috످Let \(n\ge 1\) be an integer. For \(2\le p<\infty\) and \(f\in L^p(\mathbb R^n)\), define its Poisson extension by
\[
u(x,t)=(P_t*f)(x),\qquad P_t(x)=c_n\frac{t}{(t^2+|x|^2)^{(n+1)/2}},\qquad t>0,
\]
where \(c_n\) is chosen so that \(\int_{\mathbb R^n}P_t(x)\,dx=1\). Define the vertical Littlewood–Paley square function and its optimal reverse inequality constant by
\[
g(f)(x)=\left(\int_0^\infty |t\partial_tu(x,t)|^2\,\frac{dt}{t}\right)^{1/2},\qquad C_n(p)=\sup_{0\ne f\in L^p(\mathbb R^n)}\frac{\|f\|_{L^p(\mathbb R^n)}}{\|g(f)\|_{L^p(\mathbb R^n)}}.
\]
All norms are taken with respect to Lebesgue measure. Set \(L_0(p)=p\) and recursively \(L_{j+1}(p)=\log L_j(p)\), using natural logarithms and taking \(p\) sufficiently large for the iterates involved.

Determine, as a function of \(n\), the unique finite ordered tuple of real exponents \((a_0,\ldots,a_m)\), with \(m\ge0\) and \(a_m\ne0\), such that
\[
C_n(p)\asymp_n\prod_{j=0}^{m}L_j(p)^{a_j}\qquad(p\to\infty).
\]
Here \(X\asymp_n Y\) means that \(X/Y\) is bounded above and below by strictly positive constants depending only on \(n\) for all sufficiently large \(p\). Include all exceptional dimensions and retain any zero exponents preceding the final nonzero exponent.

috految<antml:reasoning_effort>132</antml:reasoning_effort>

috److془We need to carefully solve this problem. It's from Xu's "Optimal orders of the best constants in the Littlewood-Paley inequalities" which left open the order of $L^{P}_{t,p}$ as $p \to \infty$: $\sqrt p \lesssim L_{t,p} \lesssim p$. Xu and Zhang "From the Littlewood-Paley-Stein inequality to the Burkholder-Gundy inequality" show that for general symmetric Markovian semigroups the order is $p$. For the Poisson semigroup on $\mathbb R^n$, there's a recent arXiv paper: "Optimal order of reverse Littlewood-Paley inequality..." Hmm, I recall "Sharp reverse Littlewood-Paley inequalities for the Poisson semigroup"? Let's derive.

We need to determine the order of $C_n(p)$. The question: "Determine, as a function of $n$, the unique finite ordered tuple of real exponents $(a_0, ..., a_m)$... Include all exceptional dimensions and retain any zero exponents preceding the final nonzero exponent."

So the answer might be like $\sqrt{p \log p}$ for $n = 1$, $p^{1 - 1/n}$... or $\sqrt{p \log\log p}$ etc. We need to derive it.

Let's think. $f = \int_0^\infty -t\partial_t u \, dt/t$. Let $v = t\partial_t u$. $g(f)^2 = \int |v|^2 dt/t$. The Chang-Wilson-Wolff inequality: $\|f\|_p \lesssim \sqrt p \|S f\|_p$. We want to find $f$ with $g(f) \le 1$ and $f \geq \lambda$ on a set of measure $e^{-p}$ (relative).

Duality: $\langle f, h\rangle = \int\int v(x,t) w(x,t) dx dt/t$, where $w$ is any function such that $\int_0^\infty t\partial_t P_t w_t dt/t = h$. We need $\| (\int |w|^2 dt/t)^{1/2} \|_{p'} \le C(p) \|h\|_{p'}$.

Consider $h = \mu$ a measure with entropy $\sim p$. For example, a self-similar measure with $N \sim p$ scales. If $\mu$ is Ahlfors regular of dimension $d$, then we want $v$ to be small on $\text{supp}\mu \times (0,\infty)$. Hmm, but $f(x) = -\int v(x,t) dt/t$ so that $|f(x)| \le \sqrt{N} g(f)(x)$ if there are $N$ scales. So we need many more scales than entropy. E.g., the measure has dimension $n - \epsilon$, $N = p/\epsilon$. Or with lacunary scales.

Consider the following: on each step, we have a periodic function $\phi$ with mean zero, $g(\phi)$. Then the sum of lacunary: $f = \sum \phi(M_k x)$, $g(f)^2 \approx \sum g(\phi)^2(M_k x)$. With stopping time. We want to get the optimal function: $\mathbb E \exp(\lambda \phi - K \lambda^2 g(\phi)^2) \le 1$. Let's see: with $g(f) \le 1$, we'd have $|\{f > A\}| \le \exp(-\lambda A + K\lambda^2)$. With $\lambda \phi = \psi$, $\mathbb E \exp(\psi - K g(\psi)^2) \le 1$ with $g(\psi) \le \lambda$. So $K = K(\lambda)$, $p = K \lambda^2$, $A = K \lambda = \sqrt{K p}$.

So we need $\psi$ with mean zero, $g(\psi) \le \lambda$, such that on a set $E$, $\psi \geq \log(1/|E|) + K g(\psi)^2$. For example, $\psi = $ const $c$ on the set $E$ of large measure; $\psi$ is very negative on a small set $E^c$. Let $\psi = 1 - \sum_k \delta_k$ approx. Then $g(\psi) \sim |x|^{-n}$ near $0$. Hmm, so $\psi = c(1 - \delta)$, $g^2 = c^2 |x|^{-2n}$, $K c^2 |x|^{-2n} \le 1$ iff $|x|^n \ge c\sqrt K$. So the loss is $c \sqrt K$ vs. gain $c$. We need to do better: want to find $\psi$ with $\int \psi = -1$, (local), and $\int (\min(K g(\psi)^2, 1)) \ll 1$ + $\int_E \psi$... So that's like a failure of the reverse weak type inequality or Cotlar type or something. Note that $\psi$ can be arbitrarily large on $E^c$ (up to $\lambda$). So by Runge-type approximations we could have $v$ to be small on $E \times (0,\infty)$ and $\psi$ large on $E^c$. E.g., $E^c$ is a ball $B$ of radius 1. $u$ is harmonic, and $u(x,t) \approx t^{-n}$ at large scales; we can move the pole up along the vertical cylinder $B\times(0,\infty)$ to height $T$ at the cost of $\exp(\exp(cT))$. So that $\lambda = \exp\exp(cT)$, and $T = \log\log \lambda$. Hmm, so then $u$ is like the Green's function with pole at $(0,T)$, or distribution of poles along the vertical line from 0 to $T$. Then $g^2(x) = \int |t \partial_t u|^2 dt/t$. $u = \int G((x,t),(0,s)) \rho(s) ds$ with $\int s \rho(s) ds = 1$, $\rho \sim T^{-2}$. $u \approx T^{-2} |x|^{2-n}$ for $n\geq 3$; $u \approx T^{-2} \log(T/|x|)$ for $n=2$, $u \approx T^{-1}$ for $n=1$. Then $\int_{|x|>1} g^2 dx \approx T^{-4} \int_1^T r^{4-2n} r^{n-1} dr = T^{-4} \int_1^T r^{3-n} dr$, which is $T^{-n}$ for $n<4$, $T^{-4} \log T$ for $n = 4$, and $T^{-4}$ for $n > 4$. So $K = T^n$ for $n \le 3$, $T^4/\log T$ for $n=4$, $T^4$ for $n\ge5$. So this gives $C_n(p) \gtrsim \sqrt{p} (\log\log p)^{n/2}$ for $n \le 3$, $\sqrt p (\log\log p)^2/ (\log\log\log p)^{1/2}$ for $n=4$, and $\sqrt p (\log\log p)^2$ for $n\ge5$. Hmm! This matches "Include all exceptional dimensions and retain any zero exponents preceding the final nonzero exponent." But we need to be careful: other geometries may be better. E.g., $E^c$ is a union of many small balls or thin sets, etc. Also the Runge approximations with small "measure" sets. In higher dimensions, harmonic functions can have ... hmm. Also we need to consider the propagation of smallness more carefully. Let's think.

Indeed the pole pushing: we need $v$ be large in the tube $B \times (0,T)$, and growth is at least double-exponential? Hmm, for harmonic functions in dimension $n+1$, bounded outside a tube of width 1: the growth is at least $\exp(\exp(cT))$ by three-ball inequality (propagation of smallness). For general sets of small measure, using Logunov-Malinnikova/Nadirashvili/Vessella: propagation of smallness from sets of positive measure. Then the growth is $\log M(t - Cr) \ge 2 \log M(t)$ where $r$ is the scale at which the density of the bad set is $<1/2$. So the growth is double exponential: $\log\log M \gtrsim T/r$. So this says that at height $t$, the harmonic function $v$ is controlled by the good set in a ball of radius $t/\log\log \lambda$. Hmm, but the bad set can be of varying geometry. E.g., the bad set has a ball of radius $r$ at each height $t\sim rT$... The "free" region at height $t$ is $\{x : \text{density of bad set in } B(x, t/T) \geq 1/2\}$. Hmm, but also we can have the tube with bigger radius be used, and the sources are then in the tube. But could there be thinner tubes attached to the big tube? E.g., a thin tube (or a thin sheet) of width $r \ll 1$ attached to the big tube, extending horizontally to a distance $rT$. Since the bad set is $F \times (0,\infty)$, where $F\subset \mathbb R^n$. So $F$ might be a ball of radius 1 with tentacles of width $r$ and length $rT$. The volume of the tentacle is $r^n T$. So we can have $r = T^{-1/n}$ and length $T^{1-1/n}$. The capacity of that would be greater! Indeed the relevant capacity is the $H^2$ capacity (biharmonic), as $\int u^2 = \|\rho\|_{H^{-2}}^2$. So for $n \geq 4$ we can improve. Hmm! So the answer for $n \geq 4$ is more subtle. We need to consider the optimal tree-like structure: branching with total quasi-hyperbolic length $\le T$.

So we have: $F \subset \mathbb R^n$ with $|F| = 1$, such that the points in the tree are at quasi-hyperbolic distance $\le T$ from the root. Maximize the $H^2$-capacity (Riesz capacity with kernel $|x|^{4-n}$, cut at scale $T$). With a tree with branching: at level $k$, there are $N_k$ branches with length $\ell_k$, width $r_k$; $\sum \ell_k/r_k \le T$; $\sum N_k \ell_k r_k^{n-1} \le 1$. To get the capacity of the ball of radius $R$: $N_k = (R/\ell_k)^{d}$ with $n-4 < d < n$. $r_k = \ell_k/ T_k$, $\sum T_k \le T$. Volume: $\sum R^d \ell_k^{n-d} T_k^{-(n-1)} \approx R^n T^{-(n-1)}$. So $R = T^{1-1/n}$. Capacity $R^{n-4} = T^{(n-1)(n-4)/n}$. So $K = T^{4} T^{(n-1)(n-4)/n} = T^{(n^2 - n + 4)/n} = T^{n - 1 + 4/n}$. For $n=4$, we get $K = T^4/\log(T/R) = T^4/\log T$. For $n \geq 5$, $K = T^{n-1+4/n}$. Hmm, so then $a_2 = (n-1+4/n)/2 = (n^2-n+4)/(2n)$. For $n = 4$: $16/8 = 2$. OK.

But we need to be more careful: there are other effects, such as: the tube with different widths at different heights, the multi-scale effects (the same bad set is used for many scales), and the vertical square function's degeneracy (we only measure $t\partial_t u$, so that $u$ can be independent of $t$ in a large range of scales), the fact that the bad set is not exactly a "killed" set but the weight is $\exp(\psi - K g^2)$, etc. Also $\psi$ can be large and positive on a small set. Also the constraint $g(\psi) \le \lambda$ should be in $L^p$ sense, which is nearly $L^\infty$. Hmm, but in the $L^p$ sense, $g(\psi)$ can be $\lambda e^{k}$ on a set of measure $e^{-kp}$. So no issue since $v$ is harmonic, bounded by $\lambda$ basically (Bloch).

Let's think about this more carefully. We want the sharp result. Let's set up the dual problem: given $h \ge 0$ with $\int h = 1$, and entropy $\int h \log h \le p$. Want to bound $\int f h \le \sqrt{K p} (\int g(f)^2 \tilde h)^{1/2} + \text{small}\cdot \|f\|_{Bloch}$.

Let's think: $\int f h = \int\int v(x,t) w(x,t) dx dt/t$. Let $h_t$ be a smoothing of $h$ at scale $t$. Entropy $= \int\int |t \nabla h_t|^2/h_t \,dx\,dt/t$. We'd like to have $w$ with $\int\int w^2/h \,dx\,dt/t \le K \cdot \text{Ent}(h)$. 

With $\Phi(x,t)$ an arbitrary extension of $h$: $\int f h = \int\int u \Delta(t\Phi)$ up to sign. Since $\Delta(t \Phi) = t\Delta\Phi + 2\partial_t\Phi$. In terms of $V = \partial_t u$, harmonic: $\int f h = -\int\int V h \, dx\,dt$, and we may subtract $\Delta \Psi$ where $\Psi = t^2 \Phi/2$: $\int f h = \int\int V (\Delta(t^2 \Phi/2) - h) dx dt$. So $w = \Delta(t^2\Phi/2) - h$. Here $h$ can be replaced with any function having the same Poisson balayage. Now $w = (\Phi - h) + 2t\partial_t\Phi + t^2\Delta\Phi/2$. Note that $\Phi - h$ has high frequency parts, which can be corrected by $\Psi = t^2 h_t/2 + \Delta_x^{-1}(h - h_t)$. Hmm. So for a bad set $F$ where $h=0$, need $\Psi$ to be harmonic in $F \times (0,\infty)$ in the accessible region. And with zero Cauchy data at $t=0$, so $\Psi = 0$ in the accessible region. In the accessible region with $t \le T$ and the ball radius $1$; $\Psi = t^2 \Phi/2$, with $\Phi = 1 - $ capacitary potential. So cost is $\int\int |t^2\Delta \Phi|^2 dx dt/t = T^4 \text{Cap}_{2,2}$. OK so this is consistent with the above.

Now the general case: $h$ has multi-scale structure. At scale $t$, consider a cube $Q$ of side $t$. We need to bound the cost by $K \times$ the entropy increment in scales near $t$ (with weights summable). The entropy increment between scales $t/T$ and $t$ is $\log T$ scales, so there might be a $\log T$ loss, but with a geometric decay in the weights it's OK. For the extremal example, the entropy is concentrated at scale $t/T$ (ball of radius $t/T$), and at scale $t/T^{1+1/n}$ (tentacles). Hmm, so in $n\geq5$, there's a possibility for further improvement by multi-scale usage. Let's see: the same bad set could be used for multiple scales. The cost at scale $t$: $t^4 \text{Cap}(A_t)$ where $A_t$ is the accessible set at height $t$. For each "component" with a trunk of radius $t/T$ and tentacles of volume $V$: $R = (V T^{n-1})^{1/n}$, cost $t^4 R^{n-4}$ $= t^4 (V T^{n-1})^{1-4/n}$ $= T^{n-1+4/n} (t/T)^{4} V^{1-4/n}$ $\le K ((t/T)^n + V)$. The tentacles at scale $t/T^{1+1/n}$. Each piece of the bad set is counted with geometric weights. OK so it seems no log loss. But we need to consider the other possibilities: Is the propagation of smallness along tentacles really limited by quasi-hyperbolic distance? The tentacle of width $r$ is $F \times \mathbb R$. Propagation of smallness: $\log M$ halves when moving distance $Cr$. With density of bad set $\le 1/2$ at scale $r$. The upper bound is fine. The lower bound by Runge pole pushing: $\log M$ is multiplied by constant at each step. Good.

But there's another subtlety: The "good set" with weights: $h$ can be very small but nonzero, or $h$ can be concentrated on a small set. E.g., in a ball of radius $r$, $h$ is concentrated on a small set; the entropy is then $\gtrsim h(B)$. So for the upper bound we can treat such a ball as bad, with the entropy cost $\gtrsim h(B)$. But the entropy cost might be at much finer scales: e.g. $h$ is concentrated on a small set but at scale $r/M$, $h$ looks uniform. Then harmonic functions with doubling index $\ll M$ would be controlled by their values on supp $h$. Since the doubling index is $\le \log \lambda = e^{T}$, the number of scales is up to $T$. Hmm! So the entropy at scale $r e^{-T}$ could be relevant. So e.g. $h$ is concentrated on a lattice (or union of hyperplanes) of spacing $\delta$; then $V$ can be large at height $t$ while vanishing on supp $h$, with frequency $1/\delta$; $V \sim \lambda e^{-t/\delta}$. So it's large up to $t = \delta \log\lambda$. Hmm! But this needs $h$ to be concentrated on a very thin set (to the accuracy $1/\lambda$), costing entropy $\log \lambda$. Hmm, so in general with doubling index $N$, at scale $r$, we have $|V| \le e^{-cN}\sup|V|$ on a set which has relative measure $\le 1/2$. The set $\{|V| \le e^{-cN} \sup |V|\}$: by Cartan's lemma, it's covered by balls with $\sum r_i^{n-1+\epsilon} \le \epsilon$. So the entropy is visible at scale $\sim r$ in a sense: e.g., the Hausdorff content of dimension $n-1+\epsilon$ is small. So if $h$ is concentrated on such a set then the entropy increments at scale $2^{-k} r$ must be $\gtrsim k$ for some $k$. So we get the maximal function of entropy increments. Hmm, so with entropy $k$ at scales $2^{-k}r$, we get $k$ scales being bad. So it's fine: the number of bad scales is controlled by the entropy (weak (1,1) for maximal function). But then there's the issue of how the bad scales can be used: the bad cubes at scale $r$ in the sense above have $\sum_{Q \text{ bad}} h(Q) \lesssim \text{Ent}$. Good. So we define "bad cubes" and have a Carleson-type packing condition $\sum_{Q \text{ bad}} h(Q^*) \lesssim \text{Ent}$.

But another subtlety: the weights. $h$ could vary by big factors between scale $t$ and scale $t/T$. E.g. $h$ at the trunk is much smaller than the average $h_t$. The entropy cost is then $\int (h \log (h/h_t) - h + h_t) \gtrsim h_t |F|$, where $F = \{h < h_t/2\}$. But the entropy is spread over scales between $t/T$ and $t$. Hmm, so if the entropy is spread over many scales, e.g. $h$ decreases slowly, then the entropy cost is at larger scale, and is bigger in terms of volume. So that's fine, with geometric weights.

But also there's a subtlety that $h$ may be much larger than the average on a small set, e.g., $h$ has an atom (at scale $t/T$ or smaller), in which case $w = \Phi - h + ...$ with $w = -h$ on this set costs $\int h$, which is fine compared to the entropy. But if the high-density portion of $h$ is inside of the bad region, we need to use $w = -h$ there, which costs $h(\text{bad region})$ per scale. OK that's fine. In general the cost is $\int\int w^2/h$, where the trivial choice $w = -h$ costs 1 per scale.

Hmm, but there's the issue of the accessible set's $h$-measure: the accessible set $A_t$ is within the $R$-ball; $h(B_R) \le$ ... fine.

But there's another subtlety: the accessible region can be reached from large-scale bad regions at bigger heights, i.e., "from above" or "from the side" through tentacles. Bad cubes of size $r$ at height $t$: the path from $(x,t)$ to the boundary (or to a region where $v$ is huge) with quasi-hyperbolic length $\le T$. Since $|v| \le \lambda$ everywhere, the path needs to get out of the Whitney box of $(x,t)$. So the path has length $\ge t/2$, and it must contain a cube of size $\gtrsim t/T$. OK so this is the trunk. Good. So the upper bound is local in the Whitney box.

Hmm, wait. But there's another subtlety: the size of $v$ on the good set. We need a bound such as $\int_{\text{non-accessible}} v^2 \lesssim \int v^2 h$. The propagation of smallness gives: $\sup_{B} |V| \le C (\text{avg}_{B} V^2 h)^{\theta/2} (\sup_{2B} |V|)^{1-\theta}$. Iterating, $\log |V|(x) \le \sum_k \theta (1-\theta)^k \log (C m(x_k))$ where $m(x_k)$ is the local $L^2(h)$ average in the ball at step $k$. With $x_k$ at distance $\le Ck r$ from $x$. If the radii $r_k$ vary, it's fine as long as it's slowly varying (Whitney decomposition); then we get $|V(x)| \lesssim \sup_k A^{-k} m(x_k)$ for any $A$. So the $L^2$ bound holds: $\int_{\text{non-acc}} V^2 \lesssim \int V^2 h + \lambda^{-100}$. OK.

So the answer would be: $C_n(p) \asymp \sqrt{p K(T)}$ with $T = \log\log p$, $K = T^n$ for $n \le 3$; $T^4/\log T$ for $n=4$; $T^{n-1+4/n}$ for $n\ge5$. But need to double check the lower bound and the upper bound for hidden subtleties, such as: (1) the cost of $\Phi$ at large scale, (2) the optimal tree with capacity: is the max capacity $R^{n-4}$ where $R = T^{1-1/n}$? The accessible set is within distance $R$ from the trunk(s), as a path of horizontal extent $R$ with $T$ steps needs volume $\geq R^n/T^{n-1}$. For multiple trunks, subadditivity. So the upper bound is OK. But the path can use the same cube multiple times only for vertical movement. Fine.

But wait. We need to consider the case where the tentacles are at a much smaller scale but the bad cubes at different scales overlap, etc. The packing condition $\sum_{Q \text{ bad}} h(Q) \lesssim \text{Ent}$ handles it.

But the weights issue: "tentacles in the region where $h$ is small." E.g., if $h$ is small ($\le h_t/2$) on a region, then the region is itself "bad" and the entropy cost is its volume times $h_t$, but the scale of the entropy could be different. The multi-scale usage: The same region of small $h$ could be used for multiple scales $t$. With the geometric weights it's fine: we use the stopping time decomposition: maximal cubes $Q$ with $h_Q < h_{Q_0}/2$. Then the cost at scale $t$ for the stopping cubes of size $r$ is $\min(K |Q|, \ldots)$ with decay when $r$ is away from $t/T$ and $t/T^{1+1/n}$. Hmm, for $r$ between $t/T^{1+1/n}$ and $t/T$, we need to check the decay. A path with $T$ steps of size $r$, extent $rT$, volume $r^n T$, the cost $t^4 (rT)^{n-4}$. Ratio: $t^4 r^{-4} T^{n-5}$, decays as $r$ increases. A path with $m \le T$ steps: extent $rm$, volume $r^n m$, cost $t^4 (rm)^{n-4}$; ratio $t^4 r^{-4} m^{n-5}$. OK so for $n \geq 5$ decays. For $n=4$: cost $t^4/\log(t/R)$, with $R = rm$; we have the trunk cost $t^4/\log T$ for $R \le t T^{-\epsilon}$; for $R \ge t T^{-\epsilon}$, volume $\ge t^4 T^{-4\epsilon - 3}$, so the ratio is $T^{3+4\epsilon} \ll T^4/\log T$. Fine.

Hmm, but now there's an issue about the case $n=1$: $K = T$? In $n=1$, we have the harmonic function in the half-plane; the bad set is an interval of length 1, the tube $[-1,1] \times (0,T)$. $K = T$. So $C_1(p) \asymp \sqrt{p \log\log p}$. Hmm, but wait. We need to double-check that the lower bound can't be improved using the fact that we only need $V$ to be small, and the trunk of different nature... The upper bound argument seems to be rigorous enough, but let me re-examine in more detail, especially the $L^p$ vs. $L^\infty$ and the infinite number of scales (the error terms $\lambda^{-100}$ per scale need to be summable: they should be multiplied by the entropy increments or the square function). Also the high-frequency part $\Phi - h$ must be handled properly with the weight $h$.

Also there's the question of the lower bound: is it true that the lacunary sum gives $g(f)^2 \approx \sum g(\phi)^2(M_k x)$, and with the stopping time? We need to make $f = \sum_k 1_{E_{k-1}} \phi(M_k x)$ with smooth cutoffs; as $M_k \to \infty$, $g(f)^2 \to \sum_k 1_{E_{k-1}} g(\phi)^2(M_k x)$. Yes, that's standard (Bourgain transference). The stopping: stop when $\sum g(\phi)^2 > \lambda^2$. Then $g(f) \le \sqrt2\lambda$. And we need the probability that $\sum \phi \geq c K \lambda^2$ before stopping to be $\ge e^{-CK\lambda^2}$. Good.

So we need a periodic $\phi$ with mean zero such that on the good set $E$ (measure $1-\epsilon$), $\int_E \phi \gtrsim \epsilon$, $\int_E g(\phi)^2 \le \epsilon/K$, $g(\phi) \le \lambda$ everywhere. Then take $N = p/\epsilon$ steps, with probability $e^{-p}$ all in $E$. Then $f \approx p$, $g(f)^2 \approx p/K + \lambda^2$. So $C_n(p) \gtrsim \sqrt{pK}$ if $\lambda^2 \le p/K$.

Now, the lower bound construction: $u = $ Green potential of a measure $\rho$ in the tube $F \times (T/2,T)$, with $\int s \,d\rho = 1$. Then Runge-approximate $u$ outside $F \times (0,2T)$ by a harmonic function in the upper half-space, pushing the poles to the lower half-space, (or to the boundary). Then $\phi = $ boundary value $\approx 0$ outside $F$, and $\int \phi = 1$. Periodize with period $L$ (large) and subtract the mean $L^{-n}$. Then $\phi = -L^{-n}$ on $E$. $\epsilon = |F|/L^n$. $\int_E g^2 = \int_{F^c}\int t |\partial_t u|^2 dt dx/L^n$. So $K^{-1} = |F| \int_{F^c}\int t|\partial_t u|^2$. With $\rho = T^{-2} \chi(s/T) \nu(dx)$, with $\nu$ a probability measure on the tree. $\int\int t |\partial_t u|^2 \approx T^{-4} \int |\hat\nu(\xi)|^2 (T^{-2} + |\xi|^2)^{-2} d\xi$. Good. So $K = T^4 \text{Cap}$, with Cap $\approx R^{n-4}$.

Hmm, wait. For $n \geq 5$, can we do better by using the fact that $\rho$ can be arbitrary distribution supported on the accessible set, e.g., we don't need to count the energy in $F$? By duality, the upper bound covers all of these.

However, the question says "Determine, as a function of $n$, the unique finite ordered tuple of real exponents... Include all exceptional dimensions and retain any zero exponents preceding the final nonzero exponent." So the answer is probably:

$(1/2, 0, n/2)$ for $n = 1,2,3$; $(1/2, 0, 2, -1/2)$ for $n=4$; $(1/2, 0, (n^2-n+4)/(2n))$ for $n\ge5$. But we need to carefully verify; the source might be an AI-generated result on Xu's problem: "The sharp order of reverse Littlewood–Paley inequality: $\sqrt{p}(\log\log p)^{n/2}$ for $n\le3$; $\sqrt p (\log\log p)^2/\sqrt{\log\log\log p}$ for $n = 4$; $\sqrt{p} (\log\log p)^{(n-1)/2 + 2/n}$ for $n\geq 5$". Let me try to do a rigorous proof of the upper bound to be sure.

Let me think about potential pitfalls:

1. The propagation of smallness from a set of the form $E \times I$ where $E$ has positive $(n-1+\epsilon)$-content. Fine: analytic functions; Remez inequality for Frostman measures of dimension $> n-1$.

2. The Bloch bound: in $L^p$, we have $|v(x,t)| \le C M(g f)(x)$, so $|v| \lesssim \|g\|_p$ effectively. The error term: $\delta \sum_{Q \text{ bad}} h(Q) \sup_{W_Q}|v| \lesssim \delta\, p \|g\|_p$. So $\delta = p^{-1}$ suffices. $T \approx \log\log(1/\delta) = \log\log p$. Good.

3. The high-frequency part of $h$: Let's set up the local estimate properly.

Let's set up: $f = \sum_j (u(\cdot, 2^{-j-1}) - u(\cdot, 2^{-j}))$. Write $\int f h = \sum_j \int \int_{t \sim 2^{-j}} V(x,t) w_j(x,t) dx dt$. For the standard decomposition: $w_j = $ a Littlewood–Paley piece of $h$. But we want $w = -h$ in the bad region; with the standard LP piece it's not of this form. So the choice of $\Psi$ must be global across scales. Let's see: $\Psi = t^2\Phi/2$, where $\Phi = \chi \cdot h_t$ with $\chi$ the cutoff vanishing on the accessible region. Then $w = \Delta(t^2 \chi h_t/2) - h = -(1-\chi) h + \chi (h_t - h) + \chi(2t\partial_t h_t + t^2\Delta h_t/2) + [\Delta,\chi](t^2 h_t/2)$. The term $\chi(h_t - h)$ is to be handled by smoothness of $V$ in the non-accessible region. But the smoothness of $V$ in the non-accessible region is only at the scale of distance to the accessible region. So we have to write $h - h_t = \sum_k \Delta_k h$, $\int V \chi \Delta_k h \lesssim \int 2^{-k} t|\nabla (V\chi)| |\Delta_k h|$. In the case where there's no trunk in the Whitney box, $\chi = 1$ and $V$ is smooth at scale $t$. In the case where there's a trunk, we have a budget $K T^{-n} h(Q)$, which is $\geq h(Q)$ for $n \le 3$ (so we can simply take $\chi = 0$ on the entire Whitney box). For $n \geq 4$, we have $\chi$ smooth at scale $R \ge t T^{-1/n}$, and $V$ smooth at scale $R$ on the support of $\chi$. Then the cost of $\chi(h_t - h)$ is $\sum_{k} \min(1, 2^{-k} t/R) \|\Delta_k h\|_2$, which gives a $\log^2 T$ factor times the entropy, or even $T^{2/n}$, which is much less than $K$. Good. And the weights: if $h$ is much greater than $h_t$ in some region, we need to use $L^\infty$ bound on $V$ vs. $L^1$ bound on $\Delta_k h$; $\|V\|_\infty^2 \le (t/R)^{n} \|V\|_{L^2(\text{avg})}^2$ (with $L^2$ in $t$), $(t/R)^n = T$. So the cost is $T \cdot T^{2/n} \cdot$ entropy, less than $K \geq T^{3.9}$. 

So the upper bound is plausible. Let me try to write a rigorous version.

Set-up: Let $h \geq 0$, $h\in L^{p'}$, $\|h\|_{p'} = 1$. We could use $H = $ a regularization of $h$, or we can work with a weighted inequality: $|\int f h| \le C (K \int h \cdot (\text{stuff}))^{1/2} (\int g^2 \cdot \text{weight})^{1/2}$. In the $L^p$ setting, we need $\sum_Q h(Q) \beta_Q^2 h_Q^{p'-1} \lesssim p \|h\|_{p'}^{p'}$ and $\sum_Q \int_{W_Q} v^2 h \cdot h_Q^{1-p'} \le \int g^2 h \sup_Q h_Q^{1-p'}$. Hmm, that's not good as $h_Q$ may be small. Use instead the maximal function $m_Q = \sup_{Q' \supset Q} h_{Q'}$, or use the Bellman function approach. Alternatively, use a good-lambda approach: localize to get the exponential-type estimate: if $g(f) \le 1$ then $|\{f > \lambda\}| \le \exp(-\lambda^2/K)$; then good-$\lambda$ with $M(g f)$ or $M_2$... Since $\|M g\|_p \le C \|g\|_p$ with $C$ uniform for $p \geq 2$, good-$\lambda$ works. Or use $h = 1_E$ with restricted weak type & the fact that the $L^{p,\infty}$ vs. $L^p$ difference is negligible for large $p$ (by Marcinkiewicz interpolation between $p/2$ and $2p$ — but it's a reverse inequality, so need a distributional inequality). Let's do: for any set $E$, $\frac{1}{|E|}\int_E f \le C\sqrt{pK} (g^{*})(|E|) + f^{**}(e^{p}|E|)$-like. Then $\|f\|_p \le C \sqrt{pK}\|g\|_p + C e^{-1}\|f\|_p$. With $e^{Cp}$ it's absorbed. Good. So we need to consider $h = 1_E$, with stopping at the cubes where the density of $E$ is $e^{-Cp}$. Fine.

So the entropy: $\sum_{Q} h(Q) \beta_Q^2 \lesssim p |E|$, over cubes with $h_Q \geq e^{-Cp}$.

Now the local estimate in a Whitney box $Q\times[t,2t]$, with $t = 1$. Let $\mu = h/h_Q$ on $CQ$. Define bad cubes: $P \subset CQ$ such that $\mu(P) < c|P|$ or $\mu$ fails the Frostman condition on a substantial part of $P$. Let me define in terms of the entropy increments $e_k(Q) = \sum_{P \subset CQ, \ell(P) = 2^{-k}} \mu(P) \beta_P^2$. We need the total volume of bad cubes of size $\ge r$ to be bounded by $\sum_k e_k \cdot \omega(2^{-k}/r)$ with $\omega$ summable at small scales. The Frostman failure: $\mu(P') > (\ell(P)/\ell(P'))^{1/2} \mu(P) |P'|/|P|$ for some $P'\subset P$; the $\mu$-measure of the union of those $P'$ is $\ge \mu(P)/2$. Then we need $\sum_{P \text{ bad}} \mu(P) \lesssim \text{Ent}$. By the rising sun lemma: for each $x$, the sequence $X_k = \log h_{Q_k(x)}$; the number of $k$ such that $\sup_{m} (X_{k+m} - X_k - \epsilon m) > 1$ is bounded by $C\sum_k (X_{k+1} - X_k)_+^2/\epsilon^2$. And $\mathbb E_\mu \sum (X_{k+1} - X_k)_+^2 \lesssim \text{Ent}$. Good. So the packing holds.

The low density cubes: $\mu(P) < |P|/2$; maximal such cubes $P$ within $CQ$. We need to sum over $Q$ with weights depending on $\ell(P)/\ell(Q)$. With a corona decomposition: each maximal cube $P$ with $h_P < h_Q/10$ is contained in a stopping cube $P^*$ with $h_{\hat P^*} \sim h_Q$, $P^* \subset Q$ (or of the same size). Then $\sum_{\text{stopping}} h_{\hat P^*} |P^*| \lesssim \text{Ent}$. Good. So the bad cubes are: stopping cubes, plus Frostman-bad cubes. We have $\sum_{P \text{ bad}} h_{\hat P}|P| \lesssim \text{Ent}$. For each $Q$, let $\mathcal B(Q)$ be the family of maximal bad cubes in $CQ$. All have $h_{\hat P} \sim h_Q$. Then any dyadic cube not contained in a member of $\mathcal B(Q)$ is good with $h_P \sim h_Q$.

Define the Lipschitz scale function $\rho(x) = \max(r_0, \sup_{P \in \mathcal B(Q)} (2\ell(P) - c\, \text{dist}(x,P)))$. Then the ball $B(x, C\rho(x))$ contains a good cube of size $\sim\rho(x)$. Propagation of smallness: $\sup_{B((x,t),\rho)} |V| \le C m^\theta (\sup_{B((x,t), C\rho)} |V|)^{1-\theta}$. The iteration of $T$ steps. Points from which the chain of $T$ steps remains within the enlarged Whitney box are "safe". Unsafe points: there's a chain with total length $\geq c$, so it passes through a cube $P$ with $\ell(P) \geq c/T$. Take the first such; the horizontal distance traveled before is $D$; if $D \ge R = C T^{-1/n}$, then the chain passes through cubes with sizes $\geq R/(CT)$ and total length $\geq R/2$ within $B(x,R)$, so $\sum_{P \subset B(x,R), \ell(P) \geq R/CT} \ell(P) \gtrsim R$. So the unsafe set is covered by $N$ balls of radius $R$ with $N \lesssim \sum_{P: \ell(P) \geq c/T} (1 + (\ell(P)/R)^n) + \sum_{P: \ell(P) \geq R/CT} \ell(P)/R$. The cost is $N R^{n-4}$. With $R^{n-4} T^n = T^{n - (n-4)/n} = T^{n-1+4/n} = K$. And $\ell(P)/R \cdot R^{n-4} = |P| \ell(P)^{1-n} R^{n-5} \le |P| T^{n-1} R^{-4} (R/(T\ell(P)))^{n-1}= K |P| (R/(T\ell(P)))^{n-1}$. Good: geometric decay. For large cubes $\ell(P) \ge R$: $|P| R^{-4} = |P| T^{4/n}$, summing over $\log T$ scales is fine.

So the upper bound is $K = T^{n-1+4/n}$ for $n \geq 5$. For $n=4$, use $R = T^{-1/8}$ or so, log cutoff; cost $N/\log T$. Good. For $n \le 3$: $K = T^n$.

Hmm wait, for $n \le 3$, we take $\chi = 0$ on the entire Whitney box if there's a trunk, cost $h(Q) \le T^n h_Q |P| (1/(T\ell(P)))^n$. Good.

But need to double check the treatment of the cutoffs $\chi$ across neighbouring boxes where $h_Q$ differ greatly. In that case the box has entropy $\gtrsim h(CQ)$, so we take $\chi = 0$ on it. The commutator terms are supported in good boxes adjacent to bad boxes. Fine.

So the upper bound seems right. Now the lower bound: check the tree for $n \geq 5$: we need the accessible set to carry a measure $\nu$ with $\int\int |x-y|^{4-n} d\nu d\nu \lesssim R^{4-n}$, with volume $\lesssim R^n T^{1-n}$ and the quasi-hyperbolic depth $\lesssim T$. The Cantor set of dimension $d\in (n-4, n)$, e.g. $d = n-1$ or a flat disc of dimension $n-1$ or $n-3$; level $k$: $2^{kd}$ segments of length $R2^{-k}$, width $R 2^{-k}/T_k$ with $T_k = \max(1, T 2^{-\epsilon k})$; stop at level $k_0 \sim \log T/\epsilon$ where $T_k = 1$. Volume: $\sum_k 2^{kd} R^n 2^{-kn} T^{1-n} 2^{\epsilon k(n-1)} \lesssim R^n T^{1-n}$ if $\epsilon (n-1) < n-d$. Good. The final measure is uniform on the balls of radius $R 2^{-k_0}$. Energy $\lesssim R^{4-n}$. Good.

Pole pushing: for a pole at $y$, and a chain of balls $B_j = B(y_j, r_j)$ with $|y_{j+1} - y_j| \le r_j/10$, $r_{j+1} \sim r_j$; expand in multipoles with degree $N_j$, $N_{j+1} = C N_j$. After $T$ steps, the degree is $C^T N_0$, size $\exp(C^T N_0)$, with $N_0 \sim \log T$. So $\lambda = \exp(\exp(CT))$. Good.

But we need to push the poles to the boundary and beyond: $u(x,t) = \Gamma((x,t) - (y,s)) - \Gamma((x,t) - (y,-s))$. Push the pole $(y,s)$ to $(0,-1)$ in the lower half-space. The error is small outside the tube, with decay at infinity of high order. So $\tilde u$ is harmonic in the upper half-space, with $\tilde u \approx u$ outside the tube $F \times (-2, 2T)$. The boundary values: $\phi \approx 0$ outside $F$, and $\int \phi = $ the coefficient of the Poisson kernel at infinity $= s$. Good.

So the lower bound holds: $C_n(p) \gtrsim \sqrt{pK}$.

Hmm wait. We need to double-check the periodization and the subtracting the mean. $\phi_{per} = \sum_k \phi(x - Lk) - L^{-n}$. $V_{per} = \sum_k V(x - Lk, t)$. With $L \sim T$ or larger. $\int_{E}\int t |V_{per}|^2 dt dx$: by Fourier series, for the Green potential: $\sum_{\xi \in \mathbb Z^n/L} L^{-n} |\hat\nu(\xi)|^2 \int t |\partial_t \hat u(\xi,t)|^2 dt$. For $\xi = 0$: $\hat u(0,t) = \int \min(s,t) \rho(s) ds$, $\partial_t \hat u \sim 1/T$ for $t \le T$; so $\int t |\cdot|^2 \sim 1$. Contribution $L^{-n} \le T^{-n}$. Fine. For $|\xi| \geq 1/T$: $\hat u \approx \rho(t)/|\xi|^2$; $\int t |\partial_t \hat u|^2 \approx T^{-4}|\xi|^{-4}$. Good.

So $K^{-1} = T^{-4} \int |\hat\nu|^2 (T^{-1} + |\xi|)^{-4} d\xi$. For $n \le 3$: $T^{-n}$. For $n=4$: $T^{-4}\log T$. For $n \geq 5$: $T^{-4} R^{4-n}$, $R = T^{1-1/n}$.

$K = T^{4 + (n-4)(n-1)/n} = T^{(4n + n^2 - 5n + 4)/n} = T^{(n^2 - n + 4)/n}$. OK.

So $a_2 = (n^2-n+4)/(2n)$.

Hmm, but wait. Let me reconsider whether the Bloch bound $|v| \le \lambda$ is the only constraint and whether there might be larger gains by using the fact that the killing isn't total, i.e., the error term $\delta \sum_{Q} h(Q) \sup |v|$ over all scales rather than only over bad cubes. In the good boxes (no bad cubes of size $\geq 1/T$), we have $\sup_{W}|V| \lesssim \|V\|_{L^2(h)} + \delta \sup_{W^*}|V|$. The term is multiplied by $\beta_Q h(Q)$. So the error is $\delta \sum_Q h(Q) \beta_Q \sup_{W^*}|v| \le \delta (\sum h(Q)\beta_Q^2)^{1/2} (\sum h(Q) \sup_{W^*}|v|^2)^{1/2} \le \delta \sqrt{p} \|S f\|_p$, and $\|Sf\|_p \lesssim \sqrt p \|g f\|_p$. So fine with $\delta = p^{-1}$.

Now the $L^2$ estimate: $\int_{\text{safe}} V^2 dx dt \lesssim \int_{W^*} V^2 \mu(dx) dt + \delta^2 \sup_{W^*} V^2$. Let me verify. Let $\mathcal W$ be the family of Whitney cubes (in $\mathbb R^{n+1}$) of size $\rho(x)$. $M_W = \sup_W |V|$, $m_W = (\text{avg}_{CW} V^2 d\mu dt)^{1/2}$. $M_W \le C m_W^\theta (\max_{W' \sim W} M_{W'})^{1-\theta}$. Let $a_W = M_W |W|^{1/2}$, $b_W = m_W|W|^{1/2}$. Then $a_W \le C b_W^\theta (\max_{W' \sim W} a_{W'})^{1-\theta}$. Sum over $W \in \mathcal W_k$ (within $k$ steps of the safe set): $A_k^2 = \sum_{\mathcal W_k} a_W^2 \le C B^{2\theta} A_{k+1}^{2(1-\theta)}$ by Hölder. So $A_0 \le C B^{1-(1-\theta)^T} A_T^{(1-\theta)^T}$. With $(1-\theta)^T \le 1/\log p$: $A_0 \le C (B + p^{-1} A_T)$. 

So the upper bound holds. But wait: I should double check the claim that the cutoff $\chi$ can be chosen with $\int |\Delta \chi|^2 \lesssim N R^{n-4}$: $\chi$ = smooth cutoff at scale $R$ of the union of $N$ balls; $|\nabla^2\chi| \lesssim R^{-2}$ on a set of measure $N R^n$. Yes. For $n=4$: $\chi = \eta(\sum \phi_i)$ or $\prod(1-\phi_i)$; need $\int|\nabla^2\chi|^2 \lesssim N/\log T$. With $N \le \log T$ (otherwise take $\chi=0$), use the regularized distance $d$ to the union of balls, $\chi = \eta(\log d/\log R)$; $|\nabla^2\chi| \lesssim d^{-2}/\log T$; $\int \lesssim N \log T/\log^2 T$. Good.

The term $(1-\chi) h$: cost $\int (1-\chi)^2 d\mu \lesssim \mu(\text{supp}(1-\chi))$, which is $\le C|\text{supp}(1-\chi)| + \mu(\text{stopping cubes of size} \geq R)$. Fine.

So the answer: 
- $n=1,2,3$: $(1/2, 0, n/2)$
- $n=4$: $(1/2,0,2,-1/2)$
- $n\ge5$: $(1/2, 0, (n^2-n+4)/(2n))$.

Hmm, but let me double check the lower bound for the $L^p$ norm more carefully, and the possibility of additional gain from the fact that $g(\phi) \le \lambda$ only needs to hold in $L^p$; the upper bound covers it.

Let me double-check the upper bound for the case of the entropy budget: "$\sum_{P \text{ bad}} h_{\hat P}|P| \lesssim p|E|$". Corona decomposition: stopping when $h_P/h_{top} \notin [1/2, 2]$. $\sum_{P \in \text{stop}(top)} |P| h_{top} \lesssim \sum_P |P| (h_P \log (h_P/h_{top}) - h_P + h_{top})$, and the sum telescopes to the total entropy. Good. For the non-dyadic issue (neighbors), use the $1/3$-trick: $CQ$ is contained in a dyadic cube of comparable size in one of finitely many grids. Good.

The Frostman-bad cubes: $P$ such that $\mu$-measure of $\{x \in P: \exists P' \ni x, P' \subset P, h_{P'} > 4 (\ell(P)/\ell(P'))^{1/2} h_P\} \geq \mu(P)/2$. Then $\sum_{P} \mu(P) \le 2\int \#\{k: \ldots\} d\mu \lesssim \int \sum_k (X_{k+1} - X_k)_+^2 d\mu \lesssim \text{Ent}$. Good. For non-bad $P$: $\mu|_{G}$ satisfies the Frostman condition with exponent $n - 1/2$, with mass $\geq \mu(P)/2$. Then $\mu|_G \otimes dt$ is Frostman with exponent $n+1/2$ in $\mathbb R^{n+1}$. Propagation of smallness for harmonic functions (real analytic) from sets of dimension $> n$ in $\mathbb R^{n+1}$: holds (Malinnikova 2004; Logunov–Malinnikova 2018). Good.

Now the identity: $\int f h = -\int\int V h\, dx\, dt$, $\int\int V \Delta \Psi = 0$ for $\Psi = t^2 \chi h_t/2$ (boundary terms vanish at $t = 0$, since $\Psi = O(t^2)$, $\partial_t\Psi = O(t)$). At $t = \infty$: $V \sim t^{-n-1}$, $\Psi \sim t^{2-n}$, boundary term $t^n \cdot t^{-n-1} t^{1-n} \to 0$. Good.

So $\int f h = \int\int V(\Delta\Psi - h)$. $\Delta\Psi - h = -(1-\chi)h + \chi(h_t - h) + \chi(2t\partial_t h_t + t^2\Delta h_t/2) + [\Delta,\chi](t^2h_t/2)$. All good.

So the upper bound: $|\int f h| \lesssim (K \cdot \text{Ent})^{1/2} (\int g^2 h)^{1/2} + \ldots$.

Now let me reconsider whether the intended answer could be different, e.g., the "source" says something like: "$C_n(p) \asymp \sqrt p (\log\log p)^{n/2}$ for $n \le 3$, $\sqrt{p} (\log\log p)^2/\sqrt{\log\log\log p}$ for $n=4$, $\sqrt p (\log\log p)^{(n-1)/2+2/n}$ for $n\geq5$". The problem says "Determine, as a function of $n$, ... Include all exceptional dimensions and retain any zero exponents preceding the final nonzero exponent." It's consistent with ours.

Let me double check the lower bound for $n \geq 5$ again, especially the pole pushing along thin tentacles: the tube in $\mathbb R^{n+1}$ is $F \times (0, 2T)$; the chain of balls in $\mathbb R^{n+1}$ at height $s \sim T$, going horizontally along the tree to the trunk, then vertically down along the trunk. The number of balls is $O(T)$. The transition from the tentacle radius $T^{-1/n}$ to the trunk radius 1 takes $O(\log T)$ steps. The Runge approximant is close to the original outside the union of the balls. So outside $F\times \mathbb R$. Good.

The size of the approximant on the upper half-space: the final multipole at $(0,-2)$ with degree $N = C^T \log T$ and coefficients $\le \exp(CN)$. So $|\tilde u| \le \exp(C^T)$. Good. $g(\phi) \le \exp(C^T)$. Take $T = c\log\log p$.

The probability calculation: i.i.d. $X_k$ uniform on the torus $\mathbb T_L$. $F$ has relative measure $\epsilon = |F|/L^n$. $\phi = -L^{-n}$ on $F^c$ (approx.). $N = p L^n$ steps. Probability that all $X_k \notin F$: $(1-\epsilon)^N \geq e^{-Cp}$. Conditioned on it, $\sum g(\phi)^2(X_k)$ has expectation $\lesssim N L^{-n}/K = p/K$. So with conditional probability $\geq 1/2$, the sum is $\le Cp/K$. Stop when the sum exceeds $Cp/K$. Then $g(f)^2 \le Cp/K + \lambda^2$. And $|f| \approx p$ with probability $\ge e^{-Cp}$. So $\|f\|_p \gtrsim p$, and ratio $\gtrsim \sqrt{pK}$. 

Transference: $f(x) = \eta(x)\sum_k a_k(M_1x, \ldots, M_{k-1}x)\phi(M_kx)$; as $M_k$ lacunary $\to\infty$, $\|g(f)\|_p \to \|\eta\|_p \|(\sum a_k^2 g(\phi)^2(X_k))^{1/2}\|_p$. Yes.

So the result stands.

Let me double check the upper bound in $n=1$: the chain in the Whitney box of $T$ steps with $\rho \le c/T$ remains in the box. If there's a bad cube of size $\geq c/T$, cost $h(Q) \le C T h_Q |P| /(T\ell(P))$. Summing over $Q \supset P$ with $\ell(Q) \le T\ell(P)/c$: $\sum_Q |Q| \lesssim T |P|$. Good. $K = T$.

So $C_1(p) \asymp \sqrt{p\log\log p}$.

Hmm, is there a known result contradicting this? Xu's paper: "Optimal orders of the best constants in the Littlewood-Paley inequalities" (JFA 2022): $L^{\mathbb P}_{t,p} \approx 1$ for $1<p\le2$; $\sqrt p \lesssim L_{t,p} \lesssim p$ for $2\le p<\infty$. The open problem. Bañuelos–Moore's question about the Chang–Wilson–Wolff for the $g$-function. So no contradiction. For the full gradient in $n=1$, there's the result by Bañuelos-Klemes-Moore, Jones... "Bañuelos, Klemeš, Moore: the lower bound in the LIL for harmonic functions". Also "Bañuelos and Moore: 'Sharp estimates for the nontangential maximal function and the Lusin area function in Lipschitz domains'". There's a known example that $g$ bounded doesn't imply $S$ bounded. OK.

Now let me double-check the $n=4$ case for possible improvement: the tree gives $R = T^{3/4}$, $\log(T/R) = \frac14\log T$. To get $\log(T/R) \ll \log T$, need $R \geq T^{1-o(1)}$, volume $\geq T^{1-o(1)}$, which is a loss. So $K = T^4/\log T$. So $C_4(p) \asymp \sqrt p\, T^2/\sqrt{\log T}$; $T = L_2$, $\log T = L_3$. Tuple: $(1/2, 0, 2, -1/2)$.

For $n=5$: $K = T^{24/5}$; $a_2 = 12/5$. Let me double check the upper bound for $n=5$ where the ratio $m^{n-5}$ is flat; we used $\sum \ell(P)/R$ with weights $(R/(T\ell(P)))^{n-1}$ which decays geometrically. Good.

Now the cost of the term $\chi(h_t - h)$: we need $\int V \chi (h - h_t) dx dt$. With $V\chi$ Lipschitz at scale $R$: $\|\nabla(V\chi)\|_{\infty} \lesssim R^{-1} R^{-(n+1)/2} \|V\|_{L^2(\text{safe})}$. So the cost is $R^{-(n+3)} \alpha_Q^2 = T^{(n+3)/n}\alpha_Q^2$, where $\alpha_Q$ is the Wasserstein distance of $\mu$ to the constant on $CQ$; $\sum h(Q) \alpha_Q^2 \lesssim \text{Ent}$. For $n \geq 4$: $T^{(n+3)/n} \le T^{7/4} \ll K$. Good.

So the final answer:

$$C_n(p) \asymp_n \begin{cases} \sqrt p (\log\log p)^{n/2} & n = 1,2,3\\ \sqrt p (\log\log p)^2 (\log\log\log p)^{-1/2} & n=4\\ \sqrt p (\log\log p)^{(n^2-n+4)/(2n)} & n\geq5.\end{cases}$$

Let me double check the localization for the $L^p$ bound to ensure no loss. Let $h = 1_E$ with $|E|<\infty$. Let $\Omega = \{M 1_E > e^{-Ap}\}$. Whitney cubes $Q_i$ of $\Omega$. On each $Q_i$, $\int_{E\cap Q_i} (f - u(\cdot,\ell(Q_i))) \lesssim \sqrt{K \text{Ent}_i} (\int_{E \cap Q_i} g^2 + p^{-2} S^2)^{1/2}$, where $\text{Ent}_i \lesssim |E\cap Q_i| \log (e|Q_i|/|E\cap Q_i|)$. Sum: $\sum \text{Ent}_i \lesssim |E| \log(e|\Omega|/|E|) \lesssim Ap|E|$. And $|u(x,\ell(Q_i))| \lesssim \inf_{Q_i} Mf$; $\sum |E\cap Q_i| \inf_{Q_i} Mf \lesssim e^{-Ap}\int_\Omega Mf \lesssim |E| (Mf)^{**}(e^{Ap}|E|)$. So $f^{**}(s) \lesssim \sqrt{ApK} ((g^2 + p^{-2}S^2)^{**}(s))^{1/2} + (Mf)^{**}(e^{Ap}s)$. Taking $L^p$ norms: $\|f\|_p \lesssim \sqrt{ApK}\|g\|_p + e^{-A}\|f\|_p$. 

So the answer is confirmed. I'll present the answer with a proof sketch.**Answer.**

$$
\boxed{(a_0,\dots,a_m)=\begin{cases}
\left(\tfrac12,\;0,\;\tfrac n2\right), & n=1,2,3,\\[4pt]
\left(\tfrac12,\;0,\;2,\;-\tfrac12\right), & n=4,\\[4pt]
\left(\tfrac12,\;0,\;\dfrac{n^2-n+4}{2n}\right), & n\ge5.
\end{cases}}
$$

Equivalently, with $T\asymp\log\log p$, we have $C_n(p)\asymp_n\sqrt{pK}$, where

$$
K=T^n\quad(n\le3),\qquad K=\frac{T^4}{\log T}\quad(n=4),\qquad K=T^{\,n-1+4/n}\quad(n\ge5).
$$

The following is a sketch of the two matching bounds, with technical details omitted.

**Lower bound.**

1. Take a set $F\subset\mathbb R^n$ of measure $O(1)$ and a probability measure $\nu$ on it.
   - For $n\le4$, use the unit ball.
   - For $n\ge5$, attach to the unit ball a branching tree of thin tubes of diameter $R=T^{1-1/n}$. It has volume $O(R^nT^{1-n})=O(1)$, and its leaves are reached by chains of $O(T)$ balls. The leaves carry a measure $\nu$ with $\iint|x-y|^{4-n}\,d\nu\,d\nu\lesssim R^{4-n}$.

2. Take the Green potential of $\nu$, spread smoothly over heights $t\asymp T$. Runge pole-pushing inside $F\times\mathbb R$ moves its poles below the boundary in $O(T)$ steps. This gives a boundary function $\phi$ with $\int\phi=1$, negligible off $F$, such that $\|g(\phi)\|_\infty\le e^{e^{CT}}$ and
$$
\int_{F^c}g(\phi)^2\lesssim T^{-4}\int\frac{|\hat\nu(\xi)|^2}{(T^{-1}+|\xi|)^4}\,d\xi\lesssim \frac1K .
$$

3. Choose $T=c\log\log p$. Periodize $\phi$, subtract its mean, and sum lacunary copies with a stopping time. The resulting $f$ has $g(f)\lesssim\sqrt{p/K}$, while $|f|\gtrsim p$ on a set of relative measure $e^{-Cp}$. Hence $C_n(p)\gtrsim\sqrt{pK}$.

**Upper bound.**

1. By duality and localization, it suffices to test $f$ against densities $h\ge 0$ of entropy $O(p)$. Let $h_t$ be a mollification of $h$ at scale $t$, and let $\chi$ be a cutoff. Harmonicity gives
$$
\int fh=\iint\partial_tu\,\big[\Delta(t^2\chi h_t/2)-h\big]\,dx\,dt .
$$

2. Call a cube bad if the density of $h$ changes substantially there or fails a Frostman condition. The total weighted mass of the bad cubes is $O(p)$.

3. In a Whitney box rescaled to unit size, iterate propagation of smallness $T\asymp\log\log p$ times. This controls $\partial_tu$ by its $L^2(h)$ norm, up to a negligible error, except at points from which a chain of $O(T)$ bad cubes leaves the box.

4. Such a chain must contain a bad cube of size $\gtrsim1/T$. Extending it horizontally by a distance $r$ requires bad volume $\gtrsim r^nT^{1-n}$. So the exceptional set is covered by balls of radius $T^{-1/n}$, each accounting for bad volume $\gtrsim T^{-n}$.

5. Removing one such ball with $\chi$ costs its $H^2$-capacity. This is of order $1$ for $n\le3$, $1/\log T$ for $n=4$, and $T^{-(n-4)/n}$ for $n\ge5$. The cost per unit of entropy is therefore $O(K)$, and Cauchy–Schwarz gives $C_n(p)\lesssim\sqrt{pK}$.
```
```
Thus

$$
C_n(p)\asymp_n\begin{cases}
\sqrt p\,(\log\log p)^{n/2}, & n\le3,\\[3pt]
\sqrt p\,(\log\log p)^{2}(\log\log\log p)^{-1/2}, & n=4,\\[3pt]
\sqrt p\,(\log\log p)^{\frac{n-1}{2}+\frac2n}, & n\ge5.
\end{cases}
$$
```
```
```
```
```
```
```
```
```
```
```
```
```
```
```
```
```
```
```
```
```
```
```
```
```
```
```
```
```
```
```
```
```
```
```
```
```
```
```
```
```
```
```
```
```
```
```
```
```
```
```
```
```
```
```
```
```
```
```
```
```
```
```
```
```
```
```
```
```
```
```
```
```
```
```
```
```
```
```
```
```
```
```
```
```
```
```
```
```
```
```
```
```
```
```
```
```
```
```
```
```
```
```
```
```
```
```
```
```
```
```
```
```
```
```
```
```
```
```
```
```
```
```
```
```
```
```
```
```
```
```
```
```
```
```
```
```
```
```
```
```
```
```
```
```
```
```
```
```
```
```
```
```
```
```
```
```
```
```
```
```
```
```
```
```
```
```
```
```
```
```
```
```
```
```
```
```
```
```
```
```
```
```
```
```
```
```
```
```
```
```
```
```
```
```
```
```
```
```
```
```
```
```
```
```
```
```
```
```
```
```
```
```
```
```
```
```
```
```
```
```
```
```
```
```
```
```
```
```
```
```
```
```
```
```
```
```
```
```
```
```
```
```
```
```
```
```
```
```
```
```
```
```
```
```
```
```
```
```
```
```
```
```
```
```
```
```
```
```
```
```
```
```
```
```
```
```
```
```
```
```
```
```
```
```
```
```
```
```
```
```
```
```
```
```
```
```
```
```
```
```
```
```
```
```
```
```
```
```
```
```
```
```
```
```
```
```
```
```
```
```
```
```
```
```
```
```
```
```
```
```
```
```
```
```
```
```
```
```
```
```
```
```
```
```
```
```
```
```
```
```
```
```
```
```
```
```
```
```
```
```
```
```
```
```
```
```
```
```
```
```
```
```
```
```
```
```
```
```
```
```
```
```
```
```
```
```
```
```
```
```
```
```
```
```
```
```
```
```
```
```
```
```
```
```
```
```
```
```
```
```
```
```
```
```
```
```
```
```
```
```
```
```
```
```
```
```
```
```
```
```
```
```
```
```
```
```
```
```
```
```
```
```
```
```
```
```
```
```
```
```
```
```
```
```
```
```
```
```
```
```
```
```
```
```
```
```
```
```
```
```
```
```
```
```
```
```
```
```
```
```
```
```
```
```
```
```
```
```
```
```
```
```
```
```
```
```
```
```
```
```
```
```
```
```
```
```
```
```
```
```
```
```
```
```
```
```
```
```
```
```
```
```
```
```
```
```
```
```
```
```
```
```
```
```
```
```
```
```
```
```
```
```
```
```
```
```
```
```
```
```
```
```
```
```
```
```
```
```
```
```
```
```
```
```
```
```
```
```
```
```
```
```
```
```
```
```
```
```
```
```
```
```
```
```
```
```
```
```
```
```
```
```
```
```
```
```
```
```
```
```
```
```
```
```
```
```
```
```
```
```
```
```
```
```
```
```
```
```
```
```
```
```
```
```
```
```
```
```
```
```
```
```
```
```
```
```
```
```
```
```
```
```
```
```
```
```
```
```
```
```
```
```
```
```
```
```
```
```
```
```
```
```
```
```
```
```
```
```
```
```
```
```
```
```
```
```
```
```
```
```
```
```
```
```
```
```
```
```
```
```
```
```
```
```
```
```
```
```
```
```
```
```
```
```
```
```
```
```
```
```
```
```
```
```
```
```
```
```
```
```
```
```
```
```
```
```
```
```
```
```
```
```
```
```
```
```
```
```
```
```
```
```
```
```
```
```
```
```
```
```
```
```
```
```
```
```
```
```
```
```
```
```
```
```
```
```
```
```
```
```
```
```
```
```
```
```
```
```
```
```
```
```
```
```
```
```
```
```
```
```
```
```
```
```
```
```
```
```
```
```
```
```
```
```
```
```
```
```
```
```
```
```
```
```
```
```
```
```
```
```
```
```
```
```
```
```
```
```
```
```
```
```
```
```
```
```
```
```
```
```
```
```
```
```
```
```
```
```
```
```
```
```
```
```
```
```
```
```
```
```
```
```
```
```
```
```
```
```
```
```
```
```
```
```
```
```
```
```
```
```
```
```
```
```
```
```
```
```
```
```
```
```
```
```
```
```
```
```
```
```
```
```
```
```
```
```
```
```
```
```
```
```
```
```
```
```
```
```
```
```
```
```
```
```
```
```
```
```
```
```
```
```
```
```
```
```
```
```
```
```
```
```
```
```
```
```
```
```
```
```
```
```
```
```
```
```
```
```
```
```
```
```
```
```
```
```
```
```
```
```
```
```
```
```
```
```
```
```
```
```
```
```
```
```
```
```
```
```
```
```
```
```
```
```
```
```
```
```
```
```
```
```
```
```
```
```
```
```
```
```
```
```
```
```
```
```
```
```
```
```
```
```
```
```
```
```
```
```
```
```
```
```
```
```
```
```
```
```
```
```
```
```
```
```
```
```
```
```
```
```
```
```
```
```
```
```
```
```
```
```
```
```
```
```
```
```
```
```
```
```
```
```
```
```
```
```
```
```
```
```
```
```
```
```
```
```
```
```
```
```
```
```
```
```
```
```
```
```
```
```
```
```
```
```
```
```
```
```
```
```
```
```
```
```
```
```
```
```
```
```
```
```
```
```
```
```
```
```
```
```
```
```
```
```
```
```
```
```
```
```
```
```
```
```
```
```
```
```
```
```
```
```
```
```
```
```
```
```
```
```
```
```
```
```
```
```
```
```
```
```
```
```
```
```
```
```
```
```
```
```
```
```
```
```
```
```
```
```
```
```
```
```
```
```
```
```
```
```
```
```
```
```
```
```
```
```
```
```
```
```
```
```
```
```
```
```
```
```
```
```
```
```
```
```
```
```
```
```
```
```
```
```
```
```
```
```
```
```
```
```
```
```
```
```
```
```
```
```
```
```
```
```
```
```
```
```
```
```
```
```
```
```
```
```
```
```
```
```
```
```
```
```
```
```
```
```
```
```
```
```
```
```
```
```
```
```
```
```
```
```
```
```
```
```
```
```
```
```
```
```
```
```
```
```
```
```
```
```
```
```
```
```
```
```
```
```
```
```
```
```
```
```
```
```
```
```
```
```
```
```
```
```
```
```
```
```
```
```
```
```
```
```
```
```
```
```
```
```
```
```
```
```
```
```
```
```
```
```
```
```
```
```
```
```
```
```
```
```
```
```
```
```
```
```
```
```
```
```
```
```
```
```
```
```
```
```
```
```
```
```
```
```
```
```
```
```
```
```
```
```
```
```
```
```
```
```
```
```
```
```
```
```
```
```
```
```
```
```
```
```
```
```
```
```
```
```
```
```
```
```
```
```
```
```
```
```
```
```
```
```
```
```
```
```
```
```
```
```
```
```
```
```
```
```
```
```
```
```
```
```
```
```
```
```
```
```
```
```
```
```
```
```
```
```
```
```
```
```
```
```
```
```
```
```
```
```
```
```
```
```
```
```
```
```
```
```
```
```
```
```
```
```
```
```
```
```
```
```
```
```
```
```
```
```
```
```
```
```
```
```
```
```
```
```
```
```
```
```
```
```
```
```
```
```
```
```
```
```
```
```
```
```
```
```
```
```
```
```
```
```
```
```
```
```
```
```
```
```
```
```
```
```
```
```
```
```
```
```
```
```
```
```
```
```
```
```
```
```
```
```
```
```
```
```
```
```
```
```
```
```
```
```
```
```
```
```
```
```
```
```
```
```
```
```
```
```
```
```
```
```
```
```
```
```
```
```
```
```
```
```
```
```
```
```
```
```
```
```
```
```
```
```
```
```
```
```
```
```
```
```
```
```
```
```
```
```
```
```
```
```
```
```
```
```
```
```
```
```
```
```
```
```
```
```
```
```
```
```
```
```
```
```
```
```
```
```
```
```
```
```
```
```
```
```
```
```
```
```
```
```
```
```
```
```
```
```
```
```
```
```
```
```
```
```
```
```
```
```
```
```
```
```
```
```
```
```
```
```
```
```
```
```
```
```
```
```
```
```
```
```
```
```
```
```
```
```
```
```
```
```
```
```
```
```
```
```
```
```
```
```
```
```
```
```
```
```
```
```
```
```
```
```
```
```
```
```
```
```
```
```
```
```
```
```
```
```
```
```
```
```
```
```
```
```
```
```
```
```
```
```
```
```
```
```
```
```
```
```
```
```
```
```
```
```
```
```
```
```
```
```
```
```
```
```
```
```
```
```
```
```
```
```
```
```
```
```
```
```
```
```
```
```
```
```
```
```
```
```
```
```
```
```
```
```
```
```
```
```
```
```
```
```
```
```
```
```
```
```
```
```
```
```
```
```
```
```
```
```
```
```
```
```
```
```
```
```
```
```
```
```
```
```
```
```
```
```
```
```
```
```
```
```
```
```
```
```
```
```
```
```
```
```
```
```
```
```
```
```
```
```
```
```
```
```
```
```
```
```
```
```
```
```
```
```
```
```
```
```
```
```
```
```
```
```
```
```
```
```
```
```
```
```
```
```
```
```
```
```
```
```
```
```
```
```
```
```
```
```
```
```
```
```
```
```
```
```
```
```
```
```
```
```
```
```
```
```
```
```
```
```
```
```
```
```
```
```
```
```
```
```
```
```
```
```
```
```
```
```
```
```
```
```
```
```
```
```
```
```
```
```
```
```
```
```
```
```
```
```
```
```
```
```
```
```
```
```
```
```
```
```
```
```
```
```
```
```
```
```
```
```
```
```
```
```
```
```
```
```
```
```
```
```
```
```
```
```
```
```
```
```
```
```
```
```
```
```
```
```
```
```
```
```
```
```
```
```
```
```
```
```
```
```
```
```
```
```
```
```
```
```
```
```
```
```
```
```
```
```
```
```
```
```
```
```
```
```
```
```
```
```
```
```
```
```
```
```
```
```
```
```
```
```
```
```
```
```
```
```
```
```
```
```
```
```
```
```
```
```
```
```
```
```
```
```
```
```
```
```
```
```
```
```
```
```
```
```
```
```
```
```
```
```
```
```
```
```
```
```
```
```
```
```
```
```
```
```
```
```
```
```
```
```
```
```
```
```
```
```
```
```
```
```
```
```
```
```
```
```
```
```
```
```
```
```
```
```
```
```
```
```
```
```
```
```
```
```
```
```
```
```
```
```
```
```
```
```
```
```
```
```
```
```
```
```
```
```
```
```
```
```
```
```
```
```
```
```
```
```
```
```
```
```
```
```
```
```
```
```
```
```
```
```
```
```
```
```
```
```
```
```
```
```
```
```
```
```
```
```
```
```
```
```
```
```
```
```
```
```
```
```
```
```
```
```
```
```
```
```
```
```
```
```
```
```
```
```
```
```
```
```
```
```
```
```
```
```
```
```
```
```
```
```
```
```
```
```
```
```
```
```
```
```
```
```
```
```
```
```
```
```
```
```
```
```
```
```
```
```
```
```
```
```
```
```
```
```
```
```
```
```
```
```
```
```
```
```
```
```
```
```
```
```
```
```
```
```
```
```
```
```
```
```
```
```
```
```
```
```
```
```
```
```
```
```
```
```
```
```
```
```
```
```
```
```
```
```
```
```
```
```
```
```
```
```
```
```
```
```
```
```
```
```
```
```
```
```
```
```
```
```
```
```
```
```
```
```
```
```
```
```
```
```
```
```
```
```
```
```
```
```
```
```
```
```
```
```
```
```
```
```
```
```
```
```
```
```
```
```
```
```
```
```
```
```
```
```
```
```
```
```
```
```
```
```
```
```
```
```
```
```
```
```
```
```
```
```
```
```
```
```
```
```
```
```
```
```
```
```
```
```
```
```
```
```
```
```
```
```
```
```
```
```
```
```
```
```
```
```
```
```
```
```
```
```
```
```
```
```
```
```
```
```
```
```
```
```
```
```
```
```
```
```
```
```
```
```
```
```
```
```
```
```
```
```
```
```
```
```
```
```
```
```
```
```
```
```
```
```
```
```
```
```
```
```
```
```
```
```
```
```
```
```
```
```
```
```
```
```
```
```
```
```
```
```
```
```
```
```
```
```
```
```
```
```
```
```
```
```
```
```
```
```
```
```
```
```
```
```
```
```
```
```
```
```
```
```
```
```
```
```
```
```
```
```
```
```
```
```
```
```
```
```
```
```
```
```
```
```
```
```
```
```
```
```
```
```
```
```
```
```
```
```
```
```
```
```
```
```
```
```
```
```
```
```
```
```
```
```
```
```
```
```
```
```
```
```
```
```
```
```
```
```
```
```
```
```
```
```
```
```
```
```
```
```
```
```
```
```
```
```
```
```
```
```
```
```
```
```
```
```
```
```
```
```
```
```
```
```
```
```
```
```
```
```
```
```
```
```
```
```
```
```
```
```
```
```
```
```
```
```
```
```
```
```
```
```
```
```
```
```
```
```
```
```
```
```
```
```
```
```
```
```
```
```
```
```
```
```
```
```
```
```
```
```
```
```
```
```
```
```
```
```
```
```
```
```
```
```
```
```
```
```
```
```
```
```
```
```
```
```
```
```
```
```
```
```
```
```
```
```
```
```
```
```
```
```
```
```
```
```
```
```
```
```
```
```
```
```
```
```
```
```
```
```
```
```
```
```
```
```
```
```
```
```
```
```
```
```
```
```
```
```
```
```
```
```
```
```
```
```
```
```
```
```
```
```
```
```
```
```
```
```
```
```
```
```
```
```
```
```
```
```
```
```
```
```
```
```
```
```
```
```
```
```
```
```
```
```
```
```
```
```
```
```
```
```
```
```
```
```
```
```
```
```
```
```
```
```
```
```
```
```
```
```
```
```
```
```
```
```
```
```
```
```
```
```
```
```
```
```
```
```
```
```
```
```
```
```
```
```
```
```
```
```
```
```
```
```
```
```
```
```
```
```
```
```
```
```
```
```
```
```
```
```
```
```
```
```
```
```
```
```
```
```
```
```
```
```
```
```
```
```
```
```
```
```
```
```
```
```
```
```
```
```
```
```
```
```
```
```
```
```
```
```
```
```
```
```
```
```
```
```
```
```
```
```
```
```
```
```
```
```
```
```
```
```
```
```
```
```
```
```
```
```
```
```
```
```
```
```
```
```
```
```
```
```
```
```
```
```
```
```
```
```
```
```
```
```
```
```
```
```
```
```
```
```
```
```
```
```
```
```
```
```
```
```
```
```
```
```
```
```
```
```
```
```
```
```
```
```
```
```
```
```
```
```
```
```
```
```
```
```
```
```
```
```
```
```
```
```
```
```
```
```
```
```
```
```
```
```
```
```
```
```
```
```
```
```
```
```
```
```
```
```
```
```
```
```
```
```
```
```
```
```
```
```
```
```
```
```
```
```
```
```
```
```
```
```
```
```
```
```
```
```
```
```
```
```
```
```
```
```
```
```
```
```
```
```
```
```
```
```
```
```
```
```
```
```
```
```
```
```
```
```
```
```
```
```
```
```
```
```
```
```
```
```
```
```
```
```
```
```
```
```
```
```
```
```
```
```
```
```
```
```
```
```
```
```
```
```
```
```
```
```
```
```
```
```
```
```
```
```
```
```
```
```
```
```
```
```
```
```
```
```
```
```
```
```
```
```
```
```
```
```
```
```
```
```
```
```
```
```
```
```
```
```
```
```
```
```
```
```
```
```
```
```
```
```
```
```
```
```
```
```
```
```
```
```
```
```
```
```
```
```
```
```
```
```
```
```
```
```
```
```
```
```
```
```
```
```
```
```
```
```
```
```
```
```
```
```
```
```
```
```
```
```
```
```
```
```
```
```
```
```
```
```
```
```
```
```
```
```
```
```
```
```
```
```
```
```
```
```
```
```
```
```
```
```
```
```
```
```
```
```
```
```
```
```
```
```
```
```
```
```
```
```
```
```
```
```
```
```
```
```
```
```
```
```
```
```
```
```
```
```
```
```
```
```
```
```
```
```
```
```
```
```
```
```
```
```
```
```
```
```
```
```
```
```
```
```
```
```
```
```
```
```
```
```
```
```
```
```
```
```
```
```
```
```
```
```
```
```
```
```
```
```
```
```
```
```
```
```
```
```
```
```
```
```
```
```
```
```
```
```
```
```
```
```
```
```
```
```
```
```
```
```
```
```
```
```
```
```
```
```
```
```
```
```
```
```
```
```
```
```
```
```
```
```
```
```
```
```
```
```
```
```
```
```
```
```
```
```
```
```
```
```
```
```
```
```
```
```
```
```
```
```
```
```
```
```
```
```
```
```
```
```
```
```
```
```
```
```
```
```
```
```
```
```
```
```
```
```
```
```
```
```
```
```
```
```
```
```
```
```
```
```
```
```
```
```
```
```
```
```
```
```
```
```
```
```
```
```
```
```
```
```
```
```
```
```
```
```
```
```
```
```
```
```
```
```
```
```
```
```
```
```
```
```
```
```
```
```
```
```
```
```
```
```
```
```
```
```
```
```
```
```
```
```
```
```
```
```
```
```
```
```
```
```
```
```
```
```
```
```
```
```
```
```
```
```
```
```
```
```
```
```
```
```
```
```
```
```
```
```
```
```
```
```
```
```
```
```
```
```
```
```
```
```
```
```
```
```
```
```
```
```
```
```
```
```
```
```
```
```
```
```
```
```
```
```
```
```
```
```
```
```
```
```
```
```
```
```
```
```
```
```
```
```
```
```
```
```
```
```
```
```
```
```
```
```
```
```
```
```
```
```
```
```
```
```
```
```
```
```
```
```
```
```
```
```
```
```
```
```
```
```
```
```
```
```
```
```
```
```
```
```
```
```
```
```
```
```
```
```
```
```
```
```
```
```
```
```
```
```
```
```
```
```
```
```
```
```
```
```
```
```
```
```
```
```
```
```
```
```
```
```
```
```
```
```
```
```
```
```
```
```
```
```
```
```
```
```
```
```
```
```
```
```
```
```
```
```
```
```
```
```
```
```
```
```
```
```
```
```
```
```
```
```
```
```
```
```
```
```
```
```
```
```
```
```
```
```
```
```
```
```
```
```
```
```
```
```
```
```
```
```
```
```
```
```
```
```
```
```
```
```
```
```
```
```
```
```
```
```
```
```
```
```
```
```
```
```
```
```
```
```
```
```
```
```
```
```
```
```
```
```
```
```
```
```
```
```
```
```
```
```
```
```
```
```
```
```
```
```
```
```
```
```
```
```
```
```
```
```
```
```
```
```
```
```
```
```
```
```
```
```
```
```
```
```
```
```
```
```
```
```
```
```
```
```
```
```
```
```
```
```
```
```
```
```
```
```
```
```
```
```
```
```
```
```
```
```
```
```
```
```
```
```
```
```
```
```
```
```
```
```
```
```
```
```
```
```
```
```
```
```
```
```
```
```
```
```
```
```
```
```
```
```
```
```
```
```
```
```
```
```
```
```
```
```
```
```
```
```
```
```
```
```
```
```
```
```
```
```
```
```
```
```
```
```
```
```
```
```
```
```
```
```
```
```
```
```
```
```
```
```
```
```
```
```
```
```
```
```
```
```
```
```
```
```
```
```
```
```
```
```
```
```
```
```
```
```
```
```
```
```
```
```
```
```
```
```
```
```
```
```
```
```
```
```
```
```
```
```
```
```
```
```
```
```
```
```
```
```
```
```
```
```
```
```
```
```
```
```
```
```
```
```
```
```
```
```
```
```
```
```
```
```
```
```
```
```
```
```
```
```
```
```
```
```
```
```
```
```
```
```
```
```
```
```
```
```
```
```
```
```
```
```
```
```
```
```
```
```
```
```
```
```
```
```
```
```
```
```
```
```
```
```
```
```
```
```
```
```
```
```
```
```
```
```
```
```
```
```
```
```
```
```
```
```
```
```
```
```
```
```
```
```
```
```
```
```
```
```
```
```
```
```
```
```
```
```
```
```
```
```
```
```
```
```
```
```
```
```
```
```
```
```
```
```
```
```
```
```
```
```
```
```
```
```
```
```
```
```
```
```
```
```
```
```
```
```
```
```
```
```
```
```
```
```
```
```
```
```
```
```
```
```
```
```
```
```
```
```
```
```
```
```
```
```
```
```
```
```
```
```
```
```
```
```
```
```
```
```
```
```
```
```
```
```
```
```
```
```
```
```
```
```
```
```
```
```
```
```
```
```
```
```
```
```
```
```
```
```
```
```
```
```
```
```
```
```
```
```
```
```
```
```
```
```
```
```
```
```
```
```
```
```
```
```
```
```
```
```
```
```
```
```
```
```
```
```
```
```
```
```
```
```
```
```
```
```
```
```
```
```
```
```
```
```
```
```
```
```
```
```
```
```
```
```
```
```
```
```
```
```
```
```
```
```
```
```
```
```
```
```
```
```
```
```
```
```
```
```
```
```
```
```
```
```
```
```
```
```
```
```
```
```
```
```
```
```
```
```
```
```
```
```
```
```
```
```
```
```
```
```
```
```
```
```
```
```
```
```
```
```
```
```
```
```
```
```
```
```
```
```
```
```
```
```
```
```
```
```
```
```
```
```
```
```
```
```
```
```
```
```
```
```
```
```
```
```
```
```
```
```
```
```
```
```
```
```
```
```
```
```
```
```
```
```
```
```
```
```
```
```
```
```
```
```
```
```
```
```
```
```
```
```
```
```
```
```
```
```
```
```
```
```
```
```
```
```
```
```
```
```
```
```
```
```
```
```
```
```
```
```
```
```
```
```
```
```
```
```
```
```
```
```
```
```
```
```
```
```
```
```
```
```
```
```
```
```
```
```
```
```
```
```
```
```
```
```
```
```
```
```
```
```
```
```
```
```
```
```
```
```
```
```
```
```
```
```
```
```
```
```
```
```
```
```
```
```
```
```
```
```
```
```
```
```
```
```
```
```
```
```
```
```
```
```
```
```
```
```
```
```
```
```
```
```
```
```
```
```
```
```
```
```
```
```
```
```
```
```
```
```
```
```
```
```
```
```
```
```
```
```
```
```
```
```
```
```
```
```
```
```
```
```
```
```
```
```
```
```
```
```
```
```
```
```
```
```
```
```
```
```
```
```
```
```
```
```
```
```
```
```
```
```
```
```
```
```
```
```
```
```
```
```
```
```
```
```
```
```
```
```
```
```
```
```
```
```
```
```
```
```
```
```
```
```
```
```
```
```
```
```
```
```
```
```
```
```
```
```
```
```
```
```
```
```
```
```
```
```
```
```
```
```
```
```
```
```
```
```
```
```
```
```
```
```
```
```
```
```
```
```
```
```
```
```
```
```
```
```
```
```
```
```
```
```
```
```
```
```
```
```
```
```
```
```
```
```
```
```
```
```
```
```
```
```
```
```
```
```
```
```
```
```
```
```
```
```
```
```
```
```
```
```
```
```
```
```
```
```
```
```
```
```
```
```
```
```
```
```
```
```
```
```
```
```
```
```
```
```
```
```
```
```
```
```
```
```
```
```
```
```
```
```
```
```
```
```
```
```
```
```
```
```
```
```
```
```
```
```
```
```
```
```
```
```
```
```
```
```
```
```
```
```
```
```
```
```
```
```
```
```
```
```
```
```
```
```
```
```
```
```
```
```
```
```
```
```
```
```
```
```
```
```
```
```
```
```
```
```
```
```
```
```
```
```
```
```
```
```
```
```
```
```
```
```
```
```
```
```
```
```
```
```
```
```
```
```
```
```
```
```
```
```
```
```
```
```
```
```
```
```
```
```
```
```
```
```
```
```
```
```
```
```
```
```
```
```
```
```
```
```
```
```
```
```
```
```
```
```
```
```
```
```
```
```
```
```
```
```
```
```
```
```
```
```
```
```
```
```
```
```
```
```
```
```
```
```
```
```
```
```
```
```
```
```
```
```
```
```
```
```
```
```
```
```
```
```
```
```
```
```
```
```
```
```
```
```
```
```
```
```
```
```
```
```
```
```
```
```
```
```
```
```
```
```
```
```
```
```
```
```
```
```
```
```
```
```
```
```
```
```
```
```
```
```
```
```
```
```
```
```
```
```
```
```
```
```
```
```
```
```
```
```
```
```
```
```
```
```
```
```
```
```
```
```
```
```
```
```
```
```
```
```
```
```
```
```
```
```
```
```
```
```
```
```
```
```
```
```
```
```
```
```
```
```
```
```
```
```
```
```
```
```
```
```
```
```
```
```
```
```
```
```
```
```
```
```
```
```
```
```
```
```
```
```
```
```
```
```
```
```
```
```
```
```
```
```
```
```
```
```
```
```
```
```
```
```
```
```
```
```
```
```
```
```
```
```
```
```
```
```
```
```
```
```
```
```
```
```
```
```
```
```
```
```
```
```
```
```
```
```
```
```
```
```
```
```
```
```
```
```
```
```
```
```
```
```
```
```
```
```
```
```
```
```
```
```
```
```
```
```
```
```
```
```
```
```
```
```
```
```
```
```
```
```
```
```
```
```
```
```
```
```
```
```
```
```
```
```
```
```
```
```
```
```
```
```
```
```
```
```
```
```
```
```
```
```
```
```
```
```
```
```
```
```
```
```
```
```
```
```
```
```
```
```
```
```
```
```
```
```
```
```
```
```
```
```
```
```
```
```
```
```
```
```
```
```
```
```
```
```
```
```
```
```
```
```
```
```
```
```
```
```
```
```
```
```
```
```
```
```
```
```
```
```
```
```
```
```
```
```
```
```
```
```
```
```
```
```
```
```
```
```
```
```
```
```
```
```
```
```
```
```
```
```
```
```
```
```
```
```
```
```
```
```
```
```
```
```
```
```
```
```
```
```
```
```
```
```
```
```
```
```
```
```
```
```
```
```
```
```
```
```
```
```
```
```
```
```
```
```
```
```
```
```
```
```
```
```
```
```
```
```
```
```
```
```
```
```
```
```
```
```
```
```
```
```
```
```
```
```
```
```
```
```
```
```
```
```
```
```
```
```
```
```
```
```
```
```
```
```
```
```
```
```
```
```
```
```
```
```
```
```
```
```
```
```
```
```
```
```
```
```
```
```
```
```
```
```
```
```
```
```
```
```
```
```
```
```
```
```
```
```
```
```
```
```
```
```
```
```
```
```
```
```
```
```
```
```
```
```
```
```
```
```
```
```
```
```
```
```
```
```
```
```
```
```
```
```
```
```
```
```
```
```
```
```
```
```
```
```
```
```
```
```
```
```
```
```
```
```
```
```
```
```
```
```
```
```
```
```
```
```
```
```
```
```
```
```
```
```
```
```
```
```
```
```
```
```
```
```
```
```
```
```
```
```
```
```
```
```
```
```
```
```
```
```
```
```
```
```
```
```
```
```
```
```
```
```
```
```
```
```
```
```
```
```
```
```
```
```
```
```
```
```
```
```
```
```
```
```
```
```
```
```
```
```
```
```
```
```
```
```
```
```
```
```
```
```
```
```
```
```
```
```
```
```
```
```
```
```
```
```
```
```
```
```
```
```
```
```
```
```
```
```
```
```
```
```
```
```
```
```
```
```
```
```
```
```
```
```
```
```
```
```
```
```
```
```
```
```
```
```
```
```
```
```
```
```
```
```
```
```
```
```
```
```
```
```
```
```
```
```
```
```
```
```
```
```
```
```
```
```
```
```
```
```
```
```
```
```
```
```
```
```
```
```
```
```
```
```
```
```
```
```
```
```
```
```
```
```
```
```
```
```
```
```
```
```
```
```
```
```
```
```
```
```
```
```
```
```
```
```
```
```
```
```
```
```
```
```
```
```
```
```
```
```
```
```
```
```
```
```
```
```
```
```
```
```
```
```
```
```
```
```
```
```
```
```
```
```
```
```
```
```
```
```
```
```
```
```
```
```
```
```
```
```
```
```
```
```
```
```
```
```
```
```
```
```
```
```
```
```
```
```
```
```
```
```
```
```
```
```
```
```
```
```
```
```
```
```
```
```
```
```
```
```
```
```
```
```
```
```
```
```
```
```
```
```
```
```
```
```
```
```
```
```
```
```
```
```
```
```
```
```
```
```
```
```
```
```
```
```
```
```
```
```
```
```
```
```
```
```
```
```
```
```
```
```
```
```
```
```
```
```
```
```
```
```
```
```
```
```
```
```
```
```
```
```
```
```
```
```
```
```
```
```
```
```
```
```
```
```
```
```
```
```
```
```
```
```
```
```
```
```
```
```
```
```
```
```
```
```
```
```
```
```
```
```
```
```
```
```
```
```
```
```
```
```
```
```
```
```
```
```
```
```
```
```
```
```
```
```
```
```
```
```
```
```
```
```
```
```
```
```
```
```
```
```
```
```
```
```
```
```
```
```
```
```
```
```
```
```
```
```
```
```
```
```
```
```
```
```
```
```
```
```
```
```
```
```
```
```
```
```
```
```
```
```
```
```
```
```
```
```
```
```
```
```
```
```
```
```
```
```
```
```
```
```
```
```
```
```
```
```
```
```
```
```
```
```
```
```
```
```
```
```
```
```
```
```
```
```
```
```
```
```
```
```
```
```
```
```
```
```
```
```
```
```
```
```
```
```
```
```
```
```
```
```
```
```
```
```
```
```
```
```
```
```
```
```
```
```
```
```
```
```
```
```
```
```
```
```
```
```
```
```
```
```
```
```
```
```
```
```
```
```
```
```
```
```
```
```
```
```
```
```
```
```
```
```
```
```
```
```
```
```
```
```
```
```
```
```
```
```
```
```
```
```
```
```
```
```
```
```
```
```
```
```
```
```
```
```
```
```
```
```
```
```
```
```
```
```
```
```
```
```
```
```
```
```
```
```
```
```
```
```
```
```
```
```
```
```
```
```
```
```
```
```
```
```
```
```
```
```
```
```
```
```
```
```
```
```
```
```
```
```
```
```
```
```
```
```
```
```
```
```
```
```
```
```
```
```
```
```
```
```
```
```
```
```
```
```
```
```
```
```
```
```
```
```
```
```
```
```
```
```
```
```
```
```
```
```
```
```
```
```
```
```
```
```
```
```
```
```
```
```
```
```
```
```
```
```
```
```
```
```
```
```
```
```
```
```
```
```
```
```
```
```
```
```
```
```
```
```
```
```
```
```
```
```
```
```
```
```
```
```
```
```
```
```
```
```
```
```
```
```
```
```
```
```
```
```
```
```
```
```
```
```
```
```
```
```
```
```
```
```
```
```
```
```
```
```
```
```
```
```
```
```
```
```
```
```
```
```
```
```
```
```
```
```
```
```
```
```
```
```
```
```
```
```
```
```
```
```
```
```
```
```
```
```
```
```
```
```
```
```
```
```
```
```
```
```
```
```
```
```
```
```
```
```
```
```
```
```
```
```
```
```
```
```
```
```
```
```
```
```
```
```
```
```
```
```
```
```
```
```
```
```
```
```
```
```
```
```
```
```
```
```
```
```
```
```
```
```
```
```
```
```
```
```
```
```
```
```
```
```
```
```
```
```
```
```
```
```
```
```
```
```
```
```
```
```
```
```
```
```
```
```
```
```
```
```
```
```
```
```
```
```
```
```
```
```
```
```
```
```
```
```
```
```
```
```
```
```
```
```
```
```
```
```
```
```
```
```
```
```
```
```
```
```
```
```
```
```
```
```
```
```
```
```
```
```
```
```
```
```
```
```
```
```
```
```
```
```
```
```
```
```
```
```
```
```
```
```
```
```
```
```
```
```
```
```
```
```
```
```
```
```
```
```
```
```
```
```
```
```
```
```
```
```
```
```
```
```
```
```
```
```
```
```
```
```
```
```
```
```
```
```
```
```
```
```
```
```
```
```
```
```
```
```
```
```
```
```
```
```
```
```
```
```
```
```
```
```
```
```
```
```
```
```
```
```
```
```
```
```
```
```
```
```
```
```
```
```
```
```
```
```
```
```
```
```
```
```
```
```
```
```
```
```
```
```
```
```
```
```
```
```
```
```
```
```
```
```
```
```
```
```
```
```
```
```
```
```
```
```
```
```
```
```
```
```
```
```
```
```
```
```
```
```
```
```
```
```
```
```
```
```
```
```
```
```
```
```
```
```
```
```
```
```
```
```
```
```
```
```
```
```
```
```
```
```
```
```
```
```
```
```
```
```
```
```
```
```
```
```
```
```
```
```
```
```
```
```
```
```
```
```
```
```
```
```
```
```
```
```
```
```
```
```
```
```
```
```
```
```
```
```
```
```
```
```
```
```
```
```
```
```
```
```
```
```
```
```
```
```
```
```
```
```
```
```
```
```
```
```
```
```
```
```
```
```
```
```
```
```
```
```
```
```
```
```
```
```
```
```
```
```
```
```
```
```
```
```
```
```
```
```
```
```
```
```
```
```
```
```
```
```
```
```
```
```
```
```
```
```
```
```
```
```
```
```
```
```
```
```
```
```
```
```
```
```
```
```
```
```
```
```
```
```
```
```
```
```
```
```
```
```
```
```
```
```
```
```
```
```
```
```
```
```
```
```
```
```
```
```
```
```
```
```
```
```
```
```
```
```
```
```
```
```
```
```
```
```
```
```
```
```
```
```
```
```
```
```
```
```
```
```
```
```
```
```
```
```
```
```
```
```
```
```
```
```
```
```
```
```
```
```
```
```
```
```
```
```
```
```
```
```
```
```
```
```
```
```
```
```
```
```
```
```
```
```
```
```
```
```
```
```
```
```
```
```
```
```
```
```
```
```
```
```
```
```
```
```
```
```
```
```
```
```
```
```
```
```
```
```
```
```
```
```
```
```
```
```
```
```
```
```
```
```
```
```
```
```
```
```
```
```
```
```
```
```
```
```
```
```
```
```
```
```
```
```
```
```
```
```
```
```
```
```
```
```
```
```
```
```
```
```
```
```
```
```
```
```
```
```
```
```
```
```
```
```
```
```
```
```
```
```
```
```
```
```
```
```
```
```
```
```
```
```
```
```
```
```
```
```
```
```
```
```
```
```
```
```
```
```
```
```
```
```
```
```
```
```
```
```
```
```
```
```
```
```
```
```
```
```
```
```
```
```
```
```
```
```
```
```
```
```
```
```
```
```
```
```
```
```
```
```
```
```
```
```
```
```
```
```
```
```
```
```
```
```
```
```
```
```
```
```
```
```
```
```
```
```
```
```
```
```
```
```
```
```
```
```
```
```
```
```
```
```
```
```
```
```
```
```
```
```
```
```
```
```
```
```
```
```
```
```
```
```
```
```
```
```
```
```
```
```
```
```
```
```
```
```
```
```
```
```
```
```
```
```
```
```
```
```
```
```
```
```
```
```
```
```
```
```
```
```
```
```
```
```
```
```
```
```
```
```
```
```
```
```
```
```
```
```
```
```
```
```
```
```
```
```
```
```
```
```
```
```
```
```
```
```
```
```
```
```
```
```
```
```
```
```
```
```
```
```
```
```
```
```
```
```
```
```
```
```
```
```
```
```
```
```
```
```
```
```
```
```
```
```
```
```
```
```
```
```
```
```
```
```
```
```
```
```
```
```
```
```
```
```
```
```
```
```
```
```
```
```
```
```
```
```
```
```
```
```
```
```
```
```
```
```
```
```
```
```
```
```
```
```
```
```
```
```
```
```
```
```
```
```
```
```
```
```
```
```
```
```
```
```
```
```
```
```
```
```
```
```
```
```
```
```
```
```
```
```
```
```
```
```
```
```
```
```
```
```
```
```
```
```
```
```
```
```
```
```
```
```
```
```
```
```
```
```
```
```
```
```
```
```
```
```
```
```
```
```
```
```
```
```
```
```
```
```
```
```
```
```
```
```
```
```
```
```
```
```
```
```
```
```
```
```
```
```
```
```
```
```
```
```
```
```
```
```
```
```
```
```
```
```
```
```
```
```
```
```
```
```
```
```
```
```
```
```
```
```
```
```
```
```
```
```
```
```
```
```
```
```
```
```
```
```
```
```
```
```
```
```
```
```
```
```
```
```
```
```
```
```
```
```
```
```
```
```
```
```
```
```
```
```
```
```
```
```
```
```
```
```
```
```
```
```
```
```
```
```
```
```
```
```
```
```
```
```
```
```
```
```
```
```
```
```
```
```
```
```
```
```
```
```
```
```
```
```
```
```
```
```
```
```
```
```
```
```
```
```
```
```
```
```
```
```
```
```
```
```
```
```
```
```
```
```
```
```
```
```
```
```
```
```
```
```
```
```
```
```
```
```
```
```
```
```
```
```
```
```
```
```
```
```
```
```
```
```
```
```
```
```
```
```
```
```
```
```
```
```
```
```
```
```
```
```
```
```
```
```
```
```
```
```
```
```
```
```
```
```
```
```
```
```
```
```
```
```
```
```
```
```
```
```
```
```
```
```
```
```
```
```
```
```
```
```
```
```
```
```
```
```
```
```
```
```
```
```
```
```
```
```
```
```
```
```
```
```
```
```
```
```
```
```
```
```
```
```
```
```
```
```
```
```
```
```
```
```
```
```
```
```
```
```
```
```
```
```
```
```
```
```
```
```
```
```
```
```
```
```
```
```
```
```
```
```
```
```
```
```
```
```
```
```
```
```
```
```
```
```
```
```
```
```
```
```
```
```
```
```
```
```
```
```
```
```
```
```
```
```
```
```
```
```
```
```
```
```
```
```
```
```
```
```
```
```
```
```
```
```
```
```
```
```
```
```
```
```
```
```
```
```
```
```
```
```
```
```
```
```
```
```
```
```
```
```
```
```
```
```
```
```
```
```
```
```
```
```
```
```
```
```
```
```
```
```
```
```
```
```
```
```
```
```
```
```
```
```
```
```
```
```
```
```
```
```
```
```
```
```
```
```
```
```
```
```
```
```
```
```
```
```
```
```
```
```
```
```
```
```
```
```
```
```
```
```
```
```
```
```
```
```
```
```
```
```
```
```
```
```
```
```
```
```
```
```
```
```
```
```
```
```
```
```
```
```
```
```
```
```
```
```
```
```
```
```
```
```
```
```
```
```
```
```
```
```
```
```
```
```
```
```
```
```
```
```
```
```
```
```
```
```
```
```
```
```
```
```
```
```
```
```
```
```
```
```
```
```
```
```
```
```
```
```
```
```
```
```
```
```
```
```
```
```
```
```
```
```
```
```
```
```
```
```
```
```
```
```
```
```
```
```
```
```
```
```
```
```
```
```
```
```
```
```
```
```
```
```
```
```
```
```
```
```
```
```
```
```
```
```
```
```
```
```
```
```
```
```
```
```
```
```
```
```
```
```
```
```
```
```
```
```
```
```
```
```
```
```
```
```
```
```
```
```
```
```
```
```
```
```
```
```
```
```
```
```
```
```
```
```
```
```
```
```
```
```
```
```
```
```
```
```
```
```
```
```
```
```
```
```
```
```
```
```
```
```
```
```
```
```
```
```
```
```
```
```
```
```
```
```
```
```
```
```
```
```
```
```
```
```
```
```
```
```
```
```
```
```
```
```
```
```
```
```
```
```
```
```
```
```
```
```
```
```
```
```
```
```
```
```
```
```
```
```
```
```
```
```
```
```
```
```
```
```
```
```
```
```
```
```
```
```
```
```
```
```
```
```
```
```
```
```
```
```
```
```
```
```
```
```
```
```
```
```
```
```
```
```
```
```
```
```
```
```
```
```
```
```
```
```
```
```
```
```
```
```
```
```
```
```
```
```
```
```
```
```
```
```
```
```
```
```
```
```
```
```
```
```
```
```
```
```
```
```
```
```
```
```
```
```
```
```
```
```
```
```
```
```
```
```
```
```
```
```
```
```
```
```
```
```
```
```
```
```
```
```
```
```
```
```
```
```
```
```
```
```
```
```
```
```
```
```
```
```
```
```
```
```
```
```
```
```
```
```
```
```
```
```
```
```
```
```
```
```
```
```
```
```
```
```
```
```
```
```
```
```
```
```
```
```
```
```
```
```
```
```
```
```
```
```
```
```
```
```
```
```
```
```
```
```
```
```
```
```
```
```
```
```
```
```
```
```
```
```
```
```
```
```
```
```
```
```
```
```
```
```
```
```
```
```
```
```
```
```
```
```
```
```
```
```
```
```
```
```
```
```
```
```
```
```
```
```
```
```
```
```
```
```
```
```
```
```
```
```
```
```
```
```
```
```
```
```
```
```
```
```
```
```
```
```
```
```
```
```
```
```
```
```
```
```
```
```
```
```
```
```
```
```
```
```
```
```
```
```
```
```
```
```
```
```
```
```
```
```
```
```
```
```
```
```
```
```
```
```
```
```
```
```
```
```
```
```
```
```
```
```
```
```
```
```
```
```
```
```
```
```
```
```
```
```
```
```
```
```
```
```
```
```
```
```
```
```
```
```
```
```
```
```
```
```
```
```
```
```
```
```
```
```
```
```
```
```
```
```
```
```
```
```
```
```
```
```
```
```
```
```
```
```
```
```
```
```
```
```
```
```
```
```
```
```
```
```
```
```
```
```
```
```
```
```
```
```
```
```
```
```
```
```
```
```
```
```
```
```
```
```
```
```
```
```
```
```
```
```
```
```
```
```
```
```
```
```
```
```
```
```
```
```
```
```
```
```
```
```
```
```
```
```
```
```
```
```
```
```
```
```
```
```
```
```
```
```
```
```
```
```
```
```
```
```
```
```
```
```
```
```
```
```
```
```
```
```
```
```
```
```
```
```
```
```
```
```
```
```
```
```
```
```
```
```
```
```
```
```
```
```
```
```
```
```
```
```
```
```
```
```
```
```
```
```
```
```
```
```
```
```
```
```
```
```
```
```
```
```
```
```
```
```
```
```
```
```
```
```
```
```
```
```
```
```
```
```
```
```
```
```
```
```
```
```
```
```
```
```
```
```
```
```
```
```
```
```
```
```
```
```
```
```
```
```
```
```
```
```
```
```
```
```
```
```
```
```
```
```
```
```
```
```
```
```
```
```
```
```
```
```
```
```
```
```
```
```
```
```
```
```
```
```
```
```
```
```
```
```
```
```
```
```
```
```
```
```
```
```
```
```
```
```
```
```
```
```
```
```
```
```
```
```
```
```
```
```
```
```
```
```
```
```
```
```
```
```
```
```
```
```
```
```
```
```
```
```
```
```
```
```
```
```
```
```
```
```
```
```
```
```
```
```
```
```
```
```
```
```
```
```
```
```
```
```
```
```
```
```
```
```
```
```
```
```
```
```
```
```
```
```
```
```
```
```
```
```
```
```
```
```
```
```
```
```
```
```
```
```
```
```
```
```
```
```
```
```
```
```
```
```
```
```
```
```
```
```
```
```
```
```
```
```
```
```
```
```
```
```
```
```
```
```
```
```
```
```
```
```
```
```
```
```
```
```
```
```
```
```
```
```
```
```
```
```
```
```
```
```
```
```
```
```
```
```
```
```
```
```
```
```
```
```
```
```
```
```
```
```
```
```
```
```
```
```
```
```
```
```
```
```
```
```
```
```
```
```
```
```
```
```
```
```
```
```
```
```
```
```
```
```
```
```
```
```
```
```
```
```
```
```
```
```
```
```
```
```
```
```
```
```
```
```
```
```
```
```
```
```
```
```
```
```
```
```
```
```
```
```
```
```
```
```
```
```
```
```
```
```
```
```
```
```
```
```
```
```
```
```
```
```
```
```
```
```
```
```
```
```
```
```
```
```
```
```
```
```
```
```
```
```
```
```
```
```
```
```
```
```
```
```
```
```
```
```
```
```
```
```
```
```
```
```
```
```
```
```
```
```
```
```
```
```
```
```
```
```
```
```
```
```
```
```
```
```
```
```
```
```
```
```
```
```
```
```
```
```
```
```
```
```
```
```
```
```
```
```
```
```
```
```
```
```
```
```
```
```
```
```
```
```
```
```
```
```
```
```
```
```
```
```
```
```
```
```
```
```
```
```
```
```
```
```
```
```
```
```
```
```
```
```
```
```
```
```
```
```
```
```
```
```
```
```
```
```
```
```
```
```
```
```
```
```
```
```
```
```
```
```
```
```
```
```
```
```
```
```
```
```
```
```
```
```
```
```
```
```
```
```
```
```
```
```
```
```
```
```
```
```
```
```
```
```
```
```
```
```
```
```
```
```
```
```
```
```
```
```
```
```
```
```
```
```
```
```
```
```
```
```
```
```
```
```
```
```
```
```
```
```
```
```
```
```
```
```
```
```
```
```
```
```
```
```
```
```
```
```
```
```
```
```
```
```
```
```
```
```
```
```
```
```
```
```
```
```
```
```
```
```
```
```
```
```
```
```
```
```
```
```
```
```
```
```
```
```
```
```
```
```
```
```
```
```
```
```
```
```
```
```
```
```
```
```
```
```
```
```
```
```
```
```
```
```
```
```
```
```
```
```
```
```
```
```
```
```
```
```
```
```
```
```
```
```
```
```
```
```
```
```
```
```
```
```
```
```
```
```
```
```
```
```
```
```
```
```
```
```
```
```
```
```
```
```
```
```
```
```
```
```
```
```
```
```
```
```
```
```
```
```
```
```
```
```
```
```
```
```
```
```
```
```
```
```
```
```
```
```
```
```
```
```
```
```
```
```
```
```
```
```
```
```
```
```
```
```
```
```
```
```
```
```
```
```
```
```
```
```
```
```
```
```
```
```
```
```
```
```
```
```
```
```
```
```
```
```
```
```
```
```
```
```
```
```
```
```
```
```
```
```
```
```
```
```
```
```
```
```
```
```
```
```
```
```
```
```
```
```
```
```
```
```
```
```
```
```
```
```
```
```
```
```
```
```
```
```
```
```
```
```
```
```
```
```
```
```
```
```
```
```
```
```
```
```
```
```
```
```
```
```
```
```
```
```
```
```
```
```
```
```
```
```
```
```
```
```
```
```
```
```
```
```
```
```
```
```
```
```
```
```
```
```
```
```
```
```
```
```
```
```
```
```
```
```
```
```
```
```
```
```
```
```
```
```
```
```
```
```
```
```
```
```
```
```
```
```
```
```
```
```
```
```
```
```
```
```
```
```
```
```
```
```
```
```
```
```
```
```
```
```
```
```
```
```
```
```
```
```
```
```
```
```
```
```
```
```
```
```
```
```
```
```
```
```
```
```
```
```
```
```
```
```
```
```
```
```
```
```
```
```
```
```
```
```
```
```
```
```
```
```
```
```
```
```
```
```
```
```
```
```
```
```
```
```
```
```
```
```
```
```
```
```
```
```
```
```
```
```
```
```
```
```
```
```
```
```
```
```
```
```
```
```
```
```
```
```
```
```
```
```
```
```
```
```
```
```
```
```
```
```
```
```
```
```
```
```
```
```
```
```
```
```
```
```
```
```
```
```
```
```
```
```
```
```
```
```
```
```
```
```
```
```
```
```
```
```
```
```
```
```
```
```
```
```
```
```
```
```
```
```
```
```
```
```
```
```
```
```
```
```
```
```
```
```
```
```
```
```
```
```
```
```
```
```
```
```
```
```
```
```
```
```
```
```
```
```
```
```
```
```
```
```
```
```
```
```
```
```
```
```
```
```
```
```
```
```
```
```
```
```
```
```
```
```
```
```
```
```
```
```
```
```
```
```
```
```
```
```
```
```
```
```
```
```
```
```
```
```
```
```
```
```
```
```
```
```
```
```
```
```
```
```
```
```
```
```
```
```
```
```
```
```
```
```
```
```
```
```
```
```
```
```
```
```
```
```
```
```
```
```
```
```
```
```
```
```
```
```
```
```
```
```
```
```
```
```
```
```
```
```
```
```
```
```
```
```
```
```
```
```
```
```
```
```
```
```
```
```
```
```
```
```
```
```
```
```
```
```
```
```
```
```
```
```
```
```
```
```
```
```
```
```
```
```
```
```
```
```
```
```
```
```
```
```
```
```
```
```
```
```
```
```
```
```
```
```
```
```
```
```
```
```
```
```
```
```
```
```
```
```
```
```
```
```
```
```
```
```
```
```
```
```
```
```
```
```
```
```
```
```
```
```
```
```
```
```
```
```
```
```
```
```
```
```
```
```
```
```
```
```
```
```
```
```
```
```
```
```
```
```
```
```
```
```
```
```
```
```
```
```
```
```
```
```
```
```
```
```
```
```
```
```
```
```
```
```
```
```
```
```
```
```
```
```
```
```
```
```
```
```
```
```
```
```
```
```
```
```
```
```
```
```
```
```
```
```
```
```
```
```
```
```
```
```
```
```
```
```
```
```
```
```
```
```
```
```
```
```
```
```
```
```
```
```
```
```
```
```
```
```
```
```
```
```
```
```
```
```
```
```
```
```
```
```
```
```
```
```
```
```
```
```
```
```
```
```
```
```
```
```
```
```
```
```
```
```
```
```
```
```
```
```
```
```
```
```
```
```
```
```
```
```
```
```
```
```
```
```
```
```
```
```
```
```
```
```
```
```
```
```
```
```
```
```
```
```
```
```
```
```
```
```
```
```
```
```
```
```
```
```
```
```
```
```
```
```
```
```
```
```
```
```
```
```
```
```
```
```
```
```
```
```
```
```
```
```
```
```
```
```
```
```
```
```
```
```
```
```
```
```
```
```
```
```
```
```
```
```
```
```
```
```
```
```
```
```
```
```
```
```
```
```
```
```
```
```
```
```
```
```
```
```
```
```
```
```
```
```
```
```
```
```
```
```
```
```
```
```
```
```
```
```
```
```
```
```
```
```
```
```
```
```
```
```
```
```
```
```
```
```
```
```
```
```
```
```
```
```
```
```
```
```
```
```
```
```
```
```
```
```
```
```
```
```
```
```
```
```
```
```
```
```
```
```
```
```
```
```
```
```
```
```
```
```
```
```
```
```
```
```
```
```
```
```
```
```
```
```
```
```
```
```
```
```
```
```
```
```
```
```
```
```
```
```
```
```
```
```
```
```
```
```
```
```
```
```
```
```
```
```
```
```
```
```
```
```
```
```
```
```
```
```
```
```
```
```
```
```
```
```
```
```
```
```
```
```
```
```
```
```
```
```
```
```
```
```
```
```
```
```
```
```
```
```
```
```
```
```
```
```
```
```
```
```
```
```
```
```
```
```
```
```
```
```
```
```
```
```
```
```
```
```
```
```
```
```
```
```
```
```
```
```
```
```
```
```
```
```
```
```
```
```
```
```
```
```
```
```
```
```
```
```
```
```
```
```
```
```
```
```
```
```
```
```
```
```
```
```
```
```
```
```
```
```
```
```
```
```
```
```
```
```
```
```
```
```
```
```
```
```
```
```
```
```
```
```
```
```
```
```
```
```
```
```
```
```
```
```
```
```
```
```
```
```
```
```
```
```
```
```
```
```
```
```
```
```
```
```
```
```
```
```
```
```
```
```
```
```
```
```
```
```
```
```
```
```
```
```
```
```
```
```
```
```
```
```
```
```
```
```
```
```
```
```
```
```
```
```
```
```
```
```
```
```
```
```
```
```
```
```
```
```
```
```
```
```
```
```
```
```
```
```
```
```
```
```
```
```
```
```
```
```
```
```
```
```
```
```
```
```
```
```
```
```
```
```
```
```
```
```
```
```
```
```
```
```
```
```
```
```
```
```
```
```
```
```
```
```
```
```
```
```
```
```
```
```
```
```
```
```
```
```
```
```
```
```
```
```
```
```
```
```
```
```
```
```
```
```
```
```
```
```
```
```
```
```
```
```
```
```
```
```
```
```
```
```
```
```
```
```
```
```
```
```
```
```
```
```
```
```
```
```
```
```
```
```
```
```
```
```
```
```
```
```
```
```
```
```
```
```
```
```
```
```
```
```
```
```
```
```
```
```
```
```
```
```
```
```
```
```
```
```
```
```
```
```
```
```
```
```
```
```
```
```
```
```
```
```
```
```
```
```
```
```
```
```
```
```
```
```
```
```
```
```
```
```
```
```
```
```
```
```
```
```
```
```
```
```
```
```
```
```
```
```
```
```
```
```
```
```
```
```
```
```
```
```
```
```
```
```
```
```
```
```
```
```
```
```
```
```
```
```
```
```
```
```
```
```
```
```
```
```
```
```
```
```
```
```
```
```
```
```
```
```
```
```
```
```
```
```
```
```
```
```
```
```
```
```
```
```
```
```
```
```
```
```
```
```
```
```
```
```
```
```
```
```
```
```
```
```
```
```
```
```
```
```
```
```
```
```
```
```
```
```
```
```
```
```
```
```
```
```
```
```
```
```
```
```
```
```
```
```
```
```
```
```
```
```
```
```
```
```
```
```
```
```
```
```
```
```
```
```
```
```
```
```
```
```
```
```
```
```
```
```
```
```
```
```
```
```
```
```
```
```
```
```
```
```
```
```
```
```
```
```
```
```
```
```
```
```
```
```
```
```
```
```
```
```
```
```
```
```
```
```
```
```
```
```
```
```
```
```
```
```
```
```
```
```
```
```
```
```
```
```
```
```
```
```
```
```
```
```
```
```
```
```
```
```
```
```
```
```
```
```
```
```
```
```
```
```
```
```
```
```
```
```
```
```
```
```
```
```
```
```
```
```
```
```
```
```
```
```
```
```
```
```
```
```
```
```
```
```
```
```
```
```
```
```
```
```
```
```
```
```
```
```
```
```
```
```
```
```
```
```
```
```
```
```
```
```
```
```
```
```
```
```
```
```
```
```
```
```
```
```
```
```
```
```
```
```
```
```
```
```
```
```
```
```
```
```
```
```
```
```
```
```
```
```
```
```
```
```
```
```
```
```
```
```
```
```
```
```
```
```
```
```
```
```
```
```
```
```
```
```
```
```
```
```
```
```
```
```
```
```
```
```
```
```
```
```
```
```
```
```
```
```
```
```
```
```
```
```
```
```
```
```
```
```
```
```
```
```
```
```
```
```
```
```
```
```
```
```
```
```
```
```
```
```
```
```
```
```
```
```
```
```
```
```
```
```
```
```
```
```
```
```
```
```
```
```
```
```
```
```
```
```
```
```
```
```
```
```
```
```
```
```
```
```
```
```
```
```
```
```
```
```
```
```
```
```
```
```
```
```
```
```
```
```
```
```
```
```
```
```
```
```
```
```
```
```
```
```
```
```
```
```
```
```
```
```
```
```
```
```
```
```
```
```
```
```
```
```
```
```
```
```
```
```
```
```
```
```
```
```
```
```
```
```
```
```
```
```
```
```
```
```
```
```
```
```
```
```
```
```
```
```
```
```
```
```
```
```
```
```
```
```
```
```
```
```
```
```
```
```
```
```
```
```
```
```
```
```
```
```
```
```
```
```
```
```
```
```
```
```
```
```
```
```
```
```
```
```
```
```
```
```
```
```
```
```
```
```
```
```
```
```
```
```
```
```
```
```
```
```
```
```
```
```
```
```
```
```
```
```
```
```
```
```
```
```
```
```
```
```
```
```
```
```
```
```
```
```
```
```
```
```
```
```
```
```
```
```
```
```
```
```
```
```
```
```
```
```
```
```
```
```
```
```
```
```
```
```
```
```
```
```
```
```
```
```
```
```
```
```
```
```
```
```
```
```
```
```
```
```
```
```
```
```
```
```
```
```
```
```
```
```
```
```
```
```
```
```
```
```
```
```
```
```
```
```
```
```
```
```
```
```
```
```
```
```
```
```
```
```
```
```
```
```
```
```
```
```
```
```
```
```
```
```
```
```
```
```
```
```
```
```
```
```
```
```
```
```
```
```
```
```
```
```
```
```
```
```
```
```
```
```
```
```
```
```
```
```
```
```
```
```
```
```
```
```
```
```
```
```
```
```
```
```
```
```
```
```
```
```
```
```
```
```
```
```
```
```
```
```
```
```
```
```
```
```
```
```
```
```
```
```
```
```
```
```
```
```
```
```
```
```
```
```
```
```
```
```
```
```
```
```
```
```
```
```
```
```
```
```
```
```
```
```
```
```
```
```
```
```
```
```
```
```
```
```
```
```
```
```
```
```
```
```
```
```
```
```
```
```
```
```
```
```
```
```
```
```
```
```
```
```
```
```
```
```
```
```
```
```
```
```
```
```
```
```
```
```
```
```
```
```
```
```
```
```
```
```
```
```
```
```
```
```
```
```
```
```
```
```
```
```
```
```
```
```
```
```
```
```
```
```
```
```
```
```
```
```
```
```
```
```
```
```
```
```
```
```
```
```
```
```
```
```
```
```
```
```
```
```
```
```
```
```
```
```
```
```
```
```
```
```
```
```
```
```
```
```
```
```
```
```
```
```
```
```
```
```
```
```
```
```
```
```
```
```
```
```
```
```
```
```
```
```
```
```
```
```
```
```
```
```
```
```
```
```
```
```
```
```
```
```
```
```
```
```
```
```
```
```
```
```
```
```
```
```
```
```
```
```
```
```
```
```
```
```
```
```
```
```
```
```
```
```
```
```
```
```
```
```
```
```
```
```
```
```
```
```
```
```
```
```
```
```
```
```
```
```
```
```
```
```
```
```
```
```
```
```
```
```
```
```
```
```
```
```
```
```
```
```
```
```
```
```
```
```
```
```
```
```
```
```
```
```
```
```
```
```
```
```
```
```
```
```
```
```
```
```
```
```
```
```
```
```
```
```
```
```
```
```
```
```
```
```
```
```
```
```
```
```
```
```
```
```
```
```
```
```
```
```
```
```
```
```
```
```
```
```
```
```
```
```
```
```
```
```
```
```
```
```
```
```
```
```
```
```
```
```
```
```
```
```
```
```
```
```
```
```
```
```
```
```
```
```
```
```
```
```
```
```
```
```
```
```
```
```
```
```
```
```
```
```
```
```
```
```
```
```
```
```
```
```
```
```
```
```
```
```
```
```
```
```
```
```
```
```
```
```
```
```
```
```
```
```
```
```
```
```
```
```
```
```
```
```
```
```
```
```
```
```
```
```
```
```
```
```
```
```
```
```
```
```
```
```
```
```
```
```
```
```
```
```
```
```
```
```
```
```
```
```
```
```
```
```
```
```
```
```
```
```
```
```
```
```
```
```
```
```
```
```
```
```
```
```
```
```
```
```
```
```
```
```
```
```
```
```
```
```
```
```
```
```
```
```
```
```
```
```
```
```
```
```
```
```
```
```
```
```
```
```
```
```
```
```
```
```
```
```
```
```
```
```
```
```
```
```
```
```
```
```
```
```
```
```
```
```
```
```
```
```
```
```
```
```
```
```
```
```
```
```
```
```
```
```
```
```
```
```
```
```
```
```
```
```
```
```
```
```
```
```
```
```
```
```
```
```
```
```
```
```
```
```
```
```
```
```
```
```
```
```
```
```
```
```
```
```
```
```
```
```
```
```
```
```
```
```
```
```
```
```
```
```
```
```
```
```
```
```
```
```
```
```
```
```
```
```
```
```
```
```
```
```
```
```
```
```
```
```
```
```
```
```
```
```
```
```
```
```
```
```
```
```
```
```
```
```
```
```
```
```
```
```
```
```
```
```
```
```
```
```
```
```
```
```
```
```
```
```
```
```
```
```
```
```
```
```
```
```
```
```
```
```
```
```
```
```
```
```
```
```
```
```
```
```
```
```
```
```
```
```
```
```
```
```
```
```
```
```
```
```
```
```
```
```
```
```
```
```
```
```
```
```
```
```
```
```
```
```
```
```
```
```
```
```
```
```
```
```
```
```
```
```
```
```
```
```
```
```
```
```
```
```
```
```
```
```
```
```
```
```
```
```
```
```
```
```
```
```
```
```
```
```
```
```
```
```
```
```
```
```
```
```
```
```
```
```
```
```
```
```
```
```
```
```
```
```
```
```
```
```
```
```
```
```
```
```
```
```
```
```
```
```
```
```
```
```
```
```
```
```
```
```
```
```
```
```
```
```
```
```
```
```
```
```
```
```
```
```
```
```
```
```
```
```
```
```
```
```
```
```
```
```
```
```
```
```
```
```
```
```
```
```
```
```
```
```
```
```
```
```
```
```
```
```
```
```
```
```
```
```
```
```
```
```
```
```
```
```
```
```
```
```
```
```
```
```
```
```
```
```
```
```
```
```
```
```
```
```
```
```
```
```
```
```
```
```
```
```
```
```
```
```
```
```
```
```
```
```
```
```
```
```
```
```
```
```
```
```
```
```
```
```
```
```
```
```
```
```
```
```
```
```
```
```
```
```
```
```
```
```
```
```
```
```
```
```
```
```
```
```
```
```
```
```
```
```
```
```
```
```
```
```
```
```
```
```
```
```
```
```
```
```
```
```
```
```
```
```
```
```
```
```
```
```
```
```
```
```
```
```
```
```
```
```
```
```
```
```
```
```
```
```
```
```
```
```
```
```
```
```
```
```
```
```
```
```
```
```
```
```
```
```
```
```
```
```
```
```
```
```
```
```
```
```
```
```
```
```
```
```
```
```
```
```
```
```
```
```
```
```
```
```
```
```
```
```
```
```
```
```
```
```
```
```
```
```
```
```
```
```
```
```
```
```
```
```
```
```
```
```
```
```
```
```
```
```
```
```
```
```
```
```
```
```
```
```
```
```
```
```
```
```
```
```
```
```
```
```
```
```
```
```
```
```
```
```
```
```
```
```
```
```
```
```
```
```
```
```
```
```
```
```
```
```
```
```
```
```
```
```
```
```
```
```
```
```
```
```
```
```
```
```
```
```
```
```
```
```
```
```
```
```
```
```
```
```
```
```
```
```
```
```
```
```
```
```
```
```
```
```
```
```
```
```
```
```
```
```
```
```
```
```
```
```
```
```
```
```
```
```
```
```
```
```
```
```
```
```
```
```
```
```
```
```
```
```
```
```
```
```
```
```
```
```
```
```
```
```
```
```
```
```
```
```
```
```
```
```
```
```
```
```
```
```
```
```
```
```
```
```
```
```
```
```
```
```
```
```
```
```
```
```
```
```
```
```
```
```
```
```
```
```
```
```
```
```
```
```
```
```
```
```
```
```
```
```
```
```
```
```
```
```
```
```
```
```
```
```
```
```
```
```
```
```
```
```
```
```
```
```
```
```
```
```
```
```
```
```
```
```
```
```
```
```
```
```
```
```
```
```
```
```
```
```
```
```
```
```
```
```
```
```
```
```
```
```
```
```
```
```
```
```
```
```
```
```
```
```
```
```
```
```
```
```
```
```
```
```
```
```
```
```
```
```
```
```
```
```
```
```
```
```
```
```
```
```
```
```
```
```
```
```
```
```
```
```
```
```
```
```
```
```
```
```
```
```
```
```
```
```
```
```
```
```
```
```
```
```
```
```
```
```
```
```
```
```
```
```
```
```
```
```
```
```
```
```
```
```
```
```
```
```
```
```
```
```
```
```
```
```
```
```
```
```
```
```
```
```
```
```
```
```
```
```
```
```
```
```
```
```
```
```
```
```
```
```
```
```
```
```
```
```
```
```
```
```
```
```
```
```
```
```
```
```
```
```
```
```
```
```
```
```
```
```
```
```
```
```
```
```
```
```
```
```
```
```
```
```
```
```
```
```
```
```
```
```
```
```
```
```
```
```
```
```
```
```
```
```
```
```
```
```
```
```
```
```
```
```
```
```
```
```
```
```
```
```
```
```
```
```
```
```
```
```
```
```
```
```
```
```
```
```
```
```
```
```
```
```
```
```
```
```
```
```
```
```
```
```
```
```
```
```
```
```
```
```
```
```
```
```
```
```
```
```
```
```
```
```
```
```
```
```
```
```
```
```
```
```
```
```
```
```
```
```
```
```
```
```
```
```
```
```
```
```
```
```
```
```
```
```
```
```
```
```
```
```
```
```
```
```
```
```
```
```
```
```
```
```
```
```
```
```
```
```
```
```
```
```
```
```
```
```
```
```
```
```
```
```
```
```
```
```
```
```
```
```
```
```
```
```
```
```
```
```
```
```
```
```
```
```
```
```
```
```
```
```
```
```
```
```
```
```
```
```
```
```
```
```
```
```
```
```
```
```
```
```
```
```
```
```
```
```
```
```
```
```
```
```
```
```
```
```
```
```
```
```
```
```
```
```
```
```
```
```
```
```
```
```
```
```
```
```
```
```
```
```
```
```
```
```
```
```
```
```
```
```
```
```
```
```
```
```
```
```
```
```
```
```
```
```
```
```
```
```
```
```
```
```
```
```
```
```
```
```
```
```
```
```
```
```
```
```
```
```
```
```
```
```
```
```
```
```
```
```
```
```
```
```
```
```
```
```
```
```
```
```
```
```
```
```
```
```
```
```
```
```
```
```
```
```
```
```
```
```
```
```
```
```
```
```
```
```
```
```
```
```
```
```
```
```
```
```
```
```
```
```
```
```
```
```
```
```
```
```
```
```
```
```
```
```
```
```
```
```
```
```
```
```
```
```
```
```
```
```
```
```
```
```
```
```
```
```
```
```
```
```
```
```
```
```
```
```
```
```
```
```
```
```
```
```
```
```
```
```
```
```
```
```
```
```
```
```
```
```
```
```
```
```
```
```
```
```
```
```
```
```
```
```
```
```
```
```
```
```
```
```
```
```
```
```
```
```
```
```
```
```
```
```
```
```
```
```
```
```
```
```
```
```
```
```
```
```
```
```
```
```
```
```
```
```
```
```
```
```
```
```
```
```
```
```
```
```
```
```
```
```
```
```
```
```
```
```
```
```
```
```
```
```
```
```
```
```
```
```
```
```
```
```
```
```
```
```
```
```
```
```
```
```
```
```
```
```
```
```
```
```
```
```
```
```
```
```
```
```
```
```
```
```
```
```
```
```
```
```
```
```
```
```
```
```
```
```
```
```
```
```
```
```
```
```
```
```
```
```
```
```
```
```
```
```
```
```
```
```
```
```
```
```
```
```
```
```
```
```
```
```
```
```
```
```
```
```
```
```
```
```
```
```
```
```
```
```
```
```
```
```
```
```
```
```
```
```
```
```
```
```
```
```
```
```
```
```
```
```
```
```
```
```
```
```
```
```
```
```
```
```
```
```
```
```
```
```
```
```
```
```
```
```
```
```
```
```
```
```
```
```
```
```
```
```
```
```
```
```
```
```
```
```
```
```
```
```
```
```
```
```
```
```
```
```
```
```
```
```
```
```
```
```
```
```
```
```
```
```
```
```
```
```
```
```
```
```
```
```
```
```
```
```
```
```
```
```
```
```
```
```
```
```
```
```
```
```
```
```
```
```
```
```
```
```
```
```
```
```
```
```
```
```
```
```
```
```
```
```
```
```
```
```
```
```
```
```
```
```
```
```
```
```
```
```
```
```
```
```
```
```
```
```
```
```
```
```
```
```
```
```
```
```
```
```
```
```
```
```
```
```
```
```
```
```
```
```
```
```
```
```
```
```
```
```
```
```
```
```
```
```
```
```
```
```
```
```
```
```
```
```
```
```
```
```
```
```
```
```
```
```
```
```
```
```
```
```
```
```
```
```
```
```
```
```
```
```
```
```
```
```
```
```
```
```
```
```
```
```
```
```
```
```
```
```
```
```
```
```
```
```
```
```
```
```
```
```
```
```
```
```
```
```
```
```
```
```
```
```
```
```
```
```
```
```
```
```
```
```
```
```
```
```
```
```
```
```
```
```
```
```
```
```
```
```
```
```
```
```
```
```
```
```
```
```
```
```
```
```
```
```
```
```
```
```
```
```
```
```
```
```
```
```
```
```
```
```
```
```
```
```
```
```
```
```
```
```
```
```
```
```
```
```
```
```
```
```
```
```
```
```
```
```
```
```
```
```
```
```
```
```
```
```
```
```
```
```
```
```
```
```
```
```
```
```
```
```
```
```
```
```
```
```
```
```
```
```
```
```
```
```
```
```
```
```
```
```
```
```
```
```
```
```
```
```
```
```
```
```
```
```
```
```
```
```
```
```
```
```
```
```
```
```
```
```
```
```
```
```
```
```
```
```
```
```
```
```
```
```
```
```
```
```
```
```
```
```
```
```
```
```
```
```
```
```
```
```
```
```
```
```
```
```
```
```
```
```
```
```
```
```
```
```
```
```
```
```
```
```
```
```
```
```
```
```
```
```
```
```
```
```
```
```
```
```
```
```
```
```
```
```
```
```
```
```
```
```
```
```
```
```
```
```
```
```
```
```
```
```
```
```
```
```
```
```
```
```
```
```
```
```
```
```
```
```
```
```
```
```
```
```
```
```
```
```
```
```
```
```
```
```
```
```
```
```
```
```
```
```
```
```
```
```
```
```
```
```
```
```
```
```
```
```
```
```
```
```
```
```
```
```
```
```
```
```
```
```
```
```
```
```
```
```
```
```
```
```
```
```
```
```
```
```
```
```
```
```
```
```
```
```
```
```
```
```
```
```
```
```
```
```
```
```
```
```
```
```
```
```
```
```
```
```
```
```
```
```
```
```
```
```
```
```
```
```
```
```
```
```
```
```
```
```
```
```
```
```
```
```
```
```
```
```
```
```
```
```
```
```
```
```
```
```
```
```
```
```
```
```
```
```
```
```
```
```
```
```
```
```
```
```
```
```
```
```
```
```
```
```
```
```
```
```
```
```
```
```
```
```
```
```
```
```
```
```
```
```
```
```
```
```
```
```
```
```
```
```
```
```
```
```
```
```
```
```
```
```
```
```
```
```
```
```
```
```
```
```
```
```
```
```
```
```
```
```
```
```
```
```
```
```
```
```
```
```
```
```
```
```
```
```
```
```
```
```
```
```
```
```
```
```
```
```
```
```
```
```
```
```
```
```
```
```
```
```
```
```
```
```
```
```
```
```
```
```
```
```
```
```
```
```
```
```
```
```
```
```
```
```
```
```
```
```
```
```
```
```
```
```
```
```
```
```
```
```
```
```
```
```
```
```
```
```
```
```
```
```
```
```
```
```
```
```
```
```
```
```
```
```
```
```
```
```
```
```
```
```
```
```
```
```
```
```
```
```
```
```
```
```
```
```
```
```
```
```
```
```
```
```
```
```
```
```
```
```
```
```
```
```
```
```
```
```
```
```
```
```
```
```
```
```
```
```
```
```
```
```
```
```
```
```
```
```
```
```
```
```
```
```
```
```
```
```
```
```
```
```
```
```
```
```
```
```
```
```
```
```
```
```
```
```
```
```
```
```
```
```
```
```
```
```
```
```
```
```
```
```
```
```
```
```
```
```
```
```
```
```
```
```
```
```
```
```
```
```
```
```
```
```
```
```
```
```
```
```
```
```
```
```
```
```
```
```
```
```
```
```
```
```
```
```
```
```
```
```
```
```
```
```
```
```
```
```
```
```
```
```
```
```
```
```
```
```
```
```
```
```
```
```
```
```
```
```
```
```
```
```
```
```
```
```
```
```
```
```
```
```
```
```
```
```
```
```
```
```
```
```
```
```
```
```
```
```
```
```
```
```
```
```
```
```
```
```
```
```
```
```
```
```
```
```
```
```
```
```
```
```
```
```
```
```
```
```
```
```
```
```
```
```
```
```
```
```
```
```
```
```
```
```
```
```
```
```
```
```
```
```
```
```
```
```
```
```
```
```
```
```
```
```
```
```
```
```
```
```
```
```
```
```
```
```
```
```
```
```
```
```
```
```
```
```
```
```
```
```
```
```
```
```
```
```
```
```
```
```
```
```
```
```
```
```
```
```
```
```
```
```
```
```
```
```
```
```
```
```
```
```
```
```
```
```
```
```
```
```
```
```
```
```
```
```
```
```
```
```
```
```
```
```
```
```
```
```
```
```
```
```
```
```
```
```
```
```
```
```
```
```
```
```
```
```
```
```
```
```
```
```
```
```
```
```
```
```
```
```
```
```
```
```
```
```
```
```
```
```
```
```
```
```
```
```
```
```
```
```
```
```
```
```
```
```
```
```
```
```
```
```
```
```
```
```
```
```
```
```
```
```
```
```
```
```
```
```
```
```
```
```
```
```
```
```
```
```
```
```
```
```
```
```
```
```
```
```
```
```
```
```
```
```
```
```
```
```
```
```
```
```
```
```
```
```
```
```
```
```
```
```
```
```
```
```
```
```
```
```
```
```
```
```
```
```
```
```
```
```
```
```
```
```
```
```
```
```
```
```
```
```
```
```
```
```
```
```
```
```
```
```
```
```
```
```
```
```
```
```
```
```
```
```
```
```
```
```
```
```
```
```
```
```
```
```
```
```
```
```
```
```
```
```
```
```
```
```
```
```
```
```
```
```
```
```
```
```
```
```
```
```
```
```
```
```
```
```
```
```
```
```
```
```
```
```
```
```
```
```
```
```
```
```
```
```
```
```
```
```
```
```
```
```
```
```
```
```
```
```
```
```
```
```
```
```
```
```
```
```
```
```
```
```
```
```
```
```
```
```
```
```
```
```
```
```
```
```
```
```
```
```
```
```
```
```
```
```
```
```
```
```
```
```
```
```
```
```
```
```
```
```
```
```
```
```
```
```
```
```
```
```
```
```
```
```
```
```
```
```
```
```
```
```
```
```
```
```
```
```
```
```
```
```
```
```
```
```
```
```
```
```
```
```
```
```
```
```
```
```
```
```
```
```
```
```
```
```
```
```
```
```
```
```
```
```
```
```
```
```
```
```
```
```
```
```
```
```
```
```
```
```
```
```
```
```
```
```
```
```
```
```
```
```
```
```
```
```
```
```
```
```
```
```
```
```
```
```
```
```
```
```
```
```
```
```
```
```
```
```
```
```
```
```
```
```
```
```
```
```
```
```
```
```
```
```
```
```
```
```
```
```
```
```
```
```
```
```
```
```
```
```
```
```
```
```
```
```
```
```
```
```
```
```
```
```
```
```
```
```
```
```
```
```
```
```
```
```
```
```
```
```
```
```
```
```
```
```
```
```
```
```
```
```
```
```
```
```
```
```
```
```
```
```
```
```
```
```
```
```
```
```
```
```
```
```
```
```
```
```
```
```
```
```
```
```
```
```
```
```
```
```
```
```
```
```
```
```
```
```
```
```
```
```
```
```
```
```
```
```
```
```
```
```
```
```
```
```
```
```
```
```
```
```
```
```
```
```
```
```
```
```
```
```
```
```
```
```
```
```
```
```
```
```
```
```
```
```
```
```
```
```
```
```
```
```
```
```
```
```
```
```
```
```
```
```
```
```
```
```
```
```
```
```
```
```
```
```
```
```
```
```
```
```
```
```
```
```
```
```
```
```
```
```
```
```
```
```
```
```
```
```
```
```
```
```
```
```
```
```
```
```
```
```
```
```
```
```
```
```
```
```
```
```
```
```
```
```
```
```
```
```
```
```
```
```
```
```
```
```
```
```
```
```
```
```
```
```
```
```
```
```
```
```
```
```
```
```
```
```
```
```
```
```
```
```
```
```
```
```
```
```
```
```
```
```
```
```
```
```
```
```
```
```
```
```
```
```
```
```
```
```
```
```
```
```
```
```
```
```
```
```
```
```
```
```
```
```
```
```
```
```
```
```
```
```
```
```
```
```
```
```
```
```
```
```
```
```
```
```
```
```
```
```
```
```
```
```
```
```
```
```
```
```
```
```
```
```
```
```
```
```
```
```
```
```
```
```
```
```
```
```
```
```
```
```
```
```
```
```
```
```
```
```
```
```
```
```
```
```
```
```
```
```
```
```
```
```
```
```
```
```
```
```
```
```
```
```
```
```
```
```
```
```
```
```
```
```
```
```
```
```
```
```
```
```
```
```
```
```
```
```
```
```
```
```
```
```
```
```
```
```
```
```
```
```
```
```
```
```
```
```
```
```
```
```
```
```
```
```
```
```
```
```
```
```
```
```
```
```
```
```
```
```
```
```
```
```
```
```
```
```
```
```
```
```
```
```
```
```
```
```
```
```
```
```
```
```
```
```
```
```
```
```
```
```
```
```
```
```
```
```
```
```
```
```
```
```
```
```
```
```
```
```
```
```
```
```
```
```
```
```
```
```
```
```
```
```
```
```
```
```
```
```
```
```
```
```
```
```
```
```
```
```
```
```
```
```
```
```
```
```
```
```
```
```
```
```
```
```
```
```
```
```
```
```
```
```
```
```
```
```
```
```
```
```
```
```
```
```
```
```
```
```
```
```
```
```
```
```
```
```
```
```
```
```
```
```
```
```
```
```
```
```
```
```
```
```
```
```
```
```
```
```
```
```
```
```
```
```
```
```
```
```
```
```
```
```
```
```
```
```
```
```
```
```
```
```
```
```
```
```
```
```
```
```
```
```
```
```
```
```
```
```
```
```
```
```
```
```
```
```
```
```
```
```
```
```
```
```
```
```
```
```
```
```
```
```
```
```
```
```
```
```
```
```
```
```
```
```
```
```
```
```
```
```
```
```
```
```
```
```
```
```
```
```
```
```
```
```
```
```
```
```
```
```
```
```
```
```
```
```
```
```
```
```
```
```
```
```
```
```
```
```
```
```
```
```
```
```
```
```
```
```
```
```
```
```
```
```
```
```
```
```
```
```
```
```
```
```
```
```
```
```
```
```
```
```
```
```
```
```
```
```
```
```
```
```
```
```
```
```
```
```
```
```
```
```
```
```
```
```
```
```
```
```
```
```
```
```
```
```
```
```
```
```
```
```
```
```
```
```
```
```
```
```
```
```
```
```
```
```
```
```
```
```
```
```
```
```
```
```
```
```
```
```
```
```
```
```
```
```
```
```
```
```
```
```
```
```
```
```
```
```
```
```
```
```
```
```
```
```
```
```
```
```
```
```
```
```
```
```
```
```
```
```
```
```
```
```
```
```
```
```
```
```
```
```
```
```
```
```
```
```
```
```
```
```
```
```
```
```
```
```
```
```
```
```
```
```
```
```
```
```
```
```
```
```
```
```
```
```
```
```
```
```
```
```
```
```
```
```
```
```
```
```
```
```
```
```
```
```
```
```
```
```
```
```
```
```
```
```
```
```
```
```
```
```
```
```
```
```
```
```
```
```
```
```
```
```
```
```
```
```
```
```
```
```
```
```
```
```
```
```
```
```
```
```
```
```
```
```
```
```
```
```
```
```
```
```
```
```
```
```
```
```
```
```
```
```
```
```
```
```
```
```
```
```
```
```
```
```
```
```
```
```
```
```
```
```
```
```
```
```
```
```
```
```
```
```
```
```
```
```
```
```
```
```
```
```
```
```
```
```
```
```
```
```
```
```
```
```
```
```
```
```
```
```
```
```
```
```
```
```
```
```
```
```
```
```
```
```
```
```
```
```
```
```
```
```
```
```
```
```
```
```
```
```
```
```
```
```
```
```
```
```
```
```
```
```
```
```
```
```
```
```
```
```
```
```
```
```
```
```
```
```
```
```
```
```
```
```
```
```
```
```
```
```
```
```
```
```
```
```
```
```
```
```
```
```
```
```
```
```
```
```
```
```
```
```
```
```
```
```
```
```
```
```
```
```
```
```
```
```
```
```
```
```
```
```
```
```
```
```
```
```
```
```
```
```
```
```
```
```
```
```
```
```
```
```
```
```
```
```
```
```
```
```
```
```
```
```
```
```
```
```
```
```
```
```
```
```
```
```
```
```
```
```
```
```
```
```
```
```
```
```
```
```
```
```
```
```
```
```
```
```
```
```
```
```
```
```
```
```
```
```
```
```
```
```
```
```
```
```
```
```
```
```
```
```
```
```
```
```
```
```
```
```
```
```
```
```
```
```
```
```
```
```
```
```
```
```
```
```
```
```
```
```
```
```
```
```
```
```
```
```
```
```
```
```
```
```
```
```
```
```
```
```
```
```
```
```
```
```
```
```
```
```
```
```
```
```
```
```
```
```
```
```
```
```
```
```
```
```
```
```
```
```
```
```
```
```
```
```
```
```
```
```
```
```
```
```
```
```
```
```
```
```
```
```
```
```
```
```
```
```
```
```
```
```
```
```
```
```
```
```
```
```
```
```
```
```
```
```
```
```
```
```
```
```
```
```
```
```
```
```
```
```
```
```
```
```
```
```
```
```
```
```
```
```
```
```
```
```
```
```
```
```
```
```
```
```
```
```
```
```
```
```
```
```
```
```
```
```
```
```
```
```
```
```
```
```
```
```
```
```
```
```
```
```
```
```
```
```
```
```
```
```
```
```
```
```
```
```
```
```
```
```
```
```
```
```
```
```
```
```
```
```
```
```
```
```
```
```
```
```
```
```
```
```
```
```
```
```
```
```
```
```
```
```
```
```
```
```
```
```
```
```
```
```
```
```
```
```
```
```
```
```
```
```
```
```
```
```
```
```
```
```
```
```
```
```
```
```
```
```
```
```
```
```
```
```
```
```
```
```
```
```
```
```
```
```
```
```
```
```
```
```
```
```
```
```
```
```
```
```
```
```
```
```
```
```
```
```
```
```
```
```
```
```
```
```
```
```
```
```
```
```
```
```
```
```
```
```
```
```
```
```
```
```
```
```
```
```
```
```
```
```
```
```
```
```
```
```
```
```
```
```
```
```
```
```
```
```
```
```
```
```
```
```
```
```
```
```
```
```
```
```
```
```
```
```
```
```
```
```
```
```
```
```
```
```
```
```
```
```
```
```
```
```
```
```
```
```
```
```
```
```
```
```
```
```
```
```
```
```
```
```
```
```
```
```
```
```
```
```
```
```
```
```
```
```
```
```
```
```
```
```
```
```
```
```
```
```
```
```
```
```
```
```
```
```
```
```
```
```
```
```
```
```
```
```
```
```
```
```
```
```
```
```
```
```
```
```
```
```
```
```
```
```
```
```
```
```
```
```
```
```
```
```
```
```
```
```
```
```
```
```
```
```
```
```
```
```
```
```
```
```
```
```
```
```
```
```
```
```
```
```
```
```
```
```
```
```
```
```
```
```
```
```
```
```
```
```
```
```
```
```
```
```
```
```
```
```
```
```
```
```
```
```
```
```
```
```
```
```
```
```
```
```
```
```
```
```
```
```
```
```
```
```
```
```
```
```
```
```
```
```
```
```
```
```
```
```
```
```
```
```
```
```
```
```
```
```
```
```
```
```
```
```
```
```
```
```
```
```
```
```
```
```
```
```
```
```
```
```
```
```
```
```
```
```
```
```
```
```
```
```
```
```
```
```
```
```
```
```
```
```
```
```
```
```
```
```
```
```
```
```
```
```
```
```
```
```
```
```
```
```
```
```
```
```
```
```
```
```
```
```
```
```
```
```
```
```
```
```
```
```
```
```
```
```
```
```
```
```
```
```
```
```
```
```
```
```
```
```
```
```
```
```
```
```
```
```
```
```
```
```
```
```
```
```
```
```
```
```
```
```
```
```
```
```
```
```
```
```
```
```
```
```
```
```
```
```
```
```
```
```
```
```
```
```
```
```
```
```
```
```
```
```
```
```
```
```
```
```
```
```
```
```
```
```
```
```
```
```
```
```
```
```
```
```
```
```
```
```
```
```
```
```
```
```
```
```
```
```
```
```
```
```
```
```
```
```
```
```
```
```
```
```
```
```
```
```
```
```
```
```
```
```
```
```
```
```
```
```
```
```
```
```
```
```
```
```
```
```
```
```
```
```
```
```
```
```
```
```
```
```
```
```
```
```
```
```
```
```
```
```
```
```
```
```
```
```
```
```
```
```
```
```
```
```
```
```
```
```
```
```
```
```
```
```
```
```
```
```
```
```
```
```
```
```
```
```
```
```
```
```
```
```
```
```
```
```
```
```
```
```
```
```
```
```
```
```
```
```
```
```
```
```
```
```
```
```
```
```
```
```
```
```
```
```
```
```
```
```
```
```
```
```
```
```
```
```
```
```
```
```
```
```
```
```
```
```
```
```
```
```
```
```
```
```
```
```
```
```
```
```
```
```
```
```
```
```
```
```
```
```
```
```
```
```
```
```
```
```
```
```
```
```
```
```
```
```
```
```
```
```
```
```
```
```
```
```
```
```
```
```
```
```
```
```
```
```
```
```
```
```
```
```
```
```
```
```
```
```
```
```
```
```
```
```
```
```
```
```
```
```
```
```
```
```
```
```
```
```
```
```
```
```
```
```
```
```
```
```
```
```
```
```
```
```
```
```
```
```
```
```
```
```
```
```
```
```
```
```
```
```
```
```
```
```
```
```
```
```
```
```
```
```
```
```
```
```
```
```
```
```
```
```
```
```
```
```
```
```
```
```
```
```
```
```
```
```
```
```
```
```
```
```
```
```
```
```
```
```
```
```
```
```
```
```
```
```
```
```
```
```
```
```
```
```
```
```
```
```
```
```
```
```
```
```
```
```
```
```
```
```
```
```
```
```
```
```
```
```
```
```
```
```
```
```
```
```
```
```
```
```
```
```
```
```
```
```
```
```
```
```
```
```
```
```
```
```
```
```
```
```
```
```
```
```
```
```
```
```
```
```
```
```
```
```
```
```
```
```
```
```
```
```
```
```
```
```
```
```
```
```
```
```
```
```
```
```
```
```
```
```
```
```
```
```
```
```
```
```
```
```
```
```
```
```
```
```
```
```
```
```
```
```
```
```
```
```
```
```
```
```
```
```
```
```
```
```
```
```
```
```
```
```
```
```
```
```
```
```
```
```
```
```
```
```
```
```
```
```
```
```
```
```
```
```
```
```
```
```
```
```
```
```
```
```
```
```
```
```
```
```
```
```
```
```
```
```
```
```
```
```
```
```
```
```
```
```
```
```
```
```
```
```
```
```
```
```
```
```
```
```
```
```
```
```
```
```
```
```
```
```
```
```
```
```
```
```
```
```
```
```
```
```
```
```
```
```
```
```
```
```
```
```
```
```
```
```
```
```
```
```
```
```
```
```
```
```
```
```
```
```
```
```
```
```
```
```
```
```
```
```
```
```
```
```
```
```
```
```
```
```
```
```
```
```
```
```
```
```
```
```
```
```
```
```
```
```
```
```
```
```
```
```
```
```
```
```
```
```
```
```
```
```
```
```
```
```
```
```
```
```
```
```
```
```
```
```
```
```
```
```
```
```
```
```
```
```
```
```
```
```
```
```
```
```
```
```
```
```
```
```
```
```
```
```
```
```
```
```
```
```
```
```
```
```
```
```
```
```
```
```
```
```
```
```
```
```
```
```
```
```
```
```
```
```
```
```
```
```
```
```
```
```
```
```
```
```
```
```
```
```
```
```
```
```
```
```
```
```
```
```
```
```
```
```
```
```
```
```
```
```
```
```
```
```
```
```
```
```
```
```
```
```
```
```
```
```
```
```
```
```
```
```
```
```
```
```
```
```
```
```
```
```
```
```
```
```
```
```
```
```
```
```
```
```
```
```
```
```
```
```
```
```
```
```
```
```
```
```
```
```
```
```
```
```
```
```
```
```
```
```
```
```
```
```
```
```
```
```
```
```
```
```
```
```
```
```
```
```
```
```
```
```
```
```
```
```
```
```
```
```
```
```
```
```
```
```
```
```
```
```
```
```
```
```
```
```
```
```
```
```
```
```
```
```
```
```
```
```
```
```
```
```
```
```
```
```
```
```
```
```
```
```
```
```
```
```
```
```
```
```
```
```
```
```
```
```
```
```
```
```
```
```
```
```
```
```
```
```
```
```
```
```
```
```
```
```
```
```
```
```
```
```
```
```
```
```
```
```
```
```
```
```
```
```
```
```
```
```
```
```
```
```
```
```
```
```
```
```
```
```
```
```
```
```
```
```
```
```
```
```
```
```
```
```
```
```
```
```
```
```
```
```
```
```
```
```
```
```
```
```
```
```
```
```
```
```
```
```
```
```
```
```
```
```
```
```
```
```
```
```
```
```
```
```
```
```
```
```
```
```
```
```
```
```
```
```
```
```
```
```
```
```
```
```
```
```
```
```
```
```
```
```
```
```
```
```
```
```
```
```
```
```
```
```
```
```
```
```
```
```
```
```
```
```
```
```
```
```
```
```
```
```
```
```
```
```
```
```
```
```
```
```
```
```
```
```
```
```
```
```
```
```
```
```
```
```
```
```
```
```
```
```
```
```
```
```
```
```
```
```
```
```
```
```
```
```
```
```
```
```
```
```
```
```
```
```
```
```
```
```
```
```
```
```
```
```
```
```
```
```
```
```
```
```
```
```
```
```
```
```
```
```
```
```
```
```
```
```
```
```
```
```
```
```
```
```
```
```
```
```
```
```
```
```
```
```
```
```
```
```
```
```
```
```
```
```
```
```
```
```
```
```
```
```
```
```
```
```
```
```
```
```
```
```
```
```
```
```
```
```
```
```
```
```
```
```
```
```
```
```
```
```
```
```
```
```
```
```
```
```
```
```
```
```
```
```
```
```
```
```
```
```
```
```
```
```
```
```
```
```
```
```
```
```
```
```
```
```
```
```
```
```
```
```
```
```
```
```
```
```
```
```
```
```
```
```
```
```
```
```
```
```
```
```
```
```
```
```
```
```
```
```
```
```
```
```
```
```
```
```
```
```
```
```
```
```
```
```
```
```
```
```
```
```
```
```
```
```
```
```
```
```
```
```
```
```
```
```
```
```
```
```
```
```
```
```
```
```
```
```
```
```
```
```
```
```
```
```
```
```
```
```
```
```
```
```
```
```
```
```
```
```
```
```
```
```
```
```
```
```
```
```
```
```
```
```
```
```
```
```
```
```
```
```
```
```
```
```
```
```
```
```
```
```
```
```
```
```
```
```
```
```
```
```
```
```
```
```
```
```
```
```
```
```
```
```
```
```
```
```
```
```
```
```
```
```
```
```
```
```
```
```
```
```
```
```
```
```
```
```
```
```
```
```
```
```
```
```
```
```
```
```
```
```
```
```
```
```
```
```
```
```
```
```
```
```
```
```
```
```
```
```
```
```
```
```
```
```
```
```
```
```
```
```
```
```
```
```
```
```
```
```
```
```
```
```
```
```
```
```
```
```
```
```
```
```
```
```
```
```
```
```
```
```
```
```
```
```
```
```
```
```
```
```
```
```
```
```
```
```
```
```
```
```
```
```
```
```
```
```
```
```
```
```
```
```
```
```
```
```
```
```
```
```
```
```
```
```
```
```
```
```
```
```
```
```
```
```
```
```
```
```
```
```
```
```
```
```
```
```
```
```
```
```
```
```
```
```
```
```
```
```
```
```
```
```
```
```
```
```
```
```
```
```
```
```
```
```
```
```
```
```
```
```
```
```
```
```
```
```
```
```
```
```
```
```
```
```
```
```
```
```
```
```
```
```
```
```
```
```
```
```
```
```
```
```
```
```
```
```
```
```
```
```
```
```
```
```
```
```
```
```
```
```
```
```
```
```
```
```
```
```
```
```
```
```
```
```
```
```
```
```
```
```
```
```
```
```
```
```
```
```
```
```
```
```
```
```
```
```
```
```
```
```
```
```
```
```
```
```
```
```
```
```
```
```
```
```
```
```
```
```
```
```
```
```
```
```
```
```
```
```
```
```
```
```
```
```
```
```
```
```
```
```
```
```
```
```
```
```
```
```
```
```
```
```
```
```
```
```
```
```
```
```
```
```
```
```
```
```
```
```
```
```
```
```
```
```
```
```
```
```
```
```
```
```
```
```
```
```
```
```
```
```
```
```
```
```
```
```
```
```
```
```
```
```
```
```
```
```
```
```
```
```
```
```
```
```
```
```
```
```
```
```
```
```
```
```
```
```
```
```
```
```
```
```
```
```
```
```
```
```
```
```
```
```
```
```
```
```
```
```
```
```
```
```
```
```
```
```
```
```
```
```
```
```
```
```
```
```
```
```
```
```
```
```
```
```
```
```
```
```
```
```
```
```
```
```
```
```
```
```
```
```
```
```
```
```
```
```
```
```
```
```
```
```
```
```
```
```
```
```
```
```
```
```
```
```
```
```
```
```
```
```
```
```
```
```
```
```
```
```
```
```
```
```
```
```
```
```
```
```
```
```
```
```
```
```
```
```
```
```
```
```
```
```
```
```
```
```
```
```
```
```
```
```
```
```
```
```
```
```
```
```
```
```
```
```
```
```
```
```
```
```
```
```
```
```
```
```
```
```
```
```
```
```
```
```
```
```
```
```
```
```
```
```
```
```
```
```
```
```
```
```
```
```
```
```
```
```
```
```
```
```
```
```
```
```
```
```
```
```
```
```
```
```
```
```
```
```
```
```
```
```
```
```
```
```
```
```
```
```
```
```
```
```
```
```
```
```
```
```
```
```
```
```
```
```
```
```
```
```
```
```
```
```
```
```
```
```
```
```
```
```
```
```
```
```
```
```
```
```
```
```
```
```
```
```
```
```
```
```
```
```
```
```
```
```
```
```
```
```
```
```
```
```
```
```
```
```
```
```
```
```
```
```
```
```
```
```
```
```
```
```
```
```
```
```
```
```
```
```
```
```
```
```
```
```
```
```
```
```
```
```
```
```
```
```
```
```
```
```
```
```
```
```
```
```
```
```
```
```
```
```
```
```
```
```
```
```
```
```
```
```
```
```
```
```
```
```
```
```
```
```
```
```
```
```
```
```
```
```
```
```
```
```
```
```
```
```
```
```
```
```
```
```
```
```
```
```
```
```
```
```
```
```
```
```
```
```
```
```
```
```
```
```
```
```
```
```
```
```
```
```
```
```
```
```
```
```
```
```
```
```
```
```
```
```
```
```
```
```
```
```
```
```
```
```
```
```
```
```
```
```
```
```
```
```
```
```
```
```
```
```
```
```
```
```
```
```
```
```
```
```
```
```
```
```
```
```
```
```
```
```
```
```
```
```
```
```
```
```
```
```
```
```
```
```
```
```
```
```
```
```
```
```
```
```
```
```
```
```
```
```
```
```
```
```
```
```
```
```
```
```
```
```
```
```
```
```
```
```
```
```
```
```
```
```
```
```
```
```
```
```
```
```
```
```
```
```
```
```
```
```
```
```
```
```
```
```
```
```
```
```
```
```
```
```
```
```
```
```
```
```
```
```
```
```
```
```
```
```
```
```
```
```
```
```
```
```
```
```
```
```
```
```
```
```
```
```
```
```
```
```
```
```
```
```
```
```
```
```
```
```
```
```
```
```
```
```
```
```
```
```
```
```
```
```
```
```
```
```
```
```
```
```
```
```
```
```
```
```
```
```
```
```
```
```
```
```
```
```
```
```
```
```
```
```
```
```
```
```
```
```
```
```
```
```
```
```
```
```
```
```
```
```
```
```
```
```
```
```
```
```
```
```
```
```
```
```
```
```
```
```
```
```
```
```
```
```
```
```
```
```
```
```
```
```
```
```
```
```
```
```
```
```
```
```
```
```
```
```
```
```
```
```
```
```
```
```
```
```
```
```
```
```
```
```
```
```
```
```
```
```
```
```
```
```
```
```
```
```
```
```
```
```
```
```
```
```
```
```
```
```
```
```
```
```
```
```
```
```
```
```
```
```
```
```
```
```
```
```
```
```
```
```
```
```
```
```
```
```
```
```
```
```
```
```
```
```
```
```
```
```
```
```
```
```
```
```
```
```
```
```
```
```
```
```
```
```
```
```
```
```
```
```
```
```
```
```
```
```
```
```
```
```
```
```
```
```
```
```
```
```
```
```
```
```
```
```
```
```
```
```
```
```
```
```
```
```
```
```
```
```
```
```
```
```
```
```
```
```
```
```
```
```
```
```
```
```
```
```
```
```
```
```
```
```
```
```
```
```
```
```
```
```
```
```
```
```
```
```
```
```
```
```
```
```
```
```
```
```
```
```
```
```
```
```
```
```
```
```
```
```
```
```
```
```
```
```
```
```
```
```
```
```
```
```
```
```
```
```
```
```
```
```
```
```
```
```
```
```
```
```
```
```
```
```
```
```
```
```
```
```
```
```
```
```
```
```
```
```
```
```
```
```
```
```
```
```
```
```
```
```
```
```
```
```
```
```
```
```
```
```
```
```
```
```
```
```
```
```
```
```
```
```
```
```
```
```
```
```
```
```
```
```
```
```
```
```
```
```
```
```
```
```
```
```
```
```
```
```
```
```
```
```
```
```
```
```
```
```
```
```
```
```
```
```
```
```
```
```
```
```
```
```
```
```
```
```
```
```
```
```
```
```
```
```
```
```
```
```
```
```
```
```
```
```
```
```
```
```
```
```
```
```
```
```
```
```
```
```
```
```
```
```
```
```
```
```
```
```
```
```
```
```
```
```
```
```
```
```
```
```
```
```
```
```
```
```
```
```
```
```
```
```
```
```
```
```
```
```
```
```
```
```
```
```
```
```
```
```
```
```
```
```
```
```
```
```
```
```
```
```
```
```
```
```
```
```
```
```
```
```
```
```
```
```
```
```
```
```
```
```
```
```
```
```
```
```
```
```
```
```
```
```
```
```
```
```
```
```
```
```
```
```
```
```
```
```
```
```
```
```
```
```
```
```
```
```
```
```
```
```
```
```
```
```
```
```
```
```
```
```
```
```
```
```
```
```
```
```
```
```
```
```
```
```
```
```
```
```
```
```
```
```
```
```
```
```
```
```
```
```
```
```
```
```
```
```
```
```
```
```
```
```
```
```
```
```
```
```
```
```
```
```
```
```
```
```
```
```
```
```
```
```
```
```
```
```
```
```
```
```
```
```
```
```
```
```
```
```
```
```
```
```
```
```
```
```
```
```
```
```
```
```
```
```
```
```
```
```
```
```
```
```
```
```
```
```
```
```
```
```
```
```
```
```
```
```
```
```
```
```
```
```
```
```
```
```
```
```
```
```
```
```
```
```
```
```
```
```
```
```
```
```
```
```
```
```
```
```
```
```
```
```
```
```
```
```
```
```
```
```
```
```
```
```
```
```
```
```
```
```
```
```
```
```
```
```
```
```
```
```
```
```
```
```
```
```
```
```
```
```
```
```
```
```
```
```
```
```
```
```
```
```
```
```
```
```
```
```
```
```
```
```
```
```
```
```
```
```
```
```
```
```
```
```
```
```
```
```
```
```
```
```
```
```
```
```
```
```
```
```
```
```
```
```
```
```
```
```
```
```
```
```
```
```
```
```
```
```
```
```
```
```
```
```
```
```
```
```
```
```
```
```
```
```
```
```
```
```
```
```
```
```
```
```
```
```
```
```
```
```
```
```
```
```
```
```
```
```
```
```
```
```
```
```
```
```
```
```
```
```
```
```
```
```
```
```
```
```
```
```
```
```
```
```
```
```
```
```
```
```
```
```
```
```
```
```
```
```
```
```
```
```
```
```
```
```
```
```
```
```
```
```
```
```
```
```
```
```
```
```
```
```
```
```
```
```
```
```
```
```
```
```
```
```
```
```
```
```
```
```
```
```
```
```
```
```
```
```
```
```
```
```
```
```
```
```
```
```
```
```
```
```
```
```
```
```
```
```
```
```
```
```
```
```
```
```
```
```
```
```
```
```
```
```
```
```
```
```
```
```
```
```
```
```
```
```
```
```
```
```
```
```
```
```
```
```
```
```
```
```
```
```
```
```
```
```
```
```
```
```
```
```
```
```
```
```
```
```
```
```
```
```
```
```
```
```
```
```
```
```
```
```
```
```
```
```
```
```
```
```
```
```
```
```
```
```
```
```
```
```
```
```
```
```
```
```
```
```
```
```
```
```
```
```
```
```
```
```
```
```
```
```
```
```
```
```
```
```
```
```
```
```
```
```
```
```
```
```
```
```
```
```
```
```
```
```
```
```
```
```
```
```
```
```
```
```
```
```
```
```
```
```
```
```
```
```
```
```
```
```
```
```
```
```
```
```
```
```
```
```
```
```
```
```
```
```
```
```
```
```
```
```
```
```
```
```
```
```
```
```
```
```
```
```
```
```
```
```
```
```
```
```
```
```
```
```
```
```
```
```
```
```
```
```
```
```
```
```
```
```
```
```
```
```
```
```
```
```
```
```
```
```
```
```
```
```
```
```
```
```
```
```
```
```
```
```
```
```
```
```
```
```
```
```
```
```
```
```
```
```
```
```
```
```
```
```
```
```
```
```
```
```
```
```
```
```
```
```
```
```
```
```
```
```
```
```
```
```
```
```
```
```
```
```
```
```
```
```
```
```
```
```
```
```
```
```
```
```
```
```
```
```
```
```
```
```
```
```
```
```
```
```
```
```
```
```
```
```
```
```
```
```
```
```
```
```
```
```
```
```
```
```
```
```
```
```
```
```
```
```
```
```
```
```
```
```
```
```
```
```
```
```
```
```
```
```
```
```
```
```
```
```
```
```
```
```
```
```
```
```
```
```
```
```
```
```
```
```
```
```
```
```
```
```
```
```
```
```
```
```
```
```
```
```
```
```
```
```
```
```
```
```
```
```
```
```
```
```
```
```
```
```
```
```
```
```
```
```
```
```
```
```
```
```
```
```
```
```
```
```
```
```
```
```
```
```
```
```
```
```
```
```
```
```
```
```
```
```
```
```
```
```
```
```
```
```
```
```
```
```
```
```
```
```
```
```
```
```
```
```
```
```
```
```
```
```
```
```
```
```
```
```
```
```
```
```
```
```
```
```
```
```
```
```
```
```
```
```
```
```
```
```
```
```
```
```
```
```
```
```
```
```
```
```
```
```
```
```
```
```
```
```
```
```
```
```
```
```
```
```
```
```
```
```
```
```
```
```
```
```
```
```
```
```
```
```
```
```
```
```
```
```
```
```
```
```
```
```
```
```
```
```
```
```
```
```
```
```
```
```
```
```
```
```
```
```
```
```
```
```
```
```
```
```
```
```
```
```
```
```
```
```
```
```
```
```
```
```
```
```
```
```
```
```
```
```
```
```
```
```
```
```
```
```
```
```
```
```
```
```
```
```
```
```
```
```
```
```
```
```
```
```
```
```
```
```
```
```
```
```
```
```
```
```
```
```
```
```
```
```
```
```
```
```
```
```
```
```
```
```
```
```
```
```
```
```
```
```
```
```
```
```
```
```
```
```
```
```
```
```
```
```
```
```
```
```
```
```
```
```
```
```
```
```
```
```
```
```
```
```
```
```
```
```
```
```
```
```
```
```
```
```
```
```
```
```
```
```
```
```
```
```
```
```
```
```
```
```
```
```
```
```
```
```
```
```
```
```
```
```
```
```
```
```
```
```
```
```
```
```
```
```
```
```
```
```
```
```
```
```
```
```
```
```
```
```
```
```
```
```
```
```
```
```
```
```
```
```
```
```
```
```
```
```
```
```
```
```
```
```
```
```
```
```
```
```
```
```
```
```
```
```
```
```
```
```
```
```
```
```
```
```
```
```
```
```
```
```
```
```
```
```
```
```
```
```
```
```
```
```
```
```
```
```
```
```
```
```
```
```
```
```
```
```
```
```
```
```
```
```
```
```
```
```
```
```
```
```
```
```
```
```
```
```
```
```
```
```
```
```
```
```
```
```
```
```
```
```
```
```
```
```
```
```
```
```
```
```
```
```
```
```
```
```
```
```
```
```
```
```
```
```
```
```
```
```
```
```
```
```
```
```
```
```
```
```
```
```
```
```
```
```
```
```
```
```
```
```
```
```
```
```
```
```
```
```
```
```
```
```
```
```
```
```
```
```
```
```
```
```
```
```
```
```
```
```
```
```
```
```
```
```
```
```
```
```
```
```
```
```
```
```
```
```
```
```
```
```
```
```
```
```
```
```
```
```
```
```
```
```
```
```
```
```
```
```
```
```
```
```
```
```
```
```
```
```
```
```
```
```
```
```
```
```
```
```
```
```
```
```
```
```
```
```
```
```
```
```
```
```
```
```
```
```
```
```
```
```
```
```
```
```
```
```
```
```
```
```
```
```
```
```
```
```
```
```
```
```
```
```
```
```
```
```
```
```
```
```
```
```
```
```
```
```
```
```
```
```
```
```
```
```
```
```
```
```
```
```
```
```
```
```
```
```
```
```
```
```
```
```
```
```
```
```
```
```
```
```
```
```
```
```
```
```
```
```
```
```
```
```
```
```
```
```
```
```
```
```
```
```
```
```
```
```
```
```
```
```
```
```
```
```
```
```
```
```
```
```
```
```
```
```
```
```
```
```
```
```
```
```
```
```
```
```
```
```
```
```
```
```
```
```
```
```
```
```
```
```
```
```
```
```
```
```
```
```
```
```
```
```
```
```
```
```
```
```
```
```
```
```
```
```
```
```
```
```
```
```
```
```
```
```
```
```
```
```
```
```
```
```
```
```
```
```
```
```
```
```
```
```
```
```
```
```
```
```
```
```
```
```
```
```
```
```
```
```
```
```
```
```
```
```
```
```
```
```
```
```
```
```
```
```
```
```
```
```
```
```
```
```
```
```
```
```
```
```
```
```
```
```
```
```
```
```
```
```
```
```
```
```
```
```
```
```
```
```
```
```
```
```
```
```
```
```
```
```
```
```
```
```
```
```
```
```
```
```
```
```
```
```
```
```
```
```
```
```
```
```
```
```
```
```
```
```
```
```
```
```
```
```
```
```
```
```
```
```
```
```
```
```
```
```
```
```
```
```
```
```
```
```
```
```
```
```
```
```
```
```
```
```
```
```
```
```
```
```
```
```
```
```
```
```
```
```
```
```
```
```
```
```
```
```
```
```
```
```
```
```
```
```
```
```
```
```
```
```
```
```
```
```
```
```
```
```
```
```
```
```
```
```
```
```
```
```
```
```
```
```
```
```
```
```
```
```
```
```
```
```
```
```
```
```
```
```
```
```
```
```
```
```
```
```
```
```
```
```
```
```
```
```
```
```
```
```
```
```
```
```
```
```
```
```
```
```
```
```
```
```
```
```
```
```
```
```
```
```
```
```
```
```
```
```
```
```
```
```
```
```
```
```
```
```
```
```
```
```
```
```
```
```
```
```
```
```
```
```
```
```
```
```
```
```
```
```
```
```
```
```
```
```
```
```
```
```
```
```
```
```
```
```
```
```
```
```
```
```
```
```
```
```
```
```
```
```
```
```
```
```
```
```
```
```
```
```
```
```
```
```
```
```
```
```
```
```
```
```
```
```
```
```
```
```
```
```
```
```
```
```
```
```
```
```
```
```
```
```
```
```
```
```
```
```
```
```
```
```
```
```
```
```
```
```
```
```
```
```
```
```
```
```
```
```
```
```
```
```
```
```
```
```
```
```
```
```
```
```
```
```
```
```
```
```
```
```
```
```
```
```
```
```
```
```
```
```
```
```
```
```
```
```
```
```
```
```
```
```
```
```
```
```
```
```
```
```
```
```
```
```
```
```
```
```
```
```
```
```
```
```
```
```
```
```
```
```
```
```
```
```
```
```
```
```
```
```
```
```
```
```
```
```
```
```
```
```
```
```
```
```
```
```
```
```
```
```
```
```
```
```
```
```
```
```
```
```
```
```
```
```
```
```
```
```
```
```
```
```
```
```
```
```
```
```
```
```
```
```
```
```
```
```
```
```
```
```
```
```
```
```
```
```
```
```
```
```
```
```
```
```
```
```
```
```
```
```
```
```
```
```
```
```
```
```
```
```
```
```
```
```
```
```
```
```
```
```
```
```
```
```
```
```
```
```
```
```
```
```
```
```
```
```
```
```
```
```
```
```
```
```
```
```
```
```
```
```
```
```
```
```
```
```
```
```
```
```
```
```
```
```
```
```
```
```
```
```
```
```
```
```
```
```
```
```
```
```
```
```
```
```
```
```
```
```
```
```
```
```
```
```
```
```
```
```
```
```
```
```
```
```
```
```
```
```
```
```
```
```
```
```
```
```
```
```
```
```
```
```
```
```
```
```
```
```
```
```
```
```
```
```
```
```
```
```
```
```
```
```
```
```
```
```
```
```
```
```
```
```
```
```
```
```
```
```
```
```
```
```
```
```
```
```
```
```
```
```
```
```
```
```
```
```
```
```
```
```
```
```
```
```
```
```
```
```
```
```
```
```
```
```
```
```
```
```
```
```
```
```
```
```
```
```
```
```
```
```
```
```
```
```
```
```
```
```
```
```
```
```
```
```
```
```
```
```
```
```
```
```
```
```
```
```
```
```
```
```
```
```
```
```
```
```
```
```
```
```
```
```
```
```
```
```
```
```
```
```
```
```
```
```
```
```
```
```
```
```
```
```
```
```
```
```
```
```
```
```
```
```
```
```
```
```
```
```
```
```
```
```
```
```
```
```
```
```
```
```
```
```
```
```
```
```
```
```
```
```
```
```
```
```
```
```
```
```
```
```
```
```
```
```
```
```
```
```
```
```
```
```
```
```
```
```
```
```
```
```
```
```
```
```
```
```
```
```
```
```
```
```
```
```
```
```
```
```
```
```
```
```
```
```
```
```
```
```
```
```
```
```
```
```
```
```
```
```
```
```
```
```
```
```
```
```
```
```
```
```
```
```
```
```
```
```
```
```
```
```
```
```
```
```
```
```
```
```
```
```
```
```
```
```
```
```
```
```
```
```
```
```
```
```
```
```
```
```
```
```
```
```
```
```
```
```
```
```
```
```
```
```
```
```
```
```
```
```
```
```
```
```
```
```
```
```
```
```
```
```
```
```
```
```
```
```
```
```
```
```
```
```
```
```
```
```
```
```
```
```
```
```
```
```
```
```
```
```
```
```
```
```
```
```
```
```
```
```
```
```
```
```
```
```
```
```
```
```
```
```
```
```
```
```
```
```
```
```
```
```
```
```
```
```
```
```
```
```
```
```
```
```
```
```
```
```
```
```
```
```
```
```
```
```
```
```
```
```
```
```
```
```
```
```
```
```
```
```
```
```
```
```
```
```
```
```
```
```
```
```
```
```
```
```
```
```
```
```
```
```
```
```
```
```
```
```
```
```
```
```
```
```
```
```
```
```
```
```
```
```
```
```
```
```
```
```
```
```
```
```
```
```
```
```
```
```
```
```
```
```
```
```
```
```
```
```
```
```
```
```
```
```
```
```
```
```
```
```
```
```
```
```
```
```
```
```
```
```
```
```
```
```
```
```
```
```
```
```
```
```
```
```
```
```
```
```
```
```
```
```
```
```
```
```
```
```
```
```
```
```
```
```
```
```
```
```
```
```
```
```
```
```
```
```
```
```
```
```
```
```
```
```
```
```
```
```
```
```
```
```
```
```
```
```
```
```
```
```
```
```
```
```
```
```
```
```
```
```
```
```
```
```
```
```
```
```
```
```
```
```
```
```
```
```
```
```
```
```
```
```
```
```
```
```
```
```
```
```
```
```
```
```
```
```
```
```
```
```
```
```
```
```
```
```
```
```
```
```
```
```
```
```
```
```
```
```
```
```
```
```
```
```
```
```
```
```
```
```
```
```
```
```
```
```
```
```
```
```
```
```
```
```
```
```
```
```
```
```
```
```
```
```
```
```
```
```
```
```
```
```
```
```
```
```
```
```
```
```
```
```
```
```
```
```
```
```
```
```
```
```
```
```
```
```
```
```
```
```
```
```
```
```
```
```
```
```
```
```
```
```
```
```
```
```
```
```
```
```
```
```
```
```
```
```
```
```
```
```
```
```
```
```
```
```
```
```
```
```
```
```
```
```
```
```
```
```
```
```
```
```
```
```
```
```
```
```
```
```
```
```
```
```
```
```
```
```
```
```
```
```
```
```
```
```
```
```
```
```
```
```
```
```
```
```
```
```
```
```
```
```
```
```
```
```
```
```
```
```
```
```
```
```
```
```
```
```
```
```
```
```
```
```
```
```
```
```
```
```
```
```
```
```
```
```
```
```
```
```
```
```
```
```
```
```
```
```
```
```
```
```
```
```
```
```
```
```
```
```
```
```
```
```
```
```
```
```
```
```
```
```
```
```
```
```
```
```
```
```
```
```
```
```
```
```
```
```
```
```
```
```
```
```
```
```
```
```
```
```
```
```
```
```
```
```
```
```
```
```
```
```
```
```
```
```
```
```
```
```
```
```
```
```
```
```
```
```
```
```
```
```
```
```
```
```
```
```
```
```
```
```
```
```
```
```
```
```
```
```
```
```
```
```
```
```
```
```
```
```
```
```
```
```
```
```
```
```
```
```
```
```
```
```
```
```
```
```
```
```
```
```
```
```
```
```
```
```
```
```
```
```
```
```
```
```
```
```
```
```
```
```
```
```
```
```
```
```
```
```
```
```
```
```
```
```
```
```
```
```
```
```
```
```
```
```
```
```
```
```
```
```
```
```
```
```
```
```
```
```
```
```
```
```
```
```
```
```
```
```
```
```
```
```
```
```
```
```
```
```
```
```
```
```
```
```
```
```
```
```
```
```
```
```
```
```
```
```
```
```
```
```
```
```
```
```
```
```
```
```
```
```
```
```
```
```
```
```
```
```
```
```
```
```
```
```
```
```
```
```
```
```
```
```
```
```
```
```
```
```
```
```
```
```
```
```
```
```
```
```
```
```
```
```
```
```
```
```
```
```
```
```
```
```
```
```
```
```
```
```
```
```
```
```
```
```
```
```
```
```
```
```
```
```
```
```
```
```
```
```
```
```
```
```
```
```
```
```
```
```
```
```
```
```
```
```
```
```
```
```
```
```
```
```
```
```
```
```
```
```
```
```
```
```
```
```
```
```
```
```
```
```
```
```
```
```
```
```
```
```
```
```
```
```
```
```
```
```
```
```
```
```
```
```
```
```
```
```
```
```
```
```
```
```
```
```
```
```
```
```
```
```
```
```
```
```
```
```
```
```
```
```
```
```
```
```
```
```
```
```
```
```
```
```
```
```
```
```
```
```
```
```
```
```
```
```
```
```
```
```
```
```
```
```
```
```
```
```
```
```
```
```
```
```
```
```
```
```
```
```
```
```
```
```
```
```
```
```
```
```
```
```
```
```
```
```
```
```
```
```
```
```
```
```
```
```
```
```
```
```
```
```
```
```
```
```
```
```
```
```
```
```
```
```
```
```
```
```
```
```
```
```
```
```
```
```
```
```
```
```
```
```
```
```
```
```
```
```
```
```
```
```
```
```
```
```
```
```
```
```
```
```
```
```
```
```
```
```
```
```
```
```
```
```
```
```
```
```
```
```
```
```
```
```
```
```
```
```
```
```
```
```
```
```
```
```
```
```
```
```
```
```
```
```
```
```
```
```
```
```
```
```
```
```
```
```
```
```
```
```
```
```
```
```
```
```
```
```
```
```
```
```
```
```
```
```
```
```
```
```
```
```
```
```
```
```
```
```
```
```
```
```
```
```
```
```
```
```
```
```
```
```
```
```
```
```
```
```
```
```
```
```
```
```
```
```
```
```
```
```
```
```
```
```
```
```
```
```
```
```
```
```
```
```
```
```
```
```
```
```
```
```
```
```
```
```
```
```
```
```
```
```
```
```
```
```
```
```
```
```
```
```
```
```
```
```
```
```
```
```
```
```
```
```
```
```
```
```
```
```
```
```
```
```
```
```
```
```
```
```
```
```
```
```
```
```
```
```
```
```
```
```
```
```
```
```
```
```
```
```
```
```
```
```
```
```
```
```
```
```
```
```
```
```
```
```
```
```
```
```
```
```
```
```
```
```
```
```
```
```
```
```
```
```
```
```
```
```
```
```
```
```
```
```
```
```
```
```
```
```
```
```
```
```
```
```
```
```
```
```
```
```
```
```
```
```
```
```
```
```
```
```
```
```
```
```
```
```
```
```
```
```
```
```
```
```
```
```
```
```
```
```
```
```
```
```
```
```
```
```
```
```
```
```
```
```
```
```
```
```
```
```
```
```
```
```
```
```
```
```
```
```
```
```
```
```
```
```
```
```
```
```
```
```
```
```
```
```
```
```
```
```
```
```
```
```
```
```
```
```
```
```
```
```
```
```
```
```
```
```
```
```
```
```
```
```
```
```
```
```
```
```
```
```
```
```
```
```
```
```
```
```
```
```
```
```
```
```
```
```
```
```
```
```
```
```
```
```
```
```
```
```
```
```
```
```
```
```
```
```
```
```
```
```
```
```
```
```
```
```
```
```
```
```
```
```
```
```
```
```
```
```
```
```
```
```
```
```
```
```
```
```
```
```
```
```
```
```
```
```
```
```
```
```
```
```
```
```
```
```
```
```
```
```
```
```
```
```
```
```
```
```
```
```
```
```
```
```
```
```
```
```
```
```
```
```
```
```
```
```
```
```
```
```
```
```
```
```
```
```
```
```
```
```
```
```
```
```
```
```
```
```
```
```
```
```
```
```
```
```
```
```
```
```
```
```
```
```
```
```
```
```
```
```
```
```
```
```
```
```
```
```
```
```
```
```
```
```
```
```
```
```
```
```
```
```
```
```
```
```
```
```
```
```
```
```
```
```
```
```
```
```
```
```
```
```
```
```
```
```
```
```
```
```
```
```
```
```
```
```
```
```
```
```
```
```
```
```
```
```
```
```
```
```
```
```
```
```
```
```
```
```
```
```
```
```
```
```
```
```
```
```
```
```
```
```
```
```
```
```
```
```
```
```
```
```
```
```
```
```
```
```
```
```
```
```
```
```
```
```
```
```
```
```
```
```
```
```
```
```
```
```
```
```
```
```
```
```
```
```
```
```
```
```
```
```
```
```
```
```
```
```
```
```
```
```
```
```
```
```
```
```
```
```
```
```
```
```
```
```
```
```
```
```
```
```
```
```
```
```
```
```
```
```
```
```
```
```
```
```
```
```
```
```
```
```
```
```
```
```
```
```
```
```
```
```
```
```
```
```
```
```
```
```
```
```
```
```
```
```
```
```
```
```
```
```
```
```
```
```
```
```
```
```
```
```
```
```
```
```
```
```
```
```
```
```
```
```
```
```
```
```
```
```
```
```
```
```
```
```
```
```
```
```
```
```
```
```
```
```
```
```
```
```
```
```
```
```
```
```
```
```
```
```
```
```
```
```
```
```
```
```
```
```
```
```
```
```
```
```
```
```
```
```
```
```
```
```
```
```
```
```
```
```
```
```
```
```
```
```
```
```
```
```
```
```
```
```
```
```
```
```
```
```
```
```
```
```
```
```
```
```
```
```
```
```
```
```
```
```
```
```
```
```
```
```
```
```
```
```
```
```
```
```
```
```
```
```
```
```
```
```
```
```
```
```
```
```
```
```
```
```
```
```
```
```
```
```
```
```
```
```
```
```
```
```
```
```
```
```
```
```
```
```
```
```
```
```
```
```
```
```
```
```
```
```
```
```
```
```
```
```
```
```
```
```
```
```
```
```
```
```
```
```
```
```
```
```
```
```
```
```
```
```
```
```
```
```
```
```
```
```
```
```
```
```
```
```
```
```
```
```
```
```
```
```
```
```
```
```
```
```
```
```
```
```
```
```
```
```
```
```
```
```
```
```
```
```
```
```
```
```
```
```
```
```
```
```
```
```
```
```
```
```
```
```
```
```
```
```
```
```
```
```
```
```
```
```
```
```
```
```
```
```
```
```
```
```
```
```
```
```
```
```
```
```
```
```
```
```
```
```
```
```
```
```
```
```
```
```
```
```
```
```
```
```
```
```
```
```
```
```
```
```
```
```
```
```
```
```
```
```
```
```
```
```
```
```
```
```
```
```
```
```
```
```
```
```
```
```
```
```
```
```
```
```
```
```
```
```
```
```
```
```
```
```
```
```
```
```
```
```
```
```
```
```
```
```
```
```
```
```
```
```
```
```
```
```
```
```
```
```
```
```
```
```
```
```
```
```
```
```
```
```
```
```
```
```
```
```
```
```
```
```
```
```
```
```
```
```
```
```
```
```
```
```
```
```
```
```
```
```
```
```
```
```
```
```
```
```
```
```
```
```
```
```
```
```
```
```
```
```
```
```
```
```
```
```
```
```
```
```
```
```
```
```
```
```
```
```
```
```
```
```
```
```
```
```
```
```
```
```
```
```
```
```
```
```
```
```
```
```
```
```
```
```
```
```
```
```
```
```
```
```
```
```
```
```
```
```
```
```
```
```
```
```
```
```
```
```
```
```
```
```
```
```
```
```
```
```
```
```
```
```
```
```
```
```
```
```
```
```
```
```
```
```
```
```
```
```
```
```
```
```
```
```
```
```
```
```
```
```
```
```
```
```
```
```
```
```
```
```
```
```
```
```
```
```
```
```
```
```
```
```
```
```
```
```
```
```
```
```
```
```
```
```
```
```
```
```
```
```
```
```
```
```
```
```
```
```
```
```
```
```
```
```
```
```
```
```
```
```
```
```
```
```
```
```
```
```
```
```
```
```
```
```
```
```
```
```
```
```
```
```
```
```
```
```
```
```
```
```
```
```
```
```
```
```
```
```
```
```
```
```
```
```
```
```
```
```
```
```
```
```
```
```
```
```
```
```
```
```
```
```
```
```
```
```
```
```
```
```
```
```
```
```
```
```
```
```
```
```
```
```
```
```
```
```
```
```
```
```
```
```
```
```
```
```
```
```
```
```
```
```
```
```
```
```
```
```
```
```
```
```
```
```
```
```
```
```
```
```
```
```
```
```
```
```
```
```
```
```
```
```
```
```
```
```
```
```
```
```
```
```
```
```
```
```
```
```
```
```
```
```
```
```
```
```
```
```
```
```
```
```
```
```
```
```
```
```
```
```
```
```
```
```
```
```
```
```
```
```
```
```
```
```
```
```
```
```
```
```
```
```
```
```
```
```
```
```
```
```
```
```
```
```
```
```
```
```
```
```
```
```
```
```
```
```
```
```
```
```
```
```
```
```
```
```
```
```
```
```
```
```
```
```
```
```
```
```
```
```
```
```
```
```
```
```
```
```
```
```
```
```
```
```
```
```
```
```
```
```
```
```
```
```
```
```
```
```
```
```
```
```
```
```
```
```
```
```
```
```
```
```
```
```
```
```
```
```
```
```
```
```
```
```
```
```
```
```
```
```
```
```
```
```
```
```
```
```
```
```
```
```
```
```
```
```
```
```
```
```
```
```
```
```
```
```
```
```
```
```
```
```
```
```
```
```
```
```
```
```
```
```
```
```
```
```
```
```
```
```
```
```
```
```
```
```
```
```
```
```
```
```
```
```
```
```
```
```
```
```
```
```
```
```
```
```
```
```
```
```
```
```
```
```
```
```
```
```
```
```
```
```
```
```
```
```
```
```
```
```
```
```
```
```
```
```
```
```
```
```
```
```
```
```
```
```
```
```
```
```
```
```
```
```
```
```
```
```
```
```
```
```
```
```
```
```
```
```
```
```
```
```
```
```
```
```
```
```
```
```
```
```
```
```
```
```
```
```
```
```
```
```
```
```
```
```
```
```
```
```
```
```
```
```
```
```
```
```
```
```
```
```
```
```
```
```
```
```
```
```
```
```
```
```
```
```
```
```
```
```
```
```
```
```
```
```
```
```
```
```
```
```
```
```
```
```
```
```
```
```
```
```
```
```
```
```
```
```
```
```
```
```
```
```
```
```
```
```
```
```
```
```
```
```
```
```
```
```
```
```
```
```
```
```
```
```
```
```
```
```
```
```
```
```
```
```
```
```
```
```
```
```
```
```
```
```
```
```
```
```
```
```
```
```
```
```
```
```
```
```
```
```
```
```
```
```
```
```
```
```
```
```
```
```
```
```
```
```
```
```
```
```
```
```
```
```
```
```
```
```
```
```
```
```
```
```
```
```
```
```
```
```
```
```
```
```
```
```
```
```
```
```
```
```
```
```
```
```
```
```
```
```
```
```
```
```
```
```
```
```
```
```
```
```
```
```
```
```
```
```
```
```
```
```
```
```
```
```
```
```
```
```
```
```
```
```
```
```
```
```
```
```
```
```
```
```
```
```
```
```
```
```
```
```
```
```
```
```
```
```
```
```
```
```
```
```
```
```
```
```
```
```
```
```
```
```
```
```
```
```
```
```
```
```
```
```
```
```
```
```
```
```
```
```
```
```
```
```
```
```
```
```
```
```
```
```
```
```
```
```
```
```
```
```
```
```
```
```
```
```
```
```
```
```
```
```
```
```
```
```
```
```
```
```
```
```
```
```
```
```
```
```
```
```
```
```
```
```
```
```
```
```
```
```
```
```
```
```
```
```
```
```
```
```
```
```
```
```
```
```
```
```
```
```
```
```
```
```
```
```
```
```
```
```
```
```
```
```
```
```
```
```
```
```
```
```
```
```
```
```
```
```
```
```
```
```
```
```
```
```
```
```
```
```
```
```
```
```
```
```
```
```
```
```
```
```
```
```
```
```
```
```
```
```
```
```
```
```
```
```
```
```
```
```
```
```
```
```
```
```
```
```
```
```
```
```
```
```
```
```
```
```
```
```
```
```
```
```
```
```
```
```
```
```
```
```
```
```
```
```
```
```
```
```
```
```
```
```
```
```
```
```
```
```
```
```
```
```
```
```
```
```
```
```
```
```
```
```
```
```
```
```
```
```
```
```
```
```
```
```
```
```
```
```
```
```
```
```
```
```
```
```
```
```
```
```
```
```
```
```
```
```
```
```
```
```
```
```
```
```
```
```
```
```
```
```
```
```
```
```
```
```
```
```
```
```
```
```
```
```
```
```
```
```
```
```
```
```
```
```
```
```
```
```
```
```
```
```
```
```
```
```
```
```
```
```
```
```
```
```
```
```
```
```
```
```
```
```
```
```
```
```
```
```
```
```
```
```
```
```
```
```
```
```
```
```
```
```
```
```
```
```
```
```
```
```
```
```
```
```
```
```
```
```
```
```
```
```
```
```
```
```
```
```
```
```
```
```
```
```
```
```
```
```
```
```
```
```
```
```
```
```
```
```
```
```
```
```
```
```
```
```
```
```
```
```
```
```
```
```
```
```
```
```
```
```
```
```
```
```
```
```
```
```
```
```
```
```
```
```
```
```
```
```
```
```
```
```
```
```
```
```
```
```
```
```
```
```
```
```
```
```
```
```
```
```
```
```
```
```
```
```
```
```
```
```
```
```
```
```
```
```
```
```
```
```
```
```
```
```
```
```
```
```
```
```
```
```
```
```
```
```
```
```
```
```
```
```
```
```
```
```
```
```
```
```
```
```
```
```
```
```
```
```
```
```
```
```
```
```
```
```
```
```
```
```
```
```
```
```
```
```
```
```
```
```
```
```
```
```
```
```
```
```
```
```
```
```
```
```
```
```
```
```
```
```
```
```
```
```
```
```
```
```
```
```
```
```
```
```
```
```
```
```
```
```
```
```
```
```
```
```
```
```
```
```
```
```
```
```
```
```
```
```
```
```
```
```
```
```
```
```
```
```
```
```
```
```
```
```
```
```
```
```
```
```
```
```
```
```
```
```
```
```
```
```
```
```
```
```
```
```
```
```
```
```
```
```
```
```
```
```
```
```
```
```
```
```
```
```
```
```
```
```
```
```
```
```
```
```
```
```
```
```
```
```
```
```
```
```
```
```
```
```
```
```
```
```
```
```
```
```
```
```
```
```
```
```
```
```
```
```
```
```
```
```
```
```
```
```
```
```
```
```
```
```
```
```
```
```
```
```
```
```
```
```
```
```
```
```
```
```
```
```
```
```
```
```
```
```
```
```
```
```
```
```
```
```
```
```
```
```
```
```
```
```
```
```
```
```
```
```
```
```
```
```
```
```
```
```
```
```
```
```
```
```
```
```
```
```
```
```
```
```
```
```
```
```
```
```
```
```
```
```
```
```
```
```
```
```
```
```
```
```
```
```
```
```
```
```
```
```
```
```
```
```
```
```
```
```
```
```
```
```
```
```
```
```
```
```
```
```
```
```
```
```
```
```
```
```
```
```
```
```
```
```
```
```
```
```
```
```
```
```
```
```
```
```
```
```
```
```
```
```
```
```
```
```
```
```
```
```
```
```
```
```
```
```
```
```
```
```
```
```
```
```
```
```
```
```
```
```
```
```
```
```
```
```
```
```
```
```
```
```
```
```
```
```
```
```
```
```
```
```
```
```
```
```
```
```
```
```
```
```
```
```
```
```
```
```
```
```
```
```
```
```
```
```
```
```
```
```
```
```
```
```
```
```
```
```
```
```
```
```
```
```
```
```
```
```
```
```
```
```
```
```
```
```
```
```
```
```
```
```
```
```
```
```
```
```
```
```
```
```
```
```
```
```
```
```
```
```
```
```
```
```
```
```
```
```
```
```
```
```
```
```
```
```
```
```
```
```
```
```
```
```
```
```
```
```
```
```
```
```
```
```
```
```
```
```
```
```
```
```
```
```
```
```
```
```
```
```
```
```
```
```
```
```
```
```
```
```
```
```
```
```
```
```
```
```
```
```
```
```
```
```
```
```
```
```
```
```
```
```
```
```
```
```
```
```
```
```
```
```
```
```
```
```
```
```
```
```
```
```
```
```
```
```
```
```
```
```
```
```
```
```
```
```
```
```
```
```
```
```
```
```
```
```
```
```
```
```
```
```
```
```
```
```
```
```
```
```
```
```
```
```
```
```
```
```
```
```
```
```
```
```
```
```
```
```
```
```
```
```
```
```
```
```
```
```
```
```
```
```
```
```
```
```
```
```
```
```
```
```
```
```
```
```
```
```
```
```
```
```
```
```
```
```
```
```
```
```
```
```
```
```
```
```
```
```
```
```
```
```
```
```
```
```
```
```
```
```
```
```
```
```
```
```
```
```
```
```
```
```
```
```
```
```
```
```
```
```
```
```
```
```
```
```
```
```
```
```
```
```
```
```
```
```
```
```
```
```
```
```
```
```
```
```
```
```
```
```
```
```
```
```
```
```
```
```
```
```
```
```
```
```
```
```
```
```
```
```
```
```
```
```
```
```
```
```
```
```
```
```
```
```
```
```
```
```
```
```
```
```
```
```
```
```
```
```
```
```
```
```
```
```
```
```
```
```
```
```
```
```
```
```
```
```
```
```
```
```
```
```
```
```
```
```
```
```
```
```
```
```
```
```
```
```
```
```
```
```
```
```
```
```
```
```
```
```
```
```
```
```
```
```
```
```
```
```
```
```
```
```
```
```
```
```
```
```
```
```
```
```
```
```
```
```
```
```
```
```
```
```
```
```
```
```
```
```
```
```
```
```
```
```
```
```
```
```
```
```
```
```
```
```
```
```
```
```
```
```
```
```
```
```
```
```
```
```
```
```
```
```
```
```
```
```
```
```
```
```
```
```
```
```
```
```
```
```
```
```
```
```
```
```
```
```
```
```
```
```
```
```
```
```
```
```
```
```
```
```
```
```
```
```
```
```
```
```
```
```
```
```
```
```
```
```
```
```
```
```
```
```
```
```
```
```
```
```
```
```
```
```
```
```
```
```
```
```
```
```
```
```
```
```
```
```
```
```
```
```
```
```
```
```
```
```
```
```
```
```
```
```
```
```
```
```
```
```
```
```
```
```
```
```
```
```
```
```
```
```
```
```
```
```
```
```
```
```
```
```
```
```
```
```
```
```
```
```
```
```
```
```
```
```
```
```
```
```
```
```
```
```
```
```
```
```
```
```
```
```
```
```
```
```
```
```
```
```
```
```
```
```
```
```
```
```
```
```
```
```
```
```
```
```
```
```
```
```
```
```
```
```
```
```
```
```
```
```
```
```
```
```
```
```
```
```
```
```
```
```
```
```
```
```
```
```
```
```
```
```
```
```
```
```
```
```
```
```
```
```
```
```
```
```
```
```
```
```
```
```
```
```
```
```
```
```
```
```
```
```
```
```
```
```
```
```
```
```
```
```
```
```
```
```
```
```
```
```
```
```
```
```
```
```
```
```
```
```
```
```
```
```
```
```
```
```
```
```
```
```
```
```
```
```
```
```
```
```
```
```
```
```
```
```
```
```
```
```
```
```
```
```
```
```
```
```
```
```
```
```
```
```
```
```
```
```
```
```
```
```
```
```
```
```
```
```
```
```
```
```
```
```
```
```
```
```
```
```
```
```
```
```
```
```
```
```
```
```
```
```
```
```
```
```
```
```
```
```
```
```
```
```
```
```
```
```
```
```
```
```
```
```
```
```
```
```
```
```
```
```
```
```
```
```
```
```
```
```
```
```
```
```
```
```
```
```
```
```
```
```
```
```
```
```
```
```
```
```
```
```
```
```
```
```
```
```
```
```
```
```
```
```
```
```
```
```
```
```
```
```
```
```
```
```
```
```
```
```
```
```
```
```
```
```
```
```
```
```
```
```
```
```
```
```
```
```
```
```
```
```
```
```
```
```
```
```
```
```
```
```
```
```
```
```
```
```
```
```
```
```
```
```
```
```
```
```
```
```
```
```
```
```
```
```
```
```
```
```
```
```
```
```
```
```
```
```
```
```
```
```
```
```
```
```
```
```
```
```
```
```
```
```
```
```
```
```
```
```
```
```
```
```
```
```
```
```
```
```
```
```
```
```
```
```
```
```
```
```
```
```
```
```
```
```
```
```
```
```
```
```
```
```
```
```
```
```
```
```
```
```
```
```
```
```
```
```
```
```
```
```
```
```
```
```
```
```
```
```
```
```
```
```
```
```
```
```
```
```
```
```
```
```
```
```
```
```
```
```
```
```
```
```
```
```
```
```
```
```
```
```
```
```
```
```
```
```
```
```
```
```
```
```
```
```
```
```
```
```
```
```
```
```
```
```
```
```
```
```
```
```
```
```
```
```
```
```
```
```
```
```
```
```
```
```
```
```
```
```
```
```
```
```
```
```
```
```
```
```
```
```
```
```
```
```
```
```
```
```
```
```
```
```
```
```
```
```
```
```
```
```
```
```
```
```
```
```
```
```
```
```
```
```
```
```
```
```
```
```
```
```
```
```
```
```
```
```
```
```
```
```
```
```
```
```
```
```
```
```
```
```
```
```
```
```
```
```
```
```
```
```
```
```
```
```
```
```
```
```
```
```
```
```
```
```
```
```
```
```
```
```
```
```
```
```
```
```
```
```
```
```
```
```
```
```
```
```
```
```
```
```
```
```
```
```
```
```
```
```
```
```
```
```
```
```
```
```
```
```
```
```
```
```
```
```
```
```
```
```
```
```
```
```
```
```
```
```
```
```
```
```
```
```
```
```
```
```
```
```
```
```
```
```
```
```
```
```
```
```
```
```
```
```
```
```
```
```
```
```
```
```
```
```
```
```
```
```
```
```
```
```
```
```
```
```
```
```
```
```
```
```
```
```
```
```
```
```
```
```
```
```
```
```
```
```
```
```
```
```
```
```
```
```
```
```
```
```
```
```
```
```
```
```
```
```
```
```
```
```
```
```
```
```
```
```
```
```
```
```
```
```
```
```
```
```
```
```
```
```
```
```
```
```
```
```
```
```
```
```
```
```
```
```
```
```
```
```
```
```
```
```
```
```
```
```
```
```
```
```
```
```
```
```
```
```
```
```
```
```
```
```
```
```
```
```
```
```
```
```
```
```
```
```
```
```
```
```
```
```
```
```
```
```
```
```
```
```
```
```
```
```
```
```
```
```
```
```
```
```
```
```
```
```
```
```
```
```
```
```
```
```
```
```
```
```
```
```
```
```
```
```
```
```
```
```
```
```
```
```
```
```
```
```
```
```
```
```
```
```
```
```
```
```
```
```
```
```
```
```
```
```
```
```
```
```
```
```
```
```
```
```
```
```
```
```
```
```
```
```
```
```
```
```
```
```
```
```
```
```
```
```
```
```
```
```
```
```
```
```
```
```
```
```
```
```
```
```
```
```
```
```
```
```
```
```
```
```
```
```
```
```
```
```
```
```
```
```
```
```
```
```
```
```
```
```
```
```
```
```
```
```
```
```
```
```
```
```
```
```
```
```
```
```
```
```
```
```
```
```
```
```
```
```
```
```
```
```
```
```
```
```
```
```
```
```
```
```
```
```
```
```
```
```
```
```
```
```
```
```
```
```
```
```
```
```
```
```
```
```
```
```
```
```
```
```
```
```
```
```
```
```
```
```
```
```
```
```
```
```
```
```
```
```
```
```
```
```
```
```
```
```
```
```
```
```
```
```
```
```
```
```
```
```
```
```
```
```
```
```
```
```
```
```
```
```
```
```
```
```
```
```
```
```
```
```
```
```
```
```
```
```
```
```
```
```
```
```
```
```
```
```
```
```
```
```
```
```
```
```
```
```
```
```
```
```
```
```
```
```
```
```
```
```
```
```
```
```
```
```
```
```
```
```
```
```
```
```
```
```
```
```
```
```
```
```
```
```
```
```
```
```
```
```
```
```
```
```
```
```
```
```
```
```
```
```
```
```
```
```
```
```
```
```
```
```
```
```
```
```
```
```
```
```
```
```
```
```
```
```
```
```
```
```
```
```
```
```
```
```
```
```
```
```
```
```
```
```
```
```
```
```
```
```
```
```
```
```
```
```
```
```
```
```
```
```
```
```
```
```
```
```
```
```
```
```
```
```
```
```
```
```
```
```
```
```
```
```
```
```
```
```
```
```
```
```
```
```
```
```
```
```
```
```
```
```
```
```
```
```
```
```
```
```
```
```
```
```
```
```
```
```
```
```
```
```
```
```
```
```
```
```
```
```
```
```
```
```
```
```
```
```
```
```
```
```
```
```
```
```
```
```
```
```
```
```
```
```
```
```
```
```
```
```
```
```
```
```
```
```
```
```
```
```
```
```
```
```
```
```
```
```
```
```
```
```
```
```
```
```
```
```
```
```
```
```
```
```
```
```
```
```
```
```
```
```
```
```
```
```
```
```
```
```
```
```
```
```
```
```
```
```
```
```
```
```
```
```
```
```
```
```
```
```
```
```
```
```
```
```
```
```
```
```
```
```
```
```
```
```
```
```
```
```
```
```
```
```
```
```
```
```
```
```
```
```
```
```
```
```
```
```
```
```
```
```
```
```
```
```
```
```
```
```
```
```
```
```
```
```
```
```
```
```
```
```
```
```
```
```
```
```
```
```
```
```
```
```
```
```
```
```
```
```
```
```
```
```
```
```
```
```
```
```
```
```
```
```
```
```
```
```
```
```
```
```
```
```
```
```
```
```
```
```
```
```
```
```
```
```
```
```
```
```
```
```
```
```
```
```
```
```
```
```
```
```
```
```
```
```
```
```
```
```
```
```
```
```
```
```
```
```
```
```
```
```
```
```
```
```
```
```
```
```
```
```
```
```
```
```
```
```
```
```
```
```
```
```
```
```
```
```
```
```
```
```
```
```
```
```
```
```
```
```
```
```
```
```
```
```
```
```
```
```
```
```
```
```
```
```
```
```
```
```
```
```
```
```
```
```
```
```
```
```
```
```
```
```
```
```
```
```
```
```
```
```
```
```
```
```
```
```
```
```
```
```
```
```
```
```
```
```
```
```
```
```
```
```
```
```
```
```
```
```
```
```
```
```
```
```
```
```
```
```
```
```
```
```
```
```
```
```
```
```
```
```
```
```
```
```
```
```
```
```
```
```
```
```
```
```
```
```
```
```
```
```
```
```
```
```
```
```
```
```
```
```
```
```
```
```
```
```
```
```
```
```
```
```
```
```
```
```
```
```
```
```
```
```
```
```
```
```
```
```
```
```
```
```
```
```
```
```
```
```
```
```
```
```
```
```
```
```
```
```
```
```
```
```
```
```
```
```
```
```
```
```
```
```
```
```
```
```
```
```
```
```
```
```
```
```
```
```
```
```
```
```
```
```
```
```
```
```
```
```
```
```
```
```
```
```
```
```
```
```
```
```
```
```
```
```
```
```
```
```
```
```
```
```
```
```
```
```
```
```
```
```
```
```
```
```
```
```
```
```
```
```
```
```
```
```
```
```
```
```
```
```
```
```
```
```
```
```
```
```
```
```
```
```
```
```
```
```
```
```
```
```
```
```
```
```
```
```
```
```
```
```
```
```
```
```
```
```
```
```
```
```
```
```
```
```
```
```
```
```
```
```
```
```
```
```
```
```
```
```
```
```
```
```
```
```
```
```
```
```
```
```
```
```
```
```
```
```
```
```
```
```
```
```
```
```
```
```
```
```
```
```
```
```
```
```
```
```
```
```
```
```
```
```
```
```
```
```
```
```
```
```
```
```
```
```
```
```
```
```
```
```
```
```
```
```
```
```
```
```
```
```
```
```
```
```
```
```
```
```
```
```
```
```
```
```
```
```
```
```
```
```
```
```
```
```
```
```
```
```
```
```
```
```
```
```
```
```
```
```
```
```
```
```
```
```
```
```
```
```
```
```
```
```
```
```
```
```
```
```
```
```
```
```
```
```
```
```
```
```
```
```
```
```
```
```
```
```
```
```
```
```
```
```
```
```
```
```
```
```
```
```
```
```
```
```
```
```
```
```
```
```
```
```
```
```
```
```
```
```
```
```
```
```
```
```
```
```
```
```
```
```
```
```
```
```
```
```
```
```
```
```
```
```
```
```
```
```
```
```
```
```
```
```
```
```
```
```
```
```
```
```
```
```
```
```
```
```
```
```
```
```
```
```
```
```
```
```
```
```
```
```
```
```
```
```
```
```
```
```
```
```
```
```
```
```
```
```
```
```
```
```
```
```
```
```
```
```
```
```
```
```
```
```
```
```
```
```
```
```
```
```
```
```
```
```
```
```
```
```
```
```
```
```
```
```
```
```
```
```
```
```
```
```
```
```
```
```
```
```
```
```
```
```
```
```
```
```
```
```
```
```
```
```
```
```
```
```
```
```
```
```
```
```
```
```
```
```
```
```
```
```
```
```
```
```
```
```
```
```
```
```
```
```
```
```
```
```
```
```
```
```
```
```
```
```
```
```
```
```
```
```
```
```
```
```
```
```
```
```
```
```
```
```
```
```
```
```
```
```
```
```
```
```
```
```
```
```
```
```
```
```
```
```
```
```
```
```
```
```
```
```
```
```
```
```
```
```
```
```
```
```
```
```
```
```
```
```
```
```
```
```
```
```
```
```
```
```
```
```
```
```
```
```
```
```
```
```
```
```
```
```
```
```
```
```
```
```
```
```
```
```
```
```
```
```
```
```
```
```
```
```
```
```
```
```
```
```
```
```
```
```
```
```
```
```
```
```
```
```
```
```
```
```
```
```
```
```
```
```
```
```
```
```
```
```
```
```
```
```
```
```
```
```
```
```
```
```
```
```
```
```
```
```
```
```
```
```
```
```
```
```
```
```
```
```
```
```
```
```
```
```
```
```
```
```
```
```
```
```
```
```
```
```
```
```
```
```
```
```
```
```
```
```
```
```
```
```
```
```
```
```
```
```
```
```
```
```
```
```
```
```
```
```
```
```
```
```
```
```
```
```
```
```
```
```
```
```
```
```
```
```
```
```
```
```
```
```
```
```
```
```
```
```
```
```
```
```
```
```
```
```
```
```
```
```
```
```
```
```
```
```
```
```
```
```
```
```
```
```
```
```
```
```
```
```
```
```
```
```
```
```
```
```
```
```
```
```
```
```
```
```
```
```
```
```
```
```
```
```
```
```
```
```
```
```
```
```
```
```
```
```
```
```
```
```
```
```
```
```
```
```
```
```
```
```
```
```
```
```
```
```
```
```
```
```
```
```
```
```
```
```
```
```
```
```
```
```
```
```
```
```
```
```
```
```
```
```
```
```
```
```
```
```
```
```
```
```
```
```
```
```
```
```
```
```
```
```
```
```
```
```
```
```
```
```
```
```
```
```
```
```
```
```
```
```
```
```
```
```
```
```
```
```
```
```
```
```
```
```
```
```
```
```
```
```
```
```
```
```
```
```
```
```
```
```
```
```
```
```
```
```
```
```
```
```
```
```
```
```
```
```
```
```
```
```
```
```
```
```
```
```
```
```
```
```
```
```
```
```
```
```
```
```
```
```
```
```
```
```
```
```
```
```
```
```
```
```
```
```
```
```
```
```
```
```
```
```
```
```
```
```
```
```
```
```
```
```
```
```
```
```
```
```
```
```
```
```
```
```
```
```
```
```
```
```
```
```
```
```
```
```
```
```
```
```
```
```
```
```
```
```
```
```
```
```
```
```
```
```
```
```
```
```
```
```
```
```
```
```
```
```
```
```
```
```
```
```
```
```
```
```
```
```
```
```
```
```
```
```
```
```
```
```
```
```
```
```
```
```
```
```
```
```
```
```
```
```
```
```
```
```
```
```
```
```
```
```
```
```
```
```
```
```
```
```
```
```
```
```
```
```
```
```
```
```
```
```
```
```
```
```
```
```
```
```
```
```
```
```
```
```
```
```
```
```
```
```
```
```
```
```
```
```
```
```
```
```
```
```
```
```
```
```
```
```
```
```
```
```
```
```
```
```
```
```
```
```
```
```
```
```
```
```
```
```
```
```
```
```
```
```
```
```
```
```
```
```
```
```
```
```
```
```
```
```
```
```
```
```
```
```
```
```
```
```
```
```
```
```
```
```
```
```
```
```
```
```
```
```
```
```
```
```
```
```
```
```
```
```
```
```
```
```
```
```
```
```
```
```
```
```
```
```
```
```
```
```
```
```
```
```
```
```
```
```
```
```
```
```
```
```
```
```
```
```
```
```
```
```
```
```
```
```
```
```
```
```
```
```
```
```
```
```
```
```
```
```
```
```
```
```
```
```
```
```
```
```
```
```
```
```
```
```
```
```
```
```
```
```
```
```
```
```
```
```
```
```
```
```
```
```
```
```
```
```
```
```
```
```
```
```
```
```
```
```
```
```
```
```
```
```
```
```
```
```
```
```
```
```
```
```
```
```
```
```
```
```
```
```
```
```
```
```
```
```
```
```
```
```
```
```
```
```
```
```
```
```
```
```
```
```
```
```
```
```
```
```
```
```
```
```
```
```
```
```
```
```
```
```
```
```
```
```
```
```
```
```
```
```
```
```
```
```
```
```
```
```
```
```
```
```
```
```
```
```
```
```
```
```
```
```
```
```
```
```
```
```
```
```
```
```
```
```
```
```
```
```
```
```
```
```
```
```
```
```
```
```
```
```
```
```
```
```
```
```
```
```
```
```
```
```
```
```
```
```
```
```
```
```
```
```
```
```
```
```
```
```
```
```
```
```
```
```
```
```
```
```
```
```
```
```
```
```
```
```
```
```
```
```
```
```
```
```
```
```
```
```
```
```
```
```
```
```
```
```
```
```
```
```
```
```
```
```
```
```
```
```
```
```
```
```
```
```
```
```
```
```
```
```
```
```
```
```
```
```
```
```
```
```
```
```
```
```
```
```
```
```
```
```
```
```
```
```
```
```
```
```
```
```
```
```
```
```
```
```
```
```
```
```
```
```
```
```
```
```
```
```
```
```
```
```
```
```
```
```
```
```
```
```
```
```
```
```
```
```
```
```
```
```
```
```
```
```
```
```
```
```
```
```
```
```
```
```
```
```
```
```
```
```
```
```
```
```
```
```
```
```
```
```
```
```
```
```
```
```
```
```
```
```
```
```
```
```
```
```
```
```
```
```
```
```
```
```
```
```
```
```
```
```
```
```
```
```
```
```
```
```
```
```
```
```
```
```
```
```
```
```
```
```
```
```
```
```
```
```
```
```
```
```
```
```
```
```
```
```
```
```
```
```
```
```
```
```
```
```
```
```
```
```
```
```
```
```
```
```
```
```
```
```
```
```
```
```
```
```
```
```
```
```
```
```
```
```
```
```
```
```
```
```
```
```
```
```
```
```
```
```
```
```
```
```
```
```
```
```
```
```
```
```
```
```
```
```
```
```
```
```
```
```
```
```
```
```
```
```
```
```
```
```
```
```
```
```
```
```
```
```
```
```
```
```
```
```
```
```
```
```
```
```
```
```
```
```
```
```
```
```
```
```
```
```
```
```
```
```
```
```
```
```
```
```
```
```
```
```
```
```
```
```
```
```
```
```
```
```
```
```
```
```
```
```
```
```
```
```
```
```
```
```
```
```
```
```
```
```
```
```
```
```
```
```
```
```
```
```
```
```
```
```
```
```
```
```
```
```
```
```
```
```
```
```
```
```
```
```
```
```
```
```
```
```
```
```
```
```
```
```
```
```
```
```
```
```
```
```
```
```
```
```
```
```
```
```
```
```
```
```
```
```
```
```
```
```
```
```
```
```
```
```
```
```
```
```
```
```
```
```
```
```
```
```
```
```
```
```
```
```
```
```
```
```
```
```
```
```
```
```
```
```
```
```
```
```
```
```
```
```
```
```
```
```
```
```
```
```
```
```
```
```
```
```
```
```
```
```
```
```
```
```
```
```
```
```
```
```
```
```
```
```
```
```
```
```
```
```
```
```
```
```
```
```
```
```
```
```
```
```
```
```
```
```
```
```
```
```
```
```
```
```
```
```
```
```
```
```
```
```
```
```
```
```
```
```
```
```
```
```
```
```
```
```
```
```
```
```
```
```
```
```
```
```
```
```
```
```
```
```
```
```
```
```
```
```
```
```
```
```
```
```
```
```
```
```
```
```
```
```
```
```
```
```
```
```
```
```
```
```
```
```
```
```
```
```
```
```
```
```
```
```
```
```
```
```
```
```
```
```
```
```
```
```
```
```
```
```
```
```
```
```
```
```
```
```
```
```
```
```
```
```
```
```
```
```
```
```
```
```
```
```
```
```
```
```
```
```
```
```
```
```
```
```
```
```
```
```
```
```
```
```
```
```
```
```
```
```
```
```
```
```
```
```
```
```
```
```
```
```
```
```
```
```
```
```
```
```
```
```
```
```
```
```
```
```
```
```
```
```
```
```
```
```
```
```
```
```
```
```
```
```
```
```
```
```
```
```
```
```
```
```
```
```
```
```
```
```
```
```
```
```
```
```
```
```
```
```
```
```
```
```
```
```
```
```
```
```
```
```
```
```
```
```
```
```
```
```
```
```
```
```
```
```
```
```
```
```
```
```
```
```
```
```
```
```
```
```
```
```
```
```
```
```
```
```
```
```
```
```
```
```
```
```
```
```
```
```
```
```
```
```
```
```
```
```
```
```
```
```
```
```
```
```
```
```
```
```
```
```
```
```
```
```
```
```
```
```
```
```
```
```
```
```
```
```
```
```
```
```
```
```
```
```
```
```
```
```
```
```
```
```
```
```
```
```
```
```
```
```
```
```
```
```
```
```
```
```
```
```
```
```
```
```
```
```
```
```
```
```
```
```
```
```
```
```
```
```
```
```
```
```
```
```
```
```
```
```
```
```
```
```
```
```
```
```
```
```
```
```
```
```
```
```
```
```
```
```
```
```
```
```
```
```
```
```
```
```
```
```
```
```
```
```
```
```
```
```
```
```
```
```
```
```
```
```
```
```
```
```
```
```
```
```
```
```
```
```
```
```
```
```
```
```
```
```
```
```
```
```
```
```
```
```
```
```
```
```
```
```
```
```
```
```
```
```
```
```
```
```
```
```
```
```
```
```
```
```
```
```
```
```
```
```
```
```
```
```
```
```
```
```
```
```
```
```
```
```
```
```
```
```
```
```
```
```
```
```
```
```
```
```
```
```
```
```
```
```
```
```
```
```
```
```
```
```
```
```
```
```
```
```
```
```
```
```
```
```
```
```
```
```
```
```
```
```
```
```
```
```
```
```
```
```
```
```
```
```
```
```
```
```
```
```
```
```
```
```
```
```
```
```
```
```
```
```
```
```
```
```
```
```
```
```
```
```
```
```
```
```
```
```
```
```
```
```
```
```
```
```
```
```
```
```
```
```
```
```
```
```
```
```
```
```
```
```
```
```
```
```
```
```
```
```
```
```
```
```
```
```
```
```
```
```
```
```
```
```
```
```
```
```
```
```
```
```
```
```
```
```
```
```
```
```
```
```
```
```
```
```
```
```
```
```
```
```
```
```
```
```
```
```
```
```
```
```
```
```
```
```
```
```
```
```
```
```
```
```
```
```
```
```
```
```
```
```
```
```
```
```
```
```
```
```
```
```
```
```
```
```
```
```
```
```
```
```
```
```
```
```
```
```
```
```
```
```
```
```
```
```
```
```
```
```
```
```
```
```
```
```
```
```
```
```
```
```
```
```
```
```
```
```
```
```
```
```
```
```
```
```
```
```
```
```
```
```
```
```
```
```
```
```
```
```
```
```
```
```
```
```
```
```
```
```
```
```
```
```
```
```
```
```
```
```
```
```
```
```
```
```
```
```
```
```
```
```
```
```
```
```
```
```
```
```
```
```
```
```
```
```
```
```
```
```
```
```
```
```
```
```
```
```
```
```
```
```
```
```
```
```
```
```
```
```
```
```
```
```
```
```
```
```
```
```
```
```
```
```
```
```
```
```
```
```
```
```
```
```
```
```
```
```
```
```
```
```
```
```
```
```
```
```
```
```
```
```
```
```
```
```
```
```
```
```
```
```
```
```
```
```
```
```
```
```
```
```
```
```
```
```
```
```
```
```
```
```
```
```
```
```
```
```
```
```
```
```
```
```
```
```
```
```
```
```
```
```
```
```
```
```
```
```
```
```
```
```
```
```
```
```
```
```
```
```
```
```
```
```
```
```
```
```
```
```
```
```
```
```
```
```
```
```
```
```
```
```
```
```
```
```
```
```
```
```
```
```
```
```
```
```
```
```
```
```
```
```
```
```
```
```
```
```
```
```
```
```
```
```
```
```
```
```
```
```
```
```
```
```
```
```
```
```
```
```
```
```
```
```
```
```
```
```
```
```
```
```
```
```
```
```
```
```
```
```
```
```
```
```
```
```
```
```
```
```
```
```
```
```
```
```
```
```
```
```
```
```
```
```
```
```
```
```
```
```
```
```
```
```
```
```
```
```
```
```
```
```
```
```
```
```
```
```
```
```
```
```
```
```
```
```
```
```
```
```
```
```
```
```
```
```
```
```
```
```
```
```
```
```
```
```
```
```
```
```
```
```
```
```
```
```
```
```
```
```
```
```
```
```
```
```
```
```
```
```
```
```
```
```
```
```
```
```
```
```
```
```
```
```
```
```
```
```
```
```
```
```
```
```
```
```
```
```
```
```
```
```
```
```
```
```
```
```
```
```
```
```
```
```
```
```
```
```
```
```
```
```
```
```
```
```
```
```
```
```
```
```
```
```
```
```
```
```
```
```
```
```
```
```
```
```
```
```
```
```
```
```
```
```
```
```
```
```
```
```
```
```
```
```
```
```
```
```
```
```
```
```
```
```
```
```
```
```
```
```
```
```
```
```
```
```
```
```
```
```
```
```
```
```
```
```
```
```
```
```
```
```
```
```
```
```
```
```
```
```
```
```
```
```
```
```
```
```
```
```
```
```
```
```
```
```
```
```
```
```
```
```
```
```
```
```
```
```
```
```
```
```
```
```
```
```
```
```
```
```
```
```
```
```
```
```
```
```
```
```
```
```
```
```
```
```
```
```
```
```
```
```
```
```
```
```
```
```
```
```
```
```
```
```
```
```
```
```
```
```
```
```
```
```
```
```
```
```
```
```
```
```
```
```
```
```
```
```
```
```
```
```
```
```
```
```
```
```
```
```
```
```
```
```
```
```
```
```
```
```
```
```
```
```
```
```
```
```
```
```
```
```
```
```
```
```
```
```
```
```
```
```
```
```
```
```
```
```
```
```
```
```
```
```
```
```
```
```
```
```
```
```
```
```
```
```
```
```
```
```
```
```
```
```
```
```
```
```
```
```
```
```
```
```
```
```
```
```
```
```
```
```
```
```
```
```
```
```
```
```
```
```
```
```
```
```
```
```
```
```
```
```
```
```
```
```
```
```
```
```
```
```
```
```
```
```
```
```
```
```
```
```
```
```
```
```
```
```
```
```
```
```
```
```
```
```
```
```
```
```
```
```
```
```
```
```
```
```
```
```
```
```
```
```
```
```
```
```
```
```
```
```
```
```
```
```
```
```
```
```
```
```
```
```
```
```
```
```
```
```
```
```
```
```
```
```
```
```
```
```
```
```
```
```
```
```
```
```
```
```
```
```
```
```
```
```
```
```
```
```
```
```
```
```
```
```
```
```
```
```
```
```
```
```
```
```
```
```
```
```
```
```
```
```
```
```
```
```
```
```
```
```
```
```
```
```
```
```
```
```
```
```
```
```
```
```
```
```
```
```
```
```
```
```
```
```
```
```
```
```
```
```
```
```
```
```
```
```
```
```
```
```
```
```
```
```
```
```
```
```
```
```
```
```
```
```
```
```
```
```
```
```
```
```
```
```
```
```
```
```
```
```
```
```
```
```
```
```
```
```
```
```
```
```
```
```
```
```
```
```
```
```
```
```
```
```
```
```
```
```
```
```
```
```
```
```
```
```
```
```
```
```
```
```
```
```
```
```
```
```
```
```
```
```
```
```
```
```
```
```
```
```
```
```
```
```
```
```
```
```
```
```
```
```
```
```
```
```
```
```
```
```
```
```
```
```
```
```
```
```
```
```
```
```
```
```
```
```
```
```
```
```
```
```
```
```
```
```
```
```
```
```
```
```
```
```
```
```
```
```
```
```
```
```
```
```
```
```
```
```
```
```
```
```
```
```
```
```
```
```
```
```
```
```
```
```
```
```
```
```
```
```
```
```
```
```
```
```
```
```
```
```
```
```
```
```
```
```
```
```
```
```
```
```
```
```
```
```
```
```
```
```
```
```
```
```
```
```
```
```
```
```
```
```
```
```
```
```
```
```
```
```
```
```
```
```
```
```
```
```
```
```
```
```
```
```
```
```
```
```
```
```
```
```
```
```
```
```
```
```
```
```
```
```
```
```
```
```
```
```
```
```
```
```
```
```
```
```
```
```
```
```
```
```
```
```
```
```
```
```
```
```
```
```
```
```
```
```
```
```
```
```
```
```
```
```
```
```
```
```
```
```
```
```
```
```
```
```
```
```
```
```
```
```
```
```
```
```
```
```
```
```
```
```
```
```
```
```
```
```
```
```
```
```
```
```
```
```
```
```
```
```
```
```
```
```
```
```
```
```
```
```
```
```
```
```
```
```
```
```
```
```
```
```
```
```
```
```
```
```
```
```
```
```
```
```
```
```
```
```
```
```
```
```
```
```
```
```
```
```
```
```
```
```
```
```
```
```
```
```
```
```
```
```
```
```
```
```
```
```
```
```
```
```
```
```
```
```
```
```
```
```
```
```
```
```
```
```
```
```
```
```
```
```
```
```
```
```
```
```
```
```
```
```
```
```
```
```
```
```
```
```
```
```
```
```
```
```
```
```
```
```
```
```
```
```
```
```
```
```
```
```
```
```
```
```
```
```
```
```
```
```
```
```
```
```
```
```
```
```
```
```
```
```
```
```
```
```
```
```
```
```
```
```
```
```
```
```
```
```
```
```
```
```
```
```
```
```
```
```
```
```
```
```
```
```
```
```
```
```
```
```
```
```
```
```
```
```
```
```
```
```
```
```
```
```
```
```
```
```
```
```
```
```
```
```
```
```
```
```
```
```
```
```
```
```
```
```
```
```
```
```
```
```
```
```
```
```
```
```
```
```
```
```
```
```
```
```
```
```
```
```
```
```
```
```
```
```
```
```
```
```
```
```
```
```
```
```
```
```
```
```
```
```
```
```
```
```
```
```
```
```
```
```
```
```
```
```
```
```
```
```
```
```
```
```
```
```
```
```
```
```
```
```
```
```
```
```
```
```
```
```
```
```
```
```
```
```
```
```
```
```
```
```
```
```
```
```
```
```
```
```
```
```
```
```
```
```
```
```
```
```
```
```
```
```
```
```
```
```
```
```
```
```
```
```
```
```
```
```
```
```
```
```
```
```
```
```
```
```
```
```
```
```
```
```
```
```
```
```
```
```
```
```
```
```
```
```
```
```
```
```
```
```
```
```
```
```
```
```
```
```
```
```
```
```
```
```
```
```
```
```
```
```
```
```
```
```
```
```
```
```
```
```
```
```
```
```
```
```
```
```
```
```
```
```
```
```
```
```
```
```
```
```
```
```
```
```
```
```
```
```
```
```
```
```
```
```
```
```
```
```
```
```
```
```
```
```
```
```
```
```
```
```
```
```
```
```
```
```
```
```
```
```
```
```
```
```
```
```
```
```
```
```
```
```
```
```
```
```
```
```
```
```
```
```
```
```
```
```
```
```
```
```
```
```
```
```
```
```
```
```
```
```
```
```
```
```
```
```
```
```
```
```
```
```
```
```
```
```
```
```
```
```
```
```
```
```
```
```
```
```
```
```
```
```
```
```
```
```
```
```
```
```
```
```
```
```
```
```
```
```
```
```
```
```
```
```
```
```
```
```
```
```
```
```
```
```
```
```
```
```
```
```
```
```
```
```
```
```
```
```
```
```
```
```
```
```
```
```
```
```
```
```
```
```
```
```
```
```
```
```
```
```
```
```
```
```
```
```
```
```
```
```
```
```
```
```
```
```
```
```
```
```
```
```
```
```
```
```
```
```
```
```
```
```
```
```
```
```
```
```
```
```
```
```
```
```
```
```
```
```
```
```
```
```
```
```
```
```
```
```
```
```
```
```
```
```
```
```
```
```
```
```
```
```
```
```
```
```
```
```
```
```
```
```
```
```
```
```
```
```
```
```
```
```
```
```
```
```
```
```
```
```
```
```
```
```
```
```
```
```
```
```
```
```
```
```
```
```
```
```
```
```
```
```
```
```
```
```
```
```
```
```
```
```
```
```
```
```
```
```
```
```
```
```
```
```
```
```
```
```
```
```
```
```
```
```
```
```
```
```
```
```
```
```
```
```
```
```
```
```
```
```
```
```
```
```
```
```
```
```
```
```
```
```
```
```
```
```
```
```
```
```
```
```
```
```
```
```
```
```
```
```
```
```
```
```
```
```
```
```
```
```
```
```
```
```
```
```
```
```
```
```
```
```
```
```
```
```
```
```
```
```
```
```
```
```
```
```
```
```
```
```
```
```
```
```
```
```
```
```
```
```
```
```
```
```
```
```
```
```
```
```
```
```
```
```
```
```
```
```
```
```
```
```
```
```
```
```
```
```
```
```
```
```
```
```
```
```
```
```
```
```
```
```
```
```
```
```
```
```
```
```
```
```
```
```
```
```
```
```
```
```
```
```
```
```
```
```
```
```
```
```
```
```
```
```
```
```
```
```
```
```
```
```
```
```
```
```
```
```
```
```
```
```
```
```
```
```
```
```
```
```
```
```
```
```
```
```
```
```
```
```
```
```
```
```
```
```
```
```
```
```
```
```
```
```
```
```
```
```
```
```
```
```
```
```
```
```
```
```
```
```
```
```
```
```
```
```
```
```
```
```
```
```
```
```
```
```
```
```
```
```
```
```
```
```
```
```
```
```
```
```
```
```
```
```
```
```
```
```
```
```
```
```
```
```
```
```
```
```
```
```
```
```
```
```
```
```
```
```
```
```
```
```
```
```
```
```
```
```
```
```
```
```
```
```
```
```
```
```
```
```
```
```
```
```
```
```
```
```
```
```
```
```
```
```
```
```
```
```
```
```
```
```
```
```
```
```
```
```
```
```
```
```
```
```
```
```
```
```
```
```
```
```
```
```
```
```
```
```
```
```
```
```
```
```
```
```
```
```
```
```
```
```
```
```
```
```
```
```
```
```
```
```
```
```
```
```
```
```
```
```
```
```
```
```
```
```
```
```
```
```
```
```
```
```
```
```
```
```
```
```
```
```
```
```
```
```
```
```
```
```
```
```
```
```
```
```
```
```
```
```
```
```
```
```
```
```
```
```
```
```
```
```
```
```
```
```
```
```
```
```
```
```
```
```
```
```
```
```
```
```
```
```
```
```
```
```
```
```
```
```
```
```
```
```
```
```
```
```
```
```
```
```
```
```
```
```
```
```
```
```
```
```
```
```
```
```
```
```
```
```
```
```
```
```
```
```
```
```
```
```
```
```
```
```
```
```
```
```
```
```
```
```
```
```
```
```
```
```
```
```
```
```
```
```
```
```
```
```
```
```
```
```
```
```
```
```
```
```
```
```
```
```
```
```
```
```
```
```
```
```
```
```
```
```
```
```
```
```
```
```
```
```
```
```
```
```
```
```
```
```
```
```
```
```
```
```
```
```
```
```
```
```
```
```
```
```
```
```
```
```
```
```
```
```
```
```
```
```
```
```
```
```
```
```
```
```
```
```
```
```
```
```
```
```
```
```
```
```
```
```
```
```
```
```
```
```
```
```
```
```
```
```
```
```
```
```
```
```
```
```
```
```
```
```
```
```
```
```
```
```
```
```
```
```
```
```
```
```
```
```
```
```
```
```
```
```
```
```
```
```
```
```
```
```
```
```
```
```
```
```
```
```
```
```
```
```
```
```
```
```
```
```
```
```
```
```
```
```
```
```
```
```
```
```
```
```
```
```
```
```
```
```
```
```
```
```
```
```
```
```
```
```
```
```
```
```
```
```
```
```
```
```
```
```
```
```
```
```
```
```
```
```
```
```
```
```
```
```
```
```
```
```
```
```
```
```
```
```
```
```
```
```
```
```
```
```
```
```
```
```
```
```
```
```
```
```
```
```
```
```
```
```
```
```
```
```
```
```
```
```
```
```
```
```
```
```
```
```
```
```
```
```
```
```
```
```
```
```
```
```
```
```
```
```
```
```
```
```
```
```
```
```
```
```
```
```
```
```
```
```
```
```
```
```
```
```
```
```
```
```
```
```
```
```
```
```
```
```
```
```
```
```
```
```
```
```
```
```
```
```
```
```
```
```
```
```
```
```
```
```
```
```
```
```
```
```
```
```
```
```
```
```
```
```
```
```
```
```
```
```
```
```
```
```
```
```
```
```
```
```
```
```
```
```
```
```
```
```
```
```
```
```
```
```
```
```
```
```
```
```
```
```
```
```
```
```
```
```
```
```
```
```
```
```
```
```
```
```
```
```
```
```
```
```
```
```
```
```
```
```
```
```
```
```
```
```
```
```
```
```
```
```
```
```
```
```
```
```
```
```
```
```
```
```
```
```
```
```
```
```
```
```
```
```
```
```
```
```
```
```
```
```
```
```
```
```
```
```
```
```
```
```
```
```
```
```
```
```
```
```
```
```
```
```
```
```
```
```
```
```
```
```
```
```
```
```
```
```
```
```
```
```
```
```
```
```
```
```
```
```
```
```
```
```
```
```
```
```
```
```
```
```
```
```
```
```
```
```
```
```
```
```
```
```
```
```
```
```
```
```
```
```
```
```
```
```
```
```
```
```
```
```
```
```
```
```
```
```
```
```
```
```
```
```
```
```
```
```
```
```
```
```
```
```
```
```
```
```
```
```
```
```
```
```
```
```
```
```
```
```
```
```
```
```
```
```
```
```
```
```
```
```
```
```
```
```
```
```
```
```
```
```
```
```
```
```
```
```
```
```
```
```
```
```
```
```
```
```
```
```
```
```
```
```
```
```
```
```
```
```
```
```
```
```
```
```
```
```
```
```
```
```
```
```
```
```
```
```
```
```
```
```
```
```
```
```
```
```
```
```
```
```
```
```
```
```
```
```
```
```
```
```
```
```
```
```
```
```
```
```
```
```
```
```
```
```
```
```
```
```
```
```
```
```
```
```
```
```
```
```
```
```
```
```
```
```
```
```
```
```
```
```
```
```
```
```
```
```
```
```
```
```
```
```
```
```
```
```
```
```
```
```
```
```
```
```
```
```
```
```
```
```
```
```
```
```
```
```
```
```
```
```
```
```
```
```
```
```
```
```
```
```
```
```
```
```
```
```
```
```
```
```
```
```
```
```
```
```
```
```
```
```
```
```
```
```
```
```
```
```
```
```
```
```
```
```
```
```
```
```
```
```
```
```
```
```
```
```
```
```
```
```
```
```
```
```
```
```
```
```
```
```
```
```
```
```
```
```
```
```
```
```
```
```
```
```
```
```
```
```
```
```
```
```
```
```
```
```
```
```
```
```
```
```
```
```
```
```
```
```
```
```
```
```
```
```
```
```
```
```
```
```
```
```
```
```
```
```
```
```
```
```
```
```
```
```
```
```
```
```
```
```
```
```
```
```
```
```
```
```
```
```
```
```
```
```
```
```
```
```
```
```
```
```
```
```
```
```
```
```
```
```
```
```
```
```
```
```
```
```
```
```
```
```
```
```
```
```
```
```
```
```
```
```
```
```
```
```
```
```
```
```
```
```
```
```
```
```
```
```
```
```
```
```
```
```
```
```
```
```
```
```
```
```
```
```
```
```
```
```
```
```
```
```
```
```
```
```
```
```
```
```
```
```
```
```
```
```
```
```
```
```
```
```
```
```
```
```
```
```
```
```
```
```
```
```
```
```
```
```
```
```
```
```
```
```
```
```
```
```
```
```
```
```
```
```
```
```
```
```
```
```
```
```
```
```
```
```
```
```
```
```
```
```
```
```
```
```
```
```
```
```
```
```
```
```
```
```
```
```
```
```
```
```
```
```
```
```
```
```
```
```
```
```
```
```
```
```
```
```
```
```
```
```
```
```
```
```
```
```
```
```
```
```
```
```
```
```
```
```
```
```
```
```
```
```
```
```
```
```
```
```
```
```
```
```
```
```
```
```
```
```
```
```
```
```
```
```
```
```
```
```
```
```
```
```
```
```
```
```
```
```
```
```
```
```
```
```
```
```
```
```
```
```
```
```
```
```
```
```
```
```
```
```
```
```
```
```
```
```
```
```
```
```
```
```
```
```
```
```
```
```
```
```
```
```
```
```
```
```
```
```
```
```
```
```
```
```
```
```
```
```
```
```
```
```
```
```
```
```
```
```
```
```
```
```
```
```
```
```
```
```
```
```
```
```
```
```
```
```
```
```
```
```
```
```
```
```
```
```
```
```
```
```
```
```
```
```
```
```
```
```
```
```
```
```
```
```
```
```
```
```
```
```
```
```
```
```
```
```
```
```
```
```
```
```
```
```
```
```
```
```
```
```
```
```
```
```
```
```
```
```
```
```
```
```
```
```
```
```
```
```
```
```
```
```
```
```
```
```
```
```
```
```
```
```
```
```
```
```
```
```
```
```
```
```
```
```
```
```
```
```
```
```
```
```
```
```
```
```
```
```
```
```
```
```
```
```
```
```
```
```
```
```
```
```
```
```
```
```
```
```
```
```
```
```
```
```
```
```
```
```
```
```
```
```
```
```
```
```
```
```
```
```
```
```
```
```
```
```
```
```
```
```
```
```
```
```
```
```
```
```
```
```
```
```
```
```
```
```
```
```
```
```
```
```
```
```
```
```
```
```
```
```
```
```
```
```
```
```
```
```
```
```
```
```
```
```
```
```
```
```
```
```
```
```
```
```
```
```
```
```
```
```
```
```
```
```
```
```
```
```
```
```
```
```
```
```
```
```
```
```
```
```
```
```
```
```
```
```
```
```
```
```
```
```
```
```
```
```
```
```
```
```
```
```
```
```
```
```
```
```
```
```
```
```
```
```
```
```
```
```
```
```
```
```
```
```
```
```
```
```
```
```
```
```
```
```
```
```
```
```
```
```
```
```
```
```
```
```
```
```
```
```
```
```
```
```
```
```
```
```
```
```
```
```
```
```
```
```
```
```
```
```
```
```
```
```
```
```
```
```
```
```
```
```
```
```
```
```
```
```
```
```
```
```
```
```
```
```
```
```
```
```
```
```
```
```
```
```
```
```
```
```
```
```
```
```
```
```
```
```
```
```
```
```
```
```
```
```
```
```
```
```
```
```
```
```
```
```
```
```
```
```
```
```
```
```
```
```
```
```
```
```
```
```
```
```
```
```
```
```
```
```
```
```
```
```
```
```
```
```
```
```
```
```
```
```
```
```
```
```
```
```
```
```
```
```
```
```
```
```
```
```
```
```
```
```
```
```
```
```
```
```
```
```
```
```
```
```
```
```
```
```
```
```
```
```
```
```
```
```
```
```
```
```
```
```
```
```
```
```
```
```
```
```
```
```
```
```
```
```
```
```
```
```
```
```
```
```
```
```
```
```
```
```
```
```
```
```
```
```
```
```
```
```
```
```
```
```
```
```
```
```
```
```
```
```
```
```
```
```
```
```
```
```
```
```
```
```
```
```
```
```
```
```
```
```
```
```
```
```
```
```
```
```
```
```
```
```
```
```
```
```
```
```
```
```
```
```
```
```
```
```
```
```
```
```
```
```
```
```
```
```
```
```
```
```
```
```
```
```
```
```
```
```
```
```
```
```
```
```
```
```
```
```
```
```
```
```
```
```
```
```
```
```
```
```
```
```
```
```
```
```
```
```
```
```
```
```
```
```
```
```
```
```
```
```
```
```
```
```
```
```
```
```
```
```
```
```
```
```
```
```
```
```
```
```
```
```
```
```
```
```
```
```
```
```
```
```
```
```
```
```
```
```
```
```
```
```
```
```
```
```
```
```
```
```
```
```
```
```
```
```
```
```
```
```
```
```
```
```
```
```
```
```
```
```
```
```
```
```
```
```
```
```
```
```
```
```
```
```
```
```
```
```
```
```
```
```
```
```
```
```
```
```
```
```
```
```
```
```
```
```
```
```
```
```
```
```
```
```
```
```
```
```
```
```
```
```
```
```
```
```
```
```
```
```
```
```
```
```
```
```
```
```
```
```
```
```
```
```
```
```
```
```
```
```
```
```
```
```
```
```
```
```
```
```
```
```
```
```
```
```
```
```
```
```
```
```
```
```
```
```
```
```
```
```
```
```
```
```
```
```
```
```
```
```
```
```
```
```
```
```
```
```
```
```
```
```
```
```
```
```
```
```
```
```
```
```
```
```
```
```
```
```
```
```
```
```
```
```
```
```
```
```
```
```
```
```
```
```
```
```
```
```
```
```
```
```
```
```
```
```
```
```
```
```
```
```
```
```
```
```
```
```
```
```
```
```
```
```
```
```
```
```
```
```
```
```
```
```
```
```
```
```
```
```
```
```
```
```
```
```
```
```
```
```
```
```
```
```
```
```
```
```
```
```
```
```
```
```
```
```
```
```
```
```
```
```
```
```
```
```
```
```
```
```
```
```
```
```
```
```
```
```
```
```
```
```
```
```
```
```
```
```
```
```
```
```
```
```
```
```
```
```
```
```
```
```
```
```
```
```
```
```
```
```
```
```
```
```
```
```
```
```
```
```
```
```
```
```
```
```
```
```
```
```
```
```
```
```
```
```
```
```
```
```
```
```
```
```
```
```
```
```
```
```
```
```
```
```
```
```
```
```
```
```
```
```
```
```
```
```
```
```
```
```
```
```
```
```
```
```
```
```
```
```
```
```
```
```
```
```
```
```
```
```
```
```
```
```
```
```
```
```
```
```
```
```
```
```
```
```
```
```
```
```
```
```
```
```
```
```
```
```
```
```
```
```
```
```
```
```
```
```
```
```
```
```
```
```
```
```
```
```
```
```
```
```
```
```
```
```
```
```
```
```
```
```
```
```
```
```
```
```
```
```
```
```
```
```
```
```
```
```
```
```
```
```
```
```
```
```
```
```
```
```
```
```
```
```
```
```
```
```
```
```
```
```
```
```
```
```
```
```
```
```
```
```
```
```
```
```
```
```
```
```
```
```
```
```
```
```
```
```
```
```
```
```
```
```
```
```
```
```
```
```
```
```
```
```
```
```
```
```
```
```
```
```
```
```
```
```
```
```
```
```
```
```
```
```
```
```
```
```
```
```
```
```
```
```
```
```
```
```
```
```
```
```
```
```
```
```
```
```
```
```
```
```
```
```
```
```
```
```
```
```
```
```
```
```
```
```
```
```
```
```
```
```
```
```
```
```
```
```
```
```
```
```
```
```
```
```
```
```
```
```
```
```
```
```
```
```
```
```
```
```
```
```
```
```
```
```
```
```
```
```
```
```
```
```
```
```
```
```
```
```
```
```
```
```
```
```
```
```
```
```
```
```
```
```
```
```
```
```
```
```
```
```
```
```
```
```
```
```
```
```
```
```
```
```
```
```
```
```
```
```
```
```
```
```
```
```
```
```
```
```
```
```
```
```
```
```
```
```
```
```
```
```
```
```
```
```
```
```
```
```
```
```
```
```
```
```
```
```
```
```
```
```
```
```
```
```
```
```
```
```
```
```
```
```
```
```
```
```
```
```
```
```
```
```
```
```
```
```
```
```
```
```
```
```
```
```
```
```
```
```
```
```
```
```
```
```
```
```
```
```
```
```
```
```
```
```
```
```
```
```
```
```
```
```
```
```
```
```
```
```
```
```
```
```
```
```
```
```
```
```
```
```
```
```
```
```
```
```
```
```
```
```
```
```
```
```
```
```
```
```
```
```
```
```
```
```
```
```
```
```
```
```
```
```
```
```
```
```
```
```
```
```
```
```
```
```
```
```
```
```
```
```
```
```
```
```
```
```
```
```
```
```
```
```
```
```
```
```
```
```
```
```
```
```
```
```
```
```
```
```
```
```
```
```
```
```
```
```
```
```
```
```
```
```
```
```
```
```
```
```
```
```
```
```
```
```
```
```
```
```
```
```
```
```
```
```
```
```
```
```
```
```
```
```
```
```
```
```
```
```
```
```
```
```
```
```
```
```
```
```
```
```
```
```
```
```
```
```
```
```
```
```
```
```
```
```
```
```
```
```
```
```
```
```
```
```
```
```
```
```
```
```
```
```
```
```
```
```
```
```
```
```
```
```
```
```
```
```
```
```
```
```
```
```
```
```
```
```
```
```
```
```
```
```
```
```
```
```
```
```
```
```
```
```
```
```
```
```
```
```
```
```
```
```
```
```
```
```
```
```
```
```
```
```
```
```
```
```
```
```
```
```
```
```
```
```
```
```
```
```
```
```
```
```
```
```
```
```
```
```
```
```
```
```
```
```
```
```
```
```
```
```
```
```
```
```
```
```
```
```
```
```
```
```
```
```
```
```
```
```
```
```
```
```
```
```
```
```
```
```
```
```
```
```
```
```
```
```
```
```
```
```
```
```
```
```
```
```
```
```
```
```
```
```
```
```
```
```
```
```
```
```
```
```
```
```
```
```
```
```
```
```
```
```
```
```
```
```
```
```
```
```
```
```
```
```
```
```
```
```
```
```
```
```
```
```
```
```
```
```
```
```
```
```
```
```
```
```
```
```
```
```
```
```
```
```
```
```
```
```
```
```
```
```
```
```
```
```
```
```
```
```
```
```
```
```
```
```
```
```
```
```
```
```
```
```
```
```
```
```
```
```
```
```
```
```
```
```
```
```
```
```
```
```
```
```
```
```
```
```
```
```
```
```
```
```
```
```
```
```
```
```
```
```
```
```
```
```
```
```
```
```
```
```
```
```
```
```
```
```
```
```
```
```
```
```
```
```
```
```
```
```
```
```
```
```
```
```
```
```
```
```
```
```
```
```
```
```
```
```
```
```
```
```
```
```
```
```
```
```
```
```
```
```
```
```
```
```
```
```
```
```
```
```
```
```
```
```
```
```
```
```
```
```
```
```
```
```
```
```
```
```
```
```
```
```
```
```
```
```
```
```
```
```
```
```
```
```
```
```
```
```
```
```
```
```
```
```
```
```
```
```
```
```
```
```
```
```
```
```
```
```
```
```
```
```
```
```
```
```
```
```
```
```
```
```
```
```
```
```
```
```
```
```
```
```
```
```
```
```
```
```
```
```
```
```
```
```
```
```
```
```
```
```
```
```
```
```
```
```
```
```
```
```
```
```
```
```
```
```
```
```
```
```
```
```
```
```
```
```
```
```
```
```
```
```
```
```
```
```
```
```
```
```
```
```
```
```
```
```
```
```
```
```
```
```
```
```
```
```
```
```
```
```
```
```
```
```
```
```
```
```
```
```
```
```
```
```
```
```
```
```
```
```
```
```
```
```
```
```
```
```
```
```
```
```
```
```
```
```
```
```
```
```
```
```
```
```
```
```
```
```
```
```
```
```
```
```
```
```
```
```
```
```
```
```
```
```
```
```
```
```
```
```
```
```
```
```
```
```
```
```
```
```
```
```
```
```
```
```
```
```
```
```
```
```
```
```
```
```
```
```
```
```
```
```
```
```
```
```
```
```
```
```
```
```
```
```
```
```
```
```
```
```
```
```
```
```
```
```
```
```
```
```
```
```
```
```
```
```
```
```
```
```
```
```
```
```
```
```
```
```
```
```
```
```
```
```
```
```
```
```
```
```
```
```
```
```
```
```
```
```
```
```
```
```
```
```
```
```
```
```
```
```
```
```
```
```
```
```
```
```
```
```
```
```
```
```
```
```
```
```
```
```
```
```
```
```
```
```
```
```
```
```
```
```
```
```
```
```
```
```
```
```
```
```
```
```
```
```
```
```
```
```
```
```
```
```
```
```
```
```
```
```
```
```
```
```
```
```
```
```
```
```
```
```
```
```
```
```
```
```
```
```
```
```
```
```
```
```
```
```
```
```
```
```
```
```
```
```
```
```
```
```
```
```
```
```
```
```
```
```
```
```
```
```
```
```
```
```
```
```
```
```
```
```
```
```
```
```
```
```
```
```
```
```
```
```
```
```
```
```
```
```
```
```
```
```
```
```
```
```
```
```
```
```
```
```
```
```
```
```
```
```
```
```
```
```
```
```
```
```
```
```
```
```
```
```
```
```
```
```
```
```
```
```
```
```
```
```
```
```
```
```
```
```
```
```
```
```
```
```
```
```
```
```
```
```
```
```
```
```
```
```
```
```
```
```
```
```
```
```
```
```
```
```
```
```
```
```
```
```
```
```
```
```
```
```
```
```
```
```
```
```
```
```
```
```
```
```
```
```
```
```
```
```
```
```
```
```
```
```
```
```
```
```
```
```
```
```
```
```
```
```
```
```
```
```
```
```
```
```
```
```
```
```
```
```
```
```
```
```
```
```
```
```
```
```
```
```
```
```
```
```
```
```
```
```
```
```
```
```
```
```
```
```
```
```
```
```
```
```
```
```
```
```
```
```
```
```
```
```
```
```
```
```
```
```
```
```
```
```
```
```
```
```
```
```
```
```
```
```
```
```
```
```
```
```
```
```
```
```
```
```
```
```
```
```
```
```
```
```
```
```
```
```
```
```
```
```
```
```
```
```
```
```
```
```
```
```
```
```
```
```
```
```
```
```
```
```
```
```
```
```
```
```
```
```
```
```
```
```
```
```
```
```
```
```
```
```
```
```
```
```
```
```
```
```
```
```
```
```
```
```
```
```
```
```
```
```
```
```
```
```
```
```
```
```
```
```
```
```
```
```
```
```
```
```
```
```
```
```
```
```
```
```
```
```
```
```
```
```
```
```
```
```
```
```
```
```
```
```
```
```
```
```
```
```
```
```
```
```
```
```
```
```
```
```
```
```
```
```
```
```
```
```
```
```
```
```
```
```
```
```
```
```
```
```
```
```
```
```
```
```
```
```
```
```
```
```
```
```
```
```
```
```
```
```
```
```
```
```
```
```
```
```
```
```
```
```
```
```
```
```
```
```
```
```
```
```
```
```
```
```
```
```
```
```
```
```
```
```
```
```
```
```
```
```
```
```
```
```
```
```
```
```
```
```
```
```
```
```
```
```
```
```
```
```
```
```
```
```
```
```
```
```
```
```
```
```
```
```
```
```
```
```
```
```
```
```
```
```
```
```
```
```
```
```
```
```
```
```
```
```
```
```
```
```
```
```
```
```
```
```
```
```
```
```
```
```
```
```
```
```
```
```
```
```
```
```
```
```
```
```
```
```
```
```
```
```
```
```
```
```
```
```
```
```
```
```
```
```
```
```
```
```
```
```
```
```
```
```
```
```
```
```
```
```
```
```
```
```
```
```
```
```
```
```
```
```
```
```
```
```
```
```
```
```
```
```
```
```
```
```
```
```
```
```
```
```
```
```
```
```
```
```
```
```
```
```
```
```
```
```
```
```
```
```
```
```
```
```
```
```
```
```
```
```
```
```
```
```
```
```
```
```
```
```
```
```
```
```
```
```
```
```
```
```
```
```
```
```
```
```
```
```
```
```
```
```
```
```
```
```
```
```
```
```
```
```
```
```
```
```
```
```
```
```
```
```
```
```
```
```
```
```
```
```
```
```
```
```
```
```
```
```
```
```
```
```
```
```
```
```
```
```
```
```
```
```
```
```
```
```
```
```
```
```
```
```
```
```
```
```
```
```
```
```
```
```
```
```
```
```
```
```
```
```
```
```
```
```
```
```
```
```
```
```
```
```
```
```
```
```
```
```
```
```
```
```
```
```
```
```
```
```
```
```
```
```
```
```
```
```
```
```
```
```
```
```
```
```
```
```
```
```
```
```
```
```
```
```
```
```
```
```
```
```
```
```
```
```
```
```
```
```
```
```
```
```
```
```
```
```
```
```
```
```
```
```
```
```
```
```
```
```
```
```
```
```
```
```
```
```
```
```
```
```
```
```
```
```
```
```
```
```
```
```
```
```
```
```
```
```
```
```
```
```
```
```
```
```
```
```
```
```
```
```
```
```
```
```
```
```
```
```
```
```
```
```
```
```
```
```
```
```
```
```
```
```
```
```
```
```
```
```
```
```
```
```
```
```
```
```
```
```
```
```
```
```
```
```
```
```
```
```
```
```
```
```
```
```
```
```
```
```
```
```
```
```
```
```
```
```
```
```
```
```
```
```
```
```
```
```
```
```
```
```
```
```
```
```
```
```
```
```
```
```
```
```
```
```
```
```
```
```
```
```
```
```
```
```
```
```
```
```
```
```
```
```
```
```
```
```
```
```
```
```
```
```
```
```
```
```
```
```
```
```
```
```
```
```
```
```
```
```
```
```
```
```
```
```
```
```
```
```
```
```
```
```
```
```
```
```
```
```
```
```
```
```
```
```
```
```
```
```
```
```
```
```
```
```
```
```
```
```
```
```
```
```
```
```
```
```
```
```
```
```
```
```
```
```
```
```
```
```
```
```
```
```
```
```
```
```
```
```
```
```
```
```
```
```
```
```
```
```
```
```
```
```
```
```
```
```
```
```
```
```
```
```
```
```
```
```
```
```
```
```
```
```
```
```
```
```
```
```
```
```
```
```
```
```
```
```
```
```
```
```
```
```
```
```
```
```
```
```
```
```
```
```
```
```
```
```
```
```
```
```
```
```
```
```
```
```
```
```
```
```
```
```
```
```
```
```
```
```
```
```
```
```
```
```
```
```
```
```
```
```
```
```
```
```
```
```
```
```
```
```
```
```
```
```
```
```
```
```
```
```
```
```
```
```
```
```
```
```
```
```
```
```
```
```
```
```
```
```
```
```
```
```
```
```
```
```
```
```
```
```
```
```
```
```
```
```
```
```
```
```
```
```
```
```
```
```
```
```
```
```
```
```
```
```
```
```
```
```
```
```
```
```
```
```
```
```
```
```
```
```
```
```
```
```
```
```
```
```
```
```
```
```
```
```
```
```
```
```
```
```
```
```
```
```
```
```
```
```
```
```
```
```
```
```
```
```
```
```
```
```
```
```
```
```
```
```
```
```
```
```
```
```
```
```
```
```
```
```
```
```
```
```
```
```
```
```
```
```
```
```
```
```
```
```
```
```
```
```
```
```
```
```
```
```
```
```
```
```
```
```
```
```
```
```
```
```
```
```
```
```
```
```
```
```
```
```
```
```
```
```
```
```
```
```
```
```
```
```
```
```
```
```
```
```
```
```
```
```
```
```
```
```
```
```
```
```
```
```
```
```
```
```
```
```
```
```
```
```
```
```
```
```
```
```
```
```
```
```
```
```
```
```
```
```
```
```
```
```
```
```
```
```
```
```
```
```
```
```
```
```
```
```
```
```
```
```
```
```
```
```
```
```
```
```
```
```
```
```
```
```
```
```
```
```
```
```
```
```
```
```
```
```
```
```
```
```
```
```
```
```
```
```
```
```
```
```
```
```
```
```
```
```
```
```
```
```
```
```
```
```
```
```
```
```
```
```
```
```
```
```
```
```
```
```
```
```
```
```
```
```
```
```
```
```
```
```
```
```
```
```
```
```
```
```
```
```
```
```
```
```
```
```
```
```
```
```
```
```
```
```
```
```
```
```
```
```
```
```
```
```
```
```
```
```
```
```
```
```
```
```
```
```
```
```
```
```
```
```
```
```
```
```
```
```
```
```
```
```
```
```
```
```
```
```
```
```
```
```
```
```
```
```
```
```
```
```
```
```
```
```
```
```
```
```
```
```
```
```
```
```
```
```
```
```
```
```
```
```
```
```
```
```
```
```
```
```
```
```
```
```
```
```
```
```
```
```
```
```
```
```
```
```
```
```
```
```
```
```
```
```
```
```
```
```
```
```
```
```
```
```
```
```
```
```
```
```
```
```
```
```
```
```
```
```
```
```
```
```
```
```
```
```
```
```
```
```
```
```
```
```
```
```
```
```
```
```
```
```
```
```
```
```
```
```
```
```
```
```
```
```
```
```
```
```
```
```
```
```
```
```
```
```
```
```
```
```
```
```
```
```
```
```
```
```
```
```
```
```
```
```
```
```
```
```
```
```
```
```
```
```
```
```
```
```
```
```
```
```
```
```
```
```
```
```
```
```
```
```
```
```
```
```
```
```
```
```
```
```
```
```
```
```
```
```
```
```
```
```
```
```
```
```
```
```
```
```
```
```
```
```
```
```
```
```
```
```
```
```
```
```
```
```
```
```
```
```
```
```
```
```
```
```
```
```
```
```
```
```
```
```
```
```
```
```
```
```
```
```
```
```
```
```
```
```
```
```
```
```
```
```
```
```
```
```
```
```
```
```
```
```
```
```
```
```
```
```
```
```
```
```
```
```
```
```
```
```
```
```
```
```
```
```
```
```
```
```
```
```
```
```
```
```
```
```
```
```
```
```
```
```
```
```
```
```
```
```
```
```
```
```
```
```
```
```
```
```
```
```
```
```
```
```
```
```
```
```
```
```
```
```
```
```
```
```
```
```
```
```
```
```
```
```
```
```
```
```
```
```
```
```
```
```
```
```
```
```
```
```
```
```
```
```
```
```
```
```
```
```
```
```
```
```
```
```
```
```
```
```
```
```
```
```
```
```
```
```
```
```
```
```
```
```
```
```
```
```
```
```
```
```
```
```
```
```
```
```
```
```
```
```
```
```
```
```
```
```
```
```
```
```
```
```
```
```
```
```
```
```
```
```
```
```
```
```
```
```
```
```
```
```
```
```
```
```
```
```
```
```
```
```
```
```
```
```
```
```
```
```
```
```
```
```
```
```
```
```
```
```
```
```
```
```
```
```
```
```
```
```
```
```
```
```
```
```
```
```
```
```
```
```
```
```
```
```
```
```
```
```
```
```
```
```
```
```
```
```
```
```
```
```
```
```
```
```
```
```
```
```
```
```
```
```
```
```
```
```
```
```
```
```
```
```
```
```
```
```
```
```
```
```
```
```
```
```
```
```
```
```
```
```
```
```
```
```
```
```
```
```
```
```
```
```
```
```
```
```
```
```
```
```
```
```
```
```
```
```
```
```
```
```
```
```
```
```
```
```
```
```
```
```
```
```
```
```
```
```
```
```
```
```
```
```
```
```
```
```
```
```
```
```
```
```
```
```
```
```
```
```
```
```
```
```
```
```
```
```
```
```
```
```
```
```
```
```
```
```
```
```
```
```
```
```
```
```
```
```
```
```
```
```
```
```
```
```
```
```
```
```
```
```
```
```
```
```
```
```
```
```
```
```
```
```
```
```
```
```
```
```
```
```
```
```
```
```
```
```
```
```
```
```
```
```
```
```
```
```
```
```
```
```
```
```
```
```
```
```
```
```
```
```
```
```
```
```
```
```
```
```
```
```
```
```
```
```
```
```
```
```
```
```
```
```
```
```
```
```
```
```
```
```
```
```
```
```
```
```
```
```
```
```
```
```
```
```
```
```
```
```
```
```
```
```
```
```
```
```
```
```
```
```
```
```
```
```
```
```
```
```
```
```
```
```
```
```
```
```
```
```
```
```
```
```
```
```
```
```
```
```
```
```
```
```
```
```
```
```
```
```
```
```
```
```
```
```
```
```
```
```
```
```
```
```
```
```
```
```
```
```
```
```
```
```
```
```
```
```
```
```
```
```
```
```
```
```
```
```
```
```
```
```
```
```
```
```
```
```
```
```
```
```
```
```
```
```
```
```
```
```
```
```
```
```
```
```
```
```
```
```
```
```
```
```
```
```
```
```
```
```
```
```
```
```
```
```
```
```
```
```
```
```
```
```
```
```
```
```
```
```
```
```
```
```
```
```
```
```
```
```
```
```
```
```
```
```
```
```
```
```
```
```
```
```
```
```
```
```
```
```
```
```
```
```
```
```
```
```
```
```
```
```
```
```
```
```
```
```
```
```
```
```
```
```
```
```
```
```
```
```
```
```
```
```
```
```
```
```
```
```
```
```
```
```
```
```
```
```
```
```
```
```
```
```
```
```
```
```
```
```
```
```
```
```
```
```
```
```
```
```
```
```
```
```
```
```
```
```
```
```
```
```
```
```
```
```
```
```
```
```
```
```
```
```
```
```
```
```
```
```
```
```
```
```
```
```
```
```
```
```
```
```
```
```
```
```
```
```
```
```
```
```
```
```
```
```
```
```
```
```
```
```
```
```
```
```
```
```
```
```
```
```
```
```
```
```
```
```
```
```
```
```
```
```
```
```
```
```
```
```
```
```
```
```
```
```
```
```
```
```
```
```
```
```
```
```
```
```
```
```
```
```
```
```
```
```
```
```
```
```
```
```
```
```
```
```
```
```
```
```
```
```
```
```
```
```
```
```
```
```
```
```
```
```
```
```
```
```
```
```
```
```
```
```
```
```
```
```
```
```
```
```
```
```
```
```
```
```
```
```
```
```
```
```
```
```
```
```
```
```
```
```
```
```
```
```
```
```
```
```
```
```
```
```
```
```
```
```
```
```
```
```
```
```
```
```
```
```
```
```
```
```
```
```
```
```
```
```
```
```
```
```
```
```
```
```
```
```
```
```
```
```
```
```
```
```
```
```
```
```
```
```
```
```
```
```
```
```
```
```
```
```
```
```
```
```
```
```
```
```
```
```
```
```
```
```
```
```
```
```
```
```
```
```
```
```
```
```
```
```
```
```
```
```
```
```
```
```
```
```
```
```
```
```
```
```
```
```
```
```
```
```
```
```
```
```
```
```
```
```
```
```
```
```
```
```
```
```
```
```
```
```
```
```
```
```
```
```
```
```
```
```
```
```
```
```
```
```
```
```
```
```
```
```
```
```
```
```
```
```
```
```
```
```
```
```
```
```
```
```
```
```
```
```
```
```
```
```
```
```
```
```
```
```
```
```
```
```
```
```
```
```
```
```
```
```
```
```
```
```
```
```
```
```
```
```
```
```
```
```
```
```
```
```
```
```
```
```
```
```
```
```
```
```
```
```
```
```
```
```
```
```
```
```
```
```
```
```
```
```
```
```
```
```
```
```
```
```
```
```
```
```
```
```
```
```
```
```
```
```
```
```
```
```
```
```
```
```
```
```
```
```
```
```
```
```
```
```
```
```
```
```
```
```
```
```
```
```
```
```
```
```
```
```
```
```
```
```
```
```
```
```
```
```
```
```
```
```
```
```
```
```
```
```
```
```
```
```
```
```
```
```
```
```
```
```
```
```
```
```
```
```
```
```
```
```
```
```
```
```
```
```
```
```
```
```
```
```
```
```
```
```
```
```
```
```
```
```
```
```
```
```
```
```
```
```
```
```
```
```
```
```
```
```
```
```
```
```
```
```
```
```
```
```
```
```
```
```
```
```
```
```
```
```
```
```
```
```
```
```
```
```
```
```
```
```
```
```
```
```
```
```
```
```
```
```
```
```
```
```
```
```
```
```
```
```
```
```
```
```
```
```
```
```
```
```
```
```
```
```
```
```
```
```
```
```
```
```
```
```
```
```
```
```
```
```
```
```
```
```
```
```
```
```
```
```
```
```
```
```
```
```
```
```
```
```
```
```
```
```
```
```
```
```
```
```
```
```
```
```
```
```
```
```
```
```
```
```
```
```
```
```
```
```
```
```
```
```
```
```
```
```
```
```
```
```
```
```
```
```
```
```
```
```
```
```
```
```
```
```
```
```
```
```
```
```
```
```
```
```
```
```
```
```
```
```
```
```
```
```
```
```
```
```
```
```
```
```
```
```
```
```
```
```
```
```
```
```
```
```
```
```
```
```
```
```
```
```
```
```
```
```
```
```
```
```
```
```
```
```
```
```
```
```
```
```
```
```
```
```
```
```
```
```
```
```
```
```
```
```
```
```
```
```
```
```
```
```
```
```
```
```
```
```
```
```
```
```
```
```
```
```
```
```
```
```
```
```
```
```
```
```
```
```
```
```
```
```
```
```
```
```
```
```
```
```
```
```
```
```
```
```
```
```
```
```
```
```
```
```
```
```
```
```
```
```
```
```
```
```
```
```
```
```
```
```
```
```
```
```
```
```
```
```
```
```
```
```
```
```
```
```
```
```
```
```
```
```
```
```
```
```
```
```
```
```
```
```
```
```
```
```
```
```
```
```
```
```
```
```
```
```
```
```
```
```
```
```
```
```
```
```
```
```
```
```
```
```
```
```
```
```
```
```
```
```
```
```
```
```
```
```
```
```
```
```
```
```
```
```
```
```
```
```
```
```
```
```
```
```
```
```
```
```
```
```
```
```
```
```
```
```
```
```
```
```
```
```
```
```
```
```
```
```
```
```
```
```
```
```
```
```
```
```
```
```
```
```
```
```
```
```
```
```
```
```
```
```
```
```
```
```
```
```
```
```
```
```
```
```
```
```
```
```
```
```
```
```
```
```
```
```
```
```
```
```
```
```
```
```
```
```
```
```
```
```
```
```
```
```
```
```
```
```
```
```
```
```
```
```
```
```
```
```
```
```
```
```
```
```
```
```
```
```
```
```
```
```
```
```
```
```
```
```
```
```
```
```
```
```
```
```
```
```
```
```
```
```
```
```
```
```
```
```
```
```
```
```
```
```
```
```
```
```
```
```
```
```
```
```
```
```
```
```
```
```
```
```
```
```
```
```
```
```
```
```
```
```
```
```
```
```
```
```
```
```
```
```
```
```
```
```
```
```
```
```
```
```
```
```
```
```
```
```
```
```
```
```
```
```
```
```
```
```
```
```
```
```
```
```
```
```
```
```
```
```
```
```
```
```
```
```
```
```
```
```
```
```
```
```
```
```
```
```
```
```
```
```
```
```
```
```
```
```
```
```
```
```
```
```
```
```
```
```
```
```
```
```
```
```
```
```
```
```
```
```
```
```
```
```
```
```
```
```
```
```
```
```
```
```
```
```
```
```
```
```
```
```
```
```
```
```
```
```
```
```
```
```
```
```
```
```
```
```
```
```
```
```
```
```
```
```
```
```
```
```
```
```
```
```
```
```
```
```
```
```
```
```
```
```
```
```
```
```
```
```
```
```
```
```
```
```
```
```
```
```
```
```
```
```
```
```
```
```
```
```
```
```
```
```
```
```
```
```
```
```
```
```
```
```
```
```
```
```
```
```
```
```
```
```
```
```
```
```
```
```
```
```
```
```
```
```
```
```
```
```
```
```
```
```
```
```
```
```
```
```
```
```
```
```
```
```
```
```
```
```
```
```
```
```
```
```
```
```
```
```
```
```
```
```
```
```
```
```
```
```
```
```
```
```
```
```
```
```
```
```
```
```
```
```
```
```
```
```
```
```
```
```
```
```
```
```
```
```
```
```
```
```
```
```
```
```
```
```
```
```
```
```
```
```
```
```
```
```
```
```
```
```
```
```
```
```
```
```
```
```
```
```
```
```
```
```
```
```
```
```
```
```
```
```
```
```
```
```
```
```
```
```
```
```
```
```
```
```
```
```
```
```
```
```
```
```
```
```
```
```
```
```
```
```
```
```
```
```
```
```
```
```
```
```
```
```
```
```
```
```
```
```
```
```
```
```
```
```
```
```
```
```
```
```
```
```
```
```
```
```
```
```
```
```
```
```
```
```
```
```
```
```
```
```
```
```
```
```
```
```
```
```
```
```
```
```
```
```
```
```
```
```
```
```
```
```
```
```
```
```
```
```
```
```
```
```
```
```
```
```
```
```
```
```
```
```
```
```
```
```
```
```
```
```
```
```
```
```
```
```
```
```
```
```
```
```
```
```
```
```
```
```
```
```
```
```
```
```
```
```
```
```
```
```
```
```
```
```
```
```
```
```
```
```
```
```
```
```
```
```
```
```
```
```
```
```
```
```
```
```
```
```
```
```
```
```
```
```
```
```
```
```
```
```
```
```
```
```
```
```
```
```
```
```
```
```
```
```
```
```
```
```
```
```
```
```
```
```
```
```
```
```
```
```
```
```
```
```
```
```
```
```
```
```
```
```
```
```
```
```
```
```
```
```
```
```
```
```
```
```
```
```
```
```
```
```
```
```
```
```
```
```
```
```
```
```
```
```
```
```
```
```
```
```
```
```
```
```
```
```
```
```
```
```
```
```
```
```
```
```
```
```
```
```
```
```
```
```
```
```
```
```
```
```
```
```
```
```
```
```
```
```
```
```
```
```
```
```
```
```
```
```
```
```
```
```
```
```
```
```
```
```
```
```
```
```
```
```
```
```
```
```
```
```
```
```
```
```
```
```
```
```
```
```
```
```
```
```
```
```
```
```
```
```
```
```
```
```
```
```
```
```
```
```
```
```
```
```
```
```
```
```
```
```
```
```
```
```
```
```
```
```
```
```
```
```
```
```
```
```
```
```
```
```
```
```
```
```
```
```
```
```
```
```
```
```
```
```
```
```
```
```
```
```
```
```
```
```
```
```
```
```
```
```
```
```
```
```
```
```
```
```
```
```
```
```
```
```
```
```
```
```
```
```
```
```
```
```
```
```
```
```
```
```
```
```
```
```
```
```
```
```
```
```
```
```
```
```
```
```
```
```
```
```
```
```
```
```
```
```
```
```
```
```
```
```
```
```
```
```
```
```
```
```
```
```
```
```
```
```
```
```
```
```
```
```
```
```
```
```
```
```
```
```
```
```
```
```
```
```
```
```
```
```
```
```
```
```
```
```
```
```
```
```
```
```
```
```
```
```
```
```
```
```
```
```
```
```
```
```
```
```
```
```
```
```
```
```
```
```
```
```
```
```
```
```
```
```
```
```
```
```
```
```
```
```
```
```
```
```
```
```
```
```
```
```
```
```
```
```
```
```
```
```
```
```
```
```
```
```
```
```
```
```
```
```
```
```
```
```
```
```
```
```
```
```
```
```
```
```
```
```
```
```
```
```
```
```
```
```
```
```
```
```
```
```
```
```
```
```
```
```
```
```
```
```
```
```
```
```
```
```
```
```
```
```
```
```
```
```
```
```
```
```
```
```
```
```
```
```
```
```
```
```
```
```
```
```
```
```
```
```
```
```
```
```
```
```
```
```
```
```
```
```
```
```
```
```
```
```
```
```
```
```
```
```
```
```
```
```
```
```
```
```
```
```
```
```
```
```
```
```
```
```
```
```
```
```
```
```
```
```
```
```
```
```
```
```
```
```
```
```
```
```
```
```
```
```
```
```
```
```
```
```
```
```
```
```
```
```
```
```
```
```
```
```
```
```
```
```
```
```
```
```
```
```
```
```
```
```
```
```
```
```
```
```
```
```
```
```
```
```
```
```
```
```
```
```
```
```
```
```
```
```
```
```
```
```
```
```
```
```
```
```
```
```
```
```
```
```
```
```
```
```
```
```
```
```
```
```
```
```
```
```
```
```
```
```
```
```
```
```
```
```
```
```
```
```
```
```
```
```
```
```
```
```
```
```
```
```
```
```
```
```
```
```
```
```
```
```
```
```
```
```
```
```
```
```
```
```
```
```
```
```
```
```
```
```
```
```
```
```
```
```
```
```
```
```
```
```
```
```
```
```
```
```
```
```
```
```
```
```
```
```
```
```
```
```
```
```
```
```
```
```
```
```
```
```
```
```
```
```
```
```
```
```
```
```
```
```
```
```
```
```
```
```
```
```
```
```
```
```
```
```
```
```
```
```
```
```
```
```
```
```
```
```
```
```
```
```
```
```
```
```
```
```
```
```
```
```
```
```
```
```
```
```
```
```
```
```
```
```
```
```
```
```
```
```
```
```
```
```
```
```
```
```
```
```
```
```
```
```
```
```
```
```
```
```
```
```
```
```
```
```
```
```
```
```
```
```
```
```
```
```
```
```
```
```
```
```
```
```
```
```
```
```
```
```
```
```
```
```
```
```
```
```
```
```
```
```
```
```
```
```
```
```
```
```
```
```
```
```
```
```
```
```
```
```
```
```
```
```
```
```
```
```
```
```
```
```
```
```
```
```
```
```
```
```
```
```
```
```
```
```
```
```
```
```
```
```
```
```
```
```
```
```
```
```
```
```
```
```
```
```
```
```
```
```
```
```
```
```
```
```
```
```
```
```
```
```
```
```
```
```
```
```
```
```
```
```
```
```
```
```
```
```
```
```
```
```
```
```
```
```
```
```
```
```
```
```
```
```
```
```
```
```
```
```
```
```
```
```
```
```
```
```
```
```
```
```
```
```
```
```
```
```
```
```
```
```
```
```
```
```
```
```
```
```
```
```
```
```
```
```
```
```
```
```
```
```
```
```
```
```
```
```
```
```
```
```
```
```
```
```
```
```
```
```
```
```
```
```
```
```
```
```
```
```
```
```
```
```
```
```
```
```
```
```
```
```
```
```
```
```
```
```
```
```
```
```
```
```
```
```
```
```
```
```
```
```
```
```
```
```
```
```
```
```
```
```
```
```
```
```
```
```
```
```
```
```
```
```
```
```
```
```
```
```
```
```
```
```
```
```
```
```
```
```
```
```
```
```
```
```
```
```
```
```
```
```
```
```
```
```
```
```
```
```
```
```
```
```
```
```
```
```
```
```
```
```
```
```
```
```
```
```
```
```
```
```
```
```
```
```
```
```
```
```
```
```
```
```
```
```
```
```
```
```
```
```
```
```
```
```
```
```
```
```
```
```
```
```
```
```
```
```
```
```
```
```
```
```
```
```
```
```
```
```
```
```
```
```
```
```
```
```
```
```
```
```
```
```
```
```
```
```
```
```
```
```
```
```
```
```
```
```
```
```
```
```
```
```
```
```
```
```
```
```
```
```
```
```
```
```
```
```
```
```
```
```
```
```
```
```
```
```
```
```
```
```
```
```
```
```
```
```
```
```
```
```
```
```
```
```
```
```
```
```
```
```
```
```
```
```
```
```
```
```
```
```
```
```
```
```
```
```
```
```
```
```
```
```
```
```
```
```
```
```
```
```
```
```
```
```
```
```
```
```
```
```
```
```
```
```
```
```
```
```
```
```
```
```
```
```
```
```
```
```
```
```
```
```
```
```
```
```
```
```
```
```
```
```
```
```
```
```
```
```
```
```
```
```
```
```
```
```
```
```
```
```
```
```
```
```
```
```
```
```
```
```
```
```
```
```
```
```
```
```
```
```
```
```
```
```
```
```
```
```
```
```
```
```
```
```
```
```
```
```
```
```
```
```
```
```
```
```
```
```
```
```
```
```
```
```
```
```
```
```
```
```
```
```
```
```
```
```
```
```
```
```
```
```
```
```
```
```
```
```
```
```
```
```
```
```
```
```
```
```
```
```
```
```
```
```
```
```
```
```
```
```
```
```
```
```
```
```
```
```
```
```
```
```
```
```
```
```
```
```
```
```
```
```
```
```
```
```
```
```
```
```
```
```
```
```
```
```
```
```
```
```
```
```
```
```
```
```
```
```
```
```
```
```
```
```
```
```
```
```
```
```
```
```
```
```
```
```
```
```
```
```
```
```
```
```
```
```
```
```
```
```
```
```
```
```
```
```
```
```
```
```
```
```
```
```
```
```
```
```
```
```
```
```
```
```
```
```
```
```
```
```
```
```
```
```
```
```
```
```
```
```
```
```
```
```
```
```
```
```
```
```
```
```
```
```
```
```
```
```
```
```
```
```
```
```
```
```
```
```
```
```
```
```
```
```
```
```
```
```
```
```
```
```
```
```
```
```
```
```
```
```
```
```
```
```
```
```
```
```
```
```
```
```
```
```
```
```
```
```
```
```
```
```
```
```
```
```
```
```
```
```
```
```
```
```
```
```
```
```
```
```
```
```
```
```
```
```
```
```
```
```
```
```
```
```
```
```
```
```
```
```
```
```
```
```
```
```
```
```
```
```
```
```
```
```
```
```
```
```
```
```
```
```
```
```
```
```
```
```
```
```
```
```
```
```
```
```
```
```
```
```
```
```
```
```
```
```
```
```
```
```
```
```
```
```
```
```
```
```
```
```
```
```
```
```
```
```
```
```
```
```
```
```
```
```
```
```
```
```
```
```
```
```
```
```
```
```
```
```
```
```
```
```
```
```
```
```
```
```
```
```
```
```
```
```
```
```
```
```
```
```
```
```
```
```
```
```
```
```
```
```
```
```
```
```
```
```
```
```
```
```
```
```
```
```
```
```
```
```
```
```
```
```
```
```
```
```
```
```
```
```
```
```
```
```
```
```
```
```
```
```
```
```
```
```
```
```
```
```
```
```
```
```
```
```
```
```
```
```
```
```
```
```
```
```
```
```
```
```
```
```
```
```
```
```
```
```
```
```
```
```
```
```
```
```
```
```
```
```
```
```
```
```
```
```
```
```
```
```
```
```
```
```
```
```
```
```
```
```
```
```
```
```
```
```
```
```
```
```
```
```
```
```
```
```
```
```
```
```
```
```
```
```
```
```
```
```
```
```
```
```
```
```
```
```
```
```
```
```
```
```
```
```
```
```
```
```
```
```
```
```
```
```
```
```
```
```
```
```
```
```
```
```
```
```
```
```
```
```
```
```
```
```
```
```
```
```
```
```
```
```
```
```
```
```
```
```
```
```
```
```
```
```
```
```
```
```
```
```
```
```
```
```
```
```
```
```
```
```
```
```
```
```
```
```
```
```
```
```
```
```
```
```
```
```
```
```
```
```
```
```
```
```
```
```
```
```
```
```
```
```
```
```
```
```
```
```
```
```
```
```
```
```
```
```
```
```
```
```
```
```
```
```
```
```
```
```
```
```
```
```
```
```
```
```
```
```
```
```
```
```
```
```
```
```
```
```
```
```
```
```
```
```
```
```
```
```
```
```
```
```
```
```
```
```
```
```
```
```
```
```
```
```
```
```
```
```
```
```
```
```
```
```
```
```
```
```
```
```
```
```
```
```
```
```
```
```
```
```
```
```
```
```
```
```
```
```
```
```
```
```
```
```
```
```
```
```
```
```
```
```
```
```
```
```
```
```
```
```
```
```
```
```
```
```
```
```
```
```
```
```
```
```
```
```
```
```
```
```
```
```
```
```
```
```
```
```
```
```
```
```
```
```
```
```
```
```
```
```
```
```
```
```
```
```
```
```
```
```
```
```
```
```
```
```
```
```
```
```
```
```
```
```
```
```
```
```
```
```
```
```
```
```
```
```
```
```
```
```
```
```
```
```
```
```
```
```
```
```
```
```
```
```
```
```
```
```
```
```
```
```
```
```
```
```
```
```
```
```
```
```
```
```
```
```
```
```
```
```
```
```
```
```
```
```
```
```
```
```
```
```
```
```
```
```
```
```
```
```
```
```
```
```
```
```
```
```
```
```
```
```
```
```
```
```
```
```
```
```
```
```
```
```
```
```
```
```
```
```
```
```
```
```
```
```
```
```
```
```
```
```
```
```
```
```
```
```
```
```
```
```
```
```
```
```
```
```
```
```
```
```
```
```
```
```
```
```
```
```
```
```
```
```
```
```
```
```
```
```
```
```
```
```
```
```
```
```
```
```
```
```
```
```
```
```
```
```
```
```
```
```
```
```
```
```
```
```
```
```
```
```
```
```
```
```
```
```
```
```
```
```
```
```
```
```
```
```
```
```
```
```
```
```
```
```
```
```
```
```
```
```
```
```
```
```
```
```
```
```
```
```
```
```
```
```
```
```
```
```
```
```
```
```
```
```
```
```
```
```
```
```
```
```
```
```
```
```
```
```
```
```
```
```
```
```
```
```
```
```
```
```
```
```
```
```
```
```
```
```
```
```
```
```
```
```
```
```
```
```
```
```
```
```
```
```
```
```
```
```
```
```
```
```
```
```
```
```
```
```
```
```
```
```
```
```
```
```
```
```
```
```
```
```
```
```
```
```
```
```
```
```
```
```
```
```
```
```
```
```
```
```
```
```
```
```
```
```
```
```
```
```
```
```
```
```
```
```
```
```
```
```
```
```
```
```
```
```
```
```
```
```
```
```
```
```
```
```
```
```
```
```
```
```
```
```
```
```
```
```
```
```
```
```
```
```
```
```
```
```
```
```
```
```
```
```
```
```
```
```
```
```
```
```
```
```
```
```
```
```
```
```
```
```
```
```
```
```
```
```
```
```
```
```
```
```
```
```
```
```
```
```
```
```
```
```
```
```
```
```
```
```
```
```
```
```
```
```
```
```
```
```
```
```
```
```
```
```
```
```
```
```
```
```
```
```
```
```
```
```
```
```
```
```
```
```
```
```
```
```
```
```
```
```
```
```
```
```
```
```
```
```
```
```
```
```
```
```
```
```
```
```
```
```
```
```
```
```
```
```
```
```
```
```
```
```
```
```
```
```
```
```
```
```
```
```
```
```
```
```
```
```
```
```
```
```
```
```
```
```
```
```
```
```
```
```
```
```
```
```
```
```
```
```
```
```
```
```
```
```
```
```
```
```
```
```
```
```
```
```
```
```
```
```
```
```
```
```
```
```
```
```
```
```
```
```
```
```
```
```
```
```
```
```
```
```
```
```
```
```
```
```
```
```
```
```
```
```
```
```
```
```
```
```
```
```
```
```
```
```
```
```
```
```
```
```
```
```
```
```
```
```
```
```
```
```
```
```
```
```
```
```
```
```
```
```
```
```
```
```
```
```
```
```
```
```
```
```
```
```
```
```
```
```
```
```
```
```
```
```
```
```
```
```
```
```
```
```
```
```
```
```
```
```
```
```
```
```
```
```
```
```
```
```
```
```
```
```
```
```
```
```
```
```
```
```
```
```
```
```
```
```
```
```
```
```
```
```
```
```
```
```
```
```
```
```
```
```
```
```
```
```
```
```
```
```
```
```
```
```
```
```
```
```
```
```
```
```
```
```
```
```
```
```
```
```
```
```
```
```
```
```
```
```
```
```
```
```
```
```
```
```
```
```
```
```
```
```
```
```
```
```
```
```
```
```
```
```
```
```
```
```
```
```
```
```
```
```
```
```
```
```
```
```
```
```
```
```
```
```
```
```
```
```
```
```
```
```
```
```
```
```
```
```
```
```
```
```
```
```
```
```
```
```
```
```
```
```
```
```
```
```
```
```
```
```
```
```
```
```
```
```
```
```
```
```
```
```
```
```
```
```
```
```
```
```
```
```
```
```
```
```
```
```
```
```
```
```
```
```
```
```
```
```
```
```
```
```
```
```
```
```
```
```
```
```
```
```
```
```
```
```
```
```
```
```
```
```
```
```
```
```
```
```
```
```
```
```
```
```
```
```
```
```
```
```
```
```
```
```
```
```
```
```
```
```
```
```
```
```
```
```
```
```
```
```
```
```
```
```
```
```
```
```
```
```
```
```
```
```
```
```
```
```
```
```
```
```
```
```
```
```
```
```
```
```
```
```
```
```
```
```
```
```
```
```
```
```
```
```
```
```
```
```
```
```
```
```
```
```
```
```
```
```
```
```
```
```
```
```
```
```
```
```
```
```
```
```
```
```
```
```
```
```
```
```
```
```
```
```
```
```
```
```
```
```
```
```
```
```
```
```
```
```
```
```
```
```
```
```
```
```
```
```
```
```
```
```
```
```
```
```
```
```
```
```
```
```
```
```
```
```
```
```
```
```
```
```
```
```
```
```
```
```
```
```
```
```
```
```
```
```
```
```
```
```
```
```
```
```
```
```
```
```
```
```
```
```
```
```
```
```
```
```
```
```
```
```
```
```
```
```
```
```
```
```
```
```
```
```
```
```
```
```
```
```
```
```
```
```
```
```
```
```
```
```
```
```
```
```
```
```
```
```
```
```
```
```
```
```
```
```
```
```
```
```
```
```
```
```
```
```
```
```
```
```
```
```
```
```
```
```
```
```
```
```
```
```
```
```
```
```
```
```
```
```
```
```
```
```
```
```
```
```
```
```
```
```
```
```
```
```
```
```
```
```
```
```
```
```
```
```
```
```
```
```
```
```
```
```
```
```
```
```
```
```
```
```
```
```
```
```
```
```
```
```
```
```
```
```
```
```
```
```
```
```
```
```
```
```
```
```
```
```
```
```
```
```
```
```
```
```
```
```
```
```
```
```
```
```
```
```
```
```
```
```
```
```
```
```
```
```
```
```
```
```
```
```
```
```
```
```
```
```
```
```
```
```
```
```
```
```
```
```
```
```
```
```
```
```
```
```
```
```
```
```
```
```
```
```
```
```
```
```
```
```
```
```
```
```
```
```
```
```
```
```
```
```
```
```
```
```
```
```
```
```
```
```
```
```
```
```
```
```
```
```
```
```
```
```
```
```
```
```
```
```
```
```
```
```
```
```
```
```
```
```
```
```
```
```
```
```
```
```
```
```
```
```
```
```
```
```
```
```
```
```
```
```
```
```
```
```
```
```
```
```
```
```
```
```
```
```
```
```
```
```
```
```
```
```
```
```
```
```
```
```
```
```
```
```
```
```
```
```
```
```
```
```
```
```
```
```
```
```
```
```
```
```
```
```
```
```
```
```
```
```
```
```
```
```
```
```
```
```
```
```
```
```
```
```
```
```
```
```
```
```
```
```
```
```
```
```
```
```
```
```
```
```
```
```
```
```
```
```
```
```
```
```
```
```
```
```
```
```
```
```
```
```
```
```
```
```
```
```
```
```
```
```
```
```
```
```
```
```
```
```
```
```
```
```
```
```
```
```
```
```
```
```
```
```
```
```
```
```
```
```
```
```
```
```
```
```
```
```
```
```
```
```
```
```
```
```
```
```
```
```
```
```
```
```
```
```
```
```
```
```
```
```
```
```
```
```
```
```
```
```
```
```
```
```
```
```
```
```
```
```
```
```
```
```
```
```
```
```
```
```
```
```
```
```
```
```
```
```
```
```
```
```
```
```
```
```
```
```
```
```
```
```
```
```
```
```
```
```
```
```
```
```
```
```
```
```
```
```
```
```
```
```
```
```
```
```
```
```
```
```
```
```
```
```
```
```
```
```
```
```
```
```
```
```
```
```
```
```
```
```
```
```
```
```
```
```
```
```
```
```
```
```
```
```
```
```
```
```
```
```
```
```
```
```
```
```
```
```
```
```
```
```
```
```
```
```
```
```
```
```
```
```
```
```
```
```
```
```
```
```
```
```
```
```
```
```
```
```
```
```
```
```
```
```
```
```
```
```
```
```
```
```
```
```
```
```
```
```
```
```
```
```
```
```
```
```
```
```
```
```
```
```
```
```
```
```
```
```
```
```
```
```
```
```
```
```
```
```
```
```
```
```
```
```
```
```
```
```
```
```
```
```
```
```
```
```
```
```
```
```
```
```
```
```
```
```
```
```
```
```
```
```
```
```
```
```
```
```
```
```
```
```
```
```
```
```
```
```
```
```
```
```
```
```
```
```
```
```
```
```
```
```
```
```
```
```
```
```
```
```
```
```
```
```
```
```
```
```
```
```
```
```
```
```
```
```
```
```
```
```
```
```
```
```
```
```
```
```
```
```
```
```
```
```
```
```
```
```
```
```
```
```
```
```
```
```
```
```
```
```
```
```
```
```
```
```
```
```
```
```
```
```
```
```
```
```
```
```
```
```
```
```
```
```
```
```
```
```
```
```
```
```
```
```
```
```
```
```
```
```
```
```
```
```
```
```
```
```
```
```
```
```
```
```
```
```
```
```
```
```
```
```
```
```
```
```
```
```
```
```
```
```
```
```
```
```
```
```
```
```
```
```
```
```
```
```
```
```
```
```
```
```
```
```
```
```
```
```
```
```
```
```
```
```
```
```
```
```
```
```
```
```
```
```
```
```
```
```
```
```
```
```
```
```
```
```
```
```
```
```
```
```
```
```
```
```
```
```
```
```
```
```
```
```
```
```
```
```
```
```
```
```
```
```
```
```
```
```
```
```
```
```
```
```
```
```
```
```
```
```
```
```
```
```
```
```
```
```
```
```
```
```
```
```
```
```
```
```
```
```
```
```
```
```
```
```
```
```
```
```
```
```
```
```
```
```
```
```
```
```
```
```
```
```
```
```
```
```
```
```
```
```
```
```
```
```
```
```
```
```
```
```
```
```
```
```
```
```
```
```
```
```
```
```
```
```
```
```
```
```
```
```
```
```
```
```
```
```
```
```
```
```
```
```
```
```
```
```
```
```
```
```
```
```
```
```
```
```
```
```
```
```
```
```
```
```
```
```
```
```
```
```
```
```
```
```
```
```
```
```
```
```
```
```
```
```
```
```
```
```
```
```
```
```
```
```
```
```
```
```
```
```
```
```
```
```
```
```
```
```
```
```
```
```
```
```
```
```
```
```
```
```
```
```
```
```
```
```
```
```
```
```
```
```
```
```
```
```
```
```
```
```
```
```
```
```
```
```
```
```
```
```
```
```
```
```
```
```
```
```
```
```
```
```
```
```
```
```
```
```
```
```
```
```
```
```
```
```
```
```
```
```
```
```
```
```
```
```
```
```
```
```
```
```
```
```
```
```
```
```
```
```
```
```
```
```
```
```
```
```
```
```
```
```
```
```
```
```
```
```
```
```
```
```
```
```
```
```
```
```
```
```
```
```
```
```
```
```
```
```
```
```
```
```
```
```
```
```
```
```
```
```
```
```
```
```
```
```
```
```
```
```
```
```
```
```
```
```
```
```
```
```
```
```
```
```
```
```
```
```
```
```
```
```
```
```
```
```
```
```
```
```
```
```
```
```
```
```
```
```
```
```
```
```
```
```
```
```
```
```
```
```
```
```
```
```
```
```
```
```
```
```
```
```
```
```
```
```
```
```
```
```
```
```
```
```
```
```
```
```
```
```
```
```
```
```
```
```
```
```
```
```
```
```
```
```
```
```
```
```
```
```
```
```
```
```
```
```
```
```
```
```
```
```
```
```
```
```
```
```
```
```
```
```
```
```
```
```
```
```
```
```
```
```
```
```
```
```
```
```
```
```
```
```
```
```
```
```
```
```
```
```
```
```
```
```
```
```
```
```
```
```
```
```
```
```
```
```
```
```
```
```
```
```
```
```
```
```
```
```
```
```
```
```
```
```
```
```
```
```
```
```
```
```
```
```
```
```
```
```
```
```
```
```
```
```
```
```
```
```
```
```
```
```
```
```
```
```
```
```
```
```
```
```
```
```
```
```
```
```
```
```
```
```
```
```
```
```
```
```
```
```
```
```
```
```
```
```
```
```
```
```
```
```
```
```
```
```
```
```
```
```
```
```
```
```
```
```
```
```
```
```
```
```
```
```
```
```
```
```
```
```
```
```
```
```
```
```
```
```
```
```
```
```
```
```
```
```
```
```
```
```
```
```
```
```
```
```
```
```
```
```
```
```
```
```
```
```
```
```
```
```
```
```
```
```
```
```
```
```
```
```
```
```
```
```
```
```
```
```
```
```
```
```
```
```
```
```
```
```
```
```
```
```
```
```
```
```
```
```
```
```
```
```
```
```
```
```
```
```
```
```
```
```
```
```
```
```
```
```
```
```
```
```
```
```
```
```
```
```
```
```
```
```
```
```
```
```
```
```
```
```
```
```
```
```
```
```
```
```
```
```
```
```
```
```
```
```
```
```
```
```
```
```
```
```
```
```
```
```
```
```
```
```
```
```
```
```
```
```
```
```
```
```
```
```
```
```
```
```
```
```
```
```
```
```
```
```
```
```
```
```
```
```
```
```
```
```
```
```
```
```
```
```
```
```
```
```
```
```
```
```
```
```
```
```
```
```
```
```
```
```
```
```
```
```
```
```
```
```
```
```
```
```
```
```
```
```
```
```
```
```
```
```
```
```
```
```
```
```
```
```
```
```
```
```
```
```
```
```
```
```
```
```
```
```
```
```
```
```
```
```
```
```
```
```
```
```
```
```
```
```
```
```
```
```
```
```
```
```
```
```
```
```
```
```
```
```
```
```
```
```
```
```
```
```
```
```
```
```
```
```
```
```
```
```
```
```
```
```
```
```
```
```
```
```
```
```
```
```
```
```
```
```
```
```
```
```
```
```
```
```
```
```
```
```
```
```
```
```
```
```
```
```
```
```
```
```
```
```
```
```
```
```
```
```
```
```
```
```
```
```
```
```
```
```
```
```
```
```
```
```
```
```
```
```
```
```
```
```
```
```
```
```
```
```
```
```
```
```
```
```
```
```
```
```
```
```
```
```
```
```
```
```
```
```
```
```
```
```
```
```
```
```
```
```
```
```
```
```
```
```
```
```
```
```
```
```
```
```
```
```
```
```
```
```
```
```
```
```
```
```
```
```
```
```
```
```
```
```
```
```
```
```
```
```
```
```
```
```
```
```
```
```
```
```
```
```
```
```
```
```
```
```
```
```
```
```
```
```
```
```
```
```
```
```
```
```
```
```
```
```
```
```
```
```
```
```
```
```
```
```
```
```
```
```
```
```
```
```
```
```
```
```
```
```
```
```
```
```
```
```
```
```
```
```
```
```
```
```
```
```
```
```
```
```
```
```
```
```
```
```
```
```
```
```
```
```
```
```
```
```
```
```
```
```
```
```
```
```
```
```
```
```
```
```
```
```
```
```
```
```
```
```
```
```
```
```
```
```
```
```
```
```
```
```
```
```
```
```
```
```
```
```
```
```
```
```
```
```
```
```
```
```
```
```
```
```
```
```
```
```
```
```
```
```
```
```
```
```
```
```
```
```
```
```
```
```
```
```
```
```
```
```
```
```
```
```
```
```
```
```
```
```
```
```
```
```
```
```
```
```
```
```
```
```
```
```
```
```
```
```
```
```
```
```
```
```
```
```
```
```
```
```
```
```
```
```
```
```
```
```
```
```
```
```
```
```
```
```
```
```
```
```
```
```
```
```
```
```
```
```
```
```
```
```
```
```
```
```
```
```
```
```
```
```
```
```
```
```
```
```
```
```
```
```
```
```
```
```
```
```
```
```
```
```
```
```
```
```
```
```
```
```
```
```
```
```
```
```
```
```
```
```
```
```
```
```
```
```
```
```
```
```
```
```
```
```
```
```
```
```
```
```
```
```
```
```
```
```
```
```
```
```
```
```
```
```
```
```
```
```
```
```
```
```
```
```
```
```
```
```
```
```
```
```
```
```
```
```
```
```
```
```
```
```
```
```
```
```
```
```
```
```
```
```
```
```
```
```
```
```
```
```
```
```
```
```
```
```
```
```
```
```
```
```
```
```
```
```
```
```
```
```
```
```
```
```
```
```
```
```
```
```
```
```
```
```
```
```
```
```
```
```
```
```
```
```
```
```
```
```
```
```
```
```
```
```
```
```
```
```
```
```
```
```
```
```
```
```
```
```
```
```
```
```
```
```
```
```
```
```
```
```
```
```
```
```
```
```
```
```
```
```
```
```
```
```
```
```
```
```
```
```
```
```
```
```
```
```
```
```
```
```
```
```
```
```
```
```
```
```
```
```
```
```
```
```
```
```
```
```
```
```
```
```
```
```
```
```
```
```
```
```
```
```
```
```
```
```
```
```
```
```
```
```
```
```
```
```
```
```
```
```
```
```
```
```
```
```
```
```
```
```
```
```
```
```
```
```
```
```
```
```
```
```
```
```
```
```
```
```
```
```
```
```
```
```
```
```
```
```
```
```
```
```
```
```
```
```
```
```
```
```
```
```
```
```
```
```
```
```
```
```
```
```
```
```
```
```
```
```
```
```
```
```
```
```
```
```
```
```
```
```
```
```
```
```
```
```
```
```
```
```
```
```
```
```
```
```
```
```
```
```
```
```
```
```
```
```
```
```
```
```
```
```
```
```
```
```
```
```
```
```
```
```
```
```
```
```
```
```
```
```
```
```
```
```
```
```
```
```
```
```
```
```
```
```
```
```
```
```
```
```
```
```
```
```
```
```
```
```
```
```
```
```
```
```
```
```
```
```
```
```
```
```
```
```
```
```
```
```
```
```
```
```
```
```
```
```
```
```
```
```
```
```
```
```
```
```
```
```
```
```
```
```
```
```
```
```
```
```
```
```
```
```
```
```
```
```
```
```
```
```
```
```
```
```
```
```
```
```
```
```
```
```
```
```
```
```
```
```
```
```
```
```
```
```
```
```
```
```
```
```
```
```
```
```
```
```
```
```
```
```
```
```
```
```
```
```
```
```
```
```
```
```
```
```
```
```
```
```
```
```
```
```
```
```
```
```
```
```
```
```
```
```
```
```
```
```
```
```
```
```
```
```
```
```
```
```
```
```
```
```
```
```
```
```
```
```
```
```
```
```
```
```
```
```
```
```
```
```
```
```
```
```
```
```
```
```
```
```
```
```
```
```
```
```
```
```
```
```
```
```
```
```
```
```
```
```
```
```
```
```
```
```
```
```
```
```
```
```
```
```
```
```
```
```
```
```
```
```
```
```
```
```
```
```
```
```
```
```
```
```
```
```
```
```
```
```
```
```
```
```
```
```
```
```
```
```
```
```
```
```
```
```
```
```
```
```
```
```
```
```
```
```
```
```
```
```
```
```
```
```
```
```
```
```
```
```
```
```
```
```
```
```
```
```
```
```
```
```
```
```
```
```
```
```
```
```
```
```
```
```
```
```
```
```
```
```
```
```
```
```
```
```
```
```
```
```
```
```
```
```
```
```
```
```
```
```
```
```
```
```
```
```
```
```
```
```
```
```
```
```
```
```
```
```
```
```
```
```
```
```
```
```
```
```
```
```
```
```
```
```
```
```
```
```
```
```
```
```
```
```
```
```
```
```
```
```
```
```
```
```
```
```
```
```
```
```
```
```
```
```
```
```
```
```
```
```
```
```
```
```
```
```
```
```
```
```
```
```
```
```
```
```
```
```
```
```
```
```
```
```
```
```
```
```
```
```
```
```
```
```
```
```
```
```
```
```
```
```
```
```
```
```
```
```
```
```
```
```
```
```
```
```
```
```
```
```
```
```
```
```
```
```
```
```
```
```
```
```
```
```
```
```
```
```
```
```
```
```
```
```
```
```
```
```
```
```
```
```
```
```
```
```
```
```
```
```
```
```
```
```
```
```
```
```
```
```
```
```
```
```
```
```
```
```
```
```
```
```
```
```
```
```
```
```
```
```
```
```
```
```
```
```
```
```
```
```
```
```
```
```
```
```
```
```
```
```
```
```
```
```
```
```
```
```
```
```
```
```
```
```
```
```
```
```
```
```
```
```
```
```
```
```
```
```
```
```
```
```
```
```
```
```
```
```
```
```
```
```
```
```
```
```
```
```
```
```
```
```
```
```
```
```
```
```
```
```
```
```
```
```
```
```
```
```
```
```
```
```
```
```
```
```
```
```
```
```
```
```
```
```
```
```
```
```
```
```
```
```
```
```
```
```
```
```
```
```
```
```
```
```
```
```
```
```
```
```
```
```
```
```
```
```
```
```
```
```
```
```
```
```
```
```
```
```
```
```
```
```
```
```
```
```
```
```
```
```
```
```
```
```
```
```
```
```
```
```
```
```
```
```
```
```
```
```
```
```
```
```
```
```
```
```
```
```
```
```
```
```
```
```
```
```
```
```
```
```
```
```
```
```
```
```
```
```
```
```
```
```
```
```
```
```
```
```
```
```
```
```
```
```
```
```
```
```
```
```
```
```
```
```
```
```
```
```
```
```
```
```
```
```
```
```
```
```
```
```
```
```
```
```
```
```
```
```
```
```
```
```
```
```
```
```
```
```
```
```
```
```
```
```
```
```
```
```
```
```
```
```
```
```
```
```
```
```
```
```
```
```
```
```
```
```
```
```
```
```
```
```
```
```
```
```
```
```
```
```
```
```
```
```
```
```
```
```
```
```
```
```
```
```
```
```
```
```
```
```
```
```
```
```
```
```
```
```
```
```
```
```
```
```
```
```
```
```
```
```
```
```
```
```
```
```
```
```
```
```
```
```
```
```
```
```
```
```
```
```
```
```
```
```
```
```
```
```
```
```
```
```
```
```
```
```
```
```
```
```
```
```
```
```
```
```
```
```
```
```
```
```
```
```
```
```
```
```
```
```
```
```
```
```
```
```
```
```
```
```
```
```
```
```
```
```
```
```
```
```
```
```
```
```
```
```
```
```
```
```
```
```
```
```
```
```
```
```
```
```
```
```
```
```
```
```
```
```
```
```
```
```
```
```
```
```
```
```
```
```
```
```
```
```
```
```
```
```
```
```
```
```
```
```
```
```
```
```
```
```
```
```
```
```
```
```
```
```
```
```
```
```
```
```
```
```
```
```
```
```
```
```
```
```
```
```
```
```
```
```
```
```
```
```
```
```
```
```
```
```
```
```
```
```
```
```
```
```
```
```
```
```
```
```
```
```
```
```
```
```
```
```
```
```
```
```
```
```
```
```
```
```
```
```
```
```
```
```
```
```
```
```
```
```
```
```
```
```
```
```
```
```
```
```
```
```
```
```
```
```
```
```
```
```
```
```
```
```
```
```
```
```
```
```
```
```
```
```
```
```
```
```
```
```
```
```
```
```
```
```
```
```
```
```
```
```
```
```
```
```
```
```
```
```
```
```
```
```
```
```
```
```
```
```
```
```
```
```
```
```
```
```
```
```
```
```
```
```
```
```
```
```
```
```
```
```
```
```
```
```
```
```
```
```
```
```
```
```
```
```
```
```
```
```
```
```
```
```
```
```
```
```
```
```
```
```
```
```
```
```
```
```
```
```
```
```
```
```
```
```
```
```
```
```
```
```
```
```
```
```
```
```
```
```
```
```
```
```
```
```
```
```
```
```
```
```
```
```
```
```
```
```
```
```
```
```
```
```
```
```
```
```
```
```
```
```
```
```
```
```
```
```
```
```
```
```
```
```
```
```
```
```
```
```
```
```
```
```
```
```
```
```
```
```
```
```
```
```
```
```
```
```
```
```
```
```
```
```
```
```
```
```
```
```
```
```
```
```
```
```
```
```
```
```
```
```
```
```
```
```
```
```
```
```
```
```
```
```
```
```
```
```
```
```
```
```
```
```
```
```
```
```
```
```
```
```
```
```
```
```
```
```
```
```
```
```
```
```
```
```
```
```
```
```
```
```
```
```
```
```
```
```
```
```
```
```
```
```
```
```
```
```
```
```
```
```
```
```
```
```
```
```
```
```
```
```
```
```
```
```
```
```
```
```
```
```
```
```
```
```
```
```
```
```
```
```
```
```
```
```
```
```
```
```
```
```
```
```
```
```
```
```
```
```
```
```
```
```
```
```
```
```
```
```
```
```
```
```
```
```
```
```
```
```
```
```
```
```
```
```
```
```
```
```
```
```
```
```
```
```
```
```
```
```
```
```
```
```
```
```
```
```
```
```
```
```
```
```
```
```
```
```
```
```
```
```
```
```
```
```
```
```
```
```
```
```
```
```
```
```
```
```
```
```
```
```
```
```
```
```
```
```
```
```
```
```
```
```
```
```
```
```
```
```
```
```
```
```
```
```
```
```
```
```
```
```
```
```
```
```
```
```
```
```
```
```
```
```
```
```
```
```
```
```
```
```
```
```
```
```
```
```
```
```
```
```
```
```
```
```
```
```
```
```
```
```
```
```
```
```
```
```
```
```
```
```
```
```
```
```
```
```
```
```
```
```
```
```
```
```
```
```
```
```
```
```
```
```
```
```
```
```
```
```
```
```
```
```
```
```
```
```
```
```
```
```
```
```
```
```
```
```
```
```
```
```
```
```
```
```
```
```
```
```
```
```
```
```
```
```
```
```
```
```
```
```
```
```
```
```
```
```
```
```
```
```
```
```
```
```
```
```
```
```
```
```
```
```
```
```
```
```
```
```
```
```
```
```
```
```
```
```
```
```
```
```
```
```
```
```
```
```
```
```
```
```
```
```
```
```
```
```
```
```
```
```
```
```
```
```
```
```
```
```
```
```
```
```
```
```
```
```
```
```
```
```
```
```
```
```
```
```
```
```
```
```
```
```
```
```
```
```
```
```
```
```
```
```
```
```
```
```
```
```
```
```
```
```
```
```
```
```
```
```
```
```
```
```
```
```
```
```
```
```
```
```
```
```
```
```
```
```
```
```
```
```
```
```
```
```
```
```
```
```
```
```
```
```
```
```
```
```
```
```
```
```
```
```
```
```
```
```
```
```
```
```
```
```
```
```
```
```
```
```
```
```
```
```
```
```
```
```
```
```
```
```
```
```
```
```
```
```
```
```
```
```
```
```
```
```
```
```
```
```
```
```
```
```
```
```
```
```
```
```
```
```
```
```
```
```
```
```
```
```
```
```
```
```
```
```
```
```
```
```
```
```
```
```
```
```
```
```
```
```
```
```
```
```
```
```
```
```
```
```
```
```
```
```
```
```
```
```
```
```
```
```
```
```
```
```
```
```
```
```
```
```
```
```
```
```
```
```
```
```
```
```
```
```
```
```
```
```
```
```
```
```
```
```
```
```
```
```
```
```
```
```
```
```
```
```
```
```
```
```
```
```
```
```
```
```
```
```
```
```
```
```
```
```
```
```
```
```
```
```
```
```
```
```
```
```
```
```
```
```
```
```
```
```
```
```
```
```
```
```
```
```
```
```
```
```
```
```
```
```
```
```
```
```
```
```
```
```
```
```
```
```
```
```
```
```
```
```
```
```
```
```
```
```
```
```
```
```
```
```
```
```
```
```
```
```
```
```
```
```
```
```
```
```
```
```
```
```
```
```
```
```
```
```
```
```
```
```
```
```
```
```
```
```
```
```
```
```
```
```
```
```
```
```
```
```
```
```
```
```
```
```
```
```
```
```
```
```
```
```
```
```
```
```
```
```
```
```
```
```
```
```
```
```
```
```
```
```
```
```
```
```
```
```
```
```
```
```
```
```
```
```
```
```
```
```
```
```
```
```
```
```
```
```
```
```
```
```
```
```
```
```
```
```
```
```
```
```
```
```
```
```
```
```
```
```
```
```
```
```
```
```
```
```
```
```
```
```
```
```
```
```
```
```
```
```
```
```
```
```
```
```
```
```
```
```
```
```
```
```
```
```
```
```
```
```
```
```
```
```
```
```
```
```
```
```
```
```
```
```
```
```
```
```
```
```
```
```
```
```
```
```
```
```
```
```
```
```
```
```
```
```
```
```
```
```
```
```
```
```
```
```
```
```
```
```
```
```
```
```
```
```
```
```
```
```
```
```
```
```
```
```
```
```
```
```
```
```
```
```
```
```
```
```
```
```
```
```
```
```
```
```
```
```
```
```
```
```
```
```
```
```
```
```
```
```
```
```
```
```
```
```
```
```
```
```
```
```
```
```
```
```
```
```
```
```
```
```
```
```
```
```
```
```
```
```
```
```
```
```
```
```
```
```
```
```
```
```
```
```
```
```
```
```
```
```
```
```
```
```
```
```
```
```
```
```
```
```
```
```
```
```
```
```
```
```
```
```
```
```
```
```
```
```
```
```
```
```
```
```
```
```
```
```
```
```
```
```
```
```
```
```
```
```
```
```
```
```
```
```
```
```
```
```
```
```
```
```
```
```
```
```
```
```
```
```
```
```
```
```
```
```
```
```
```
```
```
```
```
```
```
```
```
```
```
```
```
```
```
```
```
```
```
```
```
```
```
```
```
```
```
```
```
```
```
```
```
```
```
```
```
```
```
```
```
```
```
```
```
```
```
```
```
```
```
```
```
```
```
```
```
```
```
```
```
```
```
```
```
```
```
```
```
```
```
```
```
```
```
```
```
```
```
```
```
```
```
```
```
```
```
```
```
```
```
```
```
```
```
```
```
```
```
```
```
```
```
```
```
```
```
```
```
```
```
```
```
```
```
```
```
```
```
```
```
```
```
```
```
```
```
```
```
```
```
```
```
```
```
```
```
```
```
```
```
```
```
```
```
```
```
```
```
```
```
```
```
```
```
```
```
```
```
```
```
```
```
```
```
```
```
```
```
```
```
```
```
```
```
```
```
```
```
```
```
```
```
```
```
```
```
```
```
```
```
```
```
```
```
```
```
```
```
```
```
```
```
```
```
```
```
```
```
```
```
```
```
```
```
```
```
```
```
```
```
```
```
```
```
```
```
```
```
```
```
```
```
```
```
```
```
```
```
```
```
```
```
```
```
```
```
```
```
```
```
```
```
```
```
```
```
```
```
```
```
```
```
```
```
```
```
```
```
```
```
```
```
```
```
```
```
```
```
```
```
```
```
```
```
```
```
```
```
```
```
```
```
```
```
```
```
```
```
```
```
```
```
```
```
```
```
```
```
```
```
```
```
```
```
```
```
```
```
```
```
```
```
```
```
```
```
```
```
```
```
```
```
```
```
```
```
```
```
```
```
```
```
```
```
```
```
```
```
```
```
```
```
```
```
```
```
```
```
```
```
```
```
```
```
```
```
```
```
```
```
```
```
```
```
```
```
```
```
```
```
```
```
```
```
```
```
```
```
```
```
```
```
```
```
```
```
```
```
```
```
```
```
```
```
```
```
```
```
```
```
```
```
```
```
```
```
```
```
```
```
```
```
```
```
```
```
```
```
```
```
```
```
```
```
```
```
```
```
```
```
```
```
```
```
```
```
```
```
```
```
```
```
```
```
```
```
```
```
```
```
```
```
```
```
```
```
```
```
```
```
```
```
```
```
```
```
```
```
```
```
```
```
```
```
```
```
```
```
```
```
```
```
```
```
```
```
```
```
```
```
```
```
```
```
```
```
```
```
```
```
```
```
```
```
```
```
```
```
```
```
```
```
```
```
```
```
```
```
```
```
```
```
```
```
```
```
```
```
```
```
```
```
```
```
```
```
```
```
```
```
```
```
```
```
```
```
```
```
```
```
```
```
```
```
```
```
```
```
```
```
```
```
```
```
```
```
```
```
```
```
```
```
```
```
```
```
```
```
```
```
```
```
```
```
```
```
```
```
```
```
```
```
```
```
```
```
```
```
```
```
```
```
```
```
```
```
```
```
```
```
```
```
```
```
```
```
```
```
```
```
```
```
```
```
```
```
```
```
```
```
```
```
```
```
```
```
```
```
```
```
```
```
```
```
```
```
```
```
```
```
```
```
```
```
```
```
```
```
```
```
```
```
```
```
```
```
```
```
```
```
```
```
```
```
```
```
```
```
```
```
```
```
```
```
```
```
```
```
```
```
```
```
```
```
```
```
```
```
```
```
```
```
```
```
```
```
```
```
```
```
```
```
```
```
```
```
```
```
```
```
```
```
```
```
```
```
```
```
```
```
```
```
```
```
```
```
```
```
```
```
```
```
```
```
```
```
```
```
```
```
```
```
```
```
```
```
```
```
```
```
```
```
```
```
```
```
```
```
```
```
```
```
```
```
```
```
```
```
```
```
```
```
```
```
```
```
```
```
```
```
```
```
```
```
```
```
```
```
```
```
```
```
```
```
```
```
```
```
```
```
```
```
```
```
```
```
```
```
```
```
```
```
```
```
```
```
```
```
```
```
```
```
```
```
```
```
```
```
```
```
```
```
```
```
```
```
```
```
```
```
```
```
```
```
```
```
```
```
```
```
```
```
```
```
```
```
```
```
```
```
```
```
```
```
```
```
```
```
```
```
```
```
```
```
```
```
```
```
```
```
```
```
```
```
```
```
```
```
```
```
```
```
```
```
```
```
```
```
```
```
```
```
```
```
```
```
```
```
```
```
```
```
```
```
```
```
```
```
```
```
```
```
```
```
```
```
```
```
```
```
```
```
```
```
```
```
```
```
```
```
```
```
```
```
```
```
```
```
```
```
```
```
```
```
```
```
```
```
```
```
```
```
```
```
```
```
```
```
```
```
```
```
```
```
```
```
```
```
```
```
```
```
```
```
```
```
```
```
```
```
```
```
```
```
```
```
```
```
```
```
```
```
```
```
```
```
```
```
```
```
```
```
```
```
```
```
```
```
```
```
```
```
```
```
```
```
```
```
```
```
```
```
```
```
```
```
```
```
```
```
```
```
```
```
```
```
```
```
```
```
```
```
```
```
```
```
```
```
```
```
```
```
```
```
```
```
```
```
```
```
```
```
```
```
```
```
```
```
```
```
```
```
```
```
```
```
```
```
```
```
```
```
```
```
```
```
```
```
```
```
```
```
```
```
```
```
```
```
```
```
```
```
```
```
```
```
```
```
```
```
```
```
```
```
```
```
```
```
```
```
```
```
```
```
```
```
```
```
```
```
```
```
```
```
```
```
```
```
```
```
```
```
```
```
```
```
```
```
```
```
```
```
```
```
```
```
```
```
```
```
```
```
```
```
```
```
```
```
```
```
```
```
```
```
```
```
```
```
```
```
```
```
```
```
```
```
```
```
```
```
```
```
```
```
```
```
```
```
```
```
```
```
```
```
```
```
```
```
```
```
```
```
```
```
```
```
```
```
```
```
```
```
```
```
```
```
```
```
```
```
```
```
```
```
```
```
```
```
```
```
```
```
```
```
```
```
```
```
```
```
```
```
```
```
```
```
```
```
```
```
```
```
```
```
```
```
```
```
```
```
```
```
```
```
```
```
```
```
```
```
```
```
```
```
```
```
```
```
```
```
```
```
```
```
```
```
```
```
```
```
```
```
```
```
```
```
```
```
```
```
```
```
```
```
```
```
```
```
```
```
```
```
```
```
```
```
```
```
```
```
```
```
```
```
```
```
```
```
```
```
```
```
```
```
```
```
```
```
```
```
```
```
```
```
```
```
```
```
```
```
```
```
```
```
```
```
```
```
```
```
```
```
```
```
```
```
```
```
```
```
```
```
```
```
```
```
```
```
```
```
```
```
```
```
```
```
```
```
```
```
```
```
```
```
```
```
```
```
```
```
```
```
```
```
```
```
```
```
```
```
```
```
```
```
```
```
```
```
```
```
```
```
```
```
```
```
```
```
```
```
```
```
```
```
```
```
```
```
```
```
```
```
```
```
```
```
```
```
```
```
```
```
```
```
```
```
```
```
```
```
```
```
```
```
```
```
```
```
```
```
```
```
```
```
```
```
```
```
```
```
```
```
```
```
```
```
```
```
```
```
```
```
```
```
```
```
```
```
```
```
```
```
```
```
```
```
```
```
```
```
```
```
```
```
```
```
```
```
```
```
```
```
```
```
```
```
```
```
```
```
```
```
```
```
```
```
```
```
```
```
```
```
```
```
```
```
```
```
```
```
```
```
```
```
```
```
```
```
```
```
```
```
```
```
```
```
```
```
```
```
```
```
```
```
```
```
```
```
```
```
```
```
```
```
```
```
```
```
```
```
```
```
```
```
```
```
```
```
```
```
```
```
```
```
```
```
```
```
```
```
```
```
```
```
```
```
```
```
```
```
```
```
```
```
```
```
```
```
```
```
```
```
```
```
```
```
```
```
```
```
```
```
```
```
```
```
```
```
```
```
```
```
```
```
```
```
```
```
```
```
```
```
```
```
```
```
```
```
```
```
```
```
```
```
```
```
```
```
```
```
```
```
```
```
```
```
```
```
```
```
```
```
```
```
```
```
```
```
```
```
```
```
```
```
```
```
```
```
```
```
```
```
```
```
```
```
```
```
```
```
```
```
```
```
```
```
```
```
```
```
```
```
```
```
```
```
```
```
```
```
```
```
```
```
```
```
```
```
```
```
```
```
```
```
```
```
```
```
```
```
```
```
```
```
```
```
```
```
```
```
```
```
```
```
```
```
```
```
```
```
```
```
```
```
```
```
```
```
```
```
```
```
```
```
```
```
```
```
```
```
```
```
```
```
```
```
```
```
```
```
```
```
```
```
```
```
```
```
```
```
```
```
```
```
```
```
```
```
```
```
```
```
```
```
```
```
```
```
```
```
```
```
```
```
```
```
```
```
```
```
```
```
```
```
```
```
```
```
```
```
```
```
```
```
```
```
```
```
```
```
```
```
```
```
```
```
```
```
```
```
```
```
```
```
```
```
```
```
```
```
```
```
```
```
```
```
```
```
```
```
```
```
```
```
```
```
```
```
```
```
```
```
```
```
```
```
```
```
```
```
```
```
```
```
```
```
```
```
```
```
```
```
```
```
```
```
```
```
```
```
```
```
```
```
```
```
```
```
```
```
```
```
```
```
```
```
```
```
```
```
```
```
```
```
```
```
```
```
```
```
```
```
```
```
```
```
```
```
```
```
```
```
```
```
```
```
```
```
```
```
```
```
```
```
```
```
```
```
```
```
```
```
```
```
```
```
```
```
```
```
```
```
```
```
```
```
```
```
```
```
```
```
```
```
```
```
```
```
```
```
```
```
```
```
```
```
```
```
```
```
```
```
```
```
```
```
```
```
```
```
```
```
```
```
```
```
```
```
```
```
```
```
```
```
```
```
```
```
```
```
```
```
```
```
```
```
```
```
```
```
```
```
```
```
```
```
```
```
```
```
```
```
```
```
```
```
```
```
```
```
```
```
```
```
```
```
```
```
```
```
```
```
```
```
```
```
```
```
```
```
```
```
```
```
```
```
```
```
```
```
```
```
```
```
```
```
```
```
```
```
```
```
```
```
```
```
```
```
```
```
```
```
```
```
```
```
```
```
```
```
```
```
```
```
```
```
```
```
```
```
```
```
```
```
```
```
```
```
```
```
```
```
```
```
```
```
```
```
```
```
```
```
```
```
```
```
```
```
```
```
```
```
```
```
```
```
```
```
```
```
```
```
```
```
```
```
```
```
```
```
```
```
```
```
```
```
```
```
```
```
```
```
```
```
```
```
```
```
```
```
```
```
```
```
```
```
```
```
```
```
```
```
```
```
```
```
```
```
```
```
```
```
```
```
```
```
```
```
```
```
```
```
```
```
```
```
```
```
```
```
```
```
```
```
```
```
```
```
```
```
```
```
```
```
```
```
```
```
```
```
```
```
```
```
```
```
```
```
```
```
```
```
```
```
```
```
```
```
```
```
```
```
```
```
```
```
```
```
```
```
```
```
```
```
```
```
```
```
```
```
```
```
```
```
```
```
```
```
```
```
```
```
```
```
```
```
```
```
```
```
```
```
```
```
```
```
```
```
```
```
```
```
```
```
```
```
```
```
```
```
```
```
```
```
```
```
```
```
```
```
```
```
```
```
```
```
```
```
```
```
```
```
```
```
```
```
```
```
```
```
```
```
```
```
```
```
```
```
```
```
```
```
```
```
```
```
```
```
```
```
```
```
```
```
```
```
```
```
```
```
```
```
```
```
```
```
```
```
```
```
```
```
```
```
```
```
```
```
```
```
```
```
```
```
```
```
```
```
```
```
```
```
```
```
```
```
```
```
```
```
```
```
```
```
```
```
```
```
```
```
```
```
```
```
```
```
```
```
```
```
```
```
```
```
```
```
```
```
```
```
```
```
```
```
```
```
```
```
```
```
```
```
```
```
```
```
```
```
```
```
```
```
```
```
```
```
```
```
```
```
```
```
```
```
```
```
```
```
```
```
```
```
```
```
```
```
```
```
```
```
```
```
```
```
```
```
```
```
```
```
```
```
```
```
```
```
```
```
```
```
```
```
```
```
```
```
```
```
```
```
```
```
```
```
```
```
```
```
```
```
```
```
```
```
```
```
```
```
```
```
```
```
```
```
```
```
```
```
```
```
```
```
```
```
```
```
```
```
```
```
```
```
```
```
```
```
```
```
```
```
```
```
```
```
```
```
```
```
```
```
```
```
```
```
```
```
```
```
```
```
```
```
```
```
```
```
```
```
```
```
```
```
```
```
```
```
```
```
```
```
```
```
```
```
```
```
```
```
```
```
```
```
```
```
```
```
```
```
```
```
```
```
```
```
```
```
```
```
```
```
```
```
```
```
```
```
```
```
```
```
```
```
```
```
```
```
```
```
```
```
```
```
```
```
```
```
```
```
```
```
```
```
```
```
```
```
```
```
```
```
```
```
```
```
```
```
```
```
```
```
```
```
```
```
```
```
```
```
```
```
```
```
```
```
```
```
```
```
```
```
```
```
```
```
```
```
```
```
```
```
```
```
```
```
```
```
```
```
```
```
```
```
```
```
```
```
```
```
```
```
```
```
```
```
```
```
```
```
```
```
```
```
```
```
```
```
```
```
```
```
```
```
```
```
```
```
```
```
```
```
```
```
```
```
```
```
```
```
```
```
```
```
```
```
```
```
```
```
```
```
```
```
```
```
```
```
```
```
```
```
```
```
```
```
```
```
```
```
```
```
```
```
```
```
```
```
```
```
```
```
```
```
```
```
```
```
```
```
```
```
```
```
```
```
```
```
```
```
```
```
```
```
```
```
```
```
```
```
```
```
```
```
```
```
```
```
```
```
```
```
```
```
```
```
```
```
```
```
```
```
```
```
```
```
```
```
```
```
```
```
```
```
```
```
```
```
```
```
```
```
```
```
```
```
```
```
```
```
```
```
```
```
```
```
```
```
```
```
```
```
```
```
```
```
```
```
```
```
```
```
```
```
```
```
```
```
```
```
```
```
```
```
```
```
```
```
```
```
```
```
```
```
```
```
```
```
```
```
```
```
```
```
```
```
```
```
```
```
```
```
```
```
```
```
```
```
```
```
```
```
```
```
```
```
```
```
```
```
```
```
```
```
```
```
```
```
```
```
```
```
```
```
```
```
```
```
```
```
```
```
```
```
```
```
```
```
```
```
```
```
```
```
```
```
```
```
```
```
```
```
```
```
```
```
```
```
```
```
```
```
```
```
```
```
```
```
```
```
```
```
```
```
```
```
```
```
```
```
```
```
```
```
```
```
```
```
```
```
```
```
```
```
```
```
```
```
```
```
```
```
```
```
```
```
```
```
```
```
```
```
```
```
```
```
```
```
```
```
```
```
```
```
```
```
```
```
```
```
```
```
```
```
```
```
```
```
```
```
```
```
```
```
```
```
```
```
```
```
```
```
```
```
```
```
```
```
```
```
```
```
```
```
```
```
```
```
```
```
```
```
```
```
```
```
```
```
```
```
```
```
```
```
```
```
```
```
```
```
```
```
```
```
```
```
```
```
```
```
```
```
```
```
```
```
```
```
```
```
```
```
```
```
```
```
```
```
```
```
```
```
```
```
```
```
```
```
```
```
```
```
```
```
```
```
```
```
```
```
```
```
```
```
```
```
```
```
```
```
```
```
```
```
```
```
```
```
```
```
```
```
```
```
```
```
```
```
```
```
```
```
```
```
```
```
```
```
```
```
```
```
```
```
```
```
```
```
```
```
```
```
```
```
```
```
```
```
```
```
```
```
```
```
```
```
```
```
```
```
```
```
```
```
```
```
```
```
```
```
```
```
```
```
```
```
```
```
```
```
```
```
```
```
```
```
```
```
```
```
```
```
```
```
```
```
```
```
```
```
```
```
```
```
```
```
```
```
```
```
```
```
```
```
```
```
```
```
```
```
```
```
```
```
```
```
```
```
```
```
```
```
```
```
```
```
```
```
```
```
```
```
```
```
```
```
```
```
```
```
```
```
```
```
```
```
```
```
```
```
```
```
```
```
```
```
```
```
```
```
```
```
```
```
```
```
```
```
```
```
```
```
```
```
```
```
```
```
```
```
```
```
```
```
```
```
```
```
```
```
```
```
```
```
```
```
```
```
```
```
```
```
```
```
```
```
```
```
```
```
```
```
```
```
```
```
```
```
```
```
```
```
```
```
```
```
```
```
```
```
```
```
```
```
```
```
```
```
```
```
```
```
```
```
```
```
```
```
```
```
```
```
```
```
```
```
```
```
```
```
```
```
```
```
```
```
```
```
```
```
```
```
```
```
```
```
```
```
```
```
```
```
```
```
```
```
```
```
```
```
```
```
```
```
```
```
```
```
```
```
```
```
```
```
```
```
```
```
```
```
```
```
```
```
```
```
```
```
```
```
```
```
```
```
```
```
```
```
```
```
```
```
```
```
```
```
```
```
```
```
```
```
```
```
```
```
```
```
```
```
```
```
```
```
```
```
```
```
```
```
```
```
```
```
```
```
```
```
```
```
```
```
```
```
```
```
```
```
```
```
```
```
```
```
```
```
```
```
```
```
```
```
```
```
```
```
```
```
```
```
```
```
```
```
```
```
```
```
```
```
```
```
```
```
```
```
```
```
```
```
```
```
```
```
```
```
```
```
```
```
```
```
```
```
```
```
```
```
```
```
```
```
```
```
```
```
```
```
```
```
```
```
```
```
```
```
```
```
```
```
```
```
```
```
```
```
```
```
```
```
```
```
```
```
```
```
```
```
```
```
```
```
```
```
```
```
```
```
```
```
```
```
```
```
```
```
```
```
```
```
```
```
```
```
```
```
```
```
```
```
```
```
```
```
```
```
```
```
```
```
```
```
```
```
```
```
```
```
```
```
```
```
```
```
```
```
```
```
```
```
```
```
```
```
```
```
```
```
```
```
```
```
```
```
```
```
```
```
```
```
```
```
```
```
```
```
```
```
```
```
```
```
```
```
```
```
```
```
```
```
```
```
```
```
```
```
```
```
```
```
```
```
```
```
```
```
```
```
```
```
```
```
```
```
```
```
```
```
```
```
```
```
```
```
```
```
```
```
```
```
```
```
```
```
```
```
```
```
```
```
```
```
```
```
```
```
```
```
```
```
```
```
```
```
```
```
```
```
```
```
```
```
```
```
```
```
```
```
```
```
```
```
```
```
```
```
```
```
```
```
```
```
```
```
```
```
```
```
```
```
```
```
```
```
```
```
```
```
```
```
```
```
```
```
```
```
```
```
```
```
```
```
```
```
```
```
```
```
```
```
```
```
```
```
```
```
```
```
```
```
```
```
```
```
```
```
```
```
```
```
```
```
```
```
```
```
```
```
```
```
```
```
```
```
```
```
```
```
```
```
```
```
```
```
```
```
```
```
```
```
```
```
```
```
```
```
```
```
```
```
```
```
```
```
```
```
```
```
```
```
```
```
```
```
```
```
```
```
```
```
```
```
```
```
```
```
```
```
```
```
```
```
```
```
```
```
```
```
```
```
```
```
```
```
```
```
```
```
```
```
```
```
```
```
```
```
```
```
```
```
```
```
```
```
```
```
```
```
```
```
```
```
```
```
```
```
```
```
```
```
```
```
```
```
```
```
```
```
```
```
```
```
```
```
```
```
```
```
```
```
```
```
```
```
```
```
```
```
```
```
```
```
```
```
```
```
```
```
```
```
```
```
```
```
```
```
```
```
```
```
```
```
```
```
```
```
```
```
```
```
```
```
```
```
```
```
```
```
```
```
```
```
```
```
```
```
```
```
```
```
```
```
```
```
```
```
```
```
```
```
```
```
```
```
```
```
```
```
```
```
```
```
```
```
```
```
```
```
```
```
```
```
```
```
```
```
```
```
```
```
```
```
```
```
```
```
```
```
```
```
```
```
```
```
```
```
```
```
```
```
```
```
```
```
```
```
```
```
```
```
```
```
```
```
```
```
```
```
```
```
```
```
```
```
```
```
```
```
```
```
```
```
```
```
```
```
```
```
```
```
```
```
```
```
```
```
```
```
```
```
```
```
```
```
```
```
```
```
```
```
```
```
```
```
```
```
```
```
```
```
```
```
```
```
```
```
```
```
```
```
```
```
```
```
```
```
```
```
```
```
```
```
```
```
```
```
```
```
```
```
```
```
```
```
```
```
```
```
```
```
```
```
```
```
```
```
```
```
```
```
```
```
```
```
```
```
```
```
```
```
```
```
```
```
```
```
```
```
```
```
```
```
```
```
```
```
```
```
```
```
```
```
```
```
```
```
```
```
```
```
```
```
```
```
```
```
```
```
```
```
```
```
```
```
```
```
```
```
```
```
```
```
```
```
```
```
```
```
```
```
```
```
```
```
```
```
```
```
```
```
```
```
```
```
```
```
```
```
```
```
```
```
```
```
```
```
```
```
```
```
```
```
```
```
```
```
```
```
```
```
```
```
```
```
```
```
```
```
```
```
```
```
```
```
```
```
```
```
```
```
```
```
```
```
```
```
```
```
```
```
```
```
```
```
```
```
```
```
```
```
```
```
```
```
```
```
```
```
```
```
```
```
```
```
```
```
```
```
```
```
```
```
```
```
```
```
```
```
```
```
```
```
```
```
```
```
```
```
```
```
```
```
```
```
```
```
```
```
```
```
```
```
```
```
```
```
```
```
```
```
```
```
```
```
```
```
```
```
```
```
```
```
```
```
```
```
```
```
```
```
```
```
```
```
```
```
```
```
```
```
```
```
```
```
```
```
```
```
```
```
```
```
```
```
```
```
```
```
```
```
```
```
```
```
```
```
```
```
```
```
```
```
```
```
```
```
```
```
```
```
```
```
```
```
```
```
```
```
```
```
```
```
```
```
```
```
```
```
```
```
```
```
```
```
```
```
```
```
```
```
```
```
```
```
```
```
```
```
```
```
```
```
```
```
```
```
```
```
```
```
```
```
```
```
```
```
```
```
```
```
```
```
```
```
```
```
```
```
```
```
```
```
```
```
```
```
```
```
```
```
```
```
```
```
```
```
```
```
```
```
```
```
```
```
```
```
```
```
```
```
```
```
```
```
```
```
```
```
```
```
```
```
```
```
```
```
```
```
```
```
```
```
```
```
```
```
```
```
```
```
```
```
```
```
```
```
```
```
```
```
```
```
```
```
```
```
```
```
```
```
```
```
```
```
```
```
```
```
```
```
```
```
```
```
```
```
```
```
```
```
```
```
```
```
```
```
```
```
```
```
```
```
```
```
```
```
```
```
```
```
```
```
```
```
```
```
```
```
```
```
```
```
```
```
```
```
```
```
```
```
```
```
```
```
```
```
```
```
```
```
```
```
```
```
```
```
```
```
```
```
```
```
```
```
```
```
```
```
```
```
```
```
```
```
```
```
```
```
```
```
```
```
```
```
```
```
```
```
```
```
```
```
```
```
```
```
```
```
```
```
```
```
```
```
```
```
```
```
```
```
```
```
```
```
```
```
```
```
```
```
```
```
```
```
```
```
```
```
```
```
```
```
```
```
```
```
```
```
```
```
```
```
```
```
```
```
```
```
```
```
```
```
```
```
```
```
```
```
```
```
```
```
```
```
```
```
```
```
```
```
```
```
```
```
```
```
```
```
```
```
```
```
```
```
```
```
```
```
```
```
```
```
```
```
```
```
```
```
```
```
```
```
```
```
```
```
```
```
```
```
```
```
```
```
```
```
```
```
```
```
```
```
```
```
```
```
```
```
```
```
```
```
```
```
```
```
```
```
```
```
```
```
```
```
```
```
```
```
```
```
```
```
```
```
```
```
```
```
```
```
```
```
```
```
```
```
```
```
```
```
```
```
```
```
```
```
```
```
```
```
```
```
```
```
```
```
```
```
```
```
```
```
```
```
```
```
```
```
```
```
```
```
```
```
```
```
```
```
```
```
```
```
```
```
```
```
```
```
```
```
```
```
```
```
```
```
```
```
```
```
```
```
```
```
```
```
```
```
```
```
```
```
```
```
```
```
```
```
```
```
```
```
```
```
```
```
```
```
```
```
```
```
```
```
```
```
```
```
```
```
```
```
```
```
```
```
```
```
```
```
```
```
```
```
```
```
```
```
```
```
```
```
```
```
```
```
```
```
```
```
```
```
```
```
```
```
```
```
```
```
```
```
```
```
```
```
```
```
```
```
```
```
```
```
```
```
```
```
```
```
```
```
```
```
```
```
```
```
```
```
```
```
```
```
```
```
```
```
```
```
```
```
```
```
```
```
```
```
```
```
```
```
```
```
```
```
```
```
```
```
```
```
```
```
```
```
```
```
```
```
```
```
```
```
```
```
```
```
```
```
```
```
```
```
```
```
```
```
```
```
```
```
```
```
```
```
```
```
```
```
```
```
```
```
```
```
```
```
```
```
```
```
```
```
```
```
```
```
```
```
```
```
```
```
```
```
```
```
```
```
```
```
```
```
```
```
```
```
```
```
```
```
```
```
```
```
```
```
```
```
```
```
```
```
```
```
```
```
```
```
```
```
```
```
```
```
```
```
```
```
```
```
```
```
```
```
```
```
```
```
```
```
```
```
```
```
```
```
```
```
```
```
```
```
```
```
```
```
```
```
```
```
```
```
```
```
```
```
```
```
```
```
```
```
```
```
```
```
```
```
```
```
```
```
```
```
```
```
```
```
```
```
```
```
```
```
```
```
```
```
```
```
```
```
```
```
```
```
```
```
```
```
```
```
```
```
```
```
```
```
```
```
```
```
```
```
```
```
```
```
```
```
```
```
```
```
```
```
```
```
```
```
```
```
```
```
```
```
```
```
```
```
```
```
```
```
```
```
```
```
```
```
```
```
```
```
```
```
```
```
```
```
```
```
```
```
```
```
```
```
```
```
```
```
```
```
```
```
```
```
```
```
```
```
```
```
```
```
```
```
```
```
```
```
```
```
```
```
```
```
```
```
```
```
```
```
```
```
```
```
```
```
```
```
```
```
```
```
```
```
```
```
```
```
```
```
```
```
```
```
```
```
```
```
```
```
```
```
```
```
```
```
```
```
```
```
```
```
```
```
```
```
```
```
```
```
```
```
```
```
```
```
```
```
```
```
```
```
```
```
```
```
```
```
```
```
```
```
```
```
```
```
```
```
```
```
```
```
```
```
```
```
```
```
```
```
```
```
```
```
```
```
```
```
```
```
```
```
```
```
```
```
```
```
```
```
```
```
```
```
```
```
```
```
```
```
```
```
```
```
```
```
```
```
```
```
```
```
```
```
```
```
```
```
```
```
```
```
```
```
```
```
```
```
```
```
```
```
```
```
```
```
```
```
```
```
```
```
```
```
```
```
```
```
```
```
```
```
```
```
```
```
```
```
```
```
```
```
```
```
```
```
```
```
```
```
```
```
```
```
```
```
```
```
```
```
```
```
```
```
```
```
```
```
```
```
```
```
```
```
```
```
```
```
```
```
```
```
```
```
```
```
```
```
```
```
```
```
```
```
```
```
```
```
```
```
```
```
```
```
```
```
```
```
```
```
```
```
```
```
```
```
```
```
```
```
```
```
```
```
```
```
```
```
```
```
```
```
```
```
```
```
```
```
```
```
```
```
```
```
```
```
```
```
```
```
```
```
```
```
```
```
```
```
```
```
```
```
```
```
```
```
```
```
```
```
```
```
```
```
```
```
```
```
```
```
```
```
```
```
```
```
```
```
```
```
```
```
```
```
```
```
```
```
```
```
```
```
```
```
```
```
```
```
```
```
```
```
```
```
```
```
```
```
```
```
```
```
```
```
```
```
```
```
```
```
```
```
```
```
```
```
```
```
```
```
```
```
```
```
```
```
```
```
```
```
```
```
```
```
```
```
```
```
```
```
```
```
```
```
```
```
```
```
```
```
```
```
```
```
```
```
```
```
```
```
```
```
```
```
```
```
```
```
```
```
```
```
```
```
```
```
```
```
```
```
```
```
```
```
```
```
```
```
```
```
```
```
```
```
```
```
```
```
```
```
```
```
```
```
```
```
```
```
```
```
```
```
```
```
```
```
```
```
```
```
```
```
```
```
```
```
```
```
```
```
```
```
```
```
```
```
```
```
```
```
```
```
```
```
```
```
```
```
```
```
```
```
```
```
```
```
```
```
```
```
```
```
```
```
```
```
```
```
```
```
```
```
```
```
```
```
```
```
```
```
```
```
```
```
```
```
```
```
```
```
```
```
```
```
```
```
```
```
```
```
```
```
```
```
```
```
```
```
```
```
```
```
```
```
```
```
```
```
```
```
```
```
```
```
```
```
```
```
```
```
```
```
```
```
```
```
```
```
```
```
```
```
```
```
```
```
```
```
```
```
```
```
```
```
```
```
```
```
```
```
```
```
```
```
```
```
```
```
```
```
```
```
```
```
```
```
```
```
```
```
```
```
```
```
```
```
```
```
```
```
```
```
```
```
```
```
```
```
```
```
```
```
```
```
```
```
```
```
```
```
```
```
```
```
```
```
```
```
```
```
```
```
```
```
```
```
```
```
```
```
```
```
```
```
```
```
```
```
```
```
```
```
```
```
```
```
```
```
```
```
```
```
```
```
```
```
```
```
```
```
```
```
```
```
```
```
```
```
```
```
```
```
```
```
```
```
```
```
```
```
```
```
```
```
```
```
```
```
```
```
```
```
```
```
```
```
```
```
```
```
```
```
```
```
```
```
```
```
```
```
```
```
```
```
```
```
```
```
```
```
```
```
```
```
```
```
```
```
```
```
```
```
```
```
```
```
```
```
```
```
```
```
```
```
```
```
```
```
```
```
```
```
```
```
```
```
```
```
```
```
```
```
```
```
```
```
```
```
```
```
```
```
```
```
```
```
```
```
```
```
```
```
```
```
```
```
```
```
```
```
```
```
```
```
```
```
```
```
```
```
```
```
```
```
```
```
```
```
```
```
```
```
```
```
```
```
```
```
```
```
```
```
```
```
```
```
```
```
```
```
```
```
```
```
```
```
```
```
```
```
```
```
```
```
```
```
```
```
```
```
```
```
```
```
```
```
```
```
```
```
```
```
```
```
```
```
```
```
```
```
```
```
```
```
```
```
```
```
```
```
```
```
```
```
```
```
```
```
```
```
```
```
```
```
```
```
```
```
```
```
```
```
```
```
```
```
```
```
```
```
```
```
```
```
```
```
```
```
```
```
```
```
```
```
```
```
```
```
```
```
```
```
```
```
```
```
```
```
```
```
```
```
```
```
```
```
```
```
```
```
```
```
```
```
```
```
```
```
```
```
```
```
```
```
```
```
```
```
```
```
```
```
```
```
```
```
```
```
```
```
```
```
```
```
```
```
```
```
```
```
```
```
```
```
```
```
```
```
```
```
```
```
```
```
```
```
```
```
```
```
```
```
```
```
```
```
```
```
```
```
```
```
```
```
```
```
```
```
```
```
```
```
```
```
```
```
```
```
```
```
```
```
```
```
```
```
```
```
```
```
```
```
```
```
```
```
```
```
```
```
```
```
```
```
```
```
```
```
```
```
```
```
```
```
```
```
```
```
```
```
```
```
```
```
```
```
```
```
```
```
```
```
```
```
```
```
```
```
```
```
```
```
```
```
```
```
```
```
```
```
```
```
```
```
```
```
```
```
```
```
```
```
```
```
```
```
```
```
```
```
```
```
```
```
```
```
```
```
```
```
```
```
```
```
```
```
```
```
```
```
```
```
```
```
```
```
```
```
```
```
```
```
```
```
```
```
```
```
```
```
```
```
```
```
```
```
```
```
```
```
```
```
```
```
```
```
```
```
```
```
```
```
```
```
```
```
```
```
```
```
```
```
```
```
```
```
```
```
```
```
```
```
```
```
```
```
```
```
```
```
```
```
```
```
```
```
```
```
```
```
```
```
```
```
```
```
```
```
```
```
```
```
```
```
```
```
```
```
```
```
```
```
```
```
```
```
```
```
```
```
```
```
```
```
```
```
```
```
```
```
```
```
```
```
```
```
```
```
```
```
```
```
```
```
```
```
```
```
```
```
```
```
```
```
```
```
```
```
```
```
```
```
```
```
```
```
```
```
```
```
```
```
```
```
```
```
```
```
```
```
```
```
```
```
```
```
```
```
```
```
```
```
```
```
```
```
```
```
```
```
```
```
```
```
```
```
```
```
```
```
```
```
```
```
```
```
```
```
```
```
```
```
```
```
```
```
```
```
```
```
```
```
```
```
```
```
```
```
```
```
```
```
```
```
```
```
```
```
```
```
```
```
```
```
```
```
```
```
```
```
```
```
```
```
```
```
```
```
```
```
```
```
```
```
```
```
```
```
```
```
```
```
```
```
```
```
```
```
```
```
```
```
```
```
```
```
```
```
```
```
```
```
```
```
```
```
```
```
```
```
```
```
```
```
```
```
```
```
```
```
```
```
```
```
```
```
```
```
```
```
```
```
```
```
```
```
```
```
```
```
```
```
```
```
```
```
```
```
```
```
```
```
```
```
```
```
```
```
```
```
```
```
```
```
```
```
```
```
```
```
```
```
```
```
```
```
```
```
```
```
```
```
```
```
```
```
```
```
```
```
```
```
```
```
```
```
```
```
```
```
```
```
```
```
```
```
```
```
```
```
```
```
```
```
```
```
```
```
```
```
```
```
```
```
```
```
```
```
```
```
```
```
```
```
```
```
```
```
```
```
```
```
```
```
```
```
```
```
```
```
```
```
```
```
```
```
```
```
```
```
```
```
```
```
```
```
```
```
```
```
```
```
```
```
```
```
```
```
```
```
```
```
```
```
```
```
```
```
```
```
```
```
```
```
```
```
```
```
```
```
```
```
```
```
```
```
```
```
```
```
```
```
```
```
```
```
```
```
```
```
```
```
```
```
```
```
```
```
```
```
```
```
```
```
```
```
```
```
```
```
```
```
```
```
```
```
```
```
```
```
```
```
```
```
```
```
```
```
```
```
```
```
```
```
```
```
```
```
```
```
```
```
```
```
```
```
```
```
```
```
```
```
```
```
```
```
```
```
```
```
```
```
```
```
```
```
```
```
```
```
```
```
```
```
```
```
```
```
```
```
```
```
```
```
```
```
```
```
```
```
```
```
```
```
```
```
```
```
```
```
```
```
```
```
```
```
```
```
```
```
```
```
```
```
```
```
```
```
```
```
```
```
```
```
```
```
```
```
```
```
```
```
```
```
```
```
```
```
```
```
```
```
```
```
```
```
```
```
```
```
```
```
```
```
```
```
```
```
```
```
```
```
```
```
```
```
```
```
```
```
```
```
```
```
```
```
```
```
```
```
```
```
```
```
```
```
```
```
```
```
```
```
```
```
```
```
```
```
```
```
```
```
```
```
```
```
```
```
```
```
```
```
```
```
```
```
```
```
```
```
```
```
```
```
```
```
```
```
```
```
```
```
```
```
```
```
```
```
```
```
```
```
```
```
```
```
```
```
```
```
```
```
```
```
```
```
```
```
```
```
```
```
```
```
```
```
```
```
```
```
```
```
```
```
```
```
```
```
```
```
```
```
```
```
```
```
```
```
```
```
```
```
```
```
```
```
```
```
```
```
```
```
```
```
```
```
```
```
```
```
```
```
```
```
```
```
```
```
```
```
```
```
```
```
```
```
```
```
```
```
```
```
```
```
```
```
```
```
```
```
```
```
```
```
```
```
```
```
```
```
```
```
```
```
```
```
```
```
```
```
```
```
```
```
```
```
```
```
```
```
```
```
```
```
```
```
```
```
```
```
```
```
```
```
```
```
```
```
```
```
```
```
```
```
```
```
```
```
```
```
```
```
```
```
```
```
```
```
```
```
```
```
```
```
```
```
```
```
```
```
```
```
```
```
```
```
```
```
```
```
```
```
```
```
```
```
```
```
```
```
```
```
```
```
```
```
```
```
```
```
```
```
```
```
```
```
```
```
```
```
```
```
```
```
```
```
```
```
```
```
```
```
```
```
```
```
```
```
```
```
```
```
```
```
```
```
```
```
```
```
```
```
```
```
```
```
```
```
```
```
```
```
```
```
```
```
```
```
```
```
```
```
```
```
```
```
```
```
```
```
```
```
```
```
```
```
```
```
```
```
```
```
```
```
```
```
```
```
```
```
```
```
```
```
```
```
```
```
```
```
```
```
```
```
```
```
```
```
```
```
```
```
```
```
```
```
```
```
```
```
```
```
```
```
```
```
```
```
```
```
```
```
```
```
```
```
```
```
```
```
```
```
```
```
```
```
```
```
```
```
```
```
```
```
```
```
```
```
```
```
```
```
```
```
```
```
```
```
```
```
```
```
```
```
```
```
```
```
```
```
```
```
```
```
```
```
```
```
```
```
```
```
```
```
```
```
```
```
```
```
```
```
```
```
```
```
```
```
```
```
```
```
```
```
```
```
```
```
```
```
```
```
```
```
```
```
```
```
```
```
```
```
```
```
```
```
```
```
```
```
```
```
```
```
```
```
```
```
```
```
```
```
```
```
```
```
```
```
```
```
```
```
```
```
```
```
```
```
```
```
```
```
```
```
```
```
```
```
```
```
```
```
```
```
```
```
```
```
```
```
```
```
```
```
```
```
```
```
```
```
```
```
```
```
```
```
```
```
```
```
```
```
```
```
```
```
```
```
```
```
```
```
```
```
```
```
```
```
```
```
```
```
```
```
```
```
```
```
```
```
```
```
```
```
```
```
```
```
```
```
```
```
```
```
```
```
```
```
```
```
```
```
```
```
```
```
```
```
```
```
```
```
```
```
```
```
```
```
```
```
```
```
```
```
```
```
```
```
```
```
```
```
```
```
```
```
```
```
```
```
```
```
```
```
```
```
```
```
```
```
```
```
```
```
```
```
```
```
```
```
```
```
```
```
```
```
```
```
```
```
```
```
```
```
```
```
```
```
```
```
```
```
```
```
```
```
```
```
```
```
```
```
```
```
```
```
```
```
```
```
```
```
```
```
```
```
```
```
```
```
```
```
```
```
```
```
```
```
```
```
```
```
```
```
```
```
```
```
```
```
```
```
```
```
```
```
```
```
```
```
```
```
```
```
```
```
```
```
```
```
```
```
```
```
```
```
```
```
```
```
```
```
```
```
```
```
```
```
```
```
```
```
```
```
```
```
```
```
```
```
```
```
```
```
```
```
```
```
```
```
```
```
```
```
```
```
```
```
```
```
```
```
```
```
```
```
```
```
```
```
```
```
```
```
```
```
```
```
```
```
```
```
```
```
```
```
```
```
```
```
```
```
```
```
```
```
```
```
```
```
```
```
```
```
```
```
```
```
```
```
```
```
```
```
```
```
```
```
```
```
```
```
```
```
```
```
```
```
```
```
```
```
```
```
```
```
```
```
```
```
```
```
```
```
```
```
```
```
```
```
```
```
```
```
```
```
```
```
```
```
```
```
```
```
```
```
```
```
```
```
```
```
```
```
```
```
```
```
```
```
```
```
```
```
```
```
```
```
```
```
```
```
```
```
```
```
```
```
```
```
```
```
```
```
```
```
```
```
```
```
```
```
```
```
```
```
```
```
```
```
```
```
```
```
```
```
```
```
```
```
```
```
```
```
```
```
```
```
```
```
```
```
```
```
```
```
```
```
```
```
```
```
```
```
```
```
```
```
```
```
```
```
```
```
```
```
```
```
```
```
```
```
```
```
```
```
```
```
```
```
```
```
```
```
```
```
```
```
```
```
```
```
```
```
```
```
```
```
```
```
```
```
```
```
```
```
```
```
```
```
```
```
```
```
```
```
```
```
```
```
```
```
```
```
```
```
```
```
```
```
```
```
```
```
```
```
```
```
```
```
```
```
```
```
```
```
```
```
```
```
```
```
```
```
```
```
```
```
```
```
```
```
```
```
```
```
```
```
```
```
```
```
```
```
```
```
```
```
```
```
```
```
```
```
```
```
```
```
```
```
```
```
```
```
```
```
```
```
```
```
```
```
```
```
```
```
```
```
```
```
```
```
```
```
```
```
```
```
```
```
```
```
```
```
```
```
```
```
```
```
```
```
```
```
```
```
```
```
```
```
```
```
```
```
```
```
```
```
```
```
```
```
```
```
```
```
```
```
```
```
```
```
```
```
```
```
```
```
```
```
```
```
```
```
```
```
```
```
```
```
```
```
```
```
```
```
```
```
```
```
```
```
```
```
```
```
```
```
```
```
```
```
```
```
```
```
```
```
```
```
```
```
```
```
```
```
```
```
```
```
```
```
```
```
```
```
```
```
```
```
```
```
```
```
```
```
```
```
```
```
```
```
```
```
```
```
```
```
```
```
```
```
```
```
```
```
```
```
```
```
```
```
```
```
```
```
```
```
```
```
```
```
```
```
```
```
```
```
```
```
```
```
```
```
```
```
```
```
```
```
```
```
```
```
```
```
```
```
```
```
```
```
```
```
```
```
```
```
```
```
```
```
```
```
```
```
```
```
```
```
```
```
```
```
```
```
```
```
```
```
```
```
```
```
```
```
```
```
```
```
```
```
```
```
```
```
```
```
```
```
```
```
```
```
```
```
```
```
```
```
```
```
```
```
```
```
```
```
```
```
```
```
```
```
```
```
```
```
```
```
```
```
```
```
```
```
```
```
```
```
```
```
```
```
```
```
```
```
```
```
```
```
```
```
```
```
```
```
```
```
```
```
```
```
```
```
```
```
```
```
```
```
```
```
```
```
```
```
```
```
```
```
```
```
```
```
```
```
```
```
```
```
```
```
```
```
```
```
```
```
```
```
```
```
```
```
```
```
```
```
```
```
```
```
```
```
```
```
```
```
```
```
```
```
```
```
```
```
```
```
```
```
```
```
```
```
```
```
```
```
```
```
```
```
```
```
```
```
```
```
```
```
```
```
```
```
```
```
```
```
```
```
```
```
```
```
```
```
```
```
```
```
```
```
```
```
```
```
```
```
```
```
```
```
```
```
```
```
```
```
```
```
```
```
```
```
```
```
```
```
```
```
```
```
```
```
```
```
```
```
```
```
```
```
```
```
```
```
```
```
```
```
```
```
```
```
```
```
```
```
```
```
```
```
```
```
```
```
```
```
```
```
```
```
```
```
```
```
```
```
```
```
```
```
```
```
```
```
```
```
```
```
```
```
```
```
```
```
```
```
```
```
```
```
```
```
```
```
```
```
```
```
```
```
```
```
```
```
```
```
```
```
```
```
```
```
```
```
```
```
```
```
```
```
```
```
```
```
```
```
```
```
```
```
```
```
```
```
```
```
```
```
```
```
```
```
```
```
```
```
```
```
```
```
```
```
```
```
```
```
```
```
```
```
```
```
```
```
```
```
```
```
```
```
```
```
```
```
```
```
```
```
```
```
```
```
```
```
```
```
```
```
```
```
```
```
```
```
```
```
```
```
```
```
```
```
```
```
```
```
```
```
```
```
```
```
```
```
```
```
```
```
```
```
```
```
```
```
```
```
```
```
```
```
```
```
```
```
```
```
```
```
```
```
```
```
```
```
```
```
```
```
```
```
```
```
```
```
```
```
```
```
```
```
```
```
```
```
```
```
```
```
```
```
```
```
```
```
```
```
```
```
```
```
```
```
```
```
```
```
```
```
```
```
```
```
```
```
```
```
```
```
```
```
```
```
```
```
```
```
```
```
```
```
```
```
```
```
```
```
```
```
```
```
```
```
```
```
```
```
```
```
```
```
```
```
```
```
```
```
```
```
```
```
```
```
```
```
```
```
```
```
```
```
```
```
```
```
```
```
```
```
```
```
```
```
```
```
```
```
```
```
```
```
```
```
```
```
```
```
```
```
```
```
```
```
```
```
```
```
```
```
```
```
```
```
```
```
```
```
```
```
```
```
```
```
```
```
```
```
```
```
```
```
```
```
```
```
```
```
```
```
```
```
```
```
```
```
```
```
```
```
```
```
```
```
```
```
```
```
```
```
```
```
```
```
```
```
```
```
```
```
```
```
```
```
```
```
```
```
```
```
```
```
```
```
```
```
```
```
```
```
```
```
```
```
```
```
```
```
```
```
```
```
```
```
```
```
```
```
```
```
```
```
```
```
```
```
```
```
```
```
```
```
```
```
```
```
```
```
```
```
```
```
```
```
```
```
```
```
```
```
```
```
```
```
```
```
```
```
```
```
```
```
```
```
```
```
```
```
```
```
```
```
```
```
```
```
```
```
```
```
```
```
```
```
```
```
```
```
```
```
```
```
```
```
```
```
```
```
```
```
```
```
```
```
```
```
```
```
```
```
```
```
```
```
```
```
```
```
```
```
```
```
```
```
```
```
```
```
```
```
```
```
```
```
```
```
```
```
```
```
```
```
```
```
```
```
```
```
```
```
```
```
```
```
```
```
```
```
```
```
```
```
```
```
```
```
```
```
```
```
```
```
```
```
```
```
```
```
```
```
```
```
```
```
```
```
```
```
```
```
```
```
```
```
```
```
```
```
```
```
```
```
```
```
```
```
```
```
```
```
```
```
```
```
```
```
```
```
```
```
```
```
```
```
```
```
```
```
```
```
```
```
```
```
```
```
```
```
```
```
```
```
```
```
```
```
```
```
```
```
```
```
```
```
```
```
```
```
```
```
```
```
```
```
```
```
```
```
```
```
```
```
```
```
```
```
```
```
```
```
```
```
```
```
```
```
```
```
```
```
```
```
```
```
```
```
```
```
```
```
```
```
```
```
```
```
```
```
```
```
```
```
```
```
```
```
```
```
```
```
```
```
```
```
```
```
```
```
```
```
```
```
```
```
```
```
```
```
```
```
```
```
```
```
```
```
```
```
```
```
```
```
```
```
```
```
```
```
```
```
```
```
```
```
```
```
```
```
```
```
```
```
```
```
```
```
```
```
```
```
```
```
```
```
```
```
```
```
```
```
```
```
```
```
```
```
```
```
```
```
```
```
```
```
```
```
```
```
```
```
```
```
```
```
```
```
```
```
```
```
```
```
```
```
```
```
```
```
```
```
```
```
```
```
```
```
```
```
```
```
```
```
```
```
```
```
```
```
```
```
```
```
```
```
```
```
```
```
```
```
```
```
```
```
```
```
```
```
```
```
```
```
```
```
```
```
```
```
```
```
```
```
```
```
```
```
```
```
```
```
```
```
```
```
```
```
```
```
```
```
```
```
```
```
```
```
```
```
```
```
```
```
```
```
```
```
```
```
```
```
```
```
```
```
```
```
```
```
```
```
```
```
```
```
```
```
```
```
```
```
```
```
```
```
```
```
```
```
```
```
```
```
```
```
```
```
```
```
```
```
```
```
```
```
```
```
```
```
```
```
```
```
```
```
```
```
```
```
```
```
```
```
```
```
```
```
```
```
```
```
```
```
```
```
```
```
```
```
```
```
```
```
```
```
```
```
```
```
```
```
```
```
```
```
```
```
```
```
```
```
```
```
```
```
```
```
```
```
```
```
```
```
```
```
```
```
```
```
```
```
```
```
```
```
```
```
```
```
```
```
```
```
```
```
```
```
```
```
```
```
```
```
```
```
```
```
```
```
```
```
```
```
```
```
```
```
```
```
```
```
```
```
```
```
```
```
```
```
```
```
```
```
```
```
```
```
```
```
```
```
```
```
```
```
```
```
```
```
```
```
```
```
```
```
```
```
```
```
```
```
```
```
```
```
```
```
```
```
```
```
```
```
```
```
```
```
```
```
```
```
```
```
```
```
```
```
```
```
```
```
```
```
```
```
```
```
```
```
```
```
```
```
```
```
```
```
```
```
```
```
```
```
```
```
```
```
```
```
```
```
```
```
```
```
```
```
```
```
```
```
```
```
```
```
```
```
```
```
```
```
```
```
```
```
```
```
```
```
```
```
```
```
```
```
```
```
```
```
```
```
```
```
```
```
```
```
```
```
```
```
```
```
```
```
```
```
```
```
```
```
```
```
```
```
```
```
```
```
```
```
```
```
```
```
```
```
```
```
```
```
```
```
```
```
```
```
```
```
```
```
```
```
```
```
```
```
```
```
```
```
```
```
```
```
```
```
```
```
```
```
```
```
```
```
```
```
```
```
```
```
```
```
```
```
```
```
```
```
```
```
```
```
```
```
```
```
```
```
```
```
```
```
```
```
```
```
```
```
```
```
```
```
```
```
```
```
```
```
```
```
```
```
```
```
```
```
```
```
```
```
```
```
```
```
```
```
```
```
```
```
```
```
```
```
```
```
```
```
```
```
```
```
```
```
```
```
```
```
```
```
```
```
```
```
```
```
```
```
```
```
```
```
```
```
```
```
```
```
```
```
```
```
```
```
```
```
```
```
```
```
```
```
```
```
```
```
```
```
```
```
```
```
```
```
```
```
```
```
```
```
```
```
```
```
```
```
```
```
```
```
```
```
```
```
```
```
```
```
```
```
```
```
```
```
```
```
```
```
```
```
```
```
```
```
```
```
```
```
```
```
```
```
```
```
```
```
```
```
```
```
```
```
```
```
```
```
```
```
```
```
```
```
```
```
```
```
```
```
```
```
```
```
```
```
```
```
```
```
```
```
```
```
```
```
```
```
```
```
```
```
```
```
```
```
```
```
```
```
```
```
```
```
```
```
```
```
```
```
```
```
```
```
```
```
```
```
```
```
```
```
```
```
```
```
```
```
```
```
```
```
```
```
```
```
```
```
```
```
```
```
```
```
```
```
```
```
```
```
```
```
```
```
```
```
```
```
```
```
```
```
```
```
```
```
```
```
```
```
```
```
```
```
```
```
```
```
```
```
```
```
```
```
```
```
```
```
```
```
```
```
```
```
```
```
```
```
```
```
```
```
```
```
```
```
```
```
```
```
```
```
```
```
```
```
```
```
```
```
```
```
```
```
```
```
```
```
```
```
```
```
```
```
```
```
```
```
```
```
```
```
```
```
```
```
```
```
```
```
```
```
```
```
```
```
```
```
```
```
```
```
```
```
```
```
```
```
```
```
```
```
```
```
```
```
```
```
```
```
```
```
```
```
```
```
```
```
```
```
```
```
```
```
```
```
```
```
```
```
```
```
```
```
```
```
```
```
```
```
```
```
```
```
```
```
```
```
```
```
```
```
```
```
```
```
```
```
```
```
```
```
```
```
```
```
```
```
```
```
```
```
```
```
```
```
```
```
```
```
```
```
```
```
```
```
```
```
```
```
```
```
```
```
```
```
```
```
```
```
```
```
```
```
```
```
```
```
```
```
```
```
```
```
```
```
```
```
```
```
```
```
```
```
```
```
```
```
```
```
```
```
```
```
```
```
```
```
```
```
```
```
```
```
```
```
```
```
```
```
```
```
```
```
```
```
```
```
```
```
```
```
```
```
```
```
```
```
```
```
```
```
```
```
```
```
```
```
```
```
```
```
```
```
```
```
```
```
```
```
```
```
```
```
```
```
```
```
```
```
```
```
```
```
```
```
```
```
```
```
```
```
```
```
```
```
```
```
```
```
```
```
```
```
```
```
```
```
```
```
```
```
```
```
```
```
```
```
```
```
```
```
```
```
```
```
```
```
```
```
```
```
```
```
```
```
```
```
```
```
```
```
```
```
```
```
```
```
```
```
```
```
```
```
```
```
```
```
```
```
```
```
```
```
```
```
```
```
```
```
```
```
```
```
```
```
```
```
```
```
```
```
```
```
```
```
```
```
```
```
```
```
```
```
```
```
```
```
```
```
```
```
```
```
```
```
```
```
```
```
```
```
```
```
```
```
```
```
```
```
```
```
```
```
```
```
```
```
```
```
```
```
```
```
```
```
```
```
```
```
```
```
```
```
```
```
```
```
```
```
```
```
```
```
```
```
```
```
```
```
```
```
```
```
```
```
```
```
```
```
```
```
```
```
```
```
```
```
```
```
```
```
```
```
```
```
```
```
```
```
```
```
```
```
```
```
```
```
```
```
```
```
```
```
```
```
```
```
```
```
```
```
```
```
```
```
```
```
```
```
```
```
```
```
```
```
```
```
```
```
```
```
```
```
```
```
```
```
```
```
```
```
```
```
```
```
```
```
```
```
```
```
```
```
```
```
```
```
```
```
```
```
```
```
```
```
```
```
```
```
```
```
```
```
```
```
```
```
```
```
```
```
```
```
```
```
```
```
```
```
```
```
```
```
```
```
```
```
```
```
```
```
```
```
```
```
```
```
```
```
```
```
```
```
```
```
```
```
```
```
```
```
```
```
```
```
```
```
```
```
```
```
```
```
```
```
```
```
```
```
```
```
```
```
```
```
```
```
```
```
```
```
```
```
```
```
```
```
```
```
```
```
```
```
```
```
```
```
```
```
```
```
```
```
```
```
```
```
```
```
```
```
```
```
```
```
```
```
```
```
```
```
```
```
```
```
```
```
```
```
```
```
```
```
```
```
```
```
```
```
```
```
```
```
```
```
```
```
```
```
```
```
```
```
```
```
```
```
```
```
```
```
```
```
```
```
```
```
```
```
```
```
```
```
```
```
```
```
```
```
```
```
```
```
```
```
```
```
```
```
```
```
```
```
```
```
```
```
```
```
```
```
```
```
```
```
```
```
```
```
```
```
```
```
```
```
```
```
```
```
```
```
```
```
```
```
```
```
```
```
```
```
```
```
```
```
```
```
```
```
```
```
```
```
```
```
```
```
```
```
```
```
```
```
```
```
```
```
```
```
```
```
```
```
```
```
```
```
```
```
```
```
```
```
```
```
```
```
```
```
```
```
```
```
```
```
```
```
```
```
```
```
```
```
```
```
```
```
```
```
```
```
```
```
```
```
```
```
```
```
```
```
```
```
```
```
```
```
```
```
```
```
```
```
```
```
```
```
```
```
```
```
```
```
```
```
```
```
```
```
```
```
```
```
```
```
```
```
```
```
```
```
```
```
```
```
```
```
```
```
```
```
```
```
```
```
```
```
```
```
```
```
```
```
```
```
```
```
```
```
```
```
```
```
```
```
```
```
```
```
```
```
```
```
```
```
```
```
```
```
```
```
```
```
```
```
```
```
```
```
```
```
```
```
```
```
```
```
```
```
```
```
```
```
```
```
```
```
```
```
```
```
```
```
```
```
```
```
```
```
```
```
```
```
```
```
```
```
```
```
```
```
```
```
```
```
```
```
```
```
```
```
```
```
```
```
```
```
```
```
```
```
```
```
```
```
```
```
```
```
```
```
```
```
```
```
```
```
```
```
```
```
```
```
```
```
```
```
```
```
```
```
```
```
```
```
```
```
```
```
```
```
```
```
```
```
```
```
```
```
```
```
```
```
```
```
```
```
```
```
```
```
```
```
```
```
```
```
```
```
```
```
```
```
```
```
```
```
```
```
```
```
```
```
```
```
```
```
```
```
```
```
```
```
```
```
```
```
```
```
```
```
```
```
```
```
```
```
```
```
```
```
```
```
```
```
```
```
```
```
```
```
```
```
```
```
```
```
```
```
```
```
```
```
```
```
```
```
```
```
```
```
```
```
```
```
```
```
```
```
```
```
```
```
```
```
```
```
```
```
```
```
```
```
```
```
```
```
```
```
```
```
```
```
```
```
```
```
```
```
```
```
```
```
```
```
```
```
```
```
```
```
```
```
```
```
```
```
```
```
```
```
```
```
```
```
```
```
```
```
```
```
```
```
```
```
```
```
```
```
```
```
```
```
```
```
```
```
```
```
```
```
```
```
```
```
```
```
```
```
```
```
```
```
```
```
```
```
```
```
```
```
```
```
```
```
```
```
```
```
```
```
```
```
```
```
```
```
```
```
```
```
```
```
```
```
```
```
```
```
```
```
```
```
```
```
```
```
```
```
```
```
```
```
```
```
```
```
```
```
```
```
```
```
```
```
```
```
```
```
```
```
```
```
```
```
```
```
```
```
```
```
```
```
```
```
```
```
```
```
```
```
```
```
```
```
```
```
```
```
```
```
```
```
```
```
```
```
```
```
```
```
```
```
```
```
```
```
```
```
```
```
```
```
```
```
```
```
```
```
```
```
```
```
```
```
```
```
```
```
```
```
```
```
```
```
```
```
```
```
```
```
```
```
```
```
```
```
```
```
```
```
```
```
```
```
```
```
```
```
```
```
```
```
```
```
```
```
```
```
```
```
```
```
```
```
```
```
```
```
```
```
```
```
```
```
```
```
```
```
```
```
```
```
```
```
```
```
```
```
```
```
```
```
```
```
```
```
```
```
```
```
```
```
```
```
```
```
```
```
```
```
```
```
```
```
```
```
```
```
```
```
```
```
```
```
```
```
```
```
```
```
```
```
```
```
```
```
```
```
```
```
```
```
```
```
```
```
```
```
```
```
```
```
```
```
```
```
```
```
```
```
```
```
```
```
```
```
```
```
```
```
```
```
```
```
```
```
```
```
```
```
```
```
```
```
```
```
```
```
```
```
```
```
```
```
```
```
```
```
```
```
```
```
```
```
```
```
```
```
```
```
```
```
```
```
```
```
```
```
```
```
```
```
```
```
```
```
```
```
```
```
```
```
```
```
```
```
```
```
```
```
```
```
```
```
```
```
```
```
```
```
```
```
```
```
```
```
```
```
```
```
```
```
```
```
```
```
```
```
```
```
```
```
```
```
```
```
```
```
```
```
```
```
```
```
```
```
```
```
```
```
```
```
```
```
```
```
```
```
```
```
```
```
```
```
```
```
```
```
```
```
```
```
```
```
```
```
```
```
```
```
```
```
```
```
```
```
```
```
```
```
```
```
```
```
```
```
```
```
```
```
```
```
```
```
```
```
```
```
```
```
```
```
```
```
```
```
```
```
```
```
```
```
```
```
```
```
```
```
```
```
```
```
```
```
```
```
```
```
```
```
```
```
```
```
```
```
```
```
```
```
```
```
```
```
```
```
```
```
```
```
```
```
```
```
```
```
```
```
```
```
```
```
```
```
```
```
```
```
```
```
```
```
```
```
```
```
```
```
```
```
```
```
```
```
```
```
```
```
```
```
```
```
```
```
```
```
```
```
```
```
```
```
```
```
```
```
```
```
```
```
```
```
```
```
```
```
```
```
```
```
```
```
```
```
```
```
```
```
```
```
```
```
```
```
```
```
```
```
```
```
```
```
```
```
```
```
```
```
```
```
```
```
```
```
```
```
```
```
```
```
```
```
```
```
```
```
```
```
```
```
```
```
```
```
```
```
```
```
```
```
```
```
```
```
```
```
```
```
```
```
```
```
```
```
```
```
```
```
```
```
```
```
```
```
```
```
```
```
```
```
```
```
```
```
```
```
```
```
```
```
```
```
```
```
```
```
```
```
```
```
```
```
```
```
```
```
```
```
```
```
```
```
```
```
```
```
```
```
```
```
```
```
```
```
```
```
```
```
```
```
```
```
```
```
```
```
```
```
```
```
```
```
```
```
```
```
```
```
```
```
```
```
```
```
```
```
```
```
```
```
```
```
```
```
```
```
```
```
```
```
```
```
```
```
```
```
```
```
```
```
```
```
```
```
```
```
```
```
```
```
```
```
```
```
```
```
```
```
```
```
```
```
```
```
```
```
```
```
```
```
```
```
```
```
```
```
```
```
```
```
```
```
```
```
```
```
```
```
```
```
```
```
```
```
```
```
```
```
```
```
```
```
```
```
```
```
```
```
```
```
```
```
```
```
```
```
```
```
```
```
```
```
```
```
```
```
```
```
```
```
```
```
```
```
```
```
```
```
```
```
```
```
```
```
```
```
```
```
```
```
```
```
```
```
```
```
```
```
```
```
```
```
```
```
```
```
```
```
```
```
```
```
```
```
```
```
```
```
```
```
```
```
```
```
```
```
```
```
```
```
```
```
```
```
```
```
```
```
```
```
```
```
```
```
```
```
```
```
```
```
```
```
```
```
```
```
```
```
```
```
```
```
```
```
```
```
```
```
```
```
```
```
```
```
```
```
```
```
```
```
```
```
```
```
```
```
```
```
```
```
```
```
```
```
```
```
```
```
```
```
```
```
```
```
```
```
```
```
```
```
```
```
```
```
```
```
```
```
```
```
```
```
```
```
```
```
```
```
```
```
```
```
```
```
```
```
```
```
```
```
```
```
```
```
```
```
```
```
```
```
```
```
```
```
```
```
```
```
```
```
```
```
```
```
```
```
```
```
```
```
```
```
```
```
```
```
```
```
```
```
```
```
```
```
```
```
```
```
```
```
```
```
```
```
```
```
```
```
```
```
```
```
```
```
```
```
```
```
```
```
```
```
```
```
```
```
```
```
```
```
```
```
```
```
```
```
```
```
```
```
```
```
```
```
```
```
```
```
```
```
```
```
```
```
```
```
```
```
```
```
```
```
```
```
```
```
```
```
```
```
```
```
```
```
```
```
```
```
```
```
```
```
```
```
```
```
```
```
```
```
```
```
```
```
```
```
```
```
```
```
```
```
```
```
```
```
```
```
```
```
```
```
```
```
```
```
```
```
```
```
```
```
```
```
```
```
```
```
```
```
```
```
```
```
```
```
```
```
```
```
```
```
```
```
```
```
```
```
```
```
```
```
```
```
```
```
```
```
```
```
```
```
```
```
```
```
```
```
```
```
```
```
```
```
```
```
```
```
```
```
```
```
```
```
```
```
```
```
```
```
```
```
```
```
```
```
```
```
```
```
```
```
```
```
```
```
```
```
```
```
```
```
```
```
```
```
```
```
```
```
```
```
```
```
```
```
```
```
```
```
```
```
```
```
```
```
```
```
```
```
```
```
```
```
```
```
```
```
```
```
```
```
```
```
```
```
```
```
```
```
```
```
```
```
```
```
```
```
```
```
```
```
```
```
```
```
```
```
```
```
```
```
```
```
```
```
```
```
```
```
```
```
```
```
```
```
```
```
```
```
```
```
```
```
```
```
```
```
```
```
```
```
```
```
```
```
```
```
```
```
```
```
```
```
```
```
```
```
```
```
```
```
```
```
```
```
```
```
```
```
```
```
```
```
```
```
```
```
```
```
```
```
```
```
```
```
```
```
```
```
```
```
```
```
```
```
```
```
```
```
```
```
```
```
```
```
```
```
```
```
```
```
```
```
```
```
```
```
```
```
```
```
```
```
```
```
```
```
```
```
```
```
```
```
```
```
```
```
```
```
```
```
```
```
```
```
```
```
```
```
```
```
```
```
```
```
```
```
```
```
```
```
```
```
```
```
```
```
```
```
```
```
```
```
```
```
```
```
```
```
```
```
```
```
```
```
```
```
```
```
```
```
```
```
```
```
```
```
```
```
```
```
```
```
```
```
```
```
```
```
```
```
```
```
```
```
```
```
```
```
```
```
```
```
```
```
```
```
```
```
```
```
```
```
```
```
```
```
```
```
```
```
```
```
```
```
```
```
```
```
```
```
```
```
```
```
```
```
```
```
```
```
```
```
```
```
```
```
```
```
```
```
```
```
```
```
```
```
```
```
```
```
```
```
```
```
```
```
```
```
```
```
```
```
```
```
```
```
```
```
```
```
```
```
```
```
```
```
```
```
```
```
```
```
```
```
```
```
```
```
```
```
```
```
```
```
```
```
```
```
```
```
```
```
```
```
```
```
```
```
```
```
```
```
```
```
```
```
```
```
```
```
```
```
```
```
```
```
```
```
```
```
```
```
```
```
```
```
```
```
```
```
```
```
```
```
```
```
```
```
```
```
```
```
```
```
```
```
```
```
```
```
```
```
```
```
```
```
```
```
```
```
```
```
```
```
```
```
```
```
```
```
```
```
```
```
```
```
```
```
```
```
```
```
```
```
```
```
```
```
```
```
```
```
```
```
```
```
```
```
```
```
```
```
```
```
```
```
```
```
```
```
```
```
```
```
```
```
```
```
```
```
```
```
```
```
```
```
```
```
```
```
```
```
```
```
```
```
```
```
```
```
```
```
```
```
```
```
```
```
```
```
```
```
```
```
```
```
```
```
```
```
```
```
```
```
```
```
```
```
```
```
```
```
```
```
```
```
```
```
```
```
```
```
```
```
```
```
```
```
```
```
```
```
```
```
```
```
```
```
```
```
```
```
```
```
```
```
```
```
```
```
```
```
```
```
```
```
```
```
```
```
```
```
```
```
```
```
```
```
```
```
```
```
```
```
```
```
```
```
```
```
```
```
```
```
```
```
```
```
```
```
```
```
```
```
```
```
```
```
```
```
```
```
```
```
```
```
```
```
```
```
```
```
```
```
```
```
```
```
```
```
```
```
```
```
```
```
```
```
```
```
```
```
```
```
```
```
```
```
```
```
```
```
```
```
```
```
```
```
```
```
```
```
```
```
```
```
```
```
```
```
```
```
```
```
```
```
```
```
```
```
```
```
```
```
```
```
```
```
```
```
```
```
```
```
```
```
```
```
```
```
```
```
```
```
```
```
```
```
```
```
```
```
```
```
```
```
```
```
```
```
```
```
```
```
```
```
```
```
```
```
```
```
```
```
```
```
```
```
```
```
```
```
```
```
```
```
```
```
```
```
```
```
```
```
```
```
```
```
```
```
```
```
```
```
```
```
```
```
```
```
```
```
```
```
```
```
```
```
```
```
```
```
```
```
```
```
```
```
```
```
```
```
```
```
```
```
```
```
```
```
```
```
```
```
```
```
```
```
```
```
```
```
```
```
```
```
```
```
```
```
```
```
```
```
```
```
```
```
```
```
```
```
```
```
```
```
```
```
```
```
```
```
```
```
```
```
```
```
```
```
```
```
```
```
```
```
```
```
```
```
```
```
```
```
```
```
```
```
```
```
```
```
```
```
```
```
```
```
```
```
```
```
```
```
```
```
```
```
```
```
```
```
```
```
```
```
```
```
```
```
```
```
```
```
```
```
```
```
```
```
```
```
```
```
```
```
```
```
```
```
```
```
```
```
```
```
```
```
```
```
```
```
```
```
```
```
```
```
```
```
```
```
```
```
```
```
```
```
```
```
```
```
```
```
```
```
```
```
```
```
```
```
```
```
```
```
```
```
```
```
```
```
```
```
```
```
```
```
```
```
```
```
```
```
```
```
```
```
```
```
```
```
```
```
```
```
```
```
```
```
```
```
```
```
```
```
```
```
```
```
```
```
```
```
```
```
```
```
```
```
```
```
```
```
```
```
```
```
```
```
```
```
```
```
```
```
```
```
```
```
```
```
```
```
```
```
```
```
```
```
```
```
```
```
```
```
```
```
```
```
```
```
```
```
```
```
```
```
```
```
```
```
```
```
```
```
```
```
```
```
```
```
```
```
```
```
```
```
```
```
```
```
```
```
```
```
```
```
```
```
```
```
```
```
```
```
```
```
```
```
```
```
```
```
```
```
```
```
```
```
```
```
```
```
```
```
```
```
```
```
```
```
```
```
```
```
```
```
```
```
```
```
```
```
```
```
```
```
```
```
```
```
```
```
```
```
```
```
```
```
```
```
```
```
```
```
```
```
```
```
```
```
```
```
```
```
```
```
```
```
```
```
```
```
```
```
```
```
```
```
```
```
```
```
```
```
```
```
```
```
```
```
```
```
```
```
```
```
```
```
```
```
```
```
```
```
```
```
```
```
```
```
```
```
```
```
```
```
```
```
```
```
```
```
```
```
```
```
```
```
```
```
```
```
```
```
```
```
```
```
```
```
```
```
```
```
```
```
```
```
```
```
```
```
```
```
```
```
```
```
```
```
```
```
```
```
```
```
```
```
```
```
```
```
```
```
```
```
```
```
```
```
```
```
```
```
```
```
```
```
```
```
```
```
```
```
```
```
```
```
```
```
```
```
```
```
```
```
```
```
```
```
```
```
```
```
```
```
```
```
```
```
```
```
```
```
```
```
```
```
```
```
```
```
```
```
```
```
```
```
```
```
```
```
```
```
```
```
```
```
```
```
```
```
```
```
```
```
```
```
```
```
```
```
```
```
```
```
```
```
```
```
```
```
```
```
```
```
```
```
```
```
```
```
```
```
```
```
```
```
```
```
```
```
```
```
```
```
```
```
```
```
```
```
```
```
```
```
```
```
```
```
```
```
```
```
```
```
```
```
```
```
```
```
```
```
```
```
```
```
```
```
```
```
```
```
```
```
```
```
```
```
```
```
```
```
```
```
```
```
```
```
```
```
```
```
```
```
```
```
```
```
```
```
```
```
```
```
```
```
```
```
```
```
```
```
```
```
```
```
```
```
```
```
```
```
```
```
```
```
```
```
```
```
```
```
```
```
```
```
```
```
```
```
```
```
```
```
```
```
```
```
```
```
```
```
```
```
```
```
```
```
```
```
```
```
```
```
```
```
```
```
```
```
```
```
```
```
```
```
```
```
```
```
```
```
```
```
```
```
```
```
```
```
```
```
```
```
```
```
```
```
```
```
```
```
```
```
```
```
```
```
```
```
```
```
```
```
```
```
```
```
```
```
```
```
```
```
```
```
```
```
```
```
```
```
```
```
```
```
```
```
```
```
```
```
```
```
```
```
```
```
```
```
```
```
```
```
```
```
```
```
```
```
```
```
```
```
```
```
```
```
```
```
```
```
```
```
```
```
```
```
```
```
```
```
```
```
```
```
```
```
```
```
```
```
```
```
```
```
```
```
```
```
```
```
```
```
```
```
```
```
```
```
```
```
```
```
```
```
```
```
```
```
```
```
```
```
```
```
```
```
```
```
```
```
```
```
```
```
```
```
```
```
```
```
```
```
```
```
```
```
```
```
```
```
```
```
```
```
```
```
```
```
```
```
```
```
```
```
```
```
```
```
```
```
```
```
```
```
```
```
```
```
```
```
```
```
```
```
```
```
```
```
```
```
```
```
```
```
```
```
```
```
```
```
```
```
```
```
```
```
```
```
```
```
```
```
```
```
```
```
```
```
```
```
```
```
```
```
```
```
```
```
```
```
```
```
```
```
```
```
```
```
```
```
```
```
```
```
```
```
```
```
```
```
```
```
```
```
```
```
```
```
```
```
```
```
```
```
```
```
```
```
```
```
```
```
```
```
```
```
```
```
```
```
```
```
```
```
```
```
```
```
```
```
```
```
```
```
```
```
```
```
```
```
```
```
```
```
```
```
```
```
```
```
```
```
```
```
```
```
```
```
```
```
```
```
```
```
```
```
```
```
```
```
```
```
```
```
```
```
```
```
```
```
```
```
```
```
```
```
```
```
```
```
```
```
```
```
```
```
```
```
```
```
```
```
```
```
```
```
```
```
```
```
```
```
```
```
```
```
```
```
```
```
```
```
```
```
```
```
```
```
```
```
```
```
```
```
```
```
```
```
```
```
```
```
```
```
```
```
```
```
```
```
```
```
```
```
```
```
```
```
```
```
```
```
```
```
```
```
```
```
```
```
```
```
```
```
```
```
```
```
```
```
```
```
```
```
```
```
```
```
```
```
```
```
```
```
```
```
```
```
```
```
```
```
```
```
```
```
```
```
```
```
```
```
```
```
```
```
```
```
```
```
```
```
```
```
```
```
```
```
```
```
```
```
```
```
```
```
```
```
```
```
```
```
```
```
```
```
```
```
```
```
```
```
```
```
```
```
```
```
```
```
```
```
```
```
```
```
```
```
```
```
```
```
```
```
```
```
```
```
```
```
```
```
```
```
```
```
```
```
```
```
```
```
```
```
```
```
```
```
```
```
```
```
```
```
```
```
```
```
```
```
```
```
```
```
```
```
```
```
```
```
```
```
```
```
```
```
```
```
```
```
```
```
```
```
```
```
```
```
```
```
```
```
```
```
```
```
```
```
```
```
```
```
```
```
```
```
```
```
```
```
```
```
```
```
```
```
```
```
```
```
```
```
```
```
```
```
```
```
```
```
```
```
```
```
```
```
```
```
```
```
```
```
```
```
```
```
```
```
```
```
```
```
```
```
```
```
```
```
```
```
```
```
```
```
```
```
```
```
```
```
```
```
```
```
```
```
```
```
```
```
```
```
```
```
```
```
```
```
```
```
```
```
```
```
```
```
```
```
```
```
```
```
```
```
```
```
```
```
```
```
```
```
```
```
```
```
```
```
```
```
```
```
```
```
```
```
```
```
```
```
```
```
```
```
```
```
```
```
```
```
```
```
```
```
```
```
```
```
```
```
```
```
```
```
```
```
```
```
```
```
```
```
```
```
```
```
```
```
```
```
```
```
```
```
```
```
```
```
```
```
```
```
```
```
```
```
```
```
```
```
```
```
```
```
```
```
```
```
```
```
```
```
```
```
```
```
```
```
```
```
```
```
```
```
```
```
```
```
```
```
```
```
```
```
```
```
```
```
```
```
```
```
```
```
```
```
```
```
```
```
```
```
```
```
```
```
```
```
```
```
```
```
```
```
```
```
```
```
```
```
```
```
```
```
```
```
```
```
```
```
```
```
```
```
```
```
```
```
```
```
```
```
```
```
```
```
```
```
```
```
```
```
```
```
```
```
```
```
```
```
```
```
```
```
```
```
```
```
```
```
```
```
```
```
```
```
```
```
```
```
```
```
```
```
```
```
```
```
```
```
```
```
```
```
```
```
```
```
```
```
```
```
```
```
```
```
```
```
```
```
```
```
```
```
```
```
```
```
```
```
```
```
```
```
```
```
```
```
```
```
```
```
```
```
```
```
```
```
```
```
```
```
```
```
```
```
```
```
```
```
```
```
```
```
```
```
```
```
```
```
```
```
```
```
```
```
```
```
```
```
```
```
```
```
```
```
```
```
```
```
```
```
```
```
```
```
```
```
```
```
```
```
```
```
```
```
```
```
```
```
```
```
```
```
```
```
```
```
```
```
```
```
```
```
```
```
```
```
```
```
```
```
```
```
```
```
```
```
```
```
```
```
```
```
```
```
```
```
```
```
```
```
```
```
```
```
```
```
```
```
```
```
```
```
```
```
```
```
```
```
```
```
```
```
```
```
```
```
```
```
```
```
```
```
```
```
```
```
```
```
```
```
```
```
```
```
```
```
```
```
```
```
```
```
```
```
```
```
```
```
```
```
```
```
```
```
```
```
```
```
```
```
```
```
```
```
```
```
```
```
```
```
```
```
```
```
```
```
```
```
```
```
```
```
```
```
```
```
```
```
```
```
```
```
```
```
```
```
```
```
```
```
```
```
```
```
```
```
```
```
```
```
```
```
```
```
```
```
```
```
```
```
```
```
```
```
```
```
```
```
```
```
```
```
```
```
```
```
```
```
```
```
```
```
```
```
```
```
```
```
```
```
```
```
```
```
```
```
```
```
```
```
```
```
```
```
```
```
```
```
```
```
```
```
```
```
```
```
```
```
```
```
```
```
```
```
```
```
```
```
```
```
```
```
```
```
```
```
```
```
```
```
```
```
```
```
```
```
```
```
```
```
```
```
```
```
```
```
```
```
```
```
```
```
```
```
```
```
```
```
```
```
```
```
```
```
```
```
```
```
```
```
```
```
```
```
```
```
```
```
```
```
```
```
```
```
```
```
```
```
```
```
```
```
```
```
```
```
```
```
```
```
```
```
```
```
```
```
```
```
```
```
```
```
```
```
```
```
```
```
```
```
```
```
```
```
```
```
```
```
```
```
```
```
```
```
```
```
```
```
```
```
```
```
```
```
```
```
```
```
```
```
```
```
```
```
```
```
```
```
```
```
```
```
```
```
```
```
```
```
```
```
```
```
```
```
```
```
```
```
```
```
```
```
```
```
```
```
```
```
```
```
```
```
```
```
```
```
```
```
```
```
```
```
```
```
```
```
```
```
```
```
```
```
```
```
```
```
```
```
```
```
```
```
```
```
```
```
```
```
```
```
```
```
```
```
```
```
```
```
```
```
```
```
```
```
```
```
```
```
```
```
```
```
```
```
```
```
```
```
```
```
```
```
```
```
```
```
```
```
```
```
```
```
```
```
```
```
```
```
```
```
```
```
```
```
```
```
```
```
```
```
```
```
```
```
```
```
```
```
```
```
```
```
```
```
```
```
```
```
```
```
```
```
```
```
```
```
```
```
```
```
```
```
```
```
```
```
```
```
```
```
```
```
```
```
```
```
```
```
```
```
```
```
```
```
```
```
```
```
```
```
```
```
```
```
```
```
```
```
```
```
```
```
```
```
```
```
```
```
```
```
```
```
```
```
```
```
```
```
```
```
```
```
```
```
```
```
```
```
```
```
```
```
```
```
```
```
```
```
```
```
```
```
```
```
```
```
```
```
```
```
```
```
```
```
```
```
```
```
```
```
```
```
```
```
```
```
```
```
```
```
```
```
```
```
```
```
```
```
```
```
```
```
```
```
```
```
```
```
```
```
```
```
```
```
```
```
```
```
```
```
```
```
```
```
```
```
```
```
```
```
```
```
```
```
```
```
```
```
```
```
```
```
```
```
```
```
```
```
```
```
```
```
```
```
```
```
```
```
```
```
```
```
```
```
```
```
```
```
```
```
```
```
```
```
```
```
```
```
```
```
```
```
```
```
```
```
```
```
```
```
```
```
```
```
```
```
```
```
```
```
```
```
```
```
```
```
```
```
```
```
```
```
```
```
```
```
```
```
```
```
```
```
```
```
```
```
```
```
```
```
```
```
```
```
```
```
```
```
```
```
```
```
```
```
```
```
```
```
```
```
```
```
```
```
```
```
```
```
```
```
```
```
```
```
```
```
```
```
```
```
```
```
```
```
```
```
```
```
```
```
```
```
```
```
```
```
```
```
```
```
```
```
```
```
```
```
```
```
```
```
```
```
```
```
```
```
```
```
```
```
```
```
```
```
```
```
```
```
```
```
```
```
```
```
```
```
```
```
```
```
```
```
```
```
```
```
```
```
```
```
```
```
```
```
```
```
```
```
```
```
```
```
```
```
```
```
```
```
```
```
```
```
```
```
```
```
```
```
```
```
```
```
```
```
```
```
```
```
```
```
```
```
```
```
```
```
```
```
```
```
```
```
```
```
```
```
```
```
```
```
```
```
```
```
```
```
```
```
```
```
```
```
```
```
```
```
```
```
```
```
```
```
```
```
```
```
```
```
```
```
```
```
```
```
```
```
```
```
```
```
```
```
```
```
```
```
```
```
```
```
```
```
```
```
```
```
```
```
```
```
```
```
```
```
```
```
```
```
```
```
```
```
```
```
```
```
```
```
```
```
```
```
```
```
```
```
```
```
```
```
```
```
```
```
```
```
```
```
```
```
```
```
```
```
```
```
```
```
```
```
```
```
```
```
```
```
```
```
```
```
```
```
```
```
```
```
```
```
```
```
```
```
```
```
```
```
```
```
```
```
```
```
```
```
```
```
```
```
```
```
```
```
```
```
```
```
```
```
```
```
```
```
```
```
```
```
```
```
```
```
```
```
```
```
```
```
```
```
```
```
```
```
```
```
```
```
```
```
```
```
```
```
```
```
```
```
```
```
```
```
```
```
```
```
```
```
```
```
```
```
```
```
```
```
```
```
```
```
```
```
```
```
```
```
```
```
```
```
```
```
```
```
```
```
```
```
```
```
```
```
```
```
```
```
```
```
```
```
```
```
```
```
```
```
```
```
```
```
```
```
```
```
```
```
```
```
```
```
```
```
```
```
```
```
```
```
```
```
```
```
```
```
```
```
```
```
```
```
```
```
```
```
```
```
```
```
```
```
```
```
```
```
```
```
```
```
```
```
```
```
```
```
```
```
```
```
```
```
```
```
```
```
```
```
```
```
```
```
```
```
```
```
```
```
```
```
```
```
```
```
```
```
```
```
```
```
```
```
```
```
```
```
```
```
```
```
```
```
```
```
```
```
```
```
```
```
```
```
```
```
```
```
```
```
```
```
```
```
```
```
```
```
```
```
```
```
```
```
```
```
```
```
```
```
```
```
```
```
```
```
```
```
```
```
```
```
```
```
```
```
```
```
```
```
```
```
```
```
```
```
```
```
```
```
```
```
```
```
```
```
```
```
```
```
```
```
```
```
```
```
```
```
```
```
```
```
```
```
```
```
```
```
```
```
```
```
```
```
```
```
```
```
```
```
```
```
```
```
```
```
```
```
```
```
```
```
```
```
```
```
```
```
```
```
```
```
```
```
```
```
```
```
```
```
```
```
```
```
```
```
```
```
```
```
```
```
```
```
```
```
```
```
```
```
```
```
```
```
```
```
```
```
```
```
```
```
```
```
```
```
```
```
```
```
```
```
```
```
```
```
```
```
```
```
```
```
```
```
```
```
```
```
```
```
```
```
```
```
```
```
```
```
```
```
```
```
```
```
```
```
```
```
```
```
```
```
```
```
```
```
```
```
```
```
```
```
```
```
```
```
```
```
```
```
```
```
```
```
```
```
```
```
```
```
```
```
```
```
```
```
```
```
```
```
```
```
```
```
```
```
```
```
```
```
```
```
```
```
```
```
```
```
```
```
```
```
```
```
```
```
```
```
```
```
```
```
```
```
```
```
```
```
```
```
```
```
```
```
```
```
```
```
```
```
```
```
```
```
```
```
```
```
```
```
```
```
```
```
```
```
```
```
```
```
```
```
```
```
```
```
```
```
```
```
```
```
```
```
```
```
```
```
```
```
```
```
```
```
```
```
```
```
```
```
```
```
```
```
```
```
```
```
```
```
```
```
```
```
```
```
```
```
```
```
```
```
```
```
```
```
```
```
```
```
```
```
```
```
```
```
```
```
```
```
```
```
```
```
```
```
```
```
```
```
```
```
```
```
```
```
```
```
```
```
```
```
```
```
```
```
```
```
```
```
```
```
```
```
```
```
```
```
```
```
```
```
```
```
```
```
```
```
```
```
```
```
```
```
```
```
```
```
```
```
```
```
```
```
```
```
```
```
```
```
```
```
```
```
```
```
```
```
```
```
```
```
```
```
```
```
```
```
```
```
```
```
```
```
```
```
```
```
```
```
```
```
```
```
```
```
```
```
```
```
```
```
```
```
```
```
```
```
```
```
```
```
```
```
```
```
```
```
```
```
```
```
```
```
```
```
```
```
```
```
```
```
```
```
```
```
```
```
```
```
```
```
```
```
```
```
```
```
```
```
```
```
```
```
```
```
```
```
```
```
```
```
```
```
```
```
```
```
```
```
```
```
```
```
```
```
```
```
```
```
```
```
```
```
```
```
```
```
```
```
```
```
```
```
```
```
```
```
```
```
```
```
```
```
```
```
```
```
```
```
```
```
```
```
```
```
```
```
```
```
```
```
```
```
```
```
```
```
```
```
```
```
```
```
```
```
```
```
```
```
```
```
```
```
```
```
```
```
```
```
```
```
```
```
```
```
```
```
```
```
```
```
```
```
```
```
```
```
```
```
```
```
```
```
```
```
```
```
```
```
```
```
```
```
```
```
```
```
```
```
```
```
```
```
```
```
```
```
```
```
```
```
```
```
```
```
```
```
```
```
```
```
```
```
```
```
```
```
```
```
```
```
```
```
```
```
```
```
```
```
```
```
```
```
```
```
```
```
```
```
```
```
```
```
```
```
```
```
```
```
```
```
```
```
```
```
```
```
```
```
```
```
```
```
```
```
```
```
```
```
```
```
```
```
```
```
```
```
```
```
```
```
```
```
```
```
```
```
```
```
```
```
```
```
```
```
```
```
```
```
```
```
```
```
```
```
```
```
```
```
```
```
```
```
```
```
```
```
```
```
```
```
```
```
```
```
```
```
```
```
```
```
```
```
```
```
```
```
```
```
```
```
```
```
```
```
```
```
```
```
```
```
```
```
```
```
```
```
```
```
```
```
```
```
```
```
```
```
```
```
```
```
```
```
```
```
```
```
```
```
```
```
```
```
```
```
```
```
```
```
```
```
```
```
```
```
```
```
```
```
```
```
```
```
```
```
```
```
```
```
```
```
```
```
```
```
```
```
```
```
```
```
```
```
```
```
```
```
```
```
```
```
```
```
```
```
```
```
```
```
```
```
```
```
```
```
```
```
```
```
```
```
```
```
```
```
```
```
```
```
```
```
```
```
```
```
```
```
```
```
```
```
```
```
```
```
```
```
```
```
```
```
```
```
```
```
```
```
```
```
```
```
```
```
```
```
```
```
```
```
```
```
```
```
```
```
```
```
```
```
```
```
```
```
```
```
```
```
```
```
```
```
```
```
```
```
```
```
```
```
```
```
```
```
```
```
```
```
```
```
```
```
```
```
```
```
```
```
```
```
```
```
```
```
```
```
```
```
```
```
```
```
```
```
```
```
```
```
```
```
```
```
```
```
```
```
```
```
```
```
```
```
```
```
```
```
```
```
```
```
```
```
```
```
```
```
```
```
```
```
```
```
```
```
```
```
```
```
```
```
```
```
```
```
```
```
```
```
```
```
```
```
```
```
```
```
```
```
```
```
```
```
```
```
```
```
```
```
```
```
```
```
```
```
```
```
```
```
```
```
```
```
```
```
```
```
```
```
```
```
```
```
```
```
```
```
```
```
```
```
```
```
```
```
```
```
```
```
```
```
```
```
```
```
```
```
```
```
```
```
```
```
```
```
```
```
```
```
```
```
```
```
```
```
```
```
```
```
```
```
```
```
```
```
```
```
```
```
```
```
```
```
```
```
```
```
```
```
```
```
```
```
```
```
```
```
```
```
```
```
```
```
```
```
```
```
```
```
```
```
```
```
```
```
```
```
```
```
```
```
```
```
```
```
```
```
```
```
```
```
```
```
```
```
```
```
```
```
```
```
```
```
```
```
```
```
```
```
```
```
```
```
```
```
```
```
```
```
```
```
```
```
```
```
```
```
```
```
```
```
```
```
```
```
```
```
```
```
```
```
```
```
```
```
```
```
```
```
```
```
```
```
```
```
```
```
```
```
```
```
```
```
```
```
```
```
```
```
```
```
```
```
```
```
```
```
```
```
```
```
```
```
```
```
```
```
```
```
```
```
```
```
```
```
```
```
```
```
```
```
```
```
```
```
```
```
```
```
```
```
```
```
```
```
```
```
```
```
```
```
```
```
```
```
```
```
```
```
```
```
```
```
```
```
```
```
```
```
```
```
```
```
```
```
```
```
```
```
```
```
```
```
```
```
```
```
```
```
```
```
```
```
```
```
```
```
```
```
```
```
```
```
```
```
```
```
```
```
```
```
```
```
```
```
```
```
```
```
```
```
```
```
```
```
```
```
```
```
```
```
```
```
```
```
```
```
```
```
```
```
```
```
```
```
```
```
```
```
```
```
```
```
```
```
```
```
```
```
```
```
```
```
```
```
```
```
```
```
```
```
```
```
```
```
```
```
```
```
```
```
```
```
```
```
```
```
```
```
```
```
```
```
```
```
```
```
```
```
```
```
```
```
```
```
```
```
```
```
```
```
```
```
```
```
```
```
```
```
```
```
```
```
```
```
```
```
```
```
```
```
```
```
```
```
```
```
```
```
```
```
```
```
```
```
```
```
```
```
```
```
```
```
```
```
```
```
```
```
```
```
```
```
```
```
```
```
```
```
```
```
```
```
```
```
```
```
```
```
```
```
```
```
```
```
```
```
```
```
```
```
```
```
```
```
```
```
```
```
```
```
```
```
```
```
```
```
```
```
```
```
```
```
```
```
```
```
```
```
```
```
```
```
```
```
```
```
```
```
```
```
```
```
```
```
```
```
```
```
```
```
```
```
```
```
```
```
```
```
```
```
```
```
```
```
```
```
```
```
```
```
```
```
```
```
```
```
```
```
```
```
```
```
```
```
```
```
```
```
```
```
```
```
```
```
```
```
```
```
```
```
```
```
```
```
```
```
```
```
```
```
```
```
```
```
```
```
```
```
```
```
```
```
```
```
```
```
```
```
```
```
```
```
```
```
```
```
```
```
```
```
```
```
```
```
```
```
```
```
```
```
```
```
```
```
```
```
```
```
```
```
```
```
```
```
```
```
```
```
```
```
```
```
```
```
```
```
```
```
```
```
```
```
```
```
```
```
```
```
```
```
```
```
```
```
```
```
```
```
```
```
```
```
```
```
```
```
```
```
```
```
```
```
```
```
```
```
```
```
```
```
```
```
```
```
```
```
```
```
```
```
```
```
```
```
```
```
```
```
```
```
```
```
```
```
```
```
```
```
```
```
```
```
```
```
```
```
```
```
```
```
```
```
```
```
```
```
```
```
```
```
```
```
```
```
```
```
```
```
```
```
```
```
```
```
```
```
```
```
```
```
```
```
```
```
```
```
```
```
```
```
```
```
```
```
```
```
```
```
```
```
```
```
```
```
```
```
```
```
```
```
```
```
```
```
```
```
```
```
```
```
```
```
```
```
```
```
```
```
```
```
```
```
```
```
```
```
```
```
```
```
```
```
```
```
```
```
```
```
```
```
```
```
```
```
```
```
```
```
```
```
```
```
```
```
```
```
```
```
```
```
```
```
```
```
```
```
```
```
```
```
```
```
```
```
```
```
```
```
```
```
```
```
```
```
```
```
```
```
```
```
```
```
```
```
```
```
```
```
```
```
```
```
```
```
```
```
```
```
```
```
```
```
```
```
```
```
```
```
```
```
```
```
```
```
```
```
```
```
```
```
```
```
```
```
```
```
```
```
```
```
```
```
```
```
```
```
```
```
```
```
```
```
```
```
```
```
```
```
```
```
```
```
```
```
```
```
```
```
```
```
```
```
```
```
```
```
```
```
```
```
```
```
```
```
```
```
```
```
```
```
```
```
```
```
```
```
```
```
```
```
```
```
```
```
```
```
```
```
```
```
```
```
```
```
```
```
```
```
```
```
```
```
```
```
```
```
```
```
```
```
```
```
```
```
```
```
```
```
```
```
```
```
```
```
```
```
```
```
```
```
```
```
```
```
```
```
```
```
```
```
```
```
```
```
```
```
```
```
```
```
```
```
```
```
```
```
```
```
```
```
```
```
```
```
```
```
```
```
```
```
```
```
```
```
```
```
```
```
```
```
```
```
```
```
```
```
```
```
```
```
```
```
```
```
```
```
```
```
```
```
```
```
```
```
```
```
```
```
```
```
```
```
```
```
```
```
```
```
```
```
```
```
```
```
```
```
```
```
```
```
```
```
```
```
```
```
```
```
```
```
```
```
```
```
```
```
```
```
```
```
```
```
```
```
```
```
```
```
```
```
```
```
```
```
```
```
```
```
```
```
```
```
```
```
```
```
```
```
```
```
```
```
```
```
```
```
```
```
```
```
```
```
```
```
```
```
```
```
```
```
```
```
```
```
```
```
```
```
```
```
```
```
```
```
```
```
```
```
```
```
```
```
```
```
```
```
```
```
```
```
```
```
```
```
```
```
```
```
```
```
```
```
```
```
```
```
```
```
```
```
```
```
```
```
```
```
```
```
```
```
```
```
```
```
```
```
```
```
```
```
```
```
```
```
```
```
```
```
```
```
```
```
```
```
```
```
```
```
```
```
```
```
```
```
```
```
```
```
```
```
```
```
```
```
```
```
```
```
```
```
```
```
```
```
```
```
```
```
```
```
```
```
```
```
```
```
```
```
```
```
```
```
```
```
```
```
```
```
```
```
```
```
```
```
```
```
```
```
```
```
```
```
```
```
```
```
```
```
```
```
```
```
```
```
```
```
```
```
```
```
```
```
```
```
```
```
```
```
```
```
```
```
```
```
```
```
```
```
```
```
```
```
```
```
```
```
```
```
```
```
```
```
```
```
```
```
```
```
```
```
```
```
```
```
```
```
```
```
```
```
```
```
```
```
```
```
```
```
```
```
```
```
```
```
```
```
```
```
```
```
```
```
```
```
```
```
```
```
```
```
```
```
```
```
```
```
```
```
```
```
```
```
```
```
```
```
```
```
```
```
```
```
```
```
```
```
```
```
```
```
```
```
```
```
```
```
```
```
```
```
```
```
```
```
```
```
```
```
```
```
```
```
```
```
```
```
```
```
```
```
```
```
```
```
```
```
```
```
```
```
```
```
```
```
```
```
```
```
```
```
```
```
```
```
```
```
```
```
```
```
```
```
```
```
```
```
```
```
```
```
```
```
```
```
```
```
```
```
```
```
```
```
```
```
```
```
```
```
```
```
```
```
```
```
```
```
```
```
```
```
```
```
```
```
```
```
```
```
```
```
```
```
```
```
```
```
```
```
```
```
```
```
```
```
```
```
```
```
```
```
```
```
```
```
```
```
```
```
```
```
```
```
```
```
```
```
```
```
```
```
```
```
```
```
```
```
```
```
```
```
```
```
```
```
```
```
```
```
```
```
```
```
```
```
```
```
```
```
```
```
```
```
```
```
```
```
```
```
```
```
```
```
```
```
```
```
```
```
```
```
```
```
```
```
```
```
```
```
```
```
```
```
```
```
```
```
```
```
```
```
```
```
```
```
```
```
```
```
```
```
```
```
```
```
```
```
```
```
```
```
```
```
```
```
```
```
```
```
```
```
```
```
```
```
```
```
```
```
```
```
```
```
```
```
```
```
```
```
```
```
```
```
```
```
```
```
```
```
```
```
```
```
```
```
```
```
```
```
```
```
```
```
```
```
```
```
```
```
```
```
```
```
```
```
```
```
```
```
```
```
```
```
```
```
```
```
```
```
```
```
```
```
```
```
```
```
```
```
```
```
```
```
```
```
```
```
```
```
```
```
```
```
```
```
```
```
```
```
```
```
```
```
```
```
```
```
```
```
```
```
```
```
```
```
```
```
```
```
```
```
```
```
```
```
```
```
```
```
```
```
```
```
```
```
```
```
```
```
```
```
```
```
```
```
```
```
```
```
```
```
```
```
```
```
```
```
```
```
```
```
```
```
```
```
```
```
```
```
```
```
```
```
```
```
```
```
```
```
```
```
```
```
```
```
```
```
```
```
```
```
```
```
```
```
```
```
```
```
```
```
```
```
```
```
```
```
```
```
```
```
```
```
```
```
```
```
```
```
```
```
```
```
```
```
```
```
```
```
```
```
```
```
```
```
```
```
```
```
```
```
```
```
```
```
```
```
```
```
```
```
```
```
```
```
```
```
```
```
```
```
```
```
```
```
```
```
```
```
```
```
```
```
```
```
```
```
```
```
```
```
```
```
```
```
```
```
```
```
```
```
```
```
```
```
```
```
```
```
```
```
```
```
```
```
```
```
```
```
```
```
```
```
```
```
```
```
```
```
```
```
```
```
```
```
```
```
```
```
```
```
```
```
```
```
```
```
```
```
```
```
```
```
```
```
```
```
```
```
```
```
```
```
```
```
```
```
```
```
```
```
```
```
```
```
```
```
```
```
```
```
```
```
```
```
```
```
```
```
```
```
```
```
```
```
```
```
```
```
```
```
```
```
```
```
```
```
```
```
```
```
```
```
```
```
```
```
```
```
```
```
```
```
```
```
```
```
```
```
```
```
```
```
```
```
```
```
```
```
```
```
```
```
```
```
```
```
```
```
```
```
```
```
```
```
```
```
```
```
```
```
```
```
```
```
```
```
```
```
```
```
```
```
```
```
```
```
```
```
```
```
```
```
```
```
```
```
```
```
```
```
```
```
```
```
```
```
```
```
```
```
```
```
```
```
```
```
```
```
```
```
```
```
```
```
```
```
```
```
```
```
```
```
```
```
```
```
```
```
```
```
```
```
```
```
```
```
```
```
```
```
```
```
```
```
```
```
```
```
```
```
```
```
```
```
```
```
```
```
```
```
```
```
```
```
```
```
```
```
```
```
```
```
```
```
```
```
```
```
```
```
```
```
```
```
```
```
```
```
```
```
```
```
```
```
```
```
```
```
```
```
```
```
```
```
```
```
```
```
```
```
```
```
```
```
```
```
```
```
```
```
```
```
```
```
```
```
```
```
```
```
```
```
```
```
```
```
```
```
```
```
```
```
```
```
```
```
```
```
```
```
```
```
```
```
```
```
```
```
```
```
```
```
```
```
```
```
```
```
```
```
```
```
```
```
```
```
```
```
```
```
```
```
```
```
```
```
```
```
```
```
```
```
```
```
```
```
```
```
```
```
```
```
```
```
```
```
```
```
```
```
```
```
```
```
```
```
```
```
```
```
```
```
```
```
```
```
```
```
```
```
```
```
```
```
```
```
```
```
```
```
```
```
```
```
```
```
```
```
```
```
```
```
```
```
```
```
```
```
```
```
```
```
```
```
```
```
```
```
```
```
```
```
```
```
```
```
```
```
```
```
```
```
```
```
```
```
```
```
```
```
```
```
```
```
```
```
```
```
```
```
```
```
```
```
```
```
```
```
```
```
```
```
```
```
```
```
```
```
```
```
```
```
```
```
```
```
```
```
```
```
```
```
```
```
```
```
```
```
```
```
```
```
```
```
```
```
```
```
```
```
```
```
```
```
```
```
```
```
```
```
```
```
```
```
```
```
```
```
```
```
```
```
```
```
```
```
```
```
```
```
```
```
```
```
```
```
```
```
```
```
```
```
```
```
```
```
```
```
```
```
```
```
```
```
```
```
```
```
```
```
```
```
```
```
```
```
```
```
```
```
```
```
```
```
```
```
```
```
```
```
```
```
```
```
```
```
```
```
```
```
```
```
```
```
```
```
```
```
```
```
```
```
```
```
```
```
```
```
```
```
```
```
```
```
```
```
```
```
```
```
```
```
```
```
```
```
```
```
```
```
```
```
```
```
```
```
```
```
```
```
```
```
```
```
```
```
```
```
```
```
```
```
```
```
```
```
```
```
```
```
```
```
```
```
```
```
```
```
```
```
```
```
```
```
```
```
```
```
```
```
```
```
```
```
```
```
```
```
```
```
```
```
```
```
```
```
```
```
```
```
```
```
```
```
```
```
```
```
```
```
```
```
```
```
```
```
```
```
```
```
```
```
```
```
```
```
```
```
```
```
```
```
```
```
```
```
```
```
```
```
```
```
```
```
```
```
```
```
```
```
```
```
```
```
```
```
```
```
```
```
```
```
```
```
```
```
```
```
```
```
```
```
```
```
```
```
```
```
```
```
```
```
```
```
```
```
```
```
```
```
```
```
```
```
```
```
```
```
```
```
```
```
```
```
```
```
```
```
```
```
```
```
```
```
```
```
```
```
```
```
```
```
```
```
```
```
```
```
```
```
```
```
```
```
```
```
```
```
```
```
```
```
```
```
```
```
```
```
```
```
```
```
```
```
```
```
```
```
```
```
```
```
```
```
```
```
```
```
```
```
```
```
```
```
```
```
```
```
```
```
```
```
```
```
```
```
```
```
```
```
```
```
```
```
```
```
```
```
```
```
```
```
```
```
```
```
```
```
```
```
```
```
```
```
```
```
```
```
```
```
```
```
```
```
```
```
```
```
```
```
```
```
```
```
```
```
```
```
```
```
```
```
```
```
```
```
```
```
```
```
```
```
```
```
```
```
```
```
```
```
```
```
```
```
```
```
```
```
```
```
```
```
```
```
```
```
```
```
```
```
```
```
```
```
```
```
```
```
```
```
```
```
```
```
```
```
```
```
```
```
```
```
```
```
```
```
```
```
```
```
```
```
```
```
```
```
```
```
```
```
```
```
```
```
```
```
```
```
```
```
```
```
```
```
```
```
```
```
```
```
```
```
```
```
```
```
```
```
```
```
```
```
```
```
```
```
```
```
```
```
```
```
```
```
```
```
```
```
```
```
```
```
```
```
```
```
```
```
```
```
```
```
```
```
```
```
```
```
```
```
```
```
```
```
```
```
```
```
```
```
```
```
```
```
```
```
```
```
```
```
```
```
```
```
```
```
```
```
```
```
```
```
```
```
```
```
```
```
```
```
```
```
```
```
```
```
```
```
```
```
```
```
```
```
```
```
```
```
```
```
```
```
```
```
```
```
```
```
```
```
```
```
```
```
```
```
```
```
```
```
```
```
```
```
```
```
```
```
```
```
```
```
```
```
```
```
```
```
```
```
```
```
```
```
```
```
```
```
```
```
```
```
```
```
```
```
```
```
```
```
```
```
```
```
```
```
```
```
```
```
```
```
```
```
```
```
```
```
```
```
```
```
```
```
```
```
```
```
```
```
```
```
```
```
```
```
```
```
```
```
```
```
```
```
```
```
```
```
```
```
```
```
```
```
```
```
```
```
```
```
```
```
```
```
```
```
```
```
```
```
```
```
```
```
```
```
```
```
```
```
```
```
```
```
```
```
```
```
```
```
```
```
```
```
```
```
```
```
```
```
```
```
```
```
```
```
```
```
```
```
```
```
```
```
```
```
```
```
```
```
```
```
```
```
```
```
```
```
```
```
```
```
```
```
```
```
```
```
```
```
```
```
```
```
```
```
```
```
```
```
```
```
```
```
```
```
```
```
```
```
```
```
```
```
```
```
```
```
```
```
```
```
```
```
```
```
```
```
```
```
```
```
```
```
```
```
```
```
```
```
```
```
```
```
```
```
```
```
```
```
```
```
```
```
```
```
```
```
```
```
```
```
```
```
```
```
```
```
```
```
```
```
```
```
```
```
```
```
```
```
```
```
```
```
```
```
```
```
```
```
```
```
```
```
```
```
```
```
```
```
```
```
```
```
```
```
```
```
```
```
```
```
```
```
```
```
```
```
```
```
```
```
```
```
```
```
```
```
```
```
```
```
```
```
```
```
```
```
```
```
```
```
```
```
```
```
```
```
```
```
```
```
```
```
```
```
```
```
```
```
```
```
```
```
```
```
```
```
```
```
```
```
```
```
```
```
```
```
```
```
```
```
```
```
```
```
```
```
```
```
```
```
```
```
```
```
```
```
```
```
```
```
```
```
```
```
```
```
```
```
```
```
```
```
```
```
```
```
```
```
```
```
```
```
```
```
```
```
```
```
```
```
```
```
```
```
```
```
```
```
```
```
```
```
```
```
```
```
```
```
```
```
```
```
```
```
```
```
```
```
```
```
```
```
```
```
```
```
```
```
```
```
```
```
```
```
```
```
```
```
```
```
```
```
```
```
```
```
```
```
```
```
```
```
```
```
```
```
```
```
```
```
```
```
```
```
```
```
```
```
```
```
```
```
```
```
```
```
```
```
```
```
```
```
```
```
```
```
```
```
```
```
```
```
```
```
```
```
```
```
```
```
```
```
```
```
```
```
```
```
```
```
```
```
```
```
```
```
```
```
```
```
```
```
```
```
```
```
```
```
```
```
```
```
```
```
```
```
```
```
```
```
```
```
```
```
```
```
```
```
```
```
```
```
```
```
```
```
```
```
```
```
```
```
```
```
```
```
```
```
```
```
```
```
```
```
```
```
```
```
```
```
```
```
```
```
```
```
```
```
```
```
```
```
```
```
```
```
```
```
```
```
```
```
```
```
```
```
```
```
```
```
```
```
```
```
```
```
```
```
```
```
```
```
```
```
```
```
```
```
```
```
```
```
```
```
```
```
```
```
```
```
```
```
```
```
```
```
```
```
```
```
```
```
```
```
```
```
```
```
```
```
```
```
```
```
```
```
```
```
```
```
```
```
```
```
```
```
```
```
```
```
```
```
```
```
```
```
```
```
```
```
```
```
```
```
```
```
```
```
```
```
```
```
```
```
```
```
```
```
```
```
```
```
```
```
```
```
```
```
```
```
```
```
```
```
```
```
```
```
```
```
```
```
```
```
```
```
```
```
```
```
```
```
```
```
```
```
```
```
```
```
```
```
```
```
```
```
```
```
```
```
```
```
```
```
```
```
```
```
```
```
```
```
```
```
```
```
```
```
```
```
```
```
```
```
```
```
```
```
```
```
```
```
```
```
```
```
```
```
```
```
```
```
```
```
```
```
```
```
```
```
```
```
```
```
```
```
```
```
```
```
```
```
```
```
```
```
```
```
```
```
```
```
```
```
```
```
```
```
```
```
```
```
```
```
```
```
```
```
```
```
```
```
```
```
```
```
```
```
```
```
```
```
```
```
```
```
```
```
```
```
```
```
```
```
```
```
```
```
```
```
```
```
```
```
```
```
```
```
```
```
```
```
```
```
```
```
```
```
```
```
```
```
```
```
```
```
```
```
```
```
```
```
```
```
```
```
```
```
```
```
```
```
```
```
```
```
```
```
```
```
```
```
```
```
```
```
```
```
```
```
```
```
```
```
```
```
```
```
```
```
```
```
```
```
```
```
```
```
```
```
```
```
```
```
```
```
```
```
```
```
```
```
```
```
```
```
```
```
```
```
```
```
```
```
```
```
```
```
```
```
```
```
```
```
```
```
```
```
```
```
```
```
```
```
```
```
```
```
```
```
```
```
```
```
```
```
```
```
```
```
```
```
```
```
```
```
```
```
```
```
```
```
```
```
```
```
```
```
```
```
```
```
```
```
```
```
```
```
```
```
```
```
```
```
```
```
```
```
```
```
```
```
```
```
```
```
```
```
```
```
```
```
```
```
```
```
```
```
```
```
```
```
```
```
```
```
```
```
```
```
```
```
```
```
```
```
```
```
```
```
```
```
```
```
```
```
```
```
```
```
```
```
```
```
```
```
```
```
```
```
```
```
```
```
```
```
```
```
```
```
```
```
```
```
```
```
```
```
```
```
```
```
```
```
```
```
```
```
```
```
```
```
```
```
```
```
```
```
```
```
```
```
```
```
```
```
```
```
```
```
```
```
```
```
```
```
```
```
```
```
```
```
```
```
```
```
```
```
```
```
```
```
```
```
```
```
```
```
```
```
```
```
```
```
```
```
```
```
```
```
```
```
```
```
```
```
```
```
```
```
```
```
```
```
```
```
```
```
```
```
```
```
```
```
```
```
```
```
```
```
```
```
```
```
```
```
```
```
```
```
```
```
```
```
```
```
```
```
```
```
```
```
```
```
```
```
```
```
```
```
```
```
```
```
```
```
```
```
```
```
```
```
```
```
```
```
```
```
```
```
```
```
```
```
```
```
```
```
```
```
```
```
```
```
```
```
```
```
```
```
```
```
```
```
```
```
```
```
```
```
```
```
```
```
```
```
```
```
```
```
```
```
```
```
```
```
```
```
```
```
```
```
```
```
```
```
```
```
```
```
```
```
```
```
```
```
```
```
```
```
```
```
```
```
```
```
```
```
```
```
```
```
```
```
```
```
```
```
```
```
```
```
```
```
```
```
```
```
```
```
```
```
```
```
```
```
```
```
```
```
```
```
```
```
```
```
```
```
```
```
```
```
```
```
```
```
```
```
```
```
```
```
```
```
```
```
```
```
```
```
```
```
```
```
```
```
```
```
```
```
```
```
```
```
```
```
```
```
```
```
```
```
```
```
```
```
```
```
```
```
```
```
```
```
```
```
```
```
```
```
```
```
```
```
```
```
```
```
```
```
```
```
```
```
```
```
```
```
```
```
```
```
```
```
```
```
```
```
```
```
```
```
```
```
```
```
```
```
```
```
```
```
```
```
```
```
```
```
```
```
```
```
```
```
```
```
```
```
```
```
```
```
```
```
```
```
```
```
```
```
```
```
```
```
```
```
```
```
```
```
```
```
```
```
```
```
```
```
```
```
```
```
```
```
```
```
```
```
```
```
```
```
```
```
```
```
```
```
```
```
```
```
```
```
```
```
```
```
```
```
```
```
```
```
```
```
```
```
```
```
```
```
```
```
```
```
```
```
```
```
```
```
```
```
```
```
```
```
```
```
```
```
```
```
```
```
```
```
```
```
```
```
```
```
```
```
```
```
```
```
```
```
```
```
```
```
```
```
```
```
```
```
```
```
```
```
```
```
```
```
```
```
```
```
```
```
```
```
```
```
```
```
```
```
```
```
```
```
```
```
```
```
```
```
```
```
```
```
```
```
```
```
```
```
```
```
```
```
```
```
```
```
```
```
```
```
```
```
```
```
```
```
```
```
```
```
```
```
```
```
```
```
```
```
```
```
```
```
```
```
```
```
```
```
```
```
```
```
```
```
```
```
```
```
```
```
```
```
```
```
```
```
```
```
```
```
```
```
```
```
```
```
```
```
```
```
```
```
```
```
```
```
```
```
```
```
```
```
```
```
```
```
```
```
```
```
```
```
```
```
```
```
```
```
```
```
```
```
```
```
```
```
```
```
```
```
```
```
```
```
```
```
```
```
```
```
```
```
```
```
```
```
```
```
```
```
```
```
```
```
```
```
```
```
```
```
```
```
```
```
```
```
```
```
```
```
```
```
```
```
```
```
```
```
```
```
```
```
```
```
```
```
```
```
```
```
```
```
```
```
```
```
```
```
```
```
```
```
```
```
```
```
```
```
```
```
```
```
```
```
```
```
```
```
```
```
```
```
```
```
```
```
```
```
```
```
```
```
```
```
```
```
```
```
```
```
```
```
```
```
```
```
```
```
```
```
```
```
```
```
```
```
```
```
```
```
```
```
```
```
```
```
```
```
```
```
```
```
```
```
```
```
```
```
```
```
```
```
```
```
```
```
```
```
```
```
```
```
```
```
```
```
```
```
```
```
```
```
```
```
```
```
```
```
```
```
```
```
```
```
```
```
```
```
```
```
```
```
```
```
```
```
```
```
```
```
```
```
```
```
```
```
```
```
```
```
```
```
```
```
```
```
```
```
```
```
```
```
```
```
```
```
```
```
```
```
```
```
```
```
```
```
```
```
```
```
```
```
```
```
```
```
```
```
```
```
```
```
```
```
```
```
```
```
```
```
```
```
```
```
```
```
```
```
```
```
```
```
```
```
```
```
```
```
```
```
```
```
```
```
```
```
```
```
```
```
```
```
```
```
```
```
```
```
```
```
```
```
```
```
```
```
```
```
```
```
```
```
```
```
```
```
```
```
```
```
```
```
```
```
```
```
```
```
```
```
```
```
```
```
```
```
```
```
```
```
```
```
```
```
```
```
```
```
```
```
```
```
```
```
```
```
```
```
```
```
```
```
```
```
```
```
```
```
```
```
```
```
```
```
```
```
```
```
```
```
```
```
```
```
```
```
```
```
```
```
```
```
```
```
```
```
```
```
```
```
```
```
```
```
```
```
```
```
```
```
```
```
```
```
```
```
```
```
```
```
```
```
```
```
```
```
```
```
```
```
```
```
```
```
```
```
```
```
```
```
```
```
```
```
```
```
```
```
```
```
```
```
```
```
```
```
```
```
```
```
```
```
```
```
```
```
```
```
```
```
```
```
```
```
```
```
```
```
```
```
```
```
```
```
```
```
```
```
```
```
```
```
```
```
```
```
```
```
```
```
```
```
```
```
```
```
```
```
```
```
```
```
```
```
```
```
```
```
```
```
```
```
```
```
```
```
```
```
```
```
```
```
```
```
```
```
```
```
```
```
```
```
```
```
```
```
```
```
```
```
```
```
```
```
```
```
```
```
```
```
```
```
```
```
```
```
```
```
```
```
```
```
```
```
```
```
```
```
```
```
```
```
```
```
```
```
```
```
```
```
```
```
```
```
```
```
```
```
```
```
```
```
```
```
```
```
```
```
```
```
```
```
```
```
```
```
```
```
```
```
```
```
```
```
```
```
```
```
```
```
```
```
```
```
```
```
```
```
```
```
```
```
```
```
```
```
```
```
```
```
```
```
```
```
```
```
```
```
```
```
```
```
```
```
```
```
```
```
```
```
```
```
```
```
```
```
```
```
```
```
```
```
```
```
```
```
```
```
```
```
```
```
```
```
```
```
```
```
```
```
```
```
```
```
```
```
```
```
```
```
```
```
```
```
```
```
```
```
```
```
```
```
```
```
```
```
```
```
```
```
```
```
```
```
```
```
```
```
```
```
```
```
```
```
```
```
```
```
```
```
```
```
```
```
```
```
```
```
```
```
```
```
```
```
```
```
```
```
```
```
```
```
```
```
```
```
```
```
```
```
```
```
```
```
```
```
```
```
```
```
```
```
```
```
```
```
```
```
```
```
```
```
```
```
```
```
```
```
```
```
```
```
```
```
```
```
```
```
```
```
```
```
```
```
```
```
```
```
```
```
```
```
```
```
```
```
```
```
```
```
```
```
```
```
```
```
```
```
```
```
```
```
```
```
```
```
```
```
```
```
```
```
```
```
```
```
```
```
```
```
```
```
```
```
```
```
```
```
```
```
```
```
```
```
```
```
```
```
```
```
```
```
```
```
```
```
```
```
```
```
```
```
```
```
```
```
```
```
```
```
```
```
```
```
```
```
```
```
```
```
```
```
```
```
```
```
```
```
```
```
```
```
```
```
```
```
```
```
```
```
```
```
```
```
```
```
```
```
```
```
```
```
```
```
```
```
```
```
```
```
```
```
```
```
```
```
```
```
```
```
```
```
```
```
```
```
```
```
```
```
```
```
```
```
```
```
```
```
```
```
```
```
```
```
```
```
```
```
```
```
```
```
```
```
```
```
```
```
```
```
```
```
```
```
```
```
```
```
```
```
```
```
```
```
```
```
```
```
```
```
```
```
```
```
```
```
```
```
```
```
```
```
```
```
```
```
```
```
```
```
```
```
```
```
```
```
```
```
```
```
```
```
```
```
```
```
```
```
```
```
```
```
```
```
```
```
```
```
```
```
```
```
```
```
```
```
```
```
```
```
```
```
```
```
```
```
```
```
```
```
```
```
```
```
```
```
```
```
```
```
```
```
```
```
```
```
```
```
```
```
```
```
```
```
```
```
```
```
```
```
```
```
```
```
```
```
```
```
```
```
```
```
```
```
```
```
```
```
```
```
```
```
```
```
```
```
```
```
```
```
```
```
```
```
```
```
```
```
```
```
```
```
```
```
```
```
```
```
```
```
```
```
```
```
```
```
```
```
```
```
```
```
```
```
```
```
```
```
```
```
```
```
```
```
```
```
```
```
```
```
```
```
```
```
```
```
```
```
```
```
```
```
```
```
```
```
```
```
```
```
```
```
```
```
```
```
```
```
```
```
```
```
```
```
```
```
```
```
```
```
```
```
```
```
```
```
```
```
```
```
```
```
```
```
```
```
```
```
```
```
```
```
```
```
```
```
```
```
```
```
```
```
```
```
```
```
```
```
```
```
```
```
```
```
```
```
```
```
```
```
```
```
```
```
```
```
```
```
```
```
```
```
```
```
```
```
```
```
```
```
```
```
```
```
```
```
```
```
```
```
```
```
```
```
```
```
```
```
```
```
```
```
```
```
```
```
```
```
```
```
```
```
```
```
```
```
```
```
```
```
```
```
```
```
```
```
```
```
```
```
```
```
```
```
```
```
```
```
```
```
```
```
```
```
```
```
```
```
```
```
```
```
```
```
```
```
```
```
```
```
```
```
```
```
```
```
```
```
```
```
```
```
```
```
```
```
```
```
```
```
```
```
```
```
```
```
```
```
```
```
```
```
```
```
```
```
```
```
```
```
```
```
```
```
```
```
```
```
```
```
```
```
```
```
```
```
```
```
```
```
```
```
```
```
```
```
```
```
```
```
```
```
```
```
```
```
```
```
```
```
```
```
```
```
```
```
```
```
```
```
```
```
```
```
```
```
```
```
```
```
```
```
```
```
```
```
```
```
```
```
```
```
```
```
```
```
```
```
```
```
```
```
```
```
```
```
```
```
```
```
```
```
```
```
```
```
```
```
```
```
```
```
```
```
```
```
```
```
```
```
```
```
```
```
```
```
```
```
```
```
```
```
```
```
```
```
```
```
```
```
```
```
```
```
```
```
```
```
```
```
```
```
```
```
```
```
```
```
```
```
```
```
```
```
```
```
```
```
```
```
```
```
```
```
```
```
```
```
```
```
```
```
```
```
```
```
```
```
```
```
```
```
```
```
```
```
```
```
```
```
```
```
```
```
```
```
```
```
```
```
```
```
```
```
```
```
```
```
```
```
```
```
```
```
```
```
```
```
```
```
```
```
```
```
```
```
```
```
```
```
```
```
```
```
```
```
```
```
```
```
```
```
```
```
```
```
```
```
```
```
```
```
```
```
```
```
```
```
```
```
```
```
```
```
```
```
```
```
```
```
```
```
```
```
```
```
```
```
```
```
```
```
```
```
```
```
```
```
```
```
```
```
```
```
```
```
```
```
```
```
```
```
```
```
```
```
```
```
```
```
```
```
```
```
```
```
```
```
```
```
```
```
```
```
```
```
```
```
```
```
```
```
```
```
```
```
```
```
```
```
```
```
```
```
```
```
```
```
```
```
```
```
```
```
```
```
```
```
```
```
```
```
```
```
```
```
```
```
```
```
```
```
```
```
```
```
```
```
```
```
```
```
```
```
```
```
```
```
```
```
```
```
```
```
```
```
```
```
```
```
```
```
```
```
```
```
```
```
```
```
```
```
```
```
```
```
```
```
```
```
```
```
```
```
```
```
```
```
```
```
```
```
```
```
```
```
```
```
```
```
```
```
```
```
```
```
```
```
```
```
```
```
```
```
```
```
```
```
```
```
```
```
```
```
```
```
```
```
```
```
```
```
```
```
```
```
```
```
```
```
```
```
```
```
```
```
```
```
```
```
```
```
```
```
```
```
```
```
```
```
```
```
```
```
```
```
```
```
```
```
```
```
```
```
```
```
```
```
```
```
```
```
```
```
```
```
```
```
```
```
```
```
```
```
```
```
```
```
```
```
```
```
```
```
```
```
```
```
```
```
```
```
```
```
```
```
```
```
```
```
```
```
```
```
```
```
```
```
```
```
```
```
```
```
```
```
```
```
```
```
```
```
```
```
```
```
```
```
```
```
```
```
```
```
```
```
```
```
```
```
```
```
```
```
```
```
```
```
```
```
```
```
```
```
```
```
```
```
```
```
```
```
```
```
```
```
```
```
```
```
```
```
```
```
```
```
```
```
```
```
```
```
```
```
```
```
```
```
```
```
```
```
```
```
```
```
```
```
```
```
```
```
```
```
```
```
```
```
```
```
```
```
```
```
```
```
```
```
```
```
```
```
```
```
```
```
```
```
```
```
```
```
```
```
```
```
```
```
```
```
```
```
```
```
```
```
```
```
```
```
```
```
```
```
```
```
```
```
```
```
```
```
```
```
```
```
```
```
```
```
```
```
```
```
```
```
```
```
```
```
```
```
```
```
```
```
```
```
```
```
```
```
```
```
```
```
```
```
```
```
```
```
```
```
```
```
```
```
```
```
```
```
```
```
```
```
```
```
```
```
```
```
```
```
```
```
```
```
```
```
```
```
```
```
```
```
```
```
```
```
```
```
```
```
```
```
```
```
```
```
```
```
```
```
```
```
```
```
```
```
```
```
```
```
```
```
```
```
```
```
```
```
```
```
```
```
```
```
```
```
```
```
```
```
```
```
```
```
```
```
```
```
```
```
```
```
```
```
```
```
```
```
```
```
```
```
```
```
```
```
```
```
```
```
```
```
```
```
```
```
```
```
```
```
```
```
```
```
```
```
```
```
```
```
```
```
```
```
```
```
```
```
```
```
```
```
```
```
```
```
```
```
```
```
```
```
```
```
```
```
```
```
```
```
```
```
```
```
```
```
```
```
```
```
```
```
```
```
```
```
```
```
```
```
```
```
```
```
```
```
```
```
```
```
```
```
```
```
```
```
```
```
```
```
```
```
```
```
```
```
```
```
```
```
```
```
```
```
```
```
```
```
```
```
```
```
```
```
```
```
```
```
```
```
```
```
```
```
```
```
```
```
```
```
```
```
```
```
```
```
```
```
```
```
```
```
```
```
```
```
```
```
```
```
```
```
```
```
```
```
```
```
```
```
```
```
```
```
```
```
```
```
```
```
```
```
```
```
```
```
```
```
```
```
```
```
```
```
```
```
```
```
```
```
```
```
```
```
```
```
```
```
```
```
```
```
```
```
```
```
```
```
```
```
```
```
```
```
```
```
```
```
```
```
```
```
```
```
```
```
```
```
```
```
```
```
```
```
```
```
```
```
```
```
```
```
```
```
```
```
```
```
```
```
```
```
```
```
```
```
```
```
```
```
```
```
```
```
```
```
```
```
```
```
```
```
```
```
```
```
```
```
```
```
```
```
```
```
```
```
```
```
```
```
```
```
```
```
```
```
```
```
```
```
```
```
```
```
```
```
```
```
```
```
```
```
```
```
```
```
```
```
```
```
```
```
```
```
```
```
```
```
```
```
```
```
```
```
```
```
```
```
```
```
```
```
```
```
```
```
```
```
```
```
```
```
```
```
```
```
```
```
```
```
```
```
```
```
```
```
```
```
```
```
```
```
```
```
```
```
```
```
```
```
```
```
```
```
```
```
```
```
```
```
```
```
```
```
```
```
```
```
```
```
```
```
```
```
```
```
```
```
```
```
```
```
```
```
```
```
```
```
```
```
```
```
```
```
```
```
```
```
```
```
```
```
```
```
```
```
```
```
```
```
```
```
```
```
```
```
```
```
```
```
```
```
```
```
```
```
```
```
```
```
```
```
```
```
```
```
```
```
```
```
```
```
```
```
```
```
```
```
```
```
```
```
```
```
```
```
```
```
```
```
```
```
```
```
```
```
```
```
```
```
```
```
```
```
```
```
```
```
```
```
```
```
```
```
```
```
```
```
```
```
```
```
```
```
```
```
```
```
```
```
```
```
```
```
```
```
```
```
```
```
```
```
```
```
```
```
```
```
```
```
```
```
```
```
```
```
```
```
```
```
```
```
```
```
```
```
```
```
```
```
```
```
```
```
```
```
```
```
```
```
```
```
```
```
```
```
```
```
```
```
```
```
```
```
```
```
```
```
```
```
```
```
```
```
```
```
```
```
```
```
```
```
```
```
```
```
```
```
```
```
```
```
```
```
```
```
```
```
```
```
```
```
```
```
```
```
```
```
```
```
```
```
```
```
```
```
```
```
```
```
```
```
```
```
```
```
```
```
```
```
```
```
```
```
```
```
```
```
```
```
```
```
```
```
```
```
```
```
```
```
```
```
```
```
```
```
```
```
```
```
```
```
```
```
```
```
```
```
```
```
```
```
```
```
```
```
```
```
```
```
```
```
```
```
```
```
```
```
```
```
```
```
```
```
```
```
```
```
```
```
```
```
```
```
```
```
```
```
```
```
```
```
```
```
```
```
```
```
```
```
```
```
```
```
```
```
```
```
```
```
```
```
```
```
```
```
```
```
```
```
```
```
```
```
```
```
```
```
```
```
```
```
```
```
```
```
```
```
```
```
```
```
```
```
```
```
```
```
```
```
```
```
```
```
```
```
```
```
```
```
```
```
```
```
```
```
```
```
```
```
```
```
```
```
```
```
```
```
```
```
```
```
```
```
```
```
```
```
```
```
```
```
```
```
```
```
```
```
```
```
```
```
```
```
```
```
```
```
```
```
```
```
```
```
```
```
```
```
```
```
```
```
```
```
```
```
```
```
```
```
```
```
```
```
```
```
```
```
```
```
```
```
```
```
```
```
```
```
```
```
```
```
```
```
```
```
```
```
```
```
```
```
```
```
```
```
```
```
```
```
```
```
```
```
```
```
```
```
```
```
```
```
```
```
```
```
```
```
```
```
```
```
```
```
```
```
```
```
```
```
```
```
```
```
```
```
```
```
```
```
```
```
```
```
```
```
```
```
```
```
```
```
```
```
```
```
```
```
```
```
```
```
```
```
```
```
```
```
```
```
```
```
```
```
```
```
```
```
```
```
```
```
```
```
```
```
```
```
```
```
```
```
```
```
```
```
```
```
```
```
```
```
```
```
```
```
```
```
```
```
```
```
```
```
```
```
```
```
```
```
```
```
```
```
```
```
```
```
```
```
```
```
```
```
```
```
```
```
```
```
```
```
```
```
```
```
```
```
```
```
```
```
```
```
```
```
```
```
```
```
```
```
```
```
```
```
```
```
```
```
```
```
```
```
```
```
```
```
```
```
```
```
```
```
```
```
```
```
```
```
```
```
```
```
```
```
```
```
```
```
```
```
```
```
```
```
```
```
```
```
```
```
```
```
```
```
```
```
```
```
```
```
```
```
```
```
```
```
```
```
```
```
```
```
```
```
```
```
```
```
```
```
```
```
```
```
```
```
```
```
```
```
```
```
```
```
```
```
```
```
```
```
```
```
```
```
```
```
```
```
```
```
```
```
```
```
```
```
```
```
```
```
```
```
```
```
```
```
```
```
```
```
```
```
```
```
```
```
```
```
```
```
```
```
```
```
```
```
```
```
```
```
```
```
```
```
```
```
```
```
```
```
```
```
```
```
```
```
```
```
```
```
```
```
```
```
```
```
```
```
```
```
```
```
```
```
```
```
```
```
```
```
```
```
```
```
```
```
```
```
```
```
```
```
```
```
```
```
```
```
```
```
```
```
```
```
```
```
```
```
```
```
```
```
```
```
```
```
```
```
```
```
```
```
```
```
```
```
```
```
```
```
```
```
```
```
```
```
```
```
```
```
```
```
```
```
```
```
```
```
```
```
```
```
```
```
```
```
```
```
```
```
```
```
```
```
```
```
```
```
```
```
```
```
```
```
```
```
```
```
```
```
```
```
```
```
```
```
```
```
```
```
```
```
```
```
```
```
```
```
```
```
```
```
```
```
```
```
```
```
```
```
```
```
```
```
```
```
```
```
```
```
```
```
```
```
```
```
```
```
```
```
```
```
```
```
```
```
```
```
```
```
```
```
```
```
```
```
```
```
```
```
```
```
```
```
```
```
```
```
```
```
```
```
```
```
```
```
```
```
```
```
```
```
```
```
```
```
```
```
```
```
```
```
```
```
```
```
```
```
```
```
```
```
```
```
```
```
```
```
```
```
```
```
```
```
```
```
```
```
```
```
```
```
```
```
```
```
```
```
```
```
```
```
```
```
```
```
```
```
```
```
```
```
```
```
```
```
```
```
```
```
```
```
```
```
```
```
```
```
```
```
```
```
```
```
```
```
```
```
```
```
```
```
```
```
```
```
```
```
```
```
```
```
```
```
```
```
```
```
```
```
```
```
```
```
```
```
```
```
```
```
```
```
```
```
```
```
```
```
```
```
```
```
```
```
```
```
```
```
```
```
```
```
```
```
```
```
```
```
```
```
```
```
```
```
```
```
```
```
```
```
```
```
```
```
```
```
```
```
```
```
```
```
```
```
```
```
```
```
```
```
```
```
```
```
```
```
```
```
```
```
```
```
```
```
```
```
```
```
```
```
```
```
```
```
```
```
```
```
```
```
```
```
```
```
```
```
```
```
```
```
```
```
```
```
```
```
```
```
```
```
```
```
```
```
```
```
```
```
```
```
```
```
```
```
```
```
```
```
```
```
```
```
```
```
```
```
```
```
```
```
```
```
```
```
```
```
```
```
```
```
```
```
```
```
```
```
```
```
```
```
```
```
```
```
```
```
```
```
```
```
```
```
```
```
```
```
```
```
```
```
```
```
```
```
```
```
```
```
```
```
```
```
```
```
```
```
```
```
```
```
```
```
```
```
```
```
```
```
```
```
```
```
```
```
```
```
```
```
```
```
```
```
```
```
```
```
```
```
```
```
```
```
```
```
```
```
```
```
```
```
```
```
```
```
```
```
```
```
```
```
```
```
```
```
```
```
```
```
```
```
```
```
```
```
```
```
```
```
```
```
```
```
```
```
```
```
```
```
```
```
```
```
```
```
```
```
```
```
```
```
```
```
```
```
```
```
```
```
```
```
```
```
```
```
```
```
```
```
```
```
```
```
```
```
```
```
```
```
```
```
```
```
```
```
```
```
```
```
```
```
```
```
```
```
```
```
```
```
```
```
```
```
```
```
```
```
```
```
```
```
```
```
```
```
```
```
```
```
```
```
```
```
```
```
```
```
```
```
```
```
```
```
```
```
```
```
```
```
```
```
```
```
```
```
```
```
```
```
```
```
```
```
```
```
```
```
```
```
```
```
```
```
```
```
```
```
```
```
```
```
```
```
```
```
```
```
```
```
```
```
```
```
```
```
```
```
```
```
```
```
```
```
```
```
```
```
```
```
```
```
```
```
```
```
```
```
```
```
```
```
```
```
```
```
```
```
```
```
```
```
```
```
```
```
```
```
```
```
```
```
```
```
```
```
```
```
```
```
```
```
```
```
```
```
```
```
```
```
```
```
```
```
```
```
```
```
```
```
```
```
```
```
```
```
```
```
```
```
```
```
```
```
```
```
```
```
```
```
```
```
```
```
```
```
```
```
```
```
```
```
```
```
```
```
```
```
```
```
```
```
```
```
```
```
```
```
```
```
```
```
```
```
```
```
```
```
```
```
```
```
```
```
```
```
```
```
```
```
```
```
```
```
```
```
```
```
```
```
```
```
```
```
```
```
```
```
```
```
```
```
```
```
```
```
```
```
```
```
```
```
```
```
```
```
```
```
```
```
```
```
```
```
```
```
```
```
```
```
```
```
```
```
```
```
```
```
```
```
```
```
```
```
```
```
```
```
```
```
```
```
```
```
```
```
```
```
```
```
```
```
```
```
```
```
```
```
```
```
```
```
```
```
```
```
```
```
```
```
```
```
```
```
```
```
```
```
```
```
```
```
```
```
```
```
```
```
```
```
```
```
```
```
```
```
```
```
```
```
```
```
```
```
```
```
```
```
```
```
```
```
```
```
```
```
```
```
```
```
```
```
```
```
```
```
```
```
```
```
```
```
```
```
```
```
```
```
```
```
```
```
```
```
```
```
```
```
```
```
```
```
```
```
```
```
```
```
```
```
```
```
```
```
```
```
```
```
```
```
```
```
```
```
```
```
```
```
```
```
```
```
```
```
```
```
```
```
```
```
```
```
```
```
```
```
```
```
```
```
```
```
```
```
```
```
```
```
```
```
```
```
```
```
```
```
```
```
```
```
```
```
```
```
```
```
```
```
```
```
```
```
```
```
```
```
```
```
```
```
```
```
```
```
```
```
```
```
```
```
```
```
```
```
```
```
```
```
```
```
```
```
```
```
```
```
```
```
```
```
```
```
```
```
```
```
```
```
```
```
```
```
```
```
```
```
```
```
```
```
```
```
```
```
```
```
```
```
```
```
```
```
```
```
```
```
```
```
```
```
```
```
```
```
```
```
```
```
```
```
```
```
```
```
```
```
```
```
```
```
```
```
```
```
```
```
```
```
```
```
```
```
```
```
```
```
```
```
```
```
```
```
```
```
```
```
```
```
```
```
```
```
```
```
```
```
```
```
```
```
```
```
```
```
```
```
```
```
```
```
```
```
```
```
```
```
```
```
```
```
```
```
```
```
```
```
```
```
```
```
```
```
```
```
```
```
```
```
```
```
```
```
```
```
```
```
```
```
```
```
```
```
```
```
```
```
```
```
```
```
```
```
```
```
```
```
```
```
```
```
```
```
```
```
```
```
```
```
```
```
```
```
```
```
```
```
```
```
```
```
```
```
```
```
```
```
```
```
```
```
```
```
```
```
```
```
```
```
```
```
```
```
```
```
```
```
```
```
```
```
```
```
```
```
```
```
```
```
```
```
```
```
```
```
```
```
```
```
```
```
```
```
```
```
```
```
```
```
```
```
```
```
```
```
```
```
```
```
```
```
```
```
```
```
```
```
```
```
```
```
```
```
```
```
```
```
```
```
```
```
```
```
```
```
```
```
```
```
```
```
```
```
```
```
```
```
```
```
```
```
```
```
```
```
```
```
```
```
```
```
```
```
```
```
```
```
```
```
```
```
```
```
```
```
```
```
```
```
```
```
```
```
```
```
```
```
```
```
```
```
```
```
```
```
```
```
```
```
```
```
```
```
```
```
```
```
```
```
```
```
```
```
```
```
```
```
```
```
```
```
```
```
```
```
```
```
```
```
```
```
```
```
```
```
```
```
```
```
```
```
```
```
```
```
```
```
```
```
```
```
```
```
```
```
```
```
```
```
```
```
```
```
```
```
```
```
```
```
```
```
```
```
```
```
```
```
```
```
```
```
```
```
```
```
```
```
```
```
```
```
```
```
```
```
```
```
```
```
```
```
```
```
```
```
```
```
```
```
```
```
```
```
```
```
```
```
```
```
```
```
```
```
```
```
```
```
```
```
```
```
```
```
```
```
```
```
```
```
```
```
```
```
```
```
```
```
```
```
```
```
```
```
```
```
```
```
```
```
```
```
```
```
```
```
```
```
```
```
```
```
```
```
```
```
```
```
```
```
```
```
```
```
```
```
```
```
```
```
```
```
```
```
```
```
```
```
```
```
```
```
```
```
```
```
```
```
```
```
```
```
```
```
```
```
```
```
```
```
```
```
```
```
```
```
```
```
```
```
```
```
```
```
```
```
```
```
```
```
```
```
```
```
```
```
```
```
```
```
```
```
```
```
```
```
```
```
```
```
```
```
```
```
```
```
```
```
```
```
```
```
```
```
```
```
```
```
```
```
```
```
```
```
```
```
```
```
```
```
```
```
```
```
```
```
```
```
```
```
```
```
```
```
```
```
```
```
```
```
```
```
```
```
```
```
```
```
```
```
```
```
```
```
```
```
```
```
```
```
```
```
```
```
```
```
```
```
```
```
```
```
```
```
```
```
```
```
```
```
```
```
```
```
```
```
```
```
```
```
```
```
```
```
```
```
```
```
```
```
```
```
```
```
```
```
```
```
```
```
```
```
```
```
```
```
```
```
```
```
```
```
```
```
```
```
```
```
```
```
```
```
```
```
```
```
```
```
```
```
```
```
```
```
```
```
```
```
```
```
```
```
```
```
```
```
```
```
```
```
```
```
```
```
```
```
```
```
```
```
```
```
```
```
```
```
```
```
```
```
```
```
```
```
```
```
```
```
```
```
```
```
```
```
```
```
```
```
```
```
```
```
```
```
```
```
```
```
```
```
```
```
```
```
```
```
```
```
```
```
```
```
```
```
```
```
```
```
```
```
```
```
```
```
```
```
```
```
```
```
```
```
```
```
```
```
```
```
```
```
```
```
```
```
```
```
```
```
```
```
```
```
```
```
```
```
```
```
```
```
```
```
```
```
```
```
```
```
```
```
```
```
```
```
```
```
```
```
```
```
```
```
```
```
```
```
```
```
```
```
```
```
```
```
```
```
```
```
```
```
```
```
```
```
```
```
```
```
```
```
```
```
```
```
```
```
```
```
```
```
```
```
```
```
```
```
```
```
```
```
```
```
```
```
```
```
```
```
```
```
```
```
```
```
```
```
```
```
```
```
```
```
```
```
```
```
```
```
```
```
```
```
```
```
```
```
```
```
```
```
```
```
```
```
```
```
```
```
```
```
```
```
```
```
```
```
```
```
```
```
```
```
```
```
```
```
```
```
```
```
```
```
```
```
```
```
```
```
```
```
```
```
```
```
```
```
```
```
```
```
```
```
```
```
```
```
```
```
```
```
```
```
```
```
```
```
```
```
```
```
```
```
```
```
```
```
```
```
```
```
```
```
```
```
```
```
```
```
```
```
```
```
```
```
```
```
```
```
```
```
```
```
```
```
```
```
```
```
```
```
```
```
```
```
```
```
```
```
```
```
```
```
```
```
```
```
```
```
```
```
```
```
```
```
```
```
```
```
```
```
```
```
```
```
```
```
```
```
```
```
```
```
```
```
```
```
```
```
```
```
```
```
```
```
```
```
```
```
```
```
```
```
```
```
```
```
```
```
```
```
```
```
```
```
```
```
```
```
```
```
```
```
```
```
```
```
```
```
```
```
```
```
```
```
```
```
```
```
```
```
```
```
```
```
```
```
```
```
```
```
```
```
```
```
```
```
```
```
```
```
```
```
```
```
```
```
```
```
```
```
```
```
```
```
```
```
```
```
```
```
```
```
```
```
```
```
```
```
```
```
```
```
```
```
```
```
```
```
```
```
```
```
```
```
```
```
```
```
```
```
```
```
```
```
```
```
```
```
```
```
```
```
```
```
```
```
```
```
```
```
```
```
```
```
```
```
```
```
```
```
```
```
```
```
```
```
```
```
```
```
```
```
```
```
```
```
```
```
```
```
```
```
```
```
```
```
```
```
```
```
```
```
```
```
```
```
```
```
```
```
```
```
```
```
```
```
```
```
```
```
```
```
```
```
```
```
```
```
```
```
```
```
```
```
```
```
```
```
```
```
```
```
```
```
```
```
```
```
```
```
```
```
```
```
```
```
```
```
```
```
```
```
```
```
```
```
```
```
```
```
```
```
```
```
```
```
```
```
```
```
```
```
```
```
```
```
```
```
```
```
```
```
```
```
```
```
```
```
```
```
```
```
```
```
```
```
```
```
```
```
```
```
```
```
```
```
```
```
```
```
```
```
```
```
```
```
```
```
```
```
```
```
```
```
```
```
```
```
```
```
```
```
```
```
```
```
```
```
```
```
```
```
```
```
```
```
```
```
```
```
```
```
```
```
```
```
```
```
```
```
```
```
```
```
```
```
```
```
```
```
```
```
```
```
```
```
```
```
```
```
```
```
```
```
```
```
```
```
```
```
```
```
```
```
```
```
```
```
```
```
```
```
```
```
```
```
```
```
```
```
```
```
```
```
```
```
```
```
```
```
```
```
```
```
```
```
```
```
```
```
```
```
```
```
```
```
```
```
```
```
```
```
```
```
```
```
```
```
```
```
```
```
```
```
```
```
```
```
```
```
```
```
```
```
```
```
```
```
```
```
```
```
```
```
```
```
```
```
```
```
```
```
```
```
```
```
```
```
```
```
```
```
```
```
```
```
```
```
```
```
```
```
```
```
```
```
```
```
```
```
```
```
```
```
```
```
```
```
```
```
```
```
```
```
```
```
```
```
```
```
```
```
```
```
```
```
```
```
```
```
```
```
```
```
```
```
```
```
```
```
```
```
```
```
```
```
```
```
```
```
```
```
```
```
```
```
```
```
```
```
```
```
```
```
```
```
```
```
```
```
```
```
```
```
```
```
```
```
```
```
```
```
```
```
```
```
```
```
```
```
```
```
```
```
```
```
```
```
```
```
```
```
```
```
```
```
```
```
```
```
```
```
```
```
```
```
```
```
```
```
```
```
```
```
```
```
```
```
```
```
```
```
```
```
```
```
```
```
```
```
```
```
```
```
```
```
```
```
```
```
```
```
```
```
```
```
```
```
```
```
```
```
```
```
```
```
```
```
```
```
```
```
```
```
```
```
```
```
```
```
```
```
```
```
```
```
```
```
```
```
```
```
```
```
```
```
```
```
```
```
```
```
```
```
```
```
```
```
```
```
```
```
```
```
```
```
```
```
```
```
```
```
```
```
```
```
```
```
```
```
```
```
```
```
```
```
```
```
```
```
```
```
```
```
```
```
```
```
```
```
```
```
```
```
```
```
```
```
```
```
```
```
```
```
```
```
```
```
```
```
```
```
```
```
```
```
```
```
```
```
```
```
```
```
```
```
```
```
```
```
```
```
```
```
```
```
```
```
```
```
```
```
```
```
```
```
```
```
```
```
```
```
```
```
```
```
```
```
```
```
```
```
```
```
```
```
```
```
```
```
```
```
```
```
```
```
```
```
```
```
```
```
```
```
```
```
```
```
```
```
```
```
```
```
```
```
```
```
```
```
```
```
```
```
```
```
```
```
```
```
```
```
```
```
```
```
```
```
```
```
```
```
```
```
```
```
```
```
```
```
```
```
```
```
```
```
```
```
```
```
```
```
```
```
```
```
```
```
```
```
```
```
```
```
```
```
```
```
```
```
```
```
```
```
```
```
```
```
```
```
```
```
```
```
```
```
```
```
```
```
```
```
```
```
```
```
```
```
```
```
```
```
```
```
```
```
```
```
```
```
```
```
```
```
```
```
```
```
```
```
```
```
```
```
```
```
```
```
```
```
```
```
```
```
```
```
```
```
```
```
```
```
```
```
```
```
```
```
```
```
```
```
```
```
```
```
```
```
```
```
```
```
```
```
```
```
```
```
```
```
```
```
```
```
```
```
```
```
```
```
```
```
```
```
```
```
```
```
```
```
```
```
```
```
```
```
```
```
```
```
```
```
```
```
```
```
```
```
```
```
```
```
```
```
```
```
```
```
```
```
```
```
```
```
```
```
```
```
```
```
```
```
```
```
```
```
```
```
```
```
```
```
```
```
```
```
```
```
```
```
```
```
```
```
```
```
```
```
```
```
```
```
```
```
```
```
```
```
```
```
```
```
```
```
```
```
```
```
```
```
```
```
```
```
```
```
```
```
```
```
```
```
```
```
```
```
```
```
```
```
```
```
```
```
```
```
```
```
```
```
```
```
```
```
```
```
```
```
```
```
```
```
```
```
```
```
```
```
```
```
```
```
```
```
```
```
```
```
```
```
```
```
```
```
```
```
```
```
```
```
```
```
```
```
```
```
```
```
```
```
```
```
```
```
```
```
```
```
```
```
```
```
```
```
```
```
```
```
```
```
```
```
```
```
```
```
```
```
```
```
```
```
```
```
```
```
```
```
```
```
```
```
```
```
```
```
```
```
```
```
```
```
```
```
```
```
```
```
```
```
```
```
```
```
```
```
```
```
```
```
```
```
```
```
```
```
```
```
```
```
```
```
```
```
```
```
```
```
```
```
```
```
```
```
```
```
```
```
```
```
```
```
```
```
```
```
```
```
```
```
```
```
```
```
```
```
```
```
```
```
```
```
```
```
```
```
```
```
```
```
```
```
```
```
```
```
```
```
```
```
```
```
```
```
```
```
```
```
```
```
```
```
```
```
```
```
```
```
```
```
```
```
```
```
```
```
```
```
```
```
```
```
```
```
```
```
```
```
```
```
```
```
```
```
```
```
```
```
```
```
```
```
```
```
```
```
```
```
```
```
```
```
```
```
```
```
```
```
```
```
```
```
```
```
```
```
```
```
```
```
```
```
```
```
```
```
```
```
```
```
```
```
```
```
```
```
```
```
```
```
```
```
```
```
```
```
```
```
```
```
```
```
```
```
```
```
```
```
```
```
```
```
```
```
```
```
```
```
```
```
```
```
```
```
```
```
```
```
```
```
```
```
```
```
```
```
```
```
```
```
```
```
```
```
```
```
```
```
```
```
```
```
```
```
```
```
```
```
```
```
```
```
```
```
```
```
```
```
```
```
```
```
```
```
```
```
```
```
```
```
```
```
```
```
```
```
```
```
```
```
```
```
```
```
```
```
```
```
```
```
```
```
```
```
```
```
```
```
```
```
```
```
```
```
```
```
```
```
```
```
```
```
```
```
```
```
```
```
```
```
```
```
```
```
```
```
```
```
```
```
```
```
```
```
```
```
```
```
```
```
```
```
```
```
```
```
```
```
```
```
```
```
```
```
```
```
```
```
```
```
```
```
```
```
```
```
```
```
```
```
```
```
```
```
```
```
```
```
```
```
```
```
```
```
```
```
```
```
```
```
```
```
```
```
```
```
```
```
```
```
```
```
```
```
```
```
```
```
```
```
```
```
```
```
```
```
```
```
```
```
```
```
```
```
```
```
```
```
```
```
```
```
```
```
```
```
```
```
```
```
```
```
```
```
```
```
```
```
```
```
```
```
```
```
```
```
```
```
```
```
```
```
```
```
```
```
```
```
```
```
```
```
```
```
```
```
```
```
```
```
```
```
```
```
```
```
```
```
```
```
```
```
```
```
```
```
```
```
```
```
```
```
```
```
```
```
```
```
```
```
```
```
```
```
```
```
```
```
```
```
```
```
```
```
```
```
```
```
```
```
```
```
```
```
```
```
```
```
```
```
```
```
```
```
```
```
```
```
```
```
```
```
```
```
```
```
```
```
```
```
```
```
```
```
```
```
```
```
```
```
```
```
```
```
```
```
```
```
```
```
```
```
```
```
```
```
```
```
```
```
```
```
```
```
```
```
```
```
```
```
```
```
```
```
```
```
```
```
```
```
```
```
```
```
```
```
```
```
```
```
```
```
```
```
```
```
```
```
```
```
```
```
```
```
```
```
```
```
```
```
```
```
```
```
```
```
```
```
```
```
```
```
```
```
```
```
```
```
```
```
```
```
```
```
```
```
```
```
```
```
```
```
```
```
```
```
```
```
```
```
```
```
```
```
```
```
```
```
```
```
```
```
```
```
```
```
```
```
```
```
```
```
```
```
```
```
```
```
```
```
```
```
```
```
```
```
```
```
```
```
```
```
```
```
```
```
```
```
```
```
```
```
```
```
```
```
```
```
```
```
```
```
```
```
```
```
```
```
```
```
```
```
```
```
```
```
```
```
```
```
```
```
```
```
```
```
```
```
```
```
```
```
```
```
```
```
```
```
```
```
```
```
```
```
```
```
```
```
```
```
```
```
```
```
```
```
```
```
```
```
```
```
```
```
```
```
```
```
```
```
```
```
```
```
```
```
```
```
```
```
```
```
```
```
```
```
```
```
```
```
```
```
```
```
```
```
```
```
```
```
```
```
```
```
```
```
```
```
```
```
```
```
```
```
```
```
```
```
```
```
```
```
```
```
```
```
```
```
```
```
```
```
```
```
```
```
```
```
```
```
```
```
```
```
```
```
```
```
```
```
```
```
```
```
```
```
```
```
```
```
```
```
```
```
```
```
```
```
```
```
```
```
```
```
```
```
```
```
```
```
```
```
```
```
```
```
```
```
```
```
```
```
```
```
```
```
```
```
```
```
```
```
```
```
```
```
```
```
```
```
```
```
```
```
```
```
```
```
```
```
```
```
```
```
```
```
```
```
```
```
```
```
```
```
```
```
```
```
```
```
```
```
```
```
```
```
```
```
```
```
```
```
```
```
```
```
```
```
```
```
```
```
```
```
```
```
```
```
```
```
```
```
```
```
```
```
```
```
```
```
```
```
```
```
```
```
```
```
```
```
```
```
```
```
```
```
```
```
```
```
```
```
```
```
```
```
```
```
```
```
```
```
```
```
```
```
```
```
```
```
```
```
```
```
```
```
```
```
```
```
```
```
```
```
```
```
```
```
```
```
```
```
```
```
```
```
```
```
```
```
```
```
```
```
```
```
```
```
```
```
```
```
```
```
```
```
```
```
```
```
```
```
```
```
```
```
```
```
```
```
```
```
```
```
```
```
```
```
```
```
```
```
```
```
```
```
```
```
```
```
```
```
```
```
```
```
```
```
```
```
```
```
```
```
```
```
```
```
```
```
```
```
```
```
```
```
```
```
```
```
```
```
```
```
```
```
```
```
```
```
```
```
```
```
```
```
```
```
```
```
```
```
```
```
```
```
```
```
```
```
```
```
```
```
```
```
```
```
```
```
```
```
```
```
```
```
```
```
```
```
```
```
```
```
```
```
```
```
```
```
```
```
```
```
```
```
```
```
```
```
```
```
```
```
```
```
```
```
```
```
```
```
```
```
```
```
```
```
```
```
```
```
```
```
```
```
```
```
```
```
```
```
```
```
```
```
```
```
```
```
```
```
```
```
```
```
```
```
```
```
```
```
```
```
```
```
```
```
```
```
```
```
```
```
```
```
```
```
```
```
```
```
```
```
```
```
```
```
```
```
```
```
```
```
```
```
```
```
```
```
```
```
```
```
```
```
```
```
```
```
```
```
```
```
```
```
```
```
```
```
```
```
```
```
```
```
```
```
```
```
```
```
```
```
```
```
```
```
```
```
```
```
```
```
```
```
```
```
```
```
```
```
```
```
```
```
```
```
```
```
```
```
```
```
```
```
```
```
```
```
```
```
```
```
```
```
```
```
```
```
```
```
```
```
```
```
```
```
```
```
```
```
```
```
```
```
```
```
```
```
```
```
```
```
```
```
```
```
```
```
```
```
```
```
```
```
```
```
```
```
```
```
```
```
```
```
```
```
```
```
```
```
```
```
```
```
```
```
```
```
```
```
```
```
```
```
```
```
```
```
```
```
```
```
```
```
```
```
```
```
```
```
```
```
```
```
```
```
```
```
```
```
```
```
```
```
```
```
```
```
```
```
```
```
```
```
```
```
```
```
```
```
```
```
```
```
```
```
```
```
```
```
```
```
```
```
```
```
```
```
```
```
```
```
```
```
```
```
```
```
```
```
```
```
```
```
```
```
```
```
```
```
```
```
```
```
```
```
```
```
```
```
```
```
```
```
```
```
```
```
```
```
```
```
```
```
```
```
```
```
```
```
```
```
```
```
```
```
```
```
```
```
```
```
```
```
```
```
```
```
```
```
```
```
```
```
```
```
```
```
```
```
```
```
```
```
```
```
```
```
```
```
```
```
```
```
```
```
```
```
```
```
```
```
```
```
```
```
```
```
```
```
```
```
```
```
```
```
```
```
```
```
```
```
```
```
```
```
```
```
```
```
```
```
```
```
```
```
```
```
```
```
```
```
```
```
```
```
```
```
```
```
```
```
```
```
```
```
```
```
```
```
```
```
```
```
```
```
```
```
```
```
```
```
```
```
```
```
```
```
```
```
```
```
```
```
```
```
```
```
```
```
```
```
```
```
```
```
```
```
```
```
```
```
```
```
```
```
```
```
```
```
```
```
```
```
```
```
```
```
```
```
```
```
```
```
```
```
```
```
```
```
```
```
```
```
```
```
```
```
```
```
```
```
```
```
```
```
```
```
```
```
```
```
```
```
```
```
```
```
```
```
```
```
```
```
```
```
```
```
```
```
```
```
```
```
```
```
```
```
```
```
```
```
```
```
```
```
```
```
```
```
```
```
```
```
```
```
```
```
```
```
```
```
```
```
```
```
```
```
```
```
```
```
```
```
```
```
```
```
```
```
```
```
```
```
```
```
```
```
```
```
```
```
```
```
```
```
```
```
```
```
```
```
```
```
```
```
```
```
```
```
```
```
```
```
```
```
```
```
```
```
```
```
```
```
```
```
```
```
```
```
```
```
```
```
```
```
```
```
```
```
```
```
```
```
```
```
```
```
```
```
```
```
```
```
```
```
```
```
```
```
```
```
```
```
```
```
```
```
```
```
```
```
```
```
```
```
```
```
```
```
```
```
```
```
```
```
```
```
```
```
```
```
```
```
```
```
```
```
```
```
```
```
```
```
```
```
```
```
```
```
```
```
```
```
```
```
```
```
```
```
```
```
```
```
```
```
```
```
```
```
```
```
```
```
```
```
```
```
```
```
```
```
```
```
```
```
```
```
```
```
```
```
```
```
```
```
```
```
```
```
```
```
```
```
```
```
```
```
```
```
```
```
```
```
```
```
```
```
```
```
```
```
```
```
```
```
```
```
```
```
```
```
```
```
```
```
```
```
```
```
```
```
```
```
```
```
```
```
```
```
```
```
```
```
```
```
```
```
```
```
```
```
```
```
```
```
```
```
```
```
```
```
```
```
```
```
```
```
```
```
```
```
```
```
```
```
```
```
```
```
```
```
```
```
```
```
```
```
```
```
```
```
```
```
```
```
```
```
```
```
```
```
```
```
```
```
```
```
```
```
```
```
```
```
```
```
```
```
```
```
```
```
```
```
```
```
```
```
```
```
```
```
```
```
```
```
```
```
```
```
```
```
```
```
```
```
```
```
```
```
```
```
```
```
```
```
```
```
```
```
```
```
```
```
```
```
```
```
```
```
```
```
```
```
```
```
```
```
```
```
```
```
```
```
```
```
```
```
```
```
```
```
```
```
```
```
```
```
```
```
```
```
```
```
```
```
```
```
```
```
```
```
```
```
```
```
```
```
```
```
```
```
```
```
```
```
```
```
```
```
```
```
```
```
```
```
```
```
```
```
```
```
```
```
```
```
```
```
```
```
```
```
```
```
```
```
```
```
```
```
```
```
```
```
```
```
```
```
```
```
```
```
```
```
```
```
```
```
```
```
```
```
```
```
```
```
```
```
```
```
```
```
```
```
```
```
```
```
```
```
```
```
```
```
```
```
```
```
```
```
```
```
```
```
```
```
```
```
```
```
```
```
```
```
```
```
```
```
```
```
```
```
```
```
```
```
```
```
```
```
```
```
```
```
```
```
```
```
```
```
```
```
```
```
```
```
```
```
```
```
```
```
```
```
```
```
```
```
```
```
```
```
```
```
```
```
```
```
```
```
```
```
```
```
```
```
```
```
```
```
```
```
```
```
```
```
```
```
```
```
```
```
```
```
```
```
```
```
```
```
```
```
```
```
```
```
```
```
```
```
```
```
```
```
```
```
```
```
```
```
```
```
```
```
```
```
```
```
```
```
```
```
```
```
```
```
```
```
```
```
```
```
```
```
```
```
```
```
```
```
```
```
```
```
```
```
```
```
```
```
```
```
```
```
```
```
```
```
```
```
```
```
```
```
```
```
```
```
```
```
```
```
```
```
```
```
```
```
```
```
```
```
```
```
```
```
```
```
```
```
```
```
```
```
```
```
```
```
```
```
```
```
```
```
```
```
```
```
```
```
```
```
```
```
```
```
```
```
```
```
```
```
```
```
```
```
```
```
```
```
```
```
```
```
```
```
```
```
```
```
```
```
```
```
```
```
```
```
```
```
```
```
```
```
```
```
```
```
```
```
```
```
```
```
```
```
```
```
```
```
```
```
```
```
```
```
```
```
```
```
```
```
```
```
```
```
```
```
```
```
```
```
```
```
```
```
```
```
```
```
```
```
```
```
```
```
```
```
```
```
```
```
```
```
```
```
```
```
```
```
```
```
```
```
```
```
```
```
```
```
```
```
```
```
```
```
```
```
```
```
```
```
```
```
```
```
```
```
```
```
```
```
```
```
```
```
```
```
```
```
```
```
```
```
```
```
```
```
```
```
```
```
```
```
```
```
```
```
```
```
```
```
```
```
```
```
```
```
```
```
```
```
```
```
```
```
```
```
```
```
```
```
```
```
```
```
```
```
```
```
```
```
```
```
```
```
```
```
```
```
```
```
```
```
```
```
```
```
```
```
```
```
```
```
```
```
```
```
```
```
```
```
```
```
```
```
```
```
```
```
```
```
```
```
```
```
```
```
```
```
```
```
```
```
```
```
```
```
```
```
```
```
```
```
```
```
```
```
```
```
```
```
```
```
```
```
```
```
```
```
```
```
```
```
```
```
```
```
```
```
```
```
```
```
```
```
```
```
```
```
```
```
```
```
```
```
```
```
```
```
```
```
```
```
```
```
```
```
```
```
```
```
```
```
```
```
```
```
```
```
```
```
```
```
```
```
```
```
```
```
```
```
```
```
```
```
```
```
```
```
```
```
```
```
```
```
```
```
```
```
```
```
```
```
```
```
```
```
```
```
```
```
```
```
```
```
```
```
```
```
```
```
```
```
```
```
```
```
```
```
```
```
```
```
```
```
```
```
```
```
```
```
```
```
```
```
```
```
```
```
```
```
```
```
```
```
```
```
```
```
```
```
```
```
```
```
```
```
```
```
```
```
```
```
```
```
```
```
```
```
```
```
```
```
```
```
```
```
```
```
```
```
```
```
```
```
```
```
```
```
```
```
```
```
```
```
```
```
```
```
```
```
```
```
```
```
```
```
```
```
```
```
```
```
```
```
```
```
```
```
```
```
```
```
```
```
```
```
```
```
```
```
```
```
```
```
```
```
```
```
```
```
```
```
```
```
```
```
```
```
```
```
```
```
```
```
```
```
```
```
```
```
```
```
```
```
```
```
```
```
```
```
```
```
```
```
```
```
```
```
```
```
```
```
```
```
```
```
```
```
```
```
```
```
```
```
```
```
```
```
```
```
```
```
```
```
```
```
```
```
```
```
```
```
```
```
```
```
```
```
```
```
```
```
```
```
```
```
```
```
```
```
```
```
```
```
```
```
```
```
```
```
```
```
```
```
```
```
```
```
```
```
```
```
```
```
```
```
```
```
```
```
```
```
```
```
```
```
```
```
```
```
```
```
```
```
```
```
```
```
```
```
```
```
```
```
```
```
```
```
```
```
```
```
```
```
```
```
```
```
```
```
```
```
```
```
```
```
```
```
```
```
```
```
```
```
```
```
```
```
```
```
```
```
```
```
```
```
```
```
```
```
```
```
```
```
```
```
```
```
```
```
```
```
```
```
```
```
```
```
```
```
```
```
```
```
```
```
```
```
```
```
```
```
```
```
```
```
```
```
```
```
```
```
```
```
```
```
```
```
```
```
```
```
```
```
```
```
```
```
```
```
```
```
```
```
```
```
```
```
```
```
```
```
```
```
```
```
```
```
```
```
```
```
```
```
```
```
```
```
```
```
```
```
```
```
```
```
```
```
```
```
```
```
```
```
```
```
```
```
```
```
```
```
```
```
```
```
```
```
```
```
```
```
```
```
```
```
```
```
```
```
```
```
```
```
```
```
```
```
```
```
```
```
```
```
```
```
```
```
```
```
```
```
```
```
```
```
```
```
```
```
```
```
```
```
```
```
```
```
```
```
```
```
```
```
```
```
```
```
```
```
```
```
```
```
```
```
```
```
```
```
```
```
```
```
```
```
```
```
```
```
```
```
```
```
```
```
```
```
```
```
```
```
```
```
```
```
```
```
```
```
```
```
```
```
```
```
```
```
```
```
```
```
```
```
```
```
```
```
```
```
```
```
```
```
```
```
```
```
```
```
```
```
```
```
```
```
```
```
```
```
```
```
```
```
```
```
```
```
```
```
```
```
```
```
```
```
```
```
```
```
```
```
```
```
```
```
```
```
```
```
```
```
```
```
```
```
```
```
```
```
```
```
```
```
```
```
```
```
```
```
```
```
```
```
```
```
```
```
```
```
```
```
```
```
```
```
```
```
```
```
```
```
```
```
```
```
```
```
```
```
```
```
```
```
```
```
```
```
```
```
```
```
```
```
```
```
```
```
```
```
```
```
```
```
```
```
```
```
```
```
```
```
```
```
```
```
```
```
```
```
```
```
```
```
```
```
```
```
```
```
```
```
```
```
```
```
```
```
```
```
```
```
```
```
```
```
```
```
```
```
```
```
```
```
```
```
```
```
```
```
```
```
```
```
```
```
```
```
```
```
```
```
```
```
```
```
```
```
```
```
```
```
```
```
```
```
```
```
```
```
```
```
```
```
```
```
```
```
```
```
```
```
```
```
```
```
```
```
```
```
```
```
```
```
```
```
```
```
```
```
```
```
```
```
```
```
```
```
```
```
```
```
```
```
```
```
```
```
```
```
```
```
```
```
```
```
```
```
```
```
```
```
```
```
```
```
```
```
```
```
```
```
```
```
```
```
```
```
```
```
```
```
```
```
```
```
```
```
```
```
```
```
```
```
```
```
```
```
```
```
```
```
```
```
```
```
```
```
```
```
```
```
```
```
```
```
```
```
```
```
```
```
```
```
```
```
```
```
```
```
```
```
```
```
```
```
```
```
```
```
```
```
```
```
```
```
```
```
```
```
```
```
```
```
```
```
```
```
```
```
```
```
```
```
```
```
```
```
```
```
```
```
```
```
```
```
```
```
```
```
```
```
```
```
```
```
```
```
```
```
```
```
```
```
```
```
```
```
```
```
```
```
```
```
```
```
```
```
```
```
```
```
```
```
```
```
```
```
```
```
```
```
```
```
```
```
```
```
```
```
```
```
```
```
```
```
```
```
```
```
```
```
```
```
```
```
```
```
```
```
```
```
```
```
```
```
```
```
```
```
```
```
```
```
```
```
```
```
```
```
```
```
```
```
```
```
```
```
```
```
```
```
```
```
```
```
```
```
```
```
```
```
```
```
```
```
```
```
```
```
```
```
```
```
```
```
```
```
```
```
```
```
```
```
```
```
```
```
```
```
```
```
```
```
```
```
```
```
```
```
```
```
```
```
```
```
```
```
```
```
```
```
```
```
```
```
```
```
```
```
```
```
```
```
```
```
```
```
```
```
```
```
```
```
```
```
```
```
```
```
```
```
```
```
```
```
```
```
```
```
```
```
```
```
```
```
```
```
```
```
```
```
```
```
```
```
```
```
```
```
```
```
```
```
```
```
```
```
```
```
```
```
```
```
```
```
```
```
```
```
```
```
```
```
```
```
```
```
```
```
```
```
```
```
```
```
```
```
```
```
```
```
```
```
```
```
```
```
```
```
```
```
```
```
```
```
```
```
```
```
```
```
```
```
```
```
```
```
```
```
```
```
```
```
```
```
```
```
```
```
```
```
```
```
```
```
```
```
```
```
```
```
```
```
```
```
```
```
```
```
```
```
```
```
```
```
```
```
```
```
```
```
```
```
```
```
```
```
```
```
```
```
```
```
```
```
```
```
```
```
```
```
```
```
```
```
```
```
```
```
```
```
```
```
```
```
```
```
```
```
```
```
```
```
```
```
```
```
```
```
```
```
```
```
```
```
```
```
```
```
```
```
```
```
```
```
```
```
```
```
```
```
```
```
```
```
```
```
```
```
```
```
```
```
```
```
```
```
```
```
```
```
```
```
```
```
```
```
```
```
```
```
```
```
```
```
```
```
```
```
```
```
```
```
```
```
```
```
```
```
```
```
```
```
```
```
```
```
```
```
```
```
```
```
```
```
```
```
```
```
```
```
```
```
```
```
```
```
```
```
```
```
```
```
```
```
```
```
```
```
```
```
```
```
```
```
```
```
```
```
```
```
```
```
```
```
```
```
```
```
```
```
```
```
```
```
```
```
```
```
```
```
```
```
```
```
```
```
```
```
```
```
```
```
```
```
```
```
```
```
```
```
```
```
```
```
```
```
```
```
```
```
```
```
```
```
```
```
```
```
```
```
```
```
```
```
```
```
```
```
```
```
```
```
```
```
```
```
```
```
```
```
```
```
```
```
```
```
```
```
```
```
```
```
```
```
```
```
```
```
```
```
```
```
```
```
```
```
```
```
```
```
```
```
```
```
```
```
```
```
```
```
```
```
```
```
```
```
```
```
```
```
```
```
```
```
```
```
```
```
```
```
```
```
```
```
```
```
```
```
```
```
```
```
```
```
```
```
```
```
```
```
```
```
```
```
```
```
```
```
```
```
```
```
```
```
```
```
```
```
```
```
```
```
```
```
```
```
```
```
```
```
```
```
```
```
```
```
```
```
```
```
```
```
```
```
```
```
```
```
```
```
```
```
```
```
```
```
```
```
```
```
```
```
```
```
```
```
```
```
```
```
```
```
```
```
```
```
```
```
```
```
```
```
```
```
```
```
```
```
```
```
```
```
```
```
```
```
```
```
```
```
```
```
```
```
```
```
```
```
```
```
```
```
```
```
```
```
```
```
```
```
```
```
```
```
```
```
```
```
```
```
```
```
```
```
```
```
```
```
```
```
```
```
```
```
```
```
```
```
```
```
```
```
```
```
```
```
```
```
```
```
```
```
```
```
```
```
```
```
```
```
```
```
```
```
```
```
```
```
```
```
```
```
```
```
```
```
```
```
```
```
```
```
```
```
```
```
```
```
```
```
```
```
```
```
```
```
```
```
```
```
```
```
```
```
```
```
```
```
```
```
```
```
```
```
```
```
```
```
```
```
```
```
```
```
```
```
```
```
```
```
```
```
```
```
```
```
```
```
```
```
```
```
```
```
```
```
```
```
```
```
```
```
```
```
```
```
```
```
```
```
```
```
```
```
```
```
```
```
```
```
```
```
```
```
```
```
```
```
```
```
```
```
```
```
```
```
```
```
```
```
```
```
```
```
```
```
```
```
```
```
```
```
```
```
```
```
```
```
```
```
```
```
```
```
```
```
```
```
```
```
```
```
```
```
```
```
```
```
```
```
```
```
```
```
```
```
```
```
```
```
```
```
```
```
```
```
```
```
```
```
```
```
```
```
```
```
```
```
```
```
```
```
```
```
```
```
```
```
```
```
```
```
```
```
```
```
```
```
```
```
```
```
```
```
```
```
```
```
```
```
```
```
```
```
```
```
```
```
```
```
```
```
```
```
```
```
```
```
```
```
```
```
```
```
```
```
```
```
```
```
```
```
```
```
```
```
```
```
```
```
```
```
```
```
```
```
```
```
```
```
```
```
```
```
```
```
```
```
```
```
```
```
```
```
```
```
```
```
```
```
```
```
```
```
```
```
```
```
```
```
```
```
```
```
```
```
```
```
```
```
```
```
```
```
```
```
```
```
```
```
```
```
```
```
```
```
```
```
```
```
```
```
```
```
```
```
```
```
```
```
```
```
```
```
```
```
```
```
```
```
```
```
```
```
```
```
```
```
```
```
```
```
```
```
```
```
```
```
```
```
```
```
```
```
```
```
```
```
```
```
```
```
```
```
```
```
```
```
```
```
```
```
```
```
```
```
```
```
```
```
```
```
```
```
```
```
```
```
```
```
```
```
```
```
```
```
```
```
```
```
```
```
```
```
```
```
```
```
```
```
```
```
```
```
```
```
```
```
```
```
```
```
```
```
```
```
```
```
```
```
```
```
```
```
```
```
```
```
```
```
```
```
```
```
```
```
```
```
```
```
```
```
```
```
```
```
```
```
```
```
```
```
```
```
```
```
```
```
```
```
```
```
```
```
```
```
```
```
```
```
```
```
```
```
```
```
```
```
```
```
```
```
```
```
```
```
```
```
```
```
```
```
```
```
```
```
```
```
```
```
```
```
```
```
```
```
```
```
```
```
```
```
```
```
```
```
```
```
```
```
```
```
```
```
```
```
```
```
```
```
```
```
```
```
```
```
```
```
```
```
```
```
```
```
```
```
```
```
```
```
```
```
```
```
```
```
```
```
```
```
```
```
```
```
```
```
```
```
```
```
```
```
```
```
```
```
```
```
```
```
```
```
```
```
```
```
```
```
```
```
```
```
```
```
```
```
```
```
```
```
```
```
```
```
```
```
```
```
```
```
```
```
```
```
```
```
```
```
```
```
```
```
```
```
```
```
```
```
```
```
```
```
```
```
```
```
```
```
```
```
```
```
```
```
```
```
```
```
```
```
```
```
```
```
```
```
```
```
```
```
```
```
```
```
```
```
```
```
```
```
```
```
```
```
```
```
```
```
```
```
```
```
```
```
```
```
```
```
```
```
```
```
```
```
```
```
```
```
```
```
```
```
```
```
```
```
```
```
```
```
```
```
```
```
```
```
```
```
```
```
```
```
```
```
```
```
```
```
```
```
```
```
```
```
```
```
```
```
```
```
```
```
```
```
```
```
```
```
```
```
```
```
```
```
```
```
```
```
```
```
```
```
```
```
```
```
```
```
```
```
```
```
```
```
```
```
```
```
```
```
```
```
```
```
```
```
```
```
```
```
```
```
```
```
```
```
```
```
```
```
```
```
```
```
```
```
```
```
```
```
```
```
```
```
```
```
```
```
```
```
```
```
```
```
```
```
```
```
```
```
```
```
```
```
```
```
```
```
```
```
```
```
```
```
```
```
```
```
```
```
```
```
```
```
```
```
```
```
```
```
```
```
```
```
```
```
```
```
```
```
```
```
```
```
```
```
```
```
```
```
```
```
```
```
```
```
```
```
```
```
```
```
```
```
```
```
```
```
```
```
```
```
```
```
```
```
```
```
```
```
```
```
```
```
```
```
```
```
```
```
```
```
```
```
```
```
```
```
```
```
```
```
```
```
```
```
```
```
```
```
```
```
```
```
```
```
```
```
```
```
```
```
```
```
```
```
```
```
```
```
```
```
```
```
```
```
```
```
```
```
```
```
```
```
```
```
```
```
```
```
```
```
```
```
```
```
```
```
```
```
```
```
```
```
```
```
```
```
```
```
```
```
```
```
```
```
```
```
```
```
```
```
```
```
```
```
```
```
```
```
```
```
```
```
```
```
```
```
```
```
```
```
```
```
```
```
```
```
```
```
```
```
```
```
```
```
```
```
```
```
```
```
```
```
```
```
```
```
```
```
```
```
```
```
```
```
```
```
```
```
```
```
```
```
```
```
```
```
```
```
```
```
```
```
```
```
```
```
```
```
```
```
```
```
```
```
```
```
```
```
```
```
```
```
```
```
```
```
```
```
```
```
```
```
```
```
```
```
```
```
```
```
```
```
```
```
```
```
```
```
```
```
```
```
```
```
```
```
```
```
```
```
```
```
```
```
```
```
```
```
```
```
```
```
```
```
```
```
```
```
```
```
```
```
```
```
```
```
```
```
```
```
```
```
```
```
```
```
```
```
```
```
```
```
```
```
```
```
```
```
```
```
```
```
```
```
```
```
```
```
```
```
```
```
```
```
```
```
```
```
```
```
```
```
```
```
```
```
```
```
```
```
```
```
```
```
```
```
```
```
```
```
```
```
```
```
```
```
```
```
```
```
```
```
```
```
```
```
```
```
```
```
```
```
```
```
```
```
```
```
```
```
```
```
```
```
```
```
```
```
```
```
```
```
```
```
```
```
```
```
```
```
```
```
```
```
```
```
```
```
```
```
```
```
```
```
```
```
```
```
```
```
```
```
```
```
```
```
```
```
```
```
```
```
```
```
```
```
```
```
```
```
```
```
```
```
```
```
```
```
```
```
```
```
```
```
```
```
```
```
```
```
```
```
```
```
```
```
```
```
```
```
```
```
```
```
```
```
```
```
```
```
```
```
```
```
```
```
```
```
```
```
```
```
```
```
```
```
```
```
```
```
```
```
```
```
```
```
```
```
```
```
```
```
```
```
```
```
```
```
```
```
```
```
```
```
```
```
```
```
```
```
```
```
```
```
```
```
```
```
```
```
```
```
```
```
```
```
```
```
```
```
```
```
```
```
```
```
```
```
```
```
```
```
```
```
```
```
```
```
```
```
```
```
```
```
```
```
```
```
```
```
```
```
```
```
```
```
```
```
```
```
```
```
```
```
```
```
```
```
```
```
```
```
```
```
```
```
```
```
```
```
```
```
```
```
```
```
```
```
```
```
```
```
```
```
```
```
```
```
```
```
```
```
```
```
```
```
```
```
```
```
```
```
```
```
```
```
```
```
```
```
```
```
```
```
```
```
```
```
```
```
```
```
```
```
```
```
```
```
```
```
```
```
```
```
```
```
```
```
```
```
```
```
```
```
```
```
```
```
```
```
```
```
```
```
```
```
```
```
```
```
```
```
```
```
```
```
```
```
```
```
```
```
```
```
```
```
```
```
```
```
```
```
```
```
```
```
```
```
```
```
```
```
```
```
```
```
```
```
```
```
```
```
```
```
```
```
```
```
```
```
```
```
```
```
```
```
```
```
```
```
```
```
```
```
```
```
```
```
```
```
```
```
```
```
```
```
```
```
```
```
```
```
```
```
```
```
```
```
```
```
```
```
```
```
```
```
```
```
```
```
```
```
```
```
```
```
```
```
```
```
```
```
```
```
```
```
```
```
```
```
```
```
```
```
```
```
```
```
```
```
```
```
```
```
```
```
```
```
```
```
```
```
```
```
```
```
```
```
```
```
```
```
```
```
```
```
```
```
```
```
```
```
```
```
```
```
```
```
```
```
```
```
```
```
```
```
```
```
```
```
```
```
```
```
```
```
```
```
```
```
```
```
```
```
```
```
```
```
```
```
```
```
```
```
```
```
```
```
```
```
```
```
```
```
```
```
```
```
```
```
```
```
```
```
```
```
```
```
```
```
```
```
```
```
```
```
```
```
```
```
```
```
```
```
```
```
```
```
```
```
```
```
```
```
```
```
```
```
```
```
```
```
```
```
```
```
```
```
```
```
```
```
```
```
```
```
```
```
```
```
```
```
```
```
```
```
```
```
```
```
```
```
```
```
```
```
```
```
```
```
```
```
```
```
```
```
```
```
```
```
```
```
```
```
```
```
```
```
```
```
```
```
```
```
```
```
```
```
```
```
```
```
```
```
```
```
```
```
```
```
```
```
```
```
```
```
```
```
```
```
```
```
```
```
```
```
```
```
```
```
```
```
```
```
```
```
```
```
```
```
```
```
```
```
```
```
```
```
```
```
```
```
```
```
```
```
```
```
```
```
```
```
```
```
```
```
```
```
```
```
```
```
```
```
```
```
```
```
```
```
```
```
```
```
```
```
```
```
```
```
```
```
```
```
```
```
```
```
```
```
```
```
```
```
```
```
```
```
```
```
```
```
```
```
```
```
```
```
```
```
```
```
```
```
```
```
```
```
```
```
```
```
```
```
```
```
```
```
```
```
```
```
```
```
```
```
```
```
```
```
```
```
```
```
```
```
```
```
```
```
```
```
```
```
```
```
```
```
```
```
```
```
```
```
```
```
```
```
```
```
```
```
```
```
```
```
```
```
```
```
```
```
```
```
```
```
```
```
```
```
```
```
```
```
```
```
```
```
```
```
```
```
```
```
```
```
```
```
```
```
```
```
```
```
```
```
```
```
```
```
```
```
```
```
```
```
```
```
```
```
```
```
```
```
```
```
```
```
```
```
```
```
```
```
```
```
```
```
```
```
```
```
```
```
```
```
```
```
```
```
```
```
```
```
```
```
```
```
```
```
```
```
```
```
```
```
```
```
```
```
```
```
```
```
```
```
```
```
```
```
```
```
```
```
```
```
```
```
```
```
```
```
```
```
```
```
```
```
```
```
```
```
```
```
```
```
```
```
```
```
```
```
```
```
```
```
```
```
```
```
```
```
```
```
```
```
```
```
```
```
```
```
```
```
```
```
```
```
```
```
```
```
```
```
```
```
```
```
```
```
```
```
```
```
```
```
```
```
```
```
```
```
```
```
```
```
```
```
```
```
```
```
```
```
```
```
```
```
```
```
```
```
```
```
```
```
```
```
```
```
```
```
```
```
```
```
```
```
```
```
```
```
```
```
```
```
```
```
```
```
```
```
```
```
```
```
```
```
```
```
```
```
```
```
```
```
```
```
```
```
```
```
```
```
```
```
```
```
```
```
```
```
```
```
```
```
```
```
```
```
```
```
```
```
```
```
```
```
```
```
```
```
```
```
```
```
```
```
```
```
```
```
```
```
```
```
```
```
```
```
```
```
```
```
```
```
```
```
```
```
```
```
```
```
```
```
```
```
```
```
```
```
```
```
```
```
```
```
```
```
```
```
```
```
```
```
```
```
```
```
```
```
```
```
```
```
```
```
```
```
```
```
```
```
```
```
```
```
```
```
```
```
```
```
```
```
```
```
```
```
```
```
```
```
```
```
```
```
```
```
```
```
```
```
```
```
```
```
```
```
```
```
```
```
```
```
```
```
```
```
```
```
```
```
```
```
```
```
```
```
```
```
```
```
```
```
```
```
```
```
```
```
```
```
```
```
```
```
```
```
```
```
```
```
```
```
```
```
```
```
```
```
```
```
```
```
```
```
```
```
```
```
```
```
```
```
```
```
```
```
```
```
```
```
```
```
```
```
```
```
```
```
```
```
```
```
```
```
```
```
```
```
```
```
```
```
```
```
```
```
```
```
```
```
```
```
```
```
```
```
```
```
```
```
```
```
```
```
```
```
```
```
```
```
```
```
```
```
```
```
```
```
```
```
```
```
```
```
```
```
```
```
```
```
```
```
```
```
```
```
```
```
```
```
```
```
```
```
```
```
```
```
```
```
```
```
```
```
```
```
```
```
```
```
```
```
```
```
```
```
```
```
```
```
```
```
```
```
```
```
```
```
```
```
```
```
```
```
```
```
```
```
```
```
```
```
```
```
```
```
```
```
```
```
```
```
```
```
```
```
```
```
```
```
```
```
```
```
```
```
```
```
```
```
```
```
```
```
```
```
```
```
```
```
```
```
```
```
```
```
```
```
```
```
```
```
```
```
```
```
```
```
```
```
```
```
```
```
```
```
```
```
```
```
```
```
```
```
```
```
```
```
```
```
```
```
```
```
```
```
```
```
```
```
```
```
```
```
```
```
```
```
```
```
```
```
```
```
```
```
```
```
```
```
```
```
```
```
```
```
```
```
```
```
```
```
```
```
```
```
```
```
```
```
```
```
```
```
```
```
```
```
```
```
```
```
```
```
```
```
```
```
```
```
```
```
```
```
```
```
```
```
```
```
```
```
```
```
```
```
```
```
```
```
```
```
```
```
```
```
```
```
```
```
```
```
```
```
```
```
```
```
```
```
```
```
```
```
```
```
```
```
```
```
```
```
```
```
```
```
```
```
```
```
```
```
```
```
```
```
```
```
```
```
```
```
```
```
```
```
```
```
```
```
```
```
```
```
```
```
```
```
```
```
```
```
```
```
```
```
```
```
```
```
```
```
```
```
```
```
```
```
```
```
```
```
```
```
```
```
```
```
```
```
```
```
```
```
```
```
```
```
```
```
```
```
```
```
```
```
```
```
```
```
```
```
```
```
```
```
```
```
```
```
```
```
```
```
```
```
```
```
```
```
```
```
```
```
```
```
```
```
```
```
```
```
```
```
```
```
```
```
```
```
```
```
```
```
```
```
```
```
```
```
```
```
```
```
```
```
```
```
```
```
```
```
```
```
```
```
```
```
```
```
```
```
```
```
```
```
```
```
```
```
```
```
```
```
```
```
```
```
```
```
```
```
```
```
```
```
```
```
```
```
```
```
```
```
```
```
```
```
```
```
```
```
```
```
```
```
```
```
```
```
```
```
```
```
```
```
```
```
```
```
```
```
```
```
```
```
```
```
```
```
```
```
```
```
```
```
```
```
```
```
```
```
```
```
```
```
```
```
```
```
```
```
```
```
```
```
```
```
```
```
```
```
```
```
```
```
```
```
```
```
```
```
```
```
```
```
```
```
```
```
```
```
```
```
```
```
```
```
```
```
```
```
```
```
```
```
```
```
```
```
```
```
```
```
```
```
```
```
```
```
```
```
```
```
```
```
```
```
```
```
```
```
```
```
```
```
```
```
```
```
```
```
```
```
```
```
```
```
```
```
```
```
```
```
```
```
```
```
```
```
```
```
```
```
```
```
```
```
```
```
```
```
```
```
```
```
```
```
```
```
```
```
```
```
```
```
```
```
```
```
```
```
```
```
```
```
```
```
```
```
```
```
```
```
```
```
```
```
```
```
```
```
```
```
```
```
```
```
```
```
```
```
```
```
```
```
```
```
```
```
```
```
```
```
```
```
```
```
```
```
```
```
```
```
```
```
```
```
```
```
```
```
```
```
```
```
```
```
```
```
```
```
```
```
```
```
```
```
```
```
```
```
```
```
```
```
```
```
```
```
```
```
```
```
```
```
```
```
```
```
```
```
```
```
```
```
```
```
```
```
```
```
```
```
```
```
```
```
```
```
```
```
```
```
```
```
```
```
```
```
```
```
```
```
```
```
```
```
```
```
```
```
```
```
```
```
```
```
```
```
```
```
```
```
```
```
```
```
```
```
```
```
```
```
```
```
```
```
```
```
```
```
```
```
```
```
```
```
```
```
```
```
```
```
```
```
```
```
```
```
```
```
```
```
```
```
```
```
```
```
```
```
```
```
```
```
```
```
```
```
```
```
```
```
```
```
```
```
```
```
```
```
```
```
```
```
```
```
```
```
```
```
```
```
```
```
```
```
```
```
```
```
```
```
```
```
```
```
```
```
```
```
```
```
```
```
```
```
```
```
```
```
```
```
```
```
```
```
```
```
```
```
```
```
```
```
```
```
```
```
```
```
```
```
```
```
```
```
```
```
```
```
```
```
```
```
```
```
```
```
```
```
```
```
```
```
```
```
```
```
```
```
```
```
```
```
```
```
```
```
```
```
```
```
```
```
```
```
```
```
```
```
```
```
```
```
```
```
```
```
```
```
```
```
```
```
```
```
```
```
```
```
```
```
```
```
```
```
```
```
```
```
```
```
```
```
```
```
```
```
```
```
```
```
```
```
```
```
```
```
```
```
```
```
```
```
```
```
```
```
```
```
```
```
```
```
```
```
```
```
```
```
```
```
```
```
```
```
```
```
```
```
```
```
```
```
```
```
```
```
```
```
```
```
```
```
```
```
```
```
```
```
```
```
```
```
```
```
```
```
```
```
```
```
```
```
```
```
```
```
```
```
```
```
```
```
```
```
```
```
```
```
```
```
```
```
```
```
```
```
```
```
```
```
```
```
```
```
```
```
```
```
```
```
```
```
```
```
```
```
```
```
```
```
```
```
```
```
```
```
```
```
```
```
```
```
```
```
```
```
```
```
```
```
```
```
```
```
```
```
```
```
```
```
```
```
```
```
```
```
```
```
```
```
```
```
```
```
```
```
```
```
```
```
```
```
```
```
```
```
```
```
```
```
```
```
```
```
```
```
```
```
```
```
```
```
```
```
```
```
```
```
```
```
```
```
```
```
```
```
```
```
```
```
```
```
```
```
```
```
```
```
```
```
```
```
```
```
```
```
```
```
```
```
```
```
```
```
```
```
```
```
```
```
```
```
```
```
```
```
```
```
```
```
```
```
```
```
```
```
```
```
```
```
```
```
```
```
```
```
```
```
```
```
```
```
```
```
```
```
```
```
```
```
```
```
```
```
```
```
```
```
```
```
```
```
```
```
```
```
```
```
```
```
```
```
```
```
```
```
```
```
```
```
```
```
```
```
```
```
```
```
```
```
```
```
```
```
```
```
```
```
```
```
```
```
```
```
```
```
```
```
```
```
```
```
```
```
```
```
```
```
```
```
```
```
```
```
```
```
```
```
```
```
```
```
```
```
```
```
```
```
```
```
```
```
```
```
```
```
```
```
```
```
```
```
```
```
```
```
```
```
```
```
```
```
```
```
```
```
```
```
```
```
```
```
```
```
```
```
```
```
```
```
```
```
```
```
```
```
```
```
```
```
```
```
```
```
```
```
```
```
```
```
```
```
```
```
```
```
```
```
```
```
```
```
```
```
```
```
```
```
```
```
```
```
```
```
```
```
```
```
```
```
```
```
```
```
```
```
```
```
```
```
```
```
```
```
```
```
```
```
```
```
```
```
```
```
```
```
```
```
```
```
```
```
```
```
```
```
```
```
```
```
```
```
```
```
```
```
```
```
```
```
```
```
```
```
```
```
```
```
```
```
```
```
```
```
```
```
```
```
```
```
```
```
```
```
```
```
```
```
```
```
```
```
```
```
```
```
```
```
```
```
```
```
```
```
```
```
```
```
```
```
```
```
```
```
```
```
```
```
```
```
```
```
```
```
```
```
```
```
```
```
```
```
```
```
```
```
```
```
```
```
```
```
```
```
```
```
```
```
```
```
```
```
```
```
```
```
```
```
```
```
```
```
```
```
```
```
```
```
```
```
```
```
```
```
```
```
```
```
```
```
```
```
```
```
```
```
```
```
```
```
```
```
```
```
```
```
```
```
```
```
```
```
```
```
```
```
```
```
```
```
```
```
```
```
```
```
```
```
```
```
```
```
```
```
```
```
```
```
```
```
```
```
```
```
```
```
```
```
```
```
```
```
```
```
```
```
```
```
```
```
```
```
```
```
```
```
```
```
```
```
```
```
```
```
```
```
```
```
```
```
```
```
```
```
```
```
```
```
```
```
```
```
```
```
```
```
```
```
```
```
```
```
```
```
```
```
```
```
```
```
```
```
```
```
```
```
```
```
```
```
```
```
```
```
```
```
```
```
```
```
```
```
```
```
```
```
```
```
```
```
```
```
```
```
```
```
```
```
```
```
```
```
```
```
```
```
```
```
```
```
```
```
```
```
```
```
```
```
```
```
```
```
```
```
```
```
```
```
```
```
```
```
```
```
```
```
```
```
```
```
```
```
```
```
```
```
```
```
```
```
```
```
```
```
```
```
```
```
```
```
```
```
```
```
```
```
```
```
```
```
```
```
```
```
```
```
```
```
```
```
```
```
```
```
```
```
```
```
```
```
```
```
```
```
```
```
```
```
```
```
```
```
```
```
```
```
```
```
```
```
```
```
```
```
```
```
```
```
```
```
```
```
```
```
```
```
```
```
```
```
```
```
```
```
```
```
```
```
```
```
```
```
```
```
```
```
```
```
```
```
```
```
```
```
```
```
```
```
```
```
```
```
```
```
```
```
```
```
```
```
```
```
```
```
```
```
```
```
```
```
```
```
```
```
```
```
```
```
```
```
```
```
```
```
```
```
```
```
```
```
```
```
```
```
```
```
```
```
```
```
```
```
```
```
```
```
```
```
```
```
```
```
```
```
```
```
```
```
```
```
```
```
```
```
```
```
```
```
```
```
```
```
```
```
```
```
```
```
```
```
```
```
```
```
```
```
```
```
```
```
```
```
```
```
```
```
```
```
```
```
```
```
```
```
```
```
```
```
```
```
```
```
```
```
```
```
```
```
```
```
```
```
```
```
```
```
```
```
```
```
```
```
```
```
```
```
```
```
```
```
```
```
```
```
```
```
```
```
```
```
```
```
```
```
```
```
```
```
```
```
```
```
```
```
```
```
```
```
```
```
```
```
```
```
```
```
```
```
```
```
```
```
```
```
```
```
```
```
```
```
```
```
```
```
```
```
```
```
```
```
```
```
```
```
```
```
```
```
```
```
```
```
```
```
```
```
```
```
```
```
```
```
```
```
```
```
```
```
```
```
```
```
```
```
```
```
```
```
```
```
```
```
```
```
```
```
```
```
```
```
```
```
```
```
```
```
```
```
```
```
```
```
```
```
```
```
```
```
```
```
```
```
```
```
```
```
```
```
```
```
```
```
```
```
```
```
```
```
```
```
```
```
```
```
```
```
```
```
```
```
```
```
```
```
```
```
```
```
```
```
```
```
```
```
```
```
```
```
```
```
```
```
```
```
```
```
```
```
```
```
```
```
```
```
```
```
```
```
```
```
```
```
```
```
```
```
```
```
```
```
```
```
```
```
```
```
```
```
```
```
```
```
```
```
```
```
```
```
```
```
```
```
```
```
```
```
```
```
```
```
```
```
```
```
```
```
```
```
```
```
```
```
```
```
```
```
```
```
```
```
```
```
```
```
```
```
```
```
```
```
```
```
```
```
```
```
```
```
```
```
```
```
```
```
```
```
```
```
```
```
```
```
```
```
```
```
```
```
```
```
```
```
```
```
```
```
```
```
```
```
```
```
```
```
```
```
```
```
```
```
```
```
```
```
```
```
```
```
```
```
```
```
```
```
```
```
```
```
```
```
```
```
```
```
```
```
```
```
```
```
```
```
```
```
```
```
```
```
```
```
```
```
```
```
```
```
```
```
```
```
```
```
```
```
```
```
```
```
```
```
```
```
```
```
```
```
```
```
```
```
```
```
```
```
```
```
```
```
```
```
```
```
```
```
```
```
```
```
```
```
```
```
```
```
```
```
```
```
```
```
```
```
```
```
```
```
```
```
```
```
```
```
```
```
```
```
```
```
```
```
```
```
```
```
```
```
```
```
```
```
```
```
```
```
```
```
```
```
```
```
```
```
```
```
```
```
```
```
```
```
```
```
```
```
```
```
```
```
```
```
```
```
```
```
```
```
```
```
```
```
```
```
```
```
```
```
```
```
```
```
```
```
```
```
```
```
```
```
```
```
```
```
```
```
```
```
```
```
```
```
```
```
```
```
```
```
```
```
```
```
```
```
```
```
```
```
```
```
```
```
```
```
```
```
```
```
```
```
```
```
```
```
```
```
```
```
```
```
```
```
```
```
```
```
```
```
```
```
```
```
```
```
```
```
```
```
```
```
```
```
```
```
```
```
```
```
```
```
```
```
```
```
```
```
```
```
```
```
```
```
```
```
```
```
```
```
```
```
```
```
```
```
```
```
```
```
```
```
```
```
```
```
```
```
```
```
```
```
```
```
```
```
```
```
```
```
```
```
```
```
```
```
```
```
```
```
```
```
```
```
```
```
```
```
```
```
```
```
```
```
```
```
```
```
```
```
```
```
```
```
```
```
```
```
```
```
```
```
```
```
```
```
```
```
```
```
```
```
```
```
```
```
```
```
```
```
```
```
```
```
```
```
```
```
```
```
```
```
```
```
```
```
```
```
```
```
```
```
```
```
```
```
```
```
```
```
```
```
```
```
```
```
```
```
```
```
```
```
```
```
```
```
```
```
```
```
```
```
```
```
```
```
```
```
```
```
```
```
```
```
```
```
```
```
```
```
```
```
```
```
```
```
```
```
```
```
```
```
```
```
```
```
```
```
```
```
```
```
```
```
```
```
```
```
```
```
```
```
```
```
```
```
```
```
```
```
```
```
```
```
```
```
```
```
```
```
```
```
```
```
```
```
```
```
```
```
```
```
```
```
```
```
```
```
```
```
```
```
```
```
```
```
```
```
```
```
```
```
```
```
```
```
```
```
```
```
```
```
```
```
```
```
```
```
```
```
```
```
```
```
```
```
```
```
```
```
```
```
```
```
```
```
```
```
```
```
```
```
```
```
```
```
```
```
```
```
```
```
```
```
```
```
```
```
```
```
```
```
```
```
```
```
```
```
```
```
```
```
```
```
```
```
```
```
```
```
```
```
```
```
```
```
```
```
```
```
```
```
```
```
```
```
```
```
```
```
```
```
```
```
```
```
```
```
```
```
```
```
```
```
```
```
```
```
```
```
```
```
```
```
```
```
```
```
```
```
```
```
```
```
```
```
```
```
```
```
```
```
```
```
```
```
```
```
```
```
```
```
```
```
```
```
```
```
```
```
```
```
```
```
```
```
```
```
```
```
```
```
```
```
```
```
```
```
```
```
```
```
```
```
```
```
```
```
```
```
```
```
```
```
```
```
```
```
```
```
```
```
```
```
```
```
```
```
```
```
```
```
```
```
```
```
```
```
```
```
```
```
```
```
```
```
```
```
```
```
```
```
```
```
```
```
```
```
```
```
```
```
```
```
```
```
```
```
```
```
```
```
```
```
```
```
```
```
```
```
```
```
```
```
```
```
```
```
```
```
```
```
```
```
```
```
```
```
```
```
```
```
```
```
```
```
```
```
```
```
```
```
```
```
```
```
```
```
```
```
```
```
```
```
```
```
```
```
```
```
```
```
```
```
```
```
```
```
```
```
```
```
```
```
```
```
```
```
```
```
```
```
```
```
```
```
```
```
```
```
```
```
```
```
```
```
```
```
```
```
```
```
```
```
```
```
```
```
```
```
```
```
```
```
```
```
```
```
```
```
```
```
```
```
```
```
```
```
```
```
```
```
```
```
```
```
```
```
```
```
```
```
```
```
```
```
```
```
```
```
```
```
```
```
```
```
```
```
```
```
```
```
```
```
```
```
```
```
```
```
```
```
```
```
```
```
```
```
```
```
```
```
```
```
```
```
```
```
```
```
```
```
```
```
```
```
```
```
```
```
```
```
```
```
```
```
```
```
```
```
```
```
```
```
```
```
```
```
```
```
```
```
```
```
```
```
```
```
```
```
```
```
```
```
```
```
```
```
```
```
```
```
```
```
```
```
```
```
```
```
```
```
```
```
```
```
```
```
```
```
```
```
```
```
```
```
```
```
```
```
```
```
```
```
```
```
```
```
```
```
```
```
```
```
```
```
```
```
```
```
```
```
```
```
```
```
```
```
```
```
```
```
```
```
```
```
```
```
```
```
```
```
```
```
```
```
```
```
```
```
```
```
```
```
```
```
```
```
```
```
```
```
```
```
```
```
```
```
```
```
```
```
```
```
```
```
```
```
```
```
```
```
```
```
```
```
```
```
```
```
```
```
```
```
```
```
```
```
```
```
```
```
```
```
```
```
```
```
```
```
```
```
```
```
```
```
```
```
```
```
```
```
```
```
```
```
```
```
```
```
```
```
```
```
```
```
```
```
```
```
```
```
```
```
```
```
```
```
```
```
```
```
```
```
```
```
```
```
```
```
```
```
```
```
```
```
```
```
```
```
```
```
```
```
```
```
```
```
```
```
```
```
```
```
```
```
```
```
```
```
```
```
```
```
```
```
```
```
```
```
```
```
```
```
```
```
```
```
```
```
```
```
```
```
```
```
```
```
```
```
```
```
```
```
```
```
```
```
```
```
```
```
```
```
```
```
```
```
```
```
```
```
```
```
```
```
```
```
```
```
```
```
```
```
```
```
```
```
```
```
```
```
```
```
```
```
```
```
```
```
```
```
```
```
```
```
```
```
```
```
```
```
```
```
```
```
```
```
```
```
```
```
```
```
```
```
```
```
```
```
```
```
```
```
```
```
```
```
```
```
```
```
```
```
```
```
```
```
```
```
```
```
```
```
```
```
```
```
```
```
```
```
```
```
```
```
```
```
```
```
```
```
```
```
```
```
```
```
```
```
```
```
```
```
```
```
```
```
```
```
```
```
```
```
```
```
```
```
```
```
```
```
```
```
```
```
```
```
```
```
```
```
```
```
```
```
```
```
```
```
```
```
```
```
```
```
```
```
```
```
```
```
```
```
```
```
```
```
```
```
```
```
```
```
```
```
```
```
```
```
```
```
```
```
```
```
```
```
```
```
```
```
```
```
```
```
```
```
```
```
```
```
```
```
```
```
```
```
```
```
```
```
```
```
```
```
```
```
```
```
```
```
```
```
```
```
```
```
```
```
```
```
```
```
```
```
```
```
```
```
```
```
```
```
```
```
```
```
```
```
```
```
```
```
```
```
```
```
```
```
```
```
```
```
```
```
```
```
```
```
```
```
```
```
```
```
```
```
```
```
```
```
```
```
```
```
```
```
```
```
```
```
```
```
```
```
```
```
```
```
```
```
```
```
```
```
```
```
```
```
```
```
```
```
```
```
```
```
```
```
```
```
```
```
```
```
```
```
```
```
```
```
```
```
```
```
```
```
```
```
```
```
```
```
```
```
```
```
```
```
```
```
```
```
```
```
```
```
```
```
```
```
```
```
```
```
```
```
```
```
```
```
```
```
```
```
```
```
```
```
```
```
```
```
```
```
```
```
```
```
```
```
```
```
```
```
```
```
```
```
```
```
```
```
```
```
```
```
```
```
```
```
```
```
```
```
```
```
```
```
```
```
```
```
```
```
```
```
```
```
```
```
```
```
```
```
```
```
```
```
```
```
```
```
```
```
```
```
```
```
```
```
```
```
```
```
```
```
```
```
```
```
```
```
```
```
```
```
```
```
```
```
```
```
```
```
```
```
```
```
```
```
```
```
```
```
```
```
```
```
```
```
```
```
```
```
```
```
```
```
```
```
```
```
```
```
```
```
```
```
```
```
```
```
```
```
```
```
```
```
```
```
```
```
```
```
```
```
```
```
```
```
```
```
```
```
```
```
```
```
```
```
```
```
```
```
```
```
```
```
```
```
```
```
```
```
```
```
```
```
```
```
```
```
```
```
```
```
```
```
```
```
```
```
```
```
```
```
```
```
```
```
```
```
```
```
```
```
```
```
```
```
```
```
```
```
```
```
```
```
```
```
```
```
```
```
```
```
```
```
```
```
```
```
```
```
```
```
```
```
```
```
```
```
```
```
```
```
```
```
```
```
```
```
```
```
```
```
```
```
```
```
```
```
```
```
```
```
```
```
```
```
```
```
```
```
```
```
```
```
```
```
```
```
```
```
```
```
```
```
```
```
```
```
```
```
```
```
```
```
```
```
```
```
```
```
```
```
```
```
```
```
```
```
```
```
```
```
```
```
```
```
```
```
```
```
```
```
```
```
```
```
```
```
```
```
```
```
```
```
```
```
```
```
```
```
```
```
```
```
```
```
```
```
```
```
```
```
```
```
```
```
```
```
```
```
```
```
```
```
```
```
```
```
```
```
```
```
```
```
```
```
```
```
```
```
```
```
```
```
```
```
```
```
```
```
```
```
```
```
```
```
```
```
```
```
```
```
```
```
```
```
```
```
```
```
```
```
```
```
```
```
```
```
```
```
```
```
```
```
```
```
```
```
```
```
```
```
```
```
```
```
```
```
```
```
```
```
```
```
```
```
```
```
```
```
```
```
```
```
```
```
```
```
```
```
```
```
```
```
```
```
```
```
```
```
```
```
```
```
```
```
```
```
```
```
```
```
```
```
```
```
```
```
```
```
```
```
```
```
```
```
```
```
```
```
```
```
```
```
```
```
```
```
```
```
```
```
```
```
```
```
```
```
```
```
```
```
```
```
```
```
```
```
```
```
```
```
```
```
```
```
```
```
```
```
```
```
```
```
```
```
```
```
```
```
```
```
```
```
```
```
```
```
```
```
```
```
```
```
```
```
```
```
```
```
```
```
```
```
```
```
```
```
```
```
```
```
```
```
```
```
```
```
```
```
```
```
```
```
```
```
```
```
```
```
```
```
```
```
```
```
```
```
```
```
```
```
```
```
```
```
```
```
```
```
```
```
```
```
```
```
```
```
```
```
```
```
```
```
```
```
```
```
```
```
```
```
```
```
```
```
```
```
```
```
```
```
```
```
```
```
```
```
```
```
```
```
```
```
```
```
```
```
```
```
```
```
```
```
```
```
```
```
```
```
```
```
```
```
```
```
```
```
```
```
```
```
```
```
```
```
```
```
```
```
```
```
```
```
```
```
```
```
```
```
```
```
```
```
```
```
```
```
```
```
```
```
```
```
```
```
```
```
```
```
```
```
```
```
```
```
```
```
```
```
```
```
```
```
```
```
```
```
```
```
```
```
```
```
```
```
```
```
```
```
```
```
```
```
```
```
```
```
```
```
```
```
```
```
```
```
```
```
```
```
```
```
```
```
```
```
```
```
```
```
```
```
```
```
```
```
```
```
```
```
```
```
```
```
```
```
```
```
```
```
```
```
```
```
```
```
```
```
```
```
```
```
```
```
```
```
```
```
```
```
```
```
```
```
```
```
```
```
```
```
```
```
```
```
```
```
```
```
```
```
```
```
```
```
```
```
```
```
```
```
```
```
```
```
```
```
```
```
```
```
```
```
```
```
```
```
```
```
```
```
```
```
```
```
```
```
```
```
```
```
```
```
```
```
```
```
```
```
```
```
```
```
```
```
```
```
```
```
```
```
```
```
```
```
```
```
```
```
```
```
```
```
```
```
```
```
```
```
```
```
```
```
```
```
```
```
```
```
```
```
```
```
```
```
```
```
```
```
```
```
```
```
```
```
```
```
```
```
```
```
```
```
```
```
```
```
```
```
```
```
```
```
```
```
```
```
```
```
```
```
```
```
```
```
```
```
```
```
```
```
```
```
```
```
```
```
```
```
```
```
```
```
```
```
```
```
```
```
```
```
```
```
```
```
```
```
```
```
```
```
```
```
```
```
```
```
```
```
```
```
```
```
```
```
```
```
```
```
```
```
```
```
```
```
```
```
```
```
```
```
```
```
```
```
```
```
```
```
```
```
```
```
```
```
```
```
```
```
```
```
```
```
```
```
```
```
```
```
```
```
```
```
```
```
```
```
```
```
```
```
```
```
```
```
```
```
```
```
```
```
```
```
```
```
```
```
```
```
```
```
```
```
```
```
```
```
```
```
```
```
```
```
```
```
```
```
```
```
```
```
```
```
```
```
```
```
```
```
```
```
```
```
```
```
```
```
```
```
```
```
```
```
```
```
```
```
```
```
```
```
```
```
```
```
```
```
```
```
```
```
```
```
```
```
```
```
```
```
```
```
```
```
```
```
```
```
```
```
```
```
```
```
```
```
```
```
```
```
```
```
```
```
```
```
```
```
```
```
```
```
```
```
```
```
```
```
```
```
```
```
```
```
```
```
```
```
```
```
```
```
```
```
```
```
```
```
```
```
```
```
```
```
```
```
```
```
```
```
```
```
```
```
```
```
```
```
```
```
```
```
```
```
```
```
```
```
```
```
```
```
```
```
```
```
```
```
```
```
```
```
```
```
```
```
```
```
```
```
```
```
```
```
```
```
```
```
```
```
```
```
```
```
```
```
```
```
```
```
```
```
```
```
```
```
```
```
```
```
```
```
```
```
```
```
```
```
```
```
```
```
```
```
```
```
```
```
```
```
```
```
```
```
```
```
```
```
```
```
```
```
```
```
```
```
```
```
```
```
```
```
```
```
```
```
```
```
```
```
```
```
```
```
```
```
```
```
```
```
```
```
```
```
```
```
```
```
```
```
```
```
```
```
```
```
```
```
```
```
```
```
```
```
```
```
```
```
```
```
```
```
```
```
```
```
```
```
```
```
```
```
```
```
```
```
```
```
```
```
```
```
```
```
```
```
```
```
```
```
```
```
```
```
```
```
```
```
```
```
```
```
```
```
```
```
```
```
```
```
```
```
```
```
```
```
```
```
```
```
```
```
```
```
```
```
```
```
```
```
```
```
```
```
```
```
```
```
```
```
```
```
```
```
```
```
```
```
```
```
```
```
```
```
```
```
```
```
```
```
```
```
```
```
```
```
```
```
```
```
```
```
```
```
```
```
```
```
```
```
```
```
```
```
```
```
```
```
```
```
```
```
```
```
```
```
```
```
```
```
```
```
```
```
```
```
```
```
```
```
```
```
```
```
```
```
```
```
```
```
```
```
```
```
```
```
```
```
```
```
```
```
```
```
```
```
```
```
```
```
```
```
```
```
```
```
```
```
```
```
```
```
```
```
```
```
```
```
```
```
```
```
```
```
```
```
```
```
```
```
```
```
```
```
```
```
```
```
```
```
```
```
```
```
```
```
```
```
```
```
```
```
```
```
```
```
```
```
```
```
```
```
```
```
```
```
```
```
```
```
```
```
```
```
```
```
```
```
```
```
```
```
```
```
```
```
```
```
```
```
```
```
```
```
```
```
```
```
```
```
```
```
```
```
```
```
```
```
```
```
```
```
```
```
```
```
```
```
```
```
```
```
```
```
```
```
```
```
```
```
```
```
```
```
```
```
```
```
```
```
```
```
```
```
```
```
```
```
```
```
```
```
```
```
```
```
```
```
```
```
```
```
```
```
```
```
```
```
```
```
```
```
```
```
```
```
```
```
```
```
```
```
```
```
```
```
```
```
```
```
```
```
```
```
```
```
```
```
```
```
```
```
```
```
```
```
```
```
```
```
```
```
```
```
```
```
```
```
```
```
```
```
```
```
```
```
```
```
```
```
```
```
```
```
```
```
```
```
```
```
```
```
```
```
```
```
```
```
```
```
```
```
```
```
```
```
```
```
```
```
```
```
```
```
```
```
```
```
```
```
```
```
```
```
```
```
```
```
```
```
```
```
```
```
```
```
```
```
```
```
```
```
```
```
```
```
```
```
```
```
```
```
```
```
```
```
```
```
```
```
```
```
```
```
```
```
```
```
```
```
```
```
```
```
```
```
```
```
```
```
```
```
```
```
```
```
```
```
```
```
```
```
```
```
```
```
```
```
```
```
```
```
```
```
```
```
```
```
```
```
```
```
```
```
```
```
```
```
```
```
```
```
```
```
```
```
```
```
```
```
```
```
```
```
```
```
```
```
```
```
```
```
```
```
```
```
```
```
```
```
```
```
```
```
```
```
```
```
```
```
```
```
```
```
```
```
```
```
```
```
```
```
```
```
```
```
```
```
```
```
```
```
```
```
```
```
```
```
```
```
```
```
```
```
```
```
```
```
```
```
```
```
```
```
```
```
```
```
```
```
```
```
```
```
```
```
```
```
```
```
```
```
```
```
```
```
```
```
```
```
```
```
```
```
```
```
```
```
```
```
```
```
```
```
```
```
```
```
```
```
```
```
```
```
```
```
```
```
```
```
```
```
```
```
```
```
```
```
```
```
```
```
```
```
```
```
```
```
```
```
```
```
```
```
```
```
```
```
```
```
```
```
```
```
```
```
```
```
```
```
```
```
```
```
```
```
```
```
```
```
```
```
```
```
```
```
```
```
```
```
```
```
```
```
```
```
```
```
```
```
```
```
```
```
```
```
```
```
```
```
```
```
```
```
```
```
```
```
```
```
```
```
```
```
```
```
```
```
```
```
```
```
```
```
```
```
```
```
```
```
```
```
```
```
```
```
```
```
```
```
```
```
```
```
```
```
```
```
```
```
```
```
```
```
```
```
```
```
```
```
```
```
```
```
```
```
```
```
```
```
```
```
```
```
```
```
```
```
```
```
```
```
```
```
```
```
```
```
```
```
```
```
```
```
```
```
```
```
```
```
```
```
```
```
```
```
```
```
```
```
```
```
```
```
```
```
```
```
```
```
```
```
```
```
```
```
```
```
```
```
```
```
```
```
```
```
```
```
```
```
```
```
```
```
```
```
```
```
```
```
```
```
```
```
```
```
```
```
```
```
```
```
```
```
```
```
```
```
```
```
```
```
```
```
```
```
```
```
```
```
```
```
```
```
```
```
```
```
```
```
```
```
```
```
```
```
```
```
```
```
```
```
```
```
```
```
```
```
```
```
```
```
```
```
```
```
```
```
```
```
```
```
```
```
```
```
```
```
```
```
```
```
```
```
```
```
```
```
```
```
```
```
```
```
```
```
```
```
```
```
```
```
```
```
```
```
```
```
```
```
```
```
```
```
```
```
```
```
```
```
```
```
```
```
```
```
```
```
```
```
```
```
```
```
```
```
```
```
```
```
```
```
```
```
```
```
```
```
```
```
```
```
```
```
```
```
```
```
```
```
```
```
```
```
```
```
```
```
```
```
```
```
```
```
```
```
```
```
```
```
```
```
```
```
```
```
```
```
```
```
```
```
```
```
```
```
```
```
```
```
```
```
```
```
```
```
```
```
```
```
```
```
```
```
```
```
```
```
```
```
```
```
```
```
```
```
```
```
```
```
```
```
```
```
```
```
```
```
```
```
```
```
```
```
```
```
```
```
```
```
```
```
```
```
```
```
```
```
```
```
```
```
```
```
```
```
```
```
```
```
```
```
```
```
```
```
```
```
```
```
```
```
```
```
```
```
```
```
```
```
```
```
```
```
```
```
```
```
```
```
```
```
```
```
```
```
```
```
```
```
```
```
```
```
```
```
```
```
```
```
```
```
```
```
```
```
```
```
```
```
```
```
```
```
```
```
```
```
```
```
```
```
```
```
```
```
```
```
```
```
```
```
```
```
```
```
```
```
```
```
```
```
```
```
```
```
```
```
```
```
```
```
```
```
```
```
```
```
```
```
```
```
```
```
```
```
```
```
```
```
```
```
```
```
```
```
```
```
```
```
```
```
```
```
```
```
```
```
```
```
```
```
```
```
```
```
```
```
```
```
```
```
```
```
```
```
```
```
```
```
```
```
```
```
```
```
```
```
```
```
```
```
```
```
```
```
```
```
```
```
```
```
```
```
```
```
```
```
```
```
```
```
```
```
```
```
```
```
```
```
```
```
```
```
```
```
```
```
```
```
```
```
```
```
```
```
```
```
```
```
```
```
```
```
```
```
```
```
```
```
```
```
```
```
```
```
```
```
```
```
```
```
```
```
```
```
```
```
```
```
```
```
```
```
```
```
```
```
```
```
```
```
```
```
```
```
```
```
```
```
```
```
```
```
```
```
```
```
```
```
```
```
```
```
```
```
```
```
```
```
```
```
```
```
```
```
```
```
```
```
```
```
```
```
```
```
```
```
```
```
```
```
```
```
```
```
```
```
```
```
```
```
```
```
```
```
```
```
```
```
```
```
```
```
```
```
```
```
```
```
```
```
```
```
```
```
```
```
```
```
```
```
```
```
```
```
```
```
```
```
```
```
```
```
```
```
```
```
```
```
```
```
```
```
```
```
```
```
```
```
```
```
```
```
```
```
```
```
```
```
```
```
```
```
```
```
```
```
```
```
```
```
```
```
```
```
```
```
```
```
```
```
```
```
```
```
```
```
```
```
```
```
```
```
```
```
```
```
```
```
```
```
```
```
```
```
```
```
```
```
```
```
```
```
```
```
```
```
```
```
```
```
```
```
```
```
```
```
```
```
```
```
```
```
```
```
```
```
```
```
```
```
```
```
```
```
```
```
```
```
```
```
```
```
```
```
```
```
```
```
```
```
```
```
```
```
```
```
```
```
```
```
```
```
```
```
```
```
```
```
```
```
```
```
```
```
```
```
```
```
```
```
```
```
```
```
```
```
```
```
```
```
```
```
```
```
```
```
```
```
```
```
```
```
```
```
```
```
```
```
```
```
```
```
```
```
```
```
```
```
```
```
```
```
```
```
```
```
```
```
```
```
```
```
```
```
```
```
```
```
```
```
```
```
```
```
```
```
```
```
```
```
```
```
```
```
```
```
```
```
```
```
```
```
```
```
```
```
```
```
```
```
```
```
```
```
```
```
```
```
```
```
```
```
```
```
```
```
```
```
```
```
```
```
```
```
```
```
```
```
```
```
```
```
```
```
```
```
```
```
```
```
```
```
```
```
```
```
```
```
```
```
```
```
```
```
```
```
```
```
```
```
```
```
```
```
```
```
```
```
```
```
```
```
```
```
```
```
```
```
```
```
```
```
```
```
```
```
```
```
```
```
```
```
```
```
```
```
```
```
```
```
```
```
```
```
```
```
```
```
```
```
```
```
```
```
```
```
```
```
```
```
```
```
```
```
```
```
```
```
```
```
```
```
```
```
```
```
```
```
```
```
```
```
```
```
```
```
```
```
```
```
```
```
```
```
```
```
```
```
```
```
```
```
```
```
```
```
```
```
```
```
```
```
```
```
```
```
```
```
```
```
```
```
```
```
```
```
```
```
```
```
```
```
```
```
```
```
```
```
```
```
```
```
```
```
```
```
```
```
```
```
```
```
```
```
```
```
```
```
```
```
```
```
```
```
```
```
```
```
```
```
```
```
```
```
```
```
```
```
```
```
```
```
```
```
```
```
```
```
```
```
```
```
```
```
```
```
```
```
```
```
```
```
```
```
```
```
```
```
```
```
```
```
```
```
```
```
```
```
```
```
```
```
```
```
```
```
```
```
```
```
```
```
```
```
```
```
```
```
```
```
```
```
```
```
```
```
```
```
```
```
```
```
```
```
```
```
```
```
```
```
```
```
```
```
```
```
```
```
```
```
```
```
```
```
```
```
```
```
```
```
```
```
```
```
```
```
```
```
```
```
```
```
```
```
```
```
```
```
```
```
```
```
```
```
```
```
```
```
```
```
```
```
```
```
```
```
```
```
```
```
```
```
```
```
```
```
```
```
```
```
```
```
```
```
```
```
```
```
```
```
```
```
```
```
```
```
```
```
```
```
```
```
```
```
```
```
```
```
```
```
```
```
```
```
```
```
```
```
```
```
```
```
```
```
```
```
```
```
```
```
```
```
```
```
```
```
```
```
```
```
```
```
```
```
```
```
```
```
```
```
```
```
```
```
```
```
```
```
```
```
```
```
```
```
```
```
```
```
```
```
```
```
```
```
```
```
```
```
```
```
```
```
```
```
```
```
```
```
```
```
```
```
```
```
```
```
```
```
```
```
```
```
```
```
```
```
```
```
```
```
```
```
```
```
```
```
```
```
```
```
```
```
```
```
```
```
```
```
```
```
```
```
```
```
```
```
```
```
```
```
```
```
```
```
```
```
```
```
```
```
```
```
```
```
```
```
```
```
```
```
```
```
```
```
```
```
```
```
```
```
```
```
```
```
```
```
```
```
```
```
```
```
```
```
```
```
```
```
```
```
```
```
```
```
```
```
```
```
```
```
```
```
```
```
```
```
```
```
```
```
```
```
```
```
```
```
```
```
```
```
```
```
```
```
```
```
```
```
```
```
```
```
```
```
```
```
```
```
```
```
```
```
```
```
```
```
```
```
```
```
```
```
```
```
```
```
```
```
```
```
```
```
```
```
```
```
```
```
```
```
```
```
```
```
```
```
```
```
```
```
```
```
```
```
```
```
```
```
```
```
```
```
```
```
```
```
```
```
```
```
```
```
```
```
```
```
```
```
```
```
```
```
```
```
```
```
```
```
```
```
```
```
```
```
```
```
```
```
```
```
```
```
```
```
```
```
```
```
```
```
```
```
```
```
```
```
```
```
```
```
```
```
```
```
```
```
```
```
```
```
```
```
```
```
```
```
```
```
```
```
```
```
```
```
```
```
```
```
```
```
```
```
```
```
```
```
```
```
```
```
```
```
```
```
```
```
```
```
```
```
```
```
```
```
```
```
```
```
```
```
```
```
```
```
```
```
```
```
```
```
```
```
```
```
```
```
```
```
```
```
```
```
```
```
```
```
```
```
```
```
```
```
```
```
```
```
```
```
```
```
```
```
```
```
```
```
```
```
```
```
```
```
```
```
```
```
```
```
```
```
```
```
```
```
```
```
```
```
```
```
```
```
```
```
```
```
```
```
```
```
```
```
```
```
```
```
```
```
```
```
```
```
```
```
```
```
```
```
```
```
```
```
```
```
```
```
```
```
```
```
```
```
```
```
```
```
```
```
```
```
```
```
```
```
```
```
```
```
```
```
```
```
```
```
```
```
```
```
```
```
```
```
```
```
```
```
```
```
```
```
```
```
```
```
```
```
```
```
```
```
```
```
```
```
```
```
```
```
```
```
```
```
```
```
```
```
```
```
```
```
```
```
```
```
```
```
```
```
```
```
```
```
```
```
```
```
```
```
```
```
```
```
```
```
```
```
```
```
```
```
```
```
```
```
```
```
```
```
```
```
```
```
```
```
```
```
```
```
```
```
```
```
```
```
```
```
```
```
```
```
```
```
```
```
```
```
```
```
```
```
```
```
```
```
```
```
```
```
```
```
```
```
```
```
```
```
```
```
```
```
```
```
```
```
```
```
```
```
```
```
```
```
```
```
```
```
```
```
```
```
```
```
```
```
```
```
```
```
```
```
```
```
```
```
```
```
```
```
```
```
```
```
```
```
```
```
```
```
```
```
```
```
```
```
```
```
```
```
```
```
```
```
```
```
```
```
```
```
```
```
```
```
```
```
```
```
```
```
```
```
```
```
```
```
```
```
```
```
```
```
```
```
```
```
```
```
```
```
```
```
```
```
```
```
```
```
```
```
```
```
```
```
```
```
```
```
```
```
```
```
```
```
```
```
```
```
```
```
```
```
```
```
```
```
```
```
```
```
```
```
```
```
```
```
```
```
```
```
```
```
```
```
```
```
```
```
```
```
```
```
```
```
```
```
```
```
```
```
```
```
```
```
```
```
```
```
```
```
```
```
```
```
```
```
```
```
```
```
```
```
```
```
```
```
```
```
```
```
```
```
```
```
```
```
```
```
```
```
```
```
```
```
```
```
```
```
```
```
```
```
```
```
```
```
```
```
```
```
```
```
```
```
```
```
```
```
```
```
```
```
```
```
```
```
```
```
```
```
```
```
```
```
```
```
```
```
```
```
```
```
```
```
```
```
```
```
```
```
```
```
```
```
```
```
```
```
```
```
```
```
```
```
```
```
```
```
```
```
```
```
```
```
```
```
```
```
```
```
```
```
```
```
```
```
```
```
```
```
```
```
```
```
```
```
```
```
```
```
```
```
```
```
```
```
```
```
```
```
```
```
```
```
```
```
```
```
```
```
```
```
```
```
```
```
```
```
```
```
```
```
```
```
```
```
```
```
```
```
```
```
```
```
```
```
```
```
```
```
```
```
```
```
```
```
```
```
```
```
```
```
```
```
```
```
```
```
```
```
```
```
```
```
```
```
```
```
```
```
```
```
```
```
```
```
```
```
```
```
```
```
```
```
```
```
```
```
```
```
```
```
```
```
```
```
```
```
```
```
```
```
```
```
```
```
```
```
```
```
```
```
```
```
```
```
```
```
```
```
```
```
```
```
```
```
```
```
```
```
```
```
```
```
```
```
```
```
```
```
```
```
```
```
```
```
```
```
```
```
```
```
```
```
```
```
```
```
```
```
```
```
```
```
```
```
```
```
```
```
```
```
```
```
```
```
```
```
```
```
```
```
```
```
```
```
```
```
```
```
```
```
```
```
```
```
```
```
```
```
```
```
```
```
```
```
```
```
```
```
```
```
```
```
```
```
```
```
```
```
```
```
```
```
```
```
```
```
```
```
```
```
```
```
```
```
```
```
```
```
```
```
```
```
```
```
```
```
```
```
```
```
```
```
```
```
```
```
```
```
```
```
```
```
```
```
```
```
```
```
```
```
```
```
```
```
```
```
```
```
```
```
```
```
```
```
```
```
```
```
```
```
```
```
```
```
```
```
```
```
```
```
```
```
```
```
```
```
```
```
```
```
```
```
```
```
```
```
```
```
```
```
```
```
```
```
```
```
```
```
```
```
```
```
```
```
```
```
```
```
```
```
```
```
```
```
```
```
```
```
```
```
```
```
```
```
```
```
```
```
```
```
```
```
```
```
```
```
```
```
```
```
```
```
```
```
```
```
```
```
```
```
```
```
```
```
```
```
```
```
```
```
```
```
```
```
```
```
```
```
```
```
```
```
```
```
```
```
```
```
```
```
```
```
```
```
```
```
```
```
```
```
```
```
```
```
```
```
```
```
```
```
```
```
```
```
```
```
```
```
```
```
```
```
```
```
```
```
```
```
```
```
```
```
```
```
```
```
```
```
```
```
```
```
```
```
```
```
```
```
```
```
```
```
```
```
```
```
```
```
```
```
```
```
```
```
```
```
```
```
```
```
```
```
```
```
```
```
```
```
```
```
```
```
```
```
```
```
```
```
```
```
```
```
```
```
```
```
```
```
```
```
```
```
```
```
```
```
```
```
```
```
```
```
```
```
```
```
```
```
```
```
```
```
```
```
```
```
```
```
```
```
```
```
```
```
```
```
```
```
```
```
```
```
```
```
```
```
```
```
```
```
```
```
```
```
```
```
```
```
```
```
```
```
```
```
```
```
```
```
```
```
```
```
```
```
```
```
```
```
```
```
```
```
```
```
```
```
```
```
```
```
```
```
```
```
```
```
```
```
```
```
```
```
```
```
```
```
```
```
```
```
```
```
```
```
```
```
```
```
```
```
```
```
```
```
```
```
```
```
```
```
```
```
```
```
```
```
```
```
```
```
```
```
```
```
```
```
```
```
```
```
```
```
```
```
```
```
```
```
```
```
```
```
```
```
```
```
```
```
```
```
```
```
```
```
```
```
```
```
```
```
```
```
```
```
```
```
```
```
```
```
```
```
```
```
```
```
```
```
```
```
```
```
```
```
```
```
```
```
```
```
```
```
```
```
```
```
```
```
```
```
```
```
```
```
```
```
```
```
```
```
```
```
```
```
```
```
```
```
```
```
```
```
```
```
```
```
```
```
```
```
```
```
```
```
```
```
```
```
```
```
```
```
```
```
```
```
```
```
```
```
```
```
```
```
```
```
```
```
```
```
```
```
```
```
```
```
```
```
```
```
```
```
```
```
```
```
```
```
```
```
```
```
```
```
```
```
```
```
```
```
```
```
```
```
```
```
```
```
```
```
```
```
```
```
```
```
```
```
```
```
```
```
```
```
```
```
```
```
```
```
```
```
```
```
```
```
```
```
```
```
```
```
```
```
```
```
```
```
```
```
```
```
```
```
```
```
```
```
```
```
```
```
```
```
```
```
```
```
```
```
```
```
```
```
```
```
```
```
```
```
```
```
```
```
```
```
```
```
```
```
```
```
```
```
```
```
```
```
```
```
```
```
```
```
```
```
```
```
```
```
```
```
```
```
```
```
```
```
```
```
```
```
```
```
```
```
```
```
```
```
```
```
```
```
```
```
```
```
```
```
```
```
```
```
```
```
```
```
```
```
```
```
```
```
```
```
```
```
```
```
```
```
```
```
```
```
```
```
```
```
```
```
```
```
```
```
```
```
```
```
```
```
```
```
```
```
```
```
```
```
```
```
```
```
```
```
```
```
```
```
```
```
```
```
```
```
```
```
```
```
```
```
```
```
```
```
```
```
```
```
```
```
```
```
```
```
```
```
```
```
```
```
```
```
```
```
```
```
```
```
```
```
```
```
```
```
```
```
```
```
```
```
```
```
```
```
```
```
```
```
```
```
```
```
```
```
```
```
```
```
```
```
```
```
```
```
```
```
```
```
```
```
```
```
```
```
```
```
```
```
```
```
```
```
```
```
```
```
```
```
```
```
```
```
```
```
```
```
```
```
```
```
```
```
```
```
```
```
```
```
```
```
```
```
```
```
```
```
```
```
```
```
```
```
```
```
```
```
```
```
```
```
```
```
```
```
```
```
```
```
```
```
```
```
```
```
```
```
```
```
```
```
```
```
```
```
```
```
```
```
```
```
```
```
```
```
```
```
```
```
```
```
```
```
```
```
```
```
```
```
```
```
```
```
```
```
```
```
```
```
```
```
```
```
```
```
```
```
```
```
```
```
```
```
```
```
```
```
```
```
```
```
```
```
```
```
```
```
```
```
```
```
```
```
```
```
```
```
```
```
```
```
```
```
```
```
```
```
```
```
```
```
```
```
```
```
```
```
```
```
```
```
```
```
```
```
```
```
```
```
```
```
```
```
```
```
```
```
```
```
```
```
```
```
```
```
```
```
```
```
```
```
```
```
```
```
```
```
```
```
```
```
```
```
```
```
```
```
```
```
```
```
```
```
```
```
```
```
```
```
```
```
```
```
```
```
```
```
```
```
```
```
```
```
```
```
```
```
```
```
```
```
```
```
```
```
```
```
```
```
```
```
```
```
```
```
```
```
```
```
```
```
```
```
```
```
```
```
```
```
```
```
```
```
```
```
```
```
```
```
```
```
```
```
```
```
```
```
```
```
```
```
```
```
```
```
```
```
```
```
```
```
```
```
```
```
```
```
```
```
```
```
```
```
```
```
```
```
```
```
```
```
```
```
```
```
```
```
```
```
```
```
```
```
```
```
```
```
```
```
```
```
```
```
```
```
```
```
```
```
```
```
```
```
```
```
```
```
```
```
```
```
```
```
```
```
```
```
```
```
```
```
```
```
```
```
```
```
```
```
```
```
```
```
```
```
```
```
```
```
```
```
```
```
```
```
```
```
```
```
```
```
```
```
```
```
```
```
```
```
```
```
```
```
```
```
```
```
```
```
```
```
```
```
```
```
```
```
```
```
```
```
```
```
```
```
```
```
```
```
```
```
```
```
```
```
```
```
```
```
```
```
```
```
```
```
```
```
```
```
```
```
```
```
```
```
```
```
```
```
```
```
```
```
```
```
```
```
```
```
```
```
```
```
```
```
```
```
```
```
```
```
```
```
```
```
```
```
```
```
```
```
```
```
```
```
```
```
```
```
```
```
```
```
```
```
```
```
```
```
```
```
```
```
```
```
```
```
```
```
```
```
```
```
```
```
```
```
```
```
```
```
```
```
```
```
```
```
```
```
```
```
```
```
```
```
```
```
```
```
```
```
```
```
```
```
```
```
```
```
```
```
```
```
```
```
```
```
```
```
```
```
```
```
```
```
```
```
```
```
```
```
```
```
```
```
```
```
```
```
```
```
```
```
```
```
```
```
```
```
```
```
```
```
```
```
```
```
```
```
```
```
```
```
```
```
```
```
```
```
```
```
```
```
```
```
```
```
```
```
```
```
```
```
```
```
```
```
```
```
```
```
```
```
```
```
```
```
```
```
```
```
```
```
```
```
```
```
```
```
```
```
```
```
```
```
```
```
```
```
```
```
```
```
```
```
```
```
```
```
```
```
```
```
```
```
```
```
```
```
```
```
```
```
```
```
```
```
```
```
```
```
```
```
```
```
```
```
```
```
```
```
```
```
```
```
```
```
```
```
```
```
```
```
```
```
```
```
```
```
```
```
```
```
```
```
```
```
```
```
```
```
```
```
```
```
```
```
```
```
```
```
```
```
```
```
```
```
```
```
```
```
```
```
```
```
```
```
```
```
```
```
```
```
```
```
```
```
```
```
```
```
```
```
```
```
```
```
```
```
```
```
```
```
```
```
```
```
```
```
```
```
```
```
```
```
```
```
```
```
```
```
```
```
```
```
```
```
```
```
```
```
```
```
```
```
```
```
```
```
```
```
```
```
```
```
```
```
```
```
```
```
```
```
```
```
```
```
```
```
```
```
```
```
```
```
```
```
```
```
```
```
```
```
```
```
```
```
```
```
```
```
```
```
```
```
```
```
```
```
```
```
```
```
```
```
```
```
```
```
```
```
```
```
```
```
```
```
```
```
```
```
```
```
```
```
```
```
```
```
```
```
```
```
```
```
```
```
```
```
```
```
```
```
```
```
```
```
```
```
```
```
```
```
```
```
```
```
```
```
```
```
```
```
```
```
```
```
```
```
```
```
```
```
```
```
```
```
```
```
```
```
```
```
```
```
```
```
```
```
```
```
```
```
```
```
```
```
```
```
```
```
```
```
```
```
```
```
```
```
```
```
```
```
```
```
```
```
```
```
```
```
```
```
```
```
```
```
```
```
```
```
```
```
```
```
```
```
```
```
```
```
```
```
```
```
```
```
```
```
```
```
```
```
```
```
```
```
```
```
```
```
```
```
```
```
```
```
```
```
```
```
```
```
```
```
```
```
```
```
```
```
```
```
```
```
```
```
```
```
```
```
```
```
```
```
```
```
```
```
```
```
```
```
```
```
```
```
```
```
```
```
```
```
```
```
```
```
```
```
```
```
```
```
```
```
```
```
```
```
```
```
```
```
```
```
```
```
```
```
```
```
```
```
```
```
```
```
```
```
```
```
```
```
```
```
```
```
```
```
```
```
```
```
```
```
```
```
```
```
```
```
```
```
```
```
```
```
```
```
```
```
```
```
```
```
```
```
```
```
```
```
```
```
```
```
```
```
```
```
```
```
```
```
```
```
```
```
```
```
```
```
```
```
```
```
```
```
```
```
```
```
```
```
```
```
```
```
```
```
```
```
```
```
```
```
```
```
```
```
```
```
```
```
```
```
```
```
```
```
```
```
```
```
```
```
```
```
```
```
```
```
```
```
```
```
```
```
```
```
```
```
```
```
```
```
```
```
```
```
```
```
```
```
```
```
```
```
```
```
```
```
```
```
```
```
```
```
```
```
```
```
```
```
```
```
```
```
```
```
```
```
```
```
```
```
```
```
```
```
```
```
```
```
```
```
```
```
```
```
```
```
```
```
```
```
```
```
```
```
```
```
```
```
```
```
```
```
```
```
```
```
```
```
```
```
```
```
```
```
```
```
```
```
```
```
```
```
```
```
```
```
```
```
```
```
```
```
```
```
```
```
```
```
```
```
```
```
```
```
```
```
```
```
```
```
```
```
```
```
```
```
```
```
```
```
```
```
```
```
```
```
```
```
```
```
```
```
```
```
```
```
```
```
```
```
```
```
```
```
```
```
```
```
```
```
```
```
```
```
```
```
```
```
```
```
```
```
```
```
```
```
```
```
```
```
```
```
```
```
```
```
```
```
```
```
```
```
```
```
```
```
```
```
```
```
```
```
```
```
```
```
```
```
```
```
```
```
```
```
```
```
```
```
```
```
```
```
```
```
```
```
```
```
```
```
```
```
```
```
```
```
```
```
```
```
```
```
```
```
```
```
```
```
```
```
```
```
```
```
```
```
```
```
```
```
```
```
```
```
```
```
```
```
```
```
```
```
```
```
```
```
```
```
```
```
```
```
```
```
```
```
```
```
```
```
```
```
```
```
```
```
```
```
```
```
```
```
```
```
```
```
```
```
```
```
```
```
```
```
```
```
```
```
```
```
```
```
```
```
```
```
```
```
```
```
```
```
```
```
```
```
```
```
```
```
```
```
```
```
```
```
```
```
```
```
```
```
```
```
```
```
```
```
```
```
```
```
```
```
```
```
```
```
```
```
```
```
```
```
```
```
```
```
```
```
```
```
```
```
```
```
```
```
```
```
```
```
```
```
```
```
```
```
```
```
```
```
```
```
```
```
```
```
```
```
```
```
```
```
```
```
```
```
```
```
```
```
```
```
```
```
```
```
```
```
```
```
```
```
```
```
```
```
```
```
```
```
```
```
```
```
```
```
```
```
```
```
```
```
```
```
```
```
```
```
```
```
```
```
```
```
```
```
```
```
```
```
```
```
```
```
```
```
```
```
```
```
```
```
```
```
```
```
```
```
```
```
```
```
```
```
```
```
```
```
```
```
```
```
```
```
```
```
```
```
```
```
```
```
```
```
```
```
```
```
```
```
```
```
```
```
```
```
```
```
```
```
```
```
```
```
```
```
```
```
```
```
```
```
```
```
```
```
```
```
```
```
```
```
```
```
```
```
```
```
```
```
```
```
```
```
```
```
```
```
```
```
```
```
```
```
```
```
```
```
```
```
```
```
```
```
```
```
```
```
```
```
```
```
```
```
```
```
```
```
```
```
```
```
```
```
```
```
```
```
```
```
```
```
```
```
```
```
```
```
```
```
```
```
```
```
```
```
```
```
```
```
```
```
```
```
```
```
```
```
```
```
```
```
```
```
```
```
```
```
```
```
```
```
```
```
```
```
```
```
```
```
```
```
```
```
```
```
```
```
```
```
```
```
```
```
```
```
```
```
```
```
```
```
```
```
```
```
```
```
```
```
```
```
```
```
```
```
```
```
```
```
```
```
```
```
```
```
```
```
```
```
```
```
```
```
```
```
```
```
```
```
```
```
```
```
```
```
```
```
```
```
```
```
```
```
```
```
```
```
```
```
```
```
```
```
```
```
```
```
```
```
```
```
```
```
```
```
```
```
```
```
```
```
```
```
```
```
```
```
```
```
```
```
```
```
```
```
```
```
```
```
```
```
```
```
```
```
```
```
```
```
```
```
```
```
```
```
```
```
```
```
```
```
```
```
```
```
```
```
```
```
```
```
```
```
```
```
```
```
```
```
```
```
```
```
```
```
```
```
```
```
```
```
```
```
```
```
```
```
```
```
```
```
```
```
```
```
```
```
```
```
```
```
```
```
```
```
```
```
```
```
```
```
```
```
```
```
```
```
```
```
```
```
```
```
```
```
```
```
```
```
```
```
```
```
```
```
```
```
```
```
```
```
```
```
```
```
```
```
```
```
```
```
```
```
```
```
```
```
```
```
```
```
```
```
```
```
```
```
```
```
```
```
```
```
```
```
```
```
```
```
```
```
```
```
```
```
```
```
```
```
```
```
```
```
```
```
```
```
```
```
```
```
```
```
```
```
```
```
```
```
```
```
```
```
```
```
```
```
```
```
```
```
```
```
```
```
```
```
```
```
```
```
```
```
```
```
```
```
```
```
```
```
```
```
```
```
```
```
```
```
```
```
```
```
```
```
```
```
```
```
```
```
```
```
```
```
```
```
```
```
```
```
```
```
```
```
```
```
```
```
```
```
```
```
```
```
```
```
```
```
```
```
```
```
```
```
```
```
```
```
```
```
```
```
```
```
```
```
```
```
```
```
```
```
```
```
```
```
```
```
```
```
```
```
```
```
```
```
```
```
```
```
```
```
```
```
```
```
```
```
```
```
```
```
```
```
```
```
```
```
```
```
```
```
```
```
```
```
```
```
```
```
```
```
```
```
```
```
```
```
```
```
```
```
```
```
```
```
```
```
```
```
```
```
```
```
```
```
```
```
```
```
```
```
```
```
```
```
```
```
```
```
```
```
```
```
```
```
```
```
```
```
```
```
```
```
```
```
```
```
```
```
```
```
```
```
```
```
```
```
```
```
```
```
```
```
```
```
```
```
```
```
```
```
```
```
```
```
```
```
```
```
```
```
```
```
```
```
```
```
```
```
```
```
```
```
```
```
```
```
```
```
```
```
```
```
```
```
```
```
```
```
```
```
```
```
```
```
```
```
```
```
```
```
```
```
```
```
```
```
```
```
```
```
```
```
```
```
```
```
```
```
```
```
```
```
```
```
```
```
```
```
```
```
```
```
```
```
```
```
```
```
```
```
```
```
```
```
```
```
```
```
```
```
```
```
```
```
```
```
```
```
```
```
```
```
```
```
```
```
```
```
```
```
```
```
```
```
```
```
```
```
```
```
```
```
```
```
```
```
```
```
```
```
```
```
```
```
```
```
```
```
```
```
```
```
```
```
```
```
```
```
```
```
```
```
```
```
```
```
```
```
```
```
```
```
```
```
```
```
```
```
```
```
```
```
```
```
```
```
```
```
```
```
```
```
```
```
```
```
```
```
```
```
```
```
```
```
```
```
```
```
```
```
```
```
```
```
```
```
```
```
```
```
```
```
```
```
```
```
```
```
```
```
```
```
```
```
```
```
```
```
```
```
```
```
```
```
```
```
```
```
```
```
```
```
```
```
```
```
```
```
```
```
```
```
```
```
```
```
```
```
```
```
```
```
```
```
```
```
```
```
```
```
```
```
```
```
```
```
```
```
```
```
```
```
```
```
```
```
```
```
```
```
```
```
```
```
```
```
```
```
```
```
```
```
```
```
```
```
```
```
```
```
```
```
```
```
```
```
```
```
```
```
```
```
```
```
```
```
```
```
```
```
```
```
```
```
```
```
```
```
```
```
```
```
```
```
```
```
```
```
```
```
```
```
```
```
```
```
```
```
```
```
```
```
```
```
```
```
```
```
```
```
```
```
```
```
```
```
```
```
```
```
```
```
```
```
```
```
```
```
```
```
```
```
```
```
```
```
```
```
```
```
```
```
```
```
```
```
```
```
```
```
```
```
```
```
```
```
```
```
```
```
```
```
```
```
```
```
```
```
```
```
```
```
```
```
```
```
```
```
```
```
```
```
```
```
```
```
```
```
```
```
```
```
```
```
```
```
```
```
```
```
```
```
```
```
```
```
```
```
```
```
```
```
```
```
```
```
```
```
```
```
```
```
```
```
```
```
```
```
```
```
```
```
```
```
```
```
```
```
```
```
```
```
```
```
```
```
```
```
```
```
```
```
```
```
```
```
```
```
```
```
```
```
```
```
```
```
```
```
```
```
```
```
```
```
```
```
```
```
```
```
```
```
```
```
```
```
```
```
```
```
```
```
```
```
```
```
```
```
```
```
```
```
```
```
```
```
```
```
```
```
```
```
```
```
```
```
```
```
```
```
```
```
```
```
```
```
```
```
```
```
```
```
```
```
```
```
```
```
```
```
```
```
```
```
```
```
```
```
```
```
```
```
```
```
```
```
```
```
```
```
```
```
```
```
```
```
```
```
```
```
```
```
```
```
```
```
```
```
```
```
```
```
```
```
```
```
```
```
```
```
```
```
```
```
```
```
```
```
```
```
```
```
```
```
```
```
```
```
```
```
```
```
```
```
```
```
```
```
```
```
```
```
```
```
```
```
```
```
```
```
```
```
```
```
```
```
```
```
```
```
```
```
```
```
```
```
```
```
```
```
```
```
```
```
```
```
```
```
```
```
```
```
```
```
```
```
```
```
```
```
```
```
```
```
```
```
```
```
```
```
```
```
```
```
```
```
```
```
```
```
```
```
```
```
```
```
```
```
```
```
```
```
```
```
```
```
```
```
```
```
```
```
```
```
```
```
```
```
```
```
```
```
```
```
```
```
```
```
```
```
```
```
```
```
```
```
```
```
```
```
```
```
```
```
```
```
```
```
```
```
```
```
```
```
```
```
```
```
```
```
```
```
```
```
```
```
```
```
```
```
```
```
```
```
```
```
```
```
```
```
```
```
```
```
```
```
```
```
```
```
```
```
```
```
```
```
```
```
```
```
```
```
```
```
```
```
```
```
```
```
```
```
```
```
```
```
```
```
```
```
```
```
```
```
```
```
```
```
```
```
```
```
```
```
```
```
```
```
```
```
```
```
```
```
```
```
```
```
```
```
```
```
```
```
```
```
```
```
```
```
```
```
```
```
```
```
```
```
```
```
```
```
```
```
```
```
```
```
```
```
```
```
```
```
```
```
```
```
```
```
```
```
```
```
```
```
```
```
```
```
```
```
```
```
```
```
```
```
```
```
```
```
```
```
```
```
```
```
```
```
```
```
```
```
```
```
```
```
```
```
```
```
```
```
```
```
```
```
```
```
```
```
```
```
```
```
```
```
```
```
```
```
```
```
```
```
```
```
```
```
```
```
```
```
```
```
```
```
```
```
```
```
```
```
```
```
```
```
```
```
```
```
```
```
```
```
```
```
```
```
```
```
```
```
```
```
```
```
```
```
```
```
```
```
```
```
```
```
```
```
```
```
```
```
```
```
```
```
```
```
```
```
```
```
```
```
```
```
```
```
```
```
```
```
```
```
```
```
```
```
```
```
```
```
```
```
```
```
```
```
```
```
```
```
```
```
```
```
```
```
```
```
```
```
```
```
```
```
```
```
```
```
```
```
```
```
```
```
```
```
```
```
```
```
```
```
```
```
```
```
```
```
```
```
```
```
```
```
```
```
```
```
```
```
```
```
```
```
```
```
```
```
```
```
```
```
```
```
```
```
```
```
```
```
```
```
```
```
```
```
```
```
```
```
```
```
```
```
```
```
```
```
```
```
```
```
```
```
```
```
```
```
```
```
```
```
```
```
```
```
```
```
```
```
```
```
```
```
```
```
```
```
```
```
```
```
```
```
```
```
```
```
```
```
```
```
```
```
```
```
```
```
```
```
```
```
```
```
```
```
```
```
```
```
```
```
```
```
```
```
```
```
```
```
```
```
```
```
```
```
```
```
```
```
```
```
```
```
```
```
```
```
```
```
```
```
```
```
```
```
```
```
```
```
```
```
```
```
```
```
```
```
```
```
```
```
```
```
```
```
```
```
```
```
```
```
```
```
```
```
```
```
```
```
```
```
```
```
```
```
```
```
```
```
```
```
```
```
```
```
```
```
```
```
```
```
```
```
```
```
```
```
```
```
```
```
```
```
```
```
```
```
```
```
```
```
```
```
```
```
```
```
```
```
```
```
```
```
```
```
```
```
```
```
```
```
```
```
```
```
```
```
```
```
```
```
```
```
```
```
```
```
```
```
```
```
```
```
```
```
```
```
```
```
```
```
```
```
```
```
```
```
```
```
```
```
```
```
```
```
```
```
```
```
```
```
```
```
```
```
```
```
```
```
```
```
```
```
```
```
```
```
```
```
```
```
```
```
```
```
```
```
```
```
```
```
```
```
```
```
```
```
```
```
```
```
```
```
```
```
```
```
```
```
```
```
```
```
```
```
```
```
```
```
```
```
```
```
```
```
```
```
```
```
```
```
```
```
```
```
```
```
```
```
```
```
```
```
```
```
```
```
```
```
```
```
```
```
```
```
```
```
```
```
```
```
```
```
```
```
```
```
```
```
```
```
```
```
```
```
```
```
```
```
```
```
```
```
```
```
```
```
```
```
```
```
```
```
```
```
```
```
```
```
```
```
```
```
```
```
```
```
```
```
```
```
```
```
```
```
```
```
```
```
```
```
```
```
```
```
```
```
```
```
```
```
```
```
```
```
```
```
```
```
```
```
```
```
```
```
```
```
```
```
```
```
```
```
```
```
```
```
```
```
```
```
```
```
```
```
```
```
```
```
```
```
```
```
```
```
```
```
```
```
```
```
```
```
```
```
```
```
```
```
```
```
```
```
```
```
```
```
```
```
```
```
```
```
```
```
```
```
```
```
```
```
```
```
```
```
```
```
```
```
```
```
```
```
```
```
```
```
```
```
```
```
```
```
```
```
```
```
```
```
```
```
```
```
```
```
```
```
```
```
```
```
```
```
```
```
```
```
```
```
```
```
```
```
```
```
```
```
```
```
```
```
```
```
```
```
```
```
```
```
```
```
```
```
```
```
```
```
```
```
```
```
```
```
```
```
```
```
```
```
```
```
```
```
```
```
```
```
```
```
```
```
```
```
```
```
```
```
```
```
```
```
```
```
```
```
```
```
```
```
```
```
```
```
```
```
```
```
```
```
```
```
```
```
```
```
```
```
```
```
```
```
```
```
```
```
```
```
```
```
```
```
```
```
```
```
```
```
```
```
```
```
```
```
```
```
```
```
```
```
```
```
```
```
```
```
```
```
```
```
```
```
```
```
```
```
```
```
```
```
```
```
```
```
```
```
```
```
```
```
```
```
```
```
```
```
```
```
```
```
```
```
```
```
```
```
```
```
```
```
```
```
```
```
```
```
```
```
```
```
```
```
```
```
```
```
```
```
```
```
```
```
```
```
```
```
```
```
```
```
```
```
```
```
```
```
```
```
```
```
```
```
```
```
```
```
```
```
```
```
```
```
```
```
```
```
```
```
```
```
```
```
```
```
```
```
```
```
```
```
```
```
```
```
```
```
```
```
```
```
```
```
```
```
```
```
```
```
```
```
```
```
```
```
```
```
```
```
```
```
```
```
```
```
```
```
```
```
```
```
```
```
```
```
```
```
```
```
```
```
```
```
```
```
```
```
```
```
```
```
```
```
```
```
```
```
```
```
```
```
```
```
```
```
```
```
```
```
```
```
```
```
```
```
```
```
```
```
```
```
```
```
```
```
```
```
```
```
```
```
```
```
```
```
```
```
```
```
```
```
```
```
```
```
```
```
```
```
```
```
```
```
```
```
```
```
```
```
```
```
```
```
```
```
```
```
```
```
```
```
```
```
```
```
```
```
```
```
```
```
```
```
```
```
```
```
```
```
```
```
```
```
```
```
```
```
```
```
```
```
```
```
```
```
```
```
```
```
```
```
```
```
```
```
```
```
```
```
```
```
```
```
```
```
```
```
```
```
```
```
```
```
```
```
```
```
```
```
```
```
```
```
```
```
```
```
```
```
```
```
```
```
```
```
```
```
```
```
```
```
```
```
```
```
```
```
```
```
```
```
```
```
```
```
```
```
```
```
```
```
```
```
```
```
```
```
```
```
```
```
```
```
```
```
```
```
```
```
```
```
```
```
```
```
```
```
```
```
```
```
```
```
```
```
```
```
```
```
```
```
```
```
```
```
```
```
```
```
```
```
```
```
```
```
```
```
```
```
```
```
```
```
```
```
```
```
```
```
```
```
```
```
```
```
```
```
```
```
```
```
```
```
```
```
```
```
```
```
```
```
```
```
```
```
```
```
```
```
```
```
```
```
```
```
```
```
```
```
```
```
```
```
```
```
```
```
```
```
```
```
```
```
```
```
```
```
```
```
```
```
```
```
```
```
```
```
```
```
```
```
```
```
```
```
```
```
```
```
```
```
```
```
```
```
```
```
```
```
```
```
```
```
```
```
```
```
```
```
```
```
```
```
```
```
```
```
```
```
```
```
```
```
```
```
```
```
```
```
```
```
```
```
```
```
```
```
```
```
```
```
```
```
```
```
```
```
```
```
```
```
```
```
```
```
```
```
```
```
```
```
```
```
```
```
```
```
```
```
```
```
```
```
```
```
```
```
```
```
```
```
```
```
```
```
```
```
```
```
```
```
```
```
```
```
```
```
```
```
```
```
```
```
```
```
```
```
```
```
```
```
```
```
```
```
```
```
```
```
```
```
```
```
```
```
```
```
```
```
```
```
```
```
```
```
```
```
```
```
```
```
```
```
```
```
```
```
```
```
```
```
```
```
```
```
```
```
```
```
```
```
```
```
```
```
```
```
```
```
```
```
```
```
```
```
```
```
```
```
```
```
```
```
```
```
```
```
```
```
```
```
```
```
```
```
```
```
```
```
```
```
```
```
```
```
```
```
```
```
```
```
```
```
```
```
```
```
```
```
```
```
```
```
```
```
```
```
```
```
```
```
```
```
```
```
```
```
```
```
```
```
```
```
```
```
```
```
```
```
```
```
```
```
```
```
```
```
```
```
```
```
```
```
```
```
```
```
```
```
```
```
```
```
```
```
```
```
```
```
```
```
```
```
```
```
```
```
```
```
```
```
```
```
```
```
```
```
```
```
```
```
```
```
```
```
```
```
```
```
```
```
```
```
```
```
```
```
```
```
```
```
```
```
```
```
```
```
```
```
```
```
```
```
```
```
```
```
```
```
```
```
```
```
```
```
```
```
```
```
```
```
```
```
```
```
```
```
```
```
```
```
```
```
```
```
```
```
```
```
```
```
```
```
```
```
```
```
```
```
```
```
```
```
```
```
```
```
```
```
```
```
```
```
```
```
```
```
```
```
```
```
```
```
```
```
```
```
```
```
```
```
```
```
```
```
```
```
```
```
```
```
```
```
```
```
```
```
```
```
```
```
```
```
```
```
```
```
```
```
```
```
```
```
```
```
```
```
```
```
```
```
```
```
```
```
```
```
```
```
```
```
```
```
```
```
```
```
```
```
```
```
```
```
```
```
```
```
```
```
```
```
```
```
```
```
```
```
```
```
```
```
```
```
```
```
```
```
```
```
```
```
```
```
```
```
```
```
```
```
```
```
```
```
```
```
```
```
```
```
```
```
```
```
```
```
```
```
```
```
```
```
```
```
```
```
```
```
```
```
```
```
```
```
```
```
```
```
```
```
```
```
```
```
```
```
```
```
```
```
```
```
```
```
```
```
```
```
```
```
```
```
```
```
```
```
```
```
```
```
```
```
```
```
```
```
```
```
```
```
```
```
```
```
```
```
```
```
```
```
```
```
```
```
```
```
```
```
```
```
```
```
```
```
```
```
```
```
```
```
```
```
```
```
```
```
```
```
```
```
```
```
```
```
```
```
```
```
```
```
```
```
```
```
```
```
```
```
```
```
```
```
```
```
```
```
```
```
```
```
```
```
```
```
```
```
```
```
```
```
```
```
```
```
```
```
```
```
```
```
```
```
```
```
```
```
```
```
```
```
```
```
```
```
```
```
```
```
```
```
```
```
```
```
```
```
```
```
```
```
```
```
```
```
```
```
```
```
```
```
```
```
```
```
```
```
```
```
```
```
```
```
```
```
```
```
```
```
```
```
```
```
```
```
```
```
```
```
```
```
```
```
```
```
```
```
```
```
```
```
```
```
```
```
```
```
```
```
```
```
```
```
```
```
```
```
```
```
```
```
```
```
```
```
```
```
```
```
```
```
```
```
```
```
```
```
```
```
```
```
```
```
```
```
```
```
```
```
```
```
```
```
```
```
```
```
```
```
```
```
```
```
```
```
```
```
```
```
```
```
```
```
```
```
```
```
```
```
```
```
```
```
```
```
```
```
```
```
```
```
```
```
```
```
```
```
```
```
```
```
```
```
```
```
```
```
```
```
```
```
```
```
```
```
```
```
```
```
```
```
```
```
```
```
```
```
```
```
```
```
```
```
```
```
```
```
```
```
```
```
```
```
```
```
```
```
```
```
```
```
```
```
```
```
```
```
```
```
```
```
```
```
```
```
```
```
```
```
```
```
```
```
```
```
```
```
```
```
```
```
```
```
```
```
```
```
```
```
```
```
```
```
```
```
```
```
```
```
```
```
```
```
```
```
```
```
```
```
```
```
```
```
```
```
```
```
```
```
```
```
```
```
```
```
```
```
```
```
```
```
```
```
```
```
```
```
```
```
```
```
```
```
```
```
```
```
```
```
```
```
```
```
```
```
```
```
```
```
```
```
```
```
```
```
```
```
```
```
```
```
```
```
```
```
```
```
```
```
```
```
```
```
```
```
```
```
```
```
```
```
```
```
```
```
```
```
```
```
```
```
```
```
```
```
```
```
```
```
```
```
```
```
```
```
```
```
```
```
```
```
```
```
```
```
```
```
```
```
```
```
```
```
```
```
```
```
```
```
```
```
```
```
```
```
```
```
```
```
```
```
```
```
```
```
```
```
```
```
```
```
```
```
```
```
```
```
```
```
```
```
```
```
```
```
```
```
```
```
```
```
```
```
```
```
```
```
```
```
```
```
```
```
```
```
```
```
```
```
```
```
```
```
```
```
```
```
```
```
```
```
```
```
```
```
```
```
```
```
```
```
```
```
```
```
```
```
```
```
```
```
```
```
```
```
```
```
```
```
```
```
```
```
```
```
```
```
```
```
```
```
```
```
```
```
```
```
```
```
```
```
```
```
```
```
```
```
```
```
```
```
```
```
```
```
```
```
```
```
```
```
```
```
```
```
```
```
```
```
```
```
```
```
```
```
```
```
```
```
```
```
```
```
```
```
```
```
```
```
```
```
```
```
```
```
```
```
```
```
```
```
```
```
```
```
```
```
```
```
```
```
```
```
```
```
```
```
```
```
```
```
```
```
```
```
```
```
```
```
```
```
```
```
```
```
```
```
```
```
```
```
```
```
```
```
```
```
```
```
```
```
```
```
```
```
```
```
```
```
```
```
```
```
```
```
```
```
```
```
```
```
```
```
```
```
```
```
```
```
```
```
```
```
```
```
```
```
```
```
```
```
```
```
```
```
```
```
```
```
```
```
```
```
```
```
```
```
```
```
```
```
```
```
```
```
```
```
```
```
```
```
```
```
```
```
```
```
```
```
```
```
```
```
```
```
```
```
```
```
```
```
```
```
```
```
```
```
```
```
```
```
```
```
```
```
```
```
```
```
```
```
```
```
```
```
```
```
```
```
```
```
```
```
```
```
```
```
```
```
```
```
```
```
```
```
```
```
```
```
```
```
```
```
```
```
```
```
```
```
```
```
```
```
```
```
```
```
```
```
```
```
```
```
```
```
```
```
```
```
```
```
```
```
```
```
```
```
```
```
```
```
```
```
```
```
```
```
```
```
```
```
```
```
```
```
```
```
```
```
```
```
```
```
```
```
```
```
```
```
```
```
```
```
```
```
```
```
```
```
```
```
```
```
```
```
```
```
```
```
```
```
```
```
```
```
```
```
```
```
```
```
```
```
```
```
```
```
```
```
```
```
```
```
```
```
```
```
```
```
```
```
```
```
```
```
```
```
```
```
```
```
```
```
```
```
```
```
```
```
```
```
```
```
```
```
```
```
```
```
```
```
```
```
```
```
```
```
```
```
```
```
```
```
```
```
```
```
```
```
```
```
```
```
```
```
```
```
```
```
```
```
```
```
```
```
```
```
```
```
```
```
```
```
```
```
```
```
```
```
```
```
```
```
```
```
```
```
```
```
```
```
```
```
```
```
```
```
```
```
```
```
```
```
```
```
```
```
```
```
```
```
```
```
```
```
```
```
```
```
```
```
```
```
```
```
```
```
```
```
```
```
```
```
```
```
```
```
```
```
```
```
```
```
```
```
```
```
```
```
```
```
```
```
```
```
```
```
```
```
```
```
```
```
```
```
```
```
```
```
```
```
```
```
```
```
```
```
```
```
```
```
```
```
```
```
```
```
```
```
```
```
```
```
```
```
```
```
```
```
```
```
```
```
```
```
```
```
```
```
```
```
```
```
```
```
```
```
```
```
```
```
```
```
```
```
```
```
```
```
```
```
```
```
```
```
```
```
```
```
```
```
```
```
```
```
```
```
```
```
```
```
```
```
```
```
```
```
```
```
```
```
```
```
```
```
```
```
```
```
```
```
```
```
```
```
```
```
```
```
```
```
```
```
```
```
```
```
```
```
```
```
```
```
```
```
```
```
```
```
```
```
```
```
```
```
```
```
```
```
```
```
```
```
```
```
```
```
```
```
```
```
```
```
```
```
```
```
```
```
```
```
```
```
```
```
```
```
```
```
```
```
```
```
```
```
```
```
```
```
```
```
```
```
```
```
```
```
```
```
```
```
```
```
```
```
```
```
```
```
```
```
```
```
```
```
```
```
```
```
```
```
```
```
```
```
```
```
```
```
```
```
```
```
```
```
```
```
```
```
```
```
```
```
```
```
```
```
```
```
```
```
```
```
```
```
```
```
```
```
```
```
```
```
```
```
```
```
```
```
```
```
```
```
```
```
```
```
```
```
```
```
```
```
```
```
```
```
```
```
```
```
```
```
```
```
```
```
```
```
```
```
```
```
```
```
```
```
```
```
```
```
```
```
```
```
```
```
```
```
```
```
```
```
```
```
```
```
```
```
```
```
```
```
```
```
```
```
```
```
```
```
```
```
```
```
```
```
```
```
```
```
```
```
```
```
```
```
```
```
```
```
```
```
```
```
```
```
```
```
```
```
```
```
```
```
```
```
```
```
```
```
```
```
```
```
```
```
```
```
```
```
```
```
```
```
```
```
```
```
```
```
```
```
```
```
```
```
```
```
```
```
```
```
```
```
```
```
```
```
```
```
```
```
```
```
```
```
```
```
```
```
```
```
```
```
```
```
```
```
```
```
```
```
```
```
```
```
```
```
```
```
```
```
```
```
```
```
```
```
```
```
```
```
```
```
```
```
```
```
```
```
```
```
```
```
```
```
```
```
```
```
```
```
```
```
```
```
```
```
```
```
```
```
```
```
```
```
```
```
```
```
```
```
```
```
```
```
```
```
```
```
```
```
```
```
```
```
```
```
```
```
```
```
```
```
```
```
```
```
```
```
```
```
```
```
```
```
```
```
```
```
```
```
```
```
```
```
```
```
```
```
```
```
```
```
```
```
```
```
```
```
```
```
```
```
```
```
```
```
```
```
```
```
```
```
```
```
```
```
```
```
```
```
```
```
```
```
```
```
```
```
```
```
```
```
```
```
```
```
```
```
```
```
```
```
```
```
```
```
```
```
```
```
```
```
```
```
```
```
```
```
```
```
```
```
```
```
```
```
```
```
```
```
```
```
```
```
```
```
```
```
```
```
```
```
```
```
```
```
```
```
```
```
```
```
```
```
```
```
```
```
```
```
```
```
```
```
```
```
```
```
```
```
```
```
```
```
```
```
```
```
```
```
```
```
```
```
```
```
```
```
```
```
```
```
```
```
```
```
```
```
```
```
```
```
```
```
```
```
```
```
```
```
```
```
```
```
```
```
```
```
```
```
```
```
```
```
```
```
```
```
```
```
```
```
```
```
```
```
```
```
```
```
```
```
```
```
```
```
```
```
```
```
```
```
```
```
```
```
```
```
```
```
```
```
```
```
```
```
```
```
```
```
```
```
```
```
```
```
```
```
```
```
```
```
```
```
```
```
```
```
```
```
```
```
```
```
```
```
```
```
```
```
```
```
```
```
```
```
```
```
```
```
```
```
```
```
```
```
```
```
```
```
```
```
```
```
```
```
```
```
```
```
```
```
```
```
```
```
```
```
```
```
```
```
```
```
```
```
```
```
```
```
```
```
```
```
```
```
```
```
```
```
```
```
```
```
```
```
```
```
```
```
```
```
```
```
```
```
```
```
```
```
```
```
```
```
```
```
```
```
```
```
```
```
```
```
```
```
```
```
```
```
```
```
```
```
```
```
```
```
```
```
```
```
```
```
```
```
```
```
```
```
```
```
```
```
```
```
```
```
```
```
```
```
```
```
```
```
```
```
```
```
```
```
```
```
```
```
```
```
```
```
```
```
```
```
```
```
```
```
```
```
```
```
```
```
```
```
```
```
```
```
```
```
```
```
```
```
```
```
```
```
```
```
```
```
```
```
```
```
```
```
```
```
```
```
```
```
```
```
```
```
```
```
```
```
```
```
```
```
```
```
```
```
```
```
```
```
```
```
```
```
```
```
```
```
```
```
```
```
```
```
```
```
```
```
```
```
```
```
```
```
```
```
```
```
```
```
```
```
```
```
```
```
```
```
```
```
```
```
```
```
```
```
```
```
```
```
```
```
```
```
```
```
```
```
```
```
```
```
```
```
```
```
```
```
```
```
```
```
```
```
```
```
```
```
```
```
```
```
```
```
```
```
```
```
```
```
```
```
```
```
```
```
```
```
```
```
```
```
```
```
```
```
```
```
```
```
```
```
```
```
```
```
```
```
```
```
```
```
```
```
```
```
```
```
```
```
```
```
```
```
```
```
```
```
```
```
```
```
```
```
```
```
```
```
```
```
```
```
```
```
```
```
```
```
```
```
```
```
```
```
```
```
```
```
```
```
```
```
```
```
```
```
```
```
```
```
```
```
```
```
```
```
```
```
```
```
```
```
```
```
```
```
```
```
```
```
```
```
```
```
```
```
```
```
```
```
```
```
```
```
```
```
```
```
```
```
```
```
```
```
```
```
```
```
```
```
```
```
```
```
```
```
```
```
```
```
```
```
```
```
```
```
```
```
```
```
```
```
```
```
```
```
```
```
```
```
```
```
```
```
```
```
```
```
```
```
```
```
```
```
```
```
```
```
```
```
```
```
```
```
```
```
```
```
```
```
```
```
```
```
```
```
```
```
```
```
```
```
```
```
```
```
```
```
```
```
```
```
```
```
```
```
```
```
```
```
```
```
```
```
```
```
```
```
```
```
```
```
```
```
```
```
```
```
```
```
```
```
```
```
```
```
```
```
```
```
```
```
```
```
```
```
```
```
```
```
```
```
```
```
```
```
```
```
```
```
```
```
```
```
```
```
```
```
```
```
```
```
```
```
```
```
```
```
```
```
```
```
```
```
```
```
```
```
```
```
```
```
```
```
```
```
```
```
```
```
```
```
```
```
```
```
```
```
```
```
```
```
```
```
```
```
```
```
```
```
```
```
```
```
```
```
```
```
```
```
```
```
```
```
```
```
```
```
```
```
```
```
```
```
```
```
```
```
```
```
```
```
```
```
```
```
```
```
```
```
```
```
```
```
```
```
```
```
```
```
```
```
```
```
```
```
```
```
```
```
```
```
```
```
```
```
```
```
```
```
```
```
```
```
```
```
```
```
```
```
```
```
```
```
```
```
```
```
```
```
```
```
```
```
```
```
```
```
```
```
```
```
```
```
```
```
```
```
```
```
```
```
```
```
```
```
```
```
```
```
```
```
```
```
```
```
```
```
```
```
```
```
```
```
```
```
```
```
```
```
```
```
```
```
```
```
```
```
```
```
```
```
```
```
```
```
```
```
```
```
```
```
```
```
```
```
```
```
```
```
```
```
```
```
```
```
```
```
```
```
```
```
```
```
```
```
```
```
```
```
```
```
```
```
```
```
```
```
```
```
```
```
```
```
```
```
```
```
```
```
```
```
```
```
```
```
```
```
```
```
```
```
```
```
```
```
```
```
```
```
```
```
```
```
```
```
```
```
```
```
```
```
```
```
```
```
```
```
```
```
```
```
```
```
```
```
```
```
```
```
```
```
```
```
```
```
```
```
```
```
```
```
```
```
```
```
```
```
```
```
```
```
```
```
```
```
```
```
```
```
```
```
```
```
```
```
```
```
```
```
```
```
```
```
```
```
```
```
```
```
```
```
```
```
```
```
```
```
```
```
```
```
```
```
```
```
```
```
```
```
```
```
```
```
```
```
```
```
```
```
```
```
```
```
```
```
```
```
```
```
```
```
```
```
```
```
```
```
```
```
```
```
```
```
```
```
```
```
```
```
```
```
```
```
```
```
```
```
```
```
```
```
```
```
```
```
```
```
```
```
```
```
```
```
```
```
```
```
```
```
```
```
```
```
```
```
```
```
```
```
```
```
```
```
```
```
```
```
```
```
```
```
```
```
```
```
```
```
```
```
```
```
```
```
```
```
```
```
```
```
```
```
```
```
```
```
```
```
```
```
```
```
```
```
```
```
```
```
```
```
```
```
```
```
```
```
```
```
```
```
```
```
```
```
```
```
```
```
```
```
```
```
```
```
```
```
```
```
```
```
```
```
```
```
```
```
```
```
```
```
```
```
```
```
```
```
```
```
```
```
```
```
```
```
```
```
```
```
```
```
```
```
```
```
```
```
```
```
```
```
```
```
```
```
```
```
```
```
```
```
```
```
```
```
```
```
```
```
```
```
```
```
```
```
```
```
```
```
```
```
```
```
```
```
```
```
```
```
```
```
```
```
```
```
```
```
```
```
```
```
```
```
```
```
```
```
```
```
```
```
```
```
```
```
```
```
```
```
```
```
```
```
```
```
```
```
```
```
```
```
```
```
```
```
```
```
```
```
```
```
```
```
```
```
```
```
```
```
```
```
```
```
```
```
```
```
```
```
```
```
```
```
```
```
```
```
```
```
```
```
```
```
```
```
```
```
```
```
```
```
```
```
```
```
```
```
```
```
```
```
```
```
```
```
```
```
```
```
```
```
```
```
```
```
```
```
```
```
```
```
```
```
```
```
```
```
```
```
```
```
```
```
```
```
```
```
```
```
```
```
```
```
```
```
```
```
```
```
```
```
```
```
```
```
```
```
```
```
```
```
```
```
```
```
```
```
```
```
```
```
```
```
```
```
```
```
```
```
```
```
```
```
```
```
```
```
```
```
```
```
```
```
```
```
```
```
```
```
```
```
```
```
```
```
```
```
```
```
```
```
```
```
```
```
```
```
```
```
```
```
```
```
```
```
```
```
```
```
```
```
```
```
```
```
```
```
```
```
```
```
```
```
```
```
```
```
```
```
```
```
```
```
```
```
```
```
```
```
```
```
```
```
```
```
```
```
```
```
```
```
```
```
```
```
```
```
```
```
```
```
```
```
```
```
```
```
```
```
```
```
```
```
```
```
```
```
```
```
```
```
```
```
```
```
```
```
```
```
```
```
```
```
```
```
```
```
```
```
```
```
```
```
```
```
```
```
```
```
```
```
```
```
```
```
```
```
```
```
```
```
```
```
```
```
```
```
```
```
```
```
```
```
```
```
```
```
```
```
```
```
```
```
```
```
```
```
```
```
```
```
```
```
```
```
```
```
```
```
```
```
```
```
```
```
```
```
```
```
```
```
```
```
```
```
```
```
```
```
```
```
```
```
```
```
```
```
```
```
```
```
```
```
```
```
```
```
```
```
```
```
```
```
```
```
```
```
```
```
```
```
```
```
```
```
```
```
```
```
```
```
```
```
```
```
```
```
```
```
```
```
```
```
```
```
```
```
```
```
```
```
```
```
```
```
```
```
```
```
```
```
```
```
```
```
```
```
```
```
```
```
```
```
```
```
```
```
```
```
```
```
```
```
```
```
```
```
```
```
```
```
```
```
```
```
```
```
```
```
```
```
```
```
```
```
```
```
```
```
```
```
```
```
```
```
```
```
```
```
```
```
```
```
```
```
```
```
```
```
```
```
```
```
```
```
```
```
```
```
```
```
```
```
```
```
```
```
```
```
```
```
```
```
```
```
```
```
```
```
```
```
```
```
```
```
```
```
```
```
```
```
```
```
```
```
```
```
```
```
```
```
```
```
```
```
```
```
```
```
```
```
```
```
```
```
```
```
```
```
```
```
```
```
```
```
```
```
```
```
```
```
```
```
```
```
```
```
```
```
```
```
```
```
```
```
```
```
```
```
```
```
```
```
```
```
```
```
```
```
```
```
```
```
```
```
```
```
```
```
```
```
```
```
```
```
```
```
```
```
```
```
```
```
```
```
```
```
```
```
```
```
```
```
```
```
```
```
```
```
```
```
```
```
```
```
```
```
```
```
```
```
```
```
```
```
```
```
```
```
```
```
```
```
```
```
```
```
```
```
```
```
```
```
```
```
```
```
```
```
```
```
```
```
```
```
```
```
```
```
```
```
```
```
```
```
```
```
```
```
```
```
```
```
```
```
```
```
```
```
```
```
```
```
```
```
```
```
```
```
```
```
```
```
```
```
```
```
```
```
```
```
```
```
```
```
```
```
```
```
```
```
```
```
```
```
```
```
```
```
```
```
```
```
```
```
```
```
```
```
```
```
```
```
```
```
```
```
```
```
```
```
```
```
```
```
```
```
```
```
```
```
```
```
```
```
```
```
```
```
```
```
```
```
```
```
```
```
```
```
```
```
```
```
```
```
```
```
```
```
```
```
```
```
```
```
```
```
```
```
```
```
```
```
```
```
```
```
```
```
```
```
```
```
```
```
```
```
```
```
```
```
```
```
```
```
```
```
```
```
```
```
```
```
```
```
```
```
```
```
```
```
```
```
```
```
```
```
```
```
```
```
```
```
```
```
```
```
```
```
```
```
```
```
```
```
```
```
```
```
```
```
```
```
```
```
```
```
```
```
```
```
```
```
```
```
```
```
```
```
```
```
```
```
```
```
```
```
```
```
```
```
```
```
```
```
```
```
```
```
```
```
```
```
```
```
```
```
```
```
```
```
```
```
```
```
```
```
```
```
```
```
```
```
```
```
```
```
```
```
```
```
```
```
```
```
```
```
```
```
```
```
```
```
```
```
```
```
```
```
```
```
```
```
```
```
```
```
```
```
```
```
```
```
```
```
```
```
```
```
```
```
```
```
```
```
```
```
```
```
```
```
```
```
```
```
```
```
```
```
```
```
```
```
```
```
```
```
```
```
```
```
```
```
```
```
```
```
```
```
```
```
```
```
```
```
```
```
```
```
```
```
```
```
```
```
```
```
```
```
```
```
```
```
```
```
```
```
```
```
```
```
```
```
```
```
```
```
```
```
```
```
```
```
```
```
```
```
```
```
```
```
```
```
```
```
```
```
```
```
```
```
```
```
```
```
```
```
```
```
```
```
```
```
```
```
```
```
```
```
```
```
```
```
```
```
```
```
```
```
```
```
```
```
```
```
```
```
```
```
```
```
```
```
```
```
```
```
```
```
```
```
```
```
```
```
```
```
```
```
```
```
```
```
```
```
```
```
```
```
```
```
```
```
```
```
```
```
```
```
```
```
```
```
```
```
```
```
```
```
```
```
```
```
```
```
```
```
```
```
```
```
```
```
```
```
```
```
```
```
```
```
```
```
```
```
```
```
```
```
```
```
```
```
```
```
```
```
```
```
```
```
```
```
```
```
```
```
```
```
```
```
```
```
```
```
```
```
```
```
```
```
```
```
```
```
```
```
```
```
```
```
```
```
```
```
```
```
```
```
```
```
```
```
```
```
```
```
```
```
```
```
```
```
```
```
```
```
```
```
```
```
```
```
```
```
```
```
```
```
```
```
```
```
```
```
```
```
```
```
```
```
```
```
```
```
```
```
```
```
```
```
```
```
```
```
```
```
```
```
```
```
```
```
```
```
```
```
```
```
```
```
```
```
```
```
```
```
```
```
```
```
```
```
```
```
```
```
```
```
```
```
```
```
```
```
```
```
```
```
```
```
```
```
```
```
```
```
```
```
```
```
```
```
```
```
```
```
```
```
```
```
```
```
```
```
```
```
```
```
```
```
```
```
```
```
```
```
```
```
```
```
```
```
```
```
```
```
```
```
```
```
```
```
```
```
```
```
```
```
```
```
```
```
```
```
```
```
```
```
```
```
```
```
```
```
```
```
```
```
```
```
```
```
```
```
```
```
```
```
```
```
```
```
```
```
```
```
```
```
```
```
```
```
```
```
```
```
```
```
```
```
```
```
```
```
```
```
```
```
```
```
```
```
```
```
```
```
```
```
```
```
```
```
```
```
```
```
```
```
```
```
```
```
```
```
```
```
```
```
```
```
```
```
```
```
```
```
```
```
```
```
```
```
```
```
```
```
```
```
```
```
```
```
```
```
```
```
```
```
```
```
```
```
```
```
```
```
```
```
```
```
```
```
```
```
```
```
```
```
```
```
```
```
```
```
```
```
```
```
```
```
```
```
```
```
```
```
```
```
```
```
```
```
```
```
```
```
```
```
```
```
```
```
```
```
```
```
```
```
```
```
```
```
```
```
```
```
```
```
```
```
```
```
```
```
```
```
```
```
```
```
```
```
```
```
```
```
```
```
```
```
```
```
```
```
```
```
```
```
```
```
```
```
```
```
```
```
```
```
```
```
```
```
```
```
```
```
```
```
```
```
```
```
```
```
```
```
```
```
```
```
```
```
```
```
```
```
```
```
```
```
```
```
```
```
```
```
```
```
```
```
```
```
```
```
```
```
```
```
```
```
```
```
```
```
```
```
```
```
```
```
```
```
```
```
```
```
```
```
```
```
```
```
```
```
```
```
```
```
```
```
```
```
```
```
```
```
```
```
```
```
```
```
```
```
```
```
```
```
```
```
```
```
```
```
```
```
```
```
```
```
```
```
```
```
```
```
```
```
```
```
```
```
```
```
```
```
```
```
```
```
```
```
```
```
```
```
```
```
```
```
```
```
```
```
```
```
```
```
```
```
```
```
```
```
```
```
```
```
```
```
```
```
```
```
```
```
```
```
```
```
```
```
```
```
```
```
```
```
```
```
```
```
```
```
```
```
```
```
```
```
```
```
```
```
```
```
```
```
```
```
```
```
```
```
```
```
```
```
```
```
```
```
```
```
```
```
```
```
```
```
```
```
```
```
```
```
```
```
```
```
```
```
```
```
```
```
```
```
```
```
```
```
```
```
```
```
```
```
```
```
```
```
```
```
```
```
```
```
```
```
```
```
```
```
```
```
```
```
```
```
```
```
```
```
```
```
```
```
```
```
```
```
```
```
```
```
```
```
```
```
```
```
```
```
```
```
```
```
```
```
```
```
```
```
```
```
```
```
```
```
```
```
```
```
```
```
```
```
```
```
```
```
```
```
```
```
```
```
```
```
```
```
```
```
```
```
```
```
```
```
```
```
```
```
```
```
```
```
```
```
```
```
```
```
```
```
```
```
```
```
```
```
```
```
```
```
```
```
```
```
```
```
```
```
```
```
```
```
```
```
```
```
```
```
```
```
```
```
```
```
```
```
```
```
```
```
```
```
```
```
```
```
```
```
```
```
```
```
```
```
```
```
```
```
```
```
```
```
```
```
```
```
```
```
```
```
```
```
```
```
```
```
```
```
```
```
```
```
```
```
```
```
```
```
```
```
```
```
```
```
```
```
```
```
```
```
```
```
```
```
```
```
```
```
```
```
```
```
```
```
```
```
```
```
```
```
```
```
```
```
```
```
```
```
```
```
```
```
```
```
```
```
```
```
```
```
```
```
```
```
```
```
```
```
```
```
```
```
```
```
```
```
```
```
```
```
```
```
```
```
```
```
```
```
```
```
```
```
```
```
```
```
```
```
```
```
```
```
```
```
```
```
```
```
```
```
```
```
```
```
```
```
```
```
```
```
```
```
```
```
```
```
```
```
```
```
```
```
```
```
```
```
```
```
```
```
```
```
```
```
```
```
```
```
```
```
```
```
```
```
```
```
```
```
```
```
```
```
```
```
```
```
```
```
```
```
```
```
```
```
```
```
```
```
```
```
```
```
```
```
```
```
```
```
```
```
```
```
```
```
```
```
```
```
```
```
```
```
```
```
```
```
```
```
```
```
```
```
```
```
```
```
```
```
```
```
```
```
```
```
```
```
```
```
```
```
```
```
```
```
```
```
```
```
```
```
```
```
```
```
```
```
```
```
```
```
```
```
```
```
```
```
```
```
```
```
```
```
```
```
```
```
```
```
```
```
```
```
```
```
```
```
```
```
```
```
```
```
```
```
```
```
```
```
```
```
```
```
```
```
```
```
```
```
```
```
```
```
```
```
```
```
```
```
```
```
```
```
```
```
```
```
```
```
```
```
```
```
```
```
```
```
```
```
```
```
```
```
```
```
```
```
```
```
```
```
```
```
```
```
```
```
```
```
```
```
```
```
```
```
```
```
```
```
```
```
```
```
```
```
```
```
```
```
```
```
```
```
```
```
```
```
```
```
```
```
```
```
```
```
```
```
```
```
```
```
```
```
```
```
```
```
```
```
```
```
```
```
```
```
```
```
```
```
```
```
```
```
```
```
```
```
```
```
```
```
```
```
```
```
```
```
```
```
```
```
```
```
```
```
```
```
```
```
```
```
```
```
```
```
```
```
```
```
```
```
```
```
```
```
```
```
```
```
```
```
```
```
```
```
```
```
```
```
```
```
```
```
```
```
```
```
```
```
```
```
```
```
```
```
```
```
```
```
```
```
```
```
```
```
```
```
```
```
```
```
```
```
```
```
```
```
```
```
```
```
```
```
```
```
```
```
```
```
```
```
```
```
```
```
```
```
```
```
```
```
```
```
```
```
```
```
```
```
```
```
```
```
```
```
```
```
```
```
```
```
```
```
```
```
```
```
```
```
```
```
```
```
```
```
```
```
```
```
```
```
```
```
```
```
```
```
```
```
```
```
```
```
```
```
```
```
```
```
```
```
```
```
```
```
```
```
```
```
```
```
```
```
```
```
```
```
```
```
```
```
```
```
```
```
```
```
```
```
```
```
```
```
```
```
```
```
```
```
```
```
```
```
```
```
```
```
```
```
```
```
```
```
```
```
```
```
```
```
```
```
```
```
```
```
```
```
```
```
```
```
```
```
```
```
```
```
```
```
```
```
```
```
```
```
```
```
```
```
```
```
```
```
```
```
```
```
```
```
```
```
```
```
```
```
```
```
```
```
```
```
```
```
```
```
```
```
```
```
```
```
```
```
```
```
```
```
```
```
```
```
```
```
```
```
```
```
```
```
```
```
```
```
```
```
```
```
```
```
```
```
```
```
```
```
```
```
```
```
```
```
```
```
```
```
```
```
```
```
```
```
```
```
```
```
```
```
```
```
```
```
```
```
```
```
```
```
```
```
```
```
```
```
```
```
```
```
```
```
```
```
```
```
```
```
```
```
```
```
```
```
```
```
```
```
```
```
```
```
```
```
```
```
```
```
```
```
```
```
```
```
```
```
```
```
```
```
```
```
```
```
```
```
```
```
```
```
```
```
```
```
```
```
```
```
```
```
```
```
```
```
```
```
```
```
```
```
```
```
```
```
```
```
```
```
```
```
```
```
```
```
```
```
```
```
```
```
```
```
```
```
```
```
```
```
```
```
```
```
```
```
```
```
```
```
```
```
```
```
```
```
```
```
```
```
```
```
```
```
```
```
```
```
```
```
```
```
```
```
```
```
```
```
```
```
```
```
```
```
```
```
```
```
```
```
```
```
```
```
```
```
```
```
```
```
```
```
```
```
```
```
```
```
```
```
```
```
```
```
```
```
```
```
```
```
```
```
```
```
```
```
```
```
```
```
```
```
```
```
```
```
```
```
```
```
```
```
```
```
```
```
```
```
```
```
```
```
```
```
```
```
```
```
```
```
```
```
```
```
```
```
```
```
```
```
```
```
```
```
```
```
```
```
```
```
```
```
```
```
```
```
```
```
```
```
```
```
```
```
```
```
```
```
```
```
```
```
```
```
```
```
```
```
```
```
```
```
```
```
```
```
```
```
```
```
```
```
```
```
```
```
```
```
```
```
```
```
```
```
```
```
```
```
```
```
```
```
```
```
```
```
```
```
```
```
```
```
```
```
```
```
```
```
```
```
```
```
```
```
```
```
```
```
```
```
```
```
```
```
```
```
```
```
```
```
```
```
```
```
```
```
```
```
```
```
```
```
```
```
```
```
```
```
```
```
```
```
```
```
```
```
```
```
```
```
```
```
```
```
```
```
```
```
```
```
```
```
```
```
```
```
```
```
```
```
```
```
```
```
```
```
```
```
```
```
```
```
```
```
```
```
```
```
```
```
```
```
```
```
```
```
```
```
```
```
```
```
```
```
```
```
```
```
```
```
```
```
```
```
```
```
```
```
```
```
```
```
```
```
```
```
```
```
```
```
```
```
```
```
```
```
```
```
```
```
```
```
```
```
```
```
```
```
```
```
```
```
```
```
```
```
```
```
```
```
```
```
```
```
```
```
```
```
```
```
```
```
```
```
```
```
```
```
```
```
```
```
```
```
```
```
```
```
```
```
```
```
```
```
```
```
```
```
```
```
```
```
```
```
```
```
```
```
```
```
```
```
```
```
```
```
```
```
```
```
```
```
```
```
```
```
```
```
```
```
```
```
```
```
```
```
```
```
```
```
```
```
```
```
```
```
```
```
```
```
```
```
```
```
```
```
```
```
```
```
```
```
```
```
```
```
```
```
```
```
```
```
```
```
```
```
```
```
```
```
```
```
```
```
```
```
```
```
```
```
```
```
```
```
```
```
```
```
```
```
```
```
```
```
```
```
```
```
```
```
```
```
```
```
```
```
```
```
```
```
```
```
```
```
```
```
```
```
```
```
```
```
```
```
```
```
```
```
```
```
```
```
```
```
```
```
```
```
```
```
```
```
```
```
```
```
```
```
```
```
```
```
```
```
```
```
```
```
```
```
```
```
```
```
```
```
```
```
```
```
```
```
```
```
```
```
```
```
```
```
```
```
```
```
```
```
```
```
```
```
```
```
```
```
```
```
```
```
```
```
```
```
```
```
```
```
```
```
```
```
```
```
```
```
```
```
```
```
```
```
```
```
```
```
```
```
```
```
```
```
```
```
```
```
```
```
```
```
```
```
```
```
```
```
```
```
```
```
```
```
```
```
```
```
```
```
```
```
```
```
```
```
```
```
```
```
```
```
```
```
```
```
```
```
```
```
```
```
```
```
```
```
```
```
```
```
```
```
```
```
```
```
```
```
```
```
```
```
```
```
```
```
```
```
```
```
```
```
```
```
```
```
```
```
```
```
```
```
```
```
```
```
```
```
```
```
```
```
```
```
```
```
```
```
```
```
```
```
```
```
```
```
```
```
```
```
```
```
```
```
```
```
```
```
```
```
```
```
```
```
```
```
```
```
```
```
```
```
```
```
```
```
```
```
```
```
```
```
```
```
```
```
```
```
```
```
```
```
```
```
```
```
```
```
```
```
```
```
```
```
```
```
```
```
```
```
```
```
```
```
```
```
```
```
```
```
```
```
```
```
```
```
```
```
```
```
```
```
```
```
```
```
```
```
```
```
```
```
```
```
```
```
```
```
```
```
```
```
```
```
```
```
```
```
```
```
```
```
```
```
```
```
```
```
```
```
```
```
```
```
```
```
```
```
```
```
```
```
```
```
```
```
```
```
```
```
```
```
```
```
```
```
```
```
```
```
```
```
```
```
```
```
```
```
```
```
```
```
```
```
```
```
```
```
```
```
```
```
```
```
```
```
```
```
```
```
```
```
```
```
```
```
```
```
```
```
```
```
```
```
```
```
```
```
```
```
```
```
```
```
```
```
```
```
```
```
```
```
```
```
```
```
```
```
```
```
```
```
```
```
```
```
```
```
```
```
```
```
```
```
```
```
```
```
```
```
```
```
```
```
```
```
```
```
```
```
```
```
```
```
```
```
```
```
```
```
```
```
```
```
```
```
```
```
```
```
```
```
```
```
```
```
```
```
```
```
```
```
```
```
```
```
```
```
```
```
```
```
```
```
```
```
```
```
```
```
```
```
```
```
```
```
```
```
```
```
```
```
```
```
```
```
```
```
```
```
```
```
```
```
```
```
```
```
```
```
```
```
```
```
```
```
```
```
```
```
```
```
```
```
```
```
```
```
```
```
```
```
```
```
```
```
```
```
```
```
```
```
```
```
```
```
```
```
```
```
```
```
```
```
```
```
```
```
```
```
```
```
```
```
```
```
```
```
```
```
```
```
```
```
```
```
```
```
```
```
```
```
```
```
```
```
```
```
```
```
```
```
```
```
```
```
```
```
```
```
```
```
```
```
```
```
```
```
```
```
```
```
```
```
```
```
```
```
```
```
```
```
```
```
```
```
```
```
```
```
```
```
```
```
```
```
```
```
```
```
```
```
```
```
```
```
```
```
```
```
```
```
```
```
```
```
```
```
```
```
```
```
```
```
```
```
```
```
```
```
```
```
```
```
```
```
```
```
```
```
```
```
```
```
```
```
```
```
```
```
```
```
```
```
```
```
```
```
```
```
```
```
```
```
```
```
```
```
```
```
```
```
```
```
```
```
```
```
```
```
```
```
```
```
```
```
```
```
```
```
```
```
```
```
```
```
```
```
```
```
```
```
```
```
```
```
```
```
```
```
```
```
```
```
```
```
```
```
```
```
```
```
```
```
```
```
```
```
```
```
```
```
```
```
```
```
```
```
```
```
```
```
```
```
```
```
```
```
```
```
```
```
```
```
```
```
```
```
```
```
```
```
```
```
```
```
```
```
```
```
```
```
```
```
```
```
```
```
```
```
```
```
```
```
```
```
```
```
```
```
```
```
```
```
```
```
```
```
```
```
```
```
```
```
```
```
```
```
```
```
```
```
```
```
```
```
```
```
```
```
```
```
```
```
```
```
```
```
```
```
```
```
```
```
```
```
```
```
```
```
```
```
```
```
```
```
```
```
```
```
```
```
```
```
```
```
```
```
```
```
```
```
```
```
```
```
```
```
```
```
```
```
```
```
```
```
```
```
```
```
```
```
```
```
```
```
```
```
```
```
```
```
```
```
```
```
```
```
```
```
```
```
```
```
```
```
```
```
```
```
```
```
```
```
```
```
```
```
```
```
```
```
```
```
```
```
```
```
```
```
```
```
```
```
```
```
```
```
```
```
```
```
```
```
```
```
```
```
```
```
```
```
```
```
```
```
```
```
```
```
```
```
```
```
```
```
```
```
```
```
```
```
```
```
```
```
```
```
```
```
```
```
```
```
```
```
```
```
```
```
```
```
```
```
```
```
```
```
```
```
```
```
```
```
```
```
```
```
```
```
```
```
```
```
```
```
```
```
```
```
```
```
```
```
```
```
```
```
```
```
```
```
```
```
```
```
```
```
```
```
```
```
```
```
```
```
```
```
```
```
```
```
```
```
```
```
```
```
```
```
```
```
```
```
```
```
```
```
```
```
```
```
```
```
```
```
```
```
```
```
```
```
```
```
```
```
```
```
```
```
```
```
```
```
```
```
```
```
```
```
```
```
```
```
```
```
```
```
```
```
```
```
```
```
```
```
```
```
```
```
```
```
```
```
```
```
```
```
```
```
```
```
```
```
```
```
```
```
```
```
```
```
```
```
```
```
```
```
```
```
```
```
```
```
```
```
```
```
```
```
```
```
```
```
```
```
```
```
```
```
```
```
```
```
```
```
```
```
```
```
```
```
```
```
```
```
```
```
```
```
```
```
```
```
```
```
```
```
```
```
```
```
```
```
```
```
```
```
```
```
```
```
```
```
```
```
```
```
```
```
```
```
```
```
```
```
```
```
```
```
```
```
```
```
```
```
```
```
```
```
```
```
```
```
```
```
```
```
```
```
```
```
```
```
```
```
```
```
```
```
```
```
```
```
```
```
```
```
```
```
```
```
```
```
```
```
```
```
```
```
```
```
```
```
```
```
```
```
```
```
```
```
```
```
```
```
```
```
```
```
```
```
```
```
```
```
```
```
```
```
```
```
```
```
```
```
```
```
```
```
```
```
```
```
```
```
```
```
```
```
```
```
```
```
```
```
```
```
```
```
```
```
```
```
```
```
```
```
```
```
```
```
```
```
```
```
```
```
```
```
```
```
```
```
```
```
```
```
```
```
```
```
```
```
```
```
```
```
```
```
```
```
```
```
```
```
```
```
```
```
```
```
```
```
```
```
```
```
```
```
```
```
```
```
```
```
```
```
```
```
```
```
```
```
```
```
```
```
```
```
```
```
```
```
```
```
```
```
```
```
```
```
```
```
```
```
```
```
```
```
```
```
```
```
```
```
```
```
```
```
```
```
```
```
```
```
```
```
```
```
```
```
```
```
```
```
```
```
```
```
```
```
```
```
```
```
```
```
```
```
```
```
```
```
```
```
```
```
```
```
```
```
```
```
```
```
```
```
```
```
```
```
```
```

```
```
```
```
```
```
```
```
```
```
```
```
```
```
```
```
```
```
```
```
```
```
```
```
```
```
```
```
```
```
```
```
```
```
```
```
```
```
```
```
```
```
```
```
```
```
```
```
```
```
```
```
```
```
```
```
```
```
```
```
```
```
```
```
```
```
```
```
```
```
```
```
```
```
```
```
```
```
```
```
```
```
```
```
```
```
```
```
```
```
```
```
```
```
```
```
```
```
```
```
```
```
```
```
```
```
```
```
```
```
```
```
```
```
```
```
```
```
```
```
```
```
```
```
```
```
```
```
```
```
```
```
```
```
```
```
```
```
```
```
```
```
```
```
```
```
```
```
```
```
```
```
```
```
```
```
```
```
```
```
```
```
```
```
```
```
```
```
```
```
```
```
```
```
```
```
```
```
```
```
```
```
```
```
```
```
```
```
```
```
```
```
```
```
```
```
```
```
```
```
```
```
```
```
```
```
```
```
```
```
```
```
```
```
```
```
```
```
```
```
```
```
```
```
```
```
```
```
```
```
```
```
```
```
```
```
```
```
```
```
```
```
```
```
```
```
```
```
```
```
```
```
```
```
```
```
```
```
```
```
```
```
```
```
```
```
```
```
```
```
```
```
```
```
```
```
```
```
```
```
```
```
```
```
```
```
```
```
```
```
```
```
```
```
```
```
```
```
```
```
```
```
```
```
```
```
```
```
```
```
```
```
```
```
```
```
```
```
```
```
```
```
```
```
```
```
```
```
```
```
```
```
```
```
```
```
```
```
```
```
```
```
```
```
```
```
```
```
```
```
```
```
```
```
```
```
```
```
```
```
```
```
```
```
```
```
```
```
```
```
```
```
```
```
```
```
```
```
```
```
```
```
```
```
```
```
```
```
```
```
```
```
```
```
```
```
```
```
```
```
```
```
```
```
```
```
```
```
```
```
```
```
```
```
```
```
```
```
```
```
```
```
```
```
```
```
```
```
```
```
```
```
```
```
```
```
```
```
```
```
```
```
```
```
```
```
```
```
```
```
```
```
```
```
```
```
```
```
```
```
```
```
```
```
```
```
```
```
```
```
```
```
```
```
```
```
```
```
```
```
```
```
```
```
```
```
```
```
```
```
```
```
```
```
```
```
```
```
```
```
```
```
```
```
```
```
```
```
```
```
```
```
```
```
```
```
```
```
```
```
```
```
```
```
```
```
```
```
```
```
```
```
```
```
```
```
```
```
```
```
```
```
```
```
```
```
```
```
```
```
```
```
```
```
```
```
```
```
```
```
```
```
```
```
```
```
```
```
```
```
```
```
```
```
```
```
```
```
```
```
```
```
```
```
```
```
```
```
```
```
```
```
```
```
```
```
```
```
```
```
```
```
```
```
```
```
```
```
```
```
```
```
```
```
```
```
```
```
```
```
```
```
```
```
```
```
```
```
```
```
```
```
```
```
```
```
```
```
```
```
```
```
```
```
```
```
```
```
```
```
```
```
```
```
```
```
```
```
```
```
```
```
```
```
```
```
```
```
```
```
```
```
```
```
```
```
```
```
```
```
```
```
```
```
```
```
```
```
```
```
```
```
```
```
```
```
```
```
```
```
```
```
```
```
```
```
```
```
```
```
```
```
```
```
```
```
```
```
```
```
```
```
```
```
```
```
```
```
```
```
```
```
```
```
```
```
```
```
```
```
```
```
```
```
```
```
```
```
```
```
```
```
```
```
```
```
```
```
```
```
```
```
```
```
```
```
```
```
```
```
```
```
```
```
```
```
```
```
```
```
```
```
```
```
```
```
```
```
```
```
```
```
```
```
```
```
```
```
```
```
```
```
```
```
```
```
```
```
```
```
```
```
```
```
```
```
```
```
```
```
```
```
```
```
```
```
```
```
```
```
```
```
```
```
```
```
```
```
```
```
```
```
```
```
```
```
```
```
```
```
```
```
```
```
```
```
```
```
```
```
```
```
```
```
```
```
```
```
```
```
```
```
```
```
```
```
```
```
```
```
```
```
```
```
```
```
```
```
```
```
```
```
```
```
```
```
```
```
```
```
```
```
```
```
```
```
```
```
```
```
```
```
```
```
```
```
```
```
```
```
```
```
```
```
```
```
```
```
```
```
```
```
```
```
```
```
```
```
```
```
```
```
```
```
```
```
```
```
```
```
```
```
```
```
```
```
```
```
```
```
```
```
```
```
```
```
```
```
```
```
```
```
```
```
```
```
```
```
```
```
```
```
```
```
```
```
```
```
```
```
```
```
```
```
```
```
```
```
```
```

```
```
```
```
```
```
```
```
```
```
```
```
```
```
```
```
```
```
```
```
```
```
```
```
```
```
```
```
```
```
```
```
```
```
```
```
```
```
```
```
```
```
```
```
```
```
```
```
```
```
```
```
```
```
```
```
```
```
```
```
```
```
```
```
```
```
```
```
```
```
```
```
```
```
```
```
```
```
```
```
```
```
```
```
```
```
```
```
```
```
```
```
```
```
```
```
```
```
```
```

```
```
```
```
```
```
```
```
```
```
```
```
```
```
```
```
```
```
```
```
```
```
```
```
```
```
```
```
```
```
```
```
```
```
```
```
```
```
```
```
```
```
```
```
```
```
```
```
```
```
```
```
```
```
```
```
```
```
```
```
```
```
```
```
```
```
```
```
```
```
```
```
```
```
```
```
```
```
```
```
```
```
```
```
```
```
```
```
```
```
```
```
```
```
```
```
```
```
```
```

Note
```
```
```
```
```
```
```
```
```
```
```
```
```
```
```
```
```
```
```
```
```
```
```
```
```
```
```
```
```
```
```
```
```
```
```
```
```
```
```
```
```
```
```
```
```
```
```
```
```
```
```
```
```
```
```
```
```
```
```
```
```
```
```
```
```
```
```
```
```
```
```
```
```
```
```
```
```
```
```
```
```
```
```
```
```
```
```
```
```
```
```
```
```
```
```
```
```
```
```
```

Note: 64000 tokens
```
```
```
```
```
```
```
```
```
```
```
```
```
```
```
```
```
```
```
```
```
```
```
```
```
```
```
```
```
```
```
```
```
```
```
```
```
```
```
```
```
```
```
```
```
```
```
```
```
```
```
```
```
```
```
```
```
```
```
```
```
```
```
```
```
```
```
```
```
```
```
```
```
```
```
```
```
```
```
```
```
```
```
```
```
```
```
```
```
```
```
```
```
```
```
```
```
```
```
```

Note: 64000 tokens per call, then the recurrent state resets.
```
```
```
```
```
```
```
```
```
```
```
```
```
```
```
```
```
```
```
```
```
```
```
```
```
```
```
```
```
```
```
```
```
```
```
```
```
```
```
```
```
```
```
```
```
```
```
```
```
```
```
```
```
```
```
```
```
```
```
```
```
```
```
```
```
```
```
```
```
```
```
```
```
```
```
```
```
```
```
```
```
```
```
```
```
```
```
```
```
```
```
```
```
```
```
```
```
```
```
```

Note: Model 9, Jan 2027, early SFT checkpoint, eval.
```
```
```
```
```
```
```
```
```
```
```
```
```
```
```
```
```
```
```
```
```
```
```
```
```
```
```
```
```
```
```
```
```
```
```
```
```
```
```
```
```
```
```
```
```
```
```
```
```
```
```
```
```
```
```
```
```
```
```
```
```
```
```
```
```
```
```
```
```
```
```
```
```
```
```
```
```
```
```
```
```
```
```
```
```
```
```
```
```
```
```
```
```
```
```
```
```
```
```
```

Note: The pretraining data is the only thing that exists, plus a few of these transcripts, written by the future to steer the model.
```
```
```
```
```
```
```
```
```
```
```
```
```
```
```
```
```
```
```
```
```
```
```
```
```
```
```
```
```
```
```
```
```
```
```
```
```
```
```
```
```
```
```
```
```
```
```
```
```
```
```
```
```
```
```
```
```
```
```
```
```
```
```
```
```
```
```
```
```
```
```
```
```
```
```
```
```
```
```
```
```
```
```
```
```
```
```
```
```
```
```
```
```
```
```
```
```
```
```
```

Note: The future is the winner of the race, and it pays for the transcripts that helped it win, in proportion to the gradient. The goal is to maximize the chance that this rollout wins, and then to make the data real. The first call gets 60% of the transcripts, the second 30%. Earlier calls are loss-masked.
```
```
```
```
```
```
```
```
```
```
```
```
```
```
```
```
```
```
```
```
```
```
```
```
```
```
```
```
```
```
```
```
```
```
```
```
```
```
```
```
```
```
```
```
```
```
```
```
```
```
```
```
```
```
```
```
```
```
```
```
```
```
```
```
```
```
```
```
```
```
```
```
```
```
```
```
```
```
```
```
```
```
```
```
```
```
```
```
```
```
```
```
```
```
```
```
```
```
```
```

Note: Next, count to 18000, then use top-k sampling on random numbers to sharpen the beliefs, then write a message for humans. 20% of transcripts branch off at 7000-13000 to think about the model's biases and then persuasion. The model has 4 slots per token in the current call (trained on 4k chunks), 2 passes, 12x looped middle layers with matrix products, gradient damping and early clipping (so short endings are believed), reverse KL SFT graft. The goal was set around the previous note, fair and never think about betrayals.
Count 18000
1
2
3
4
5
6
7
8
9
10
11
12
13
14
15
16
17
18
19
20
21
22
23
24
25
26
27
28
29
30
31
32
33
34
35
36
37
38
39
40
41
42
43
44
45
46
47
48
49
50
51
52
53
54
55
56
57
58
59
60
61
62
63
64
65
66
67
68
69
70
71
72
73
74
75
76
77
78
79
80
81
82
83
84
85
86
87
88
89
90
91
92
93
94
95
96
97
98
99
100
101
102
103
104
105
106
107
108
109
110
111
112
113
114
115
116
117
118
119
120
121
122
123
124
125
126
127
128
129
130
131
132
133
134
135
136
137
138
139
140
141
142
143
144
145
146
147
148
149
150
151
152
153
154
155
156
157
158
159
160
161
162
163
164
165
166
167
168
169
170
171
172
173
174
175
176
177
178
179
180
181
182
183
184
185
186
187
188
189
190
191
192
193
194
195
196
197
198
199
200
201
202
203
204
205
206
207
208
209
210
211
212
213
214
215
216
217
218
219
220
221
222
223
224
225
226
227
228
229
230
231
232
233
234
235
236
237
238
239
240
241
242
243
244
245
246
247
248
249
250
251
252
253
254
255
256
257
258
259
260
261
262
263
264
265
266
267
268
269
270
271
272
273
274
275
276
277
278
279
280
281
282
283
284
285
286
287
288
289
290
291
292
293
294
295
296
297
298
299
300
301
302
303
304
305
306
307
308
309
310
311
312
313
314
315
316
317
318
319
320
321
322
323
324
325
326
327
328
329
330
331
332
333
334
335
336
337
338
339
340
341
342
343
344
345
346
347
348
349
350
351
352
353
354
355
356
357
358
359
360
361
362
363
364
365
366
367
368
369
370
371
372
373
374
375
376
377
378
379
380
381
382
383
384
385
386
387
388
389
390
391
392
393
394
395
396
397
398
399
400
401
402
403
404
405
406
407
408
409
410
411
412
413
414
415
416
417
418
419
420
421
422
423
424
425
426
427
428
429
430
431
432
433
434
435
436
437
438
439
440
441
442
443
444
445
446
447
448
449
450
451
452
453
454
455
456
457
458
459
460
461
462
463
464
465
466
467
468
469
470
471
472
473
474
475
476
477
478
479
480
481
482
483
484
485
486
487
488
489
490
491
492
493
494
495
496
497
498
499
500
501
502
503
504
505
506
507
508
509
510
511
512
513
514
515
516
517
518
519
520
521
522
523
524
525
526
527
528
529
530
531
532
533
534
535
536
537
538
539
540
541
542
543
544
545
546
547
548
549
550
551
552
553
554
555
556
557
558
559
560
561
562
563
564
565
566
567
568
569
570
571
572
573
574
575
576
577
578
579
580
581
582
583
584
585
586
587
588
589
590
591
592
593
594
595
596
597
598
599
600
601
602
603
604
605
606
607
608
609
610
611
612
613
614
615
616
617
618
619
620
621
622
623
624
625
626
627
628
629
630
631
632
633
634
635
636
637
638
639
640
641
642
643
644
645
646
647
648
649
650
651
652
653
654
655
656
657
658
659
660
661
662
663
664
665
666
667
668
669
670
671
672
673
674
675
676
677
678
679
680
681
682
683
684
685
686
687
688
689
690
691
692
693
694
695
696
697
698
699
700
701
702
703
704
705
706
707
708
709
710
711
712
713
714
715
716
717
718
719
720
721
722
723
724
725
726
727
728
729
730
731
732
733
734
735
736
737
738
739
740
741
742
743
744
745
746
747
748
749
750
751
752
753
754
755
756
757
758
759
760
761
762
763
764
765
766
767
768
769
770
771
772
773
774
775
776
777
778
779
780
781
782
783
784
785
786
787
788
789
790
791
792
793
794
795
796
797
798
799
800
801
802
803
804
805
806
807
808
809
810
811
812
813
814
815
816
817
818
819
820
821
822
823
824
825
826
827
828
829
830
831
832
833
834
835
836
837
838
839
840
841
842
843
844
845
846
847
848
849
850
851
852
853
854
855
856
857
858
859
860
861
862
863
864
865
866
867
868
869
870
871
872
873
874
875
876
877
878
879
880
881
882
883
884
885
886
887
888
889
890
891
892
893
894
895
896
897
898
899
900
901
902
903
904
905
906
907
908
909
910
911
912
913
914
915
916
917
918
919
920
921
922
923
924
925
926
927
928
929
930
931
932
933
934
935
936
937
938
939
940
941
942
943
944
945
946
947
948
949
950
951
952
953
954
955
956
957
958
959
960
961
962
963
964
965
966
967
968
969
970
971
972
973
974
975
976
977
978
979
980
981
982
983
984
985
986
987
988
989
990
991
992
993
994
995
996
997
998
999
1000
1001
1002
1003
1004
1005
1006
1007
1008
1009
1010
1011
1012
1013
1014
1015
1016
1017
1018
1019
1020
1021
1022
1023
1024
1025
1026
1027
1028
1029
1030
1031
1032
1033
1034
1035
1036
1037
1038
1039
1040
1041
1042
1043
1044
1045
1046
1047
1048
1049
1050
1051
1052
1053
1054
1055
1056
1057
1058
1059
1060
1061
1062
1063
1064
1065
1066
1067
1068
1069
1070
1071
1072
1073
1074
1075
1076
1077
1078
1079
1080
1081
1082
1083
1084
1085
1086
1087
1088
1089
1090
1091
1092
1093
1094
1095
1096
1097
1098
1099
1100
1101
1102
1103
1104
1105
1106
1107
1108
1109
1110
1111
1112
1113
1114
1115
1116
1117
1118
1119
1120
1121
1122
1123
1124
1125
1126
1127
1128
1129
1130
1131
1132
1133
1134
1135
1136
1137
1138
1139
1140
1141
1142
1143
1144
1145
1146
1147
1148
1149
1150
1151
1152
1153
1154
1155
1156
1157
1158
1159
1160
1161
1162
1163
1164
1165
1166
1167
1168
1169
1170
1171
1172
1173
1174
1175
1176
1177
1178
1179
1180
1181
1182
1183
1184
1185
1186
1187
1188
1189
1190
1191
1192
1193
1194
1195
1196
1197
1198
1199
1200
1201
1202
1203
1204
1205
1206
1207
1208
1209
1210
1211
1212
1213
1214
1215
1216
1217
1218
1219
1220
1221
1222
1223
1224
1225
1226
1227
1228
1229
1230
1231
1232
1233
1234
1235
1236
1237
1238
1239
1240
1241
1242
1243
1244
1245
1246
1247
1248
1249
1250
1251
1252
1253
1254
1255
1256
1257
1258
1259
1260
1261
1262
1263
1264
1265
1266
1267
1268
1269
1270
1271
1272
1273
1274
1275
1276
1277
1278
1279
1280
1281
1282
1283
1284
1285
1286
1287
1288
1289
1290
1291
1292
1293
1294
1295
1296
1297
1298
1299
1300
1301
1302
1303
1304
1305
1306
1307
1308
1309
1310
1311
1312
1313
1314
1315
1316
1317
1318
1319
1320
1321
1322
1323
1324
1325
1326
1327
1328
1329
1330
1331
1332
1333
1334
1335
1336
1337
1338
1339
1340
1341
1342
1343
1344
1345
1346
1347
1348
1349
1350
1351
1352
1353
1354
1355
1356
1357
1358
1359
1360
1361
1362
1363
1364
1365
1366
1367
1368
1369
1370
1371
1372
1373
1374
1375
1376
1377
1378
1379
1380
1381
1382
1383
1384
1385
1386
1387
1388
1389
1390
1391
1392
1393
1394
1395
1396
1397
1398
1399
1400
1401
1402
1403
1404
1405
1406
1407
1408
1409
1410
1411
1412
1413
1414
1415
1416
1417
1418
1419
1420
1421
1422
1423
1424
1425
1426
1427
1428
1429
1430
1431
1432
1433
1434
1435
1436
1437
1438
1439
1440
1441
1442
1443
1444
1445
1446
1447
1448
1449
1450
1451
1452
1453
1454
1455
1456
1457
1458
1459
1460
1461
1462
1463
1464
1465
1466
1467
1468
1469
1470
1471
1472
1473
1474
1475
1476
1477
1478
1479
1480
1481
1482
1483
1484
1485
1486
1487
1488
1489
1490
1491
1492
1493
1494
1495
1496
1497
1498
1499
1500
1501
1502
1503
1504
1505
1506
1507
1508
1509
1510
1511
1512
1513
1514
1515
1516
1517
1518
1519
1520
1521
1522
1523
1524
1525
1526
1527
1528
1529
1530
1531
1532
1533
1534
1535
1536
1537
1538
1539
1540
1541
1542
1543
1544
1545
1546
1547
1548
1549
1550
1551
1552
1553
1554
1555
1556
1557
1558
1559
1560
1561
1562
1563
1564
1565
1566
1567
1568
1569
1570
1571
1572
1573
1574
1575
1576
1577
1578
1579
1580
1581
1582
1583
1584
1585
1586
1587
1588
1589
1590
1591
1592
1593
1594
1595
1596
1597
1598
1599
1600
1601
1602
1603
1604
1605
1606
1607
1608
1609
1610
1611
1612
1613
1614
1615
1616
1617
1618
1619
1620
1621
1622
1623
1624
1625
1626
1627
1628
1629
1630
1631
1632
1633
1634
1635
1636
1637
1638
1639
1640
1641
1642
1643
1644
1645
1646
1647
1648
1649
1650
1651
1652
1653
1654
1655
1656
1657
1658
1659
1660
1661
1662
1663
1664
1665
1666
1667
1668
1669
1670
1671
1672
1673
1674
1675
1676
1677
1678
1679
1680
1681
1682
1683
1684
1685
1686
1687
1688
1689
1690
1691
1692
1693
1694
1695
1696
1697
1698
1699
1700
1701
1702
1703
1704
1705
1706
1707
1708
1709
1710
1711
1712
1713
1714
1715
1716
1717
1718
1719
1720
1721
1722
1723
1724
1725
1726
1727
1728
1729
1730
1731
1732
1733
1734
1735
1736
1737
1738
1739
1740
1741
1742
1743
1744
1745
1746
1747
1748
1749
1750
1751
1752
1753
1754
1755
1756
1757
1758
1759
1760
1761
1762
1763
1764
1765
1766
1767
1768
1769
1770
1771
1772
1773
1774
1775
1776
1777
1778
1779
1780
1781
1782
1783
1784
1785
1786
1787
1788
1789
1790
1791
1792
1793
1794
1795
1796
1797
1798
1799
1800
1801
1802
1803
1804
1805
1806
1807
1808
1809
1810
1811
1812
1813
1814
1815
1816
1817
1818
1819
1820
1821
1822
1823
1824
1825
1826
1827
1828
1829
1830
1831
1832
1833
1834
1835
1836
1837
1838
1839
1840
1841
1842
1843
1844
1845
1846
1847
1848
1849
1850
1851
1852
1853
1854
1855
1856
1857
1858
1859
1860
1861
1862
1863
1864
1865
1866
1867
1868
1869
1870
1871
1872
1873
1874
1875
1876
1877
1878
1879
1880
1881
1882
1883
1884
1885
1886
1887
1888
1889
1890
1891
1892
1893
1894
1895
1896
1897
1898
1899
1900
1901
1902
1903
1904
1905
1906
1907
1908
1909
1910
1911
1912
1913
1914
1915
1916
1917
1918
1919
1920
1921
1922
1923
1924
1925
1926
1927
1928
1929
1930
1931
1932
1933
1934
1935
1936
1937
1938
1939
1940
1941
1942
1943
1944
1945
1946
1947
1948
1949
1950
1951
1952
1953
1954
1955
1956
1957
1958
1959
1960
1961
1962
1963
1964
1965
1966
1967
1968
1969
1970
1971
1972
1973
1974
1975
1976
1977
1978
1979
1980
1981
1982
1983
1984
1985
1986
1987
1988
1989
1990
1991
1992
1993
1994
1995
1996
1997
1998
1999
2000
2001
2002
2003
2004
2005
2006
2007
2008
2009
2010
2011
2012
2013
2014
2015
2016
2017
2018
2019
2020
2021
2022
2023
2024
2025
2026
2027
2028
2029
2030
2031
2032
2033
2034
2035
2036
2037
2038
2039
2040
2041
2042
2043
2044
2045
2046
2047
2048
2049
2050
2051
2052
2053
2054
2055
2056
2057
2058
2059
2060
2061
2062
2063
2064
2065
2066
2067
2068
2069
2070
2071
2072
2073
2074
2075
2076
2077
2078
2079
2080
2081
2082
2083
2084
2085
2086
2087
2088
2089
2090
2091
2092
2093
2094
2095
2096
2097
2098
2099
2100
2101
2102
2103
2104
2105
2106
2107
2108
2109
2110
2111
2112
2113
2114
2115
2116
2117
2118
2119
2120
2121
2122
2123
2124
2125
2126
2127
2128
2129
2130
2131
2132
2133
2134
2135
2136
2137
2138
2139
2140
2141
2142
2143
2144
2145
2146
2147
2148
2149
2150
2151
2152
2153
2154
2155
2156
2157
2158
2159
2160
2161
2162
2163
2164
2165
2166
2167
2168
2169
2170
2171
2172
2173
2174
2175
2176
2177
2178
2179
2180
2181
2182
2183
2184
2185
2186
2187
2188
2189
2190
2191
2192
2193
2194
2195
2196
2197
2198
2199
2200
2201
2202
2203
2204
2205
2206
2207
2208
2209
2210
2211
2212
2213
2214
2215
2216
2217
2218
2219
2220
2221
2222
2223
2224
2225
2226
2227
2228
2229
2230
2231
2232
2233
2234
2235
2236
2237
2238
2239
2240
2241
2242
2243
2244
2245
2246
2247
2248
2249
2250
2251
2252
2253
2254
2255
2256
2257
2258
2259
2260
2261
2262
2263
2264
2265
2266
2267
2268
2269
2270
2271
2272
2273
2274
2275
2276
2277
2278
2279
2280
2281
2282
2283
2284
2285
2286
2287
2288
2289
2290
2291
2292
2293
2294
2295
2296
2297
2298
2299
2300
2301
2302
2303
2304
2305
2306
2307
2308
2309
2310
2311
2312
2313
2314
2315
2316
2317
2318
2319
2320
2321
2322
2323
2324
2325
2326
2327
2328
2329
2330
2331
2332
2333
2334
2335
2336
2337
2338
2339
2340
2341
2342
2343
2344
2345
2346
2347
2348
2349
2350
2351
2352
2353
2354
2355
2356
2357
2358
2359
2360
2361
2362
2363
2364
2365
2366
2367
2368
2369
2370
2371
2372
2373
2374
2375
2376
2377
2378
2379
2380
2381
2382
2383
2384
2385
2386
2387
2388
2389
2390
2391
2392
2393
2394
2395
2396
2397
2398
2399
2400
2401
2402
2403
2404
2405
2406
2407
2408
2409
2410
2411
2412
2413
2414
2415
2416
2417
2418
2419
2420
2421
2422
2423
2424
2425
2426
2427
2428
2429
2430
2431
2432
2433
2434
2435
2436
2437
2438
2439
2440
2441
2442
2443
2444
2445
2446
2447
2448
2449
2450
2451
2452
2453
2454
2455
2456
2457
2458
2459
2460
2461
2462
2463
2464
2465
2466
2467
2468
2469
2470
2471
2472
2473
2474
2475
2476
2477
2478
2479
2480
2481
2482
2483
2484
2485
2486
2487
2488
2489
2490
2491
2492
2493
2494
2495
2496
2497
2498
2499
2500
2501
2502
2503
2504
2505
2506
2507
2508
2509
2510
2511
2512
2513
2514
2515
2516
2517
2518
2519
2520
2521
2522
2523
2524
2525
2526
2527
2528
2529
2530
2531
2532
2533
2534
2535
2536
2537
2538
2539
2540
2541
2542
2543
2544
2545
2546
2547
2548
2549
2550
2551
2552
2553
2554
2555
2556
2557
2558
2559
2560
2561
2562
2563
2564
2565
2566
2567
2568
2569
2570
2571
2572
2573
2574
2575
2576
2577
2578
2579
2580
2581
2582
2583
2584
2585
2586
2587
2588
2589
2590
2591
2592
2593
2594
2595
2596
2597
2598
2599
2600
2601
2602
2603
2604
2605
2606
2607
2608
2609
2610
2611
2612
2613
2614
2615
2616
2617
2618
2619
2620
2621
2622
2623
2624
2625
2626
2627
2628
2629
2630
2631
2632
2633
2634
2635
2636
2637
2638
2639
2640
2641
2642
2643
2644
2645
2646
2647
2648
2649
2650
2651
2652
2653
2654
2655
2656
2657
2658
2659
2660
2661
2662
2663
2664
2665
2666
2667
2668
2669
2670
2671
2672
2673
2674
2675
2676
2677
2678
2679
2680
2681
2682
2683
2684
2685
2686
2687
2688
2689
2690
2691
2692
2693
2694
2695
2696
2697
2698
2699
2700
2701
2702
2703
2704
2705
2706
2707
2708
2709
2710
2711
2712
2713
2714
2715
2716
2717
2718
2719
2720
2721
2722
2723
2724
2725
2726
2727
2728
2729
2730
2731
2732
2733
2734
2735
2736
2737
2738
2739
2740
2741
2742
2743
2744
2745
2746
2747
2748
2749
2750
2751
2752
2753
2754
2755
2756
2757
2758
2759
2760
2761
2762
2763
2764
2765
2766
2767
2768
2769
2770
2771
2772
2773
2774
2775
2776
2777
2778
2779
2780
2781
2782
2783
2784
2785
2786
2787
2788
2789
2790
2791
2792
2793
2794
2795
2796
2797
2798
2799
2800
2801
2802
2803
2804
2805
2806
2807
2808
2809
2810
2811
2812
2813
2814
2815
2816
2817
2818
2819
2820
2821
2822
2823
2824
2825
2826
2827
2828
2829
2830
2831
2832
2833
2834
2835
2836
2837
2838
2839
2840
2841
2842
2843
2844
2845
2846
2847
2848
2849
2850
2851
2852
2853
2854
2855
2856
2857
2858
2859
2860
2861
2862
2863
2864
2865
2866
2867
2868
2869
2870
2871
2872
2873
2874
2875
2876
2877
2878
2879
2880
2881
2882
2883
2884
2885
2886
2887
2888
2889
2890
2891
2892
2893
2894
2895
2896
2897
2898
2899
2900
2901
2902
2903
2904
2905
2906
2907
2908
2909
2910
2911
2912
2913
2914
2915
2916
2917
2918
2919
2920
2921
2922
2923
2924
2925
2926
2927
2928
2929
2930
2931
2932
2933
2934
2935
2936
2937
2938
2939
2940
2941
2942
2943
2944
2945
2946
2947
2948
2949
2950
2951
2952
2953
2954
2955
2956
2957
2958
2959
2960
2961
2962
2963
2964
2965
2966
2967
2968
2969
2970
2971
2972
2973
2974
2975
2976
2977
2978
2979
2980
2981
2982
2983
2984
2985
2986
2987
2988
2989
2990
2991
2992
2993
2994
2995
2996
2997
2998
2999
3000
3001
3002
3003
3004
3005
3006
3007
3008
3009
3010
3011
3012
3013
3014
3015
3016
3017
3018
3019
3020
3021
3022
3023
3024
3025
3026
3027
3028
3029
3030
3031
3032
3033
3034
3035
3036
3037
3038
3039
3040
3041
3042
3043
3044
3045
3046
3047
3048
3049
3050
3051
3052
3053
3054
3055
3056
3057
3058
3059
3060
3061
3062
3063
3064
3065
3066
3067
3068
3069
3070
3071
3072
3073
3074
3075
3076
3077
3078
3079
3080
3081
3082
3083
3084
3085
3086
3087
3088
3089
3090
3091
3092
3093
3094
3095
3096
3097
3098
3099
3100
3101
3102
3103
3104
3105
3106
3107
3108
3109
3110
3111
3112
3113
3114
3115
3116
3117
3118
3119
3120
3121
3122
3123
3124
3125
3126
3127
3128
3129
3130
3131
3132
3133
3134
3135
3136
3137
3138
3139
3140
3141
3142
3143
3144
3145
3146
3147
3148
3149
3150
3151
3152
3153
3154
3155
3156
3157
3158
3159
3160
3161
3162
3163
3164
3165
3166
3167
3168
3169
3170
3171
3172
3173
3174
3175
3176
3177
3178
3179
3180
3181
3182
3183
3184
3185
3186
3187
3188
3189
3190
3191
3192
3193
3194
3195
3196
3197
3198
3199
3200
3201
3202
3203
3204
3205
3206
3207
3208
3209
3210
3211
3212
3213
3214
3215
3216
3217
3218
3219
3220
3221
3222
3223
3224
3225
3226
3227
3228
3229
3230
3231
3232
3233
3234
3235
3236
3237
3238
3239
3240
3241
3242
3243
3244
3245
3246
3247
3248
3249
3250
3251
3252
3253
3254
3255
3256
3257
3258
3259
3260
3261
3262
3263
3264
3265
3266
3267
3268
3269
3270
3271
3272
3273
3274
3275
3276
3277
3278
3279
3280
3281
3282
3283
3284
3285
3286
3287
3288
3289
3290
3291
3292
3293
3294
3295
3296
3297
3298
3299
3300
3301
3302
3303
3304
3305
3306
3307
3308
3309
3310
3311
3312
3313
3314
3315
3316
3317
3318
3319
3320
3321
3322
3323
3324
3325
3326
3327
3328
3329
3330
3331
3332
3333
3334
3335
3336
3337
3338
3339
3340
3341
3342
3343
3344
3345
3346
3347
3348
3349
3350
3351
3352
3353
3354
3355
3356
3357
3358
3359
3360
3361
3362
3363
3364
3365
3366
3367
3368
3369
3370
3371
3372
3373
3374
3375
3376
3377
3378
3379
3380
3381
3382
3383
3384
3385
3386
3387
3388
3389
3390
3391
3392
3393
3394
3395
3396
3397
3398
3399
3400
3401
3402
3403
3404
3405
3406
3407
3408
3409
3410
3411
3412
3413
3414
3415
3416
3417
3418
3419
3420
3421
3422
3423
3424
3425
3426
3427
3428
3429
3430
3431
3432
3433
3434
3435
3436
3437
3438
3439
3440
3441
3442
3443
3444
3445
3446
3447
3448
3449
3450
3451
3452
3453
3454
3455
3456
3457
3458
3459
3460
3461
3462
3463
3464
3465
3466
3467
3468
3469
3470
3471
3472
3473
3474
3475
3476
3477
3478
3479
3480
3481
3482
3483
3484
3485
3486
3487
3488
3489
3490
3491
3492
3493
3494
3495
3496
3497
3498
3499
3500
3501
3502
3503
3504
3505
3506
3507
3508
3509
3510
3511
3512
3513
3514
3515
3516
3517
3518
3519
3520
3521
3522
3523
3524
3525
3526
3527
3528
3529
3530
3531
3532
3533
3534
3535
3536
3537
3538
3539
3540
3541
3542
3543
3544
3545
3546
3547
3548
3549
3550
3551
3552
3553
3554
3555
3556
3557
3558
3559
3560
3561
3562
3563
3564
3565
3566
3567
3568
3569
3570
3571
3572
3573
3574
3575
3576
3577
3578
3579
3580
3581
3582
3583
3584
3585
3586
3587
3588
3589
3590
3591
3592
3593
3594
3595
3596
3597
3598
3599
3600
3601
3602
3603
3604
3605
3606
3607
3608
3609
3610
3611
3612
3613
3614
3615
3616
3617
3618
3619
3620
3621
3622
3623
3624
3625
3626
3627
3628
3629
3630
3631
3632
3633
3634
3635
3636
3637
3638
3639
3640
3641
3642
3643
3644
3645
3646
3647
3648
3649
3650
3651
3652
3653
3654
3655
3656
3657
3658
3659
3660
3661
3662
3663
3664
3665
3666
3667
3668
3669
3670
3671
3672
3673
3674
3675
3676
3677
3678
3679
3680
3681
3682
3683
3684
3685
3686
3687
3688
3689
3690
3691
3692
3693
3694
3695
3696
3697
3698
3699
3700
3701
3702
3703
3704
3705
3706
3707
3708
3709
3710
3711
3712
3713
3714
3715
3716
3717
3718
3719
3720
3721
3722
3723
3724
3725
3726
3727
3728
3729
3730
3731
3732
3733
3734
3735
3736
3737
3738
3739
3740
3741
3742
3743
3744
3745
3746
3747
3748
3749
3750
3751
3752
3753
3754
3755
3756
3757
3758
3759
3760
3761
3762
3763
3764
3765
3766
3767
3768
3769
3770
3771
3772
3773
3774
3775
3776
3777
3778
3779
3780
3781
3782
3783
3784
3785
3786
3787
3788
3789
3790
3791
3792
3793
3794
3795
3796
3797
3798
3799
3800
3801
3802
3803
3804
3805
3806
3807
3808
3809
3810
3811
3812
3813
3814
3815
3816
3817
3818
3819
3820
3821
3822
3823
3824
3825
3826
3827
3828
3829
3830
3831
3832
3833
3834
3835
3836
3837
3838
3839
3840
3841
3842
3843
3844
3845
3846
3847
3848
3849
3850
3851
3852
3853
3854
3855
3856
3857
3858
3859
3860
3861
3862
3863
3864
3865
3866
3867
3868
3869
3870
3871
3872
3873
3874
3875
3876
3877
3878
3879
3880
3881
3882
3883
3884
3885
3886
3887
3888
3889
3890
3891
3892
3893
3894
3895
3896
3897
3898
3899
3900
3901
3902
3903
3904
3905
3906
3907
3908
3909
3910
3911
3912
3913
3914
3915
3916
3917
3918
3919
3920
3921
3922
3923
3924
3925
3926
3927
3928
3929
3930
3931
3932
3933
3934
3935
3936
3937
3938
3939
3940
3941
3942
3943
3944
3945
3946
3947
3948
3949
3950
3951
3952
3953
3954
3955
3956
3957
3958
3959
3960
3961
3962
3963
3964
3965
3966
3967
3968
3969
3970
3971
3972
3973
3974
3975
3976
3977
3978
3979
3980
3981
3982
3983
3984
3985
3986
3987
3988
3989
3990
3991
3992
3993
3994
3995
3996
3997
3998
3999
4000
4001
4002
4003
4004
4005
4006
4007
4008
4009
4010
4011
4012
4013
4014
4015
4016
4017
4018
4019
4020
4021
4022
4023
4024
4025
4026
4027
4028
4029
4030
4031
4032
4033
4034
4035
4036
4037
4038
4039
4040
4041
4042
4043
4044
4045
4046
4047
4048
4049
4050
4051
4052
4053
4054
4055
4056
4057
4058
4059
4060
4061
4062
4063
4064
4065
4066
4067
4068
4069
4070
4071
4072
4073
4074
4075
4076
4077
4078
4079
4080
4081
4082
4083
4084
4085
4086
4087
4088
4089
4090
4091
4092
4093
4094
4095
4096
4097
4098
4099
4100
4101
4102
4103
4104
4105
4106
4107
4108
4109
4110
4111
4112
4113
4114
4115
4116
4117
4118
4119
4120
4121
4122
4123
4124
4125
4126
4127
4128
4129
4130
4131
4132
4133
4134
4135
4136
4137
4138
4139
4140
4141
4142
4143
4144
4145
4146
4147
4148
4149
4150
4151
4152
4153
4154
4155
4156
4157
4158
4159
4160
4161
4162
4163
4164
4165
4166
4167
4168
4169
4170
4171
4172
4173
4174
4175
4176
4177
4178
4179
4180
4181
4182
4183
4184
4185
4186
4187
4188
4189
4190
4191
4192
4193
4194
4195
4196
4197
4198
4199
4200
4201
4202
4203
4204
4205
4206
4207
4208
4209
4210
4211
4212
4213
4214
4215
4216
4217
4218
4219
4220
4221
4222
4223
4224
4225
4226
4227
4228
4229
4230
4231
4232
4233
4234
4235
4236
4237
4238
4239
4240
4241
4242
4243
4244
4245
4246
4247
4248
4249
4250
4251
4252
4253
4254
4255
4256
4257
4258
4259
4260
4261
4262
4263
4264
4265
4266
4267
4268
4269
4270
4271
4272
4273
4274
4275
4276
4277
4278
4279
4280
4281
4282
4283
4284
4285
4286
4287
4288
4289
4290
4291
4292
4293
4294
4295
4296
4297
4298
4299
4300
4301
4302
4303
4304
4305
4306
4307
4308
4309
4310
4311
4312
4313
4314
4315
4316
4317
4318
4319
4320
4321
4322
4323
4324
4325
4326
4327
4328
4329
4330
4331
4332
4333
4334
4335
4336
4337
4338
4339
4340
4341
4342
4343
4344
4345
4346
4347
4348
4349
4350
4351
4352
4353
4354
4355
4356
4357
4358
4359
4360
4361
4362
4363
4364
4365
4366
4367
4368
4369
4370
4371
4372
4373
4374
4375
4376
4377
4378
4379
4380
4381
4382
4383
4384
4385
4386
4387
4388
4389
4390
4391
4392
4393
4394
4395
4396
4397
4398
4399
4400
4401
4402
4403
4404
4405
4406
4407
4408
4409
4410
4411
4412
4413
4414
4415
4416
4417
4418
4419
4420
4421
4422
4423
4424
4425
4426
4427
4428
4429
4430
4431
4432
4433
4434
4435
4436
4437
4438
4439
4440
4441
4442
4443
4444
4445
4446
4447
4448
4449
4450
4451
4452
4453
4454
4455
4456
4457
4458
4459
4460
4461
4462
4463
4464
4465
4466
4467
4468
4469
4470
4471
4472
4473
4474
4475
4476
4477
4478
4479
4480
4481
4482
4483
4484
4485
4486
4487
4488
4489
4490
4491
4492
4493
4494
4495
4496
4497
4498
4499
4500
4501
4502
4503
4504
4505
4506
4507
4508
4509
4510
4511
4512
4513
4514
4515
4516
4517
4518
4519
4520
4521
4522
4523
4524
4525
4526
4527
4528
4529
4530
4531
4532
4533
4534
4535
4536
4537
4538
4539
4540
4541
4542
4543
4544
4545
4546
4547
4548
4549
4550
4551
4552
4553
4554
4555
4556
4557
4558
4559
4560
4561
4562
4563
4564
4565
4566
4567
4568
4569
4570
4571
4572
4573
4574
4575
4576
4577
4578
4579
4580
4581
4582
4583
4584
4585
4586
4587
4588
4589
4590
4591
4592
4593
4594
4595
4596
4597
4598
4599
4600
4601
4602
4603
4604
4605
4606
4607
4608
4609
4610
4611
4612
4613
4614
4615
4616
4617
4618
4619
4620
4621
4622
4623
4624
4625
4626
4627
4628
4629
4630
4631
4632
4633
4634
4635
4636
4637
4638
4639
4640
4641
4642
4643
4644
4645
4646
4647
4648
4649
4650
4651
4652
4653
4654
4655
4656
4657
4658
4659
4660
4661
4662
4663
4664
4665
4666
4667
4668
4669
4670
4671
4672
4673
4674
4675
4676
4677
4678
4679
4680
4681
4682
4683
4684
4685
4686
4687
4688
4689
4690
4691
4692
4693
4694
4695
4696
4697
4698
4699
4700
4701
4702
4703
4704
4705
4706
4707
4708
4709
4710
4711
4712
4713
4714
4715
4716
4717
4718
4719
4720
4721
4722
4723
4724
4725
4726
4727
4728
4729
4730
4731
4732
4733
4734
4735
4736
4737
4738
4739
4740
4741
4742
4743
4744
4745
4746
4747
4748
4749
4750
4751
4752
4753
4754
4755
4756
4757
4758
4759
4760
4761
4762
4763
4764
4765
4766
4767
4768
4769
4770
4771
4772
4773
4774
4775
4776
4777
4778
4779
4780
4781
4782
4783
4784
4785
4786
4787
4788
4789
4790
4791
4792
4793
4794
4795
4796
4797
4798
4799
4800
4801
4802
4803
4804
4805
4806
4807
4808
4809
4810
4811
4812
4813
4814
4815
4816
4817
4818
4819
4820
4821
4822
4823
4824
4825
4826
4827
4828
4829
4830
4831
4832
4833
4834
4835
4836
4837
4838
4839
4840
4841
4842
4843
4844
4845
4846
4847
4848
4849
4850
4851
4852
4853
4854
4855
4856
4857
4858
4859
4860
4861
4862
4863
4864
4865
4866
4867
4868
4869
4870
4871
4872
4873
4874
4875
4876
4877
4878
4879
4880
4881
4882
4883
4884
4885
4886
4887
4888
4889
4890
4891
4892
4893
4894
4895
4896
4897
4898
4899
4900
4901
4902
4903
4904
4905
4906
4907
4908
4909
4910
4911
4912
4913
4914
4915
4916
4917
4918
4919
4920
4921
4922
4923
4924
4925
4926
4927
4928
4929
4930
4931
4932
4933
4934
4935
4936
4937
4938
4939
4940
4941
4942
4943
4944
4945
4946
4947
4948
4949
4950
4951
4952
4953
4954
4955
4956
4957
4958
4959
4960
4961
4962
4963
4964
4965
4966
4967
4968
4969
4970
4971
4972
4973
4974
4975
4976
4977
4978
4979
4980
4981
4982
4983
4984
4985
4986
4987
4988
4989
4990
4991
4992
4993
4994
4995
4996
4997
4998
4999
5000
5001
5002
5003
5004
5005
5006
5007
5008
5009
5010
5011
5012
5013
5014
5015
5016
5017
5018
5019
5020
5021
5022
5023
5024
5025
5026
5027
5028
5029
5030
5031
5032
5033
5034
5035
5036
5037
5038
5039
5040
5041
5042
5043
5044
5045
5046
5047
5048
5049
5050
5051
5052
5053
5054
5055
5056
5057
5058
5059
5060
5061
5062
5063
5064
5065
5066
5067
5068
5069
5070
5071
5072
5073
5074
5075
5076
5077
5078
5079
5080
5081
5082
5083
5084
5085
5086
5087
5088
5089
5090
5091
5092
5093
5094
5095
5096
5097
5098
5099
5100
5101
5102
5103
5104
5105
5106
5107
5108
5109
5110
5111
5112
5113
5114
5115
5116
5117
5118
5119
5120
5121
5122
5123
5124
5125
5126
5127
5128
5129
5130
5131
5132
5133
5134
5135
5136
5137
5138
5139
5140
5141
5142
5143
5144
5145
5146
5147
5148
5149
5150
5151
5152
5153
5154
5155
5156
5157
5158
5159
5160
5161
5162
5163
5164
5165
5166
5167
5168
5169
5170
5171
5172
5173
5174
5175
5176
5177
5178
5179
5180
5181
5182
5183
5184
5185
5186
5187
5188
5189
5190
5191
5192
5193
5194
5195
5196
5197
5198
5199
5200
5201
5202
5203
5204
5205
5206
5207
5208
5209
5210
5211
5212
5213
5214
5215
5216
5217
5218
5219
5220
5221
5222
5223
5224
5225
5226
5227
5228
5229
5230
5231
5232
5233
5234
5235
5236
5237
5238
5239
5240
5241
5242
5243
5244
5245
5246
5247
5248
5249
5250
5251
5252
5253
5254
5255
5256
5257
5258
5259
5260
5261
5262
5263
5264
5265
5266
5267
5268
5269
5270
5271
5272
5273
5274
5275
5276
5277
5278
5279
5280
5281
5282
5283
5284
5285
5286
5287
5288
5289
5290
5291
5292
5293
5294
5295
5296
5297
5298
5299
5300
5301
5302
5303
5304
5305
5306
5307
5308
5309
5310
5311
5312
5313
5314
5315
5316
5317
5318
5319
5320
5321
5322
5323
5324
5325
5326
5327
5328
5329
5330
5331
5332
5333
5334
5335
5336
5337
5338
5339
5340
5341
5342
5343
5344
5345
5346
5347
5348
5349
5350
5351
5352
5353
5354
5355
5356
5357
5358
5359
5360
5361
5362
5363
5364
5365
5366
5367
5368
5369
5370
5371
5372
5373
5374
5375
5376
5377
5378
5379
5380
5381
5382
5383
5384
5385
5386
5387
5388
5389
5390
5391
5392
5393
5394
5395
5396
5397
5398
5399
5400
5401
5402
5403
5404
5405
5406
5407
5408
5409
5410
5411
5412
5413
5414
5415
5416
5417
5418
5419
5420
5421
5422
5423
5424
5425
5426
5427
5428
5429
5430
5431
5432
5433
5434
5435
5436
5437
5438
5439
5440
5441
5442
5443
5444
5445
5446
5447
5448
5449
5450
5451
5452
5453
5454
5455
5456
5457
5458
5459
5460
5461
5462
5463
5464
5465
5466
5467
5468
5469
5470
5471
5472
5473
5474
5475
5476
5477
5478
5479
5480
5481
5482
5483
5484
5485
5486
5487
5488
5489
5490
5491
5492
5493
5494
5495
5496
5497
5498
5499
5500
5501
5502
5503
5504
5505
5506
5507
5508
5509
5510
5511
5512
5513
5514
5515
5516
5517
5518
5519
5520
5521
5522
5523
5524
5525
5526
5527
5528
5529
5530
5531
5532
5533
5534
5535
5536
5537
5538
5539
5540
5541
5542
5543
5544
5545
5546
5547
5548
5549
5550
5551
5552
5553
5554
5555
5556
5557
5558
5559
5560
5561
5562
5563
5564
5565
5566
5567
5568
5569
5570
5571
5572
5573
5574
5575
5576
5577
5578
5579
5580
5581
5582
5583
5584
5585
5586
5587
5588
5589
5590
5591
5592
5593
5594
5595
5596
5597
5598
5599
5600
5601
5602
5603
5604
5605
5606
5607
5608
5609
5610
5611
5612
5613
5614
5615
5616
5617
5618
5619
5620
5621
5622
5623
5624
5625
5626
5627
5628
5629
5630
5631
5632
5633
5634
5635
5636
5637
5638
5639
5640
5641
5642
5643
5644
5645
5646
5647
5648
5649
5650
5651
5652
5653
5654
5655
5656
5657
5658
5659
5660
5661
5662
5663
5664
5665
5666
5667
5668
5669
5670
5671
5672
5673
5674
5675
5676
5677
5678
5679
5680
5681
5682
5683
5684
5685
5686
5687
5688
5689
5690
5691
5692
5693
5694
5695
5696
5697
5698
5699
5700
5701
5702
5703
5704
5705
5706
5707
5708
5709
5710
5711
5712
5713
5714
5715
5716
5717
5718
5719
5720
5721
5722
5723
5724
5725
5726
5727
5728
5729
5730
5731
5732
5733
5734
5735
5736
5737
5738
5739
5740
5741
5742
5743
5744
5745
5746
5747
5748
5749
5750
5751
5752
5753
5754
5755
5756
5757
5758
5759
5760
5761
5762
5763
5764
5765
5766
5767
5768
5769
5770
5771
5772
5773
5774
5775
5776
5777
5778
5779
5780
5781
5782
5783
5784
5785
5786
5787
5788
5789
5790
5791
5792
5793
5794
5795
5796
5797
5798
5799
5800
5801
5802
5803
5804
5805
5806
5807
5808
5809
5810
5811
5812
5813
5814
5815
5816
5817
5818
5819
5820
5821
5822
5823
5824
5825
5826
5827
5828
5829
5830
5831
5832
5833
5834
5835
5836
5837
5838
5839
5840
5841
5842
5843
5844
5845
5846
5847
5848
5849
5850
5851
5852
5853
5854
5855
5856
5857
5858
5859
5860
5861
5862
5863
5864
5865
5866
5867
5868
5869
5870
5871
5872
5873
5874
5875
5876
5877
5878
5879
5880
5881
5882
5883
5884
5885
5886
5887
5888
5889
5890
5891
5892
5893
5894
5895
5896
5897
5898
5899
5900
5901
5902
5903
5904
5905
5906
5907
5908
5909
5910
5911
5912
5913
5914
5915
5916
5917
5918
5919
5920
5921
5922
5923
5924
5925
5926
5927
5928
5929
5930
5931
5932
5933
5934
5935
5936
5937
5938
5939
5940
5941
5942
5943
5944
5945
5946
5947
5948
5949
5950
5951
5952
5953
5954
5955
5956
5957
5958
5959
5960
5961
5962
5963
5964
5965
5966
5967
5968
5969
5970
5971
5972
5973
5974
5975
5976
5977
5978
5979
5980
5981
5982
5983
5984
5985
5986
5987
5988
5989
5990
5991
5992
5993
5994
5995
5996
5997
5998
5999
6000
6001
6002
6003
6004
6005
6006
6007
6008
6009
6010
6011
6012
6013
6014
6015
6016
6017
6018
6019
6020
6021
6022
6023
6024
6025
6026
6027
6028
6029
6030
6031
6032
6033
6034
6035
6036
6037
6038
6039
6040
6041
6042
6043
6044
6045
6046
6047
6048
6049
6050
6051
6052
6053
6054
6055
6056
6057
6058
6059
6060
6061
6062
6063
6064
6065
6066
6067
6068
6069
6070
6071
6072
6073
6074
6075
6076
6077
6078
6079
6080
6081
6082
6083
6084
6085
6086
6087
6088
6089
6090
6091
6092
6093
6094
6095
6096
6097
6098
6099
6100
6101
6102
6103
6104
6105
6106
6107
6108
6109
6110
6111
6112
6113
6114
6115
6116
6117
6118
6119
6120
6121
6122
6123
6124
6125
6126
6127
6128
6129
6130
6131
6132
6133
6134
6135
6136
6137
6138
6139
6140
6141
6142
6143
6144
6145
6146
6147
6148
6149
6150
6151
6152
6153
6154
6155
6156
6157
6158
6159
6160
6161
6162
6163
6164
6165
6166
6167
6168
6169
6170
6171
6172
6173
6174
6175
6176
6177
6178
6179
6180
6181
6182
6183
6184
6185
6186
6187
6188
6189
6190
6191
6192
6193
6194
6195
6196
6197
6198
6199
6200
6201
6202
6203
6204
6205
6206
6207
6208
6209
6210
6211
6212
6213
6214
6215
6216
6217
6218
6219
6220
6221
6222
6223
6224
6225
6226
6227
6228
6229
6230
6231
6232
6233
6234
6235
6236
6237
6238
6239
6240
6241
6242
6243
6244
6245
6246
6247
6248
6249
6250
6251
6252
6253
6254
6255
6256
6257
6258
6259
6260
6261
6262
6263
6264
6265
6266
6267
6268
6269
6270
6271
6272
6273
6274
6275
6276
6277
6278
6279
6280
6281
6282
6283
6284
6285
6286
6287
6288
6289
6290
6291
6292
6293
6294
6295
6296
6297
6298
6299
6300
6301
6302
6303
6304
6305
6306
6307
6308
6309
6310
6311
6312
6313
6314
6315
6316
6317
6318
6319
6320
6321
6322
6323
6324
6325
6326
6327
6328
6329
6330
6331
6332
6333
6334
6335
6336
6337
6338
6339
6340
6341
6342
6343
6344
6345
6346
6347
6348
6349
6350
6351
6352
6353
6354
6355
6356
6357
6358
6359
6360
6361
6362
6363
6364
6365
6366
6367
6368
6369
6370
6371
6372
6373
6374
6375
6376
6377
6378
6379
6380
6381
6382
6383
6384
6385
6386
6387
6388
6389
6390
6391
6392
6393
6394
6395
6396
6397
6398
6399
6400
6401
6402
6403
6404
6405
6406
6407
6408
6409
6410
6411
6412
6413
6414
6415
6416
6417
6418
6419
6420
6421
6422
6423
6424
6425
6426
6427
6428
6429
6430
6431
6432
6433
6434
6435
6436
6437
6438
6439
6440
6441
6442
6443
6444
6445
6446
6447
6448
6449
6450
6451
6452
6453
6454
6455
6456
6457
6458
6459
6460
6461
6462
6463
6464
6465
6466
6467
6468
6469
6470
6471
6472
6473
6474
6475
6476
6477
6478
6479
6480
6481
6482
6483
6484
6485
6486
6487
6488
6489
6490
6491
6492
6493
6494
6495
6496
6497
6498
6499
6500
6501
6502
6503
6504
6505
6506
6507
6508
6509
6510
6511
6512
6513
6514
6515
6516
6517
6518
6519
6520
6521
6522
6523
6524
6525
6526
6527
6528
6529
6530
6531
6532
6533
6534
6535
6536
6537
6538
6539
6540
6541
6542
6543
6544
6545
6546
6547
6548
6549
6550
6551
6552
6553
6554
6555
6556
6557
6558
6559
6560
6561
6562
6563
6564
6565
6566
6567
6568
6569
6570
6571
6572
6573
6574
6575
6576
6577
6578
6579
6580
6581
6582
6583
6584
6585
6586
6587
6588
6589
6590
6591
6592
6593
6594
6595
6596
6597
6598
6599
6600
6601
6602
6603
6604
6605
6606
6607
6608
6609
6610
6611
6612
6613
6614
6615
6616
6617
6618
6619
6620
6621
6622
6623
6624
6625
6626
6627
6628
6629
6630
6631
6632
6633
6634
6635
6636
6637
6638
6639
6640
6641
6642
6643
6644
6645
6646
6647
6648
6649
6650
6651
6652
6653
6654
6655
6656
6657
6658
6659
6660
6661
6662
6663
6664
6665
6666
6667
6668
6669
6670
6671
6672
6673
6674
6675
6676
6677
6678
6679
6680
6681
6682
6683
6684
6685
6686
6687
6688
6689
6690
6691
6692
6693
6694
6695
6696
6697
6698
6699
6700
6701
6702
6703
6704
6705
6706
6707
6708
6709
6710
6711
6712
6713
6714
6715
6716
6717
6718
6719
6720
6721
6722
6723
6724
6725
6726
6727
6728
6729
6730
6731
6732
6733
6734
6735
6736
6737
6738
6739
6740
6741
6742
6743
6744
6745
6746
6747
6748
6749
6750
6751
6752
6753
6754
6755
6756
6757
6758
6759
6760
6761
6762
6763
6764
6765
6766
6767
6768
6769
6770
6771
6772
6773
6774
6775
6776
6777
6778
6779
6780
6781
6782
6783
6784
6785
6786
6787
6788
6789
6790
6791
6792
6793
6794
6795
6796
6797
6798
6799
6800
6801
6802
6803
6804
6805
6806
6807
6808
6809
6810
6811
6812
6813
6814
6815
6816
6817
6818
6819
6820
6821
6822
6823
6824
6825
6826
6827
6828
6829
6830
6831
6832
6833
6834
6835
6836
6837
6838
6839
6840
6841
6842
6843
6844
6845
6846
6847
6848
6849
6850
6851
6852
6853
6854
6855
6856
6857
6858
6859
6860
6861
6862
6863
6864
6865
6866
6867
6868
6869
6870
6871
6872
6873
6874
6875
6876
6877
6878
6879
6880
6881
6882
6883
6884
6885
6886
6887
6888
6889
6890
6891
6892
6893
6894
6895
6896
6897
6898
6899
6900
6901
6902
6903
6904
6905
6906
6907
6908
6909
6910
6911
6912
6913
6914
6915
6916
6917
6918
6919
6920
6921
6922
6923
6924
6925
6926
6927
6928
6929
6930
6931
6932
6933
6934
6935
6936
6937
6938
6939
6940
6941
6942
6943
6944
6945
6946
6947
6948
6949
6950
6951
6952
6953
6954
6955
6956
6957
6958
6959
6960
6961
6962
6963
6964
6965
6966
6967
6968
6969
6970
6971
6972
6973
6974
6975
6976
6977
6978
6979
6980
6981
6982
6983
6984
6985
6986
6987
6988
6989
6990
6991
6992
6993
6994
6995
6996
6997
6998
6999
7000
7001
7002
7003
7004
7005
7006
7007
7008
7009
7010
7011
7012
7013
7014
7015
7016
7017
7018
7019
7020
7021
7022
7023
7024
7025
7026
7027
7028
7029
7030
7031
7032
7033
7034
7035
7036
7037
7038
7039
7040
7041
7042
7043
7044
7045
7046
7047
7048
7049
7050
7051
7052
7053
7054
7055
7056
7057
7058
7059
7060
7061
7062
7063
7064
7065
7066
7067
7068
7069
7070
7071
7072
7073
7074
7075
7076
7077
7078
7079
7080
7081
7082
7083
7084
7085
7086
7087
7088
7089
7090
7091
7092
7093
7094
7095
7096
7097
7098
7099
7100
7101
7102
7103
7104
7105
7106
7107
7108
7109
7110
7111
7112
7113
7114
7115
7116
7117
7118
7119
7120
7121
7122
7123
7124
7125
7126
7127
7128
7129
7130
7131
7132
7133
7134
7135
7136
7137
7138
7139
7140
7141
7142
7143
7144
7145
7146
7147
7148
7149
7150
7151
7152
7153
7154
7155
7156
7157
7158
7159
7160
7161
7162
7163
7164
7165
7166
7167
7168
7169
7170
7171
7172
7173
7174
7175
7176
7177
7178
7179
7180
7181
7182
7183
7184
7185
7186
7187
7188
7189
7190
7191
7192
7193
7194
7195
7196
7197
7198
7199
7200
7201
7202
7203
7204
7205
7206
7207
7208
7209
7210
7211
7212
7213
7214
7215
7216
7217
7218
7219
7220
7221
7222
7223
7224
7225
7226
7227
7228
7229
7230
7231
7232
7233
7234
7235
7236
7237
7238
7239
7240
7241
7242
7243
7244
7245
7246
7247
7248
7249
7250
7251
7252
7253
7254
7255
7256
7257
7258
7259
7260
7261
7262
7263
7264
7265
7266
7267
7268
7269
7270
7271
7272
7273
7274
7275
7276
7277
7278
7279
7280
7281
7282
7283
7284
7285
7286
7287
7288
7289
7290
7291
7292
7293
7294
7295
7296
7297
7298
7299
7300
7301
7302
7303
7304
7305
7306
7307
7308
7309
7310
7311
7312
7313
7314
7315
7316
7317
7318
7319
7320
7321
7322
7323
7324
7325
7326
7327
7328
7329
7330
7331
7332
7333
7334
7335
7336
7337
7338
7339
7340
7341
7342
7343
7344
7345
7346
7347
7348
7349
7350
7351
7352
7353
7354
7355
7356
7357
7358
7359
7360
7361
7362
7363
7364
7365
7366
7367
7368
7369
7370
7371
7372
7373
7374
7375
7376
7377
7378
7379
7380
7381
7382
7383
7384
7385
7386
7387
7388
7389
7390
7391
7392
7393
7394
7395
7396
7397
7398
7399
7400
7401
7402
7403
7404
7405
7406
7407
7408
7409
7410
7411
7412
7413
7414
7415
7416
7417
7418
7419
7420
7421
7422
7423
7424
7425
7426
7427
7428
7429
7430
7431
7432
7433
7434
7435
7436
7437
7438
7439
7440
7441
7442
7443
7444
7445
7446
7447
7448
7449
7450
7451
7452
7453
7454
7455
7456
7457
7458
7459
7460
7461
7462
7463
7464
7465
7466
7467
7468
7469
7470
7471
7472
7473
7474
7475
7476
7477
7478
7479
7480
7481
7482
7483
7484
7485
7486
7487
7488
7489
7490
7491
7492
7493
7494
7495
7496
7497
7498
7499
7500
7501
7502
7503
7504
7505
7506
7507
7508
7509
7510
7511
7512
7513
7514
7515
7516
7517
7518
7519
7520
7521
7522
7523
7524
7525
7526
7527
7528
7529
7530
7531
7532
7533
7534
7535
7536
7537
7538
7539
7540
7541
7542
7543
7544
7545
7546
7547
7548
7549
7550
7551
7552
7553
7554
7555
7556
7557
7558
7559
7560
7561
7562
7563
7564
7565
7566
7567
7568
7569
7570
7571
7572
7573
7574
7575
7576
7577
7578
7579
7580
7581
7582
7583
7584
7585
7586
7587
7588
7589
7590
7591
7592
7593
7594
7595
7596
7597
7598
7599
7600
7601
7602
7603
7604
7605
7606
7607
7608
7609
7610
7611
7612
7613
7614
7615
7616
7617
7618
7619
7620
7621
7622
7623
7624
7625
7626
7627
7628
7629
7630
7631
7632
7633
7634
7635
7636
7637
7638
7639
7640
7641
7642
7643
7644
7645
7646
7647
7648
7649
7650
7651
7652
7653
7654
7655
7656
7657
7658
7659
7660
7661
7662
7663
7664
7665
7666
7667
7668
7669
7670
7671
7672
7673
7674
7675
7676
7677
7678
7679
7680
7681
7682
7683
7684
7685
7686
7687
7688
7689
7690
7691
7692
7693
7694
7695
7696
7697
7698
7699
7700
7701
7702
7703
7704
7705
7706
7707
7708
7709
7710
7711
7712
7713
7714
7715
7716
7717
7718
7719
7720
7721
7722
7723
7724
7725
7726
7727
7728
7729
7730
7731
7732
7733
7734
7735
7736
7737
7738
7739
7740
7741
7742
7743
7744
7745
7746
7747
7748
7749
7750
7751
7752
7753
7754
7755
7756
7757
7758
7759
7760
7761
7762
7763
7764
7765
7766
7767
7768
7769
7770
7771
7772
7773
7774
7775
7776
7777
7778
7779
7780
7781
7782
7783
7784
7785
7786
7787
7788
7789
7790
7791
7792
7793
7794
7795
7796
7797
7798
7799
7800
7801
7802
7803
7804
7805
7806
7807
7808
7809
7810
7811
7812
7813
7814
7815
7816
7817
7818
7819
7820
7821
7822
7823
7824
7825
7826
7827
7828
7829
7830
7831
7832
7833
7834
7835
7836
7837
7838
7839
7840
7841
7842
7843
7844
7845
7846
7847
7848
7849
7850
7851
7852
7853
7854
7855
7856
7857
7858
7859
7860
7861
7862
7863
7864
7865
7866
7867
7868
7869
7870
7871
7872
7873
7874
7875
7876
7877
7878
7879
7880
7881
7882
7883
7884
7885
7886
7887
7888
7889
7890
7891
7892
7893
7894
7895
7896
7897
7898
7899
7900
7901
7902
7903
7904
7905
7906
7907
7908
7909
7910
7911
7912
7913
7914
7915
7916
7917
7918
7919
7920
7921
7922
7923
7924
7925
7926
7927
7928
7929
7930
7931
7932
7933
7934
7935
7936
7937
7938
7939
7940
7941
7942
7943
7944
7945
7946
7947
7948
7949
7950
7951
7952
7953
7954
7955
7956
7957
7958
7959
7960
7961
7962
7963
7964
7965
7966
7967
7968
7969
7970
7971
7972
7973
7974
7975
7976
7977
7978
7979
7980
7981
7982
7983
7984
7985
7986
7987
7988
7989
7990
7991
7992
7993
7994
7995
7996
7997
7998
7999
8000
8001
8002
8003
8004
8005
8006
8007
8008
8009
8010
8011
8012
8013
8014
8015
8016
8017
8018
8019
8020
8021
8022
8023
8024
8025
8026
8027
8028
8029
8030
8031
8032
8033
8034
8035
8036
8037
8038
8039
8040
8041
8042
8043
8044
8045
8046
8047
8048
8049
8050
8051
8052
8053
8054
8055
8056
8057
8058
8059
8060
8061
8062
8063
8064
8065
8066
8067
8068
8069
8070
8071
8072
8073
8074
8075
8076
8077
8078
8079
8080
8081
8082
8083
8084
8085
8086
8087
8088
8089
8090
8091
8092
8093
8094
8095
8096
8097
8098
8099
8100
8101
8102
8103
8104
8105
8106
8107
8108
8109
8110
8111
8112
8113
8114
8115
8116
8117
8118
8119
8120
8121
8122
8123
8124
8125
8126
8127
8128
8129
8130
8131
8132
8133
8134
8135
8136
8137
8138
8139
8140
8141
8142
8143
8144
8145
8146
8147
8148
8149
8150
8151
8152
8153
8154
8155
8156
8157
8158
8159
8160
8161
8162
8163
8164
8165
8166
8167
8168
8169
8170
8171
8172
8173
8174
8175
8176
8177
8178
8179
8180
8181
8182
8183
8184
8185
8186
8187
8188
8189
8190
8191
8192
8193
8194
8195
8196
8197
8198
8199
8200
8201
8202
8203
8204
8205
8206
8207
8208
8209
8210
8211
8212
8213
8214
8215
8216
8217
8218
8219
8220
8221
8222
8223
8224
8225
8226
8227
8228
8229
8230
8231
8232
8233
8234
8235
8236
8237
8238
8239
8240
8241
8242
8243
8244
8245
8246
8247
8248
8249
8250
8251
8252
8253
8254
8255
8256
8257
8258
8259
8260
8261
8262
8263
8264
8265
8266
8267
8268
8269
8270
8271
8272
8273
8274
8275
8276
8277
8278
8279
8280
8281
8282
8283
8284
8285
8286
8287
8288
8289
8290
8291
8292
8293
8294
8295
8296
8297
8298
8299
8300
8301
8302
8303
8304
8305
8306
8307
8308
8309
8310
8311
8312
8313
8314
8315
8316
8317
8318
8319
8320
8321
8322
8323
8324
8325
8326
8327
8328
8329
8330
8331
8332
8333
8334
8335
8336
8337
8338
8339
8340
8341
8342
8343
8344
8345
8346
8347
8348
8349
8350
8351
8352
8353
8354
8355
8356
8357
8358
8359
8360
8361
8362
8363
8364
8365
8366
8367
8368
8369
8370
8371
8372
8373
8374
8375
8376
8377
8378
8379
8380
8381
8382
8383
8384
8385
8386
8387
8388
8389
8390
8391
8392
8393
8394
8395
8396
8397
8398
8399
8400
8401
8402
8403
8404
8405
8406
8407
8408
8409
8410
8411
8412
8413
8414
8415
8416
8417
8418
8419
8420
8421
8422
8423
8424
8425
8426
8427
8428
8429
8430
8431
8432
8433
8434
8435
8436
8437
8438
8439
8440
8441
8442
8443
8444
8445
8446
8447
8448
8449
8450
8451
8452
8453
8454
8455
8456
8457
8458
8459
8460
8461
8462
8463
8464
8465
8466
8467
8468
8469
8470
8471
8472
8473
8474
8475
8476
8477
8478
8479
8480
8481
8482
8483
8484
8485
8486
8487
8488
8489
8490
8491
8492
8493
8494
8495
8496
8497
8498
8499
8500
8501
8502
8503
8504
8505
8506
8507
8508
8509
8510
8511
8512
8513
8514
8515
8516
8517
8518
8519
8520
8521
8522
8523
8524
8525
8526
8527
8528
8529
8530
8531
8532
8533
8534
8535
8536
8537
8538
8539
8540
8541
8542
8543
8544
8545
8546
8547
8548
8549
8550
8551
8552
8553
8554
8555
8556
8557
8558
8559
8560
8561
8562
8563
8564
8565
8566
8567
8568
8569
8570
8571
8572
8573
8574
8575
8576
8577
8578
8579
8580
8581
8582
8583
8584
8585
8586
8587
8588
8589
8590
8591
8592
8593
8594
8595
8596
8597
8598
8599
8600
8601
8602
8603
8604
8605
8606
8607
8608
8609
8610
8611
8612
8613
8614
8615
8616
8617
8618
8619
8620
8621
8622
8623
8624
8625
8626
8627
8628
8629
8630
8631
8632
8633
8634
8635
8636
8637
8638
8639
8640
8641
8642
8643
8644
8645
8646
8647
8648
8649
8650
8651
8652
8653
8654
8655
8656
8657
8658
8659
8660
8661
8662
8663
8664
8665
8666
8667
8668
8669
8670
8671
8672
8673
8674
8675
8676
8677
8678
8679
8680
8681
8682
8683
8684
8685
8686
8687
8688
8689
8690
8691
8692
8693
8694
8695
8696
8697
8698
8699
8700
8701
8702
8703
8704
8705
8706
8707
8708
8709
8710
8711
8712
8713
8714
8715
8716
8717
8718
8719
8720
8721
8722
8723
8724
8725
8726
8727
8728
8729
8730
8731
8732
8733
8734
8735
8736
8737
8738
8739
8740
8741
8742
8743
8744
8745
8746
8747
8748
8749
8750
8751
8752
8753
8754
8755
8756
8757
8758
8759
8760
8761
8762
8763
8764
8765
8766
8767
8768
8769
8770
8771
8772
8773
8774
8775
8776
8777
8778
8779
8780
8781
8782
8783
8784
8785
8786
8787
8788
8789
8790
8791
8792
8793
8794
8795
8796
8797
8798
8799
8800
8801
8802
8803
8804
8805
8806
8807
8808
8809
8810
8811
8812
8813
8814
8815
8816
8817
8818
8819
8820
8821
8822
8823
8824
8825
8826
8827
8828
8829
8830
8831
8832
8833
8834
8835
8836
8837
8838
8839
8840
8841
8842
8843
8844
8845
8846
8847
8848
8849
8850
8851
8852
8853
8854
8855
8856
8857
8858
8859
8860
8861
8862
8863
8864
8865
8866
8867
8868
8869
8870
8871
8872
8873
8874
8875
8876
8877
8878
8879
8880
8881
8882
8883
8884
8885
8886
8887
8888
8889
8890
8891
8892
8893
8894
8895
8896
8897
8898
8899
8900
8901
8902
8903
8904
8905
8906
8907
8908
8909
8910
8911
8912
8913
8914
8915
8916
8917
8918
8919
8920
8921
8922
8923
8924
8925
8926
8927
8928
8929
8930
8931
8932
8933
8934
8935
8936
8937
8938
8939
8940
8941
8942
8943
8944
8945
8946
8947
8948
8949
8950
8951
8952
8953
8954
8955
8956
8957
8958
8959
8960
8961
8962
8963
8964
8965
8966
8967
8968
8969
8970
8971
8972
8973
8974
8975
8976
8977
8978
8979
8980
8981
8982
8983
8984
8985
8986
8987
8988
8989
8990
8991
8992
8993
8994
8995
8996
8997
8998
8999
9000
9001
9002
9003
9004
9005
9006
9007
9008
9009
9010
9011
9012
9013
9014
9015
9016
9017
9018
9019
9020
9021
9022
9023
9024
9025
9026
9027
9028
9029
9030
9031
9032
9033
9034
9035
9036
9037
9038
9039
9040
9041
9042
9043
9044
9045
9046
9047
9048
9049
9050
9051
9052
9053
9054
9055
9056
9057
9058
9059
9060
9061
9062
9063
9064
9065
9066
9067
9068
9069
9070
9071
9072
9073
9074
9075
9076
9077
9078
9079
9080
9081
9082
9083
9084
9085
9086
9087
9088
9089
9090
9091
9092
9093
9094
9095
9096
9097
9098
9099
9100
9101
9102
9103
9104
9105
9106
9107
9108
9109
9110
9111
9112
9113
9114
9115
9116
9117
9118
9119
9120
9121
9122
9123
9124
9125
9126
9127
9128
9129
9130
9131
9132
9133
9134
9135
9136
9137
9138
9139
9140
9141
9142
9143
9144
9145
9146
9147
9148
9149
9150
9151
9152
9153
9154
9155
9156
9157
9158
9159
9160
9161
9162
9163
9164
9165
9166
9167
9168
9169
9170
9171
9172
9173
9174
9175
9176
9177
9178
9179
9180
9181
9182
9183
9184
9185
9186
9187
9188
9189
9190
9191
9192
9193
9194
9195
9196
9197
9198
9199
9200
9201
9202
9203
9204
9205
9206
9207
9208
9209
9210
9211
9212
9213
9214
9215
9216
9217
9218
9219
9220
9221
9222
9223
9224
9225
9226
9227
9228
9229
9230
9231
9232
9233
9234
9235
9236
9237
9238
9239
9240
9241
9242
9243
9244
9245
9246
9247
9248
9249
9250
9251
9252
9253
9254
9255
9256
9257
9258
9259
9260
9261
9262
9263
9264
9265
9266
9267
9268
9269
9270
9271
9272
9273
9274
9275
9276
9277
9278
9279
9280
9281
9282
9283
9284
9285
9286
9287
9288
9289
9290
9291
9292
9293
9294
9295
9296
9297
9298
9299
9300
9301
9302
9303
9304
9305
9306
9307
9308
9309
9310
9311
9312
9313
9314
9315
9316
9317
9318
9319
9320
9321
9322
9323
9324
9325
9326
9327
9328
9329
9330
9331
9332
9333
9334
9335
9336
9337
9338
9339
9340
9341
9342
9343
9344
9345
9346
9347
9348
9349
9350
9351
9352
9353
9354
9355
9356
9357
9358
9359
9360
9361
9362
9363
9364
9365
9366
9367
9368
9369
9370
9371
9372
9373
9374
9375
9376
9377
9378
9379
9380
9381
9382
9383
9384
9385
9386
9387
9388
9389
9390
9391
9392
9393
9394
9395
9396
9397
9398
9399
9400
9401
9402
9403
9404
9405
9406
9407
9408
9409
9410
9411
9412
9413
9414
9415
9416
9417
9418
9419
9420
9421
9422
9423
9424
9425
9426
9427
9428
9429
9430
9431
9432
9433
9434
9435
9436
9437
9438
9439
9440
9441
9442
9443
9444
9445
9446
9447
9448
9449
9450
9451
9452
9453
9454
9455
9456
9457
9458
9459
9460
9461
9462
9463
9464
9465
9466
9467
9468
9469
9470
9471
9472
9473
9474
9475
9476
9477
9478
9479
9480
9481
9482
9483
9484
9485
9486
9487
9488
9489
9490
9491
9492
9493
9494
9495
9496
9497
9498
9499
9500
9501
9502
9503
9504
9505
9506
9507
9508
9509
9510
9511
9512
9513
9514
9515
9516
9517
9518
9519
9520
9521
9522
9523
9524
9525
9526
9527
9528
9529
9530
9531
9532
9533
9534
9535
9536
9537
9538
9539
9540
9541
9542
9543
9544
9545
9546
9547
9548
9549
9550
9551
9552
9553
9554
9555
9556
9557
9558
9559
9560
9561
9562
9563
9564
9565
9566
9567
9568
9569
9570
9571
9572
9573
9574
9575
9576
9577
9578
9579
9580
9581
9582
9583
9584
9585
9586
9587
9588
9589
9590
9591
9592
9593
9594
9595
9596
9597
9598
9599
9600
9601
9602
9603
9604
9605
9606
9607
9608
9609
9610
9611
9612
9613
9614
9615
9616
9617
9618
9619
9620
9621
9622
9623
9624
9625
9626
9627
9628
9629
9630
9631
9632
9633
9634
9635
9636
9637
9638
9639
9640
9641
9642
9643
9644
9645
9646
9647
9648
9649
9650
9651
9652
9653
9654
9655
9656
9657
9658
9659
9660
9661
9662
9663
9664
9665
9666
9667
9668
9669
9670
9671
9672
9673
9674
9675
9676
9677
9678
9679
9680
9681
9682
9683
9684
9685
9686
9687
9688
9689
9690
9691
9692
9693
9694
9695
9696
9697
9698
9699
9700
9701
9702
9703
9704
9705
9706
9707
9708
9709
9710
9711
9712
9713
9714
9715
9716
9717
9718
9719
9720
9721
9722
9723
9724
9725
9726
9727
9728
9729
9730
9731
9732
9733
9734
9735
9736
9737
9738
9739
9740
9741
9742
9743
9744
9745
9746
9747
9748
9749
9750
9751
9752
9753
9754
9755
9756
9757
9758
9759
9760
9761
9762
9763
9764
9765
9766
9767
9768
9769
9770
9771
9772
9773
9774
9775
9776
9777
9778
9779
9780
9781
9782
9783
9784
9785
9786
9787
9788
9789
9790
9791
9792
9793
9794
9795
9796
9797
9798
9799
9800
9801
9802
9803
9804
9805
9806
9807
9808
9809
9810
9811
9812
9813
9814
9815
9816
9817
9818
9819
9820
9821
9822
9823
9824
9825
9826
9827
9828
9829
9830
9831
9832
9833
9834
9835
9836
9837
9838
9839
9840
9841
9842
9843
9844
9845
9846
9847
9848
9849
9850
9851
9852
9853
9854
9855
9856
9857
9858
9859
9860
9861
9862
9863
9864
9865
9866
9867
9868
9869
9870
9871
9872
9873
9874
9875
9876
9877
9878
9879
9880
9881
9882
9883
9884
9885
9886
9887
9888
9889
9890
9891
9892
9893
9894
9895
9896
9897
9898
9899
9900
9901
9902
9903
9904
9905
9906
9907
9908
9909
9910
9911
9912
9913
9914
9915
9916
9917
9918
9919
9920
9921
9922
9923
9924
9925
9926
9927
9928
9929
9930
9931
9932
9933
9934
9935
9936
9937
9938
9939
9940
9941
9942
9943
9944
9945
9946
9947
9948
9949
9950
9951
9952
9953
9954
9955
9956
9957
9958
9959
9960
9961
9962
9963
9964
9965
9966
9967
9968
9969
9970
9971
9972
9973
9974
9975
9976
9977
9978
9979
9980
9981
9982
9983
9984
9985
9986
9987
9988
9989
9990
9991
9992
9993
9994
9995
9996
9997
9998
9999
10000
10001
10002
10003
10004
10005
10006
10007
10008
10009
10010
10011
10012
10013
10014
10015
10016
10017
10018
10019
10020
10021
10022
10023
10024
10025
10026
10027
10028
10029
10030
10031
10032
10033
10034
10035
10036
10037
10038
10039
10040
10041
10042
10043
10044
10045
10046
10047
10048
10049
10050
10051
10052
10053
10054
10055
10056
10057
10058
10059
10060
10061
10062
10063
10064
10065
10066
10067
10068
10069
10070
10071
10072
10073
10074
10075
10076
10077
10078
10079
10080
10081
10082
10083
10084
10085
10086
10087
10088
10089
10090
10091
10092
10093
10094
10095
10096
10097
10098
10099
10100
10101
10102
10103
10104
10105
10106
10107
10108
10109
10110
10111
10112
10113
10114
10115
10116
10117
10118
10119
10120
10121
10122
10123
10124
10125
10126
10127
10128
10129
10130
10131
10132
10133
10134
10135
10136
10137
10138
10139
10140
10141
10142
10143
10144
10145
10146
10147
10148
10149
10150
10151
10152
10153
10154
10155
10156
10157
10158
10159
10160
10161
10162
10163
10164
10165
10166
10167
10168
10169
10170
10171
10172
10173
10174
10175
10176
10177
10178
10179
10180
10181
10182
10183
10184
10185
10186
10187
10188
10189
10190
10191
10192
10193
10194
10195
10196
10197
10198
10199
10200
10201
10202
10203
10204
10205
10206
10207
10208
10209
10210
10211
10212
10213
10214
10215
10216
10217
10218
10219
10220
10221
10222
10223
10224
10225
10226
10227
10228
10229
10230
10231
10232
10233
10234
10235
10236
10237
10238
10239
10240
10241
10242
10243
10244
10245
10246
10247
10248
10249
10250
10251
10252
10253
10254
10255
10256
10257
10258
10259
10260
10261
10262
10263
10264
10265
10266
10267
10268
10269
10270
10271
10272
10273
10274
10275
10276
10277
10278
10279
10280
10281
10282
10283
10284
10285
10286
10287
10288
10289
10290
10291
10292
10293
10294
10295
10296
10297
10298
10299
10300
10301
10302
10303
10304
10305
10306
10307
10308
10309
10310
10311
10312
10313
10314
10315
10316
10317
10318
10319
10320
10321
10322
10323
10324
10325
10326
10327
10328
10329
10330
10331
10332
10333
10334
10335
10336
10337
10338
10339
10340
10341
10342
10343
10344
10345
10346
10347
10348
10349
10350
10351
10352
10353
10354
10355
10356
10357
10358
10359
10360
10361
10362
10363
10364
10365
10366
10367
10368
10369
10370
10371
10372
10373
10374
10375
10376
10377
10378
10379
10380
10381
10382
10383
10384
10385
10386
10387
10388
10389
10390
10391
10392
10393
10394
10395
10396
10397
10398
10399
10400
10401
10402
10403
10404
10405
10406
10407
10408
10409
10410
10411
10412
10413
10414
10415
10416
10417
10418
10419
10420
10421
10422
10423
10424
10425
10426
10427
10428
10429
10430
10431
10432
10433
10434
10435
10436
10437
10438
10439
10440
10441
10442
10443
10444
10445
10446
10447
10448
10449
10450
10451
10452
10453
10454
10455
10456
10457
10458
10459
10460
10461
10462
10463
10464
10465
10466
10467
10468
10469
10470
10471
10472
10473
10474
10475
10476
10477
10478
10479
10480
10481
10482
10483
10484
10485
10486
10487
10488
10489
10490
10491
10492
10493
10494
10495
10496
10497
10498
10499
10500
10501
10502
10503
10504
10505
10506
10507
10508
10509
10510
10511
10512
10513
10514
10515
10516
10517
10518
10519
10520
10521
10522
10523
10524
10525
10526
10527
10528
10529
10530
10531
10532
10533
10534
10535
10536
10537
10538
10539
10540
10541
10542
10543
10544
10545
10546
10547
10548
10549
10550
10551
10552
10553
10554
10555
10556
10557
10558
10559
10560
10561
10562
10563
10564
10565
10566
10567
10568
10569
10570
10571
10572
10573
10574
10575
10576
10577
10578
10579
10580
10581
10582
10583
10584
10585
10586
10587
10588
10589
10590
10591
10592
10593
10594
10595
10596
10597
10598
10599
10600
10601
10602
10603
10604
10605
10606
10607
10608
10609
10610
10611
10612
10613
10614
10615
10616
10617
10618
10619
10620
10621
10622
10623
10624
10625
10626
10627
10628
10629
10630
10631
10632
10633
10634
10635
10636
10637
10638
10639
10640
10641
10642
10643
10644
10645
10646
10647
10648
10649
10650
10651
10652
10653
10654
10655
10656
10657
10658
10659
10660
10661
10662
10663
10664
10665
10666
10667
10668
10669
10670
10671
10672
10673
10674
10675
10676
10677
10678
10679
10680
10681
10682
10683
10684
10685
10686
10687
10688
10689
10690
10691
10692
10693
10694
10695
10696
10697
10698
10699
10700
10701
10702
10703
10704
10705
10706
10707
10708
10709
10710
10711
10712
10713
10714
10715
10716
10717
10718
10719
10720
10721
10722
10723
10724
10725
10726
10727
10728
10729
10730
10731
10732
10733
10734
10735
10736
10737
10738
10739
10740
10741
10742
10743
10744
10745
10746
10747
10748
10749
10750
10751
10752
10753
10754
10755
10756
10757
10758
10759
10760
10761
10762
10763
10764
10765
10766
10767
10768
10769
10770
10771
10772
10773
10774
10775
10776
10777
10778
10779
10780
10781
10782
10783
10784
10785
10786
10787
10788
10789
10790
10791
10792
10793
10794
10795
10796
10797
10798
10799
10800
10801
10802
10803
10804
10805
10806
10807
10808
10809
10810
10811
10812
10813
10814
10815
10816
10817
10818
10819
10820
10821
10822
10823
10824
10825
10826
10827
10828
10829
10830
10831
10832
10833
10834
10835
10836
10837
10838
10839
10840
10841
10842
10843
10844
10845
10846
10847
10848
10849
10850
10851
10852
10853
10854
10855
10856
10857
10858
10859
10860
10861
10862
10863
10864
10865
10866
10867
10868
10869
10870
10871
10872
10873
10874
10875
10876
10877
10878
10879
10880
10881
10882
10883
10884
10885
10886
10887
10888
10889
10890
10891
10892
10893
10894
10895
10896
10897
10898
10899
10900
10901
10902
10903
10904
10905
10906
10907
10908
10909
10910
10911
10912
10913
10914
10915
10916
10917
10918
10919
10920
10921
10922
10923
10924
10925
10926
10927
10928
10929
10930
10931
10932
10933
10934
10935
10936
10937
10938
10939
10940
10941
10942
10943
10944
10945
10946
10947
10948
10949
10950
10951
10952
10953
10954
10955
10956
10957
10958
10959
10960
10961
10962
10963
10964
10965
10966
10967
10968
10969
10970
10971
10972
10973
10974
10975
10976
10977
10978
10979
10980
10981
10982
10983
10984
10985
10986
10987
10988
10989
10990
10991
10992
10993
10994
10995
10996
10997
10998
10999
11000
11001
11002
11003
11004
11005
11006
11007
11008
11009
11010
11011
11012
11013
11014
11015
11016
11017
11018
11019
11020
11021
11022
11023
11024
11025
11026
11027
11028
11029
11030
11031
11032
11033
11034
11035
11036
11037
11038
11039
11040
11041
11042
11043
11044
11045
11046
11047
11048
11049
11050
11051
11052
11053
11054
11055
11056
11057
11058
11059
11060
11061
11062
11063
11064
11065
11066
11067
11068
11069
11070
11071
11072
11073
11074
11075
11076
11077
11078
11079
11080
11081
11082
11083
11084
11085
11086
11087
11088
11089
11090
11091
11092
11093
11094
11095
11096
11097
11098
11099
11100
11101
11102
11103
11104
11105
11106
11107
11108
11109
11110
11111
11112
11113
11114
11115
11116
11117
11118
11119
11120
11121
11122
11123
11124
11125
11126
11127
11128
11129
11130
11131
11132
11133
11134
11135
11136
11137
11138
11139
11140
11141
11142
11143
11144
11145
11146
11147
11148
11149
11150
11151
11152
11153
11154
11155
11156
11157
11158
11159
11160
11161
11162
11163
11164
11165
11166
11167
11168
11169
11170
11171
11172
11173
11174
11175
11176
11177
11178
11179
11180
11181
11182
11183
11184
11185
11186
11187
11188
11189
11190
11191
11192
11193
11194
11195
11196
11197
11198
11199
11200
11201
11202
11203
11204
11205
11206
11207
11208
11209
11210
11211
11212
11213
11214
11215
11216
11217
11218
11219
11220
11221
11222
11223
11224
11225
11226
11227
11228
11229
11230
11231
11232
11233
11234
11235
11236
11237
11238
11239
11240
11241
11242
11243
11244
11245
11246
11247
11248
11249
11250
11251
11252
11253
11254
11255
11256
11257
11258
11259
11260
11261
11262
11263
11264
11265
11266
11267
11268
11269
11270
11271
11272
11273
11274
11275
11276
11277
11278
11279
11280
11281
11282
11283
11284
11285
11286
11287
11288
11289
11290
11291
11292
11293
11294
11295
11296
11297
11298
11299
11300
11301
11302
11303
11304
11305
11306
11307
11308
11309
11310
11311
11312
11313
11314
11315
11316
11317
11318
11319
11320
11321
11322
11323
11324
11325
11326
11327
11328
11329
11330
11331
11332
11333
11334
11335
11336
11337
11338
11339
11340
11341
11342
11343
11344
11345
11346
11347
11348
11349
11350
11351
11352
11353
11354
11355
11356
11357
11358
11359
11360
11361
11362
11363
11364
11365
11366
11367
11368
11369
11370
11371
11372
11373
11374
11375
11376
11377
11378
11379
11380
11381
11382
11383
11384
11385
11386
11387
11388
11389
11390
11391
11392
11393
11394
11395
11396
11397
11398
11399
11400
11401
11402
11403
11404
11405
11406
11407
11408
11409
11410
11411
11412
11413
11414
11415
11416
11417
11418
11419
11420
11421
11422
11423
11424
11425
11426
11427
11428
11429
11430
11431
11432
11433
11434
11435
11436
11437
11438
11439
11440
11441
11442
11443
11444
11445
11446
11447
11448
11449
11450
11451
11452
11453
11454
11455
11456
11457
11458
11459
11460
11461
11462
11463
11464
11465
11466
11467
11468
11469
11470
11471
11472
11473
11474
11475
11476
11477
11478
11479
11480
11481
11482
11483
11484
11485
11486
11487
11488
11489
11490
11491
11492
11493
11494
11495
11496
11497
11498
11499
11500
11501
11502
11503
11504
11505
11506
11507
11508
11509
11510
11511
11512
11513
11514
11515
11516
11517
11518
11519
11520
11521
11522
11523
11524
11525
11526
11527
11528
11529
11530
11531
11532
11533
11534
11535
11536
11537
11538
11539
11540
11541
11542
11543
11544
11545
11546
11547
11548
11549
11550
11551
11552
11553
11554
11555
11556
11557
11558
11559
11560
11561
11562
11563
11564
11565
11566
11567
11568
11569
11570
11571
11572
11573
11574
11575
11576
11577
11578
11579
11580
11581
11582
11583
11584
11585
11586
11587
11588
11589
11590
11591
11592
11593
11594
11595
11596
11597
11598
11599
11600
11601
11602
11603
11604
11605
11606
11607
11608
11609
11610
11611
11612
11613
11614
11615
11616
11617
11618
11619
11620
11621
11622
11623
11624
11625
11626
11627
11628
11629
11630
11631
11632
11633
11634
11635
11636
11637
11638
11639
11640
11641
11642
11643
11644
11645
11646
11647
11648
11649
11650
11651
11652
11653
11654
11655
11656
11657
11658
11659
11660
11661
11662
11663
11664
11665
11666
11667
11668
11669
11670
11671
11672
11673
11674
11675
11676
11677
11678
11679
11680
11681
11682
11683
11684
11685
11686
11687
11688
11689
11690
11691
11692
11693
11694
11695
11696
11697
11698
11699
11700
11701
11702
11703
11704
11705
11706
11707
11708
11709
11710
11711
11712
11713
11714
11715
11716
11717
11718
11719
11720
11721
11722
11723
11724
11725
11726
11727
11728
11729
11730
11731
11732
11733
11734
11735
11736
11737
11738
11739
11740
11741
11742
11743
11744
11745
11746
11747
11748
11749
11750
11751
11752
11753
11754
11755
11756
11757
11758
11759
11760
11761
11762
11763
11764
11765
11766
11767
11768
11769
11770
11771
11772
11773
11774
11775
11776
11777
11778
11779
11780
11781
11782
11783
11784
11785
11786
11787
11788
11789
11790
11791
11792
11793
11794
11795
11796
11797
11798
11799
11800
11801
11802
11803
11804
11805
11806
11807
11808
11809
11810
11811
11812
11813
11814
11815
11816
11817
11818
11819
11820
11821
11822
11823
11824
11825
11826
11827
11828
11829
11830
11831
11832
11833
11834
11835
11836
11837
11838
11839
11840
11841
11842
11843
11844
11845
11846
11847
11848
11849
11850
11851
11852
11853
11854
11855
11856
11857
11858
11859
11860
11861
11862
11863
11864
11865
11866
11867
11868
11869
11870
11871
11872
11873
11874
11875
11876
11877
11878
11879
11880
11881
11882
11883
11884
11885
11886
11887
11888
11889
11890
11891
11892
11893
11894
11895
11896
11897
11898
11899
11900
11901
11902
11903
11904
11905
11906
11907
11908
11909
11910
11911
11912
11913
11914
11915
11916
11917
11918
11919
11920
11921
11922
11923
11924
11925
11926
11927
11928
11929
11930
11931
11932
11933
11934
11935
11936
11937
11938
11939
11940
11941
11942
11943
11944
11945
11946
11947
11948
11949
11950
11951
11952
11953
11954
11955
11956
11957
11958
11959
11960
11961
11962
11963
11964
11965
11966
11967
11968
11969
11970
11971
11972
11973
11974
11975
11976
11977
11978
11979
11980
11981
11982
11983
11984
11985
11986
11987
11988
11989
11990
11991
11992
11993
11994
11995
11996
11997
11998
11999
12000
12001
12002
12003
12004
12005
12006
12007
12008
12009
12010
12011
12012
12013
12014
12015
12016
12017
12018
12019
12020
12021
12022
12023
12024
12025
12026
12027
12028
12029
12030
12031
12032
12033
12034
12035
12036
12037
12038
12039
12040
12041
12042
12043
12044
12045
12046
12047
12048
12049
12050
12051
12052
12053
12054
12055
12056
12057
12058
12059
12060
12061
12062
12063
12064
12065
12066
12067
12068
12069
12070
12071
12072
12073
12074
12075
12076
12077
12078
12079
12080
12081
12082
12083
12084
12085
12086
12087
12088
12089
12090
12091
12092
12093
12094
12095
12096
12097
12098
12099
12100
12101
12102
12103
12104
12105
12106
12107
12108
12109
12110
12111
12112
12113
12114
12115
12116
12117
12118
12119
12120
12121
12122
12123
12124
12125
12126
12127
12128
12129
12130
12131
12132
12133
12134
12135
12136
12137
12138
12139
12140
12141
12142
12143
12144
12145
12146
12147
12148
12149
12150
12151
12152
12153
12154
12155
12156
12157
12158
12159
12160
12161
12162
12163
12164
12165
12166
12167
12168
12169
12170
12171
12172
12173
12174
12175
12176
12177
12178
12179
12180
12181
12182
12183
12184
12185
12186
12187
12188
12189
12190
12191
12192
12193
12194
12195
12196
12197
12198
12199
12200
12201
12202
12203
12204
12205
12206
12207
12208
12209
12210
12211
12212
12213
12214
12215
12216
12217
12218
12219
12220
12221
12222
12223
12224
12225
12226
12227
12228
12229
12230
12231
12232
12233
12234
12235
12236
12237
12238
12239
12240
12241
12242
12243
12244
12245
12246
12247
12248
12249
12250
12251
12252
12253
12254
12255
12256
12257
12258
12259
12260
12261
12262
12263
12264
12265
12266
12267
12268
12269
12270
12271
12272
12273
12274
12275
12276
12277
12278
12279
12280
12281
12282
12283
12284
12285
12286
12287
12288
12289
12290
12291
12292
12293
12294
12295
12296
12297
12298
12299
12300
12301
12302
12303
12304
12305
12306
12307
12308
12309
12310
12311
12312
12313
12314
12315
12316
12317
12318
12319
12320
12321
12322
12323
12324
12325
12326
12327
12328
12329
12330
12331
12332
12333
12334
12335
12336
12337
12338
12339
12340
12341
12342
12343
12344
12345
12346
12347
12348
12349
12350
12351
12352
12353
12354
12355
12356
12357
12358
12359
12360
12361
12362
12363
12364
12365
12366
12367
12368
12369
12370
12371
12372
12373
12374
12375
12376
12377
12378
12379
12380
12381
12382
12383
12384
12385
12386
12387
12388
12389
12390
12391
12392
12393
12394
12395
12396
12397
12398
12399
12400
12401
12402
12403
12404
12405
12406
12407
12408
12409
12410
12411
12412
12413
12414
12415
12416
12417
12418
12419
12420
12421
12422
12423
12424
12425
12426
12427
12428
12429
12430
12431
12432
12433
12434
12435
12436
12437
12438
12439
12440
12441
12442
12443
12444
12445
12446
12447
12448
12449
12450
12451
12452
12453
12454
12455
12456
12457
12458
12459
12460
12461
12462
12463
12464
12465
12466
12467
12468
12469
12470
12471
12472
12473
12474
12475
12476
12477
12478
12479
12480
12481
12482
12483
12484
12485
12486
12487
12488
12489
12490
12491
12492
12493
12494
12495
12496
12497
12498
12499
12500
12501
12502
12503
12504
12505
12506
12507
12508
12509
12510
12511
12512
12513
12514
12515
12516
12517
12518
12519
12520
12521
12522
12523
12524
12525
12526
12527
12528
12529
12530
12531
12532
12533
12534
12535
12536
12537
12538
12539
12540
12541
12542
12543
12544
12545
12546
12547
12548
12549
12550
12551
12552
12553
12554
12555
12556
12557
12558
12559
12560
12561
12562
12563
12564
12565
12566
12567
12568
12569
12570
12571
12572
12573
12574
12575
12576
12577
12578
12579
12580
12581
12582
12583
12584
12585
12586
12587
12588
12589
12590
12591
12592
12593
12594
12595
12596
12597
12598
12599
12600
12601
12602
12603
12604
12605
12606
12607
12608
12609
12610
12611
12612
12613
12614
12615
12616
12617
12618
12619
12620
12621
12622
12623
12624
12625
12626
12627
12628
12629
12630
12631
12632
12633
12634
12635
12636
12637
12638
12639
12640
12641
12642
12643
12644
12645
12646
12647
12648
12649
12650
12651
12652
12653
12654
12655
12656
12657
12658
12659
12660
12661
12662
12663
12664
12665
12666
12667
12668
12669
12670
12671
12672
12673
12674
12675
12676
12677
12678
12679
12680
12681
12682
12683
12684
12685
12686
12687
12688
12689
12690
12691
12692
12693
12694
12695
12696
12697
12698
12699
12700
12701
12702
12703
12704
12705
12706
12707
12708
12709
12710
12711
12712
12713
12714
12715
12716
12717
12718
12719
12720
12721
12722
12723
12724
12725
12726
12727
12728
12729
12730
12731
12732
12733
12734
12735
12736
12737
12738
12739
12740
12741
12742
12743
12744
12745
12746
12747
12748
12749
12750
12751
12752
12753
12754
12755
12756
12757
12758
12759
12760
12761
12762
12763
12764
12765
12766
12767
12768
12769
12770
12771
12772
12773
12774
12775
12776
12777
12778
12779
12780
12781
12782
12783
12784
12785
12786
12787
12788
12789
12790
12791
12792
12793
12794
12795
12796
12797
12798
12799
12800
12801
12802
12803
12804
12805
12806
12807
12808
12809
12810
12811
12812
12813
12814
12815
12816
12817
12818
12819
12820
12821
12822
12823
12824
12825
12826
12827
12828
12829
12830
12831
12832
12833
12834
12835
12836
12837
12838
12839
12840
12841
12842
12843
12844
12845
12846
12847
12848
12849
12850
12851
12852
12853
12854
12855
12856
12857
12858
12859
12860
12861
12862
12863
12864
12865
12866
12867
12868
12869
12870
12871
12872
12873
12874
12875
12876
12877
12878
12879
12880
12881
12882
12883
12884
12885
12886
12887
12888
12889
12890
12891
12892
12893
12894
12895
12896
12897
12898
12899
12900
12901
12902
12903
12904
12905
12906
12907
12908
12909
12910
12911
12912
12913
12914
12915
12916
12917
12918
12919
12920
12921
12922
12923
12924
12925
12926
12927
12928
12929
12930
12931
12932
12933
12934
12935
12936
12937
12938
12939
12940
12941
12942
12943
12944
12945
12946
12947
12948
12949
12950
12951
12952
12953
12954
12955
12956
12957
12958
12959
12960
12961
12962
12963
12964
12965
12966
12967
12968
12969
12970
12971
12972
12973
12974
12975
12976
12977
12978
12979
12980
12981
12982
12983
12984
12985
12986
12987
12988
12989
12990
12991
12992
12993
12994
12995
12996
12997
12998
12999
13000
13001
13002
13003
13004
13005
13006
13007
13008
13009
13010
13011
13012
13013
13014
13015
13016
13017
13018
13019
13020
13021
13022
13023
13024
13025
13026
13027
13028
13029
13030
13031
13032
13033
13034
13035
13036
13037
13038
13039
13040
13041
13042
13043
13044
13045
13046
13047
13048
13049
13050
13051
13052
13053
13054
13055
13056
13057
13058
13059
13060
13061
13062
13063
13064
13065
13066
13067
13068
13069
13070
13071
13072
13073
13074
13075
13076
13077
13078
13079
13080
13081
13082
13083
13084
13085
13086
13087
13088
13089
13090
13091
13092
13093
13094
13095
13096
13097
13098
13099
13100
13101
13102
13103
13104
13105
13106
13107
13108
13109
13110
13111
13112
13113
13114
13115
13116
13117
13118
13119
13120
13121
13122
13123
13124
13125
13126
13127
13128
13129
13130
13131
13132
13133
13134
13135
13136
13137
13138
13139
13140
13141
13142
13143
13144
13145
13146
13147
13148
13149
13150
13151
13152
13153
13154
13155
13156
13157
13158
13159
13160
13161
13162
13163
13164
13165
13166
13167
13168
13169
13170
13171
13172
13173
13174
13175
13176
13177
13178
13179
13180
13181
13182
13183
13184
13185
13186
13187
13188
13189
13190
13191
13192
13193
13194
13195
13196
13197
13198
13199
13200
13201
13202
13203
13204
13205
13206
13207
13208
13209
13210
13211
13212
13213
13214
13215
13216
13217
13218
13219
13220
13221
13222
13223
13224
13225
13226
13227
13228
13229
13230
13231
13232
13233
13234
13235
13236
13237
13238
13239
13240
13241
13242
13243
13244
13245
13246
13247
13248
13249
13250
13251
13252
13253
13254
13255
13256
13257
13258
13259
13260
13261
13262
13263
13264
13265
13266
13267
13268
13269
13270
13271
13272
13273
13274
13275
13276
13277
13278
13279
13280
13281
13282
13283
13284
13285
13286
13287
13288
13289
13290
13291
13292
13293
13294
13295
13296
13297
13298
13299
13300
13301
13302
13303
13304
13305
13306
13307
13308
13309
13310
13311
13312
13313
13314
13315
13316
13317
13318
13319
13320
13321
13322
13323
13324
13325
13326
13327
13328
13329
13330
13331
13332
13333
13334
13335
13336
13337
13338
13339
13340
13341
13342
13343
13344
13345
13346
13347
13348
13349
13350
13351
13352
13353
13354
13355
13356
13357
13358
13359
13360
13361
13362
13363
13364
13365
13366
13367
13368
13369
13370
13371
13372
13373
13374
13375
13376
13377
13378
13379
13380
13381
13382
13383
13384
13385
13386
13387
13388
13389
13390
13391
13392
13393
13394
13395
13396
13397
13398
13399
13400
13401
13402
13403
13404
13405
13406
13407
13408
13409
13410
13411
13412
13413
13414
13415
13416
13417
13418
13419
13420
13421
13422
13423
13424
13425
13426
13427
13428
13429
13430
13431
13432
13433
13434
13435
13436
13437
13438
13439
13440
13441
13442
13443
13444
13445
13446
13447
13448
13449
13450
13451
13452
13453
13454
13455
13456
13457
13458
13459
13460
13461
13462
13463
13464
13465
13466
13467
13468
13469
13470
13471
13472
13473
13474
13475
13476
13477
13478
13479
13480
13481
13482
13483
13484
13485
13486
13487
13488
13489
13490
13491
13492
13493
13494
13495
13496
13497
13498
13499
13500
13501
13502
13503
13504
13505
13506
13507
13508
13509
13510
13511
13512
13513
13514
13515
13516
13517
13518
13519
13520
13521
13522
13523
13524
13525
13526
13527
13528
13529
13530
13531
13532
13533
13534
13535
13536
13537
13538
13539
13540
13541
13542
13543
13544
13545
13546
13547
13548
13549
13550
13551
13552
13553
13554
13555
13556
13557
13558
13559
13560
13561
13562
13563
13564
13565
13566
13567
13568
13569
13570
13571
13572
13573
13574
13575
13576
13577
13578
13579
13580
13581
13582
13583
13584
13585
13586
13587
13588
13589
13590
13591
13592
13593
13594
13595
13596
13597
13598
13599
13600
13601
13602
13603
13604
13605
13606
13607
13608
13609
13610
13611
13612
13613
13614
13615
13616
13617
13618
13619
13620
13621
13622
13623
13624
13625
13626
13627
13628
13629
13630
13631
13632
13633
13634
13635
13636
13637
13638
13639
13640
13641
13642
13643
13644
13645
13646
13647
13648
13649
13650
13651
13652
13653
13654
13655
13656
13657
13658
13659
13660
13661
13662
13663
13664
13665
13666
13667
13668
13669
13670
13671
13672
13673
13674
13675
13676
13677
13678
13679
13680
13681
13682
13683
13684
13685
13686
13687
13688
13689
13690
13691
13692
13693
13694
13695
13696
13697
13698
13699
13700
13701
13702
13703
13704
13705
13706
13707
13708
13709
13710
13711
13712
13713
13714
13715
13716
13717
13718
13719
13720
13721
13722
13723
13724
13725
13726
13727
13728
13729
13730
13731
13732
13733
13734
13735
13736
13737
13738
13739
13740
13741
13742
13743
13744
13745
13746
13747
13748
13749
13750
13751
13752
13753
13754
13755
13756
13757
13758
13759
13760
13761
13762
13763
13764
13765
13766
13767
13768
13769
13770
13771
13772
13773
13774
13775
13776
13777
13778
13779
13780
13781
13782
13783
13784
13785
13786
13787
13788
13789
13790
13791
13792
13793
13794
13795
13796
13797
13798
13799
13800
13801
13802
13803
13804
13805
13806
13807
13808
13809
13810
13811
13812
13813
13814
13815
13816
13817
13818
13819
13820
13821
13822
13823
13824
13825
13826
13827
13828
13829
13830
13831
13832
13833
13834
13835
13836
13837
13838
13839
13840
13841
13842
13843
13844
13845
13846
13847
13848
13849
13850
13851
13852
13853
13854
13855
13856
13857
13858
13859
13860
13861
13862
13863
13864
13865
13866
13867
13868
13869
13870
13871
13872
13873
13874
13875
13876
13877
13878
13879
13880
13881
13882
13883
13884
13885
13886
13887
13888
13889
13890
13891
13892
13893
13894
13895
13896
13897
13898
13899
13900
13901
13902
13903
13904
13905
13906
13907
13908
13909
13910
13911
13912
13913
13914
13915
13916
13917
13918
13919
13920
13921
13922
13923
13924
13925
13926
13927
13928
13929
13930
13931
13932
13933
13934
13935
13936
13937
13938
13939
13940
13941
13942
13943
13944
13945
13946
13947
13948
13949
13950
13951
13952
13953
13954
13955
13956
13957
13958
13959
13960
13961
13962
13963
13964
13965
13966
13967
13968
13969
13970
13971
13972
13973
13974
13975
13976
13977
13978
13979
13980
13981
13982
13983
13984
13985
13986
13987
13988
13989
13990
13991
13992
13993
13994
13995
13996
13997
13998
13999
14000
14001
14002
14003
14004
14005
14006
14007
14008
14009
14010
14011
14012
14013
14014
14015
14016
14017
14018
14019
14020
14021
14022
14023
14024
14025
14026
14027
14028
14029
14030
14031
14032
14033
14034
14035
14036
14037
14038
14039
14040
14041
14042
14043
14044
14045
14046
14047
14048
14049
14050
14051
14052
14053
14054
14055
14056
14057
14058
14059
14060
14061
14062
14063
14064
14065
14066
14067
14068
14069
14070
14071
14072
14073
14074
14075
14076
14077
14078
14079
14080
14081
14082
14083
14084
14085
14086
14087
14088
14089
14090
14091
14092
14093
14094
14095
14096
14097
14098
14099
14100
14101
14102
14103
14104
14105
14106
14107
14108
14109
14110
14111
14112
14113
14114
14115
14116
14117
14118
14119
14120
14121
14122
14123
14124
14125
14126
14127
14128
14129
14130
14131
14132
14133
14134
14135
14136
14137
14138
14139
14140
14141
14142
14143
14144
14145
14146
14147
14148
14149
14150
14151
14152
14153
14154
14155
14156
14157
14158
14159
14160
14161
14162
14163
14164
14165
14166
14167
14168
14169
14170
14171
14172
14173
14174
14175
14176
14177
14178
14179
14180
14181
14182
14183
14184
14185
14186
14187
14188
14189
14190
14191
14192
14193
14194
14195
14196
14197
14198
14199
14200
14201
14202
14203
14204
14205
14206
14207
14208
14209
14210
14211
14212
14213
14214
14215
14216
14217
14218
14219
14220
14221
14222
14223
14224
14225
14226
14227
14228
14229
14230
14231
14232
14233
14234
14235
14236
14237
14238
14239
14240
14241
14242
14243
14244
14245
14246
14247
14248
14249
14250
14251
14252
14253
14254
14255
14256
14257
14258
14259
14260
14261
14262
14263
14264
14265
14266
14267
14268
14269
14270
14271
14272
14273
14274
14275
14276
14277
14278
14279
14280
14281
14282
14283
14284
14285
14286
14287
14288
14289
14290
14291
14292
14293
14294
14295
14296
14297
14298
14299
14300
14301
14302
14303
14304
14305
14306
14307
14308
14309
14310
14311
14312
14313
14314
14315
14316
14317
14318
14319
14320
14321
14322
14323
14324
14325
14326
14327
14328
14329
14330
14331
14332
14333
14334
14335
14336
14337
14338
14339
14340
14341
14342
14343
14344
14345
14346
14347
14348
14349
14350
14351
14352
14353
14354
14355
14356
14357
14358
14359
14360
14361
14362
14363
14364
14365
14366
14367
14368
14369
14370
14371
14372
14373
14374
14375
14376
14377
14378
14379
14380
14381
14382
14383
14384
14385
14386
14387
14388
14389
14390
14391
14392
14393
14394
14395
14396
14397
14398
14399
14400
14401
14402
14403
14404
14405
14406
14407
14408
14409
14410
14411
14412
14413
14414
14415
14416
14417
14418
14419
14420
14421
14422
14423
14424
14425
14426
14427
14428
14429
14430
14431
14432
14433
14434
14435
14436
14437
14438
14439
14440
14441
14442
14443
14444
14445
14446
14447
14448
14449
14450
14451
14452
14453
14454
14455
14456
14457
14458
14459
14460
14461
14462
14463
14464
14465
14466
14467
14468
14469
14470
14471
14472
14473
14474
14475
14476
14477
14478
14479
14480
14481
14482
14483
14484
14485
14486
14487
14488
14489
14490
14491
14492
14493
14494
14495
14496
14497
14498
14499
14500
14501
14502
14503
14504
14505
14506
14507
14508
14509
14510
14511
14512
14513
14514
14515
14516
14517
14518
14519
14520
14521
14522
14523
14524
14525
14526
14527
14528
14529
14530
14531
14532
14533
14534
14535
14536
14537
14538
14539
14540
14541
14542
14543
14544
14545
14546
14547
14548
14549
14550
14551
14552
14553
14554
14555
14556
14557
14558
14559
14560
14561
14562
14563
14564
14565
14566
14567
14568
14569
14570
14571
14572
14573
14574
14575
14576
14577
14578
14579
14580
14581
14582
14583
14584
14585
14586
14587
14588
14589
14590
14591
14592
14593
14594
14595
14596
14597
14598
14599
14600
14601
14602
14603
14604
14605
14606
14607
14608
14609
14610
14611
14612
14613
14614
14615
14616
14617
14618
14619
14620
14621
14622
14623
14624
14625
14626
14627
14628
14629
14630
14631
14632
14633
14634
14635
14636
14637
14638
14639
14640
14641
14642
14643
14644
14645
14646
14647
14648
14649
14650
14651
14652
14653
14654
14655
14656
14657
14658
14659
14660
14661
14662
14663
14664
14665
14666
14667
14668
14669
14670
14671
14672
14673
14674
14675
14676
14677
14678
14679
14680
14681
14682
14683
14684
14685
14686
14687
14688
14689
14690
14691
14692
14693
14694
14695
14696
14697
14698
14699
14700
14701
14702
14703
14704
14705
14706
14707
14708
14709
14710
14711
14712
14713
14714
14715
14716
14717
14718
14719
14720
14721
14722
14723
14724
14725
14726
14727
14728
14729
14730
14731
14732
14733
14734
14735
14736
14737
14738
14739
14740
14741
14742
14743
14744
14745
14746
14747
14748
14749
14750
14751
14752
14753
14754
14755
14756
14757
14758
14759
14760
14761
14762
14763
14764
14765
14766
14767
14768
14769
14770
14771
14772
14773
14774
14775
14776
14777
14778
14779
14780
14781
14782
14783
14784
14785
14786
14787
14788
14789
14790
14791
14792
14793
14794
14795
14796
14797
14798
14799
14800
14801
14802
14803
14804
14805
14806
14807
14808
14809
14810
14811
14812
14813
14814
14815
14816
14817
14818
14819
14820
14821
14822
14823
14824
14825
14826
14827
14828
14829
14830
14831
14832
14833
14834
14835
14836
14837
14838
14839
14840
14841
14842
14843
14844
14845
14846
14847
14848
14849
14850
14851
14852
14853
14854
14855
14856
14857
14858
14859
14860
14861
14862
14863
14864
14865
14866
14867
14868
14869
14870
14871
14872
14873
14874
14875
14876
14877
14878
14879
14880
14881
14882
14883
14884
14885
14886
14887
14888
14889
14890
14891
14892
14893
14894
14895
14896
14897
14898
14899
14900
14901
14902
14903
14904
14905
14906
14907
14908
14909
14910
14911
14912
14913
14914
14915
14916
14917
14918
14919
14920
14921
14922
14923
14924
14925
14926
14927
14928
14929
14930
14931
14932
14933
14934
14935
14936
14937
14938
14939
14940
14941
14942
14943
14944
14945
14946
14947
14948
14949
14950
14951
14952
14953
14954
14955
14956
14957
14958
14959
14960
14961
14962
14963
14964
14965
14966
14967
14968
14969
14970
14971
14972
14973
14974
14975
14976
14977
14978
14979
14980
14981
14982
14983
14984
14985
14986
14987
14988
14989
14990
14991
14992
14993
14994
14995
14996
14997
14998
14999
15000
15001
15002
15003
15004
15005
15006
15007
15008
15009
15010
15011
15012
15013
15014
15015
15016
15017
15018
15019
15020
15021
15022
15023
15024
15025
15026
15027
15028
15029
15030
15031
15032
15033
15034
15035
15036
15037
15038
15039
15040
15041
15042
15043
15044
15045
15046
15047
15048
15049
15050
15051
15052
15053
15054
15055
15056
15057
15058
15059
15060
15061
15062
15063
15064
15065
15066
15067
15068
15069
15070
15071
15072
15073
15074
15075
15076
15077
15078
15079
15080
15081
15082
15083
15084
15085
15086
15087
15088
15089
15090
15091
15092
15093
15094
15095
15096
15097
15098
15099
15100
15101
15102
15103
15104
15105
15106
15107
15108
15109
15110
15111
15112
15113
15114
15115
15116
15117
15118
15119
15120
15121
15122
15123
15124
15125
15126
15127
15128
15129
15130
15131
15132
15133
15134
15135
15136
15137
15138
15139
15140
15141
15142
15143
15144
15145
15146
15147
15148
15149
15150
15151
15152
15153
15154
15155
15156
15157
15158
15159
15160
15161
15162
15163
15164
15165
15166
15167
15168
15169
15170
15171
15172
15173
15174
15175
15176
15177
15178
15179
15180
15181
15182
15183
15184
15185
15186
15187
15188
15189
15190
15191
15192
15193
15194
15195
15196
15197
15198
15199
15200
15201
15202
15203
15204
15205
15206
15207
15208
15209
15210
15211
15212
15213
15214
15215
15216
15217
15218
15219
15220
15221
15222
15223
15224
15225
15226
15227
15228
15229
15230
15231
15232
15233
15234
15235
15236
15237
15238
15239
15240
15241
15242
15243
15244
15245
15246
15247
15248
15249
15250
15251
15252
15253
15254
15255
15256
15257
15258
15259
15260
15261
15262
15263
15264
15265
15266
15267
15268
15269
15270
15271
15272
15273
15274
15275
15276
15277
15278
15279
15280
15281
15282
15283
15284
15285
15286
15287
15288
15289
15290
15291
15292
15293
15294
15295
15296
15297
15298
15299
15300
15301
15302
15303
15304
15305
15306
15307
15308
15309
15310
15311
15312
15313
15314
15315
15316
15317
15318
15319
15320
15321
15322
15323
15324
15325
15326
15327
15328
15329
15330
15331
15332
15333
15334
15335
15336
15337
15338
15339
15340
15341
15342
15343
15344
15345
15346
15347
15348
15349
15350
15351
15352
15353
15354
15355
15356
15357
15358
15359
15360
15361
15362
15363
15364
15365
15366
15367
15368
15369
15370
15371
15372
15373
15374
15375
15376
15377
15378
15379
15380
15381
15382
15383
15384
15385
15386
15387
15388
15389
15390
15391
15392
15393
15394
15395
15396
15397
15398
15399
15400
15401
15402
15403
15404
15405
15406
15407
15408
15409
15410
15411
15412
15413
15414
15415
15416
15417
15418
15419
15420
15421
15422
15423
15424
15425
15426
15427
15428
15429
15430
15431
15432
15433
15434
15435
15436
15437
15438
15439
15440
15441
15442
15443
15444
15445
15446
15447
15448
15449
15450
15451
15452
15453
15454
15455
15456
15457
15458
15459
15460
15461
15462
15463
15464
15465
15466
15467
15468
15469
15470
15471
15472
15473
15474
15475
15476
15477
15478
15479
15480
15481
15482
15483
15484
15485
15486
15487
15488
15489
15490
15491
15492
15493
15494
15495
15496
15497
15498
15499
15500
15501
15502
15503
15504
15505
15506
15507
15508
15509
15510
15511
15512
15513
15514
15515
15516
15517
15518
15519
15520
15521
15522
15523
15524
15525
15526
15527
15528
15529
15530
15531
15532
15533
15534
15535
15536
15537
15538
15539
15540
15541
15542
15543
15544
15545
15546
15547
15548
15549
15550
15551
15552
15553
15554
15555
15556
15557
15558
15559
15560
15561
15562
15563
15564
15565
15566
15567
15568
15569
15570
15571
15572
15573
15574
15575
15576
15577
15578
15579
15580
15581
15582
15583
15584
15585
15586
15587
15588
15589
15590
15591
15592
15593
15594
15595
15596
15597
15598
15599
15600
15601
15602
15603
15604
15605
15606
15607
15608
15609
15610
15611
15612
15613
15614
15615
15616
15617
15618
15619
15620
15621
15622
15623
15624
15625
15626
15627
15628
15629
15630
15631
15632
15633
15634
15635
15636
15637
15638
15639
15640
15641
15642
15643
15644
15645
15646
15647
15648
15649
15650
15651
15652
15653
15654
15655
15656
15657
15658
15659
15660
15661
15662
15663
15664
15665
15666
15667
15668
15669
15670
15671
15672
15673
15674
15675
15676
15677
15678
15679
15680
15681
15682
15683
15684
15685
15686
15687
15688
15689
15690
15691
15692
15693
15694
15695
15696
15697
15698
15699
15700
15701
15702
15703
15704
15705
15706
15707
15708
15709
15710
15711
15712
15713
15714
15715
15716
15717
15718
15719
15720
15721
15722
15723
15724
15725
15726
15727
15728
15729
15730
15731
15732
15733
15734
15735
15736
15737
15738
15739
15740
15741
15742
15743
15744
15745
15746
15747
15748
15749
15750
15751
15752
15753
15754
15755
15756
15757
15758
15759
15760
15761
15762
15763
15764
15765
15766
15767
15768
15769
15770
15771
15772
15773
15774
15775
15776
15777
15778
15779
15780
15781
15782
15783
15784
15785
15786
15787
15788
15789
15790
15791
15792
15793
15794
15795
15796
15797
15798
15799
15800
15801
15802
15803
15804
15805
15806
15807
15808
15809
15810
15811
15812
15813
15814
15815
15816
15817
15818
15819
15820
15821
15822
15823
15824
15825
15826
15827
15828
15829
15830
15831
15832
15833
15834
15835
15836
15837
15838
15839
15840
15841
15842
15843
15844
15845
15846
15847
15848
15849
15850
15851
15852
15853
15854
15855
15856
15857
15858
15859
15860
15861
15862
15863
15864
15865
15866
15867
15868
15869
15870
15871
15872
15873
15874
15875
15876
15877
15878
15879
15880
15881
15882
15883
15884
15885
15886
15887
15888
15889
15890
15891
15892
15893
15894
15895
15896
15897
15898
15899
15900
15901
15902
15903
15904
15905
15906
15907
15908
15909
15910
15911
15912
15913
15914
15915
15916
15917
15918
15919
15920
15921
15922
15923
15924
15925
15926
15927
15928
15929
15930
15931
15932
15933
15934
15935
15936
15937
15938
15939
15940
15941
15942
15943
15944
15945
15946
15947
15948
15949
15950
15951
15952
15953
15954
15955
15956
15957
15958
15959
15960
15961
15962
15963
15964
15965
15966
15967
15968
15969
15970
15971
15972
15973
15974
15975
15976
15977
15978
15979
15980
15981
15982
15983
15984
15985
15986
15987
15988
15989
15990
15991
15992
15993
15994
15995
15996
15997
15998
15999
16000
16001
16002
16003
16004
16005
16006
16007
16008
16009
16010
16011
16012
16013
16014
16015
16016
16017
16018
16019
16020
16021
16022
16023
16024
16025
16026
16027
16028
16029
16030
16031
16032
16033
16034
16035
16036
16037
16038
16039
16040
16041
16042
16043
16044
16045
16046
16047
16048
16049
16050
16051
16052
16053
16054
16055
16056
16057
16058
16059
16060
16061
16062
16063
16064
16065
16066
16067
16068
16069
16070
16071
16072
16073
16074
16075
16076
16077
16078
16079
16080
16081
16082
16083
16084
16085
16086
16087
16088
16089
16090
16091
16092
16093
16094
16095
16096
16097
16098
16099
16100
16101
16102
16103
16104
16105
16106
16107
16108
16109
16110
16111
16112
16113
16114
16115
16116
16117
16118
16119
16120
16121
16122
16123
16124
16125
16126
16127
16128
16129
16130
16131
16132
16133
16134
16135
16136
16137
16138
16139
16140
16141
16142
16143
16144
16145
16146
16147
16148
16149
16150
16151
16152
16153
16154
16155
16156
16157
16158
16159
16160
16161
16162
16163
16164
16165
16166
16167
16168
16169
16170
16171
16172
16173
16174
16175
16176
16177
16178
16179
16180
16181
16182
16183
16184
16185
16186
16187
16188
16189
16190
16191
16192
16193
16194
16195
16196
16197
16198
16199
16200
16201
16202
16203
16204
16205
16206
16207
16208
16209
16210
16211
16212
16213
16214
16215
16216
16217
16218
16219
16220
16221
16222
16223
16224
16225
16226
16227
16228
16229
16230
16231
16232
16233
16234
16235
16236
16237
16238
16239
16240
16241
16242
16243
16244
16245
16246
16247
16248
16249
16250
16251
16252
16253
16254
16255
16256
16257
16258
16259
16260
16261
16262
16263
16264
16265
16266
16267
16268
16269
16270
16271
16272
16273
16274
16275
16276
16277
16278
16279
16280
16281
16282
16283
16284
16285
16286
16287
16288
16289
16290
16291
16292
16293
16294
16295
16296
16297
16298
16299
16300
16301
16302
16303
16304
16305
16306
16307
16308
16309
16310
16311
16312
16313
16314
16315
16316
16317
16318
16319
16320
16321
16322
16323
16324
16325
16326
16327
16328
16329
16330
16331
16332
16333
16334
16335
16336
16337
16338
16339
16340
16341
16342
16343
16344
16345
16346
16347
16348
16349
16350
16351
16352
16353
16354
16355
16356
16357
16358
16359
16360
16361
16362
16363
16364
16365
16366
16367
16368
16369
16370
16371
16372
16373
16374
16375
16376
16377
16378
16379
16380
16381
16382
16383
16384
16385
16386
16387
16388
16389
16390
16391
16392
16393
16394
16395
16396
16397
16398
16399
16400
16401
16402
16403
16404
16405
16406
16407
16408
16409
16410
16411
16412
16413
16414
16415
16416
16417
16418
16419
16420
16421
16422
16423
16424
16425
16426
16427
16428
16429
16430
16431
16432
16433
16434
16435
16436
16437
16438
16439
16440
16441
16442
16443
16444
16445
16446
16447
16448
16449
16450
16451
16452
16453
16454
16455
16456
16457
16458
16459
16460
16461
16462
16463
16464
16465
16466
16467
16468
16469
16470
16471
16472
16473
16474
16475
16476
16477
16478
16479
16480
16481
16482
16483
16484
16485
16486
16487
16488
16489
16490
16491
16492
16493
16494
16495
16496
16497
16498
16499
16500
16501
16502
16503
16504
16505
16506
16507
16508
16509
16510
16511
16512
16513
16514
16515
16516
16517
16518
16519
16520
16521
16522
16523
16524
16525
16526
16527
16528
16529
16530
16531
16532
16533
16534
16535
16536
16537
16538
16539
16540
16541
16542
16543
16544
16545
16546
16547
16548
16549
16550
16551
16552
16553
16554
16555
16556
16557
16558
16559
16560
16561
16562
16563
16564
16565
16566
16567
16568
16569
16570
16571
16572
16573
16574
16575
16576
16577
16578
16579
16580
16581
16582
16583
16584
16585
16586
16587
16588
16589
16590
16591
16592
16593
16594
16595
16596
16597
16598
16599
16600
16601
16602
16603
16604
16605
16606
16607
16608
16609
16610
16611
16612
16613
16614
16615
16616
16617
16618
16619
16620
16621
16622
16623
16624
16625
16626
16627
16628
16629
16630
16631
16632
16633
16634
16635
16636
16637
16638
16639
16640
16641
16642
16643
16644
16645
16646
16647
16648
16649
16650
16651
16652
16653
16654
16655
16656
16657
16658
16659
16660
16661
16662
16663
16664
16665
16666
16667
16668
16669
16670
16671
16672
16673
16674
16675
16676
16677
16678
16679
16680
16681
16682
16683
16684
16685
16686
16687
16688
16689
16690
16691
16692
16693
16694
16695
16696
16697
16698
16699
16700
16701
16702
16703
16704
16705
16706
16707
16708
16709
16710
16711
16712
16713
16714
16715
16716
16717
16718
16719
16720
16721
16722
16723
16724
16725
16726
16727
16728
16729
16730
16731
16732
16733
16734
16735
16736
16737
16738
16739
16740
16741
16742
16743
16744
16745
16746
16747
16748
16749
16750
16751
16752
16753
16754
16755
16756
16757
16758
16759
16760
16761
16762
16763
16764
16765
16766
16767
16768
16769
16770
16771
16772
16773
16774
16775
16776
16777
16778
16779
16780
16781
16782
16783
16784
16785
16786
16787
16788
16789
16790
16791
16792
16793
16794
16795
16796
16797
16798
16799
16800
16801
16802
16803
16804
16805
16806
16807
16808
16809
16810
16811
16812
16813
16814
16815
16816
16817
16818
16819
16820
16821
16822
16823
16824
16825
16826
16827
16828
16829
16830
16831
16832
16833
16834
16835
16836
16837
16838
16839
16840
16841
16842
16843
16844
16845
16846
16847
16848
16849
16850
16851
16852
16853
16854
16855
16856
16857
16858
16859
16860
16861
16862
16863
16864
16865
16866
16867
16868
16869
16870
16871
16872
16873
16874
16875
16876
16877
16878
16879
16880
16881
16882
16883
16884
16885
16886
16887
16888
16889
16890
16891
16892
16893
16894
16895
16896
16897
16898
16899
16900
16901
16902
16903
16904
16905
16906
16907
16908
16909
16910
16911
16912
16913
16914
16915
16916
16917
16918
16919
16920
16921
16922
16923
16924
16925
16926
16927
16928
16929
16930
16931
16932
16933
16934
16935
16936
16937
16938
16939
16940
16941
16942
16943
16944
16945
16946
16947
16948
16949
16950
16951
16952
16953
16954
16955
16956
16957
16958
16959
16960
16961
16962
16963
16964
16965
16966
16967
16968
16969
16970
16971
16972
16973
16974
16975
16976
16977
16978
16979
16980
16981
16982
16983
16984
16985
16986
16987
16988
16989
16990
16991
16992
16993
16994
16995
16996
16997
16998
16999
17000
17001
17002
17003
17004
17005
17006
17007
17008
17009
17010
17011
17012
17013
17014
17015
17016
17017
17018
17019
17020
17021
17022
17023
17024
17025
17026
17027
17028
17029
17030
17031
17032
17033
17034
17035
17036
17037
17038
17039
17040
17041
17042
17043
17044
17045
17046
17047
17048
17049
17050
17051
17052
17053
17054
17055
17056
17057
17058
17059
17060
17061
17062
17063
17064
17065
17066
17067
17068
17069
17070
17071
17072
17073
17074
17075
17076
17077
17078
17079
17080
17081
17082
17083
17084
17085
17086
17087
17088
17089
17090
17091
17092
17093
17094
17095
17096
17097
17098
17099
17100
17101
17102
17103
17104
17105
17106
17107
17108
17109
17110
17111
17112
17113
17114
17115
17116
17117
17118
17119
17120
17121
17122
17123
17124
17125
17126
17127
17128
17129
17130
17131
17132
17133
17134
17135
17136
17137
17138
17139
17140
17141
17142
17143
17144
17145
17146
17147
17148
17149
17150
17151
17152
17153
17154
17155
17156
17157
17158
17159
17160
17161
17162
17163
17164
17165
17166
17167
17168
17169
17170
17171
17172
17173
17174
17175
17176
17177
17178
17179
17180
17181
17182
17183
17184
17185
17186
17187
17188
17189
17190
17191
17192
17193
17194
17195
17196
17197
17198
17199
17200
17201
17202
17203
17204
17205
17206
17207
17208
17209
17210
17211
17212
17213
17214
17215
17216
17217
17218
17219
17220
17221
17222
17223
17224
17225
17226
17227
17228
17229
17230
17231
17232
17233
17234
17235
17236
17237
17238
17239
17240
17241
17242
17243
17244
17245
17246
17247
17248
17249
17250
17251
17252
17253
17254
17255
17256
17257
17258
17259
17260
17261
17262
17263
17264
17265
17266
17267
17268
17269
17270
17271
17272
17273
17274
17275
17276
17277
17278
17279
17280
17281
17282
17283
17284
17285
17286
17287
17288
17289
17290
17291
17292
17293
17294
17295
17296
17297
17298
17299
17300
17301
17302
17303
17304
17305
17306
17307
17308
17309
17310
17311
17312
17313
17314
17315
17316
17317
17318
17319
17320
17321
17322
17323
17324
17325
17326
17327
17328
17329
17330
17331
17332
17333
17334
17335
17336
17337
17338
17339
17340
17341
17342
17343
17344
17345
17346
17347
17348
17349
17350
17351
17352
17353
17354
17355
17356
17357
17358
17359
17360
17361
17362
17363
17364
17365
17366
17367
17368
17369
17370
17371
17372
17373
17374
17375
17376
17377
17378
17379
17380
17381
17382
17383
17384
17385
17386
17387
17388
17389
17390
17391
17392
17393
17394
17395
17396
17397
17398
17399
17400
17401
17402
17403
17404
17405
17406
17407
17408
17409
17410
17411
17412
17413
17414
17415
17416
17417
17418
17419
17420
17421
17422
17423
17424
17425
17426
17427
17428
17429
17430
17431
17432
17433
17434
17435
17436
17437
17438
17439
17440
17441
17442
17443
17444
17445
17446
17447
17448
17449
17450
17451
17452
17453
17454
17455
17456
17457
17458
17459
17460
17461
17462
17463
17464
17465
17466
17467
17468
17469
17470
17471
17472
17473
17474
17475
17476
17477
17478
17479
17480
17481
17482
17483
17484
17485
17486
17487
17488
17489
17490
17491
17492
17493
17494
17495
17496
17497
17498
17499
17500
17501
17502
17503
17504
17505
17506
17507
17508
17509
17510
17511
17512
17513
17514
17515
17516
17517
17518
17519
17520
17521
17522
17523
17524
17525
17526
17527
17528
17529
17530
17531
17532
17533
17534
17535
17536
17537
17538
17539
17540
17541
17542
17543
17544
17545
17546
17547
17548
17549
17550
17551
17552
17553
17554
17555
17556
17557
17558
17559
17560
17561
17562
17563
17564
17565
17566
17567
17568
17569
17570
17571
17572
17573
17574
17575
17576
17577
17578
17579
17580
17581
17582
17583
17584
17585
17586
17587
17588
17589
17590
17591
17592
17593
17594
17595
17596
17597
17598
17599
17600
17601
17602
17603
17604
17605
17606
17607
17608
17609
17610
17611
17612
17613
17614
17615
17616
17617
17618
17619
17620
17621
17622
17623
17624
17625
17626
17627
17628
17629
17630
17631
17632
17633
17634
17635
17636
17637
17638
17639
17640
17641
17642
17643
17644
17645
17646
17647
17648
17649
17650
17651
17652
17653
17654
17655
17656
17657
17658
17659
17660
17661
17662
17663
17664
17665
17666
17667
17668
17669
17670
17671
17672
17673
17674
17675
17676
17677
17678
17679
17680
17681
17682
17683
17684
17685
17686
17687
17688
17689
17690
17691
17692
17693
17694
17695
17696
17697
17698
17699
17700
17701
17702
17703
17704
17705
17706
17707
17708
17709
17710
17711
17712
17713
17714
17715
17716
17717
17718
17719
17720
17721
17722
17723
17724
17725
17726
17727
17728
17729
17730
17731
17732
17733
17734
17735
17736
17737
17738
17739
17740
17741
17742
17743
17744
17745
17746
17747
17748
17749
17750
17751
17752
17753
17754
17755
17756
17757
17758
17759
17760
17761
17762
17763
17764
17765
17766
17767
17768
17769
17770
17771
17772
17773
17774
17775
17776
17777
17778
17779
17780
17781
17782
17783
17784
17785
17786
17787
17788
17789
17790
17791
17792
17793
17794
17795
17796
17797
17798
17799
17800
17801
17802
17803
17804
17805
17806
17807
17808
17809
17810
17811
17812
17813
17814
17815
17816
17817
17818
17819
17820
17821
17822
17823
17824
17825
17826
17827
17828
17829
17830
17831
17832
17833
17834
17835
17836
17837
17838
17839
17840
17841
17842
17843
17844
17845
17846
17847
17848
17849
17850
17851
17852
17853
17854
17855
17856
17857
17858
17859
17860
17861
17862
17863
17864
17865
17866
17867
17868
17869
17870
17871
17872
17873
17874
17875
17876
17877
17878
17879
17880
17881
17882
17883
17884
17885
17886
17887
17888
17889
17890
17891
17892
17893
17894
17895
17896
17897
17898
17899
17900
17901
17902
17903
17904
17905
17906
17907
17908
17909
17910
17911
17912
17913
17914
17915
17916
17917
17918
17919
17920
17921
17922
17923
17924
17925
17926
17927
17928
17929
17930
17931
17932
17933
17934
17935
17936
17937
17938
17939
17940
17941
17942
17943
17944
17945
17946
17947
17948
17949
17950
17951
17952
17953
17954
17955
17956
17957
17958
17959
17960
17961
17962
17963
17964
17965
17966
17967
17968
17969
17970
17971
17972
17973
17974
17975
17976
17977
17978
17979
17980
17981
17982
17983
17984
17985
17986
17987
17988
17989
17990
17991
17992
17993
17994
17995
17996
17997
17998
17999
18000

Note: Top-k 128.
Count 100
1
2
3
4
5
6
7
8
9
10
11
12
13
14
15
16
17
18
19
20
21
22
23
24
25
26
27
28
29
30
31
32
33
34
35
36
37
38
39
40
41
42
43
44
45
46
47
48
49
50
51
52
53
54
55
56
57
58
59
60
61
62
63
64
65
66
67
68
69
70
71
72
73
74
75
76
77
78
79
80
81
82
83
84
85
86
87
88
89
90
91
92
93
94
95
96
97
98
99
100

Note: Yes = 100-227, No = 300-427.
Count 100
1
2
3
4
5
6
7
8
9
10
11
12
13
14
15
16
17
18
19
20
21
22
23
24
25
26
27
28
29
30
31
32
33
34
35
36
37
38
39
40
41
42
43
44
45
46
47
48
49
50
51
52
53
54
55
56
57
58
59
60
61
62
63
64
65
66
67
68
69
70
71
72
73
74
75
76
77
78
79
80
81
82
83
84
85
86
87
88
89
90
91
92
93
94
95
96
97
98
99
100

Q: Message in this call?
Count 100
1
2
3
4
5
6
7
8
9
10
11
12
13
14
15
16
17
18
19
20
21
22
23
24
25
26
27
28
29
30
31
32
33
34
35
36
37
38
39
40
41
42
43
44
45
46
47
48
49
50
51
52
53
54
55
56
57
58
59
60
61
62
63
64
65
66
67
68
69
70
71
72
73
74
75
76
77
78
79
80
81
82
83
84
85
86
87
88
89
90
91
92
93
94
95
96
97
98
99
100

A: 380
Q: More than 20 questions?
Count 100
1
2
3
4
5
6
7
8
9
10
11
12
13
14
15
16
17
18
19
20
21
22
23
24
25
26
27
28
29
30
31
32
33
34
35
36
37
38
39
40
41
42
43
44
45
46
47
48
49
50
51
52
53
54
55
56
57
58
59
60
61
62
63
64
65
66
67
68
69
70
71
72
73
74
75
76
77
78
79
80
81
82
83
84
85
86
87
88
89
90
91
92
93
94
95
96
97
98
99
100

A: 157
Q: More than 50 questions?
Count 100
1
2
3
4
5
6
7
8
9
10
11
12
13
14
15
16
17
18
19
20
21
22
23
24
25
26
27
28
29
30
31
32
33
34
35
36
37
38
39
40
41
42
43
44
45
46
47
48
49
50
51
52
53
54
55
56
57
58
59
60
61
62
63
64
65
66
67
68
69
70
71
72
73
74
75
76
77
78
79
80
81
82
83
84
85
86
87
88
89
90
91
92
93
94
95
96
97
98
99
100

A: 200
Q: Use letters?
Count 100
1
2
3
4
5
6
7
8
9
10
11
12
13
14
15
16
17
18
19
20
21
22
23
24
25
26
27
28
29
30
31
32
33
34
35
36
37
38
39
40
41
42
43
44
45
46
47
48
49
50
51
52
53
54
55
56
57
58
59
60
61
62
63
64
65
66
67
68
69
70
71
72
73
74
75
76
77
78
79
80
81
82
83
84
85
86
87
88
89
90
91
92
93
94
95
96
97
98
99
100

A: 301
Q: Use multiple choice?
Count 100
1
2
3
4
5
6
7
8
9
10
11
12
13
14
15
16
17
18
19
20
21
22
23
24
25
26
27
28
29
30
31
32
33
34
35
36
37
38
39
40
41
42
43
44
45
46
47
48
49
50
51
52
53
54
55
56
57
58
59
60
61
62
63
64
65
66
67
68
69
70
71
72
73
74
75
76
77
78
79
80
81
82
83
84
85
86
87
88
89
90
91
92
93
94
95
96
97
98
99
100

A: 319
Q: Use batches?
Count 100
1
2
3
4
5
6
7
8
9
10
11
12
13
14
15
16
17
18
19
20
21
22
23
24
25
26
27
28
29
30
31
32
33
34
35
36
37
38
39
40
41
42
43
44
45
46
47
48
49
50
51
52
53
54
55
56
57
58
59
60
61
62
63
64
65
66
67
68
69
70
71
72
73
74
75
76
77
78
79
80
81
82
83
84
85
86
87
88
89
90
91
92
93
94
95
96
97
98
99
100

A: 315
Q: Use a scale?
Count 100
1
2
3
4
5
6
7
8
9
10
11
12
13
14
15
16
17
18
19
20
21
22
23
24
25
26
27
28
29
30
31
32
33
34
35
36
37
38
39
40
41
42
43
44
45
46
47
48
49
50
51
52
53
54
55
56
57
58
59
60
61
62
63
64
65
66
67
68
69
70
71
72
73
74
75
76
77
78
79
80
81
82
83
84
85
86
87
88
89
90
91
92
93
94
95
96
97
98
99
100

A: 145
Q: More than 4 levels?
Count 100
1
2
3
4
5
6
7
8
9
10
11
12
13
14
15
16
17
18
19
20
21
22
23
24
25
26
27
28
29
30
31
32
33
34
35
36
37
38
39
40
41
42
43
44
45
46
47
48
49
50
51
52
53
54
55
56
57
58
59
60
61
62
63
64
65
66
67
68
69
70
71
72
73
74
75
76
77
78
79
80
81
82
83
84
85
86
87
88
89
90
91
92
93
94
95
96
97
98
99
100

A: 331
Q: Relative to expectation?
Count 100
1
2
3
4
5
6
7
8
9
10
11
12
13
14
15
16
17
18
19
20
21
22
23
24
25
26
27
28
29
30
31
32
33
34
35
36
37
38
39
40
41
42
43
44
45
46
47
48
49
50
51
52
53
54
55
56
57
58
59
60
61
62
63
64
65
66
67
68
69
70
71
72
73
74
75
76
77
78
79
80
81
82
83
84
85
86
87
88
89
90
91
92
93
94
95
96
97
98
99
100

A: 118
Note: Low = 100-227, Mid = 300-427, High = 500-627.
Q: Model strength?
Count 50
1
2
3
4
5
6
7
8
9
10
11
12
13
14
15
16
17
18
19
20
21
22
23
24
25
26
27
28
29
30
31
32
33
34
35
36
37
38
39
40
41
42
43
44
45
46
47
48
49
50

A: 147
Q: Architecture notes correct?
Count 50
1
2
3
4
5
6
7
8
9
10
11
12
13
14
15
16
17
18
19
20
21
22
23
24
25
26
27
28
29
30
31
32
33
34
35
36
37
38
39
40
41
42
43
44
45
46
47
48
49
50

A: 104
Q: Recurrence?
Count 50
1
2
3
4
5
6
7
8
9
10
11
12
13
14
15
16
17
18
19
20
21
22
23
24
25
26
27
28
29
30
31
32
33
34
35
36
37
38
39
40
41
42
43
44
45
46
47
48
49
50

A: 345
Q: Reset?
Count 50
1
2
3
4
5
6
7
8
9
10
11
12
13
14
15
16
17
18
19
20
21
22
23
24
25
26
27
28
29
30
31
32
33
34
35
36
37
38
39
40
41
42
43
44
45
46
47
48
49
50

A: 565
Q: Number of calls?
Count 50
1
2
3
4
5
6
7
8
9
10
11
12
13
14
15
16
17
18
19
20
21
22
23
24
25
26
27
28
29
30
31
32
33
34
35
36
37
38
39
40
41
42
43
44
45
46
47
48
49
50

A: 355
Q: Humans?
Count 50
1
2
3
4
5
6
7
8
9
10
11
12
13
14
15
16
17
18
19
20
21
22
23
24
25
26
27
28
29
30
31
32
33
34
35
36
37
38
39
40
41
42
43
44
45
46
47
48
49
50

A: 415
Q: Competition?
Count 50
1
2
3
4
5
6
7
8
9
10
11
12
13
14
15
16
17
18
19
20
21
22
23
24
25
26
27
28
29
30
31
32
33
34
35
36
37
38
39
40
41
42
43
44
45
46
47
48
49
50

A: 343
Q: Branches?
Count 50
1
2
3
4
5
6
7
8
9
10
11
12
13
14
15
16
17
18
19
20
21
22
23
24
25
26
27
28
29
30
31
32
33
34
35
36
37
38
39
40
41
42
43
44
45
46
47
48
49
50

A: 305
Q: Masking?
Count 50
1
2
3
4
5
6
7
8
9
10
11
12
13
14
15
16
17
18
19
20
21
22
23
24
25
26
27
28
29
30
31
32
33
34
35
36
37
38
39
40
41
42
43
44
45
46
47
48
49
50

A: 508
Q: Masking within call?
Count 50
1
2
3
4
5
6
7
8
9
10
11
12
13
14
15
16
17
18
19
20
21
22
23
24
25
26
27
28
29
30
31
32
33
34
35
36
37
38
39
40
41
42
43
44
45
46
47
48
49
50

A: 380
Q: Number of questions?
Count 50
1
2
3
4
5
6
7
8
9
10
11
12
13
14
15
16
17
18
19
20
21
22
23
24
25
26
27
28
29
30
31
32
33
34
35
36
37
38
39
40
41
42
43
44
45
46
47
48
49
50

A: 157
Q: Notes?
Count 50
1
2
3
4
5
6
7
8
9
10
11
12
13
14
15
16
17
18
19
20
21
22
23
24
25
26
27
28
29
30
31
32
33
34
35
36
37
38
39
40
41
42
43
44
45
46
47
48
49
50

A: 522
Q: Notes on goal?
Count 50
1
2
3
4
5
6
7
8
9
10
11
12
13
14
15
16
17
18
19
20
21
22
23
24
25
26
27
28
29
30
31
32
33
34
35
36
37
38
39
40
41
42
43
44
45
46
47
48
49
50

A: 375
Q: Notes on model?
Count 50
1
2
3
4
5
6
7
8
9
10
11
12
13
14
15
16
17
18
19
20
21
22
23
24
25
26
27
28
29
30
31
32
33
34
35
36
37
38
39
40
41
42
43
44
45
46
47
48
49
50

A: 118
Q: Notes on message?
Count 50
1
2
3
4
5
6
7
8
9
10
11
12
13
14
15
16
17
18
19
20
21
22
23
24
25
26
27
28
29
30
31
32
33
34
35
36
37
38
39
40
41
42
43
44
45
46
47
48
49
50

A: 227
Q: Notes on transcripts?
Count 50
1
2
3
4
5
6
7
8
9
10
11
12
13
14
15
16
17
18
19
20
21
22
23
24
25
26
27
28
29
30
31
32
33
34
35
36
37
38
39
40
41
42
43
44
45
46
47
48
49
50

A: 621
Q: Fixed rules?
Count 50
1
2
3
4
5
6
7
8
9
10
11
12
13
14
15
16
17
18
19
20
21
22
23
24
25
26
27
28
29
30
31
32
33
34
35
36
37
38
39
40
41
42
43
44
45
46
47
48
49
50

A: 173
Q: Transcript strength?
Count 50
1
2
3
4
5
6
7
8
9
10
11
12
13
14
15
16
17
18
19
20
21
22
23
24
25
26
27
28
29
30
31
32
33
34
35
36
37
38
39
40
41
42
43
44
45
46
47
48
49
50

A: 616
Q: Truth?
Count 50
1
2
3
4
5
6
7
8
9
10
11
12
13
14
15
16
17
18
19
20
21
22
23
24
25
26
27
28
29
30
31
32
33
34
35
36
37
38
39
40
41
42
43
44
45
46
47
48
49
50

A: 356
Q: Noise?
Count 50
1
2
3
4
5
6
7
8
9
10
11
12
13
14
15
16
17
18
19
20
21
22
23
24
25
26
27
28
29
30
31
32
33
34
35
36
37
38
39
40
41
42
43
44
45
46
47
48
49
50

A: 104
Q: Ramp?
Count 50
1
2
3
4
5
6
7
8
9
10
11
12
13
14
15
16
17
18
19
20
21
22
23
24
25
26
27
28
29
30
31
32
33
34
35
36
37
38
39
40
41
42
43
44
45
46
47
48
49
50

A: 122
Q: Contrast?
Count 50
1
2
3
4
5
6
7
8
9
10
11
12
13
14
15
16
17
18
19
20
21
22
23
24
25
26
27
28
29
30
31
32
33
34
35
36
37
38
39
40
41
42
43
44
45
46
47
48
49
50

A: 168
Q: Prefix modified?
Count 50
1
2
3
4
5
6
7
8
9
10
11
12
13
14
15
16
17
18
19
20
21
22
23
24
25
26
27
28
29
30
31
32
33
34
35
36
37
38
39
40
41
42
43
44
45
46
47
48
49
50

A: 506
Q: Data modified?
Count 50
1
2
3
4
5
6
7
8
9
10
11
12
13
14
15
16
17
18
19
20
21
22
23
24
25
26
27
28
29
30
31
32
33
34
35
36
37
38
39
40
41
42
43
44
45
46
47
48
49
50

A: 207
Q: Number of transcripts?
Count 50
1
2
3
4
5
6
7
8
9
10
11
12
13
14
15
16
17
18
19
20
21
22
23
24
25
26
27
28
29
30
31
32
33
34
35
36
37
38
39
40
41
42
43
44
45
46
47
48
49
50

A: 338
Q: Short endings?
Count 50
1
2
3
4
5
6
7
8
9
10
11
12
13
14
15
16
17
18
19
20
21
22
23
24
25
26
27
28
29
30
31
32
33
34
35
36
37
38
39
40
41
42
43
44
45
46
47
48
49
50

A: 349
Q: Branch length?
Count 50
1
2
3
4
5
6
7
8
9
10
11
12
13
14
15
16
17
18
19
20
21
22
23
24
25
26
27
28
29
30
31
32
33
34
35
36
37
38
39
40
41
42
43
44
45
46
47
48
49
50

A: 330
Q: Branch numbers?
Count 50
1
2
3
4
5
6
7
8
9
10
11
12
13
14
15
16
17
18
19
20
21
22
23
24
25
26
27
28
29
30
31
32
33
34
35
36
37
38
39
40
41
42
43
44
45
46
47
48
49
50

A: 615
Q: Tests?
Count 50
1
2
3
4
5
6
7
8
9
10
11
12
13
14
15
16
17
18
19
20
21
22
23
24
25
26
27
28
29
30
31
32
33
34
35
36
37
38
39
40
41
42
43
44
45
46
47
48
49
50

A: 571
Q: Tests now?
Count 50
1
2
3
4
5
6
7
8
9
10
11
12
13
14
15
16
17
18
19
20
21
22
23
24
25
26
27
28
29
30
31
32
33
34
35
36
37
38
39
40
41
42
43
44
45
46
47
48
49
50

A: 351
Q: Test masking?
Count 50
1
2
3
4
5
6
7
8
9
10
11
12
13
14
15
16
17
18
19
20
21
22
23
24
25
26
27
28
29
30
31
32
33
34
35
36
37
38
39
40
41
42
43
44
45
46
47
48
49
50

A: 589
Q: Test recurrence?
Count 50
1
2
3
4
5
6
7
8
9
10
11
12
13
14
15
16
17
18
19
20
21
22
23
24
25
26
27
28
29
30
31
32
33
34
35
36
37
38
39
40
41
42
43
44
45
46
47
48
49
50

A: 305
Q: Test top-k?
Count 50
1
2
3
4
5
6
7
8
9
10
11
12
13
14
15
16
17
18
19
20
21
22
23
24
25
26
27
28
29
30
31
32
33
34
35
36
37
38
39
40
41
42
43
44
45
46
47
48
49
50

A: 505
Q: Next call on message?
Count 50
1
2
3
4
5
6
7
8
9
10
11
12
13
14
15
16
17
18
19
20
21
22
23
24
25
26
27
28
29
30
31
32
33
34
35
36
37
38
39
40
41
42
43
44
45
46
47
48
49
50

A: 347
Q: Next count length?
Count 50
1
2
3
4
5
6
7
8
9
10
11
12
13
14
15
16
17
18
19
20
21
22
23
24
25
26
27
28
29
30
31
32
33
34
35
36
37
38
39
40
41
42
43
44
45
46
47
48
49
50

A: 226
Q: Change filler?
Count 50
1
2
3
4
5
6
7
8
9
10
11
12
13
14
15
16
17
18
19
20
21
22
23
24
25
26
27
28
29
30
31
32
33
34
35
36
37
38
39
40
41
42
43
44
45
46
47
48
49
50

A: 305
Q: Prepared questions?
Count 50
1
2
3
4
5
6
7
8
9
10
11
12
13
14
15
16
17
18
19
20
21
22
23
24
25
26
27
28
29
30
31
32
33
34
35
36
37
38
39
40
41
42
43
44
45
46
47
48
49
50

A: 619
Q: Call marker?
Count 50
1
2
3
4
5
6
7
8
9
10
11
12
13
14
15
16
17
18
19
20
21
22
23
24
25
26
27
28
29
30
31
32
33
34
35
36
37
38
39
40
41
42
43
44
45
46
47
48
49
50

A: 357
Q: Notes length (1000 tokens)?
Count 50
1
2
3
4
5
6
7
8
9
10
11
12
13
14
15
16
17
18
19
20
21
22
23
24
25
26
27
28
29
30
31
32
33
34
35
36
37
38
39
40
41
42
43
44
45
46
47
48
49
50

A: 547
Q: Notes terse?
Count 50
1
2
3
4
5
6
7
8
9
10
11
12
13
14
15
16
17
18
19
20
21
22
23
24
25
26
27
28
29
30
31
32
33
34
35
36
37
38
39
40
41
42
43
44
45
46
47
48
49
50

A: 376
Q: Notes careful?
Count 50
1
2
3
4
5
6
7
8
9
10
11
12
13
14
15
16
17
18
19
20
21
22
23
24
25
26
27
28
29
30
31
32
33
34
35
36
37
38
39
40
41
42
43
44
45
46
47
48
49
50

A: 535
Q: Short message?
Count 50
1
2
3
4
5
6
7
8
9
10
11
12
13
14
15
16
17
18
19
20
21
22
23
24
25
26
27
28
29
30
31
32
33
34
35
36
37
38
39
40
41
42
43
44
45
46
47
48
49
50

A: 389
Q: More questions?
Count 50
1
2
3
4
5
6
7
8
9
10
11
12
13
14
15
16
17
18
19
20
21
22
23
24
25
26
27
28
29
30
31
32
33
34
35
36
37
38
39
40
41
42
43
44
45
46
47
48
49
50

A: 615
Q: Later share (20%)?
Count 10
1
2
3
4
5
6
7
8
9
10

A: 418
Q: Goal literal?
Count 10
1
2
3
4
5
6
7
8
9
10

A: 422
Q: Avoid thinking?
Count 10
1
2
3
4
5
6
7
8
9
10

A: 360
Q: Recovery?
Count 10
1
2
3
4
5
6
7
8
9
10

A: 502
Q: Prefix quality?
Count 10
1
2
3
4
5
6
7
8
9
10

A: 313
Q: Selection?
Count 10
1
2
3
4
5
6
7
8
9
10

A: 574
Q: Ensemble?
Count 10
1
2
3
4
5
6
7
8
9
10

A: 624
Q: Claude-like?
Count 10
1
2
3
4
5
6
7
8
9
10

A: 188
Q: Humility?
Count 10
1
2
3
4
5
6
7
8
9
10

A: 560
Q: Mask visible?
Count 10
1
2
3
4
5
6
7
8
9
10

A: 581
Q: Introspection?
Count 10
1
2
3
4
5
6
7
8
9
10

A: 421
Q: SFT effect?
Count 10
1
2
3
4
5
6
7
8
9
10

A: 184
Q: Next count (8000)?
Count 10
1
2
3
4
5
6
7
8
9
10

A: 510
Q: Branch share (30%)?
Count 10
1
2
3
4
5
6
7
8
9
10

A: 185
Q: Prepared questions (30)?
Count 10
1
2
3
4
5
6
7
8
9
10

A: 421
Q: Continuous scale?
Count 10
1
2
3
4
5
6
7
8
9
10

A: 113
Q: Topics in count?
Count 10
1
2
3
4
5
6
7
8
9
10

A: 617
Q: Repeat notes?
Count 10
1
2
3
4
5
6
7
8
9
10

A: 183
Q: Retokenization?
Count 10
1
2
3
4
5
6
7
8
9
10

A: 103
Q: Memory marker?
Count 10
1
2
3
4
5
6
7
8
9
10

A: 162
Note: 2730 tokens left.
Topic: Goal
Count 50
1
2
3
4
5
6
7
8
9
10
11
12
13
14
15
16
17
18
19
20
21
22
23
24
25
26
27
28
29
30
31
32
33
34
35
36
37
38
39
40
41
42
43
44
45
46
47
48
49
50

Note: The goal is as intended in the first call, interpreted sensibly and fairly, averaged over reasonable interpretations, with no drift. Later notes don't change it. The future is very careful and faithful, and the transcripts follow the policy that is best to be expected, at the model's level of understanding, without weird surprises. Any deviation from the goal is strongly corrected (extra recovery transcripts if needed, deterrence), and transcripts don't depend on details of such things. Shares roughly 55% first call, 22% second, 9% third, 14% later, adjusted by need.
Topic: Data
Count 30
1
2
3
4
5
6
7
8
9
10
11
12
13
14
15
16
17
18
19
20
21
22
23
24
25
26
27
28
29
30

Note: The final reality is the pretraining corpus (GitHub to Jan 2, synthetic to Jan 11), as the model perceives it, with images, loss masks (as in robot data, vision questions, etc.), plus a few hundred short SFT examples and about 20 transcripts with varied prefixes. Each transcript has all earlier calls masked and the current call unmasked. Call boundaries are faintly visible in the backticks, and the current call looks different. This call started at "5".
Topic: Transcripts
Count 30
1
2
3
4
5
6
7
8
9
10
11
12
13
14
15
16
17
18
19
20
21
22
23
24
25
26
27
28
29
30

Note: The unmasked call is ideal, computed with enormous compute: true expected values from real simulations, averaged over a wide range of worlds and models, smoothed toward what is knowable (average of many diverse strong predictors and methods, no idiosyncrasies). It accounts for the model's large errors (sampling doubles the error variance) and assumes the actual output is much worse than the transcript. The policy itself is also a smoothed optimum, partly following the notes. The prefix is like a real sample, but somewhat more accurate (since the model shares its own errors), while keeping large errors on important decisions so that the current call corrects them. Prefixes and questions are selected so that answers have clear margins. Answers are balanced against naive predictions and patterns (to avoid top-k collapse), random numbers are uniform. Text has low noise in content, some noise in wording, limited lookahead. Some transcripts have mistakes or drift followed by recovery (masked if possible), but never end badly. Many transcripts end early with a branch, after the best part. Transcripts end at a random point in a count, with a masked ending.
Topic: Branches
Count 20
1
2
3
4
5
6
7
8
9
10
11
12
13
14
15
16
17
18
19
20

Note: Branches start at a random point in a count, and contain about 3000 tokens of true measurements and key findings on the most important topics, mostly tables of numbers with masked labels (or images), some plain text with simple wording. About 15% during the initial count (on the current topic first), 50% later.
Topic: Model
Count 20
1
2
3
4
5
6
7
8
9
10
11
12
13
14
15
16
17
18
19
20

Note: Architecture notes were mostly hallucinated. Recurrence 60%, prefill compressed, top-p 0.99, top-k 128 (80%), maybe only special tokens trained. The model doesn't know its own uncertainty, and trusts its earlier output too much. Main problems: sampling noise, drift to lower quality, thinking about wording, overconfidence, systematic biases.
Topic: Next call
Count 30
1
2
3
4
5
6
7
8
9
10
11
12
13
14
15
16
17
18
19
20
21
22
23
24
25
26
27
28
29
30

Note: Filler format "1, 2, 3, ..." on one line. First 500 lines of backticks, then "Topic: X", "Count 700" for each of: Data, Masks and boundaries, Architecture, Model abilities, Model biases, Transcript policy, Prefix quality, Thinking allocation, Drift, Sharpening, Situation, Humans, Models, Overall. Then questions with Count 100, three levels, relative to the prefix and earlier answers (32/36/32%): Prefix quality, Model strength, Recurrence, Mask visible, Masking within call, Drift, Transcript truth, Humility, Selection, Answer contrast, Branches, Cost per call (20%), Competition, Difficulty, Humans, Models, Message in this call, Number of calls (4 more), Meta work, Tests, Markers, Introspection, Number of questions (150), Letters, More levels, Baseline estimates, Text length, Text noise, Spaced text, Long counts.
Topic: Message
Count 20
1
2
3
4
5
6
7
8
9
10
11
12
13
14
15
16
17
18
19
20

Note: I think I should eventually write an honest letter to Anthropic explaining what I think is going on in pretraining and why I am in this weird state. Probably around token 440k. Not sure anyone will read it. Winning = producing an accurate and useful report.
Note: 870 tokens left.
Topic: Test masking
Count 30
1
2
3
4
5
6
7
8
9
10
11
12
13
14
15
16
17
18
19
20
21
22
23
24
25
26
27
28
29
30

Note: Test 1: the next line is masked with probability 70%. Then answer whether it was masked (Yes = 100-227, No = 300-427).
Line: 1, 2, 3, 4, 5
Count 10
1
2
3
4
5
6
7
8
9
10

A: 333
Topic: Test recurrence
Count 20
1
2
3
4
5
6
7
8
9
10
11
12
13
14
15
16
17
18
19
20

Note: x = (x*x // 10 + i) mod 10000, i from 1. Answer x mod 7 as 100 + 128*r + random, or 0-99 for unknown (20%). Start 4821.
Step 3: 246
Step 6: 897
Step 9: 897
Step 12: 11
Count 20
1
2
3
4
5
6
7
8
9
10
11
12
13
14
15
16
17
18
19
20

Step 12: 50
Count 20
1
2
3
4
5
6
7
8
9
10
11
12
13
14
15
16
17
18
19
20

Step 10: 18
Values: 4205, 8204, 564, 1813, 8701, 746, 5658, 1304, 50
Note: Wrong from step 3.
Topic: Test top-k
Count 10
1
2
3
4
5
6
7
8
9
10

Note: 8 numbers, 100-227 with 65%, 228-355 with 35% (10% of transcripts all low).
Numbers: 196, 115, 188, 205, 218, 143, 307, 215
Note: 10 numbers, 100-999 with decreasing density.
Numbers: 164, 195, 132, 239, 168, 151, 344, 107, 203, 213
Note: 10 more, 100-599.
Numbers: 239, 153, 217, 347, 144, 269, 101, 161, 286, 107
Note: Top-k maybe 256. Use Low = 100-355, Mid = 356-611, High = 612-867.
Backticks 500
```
```
```
```
```
```
```
```
```
```
```
```
```
```
```
```
```
```
```
```
```
```
```
```
```
```
```
```
```
```
```
```
```
```
```
```
```
```
```
```
```
```
```
```
```
```
```
```
```
```
```
```
```
```
```
```
```
```
```
```
```
```
```
```
```
```
```
```
```
```
```
```
```
```
```
```
```
```
```
```
```
```
```
```
```
```
```
```
```
```
```
```
```
```
```
```
```
```
```
```
```
```
```
```
```
```
```
```
```
```
```
```
```
```
```
```
```
```
```
```
```
```
```
```
```
```
```
```
```
```
```
```
```
```
```
```
```
```
```
```
```
```
```
```
```
```
```
```
```
```
```
```
```
```
```
```
```
```
```
```
```
```
```
```
```
```
```
```
```
```
```
```
```
```
```
```
```
```
```
```
```
```
```
```
```
```
```
```
```
```
```
```
```
```
```
```
```
```
```
```
```
```
```
```
```
```
```
```
```
```
```
```
```
```
```
```
```
```
```
```
```
```
```
```
```
```
```
```
```
```
```
```
```
```
```
```
```
```
```
```
```
```
```
```
```
```
```
```
```
```
```
```
```
```
```
```
```
```
```
```
```
```
```
```
```
```
```
```
```
```
```
```
```
```
```
```
```
```
```
```
```
```
```
```
```
```
```
```
```
```
```
```
```
```
```
```
```
```
```
```
```
```
```
```
```
```
```
```
```
```
```
```
```
```
```
```
```
```
```
```
```
```
```
```
```
```
```
```
```
```
```
```
```
```
```
```
```
```
```
```
```
```
```
```
```
```
```
```
```
```
```
```
```
```
```
```
```
```
```
```
```
```
```
```
```
```
```
```
```
```
```
```
```
```
```
```
```
```
```
```
```
```
```
```
```
```
```
```
```
```
```
```
```
```
```
```
```
```
```
```
```
```
```
```
```
```
```
```
```
```
```
```
```
```
```
```
```
```
```
```
```
```
```
```
```
```
```
```
```
```
```
```
```
```
```
```
```
```
```
```
```
```
```
```
```
```
```
```
```
```
```
```
```
```
```
```
```
```
```
```
```
```
```
```
```
```
```
```
```
```
```
```
```
```
```
```
```
```
```
```
```
```
```
```
```
```
```
```
```
```
```
```
```
```
```
```
```
```
```
```

Topic: Data
Count 700
1, 2, 3, 4, 5, 6, 7, 8, 9, 10, 11, 12, 13, 14, 15, 16, 17, 18, 19, 20, 21, 22, 23, 24, 25, 26, 27, 28, 29, 30, 31, 32, 33, 34, 35, 36, 37, 38, 39, 40, 41, 42, 43, 44, 45, 46, 47, 48, 49, 50, 51, 52, 53, 54, 55, 56, 57, 58, 59, 60, 61, 62, 63, 64, 65, 66, 67, 68, 69, 70, 71, 72, 73, 74, 75, 76, 77, 78, 79, 80, 81, 82, 83, 84, 85, 86, 87, 88, 89, 90, 91, 92, 93, 94, 95, 96, 97, 98, 99, 100, 101, 102, 103, 104, 105, 106, 107, 108, 109, 110, 111, 112, 113, 114, 115, 116, 117, 118, 119, 120, 121, 122, 123, 124, 125, 126, 127, 128, 129, 130, 131, 132, 133, 134, 135, 136, 137, 138, 139, 140, 141, 142, 143, 144, 145, 146, 147, 148, 149, 150, 151, 152, 153, 154, 155, 156, 157, 158, 159, 160, 161, 162, 163, 164, 165, 166, 167, 168, 169, 170, 171, 172, 173, 174, 175, 176, 177, 178, 179, 180, 181, 182, 183, 184, 185, 186, 187, 188, 189, 190, 191, 192, 193, 194, 195, 196, 197, 198, 199, 200, 201, 202, 203, 204, 205, 206, 207, 208, 209, 210, 211, 212, 213, 214, 215, 216, 217, 218, 219, 220, 221, 222, 223, 224, 225, 226, 227, 228, 229, 230, 231, 232, 233, 234, 235, 236, 237, 238, 239, 240, 241, 242, 243, 244, 245, 246, 247, 248, 249, 250, 251, 252, 253, 254, 255, 256, 257, 258, 259, 260, 261, 262, 263, 264, 265, 266, 267, 268, 269, 270, 271, 272, 273, 274, 275, 276, 277, 278, 279, 280, 281, 282, 283, 284, 285, 286, 287, 288, 289, 290, 291, 292, 293, 294, 295, 296, 297, 298, 299, 300, 301, 302, 303, 304, 305, 306, 307, 308, 309, 310, 311, 312, 313, 314, 315, 316, 317, 318, 319, 320, 321, 322, 323, 324, 325, 326, 327, 328, 329, 330, 331, 332, 333, 334, 335, 336, 337, 338, 339, 340, 341, 342, 343, 344, 345, 346, 347, 348, 349, 350, 351, 352, 353, 354, 355, 356, 357, 358, 359, 360, 361, 362, 363, 364, 365, 366, 367, 368, 369, 370, 371, 372, 373, 374, 375, 376, 377, 378, 379, 380, 381, 382, 383, 384, 385, 386, 387, 388, 389, 390, 391, 392, 393, 394, 395, 396, 397, 398, 399, 400, 401, 402, 403, 404, 405, 406, 407, 408, 409, 410, 411, 412, 413, 414, 415, 416, 417, 418, 419, 420, 421, 422, 423, 424, 425, 426, 427, 428, 429, 430, 431, 432, 433, 434, 435, 436, 437, 438, 439, 440, 441, 442, 443, 444, 445, 446, 447, 448, 449, 450, 451, 452, 453, 454, 455, 456, 457, 458, 459, 460, 461, 462, 463, 464, 465, 466, 467, 468, 469, 470, 471, 472, 473, 474, 475, 476, 477, 478, 479, 480, 481, 482, 483, 484, 485, 486, 487, 488, 489, 490, 491, 492, 493, 494, 495, 496, 497, 498, 499, 500, 501, 502, 503, 504, 505, 506, 507, 508, 509, 510, 511, 512, 513, 514, 515, 516, 517, 518, 519, 520, 521, 522, 523, 524, 525, 526, 527, 528, 529, 530, 531, 532, 533, 534, 535, 536, 537, 538, 539, 540, 541, 542, 543, 544, 545, 546, 547, 548, 549, 550, 551, 552, 553, 554, 555, 556, 557, 558, 559, 560, 561, 562, 563, 564, 565, 566, 567, 568, 569, 570, 571, 572, 573, 574, 575, 576, 577, 578, 579, 580, 581, 582, 583, 584, 585, 586, 587, 588, 589, 590, 591, 592, 593, 594, 595, 596, 597, 598, 599, 600, 601, 602, 603, 604, 605, 606, 607, 608, 609, 610, 611, 612, 613, 614, 615, 616, 617, 618, 619, 620, 621, 622, 623, 624, 625, 626, 627, 628, 629, 630, 631, 632, 633, 634, 635, 636, 637, 638, 639, 640, 641, 642, 643, 644, 645, 646, 647, 648, 649, 650, 651, 652, 653, 654, 655, 656, 657, 658, 659, 660, 661, 662, 663, 664, 665, 666, 667, 668, 669, 670, 671, 672, 673, 674, 675, 676, 677, 678, 679, 680, 681, 682, 683, 684, 685, 686, 687, 688, 689, 690, 691, 692, 693, 694, 695, 696, 697, 698, 699, 700

Topic: Masks and boundaries
Count 700
1, 2, 3, 4, 5, 6, 7, 8, 9, 10, 11, 12, 13, 14, 15, 16, 17, 18, 19, 20, 21, 22, 23, 24, 25, 26, 27, 28, 29, 30, 31, 32, 33, 34, 35, 36, 37, 38, 39, 40, 41, 42, 43, 44, 45, 46, 47, 48, 49, 50, 51, 52, 53, 54, 55, 56, 57, 58, 59, 60, 61, 62, 63, 64, 65, 66, 67, 68, 69, 70, 71, 72, 73, 74, 75, 76, 77, 78, 79, 80, 81, 82, 83, 84, 85, 86, 87, 88, 89, 90, 91, 92, 93, 94, 95, 96, 97, 98, 99, 100, 101, 102, 103, 104, 105, 106, 107, 108, 109, 110, 111, 112, 113, 114, 115, 116, 117, 118, 119, 120, 121, 122, 123, 124, 125, 126, 127, 128, 129, 130, 131, 132, 133, 134, 135, 136, 137, 138, 139, 140, 141, 142, 143, 144, 145, 146, 147, 148, 149, 150, 151, 152, 153, 154, 155, 156, 157, 158, 159, 160, 161, 162, 163, 164, 165, 166, 167, 168, 169, 170, 171, 172, 173, 174, 175, 176, 177, 178, 179, 180, 181, 182, 183, 184, 185, 186, 187, 188, 189, 190, 191, 192, 193, 194, 195, 196, 197, 198, 199, 200, 201, 202, 203, 204, 205, 206, 207, 208, 209, 210, 211, 212, 213, 214, 215, 216, 217, 218, 219, 220, 221, 222, 223, 224, 225, 226, 227, 228, 229, 230, 231, 232, 233, 234, 235, 236, 237, 238, 239, 240, 241, 242, 243, 244, 245, 246, 247, 248, 249, 250, 251, 252, 253, 254, 255, 256, 257, 258, 259, 260, 261, 262, 263, 264, 265, 266, 267, 268, 269, 270, 271, 272, 273, 274, 275, 276, 277, 278, 279, 280, 281, 282, 283, 284, 285, 286, 287, 288, 289, 290, 291, 292, 293, 294, 295, 296, 297, 298, 299, 300, 301, 302, 303, 304, 305, 306, 307, 308, 309, 310, 311, 312, 313, 314, 315, 316, 317, 318, 319, 320, 321, 322, 323, 324, 325, 326, 327, 328, 329, 330, 331, 332, 333, 334, 335, 336, 337, 338, 339, 340, 341, 342, 343, 344, 345, 346, 347, 348, 349, 350, 351, 352, 353, 354, 355, 356, 357, 358, 359, 360, 361, 362, 363, 364, 365, 366, 367, 368, 369, 370, 371, 372, 373, 374, 375, 376, 377, 378, 379, 380, 381, 382, 383, 384, 385, 386, 387, 388, 389, 390, 391, 392, 393, 394, 395, 396, 397, 398, 399, 400, 401, 402, 403, 404, 405, 406, 407, 408, 409, 410, 411, 412, 413, 414, 415, 416, 417, 418, 419, 420, 421, 422, 423, 424, 425, 426, 427, 428, 429, 430, 431, 432, 433, 434, 435, 436, 437, 438, 439, 440, 441, 442, 443, 444, 445, 446, 447, 448, 449, 450, 451, 452, 453, 454, 455, 456, 457, 458, 459, 460, 461, 462, 463, 464, 465, 466, 467, 468, 469, 470, 471, 472, 473, 474, 475, 476, 477, 478, 479, 480, 481, 482, 483, 484, 485, 486, 487, 488, 489, 490, 491, 492, 493, 494, 495, 496, 497, 498, 499, 500, 501, 502, 503, 504, 505, 506, 507, 508, 509, 510, 511, 512, 513, 514, 515, 516, 517, 518, 519, 520, 521, 522, 523, 524, 525, 526, 527, 528, 529, 530, 531, 532, 533, 534, 535, 536, 537, 538, 539, 540, 541, 542, 543, 544, 545, 546, 547, 548, 549, 550, 551, 552, 553, 554, 555, 556, 557, 558, 559, 560, 561, 562, 563, 564, 565, 566, 567, 568, 569, 570, 571, 572, 573, 574, 575, 576, 577, 578, 579, 580, 581, 582, 583, 584, 585, 586, 587, 588, 589, 590, 591, 592, 593, 594, 595, 596, 597, 598, 599, 600, 601, 602, 603, 604, 605, 606, 607, 608, 609, 610, 611, 612, 613, 614, 615, 616, 617, 618, 619, 620, 621, 622, 623, 624, 625, 626, 627, 628, 629, 630, 631, 632, 633, 634, 635, 636, 637, 638, 639, 640, 641, 642, 643, 644, 645, 646, 647, 648, 649, 650, 651, 652, 653, 654, 655, 656, 657, 658, 659, 660, 661, 662, 663, 664, 665, 666, 667, 668, 669, 670, 671, 672, 673, 674, 675, 676, 677, 678, 679, 680, 681, 682, 683, 684, 685, 686, 687, 688, 689, 690, 691, 692, 693, 694, 695, 696, 697, 698, 699, 700

Topic: Architecture
Count 700
1, 2, 3, 4, 5, 6, 7, 8, 9, 10, 11, 12, 13, 14, 15, 16, 17, 18, 19, 20, 21, 22, 23, 24, 25, 26, 27, 28, 29, 30, 31, 32, 33, 34, 35, 36, 37, 38, 39, 40, 41, 42, 43, 44, 45, 46, 47, 48, 49, 50, 51, 52, 53, 54, 55, 56, 57, 58, 59, 60, 61, 62, 63, 64, 65, 66, 67, 68, 69, 70, 71, 72, 73, 74, 75, 76, 77, 78, 79, 80, 81, 82, 83, 84, 85, 86, 87, 88, 89, 90, 91, 92, 93, 94, 95, 96, 97, 98, 99, 100, 101, 102, 103, 104, 105, 106, 107, 108, 109, 110, 111, 112, 113, 114, 115, 116, 117, 118, 119, 120, 121, 122, 123, 124, 125, 126, 127, 128, 129, 130, 131, 132, 133, 134, 135, 136, 137, 138, 139, 140, 141, 142, 143, 144, 145, 146, 147, 148, 149, 150, 151, 152, 153, 154, 155, 156, 157, 158, 159, 160, 161, 162, 163, 164, 165, 166, 167, 168, 169, 170, 171, 172, 173, 174, 175, 176, 177, 178, 179, 180, 181, 182, 183, 184, 185, 186, 187, 188, 189, 190, 191, 192, 193, 194, 195, 196, 197, 198, 199, 200, 201, 202, 203, 204, 205, 206, 207, 208, 209, 210, 211, 212, 213, 214, 215, 216, 217, 218, 219, 220, 221, 222, 223, 224, 225, 226, 227, 228, 229, 230, 231, 232, 233, 234, 235, 236, 237, 238, 239, 240, 241, 242, 243, 244, 245, 246, 247, 248, 249, 250, 251, 252, 253, 254, 255, 256, 257, 258, 259, 260, 261, 262, 263, 264, 265, 266, 267, 268, 269, 270, 271, 272, 273, 274, 275, 276, 277, 278, 279, 280, 281, 282, 283, 284, 285, 286, 287, 288, 289, 290, 291, 292, 293, 294, 295, 296, 297, 298, 299, 300, 301, 302, 303, 304, 305, 306, 307, 308, 309, 310, 311, 312, 313, 314, 315, 316, 317, 318, 319, 320, 321, 322, 323, 324, 325, 326, 327, 328, 329, 330, 331, 332, 333, 334, 335, 336, 337, 338, 339, 340, 341, 342, 343, 344, 345, 346, 347, 348, 349, 350, 351, 352, 353, 354, 355, 356, 357, 358, 359, 360, 361, 362, 363, 364, 365, 366, 367, 368, 369, 370, 371, 372, 373, 374, 375, 376, 377, 378, 379, 380, 381, 382, 383, 384, 385, 386, 387, 388, 389, 390, 391, 392, 393, 394, 395, 396, 397, 398, 399, 400, 401, 402, 403, 404, 405, 406, 407, 408, 409, 410, 411, 412, 413, 414, 415, 416, 417, 418, 419, 420, 421, 422, 423, 424, 425, 426, 427, 428, 429, 430, 431, 432, 433, 434, 435, 436, 437, 438, 439, 440, 441, 442, 443, 444, 445, 446, 447, 448, 449, 450, 451, 452, 453, 454, 455, 456, 457, 458, 459, 460, 461, 462, 463, 464, 465, 466, 467, 468, 469, 470, 471, 472, 473, 474, 475, 476, 477, 478, 479, 480, 481, 482, 483, 484, 485, 486, 487, 488, 489, 490, 491, 492, 493, 494, 495, 496, 497, 498, 499, 500, 501, 502, 503, 504, 505, 506, 507, 508, 509, 510, 511, 512, 513, 514, 515, 516, 517, 518, 519, 520, 521, 522, 523, 524, 525, 526, 527, 528, 529, 530, 531, 532, 533, 534, 535, 536, 537, 538, 539, 540, 541, 542, 543, 544, 545, 546, 547, 548, 549, 550, 551, 552, 553, 554, 555, 556, 557, 558, 559, 560, 561, 562, 563, 564, 565, 566, 567, 568, 569, 570, 571, 572, 573, 574, 575, 576, 577, 578, 579, 580, 581, 582, 583, 584, 585, 586, 587, 588, 589, 590, 591, 592, 593, 594, 595, 596, 597, 598, 599, 600, 601, 602, 603, 604, 605, 606, 607, 608, 609, 610, 611, 612, 613, 614, 615, 616, 617, 618, 619, 620, 621, 622, 623, 624, 625, 626, 627, 628, 629, 630, 631, 632, 633, 634, 635, 636, 637, 638, 639, 640, 641, 642, 643, 644, 645, 646, 647, 648, 649, 650, 651, 652, 653, 654, 655, 656, 657, 658, 659, 660, 661, 662, 663, 664, 665, 666, 667, 668, 669, 670, 671, 672, 673, 674, 675, 676, 677, 678, 679, 680, 681, 682, 683, 684, 685, 686, 687, 688, 689, 690, 691, 692, 693, 694, 695, 696, 697, 698, 699, 700

Topic: Model abilities
Count 700
1, 2, 3, 4, 5, 6, 7, 8, 9, 10, 11, 12, 13, 14, 15, 16, 17, 18, 19, 20, 21, 22, 23, 24, 25, 26, 27, 28, 29, 30, 31, 32, 33, 34, 35, 36, 37, 38, 39, 40, 41, 42, 43, 44, 45, 46, 47, 48, 49, 50, 51, 52, 53, 54, 55, 56, 57, 58, 59, 60, 61, 62, 63, 64, 65, 66, 67, 68, 69, 70, 71, 72, 73, 74, 75, 76, 77, 78, 79, 80, 81, 82, 83, 84, 85, 86, 87, 88, 89, 90, 91, 92, 93, 94, 95, 96, 97, 98, 99, 100, 101, 102, 103, 104, 105, 106, 107, 108, 109, 110, 111, 112, 113, 114, 115, 116, 117, 118, 119, 120, 121, 122, 123, 124, 125, 126, 127, 128, 129, 130, 131, 132, 133, 134, 135, 136, 137, 138, 139, 140, 141, 142, 143, 144, 145, 146, 147, 148, 149, 150, 151, 152, 153, 154, 155, 156, 157, 158, 159, 160, 161, 162, 163, 164, 165, 166, 167, 168, 169, 170, 171, 172, 173, 174, 175, 176, 177, 178, 179, 180, 181, 182, 183, 184, 185, 186, 187, 188, 189, 190, 191, 192, 193, 194, 195, 196, 197, 198, 199, 200, 201, 202, 203, 204, 205, 206, 207, 208, 209, 210, 211, 212, 213, 214, 215, 216, 217, 218, 219, 220, 221, 222, 223, 224, 225, 226, 227, 228, 229, 230, 231, 232, 233, 234, 235, 236, 237, 238, 239, 240, 241, 242, 243, 244, 245, 246, 247, 248, 249, 250, 251, 252, 253, 254, 255, 256, 257, 258, 259, 260, 261, 262, 263, 264, 265, 266, 267, 268, 269, 270, 271, 272, 273, 274, 275, 276, 277, 278, 279, 280, 281, 282, 283, 284, 285, 286, 287, 288, 289, 290, 291, 292, 293, 294, 295, 296, 297, 298, 299, 300, 301, 302, 303, 304, 305, 306, 307, 308, 309, 310, 311, 312, 313, 314, 315, 316, 317, 318, 319, 320, 321, 322, 323, 324, 325, 326, 327, 328, 329, 330, 331, 332, 333, 334, 335, 336, 337, 338, 339, 340, 341, 342, 343, 344, 345, 346, 347, 348, 349, 350, 351, 352, 353, 354, 355, 356, 357, 358, 359, 360, 361, 362, 363, 364, 365, 366, 367, 368, 369, 370, 371, 372, 373, 374, 375, 376, 377, 378, 379, 380, 381, 382, 383, 384, 385, 386, 387, 388, 389, 390, 391, 392, 393, 394, 395, 396, 397, 398, 399, 400, 401, 402, 403, 404, 405, 406, 407, 408, 409, 410, 411, 412, 413, 414, 415, 416, 417, 418, 419, 420, 421, 422, 423, 424, 425, 426, 427, 428, 429, 430, 431, 432, 433, 434, 435, 436, 437, 438, 439, 440, 441, 442, 443, 444, 445, 446, 447, 448, 449, 450, 451, 452, 453, 454, 455, 456, 457, 458, 459, 460, 461, 462, 463, 464, 465, 466, 467, 468, 469, 470, 471, 472, 473, 474, 475, 476, 477, 478, 479, 480, 481, 482, 483, 484, 485, 486, 487, 488, 489, 490, 491, 492, 493, 494, 495, 496, 497, 498, 499, 500, 501, 502, 503, 504, 505, 506, 507, 508, 509, 510, 511, 512, 513, 514, 515, 516, 517, 518, 519, 520, 521, 522, 523, 524, 525, 526, 527, 528, 529, 530, 531, 532, 533, 534, 535, 536, 537, 538, 539, 540, 541, 542, 543, 544, 545, 546, 547, 548, 549, 550, 551, 552, 553, 554, 555, 556, 557, 558, 559, 560, 561, 562, 563, 564, 565, 566, 567, 568, 569, 570, 571, 572, 573, 574, 575, 576, 577, 578, 579, 580, 581, 582, 583, 584, 585, 586, 587, 588, 589, 590, 591, 592, 593, 594, 595, 596, 597, 598, 599, 600, 601, 602, 603, 604, 605, 606, 607, 608, 609, 610, 611, 612, 613, 614, 615, 616, 617, 618, 619, 620, 621, 622, 623, 624, 625, 626, 627, 628, 629, 630, 631, 632, 633, 634, 635, 636, 637, 638, 639, 640, 641, 642, 643, 644, 645, 646, 647, 648, 649, 650, 651, 652, 653, 654, 655, 656, 657, 658, 659, 660, 661, 662, 663, 664, 665, 666, 667, 668, 669, 670, 671, 672, 673, 674, 675, 676, 677, 678, 679, 680, 681, 682, 683, 684, 685, 686, 687, 688, 689, 690, 691, 692, 693, 694, 695, 696, 697, 698, 699, 700

Topic: Model biases
Count 700
1, 2, 3, 4, 5, 6, 7, 8, 9, 10, 11, 12, 13, 14, 15, 16, 17, 18, 19, 20, 21, 22, 23, 24, 25, 26, 27, 28, 29, 30, 31, 32, 33, 34, 35, 36, 37, 38, 39, 40, 41, 42, 43, 44, 45, 46, 47, 48, 49, 50, 51, 52, 53, 54, 55, 56, 57, 58, 59, 60, 61, 62, 63, 64, 65, 66, 67, 68, 69, 70, 71, 72, 73, 74, 75, 76, 77, 78, 79, 80, 81, 82, 83, 84, 85, 86, 87, 88, 89, 90, 91, 92, 93, 94, 95, 96, 97, 98, 99, 100, 101, 102, 103, 104, 105, 106, 107, 108, 109, 110, 111, 112, 113, 114, 115, 116, 117, 118, 119, 120, 121, 122, 123, 124, 125, 126, 127, 128, 129, 130, 131, 132, 133, 134, 135, 136, 137, 138, 139, 140, 141, 142, 143, 144, 145, 146, 147, 148, 149, 150, 151, 152, 153, 154, 155, 156, 157, 158, 159, 160, 161, 162, 163, 164, 165, 166, 167, 168, 169, 170, 171, 172, 173, 174, 175, 176, 177, 178, 179, 180, 181, 182, 183, 184, 185, 186, 187, 188, 189, 190, 191, 192, 193, 194, 195, 196, 197, 198, 199, 200, 201, 202, 203, 204, 205, 206, 207, 208, 209, 210, 211, 212, 213, 214, 215, 216, 217, 218, 219, 220, 221, 222, 223, 224, 225, 226, 227, 228, 229, 230, 231, 232, 233, 234, 235, 236, 237, 238, 239, 240, 241, 242, 243, 244, 245, 246, 247, 248, 249, 250, 251, 252, 253, 254, 255, 256, 257, 258, 259, 260, 261, 262, 263, 264, 265, 266, 267, 268, 269, 270, 271, 272, 273, 274, 275, 276, 277, 278, 279, 280, 281, 282, 283, 284, 285, 286, 287, 288, 289, 290, 291, 292, 293, 294, 295, 296, 297, 298, 299, 300, 301, 302, 303, 304, 305, 306, 307, 308, 309, 310, 311, 312, 313, 314, 315, 316, 317, 318, 319, 320, 321, 322, 323, 324, 325, 326, 327, 328, 329, 330, 331, 332, 333, 334, 335, 336, 337, 338, 339, 340, 341, 342, 343, 344, 345, 346, 347, 348, 349, 350, 351, 352, 353, 354, 355, 356, 357, 358, 359, 360, 361, 362, 363, 364, 365, 366, 367, 368, 369, 370, 371, 372, 373, 374, 375, 376, 377, 378, 379, 380, 381, 382, 383, 384, 385, 386, 387, 388, 389, 390, 391, 392, 393, 394, 395, 396, 397, 398, 399, 400, 401, 402, 403, 404, 405, 406, 407, 408, 409, 410, 411, 412, 413, 414, 415, 416, 417, 418, 419, 420, 421, 422, 423, 424, 425, 426, 427, 428, 429, 430, 431, 432, 433, 434, 435, 436, 437, 438, 439, 440, 441, 442, 443, 444, 445, 446, 447, 448, 449, 450, 451, 452, 453, 454, 455, 456, 457, 458, 459, 460, 461, 462, 463, 464, 465, 466, 467, 468, 469, 470, 471, 472, 473, 474, 475, 476, 477, 478, 479, 480, 481, 482, 483, 484, 485, 486, 487, 488, 489, 490, 491, 492, 493, 494, 495, 496, 497, 498, 499, 500, 501, 502, 503, 504, 505, 506, 507, 508, 509, 510, 511, 512, 513, 514, 515, 516, 517, 518, 519, 520, 521, 522, 523, 524, 525, 526, 527, 528, 529, 530, 531, 532, 533, 534, 535, 536, 537, 538, 539, 540, 541, 542, 543, 544, 545, 546, 547, 548, 549, 550, 551, 552, 553, 554, 555, 556, 557, 558, 559, 560, 561, 562, 563, 564, 565, 566, 567, 568, 569, 570, 571, 572, 573, 574, 575, 576, 577, 578, 579, 580, 581, 582, 583, 584, 585, 586, 587, 588, 589, 590, 591, 592, 593, 594, 595, 596, 597, 598, 599, 600, 601, 602, 603, 604, 605, 606, 607, 608, 609, 610, 611, 612, 613, 614, 615, 616, 617, 618, 619, 620, 621, 622, 623, 624, 625, 626, 627, 628, 629, 630, 631, 632, 633, 634, 635, 636, 637, 638, 639, 640, 641, 642, 643, 644, 645, 646, 647, 648, 649, 650, 651, 652, 653, 654, 655, 656, 657, 658, 659, 660, 661, 662, 663, 664, 665, 666, 667, 668, 669, 670, 671, 672, 673, 674, 675, 676, 677, 678, 679, 680, 681, 682, 683, 684, 685, 686, 687, 688, 689, 690, 691, 692, 693, 694, 695, 696, 697, 698, 699, 700

Topic: Transcript policy
Count 700
1, 2, 3, 4, 5, 6, 7, 8, 9, 10, 11, 12, 13, 14, 15, 16, 17, 18, 19, 20, 21, 22, 23, 24, 25, 26, 27, 28, 29, 30, 31, 32, 33, 34, 35, 36, 37, 38, 39, 40, 41, 42, 43, 44, 45, 46, 47, 48, 49, 50, 51, 52, 53, 54, 55, 56, 57, 58, 59, 60, 61, 62, 63, 64, 65, 66, 67, 68, 69, 70, 71, 72, 73, 74, 75, 76, 77, 78, 79, 80, 81, 82, 83, 84, 85, 86, 87, 88, 89, 90, 91, 92, 93, 94, 95, 96, 97, 98, 99, 100, 101, 102, 103, 104, 105, 106, 107, 108, 109, 110, 111, 112, 113, 114, 115, 116, 117, 118, 119, 120, 121, 122, 123, 124, 125, 126, 127, 128, 129, 130, 131, 132, 133, 134, 135, 136, 137, 138, 139, 140, 141, 142, 143, 144, 145, 146, 147, 148, 149, 150, 151, 152, 153, 154, 155, 156, 157, 158, 159, 160, 161, 162, 163, 164, 165, 166, 167, 168, 169, 170, 171, 172, 173, 174, 175, 176, 177, 178, 179, 180, 181, 182, 183, 184, 185, 186, 187, 188, 189, 190, 191, 192, 193, 194, 195, 196, 197, 198, 199, 200, 201, 202, 203, 204, 205, 206, 207, 208, 209, 210, 211, 212, 213, 214, 215, 216, 217, 218, 219, 220, 221, 222, 223, 224, 225, 226, 227, 228, 229, 230, 231, 232, 233, 234, 235, 236, 237, 238, 239, 240, 241, 242, 243, 244, 245, 246, 247, 248, 249, 250, 251, 252, 253, 254, 255, 256, 257, 258, 259, 260, 261, 262, 263, 264, 265, 266, 267, 268, 269, 270, 271, 272, 273, 274, 275, 276, 277, 278, 279, 280, 281, 282, 283, 284, 285, 286, 287, 288, 289, 290, 291, 292, 293, 294, 295, 296, 297, 298, 299, 300, 301, 302, 303, 304, 305, 306, 307, 308, 309, 310, 311, 312, 313, 314, 315, 316, 317, 318, 319, 320, 321, 322, 323, 324, 325, 326, 327, 328, 329, 330, 331, 332, 333, 334, 335, 336, 337, 338, 339, 340, 341, 342, 343, 344, 345, 346, 347, 348, 349, 350, 351, 352, 353, 354, 355, 356, 357, 358, 359, 360, 361, 362, 363, 364, 365, 366, 367, 368, 369, 370, 371, 372, 373, 374, 375, 376, 377, 378, 379, 380, 381, 382, 383, 384, 385, 386, 387, 388, 389, 390, 391, 392, 393, 394, 395, 396, 397, 398, 399, 400, 401, 402, 403, 404, 405, 406, 407, 408, 409, 410, 411, 412, 413, 414, 415, 416, 417, 418, 419, 420, 421, 422, 423, 424, 425, 426, 427, 428, 429, 430, 431, 432, 433, 434, 435, 436, 437, 438, 439, 440, 441, 442, 443, 444, 445, 446, 447, 448, 449, 450, 451, 452, 453, 454, 455, 456, 457, 458, 459, 460, 461, 462, 463, 464, 465, 466, 467, 468, 469, 470, 471, 472, 473, 474, 475, 476, 477, 478, 479, 480, 481, 482, 483, 484, 485, 486, 487, 488, 489, 490, 491, 492, 493, 494, 495, 496, 497, 498, 499, 500, 501, 502, 503, 504, 505, 506, 507, 508, 509, 510, 511, 512, 513, 514, 515, 516, 517, 518, 519, 520, 521, 522, 523, 524, 525, 526, 527, 528, 529, 530, 531, 532, 533, 534, 535, 536, 537, 538, 539, 540, 541, 542, 543, 544, 545, 546, 547, 548, 549, 550, 551, 552, 553, 554, 555, 556, 557, 558, 559, 560, 561, 562, 563, 564, 565, 566, 567, 568, 569, 570, 571, 572, 573, 574, 575, 576, 577, 578, 579, 580, 581, 582, 583, 584, 585, 586, 587, 588, 589, 590, 591, 592, 593, 594, 595, 596, 597, 598, 599, 600, 601, 602, 603, 604, 605, 606, 607, 608, 609, 610, 611, 612, 613, 614, 615, 616, 617, 618, 619, 620, 621, 622, 623, 624, 625, 626, 627, 628, 629, 630, 631, 632, 633, 634, 635, 636, 637, 638, 639, 640, 641, 642, 643, 644, 645, 646, 647, 648, 649, 650, 651, 652, 653, 654, 655, 656, 657, 658, 659, 660, 661, 662, 663, 664, 665, 666, 667, 668, 669, 670, 671, 672, 673, 674, 675, 676, 677, 678, 679, 680, 681, 682, 683, 684, 685, 686, 687, 688, 689, 690, 691, 692, 693, 694, 695, 696, 697, 698, 699, 700

Topic: Prefix quality
Count 700
1, 2, 3, 4, 5, 6, 7, 8, 9, 10, 11, 12, 13, 14, 15, 16, 17, 18, 19, 20, 21, 22, 23, 24, 25, 26, 27, 28, 29, 30, 31, 32, 33, 34, 35, 36, 37, 38, 39, 40, 41, 42, 43, 44, 45, 46, 47, 48, 49, 50, 51, 52, 53, 54, 55, 56, 57, 58, 59, 60, 61, 62, 63, 64, 65, 66, 67, 68, 69, 70, 71, 72, 73, 74, 75, 76, 77, 78, 79, 80, 81, 82, 83, 84, 85, 86, 87, 88, 89, 90, 91, 92, 93, 94, 95, 96, 97, 98, 99, 100, 101, 102, 103, 104, 105, 106, 107, 108, 109, 110, 111, 112, 113, 114, 115, 116, 117, 118, 119, 120, 121, 122, 123, 124, 125, 126, 127, 128, 129, 130, 131, 132, 133, 134, 135, 136, 137, 138, 139, 140, 141, 142, 143, 144, 145, 146, 147, 148, 149, 150, 151, 152, 153, 154, 155, 156, 157, 158, 159, 160, 161, 162, 163, 164, 165, 166, 167, 168, 169, 170, 171, 172, 173, 174, 175, 176, 177, 178, 179, 180, 181, 182, 183, 184, 185, 186, 187, 188, 189, 190, 191, 192, 193, 194, 195, 196, 197, 198, 199, 200, 201, 202, 203, 204, 205, 206, 207, 208, 209, 210, 211, 212, 213, 214, 215, 216, 217, 218, 219, 220, 221, 222, 223, 224, 225, 226, 227, 228, 229, 230, 231, 232, 233, 234, 235, 236, 237, 238, 239, 240, 241, 242, 243, 244, 245, 246, 247, 248, 249, 250, 251, 252, 253, 254, 255, 256, 257, 258, 259, 260, 261, 262, 263, 264, 265, 266, 267, 268, 269, 270, 271, 272, 273, 274, 275, 276, 277, 278, 279, 280, 281, 282, 283, 284, 285, 286, 287, 288, 289, 290, 291, 292, 293, 294, 295, 296, 297, 298, 299, 300, 301, 302, 303, 304, 305, 306, 307, 308, 309, 310, 311, 312, 313, 314, 315, 316, 317, 318, 319, 320, 321, 322, 323, 324, 325, 326, 327, 328, 329, 330, 331, 332, 333, 334, 335, 336, 337, 338, 339, 340, 341, 342, 343, 344, 345, 346, 347, 348, 349, 350, 351, 352, 353, 354, 355, 356, 357, 358, 359, 360, 361, 362, 363, 364, 365, 366, 367, 368, 369, 370, 371, 372, 373, 374, 375, 376, 377, 378, 379, 380, 381, 382, 383, 384, 385, 386, 387, 388, 389, 390, 391, 392, 393, 394, 395, 396, 397, 398, 399, 400, 401, 402, 403, 404, 405, 406, 407, 408, 409, 410, 411, 412, 413, 414, 415, 416, 417, 418, 419, 420, 421, 422, 423, 424, 425, 426, 427, 428, 429, 430, 431, 432, 433, 434, 435, 436, 437, 438, 439, 440, 441, 442, 443, 444, 445, 446, 447, 448, 449, 450, 451, 452, 453, 454, 455, 456, 457, 458, 459, 460, 461, 462, 463, 464, 465, 466, 467, 468, 469, 470, 471, 472, 473, 474, 475, 476, 477, 478, 479, 480, 481, 482, 483, 484, 485, 486, 487, 488, 489, 490, 491, 492, 493, 494, 495, 496, 497, 498, 499, 500, 501, 502, 503, 504, 505, 506, 507, 508, 509, 510, 511, 512, 513, 514, 515, 516, 517, 518, 519, 520, 521, 522, 523, 524, 525, 526, 527, 528, 529, 530, 531, 532, 533, 534, 535, 536, 537, 538, 539, 540, 541, 542, 543, 544, 545, 546, 547, 548, 549, 550, 551, 552, 553, 554, 555, 556, 557, 558, 559, 560, 561, 562, 563, 564, 565, 566, 567, 568, 569, 570, 571, 572, 573, 574, 575, 576, 577, 578, 579, 580, 581, 582, 583, 584, 585, 586, 587, 588, 589, 590, 591, 592, 593, 594, 595, 596, 597, 598, 599, 600, 601, 602, 603, 604, 605, 606, 607, 608, 609, 610, 611, 612, 613, 614, 615, 616, 617, 618, 619, 620, 621, 622, 623, 624, 625, 626, 627, 628, 629, 630, 631, 632, 633, 634, 635, 636, 637, 638, 639, 640, 641, 642, 643, 644, 645, 646, 647, 648, 649, 650, 651, 652, 653, 654, 655, 656, 657, 658, 659, 660, 661, 662, 663, 664, 665, 666, 667, 668, 669, 670, 671, 672, 673, 674, 675, 676, 677, 678, 679, 680, 681, 682, 683, 684, 685, 686, 687, 688, 689, 690, 691, 692, 693, 694, 695, 696, 697, 698, 699, 700

Topic: Thinking allocation
Count 700
1, 2, 3, 4, 5, 6, 7, 8, 9, 10, 11, 12, 13, 14, 15, 16, 17, 18, 19, 20, 21, 22, 23, 24, 25, 26, 27, 28, 29, 30, 31, 32, 33, 34, 35, 36, 37, 38, 39, 40, 41, 42, 43, 44, 45, 46, 47, 48, 49, 50, 51, 52, 53, 54, 55, 56, 57, 58, 59, 60, 61, 62, 63, 64, 65, 66, 67, 68, 69, 70, 71, 72, 73, 74, 75, 76, 77, 78, 79, 80, 81, 82, 83, 84, 85, 86, 87, 88, 89, 90, 91, 92, 93, 94, 95, 96, 97, 98, 99, 100, 101, 102, 103, 104, 105, 106, 107, 108, 109, 110, 111, 112, 113, 114, 115, 116, 117, 118, 119, 120, 121, 122, 123, 124, 125, 126, 127, 128, 129, 130, 131, 132, 133, 134, 135, 136, 137, 138, 139, 140, 141, 142, 143, 144, 145, 146, 147, 148, 149, 150, 151, 152, 153, 154, 155, 156, 157, 158, 159, 160, 161, 162, 163, 164, 165, 166, 167, 168, 169, 170, 171, 172, 173, 174, 175, 176, 177, 178, 179, 180, 181, 182, 183, 184, 185, 186, 187, 188, 189, 190, 191, 192, 193, 194, 195, 196, 197, 198, 199, 200, 201, 202, 203, 204, 205, 206, 207, 208, 209, 210, 211, 212, 213, 214, 215, 216, 217, 218, 219, 220, 221, 222, 223, 224, 225, 226, 227, 228, 229, 230, 231, 232, 233, 234, 235, 236, 237, 238, 239, 240, 241, 242, 243, 244, 245, 246, 247, 248, 249, 250, 251, 252, 253, 254, 255, 256, 257, 258, 259, 260, 261, 262, 263, 264, 265, 266, 267, 268, 269, 270, 271, 272, 273, 274, 275, 276, 277, 278, 279, 280, 281, 282, 283, 284, 285, 286, 287, 288, 289, 290, 291, 292, 293, 294, 295, 296, 297, 298, 299, 300, 301, 302, 303, 304, 305, 306, 307, 308, 309, 310, 311, 312, 313, 314, 315, 316, 317, 318, 319, 320, 321, 322, 323, 324, 325, 326, 327, 328, 329, 330, 331, 332, 333, 334, 335, 336, 337, 338, 339, 340, 341, 342, 343, 344, 345, 346, 347, 348, 349, 350, 351, 352, 353, 354, 355, 356, 357, 358, 359, 360, 361, 362, 363, 364, 365, 366, 367, 368, 369, 370, 371, 372, 373, 374, 375, 376, 377, 378, 379, 380, 381, 382, 383, 384, 385, 386, 387, 388, 389, 390, 391, 392, 393, 394, 395, 396, 397, 398, 399, 400, 401, 402, 403, 404, 405, 406, 407, 408, 409, 410, 411, 412, 413, 414, 415, 416, 417, 418, 419, 420, 421, 422, 423, 424, 425, 426, 427, 428, 429, 430, 431, 432, 433, 434, 435, 436, 437, 438, 439, 440, 441, 442, 443, 444, 445, 446, 447, 448, 449, 450, 451, 452, 453, 454, 455, 456, 457, 458, 459, 460, 461, 462, 463, 464, 465, 466, 467, 468, 469, 470, 471, 472, 473, 474, 475, 476, 477, 478, 479, 480, 481, 482, 483, 484, 485, 486, 487, 488, 489, 490, 491, 492, 493, 494, 495, 496, 497, 498, 499, 500, 501, 502, 503, 504, 505, 506, 507, 508, 509, 510, 511, 512, 513, 514, 515, 516, 517, 518, 519, 520, 521, 522, 523, 524, 525, 526, 527, 528, 529, 530, 531, 532, 533, 534, 535, 536, 537, 538, 539, 540, 541, 542, 543, 544, 545, 546, 547, 548, 549, 550, 551, 552, 553, 554, 555, 556, 557, 558, 559, 560, 561, 562, 563, 564, 565, 566, 567, 568, 569, 570, 571, 572, 573, 574, 575, 576, 577, 578, 579, 580, 581, 582, 583, 584, 585, 586, 587, 588, 589, 590, 591, 592, 593, 594, 595, 596, 597, 598, 599, 600, 601, 602, 603, 604, 605, 606, 607, 608, 609, 610, 611, 612, 613, 614, 615, 616, 617, 618, 619, 620, 621, 622, 623, 624, 625, 626, 627, 628, 629, 630, 631, 632, 633, 634, 635, 636, 637, 638, 639, 640, 641, 642, 643, 644, 645, 646, 647, 648, 649, 650, 651, 652, 653, 654, 655, 656, 657, 658, 659, 660, 661, 662, 663, 664, 665, 666, 667, 668, 669, 670, 671, 672, 673, 674, 675, 676, 677, 678, 679, 680, 681, 682, 683, 684, 685, 686, 687, 688, 689, 690, 691, 692, 693, 694, 695, 696, 697, 698, 699, 700

Topic: Drift
Count 700
1, 2, 3, 4, 5, 6, 7, 8, 9, 10, 11, 12, 13, 14, 15, 16, 17, 18, 19, 20, 21, 22, 23, 24, 25, 26, 27, 28, 29, 30, 31, 32, 33, 34, 35, 36, 37, 38, 39, 40, 41, 42, 43, 44, 45, 46, 47, 48, 49, 50, 51, 52, 53, 54, 55, 56, 57, 58, 59, 60, 61, 62, 63, 64, 65, 66, 67, 68, 69, 70, 71, 72, 73, 74, 75, 76, 77, 78, 79, 80, 81, 82, 83, 84, 85, 86, 87, 88, 89, 90, 91, 92, 93, 94, 95, 96, 97, 98, 99, 100, 101, 102, 103, 104, 105, 106, 107, 108, 109, 110, 111, 112, 113, 114, 115, 116, 117, 118, 119, 120, 121, 122, 123, 124, 125, 126, 127, 128, 129, 130, 131, 132, 133, 134, 135, 136, 137, 138, 139, 140, 141, 142, 143, 144, 145, 146, 147, 148, 149, 150, 151, 152, 153, 154, 155, 156, 157, 158, 159, 160, 161, 162, 163, 164, 165, 166, 167, 168, 169, 170, 171, 172, 173, 174, 175, 176, 177, 178, 179, 180, 181, 182, 183, 184, 185, 186, 187, 188, 189, 190, 191, 192, 193, 194, 195, 196, 197, 198, 199, 200, 201, 202, 203, 204, 205, 206, 207, 208, 209, 210, 211, 212, 213, 214, 215, 216, 217, 218, 219, 220, 221, 222, 223, 224, 225, 226, 227, 228, 229, 230, 231, 232, 233, 234, 235, 236, 237, 238, 239, 240, 241, 242, 243, 244, 245, 246, 247, 248, 249, 250, 251, 252, 253, 254, 255, 256, 257, 258, 259, 260, 261, 262, 263, 264, 265, 266, 267, 268, 269, 270, 271, 272, 273, 274, 275, 276, 277, 278, 279, 280, 281, 282, 283, 284, 285, 286, 287, 288, 289, 290, 291, 292, 293, 294, 295, 296, 297, 298, 299, 300, 301, 302, 303, 304, 305, 306, 307, 308, 309, 310, 311, 312, 313, 314, 315, 316, 317, 318, 319, 320, 321, 322, 323, 324, 325, 326, 327, 328, 329, 330, 331, 332, 333, 334, 335, 336, 337, 338, 339, 340, 341, 342, 343, 344, 345, 346, 347, 348, 349, 350, 351, 352, 353, 354, 355, 356, 357, 358, 359, 360, 361, 362, 363, 364, 365, 366, 367, 368, 369, 370, 371, 372, 373, 374, 375, 376, 377, 378, 379, 380, 381, 382, 383, 384, 385, 386, 387, 388, 389, 390, 391, 392, 393, 394, 395, 396, 397, 398, 399, 400, 401, 402, 403, 404, 405, 406, 407, 408, 409, 410, 411, 412, 413, 414, 415, 416, 417, 418, 419, 420, 421, 422, 423, 424, 425, 426, 427, 428, 429, 430, 431, 432, 433, 434, 435, 436, 437, 438, 439, 440, 441, 442, 443, 444, 445, 446, 447, 448, 449, 450, 451, 452, 453, 454, 455, 456, 457, 458, 459, 460, 461, 462, 463, 464, 465, 466, 467, 468, 469, 470, 471, 472, 473, 474, 475, 476, 477, 478, 479, 480, 481, 482, 483, 484, 485, 486, 487, 488, 489, 490, 491, 492, 493, 494, 495, 496, 497, 498, 499, 500, 501, 502, 503, 504, 505, 506, 507, 508, 509, 510, 511, 512, 513, 514, 515, 516, 517, 518, 519, 520, 521, 522, 523, 524, 525, 526, 527, 528, 529, 530, 531, 532, 533, 534, 535, 536, 537, 538, 539, 540, 541, 542, 543, 544, 545, 546, 547, 548, 549, 550, 551, 552, 553, 554, 555, 556, 557, 558, 559, 560, 561, 562, 563, 564, 565, 566, 567, 568, 569, 570, 571, 572, 573, 574, 575, 576, 577, 578, 579, 580, 581, 582, 583, 584, 585, 586, 587, 588, 589, 590, 591, 592, 593, 594, 595, 596, 597, 598, 599, 600, 601, 602, 603, 604, 605, 606, 607, 608, 609, 610, 611, 612, 613, 614, 615, 616, 617, 618, 619, 620, 621, 622, 623, 624, 625, 626, 627, 628, 629, 630, 631, 632, 633, 634, 635, 636, 637, 638, 639, 640, 641, 642, 643, 644, 645, 646, 647, 648, 649, 650, 651, 652, 653, 654, 655, 656, 657, 658, 659, 660, 661, 662, 663, 664, 665, 666, 667, 668, 669, 670, 671, 672, 673, 674, 675, 676, 677, 678, 679, 680, 681, 682, 683, 684, 685, 686, 687, 688, 689, 690, 691, 692, 693, 694, 695, 696, 697, 698, 699, 700

Topic: Sharpening
Count 700
1, 2, 3, 4, 5, 6, 7, 8, 9, 10, 11, 12, 13, 14, 15, 16, 17, 18, 19, 20, 21, 22, 23, 24, 25, 26, 27, 28, 29, 30, 31, 32, 33, 34, 35, 36, 37, 38, 39, 40, 41, 42, 43, 44, 45, 46, 47, 48, 49, 50, 51, 52, 53, 54, 55, 56, 57, 58, 59, 60, 61, 62, 63, 64, 65, 66, 67, 68, 69, 70, 71, 72, 73, 74, 75, 76, 77, 78, 79, 80, 81, 82, 83, 84, 85, 86, 87, 88, 89, 90, 91, 92, 93, 94, 95, 96, 97, 98, 99, 100, 101, 102, 103, 104, 105, 106, 107, 108, 109, 110, 111, 112, 113, 114, 115, 116, 117, 118, 119, 120, 121, 122, 123, 124, 125, 126, 127, 128, 129, 130, 131, 132, 133, 134, 135, 136, 137, 138, 139, 140, 141, 142, 143, 144, 145, 146, 147, 148, 149, 150, 151, 152, 153, 154, 155, 156, 157, 158, 159, 160, 161, 162, 163, 164, 165, 166, 167, 168, 169, 170, 171, 172, 173, 174, 175, 176, 177, 178, 179, 180, 181, 182, 183, 184, 185, 186, 187, 188, 189, 190, 191, 192, 193, 194, 195, 196, 197, 198, 199, 200, 201, 202, 203, 204, 205, 206, 207, 208, 209, 210, 211, 212, 213, 214, 215, 216, 217, 218, 219, 220, 221, 222, 223, 224, 225, 226, 227, 228, 229, 230, 231, 232, 233, 234, 235, 236, 237, 238, 239, 240, 241, 242, 243, 244, 245, 246, 247, 248, 249, 250, 251, 252, 253, 254, 255, 256, 257, 258, 259, 260, 261, 262, 263, 264, 265, 266, 267, 268, 269, 270, 271, 272, 273, 274, 275, 276, 277, 278, 279, 280, 281, 282, 283, 284, 285, 286, 287, 288, 289, 290, 291, 292, 293, 294, 295, 296, 297, 298, 299, 300, 301, 302, 303, 304, 305, 306, 307, 308, 309, 310, 311, 312, 313, 314, 315, 316, 317, 318, 319, 320, 321, 322, 323, 324, 325, 326, 327, 328, 329, 330, 331, 332, 333, 334, 335, 336, 337, 338, 339, 340, 341, 342, 343, 344, 345, 346, 347, 348, 349, 350, 351, 352, 353, 354, 355, 356, 357, 358, 359, 360, 361, 362, 363, 364, 365, 366, 367, 368, 369, 370, 371, 372, 373, 374, 375, 376, 377, 378, 379, 380, 381, 382, 383, 384, 385, 386, 387, 388, 389, 390, 391, 392, 393, 394, 395, 396, 397, 398, 399, 400, 401, 402, 403, 404, 405, 406, 407, 408, 409, 410, 411, 412, 413, 414, 415, 416, 417, 418, 419, 420, 421, 422, 423, 424, 425, 426, 427, 428, 429, 430, 431, 432, 433, 434, 435, 436, 437, 438, 439, 440, 441, 442, 443, 444, 445, 446, 447, 448, 449, 450, 451, 452, 453, 454, 455, 456, 457, 458, 459, 460, 461, 462, 463, 464, 465, 466, 467, 468, 469, 470, 471, 472, 473, 474, 475, 476, 477, 478, 479, 480, 481, 482, 483, 484, 485, 486, 487, 488, 489, 490, 491, 492, 493, 494, 495, 496, 497, 498, 499, 500, 501, 502, 503, 504, 505, 506, 507, 508, 509, 510, 511, 512, 513, 514, 515, 516, 517, 518, 519, 520, 521, 522, 523, 524, 525, 526, 527, 528, 529, 530, 531, 532, 533, 534, 535, 536, 537, 538, 539, 540, 541, 542, 543, 544, 545, 546, 547, 548, 549, 550, 551, 552, 553, 554, 555, 556, 557, 558, 559, 560, 561, 562, 563, 564, 565, 566, 567, 568, 569, 570, 571, 572, 573, 574, 575, 576, 577, 578, 579, 580, 581, 582, 583, 584, 585, 586, 587, 588, 589, 590, 591, 592, 593, 594, 595, 596, 597, 598, 599, 600, 601, 602, 603, 604, 605, 606, 607, 608, 609, 610, 611, 612, 613, 614, 615, 616, 617, 618, 619, 620, 621, 622, 623, 624, 625, 626, 627, 628, 629, 630, 631, 632, 633, 634, 635, 636, 637, 638, 639, 640, 641, 642, 643, 644, 645, 646, 647, 648, 649, 650, 651, 652, 653, 654, 655, 656, 657, 658, 659, 660, 661, 662, 663, 664, 665, 666, 667, 668, 669, 670, 671, 672, 673, 674, 675, 676, 677, 678, 679, 680, 681, 682, 683, 684, 685, 686, 687, 688, 689, 690, 691, 692, 693, 694, 695, 696, 697, 698, 699, 700

Topic: Situation
Count 700
1, 2, 3, 4, 5, 6, 7, 8, 9, 10, 11, 12, 13, 14, 15, 16, 17, 18, 19, 20, 21, 22, 23, 24, 25, 26, 27, 28, 29, 30, 31, 32, 33, 34, 35, 36, 37, 38, 39, 40, 41, 42, 43, 44, 45, 46, 47, 48, 49, 50, 51, 52, 53, 54, 55, 56, 57, 58, 59, 60, 61, 62, 63, 64, 65, 66, 67, 68, 69, 70, 71, 72, 73, 74, 75, 76, 77, 78, 79, 80, 81, 82, 83, 84, 85, 86, 87, 88, 89, 90, 91, 92, 93, 94, 95, 96, 97, 98, 99, 100, 101, 102, 103, 104, 105, 106, 107, 108, 109, 110, 111, 112, 113, 114, 115, 116, 117, 118, 119, 120, 121, 122, 123, 124, 125, 126, 127, 128, 129, 130, 131, 132, 133, 134, 135, 136, 137, 138, 139, 140, 141, 142, 143, 144, 145, 146, 147, 148, 149, 150, 151, 152, 153, 154, 155, 156, 157, 158, 159, 160, 161, 162, 163, 164, 165, 166, 167, 168, 169, 170, 171, 172, 173, 174, 175, 176, 177, 178, 179, 180, 181, 182, 183, 184, 185, 186, 187, 188, 189, 190, 191, 192, 193, 194, 195, 196, 197, 198, 199, 200, 201, 202, 203, 204, 205, 206, 207, 208, 209, 210, 211, 212, 213, 214, 215, 216, 217, 218, 219, 220, 221, 222, 223, 224, 225, 226, 227, 228, 229, 230, 231, 232, 233, 234, 235, 236, 237, 238, 239, 240, 241, 242, 243, 244, 245, 246, 247, 248, 249, 250, 251, 252, 253, 254, 255, 256, 257, 258, 259, 260, 261, 262, 263, 264, 265, 266, 267, 268, 269, 270, 271, 272, 273, 274, 275, 276, 277, 278, 279, 280, 281, 282, 283, 284, 285, 286, 287, 288, 289, 290, 291, 292, 293, 294, 295, 296, 297, 298, 299, 300, 301, 302, 303, 304, 305, 306, 307, 308, 309, 310, 311, 312, 313, 314, 315, 316, 317, 318, 319, 320, 321, 322, 323, 324, 325, 326, 327, 328, 329, 330, 331, 332, 333, 334, 335, 336, 337, 338, 339, 340, 341, 342, 343, 344, 345, 346, 347, 348, 349, 350, 351, 352, 353, 354, 355, 356, 357, 358, 359, 360, 361, 362, 363, 364, 365, 366, 367, 368, 369, 370, 371, 372, 373, 374, 375, 376, 377, 378, 379, 380, 381, 382, 383, 384, 385, 386, 387, 388, 389, 390, 391, 392, 393, 394, 395, 396, 397, 398, 399, 400, 401, 402, 403, 404, 405, 406, 407, 408, 409, 410, 411, 412, 413, 414, 415, 416, 417, 418, 419, 420, 421, 422, 423, 424, 425, 426, 427, 428, 429, 430, 431, 432, 433, 434, 435, 436, 437, 438, 439, 440, 441, 442, 443, 444, 445, 446, 447, 448, 449, 450, 451, 452, 453, 454, 455, 456, 457, 458, 459, 460, 461, 462, 463, 464, 465, 466, 467, 468, 469, 470, 471, 472, 473, 474, 475, 476, 477, 478, 479, 480, 481, 482, 483, 484, 485, 486, 487, 488, 489, 490, 491, 492, 493, 494, 495, 496, 497, 498, 499, 500, 501, 502, 503, 504, 505, 506, 507, 508, 509, 510, 511, 512, 513, 514, 515, 516, 517, 518, 519, 520, 521, 522, 523, 524, 525, 526, 527, 528, 529, 530, 531, 532, 533, 534, 535, 536, 537, 538, 539, 540, 541, 542, 543, 544, 545, 546, 547, 548, 549, 550, 551, 552, 553, 554, 555, 556, 557, 558, 559, 560, 561, 562, 563, 564, 565, 566, 567, 568, 569, 570, 571, 572, 573, 574, 575, 576, 577, 578, 579, 580, 581, 582, 583, 584, 585, 586, 587, 588, 589, 590, 591, 592, 593, 594, 595, 596, 597, 598, 599, 600, 601, 602, 603, 604, 605, 606, 607, 608, 609, 610, 611, 612, 613, 614, 615, 616, 617, 618, 619, 620, 621, 622, 623, 624, 625, 626, 627, 628, 629, 630, 631, 632, 633, 634, 635, 636, 637, 638, 639, 640, 641, 642, 643, 644, 645, 646, 647, 648, 649, 650, 651, 652, 653, 654, 655, 656, 657, 658, 659, 660, 661, 662, 663, 664, 665, 666, 667, 668, 669, 670, 671, 672, 673, 674, 675, 676, 677, 678, 679, 680, 681, 682, 683, 684, 685, 686, 687, 688, 689, 690, 691, 692, 693, 694, 695, 696, 697, 698, 699, 700

Topic: Humans
Count 700
1, 2, 3, 4, 5, 6, 7, 8, 9, 10, 11, 12, 13, 14, 15, 16, 17, 18, 19, 20, 21, 22, 23, 24, 25, 26, 27, 28, 29, 30, 31, 32, 33, 34, 35, 36, 37, 38, 39, 40, 41, 42, 43, 44, 45, 46, 47, 48, 49, 50, 51, 52, 53, 54, 55, 56, 57, 58, 59, 60, 61, 62, 63, 64, 65, 66, 67, 68, 69, 70, 71, 72, 73, 74, 75, 76, 77, 78, 79, 80, 81, 82, 83, 84, 85, 86, 87, 88, 89, 90, 91, 92, 93, 94, 95, 96, 97, 98, 99, 100, 101, 102, 103, 104, 105, 106, 107, 108, 109, 110, 111, 112, 113, 114, 115, 116, 117, 118, 119, 120, 121, 122, 123, 124, 125, 126, 127, 128, 129, 130, 131, 132, 133, 134, 135, 136, 137, 138, 139, 140, 141, 142, 143, 144, 145, 146, 147, 148, 149, 150, 151, 152, 153, 154, 155, 156, 157, 158, 159, 160, 161, 162, 163, 164, 165, 166, 167, 168, 169, 170, 171, 172, 173, 174, 175, 176, 177, 178, 179, 180, 181, 182, 183, 184, 185, 186, 187, 188, 189, 190, 191, 192, 193, 194, 195, 196, 197, 198, 199, 200, 201, 202, 203, 204, 205, 206, 207, 208, 209, 210, 211, 212, 213, 214, 215, 216, 217, 218, 219, 220, 221, 222, 223, 224, 225, 226, 227, 228, 229, 230, 231, 232, 233, 234, 235, 236, 237, 238, 239, 240, 241, 242, 243, 244, 245, 246, 247, 248, 249, 250, 251, 252, 253, 254, 255, 256, 257, 258, 259, 260, 261, 262, 263, 264, 265, 266, 267, 268, 269, 270, 271, 272, 273, 274, 275, 276, 277, 278, 279, 280, 281, 282, 283, 284, 285, 286, 287, 288, 289, 290, 291, 292, 293, 294, 295, 296, 297, 298, 299, 300, 301, 302, 303, 304, 305, 306, 307, 308, 309, 310, 311, 312, 313, 314, 315, 316, 317, 318, 319, 320, 321, 322, 323, 324, 325, 326, 327, 328, 329, 330, 331, 332, 333, 334, 335, 336, 337, 338, 339, 340, 341, 342, 343, 344, 345, 346, 347, 348, 349, 350, 351, 352, 353, 354, 355, 356, 357, 358, 359, 360, 361, 362, 363, 364, 365, 366, 367, 368, 369, 370, 371, 372, 373, 374, 375, 376, 377, 378, 379, 380, 381, 382, 383, 384, 385, 386, 387, 388, 389, 390, 391, 392, 393, 394, 395, 396, 397, 398, 399, 400, 401, 402, 403, 404, 405, 406, 407, 408, 409, 410, 411, 412, 413, 414, 415, 416, 417, 418, 419, 420, 421, 422, 423, 424, 425, 426, 427, 428, 429, 430, 431, 432, 433, 434, 435, 436, 437, 438, 439, 440, 441, 442, 443, 444, 445, 446, 447, 448, 449, 450, 451, 452, 453, 454, 455, 456, 457, 458, 459, 460, 461, 462, 463, 464, 465, 466, 467, 468, 469, 470, 471, 472, 473, 474, 475, 476, 477, 478, 479, 480, 481, 482, 483, 484, 485, 486, 487, 488, 489, 490, 491, 492, 493, 494, 495, 496, 497, 498, 499, 500, 501, 502, 503, 504, 505, 506, 507, 508, 509, 510, 511, 512, 513, 514, 515, 516, 517, 518, 519, 520, 521, 522, 523, 524, 525, 526, 527, 528, 529, 530, 531, 532, 533, 534, 535, 536, 537, 538, 539, 540, 541, 542, 543, 544, 545, 546, 547, 548, 549, 550, 551, 552, 553, 554, 555, 556, 557, 558, 559, 560, 561, 562, 563, 564, 565, 566, 567, 568, 569, 570, 571, 572, 573, 574, 575, 576, 577, 578, 579, 580, 581, 582, 583, 584, 585, 586, 587, 588, 589, 590, 591, 592, 593, 594, 595, 596, 597, 598, 599, 600, 601, 602, 603, 604, 605, 606, 607, 608, 609, 610, 611, 612, 613, 614, 615, 616, 617, 618, 619, 620, 621, 622, 623, 624, 625, 626, 627, 628, 629, 630, 631, 632, 633, 634, 635, 636, 637, 638, 639, 640, 641, 642, 643, 644, 645, 646, 647, 648, 649, 650, 651, 652, 653, 654, 655, 656, 657, 658, 659, 660, 661, 662, 663, 664, 665, 666, 667, 668, 669, 670, 671, 672, 673, 674, 675, 676, 677, 678, 679, 680, 681, 682, 683, 684, 685, 686, 687, 688, 689, 690, 691, 692, 693, 694, 695, 696, 697, 698, 699, 700

Topic: Models
Count 700
1, 2, 3, 4, 5, 6, 7, 8, 9, 10, 11, 12, 13, 14, 15, 16, 17, 18, 19, 20, 21, 22, 23, 24, 25, 26, 27, 28, 29, 30, 31, 32, 33, 34, 35, 36, 37, 38, 39, 40, 41, 42, 43, 44, 45, 46, 47, 48, 49, 50, 51, 52, 53, 54, 55, 56, 57, 58, 59, 60, 61, 62, 63, 64, 65, 66, 67, 68, 69, 70, 71, 72, 73, 74, 75, 76, 77, 78, 79, 80, 81, 82, 83, 84, 85, 86, 87, 88, 89, 90, 91, 92, 93, 94, 95, 96, 97, 98, 99, 100, 101, 102, 103, 104, 105, 106, 107, 108, 109, 110, 111, 112, 113, 114, 115, 116, 117, 118, 119, 120, 121, 122, 123, 124, 125, 126, 127, 128, 129, 130, 131, 132, 133, 134, 135, 136, 137, 138, 139, 140, 141, 142, 143, 144, 145, 146, 147, 148, 149, 150, 151, 152, 153, 154, 155, 156, 157, 158, 159, 160, 161, 162, 163, 164, 165, 166, 167, 168, 169, 170, 171, 172, 173, 174, 175, 176, 177, 178, 179, 180, 181, 182, 183, 184, 185, 186, 187, 188, 189, 190, 191, 192, 193, 194, 195, 196, 197, 198, 199, 200, 201, 202, 203, 204, 205, 206, 207, 208, 209, 210, 211, 212, 213, 214, 215, 216, 217, 218, 219, 220, 221, 222, 223, 224, 225, 226, 227, 228, 229, 230, 231, 232, 233, 234, 235, 236, 237, 238, 239, 240, 241, 242, 243, 244, 245, 246, 247, 248, 249, 250, 251, 252, 253, 254, 255, 256, 257, 258, 259, 260, 261, 262, 263, 264, 265, 266, 267, 268, 269, 270, 271, 272, 273, 274, 275, 276, 277, 278, 279, 280, 281, 282, 283, 284, 285, 286, 287, 288, 289, 290, 291, 292, 293, 294, 295, 296, 297, 298, 299, 300, 301, 302, 303, 304, 305, 306, 307, 308, 309, 310, 311, 312, 313, 314, 315, 316, 317, 318, 319, 320, 321, 322, 323, 324, 325, 326, 327, 328, 329, 330, 331, 332, 333, 334, 335, 336, 337, 338, 339, 340, 341, 342, 343, 344, 345, 346, 347, 348, 349, 350, 351, 352, 353, 354, 355, 356, 357, 358, 359, 360, 361, 362, 363, 364, 365, 366, 367, 368, 369, 370, 371, 372, 373, 374, 375, 376, 377, 378, 379, 380, 381, 382, 383, 384, 385, 386, 387, 388, 389, 390, 391, 392, 393, 394, 395, 396, 397, 398, 399, 400, 401, 402, 403, 404, 405, 406, 407, 408, 409, 410, 411, 412, 413, 414, 415, 416, 417, 418, 419, 420, 421, 422, 423, 424, 425, 426, 427, 428, 429, 430, 431, 432, 433, 434, 435, 436, 437, 438, 439, 440, 441, 442, 443, 444, 445, 446, 447, 448, 449, 450, 451, 452, 453, 454, 455, 456, 457, 458, 459, 460, 461, 462, 463, 464, 465, 466, 467, 468, 469, 470, 471, 472, 473, 474, 475, 476, 477, 478, 479, 480, 481, 482, 483, 484, 485, 486, 487, 488, 489, 490, 491, 492, 493, 494, 495, 496, 497, 498, 499, 500, 501, 502, 503, 504, 505, 506, 507, 508, 509, 510, 511, 512, 513, 514, 515, 516, 517, 518, 519, 520, 521, 522, 523, 524, 525, 526, 527, 528, 529, 530, 531, 532, 533, 534, 535, 536, 537, 538, 539, 540, 541, 542, 543, 544, 545, 546, 547, 548, 549, 550, 551, 552, 553, 554, 555, 556, 557, 558, 559, 560, 561, 562, 563, 564, 565, 566, 567, 568, 569, 570, 571, 572, 573, 574, 575, 576, 577, 578, 579, 580, 581, 582, 583, 584, 585, 586, 587, 588, 589, 590, 591, 592, 593, 594, 595, 596, 597, 598, 599, 600, 601, 602, 603, 604, 605, 606, 607, 608, 609, 610, 611, 612, 613, 614, 615, 616, 617, 618, 619, 620, 621, 622, 623, 624, 625, 626, 627, 628, 629, 630, 631, 632, 633, 634, 635, 636, 637, 638, 639, 640, 641, 642, 643, 644, 645, 646, 647, 648, 649, 650, 651, 652, 653, 654, 655, 656, 657, 658, 659, 660, 661, 662, 663, 664, 665, 666, 667, 668, 669, 670, 671, 672, 673, 674, 675, 676, 677, 678, 679, 680, 681, 682, 683, 684, 685, 686, 687, 688, 689, 690, 691, 692, 693, 694, 695, 696, 697, 698, 699, 700

Topic: Overall
Count 700
1, 2, 3, 4, 5, 6, 7, 8, 9, 10, 11, 12, 13, 14, 15, 16, 17, 18, 19, 20, 21, 22, 23, 24, 25, 26, 27, 28, 29, 30, 31, 32, 33, 34, 35, 36, 37, 38, 39, 40, 41, 42, 43, 44, 45, 46, 47, 48, 49, 50, 51, 52, 53, 54, 55, 56, 57, 58, 59, 60, 61, 62, 63, 64, 65, 66, 67, 68, 69, 70, 71, 72, 73, 74, 75, 76, 77, 78, 79, 80, 81, 82, 83, 84, 85, 86, 87, 88, 89, 90, 91, 92, 93, 94, 95, 96, 97, 98, 99, 100, 101, 102, 103, 104, 105, 106, 107, 108, 109, 110, 111, 112, 113, 114, 115, 116, 117, 118, 119, 120, 121, 122, 123, 124, 125, 126, 127, 128, 129, 130, 131, 132, 133, 134, 135, 136, 137, 138, 139, 140, 141, 142, 143, 144, 145, 146, 147, 148, 149, 150, 151, 152, 153, 154, 155, 156, 157, 158, 159, 160, 161, 162, 163, 164, 165, 166, 167, 168, 169, 170, 171, 172, 173, 174, 175, 176, 177, 178, 179, 180, 181, 182, 183, 184, 185, 186, 187, 188, 189, 190, 191, 192, 193, 194, 195, 196, 197, 198, 199, 200, 201, 202, 203, 204, 205, 206, 207, 208, 209, 210, 211, 212, 213, 214, 215, 216, 217, 218, 219, 220, 221, 222, 223, 224, 225, 226, 227, 228, 229, 230, 231, 232, 233, 234, 235, 236, 237, 238, 239, 240, 241, 242, 243, 244, 245, 246, 247, 248, 249, 250, 251, 252, 253, 254, 255, 256, 257, 258, 259, 260, 261, 262, 263, 264, 265, 266, 267, 268, 269, 270, 271, 272, 273, 274, 275, 276, 277, 278, 279, 280, 281, 282, 283, 284, 285, 286, 287, 288, 289, 290, 291, 292, 293, 294, 295, 296, 297, 298, 299, 300, 301, 302, 303, 304, 305, 306, 307, 308, 309, 310, 311, 312, 313, 314, 315, 316, 317, 318, 319, 320, 321, 322, 323, 324, 325, 326, 327, 328, 329, 330, 331, 332, 333, 334, 335, 336, 337, 338, 339, 340, 341, 342, 343, 344, 345, 346, 347, 348, 349, 350, 351, 352, 353, 354, 355, 356, 357, 358, 359, 360, 361, 362, 363, 364, 365, 366, 367, 368, 369, 370, 371, 372, 373, 374, 375, 376, 377, 378, 379, 380, 381, 382, 383, 384, 385, 386, 387, 388, 389, 390, 391, 392, 393, 394, 395, 396, 397, 398, 399, 400, 401, 402, 403, 404, 405, 406, 407, 408, 409, 410, 411, 412, 413, 414, 415, 416, 417, 418, 419, 420, 421, 422, 423, 424, 425, 426, 427, 428, 429, 430, 431, 432, 433, 434, 435, 436, 437, 438, 439, 440, 441, 442, 443, 444, 445, 446, 447, 448, 449, 450, 451, 452, 453, 454, 455, 456, 457, 458, 459, 460, 461, 462, 463, 464, 465, 466, 467, 468, 469, 470, 471, 472, 473, 474, 475, 476, 477, 478, 479, 480, 481, 482, 483, 484, 485, 486, 487, 488, 489, 490, 491, 492, 493, 494, 495, 496, 497, 498, 499, 500, 501, 502, 503, 504, 505, 506, 507, 508, 509, 510, 511, 512, 513, 514, 515, 516, 517, 518, 519, 520, 521, 522, 523, 524, 525, 526, 527, 528, 529, 530, 531, 532, 533, 534, 535, 536, 537, 538, 539, 540, 541, 542, 543, 544, 545, 546, 547, 548, 549, 550, 551, 552, 553, 554, 555, 556, 557, 558, 559, 560, 561, 562, 563, 564, 565, 566, 567, 568, 569, 570, 571, 572, 573, 574, 575, 576, 577, 578, 579, 580, 581, 582, 583, 584, 585, 586, 587, 588, 589, 590, 591, 592, 593, 594, 595, 596, 597, 598, 599, 600, 601, 602, 603, 604, 605, 606, 607, 608, 609, 610, 611, 612, 613, 614, 615, 616, 617, 618, 619, 620, 621, 622, 623, 624, 625, 626, 627, 628, 629, 630, 631, 632, 633, 634, 635, 636, 637, 638, 639, 640, 641, 642, 643, 644, 645, 646, 647, 648, 649, 650, 651, 652, 653, 654, 655, 656, 657, 658, 659, 660, 661, 662, 663, 664, 665, 666, 667, 668, 669, 670, 671, 672, 673, 674, 675, 676, 677, 678, 679, 680, 681, 682, 683, 684, 685, 686, 687, 688, 689, 690, 691, 692, 693, 694, 695, 696, 697, 698, 699, 700

Q: Prefix quality?
Count 100
1, 2, 3, 4, 5, 6, 7, 8, 9, 10, 11, 12, 13, 14, 15, 16, 17, 18, 19, 20, 21, 22, 23, 24, 25, 26, 27, 28, 29, 30, 31, 32, 33, 34, 35, 36, 37, 38, 39, 40, 41, 42, 43, 44, 45, 46, 47, 48, 49, 50, 51, 52, 53, 54, 55, 56, 57, 58, 59, 60, 61, 62, 63, 64, 65, 66, 67, 68, 69, 70, 71, 72, 73, 74, 75, 76, 77, 78, 79, 80, 81, 82, 83, 84, 85, 86, 87, 88, 89, 90, 91, 92, 93, 94, 95, 96, 97, 98, 99, 100

A: 760
Q: Model strength?
Count 100
1, 2, 3, 4, 5, 6, 7, 8, 9, 10, 11, 12, 13, 14, 15, 16, 17, 18, 19, 20, 21, 22, 23, 24, 25, 26, 27, 28, 29, 30, 31, 32, 33, 34, 35, 36, 37, 38, 39, 40, 41, 42, 43, 44, 45, 46, 47, 48, 49, 50, 51, 52, 53, 54, 55, 56, 57, 58, 59, 60, 61, 62, 63, 64, 65, 66, 67, 68, 69, 70, 71, 72, 73, 74, 75, 76, 77, 78, 79, 80, 81, 82, 83, 84, 85, 86, 87, 88, 89, 90, 91, 92, 93, 94, 95, 96, 97, 98, 99, 100

A: 453
Q: Recurrence?
Count 100
1, 2, 3, 4, 5, 6, 7, 8, 9, 10, 11, 12, 13, 14, 15, 16, 17, 18, 19, 20, 21, 22, 23, 24, 25, 26, 27, 28, 29, 30, 31, 32, 33, 34, 35, 36, 37, 38, 39, 40, 41, 42, 43, 44, 45, 46, 47, 48, 49, 50, 51, 52, 53, 54, 55, 56, 57, 58, 59, 60, 61, 62, 63, 64, 65, 66, 67, 68, 69, 70, 71, 72, 73, 74, 75, 76, 77, 78, 79, 80, 81, 82, 83, 84, 85, 86, 87, 88, 89, 90, 91, 92, 93, 94, 95, 96, 97, 98, 99, 100

A: 780
Q: Mask visible?
Count 100
1, 2, 3, 4, 5, 6, 7, 8, 9, 10, 11, 12, 13, 14, 15, 16, 17, 18, 19, 20, 21, 22, 23, 24, 25, 26, 27, 28, 29, 30, 31, 32, 33, 34, 35, 36, 37, 38, 39, 40, 41, 42, 43, 44, 45, 46, 47, 48, 49, 50, 51, 52, 53, 54, 55, 56, 57, 58, 59, 60, 61, 62, 63, 64, 65, 66, 67, 68, 69, 70, 71, 72, 73, 74, 75, 76, 77, 78, 79, 80, 81, 82, 83, 84, 85, 86, 87, 88, 89, 90, 91, 92, 93, 94, 95, 96, 97, 98, 99, 100

A: 449
Q: Masking within call?
Count 100
1, 2, 3, 4, 5, 6, 7, 8, 9, 10, 11, 12, 13, 14, 15, 16, 17, 18, 19, 20, 21, 22, 23, 24, 25, 26, 27, 28, 29, 30, 31, 32, 33, 34, 35, 36, 37, 38, 39, 40, 41, 42, 43, 44, 45, 46, 47, 48, 49, 50, 51, 52, 53, 54, 55, 56, 57, 58, 59, 60, 61, 62, 63, 64, 65, 66, 67, 68, 69, 70, 71, 72, 73, 74, 75, 76, 77, 78, 79, 80, 81, 82, 83, 84, 85, 86, 87, 88, 89, 90, 91, 92, 93, 94, 95, 96, 97, 98, 99, 100

A: 460
Q: Drift?
Count 100
1, 2, 3, 4, 5, 6, 7, 8, 9, 10, 11, 12, 13, 14, 15, 16, 17, 18, 19, 20, 21, 22, 23, 24, 25, 26, 27, 28, 29, 30, 31, 32, 33, 34, 35, 36, 37, 38, 39, 40, 41, 42, 43, 44, 45, 46, 47, 48, 49, 50, 51, 52, 53, 54, 55, 56, 57, 58, 59, 60, 61, 62, 63, 64, 65, 66, 67, 68, 69, 70, 71, 72, 73, 74, 75, 76, 77, 78, 79, 80, 81, 82, 83, 84, 85, 86, 87, 88, 89, 90, 91, 92, 93, 94, 95, 96, 97, 98, 99, 100

A: 490
Q: Transcript truth?
Count 100
1, 2, 3, 4, 5, 6, 7, 8, 9, 10, 11, 12, 13, 14, 15, 16, 17, 18, 19, 20, 21, 22, 23, 24, 25, 26, 27, 28, 29, 30, 31, 32, 33, 34, 35, 36, 37, 38, 39, 40, 41, 42, 43, 44, 45, 46, 47, 48, 49, 50, 51, 52, 53, 54, 55, 56, 57, 58, 59, 60, 61, 62, 63, 64, 65, 66, 67, 68, 69, 70, 71, 72, 73, 74, 75, 76, 77, 78, 79, 80, 81, 82, 83, 84, 85, 86, 87, 88, 89, 90, 91, 92, 93, 94, 95, 96, 97, 98, 99, 100

A: 470
Q: Humility?
Count 100
1, 2, 3, 4, 5, 6, 7, 8, 9, 10, 11, 12, 13, 14, 15, 16, 17, 18, 19, 20, 21, 22, 23, 24, 25, 26, 27, 28, 29, 30, 31, 32, 33, 34, 35, 36, 37, 38, 39, 40, 41, 42, 43, 44, 45, 46, 47, 48, 49, 50, 51, 52, 53, 54, 55, 56, 57, 58, 59, 60, 61, 62, 63, 64, 65, 66, 67, 68, 69, 70, 71, 72, 73, 74, 75, 76, 77, 78, 79, 80, 81, 82, 83, 84, 85, 86, 87, 88, 89, 90, 91, 92, 93, 94, 95, 96, 97, 98, 99, 100

A: 480
Q: Selection?
Count 100
1, 2, 3, 4, 5, 6, 7, 8, 9, 10, 11, 12, 13, 14, 15, 16, 17, 18, 19, 20, 21, 22, 23, 24, 25, 26, 27, 28, 29, 30, 31, 32, 33, 34, 35, 36, 37, 38, 39, 40, 41, 42, 43, 44, 45, 46, 47, 48, 49, 50, 51, 52, 53, 54, 55, 56, 57, 58, 59, 60, 61, 62, 63, 64, 65, 66, 67, 68, 69, 70, 71, 72, 73, 74, 75, 76, 77, 78, 79, 80, 81, 82, 83, 84, 85, 86, 87, 88, 89, 90, 91, 92, 93, 94, 95, 96, 97, 98, 99, 100

A: 480
Q: Answer contrast?
Count 100
1, 2, 3, 4, 5, 6, 7, 8, 9, 10, 11, 12, 13, 14, 15, 16, 17, 18, 19, 20, 21, 22, 23, 24, 25, 26, 27, 28, 29, 30, 31, 32, 33, 34, 35, 36, 37, 38, 39, 40, 41, 42, 43, 44, 45, 46, 47, 48, 49, 50, 51, 52, 53, 54, 55, 56, 57, 58, 59, 60, 61, 62, 63, 64, 65, 66, 67, 68, 69, 70, 71, 72, 73, 74, 75, 76, 77, 78, 79, 80, 81, 82, 83, 84, 85, 86, 87, 88, 89, 90, 91, 92, 93, 94, 95, 96, 97, 98, 99, 100

A: 480
Q: Branches?
Count 100
1, 2, 3, 4, 5, 6, 7, 8, 9, 10, 11, 12, 13, 14, 15, 16, 17, 18, 19, 20, 21, 22, 23, 24, 25, 26, 27, 28, 29, 30, 31, 32, 33, 34, 35, 36, 37, 38, 39, 40, 41, 42, 43, 44, 45, 46, 47, 48, 49, 50, 51, 52, 53, 54, 55, 56, 57, 58, 59, 60, 61, 62, 63, 64, 65, 66, 67, 68, 69, 70, 71, 72, 73, 74, 75, 76, 77, 78, 79, 80, 81, 82, 83, 84, 85, 86, 87, 88, 89, 90, 91, 92, 93, 94, 95, 96, 97, 98, 99, 100

A: 480
Q: Cost per call (20%)?
Count 100
1, 2, 3, 4, 5, 6, 7, 8, 9, 10, 11, 12, 13, 14, 15, 16, 17, 18, 19, 20, 21, 22, 23, 24, 25, 26, 27, 28, 29, 30, 31, 32, 33, 34, 35, 36, 37, 38, 39, 40, 41, 42, 43, 44, 45, 46, 47, 48, 49, 50, 51, 52, 53, 54, 55, 56, 57, 58, 59, 60, 61, 62, 63, 64, 65, 66, 67, 68, 69, 70, 71, 72, 73, 74, 75, 76, 77, 78, 79, 80, 81, 82, 83, 84, 85, 86, 87, 88, 89, 90, 91, 92, 93, 94, 95, 96, 97, 98, 99, 100

A: 480
Q: Competition?
Count 100
1, 2, 3, 4, 5, 6, 7, 8, 9, 10, 11, 12, 13, 14, 15, 16, 17, 18, 19, 20, 21, 22, 23, 24, 25, 26, 27, 28, 29, 30, 31, 32, 33, 34, 35, 36, 37, 38, 39, 40, 41, 42, 43, 44, 45, 46, 47, 48, 49, 50, 51, 52, 53, 54, 55, 56, 57, 58, 59, 60, 61, 62, 63, 64, 65, 66, 67, 68, 69, 70, 71, 72, 73, 74, 75, 76, 77, 78, 79, 80, 81, 82, 83, 84, 85, 86, 87, 88, 89, 90, 91, 92, 93, 94, 95, 96, 97, 98, 99, 100

A: 480
Q: Difficulty?
Count 100
1, 2, 3, 4, 5, 6, 7, 8, 9, 10, 11, 12, 13, 14, 15, 16, 17, 18, 19, 20, 21, 22, 23, 24, 25, 26, 27, 28, 29, 30, 31, 32, 33, 34, 35, 36, 37, 38, 39, 40, 41, 42, 43, 44, 45, 46, 47, 48, 49, 50, 51, 52, 53, 54, 55, 56, 57, 58, 59, 60, 61, 62, 63, 64, 65, 66, 67, 68, 69, 70, 71, 72, 73, 74, 75, 76, 77, 78, 79, 80, 81, 82, 83, 84, 85, 86, 87, 88, 89, 90, 91, 92, 93, 94, 95, 96, 97, 98, 99, 100

A: 480
Q: Humans?
Count 100
1, 2, 3, 4, 5, 6, 7, 8, 9, 10, 11, 12, 13, 14, 15, 16, 17, 18, 19, 20, 21, 22, 23, 24, 25, 26, 27, 28, 29, 30, 31, 32, 33, 34, 35, 36, 37, 38, 39, 40, 41, 42, 43, 44, 45, 46, 47, 48, 49, 50, 51, 52, 53, 54, 55, 56, 57, 58, 59, 60, 61, 62, 63, 64, 65, 66, 67, 68, 69, 70, 71, 72, 73, 74, 75, 76, 77, 78, 79, 80, 81, 82, 83, 84, 85, 86, 87, 88, 89, 90, 91, 92, 93, 94, 95, 96, 97, 98, 99, 100

A: 480
Q: Models?
Count 100
1, 2, 3, 4, 5, 6, 7, 8, 9, 10, 11, 12, 13, 14, 15, 16, 17, 18, 19, 20, 21, 22, 23, 24, 25, 26, 27, 28, 29, 30, 31, 32, 33, 34, 35, 36, 37, 38, 39, 40, 41, 42, 43, 44, 45, 46, 47, 48, 49, 50, 51, 52, 53, 54, 55, 56, 57, 58, 59, 60, 61, 62, 63, 64, 65, 66, 67, 68, 69, 70, 71, 72, 73, 74, 75, 76, 77, 78, 79, 80, 81, 82, 83, 84, 85, 86, 87, 88, 89, 90, 91, 92, 93, 94, 95, 96, 97, 98, 99, 100

A: 480
Q: Message in this call?
Count 100
1, 2, 3, 4, 5, 6, 7, 8, 9, 10, 11, 12, 13, 14, 15, 16, 17, 18, 19, 20, 21, 22, 23, 24, 25, 26, 27, 28, 29, 30, 31, 32, 33, 34, 35, 36, 37, 38, 39, 40, 41, 42, 43, 44, 45, 46, 47, 48, 49, 50, 51, 52, 53, 54, 55, 56, 57, 58, 59, 60, 61, 62, 63, 64, 65, 66, 67, 68, 69, 70, 71, 72, 73, 74, 75, 76, 77, 78, 79, 80, 81, 82, 83, 84, 85, 86, 87, 88, 89, 90, 91, 92, 93, 94, 95, 96, 97, 98, 99, 100

A: 480
Q: Number of calls (4 more)?
Count 100
1, 2, 3, 4, 5, 6, 7, 8, 9, 10, 11, 12, 13, 14, 15, 16, 17, 18, 19, 20, 21, 22, 23, 24, 25, 26, 27, 28, 29, 30, 31, 32, 33, 34, 35, 36, 37, 38, 39, 40, 41, 42, 43, 44, 45, 46, 47, 48, 49, 50, 51, 52, 53, 54, 55, 56, 57, 58, 59, 60, 61, 62, 63, 64, 65, 66, 67, 68, 69, 70, 71, 72, 73, 74, 75, 76, 77, 78, 79, 80, 81, 82, 83, 84, 85, 86, 87, 88, 89, 90, 91, 92, 93, 94, 95, 96, 97, 98, 99, 100

A: 480
Q: Meta work?
Count 100
1, 2, 3, 4, 5, 6, 7, 8, 9, 10, 11, 12, 13, 14, 15, 16, 17, 18, 19, 20, 21, 22, 23, 24, 25, 26, 27, 28, 29, 30, 31, 32, 33, 34, 35, 36, 37, 38, 39, 40, 41, 42, 43, 44, 45, 46, 47, 48, 49, 50, 51, 52, 53, 54, 55, 56, 57, 58, 59, 60, 61, 62, 63, 64, 65, 66, 67, 68, 69, 70, 71, 72, 73, 74, 75, 76, 77, 78, 79, 80, 81, 82, 83, 84, 85, 86, 87, 88, 89, 90, 91, 92, 93, 94, 95, 96, 97, 98, 99, 100

A: 480
Q: Tests?
Count 100
1, 2, 3, 4, 5, 6, 7, 8, 9, 10, 11, 12, 13, 14, 15, 16, 17, 18, 19, 20, 21, 22, 23, 24, 25, 26, 27, 28, 29, 30, 31, 32, 33, 34, 35, 36, 37, 38, 39, 40, 41, 42, 43, 44, 45, 46, 47, 48, 49, 50, 51, 52, 53, 54, 55, 56, 57, 58, 59, 60, 61, 62, 63, 64, 65, 66, 67, 68, 69, 70, 71, 72, 73, 74, 75, 76, 77, 78, 79, 80, 81, 82, 83, 84, 85, 86, 87, 88, 89, 90, 91, 92, 93, 94, 95, 96, 97, 98, 99, 100

A: 480
Q: Markers?
Count 100
1, 2, 3, 4, 5, 6, 7, 8, 9, 10, 11, 12, 13, 14, 15, 16, 17, 18, 19, 20, 21, 22, 23, 24, 25, 26, 27, 28, 29, 30, 31, 32, 33, 34, 35, 36, 37, 38, 39, 40, 41, 42, 43, 44, 45, 46, 47, 48, 49, 50, 51, 52, 53, 54, 55, 56, 57, 58, 59, 60, 61, 62, 63, 64, 65, 66, 67, 68, 69, 70, 71, 72, 73, 74, 75, 76, 77, 78, 79, 80, 81, 82, 83, 84, 85, 86, 87, 88, 89, 90, 91, 92, 93, 94, 95, 96, 97, 98, 99, 100

A: 480
Q: Introspection?
Count 100
1, 2, 3, 4, 5, 6, 7, 8, 9, 10, 11, 12, 13, 14, 15, 16, 17, 18, 19, 20, 21, 22, 23, 24, 25, 26, 27, 28, 29, 30, 31, 32, 33, 34, 35, 36, 37, 38, 39, 40, 41, 42, 43, 44, 45, 46, 47, 48, 49, 50, 51, 52, 53, 54, 55, 56, 57, 58, 59, 60, 61, 62, 63, 64, 65, 66, 67, 68, 69, 70, 71, 72, 73, 74, 75, 76, 77, 78, 79, 80, 81, 82, 83, 84, 85, 86, 87, 88, 89, 90, 91, 92, 93, 94, 95, 96, 97, 98, 99, 100

A: 480
Q: Number of questions (150)?
Count 100
1, 2, 3, 4, 5, 6, 7, 8, 9, 10, 11, 12, 13, 14, 15, 16, 17, 18, 19, 20, 21, 22, 23, 24, 25, 26, 27, 28, 29, 30, 31, 32, 33, 34, 35, 36, 37, 38, 39, 40, 41, 42, 43, 44, 45, 46, 47, 48, 49, 50, 51, 52, 53, 54, 55, 56, 57, 58, 59, 60, 61, 62, 63, 64, 65, 66, 67, 68, 69, 70, 71, 72, 73, 74, 75, 76, 77, 78, 79, 80, 81, 82, 83, 84, 85, 86, 87, 88, 89, 90, 91, 92, 93, 94, 95, 96, 97, 98, 99, 100

A: 480
Q: Letters?
Count 100
1, 2, 3, 4, 5, 6, 7, 8, 9, 10, 11, 12, 13, 14, 15, 16, 17, 18, 19, 20, 21, 22, 23, 24, 25, 26, 27, 28, 29, 30, 31, 32, 33, 34, 35, 36, 37, 38, 39, 40, 41, 42, 43, 44, 45, 46, 47, 48, 49, 50, 51, 52, 53, 54, 55, 56, 57, 58, 59, 60, 61, 62, 63, 64, 65, 66, 67, 68, 69, 70, 71, 72, 73, 74, 75, 76, 77, 78, 79, 80, 81, 82, 83, 84, 85, 86, 87, 88, 89, 90, 91, 92, 93, 94, 95, 96, 97, 98, 99, 100

A: 480
Q: More levels?
Count 100
1, 2, 3, 4, 5, 6, 7, 8, 9, 10, 11, 12, 13, 14, 15, 16, 17, 18, 19, 20, 21, 22, 23, 24, 25, 26, 27, 28, 29, 30, 31, 32, 33, 34, 35, 36, 37, 38, 39, 40, 41, 42, 43, 44, 45, 46, 47, 48, 49, 50, 51, 52, 53, 54, 55, 56, 57, 58, 59, 60, 61, 62, 63, 64, 65, 66, 67, 68, 69, 70, 71, 72, 73, 74, 75, 76, 77, 78, 79, 80, 81, 82, 83, 84, 85, 86, 87, 88, 89, 90, 91, 92, 93, 94, 95, 96, 97, 98, 99, 100

A: 480
Q: Baseline estimates?
Count 100
1, 2, 3, 4, 5, 6, 7, 8, 9, 10, 11, 12, 13, 14, 15, 16, 17, 18, 19, 20, 21, 22, 23, 24, 25, 26, 27, 28, 29, 30, 31, 32, 33, 34, 35, 36, 37, 38, 39, 40, 41, 42, 43, 44, 45, 46, 47, 48, 49, 50, 51, 52, 53, 54, 55, 56, 57, 58, 59, 60, 61, 62, 63, 64, 65, 66, 67, 68, 69, 70, 71, 72, 73, 74, 75, 76, 77, 78, 79, 80, 81, 82, 83, 84, 85, 86, 87, 88, 89, 90, 91, 92, 93, 94, 95, 96, 97, 98, 99, 100

A: 480
Q: Text length?
Count 100
1, 2, 3, 4, 5, 6, 7, 8, 9, 10, 11, 12, 13, 14, 15, 16, 17, 18, 19, 20, 21, 22, 23, 24, 25, 26, 27, 28, 29, 30, 31, 32, 33, 34, 35, 36, 37, 38, 39, 40, 41, 42, 43, 44, 45, 46, 47, 48, 49, 50, 51, 52, 53, 54, 55, 56, 57, 58, 59, 60, 61, 62, 63, 64, 65, 66, 67, 68, 69, 70, 71, 72, 73, 74, 75, 76, 77, 78, 79, 80, 81, 82, 83, 84, 85, 86, 87, 88, 89, 90, 91, 92, 93, 94, 95, 96, 97, 98, 99, 100

A: 480
Q: Text noise?
Count 100
1, 2, 3, 4, 5, 6, 7, 8, 9, 10, 11, 12, 13, 14, 15, 16, 17, 18, 19, 20, 21, 22, 23, 24, 25, 26, 27, 28, 29, 30, 31, 32, 33, 34, 35, 36, 37, 38, 39, 40, 41, 42, 43, 44, 45, 46, 47, 48, 49, 50, 51, 52, 53, 54, 55, 56, 57, 58, 59, 60, 61, 62, 63, 64, 65, 66, 67, 68, 69, 70, 71, 72, 73, 74, 75, 76, 77, 78, 79, 80, 81, 82, 83, 84, 85, 86, 87, 88, 89, 90, 91, 92, 93, 94, 95, 96, 97, 98, 99, 100

A: 480
Q: Spaced text?
Count 100
1, 2, 3, 4, 5, 6, 7, 8, 9, 10, 11, 12, 13, 14, 15, 16, 17, 18, 19, 20, 21, 22, 23, 24, 25, 26, 27, 28, 29, 30, 31, 32, 33, 34, 35, 36, 37, 38, 39, 40, 41, 42, 43, 44, 45, 46, 47, 48, 49, 50, 51, 52, 53, 54, 55, 56, 57, 58, 59, 60, 61, 62, 63, 64, 65, 66, 67, 68, 69, 70, 71, 72, 73, 74, 75, 76, 77, 78, 79, 80, 81, 82, 83, 84, 85, 86, 87, 88, 89, 90, 91, 92, 93, 94, 95, 96, 97, 98, 99, 100

A: 480
Q: Long counts?
Count 100
1, 2, 3, 4, 5, 6, 7, 8, 9, 10, 11, 12, 13, 14, 15, 16, 17, 18, 19, 20, 21, 22, 23, 24, 25, 26, 27, 28, 29, 30, 31, 32, 33, 34, 35, 36, 37, 38, 39, 40, 41, 42, 43, 44, 45, 46, 47, 48, 49, 50, 51, 52, 53, 54, 55, 56, 57, 58, 59, 60, 61, 62, 63, 64, 65, 66, 67, 68, 69, 70, 71, 72, 73, 74, 75, 76, 77, 78, 79, 80, 81, 82, 83, 84, 85, 86, 87, 88, 89, 90, 91, 92, 93, 94, 95, 96, 97, 98, 99, 100

A: 480
Topic: Goal
Count 700
1, 2, 3, 4, 5, 6, 7, 8, 9, 10, 11, 12, 13, 14, 15, 16, 17, 18, 19, 20, 21, 22, 23, 24, 25, 26, 27, 28, 29, 30, 31, 32, 33, 34, 35, 36, 37, 38, 39, 40, 41, 42, 43, 44, 45, 46, 47, 48, 49, 50, 51, 52, 53, 54, 55, 56, 57, 58, 59, 60, 61, 62, 63, 64, 65, 66, 67, 68, 69, 70, 71, 72, 73, 74, 75, 76, 77, 78, 79, 80, 81, 82, 83, 84, 85, 86, 87, 88, 89, 90, 91, 92, 93, 94, 95, 96, 97, 98, 99, 100, 101, 102, 103, 104, 105, 106, 107, 108, 109, 110, 111, 112, 113, 114, 115, 116, 117, 118, 119, 120, 121, 122, 123, 124, 125, 126, 127, 128, 129, 130, 131, 132, 133, 134, 135, 136, 137, 138, 139, 140, 141, 142, 143, 144, 145, 146, 147, 148, 149, 150, 151, 152, 153, 154, 155, 156, 157, 158, 159, 160, 161, 162, 163, 164, 165, 166, 167, 168, 169, 170, 171, 172, 173, 174, 175, 176, 177, 178, 179, 180, 181, 182, 183, 184, 185, 186, 187, 188, 189, 190, 191, 192, 193, 194, 195, 196, 197, 198, 199, 200, 201, 202, 203, 204, 205, 206, 207, 208, 209, 210, 211, 212, 213, 214, 215, 216, 217, 218, 219, 220, 221, 222, 223, 224, 225, 226, 227, 228, 229, 230, 231, 232, 233, 234, 235, 236, 237, 238, 239, 240, 241, 242, 243, 244, 245, 246, 247, 248, 249, 250, 251, 252, 253, 254, 255, 256, 257, 258, 259, 260, 261, 262, 263, 264, 265, 266, 267, 268, 269, 270, 271, 272, 273, 274, 275, 276, 277, 278, 279, 280, 281, 282, 283, 284, 285, 286, 287, 288, 289, 290, 291, 292, 293, 294, 295, 296, 297, 298, 299, 300, 301, 302, 303, 304, 305, 306, 307, 308, 309, 310, 311, 312, 313, 314, 315, 316, 317, 318, 319, 320, 321, 322, 323, 324, 325, 326, 327, 328, 329, 330, 331, 332, 333, 334, 335, 336, 337, 338, 339, 340, 341, 342, 343, 344, 345, 346, 347, 348, 349, 350, 351, 352, 353, 354, 355, 356, 357, 358, 359, 360, 361, 362, 363, 364, 365, 366, 367, 368, 369, 370, 371, 372, 373, 374, 375, 376, 377, 378, 379, 380, 381, 382, 383, 384, 385, 386, 387, 388, 389, 390, 391, 392, 393, 394, 395, 396, 397, 398, 399, 400, 401, 402, 403, 404, 405, 406, 407, 408, 409, 410, 411, 412, 413, 414, 415, 416, 417, 418, 419, 420, 421, 422, 423, 424, 425, 426, 427, 428, 429, 430, 431, 432, 433, 434, 435, 436, 437, 438, 439, 440, 441, 442, 443, 444, 445, 446, 447, 448, 449, 450, 451, 452, 453, 454, 455, 456, 457, 458, 459, 460, 461, 462, 463, 464, 465, 466, 467, 468, 469, 470, 471, 472, 473, 474, 475, 476, 477, 478, 479, 480, 481, 482, 483, 484, 485, 486, 487, 488, 489, 490, 491, 492, 493, 494, 495, 496, 497, 498, 499, 500, 501, 502, 503, 504, 505, 506, 507, 508, 509, 510, 511, 512, 513, 514, 515, 516, 517, 518, 519, 520, 521, 522, 523, 524, 525, 526, 527, 528, 529, 530, 531, 532, 533, 534, 535, 536, 537, 538, 539, 540, 541, 542, 543, 544, 545, 546, 547, 548, 549, 550, 551, 552, 553, 554, 555, 556, 557, 558, 559, 560, 561, 562, 563, 564, 565, 566, 567, 568, 569, 570, 571, 572, 573, 574, 575, 576, 577, 578, 579, 580, 581, 582, 583, 584, 585, 586, 587, 588, 589, 590, 591, 592, 593, 594, 595, 596, 597, 598, 599, 600, 601, 602, 603, 604, 605, 606, 607, 608, 609, 610, 611, 612, 613, 614, 615, 616, 617, 618, 619, 620, 621, 622, 623, 624, 625, 626, 627, 628, 629, 630, 631, 632, 633, 634, 635, 636, 637, 638, 639, 640, 641, 642, 643, 644, 645, 646, 647, 648, 649, 650, 651, 652, 653, 654, 655, 656, 657, 658, 659, 660, 661, 662, 663, 664, 665, 666, 667, 668, 669, 670, 671, 672, 673, 674, 675, 676, 677, 678, 679, 680, 681, 682, 683, 684, 685, 686, 687, 688, 689, 690, 691, 692, 693, 694, 695, 696, 697, 698, 699, 700

Note: The goal is the universal one.
Count 700
1, 2, 3, 4, 5, 6, 7, 8, 9, 10, 11, 12, 13, 14, 15, 16, 17, 18, 19, 20, 21, 22, 23, 24, 25, 26, 27, 28, 29, 30, 31, 32, 33, 34, 35, 36, 37, 38, 39, 40, 41, 42, 43, 44, 45, 46, 47, 48, 49, 50, 51, 52, 53, 54, 55, 56, 57, 58, 59, 60, 61, 62, 63, 64, 65, 66, 67, 68, 69, 70, 71, 72, 73, 74, 75, 76, 77, 78, 79, 80, 81, 82, 83, 84, 85, 86, 87, 88, 89, 90, 91, 92, 93, 94, 95, 96, 97, 98, 99, 100, 101, 102, 103, 104, 105, 106, 107, 108, 109, 110, 111, 112, 113, 114, 115, 116, 117, 118, 119, 120, 121, 122, 123, 124, 125, 126, 127, 128, 129, 130, 131, 132, 133, 134, 135, 136, 137, 138, 139, 140, 141, 142, 143, 144, 145, 146, 147, 148, 149, 150, 151, 152, 153, 154, 155, 156, 157, 158, 159, 160, 161, 162, 163, 164, 165, 166, 167, 168, 169, 170, 171, 172, 173, 174, 175, 176, 177, 178, 179, 180, 181, 182, 183, 184, 185, 186, 187, 188, 189, 190, 191, 192, 193, 194, 195, 196, 197, 198, 199, 200, 201, 202, 203, 204, 205, 206, 207, 208, 209, 210, 211, 212, 213, 214, 215, 216, 217, 218, 219, 220, 221, 222, 223, 224, 225, 226, 227, 228, 229, 230, 231, 232, 233, 234, 235, 236, 237, 238, 239, 240, 241, 242, 243, 244, 245, 246, 247, 248, 249, 250, 251, 252, 253, 254, 255, 256, 257, 258, 259, 260, 261, 262, 263, 264, 265, 266, 267, 268, 269, 270, 271, 272, 273, 274, 275, 276, 277, 278, 279, 280, 281, 282, 283, 284, 285, 286, 287, 288, 289, 290, 291, 292, 293, 294, 295, 296, 297, 298, 299, 300, 301, 302, 303, 304, 305, 306, 307, 308, 309, 310, 311, 312, 313, 314, 315, 316, 317, 318, 319, 320, 321, 322, 323, 324, 325, 326, 327, 328, 329, 330, 331, 332, 333, 334, 335, 336, 337, 338, 339, 340, 341, 342, 343, 344, 345, 346, 347, 348, 349, 350, 351, 352, 353, 354, 355, 356, 357, 358, 359, 360, 361, 362, 363, 364, 365, 366, 367, 368, 369, 370, 371, 372, 373, 374, 375, 376, 377, 378, 379, 380, 381, 382, 383, 384, 385, 386, 387, 388, 389, 390, 391, 392, 393, 394, 395, 396, 397, 398, 399, 400, 401, 402, 403, 404, 405, 406, 407, 408, 409, 410, 411, 412, 413, 414, 415, 416, 417, 418, 419, 420, 421, 422, 423, 424, 425, 426, 427, 428, 429, 430, 431, 432, 433, 434, 435, 436, 437, 438, 439, 440, 441, 442, 443, 444, 445, 446, 447, 448, 449, 450, 451, 452, 453, 454, 455, 456, 457, 458, 459, 460, 461, 462, 463, 464, 465, 466, 467, 468, 469, 470, 471, 472, 473, 474, 475, 476, 477, 478, 479, 480, 481, 482, 483, 484, 485, 486, 487, 488, 489, 490, 491, 492, 493, 494, 495, 496, 497, 498, 499, 500, 501, 502, 503, 504, 505, 506, 507, 508, 509, 510, 511, 512, 513, 514, 515, 516, 517, 518, 519, 520, 521, 522, 523, 524, 525, 526, 527, 528, 529, 530, 531, 532, 533, 534, 535, 536, 537, 538, 539, 540, 541, 542, 543, 544, 545, 546, 547, 548, 549, 550, 551, 552, 553, 554, 555, 556, 557, 558, 559, 560, 561, 562, 563, 564, 565, 566, 567, 568, 569, 570, 571, 572, 573, 574, 575, 576, 577, 578, 579, 580, 581, 582, 583, 584, 585, 586, 587, 588, 589, 590, 591, 592, 593, 594, 595, 596, 597, 598, 599, 600, 601, 602, 603, 604, 605, 606, 607, 608, 609, 610, 611, 612, 613, 614, 615, 616, 617, 618, 619, 620, 621, 622, 623, 624, 625, 626, 627, 628, 629, 630, 631, 632, 633, 634, 635, 636, 637, 638, 639, 640, 641, 642, 643, 644, 645, 646, 647, 648, 649, 650, 651, 652, 653, 654, 655, 656, 657, 658, 659, 660, 661, 662, 663, 664, 665, 666, 667, 668, 669, 670, 671, 672, 673, 674, 675, 676, 677, 678, 679, 680, 681, 682, 683, 684, 685, 686, 687, 688, 689, 690, 691, 692, 693, 694, 695, 696, 697, 698, 699, 700

Note: Yes = 100-355, No = 356-611.
Q: Message in this call?
Count 100
1, 2, 3, 4, 5, 6, 7, 8, 9, 10, 11, 12, 13, 14, 15, 16, 17, 18, 19, 20, 21, 22, 23, 24, 25, 26, 27, 28, 29, 30, 31, 32, 33, 34, 35, 36, 37, 38, 39, 40, 41, 42, 43, 44, 45, 46, 47, 48, 49, 50, 51, 52, 53, 54, 55, 56, 57, 58, 59, 60, 61, 62, 63, 64, 65, 66, 67, 68, 69, 70, 71, 72, 73, 74, 75, 76, 77, 78, 79, 80, 81, 82, 83, 84, 85, 86, 87, 88, 89, 90, 91, 92, 93, 94, 95, 96, 97, 98, 99, 100

A: 394
Q: Goal questions?
Count 100
1, 2, 3, 4, 5, 6, 7, 8, 9, 10, 11, 12, 13, 14, 15, 16, 17, 18, 19, 20, 21, 22, 23, 24, 25, 26, 27, 28, 29, 30, 31, 32, 33, 34, 35, 36, 37, 38, 39, 40, 41, 42, 43, 44, 45, 46, 47, 48, 49, 50, 51, 52, 53, 54, 55, 56, 57, 58, 59, 60, 61, 62, 63, 64, 65, 66, 67, 68, 69, 70, 71, 72, 73, 74, 75, 76, 77, 78, 79, 80, 81, 82, 83, 84, 85, 86, 87, 88, 89, 90, 91, 92, 93, 94, 95, 96, 97, 98, 99, 100

A: 140
Q: Cooperation?
Count 100
1, 2, 3, 4, 5, 6, 7, 8, 9, 10, 11, 12, 13, 14, 15, 16, 17, 18, 19, 20, 21, 22, 23, 24, 25, 26, 27, 28, 29, 30, 31, 32, 33, 34, 35, 36, 37, 38, 39, 40, 41, 42, 43, 44, 45, 46, 47, 48, 49, 50, 51, 52, 53, 54, 55, 56, 57, 58, 59, 60, 61, 62, 63, 64, 65, 66, 67, 68, 69, 70, 71, 72, 73, 74, 75, 76, 77, 78, 79, 80, 81, 82, 83, 84, 85, 86, 87, 88, 89, 90, 91, 92, 93, 94, 95, 96, 97, 98, 99, 100

A: 186
Q: Compromise?
Count 100
1, 2, 3, 4, 5, 6, 7, 8, 9, 10, 11, 12, 13, 14, 15, 16, 17, 18, 19, 20, 21, 22, 23, 24, 25, 26, 27, 28, 29, 30, 31, 32, 33, 34, 35, 36, 37, 38, 39, 40, 41, 42, 43, 44, 45, 46, 47, 48, 49, 50, 51, 52, 53, 54, 55, 56, 57, 58, 59, 60, 61, 62, 63, 64, 65, 66, 67, 68, 69, 70, 71, 72, 73, 74, 75, 76, 77, 78, 79, 80, 81, 82, 83, 84, 85, 86, 87, 88, 89, 90, 91, 92, 93, 94, 95, 96, 97, 98, 99, 100

A: 264
Q: Compromise with first call?
Count 100
1, 2, 3, 4, 5, 6, 7, 8, 9, 10, 11, 12, 13, 14, 15, 16, 17, 18, 19, 20, 21, 22, 23, 24, 25, 26, 27, 28, 29, 30, 31, 32, 33, 34, 35, 36, 37, 38, 39, 40, 41, 42, 43, 44, 45, 46, 47, 48, 49, 50, 51, 52, 53, 54, 55, 56, 57, 58, 59, 60, 61, 62, 63, 64, 65, 66, 67, 68, 69, 70, 71, 72, 73, 74, 75, 76, 77, 78, 79, 80, 81, 82, 83, 84, 85, 86, 87, 88, 89, 90, 91, 92, 93, 94, 95, 96, 97, 98, 99, 100

A: 353
Q: First call share (30%)?
Count 100
1, 2, 3, 4, 5, 6, 7, 8, 9, 10, 11, 12, 13, 14, 15, 16, 17, 18, 19, 20, 21, 22, 23, 24, 25, 26, 27, 28, 29, 30, 31, 32, 33, 34, 35, 36, 37, 38, 39, 40, 41, 42, 43, 44, 45, 46, 47, 48, 49, 50, 51, 52, 53, 54, 55, 56, 57, 58, 59, 60, 61, 62, 63, 64, 65, 66, 67, 68, 69, 70, 71, 72, 73, 74, 75, 76, 77, 78, 79, 80, 81, 82, 83, 84, 85, 86, 87, 88, 89, 90, 91, 92, 93, 94, 95, 96, 97, 98, 99, 100

A: 572
Q: Human values?
Count 100
1, 2, 3, 4, 5, 6, 7, 8, 9, 10, 11, 12, 13, 14, 15, 16, 17, 18, 19, 20, 21, 22, 23, 24, 25, 26, 27, 28, 29, 30, 31, 32, 33, 34, 35, 36, 37, 38, 39, 40, 41, 42, 43, 44, 45, 46, 47, 48, 49, 50, 51, 52, 53, 54, 55, 56, 57, 58, 59, 60, 61, 62, 63, 64, 65, 66, 67, 68, 69, 70, 71, 72, 73, 74, 75, 76, 77, 78, 79, 80, 81, 82, 83, 84, 85, 86, 87, 88, 89, 90, 91, 92, 93, 94, 95, 96, 97, 98, 99, 100

A: 137
Q: Goal notes now?
Count 100
1, 2, 3, 4, 5, 6, 7, 8, 9, 10, 11, 12, 13, 14, 15, 16, 17, 18, 19, 20, 21, 22, 23, 24, 25, 26, 27, 28, 29, 30, 31, 32, 33, 34, 35, 36, 37, 38, 39, 40, 41, 42, 43, 44, 45, 46, 47, 48, 49, 50, 51, 52, 53, 54, 55, 56, 57, 58, 59, 60, 61, 62, 63, 64, 65, 66, 67, 68, 69, 70, 71, 72, 73, 74, 75, 76, 77, 78, 79, 80, 81, 82, 83, 84, 85, 86, 87, 88, 89, 90, 91, 92, 93, 94, 95, 96, 97, 98, 99, 100

A: 547
Q: Three levels?
Count 100
1, 2, 3, 4, 5, 6, 7, 8, 9, 10, 11, 12, 13, 14, 15, 16, 17, 18, 19, 20, 21, 22, 23, 24, 25, 26, 27, 28, 29, 30, 31, 32, 33, 34, 35, 36, 37, 38, 39, 40, 41, 42, 43, 44, 45, 46, 47, 48, 49, 50, 51, 52, 53, 54, 55, 56, 57, 58, 59, 60, 61, 62, 63, 64, 65, 66, 67, 68, 69, 70, 71, 72, 73, 74, 75, 76, 77, 78, 79, 80, 81, 82, 83, 84, 85, 86, 87, 88, 89, 90, 91, 92, 93, 94, 95, 96, 97, 98, 99, 100

A: 408
Q: Prepared questions?
Count 100
1, 2, 3, 4, 5, 6, 7, 8, 9, 10, 11, 12, 13, 14, 15, 16, 17, 18, 19, 20, 21, 22, 23, 24, 25, 26, 27, 28, 29, 30, 31, 32, 33, 34, 35, 36, 37, 38, 39, 40, 41, 42, 43, 44, 45, 46, 47, 48, 49, 50, 51, 52, 53, 54, 55, 56, 57, 58, 59, 60, 61, 62, 63, 64, 65, 66, 67, 68, 69, 70, 71, 72, 73, 74, 75, 76, 77, 78, 79, 80, 81, 82, 83, 84, 85, 86, 87, 88, 89, 90, 91, 92, 93, 94, 95, 96, 97, 98, 99, 100

A: 404
Q: Number of questions (80)?
Count 100
1, 2, 3, 4, 5, 6, 7, 8, 9, 10, 11, 12, 13, 14, 15, 16, 17, 18, 19, 20, 21, 22, 23, 24, 25, 26, 27, 28, 29, 30, 31, 32, 33, 34, 35, 36, 37, 38, 39, 40, 41, 42, 43, 44, 45, 46, 47, 48, 49, 50, 51, 52, 53, 54, 55, 56, 57, 58, 59, 60, 61, 62, 63, 64, 65, 66, 67, 68, 69, 70, 71, 72, 73, 74, 75, 76, 77, 78, 79, 80, 81, 82, 83, 84, 85, 86, 87, 88, 89, 90, 91, 92, 93, 94, 95, 96, 97, 98, 99, 100

A: 528
Q: Long count?
Count 100
1, 2, 3, 4, 5, 6, 7, 8, 9, 10, 11, 12, 13, 14, 15, 16, 17, 18, 19, 20, 21, 22, 23, 24, 25, 26, 27, 28, 29, 30, 31, 32, 33, 34, 35, 36, 37, 38, 39, 40, 41, 42, 43, 44, 45, 46, 47, 48, 49, 50, 51, 52, 53, 54, 55, 56, 57, 58, 59, 60, 61, 62, 63, 64, 65, 66, 67, 68, 69, 70, 71, 72, 73, 74, 75, 76, 77, 78, 79, 80, 81, 82, 83, 84, 85, 86, 87, 88, 89, 90, 91, 92, 93, 94, 95, 96, 97, 98, 99, 100

A: 170
Topic: Stability
Count 2000
1, 2, 3, 4, 5, 6, 7, 8, 9, 10, 11, 12, 13, 14, 15, 16, 17, 18, 19, 20, 21, 22, 23, 24, 25, 26, 27, 28, 29, 30, 31, 32, 33, 34, 35, 36, 37, 38, 39, 40, 41, 42, 43, 44, 45, 46, 47, 48, 49, 50, 51, 52, 53, 54, 55, 56, 57, 58, 59, 60, 61, 62, 63, 64, 65, 66, 67, 68, 69, 70, 71, 72, 73, 74, 75, 76, 77, 78, 79, 80, 81, 82, 83, 84, 85, 86, 87, 88, 89, 90, 91, 92, 93, 94, 95, 96, 97, 98, 99, 100, 101, 102, 103, 104, 105, 106, 107, 108, 109, 110, 111, 112, 113, 114, 115, 116, 117, 118, 119, 120, 121, 122, 123, 124, 125, 126, 127, 128, 129, 130, 131, 132, 133, 134, 135, 136, 137, 138, 139, 140, 141, 142, 143, 144, 145, 146, 147, 148, 149, 150, 151, 152, 153, 154, 155, 156, 157, 158, 159, 160, 161, 162, 163, 164, 165, 166, 167, 168, 169, 170, 171, 172, 173, 174, 175, 176, 177, 178, 179, 180, 181, 182, 183, 184, 185, 186, 187, 188, 189, 190, 191, 192, 193, 194, 195, 196, 197, 198, 199, 200, 201, 202, 203, 204, 205, 206, 207, 208, 209, 210, 211, 212, 213, 214, 215, 216, 217, 218, 219, 220, 221, 222, 223, 224, 225, 226, 227, 228, 229, 230, 231, 232, 233, 234, 235, 236, 237, 238, 239, 240, 241, 242, 243, 244, 245, 246, 247, 248, 249, 250, 251, 252, 253, 254, 255, 256, 257, 258, 259, 260, 261, 262, 263, 264, 265, 266, 267, 268, 269, 270, 271, 272, 273, 274, 275, 276, 277, 278, 279, 280, 281, 282, 283, 284, 285, 286, 287, 288, 289, 290, 291, 292, 293, 294, 295, 296, 297, 298, 299, 300, 301, 302, 303, 304, 305, 306, 307, 308, 309, 310, 311, 312, 313, 314, 315, 316, 317, 318, 319, 320, 321, 322, 323, 324, 325, 326, 327, 328, 329, 330, 331, 332, 333, 334, 335, 336, 337, 338, 339, 340, 341, 342, 343, 344, 345, 346, 347, 348, 349, 350, 351, 352, 353, 354, 355, 356, 357, 358, 359, 360, 361, 362, 363, 364, 365, 366, 367, 368, 369, 370, 371, 372, 373, 374, 375, 376, 377, 378, 379, 380, 381, 382, 383, 384, 385, 386, 387, 388, 389, 390, 391, 392, 393, 394, 395, 396, 397, 398, 399, 400, 401, 402, 403, 404, 405, 406, 407, 408, 409, 410, 411, 412, 413, 414, 415, 416, 417, 418, 419, 420, 421, 422, 423, 424, 425, 426, 427, 428, 429, 430, 431, 432, 433, 434, 435, 436, 437, 438, 439, 440, 441, 442, 443, 444, 445, 446, 447, 448, 449, 450, 451, 452, 453, 454, 455, 456, 457, 458, 459, 460, 461, 462, 463, 464, 465, 466, 467, 468, 469, 470, 471, 472, 473, 474, 475, 476, 477, 478, 479, 480, 481, 482, 483, 484, 485, 486, 487, 488, 489, 490, 491, 492, 493, 494, 495, 496, 497, 498, 499, 500, 501, 502, 503, 504, 505, 506, 507, 508, 509, 510, 511, 512, 513, 514, 515, 516, 517, 518, 519, 520, 521, 522, 523, 524, 525, 526, 527, 528, 529, 530, 531, 532, 533, 534, 535, 536, 537, 538, 539, 540, 541, 542, 543, 544, 545, 546, 547, 548, 549, 550, 551, 552, 553, 554, 555, 556, 557, 558, 559, 560, 561, 562, 563, 564, 565, 566, 567, 568, 569, 570, 571, 572, 573, 574, 575, 576, 577, 578, 579, 580, 581, 582, 583, 584, 585, 586, 587, 588, 589, 590, 591, 592, 593, 594, 595, 596, 597, 598, 599, 600, 601, 602, 603, 604, 605, 606, 607, 608, 609, 610, 611, 612, 613, 614, 615, 616, 617, 618, 619, 620, 621, 622, 623, 624, 625, 626, 627, 628, 629, 630, 631, 632, 633, 634, 635, 636, 637, 638, 639, 640, 641, 642, 643, 644, 645, 646, 647, 648, 649, 650, 651, 652, 653, 654, 655, 656, 657, 658, 659, 660, 661, 662, 663, 664, 665, 666, 667, 668, 669, 670, 671, 672, 673, 674, 675, 676, 677, 678, 679, 680, 681, 682, 683, 684, 685, 686, 687, 688, 689, 690, 691, 692, 693, 694, 695, 696, 697, 698, 699, 700, 701, 702, 703, 704, 705, 706, 707, 708, 709, 710, 711, 712, 713, 714, 715, 716, 717, 718, 719, 720, 721, 722, 723, 724, 725, 726, 727, 728, 729, 730, 731, 732, 733, 734, 735, 736, 737, 738, 739, 740, 741, 742, 743, 744, 745, 746, 747, 748, 749, 750, 751, 752, 753, 754, 755, 756, 757, 758, 759, 760, 761, 762, 763, 764, 765, 766, 767, 768, 769, 770, 771, 772, 773, 774, 775, 776, 777, 778, 779, 780, 781, 782, 783, 784, 785, 786, 787, 788, 789, 790, 791, 792, 793, 794, 795, 796, 797, 798, 799, 800, 801, 802, 803, 804, 805, 806, 807, 808, 809, 810, 811, 812, 813, 814, 815, 816, 817, 818, 819, 820, 821, 822, 823, 824, 825, 826, 827, 828, 829, 830, 831, 832, 833, 834, 835, 836, 837, 838, 839, 840, 841, 842, 843, 844, 845, 846, 847, 848, 849, 850, 851, 852, 853, 854, 855, 856, 857, 858, 859, 860, 861, 862, 863, 864, 865, 866, 867, 868, 869, 870, 871, 872, 873, 874, 875, 876, 877, 878, 879, 880, 881, 882, 883, 884, 885, 886, 887, 888, 889, 890, 891, 892, 893, 894, 895, 896, 897, 898, 899, 900, 901, 902, 903, 904, 905, 906, 907, 908, 909, 910, 911, 912, 913, 914, 915, 916, 917, 918, 919, 920, 921, 922, 923, 924, 925, 926, 927, 928, 929, 930, 931, 932, 933, 934, 935, 936, 937, 938, 939, 940, 941, 942, 943, 944, 945, 946, 947, 948, 949, 950, 951, 952, 953, 954, 955, 956, 957, 958, 959, 960, 961, 962, 963, 964, 965, 966, 967, 968, 969, 970, 971, 972, 973, 974, 975, 976, 977, 978, 979, 980, 981, 982, 983, 984, 985, 986, 987, 988, 989, 990, 991, 992, 993, 994, 995, 996, 997, 998, 999, 1000, 1001, 1002, 1003, 1004, 1005, 1006, 1007, 1008, 1009, 1010, 1011, 1012, 1013, 1014, 1015, 1016, 1017, 1018, 1019, 1020, 1021, 1022, 1023, 1024, 1025, 1026, 1027, 1028, 1029, 1030, 1031, 1032, 1033, 1034, 1035, 1036, 1037, 1038, 1039, 1040, 1041, 1042, 1043, 1044, 1045, 1046, 1047, 1048, 1049, 1050, 1051, 1052, 1053, 1054, 1055, 1056, 1057, 1058, 1059, 1060, 1061, 1062, 1063, 1064, 1065, 1066, 1067, 1068, 1069, 1070, 1071, 1072, 1073, 1074, 1075, 1076, 1077, 1078, 1079, 1080, 1081, 1082, 1083, 1084, 1085, 1086, 1087, 1088, 1089, 1090, 1091, 1092, 1093, 1094, 1095, 1096, 1097, 1098, 1099, 1100, 1101, 1102, 1103, 1104, 1105, 1106, 1107, 1108, 1109, 1110, 1111, 1112, 1113, 1114, 1115, 1116, 1117, 1118, 1119, 1120, 1121, 1122, 1123, 1124, 1125, 1126, 1127, 1128, 1129, 1130, 1131, 1132, 1133, 1134, 1135, 1136, 1137, 1138, 1139, 1140, 1141, 1142, 1143, 1144, 1145, 1146, 1147, 1148, 1149, 1150, 1151, 1152, 1153, 1154, 1155, 1156, 1157, 1158, 1159, 1160, 1161, 1162, 1163, 1164, 1165, 1166, 1167, 1168, 1169, 1170, 1171, 1172, 1173, 1174, 1175, 1176, 1177, 1178, 1179, 1180, 1181, 1182, 1183, 1184, 1185, 1186, 1187, 1188, 1189, 1190, 1191, 1192, 1193, 1194, 1195, 1196, 1197, 1198, 1199, 1200, 1201, 1202, 1203, 1204, 1205, 1206, 1207, 1208, 1209, 1210, 1211, 1212, 1213, 1214, 1215, 1216, 1217, 1218, 1219, 1220, 1221, 1222, 1223, 1224, 1225, 1226, 1227, 1228, 1229, 1230, 1231, 1232, 1233, 1234, 1235, 1236, 1237, 1238, 1239, 1240, 1241, 1242, 1243, 1244, 1245, 1246, 1247, 1248, 1249, 1250, 1251, 1252, 1253, 1254, 1255, 1256, 1257, 1258, 1259, 1260, 1261, 1262, 1263, 1264, 1265, 1266, 1267, 1268, 1269, 1270, 1271, 1272, 1273, 1274, 1275, 1276, 1277, 1278, 1279, 1280, 1281, 1282, 1283, 1284, 1285, 1286, 1287, 1288, 1289, 1290, 1291, 1292, 1293, 1294, 1295, 1296, 1297, 1298, 1299, 1300, 1301, 1302, 1303, 1304, 1305, 1306, 1307, 1308, 1309, 1310, 1311, 1312, 1313, 1314, 1315, 1316, 1317, 1318, 1319, 1320, 1321, 1322, 1323, 1324, 1325, 1326, 1327, 1328, 1329, 1330, 1331, 1332, 1333, 1334, 1335, 1336, 1337, 1338, 1339, 1340, 1341, 1342, 1343, 1344, 1345, 1346, 1347, 1348, 1349, 1350, 1351, 1352, 1353, 1354, 1355, 1356, 1357, 1358, 1359, 1360, 1361, 1362, 1363, 1364, 1365, 1366, 1367, 1368, 1369, 1370, 1371, 1372, 1373, 1374, 1375, 1376, 1377, 1378, 1379, 1380, 1381, 1382, 1383, 1384, 1385, 1386, 1387, 1388, 1389, 1390, 1391, 1392, 1393, 1394, 1395, 1396, 1397, 1398, 1399, 1400, 1401, 1402, 1403, 1404, 1405, 1406, 1407, 1408, 1409, 1410, 1411, 1412, 1413, 1414, 1415, 1416, 1417, 1418, 1419, 1420, 1421, 1422, 1423, 1424, 1425, 1426, 1427, 1428, 1429, 1430, 1431, 1432, 1433, 1434, 1435, 1436, 1437, 1438, 1439, 1440, 1441, 1442, 1443, 1444, 1445, 1446, 1447, 1448, 1449, 1450, 1451, 1452, 1453, 1454, 1455, 1456, 1457, 1458, 1459, 1460, 1461, 1462, 1463, 1464, 1465, 1466, 1467, 1468, 1469, 1470, 1471, 1472, 1473, 1474, 1475, 1476, 1477, 1478, 1479, 1480, 1481, 1482, 1483, 1484, 1485, 1486, 1487, 1488, 1489, 1490, 1491, 1492, 1493, 1494, 1495, 1496, 1497, 1498, 1499, 1500, 1501, 1502, 1503, 1504, 1505, 1506, 1507, 1508, 1509, 1510, 1511, 1512, 1513, 1514, 1515, 1516, 1517, 1518, 1519, 1520, 1521, 1522, 1523, 1524, 1525, 1526, 1527, 1528, 1529, 1530, 1531, 1532, 1533, 1534, 1535, 1536, 1537, 1538, 1539, 1540, 1541, 1542, 1543, 1544, 1545, 1546, 1547, 1548, 1549, 1550, 1551, 1552, 1553, 1554, 1555, 1556, 1557, 1558, 1559, 1560, 1561, 1562, 1563, 1564, 1565, 1566, 1567, 1568, 1569, 1570, 1571, 1572, 1573, 1574, 1575, 1576, 1577, 1578, 1579, 1580, 1581, 1582, 1583, 1584, 1585, 1586, 1587, 1588, 1589, 1590, 1591, 1592, 1593, 1594, 1595, 1596, 1597, 1598, 1599, 1600, 1601, 1602, 1603, 1604, 1605, 1606, 1607, 1608, 1609, 1610, 1611, 1612, 1613, 1614, 1615, 1616, 1617, 1618, 1619, 1620, 1621, 1622, 1623, 1624, 1625, 1626, 1627, 1628, 1629, 1630, 1631, 1632, 1633, 1634, 1635, 1636, 1637, 1638, 1639, 1640, 1641, 1642, 1643, 1644, 1645, 1646, 1647, 1648, 1649, 1650, 1651, 1652, 1653, 1654, 1655, 1656, 1657, 1658, 1659, 1660, 1661, 1662, 1663, 1664, 1665, 1666, 1667, 1668, 1669, 1670, 1671, 1672, 1673, 1674, 1675, 1676, 1677, 1678, 1679, 1680, 1681, 1682, 1683, 1684, 1685, 1686, 1687, 1688, 1689, 1690, 1691, 1692, 1693, 1694, 1695, 1696, 1697, 1698, 1699, 1700, 1701, 1702, 1703, 1704, 1705, 1706, 1707, 1708, 1709, 1710, 1711, 1712, 1713, 1714, 1715, 1716, 1717, 1718, 1719, 1720, 1721, 1722, 1723, 1724, 1725, 1726, 1727, 1728, 1729, 1730, 1731, 1732, 1733, 1734, 1735, 1736, 1737, 1738, 1739, 1740, 1741, 1742, 1743, 1744, 1745, 1746, 1747, 1748, 1749, 1750, 1751, 1752, 1753, 1754, 1755, 1756, 1757, 1758, 1759, 1760, 1761, 1762, 1763, 1764, 1765, 1766, 1767, 1768, 1769, 1770, 1771, 1772, 1773, 1774, 1775, 1776, 1777, 1778, 1779, 1780, 1781, 1782, 1783, 1784, 1785, 1786, 1787, 1788, 1789, 1790, 1791, 1792, 1793, 1794, 1795, 1796, 1797, 1798, 1799, 1800, 1801, 1802, 1803, 1804, 1805, 1806, 1807, 1808, 1809, 1810, 1811, 1812, 1813, 1814, 1815, 1816, 1817, 1818, 1819, 1820, 1821, 1822, 1823, 1824, 1825, 1826, 1827, 1828, 1829, 1830, 1831, 1832, 1833, 1834, 1835, 1836, 1837, 1838, 1839, 1840, 1841, 1842, 1843, 1844, 1845, 1846, 1847, 1848, 1849, 1850, 1851, 1852, 1853, 1854, 1855, 1856, 1857, 1858, 1859, 1860, 1861, 1862, 1863, 1864, 1865, 1866, 1867, 1868, 1869, 1870, 1871, 1872, 1873, 1874, 1875, 1876, 1877, 1878, 1879, 1880, 1881, 1882, 1883, 1884, 1885, 1886, 1887, 1888, 1889, 1890, 1891, 1892, 1893, 1894, 1895, 1896, 1897, 1898, 1899, 1900, 1901, 1902, 1903, 1904, 1905, 1906, 1907, 1908, 1909, 1910, 1911, 1912, 1913, 1914, 1915, 1916, 1917, 1918, 1919, 1920, 1921, 1922, 1923, 1924, 1925, 1926, 1927, 1928, 1929, 1930, 1931, 1932, 1933, 1934, 1935, 1936, 1937, 1938, 1939, 1940, 1941, 1942, 1943, 1944, 1945, 1946, 1947, 1948, 1949, 1950, 1951, 1952, 1953, 1954, 1955, 1956, 1957, 1958, 1959, 1960, 1961, 1962, 1963, 1964, 1965, 1966, 1967, 1968, 1969, 1970, 1971, 1972, 1973, 1974, 1975, 1976, 1977, 1978, 1979, 1980, 1981, 1982, 1983, 1984, 1985, 1986, 1987, 1988, 1989, 1990, 1991, 1992, 1993, 1994, 1995, 1996, 1997, 1998, 1999, 2000

Q: Avoid thinking?
Count 50
1, 2, 3, 4, 5, 6, 7, 8, 9, 10, 11, 12, 13, 14, 15, 16, 17, 18, 19, 20, 21, 22, 23, 24, 25, 26, 27, 28, 29, 30, 31, 32, 33, 34, 35, 36, 37, 38, 39, 40, 41, 42, 43, 44, 45, 46, 47, 48, 49, 50

A: 515
Q: Risk?
Count 50
1, 2, 3, 4, 5, 6, 7, 8, 9, 10, 11, 12, 13, 14, 15, 16, 17, 18, 19, 20, 21, 22, 23, 24, 25, 26, 27, 28, 29, 30, 31, 32, 33, 34, 35, 36, 37, 38, 39, 40, 41, 42, 43, 44, 45, 46, 47, 48, 49, 50

A: 294
Q: Next call on message?
Count 50
1, 2, 3, 4, 5, 6, 7, 8, 9, 10, 11, 12, 13, 14, 15, 16, 17, 18, 19, 20, 21, 22, 23, 24, 25, 26, 27, 28, 29, 30, 31, 32, 33, 34, 35, 36, 37, 38, 39, 40, 41, 42, 43, 44, 45, 46, 47, 48, 49, 50

A: 238
Q: Honesty?
Count 50
1, 2, 3, 4, 5, 6, 7, 8, 9, 10, 11, 12, 13, 14, 15, 16, 17, 18, 19, 20, 21, 22, 23, 24, 25, 26, 27, 28, 29, 30, 31, 32, 33, 34, 35, 36, 37, 38, 39, 40, 41, 42, 43, 44, 45, 46, 47, 48, 49, 50

A: 512
Q: Competition?
Count 50
1, 2, 3, 4, 5, 6, 7, 8, 9, 10, 11, 12, 13, 14, 15, 16, 17, 18, 19, 20, 21, 22, 23, 24, 25, 26, 27, 28, 29, 30, 31, 32, 33, 34, 35, 36, 37, 38, 39, 40, 41, 42, 43, 44, 45, 46, 47, 48, 49, 50

A: 286
Q: Recovery within call?
Count 50
1, 2, 3, 4, 5, 6, 7, 8, 9, 10, 11, 12, 13, 14, 15, 16, 17, 18, 19, 20, 21, 22, 23, 24, 25, 26, 27, 28, 29, 30, 31, 32, 33, 34, 35, 36, 37, 38, 39, 40, 41, 42, 43, 44, 45, 46, 47, 48, 49, 50

A: 257
Q: Distraction?
Count 50
1, 2, 3, 4, 5, 6, 7, 8, 9, 10, 11, 12, 13, 14, 15, 16, 17, 18, 19, 20, 21, 22, 23, 24, 25, 26, 27, 28, 29, 30, 31, 32, 33, 34, 35, 36, 37, 38, 39, 40, 41, 42, 43, 44, 45, 46, 47, 48, 49, 50

A: 387
Q: Later share (50%)?
Count 50
1, 2, 3, 4, 5, 6, 7, 8, 9, 10, 11, 12, 13, 14, 15, 16, 17, 18, 19, 20, 21, 22, 23, 24, 25, 26, 27, 28, 29, 30, 31, 32, 33, 34, 35, 36, 37, 38, 39, 40, 41, 42, 43, 44, 45, 46, 47, 48, 49, 50

A: 250
Q: Deviation cost (20x)?
Count 50
1, 2, 3, 4, 5, 6, 7, 8, 9, 10, 11, 12, 13, 14, 15, 16, 17, 18, 19, 20, 21, 22, 23, 24, 25, 26, 27, 28, 29, 30, 31, 32, 33, 34, 35, 36, 37, 38, 39, 40, 41, 42, 43, 44, 45, 46, 47, 48, 49, 50

A: 585
Q: Commitment?
Count 50
1, 2, 3, 4, 5, 6, 7, 8, 9, 10, 11, 12, 13, 14, 15, 16, 17, 18, 19, 20, 21, 22, 23, 24, 25, 26, 27, 28, 29, 30, 31, 32, 33, 34, 35, 36, 37, 38, 39, 40, 41, 42, 43, 44, 45, 46, 47, 48, 49, 50

A: 477
Q: Universal share (80%)?
Count 50
1, 2, 3, 4, 5, 6, 7, 8, 9, 10, 11, 12, 13, 14, 15, 16, 17, 18, 19, 20, 21, 22, 23, 24, 25, 26, 27, 28, 29, 30, 31, 32, 33, 34, 35, 36, 37, 38, 39, 40, 41, 42, 43, 44, 45, 46, 47, 48, 49, 50

A: 304
Q: Majority rule?
Count 50
1, 2, 3, 4, 5, 6, 7, 8, 9, 10, 11, 12, 13, 14, 15, 16, 17, 18, 19, 20, 21, 22, 23, 24, 25, 26, 27, 28, 29, 30, 31, 32, 33, 34, 35, 36, 37, 38, 39, 40, 41, 42, 43, 44, 45, 46, 47, 48, 49, 50

A: 281
Q: Self-sustaining?
Count 50
1, 2, 3, 4, 5, 6, 7, 8, 9, 10, 11, 12, 13, 14, 15, 16, 17, 18, 19, 20, 21, 22, 23, 24, 25, 26, 27, 28, 29, 30, 31, 32, 33, 34, 35, 36, 37, 38, 39, 40, 41, 42, 43, 44, 45, 46, 47, 48, 49, 50

A: 116
Q: Local?
Count 50
1, 2, 3, 4, 5, 6, 7, 8, 9, 10, 11, 12, 13, 14, 15, 16, 17, 18, 19, 20, 21, 22, 23, 24, 25, 26, 27, 28, 29, 30, 31, 32, 33, 34, 35, 36, 37, 38, 39, 40, 41, 42, 43, 44, 45, 46, 47, 48, 49, 50

A: 160
Q: Goal notes length (800 tokens)?
Count 50
1, 2, 3, 4, 5, 6, 7, 8, 9, 10, 11, 12, 13, 14, 15, 16, 17, 18, 19, 20, 21, 22, 23, 24, 25, 26, 27, 28, 29, 30, 31, 32, 33, 34, 35, 36, 37, 38, 39, 40, 41, 42, 43, 44, 45, 46, 47, 48, 49, 50

A: 268
Q: Arguments?
Count 50
1, 2, 3, 4, 5, 6, 7, 8, 9, 10, 11, 12, 13, 14, 15, 16, 17, 18, 19, 20, 21, 22, 23, 24, 25, 26, 27, 28, 29, 30, 31, 32, 33, 34, 35, 36, 37, 38, 39, 40, 41, 42, 43, 44, 45, 46, 47, 48, 49, 50

A: 545
Q: True facts?
Count 50
1, 2, 3, 4, 5, 6, 7, 8, 9, 10, 11, 12, 13, 14, 15, 16, 17, 18, 19, 20, 21, 22, 23, 24, 25, 26, 27, 28, 29, 30, 31, 32, 33, 34, 35, 36, 37, 38, 39, 40, 41, 42, 43, 44, 45, 46, 47, 48, 49, 50

A: 248
Q: Data facts?
Count 50
1, 2, 3, 4, 5, 6, 7, 8, 9, 10, 11, 12, 13, 14, 15, 16, 17, 18, 19, 20, 21, 22, 23, 24, 25, 26, 27, 28, 29, 30, 31, 32, 33, 34, 35, 36, 37, 38, 39, 40, 41, 42, 43, 44, 45, 46, 47, 48, 49, 50

A: 274
Q: Number of transcripts (30)?
Count 20
1, 2, 3, 4, 5, 6, 7, 8, 9, 10, 11, 12, 13, 14, 15, 16, 17, 18, 19, 20

A: 227
Q: Diverse?
Count 20
1, 2, 3, 4, 5, 6, 7, 8, 9, 10, 11, 12, 13, 14, 15, 16, 17, 18, 19, 20

A: 517
Q: Similar prefixes?
Count 20
1, 2, 3, 4, 5, 6, 7, 8, 9, 10, 11, 12, 13, 14, 15, 16, 17, 18, 19, 20

A: 371
Q: First calls (10%)?
Count 20
1, 2, 3, 4, 5, 6, 7, 8, 9, 10, 11, 12, 13, 14, 15, 16, 17, 18, 19, 20

A: 266
Q: Conflicts (25%)?
Count 20
1, 2, 3, 4, 5, 6, 7, 8, 9, 10, 11, 12, 13, 14, 15, 16, 17, 18, 19, 20

A: 602
Q: World selected?
Count 20
1, 2, 3, 4, 5, 6, 7, 8, 9, 10, 11, 12, 13, 14, 15, 16, 17, 18, 19, 20

A: 508
Q: Only reality?
Count 20
1, 2, 3, 4, 5, 6, 7, 8, 9, 10, 11, 12, 13, 14, 15, 16, 17, 18, 19, 20

A: 482
Q: Local data?
Count 20
1, 2, 3, 4, 5, 6, 7, 8, 9, 10, 11, 12, 13, 14, 15, 16, 17, 18, 19, 20

A: 260
Q: Universal data?
Count 20
1, 2, 3, 4, 5, 6, 7, 8, 9, 10, 11, 12, 13, 14, 15, 16, 17, 18, 19, 20

A: 345
Q: Real winner?
Count 20
1, 2, 3, 4, 5, 6, 7, 8, 9, 10, 11, 12, 13, 14, 15, 16, 17, 18, 19, 20

A: 400
Q: Different model?
Count 20
1, 2, 3, 4, 5, 6, 7, 8, 9, 10, 11, 12, 13, 14, 15, 16, 17, 18, 19, 20

A: 241
Q: Earlier?
Count 20
1, 2, 3, 4, 5, 6, 7, 8, 9, 10, 11, 12, 13, 14, 15, 16, 17, 18, 19, 20

A: 363
Q: Test masking?
Count 20
1, 2, 3, 4, 5, 6, 7, 8, 9, 10, 11, 12, 13, 14, 15, 16, 17, 18, 19, 20

A: 164
Q: Test now?
Count 20
1, 2, 3, 4, 5, 6, 7, 8, 9, 10, 11, 12, 13, 14, 15, 16, 17, 18, 19, 20

A: 122
Q: Invisible mask?
Count 20
1, 2, 3, 4, 5, 6, 7, 8, 9, 10, 11, 12, 13, 14, 15, 16, 17, 18, 19, 20

A: 348
Topic: Test masking
Count 50
1, 2, 3, 4, 5, 6, 7, 8, 9, 10, 11, 12, 13, 14, 15, 16, 17, 18, 19, 20, 21, 22, 23, 24, 25, 26, 27, 28, 29, 30, 31, 32, 33, 34, 35, 36, 37, 38, 39, 40, 41, 42, 43, 44, 45, 46, 47, 48, 49, 50

Note: The next line is masked with probability 70%.
Line: 1, 2, 3, 4, 5
Count 20
1, 2, 3, 4, 5, 6, 7, 8, 9, 10, 11, 12, 13, 14, 15, 16, 17, 18, 19, 20

A: 368
Q: Humans?
Count 20
1, 2, 3, 4, 5, 6, 7, 8, 9, 10, 11, 12, 13, 14, 15, 16, 17, 18, 19, 20

A: 316
Q: Number of calls (3 more)?
Count 20
1, 2, 3, 4, 5, 6, 7, 8, 9, 10, 11, 12, 13, 14, 15, 16, 17, 18, 19, 20

A: 550
Q: Next count (40k tokens)?
Count 20
1, 2, 3, 4, 5, 6, 7, 8, 9, 10, 11, 12, 13, 14, 15, 16, 17, 18, 19, 20

A: 594
Q: Number of questions (60)?
Count 20
1, 2, 3, 4, 5, 6, 7, 8, 9, 10, 11, 12, 13, 14, 15, 16, 17, 18, 19, 20

A: 509
Q: Prepared questions?
Count 20
1, 2, 3, 4, 5, 6, 7, 8, 9, 10, 11, 12, 13, 14, 15, 16, 17, 18, 19, 20

A: 416
Q: Goal check?
Count 20
1, 2, 3, 4, 5, 6, 7, 8, 9, 10, 11, 12, 13, 14, 15, 16, 17, 18, 19, 20

A: 544
Q: Short endings?
Count 20
1, 2, 3, 4, 5, 6, 7, 8, 9, 10, 11, 12, 13, 14, 15, 16, 17, 18, 19, 20

A: 245
Q: Branches?
Count 20
1, 2, 3, 4, 5, 6, 7, 8, 9, 10, 11, 12, 13, 14, 15, 16, 17, 18, 19, 20

A: 144
Q: Selection?
Count 20
1, 2, 3, 4, 5, 6, 7, 8, 9, 10, 11, 12, 13, 14, 15, 16, 17, 18, 19, 20

A: 392
Q: Humility?
Count 20
1, 2, 3, 4, 5, 6, 7, 8, 9, 10, 11, 12, 13, 14, 15, 16, 17, 18, 19, 20

A: 428
Q: Transcript truth?
Count 20
1, 2, 3, 4, 5, 6, 7, 8, 9, 10, 11, 12, 13, 14, 15, 16, 17, 18, 19, 20

A: 207
Q: Continue transcripts?
Count 20
1, 2, 3, 4, 5, 6, 7, 8, 9, 10, 11, 12, 13, 14, 15, 16, 17, 18, 19, 20

A: 513
Note: 3300 tokens left.
Topic: Goal
Count 100
1, 2, 3, 4, 5, 6, 7, 8, 9, 10, 11, 12, 13, 14, 15, 16, 17, 18, 19, 20, 21, 22, 23, 24, 25, 26, 27, 28, 29, 30, 31, 32, 33, 34, 35, 36, 37, 38, 39, 40, 41, 42, 43, 44, 45, 46, 47, 48, 49, 50, 51, 52, 53, 54, 55, 56, 57, 58, 59, 60, 61, 62, 63, 64, 65, 66, 67, 68, 69, 70, 71, 72, 73, 74, 75, 76, 77, 78, 79, 80, 81, 82, 83, 84, 85, 86, 87, 88, 89, 90, 91, 92, 93, 94, 95, 96, 97, 98, 99, 100

Note: The goal is the general cooperative one: the policy that is best to be expected, robustly competitive against uncooperative alternatives, updateless even at a rough level of understanding, reciprocal, merging with all similar ideas that reciprocate (self-sustaining policy, universal good, human values, etc.). It faithfully makes the data real, and is good to humans. Disputes are settled fairly later, based on who would have won without cooperation and who contributed, so that trusting it is not a mistake and pushing is not rewarded. It is interpreted wisely, based on the intent of the contributing beliefs, correcting errors and averaging, using principles that work well, avoiding drift, runaway biases and rigidity.
Topic: First call
Count 20
1, 2, 3, 4, 5, 6, 7, 8, 9, 10, 11, 12, 13, 14, 15, 16, 17, 18, 19, 20

Note: The first goal was rather selfish and badly underestimated deviation risk, but would probably cooperate fairly to a good extent. So the universal side is reluctant to attack it, but covers this collapse, and both sides compromise: fair arbitration, not fighting. If the first goal was actually the reasonable and stronger one, it gets its due, and this call is not rewarded for deviating.
Topic: Values
Count 20
1, 2, 3, 4, 5, 6, 7, 8, 9, 10, 11, 12, 13, 14, 15, 16, 17, 18, 19, 20

Note: Optimize for worlds where cooperation is less dominant, including hypothetical rivals. Costs: random rollout 1, other model 1.2, selfish rollout 3, selfish deviation 12 (including incentives), later risk and transcript cost 0.5 in total (next call 0.15, voting 0.15). Deeper thinking about the goal has some risk. Sampling is risky when a single sample can decide, voting is much safer.
Topic: Recovery
Count 20
1, 2, 3, 4, 5, 6, 7, 8, 9, 10, 11, 12, 13, 14, 15, 16, 17, 18, 19, 20

Note: The good side always competes at least as well as deviations, copying their advantages if needed. If a bad deviation nearly wins, the future spends everything on the recovery, in the same style. Within-call recoveries from bad deviations are about 3x the bad transcripts, mostly in similar worlds (rare in this data), following drift and then recovering, with dense branches about recovery policy to distract. Ordinary collapses are covered enough to make deviation unprofitable, usually in worlds where risk was underestimated. Cooperative deviations are treated better. Shares follow need: most transcripts are normal good continuations after good notes, often with past conflicts in the prefix.
Topic: True facts
Count 50
1, 2, 3, 4, 5, 6, 7, 8, 9, 10, 11, 12, 13, 14, 15, 16, 17, 18, 19, 20, 21, 22, 23, 24, 25, 26, 27, 28, 29, 30, 31, 32, 33, 34, 35, 36, 37, 38, 39, 40, 41, 42, 43, 44, 45, 46, 47, 48, 49, 50

Note: In reality, cooperation wins easily, with no serious rival, and smart interpretation works extremely well and converges smoothly. The universe is decided by majority vote of many civilizations (physics, math), so bad deviations are excluded and selfish ones are downweighted. Models like this are about 80% cooperative, with a lot of variation and errors. Smarter ones are almost always cooperative. Wise humans are also very cooperative and support the data. Many other minds care about abstract rightness. The surplus goes partly to cases like this, where the model is uncertain. Transcripts almost always support the central cooperative goal, never attack a cooperative one, and attack only clearly bad ones.
Topic: Reality
Count 30
1, 2, 3, 4, 5, 6, 7, 8, 9, 10, 11, 12, 13, 14, 15, 16, 17, 18, 19, 20, 21, 22, 23, 24, 25, 26, 27, 28, 29, 30

Note: In the actual world, this model was a bit too weak, and a very different kind of model was first, which is good and cooperative and doesn't need concrete data as much. So this model's corpus was chosen as the one canonical public data, based on the real evals with a somewhat smarter model. The transcripts are made within days, on ordinary compute but with extreme precision (error variance 1e-5). The corpus is then published everywhere and used in every way, and probably is the one canonical output of all of math (one random world), and metaphysically really appears, as the text itself, with all the model's perceptual structure, and nothing else is shown. It has a small share of the weight in this world (would be much more if the model had been first), but is still what appears. Humans have a great future. The metaphysics also makes the good answer reliable.
Topic: Data
Count 30
1, 2, 3, 4, 5, 6, 7, 8, 9, 10, 11, 12, 13, 14, 15, 16, 17, 18, 19, 20, 21, 22, 23, 24, 25, 26, 27, 28, 29, 30

Note: The corpus is the full real pretraining data, unmodified, plus about 680 SFT examples (special tokens as strange tokens, style exaggerated) and about 60 transcripts. About 13 are first calls (mostly cut after a few words like "Cooperative"), the rest later calls and follow-ups, some sharing prefixes. All have masked prefixes, all are cooperative, some have bad goals in the prefix (one group recovers from a selfish goal). Many have tables, many have long masked padding. Each is alone in a long context, mostly in a late dataset, exempt from the usual filter mask. Few unmasked repeats of the same information, so later calls are cheaper.
Note: 980 tokens left.
Topic: Prefix
Count 10
1, 2, 3, 4, 5, 6, 7, 8, 9, 10

Note: Prefixes are simulated to match what the model would perceive, with little compromise for other purposes. They are usually much closer to ideal than real samples, especially on topics not thought about again. The goal and facts in this call are usually true (with varying noise), and such prefixes get many later transcripts. Errors that are later noticed, surprises, and drift are kept. Selfish history is somewhat upweighted. Other worlds may use real prefixes or weird data if the model believes that. The policy tries to actually do what helps when thought about, with little extra weirdness. Second call was smooth and too shallow, with errors in goal, top-k and token count. This call started at backtick 2. Boundaries maybe only at 128k, prefill compressed 4x before that.
Topic: Next call
Count 10
1, 2, 3, 4, 5, 6, 7, 8, 9, 10

Note: Next call is the letter to Anthropic, no meta work. Call after that probably about models and ending. Backticks 500, then Count 700 for each of: Transcript policy, Model abilities, Smoothing, Anthropic, Situation, Other samples, Reactions, Writing, Explanations, Evidence, Experiments, Voting, Attention, Overall. Then questions (one word, sometimes with a number, Yes = 100-355, No = 500-755), about 10 with Count 200, then 30 with Count 50 in topics with counts, then outline words with counts, then text at the end (8000 tokens). Protect against later bad edits.
Note: Questions are balanced, with clear margins, random numbers avoid collapse patterns when at risk (and anti-patterns). Selection moderate, for margins. Text is near deterministic, with local mistakes, sharper toward the end. About 8% branch during the initial count (unmasked, starting directly with terse findings on the current topic, then tables), 40% end during questions or outline (often with tables, masked short labels, about 1200 integers), 30% end during text, with masked random number ending. Endings come after high quality. Branches avoid deviation details and data facts. Truth about 55% simulations with wide uncertainty, 45% diverse predictors; branches nearly all simulations. Uncertainty about model abilities is wide, updated on outcomes. Recurrence 80%. After collapse, "Note: The goal is the general cooperative one.", no questions, recover toward the end.
Backticks 500
```
```
```
```
```
```
```
```
```
```
```
```
```
```
```
```
```
```
```
```
```
```
```
```
```
```
```
```
```
```
```
```
```
```
```
```
```
```
```
```
```
```
```
```
```
```
```
```
```
```
```
```
```
```
```
```
```
```
```
```
```
```
```
```
```
```
```
```
```
```
```
```
```
```
```
```
```
```
```
```
```
```
```
```
```
```
```
```
```
```
```
```
```
```
```
```
```
```
```
```
```
```
```
```
```
```
```
```
```
```
```
```
```
```
```
```
```
```
```
```
```
```
```
```
```
```
```
```
```
```
```
```
```
```
```
```
```
```
```
```
```
```
```
```
```
```
```
```
```
```
```
```
```
```
```
```
```
```
```
```
```
```
```
```
```
```
```
```
```
```
```
```
```
```
```
```
```
```
```
```
```
```
```
```
```
```
```
```
```
```
```
```
```
```
```
```
```
```
```
```
```
```
```
```
```
```
```
```
```
```
```
```
```
```
```
```
```
```
```
```
```
```
```
```
```
```
```
```
```
```
```
```
```
```
```
```
```
```
```
```
```
```
```
```
```
```
```
```
```
```
```
```
```
```
```
```
```
```
```
```
```
```
```
```
```
```
```
```
```
```
```
```
```
```
```
```
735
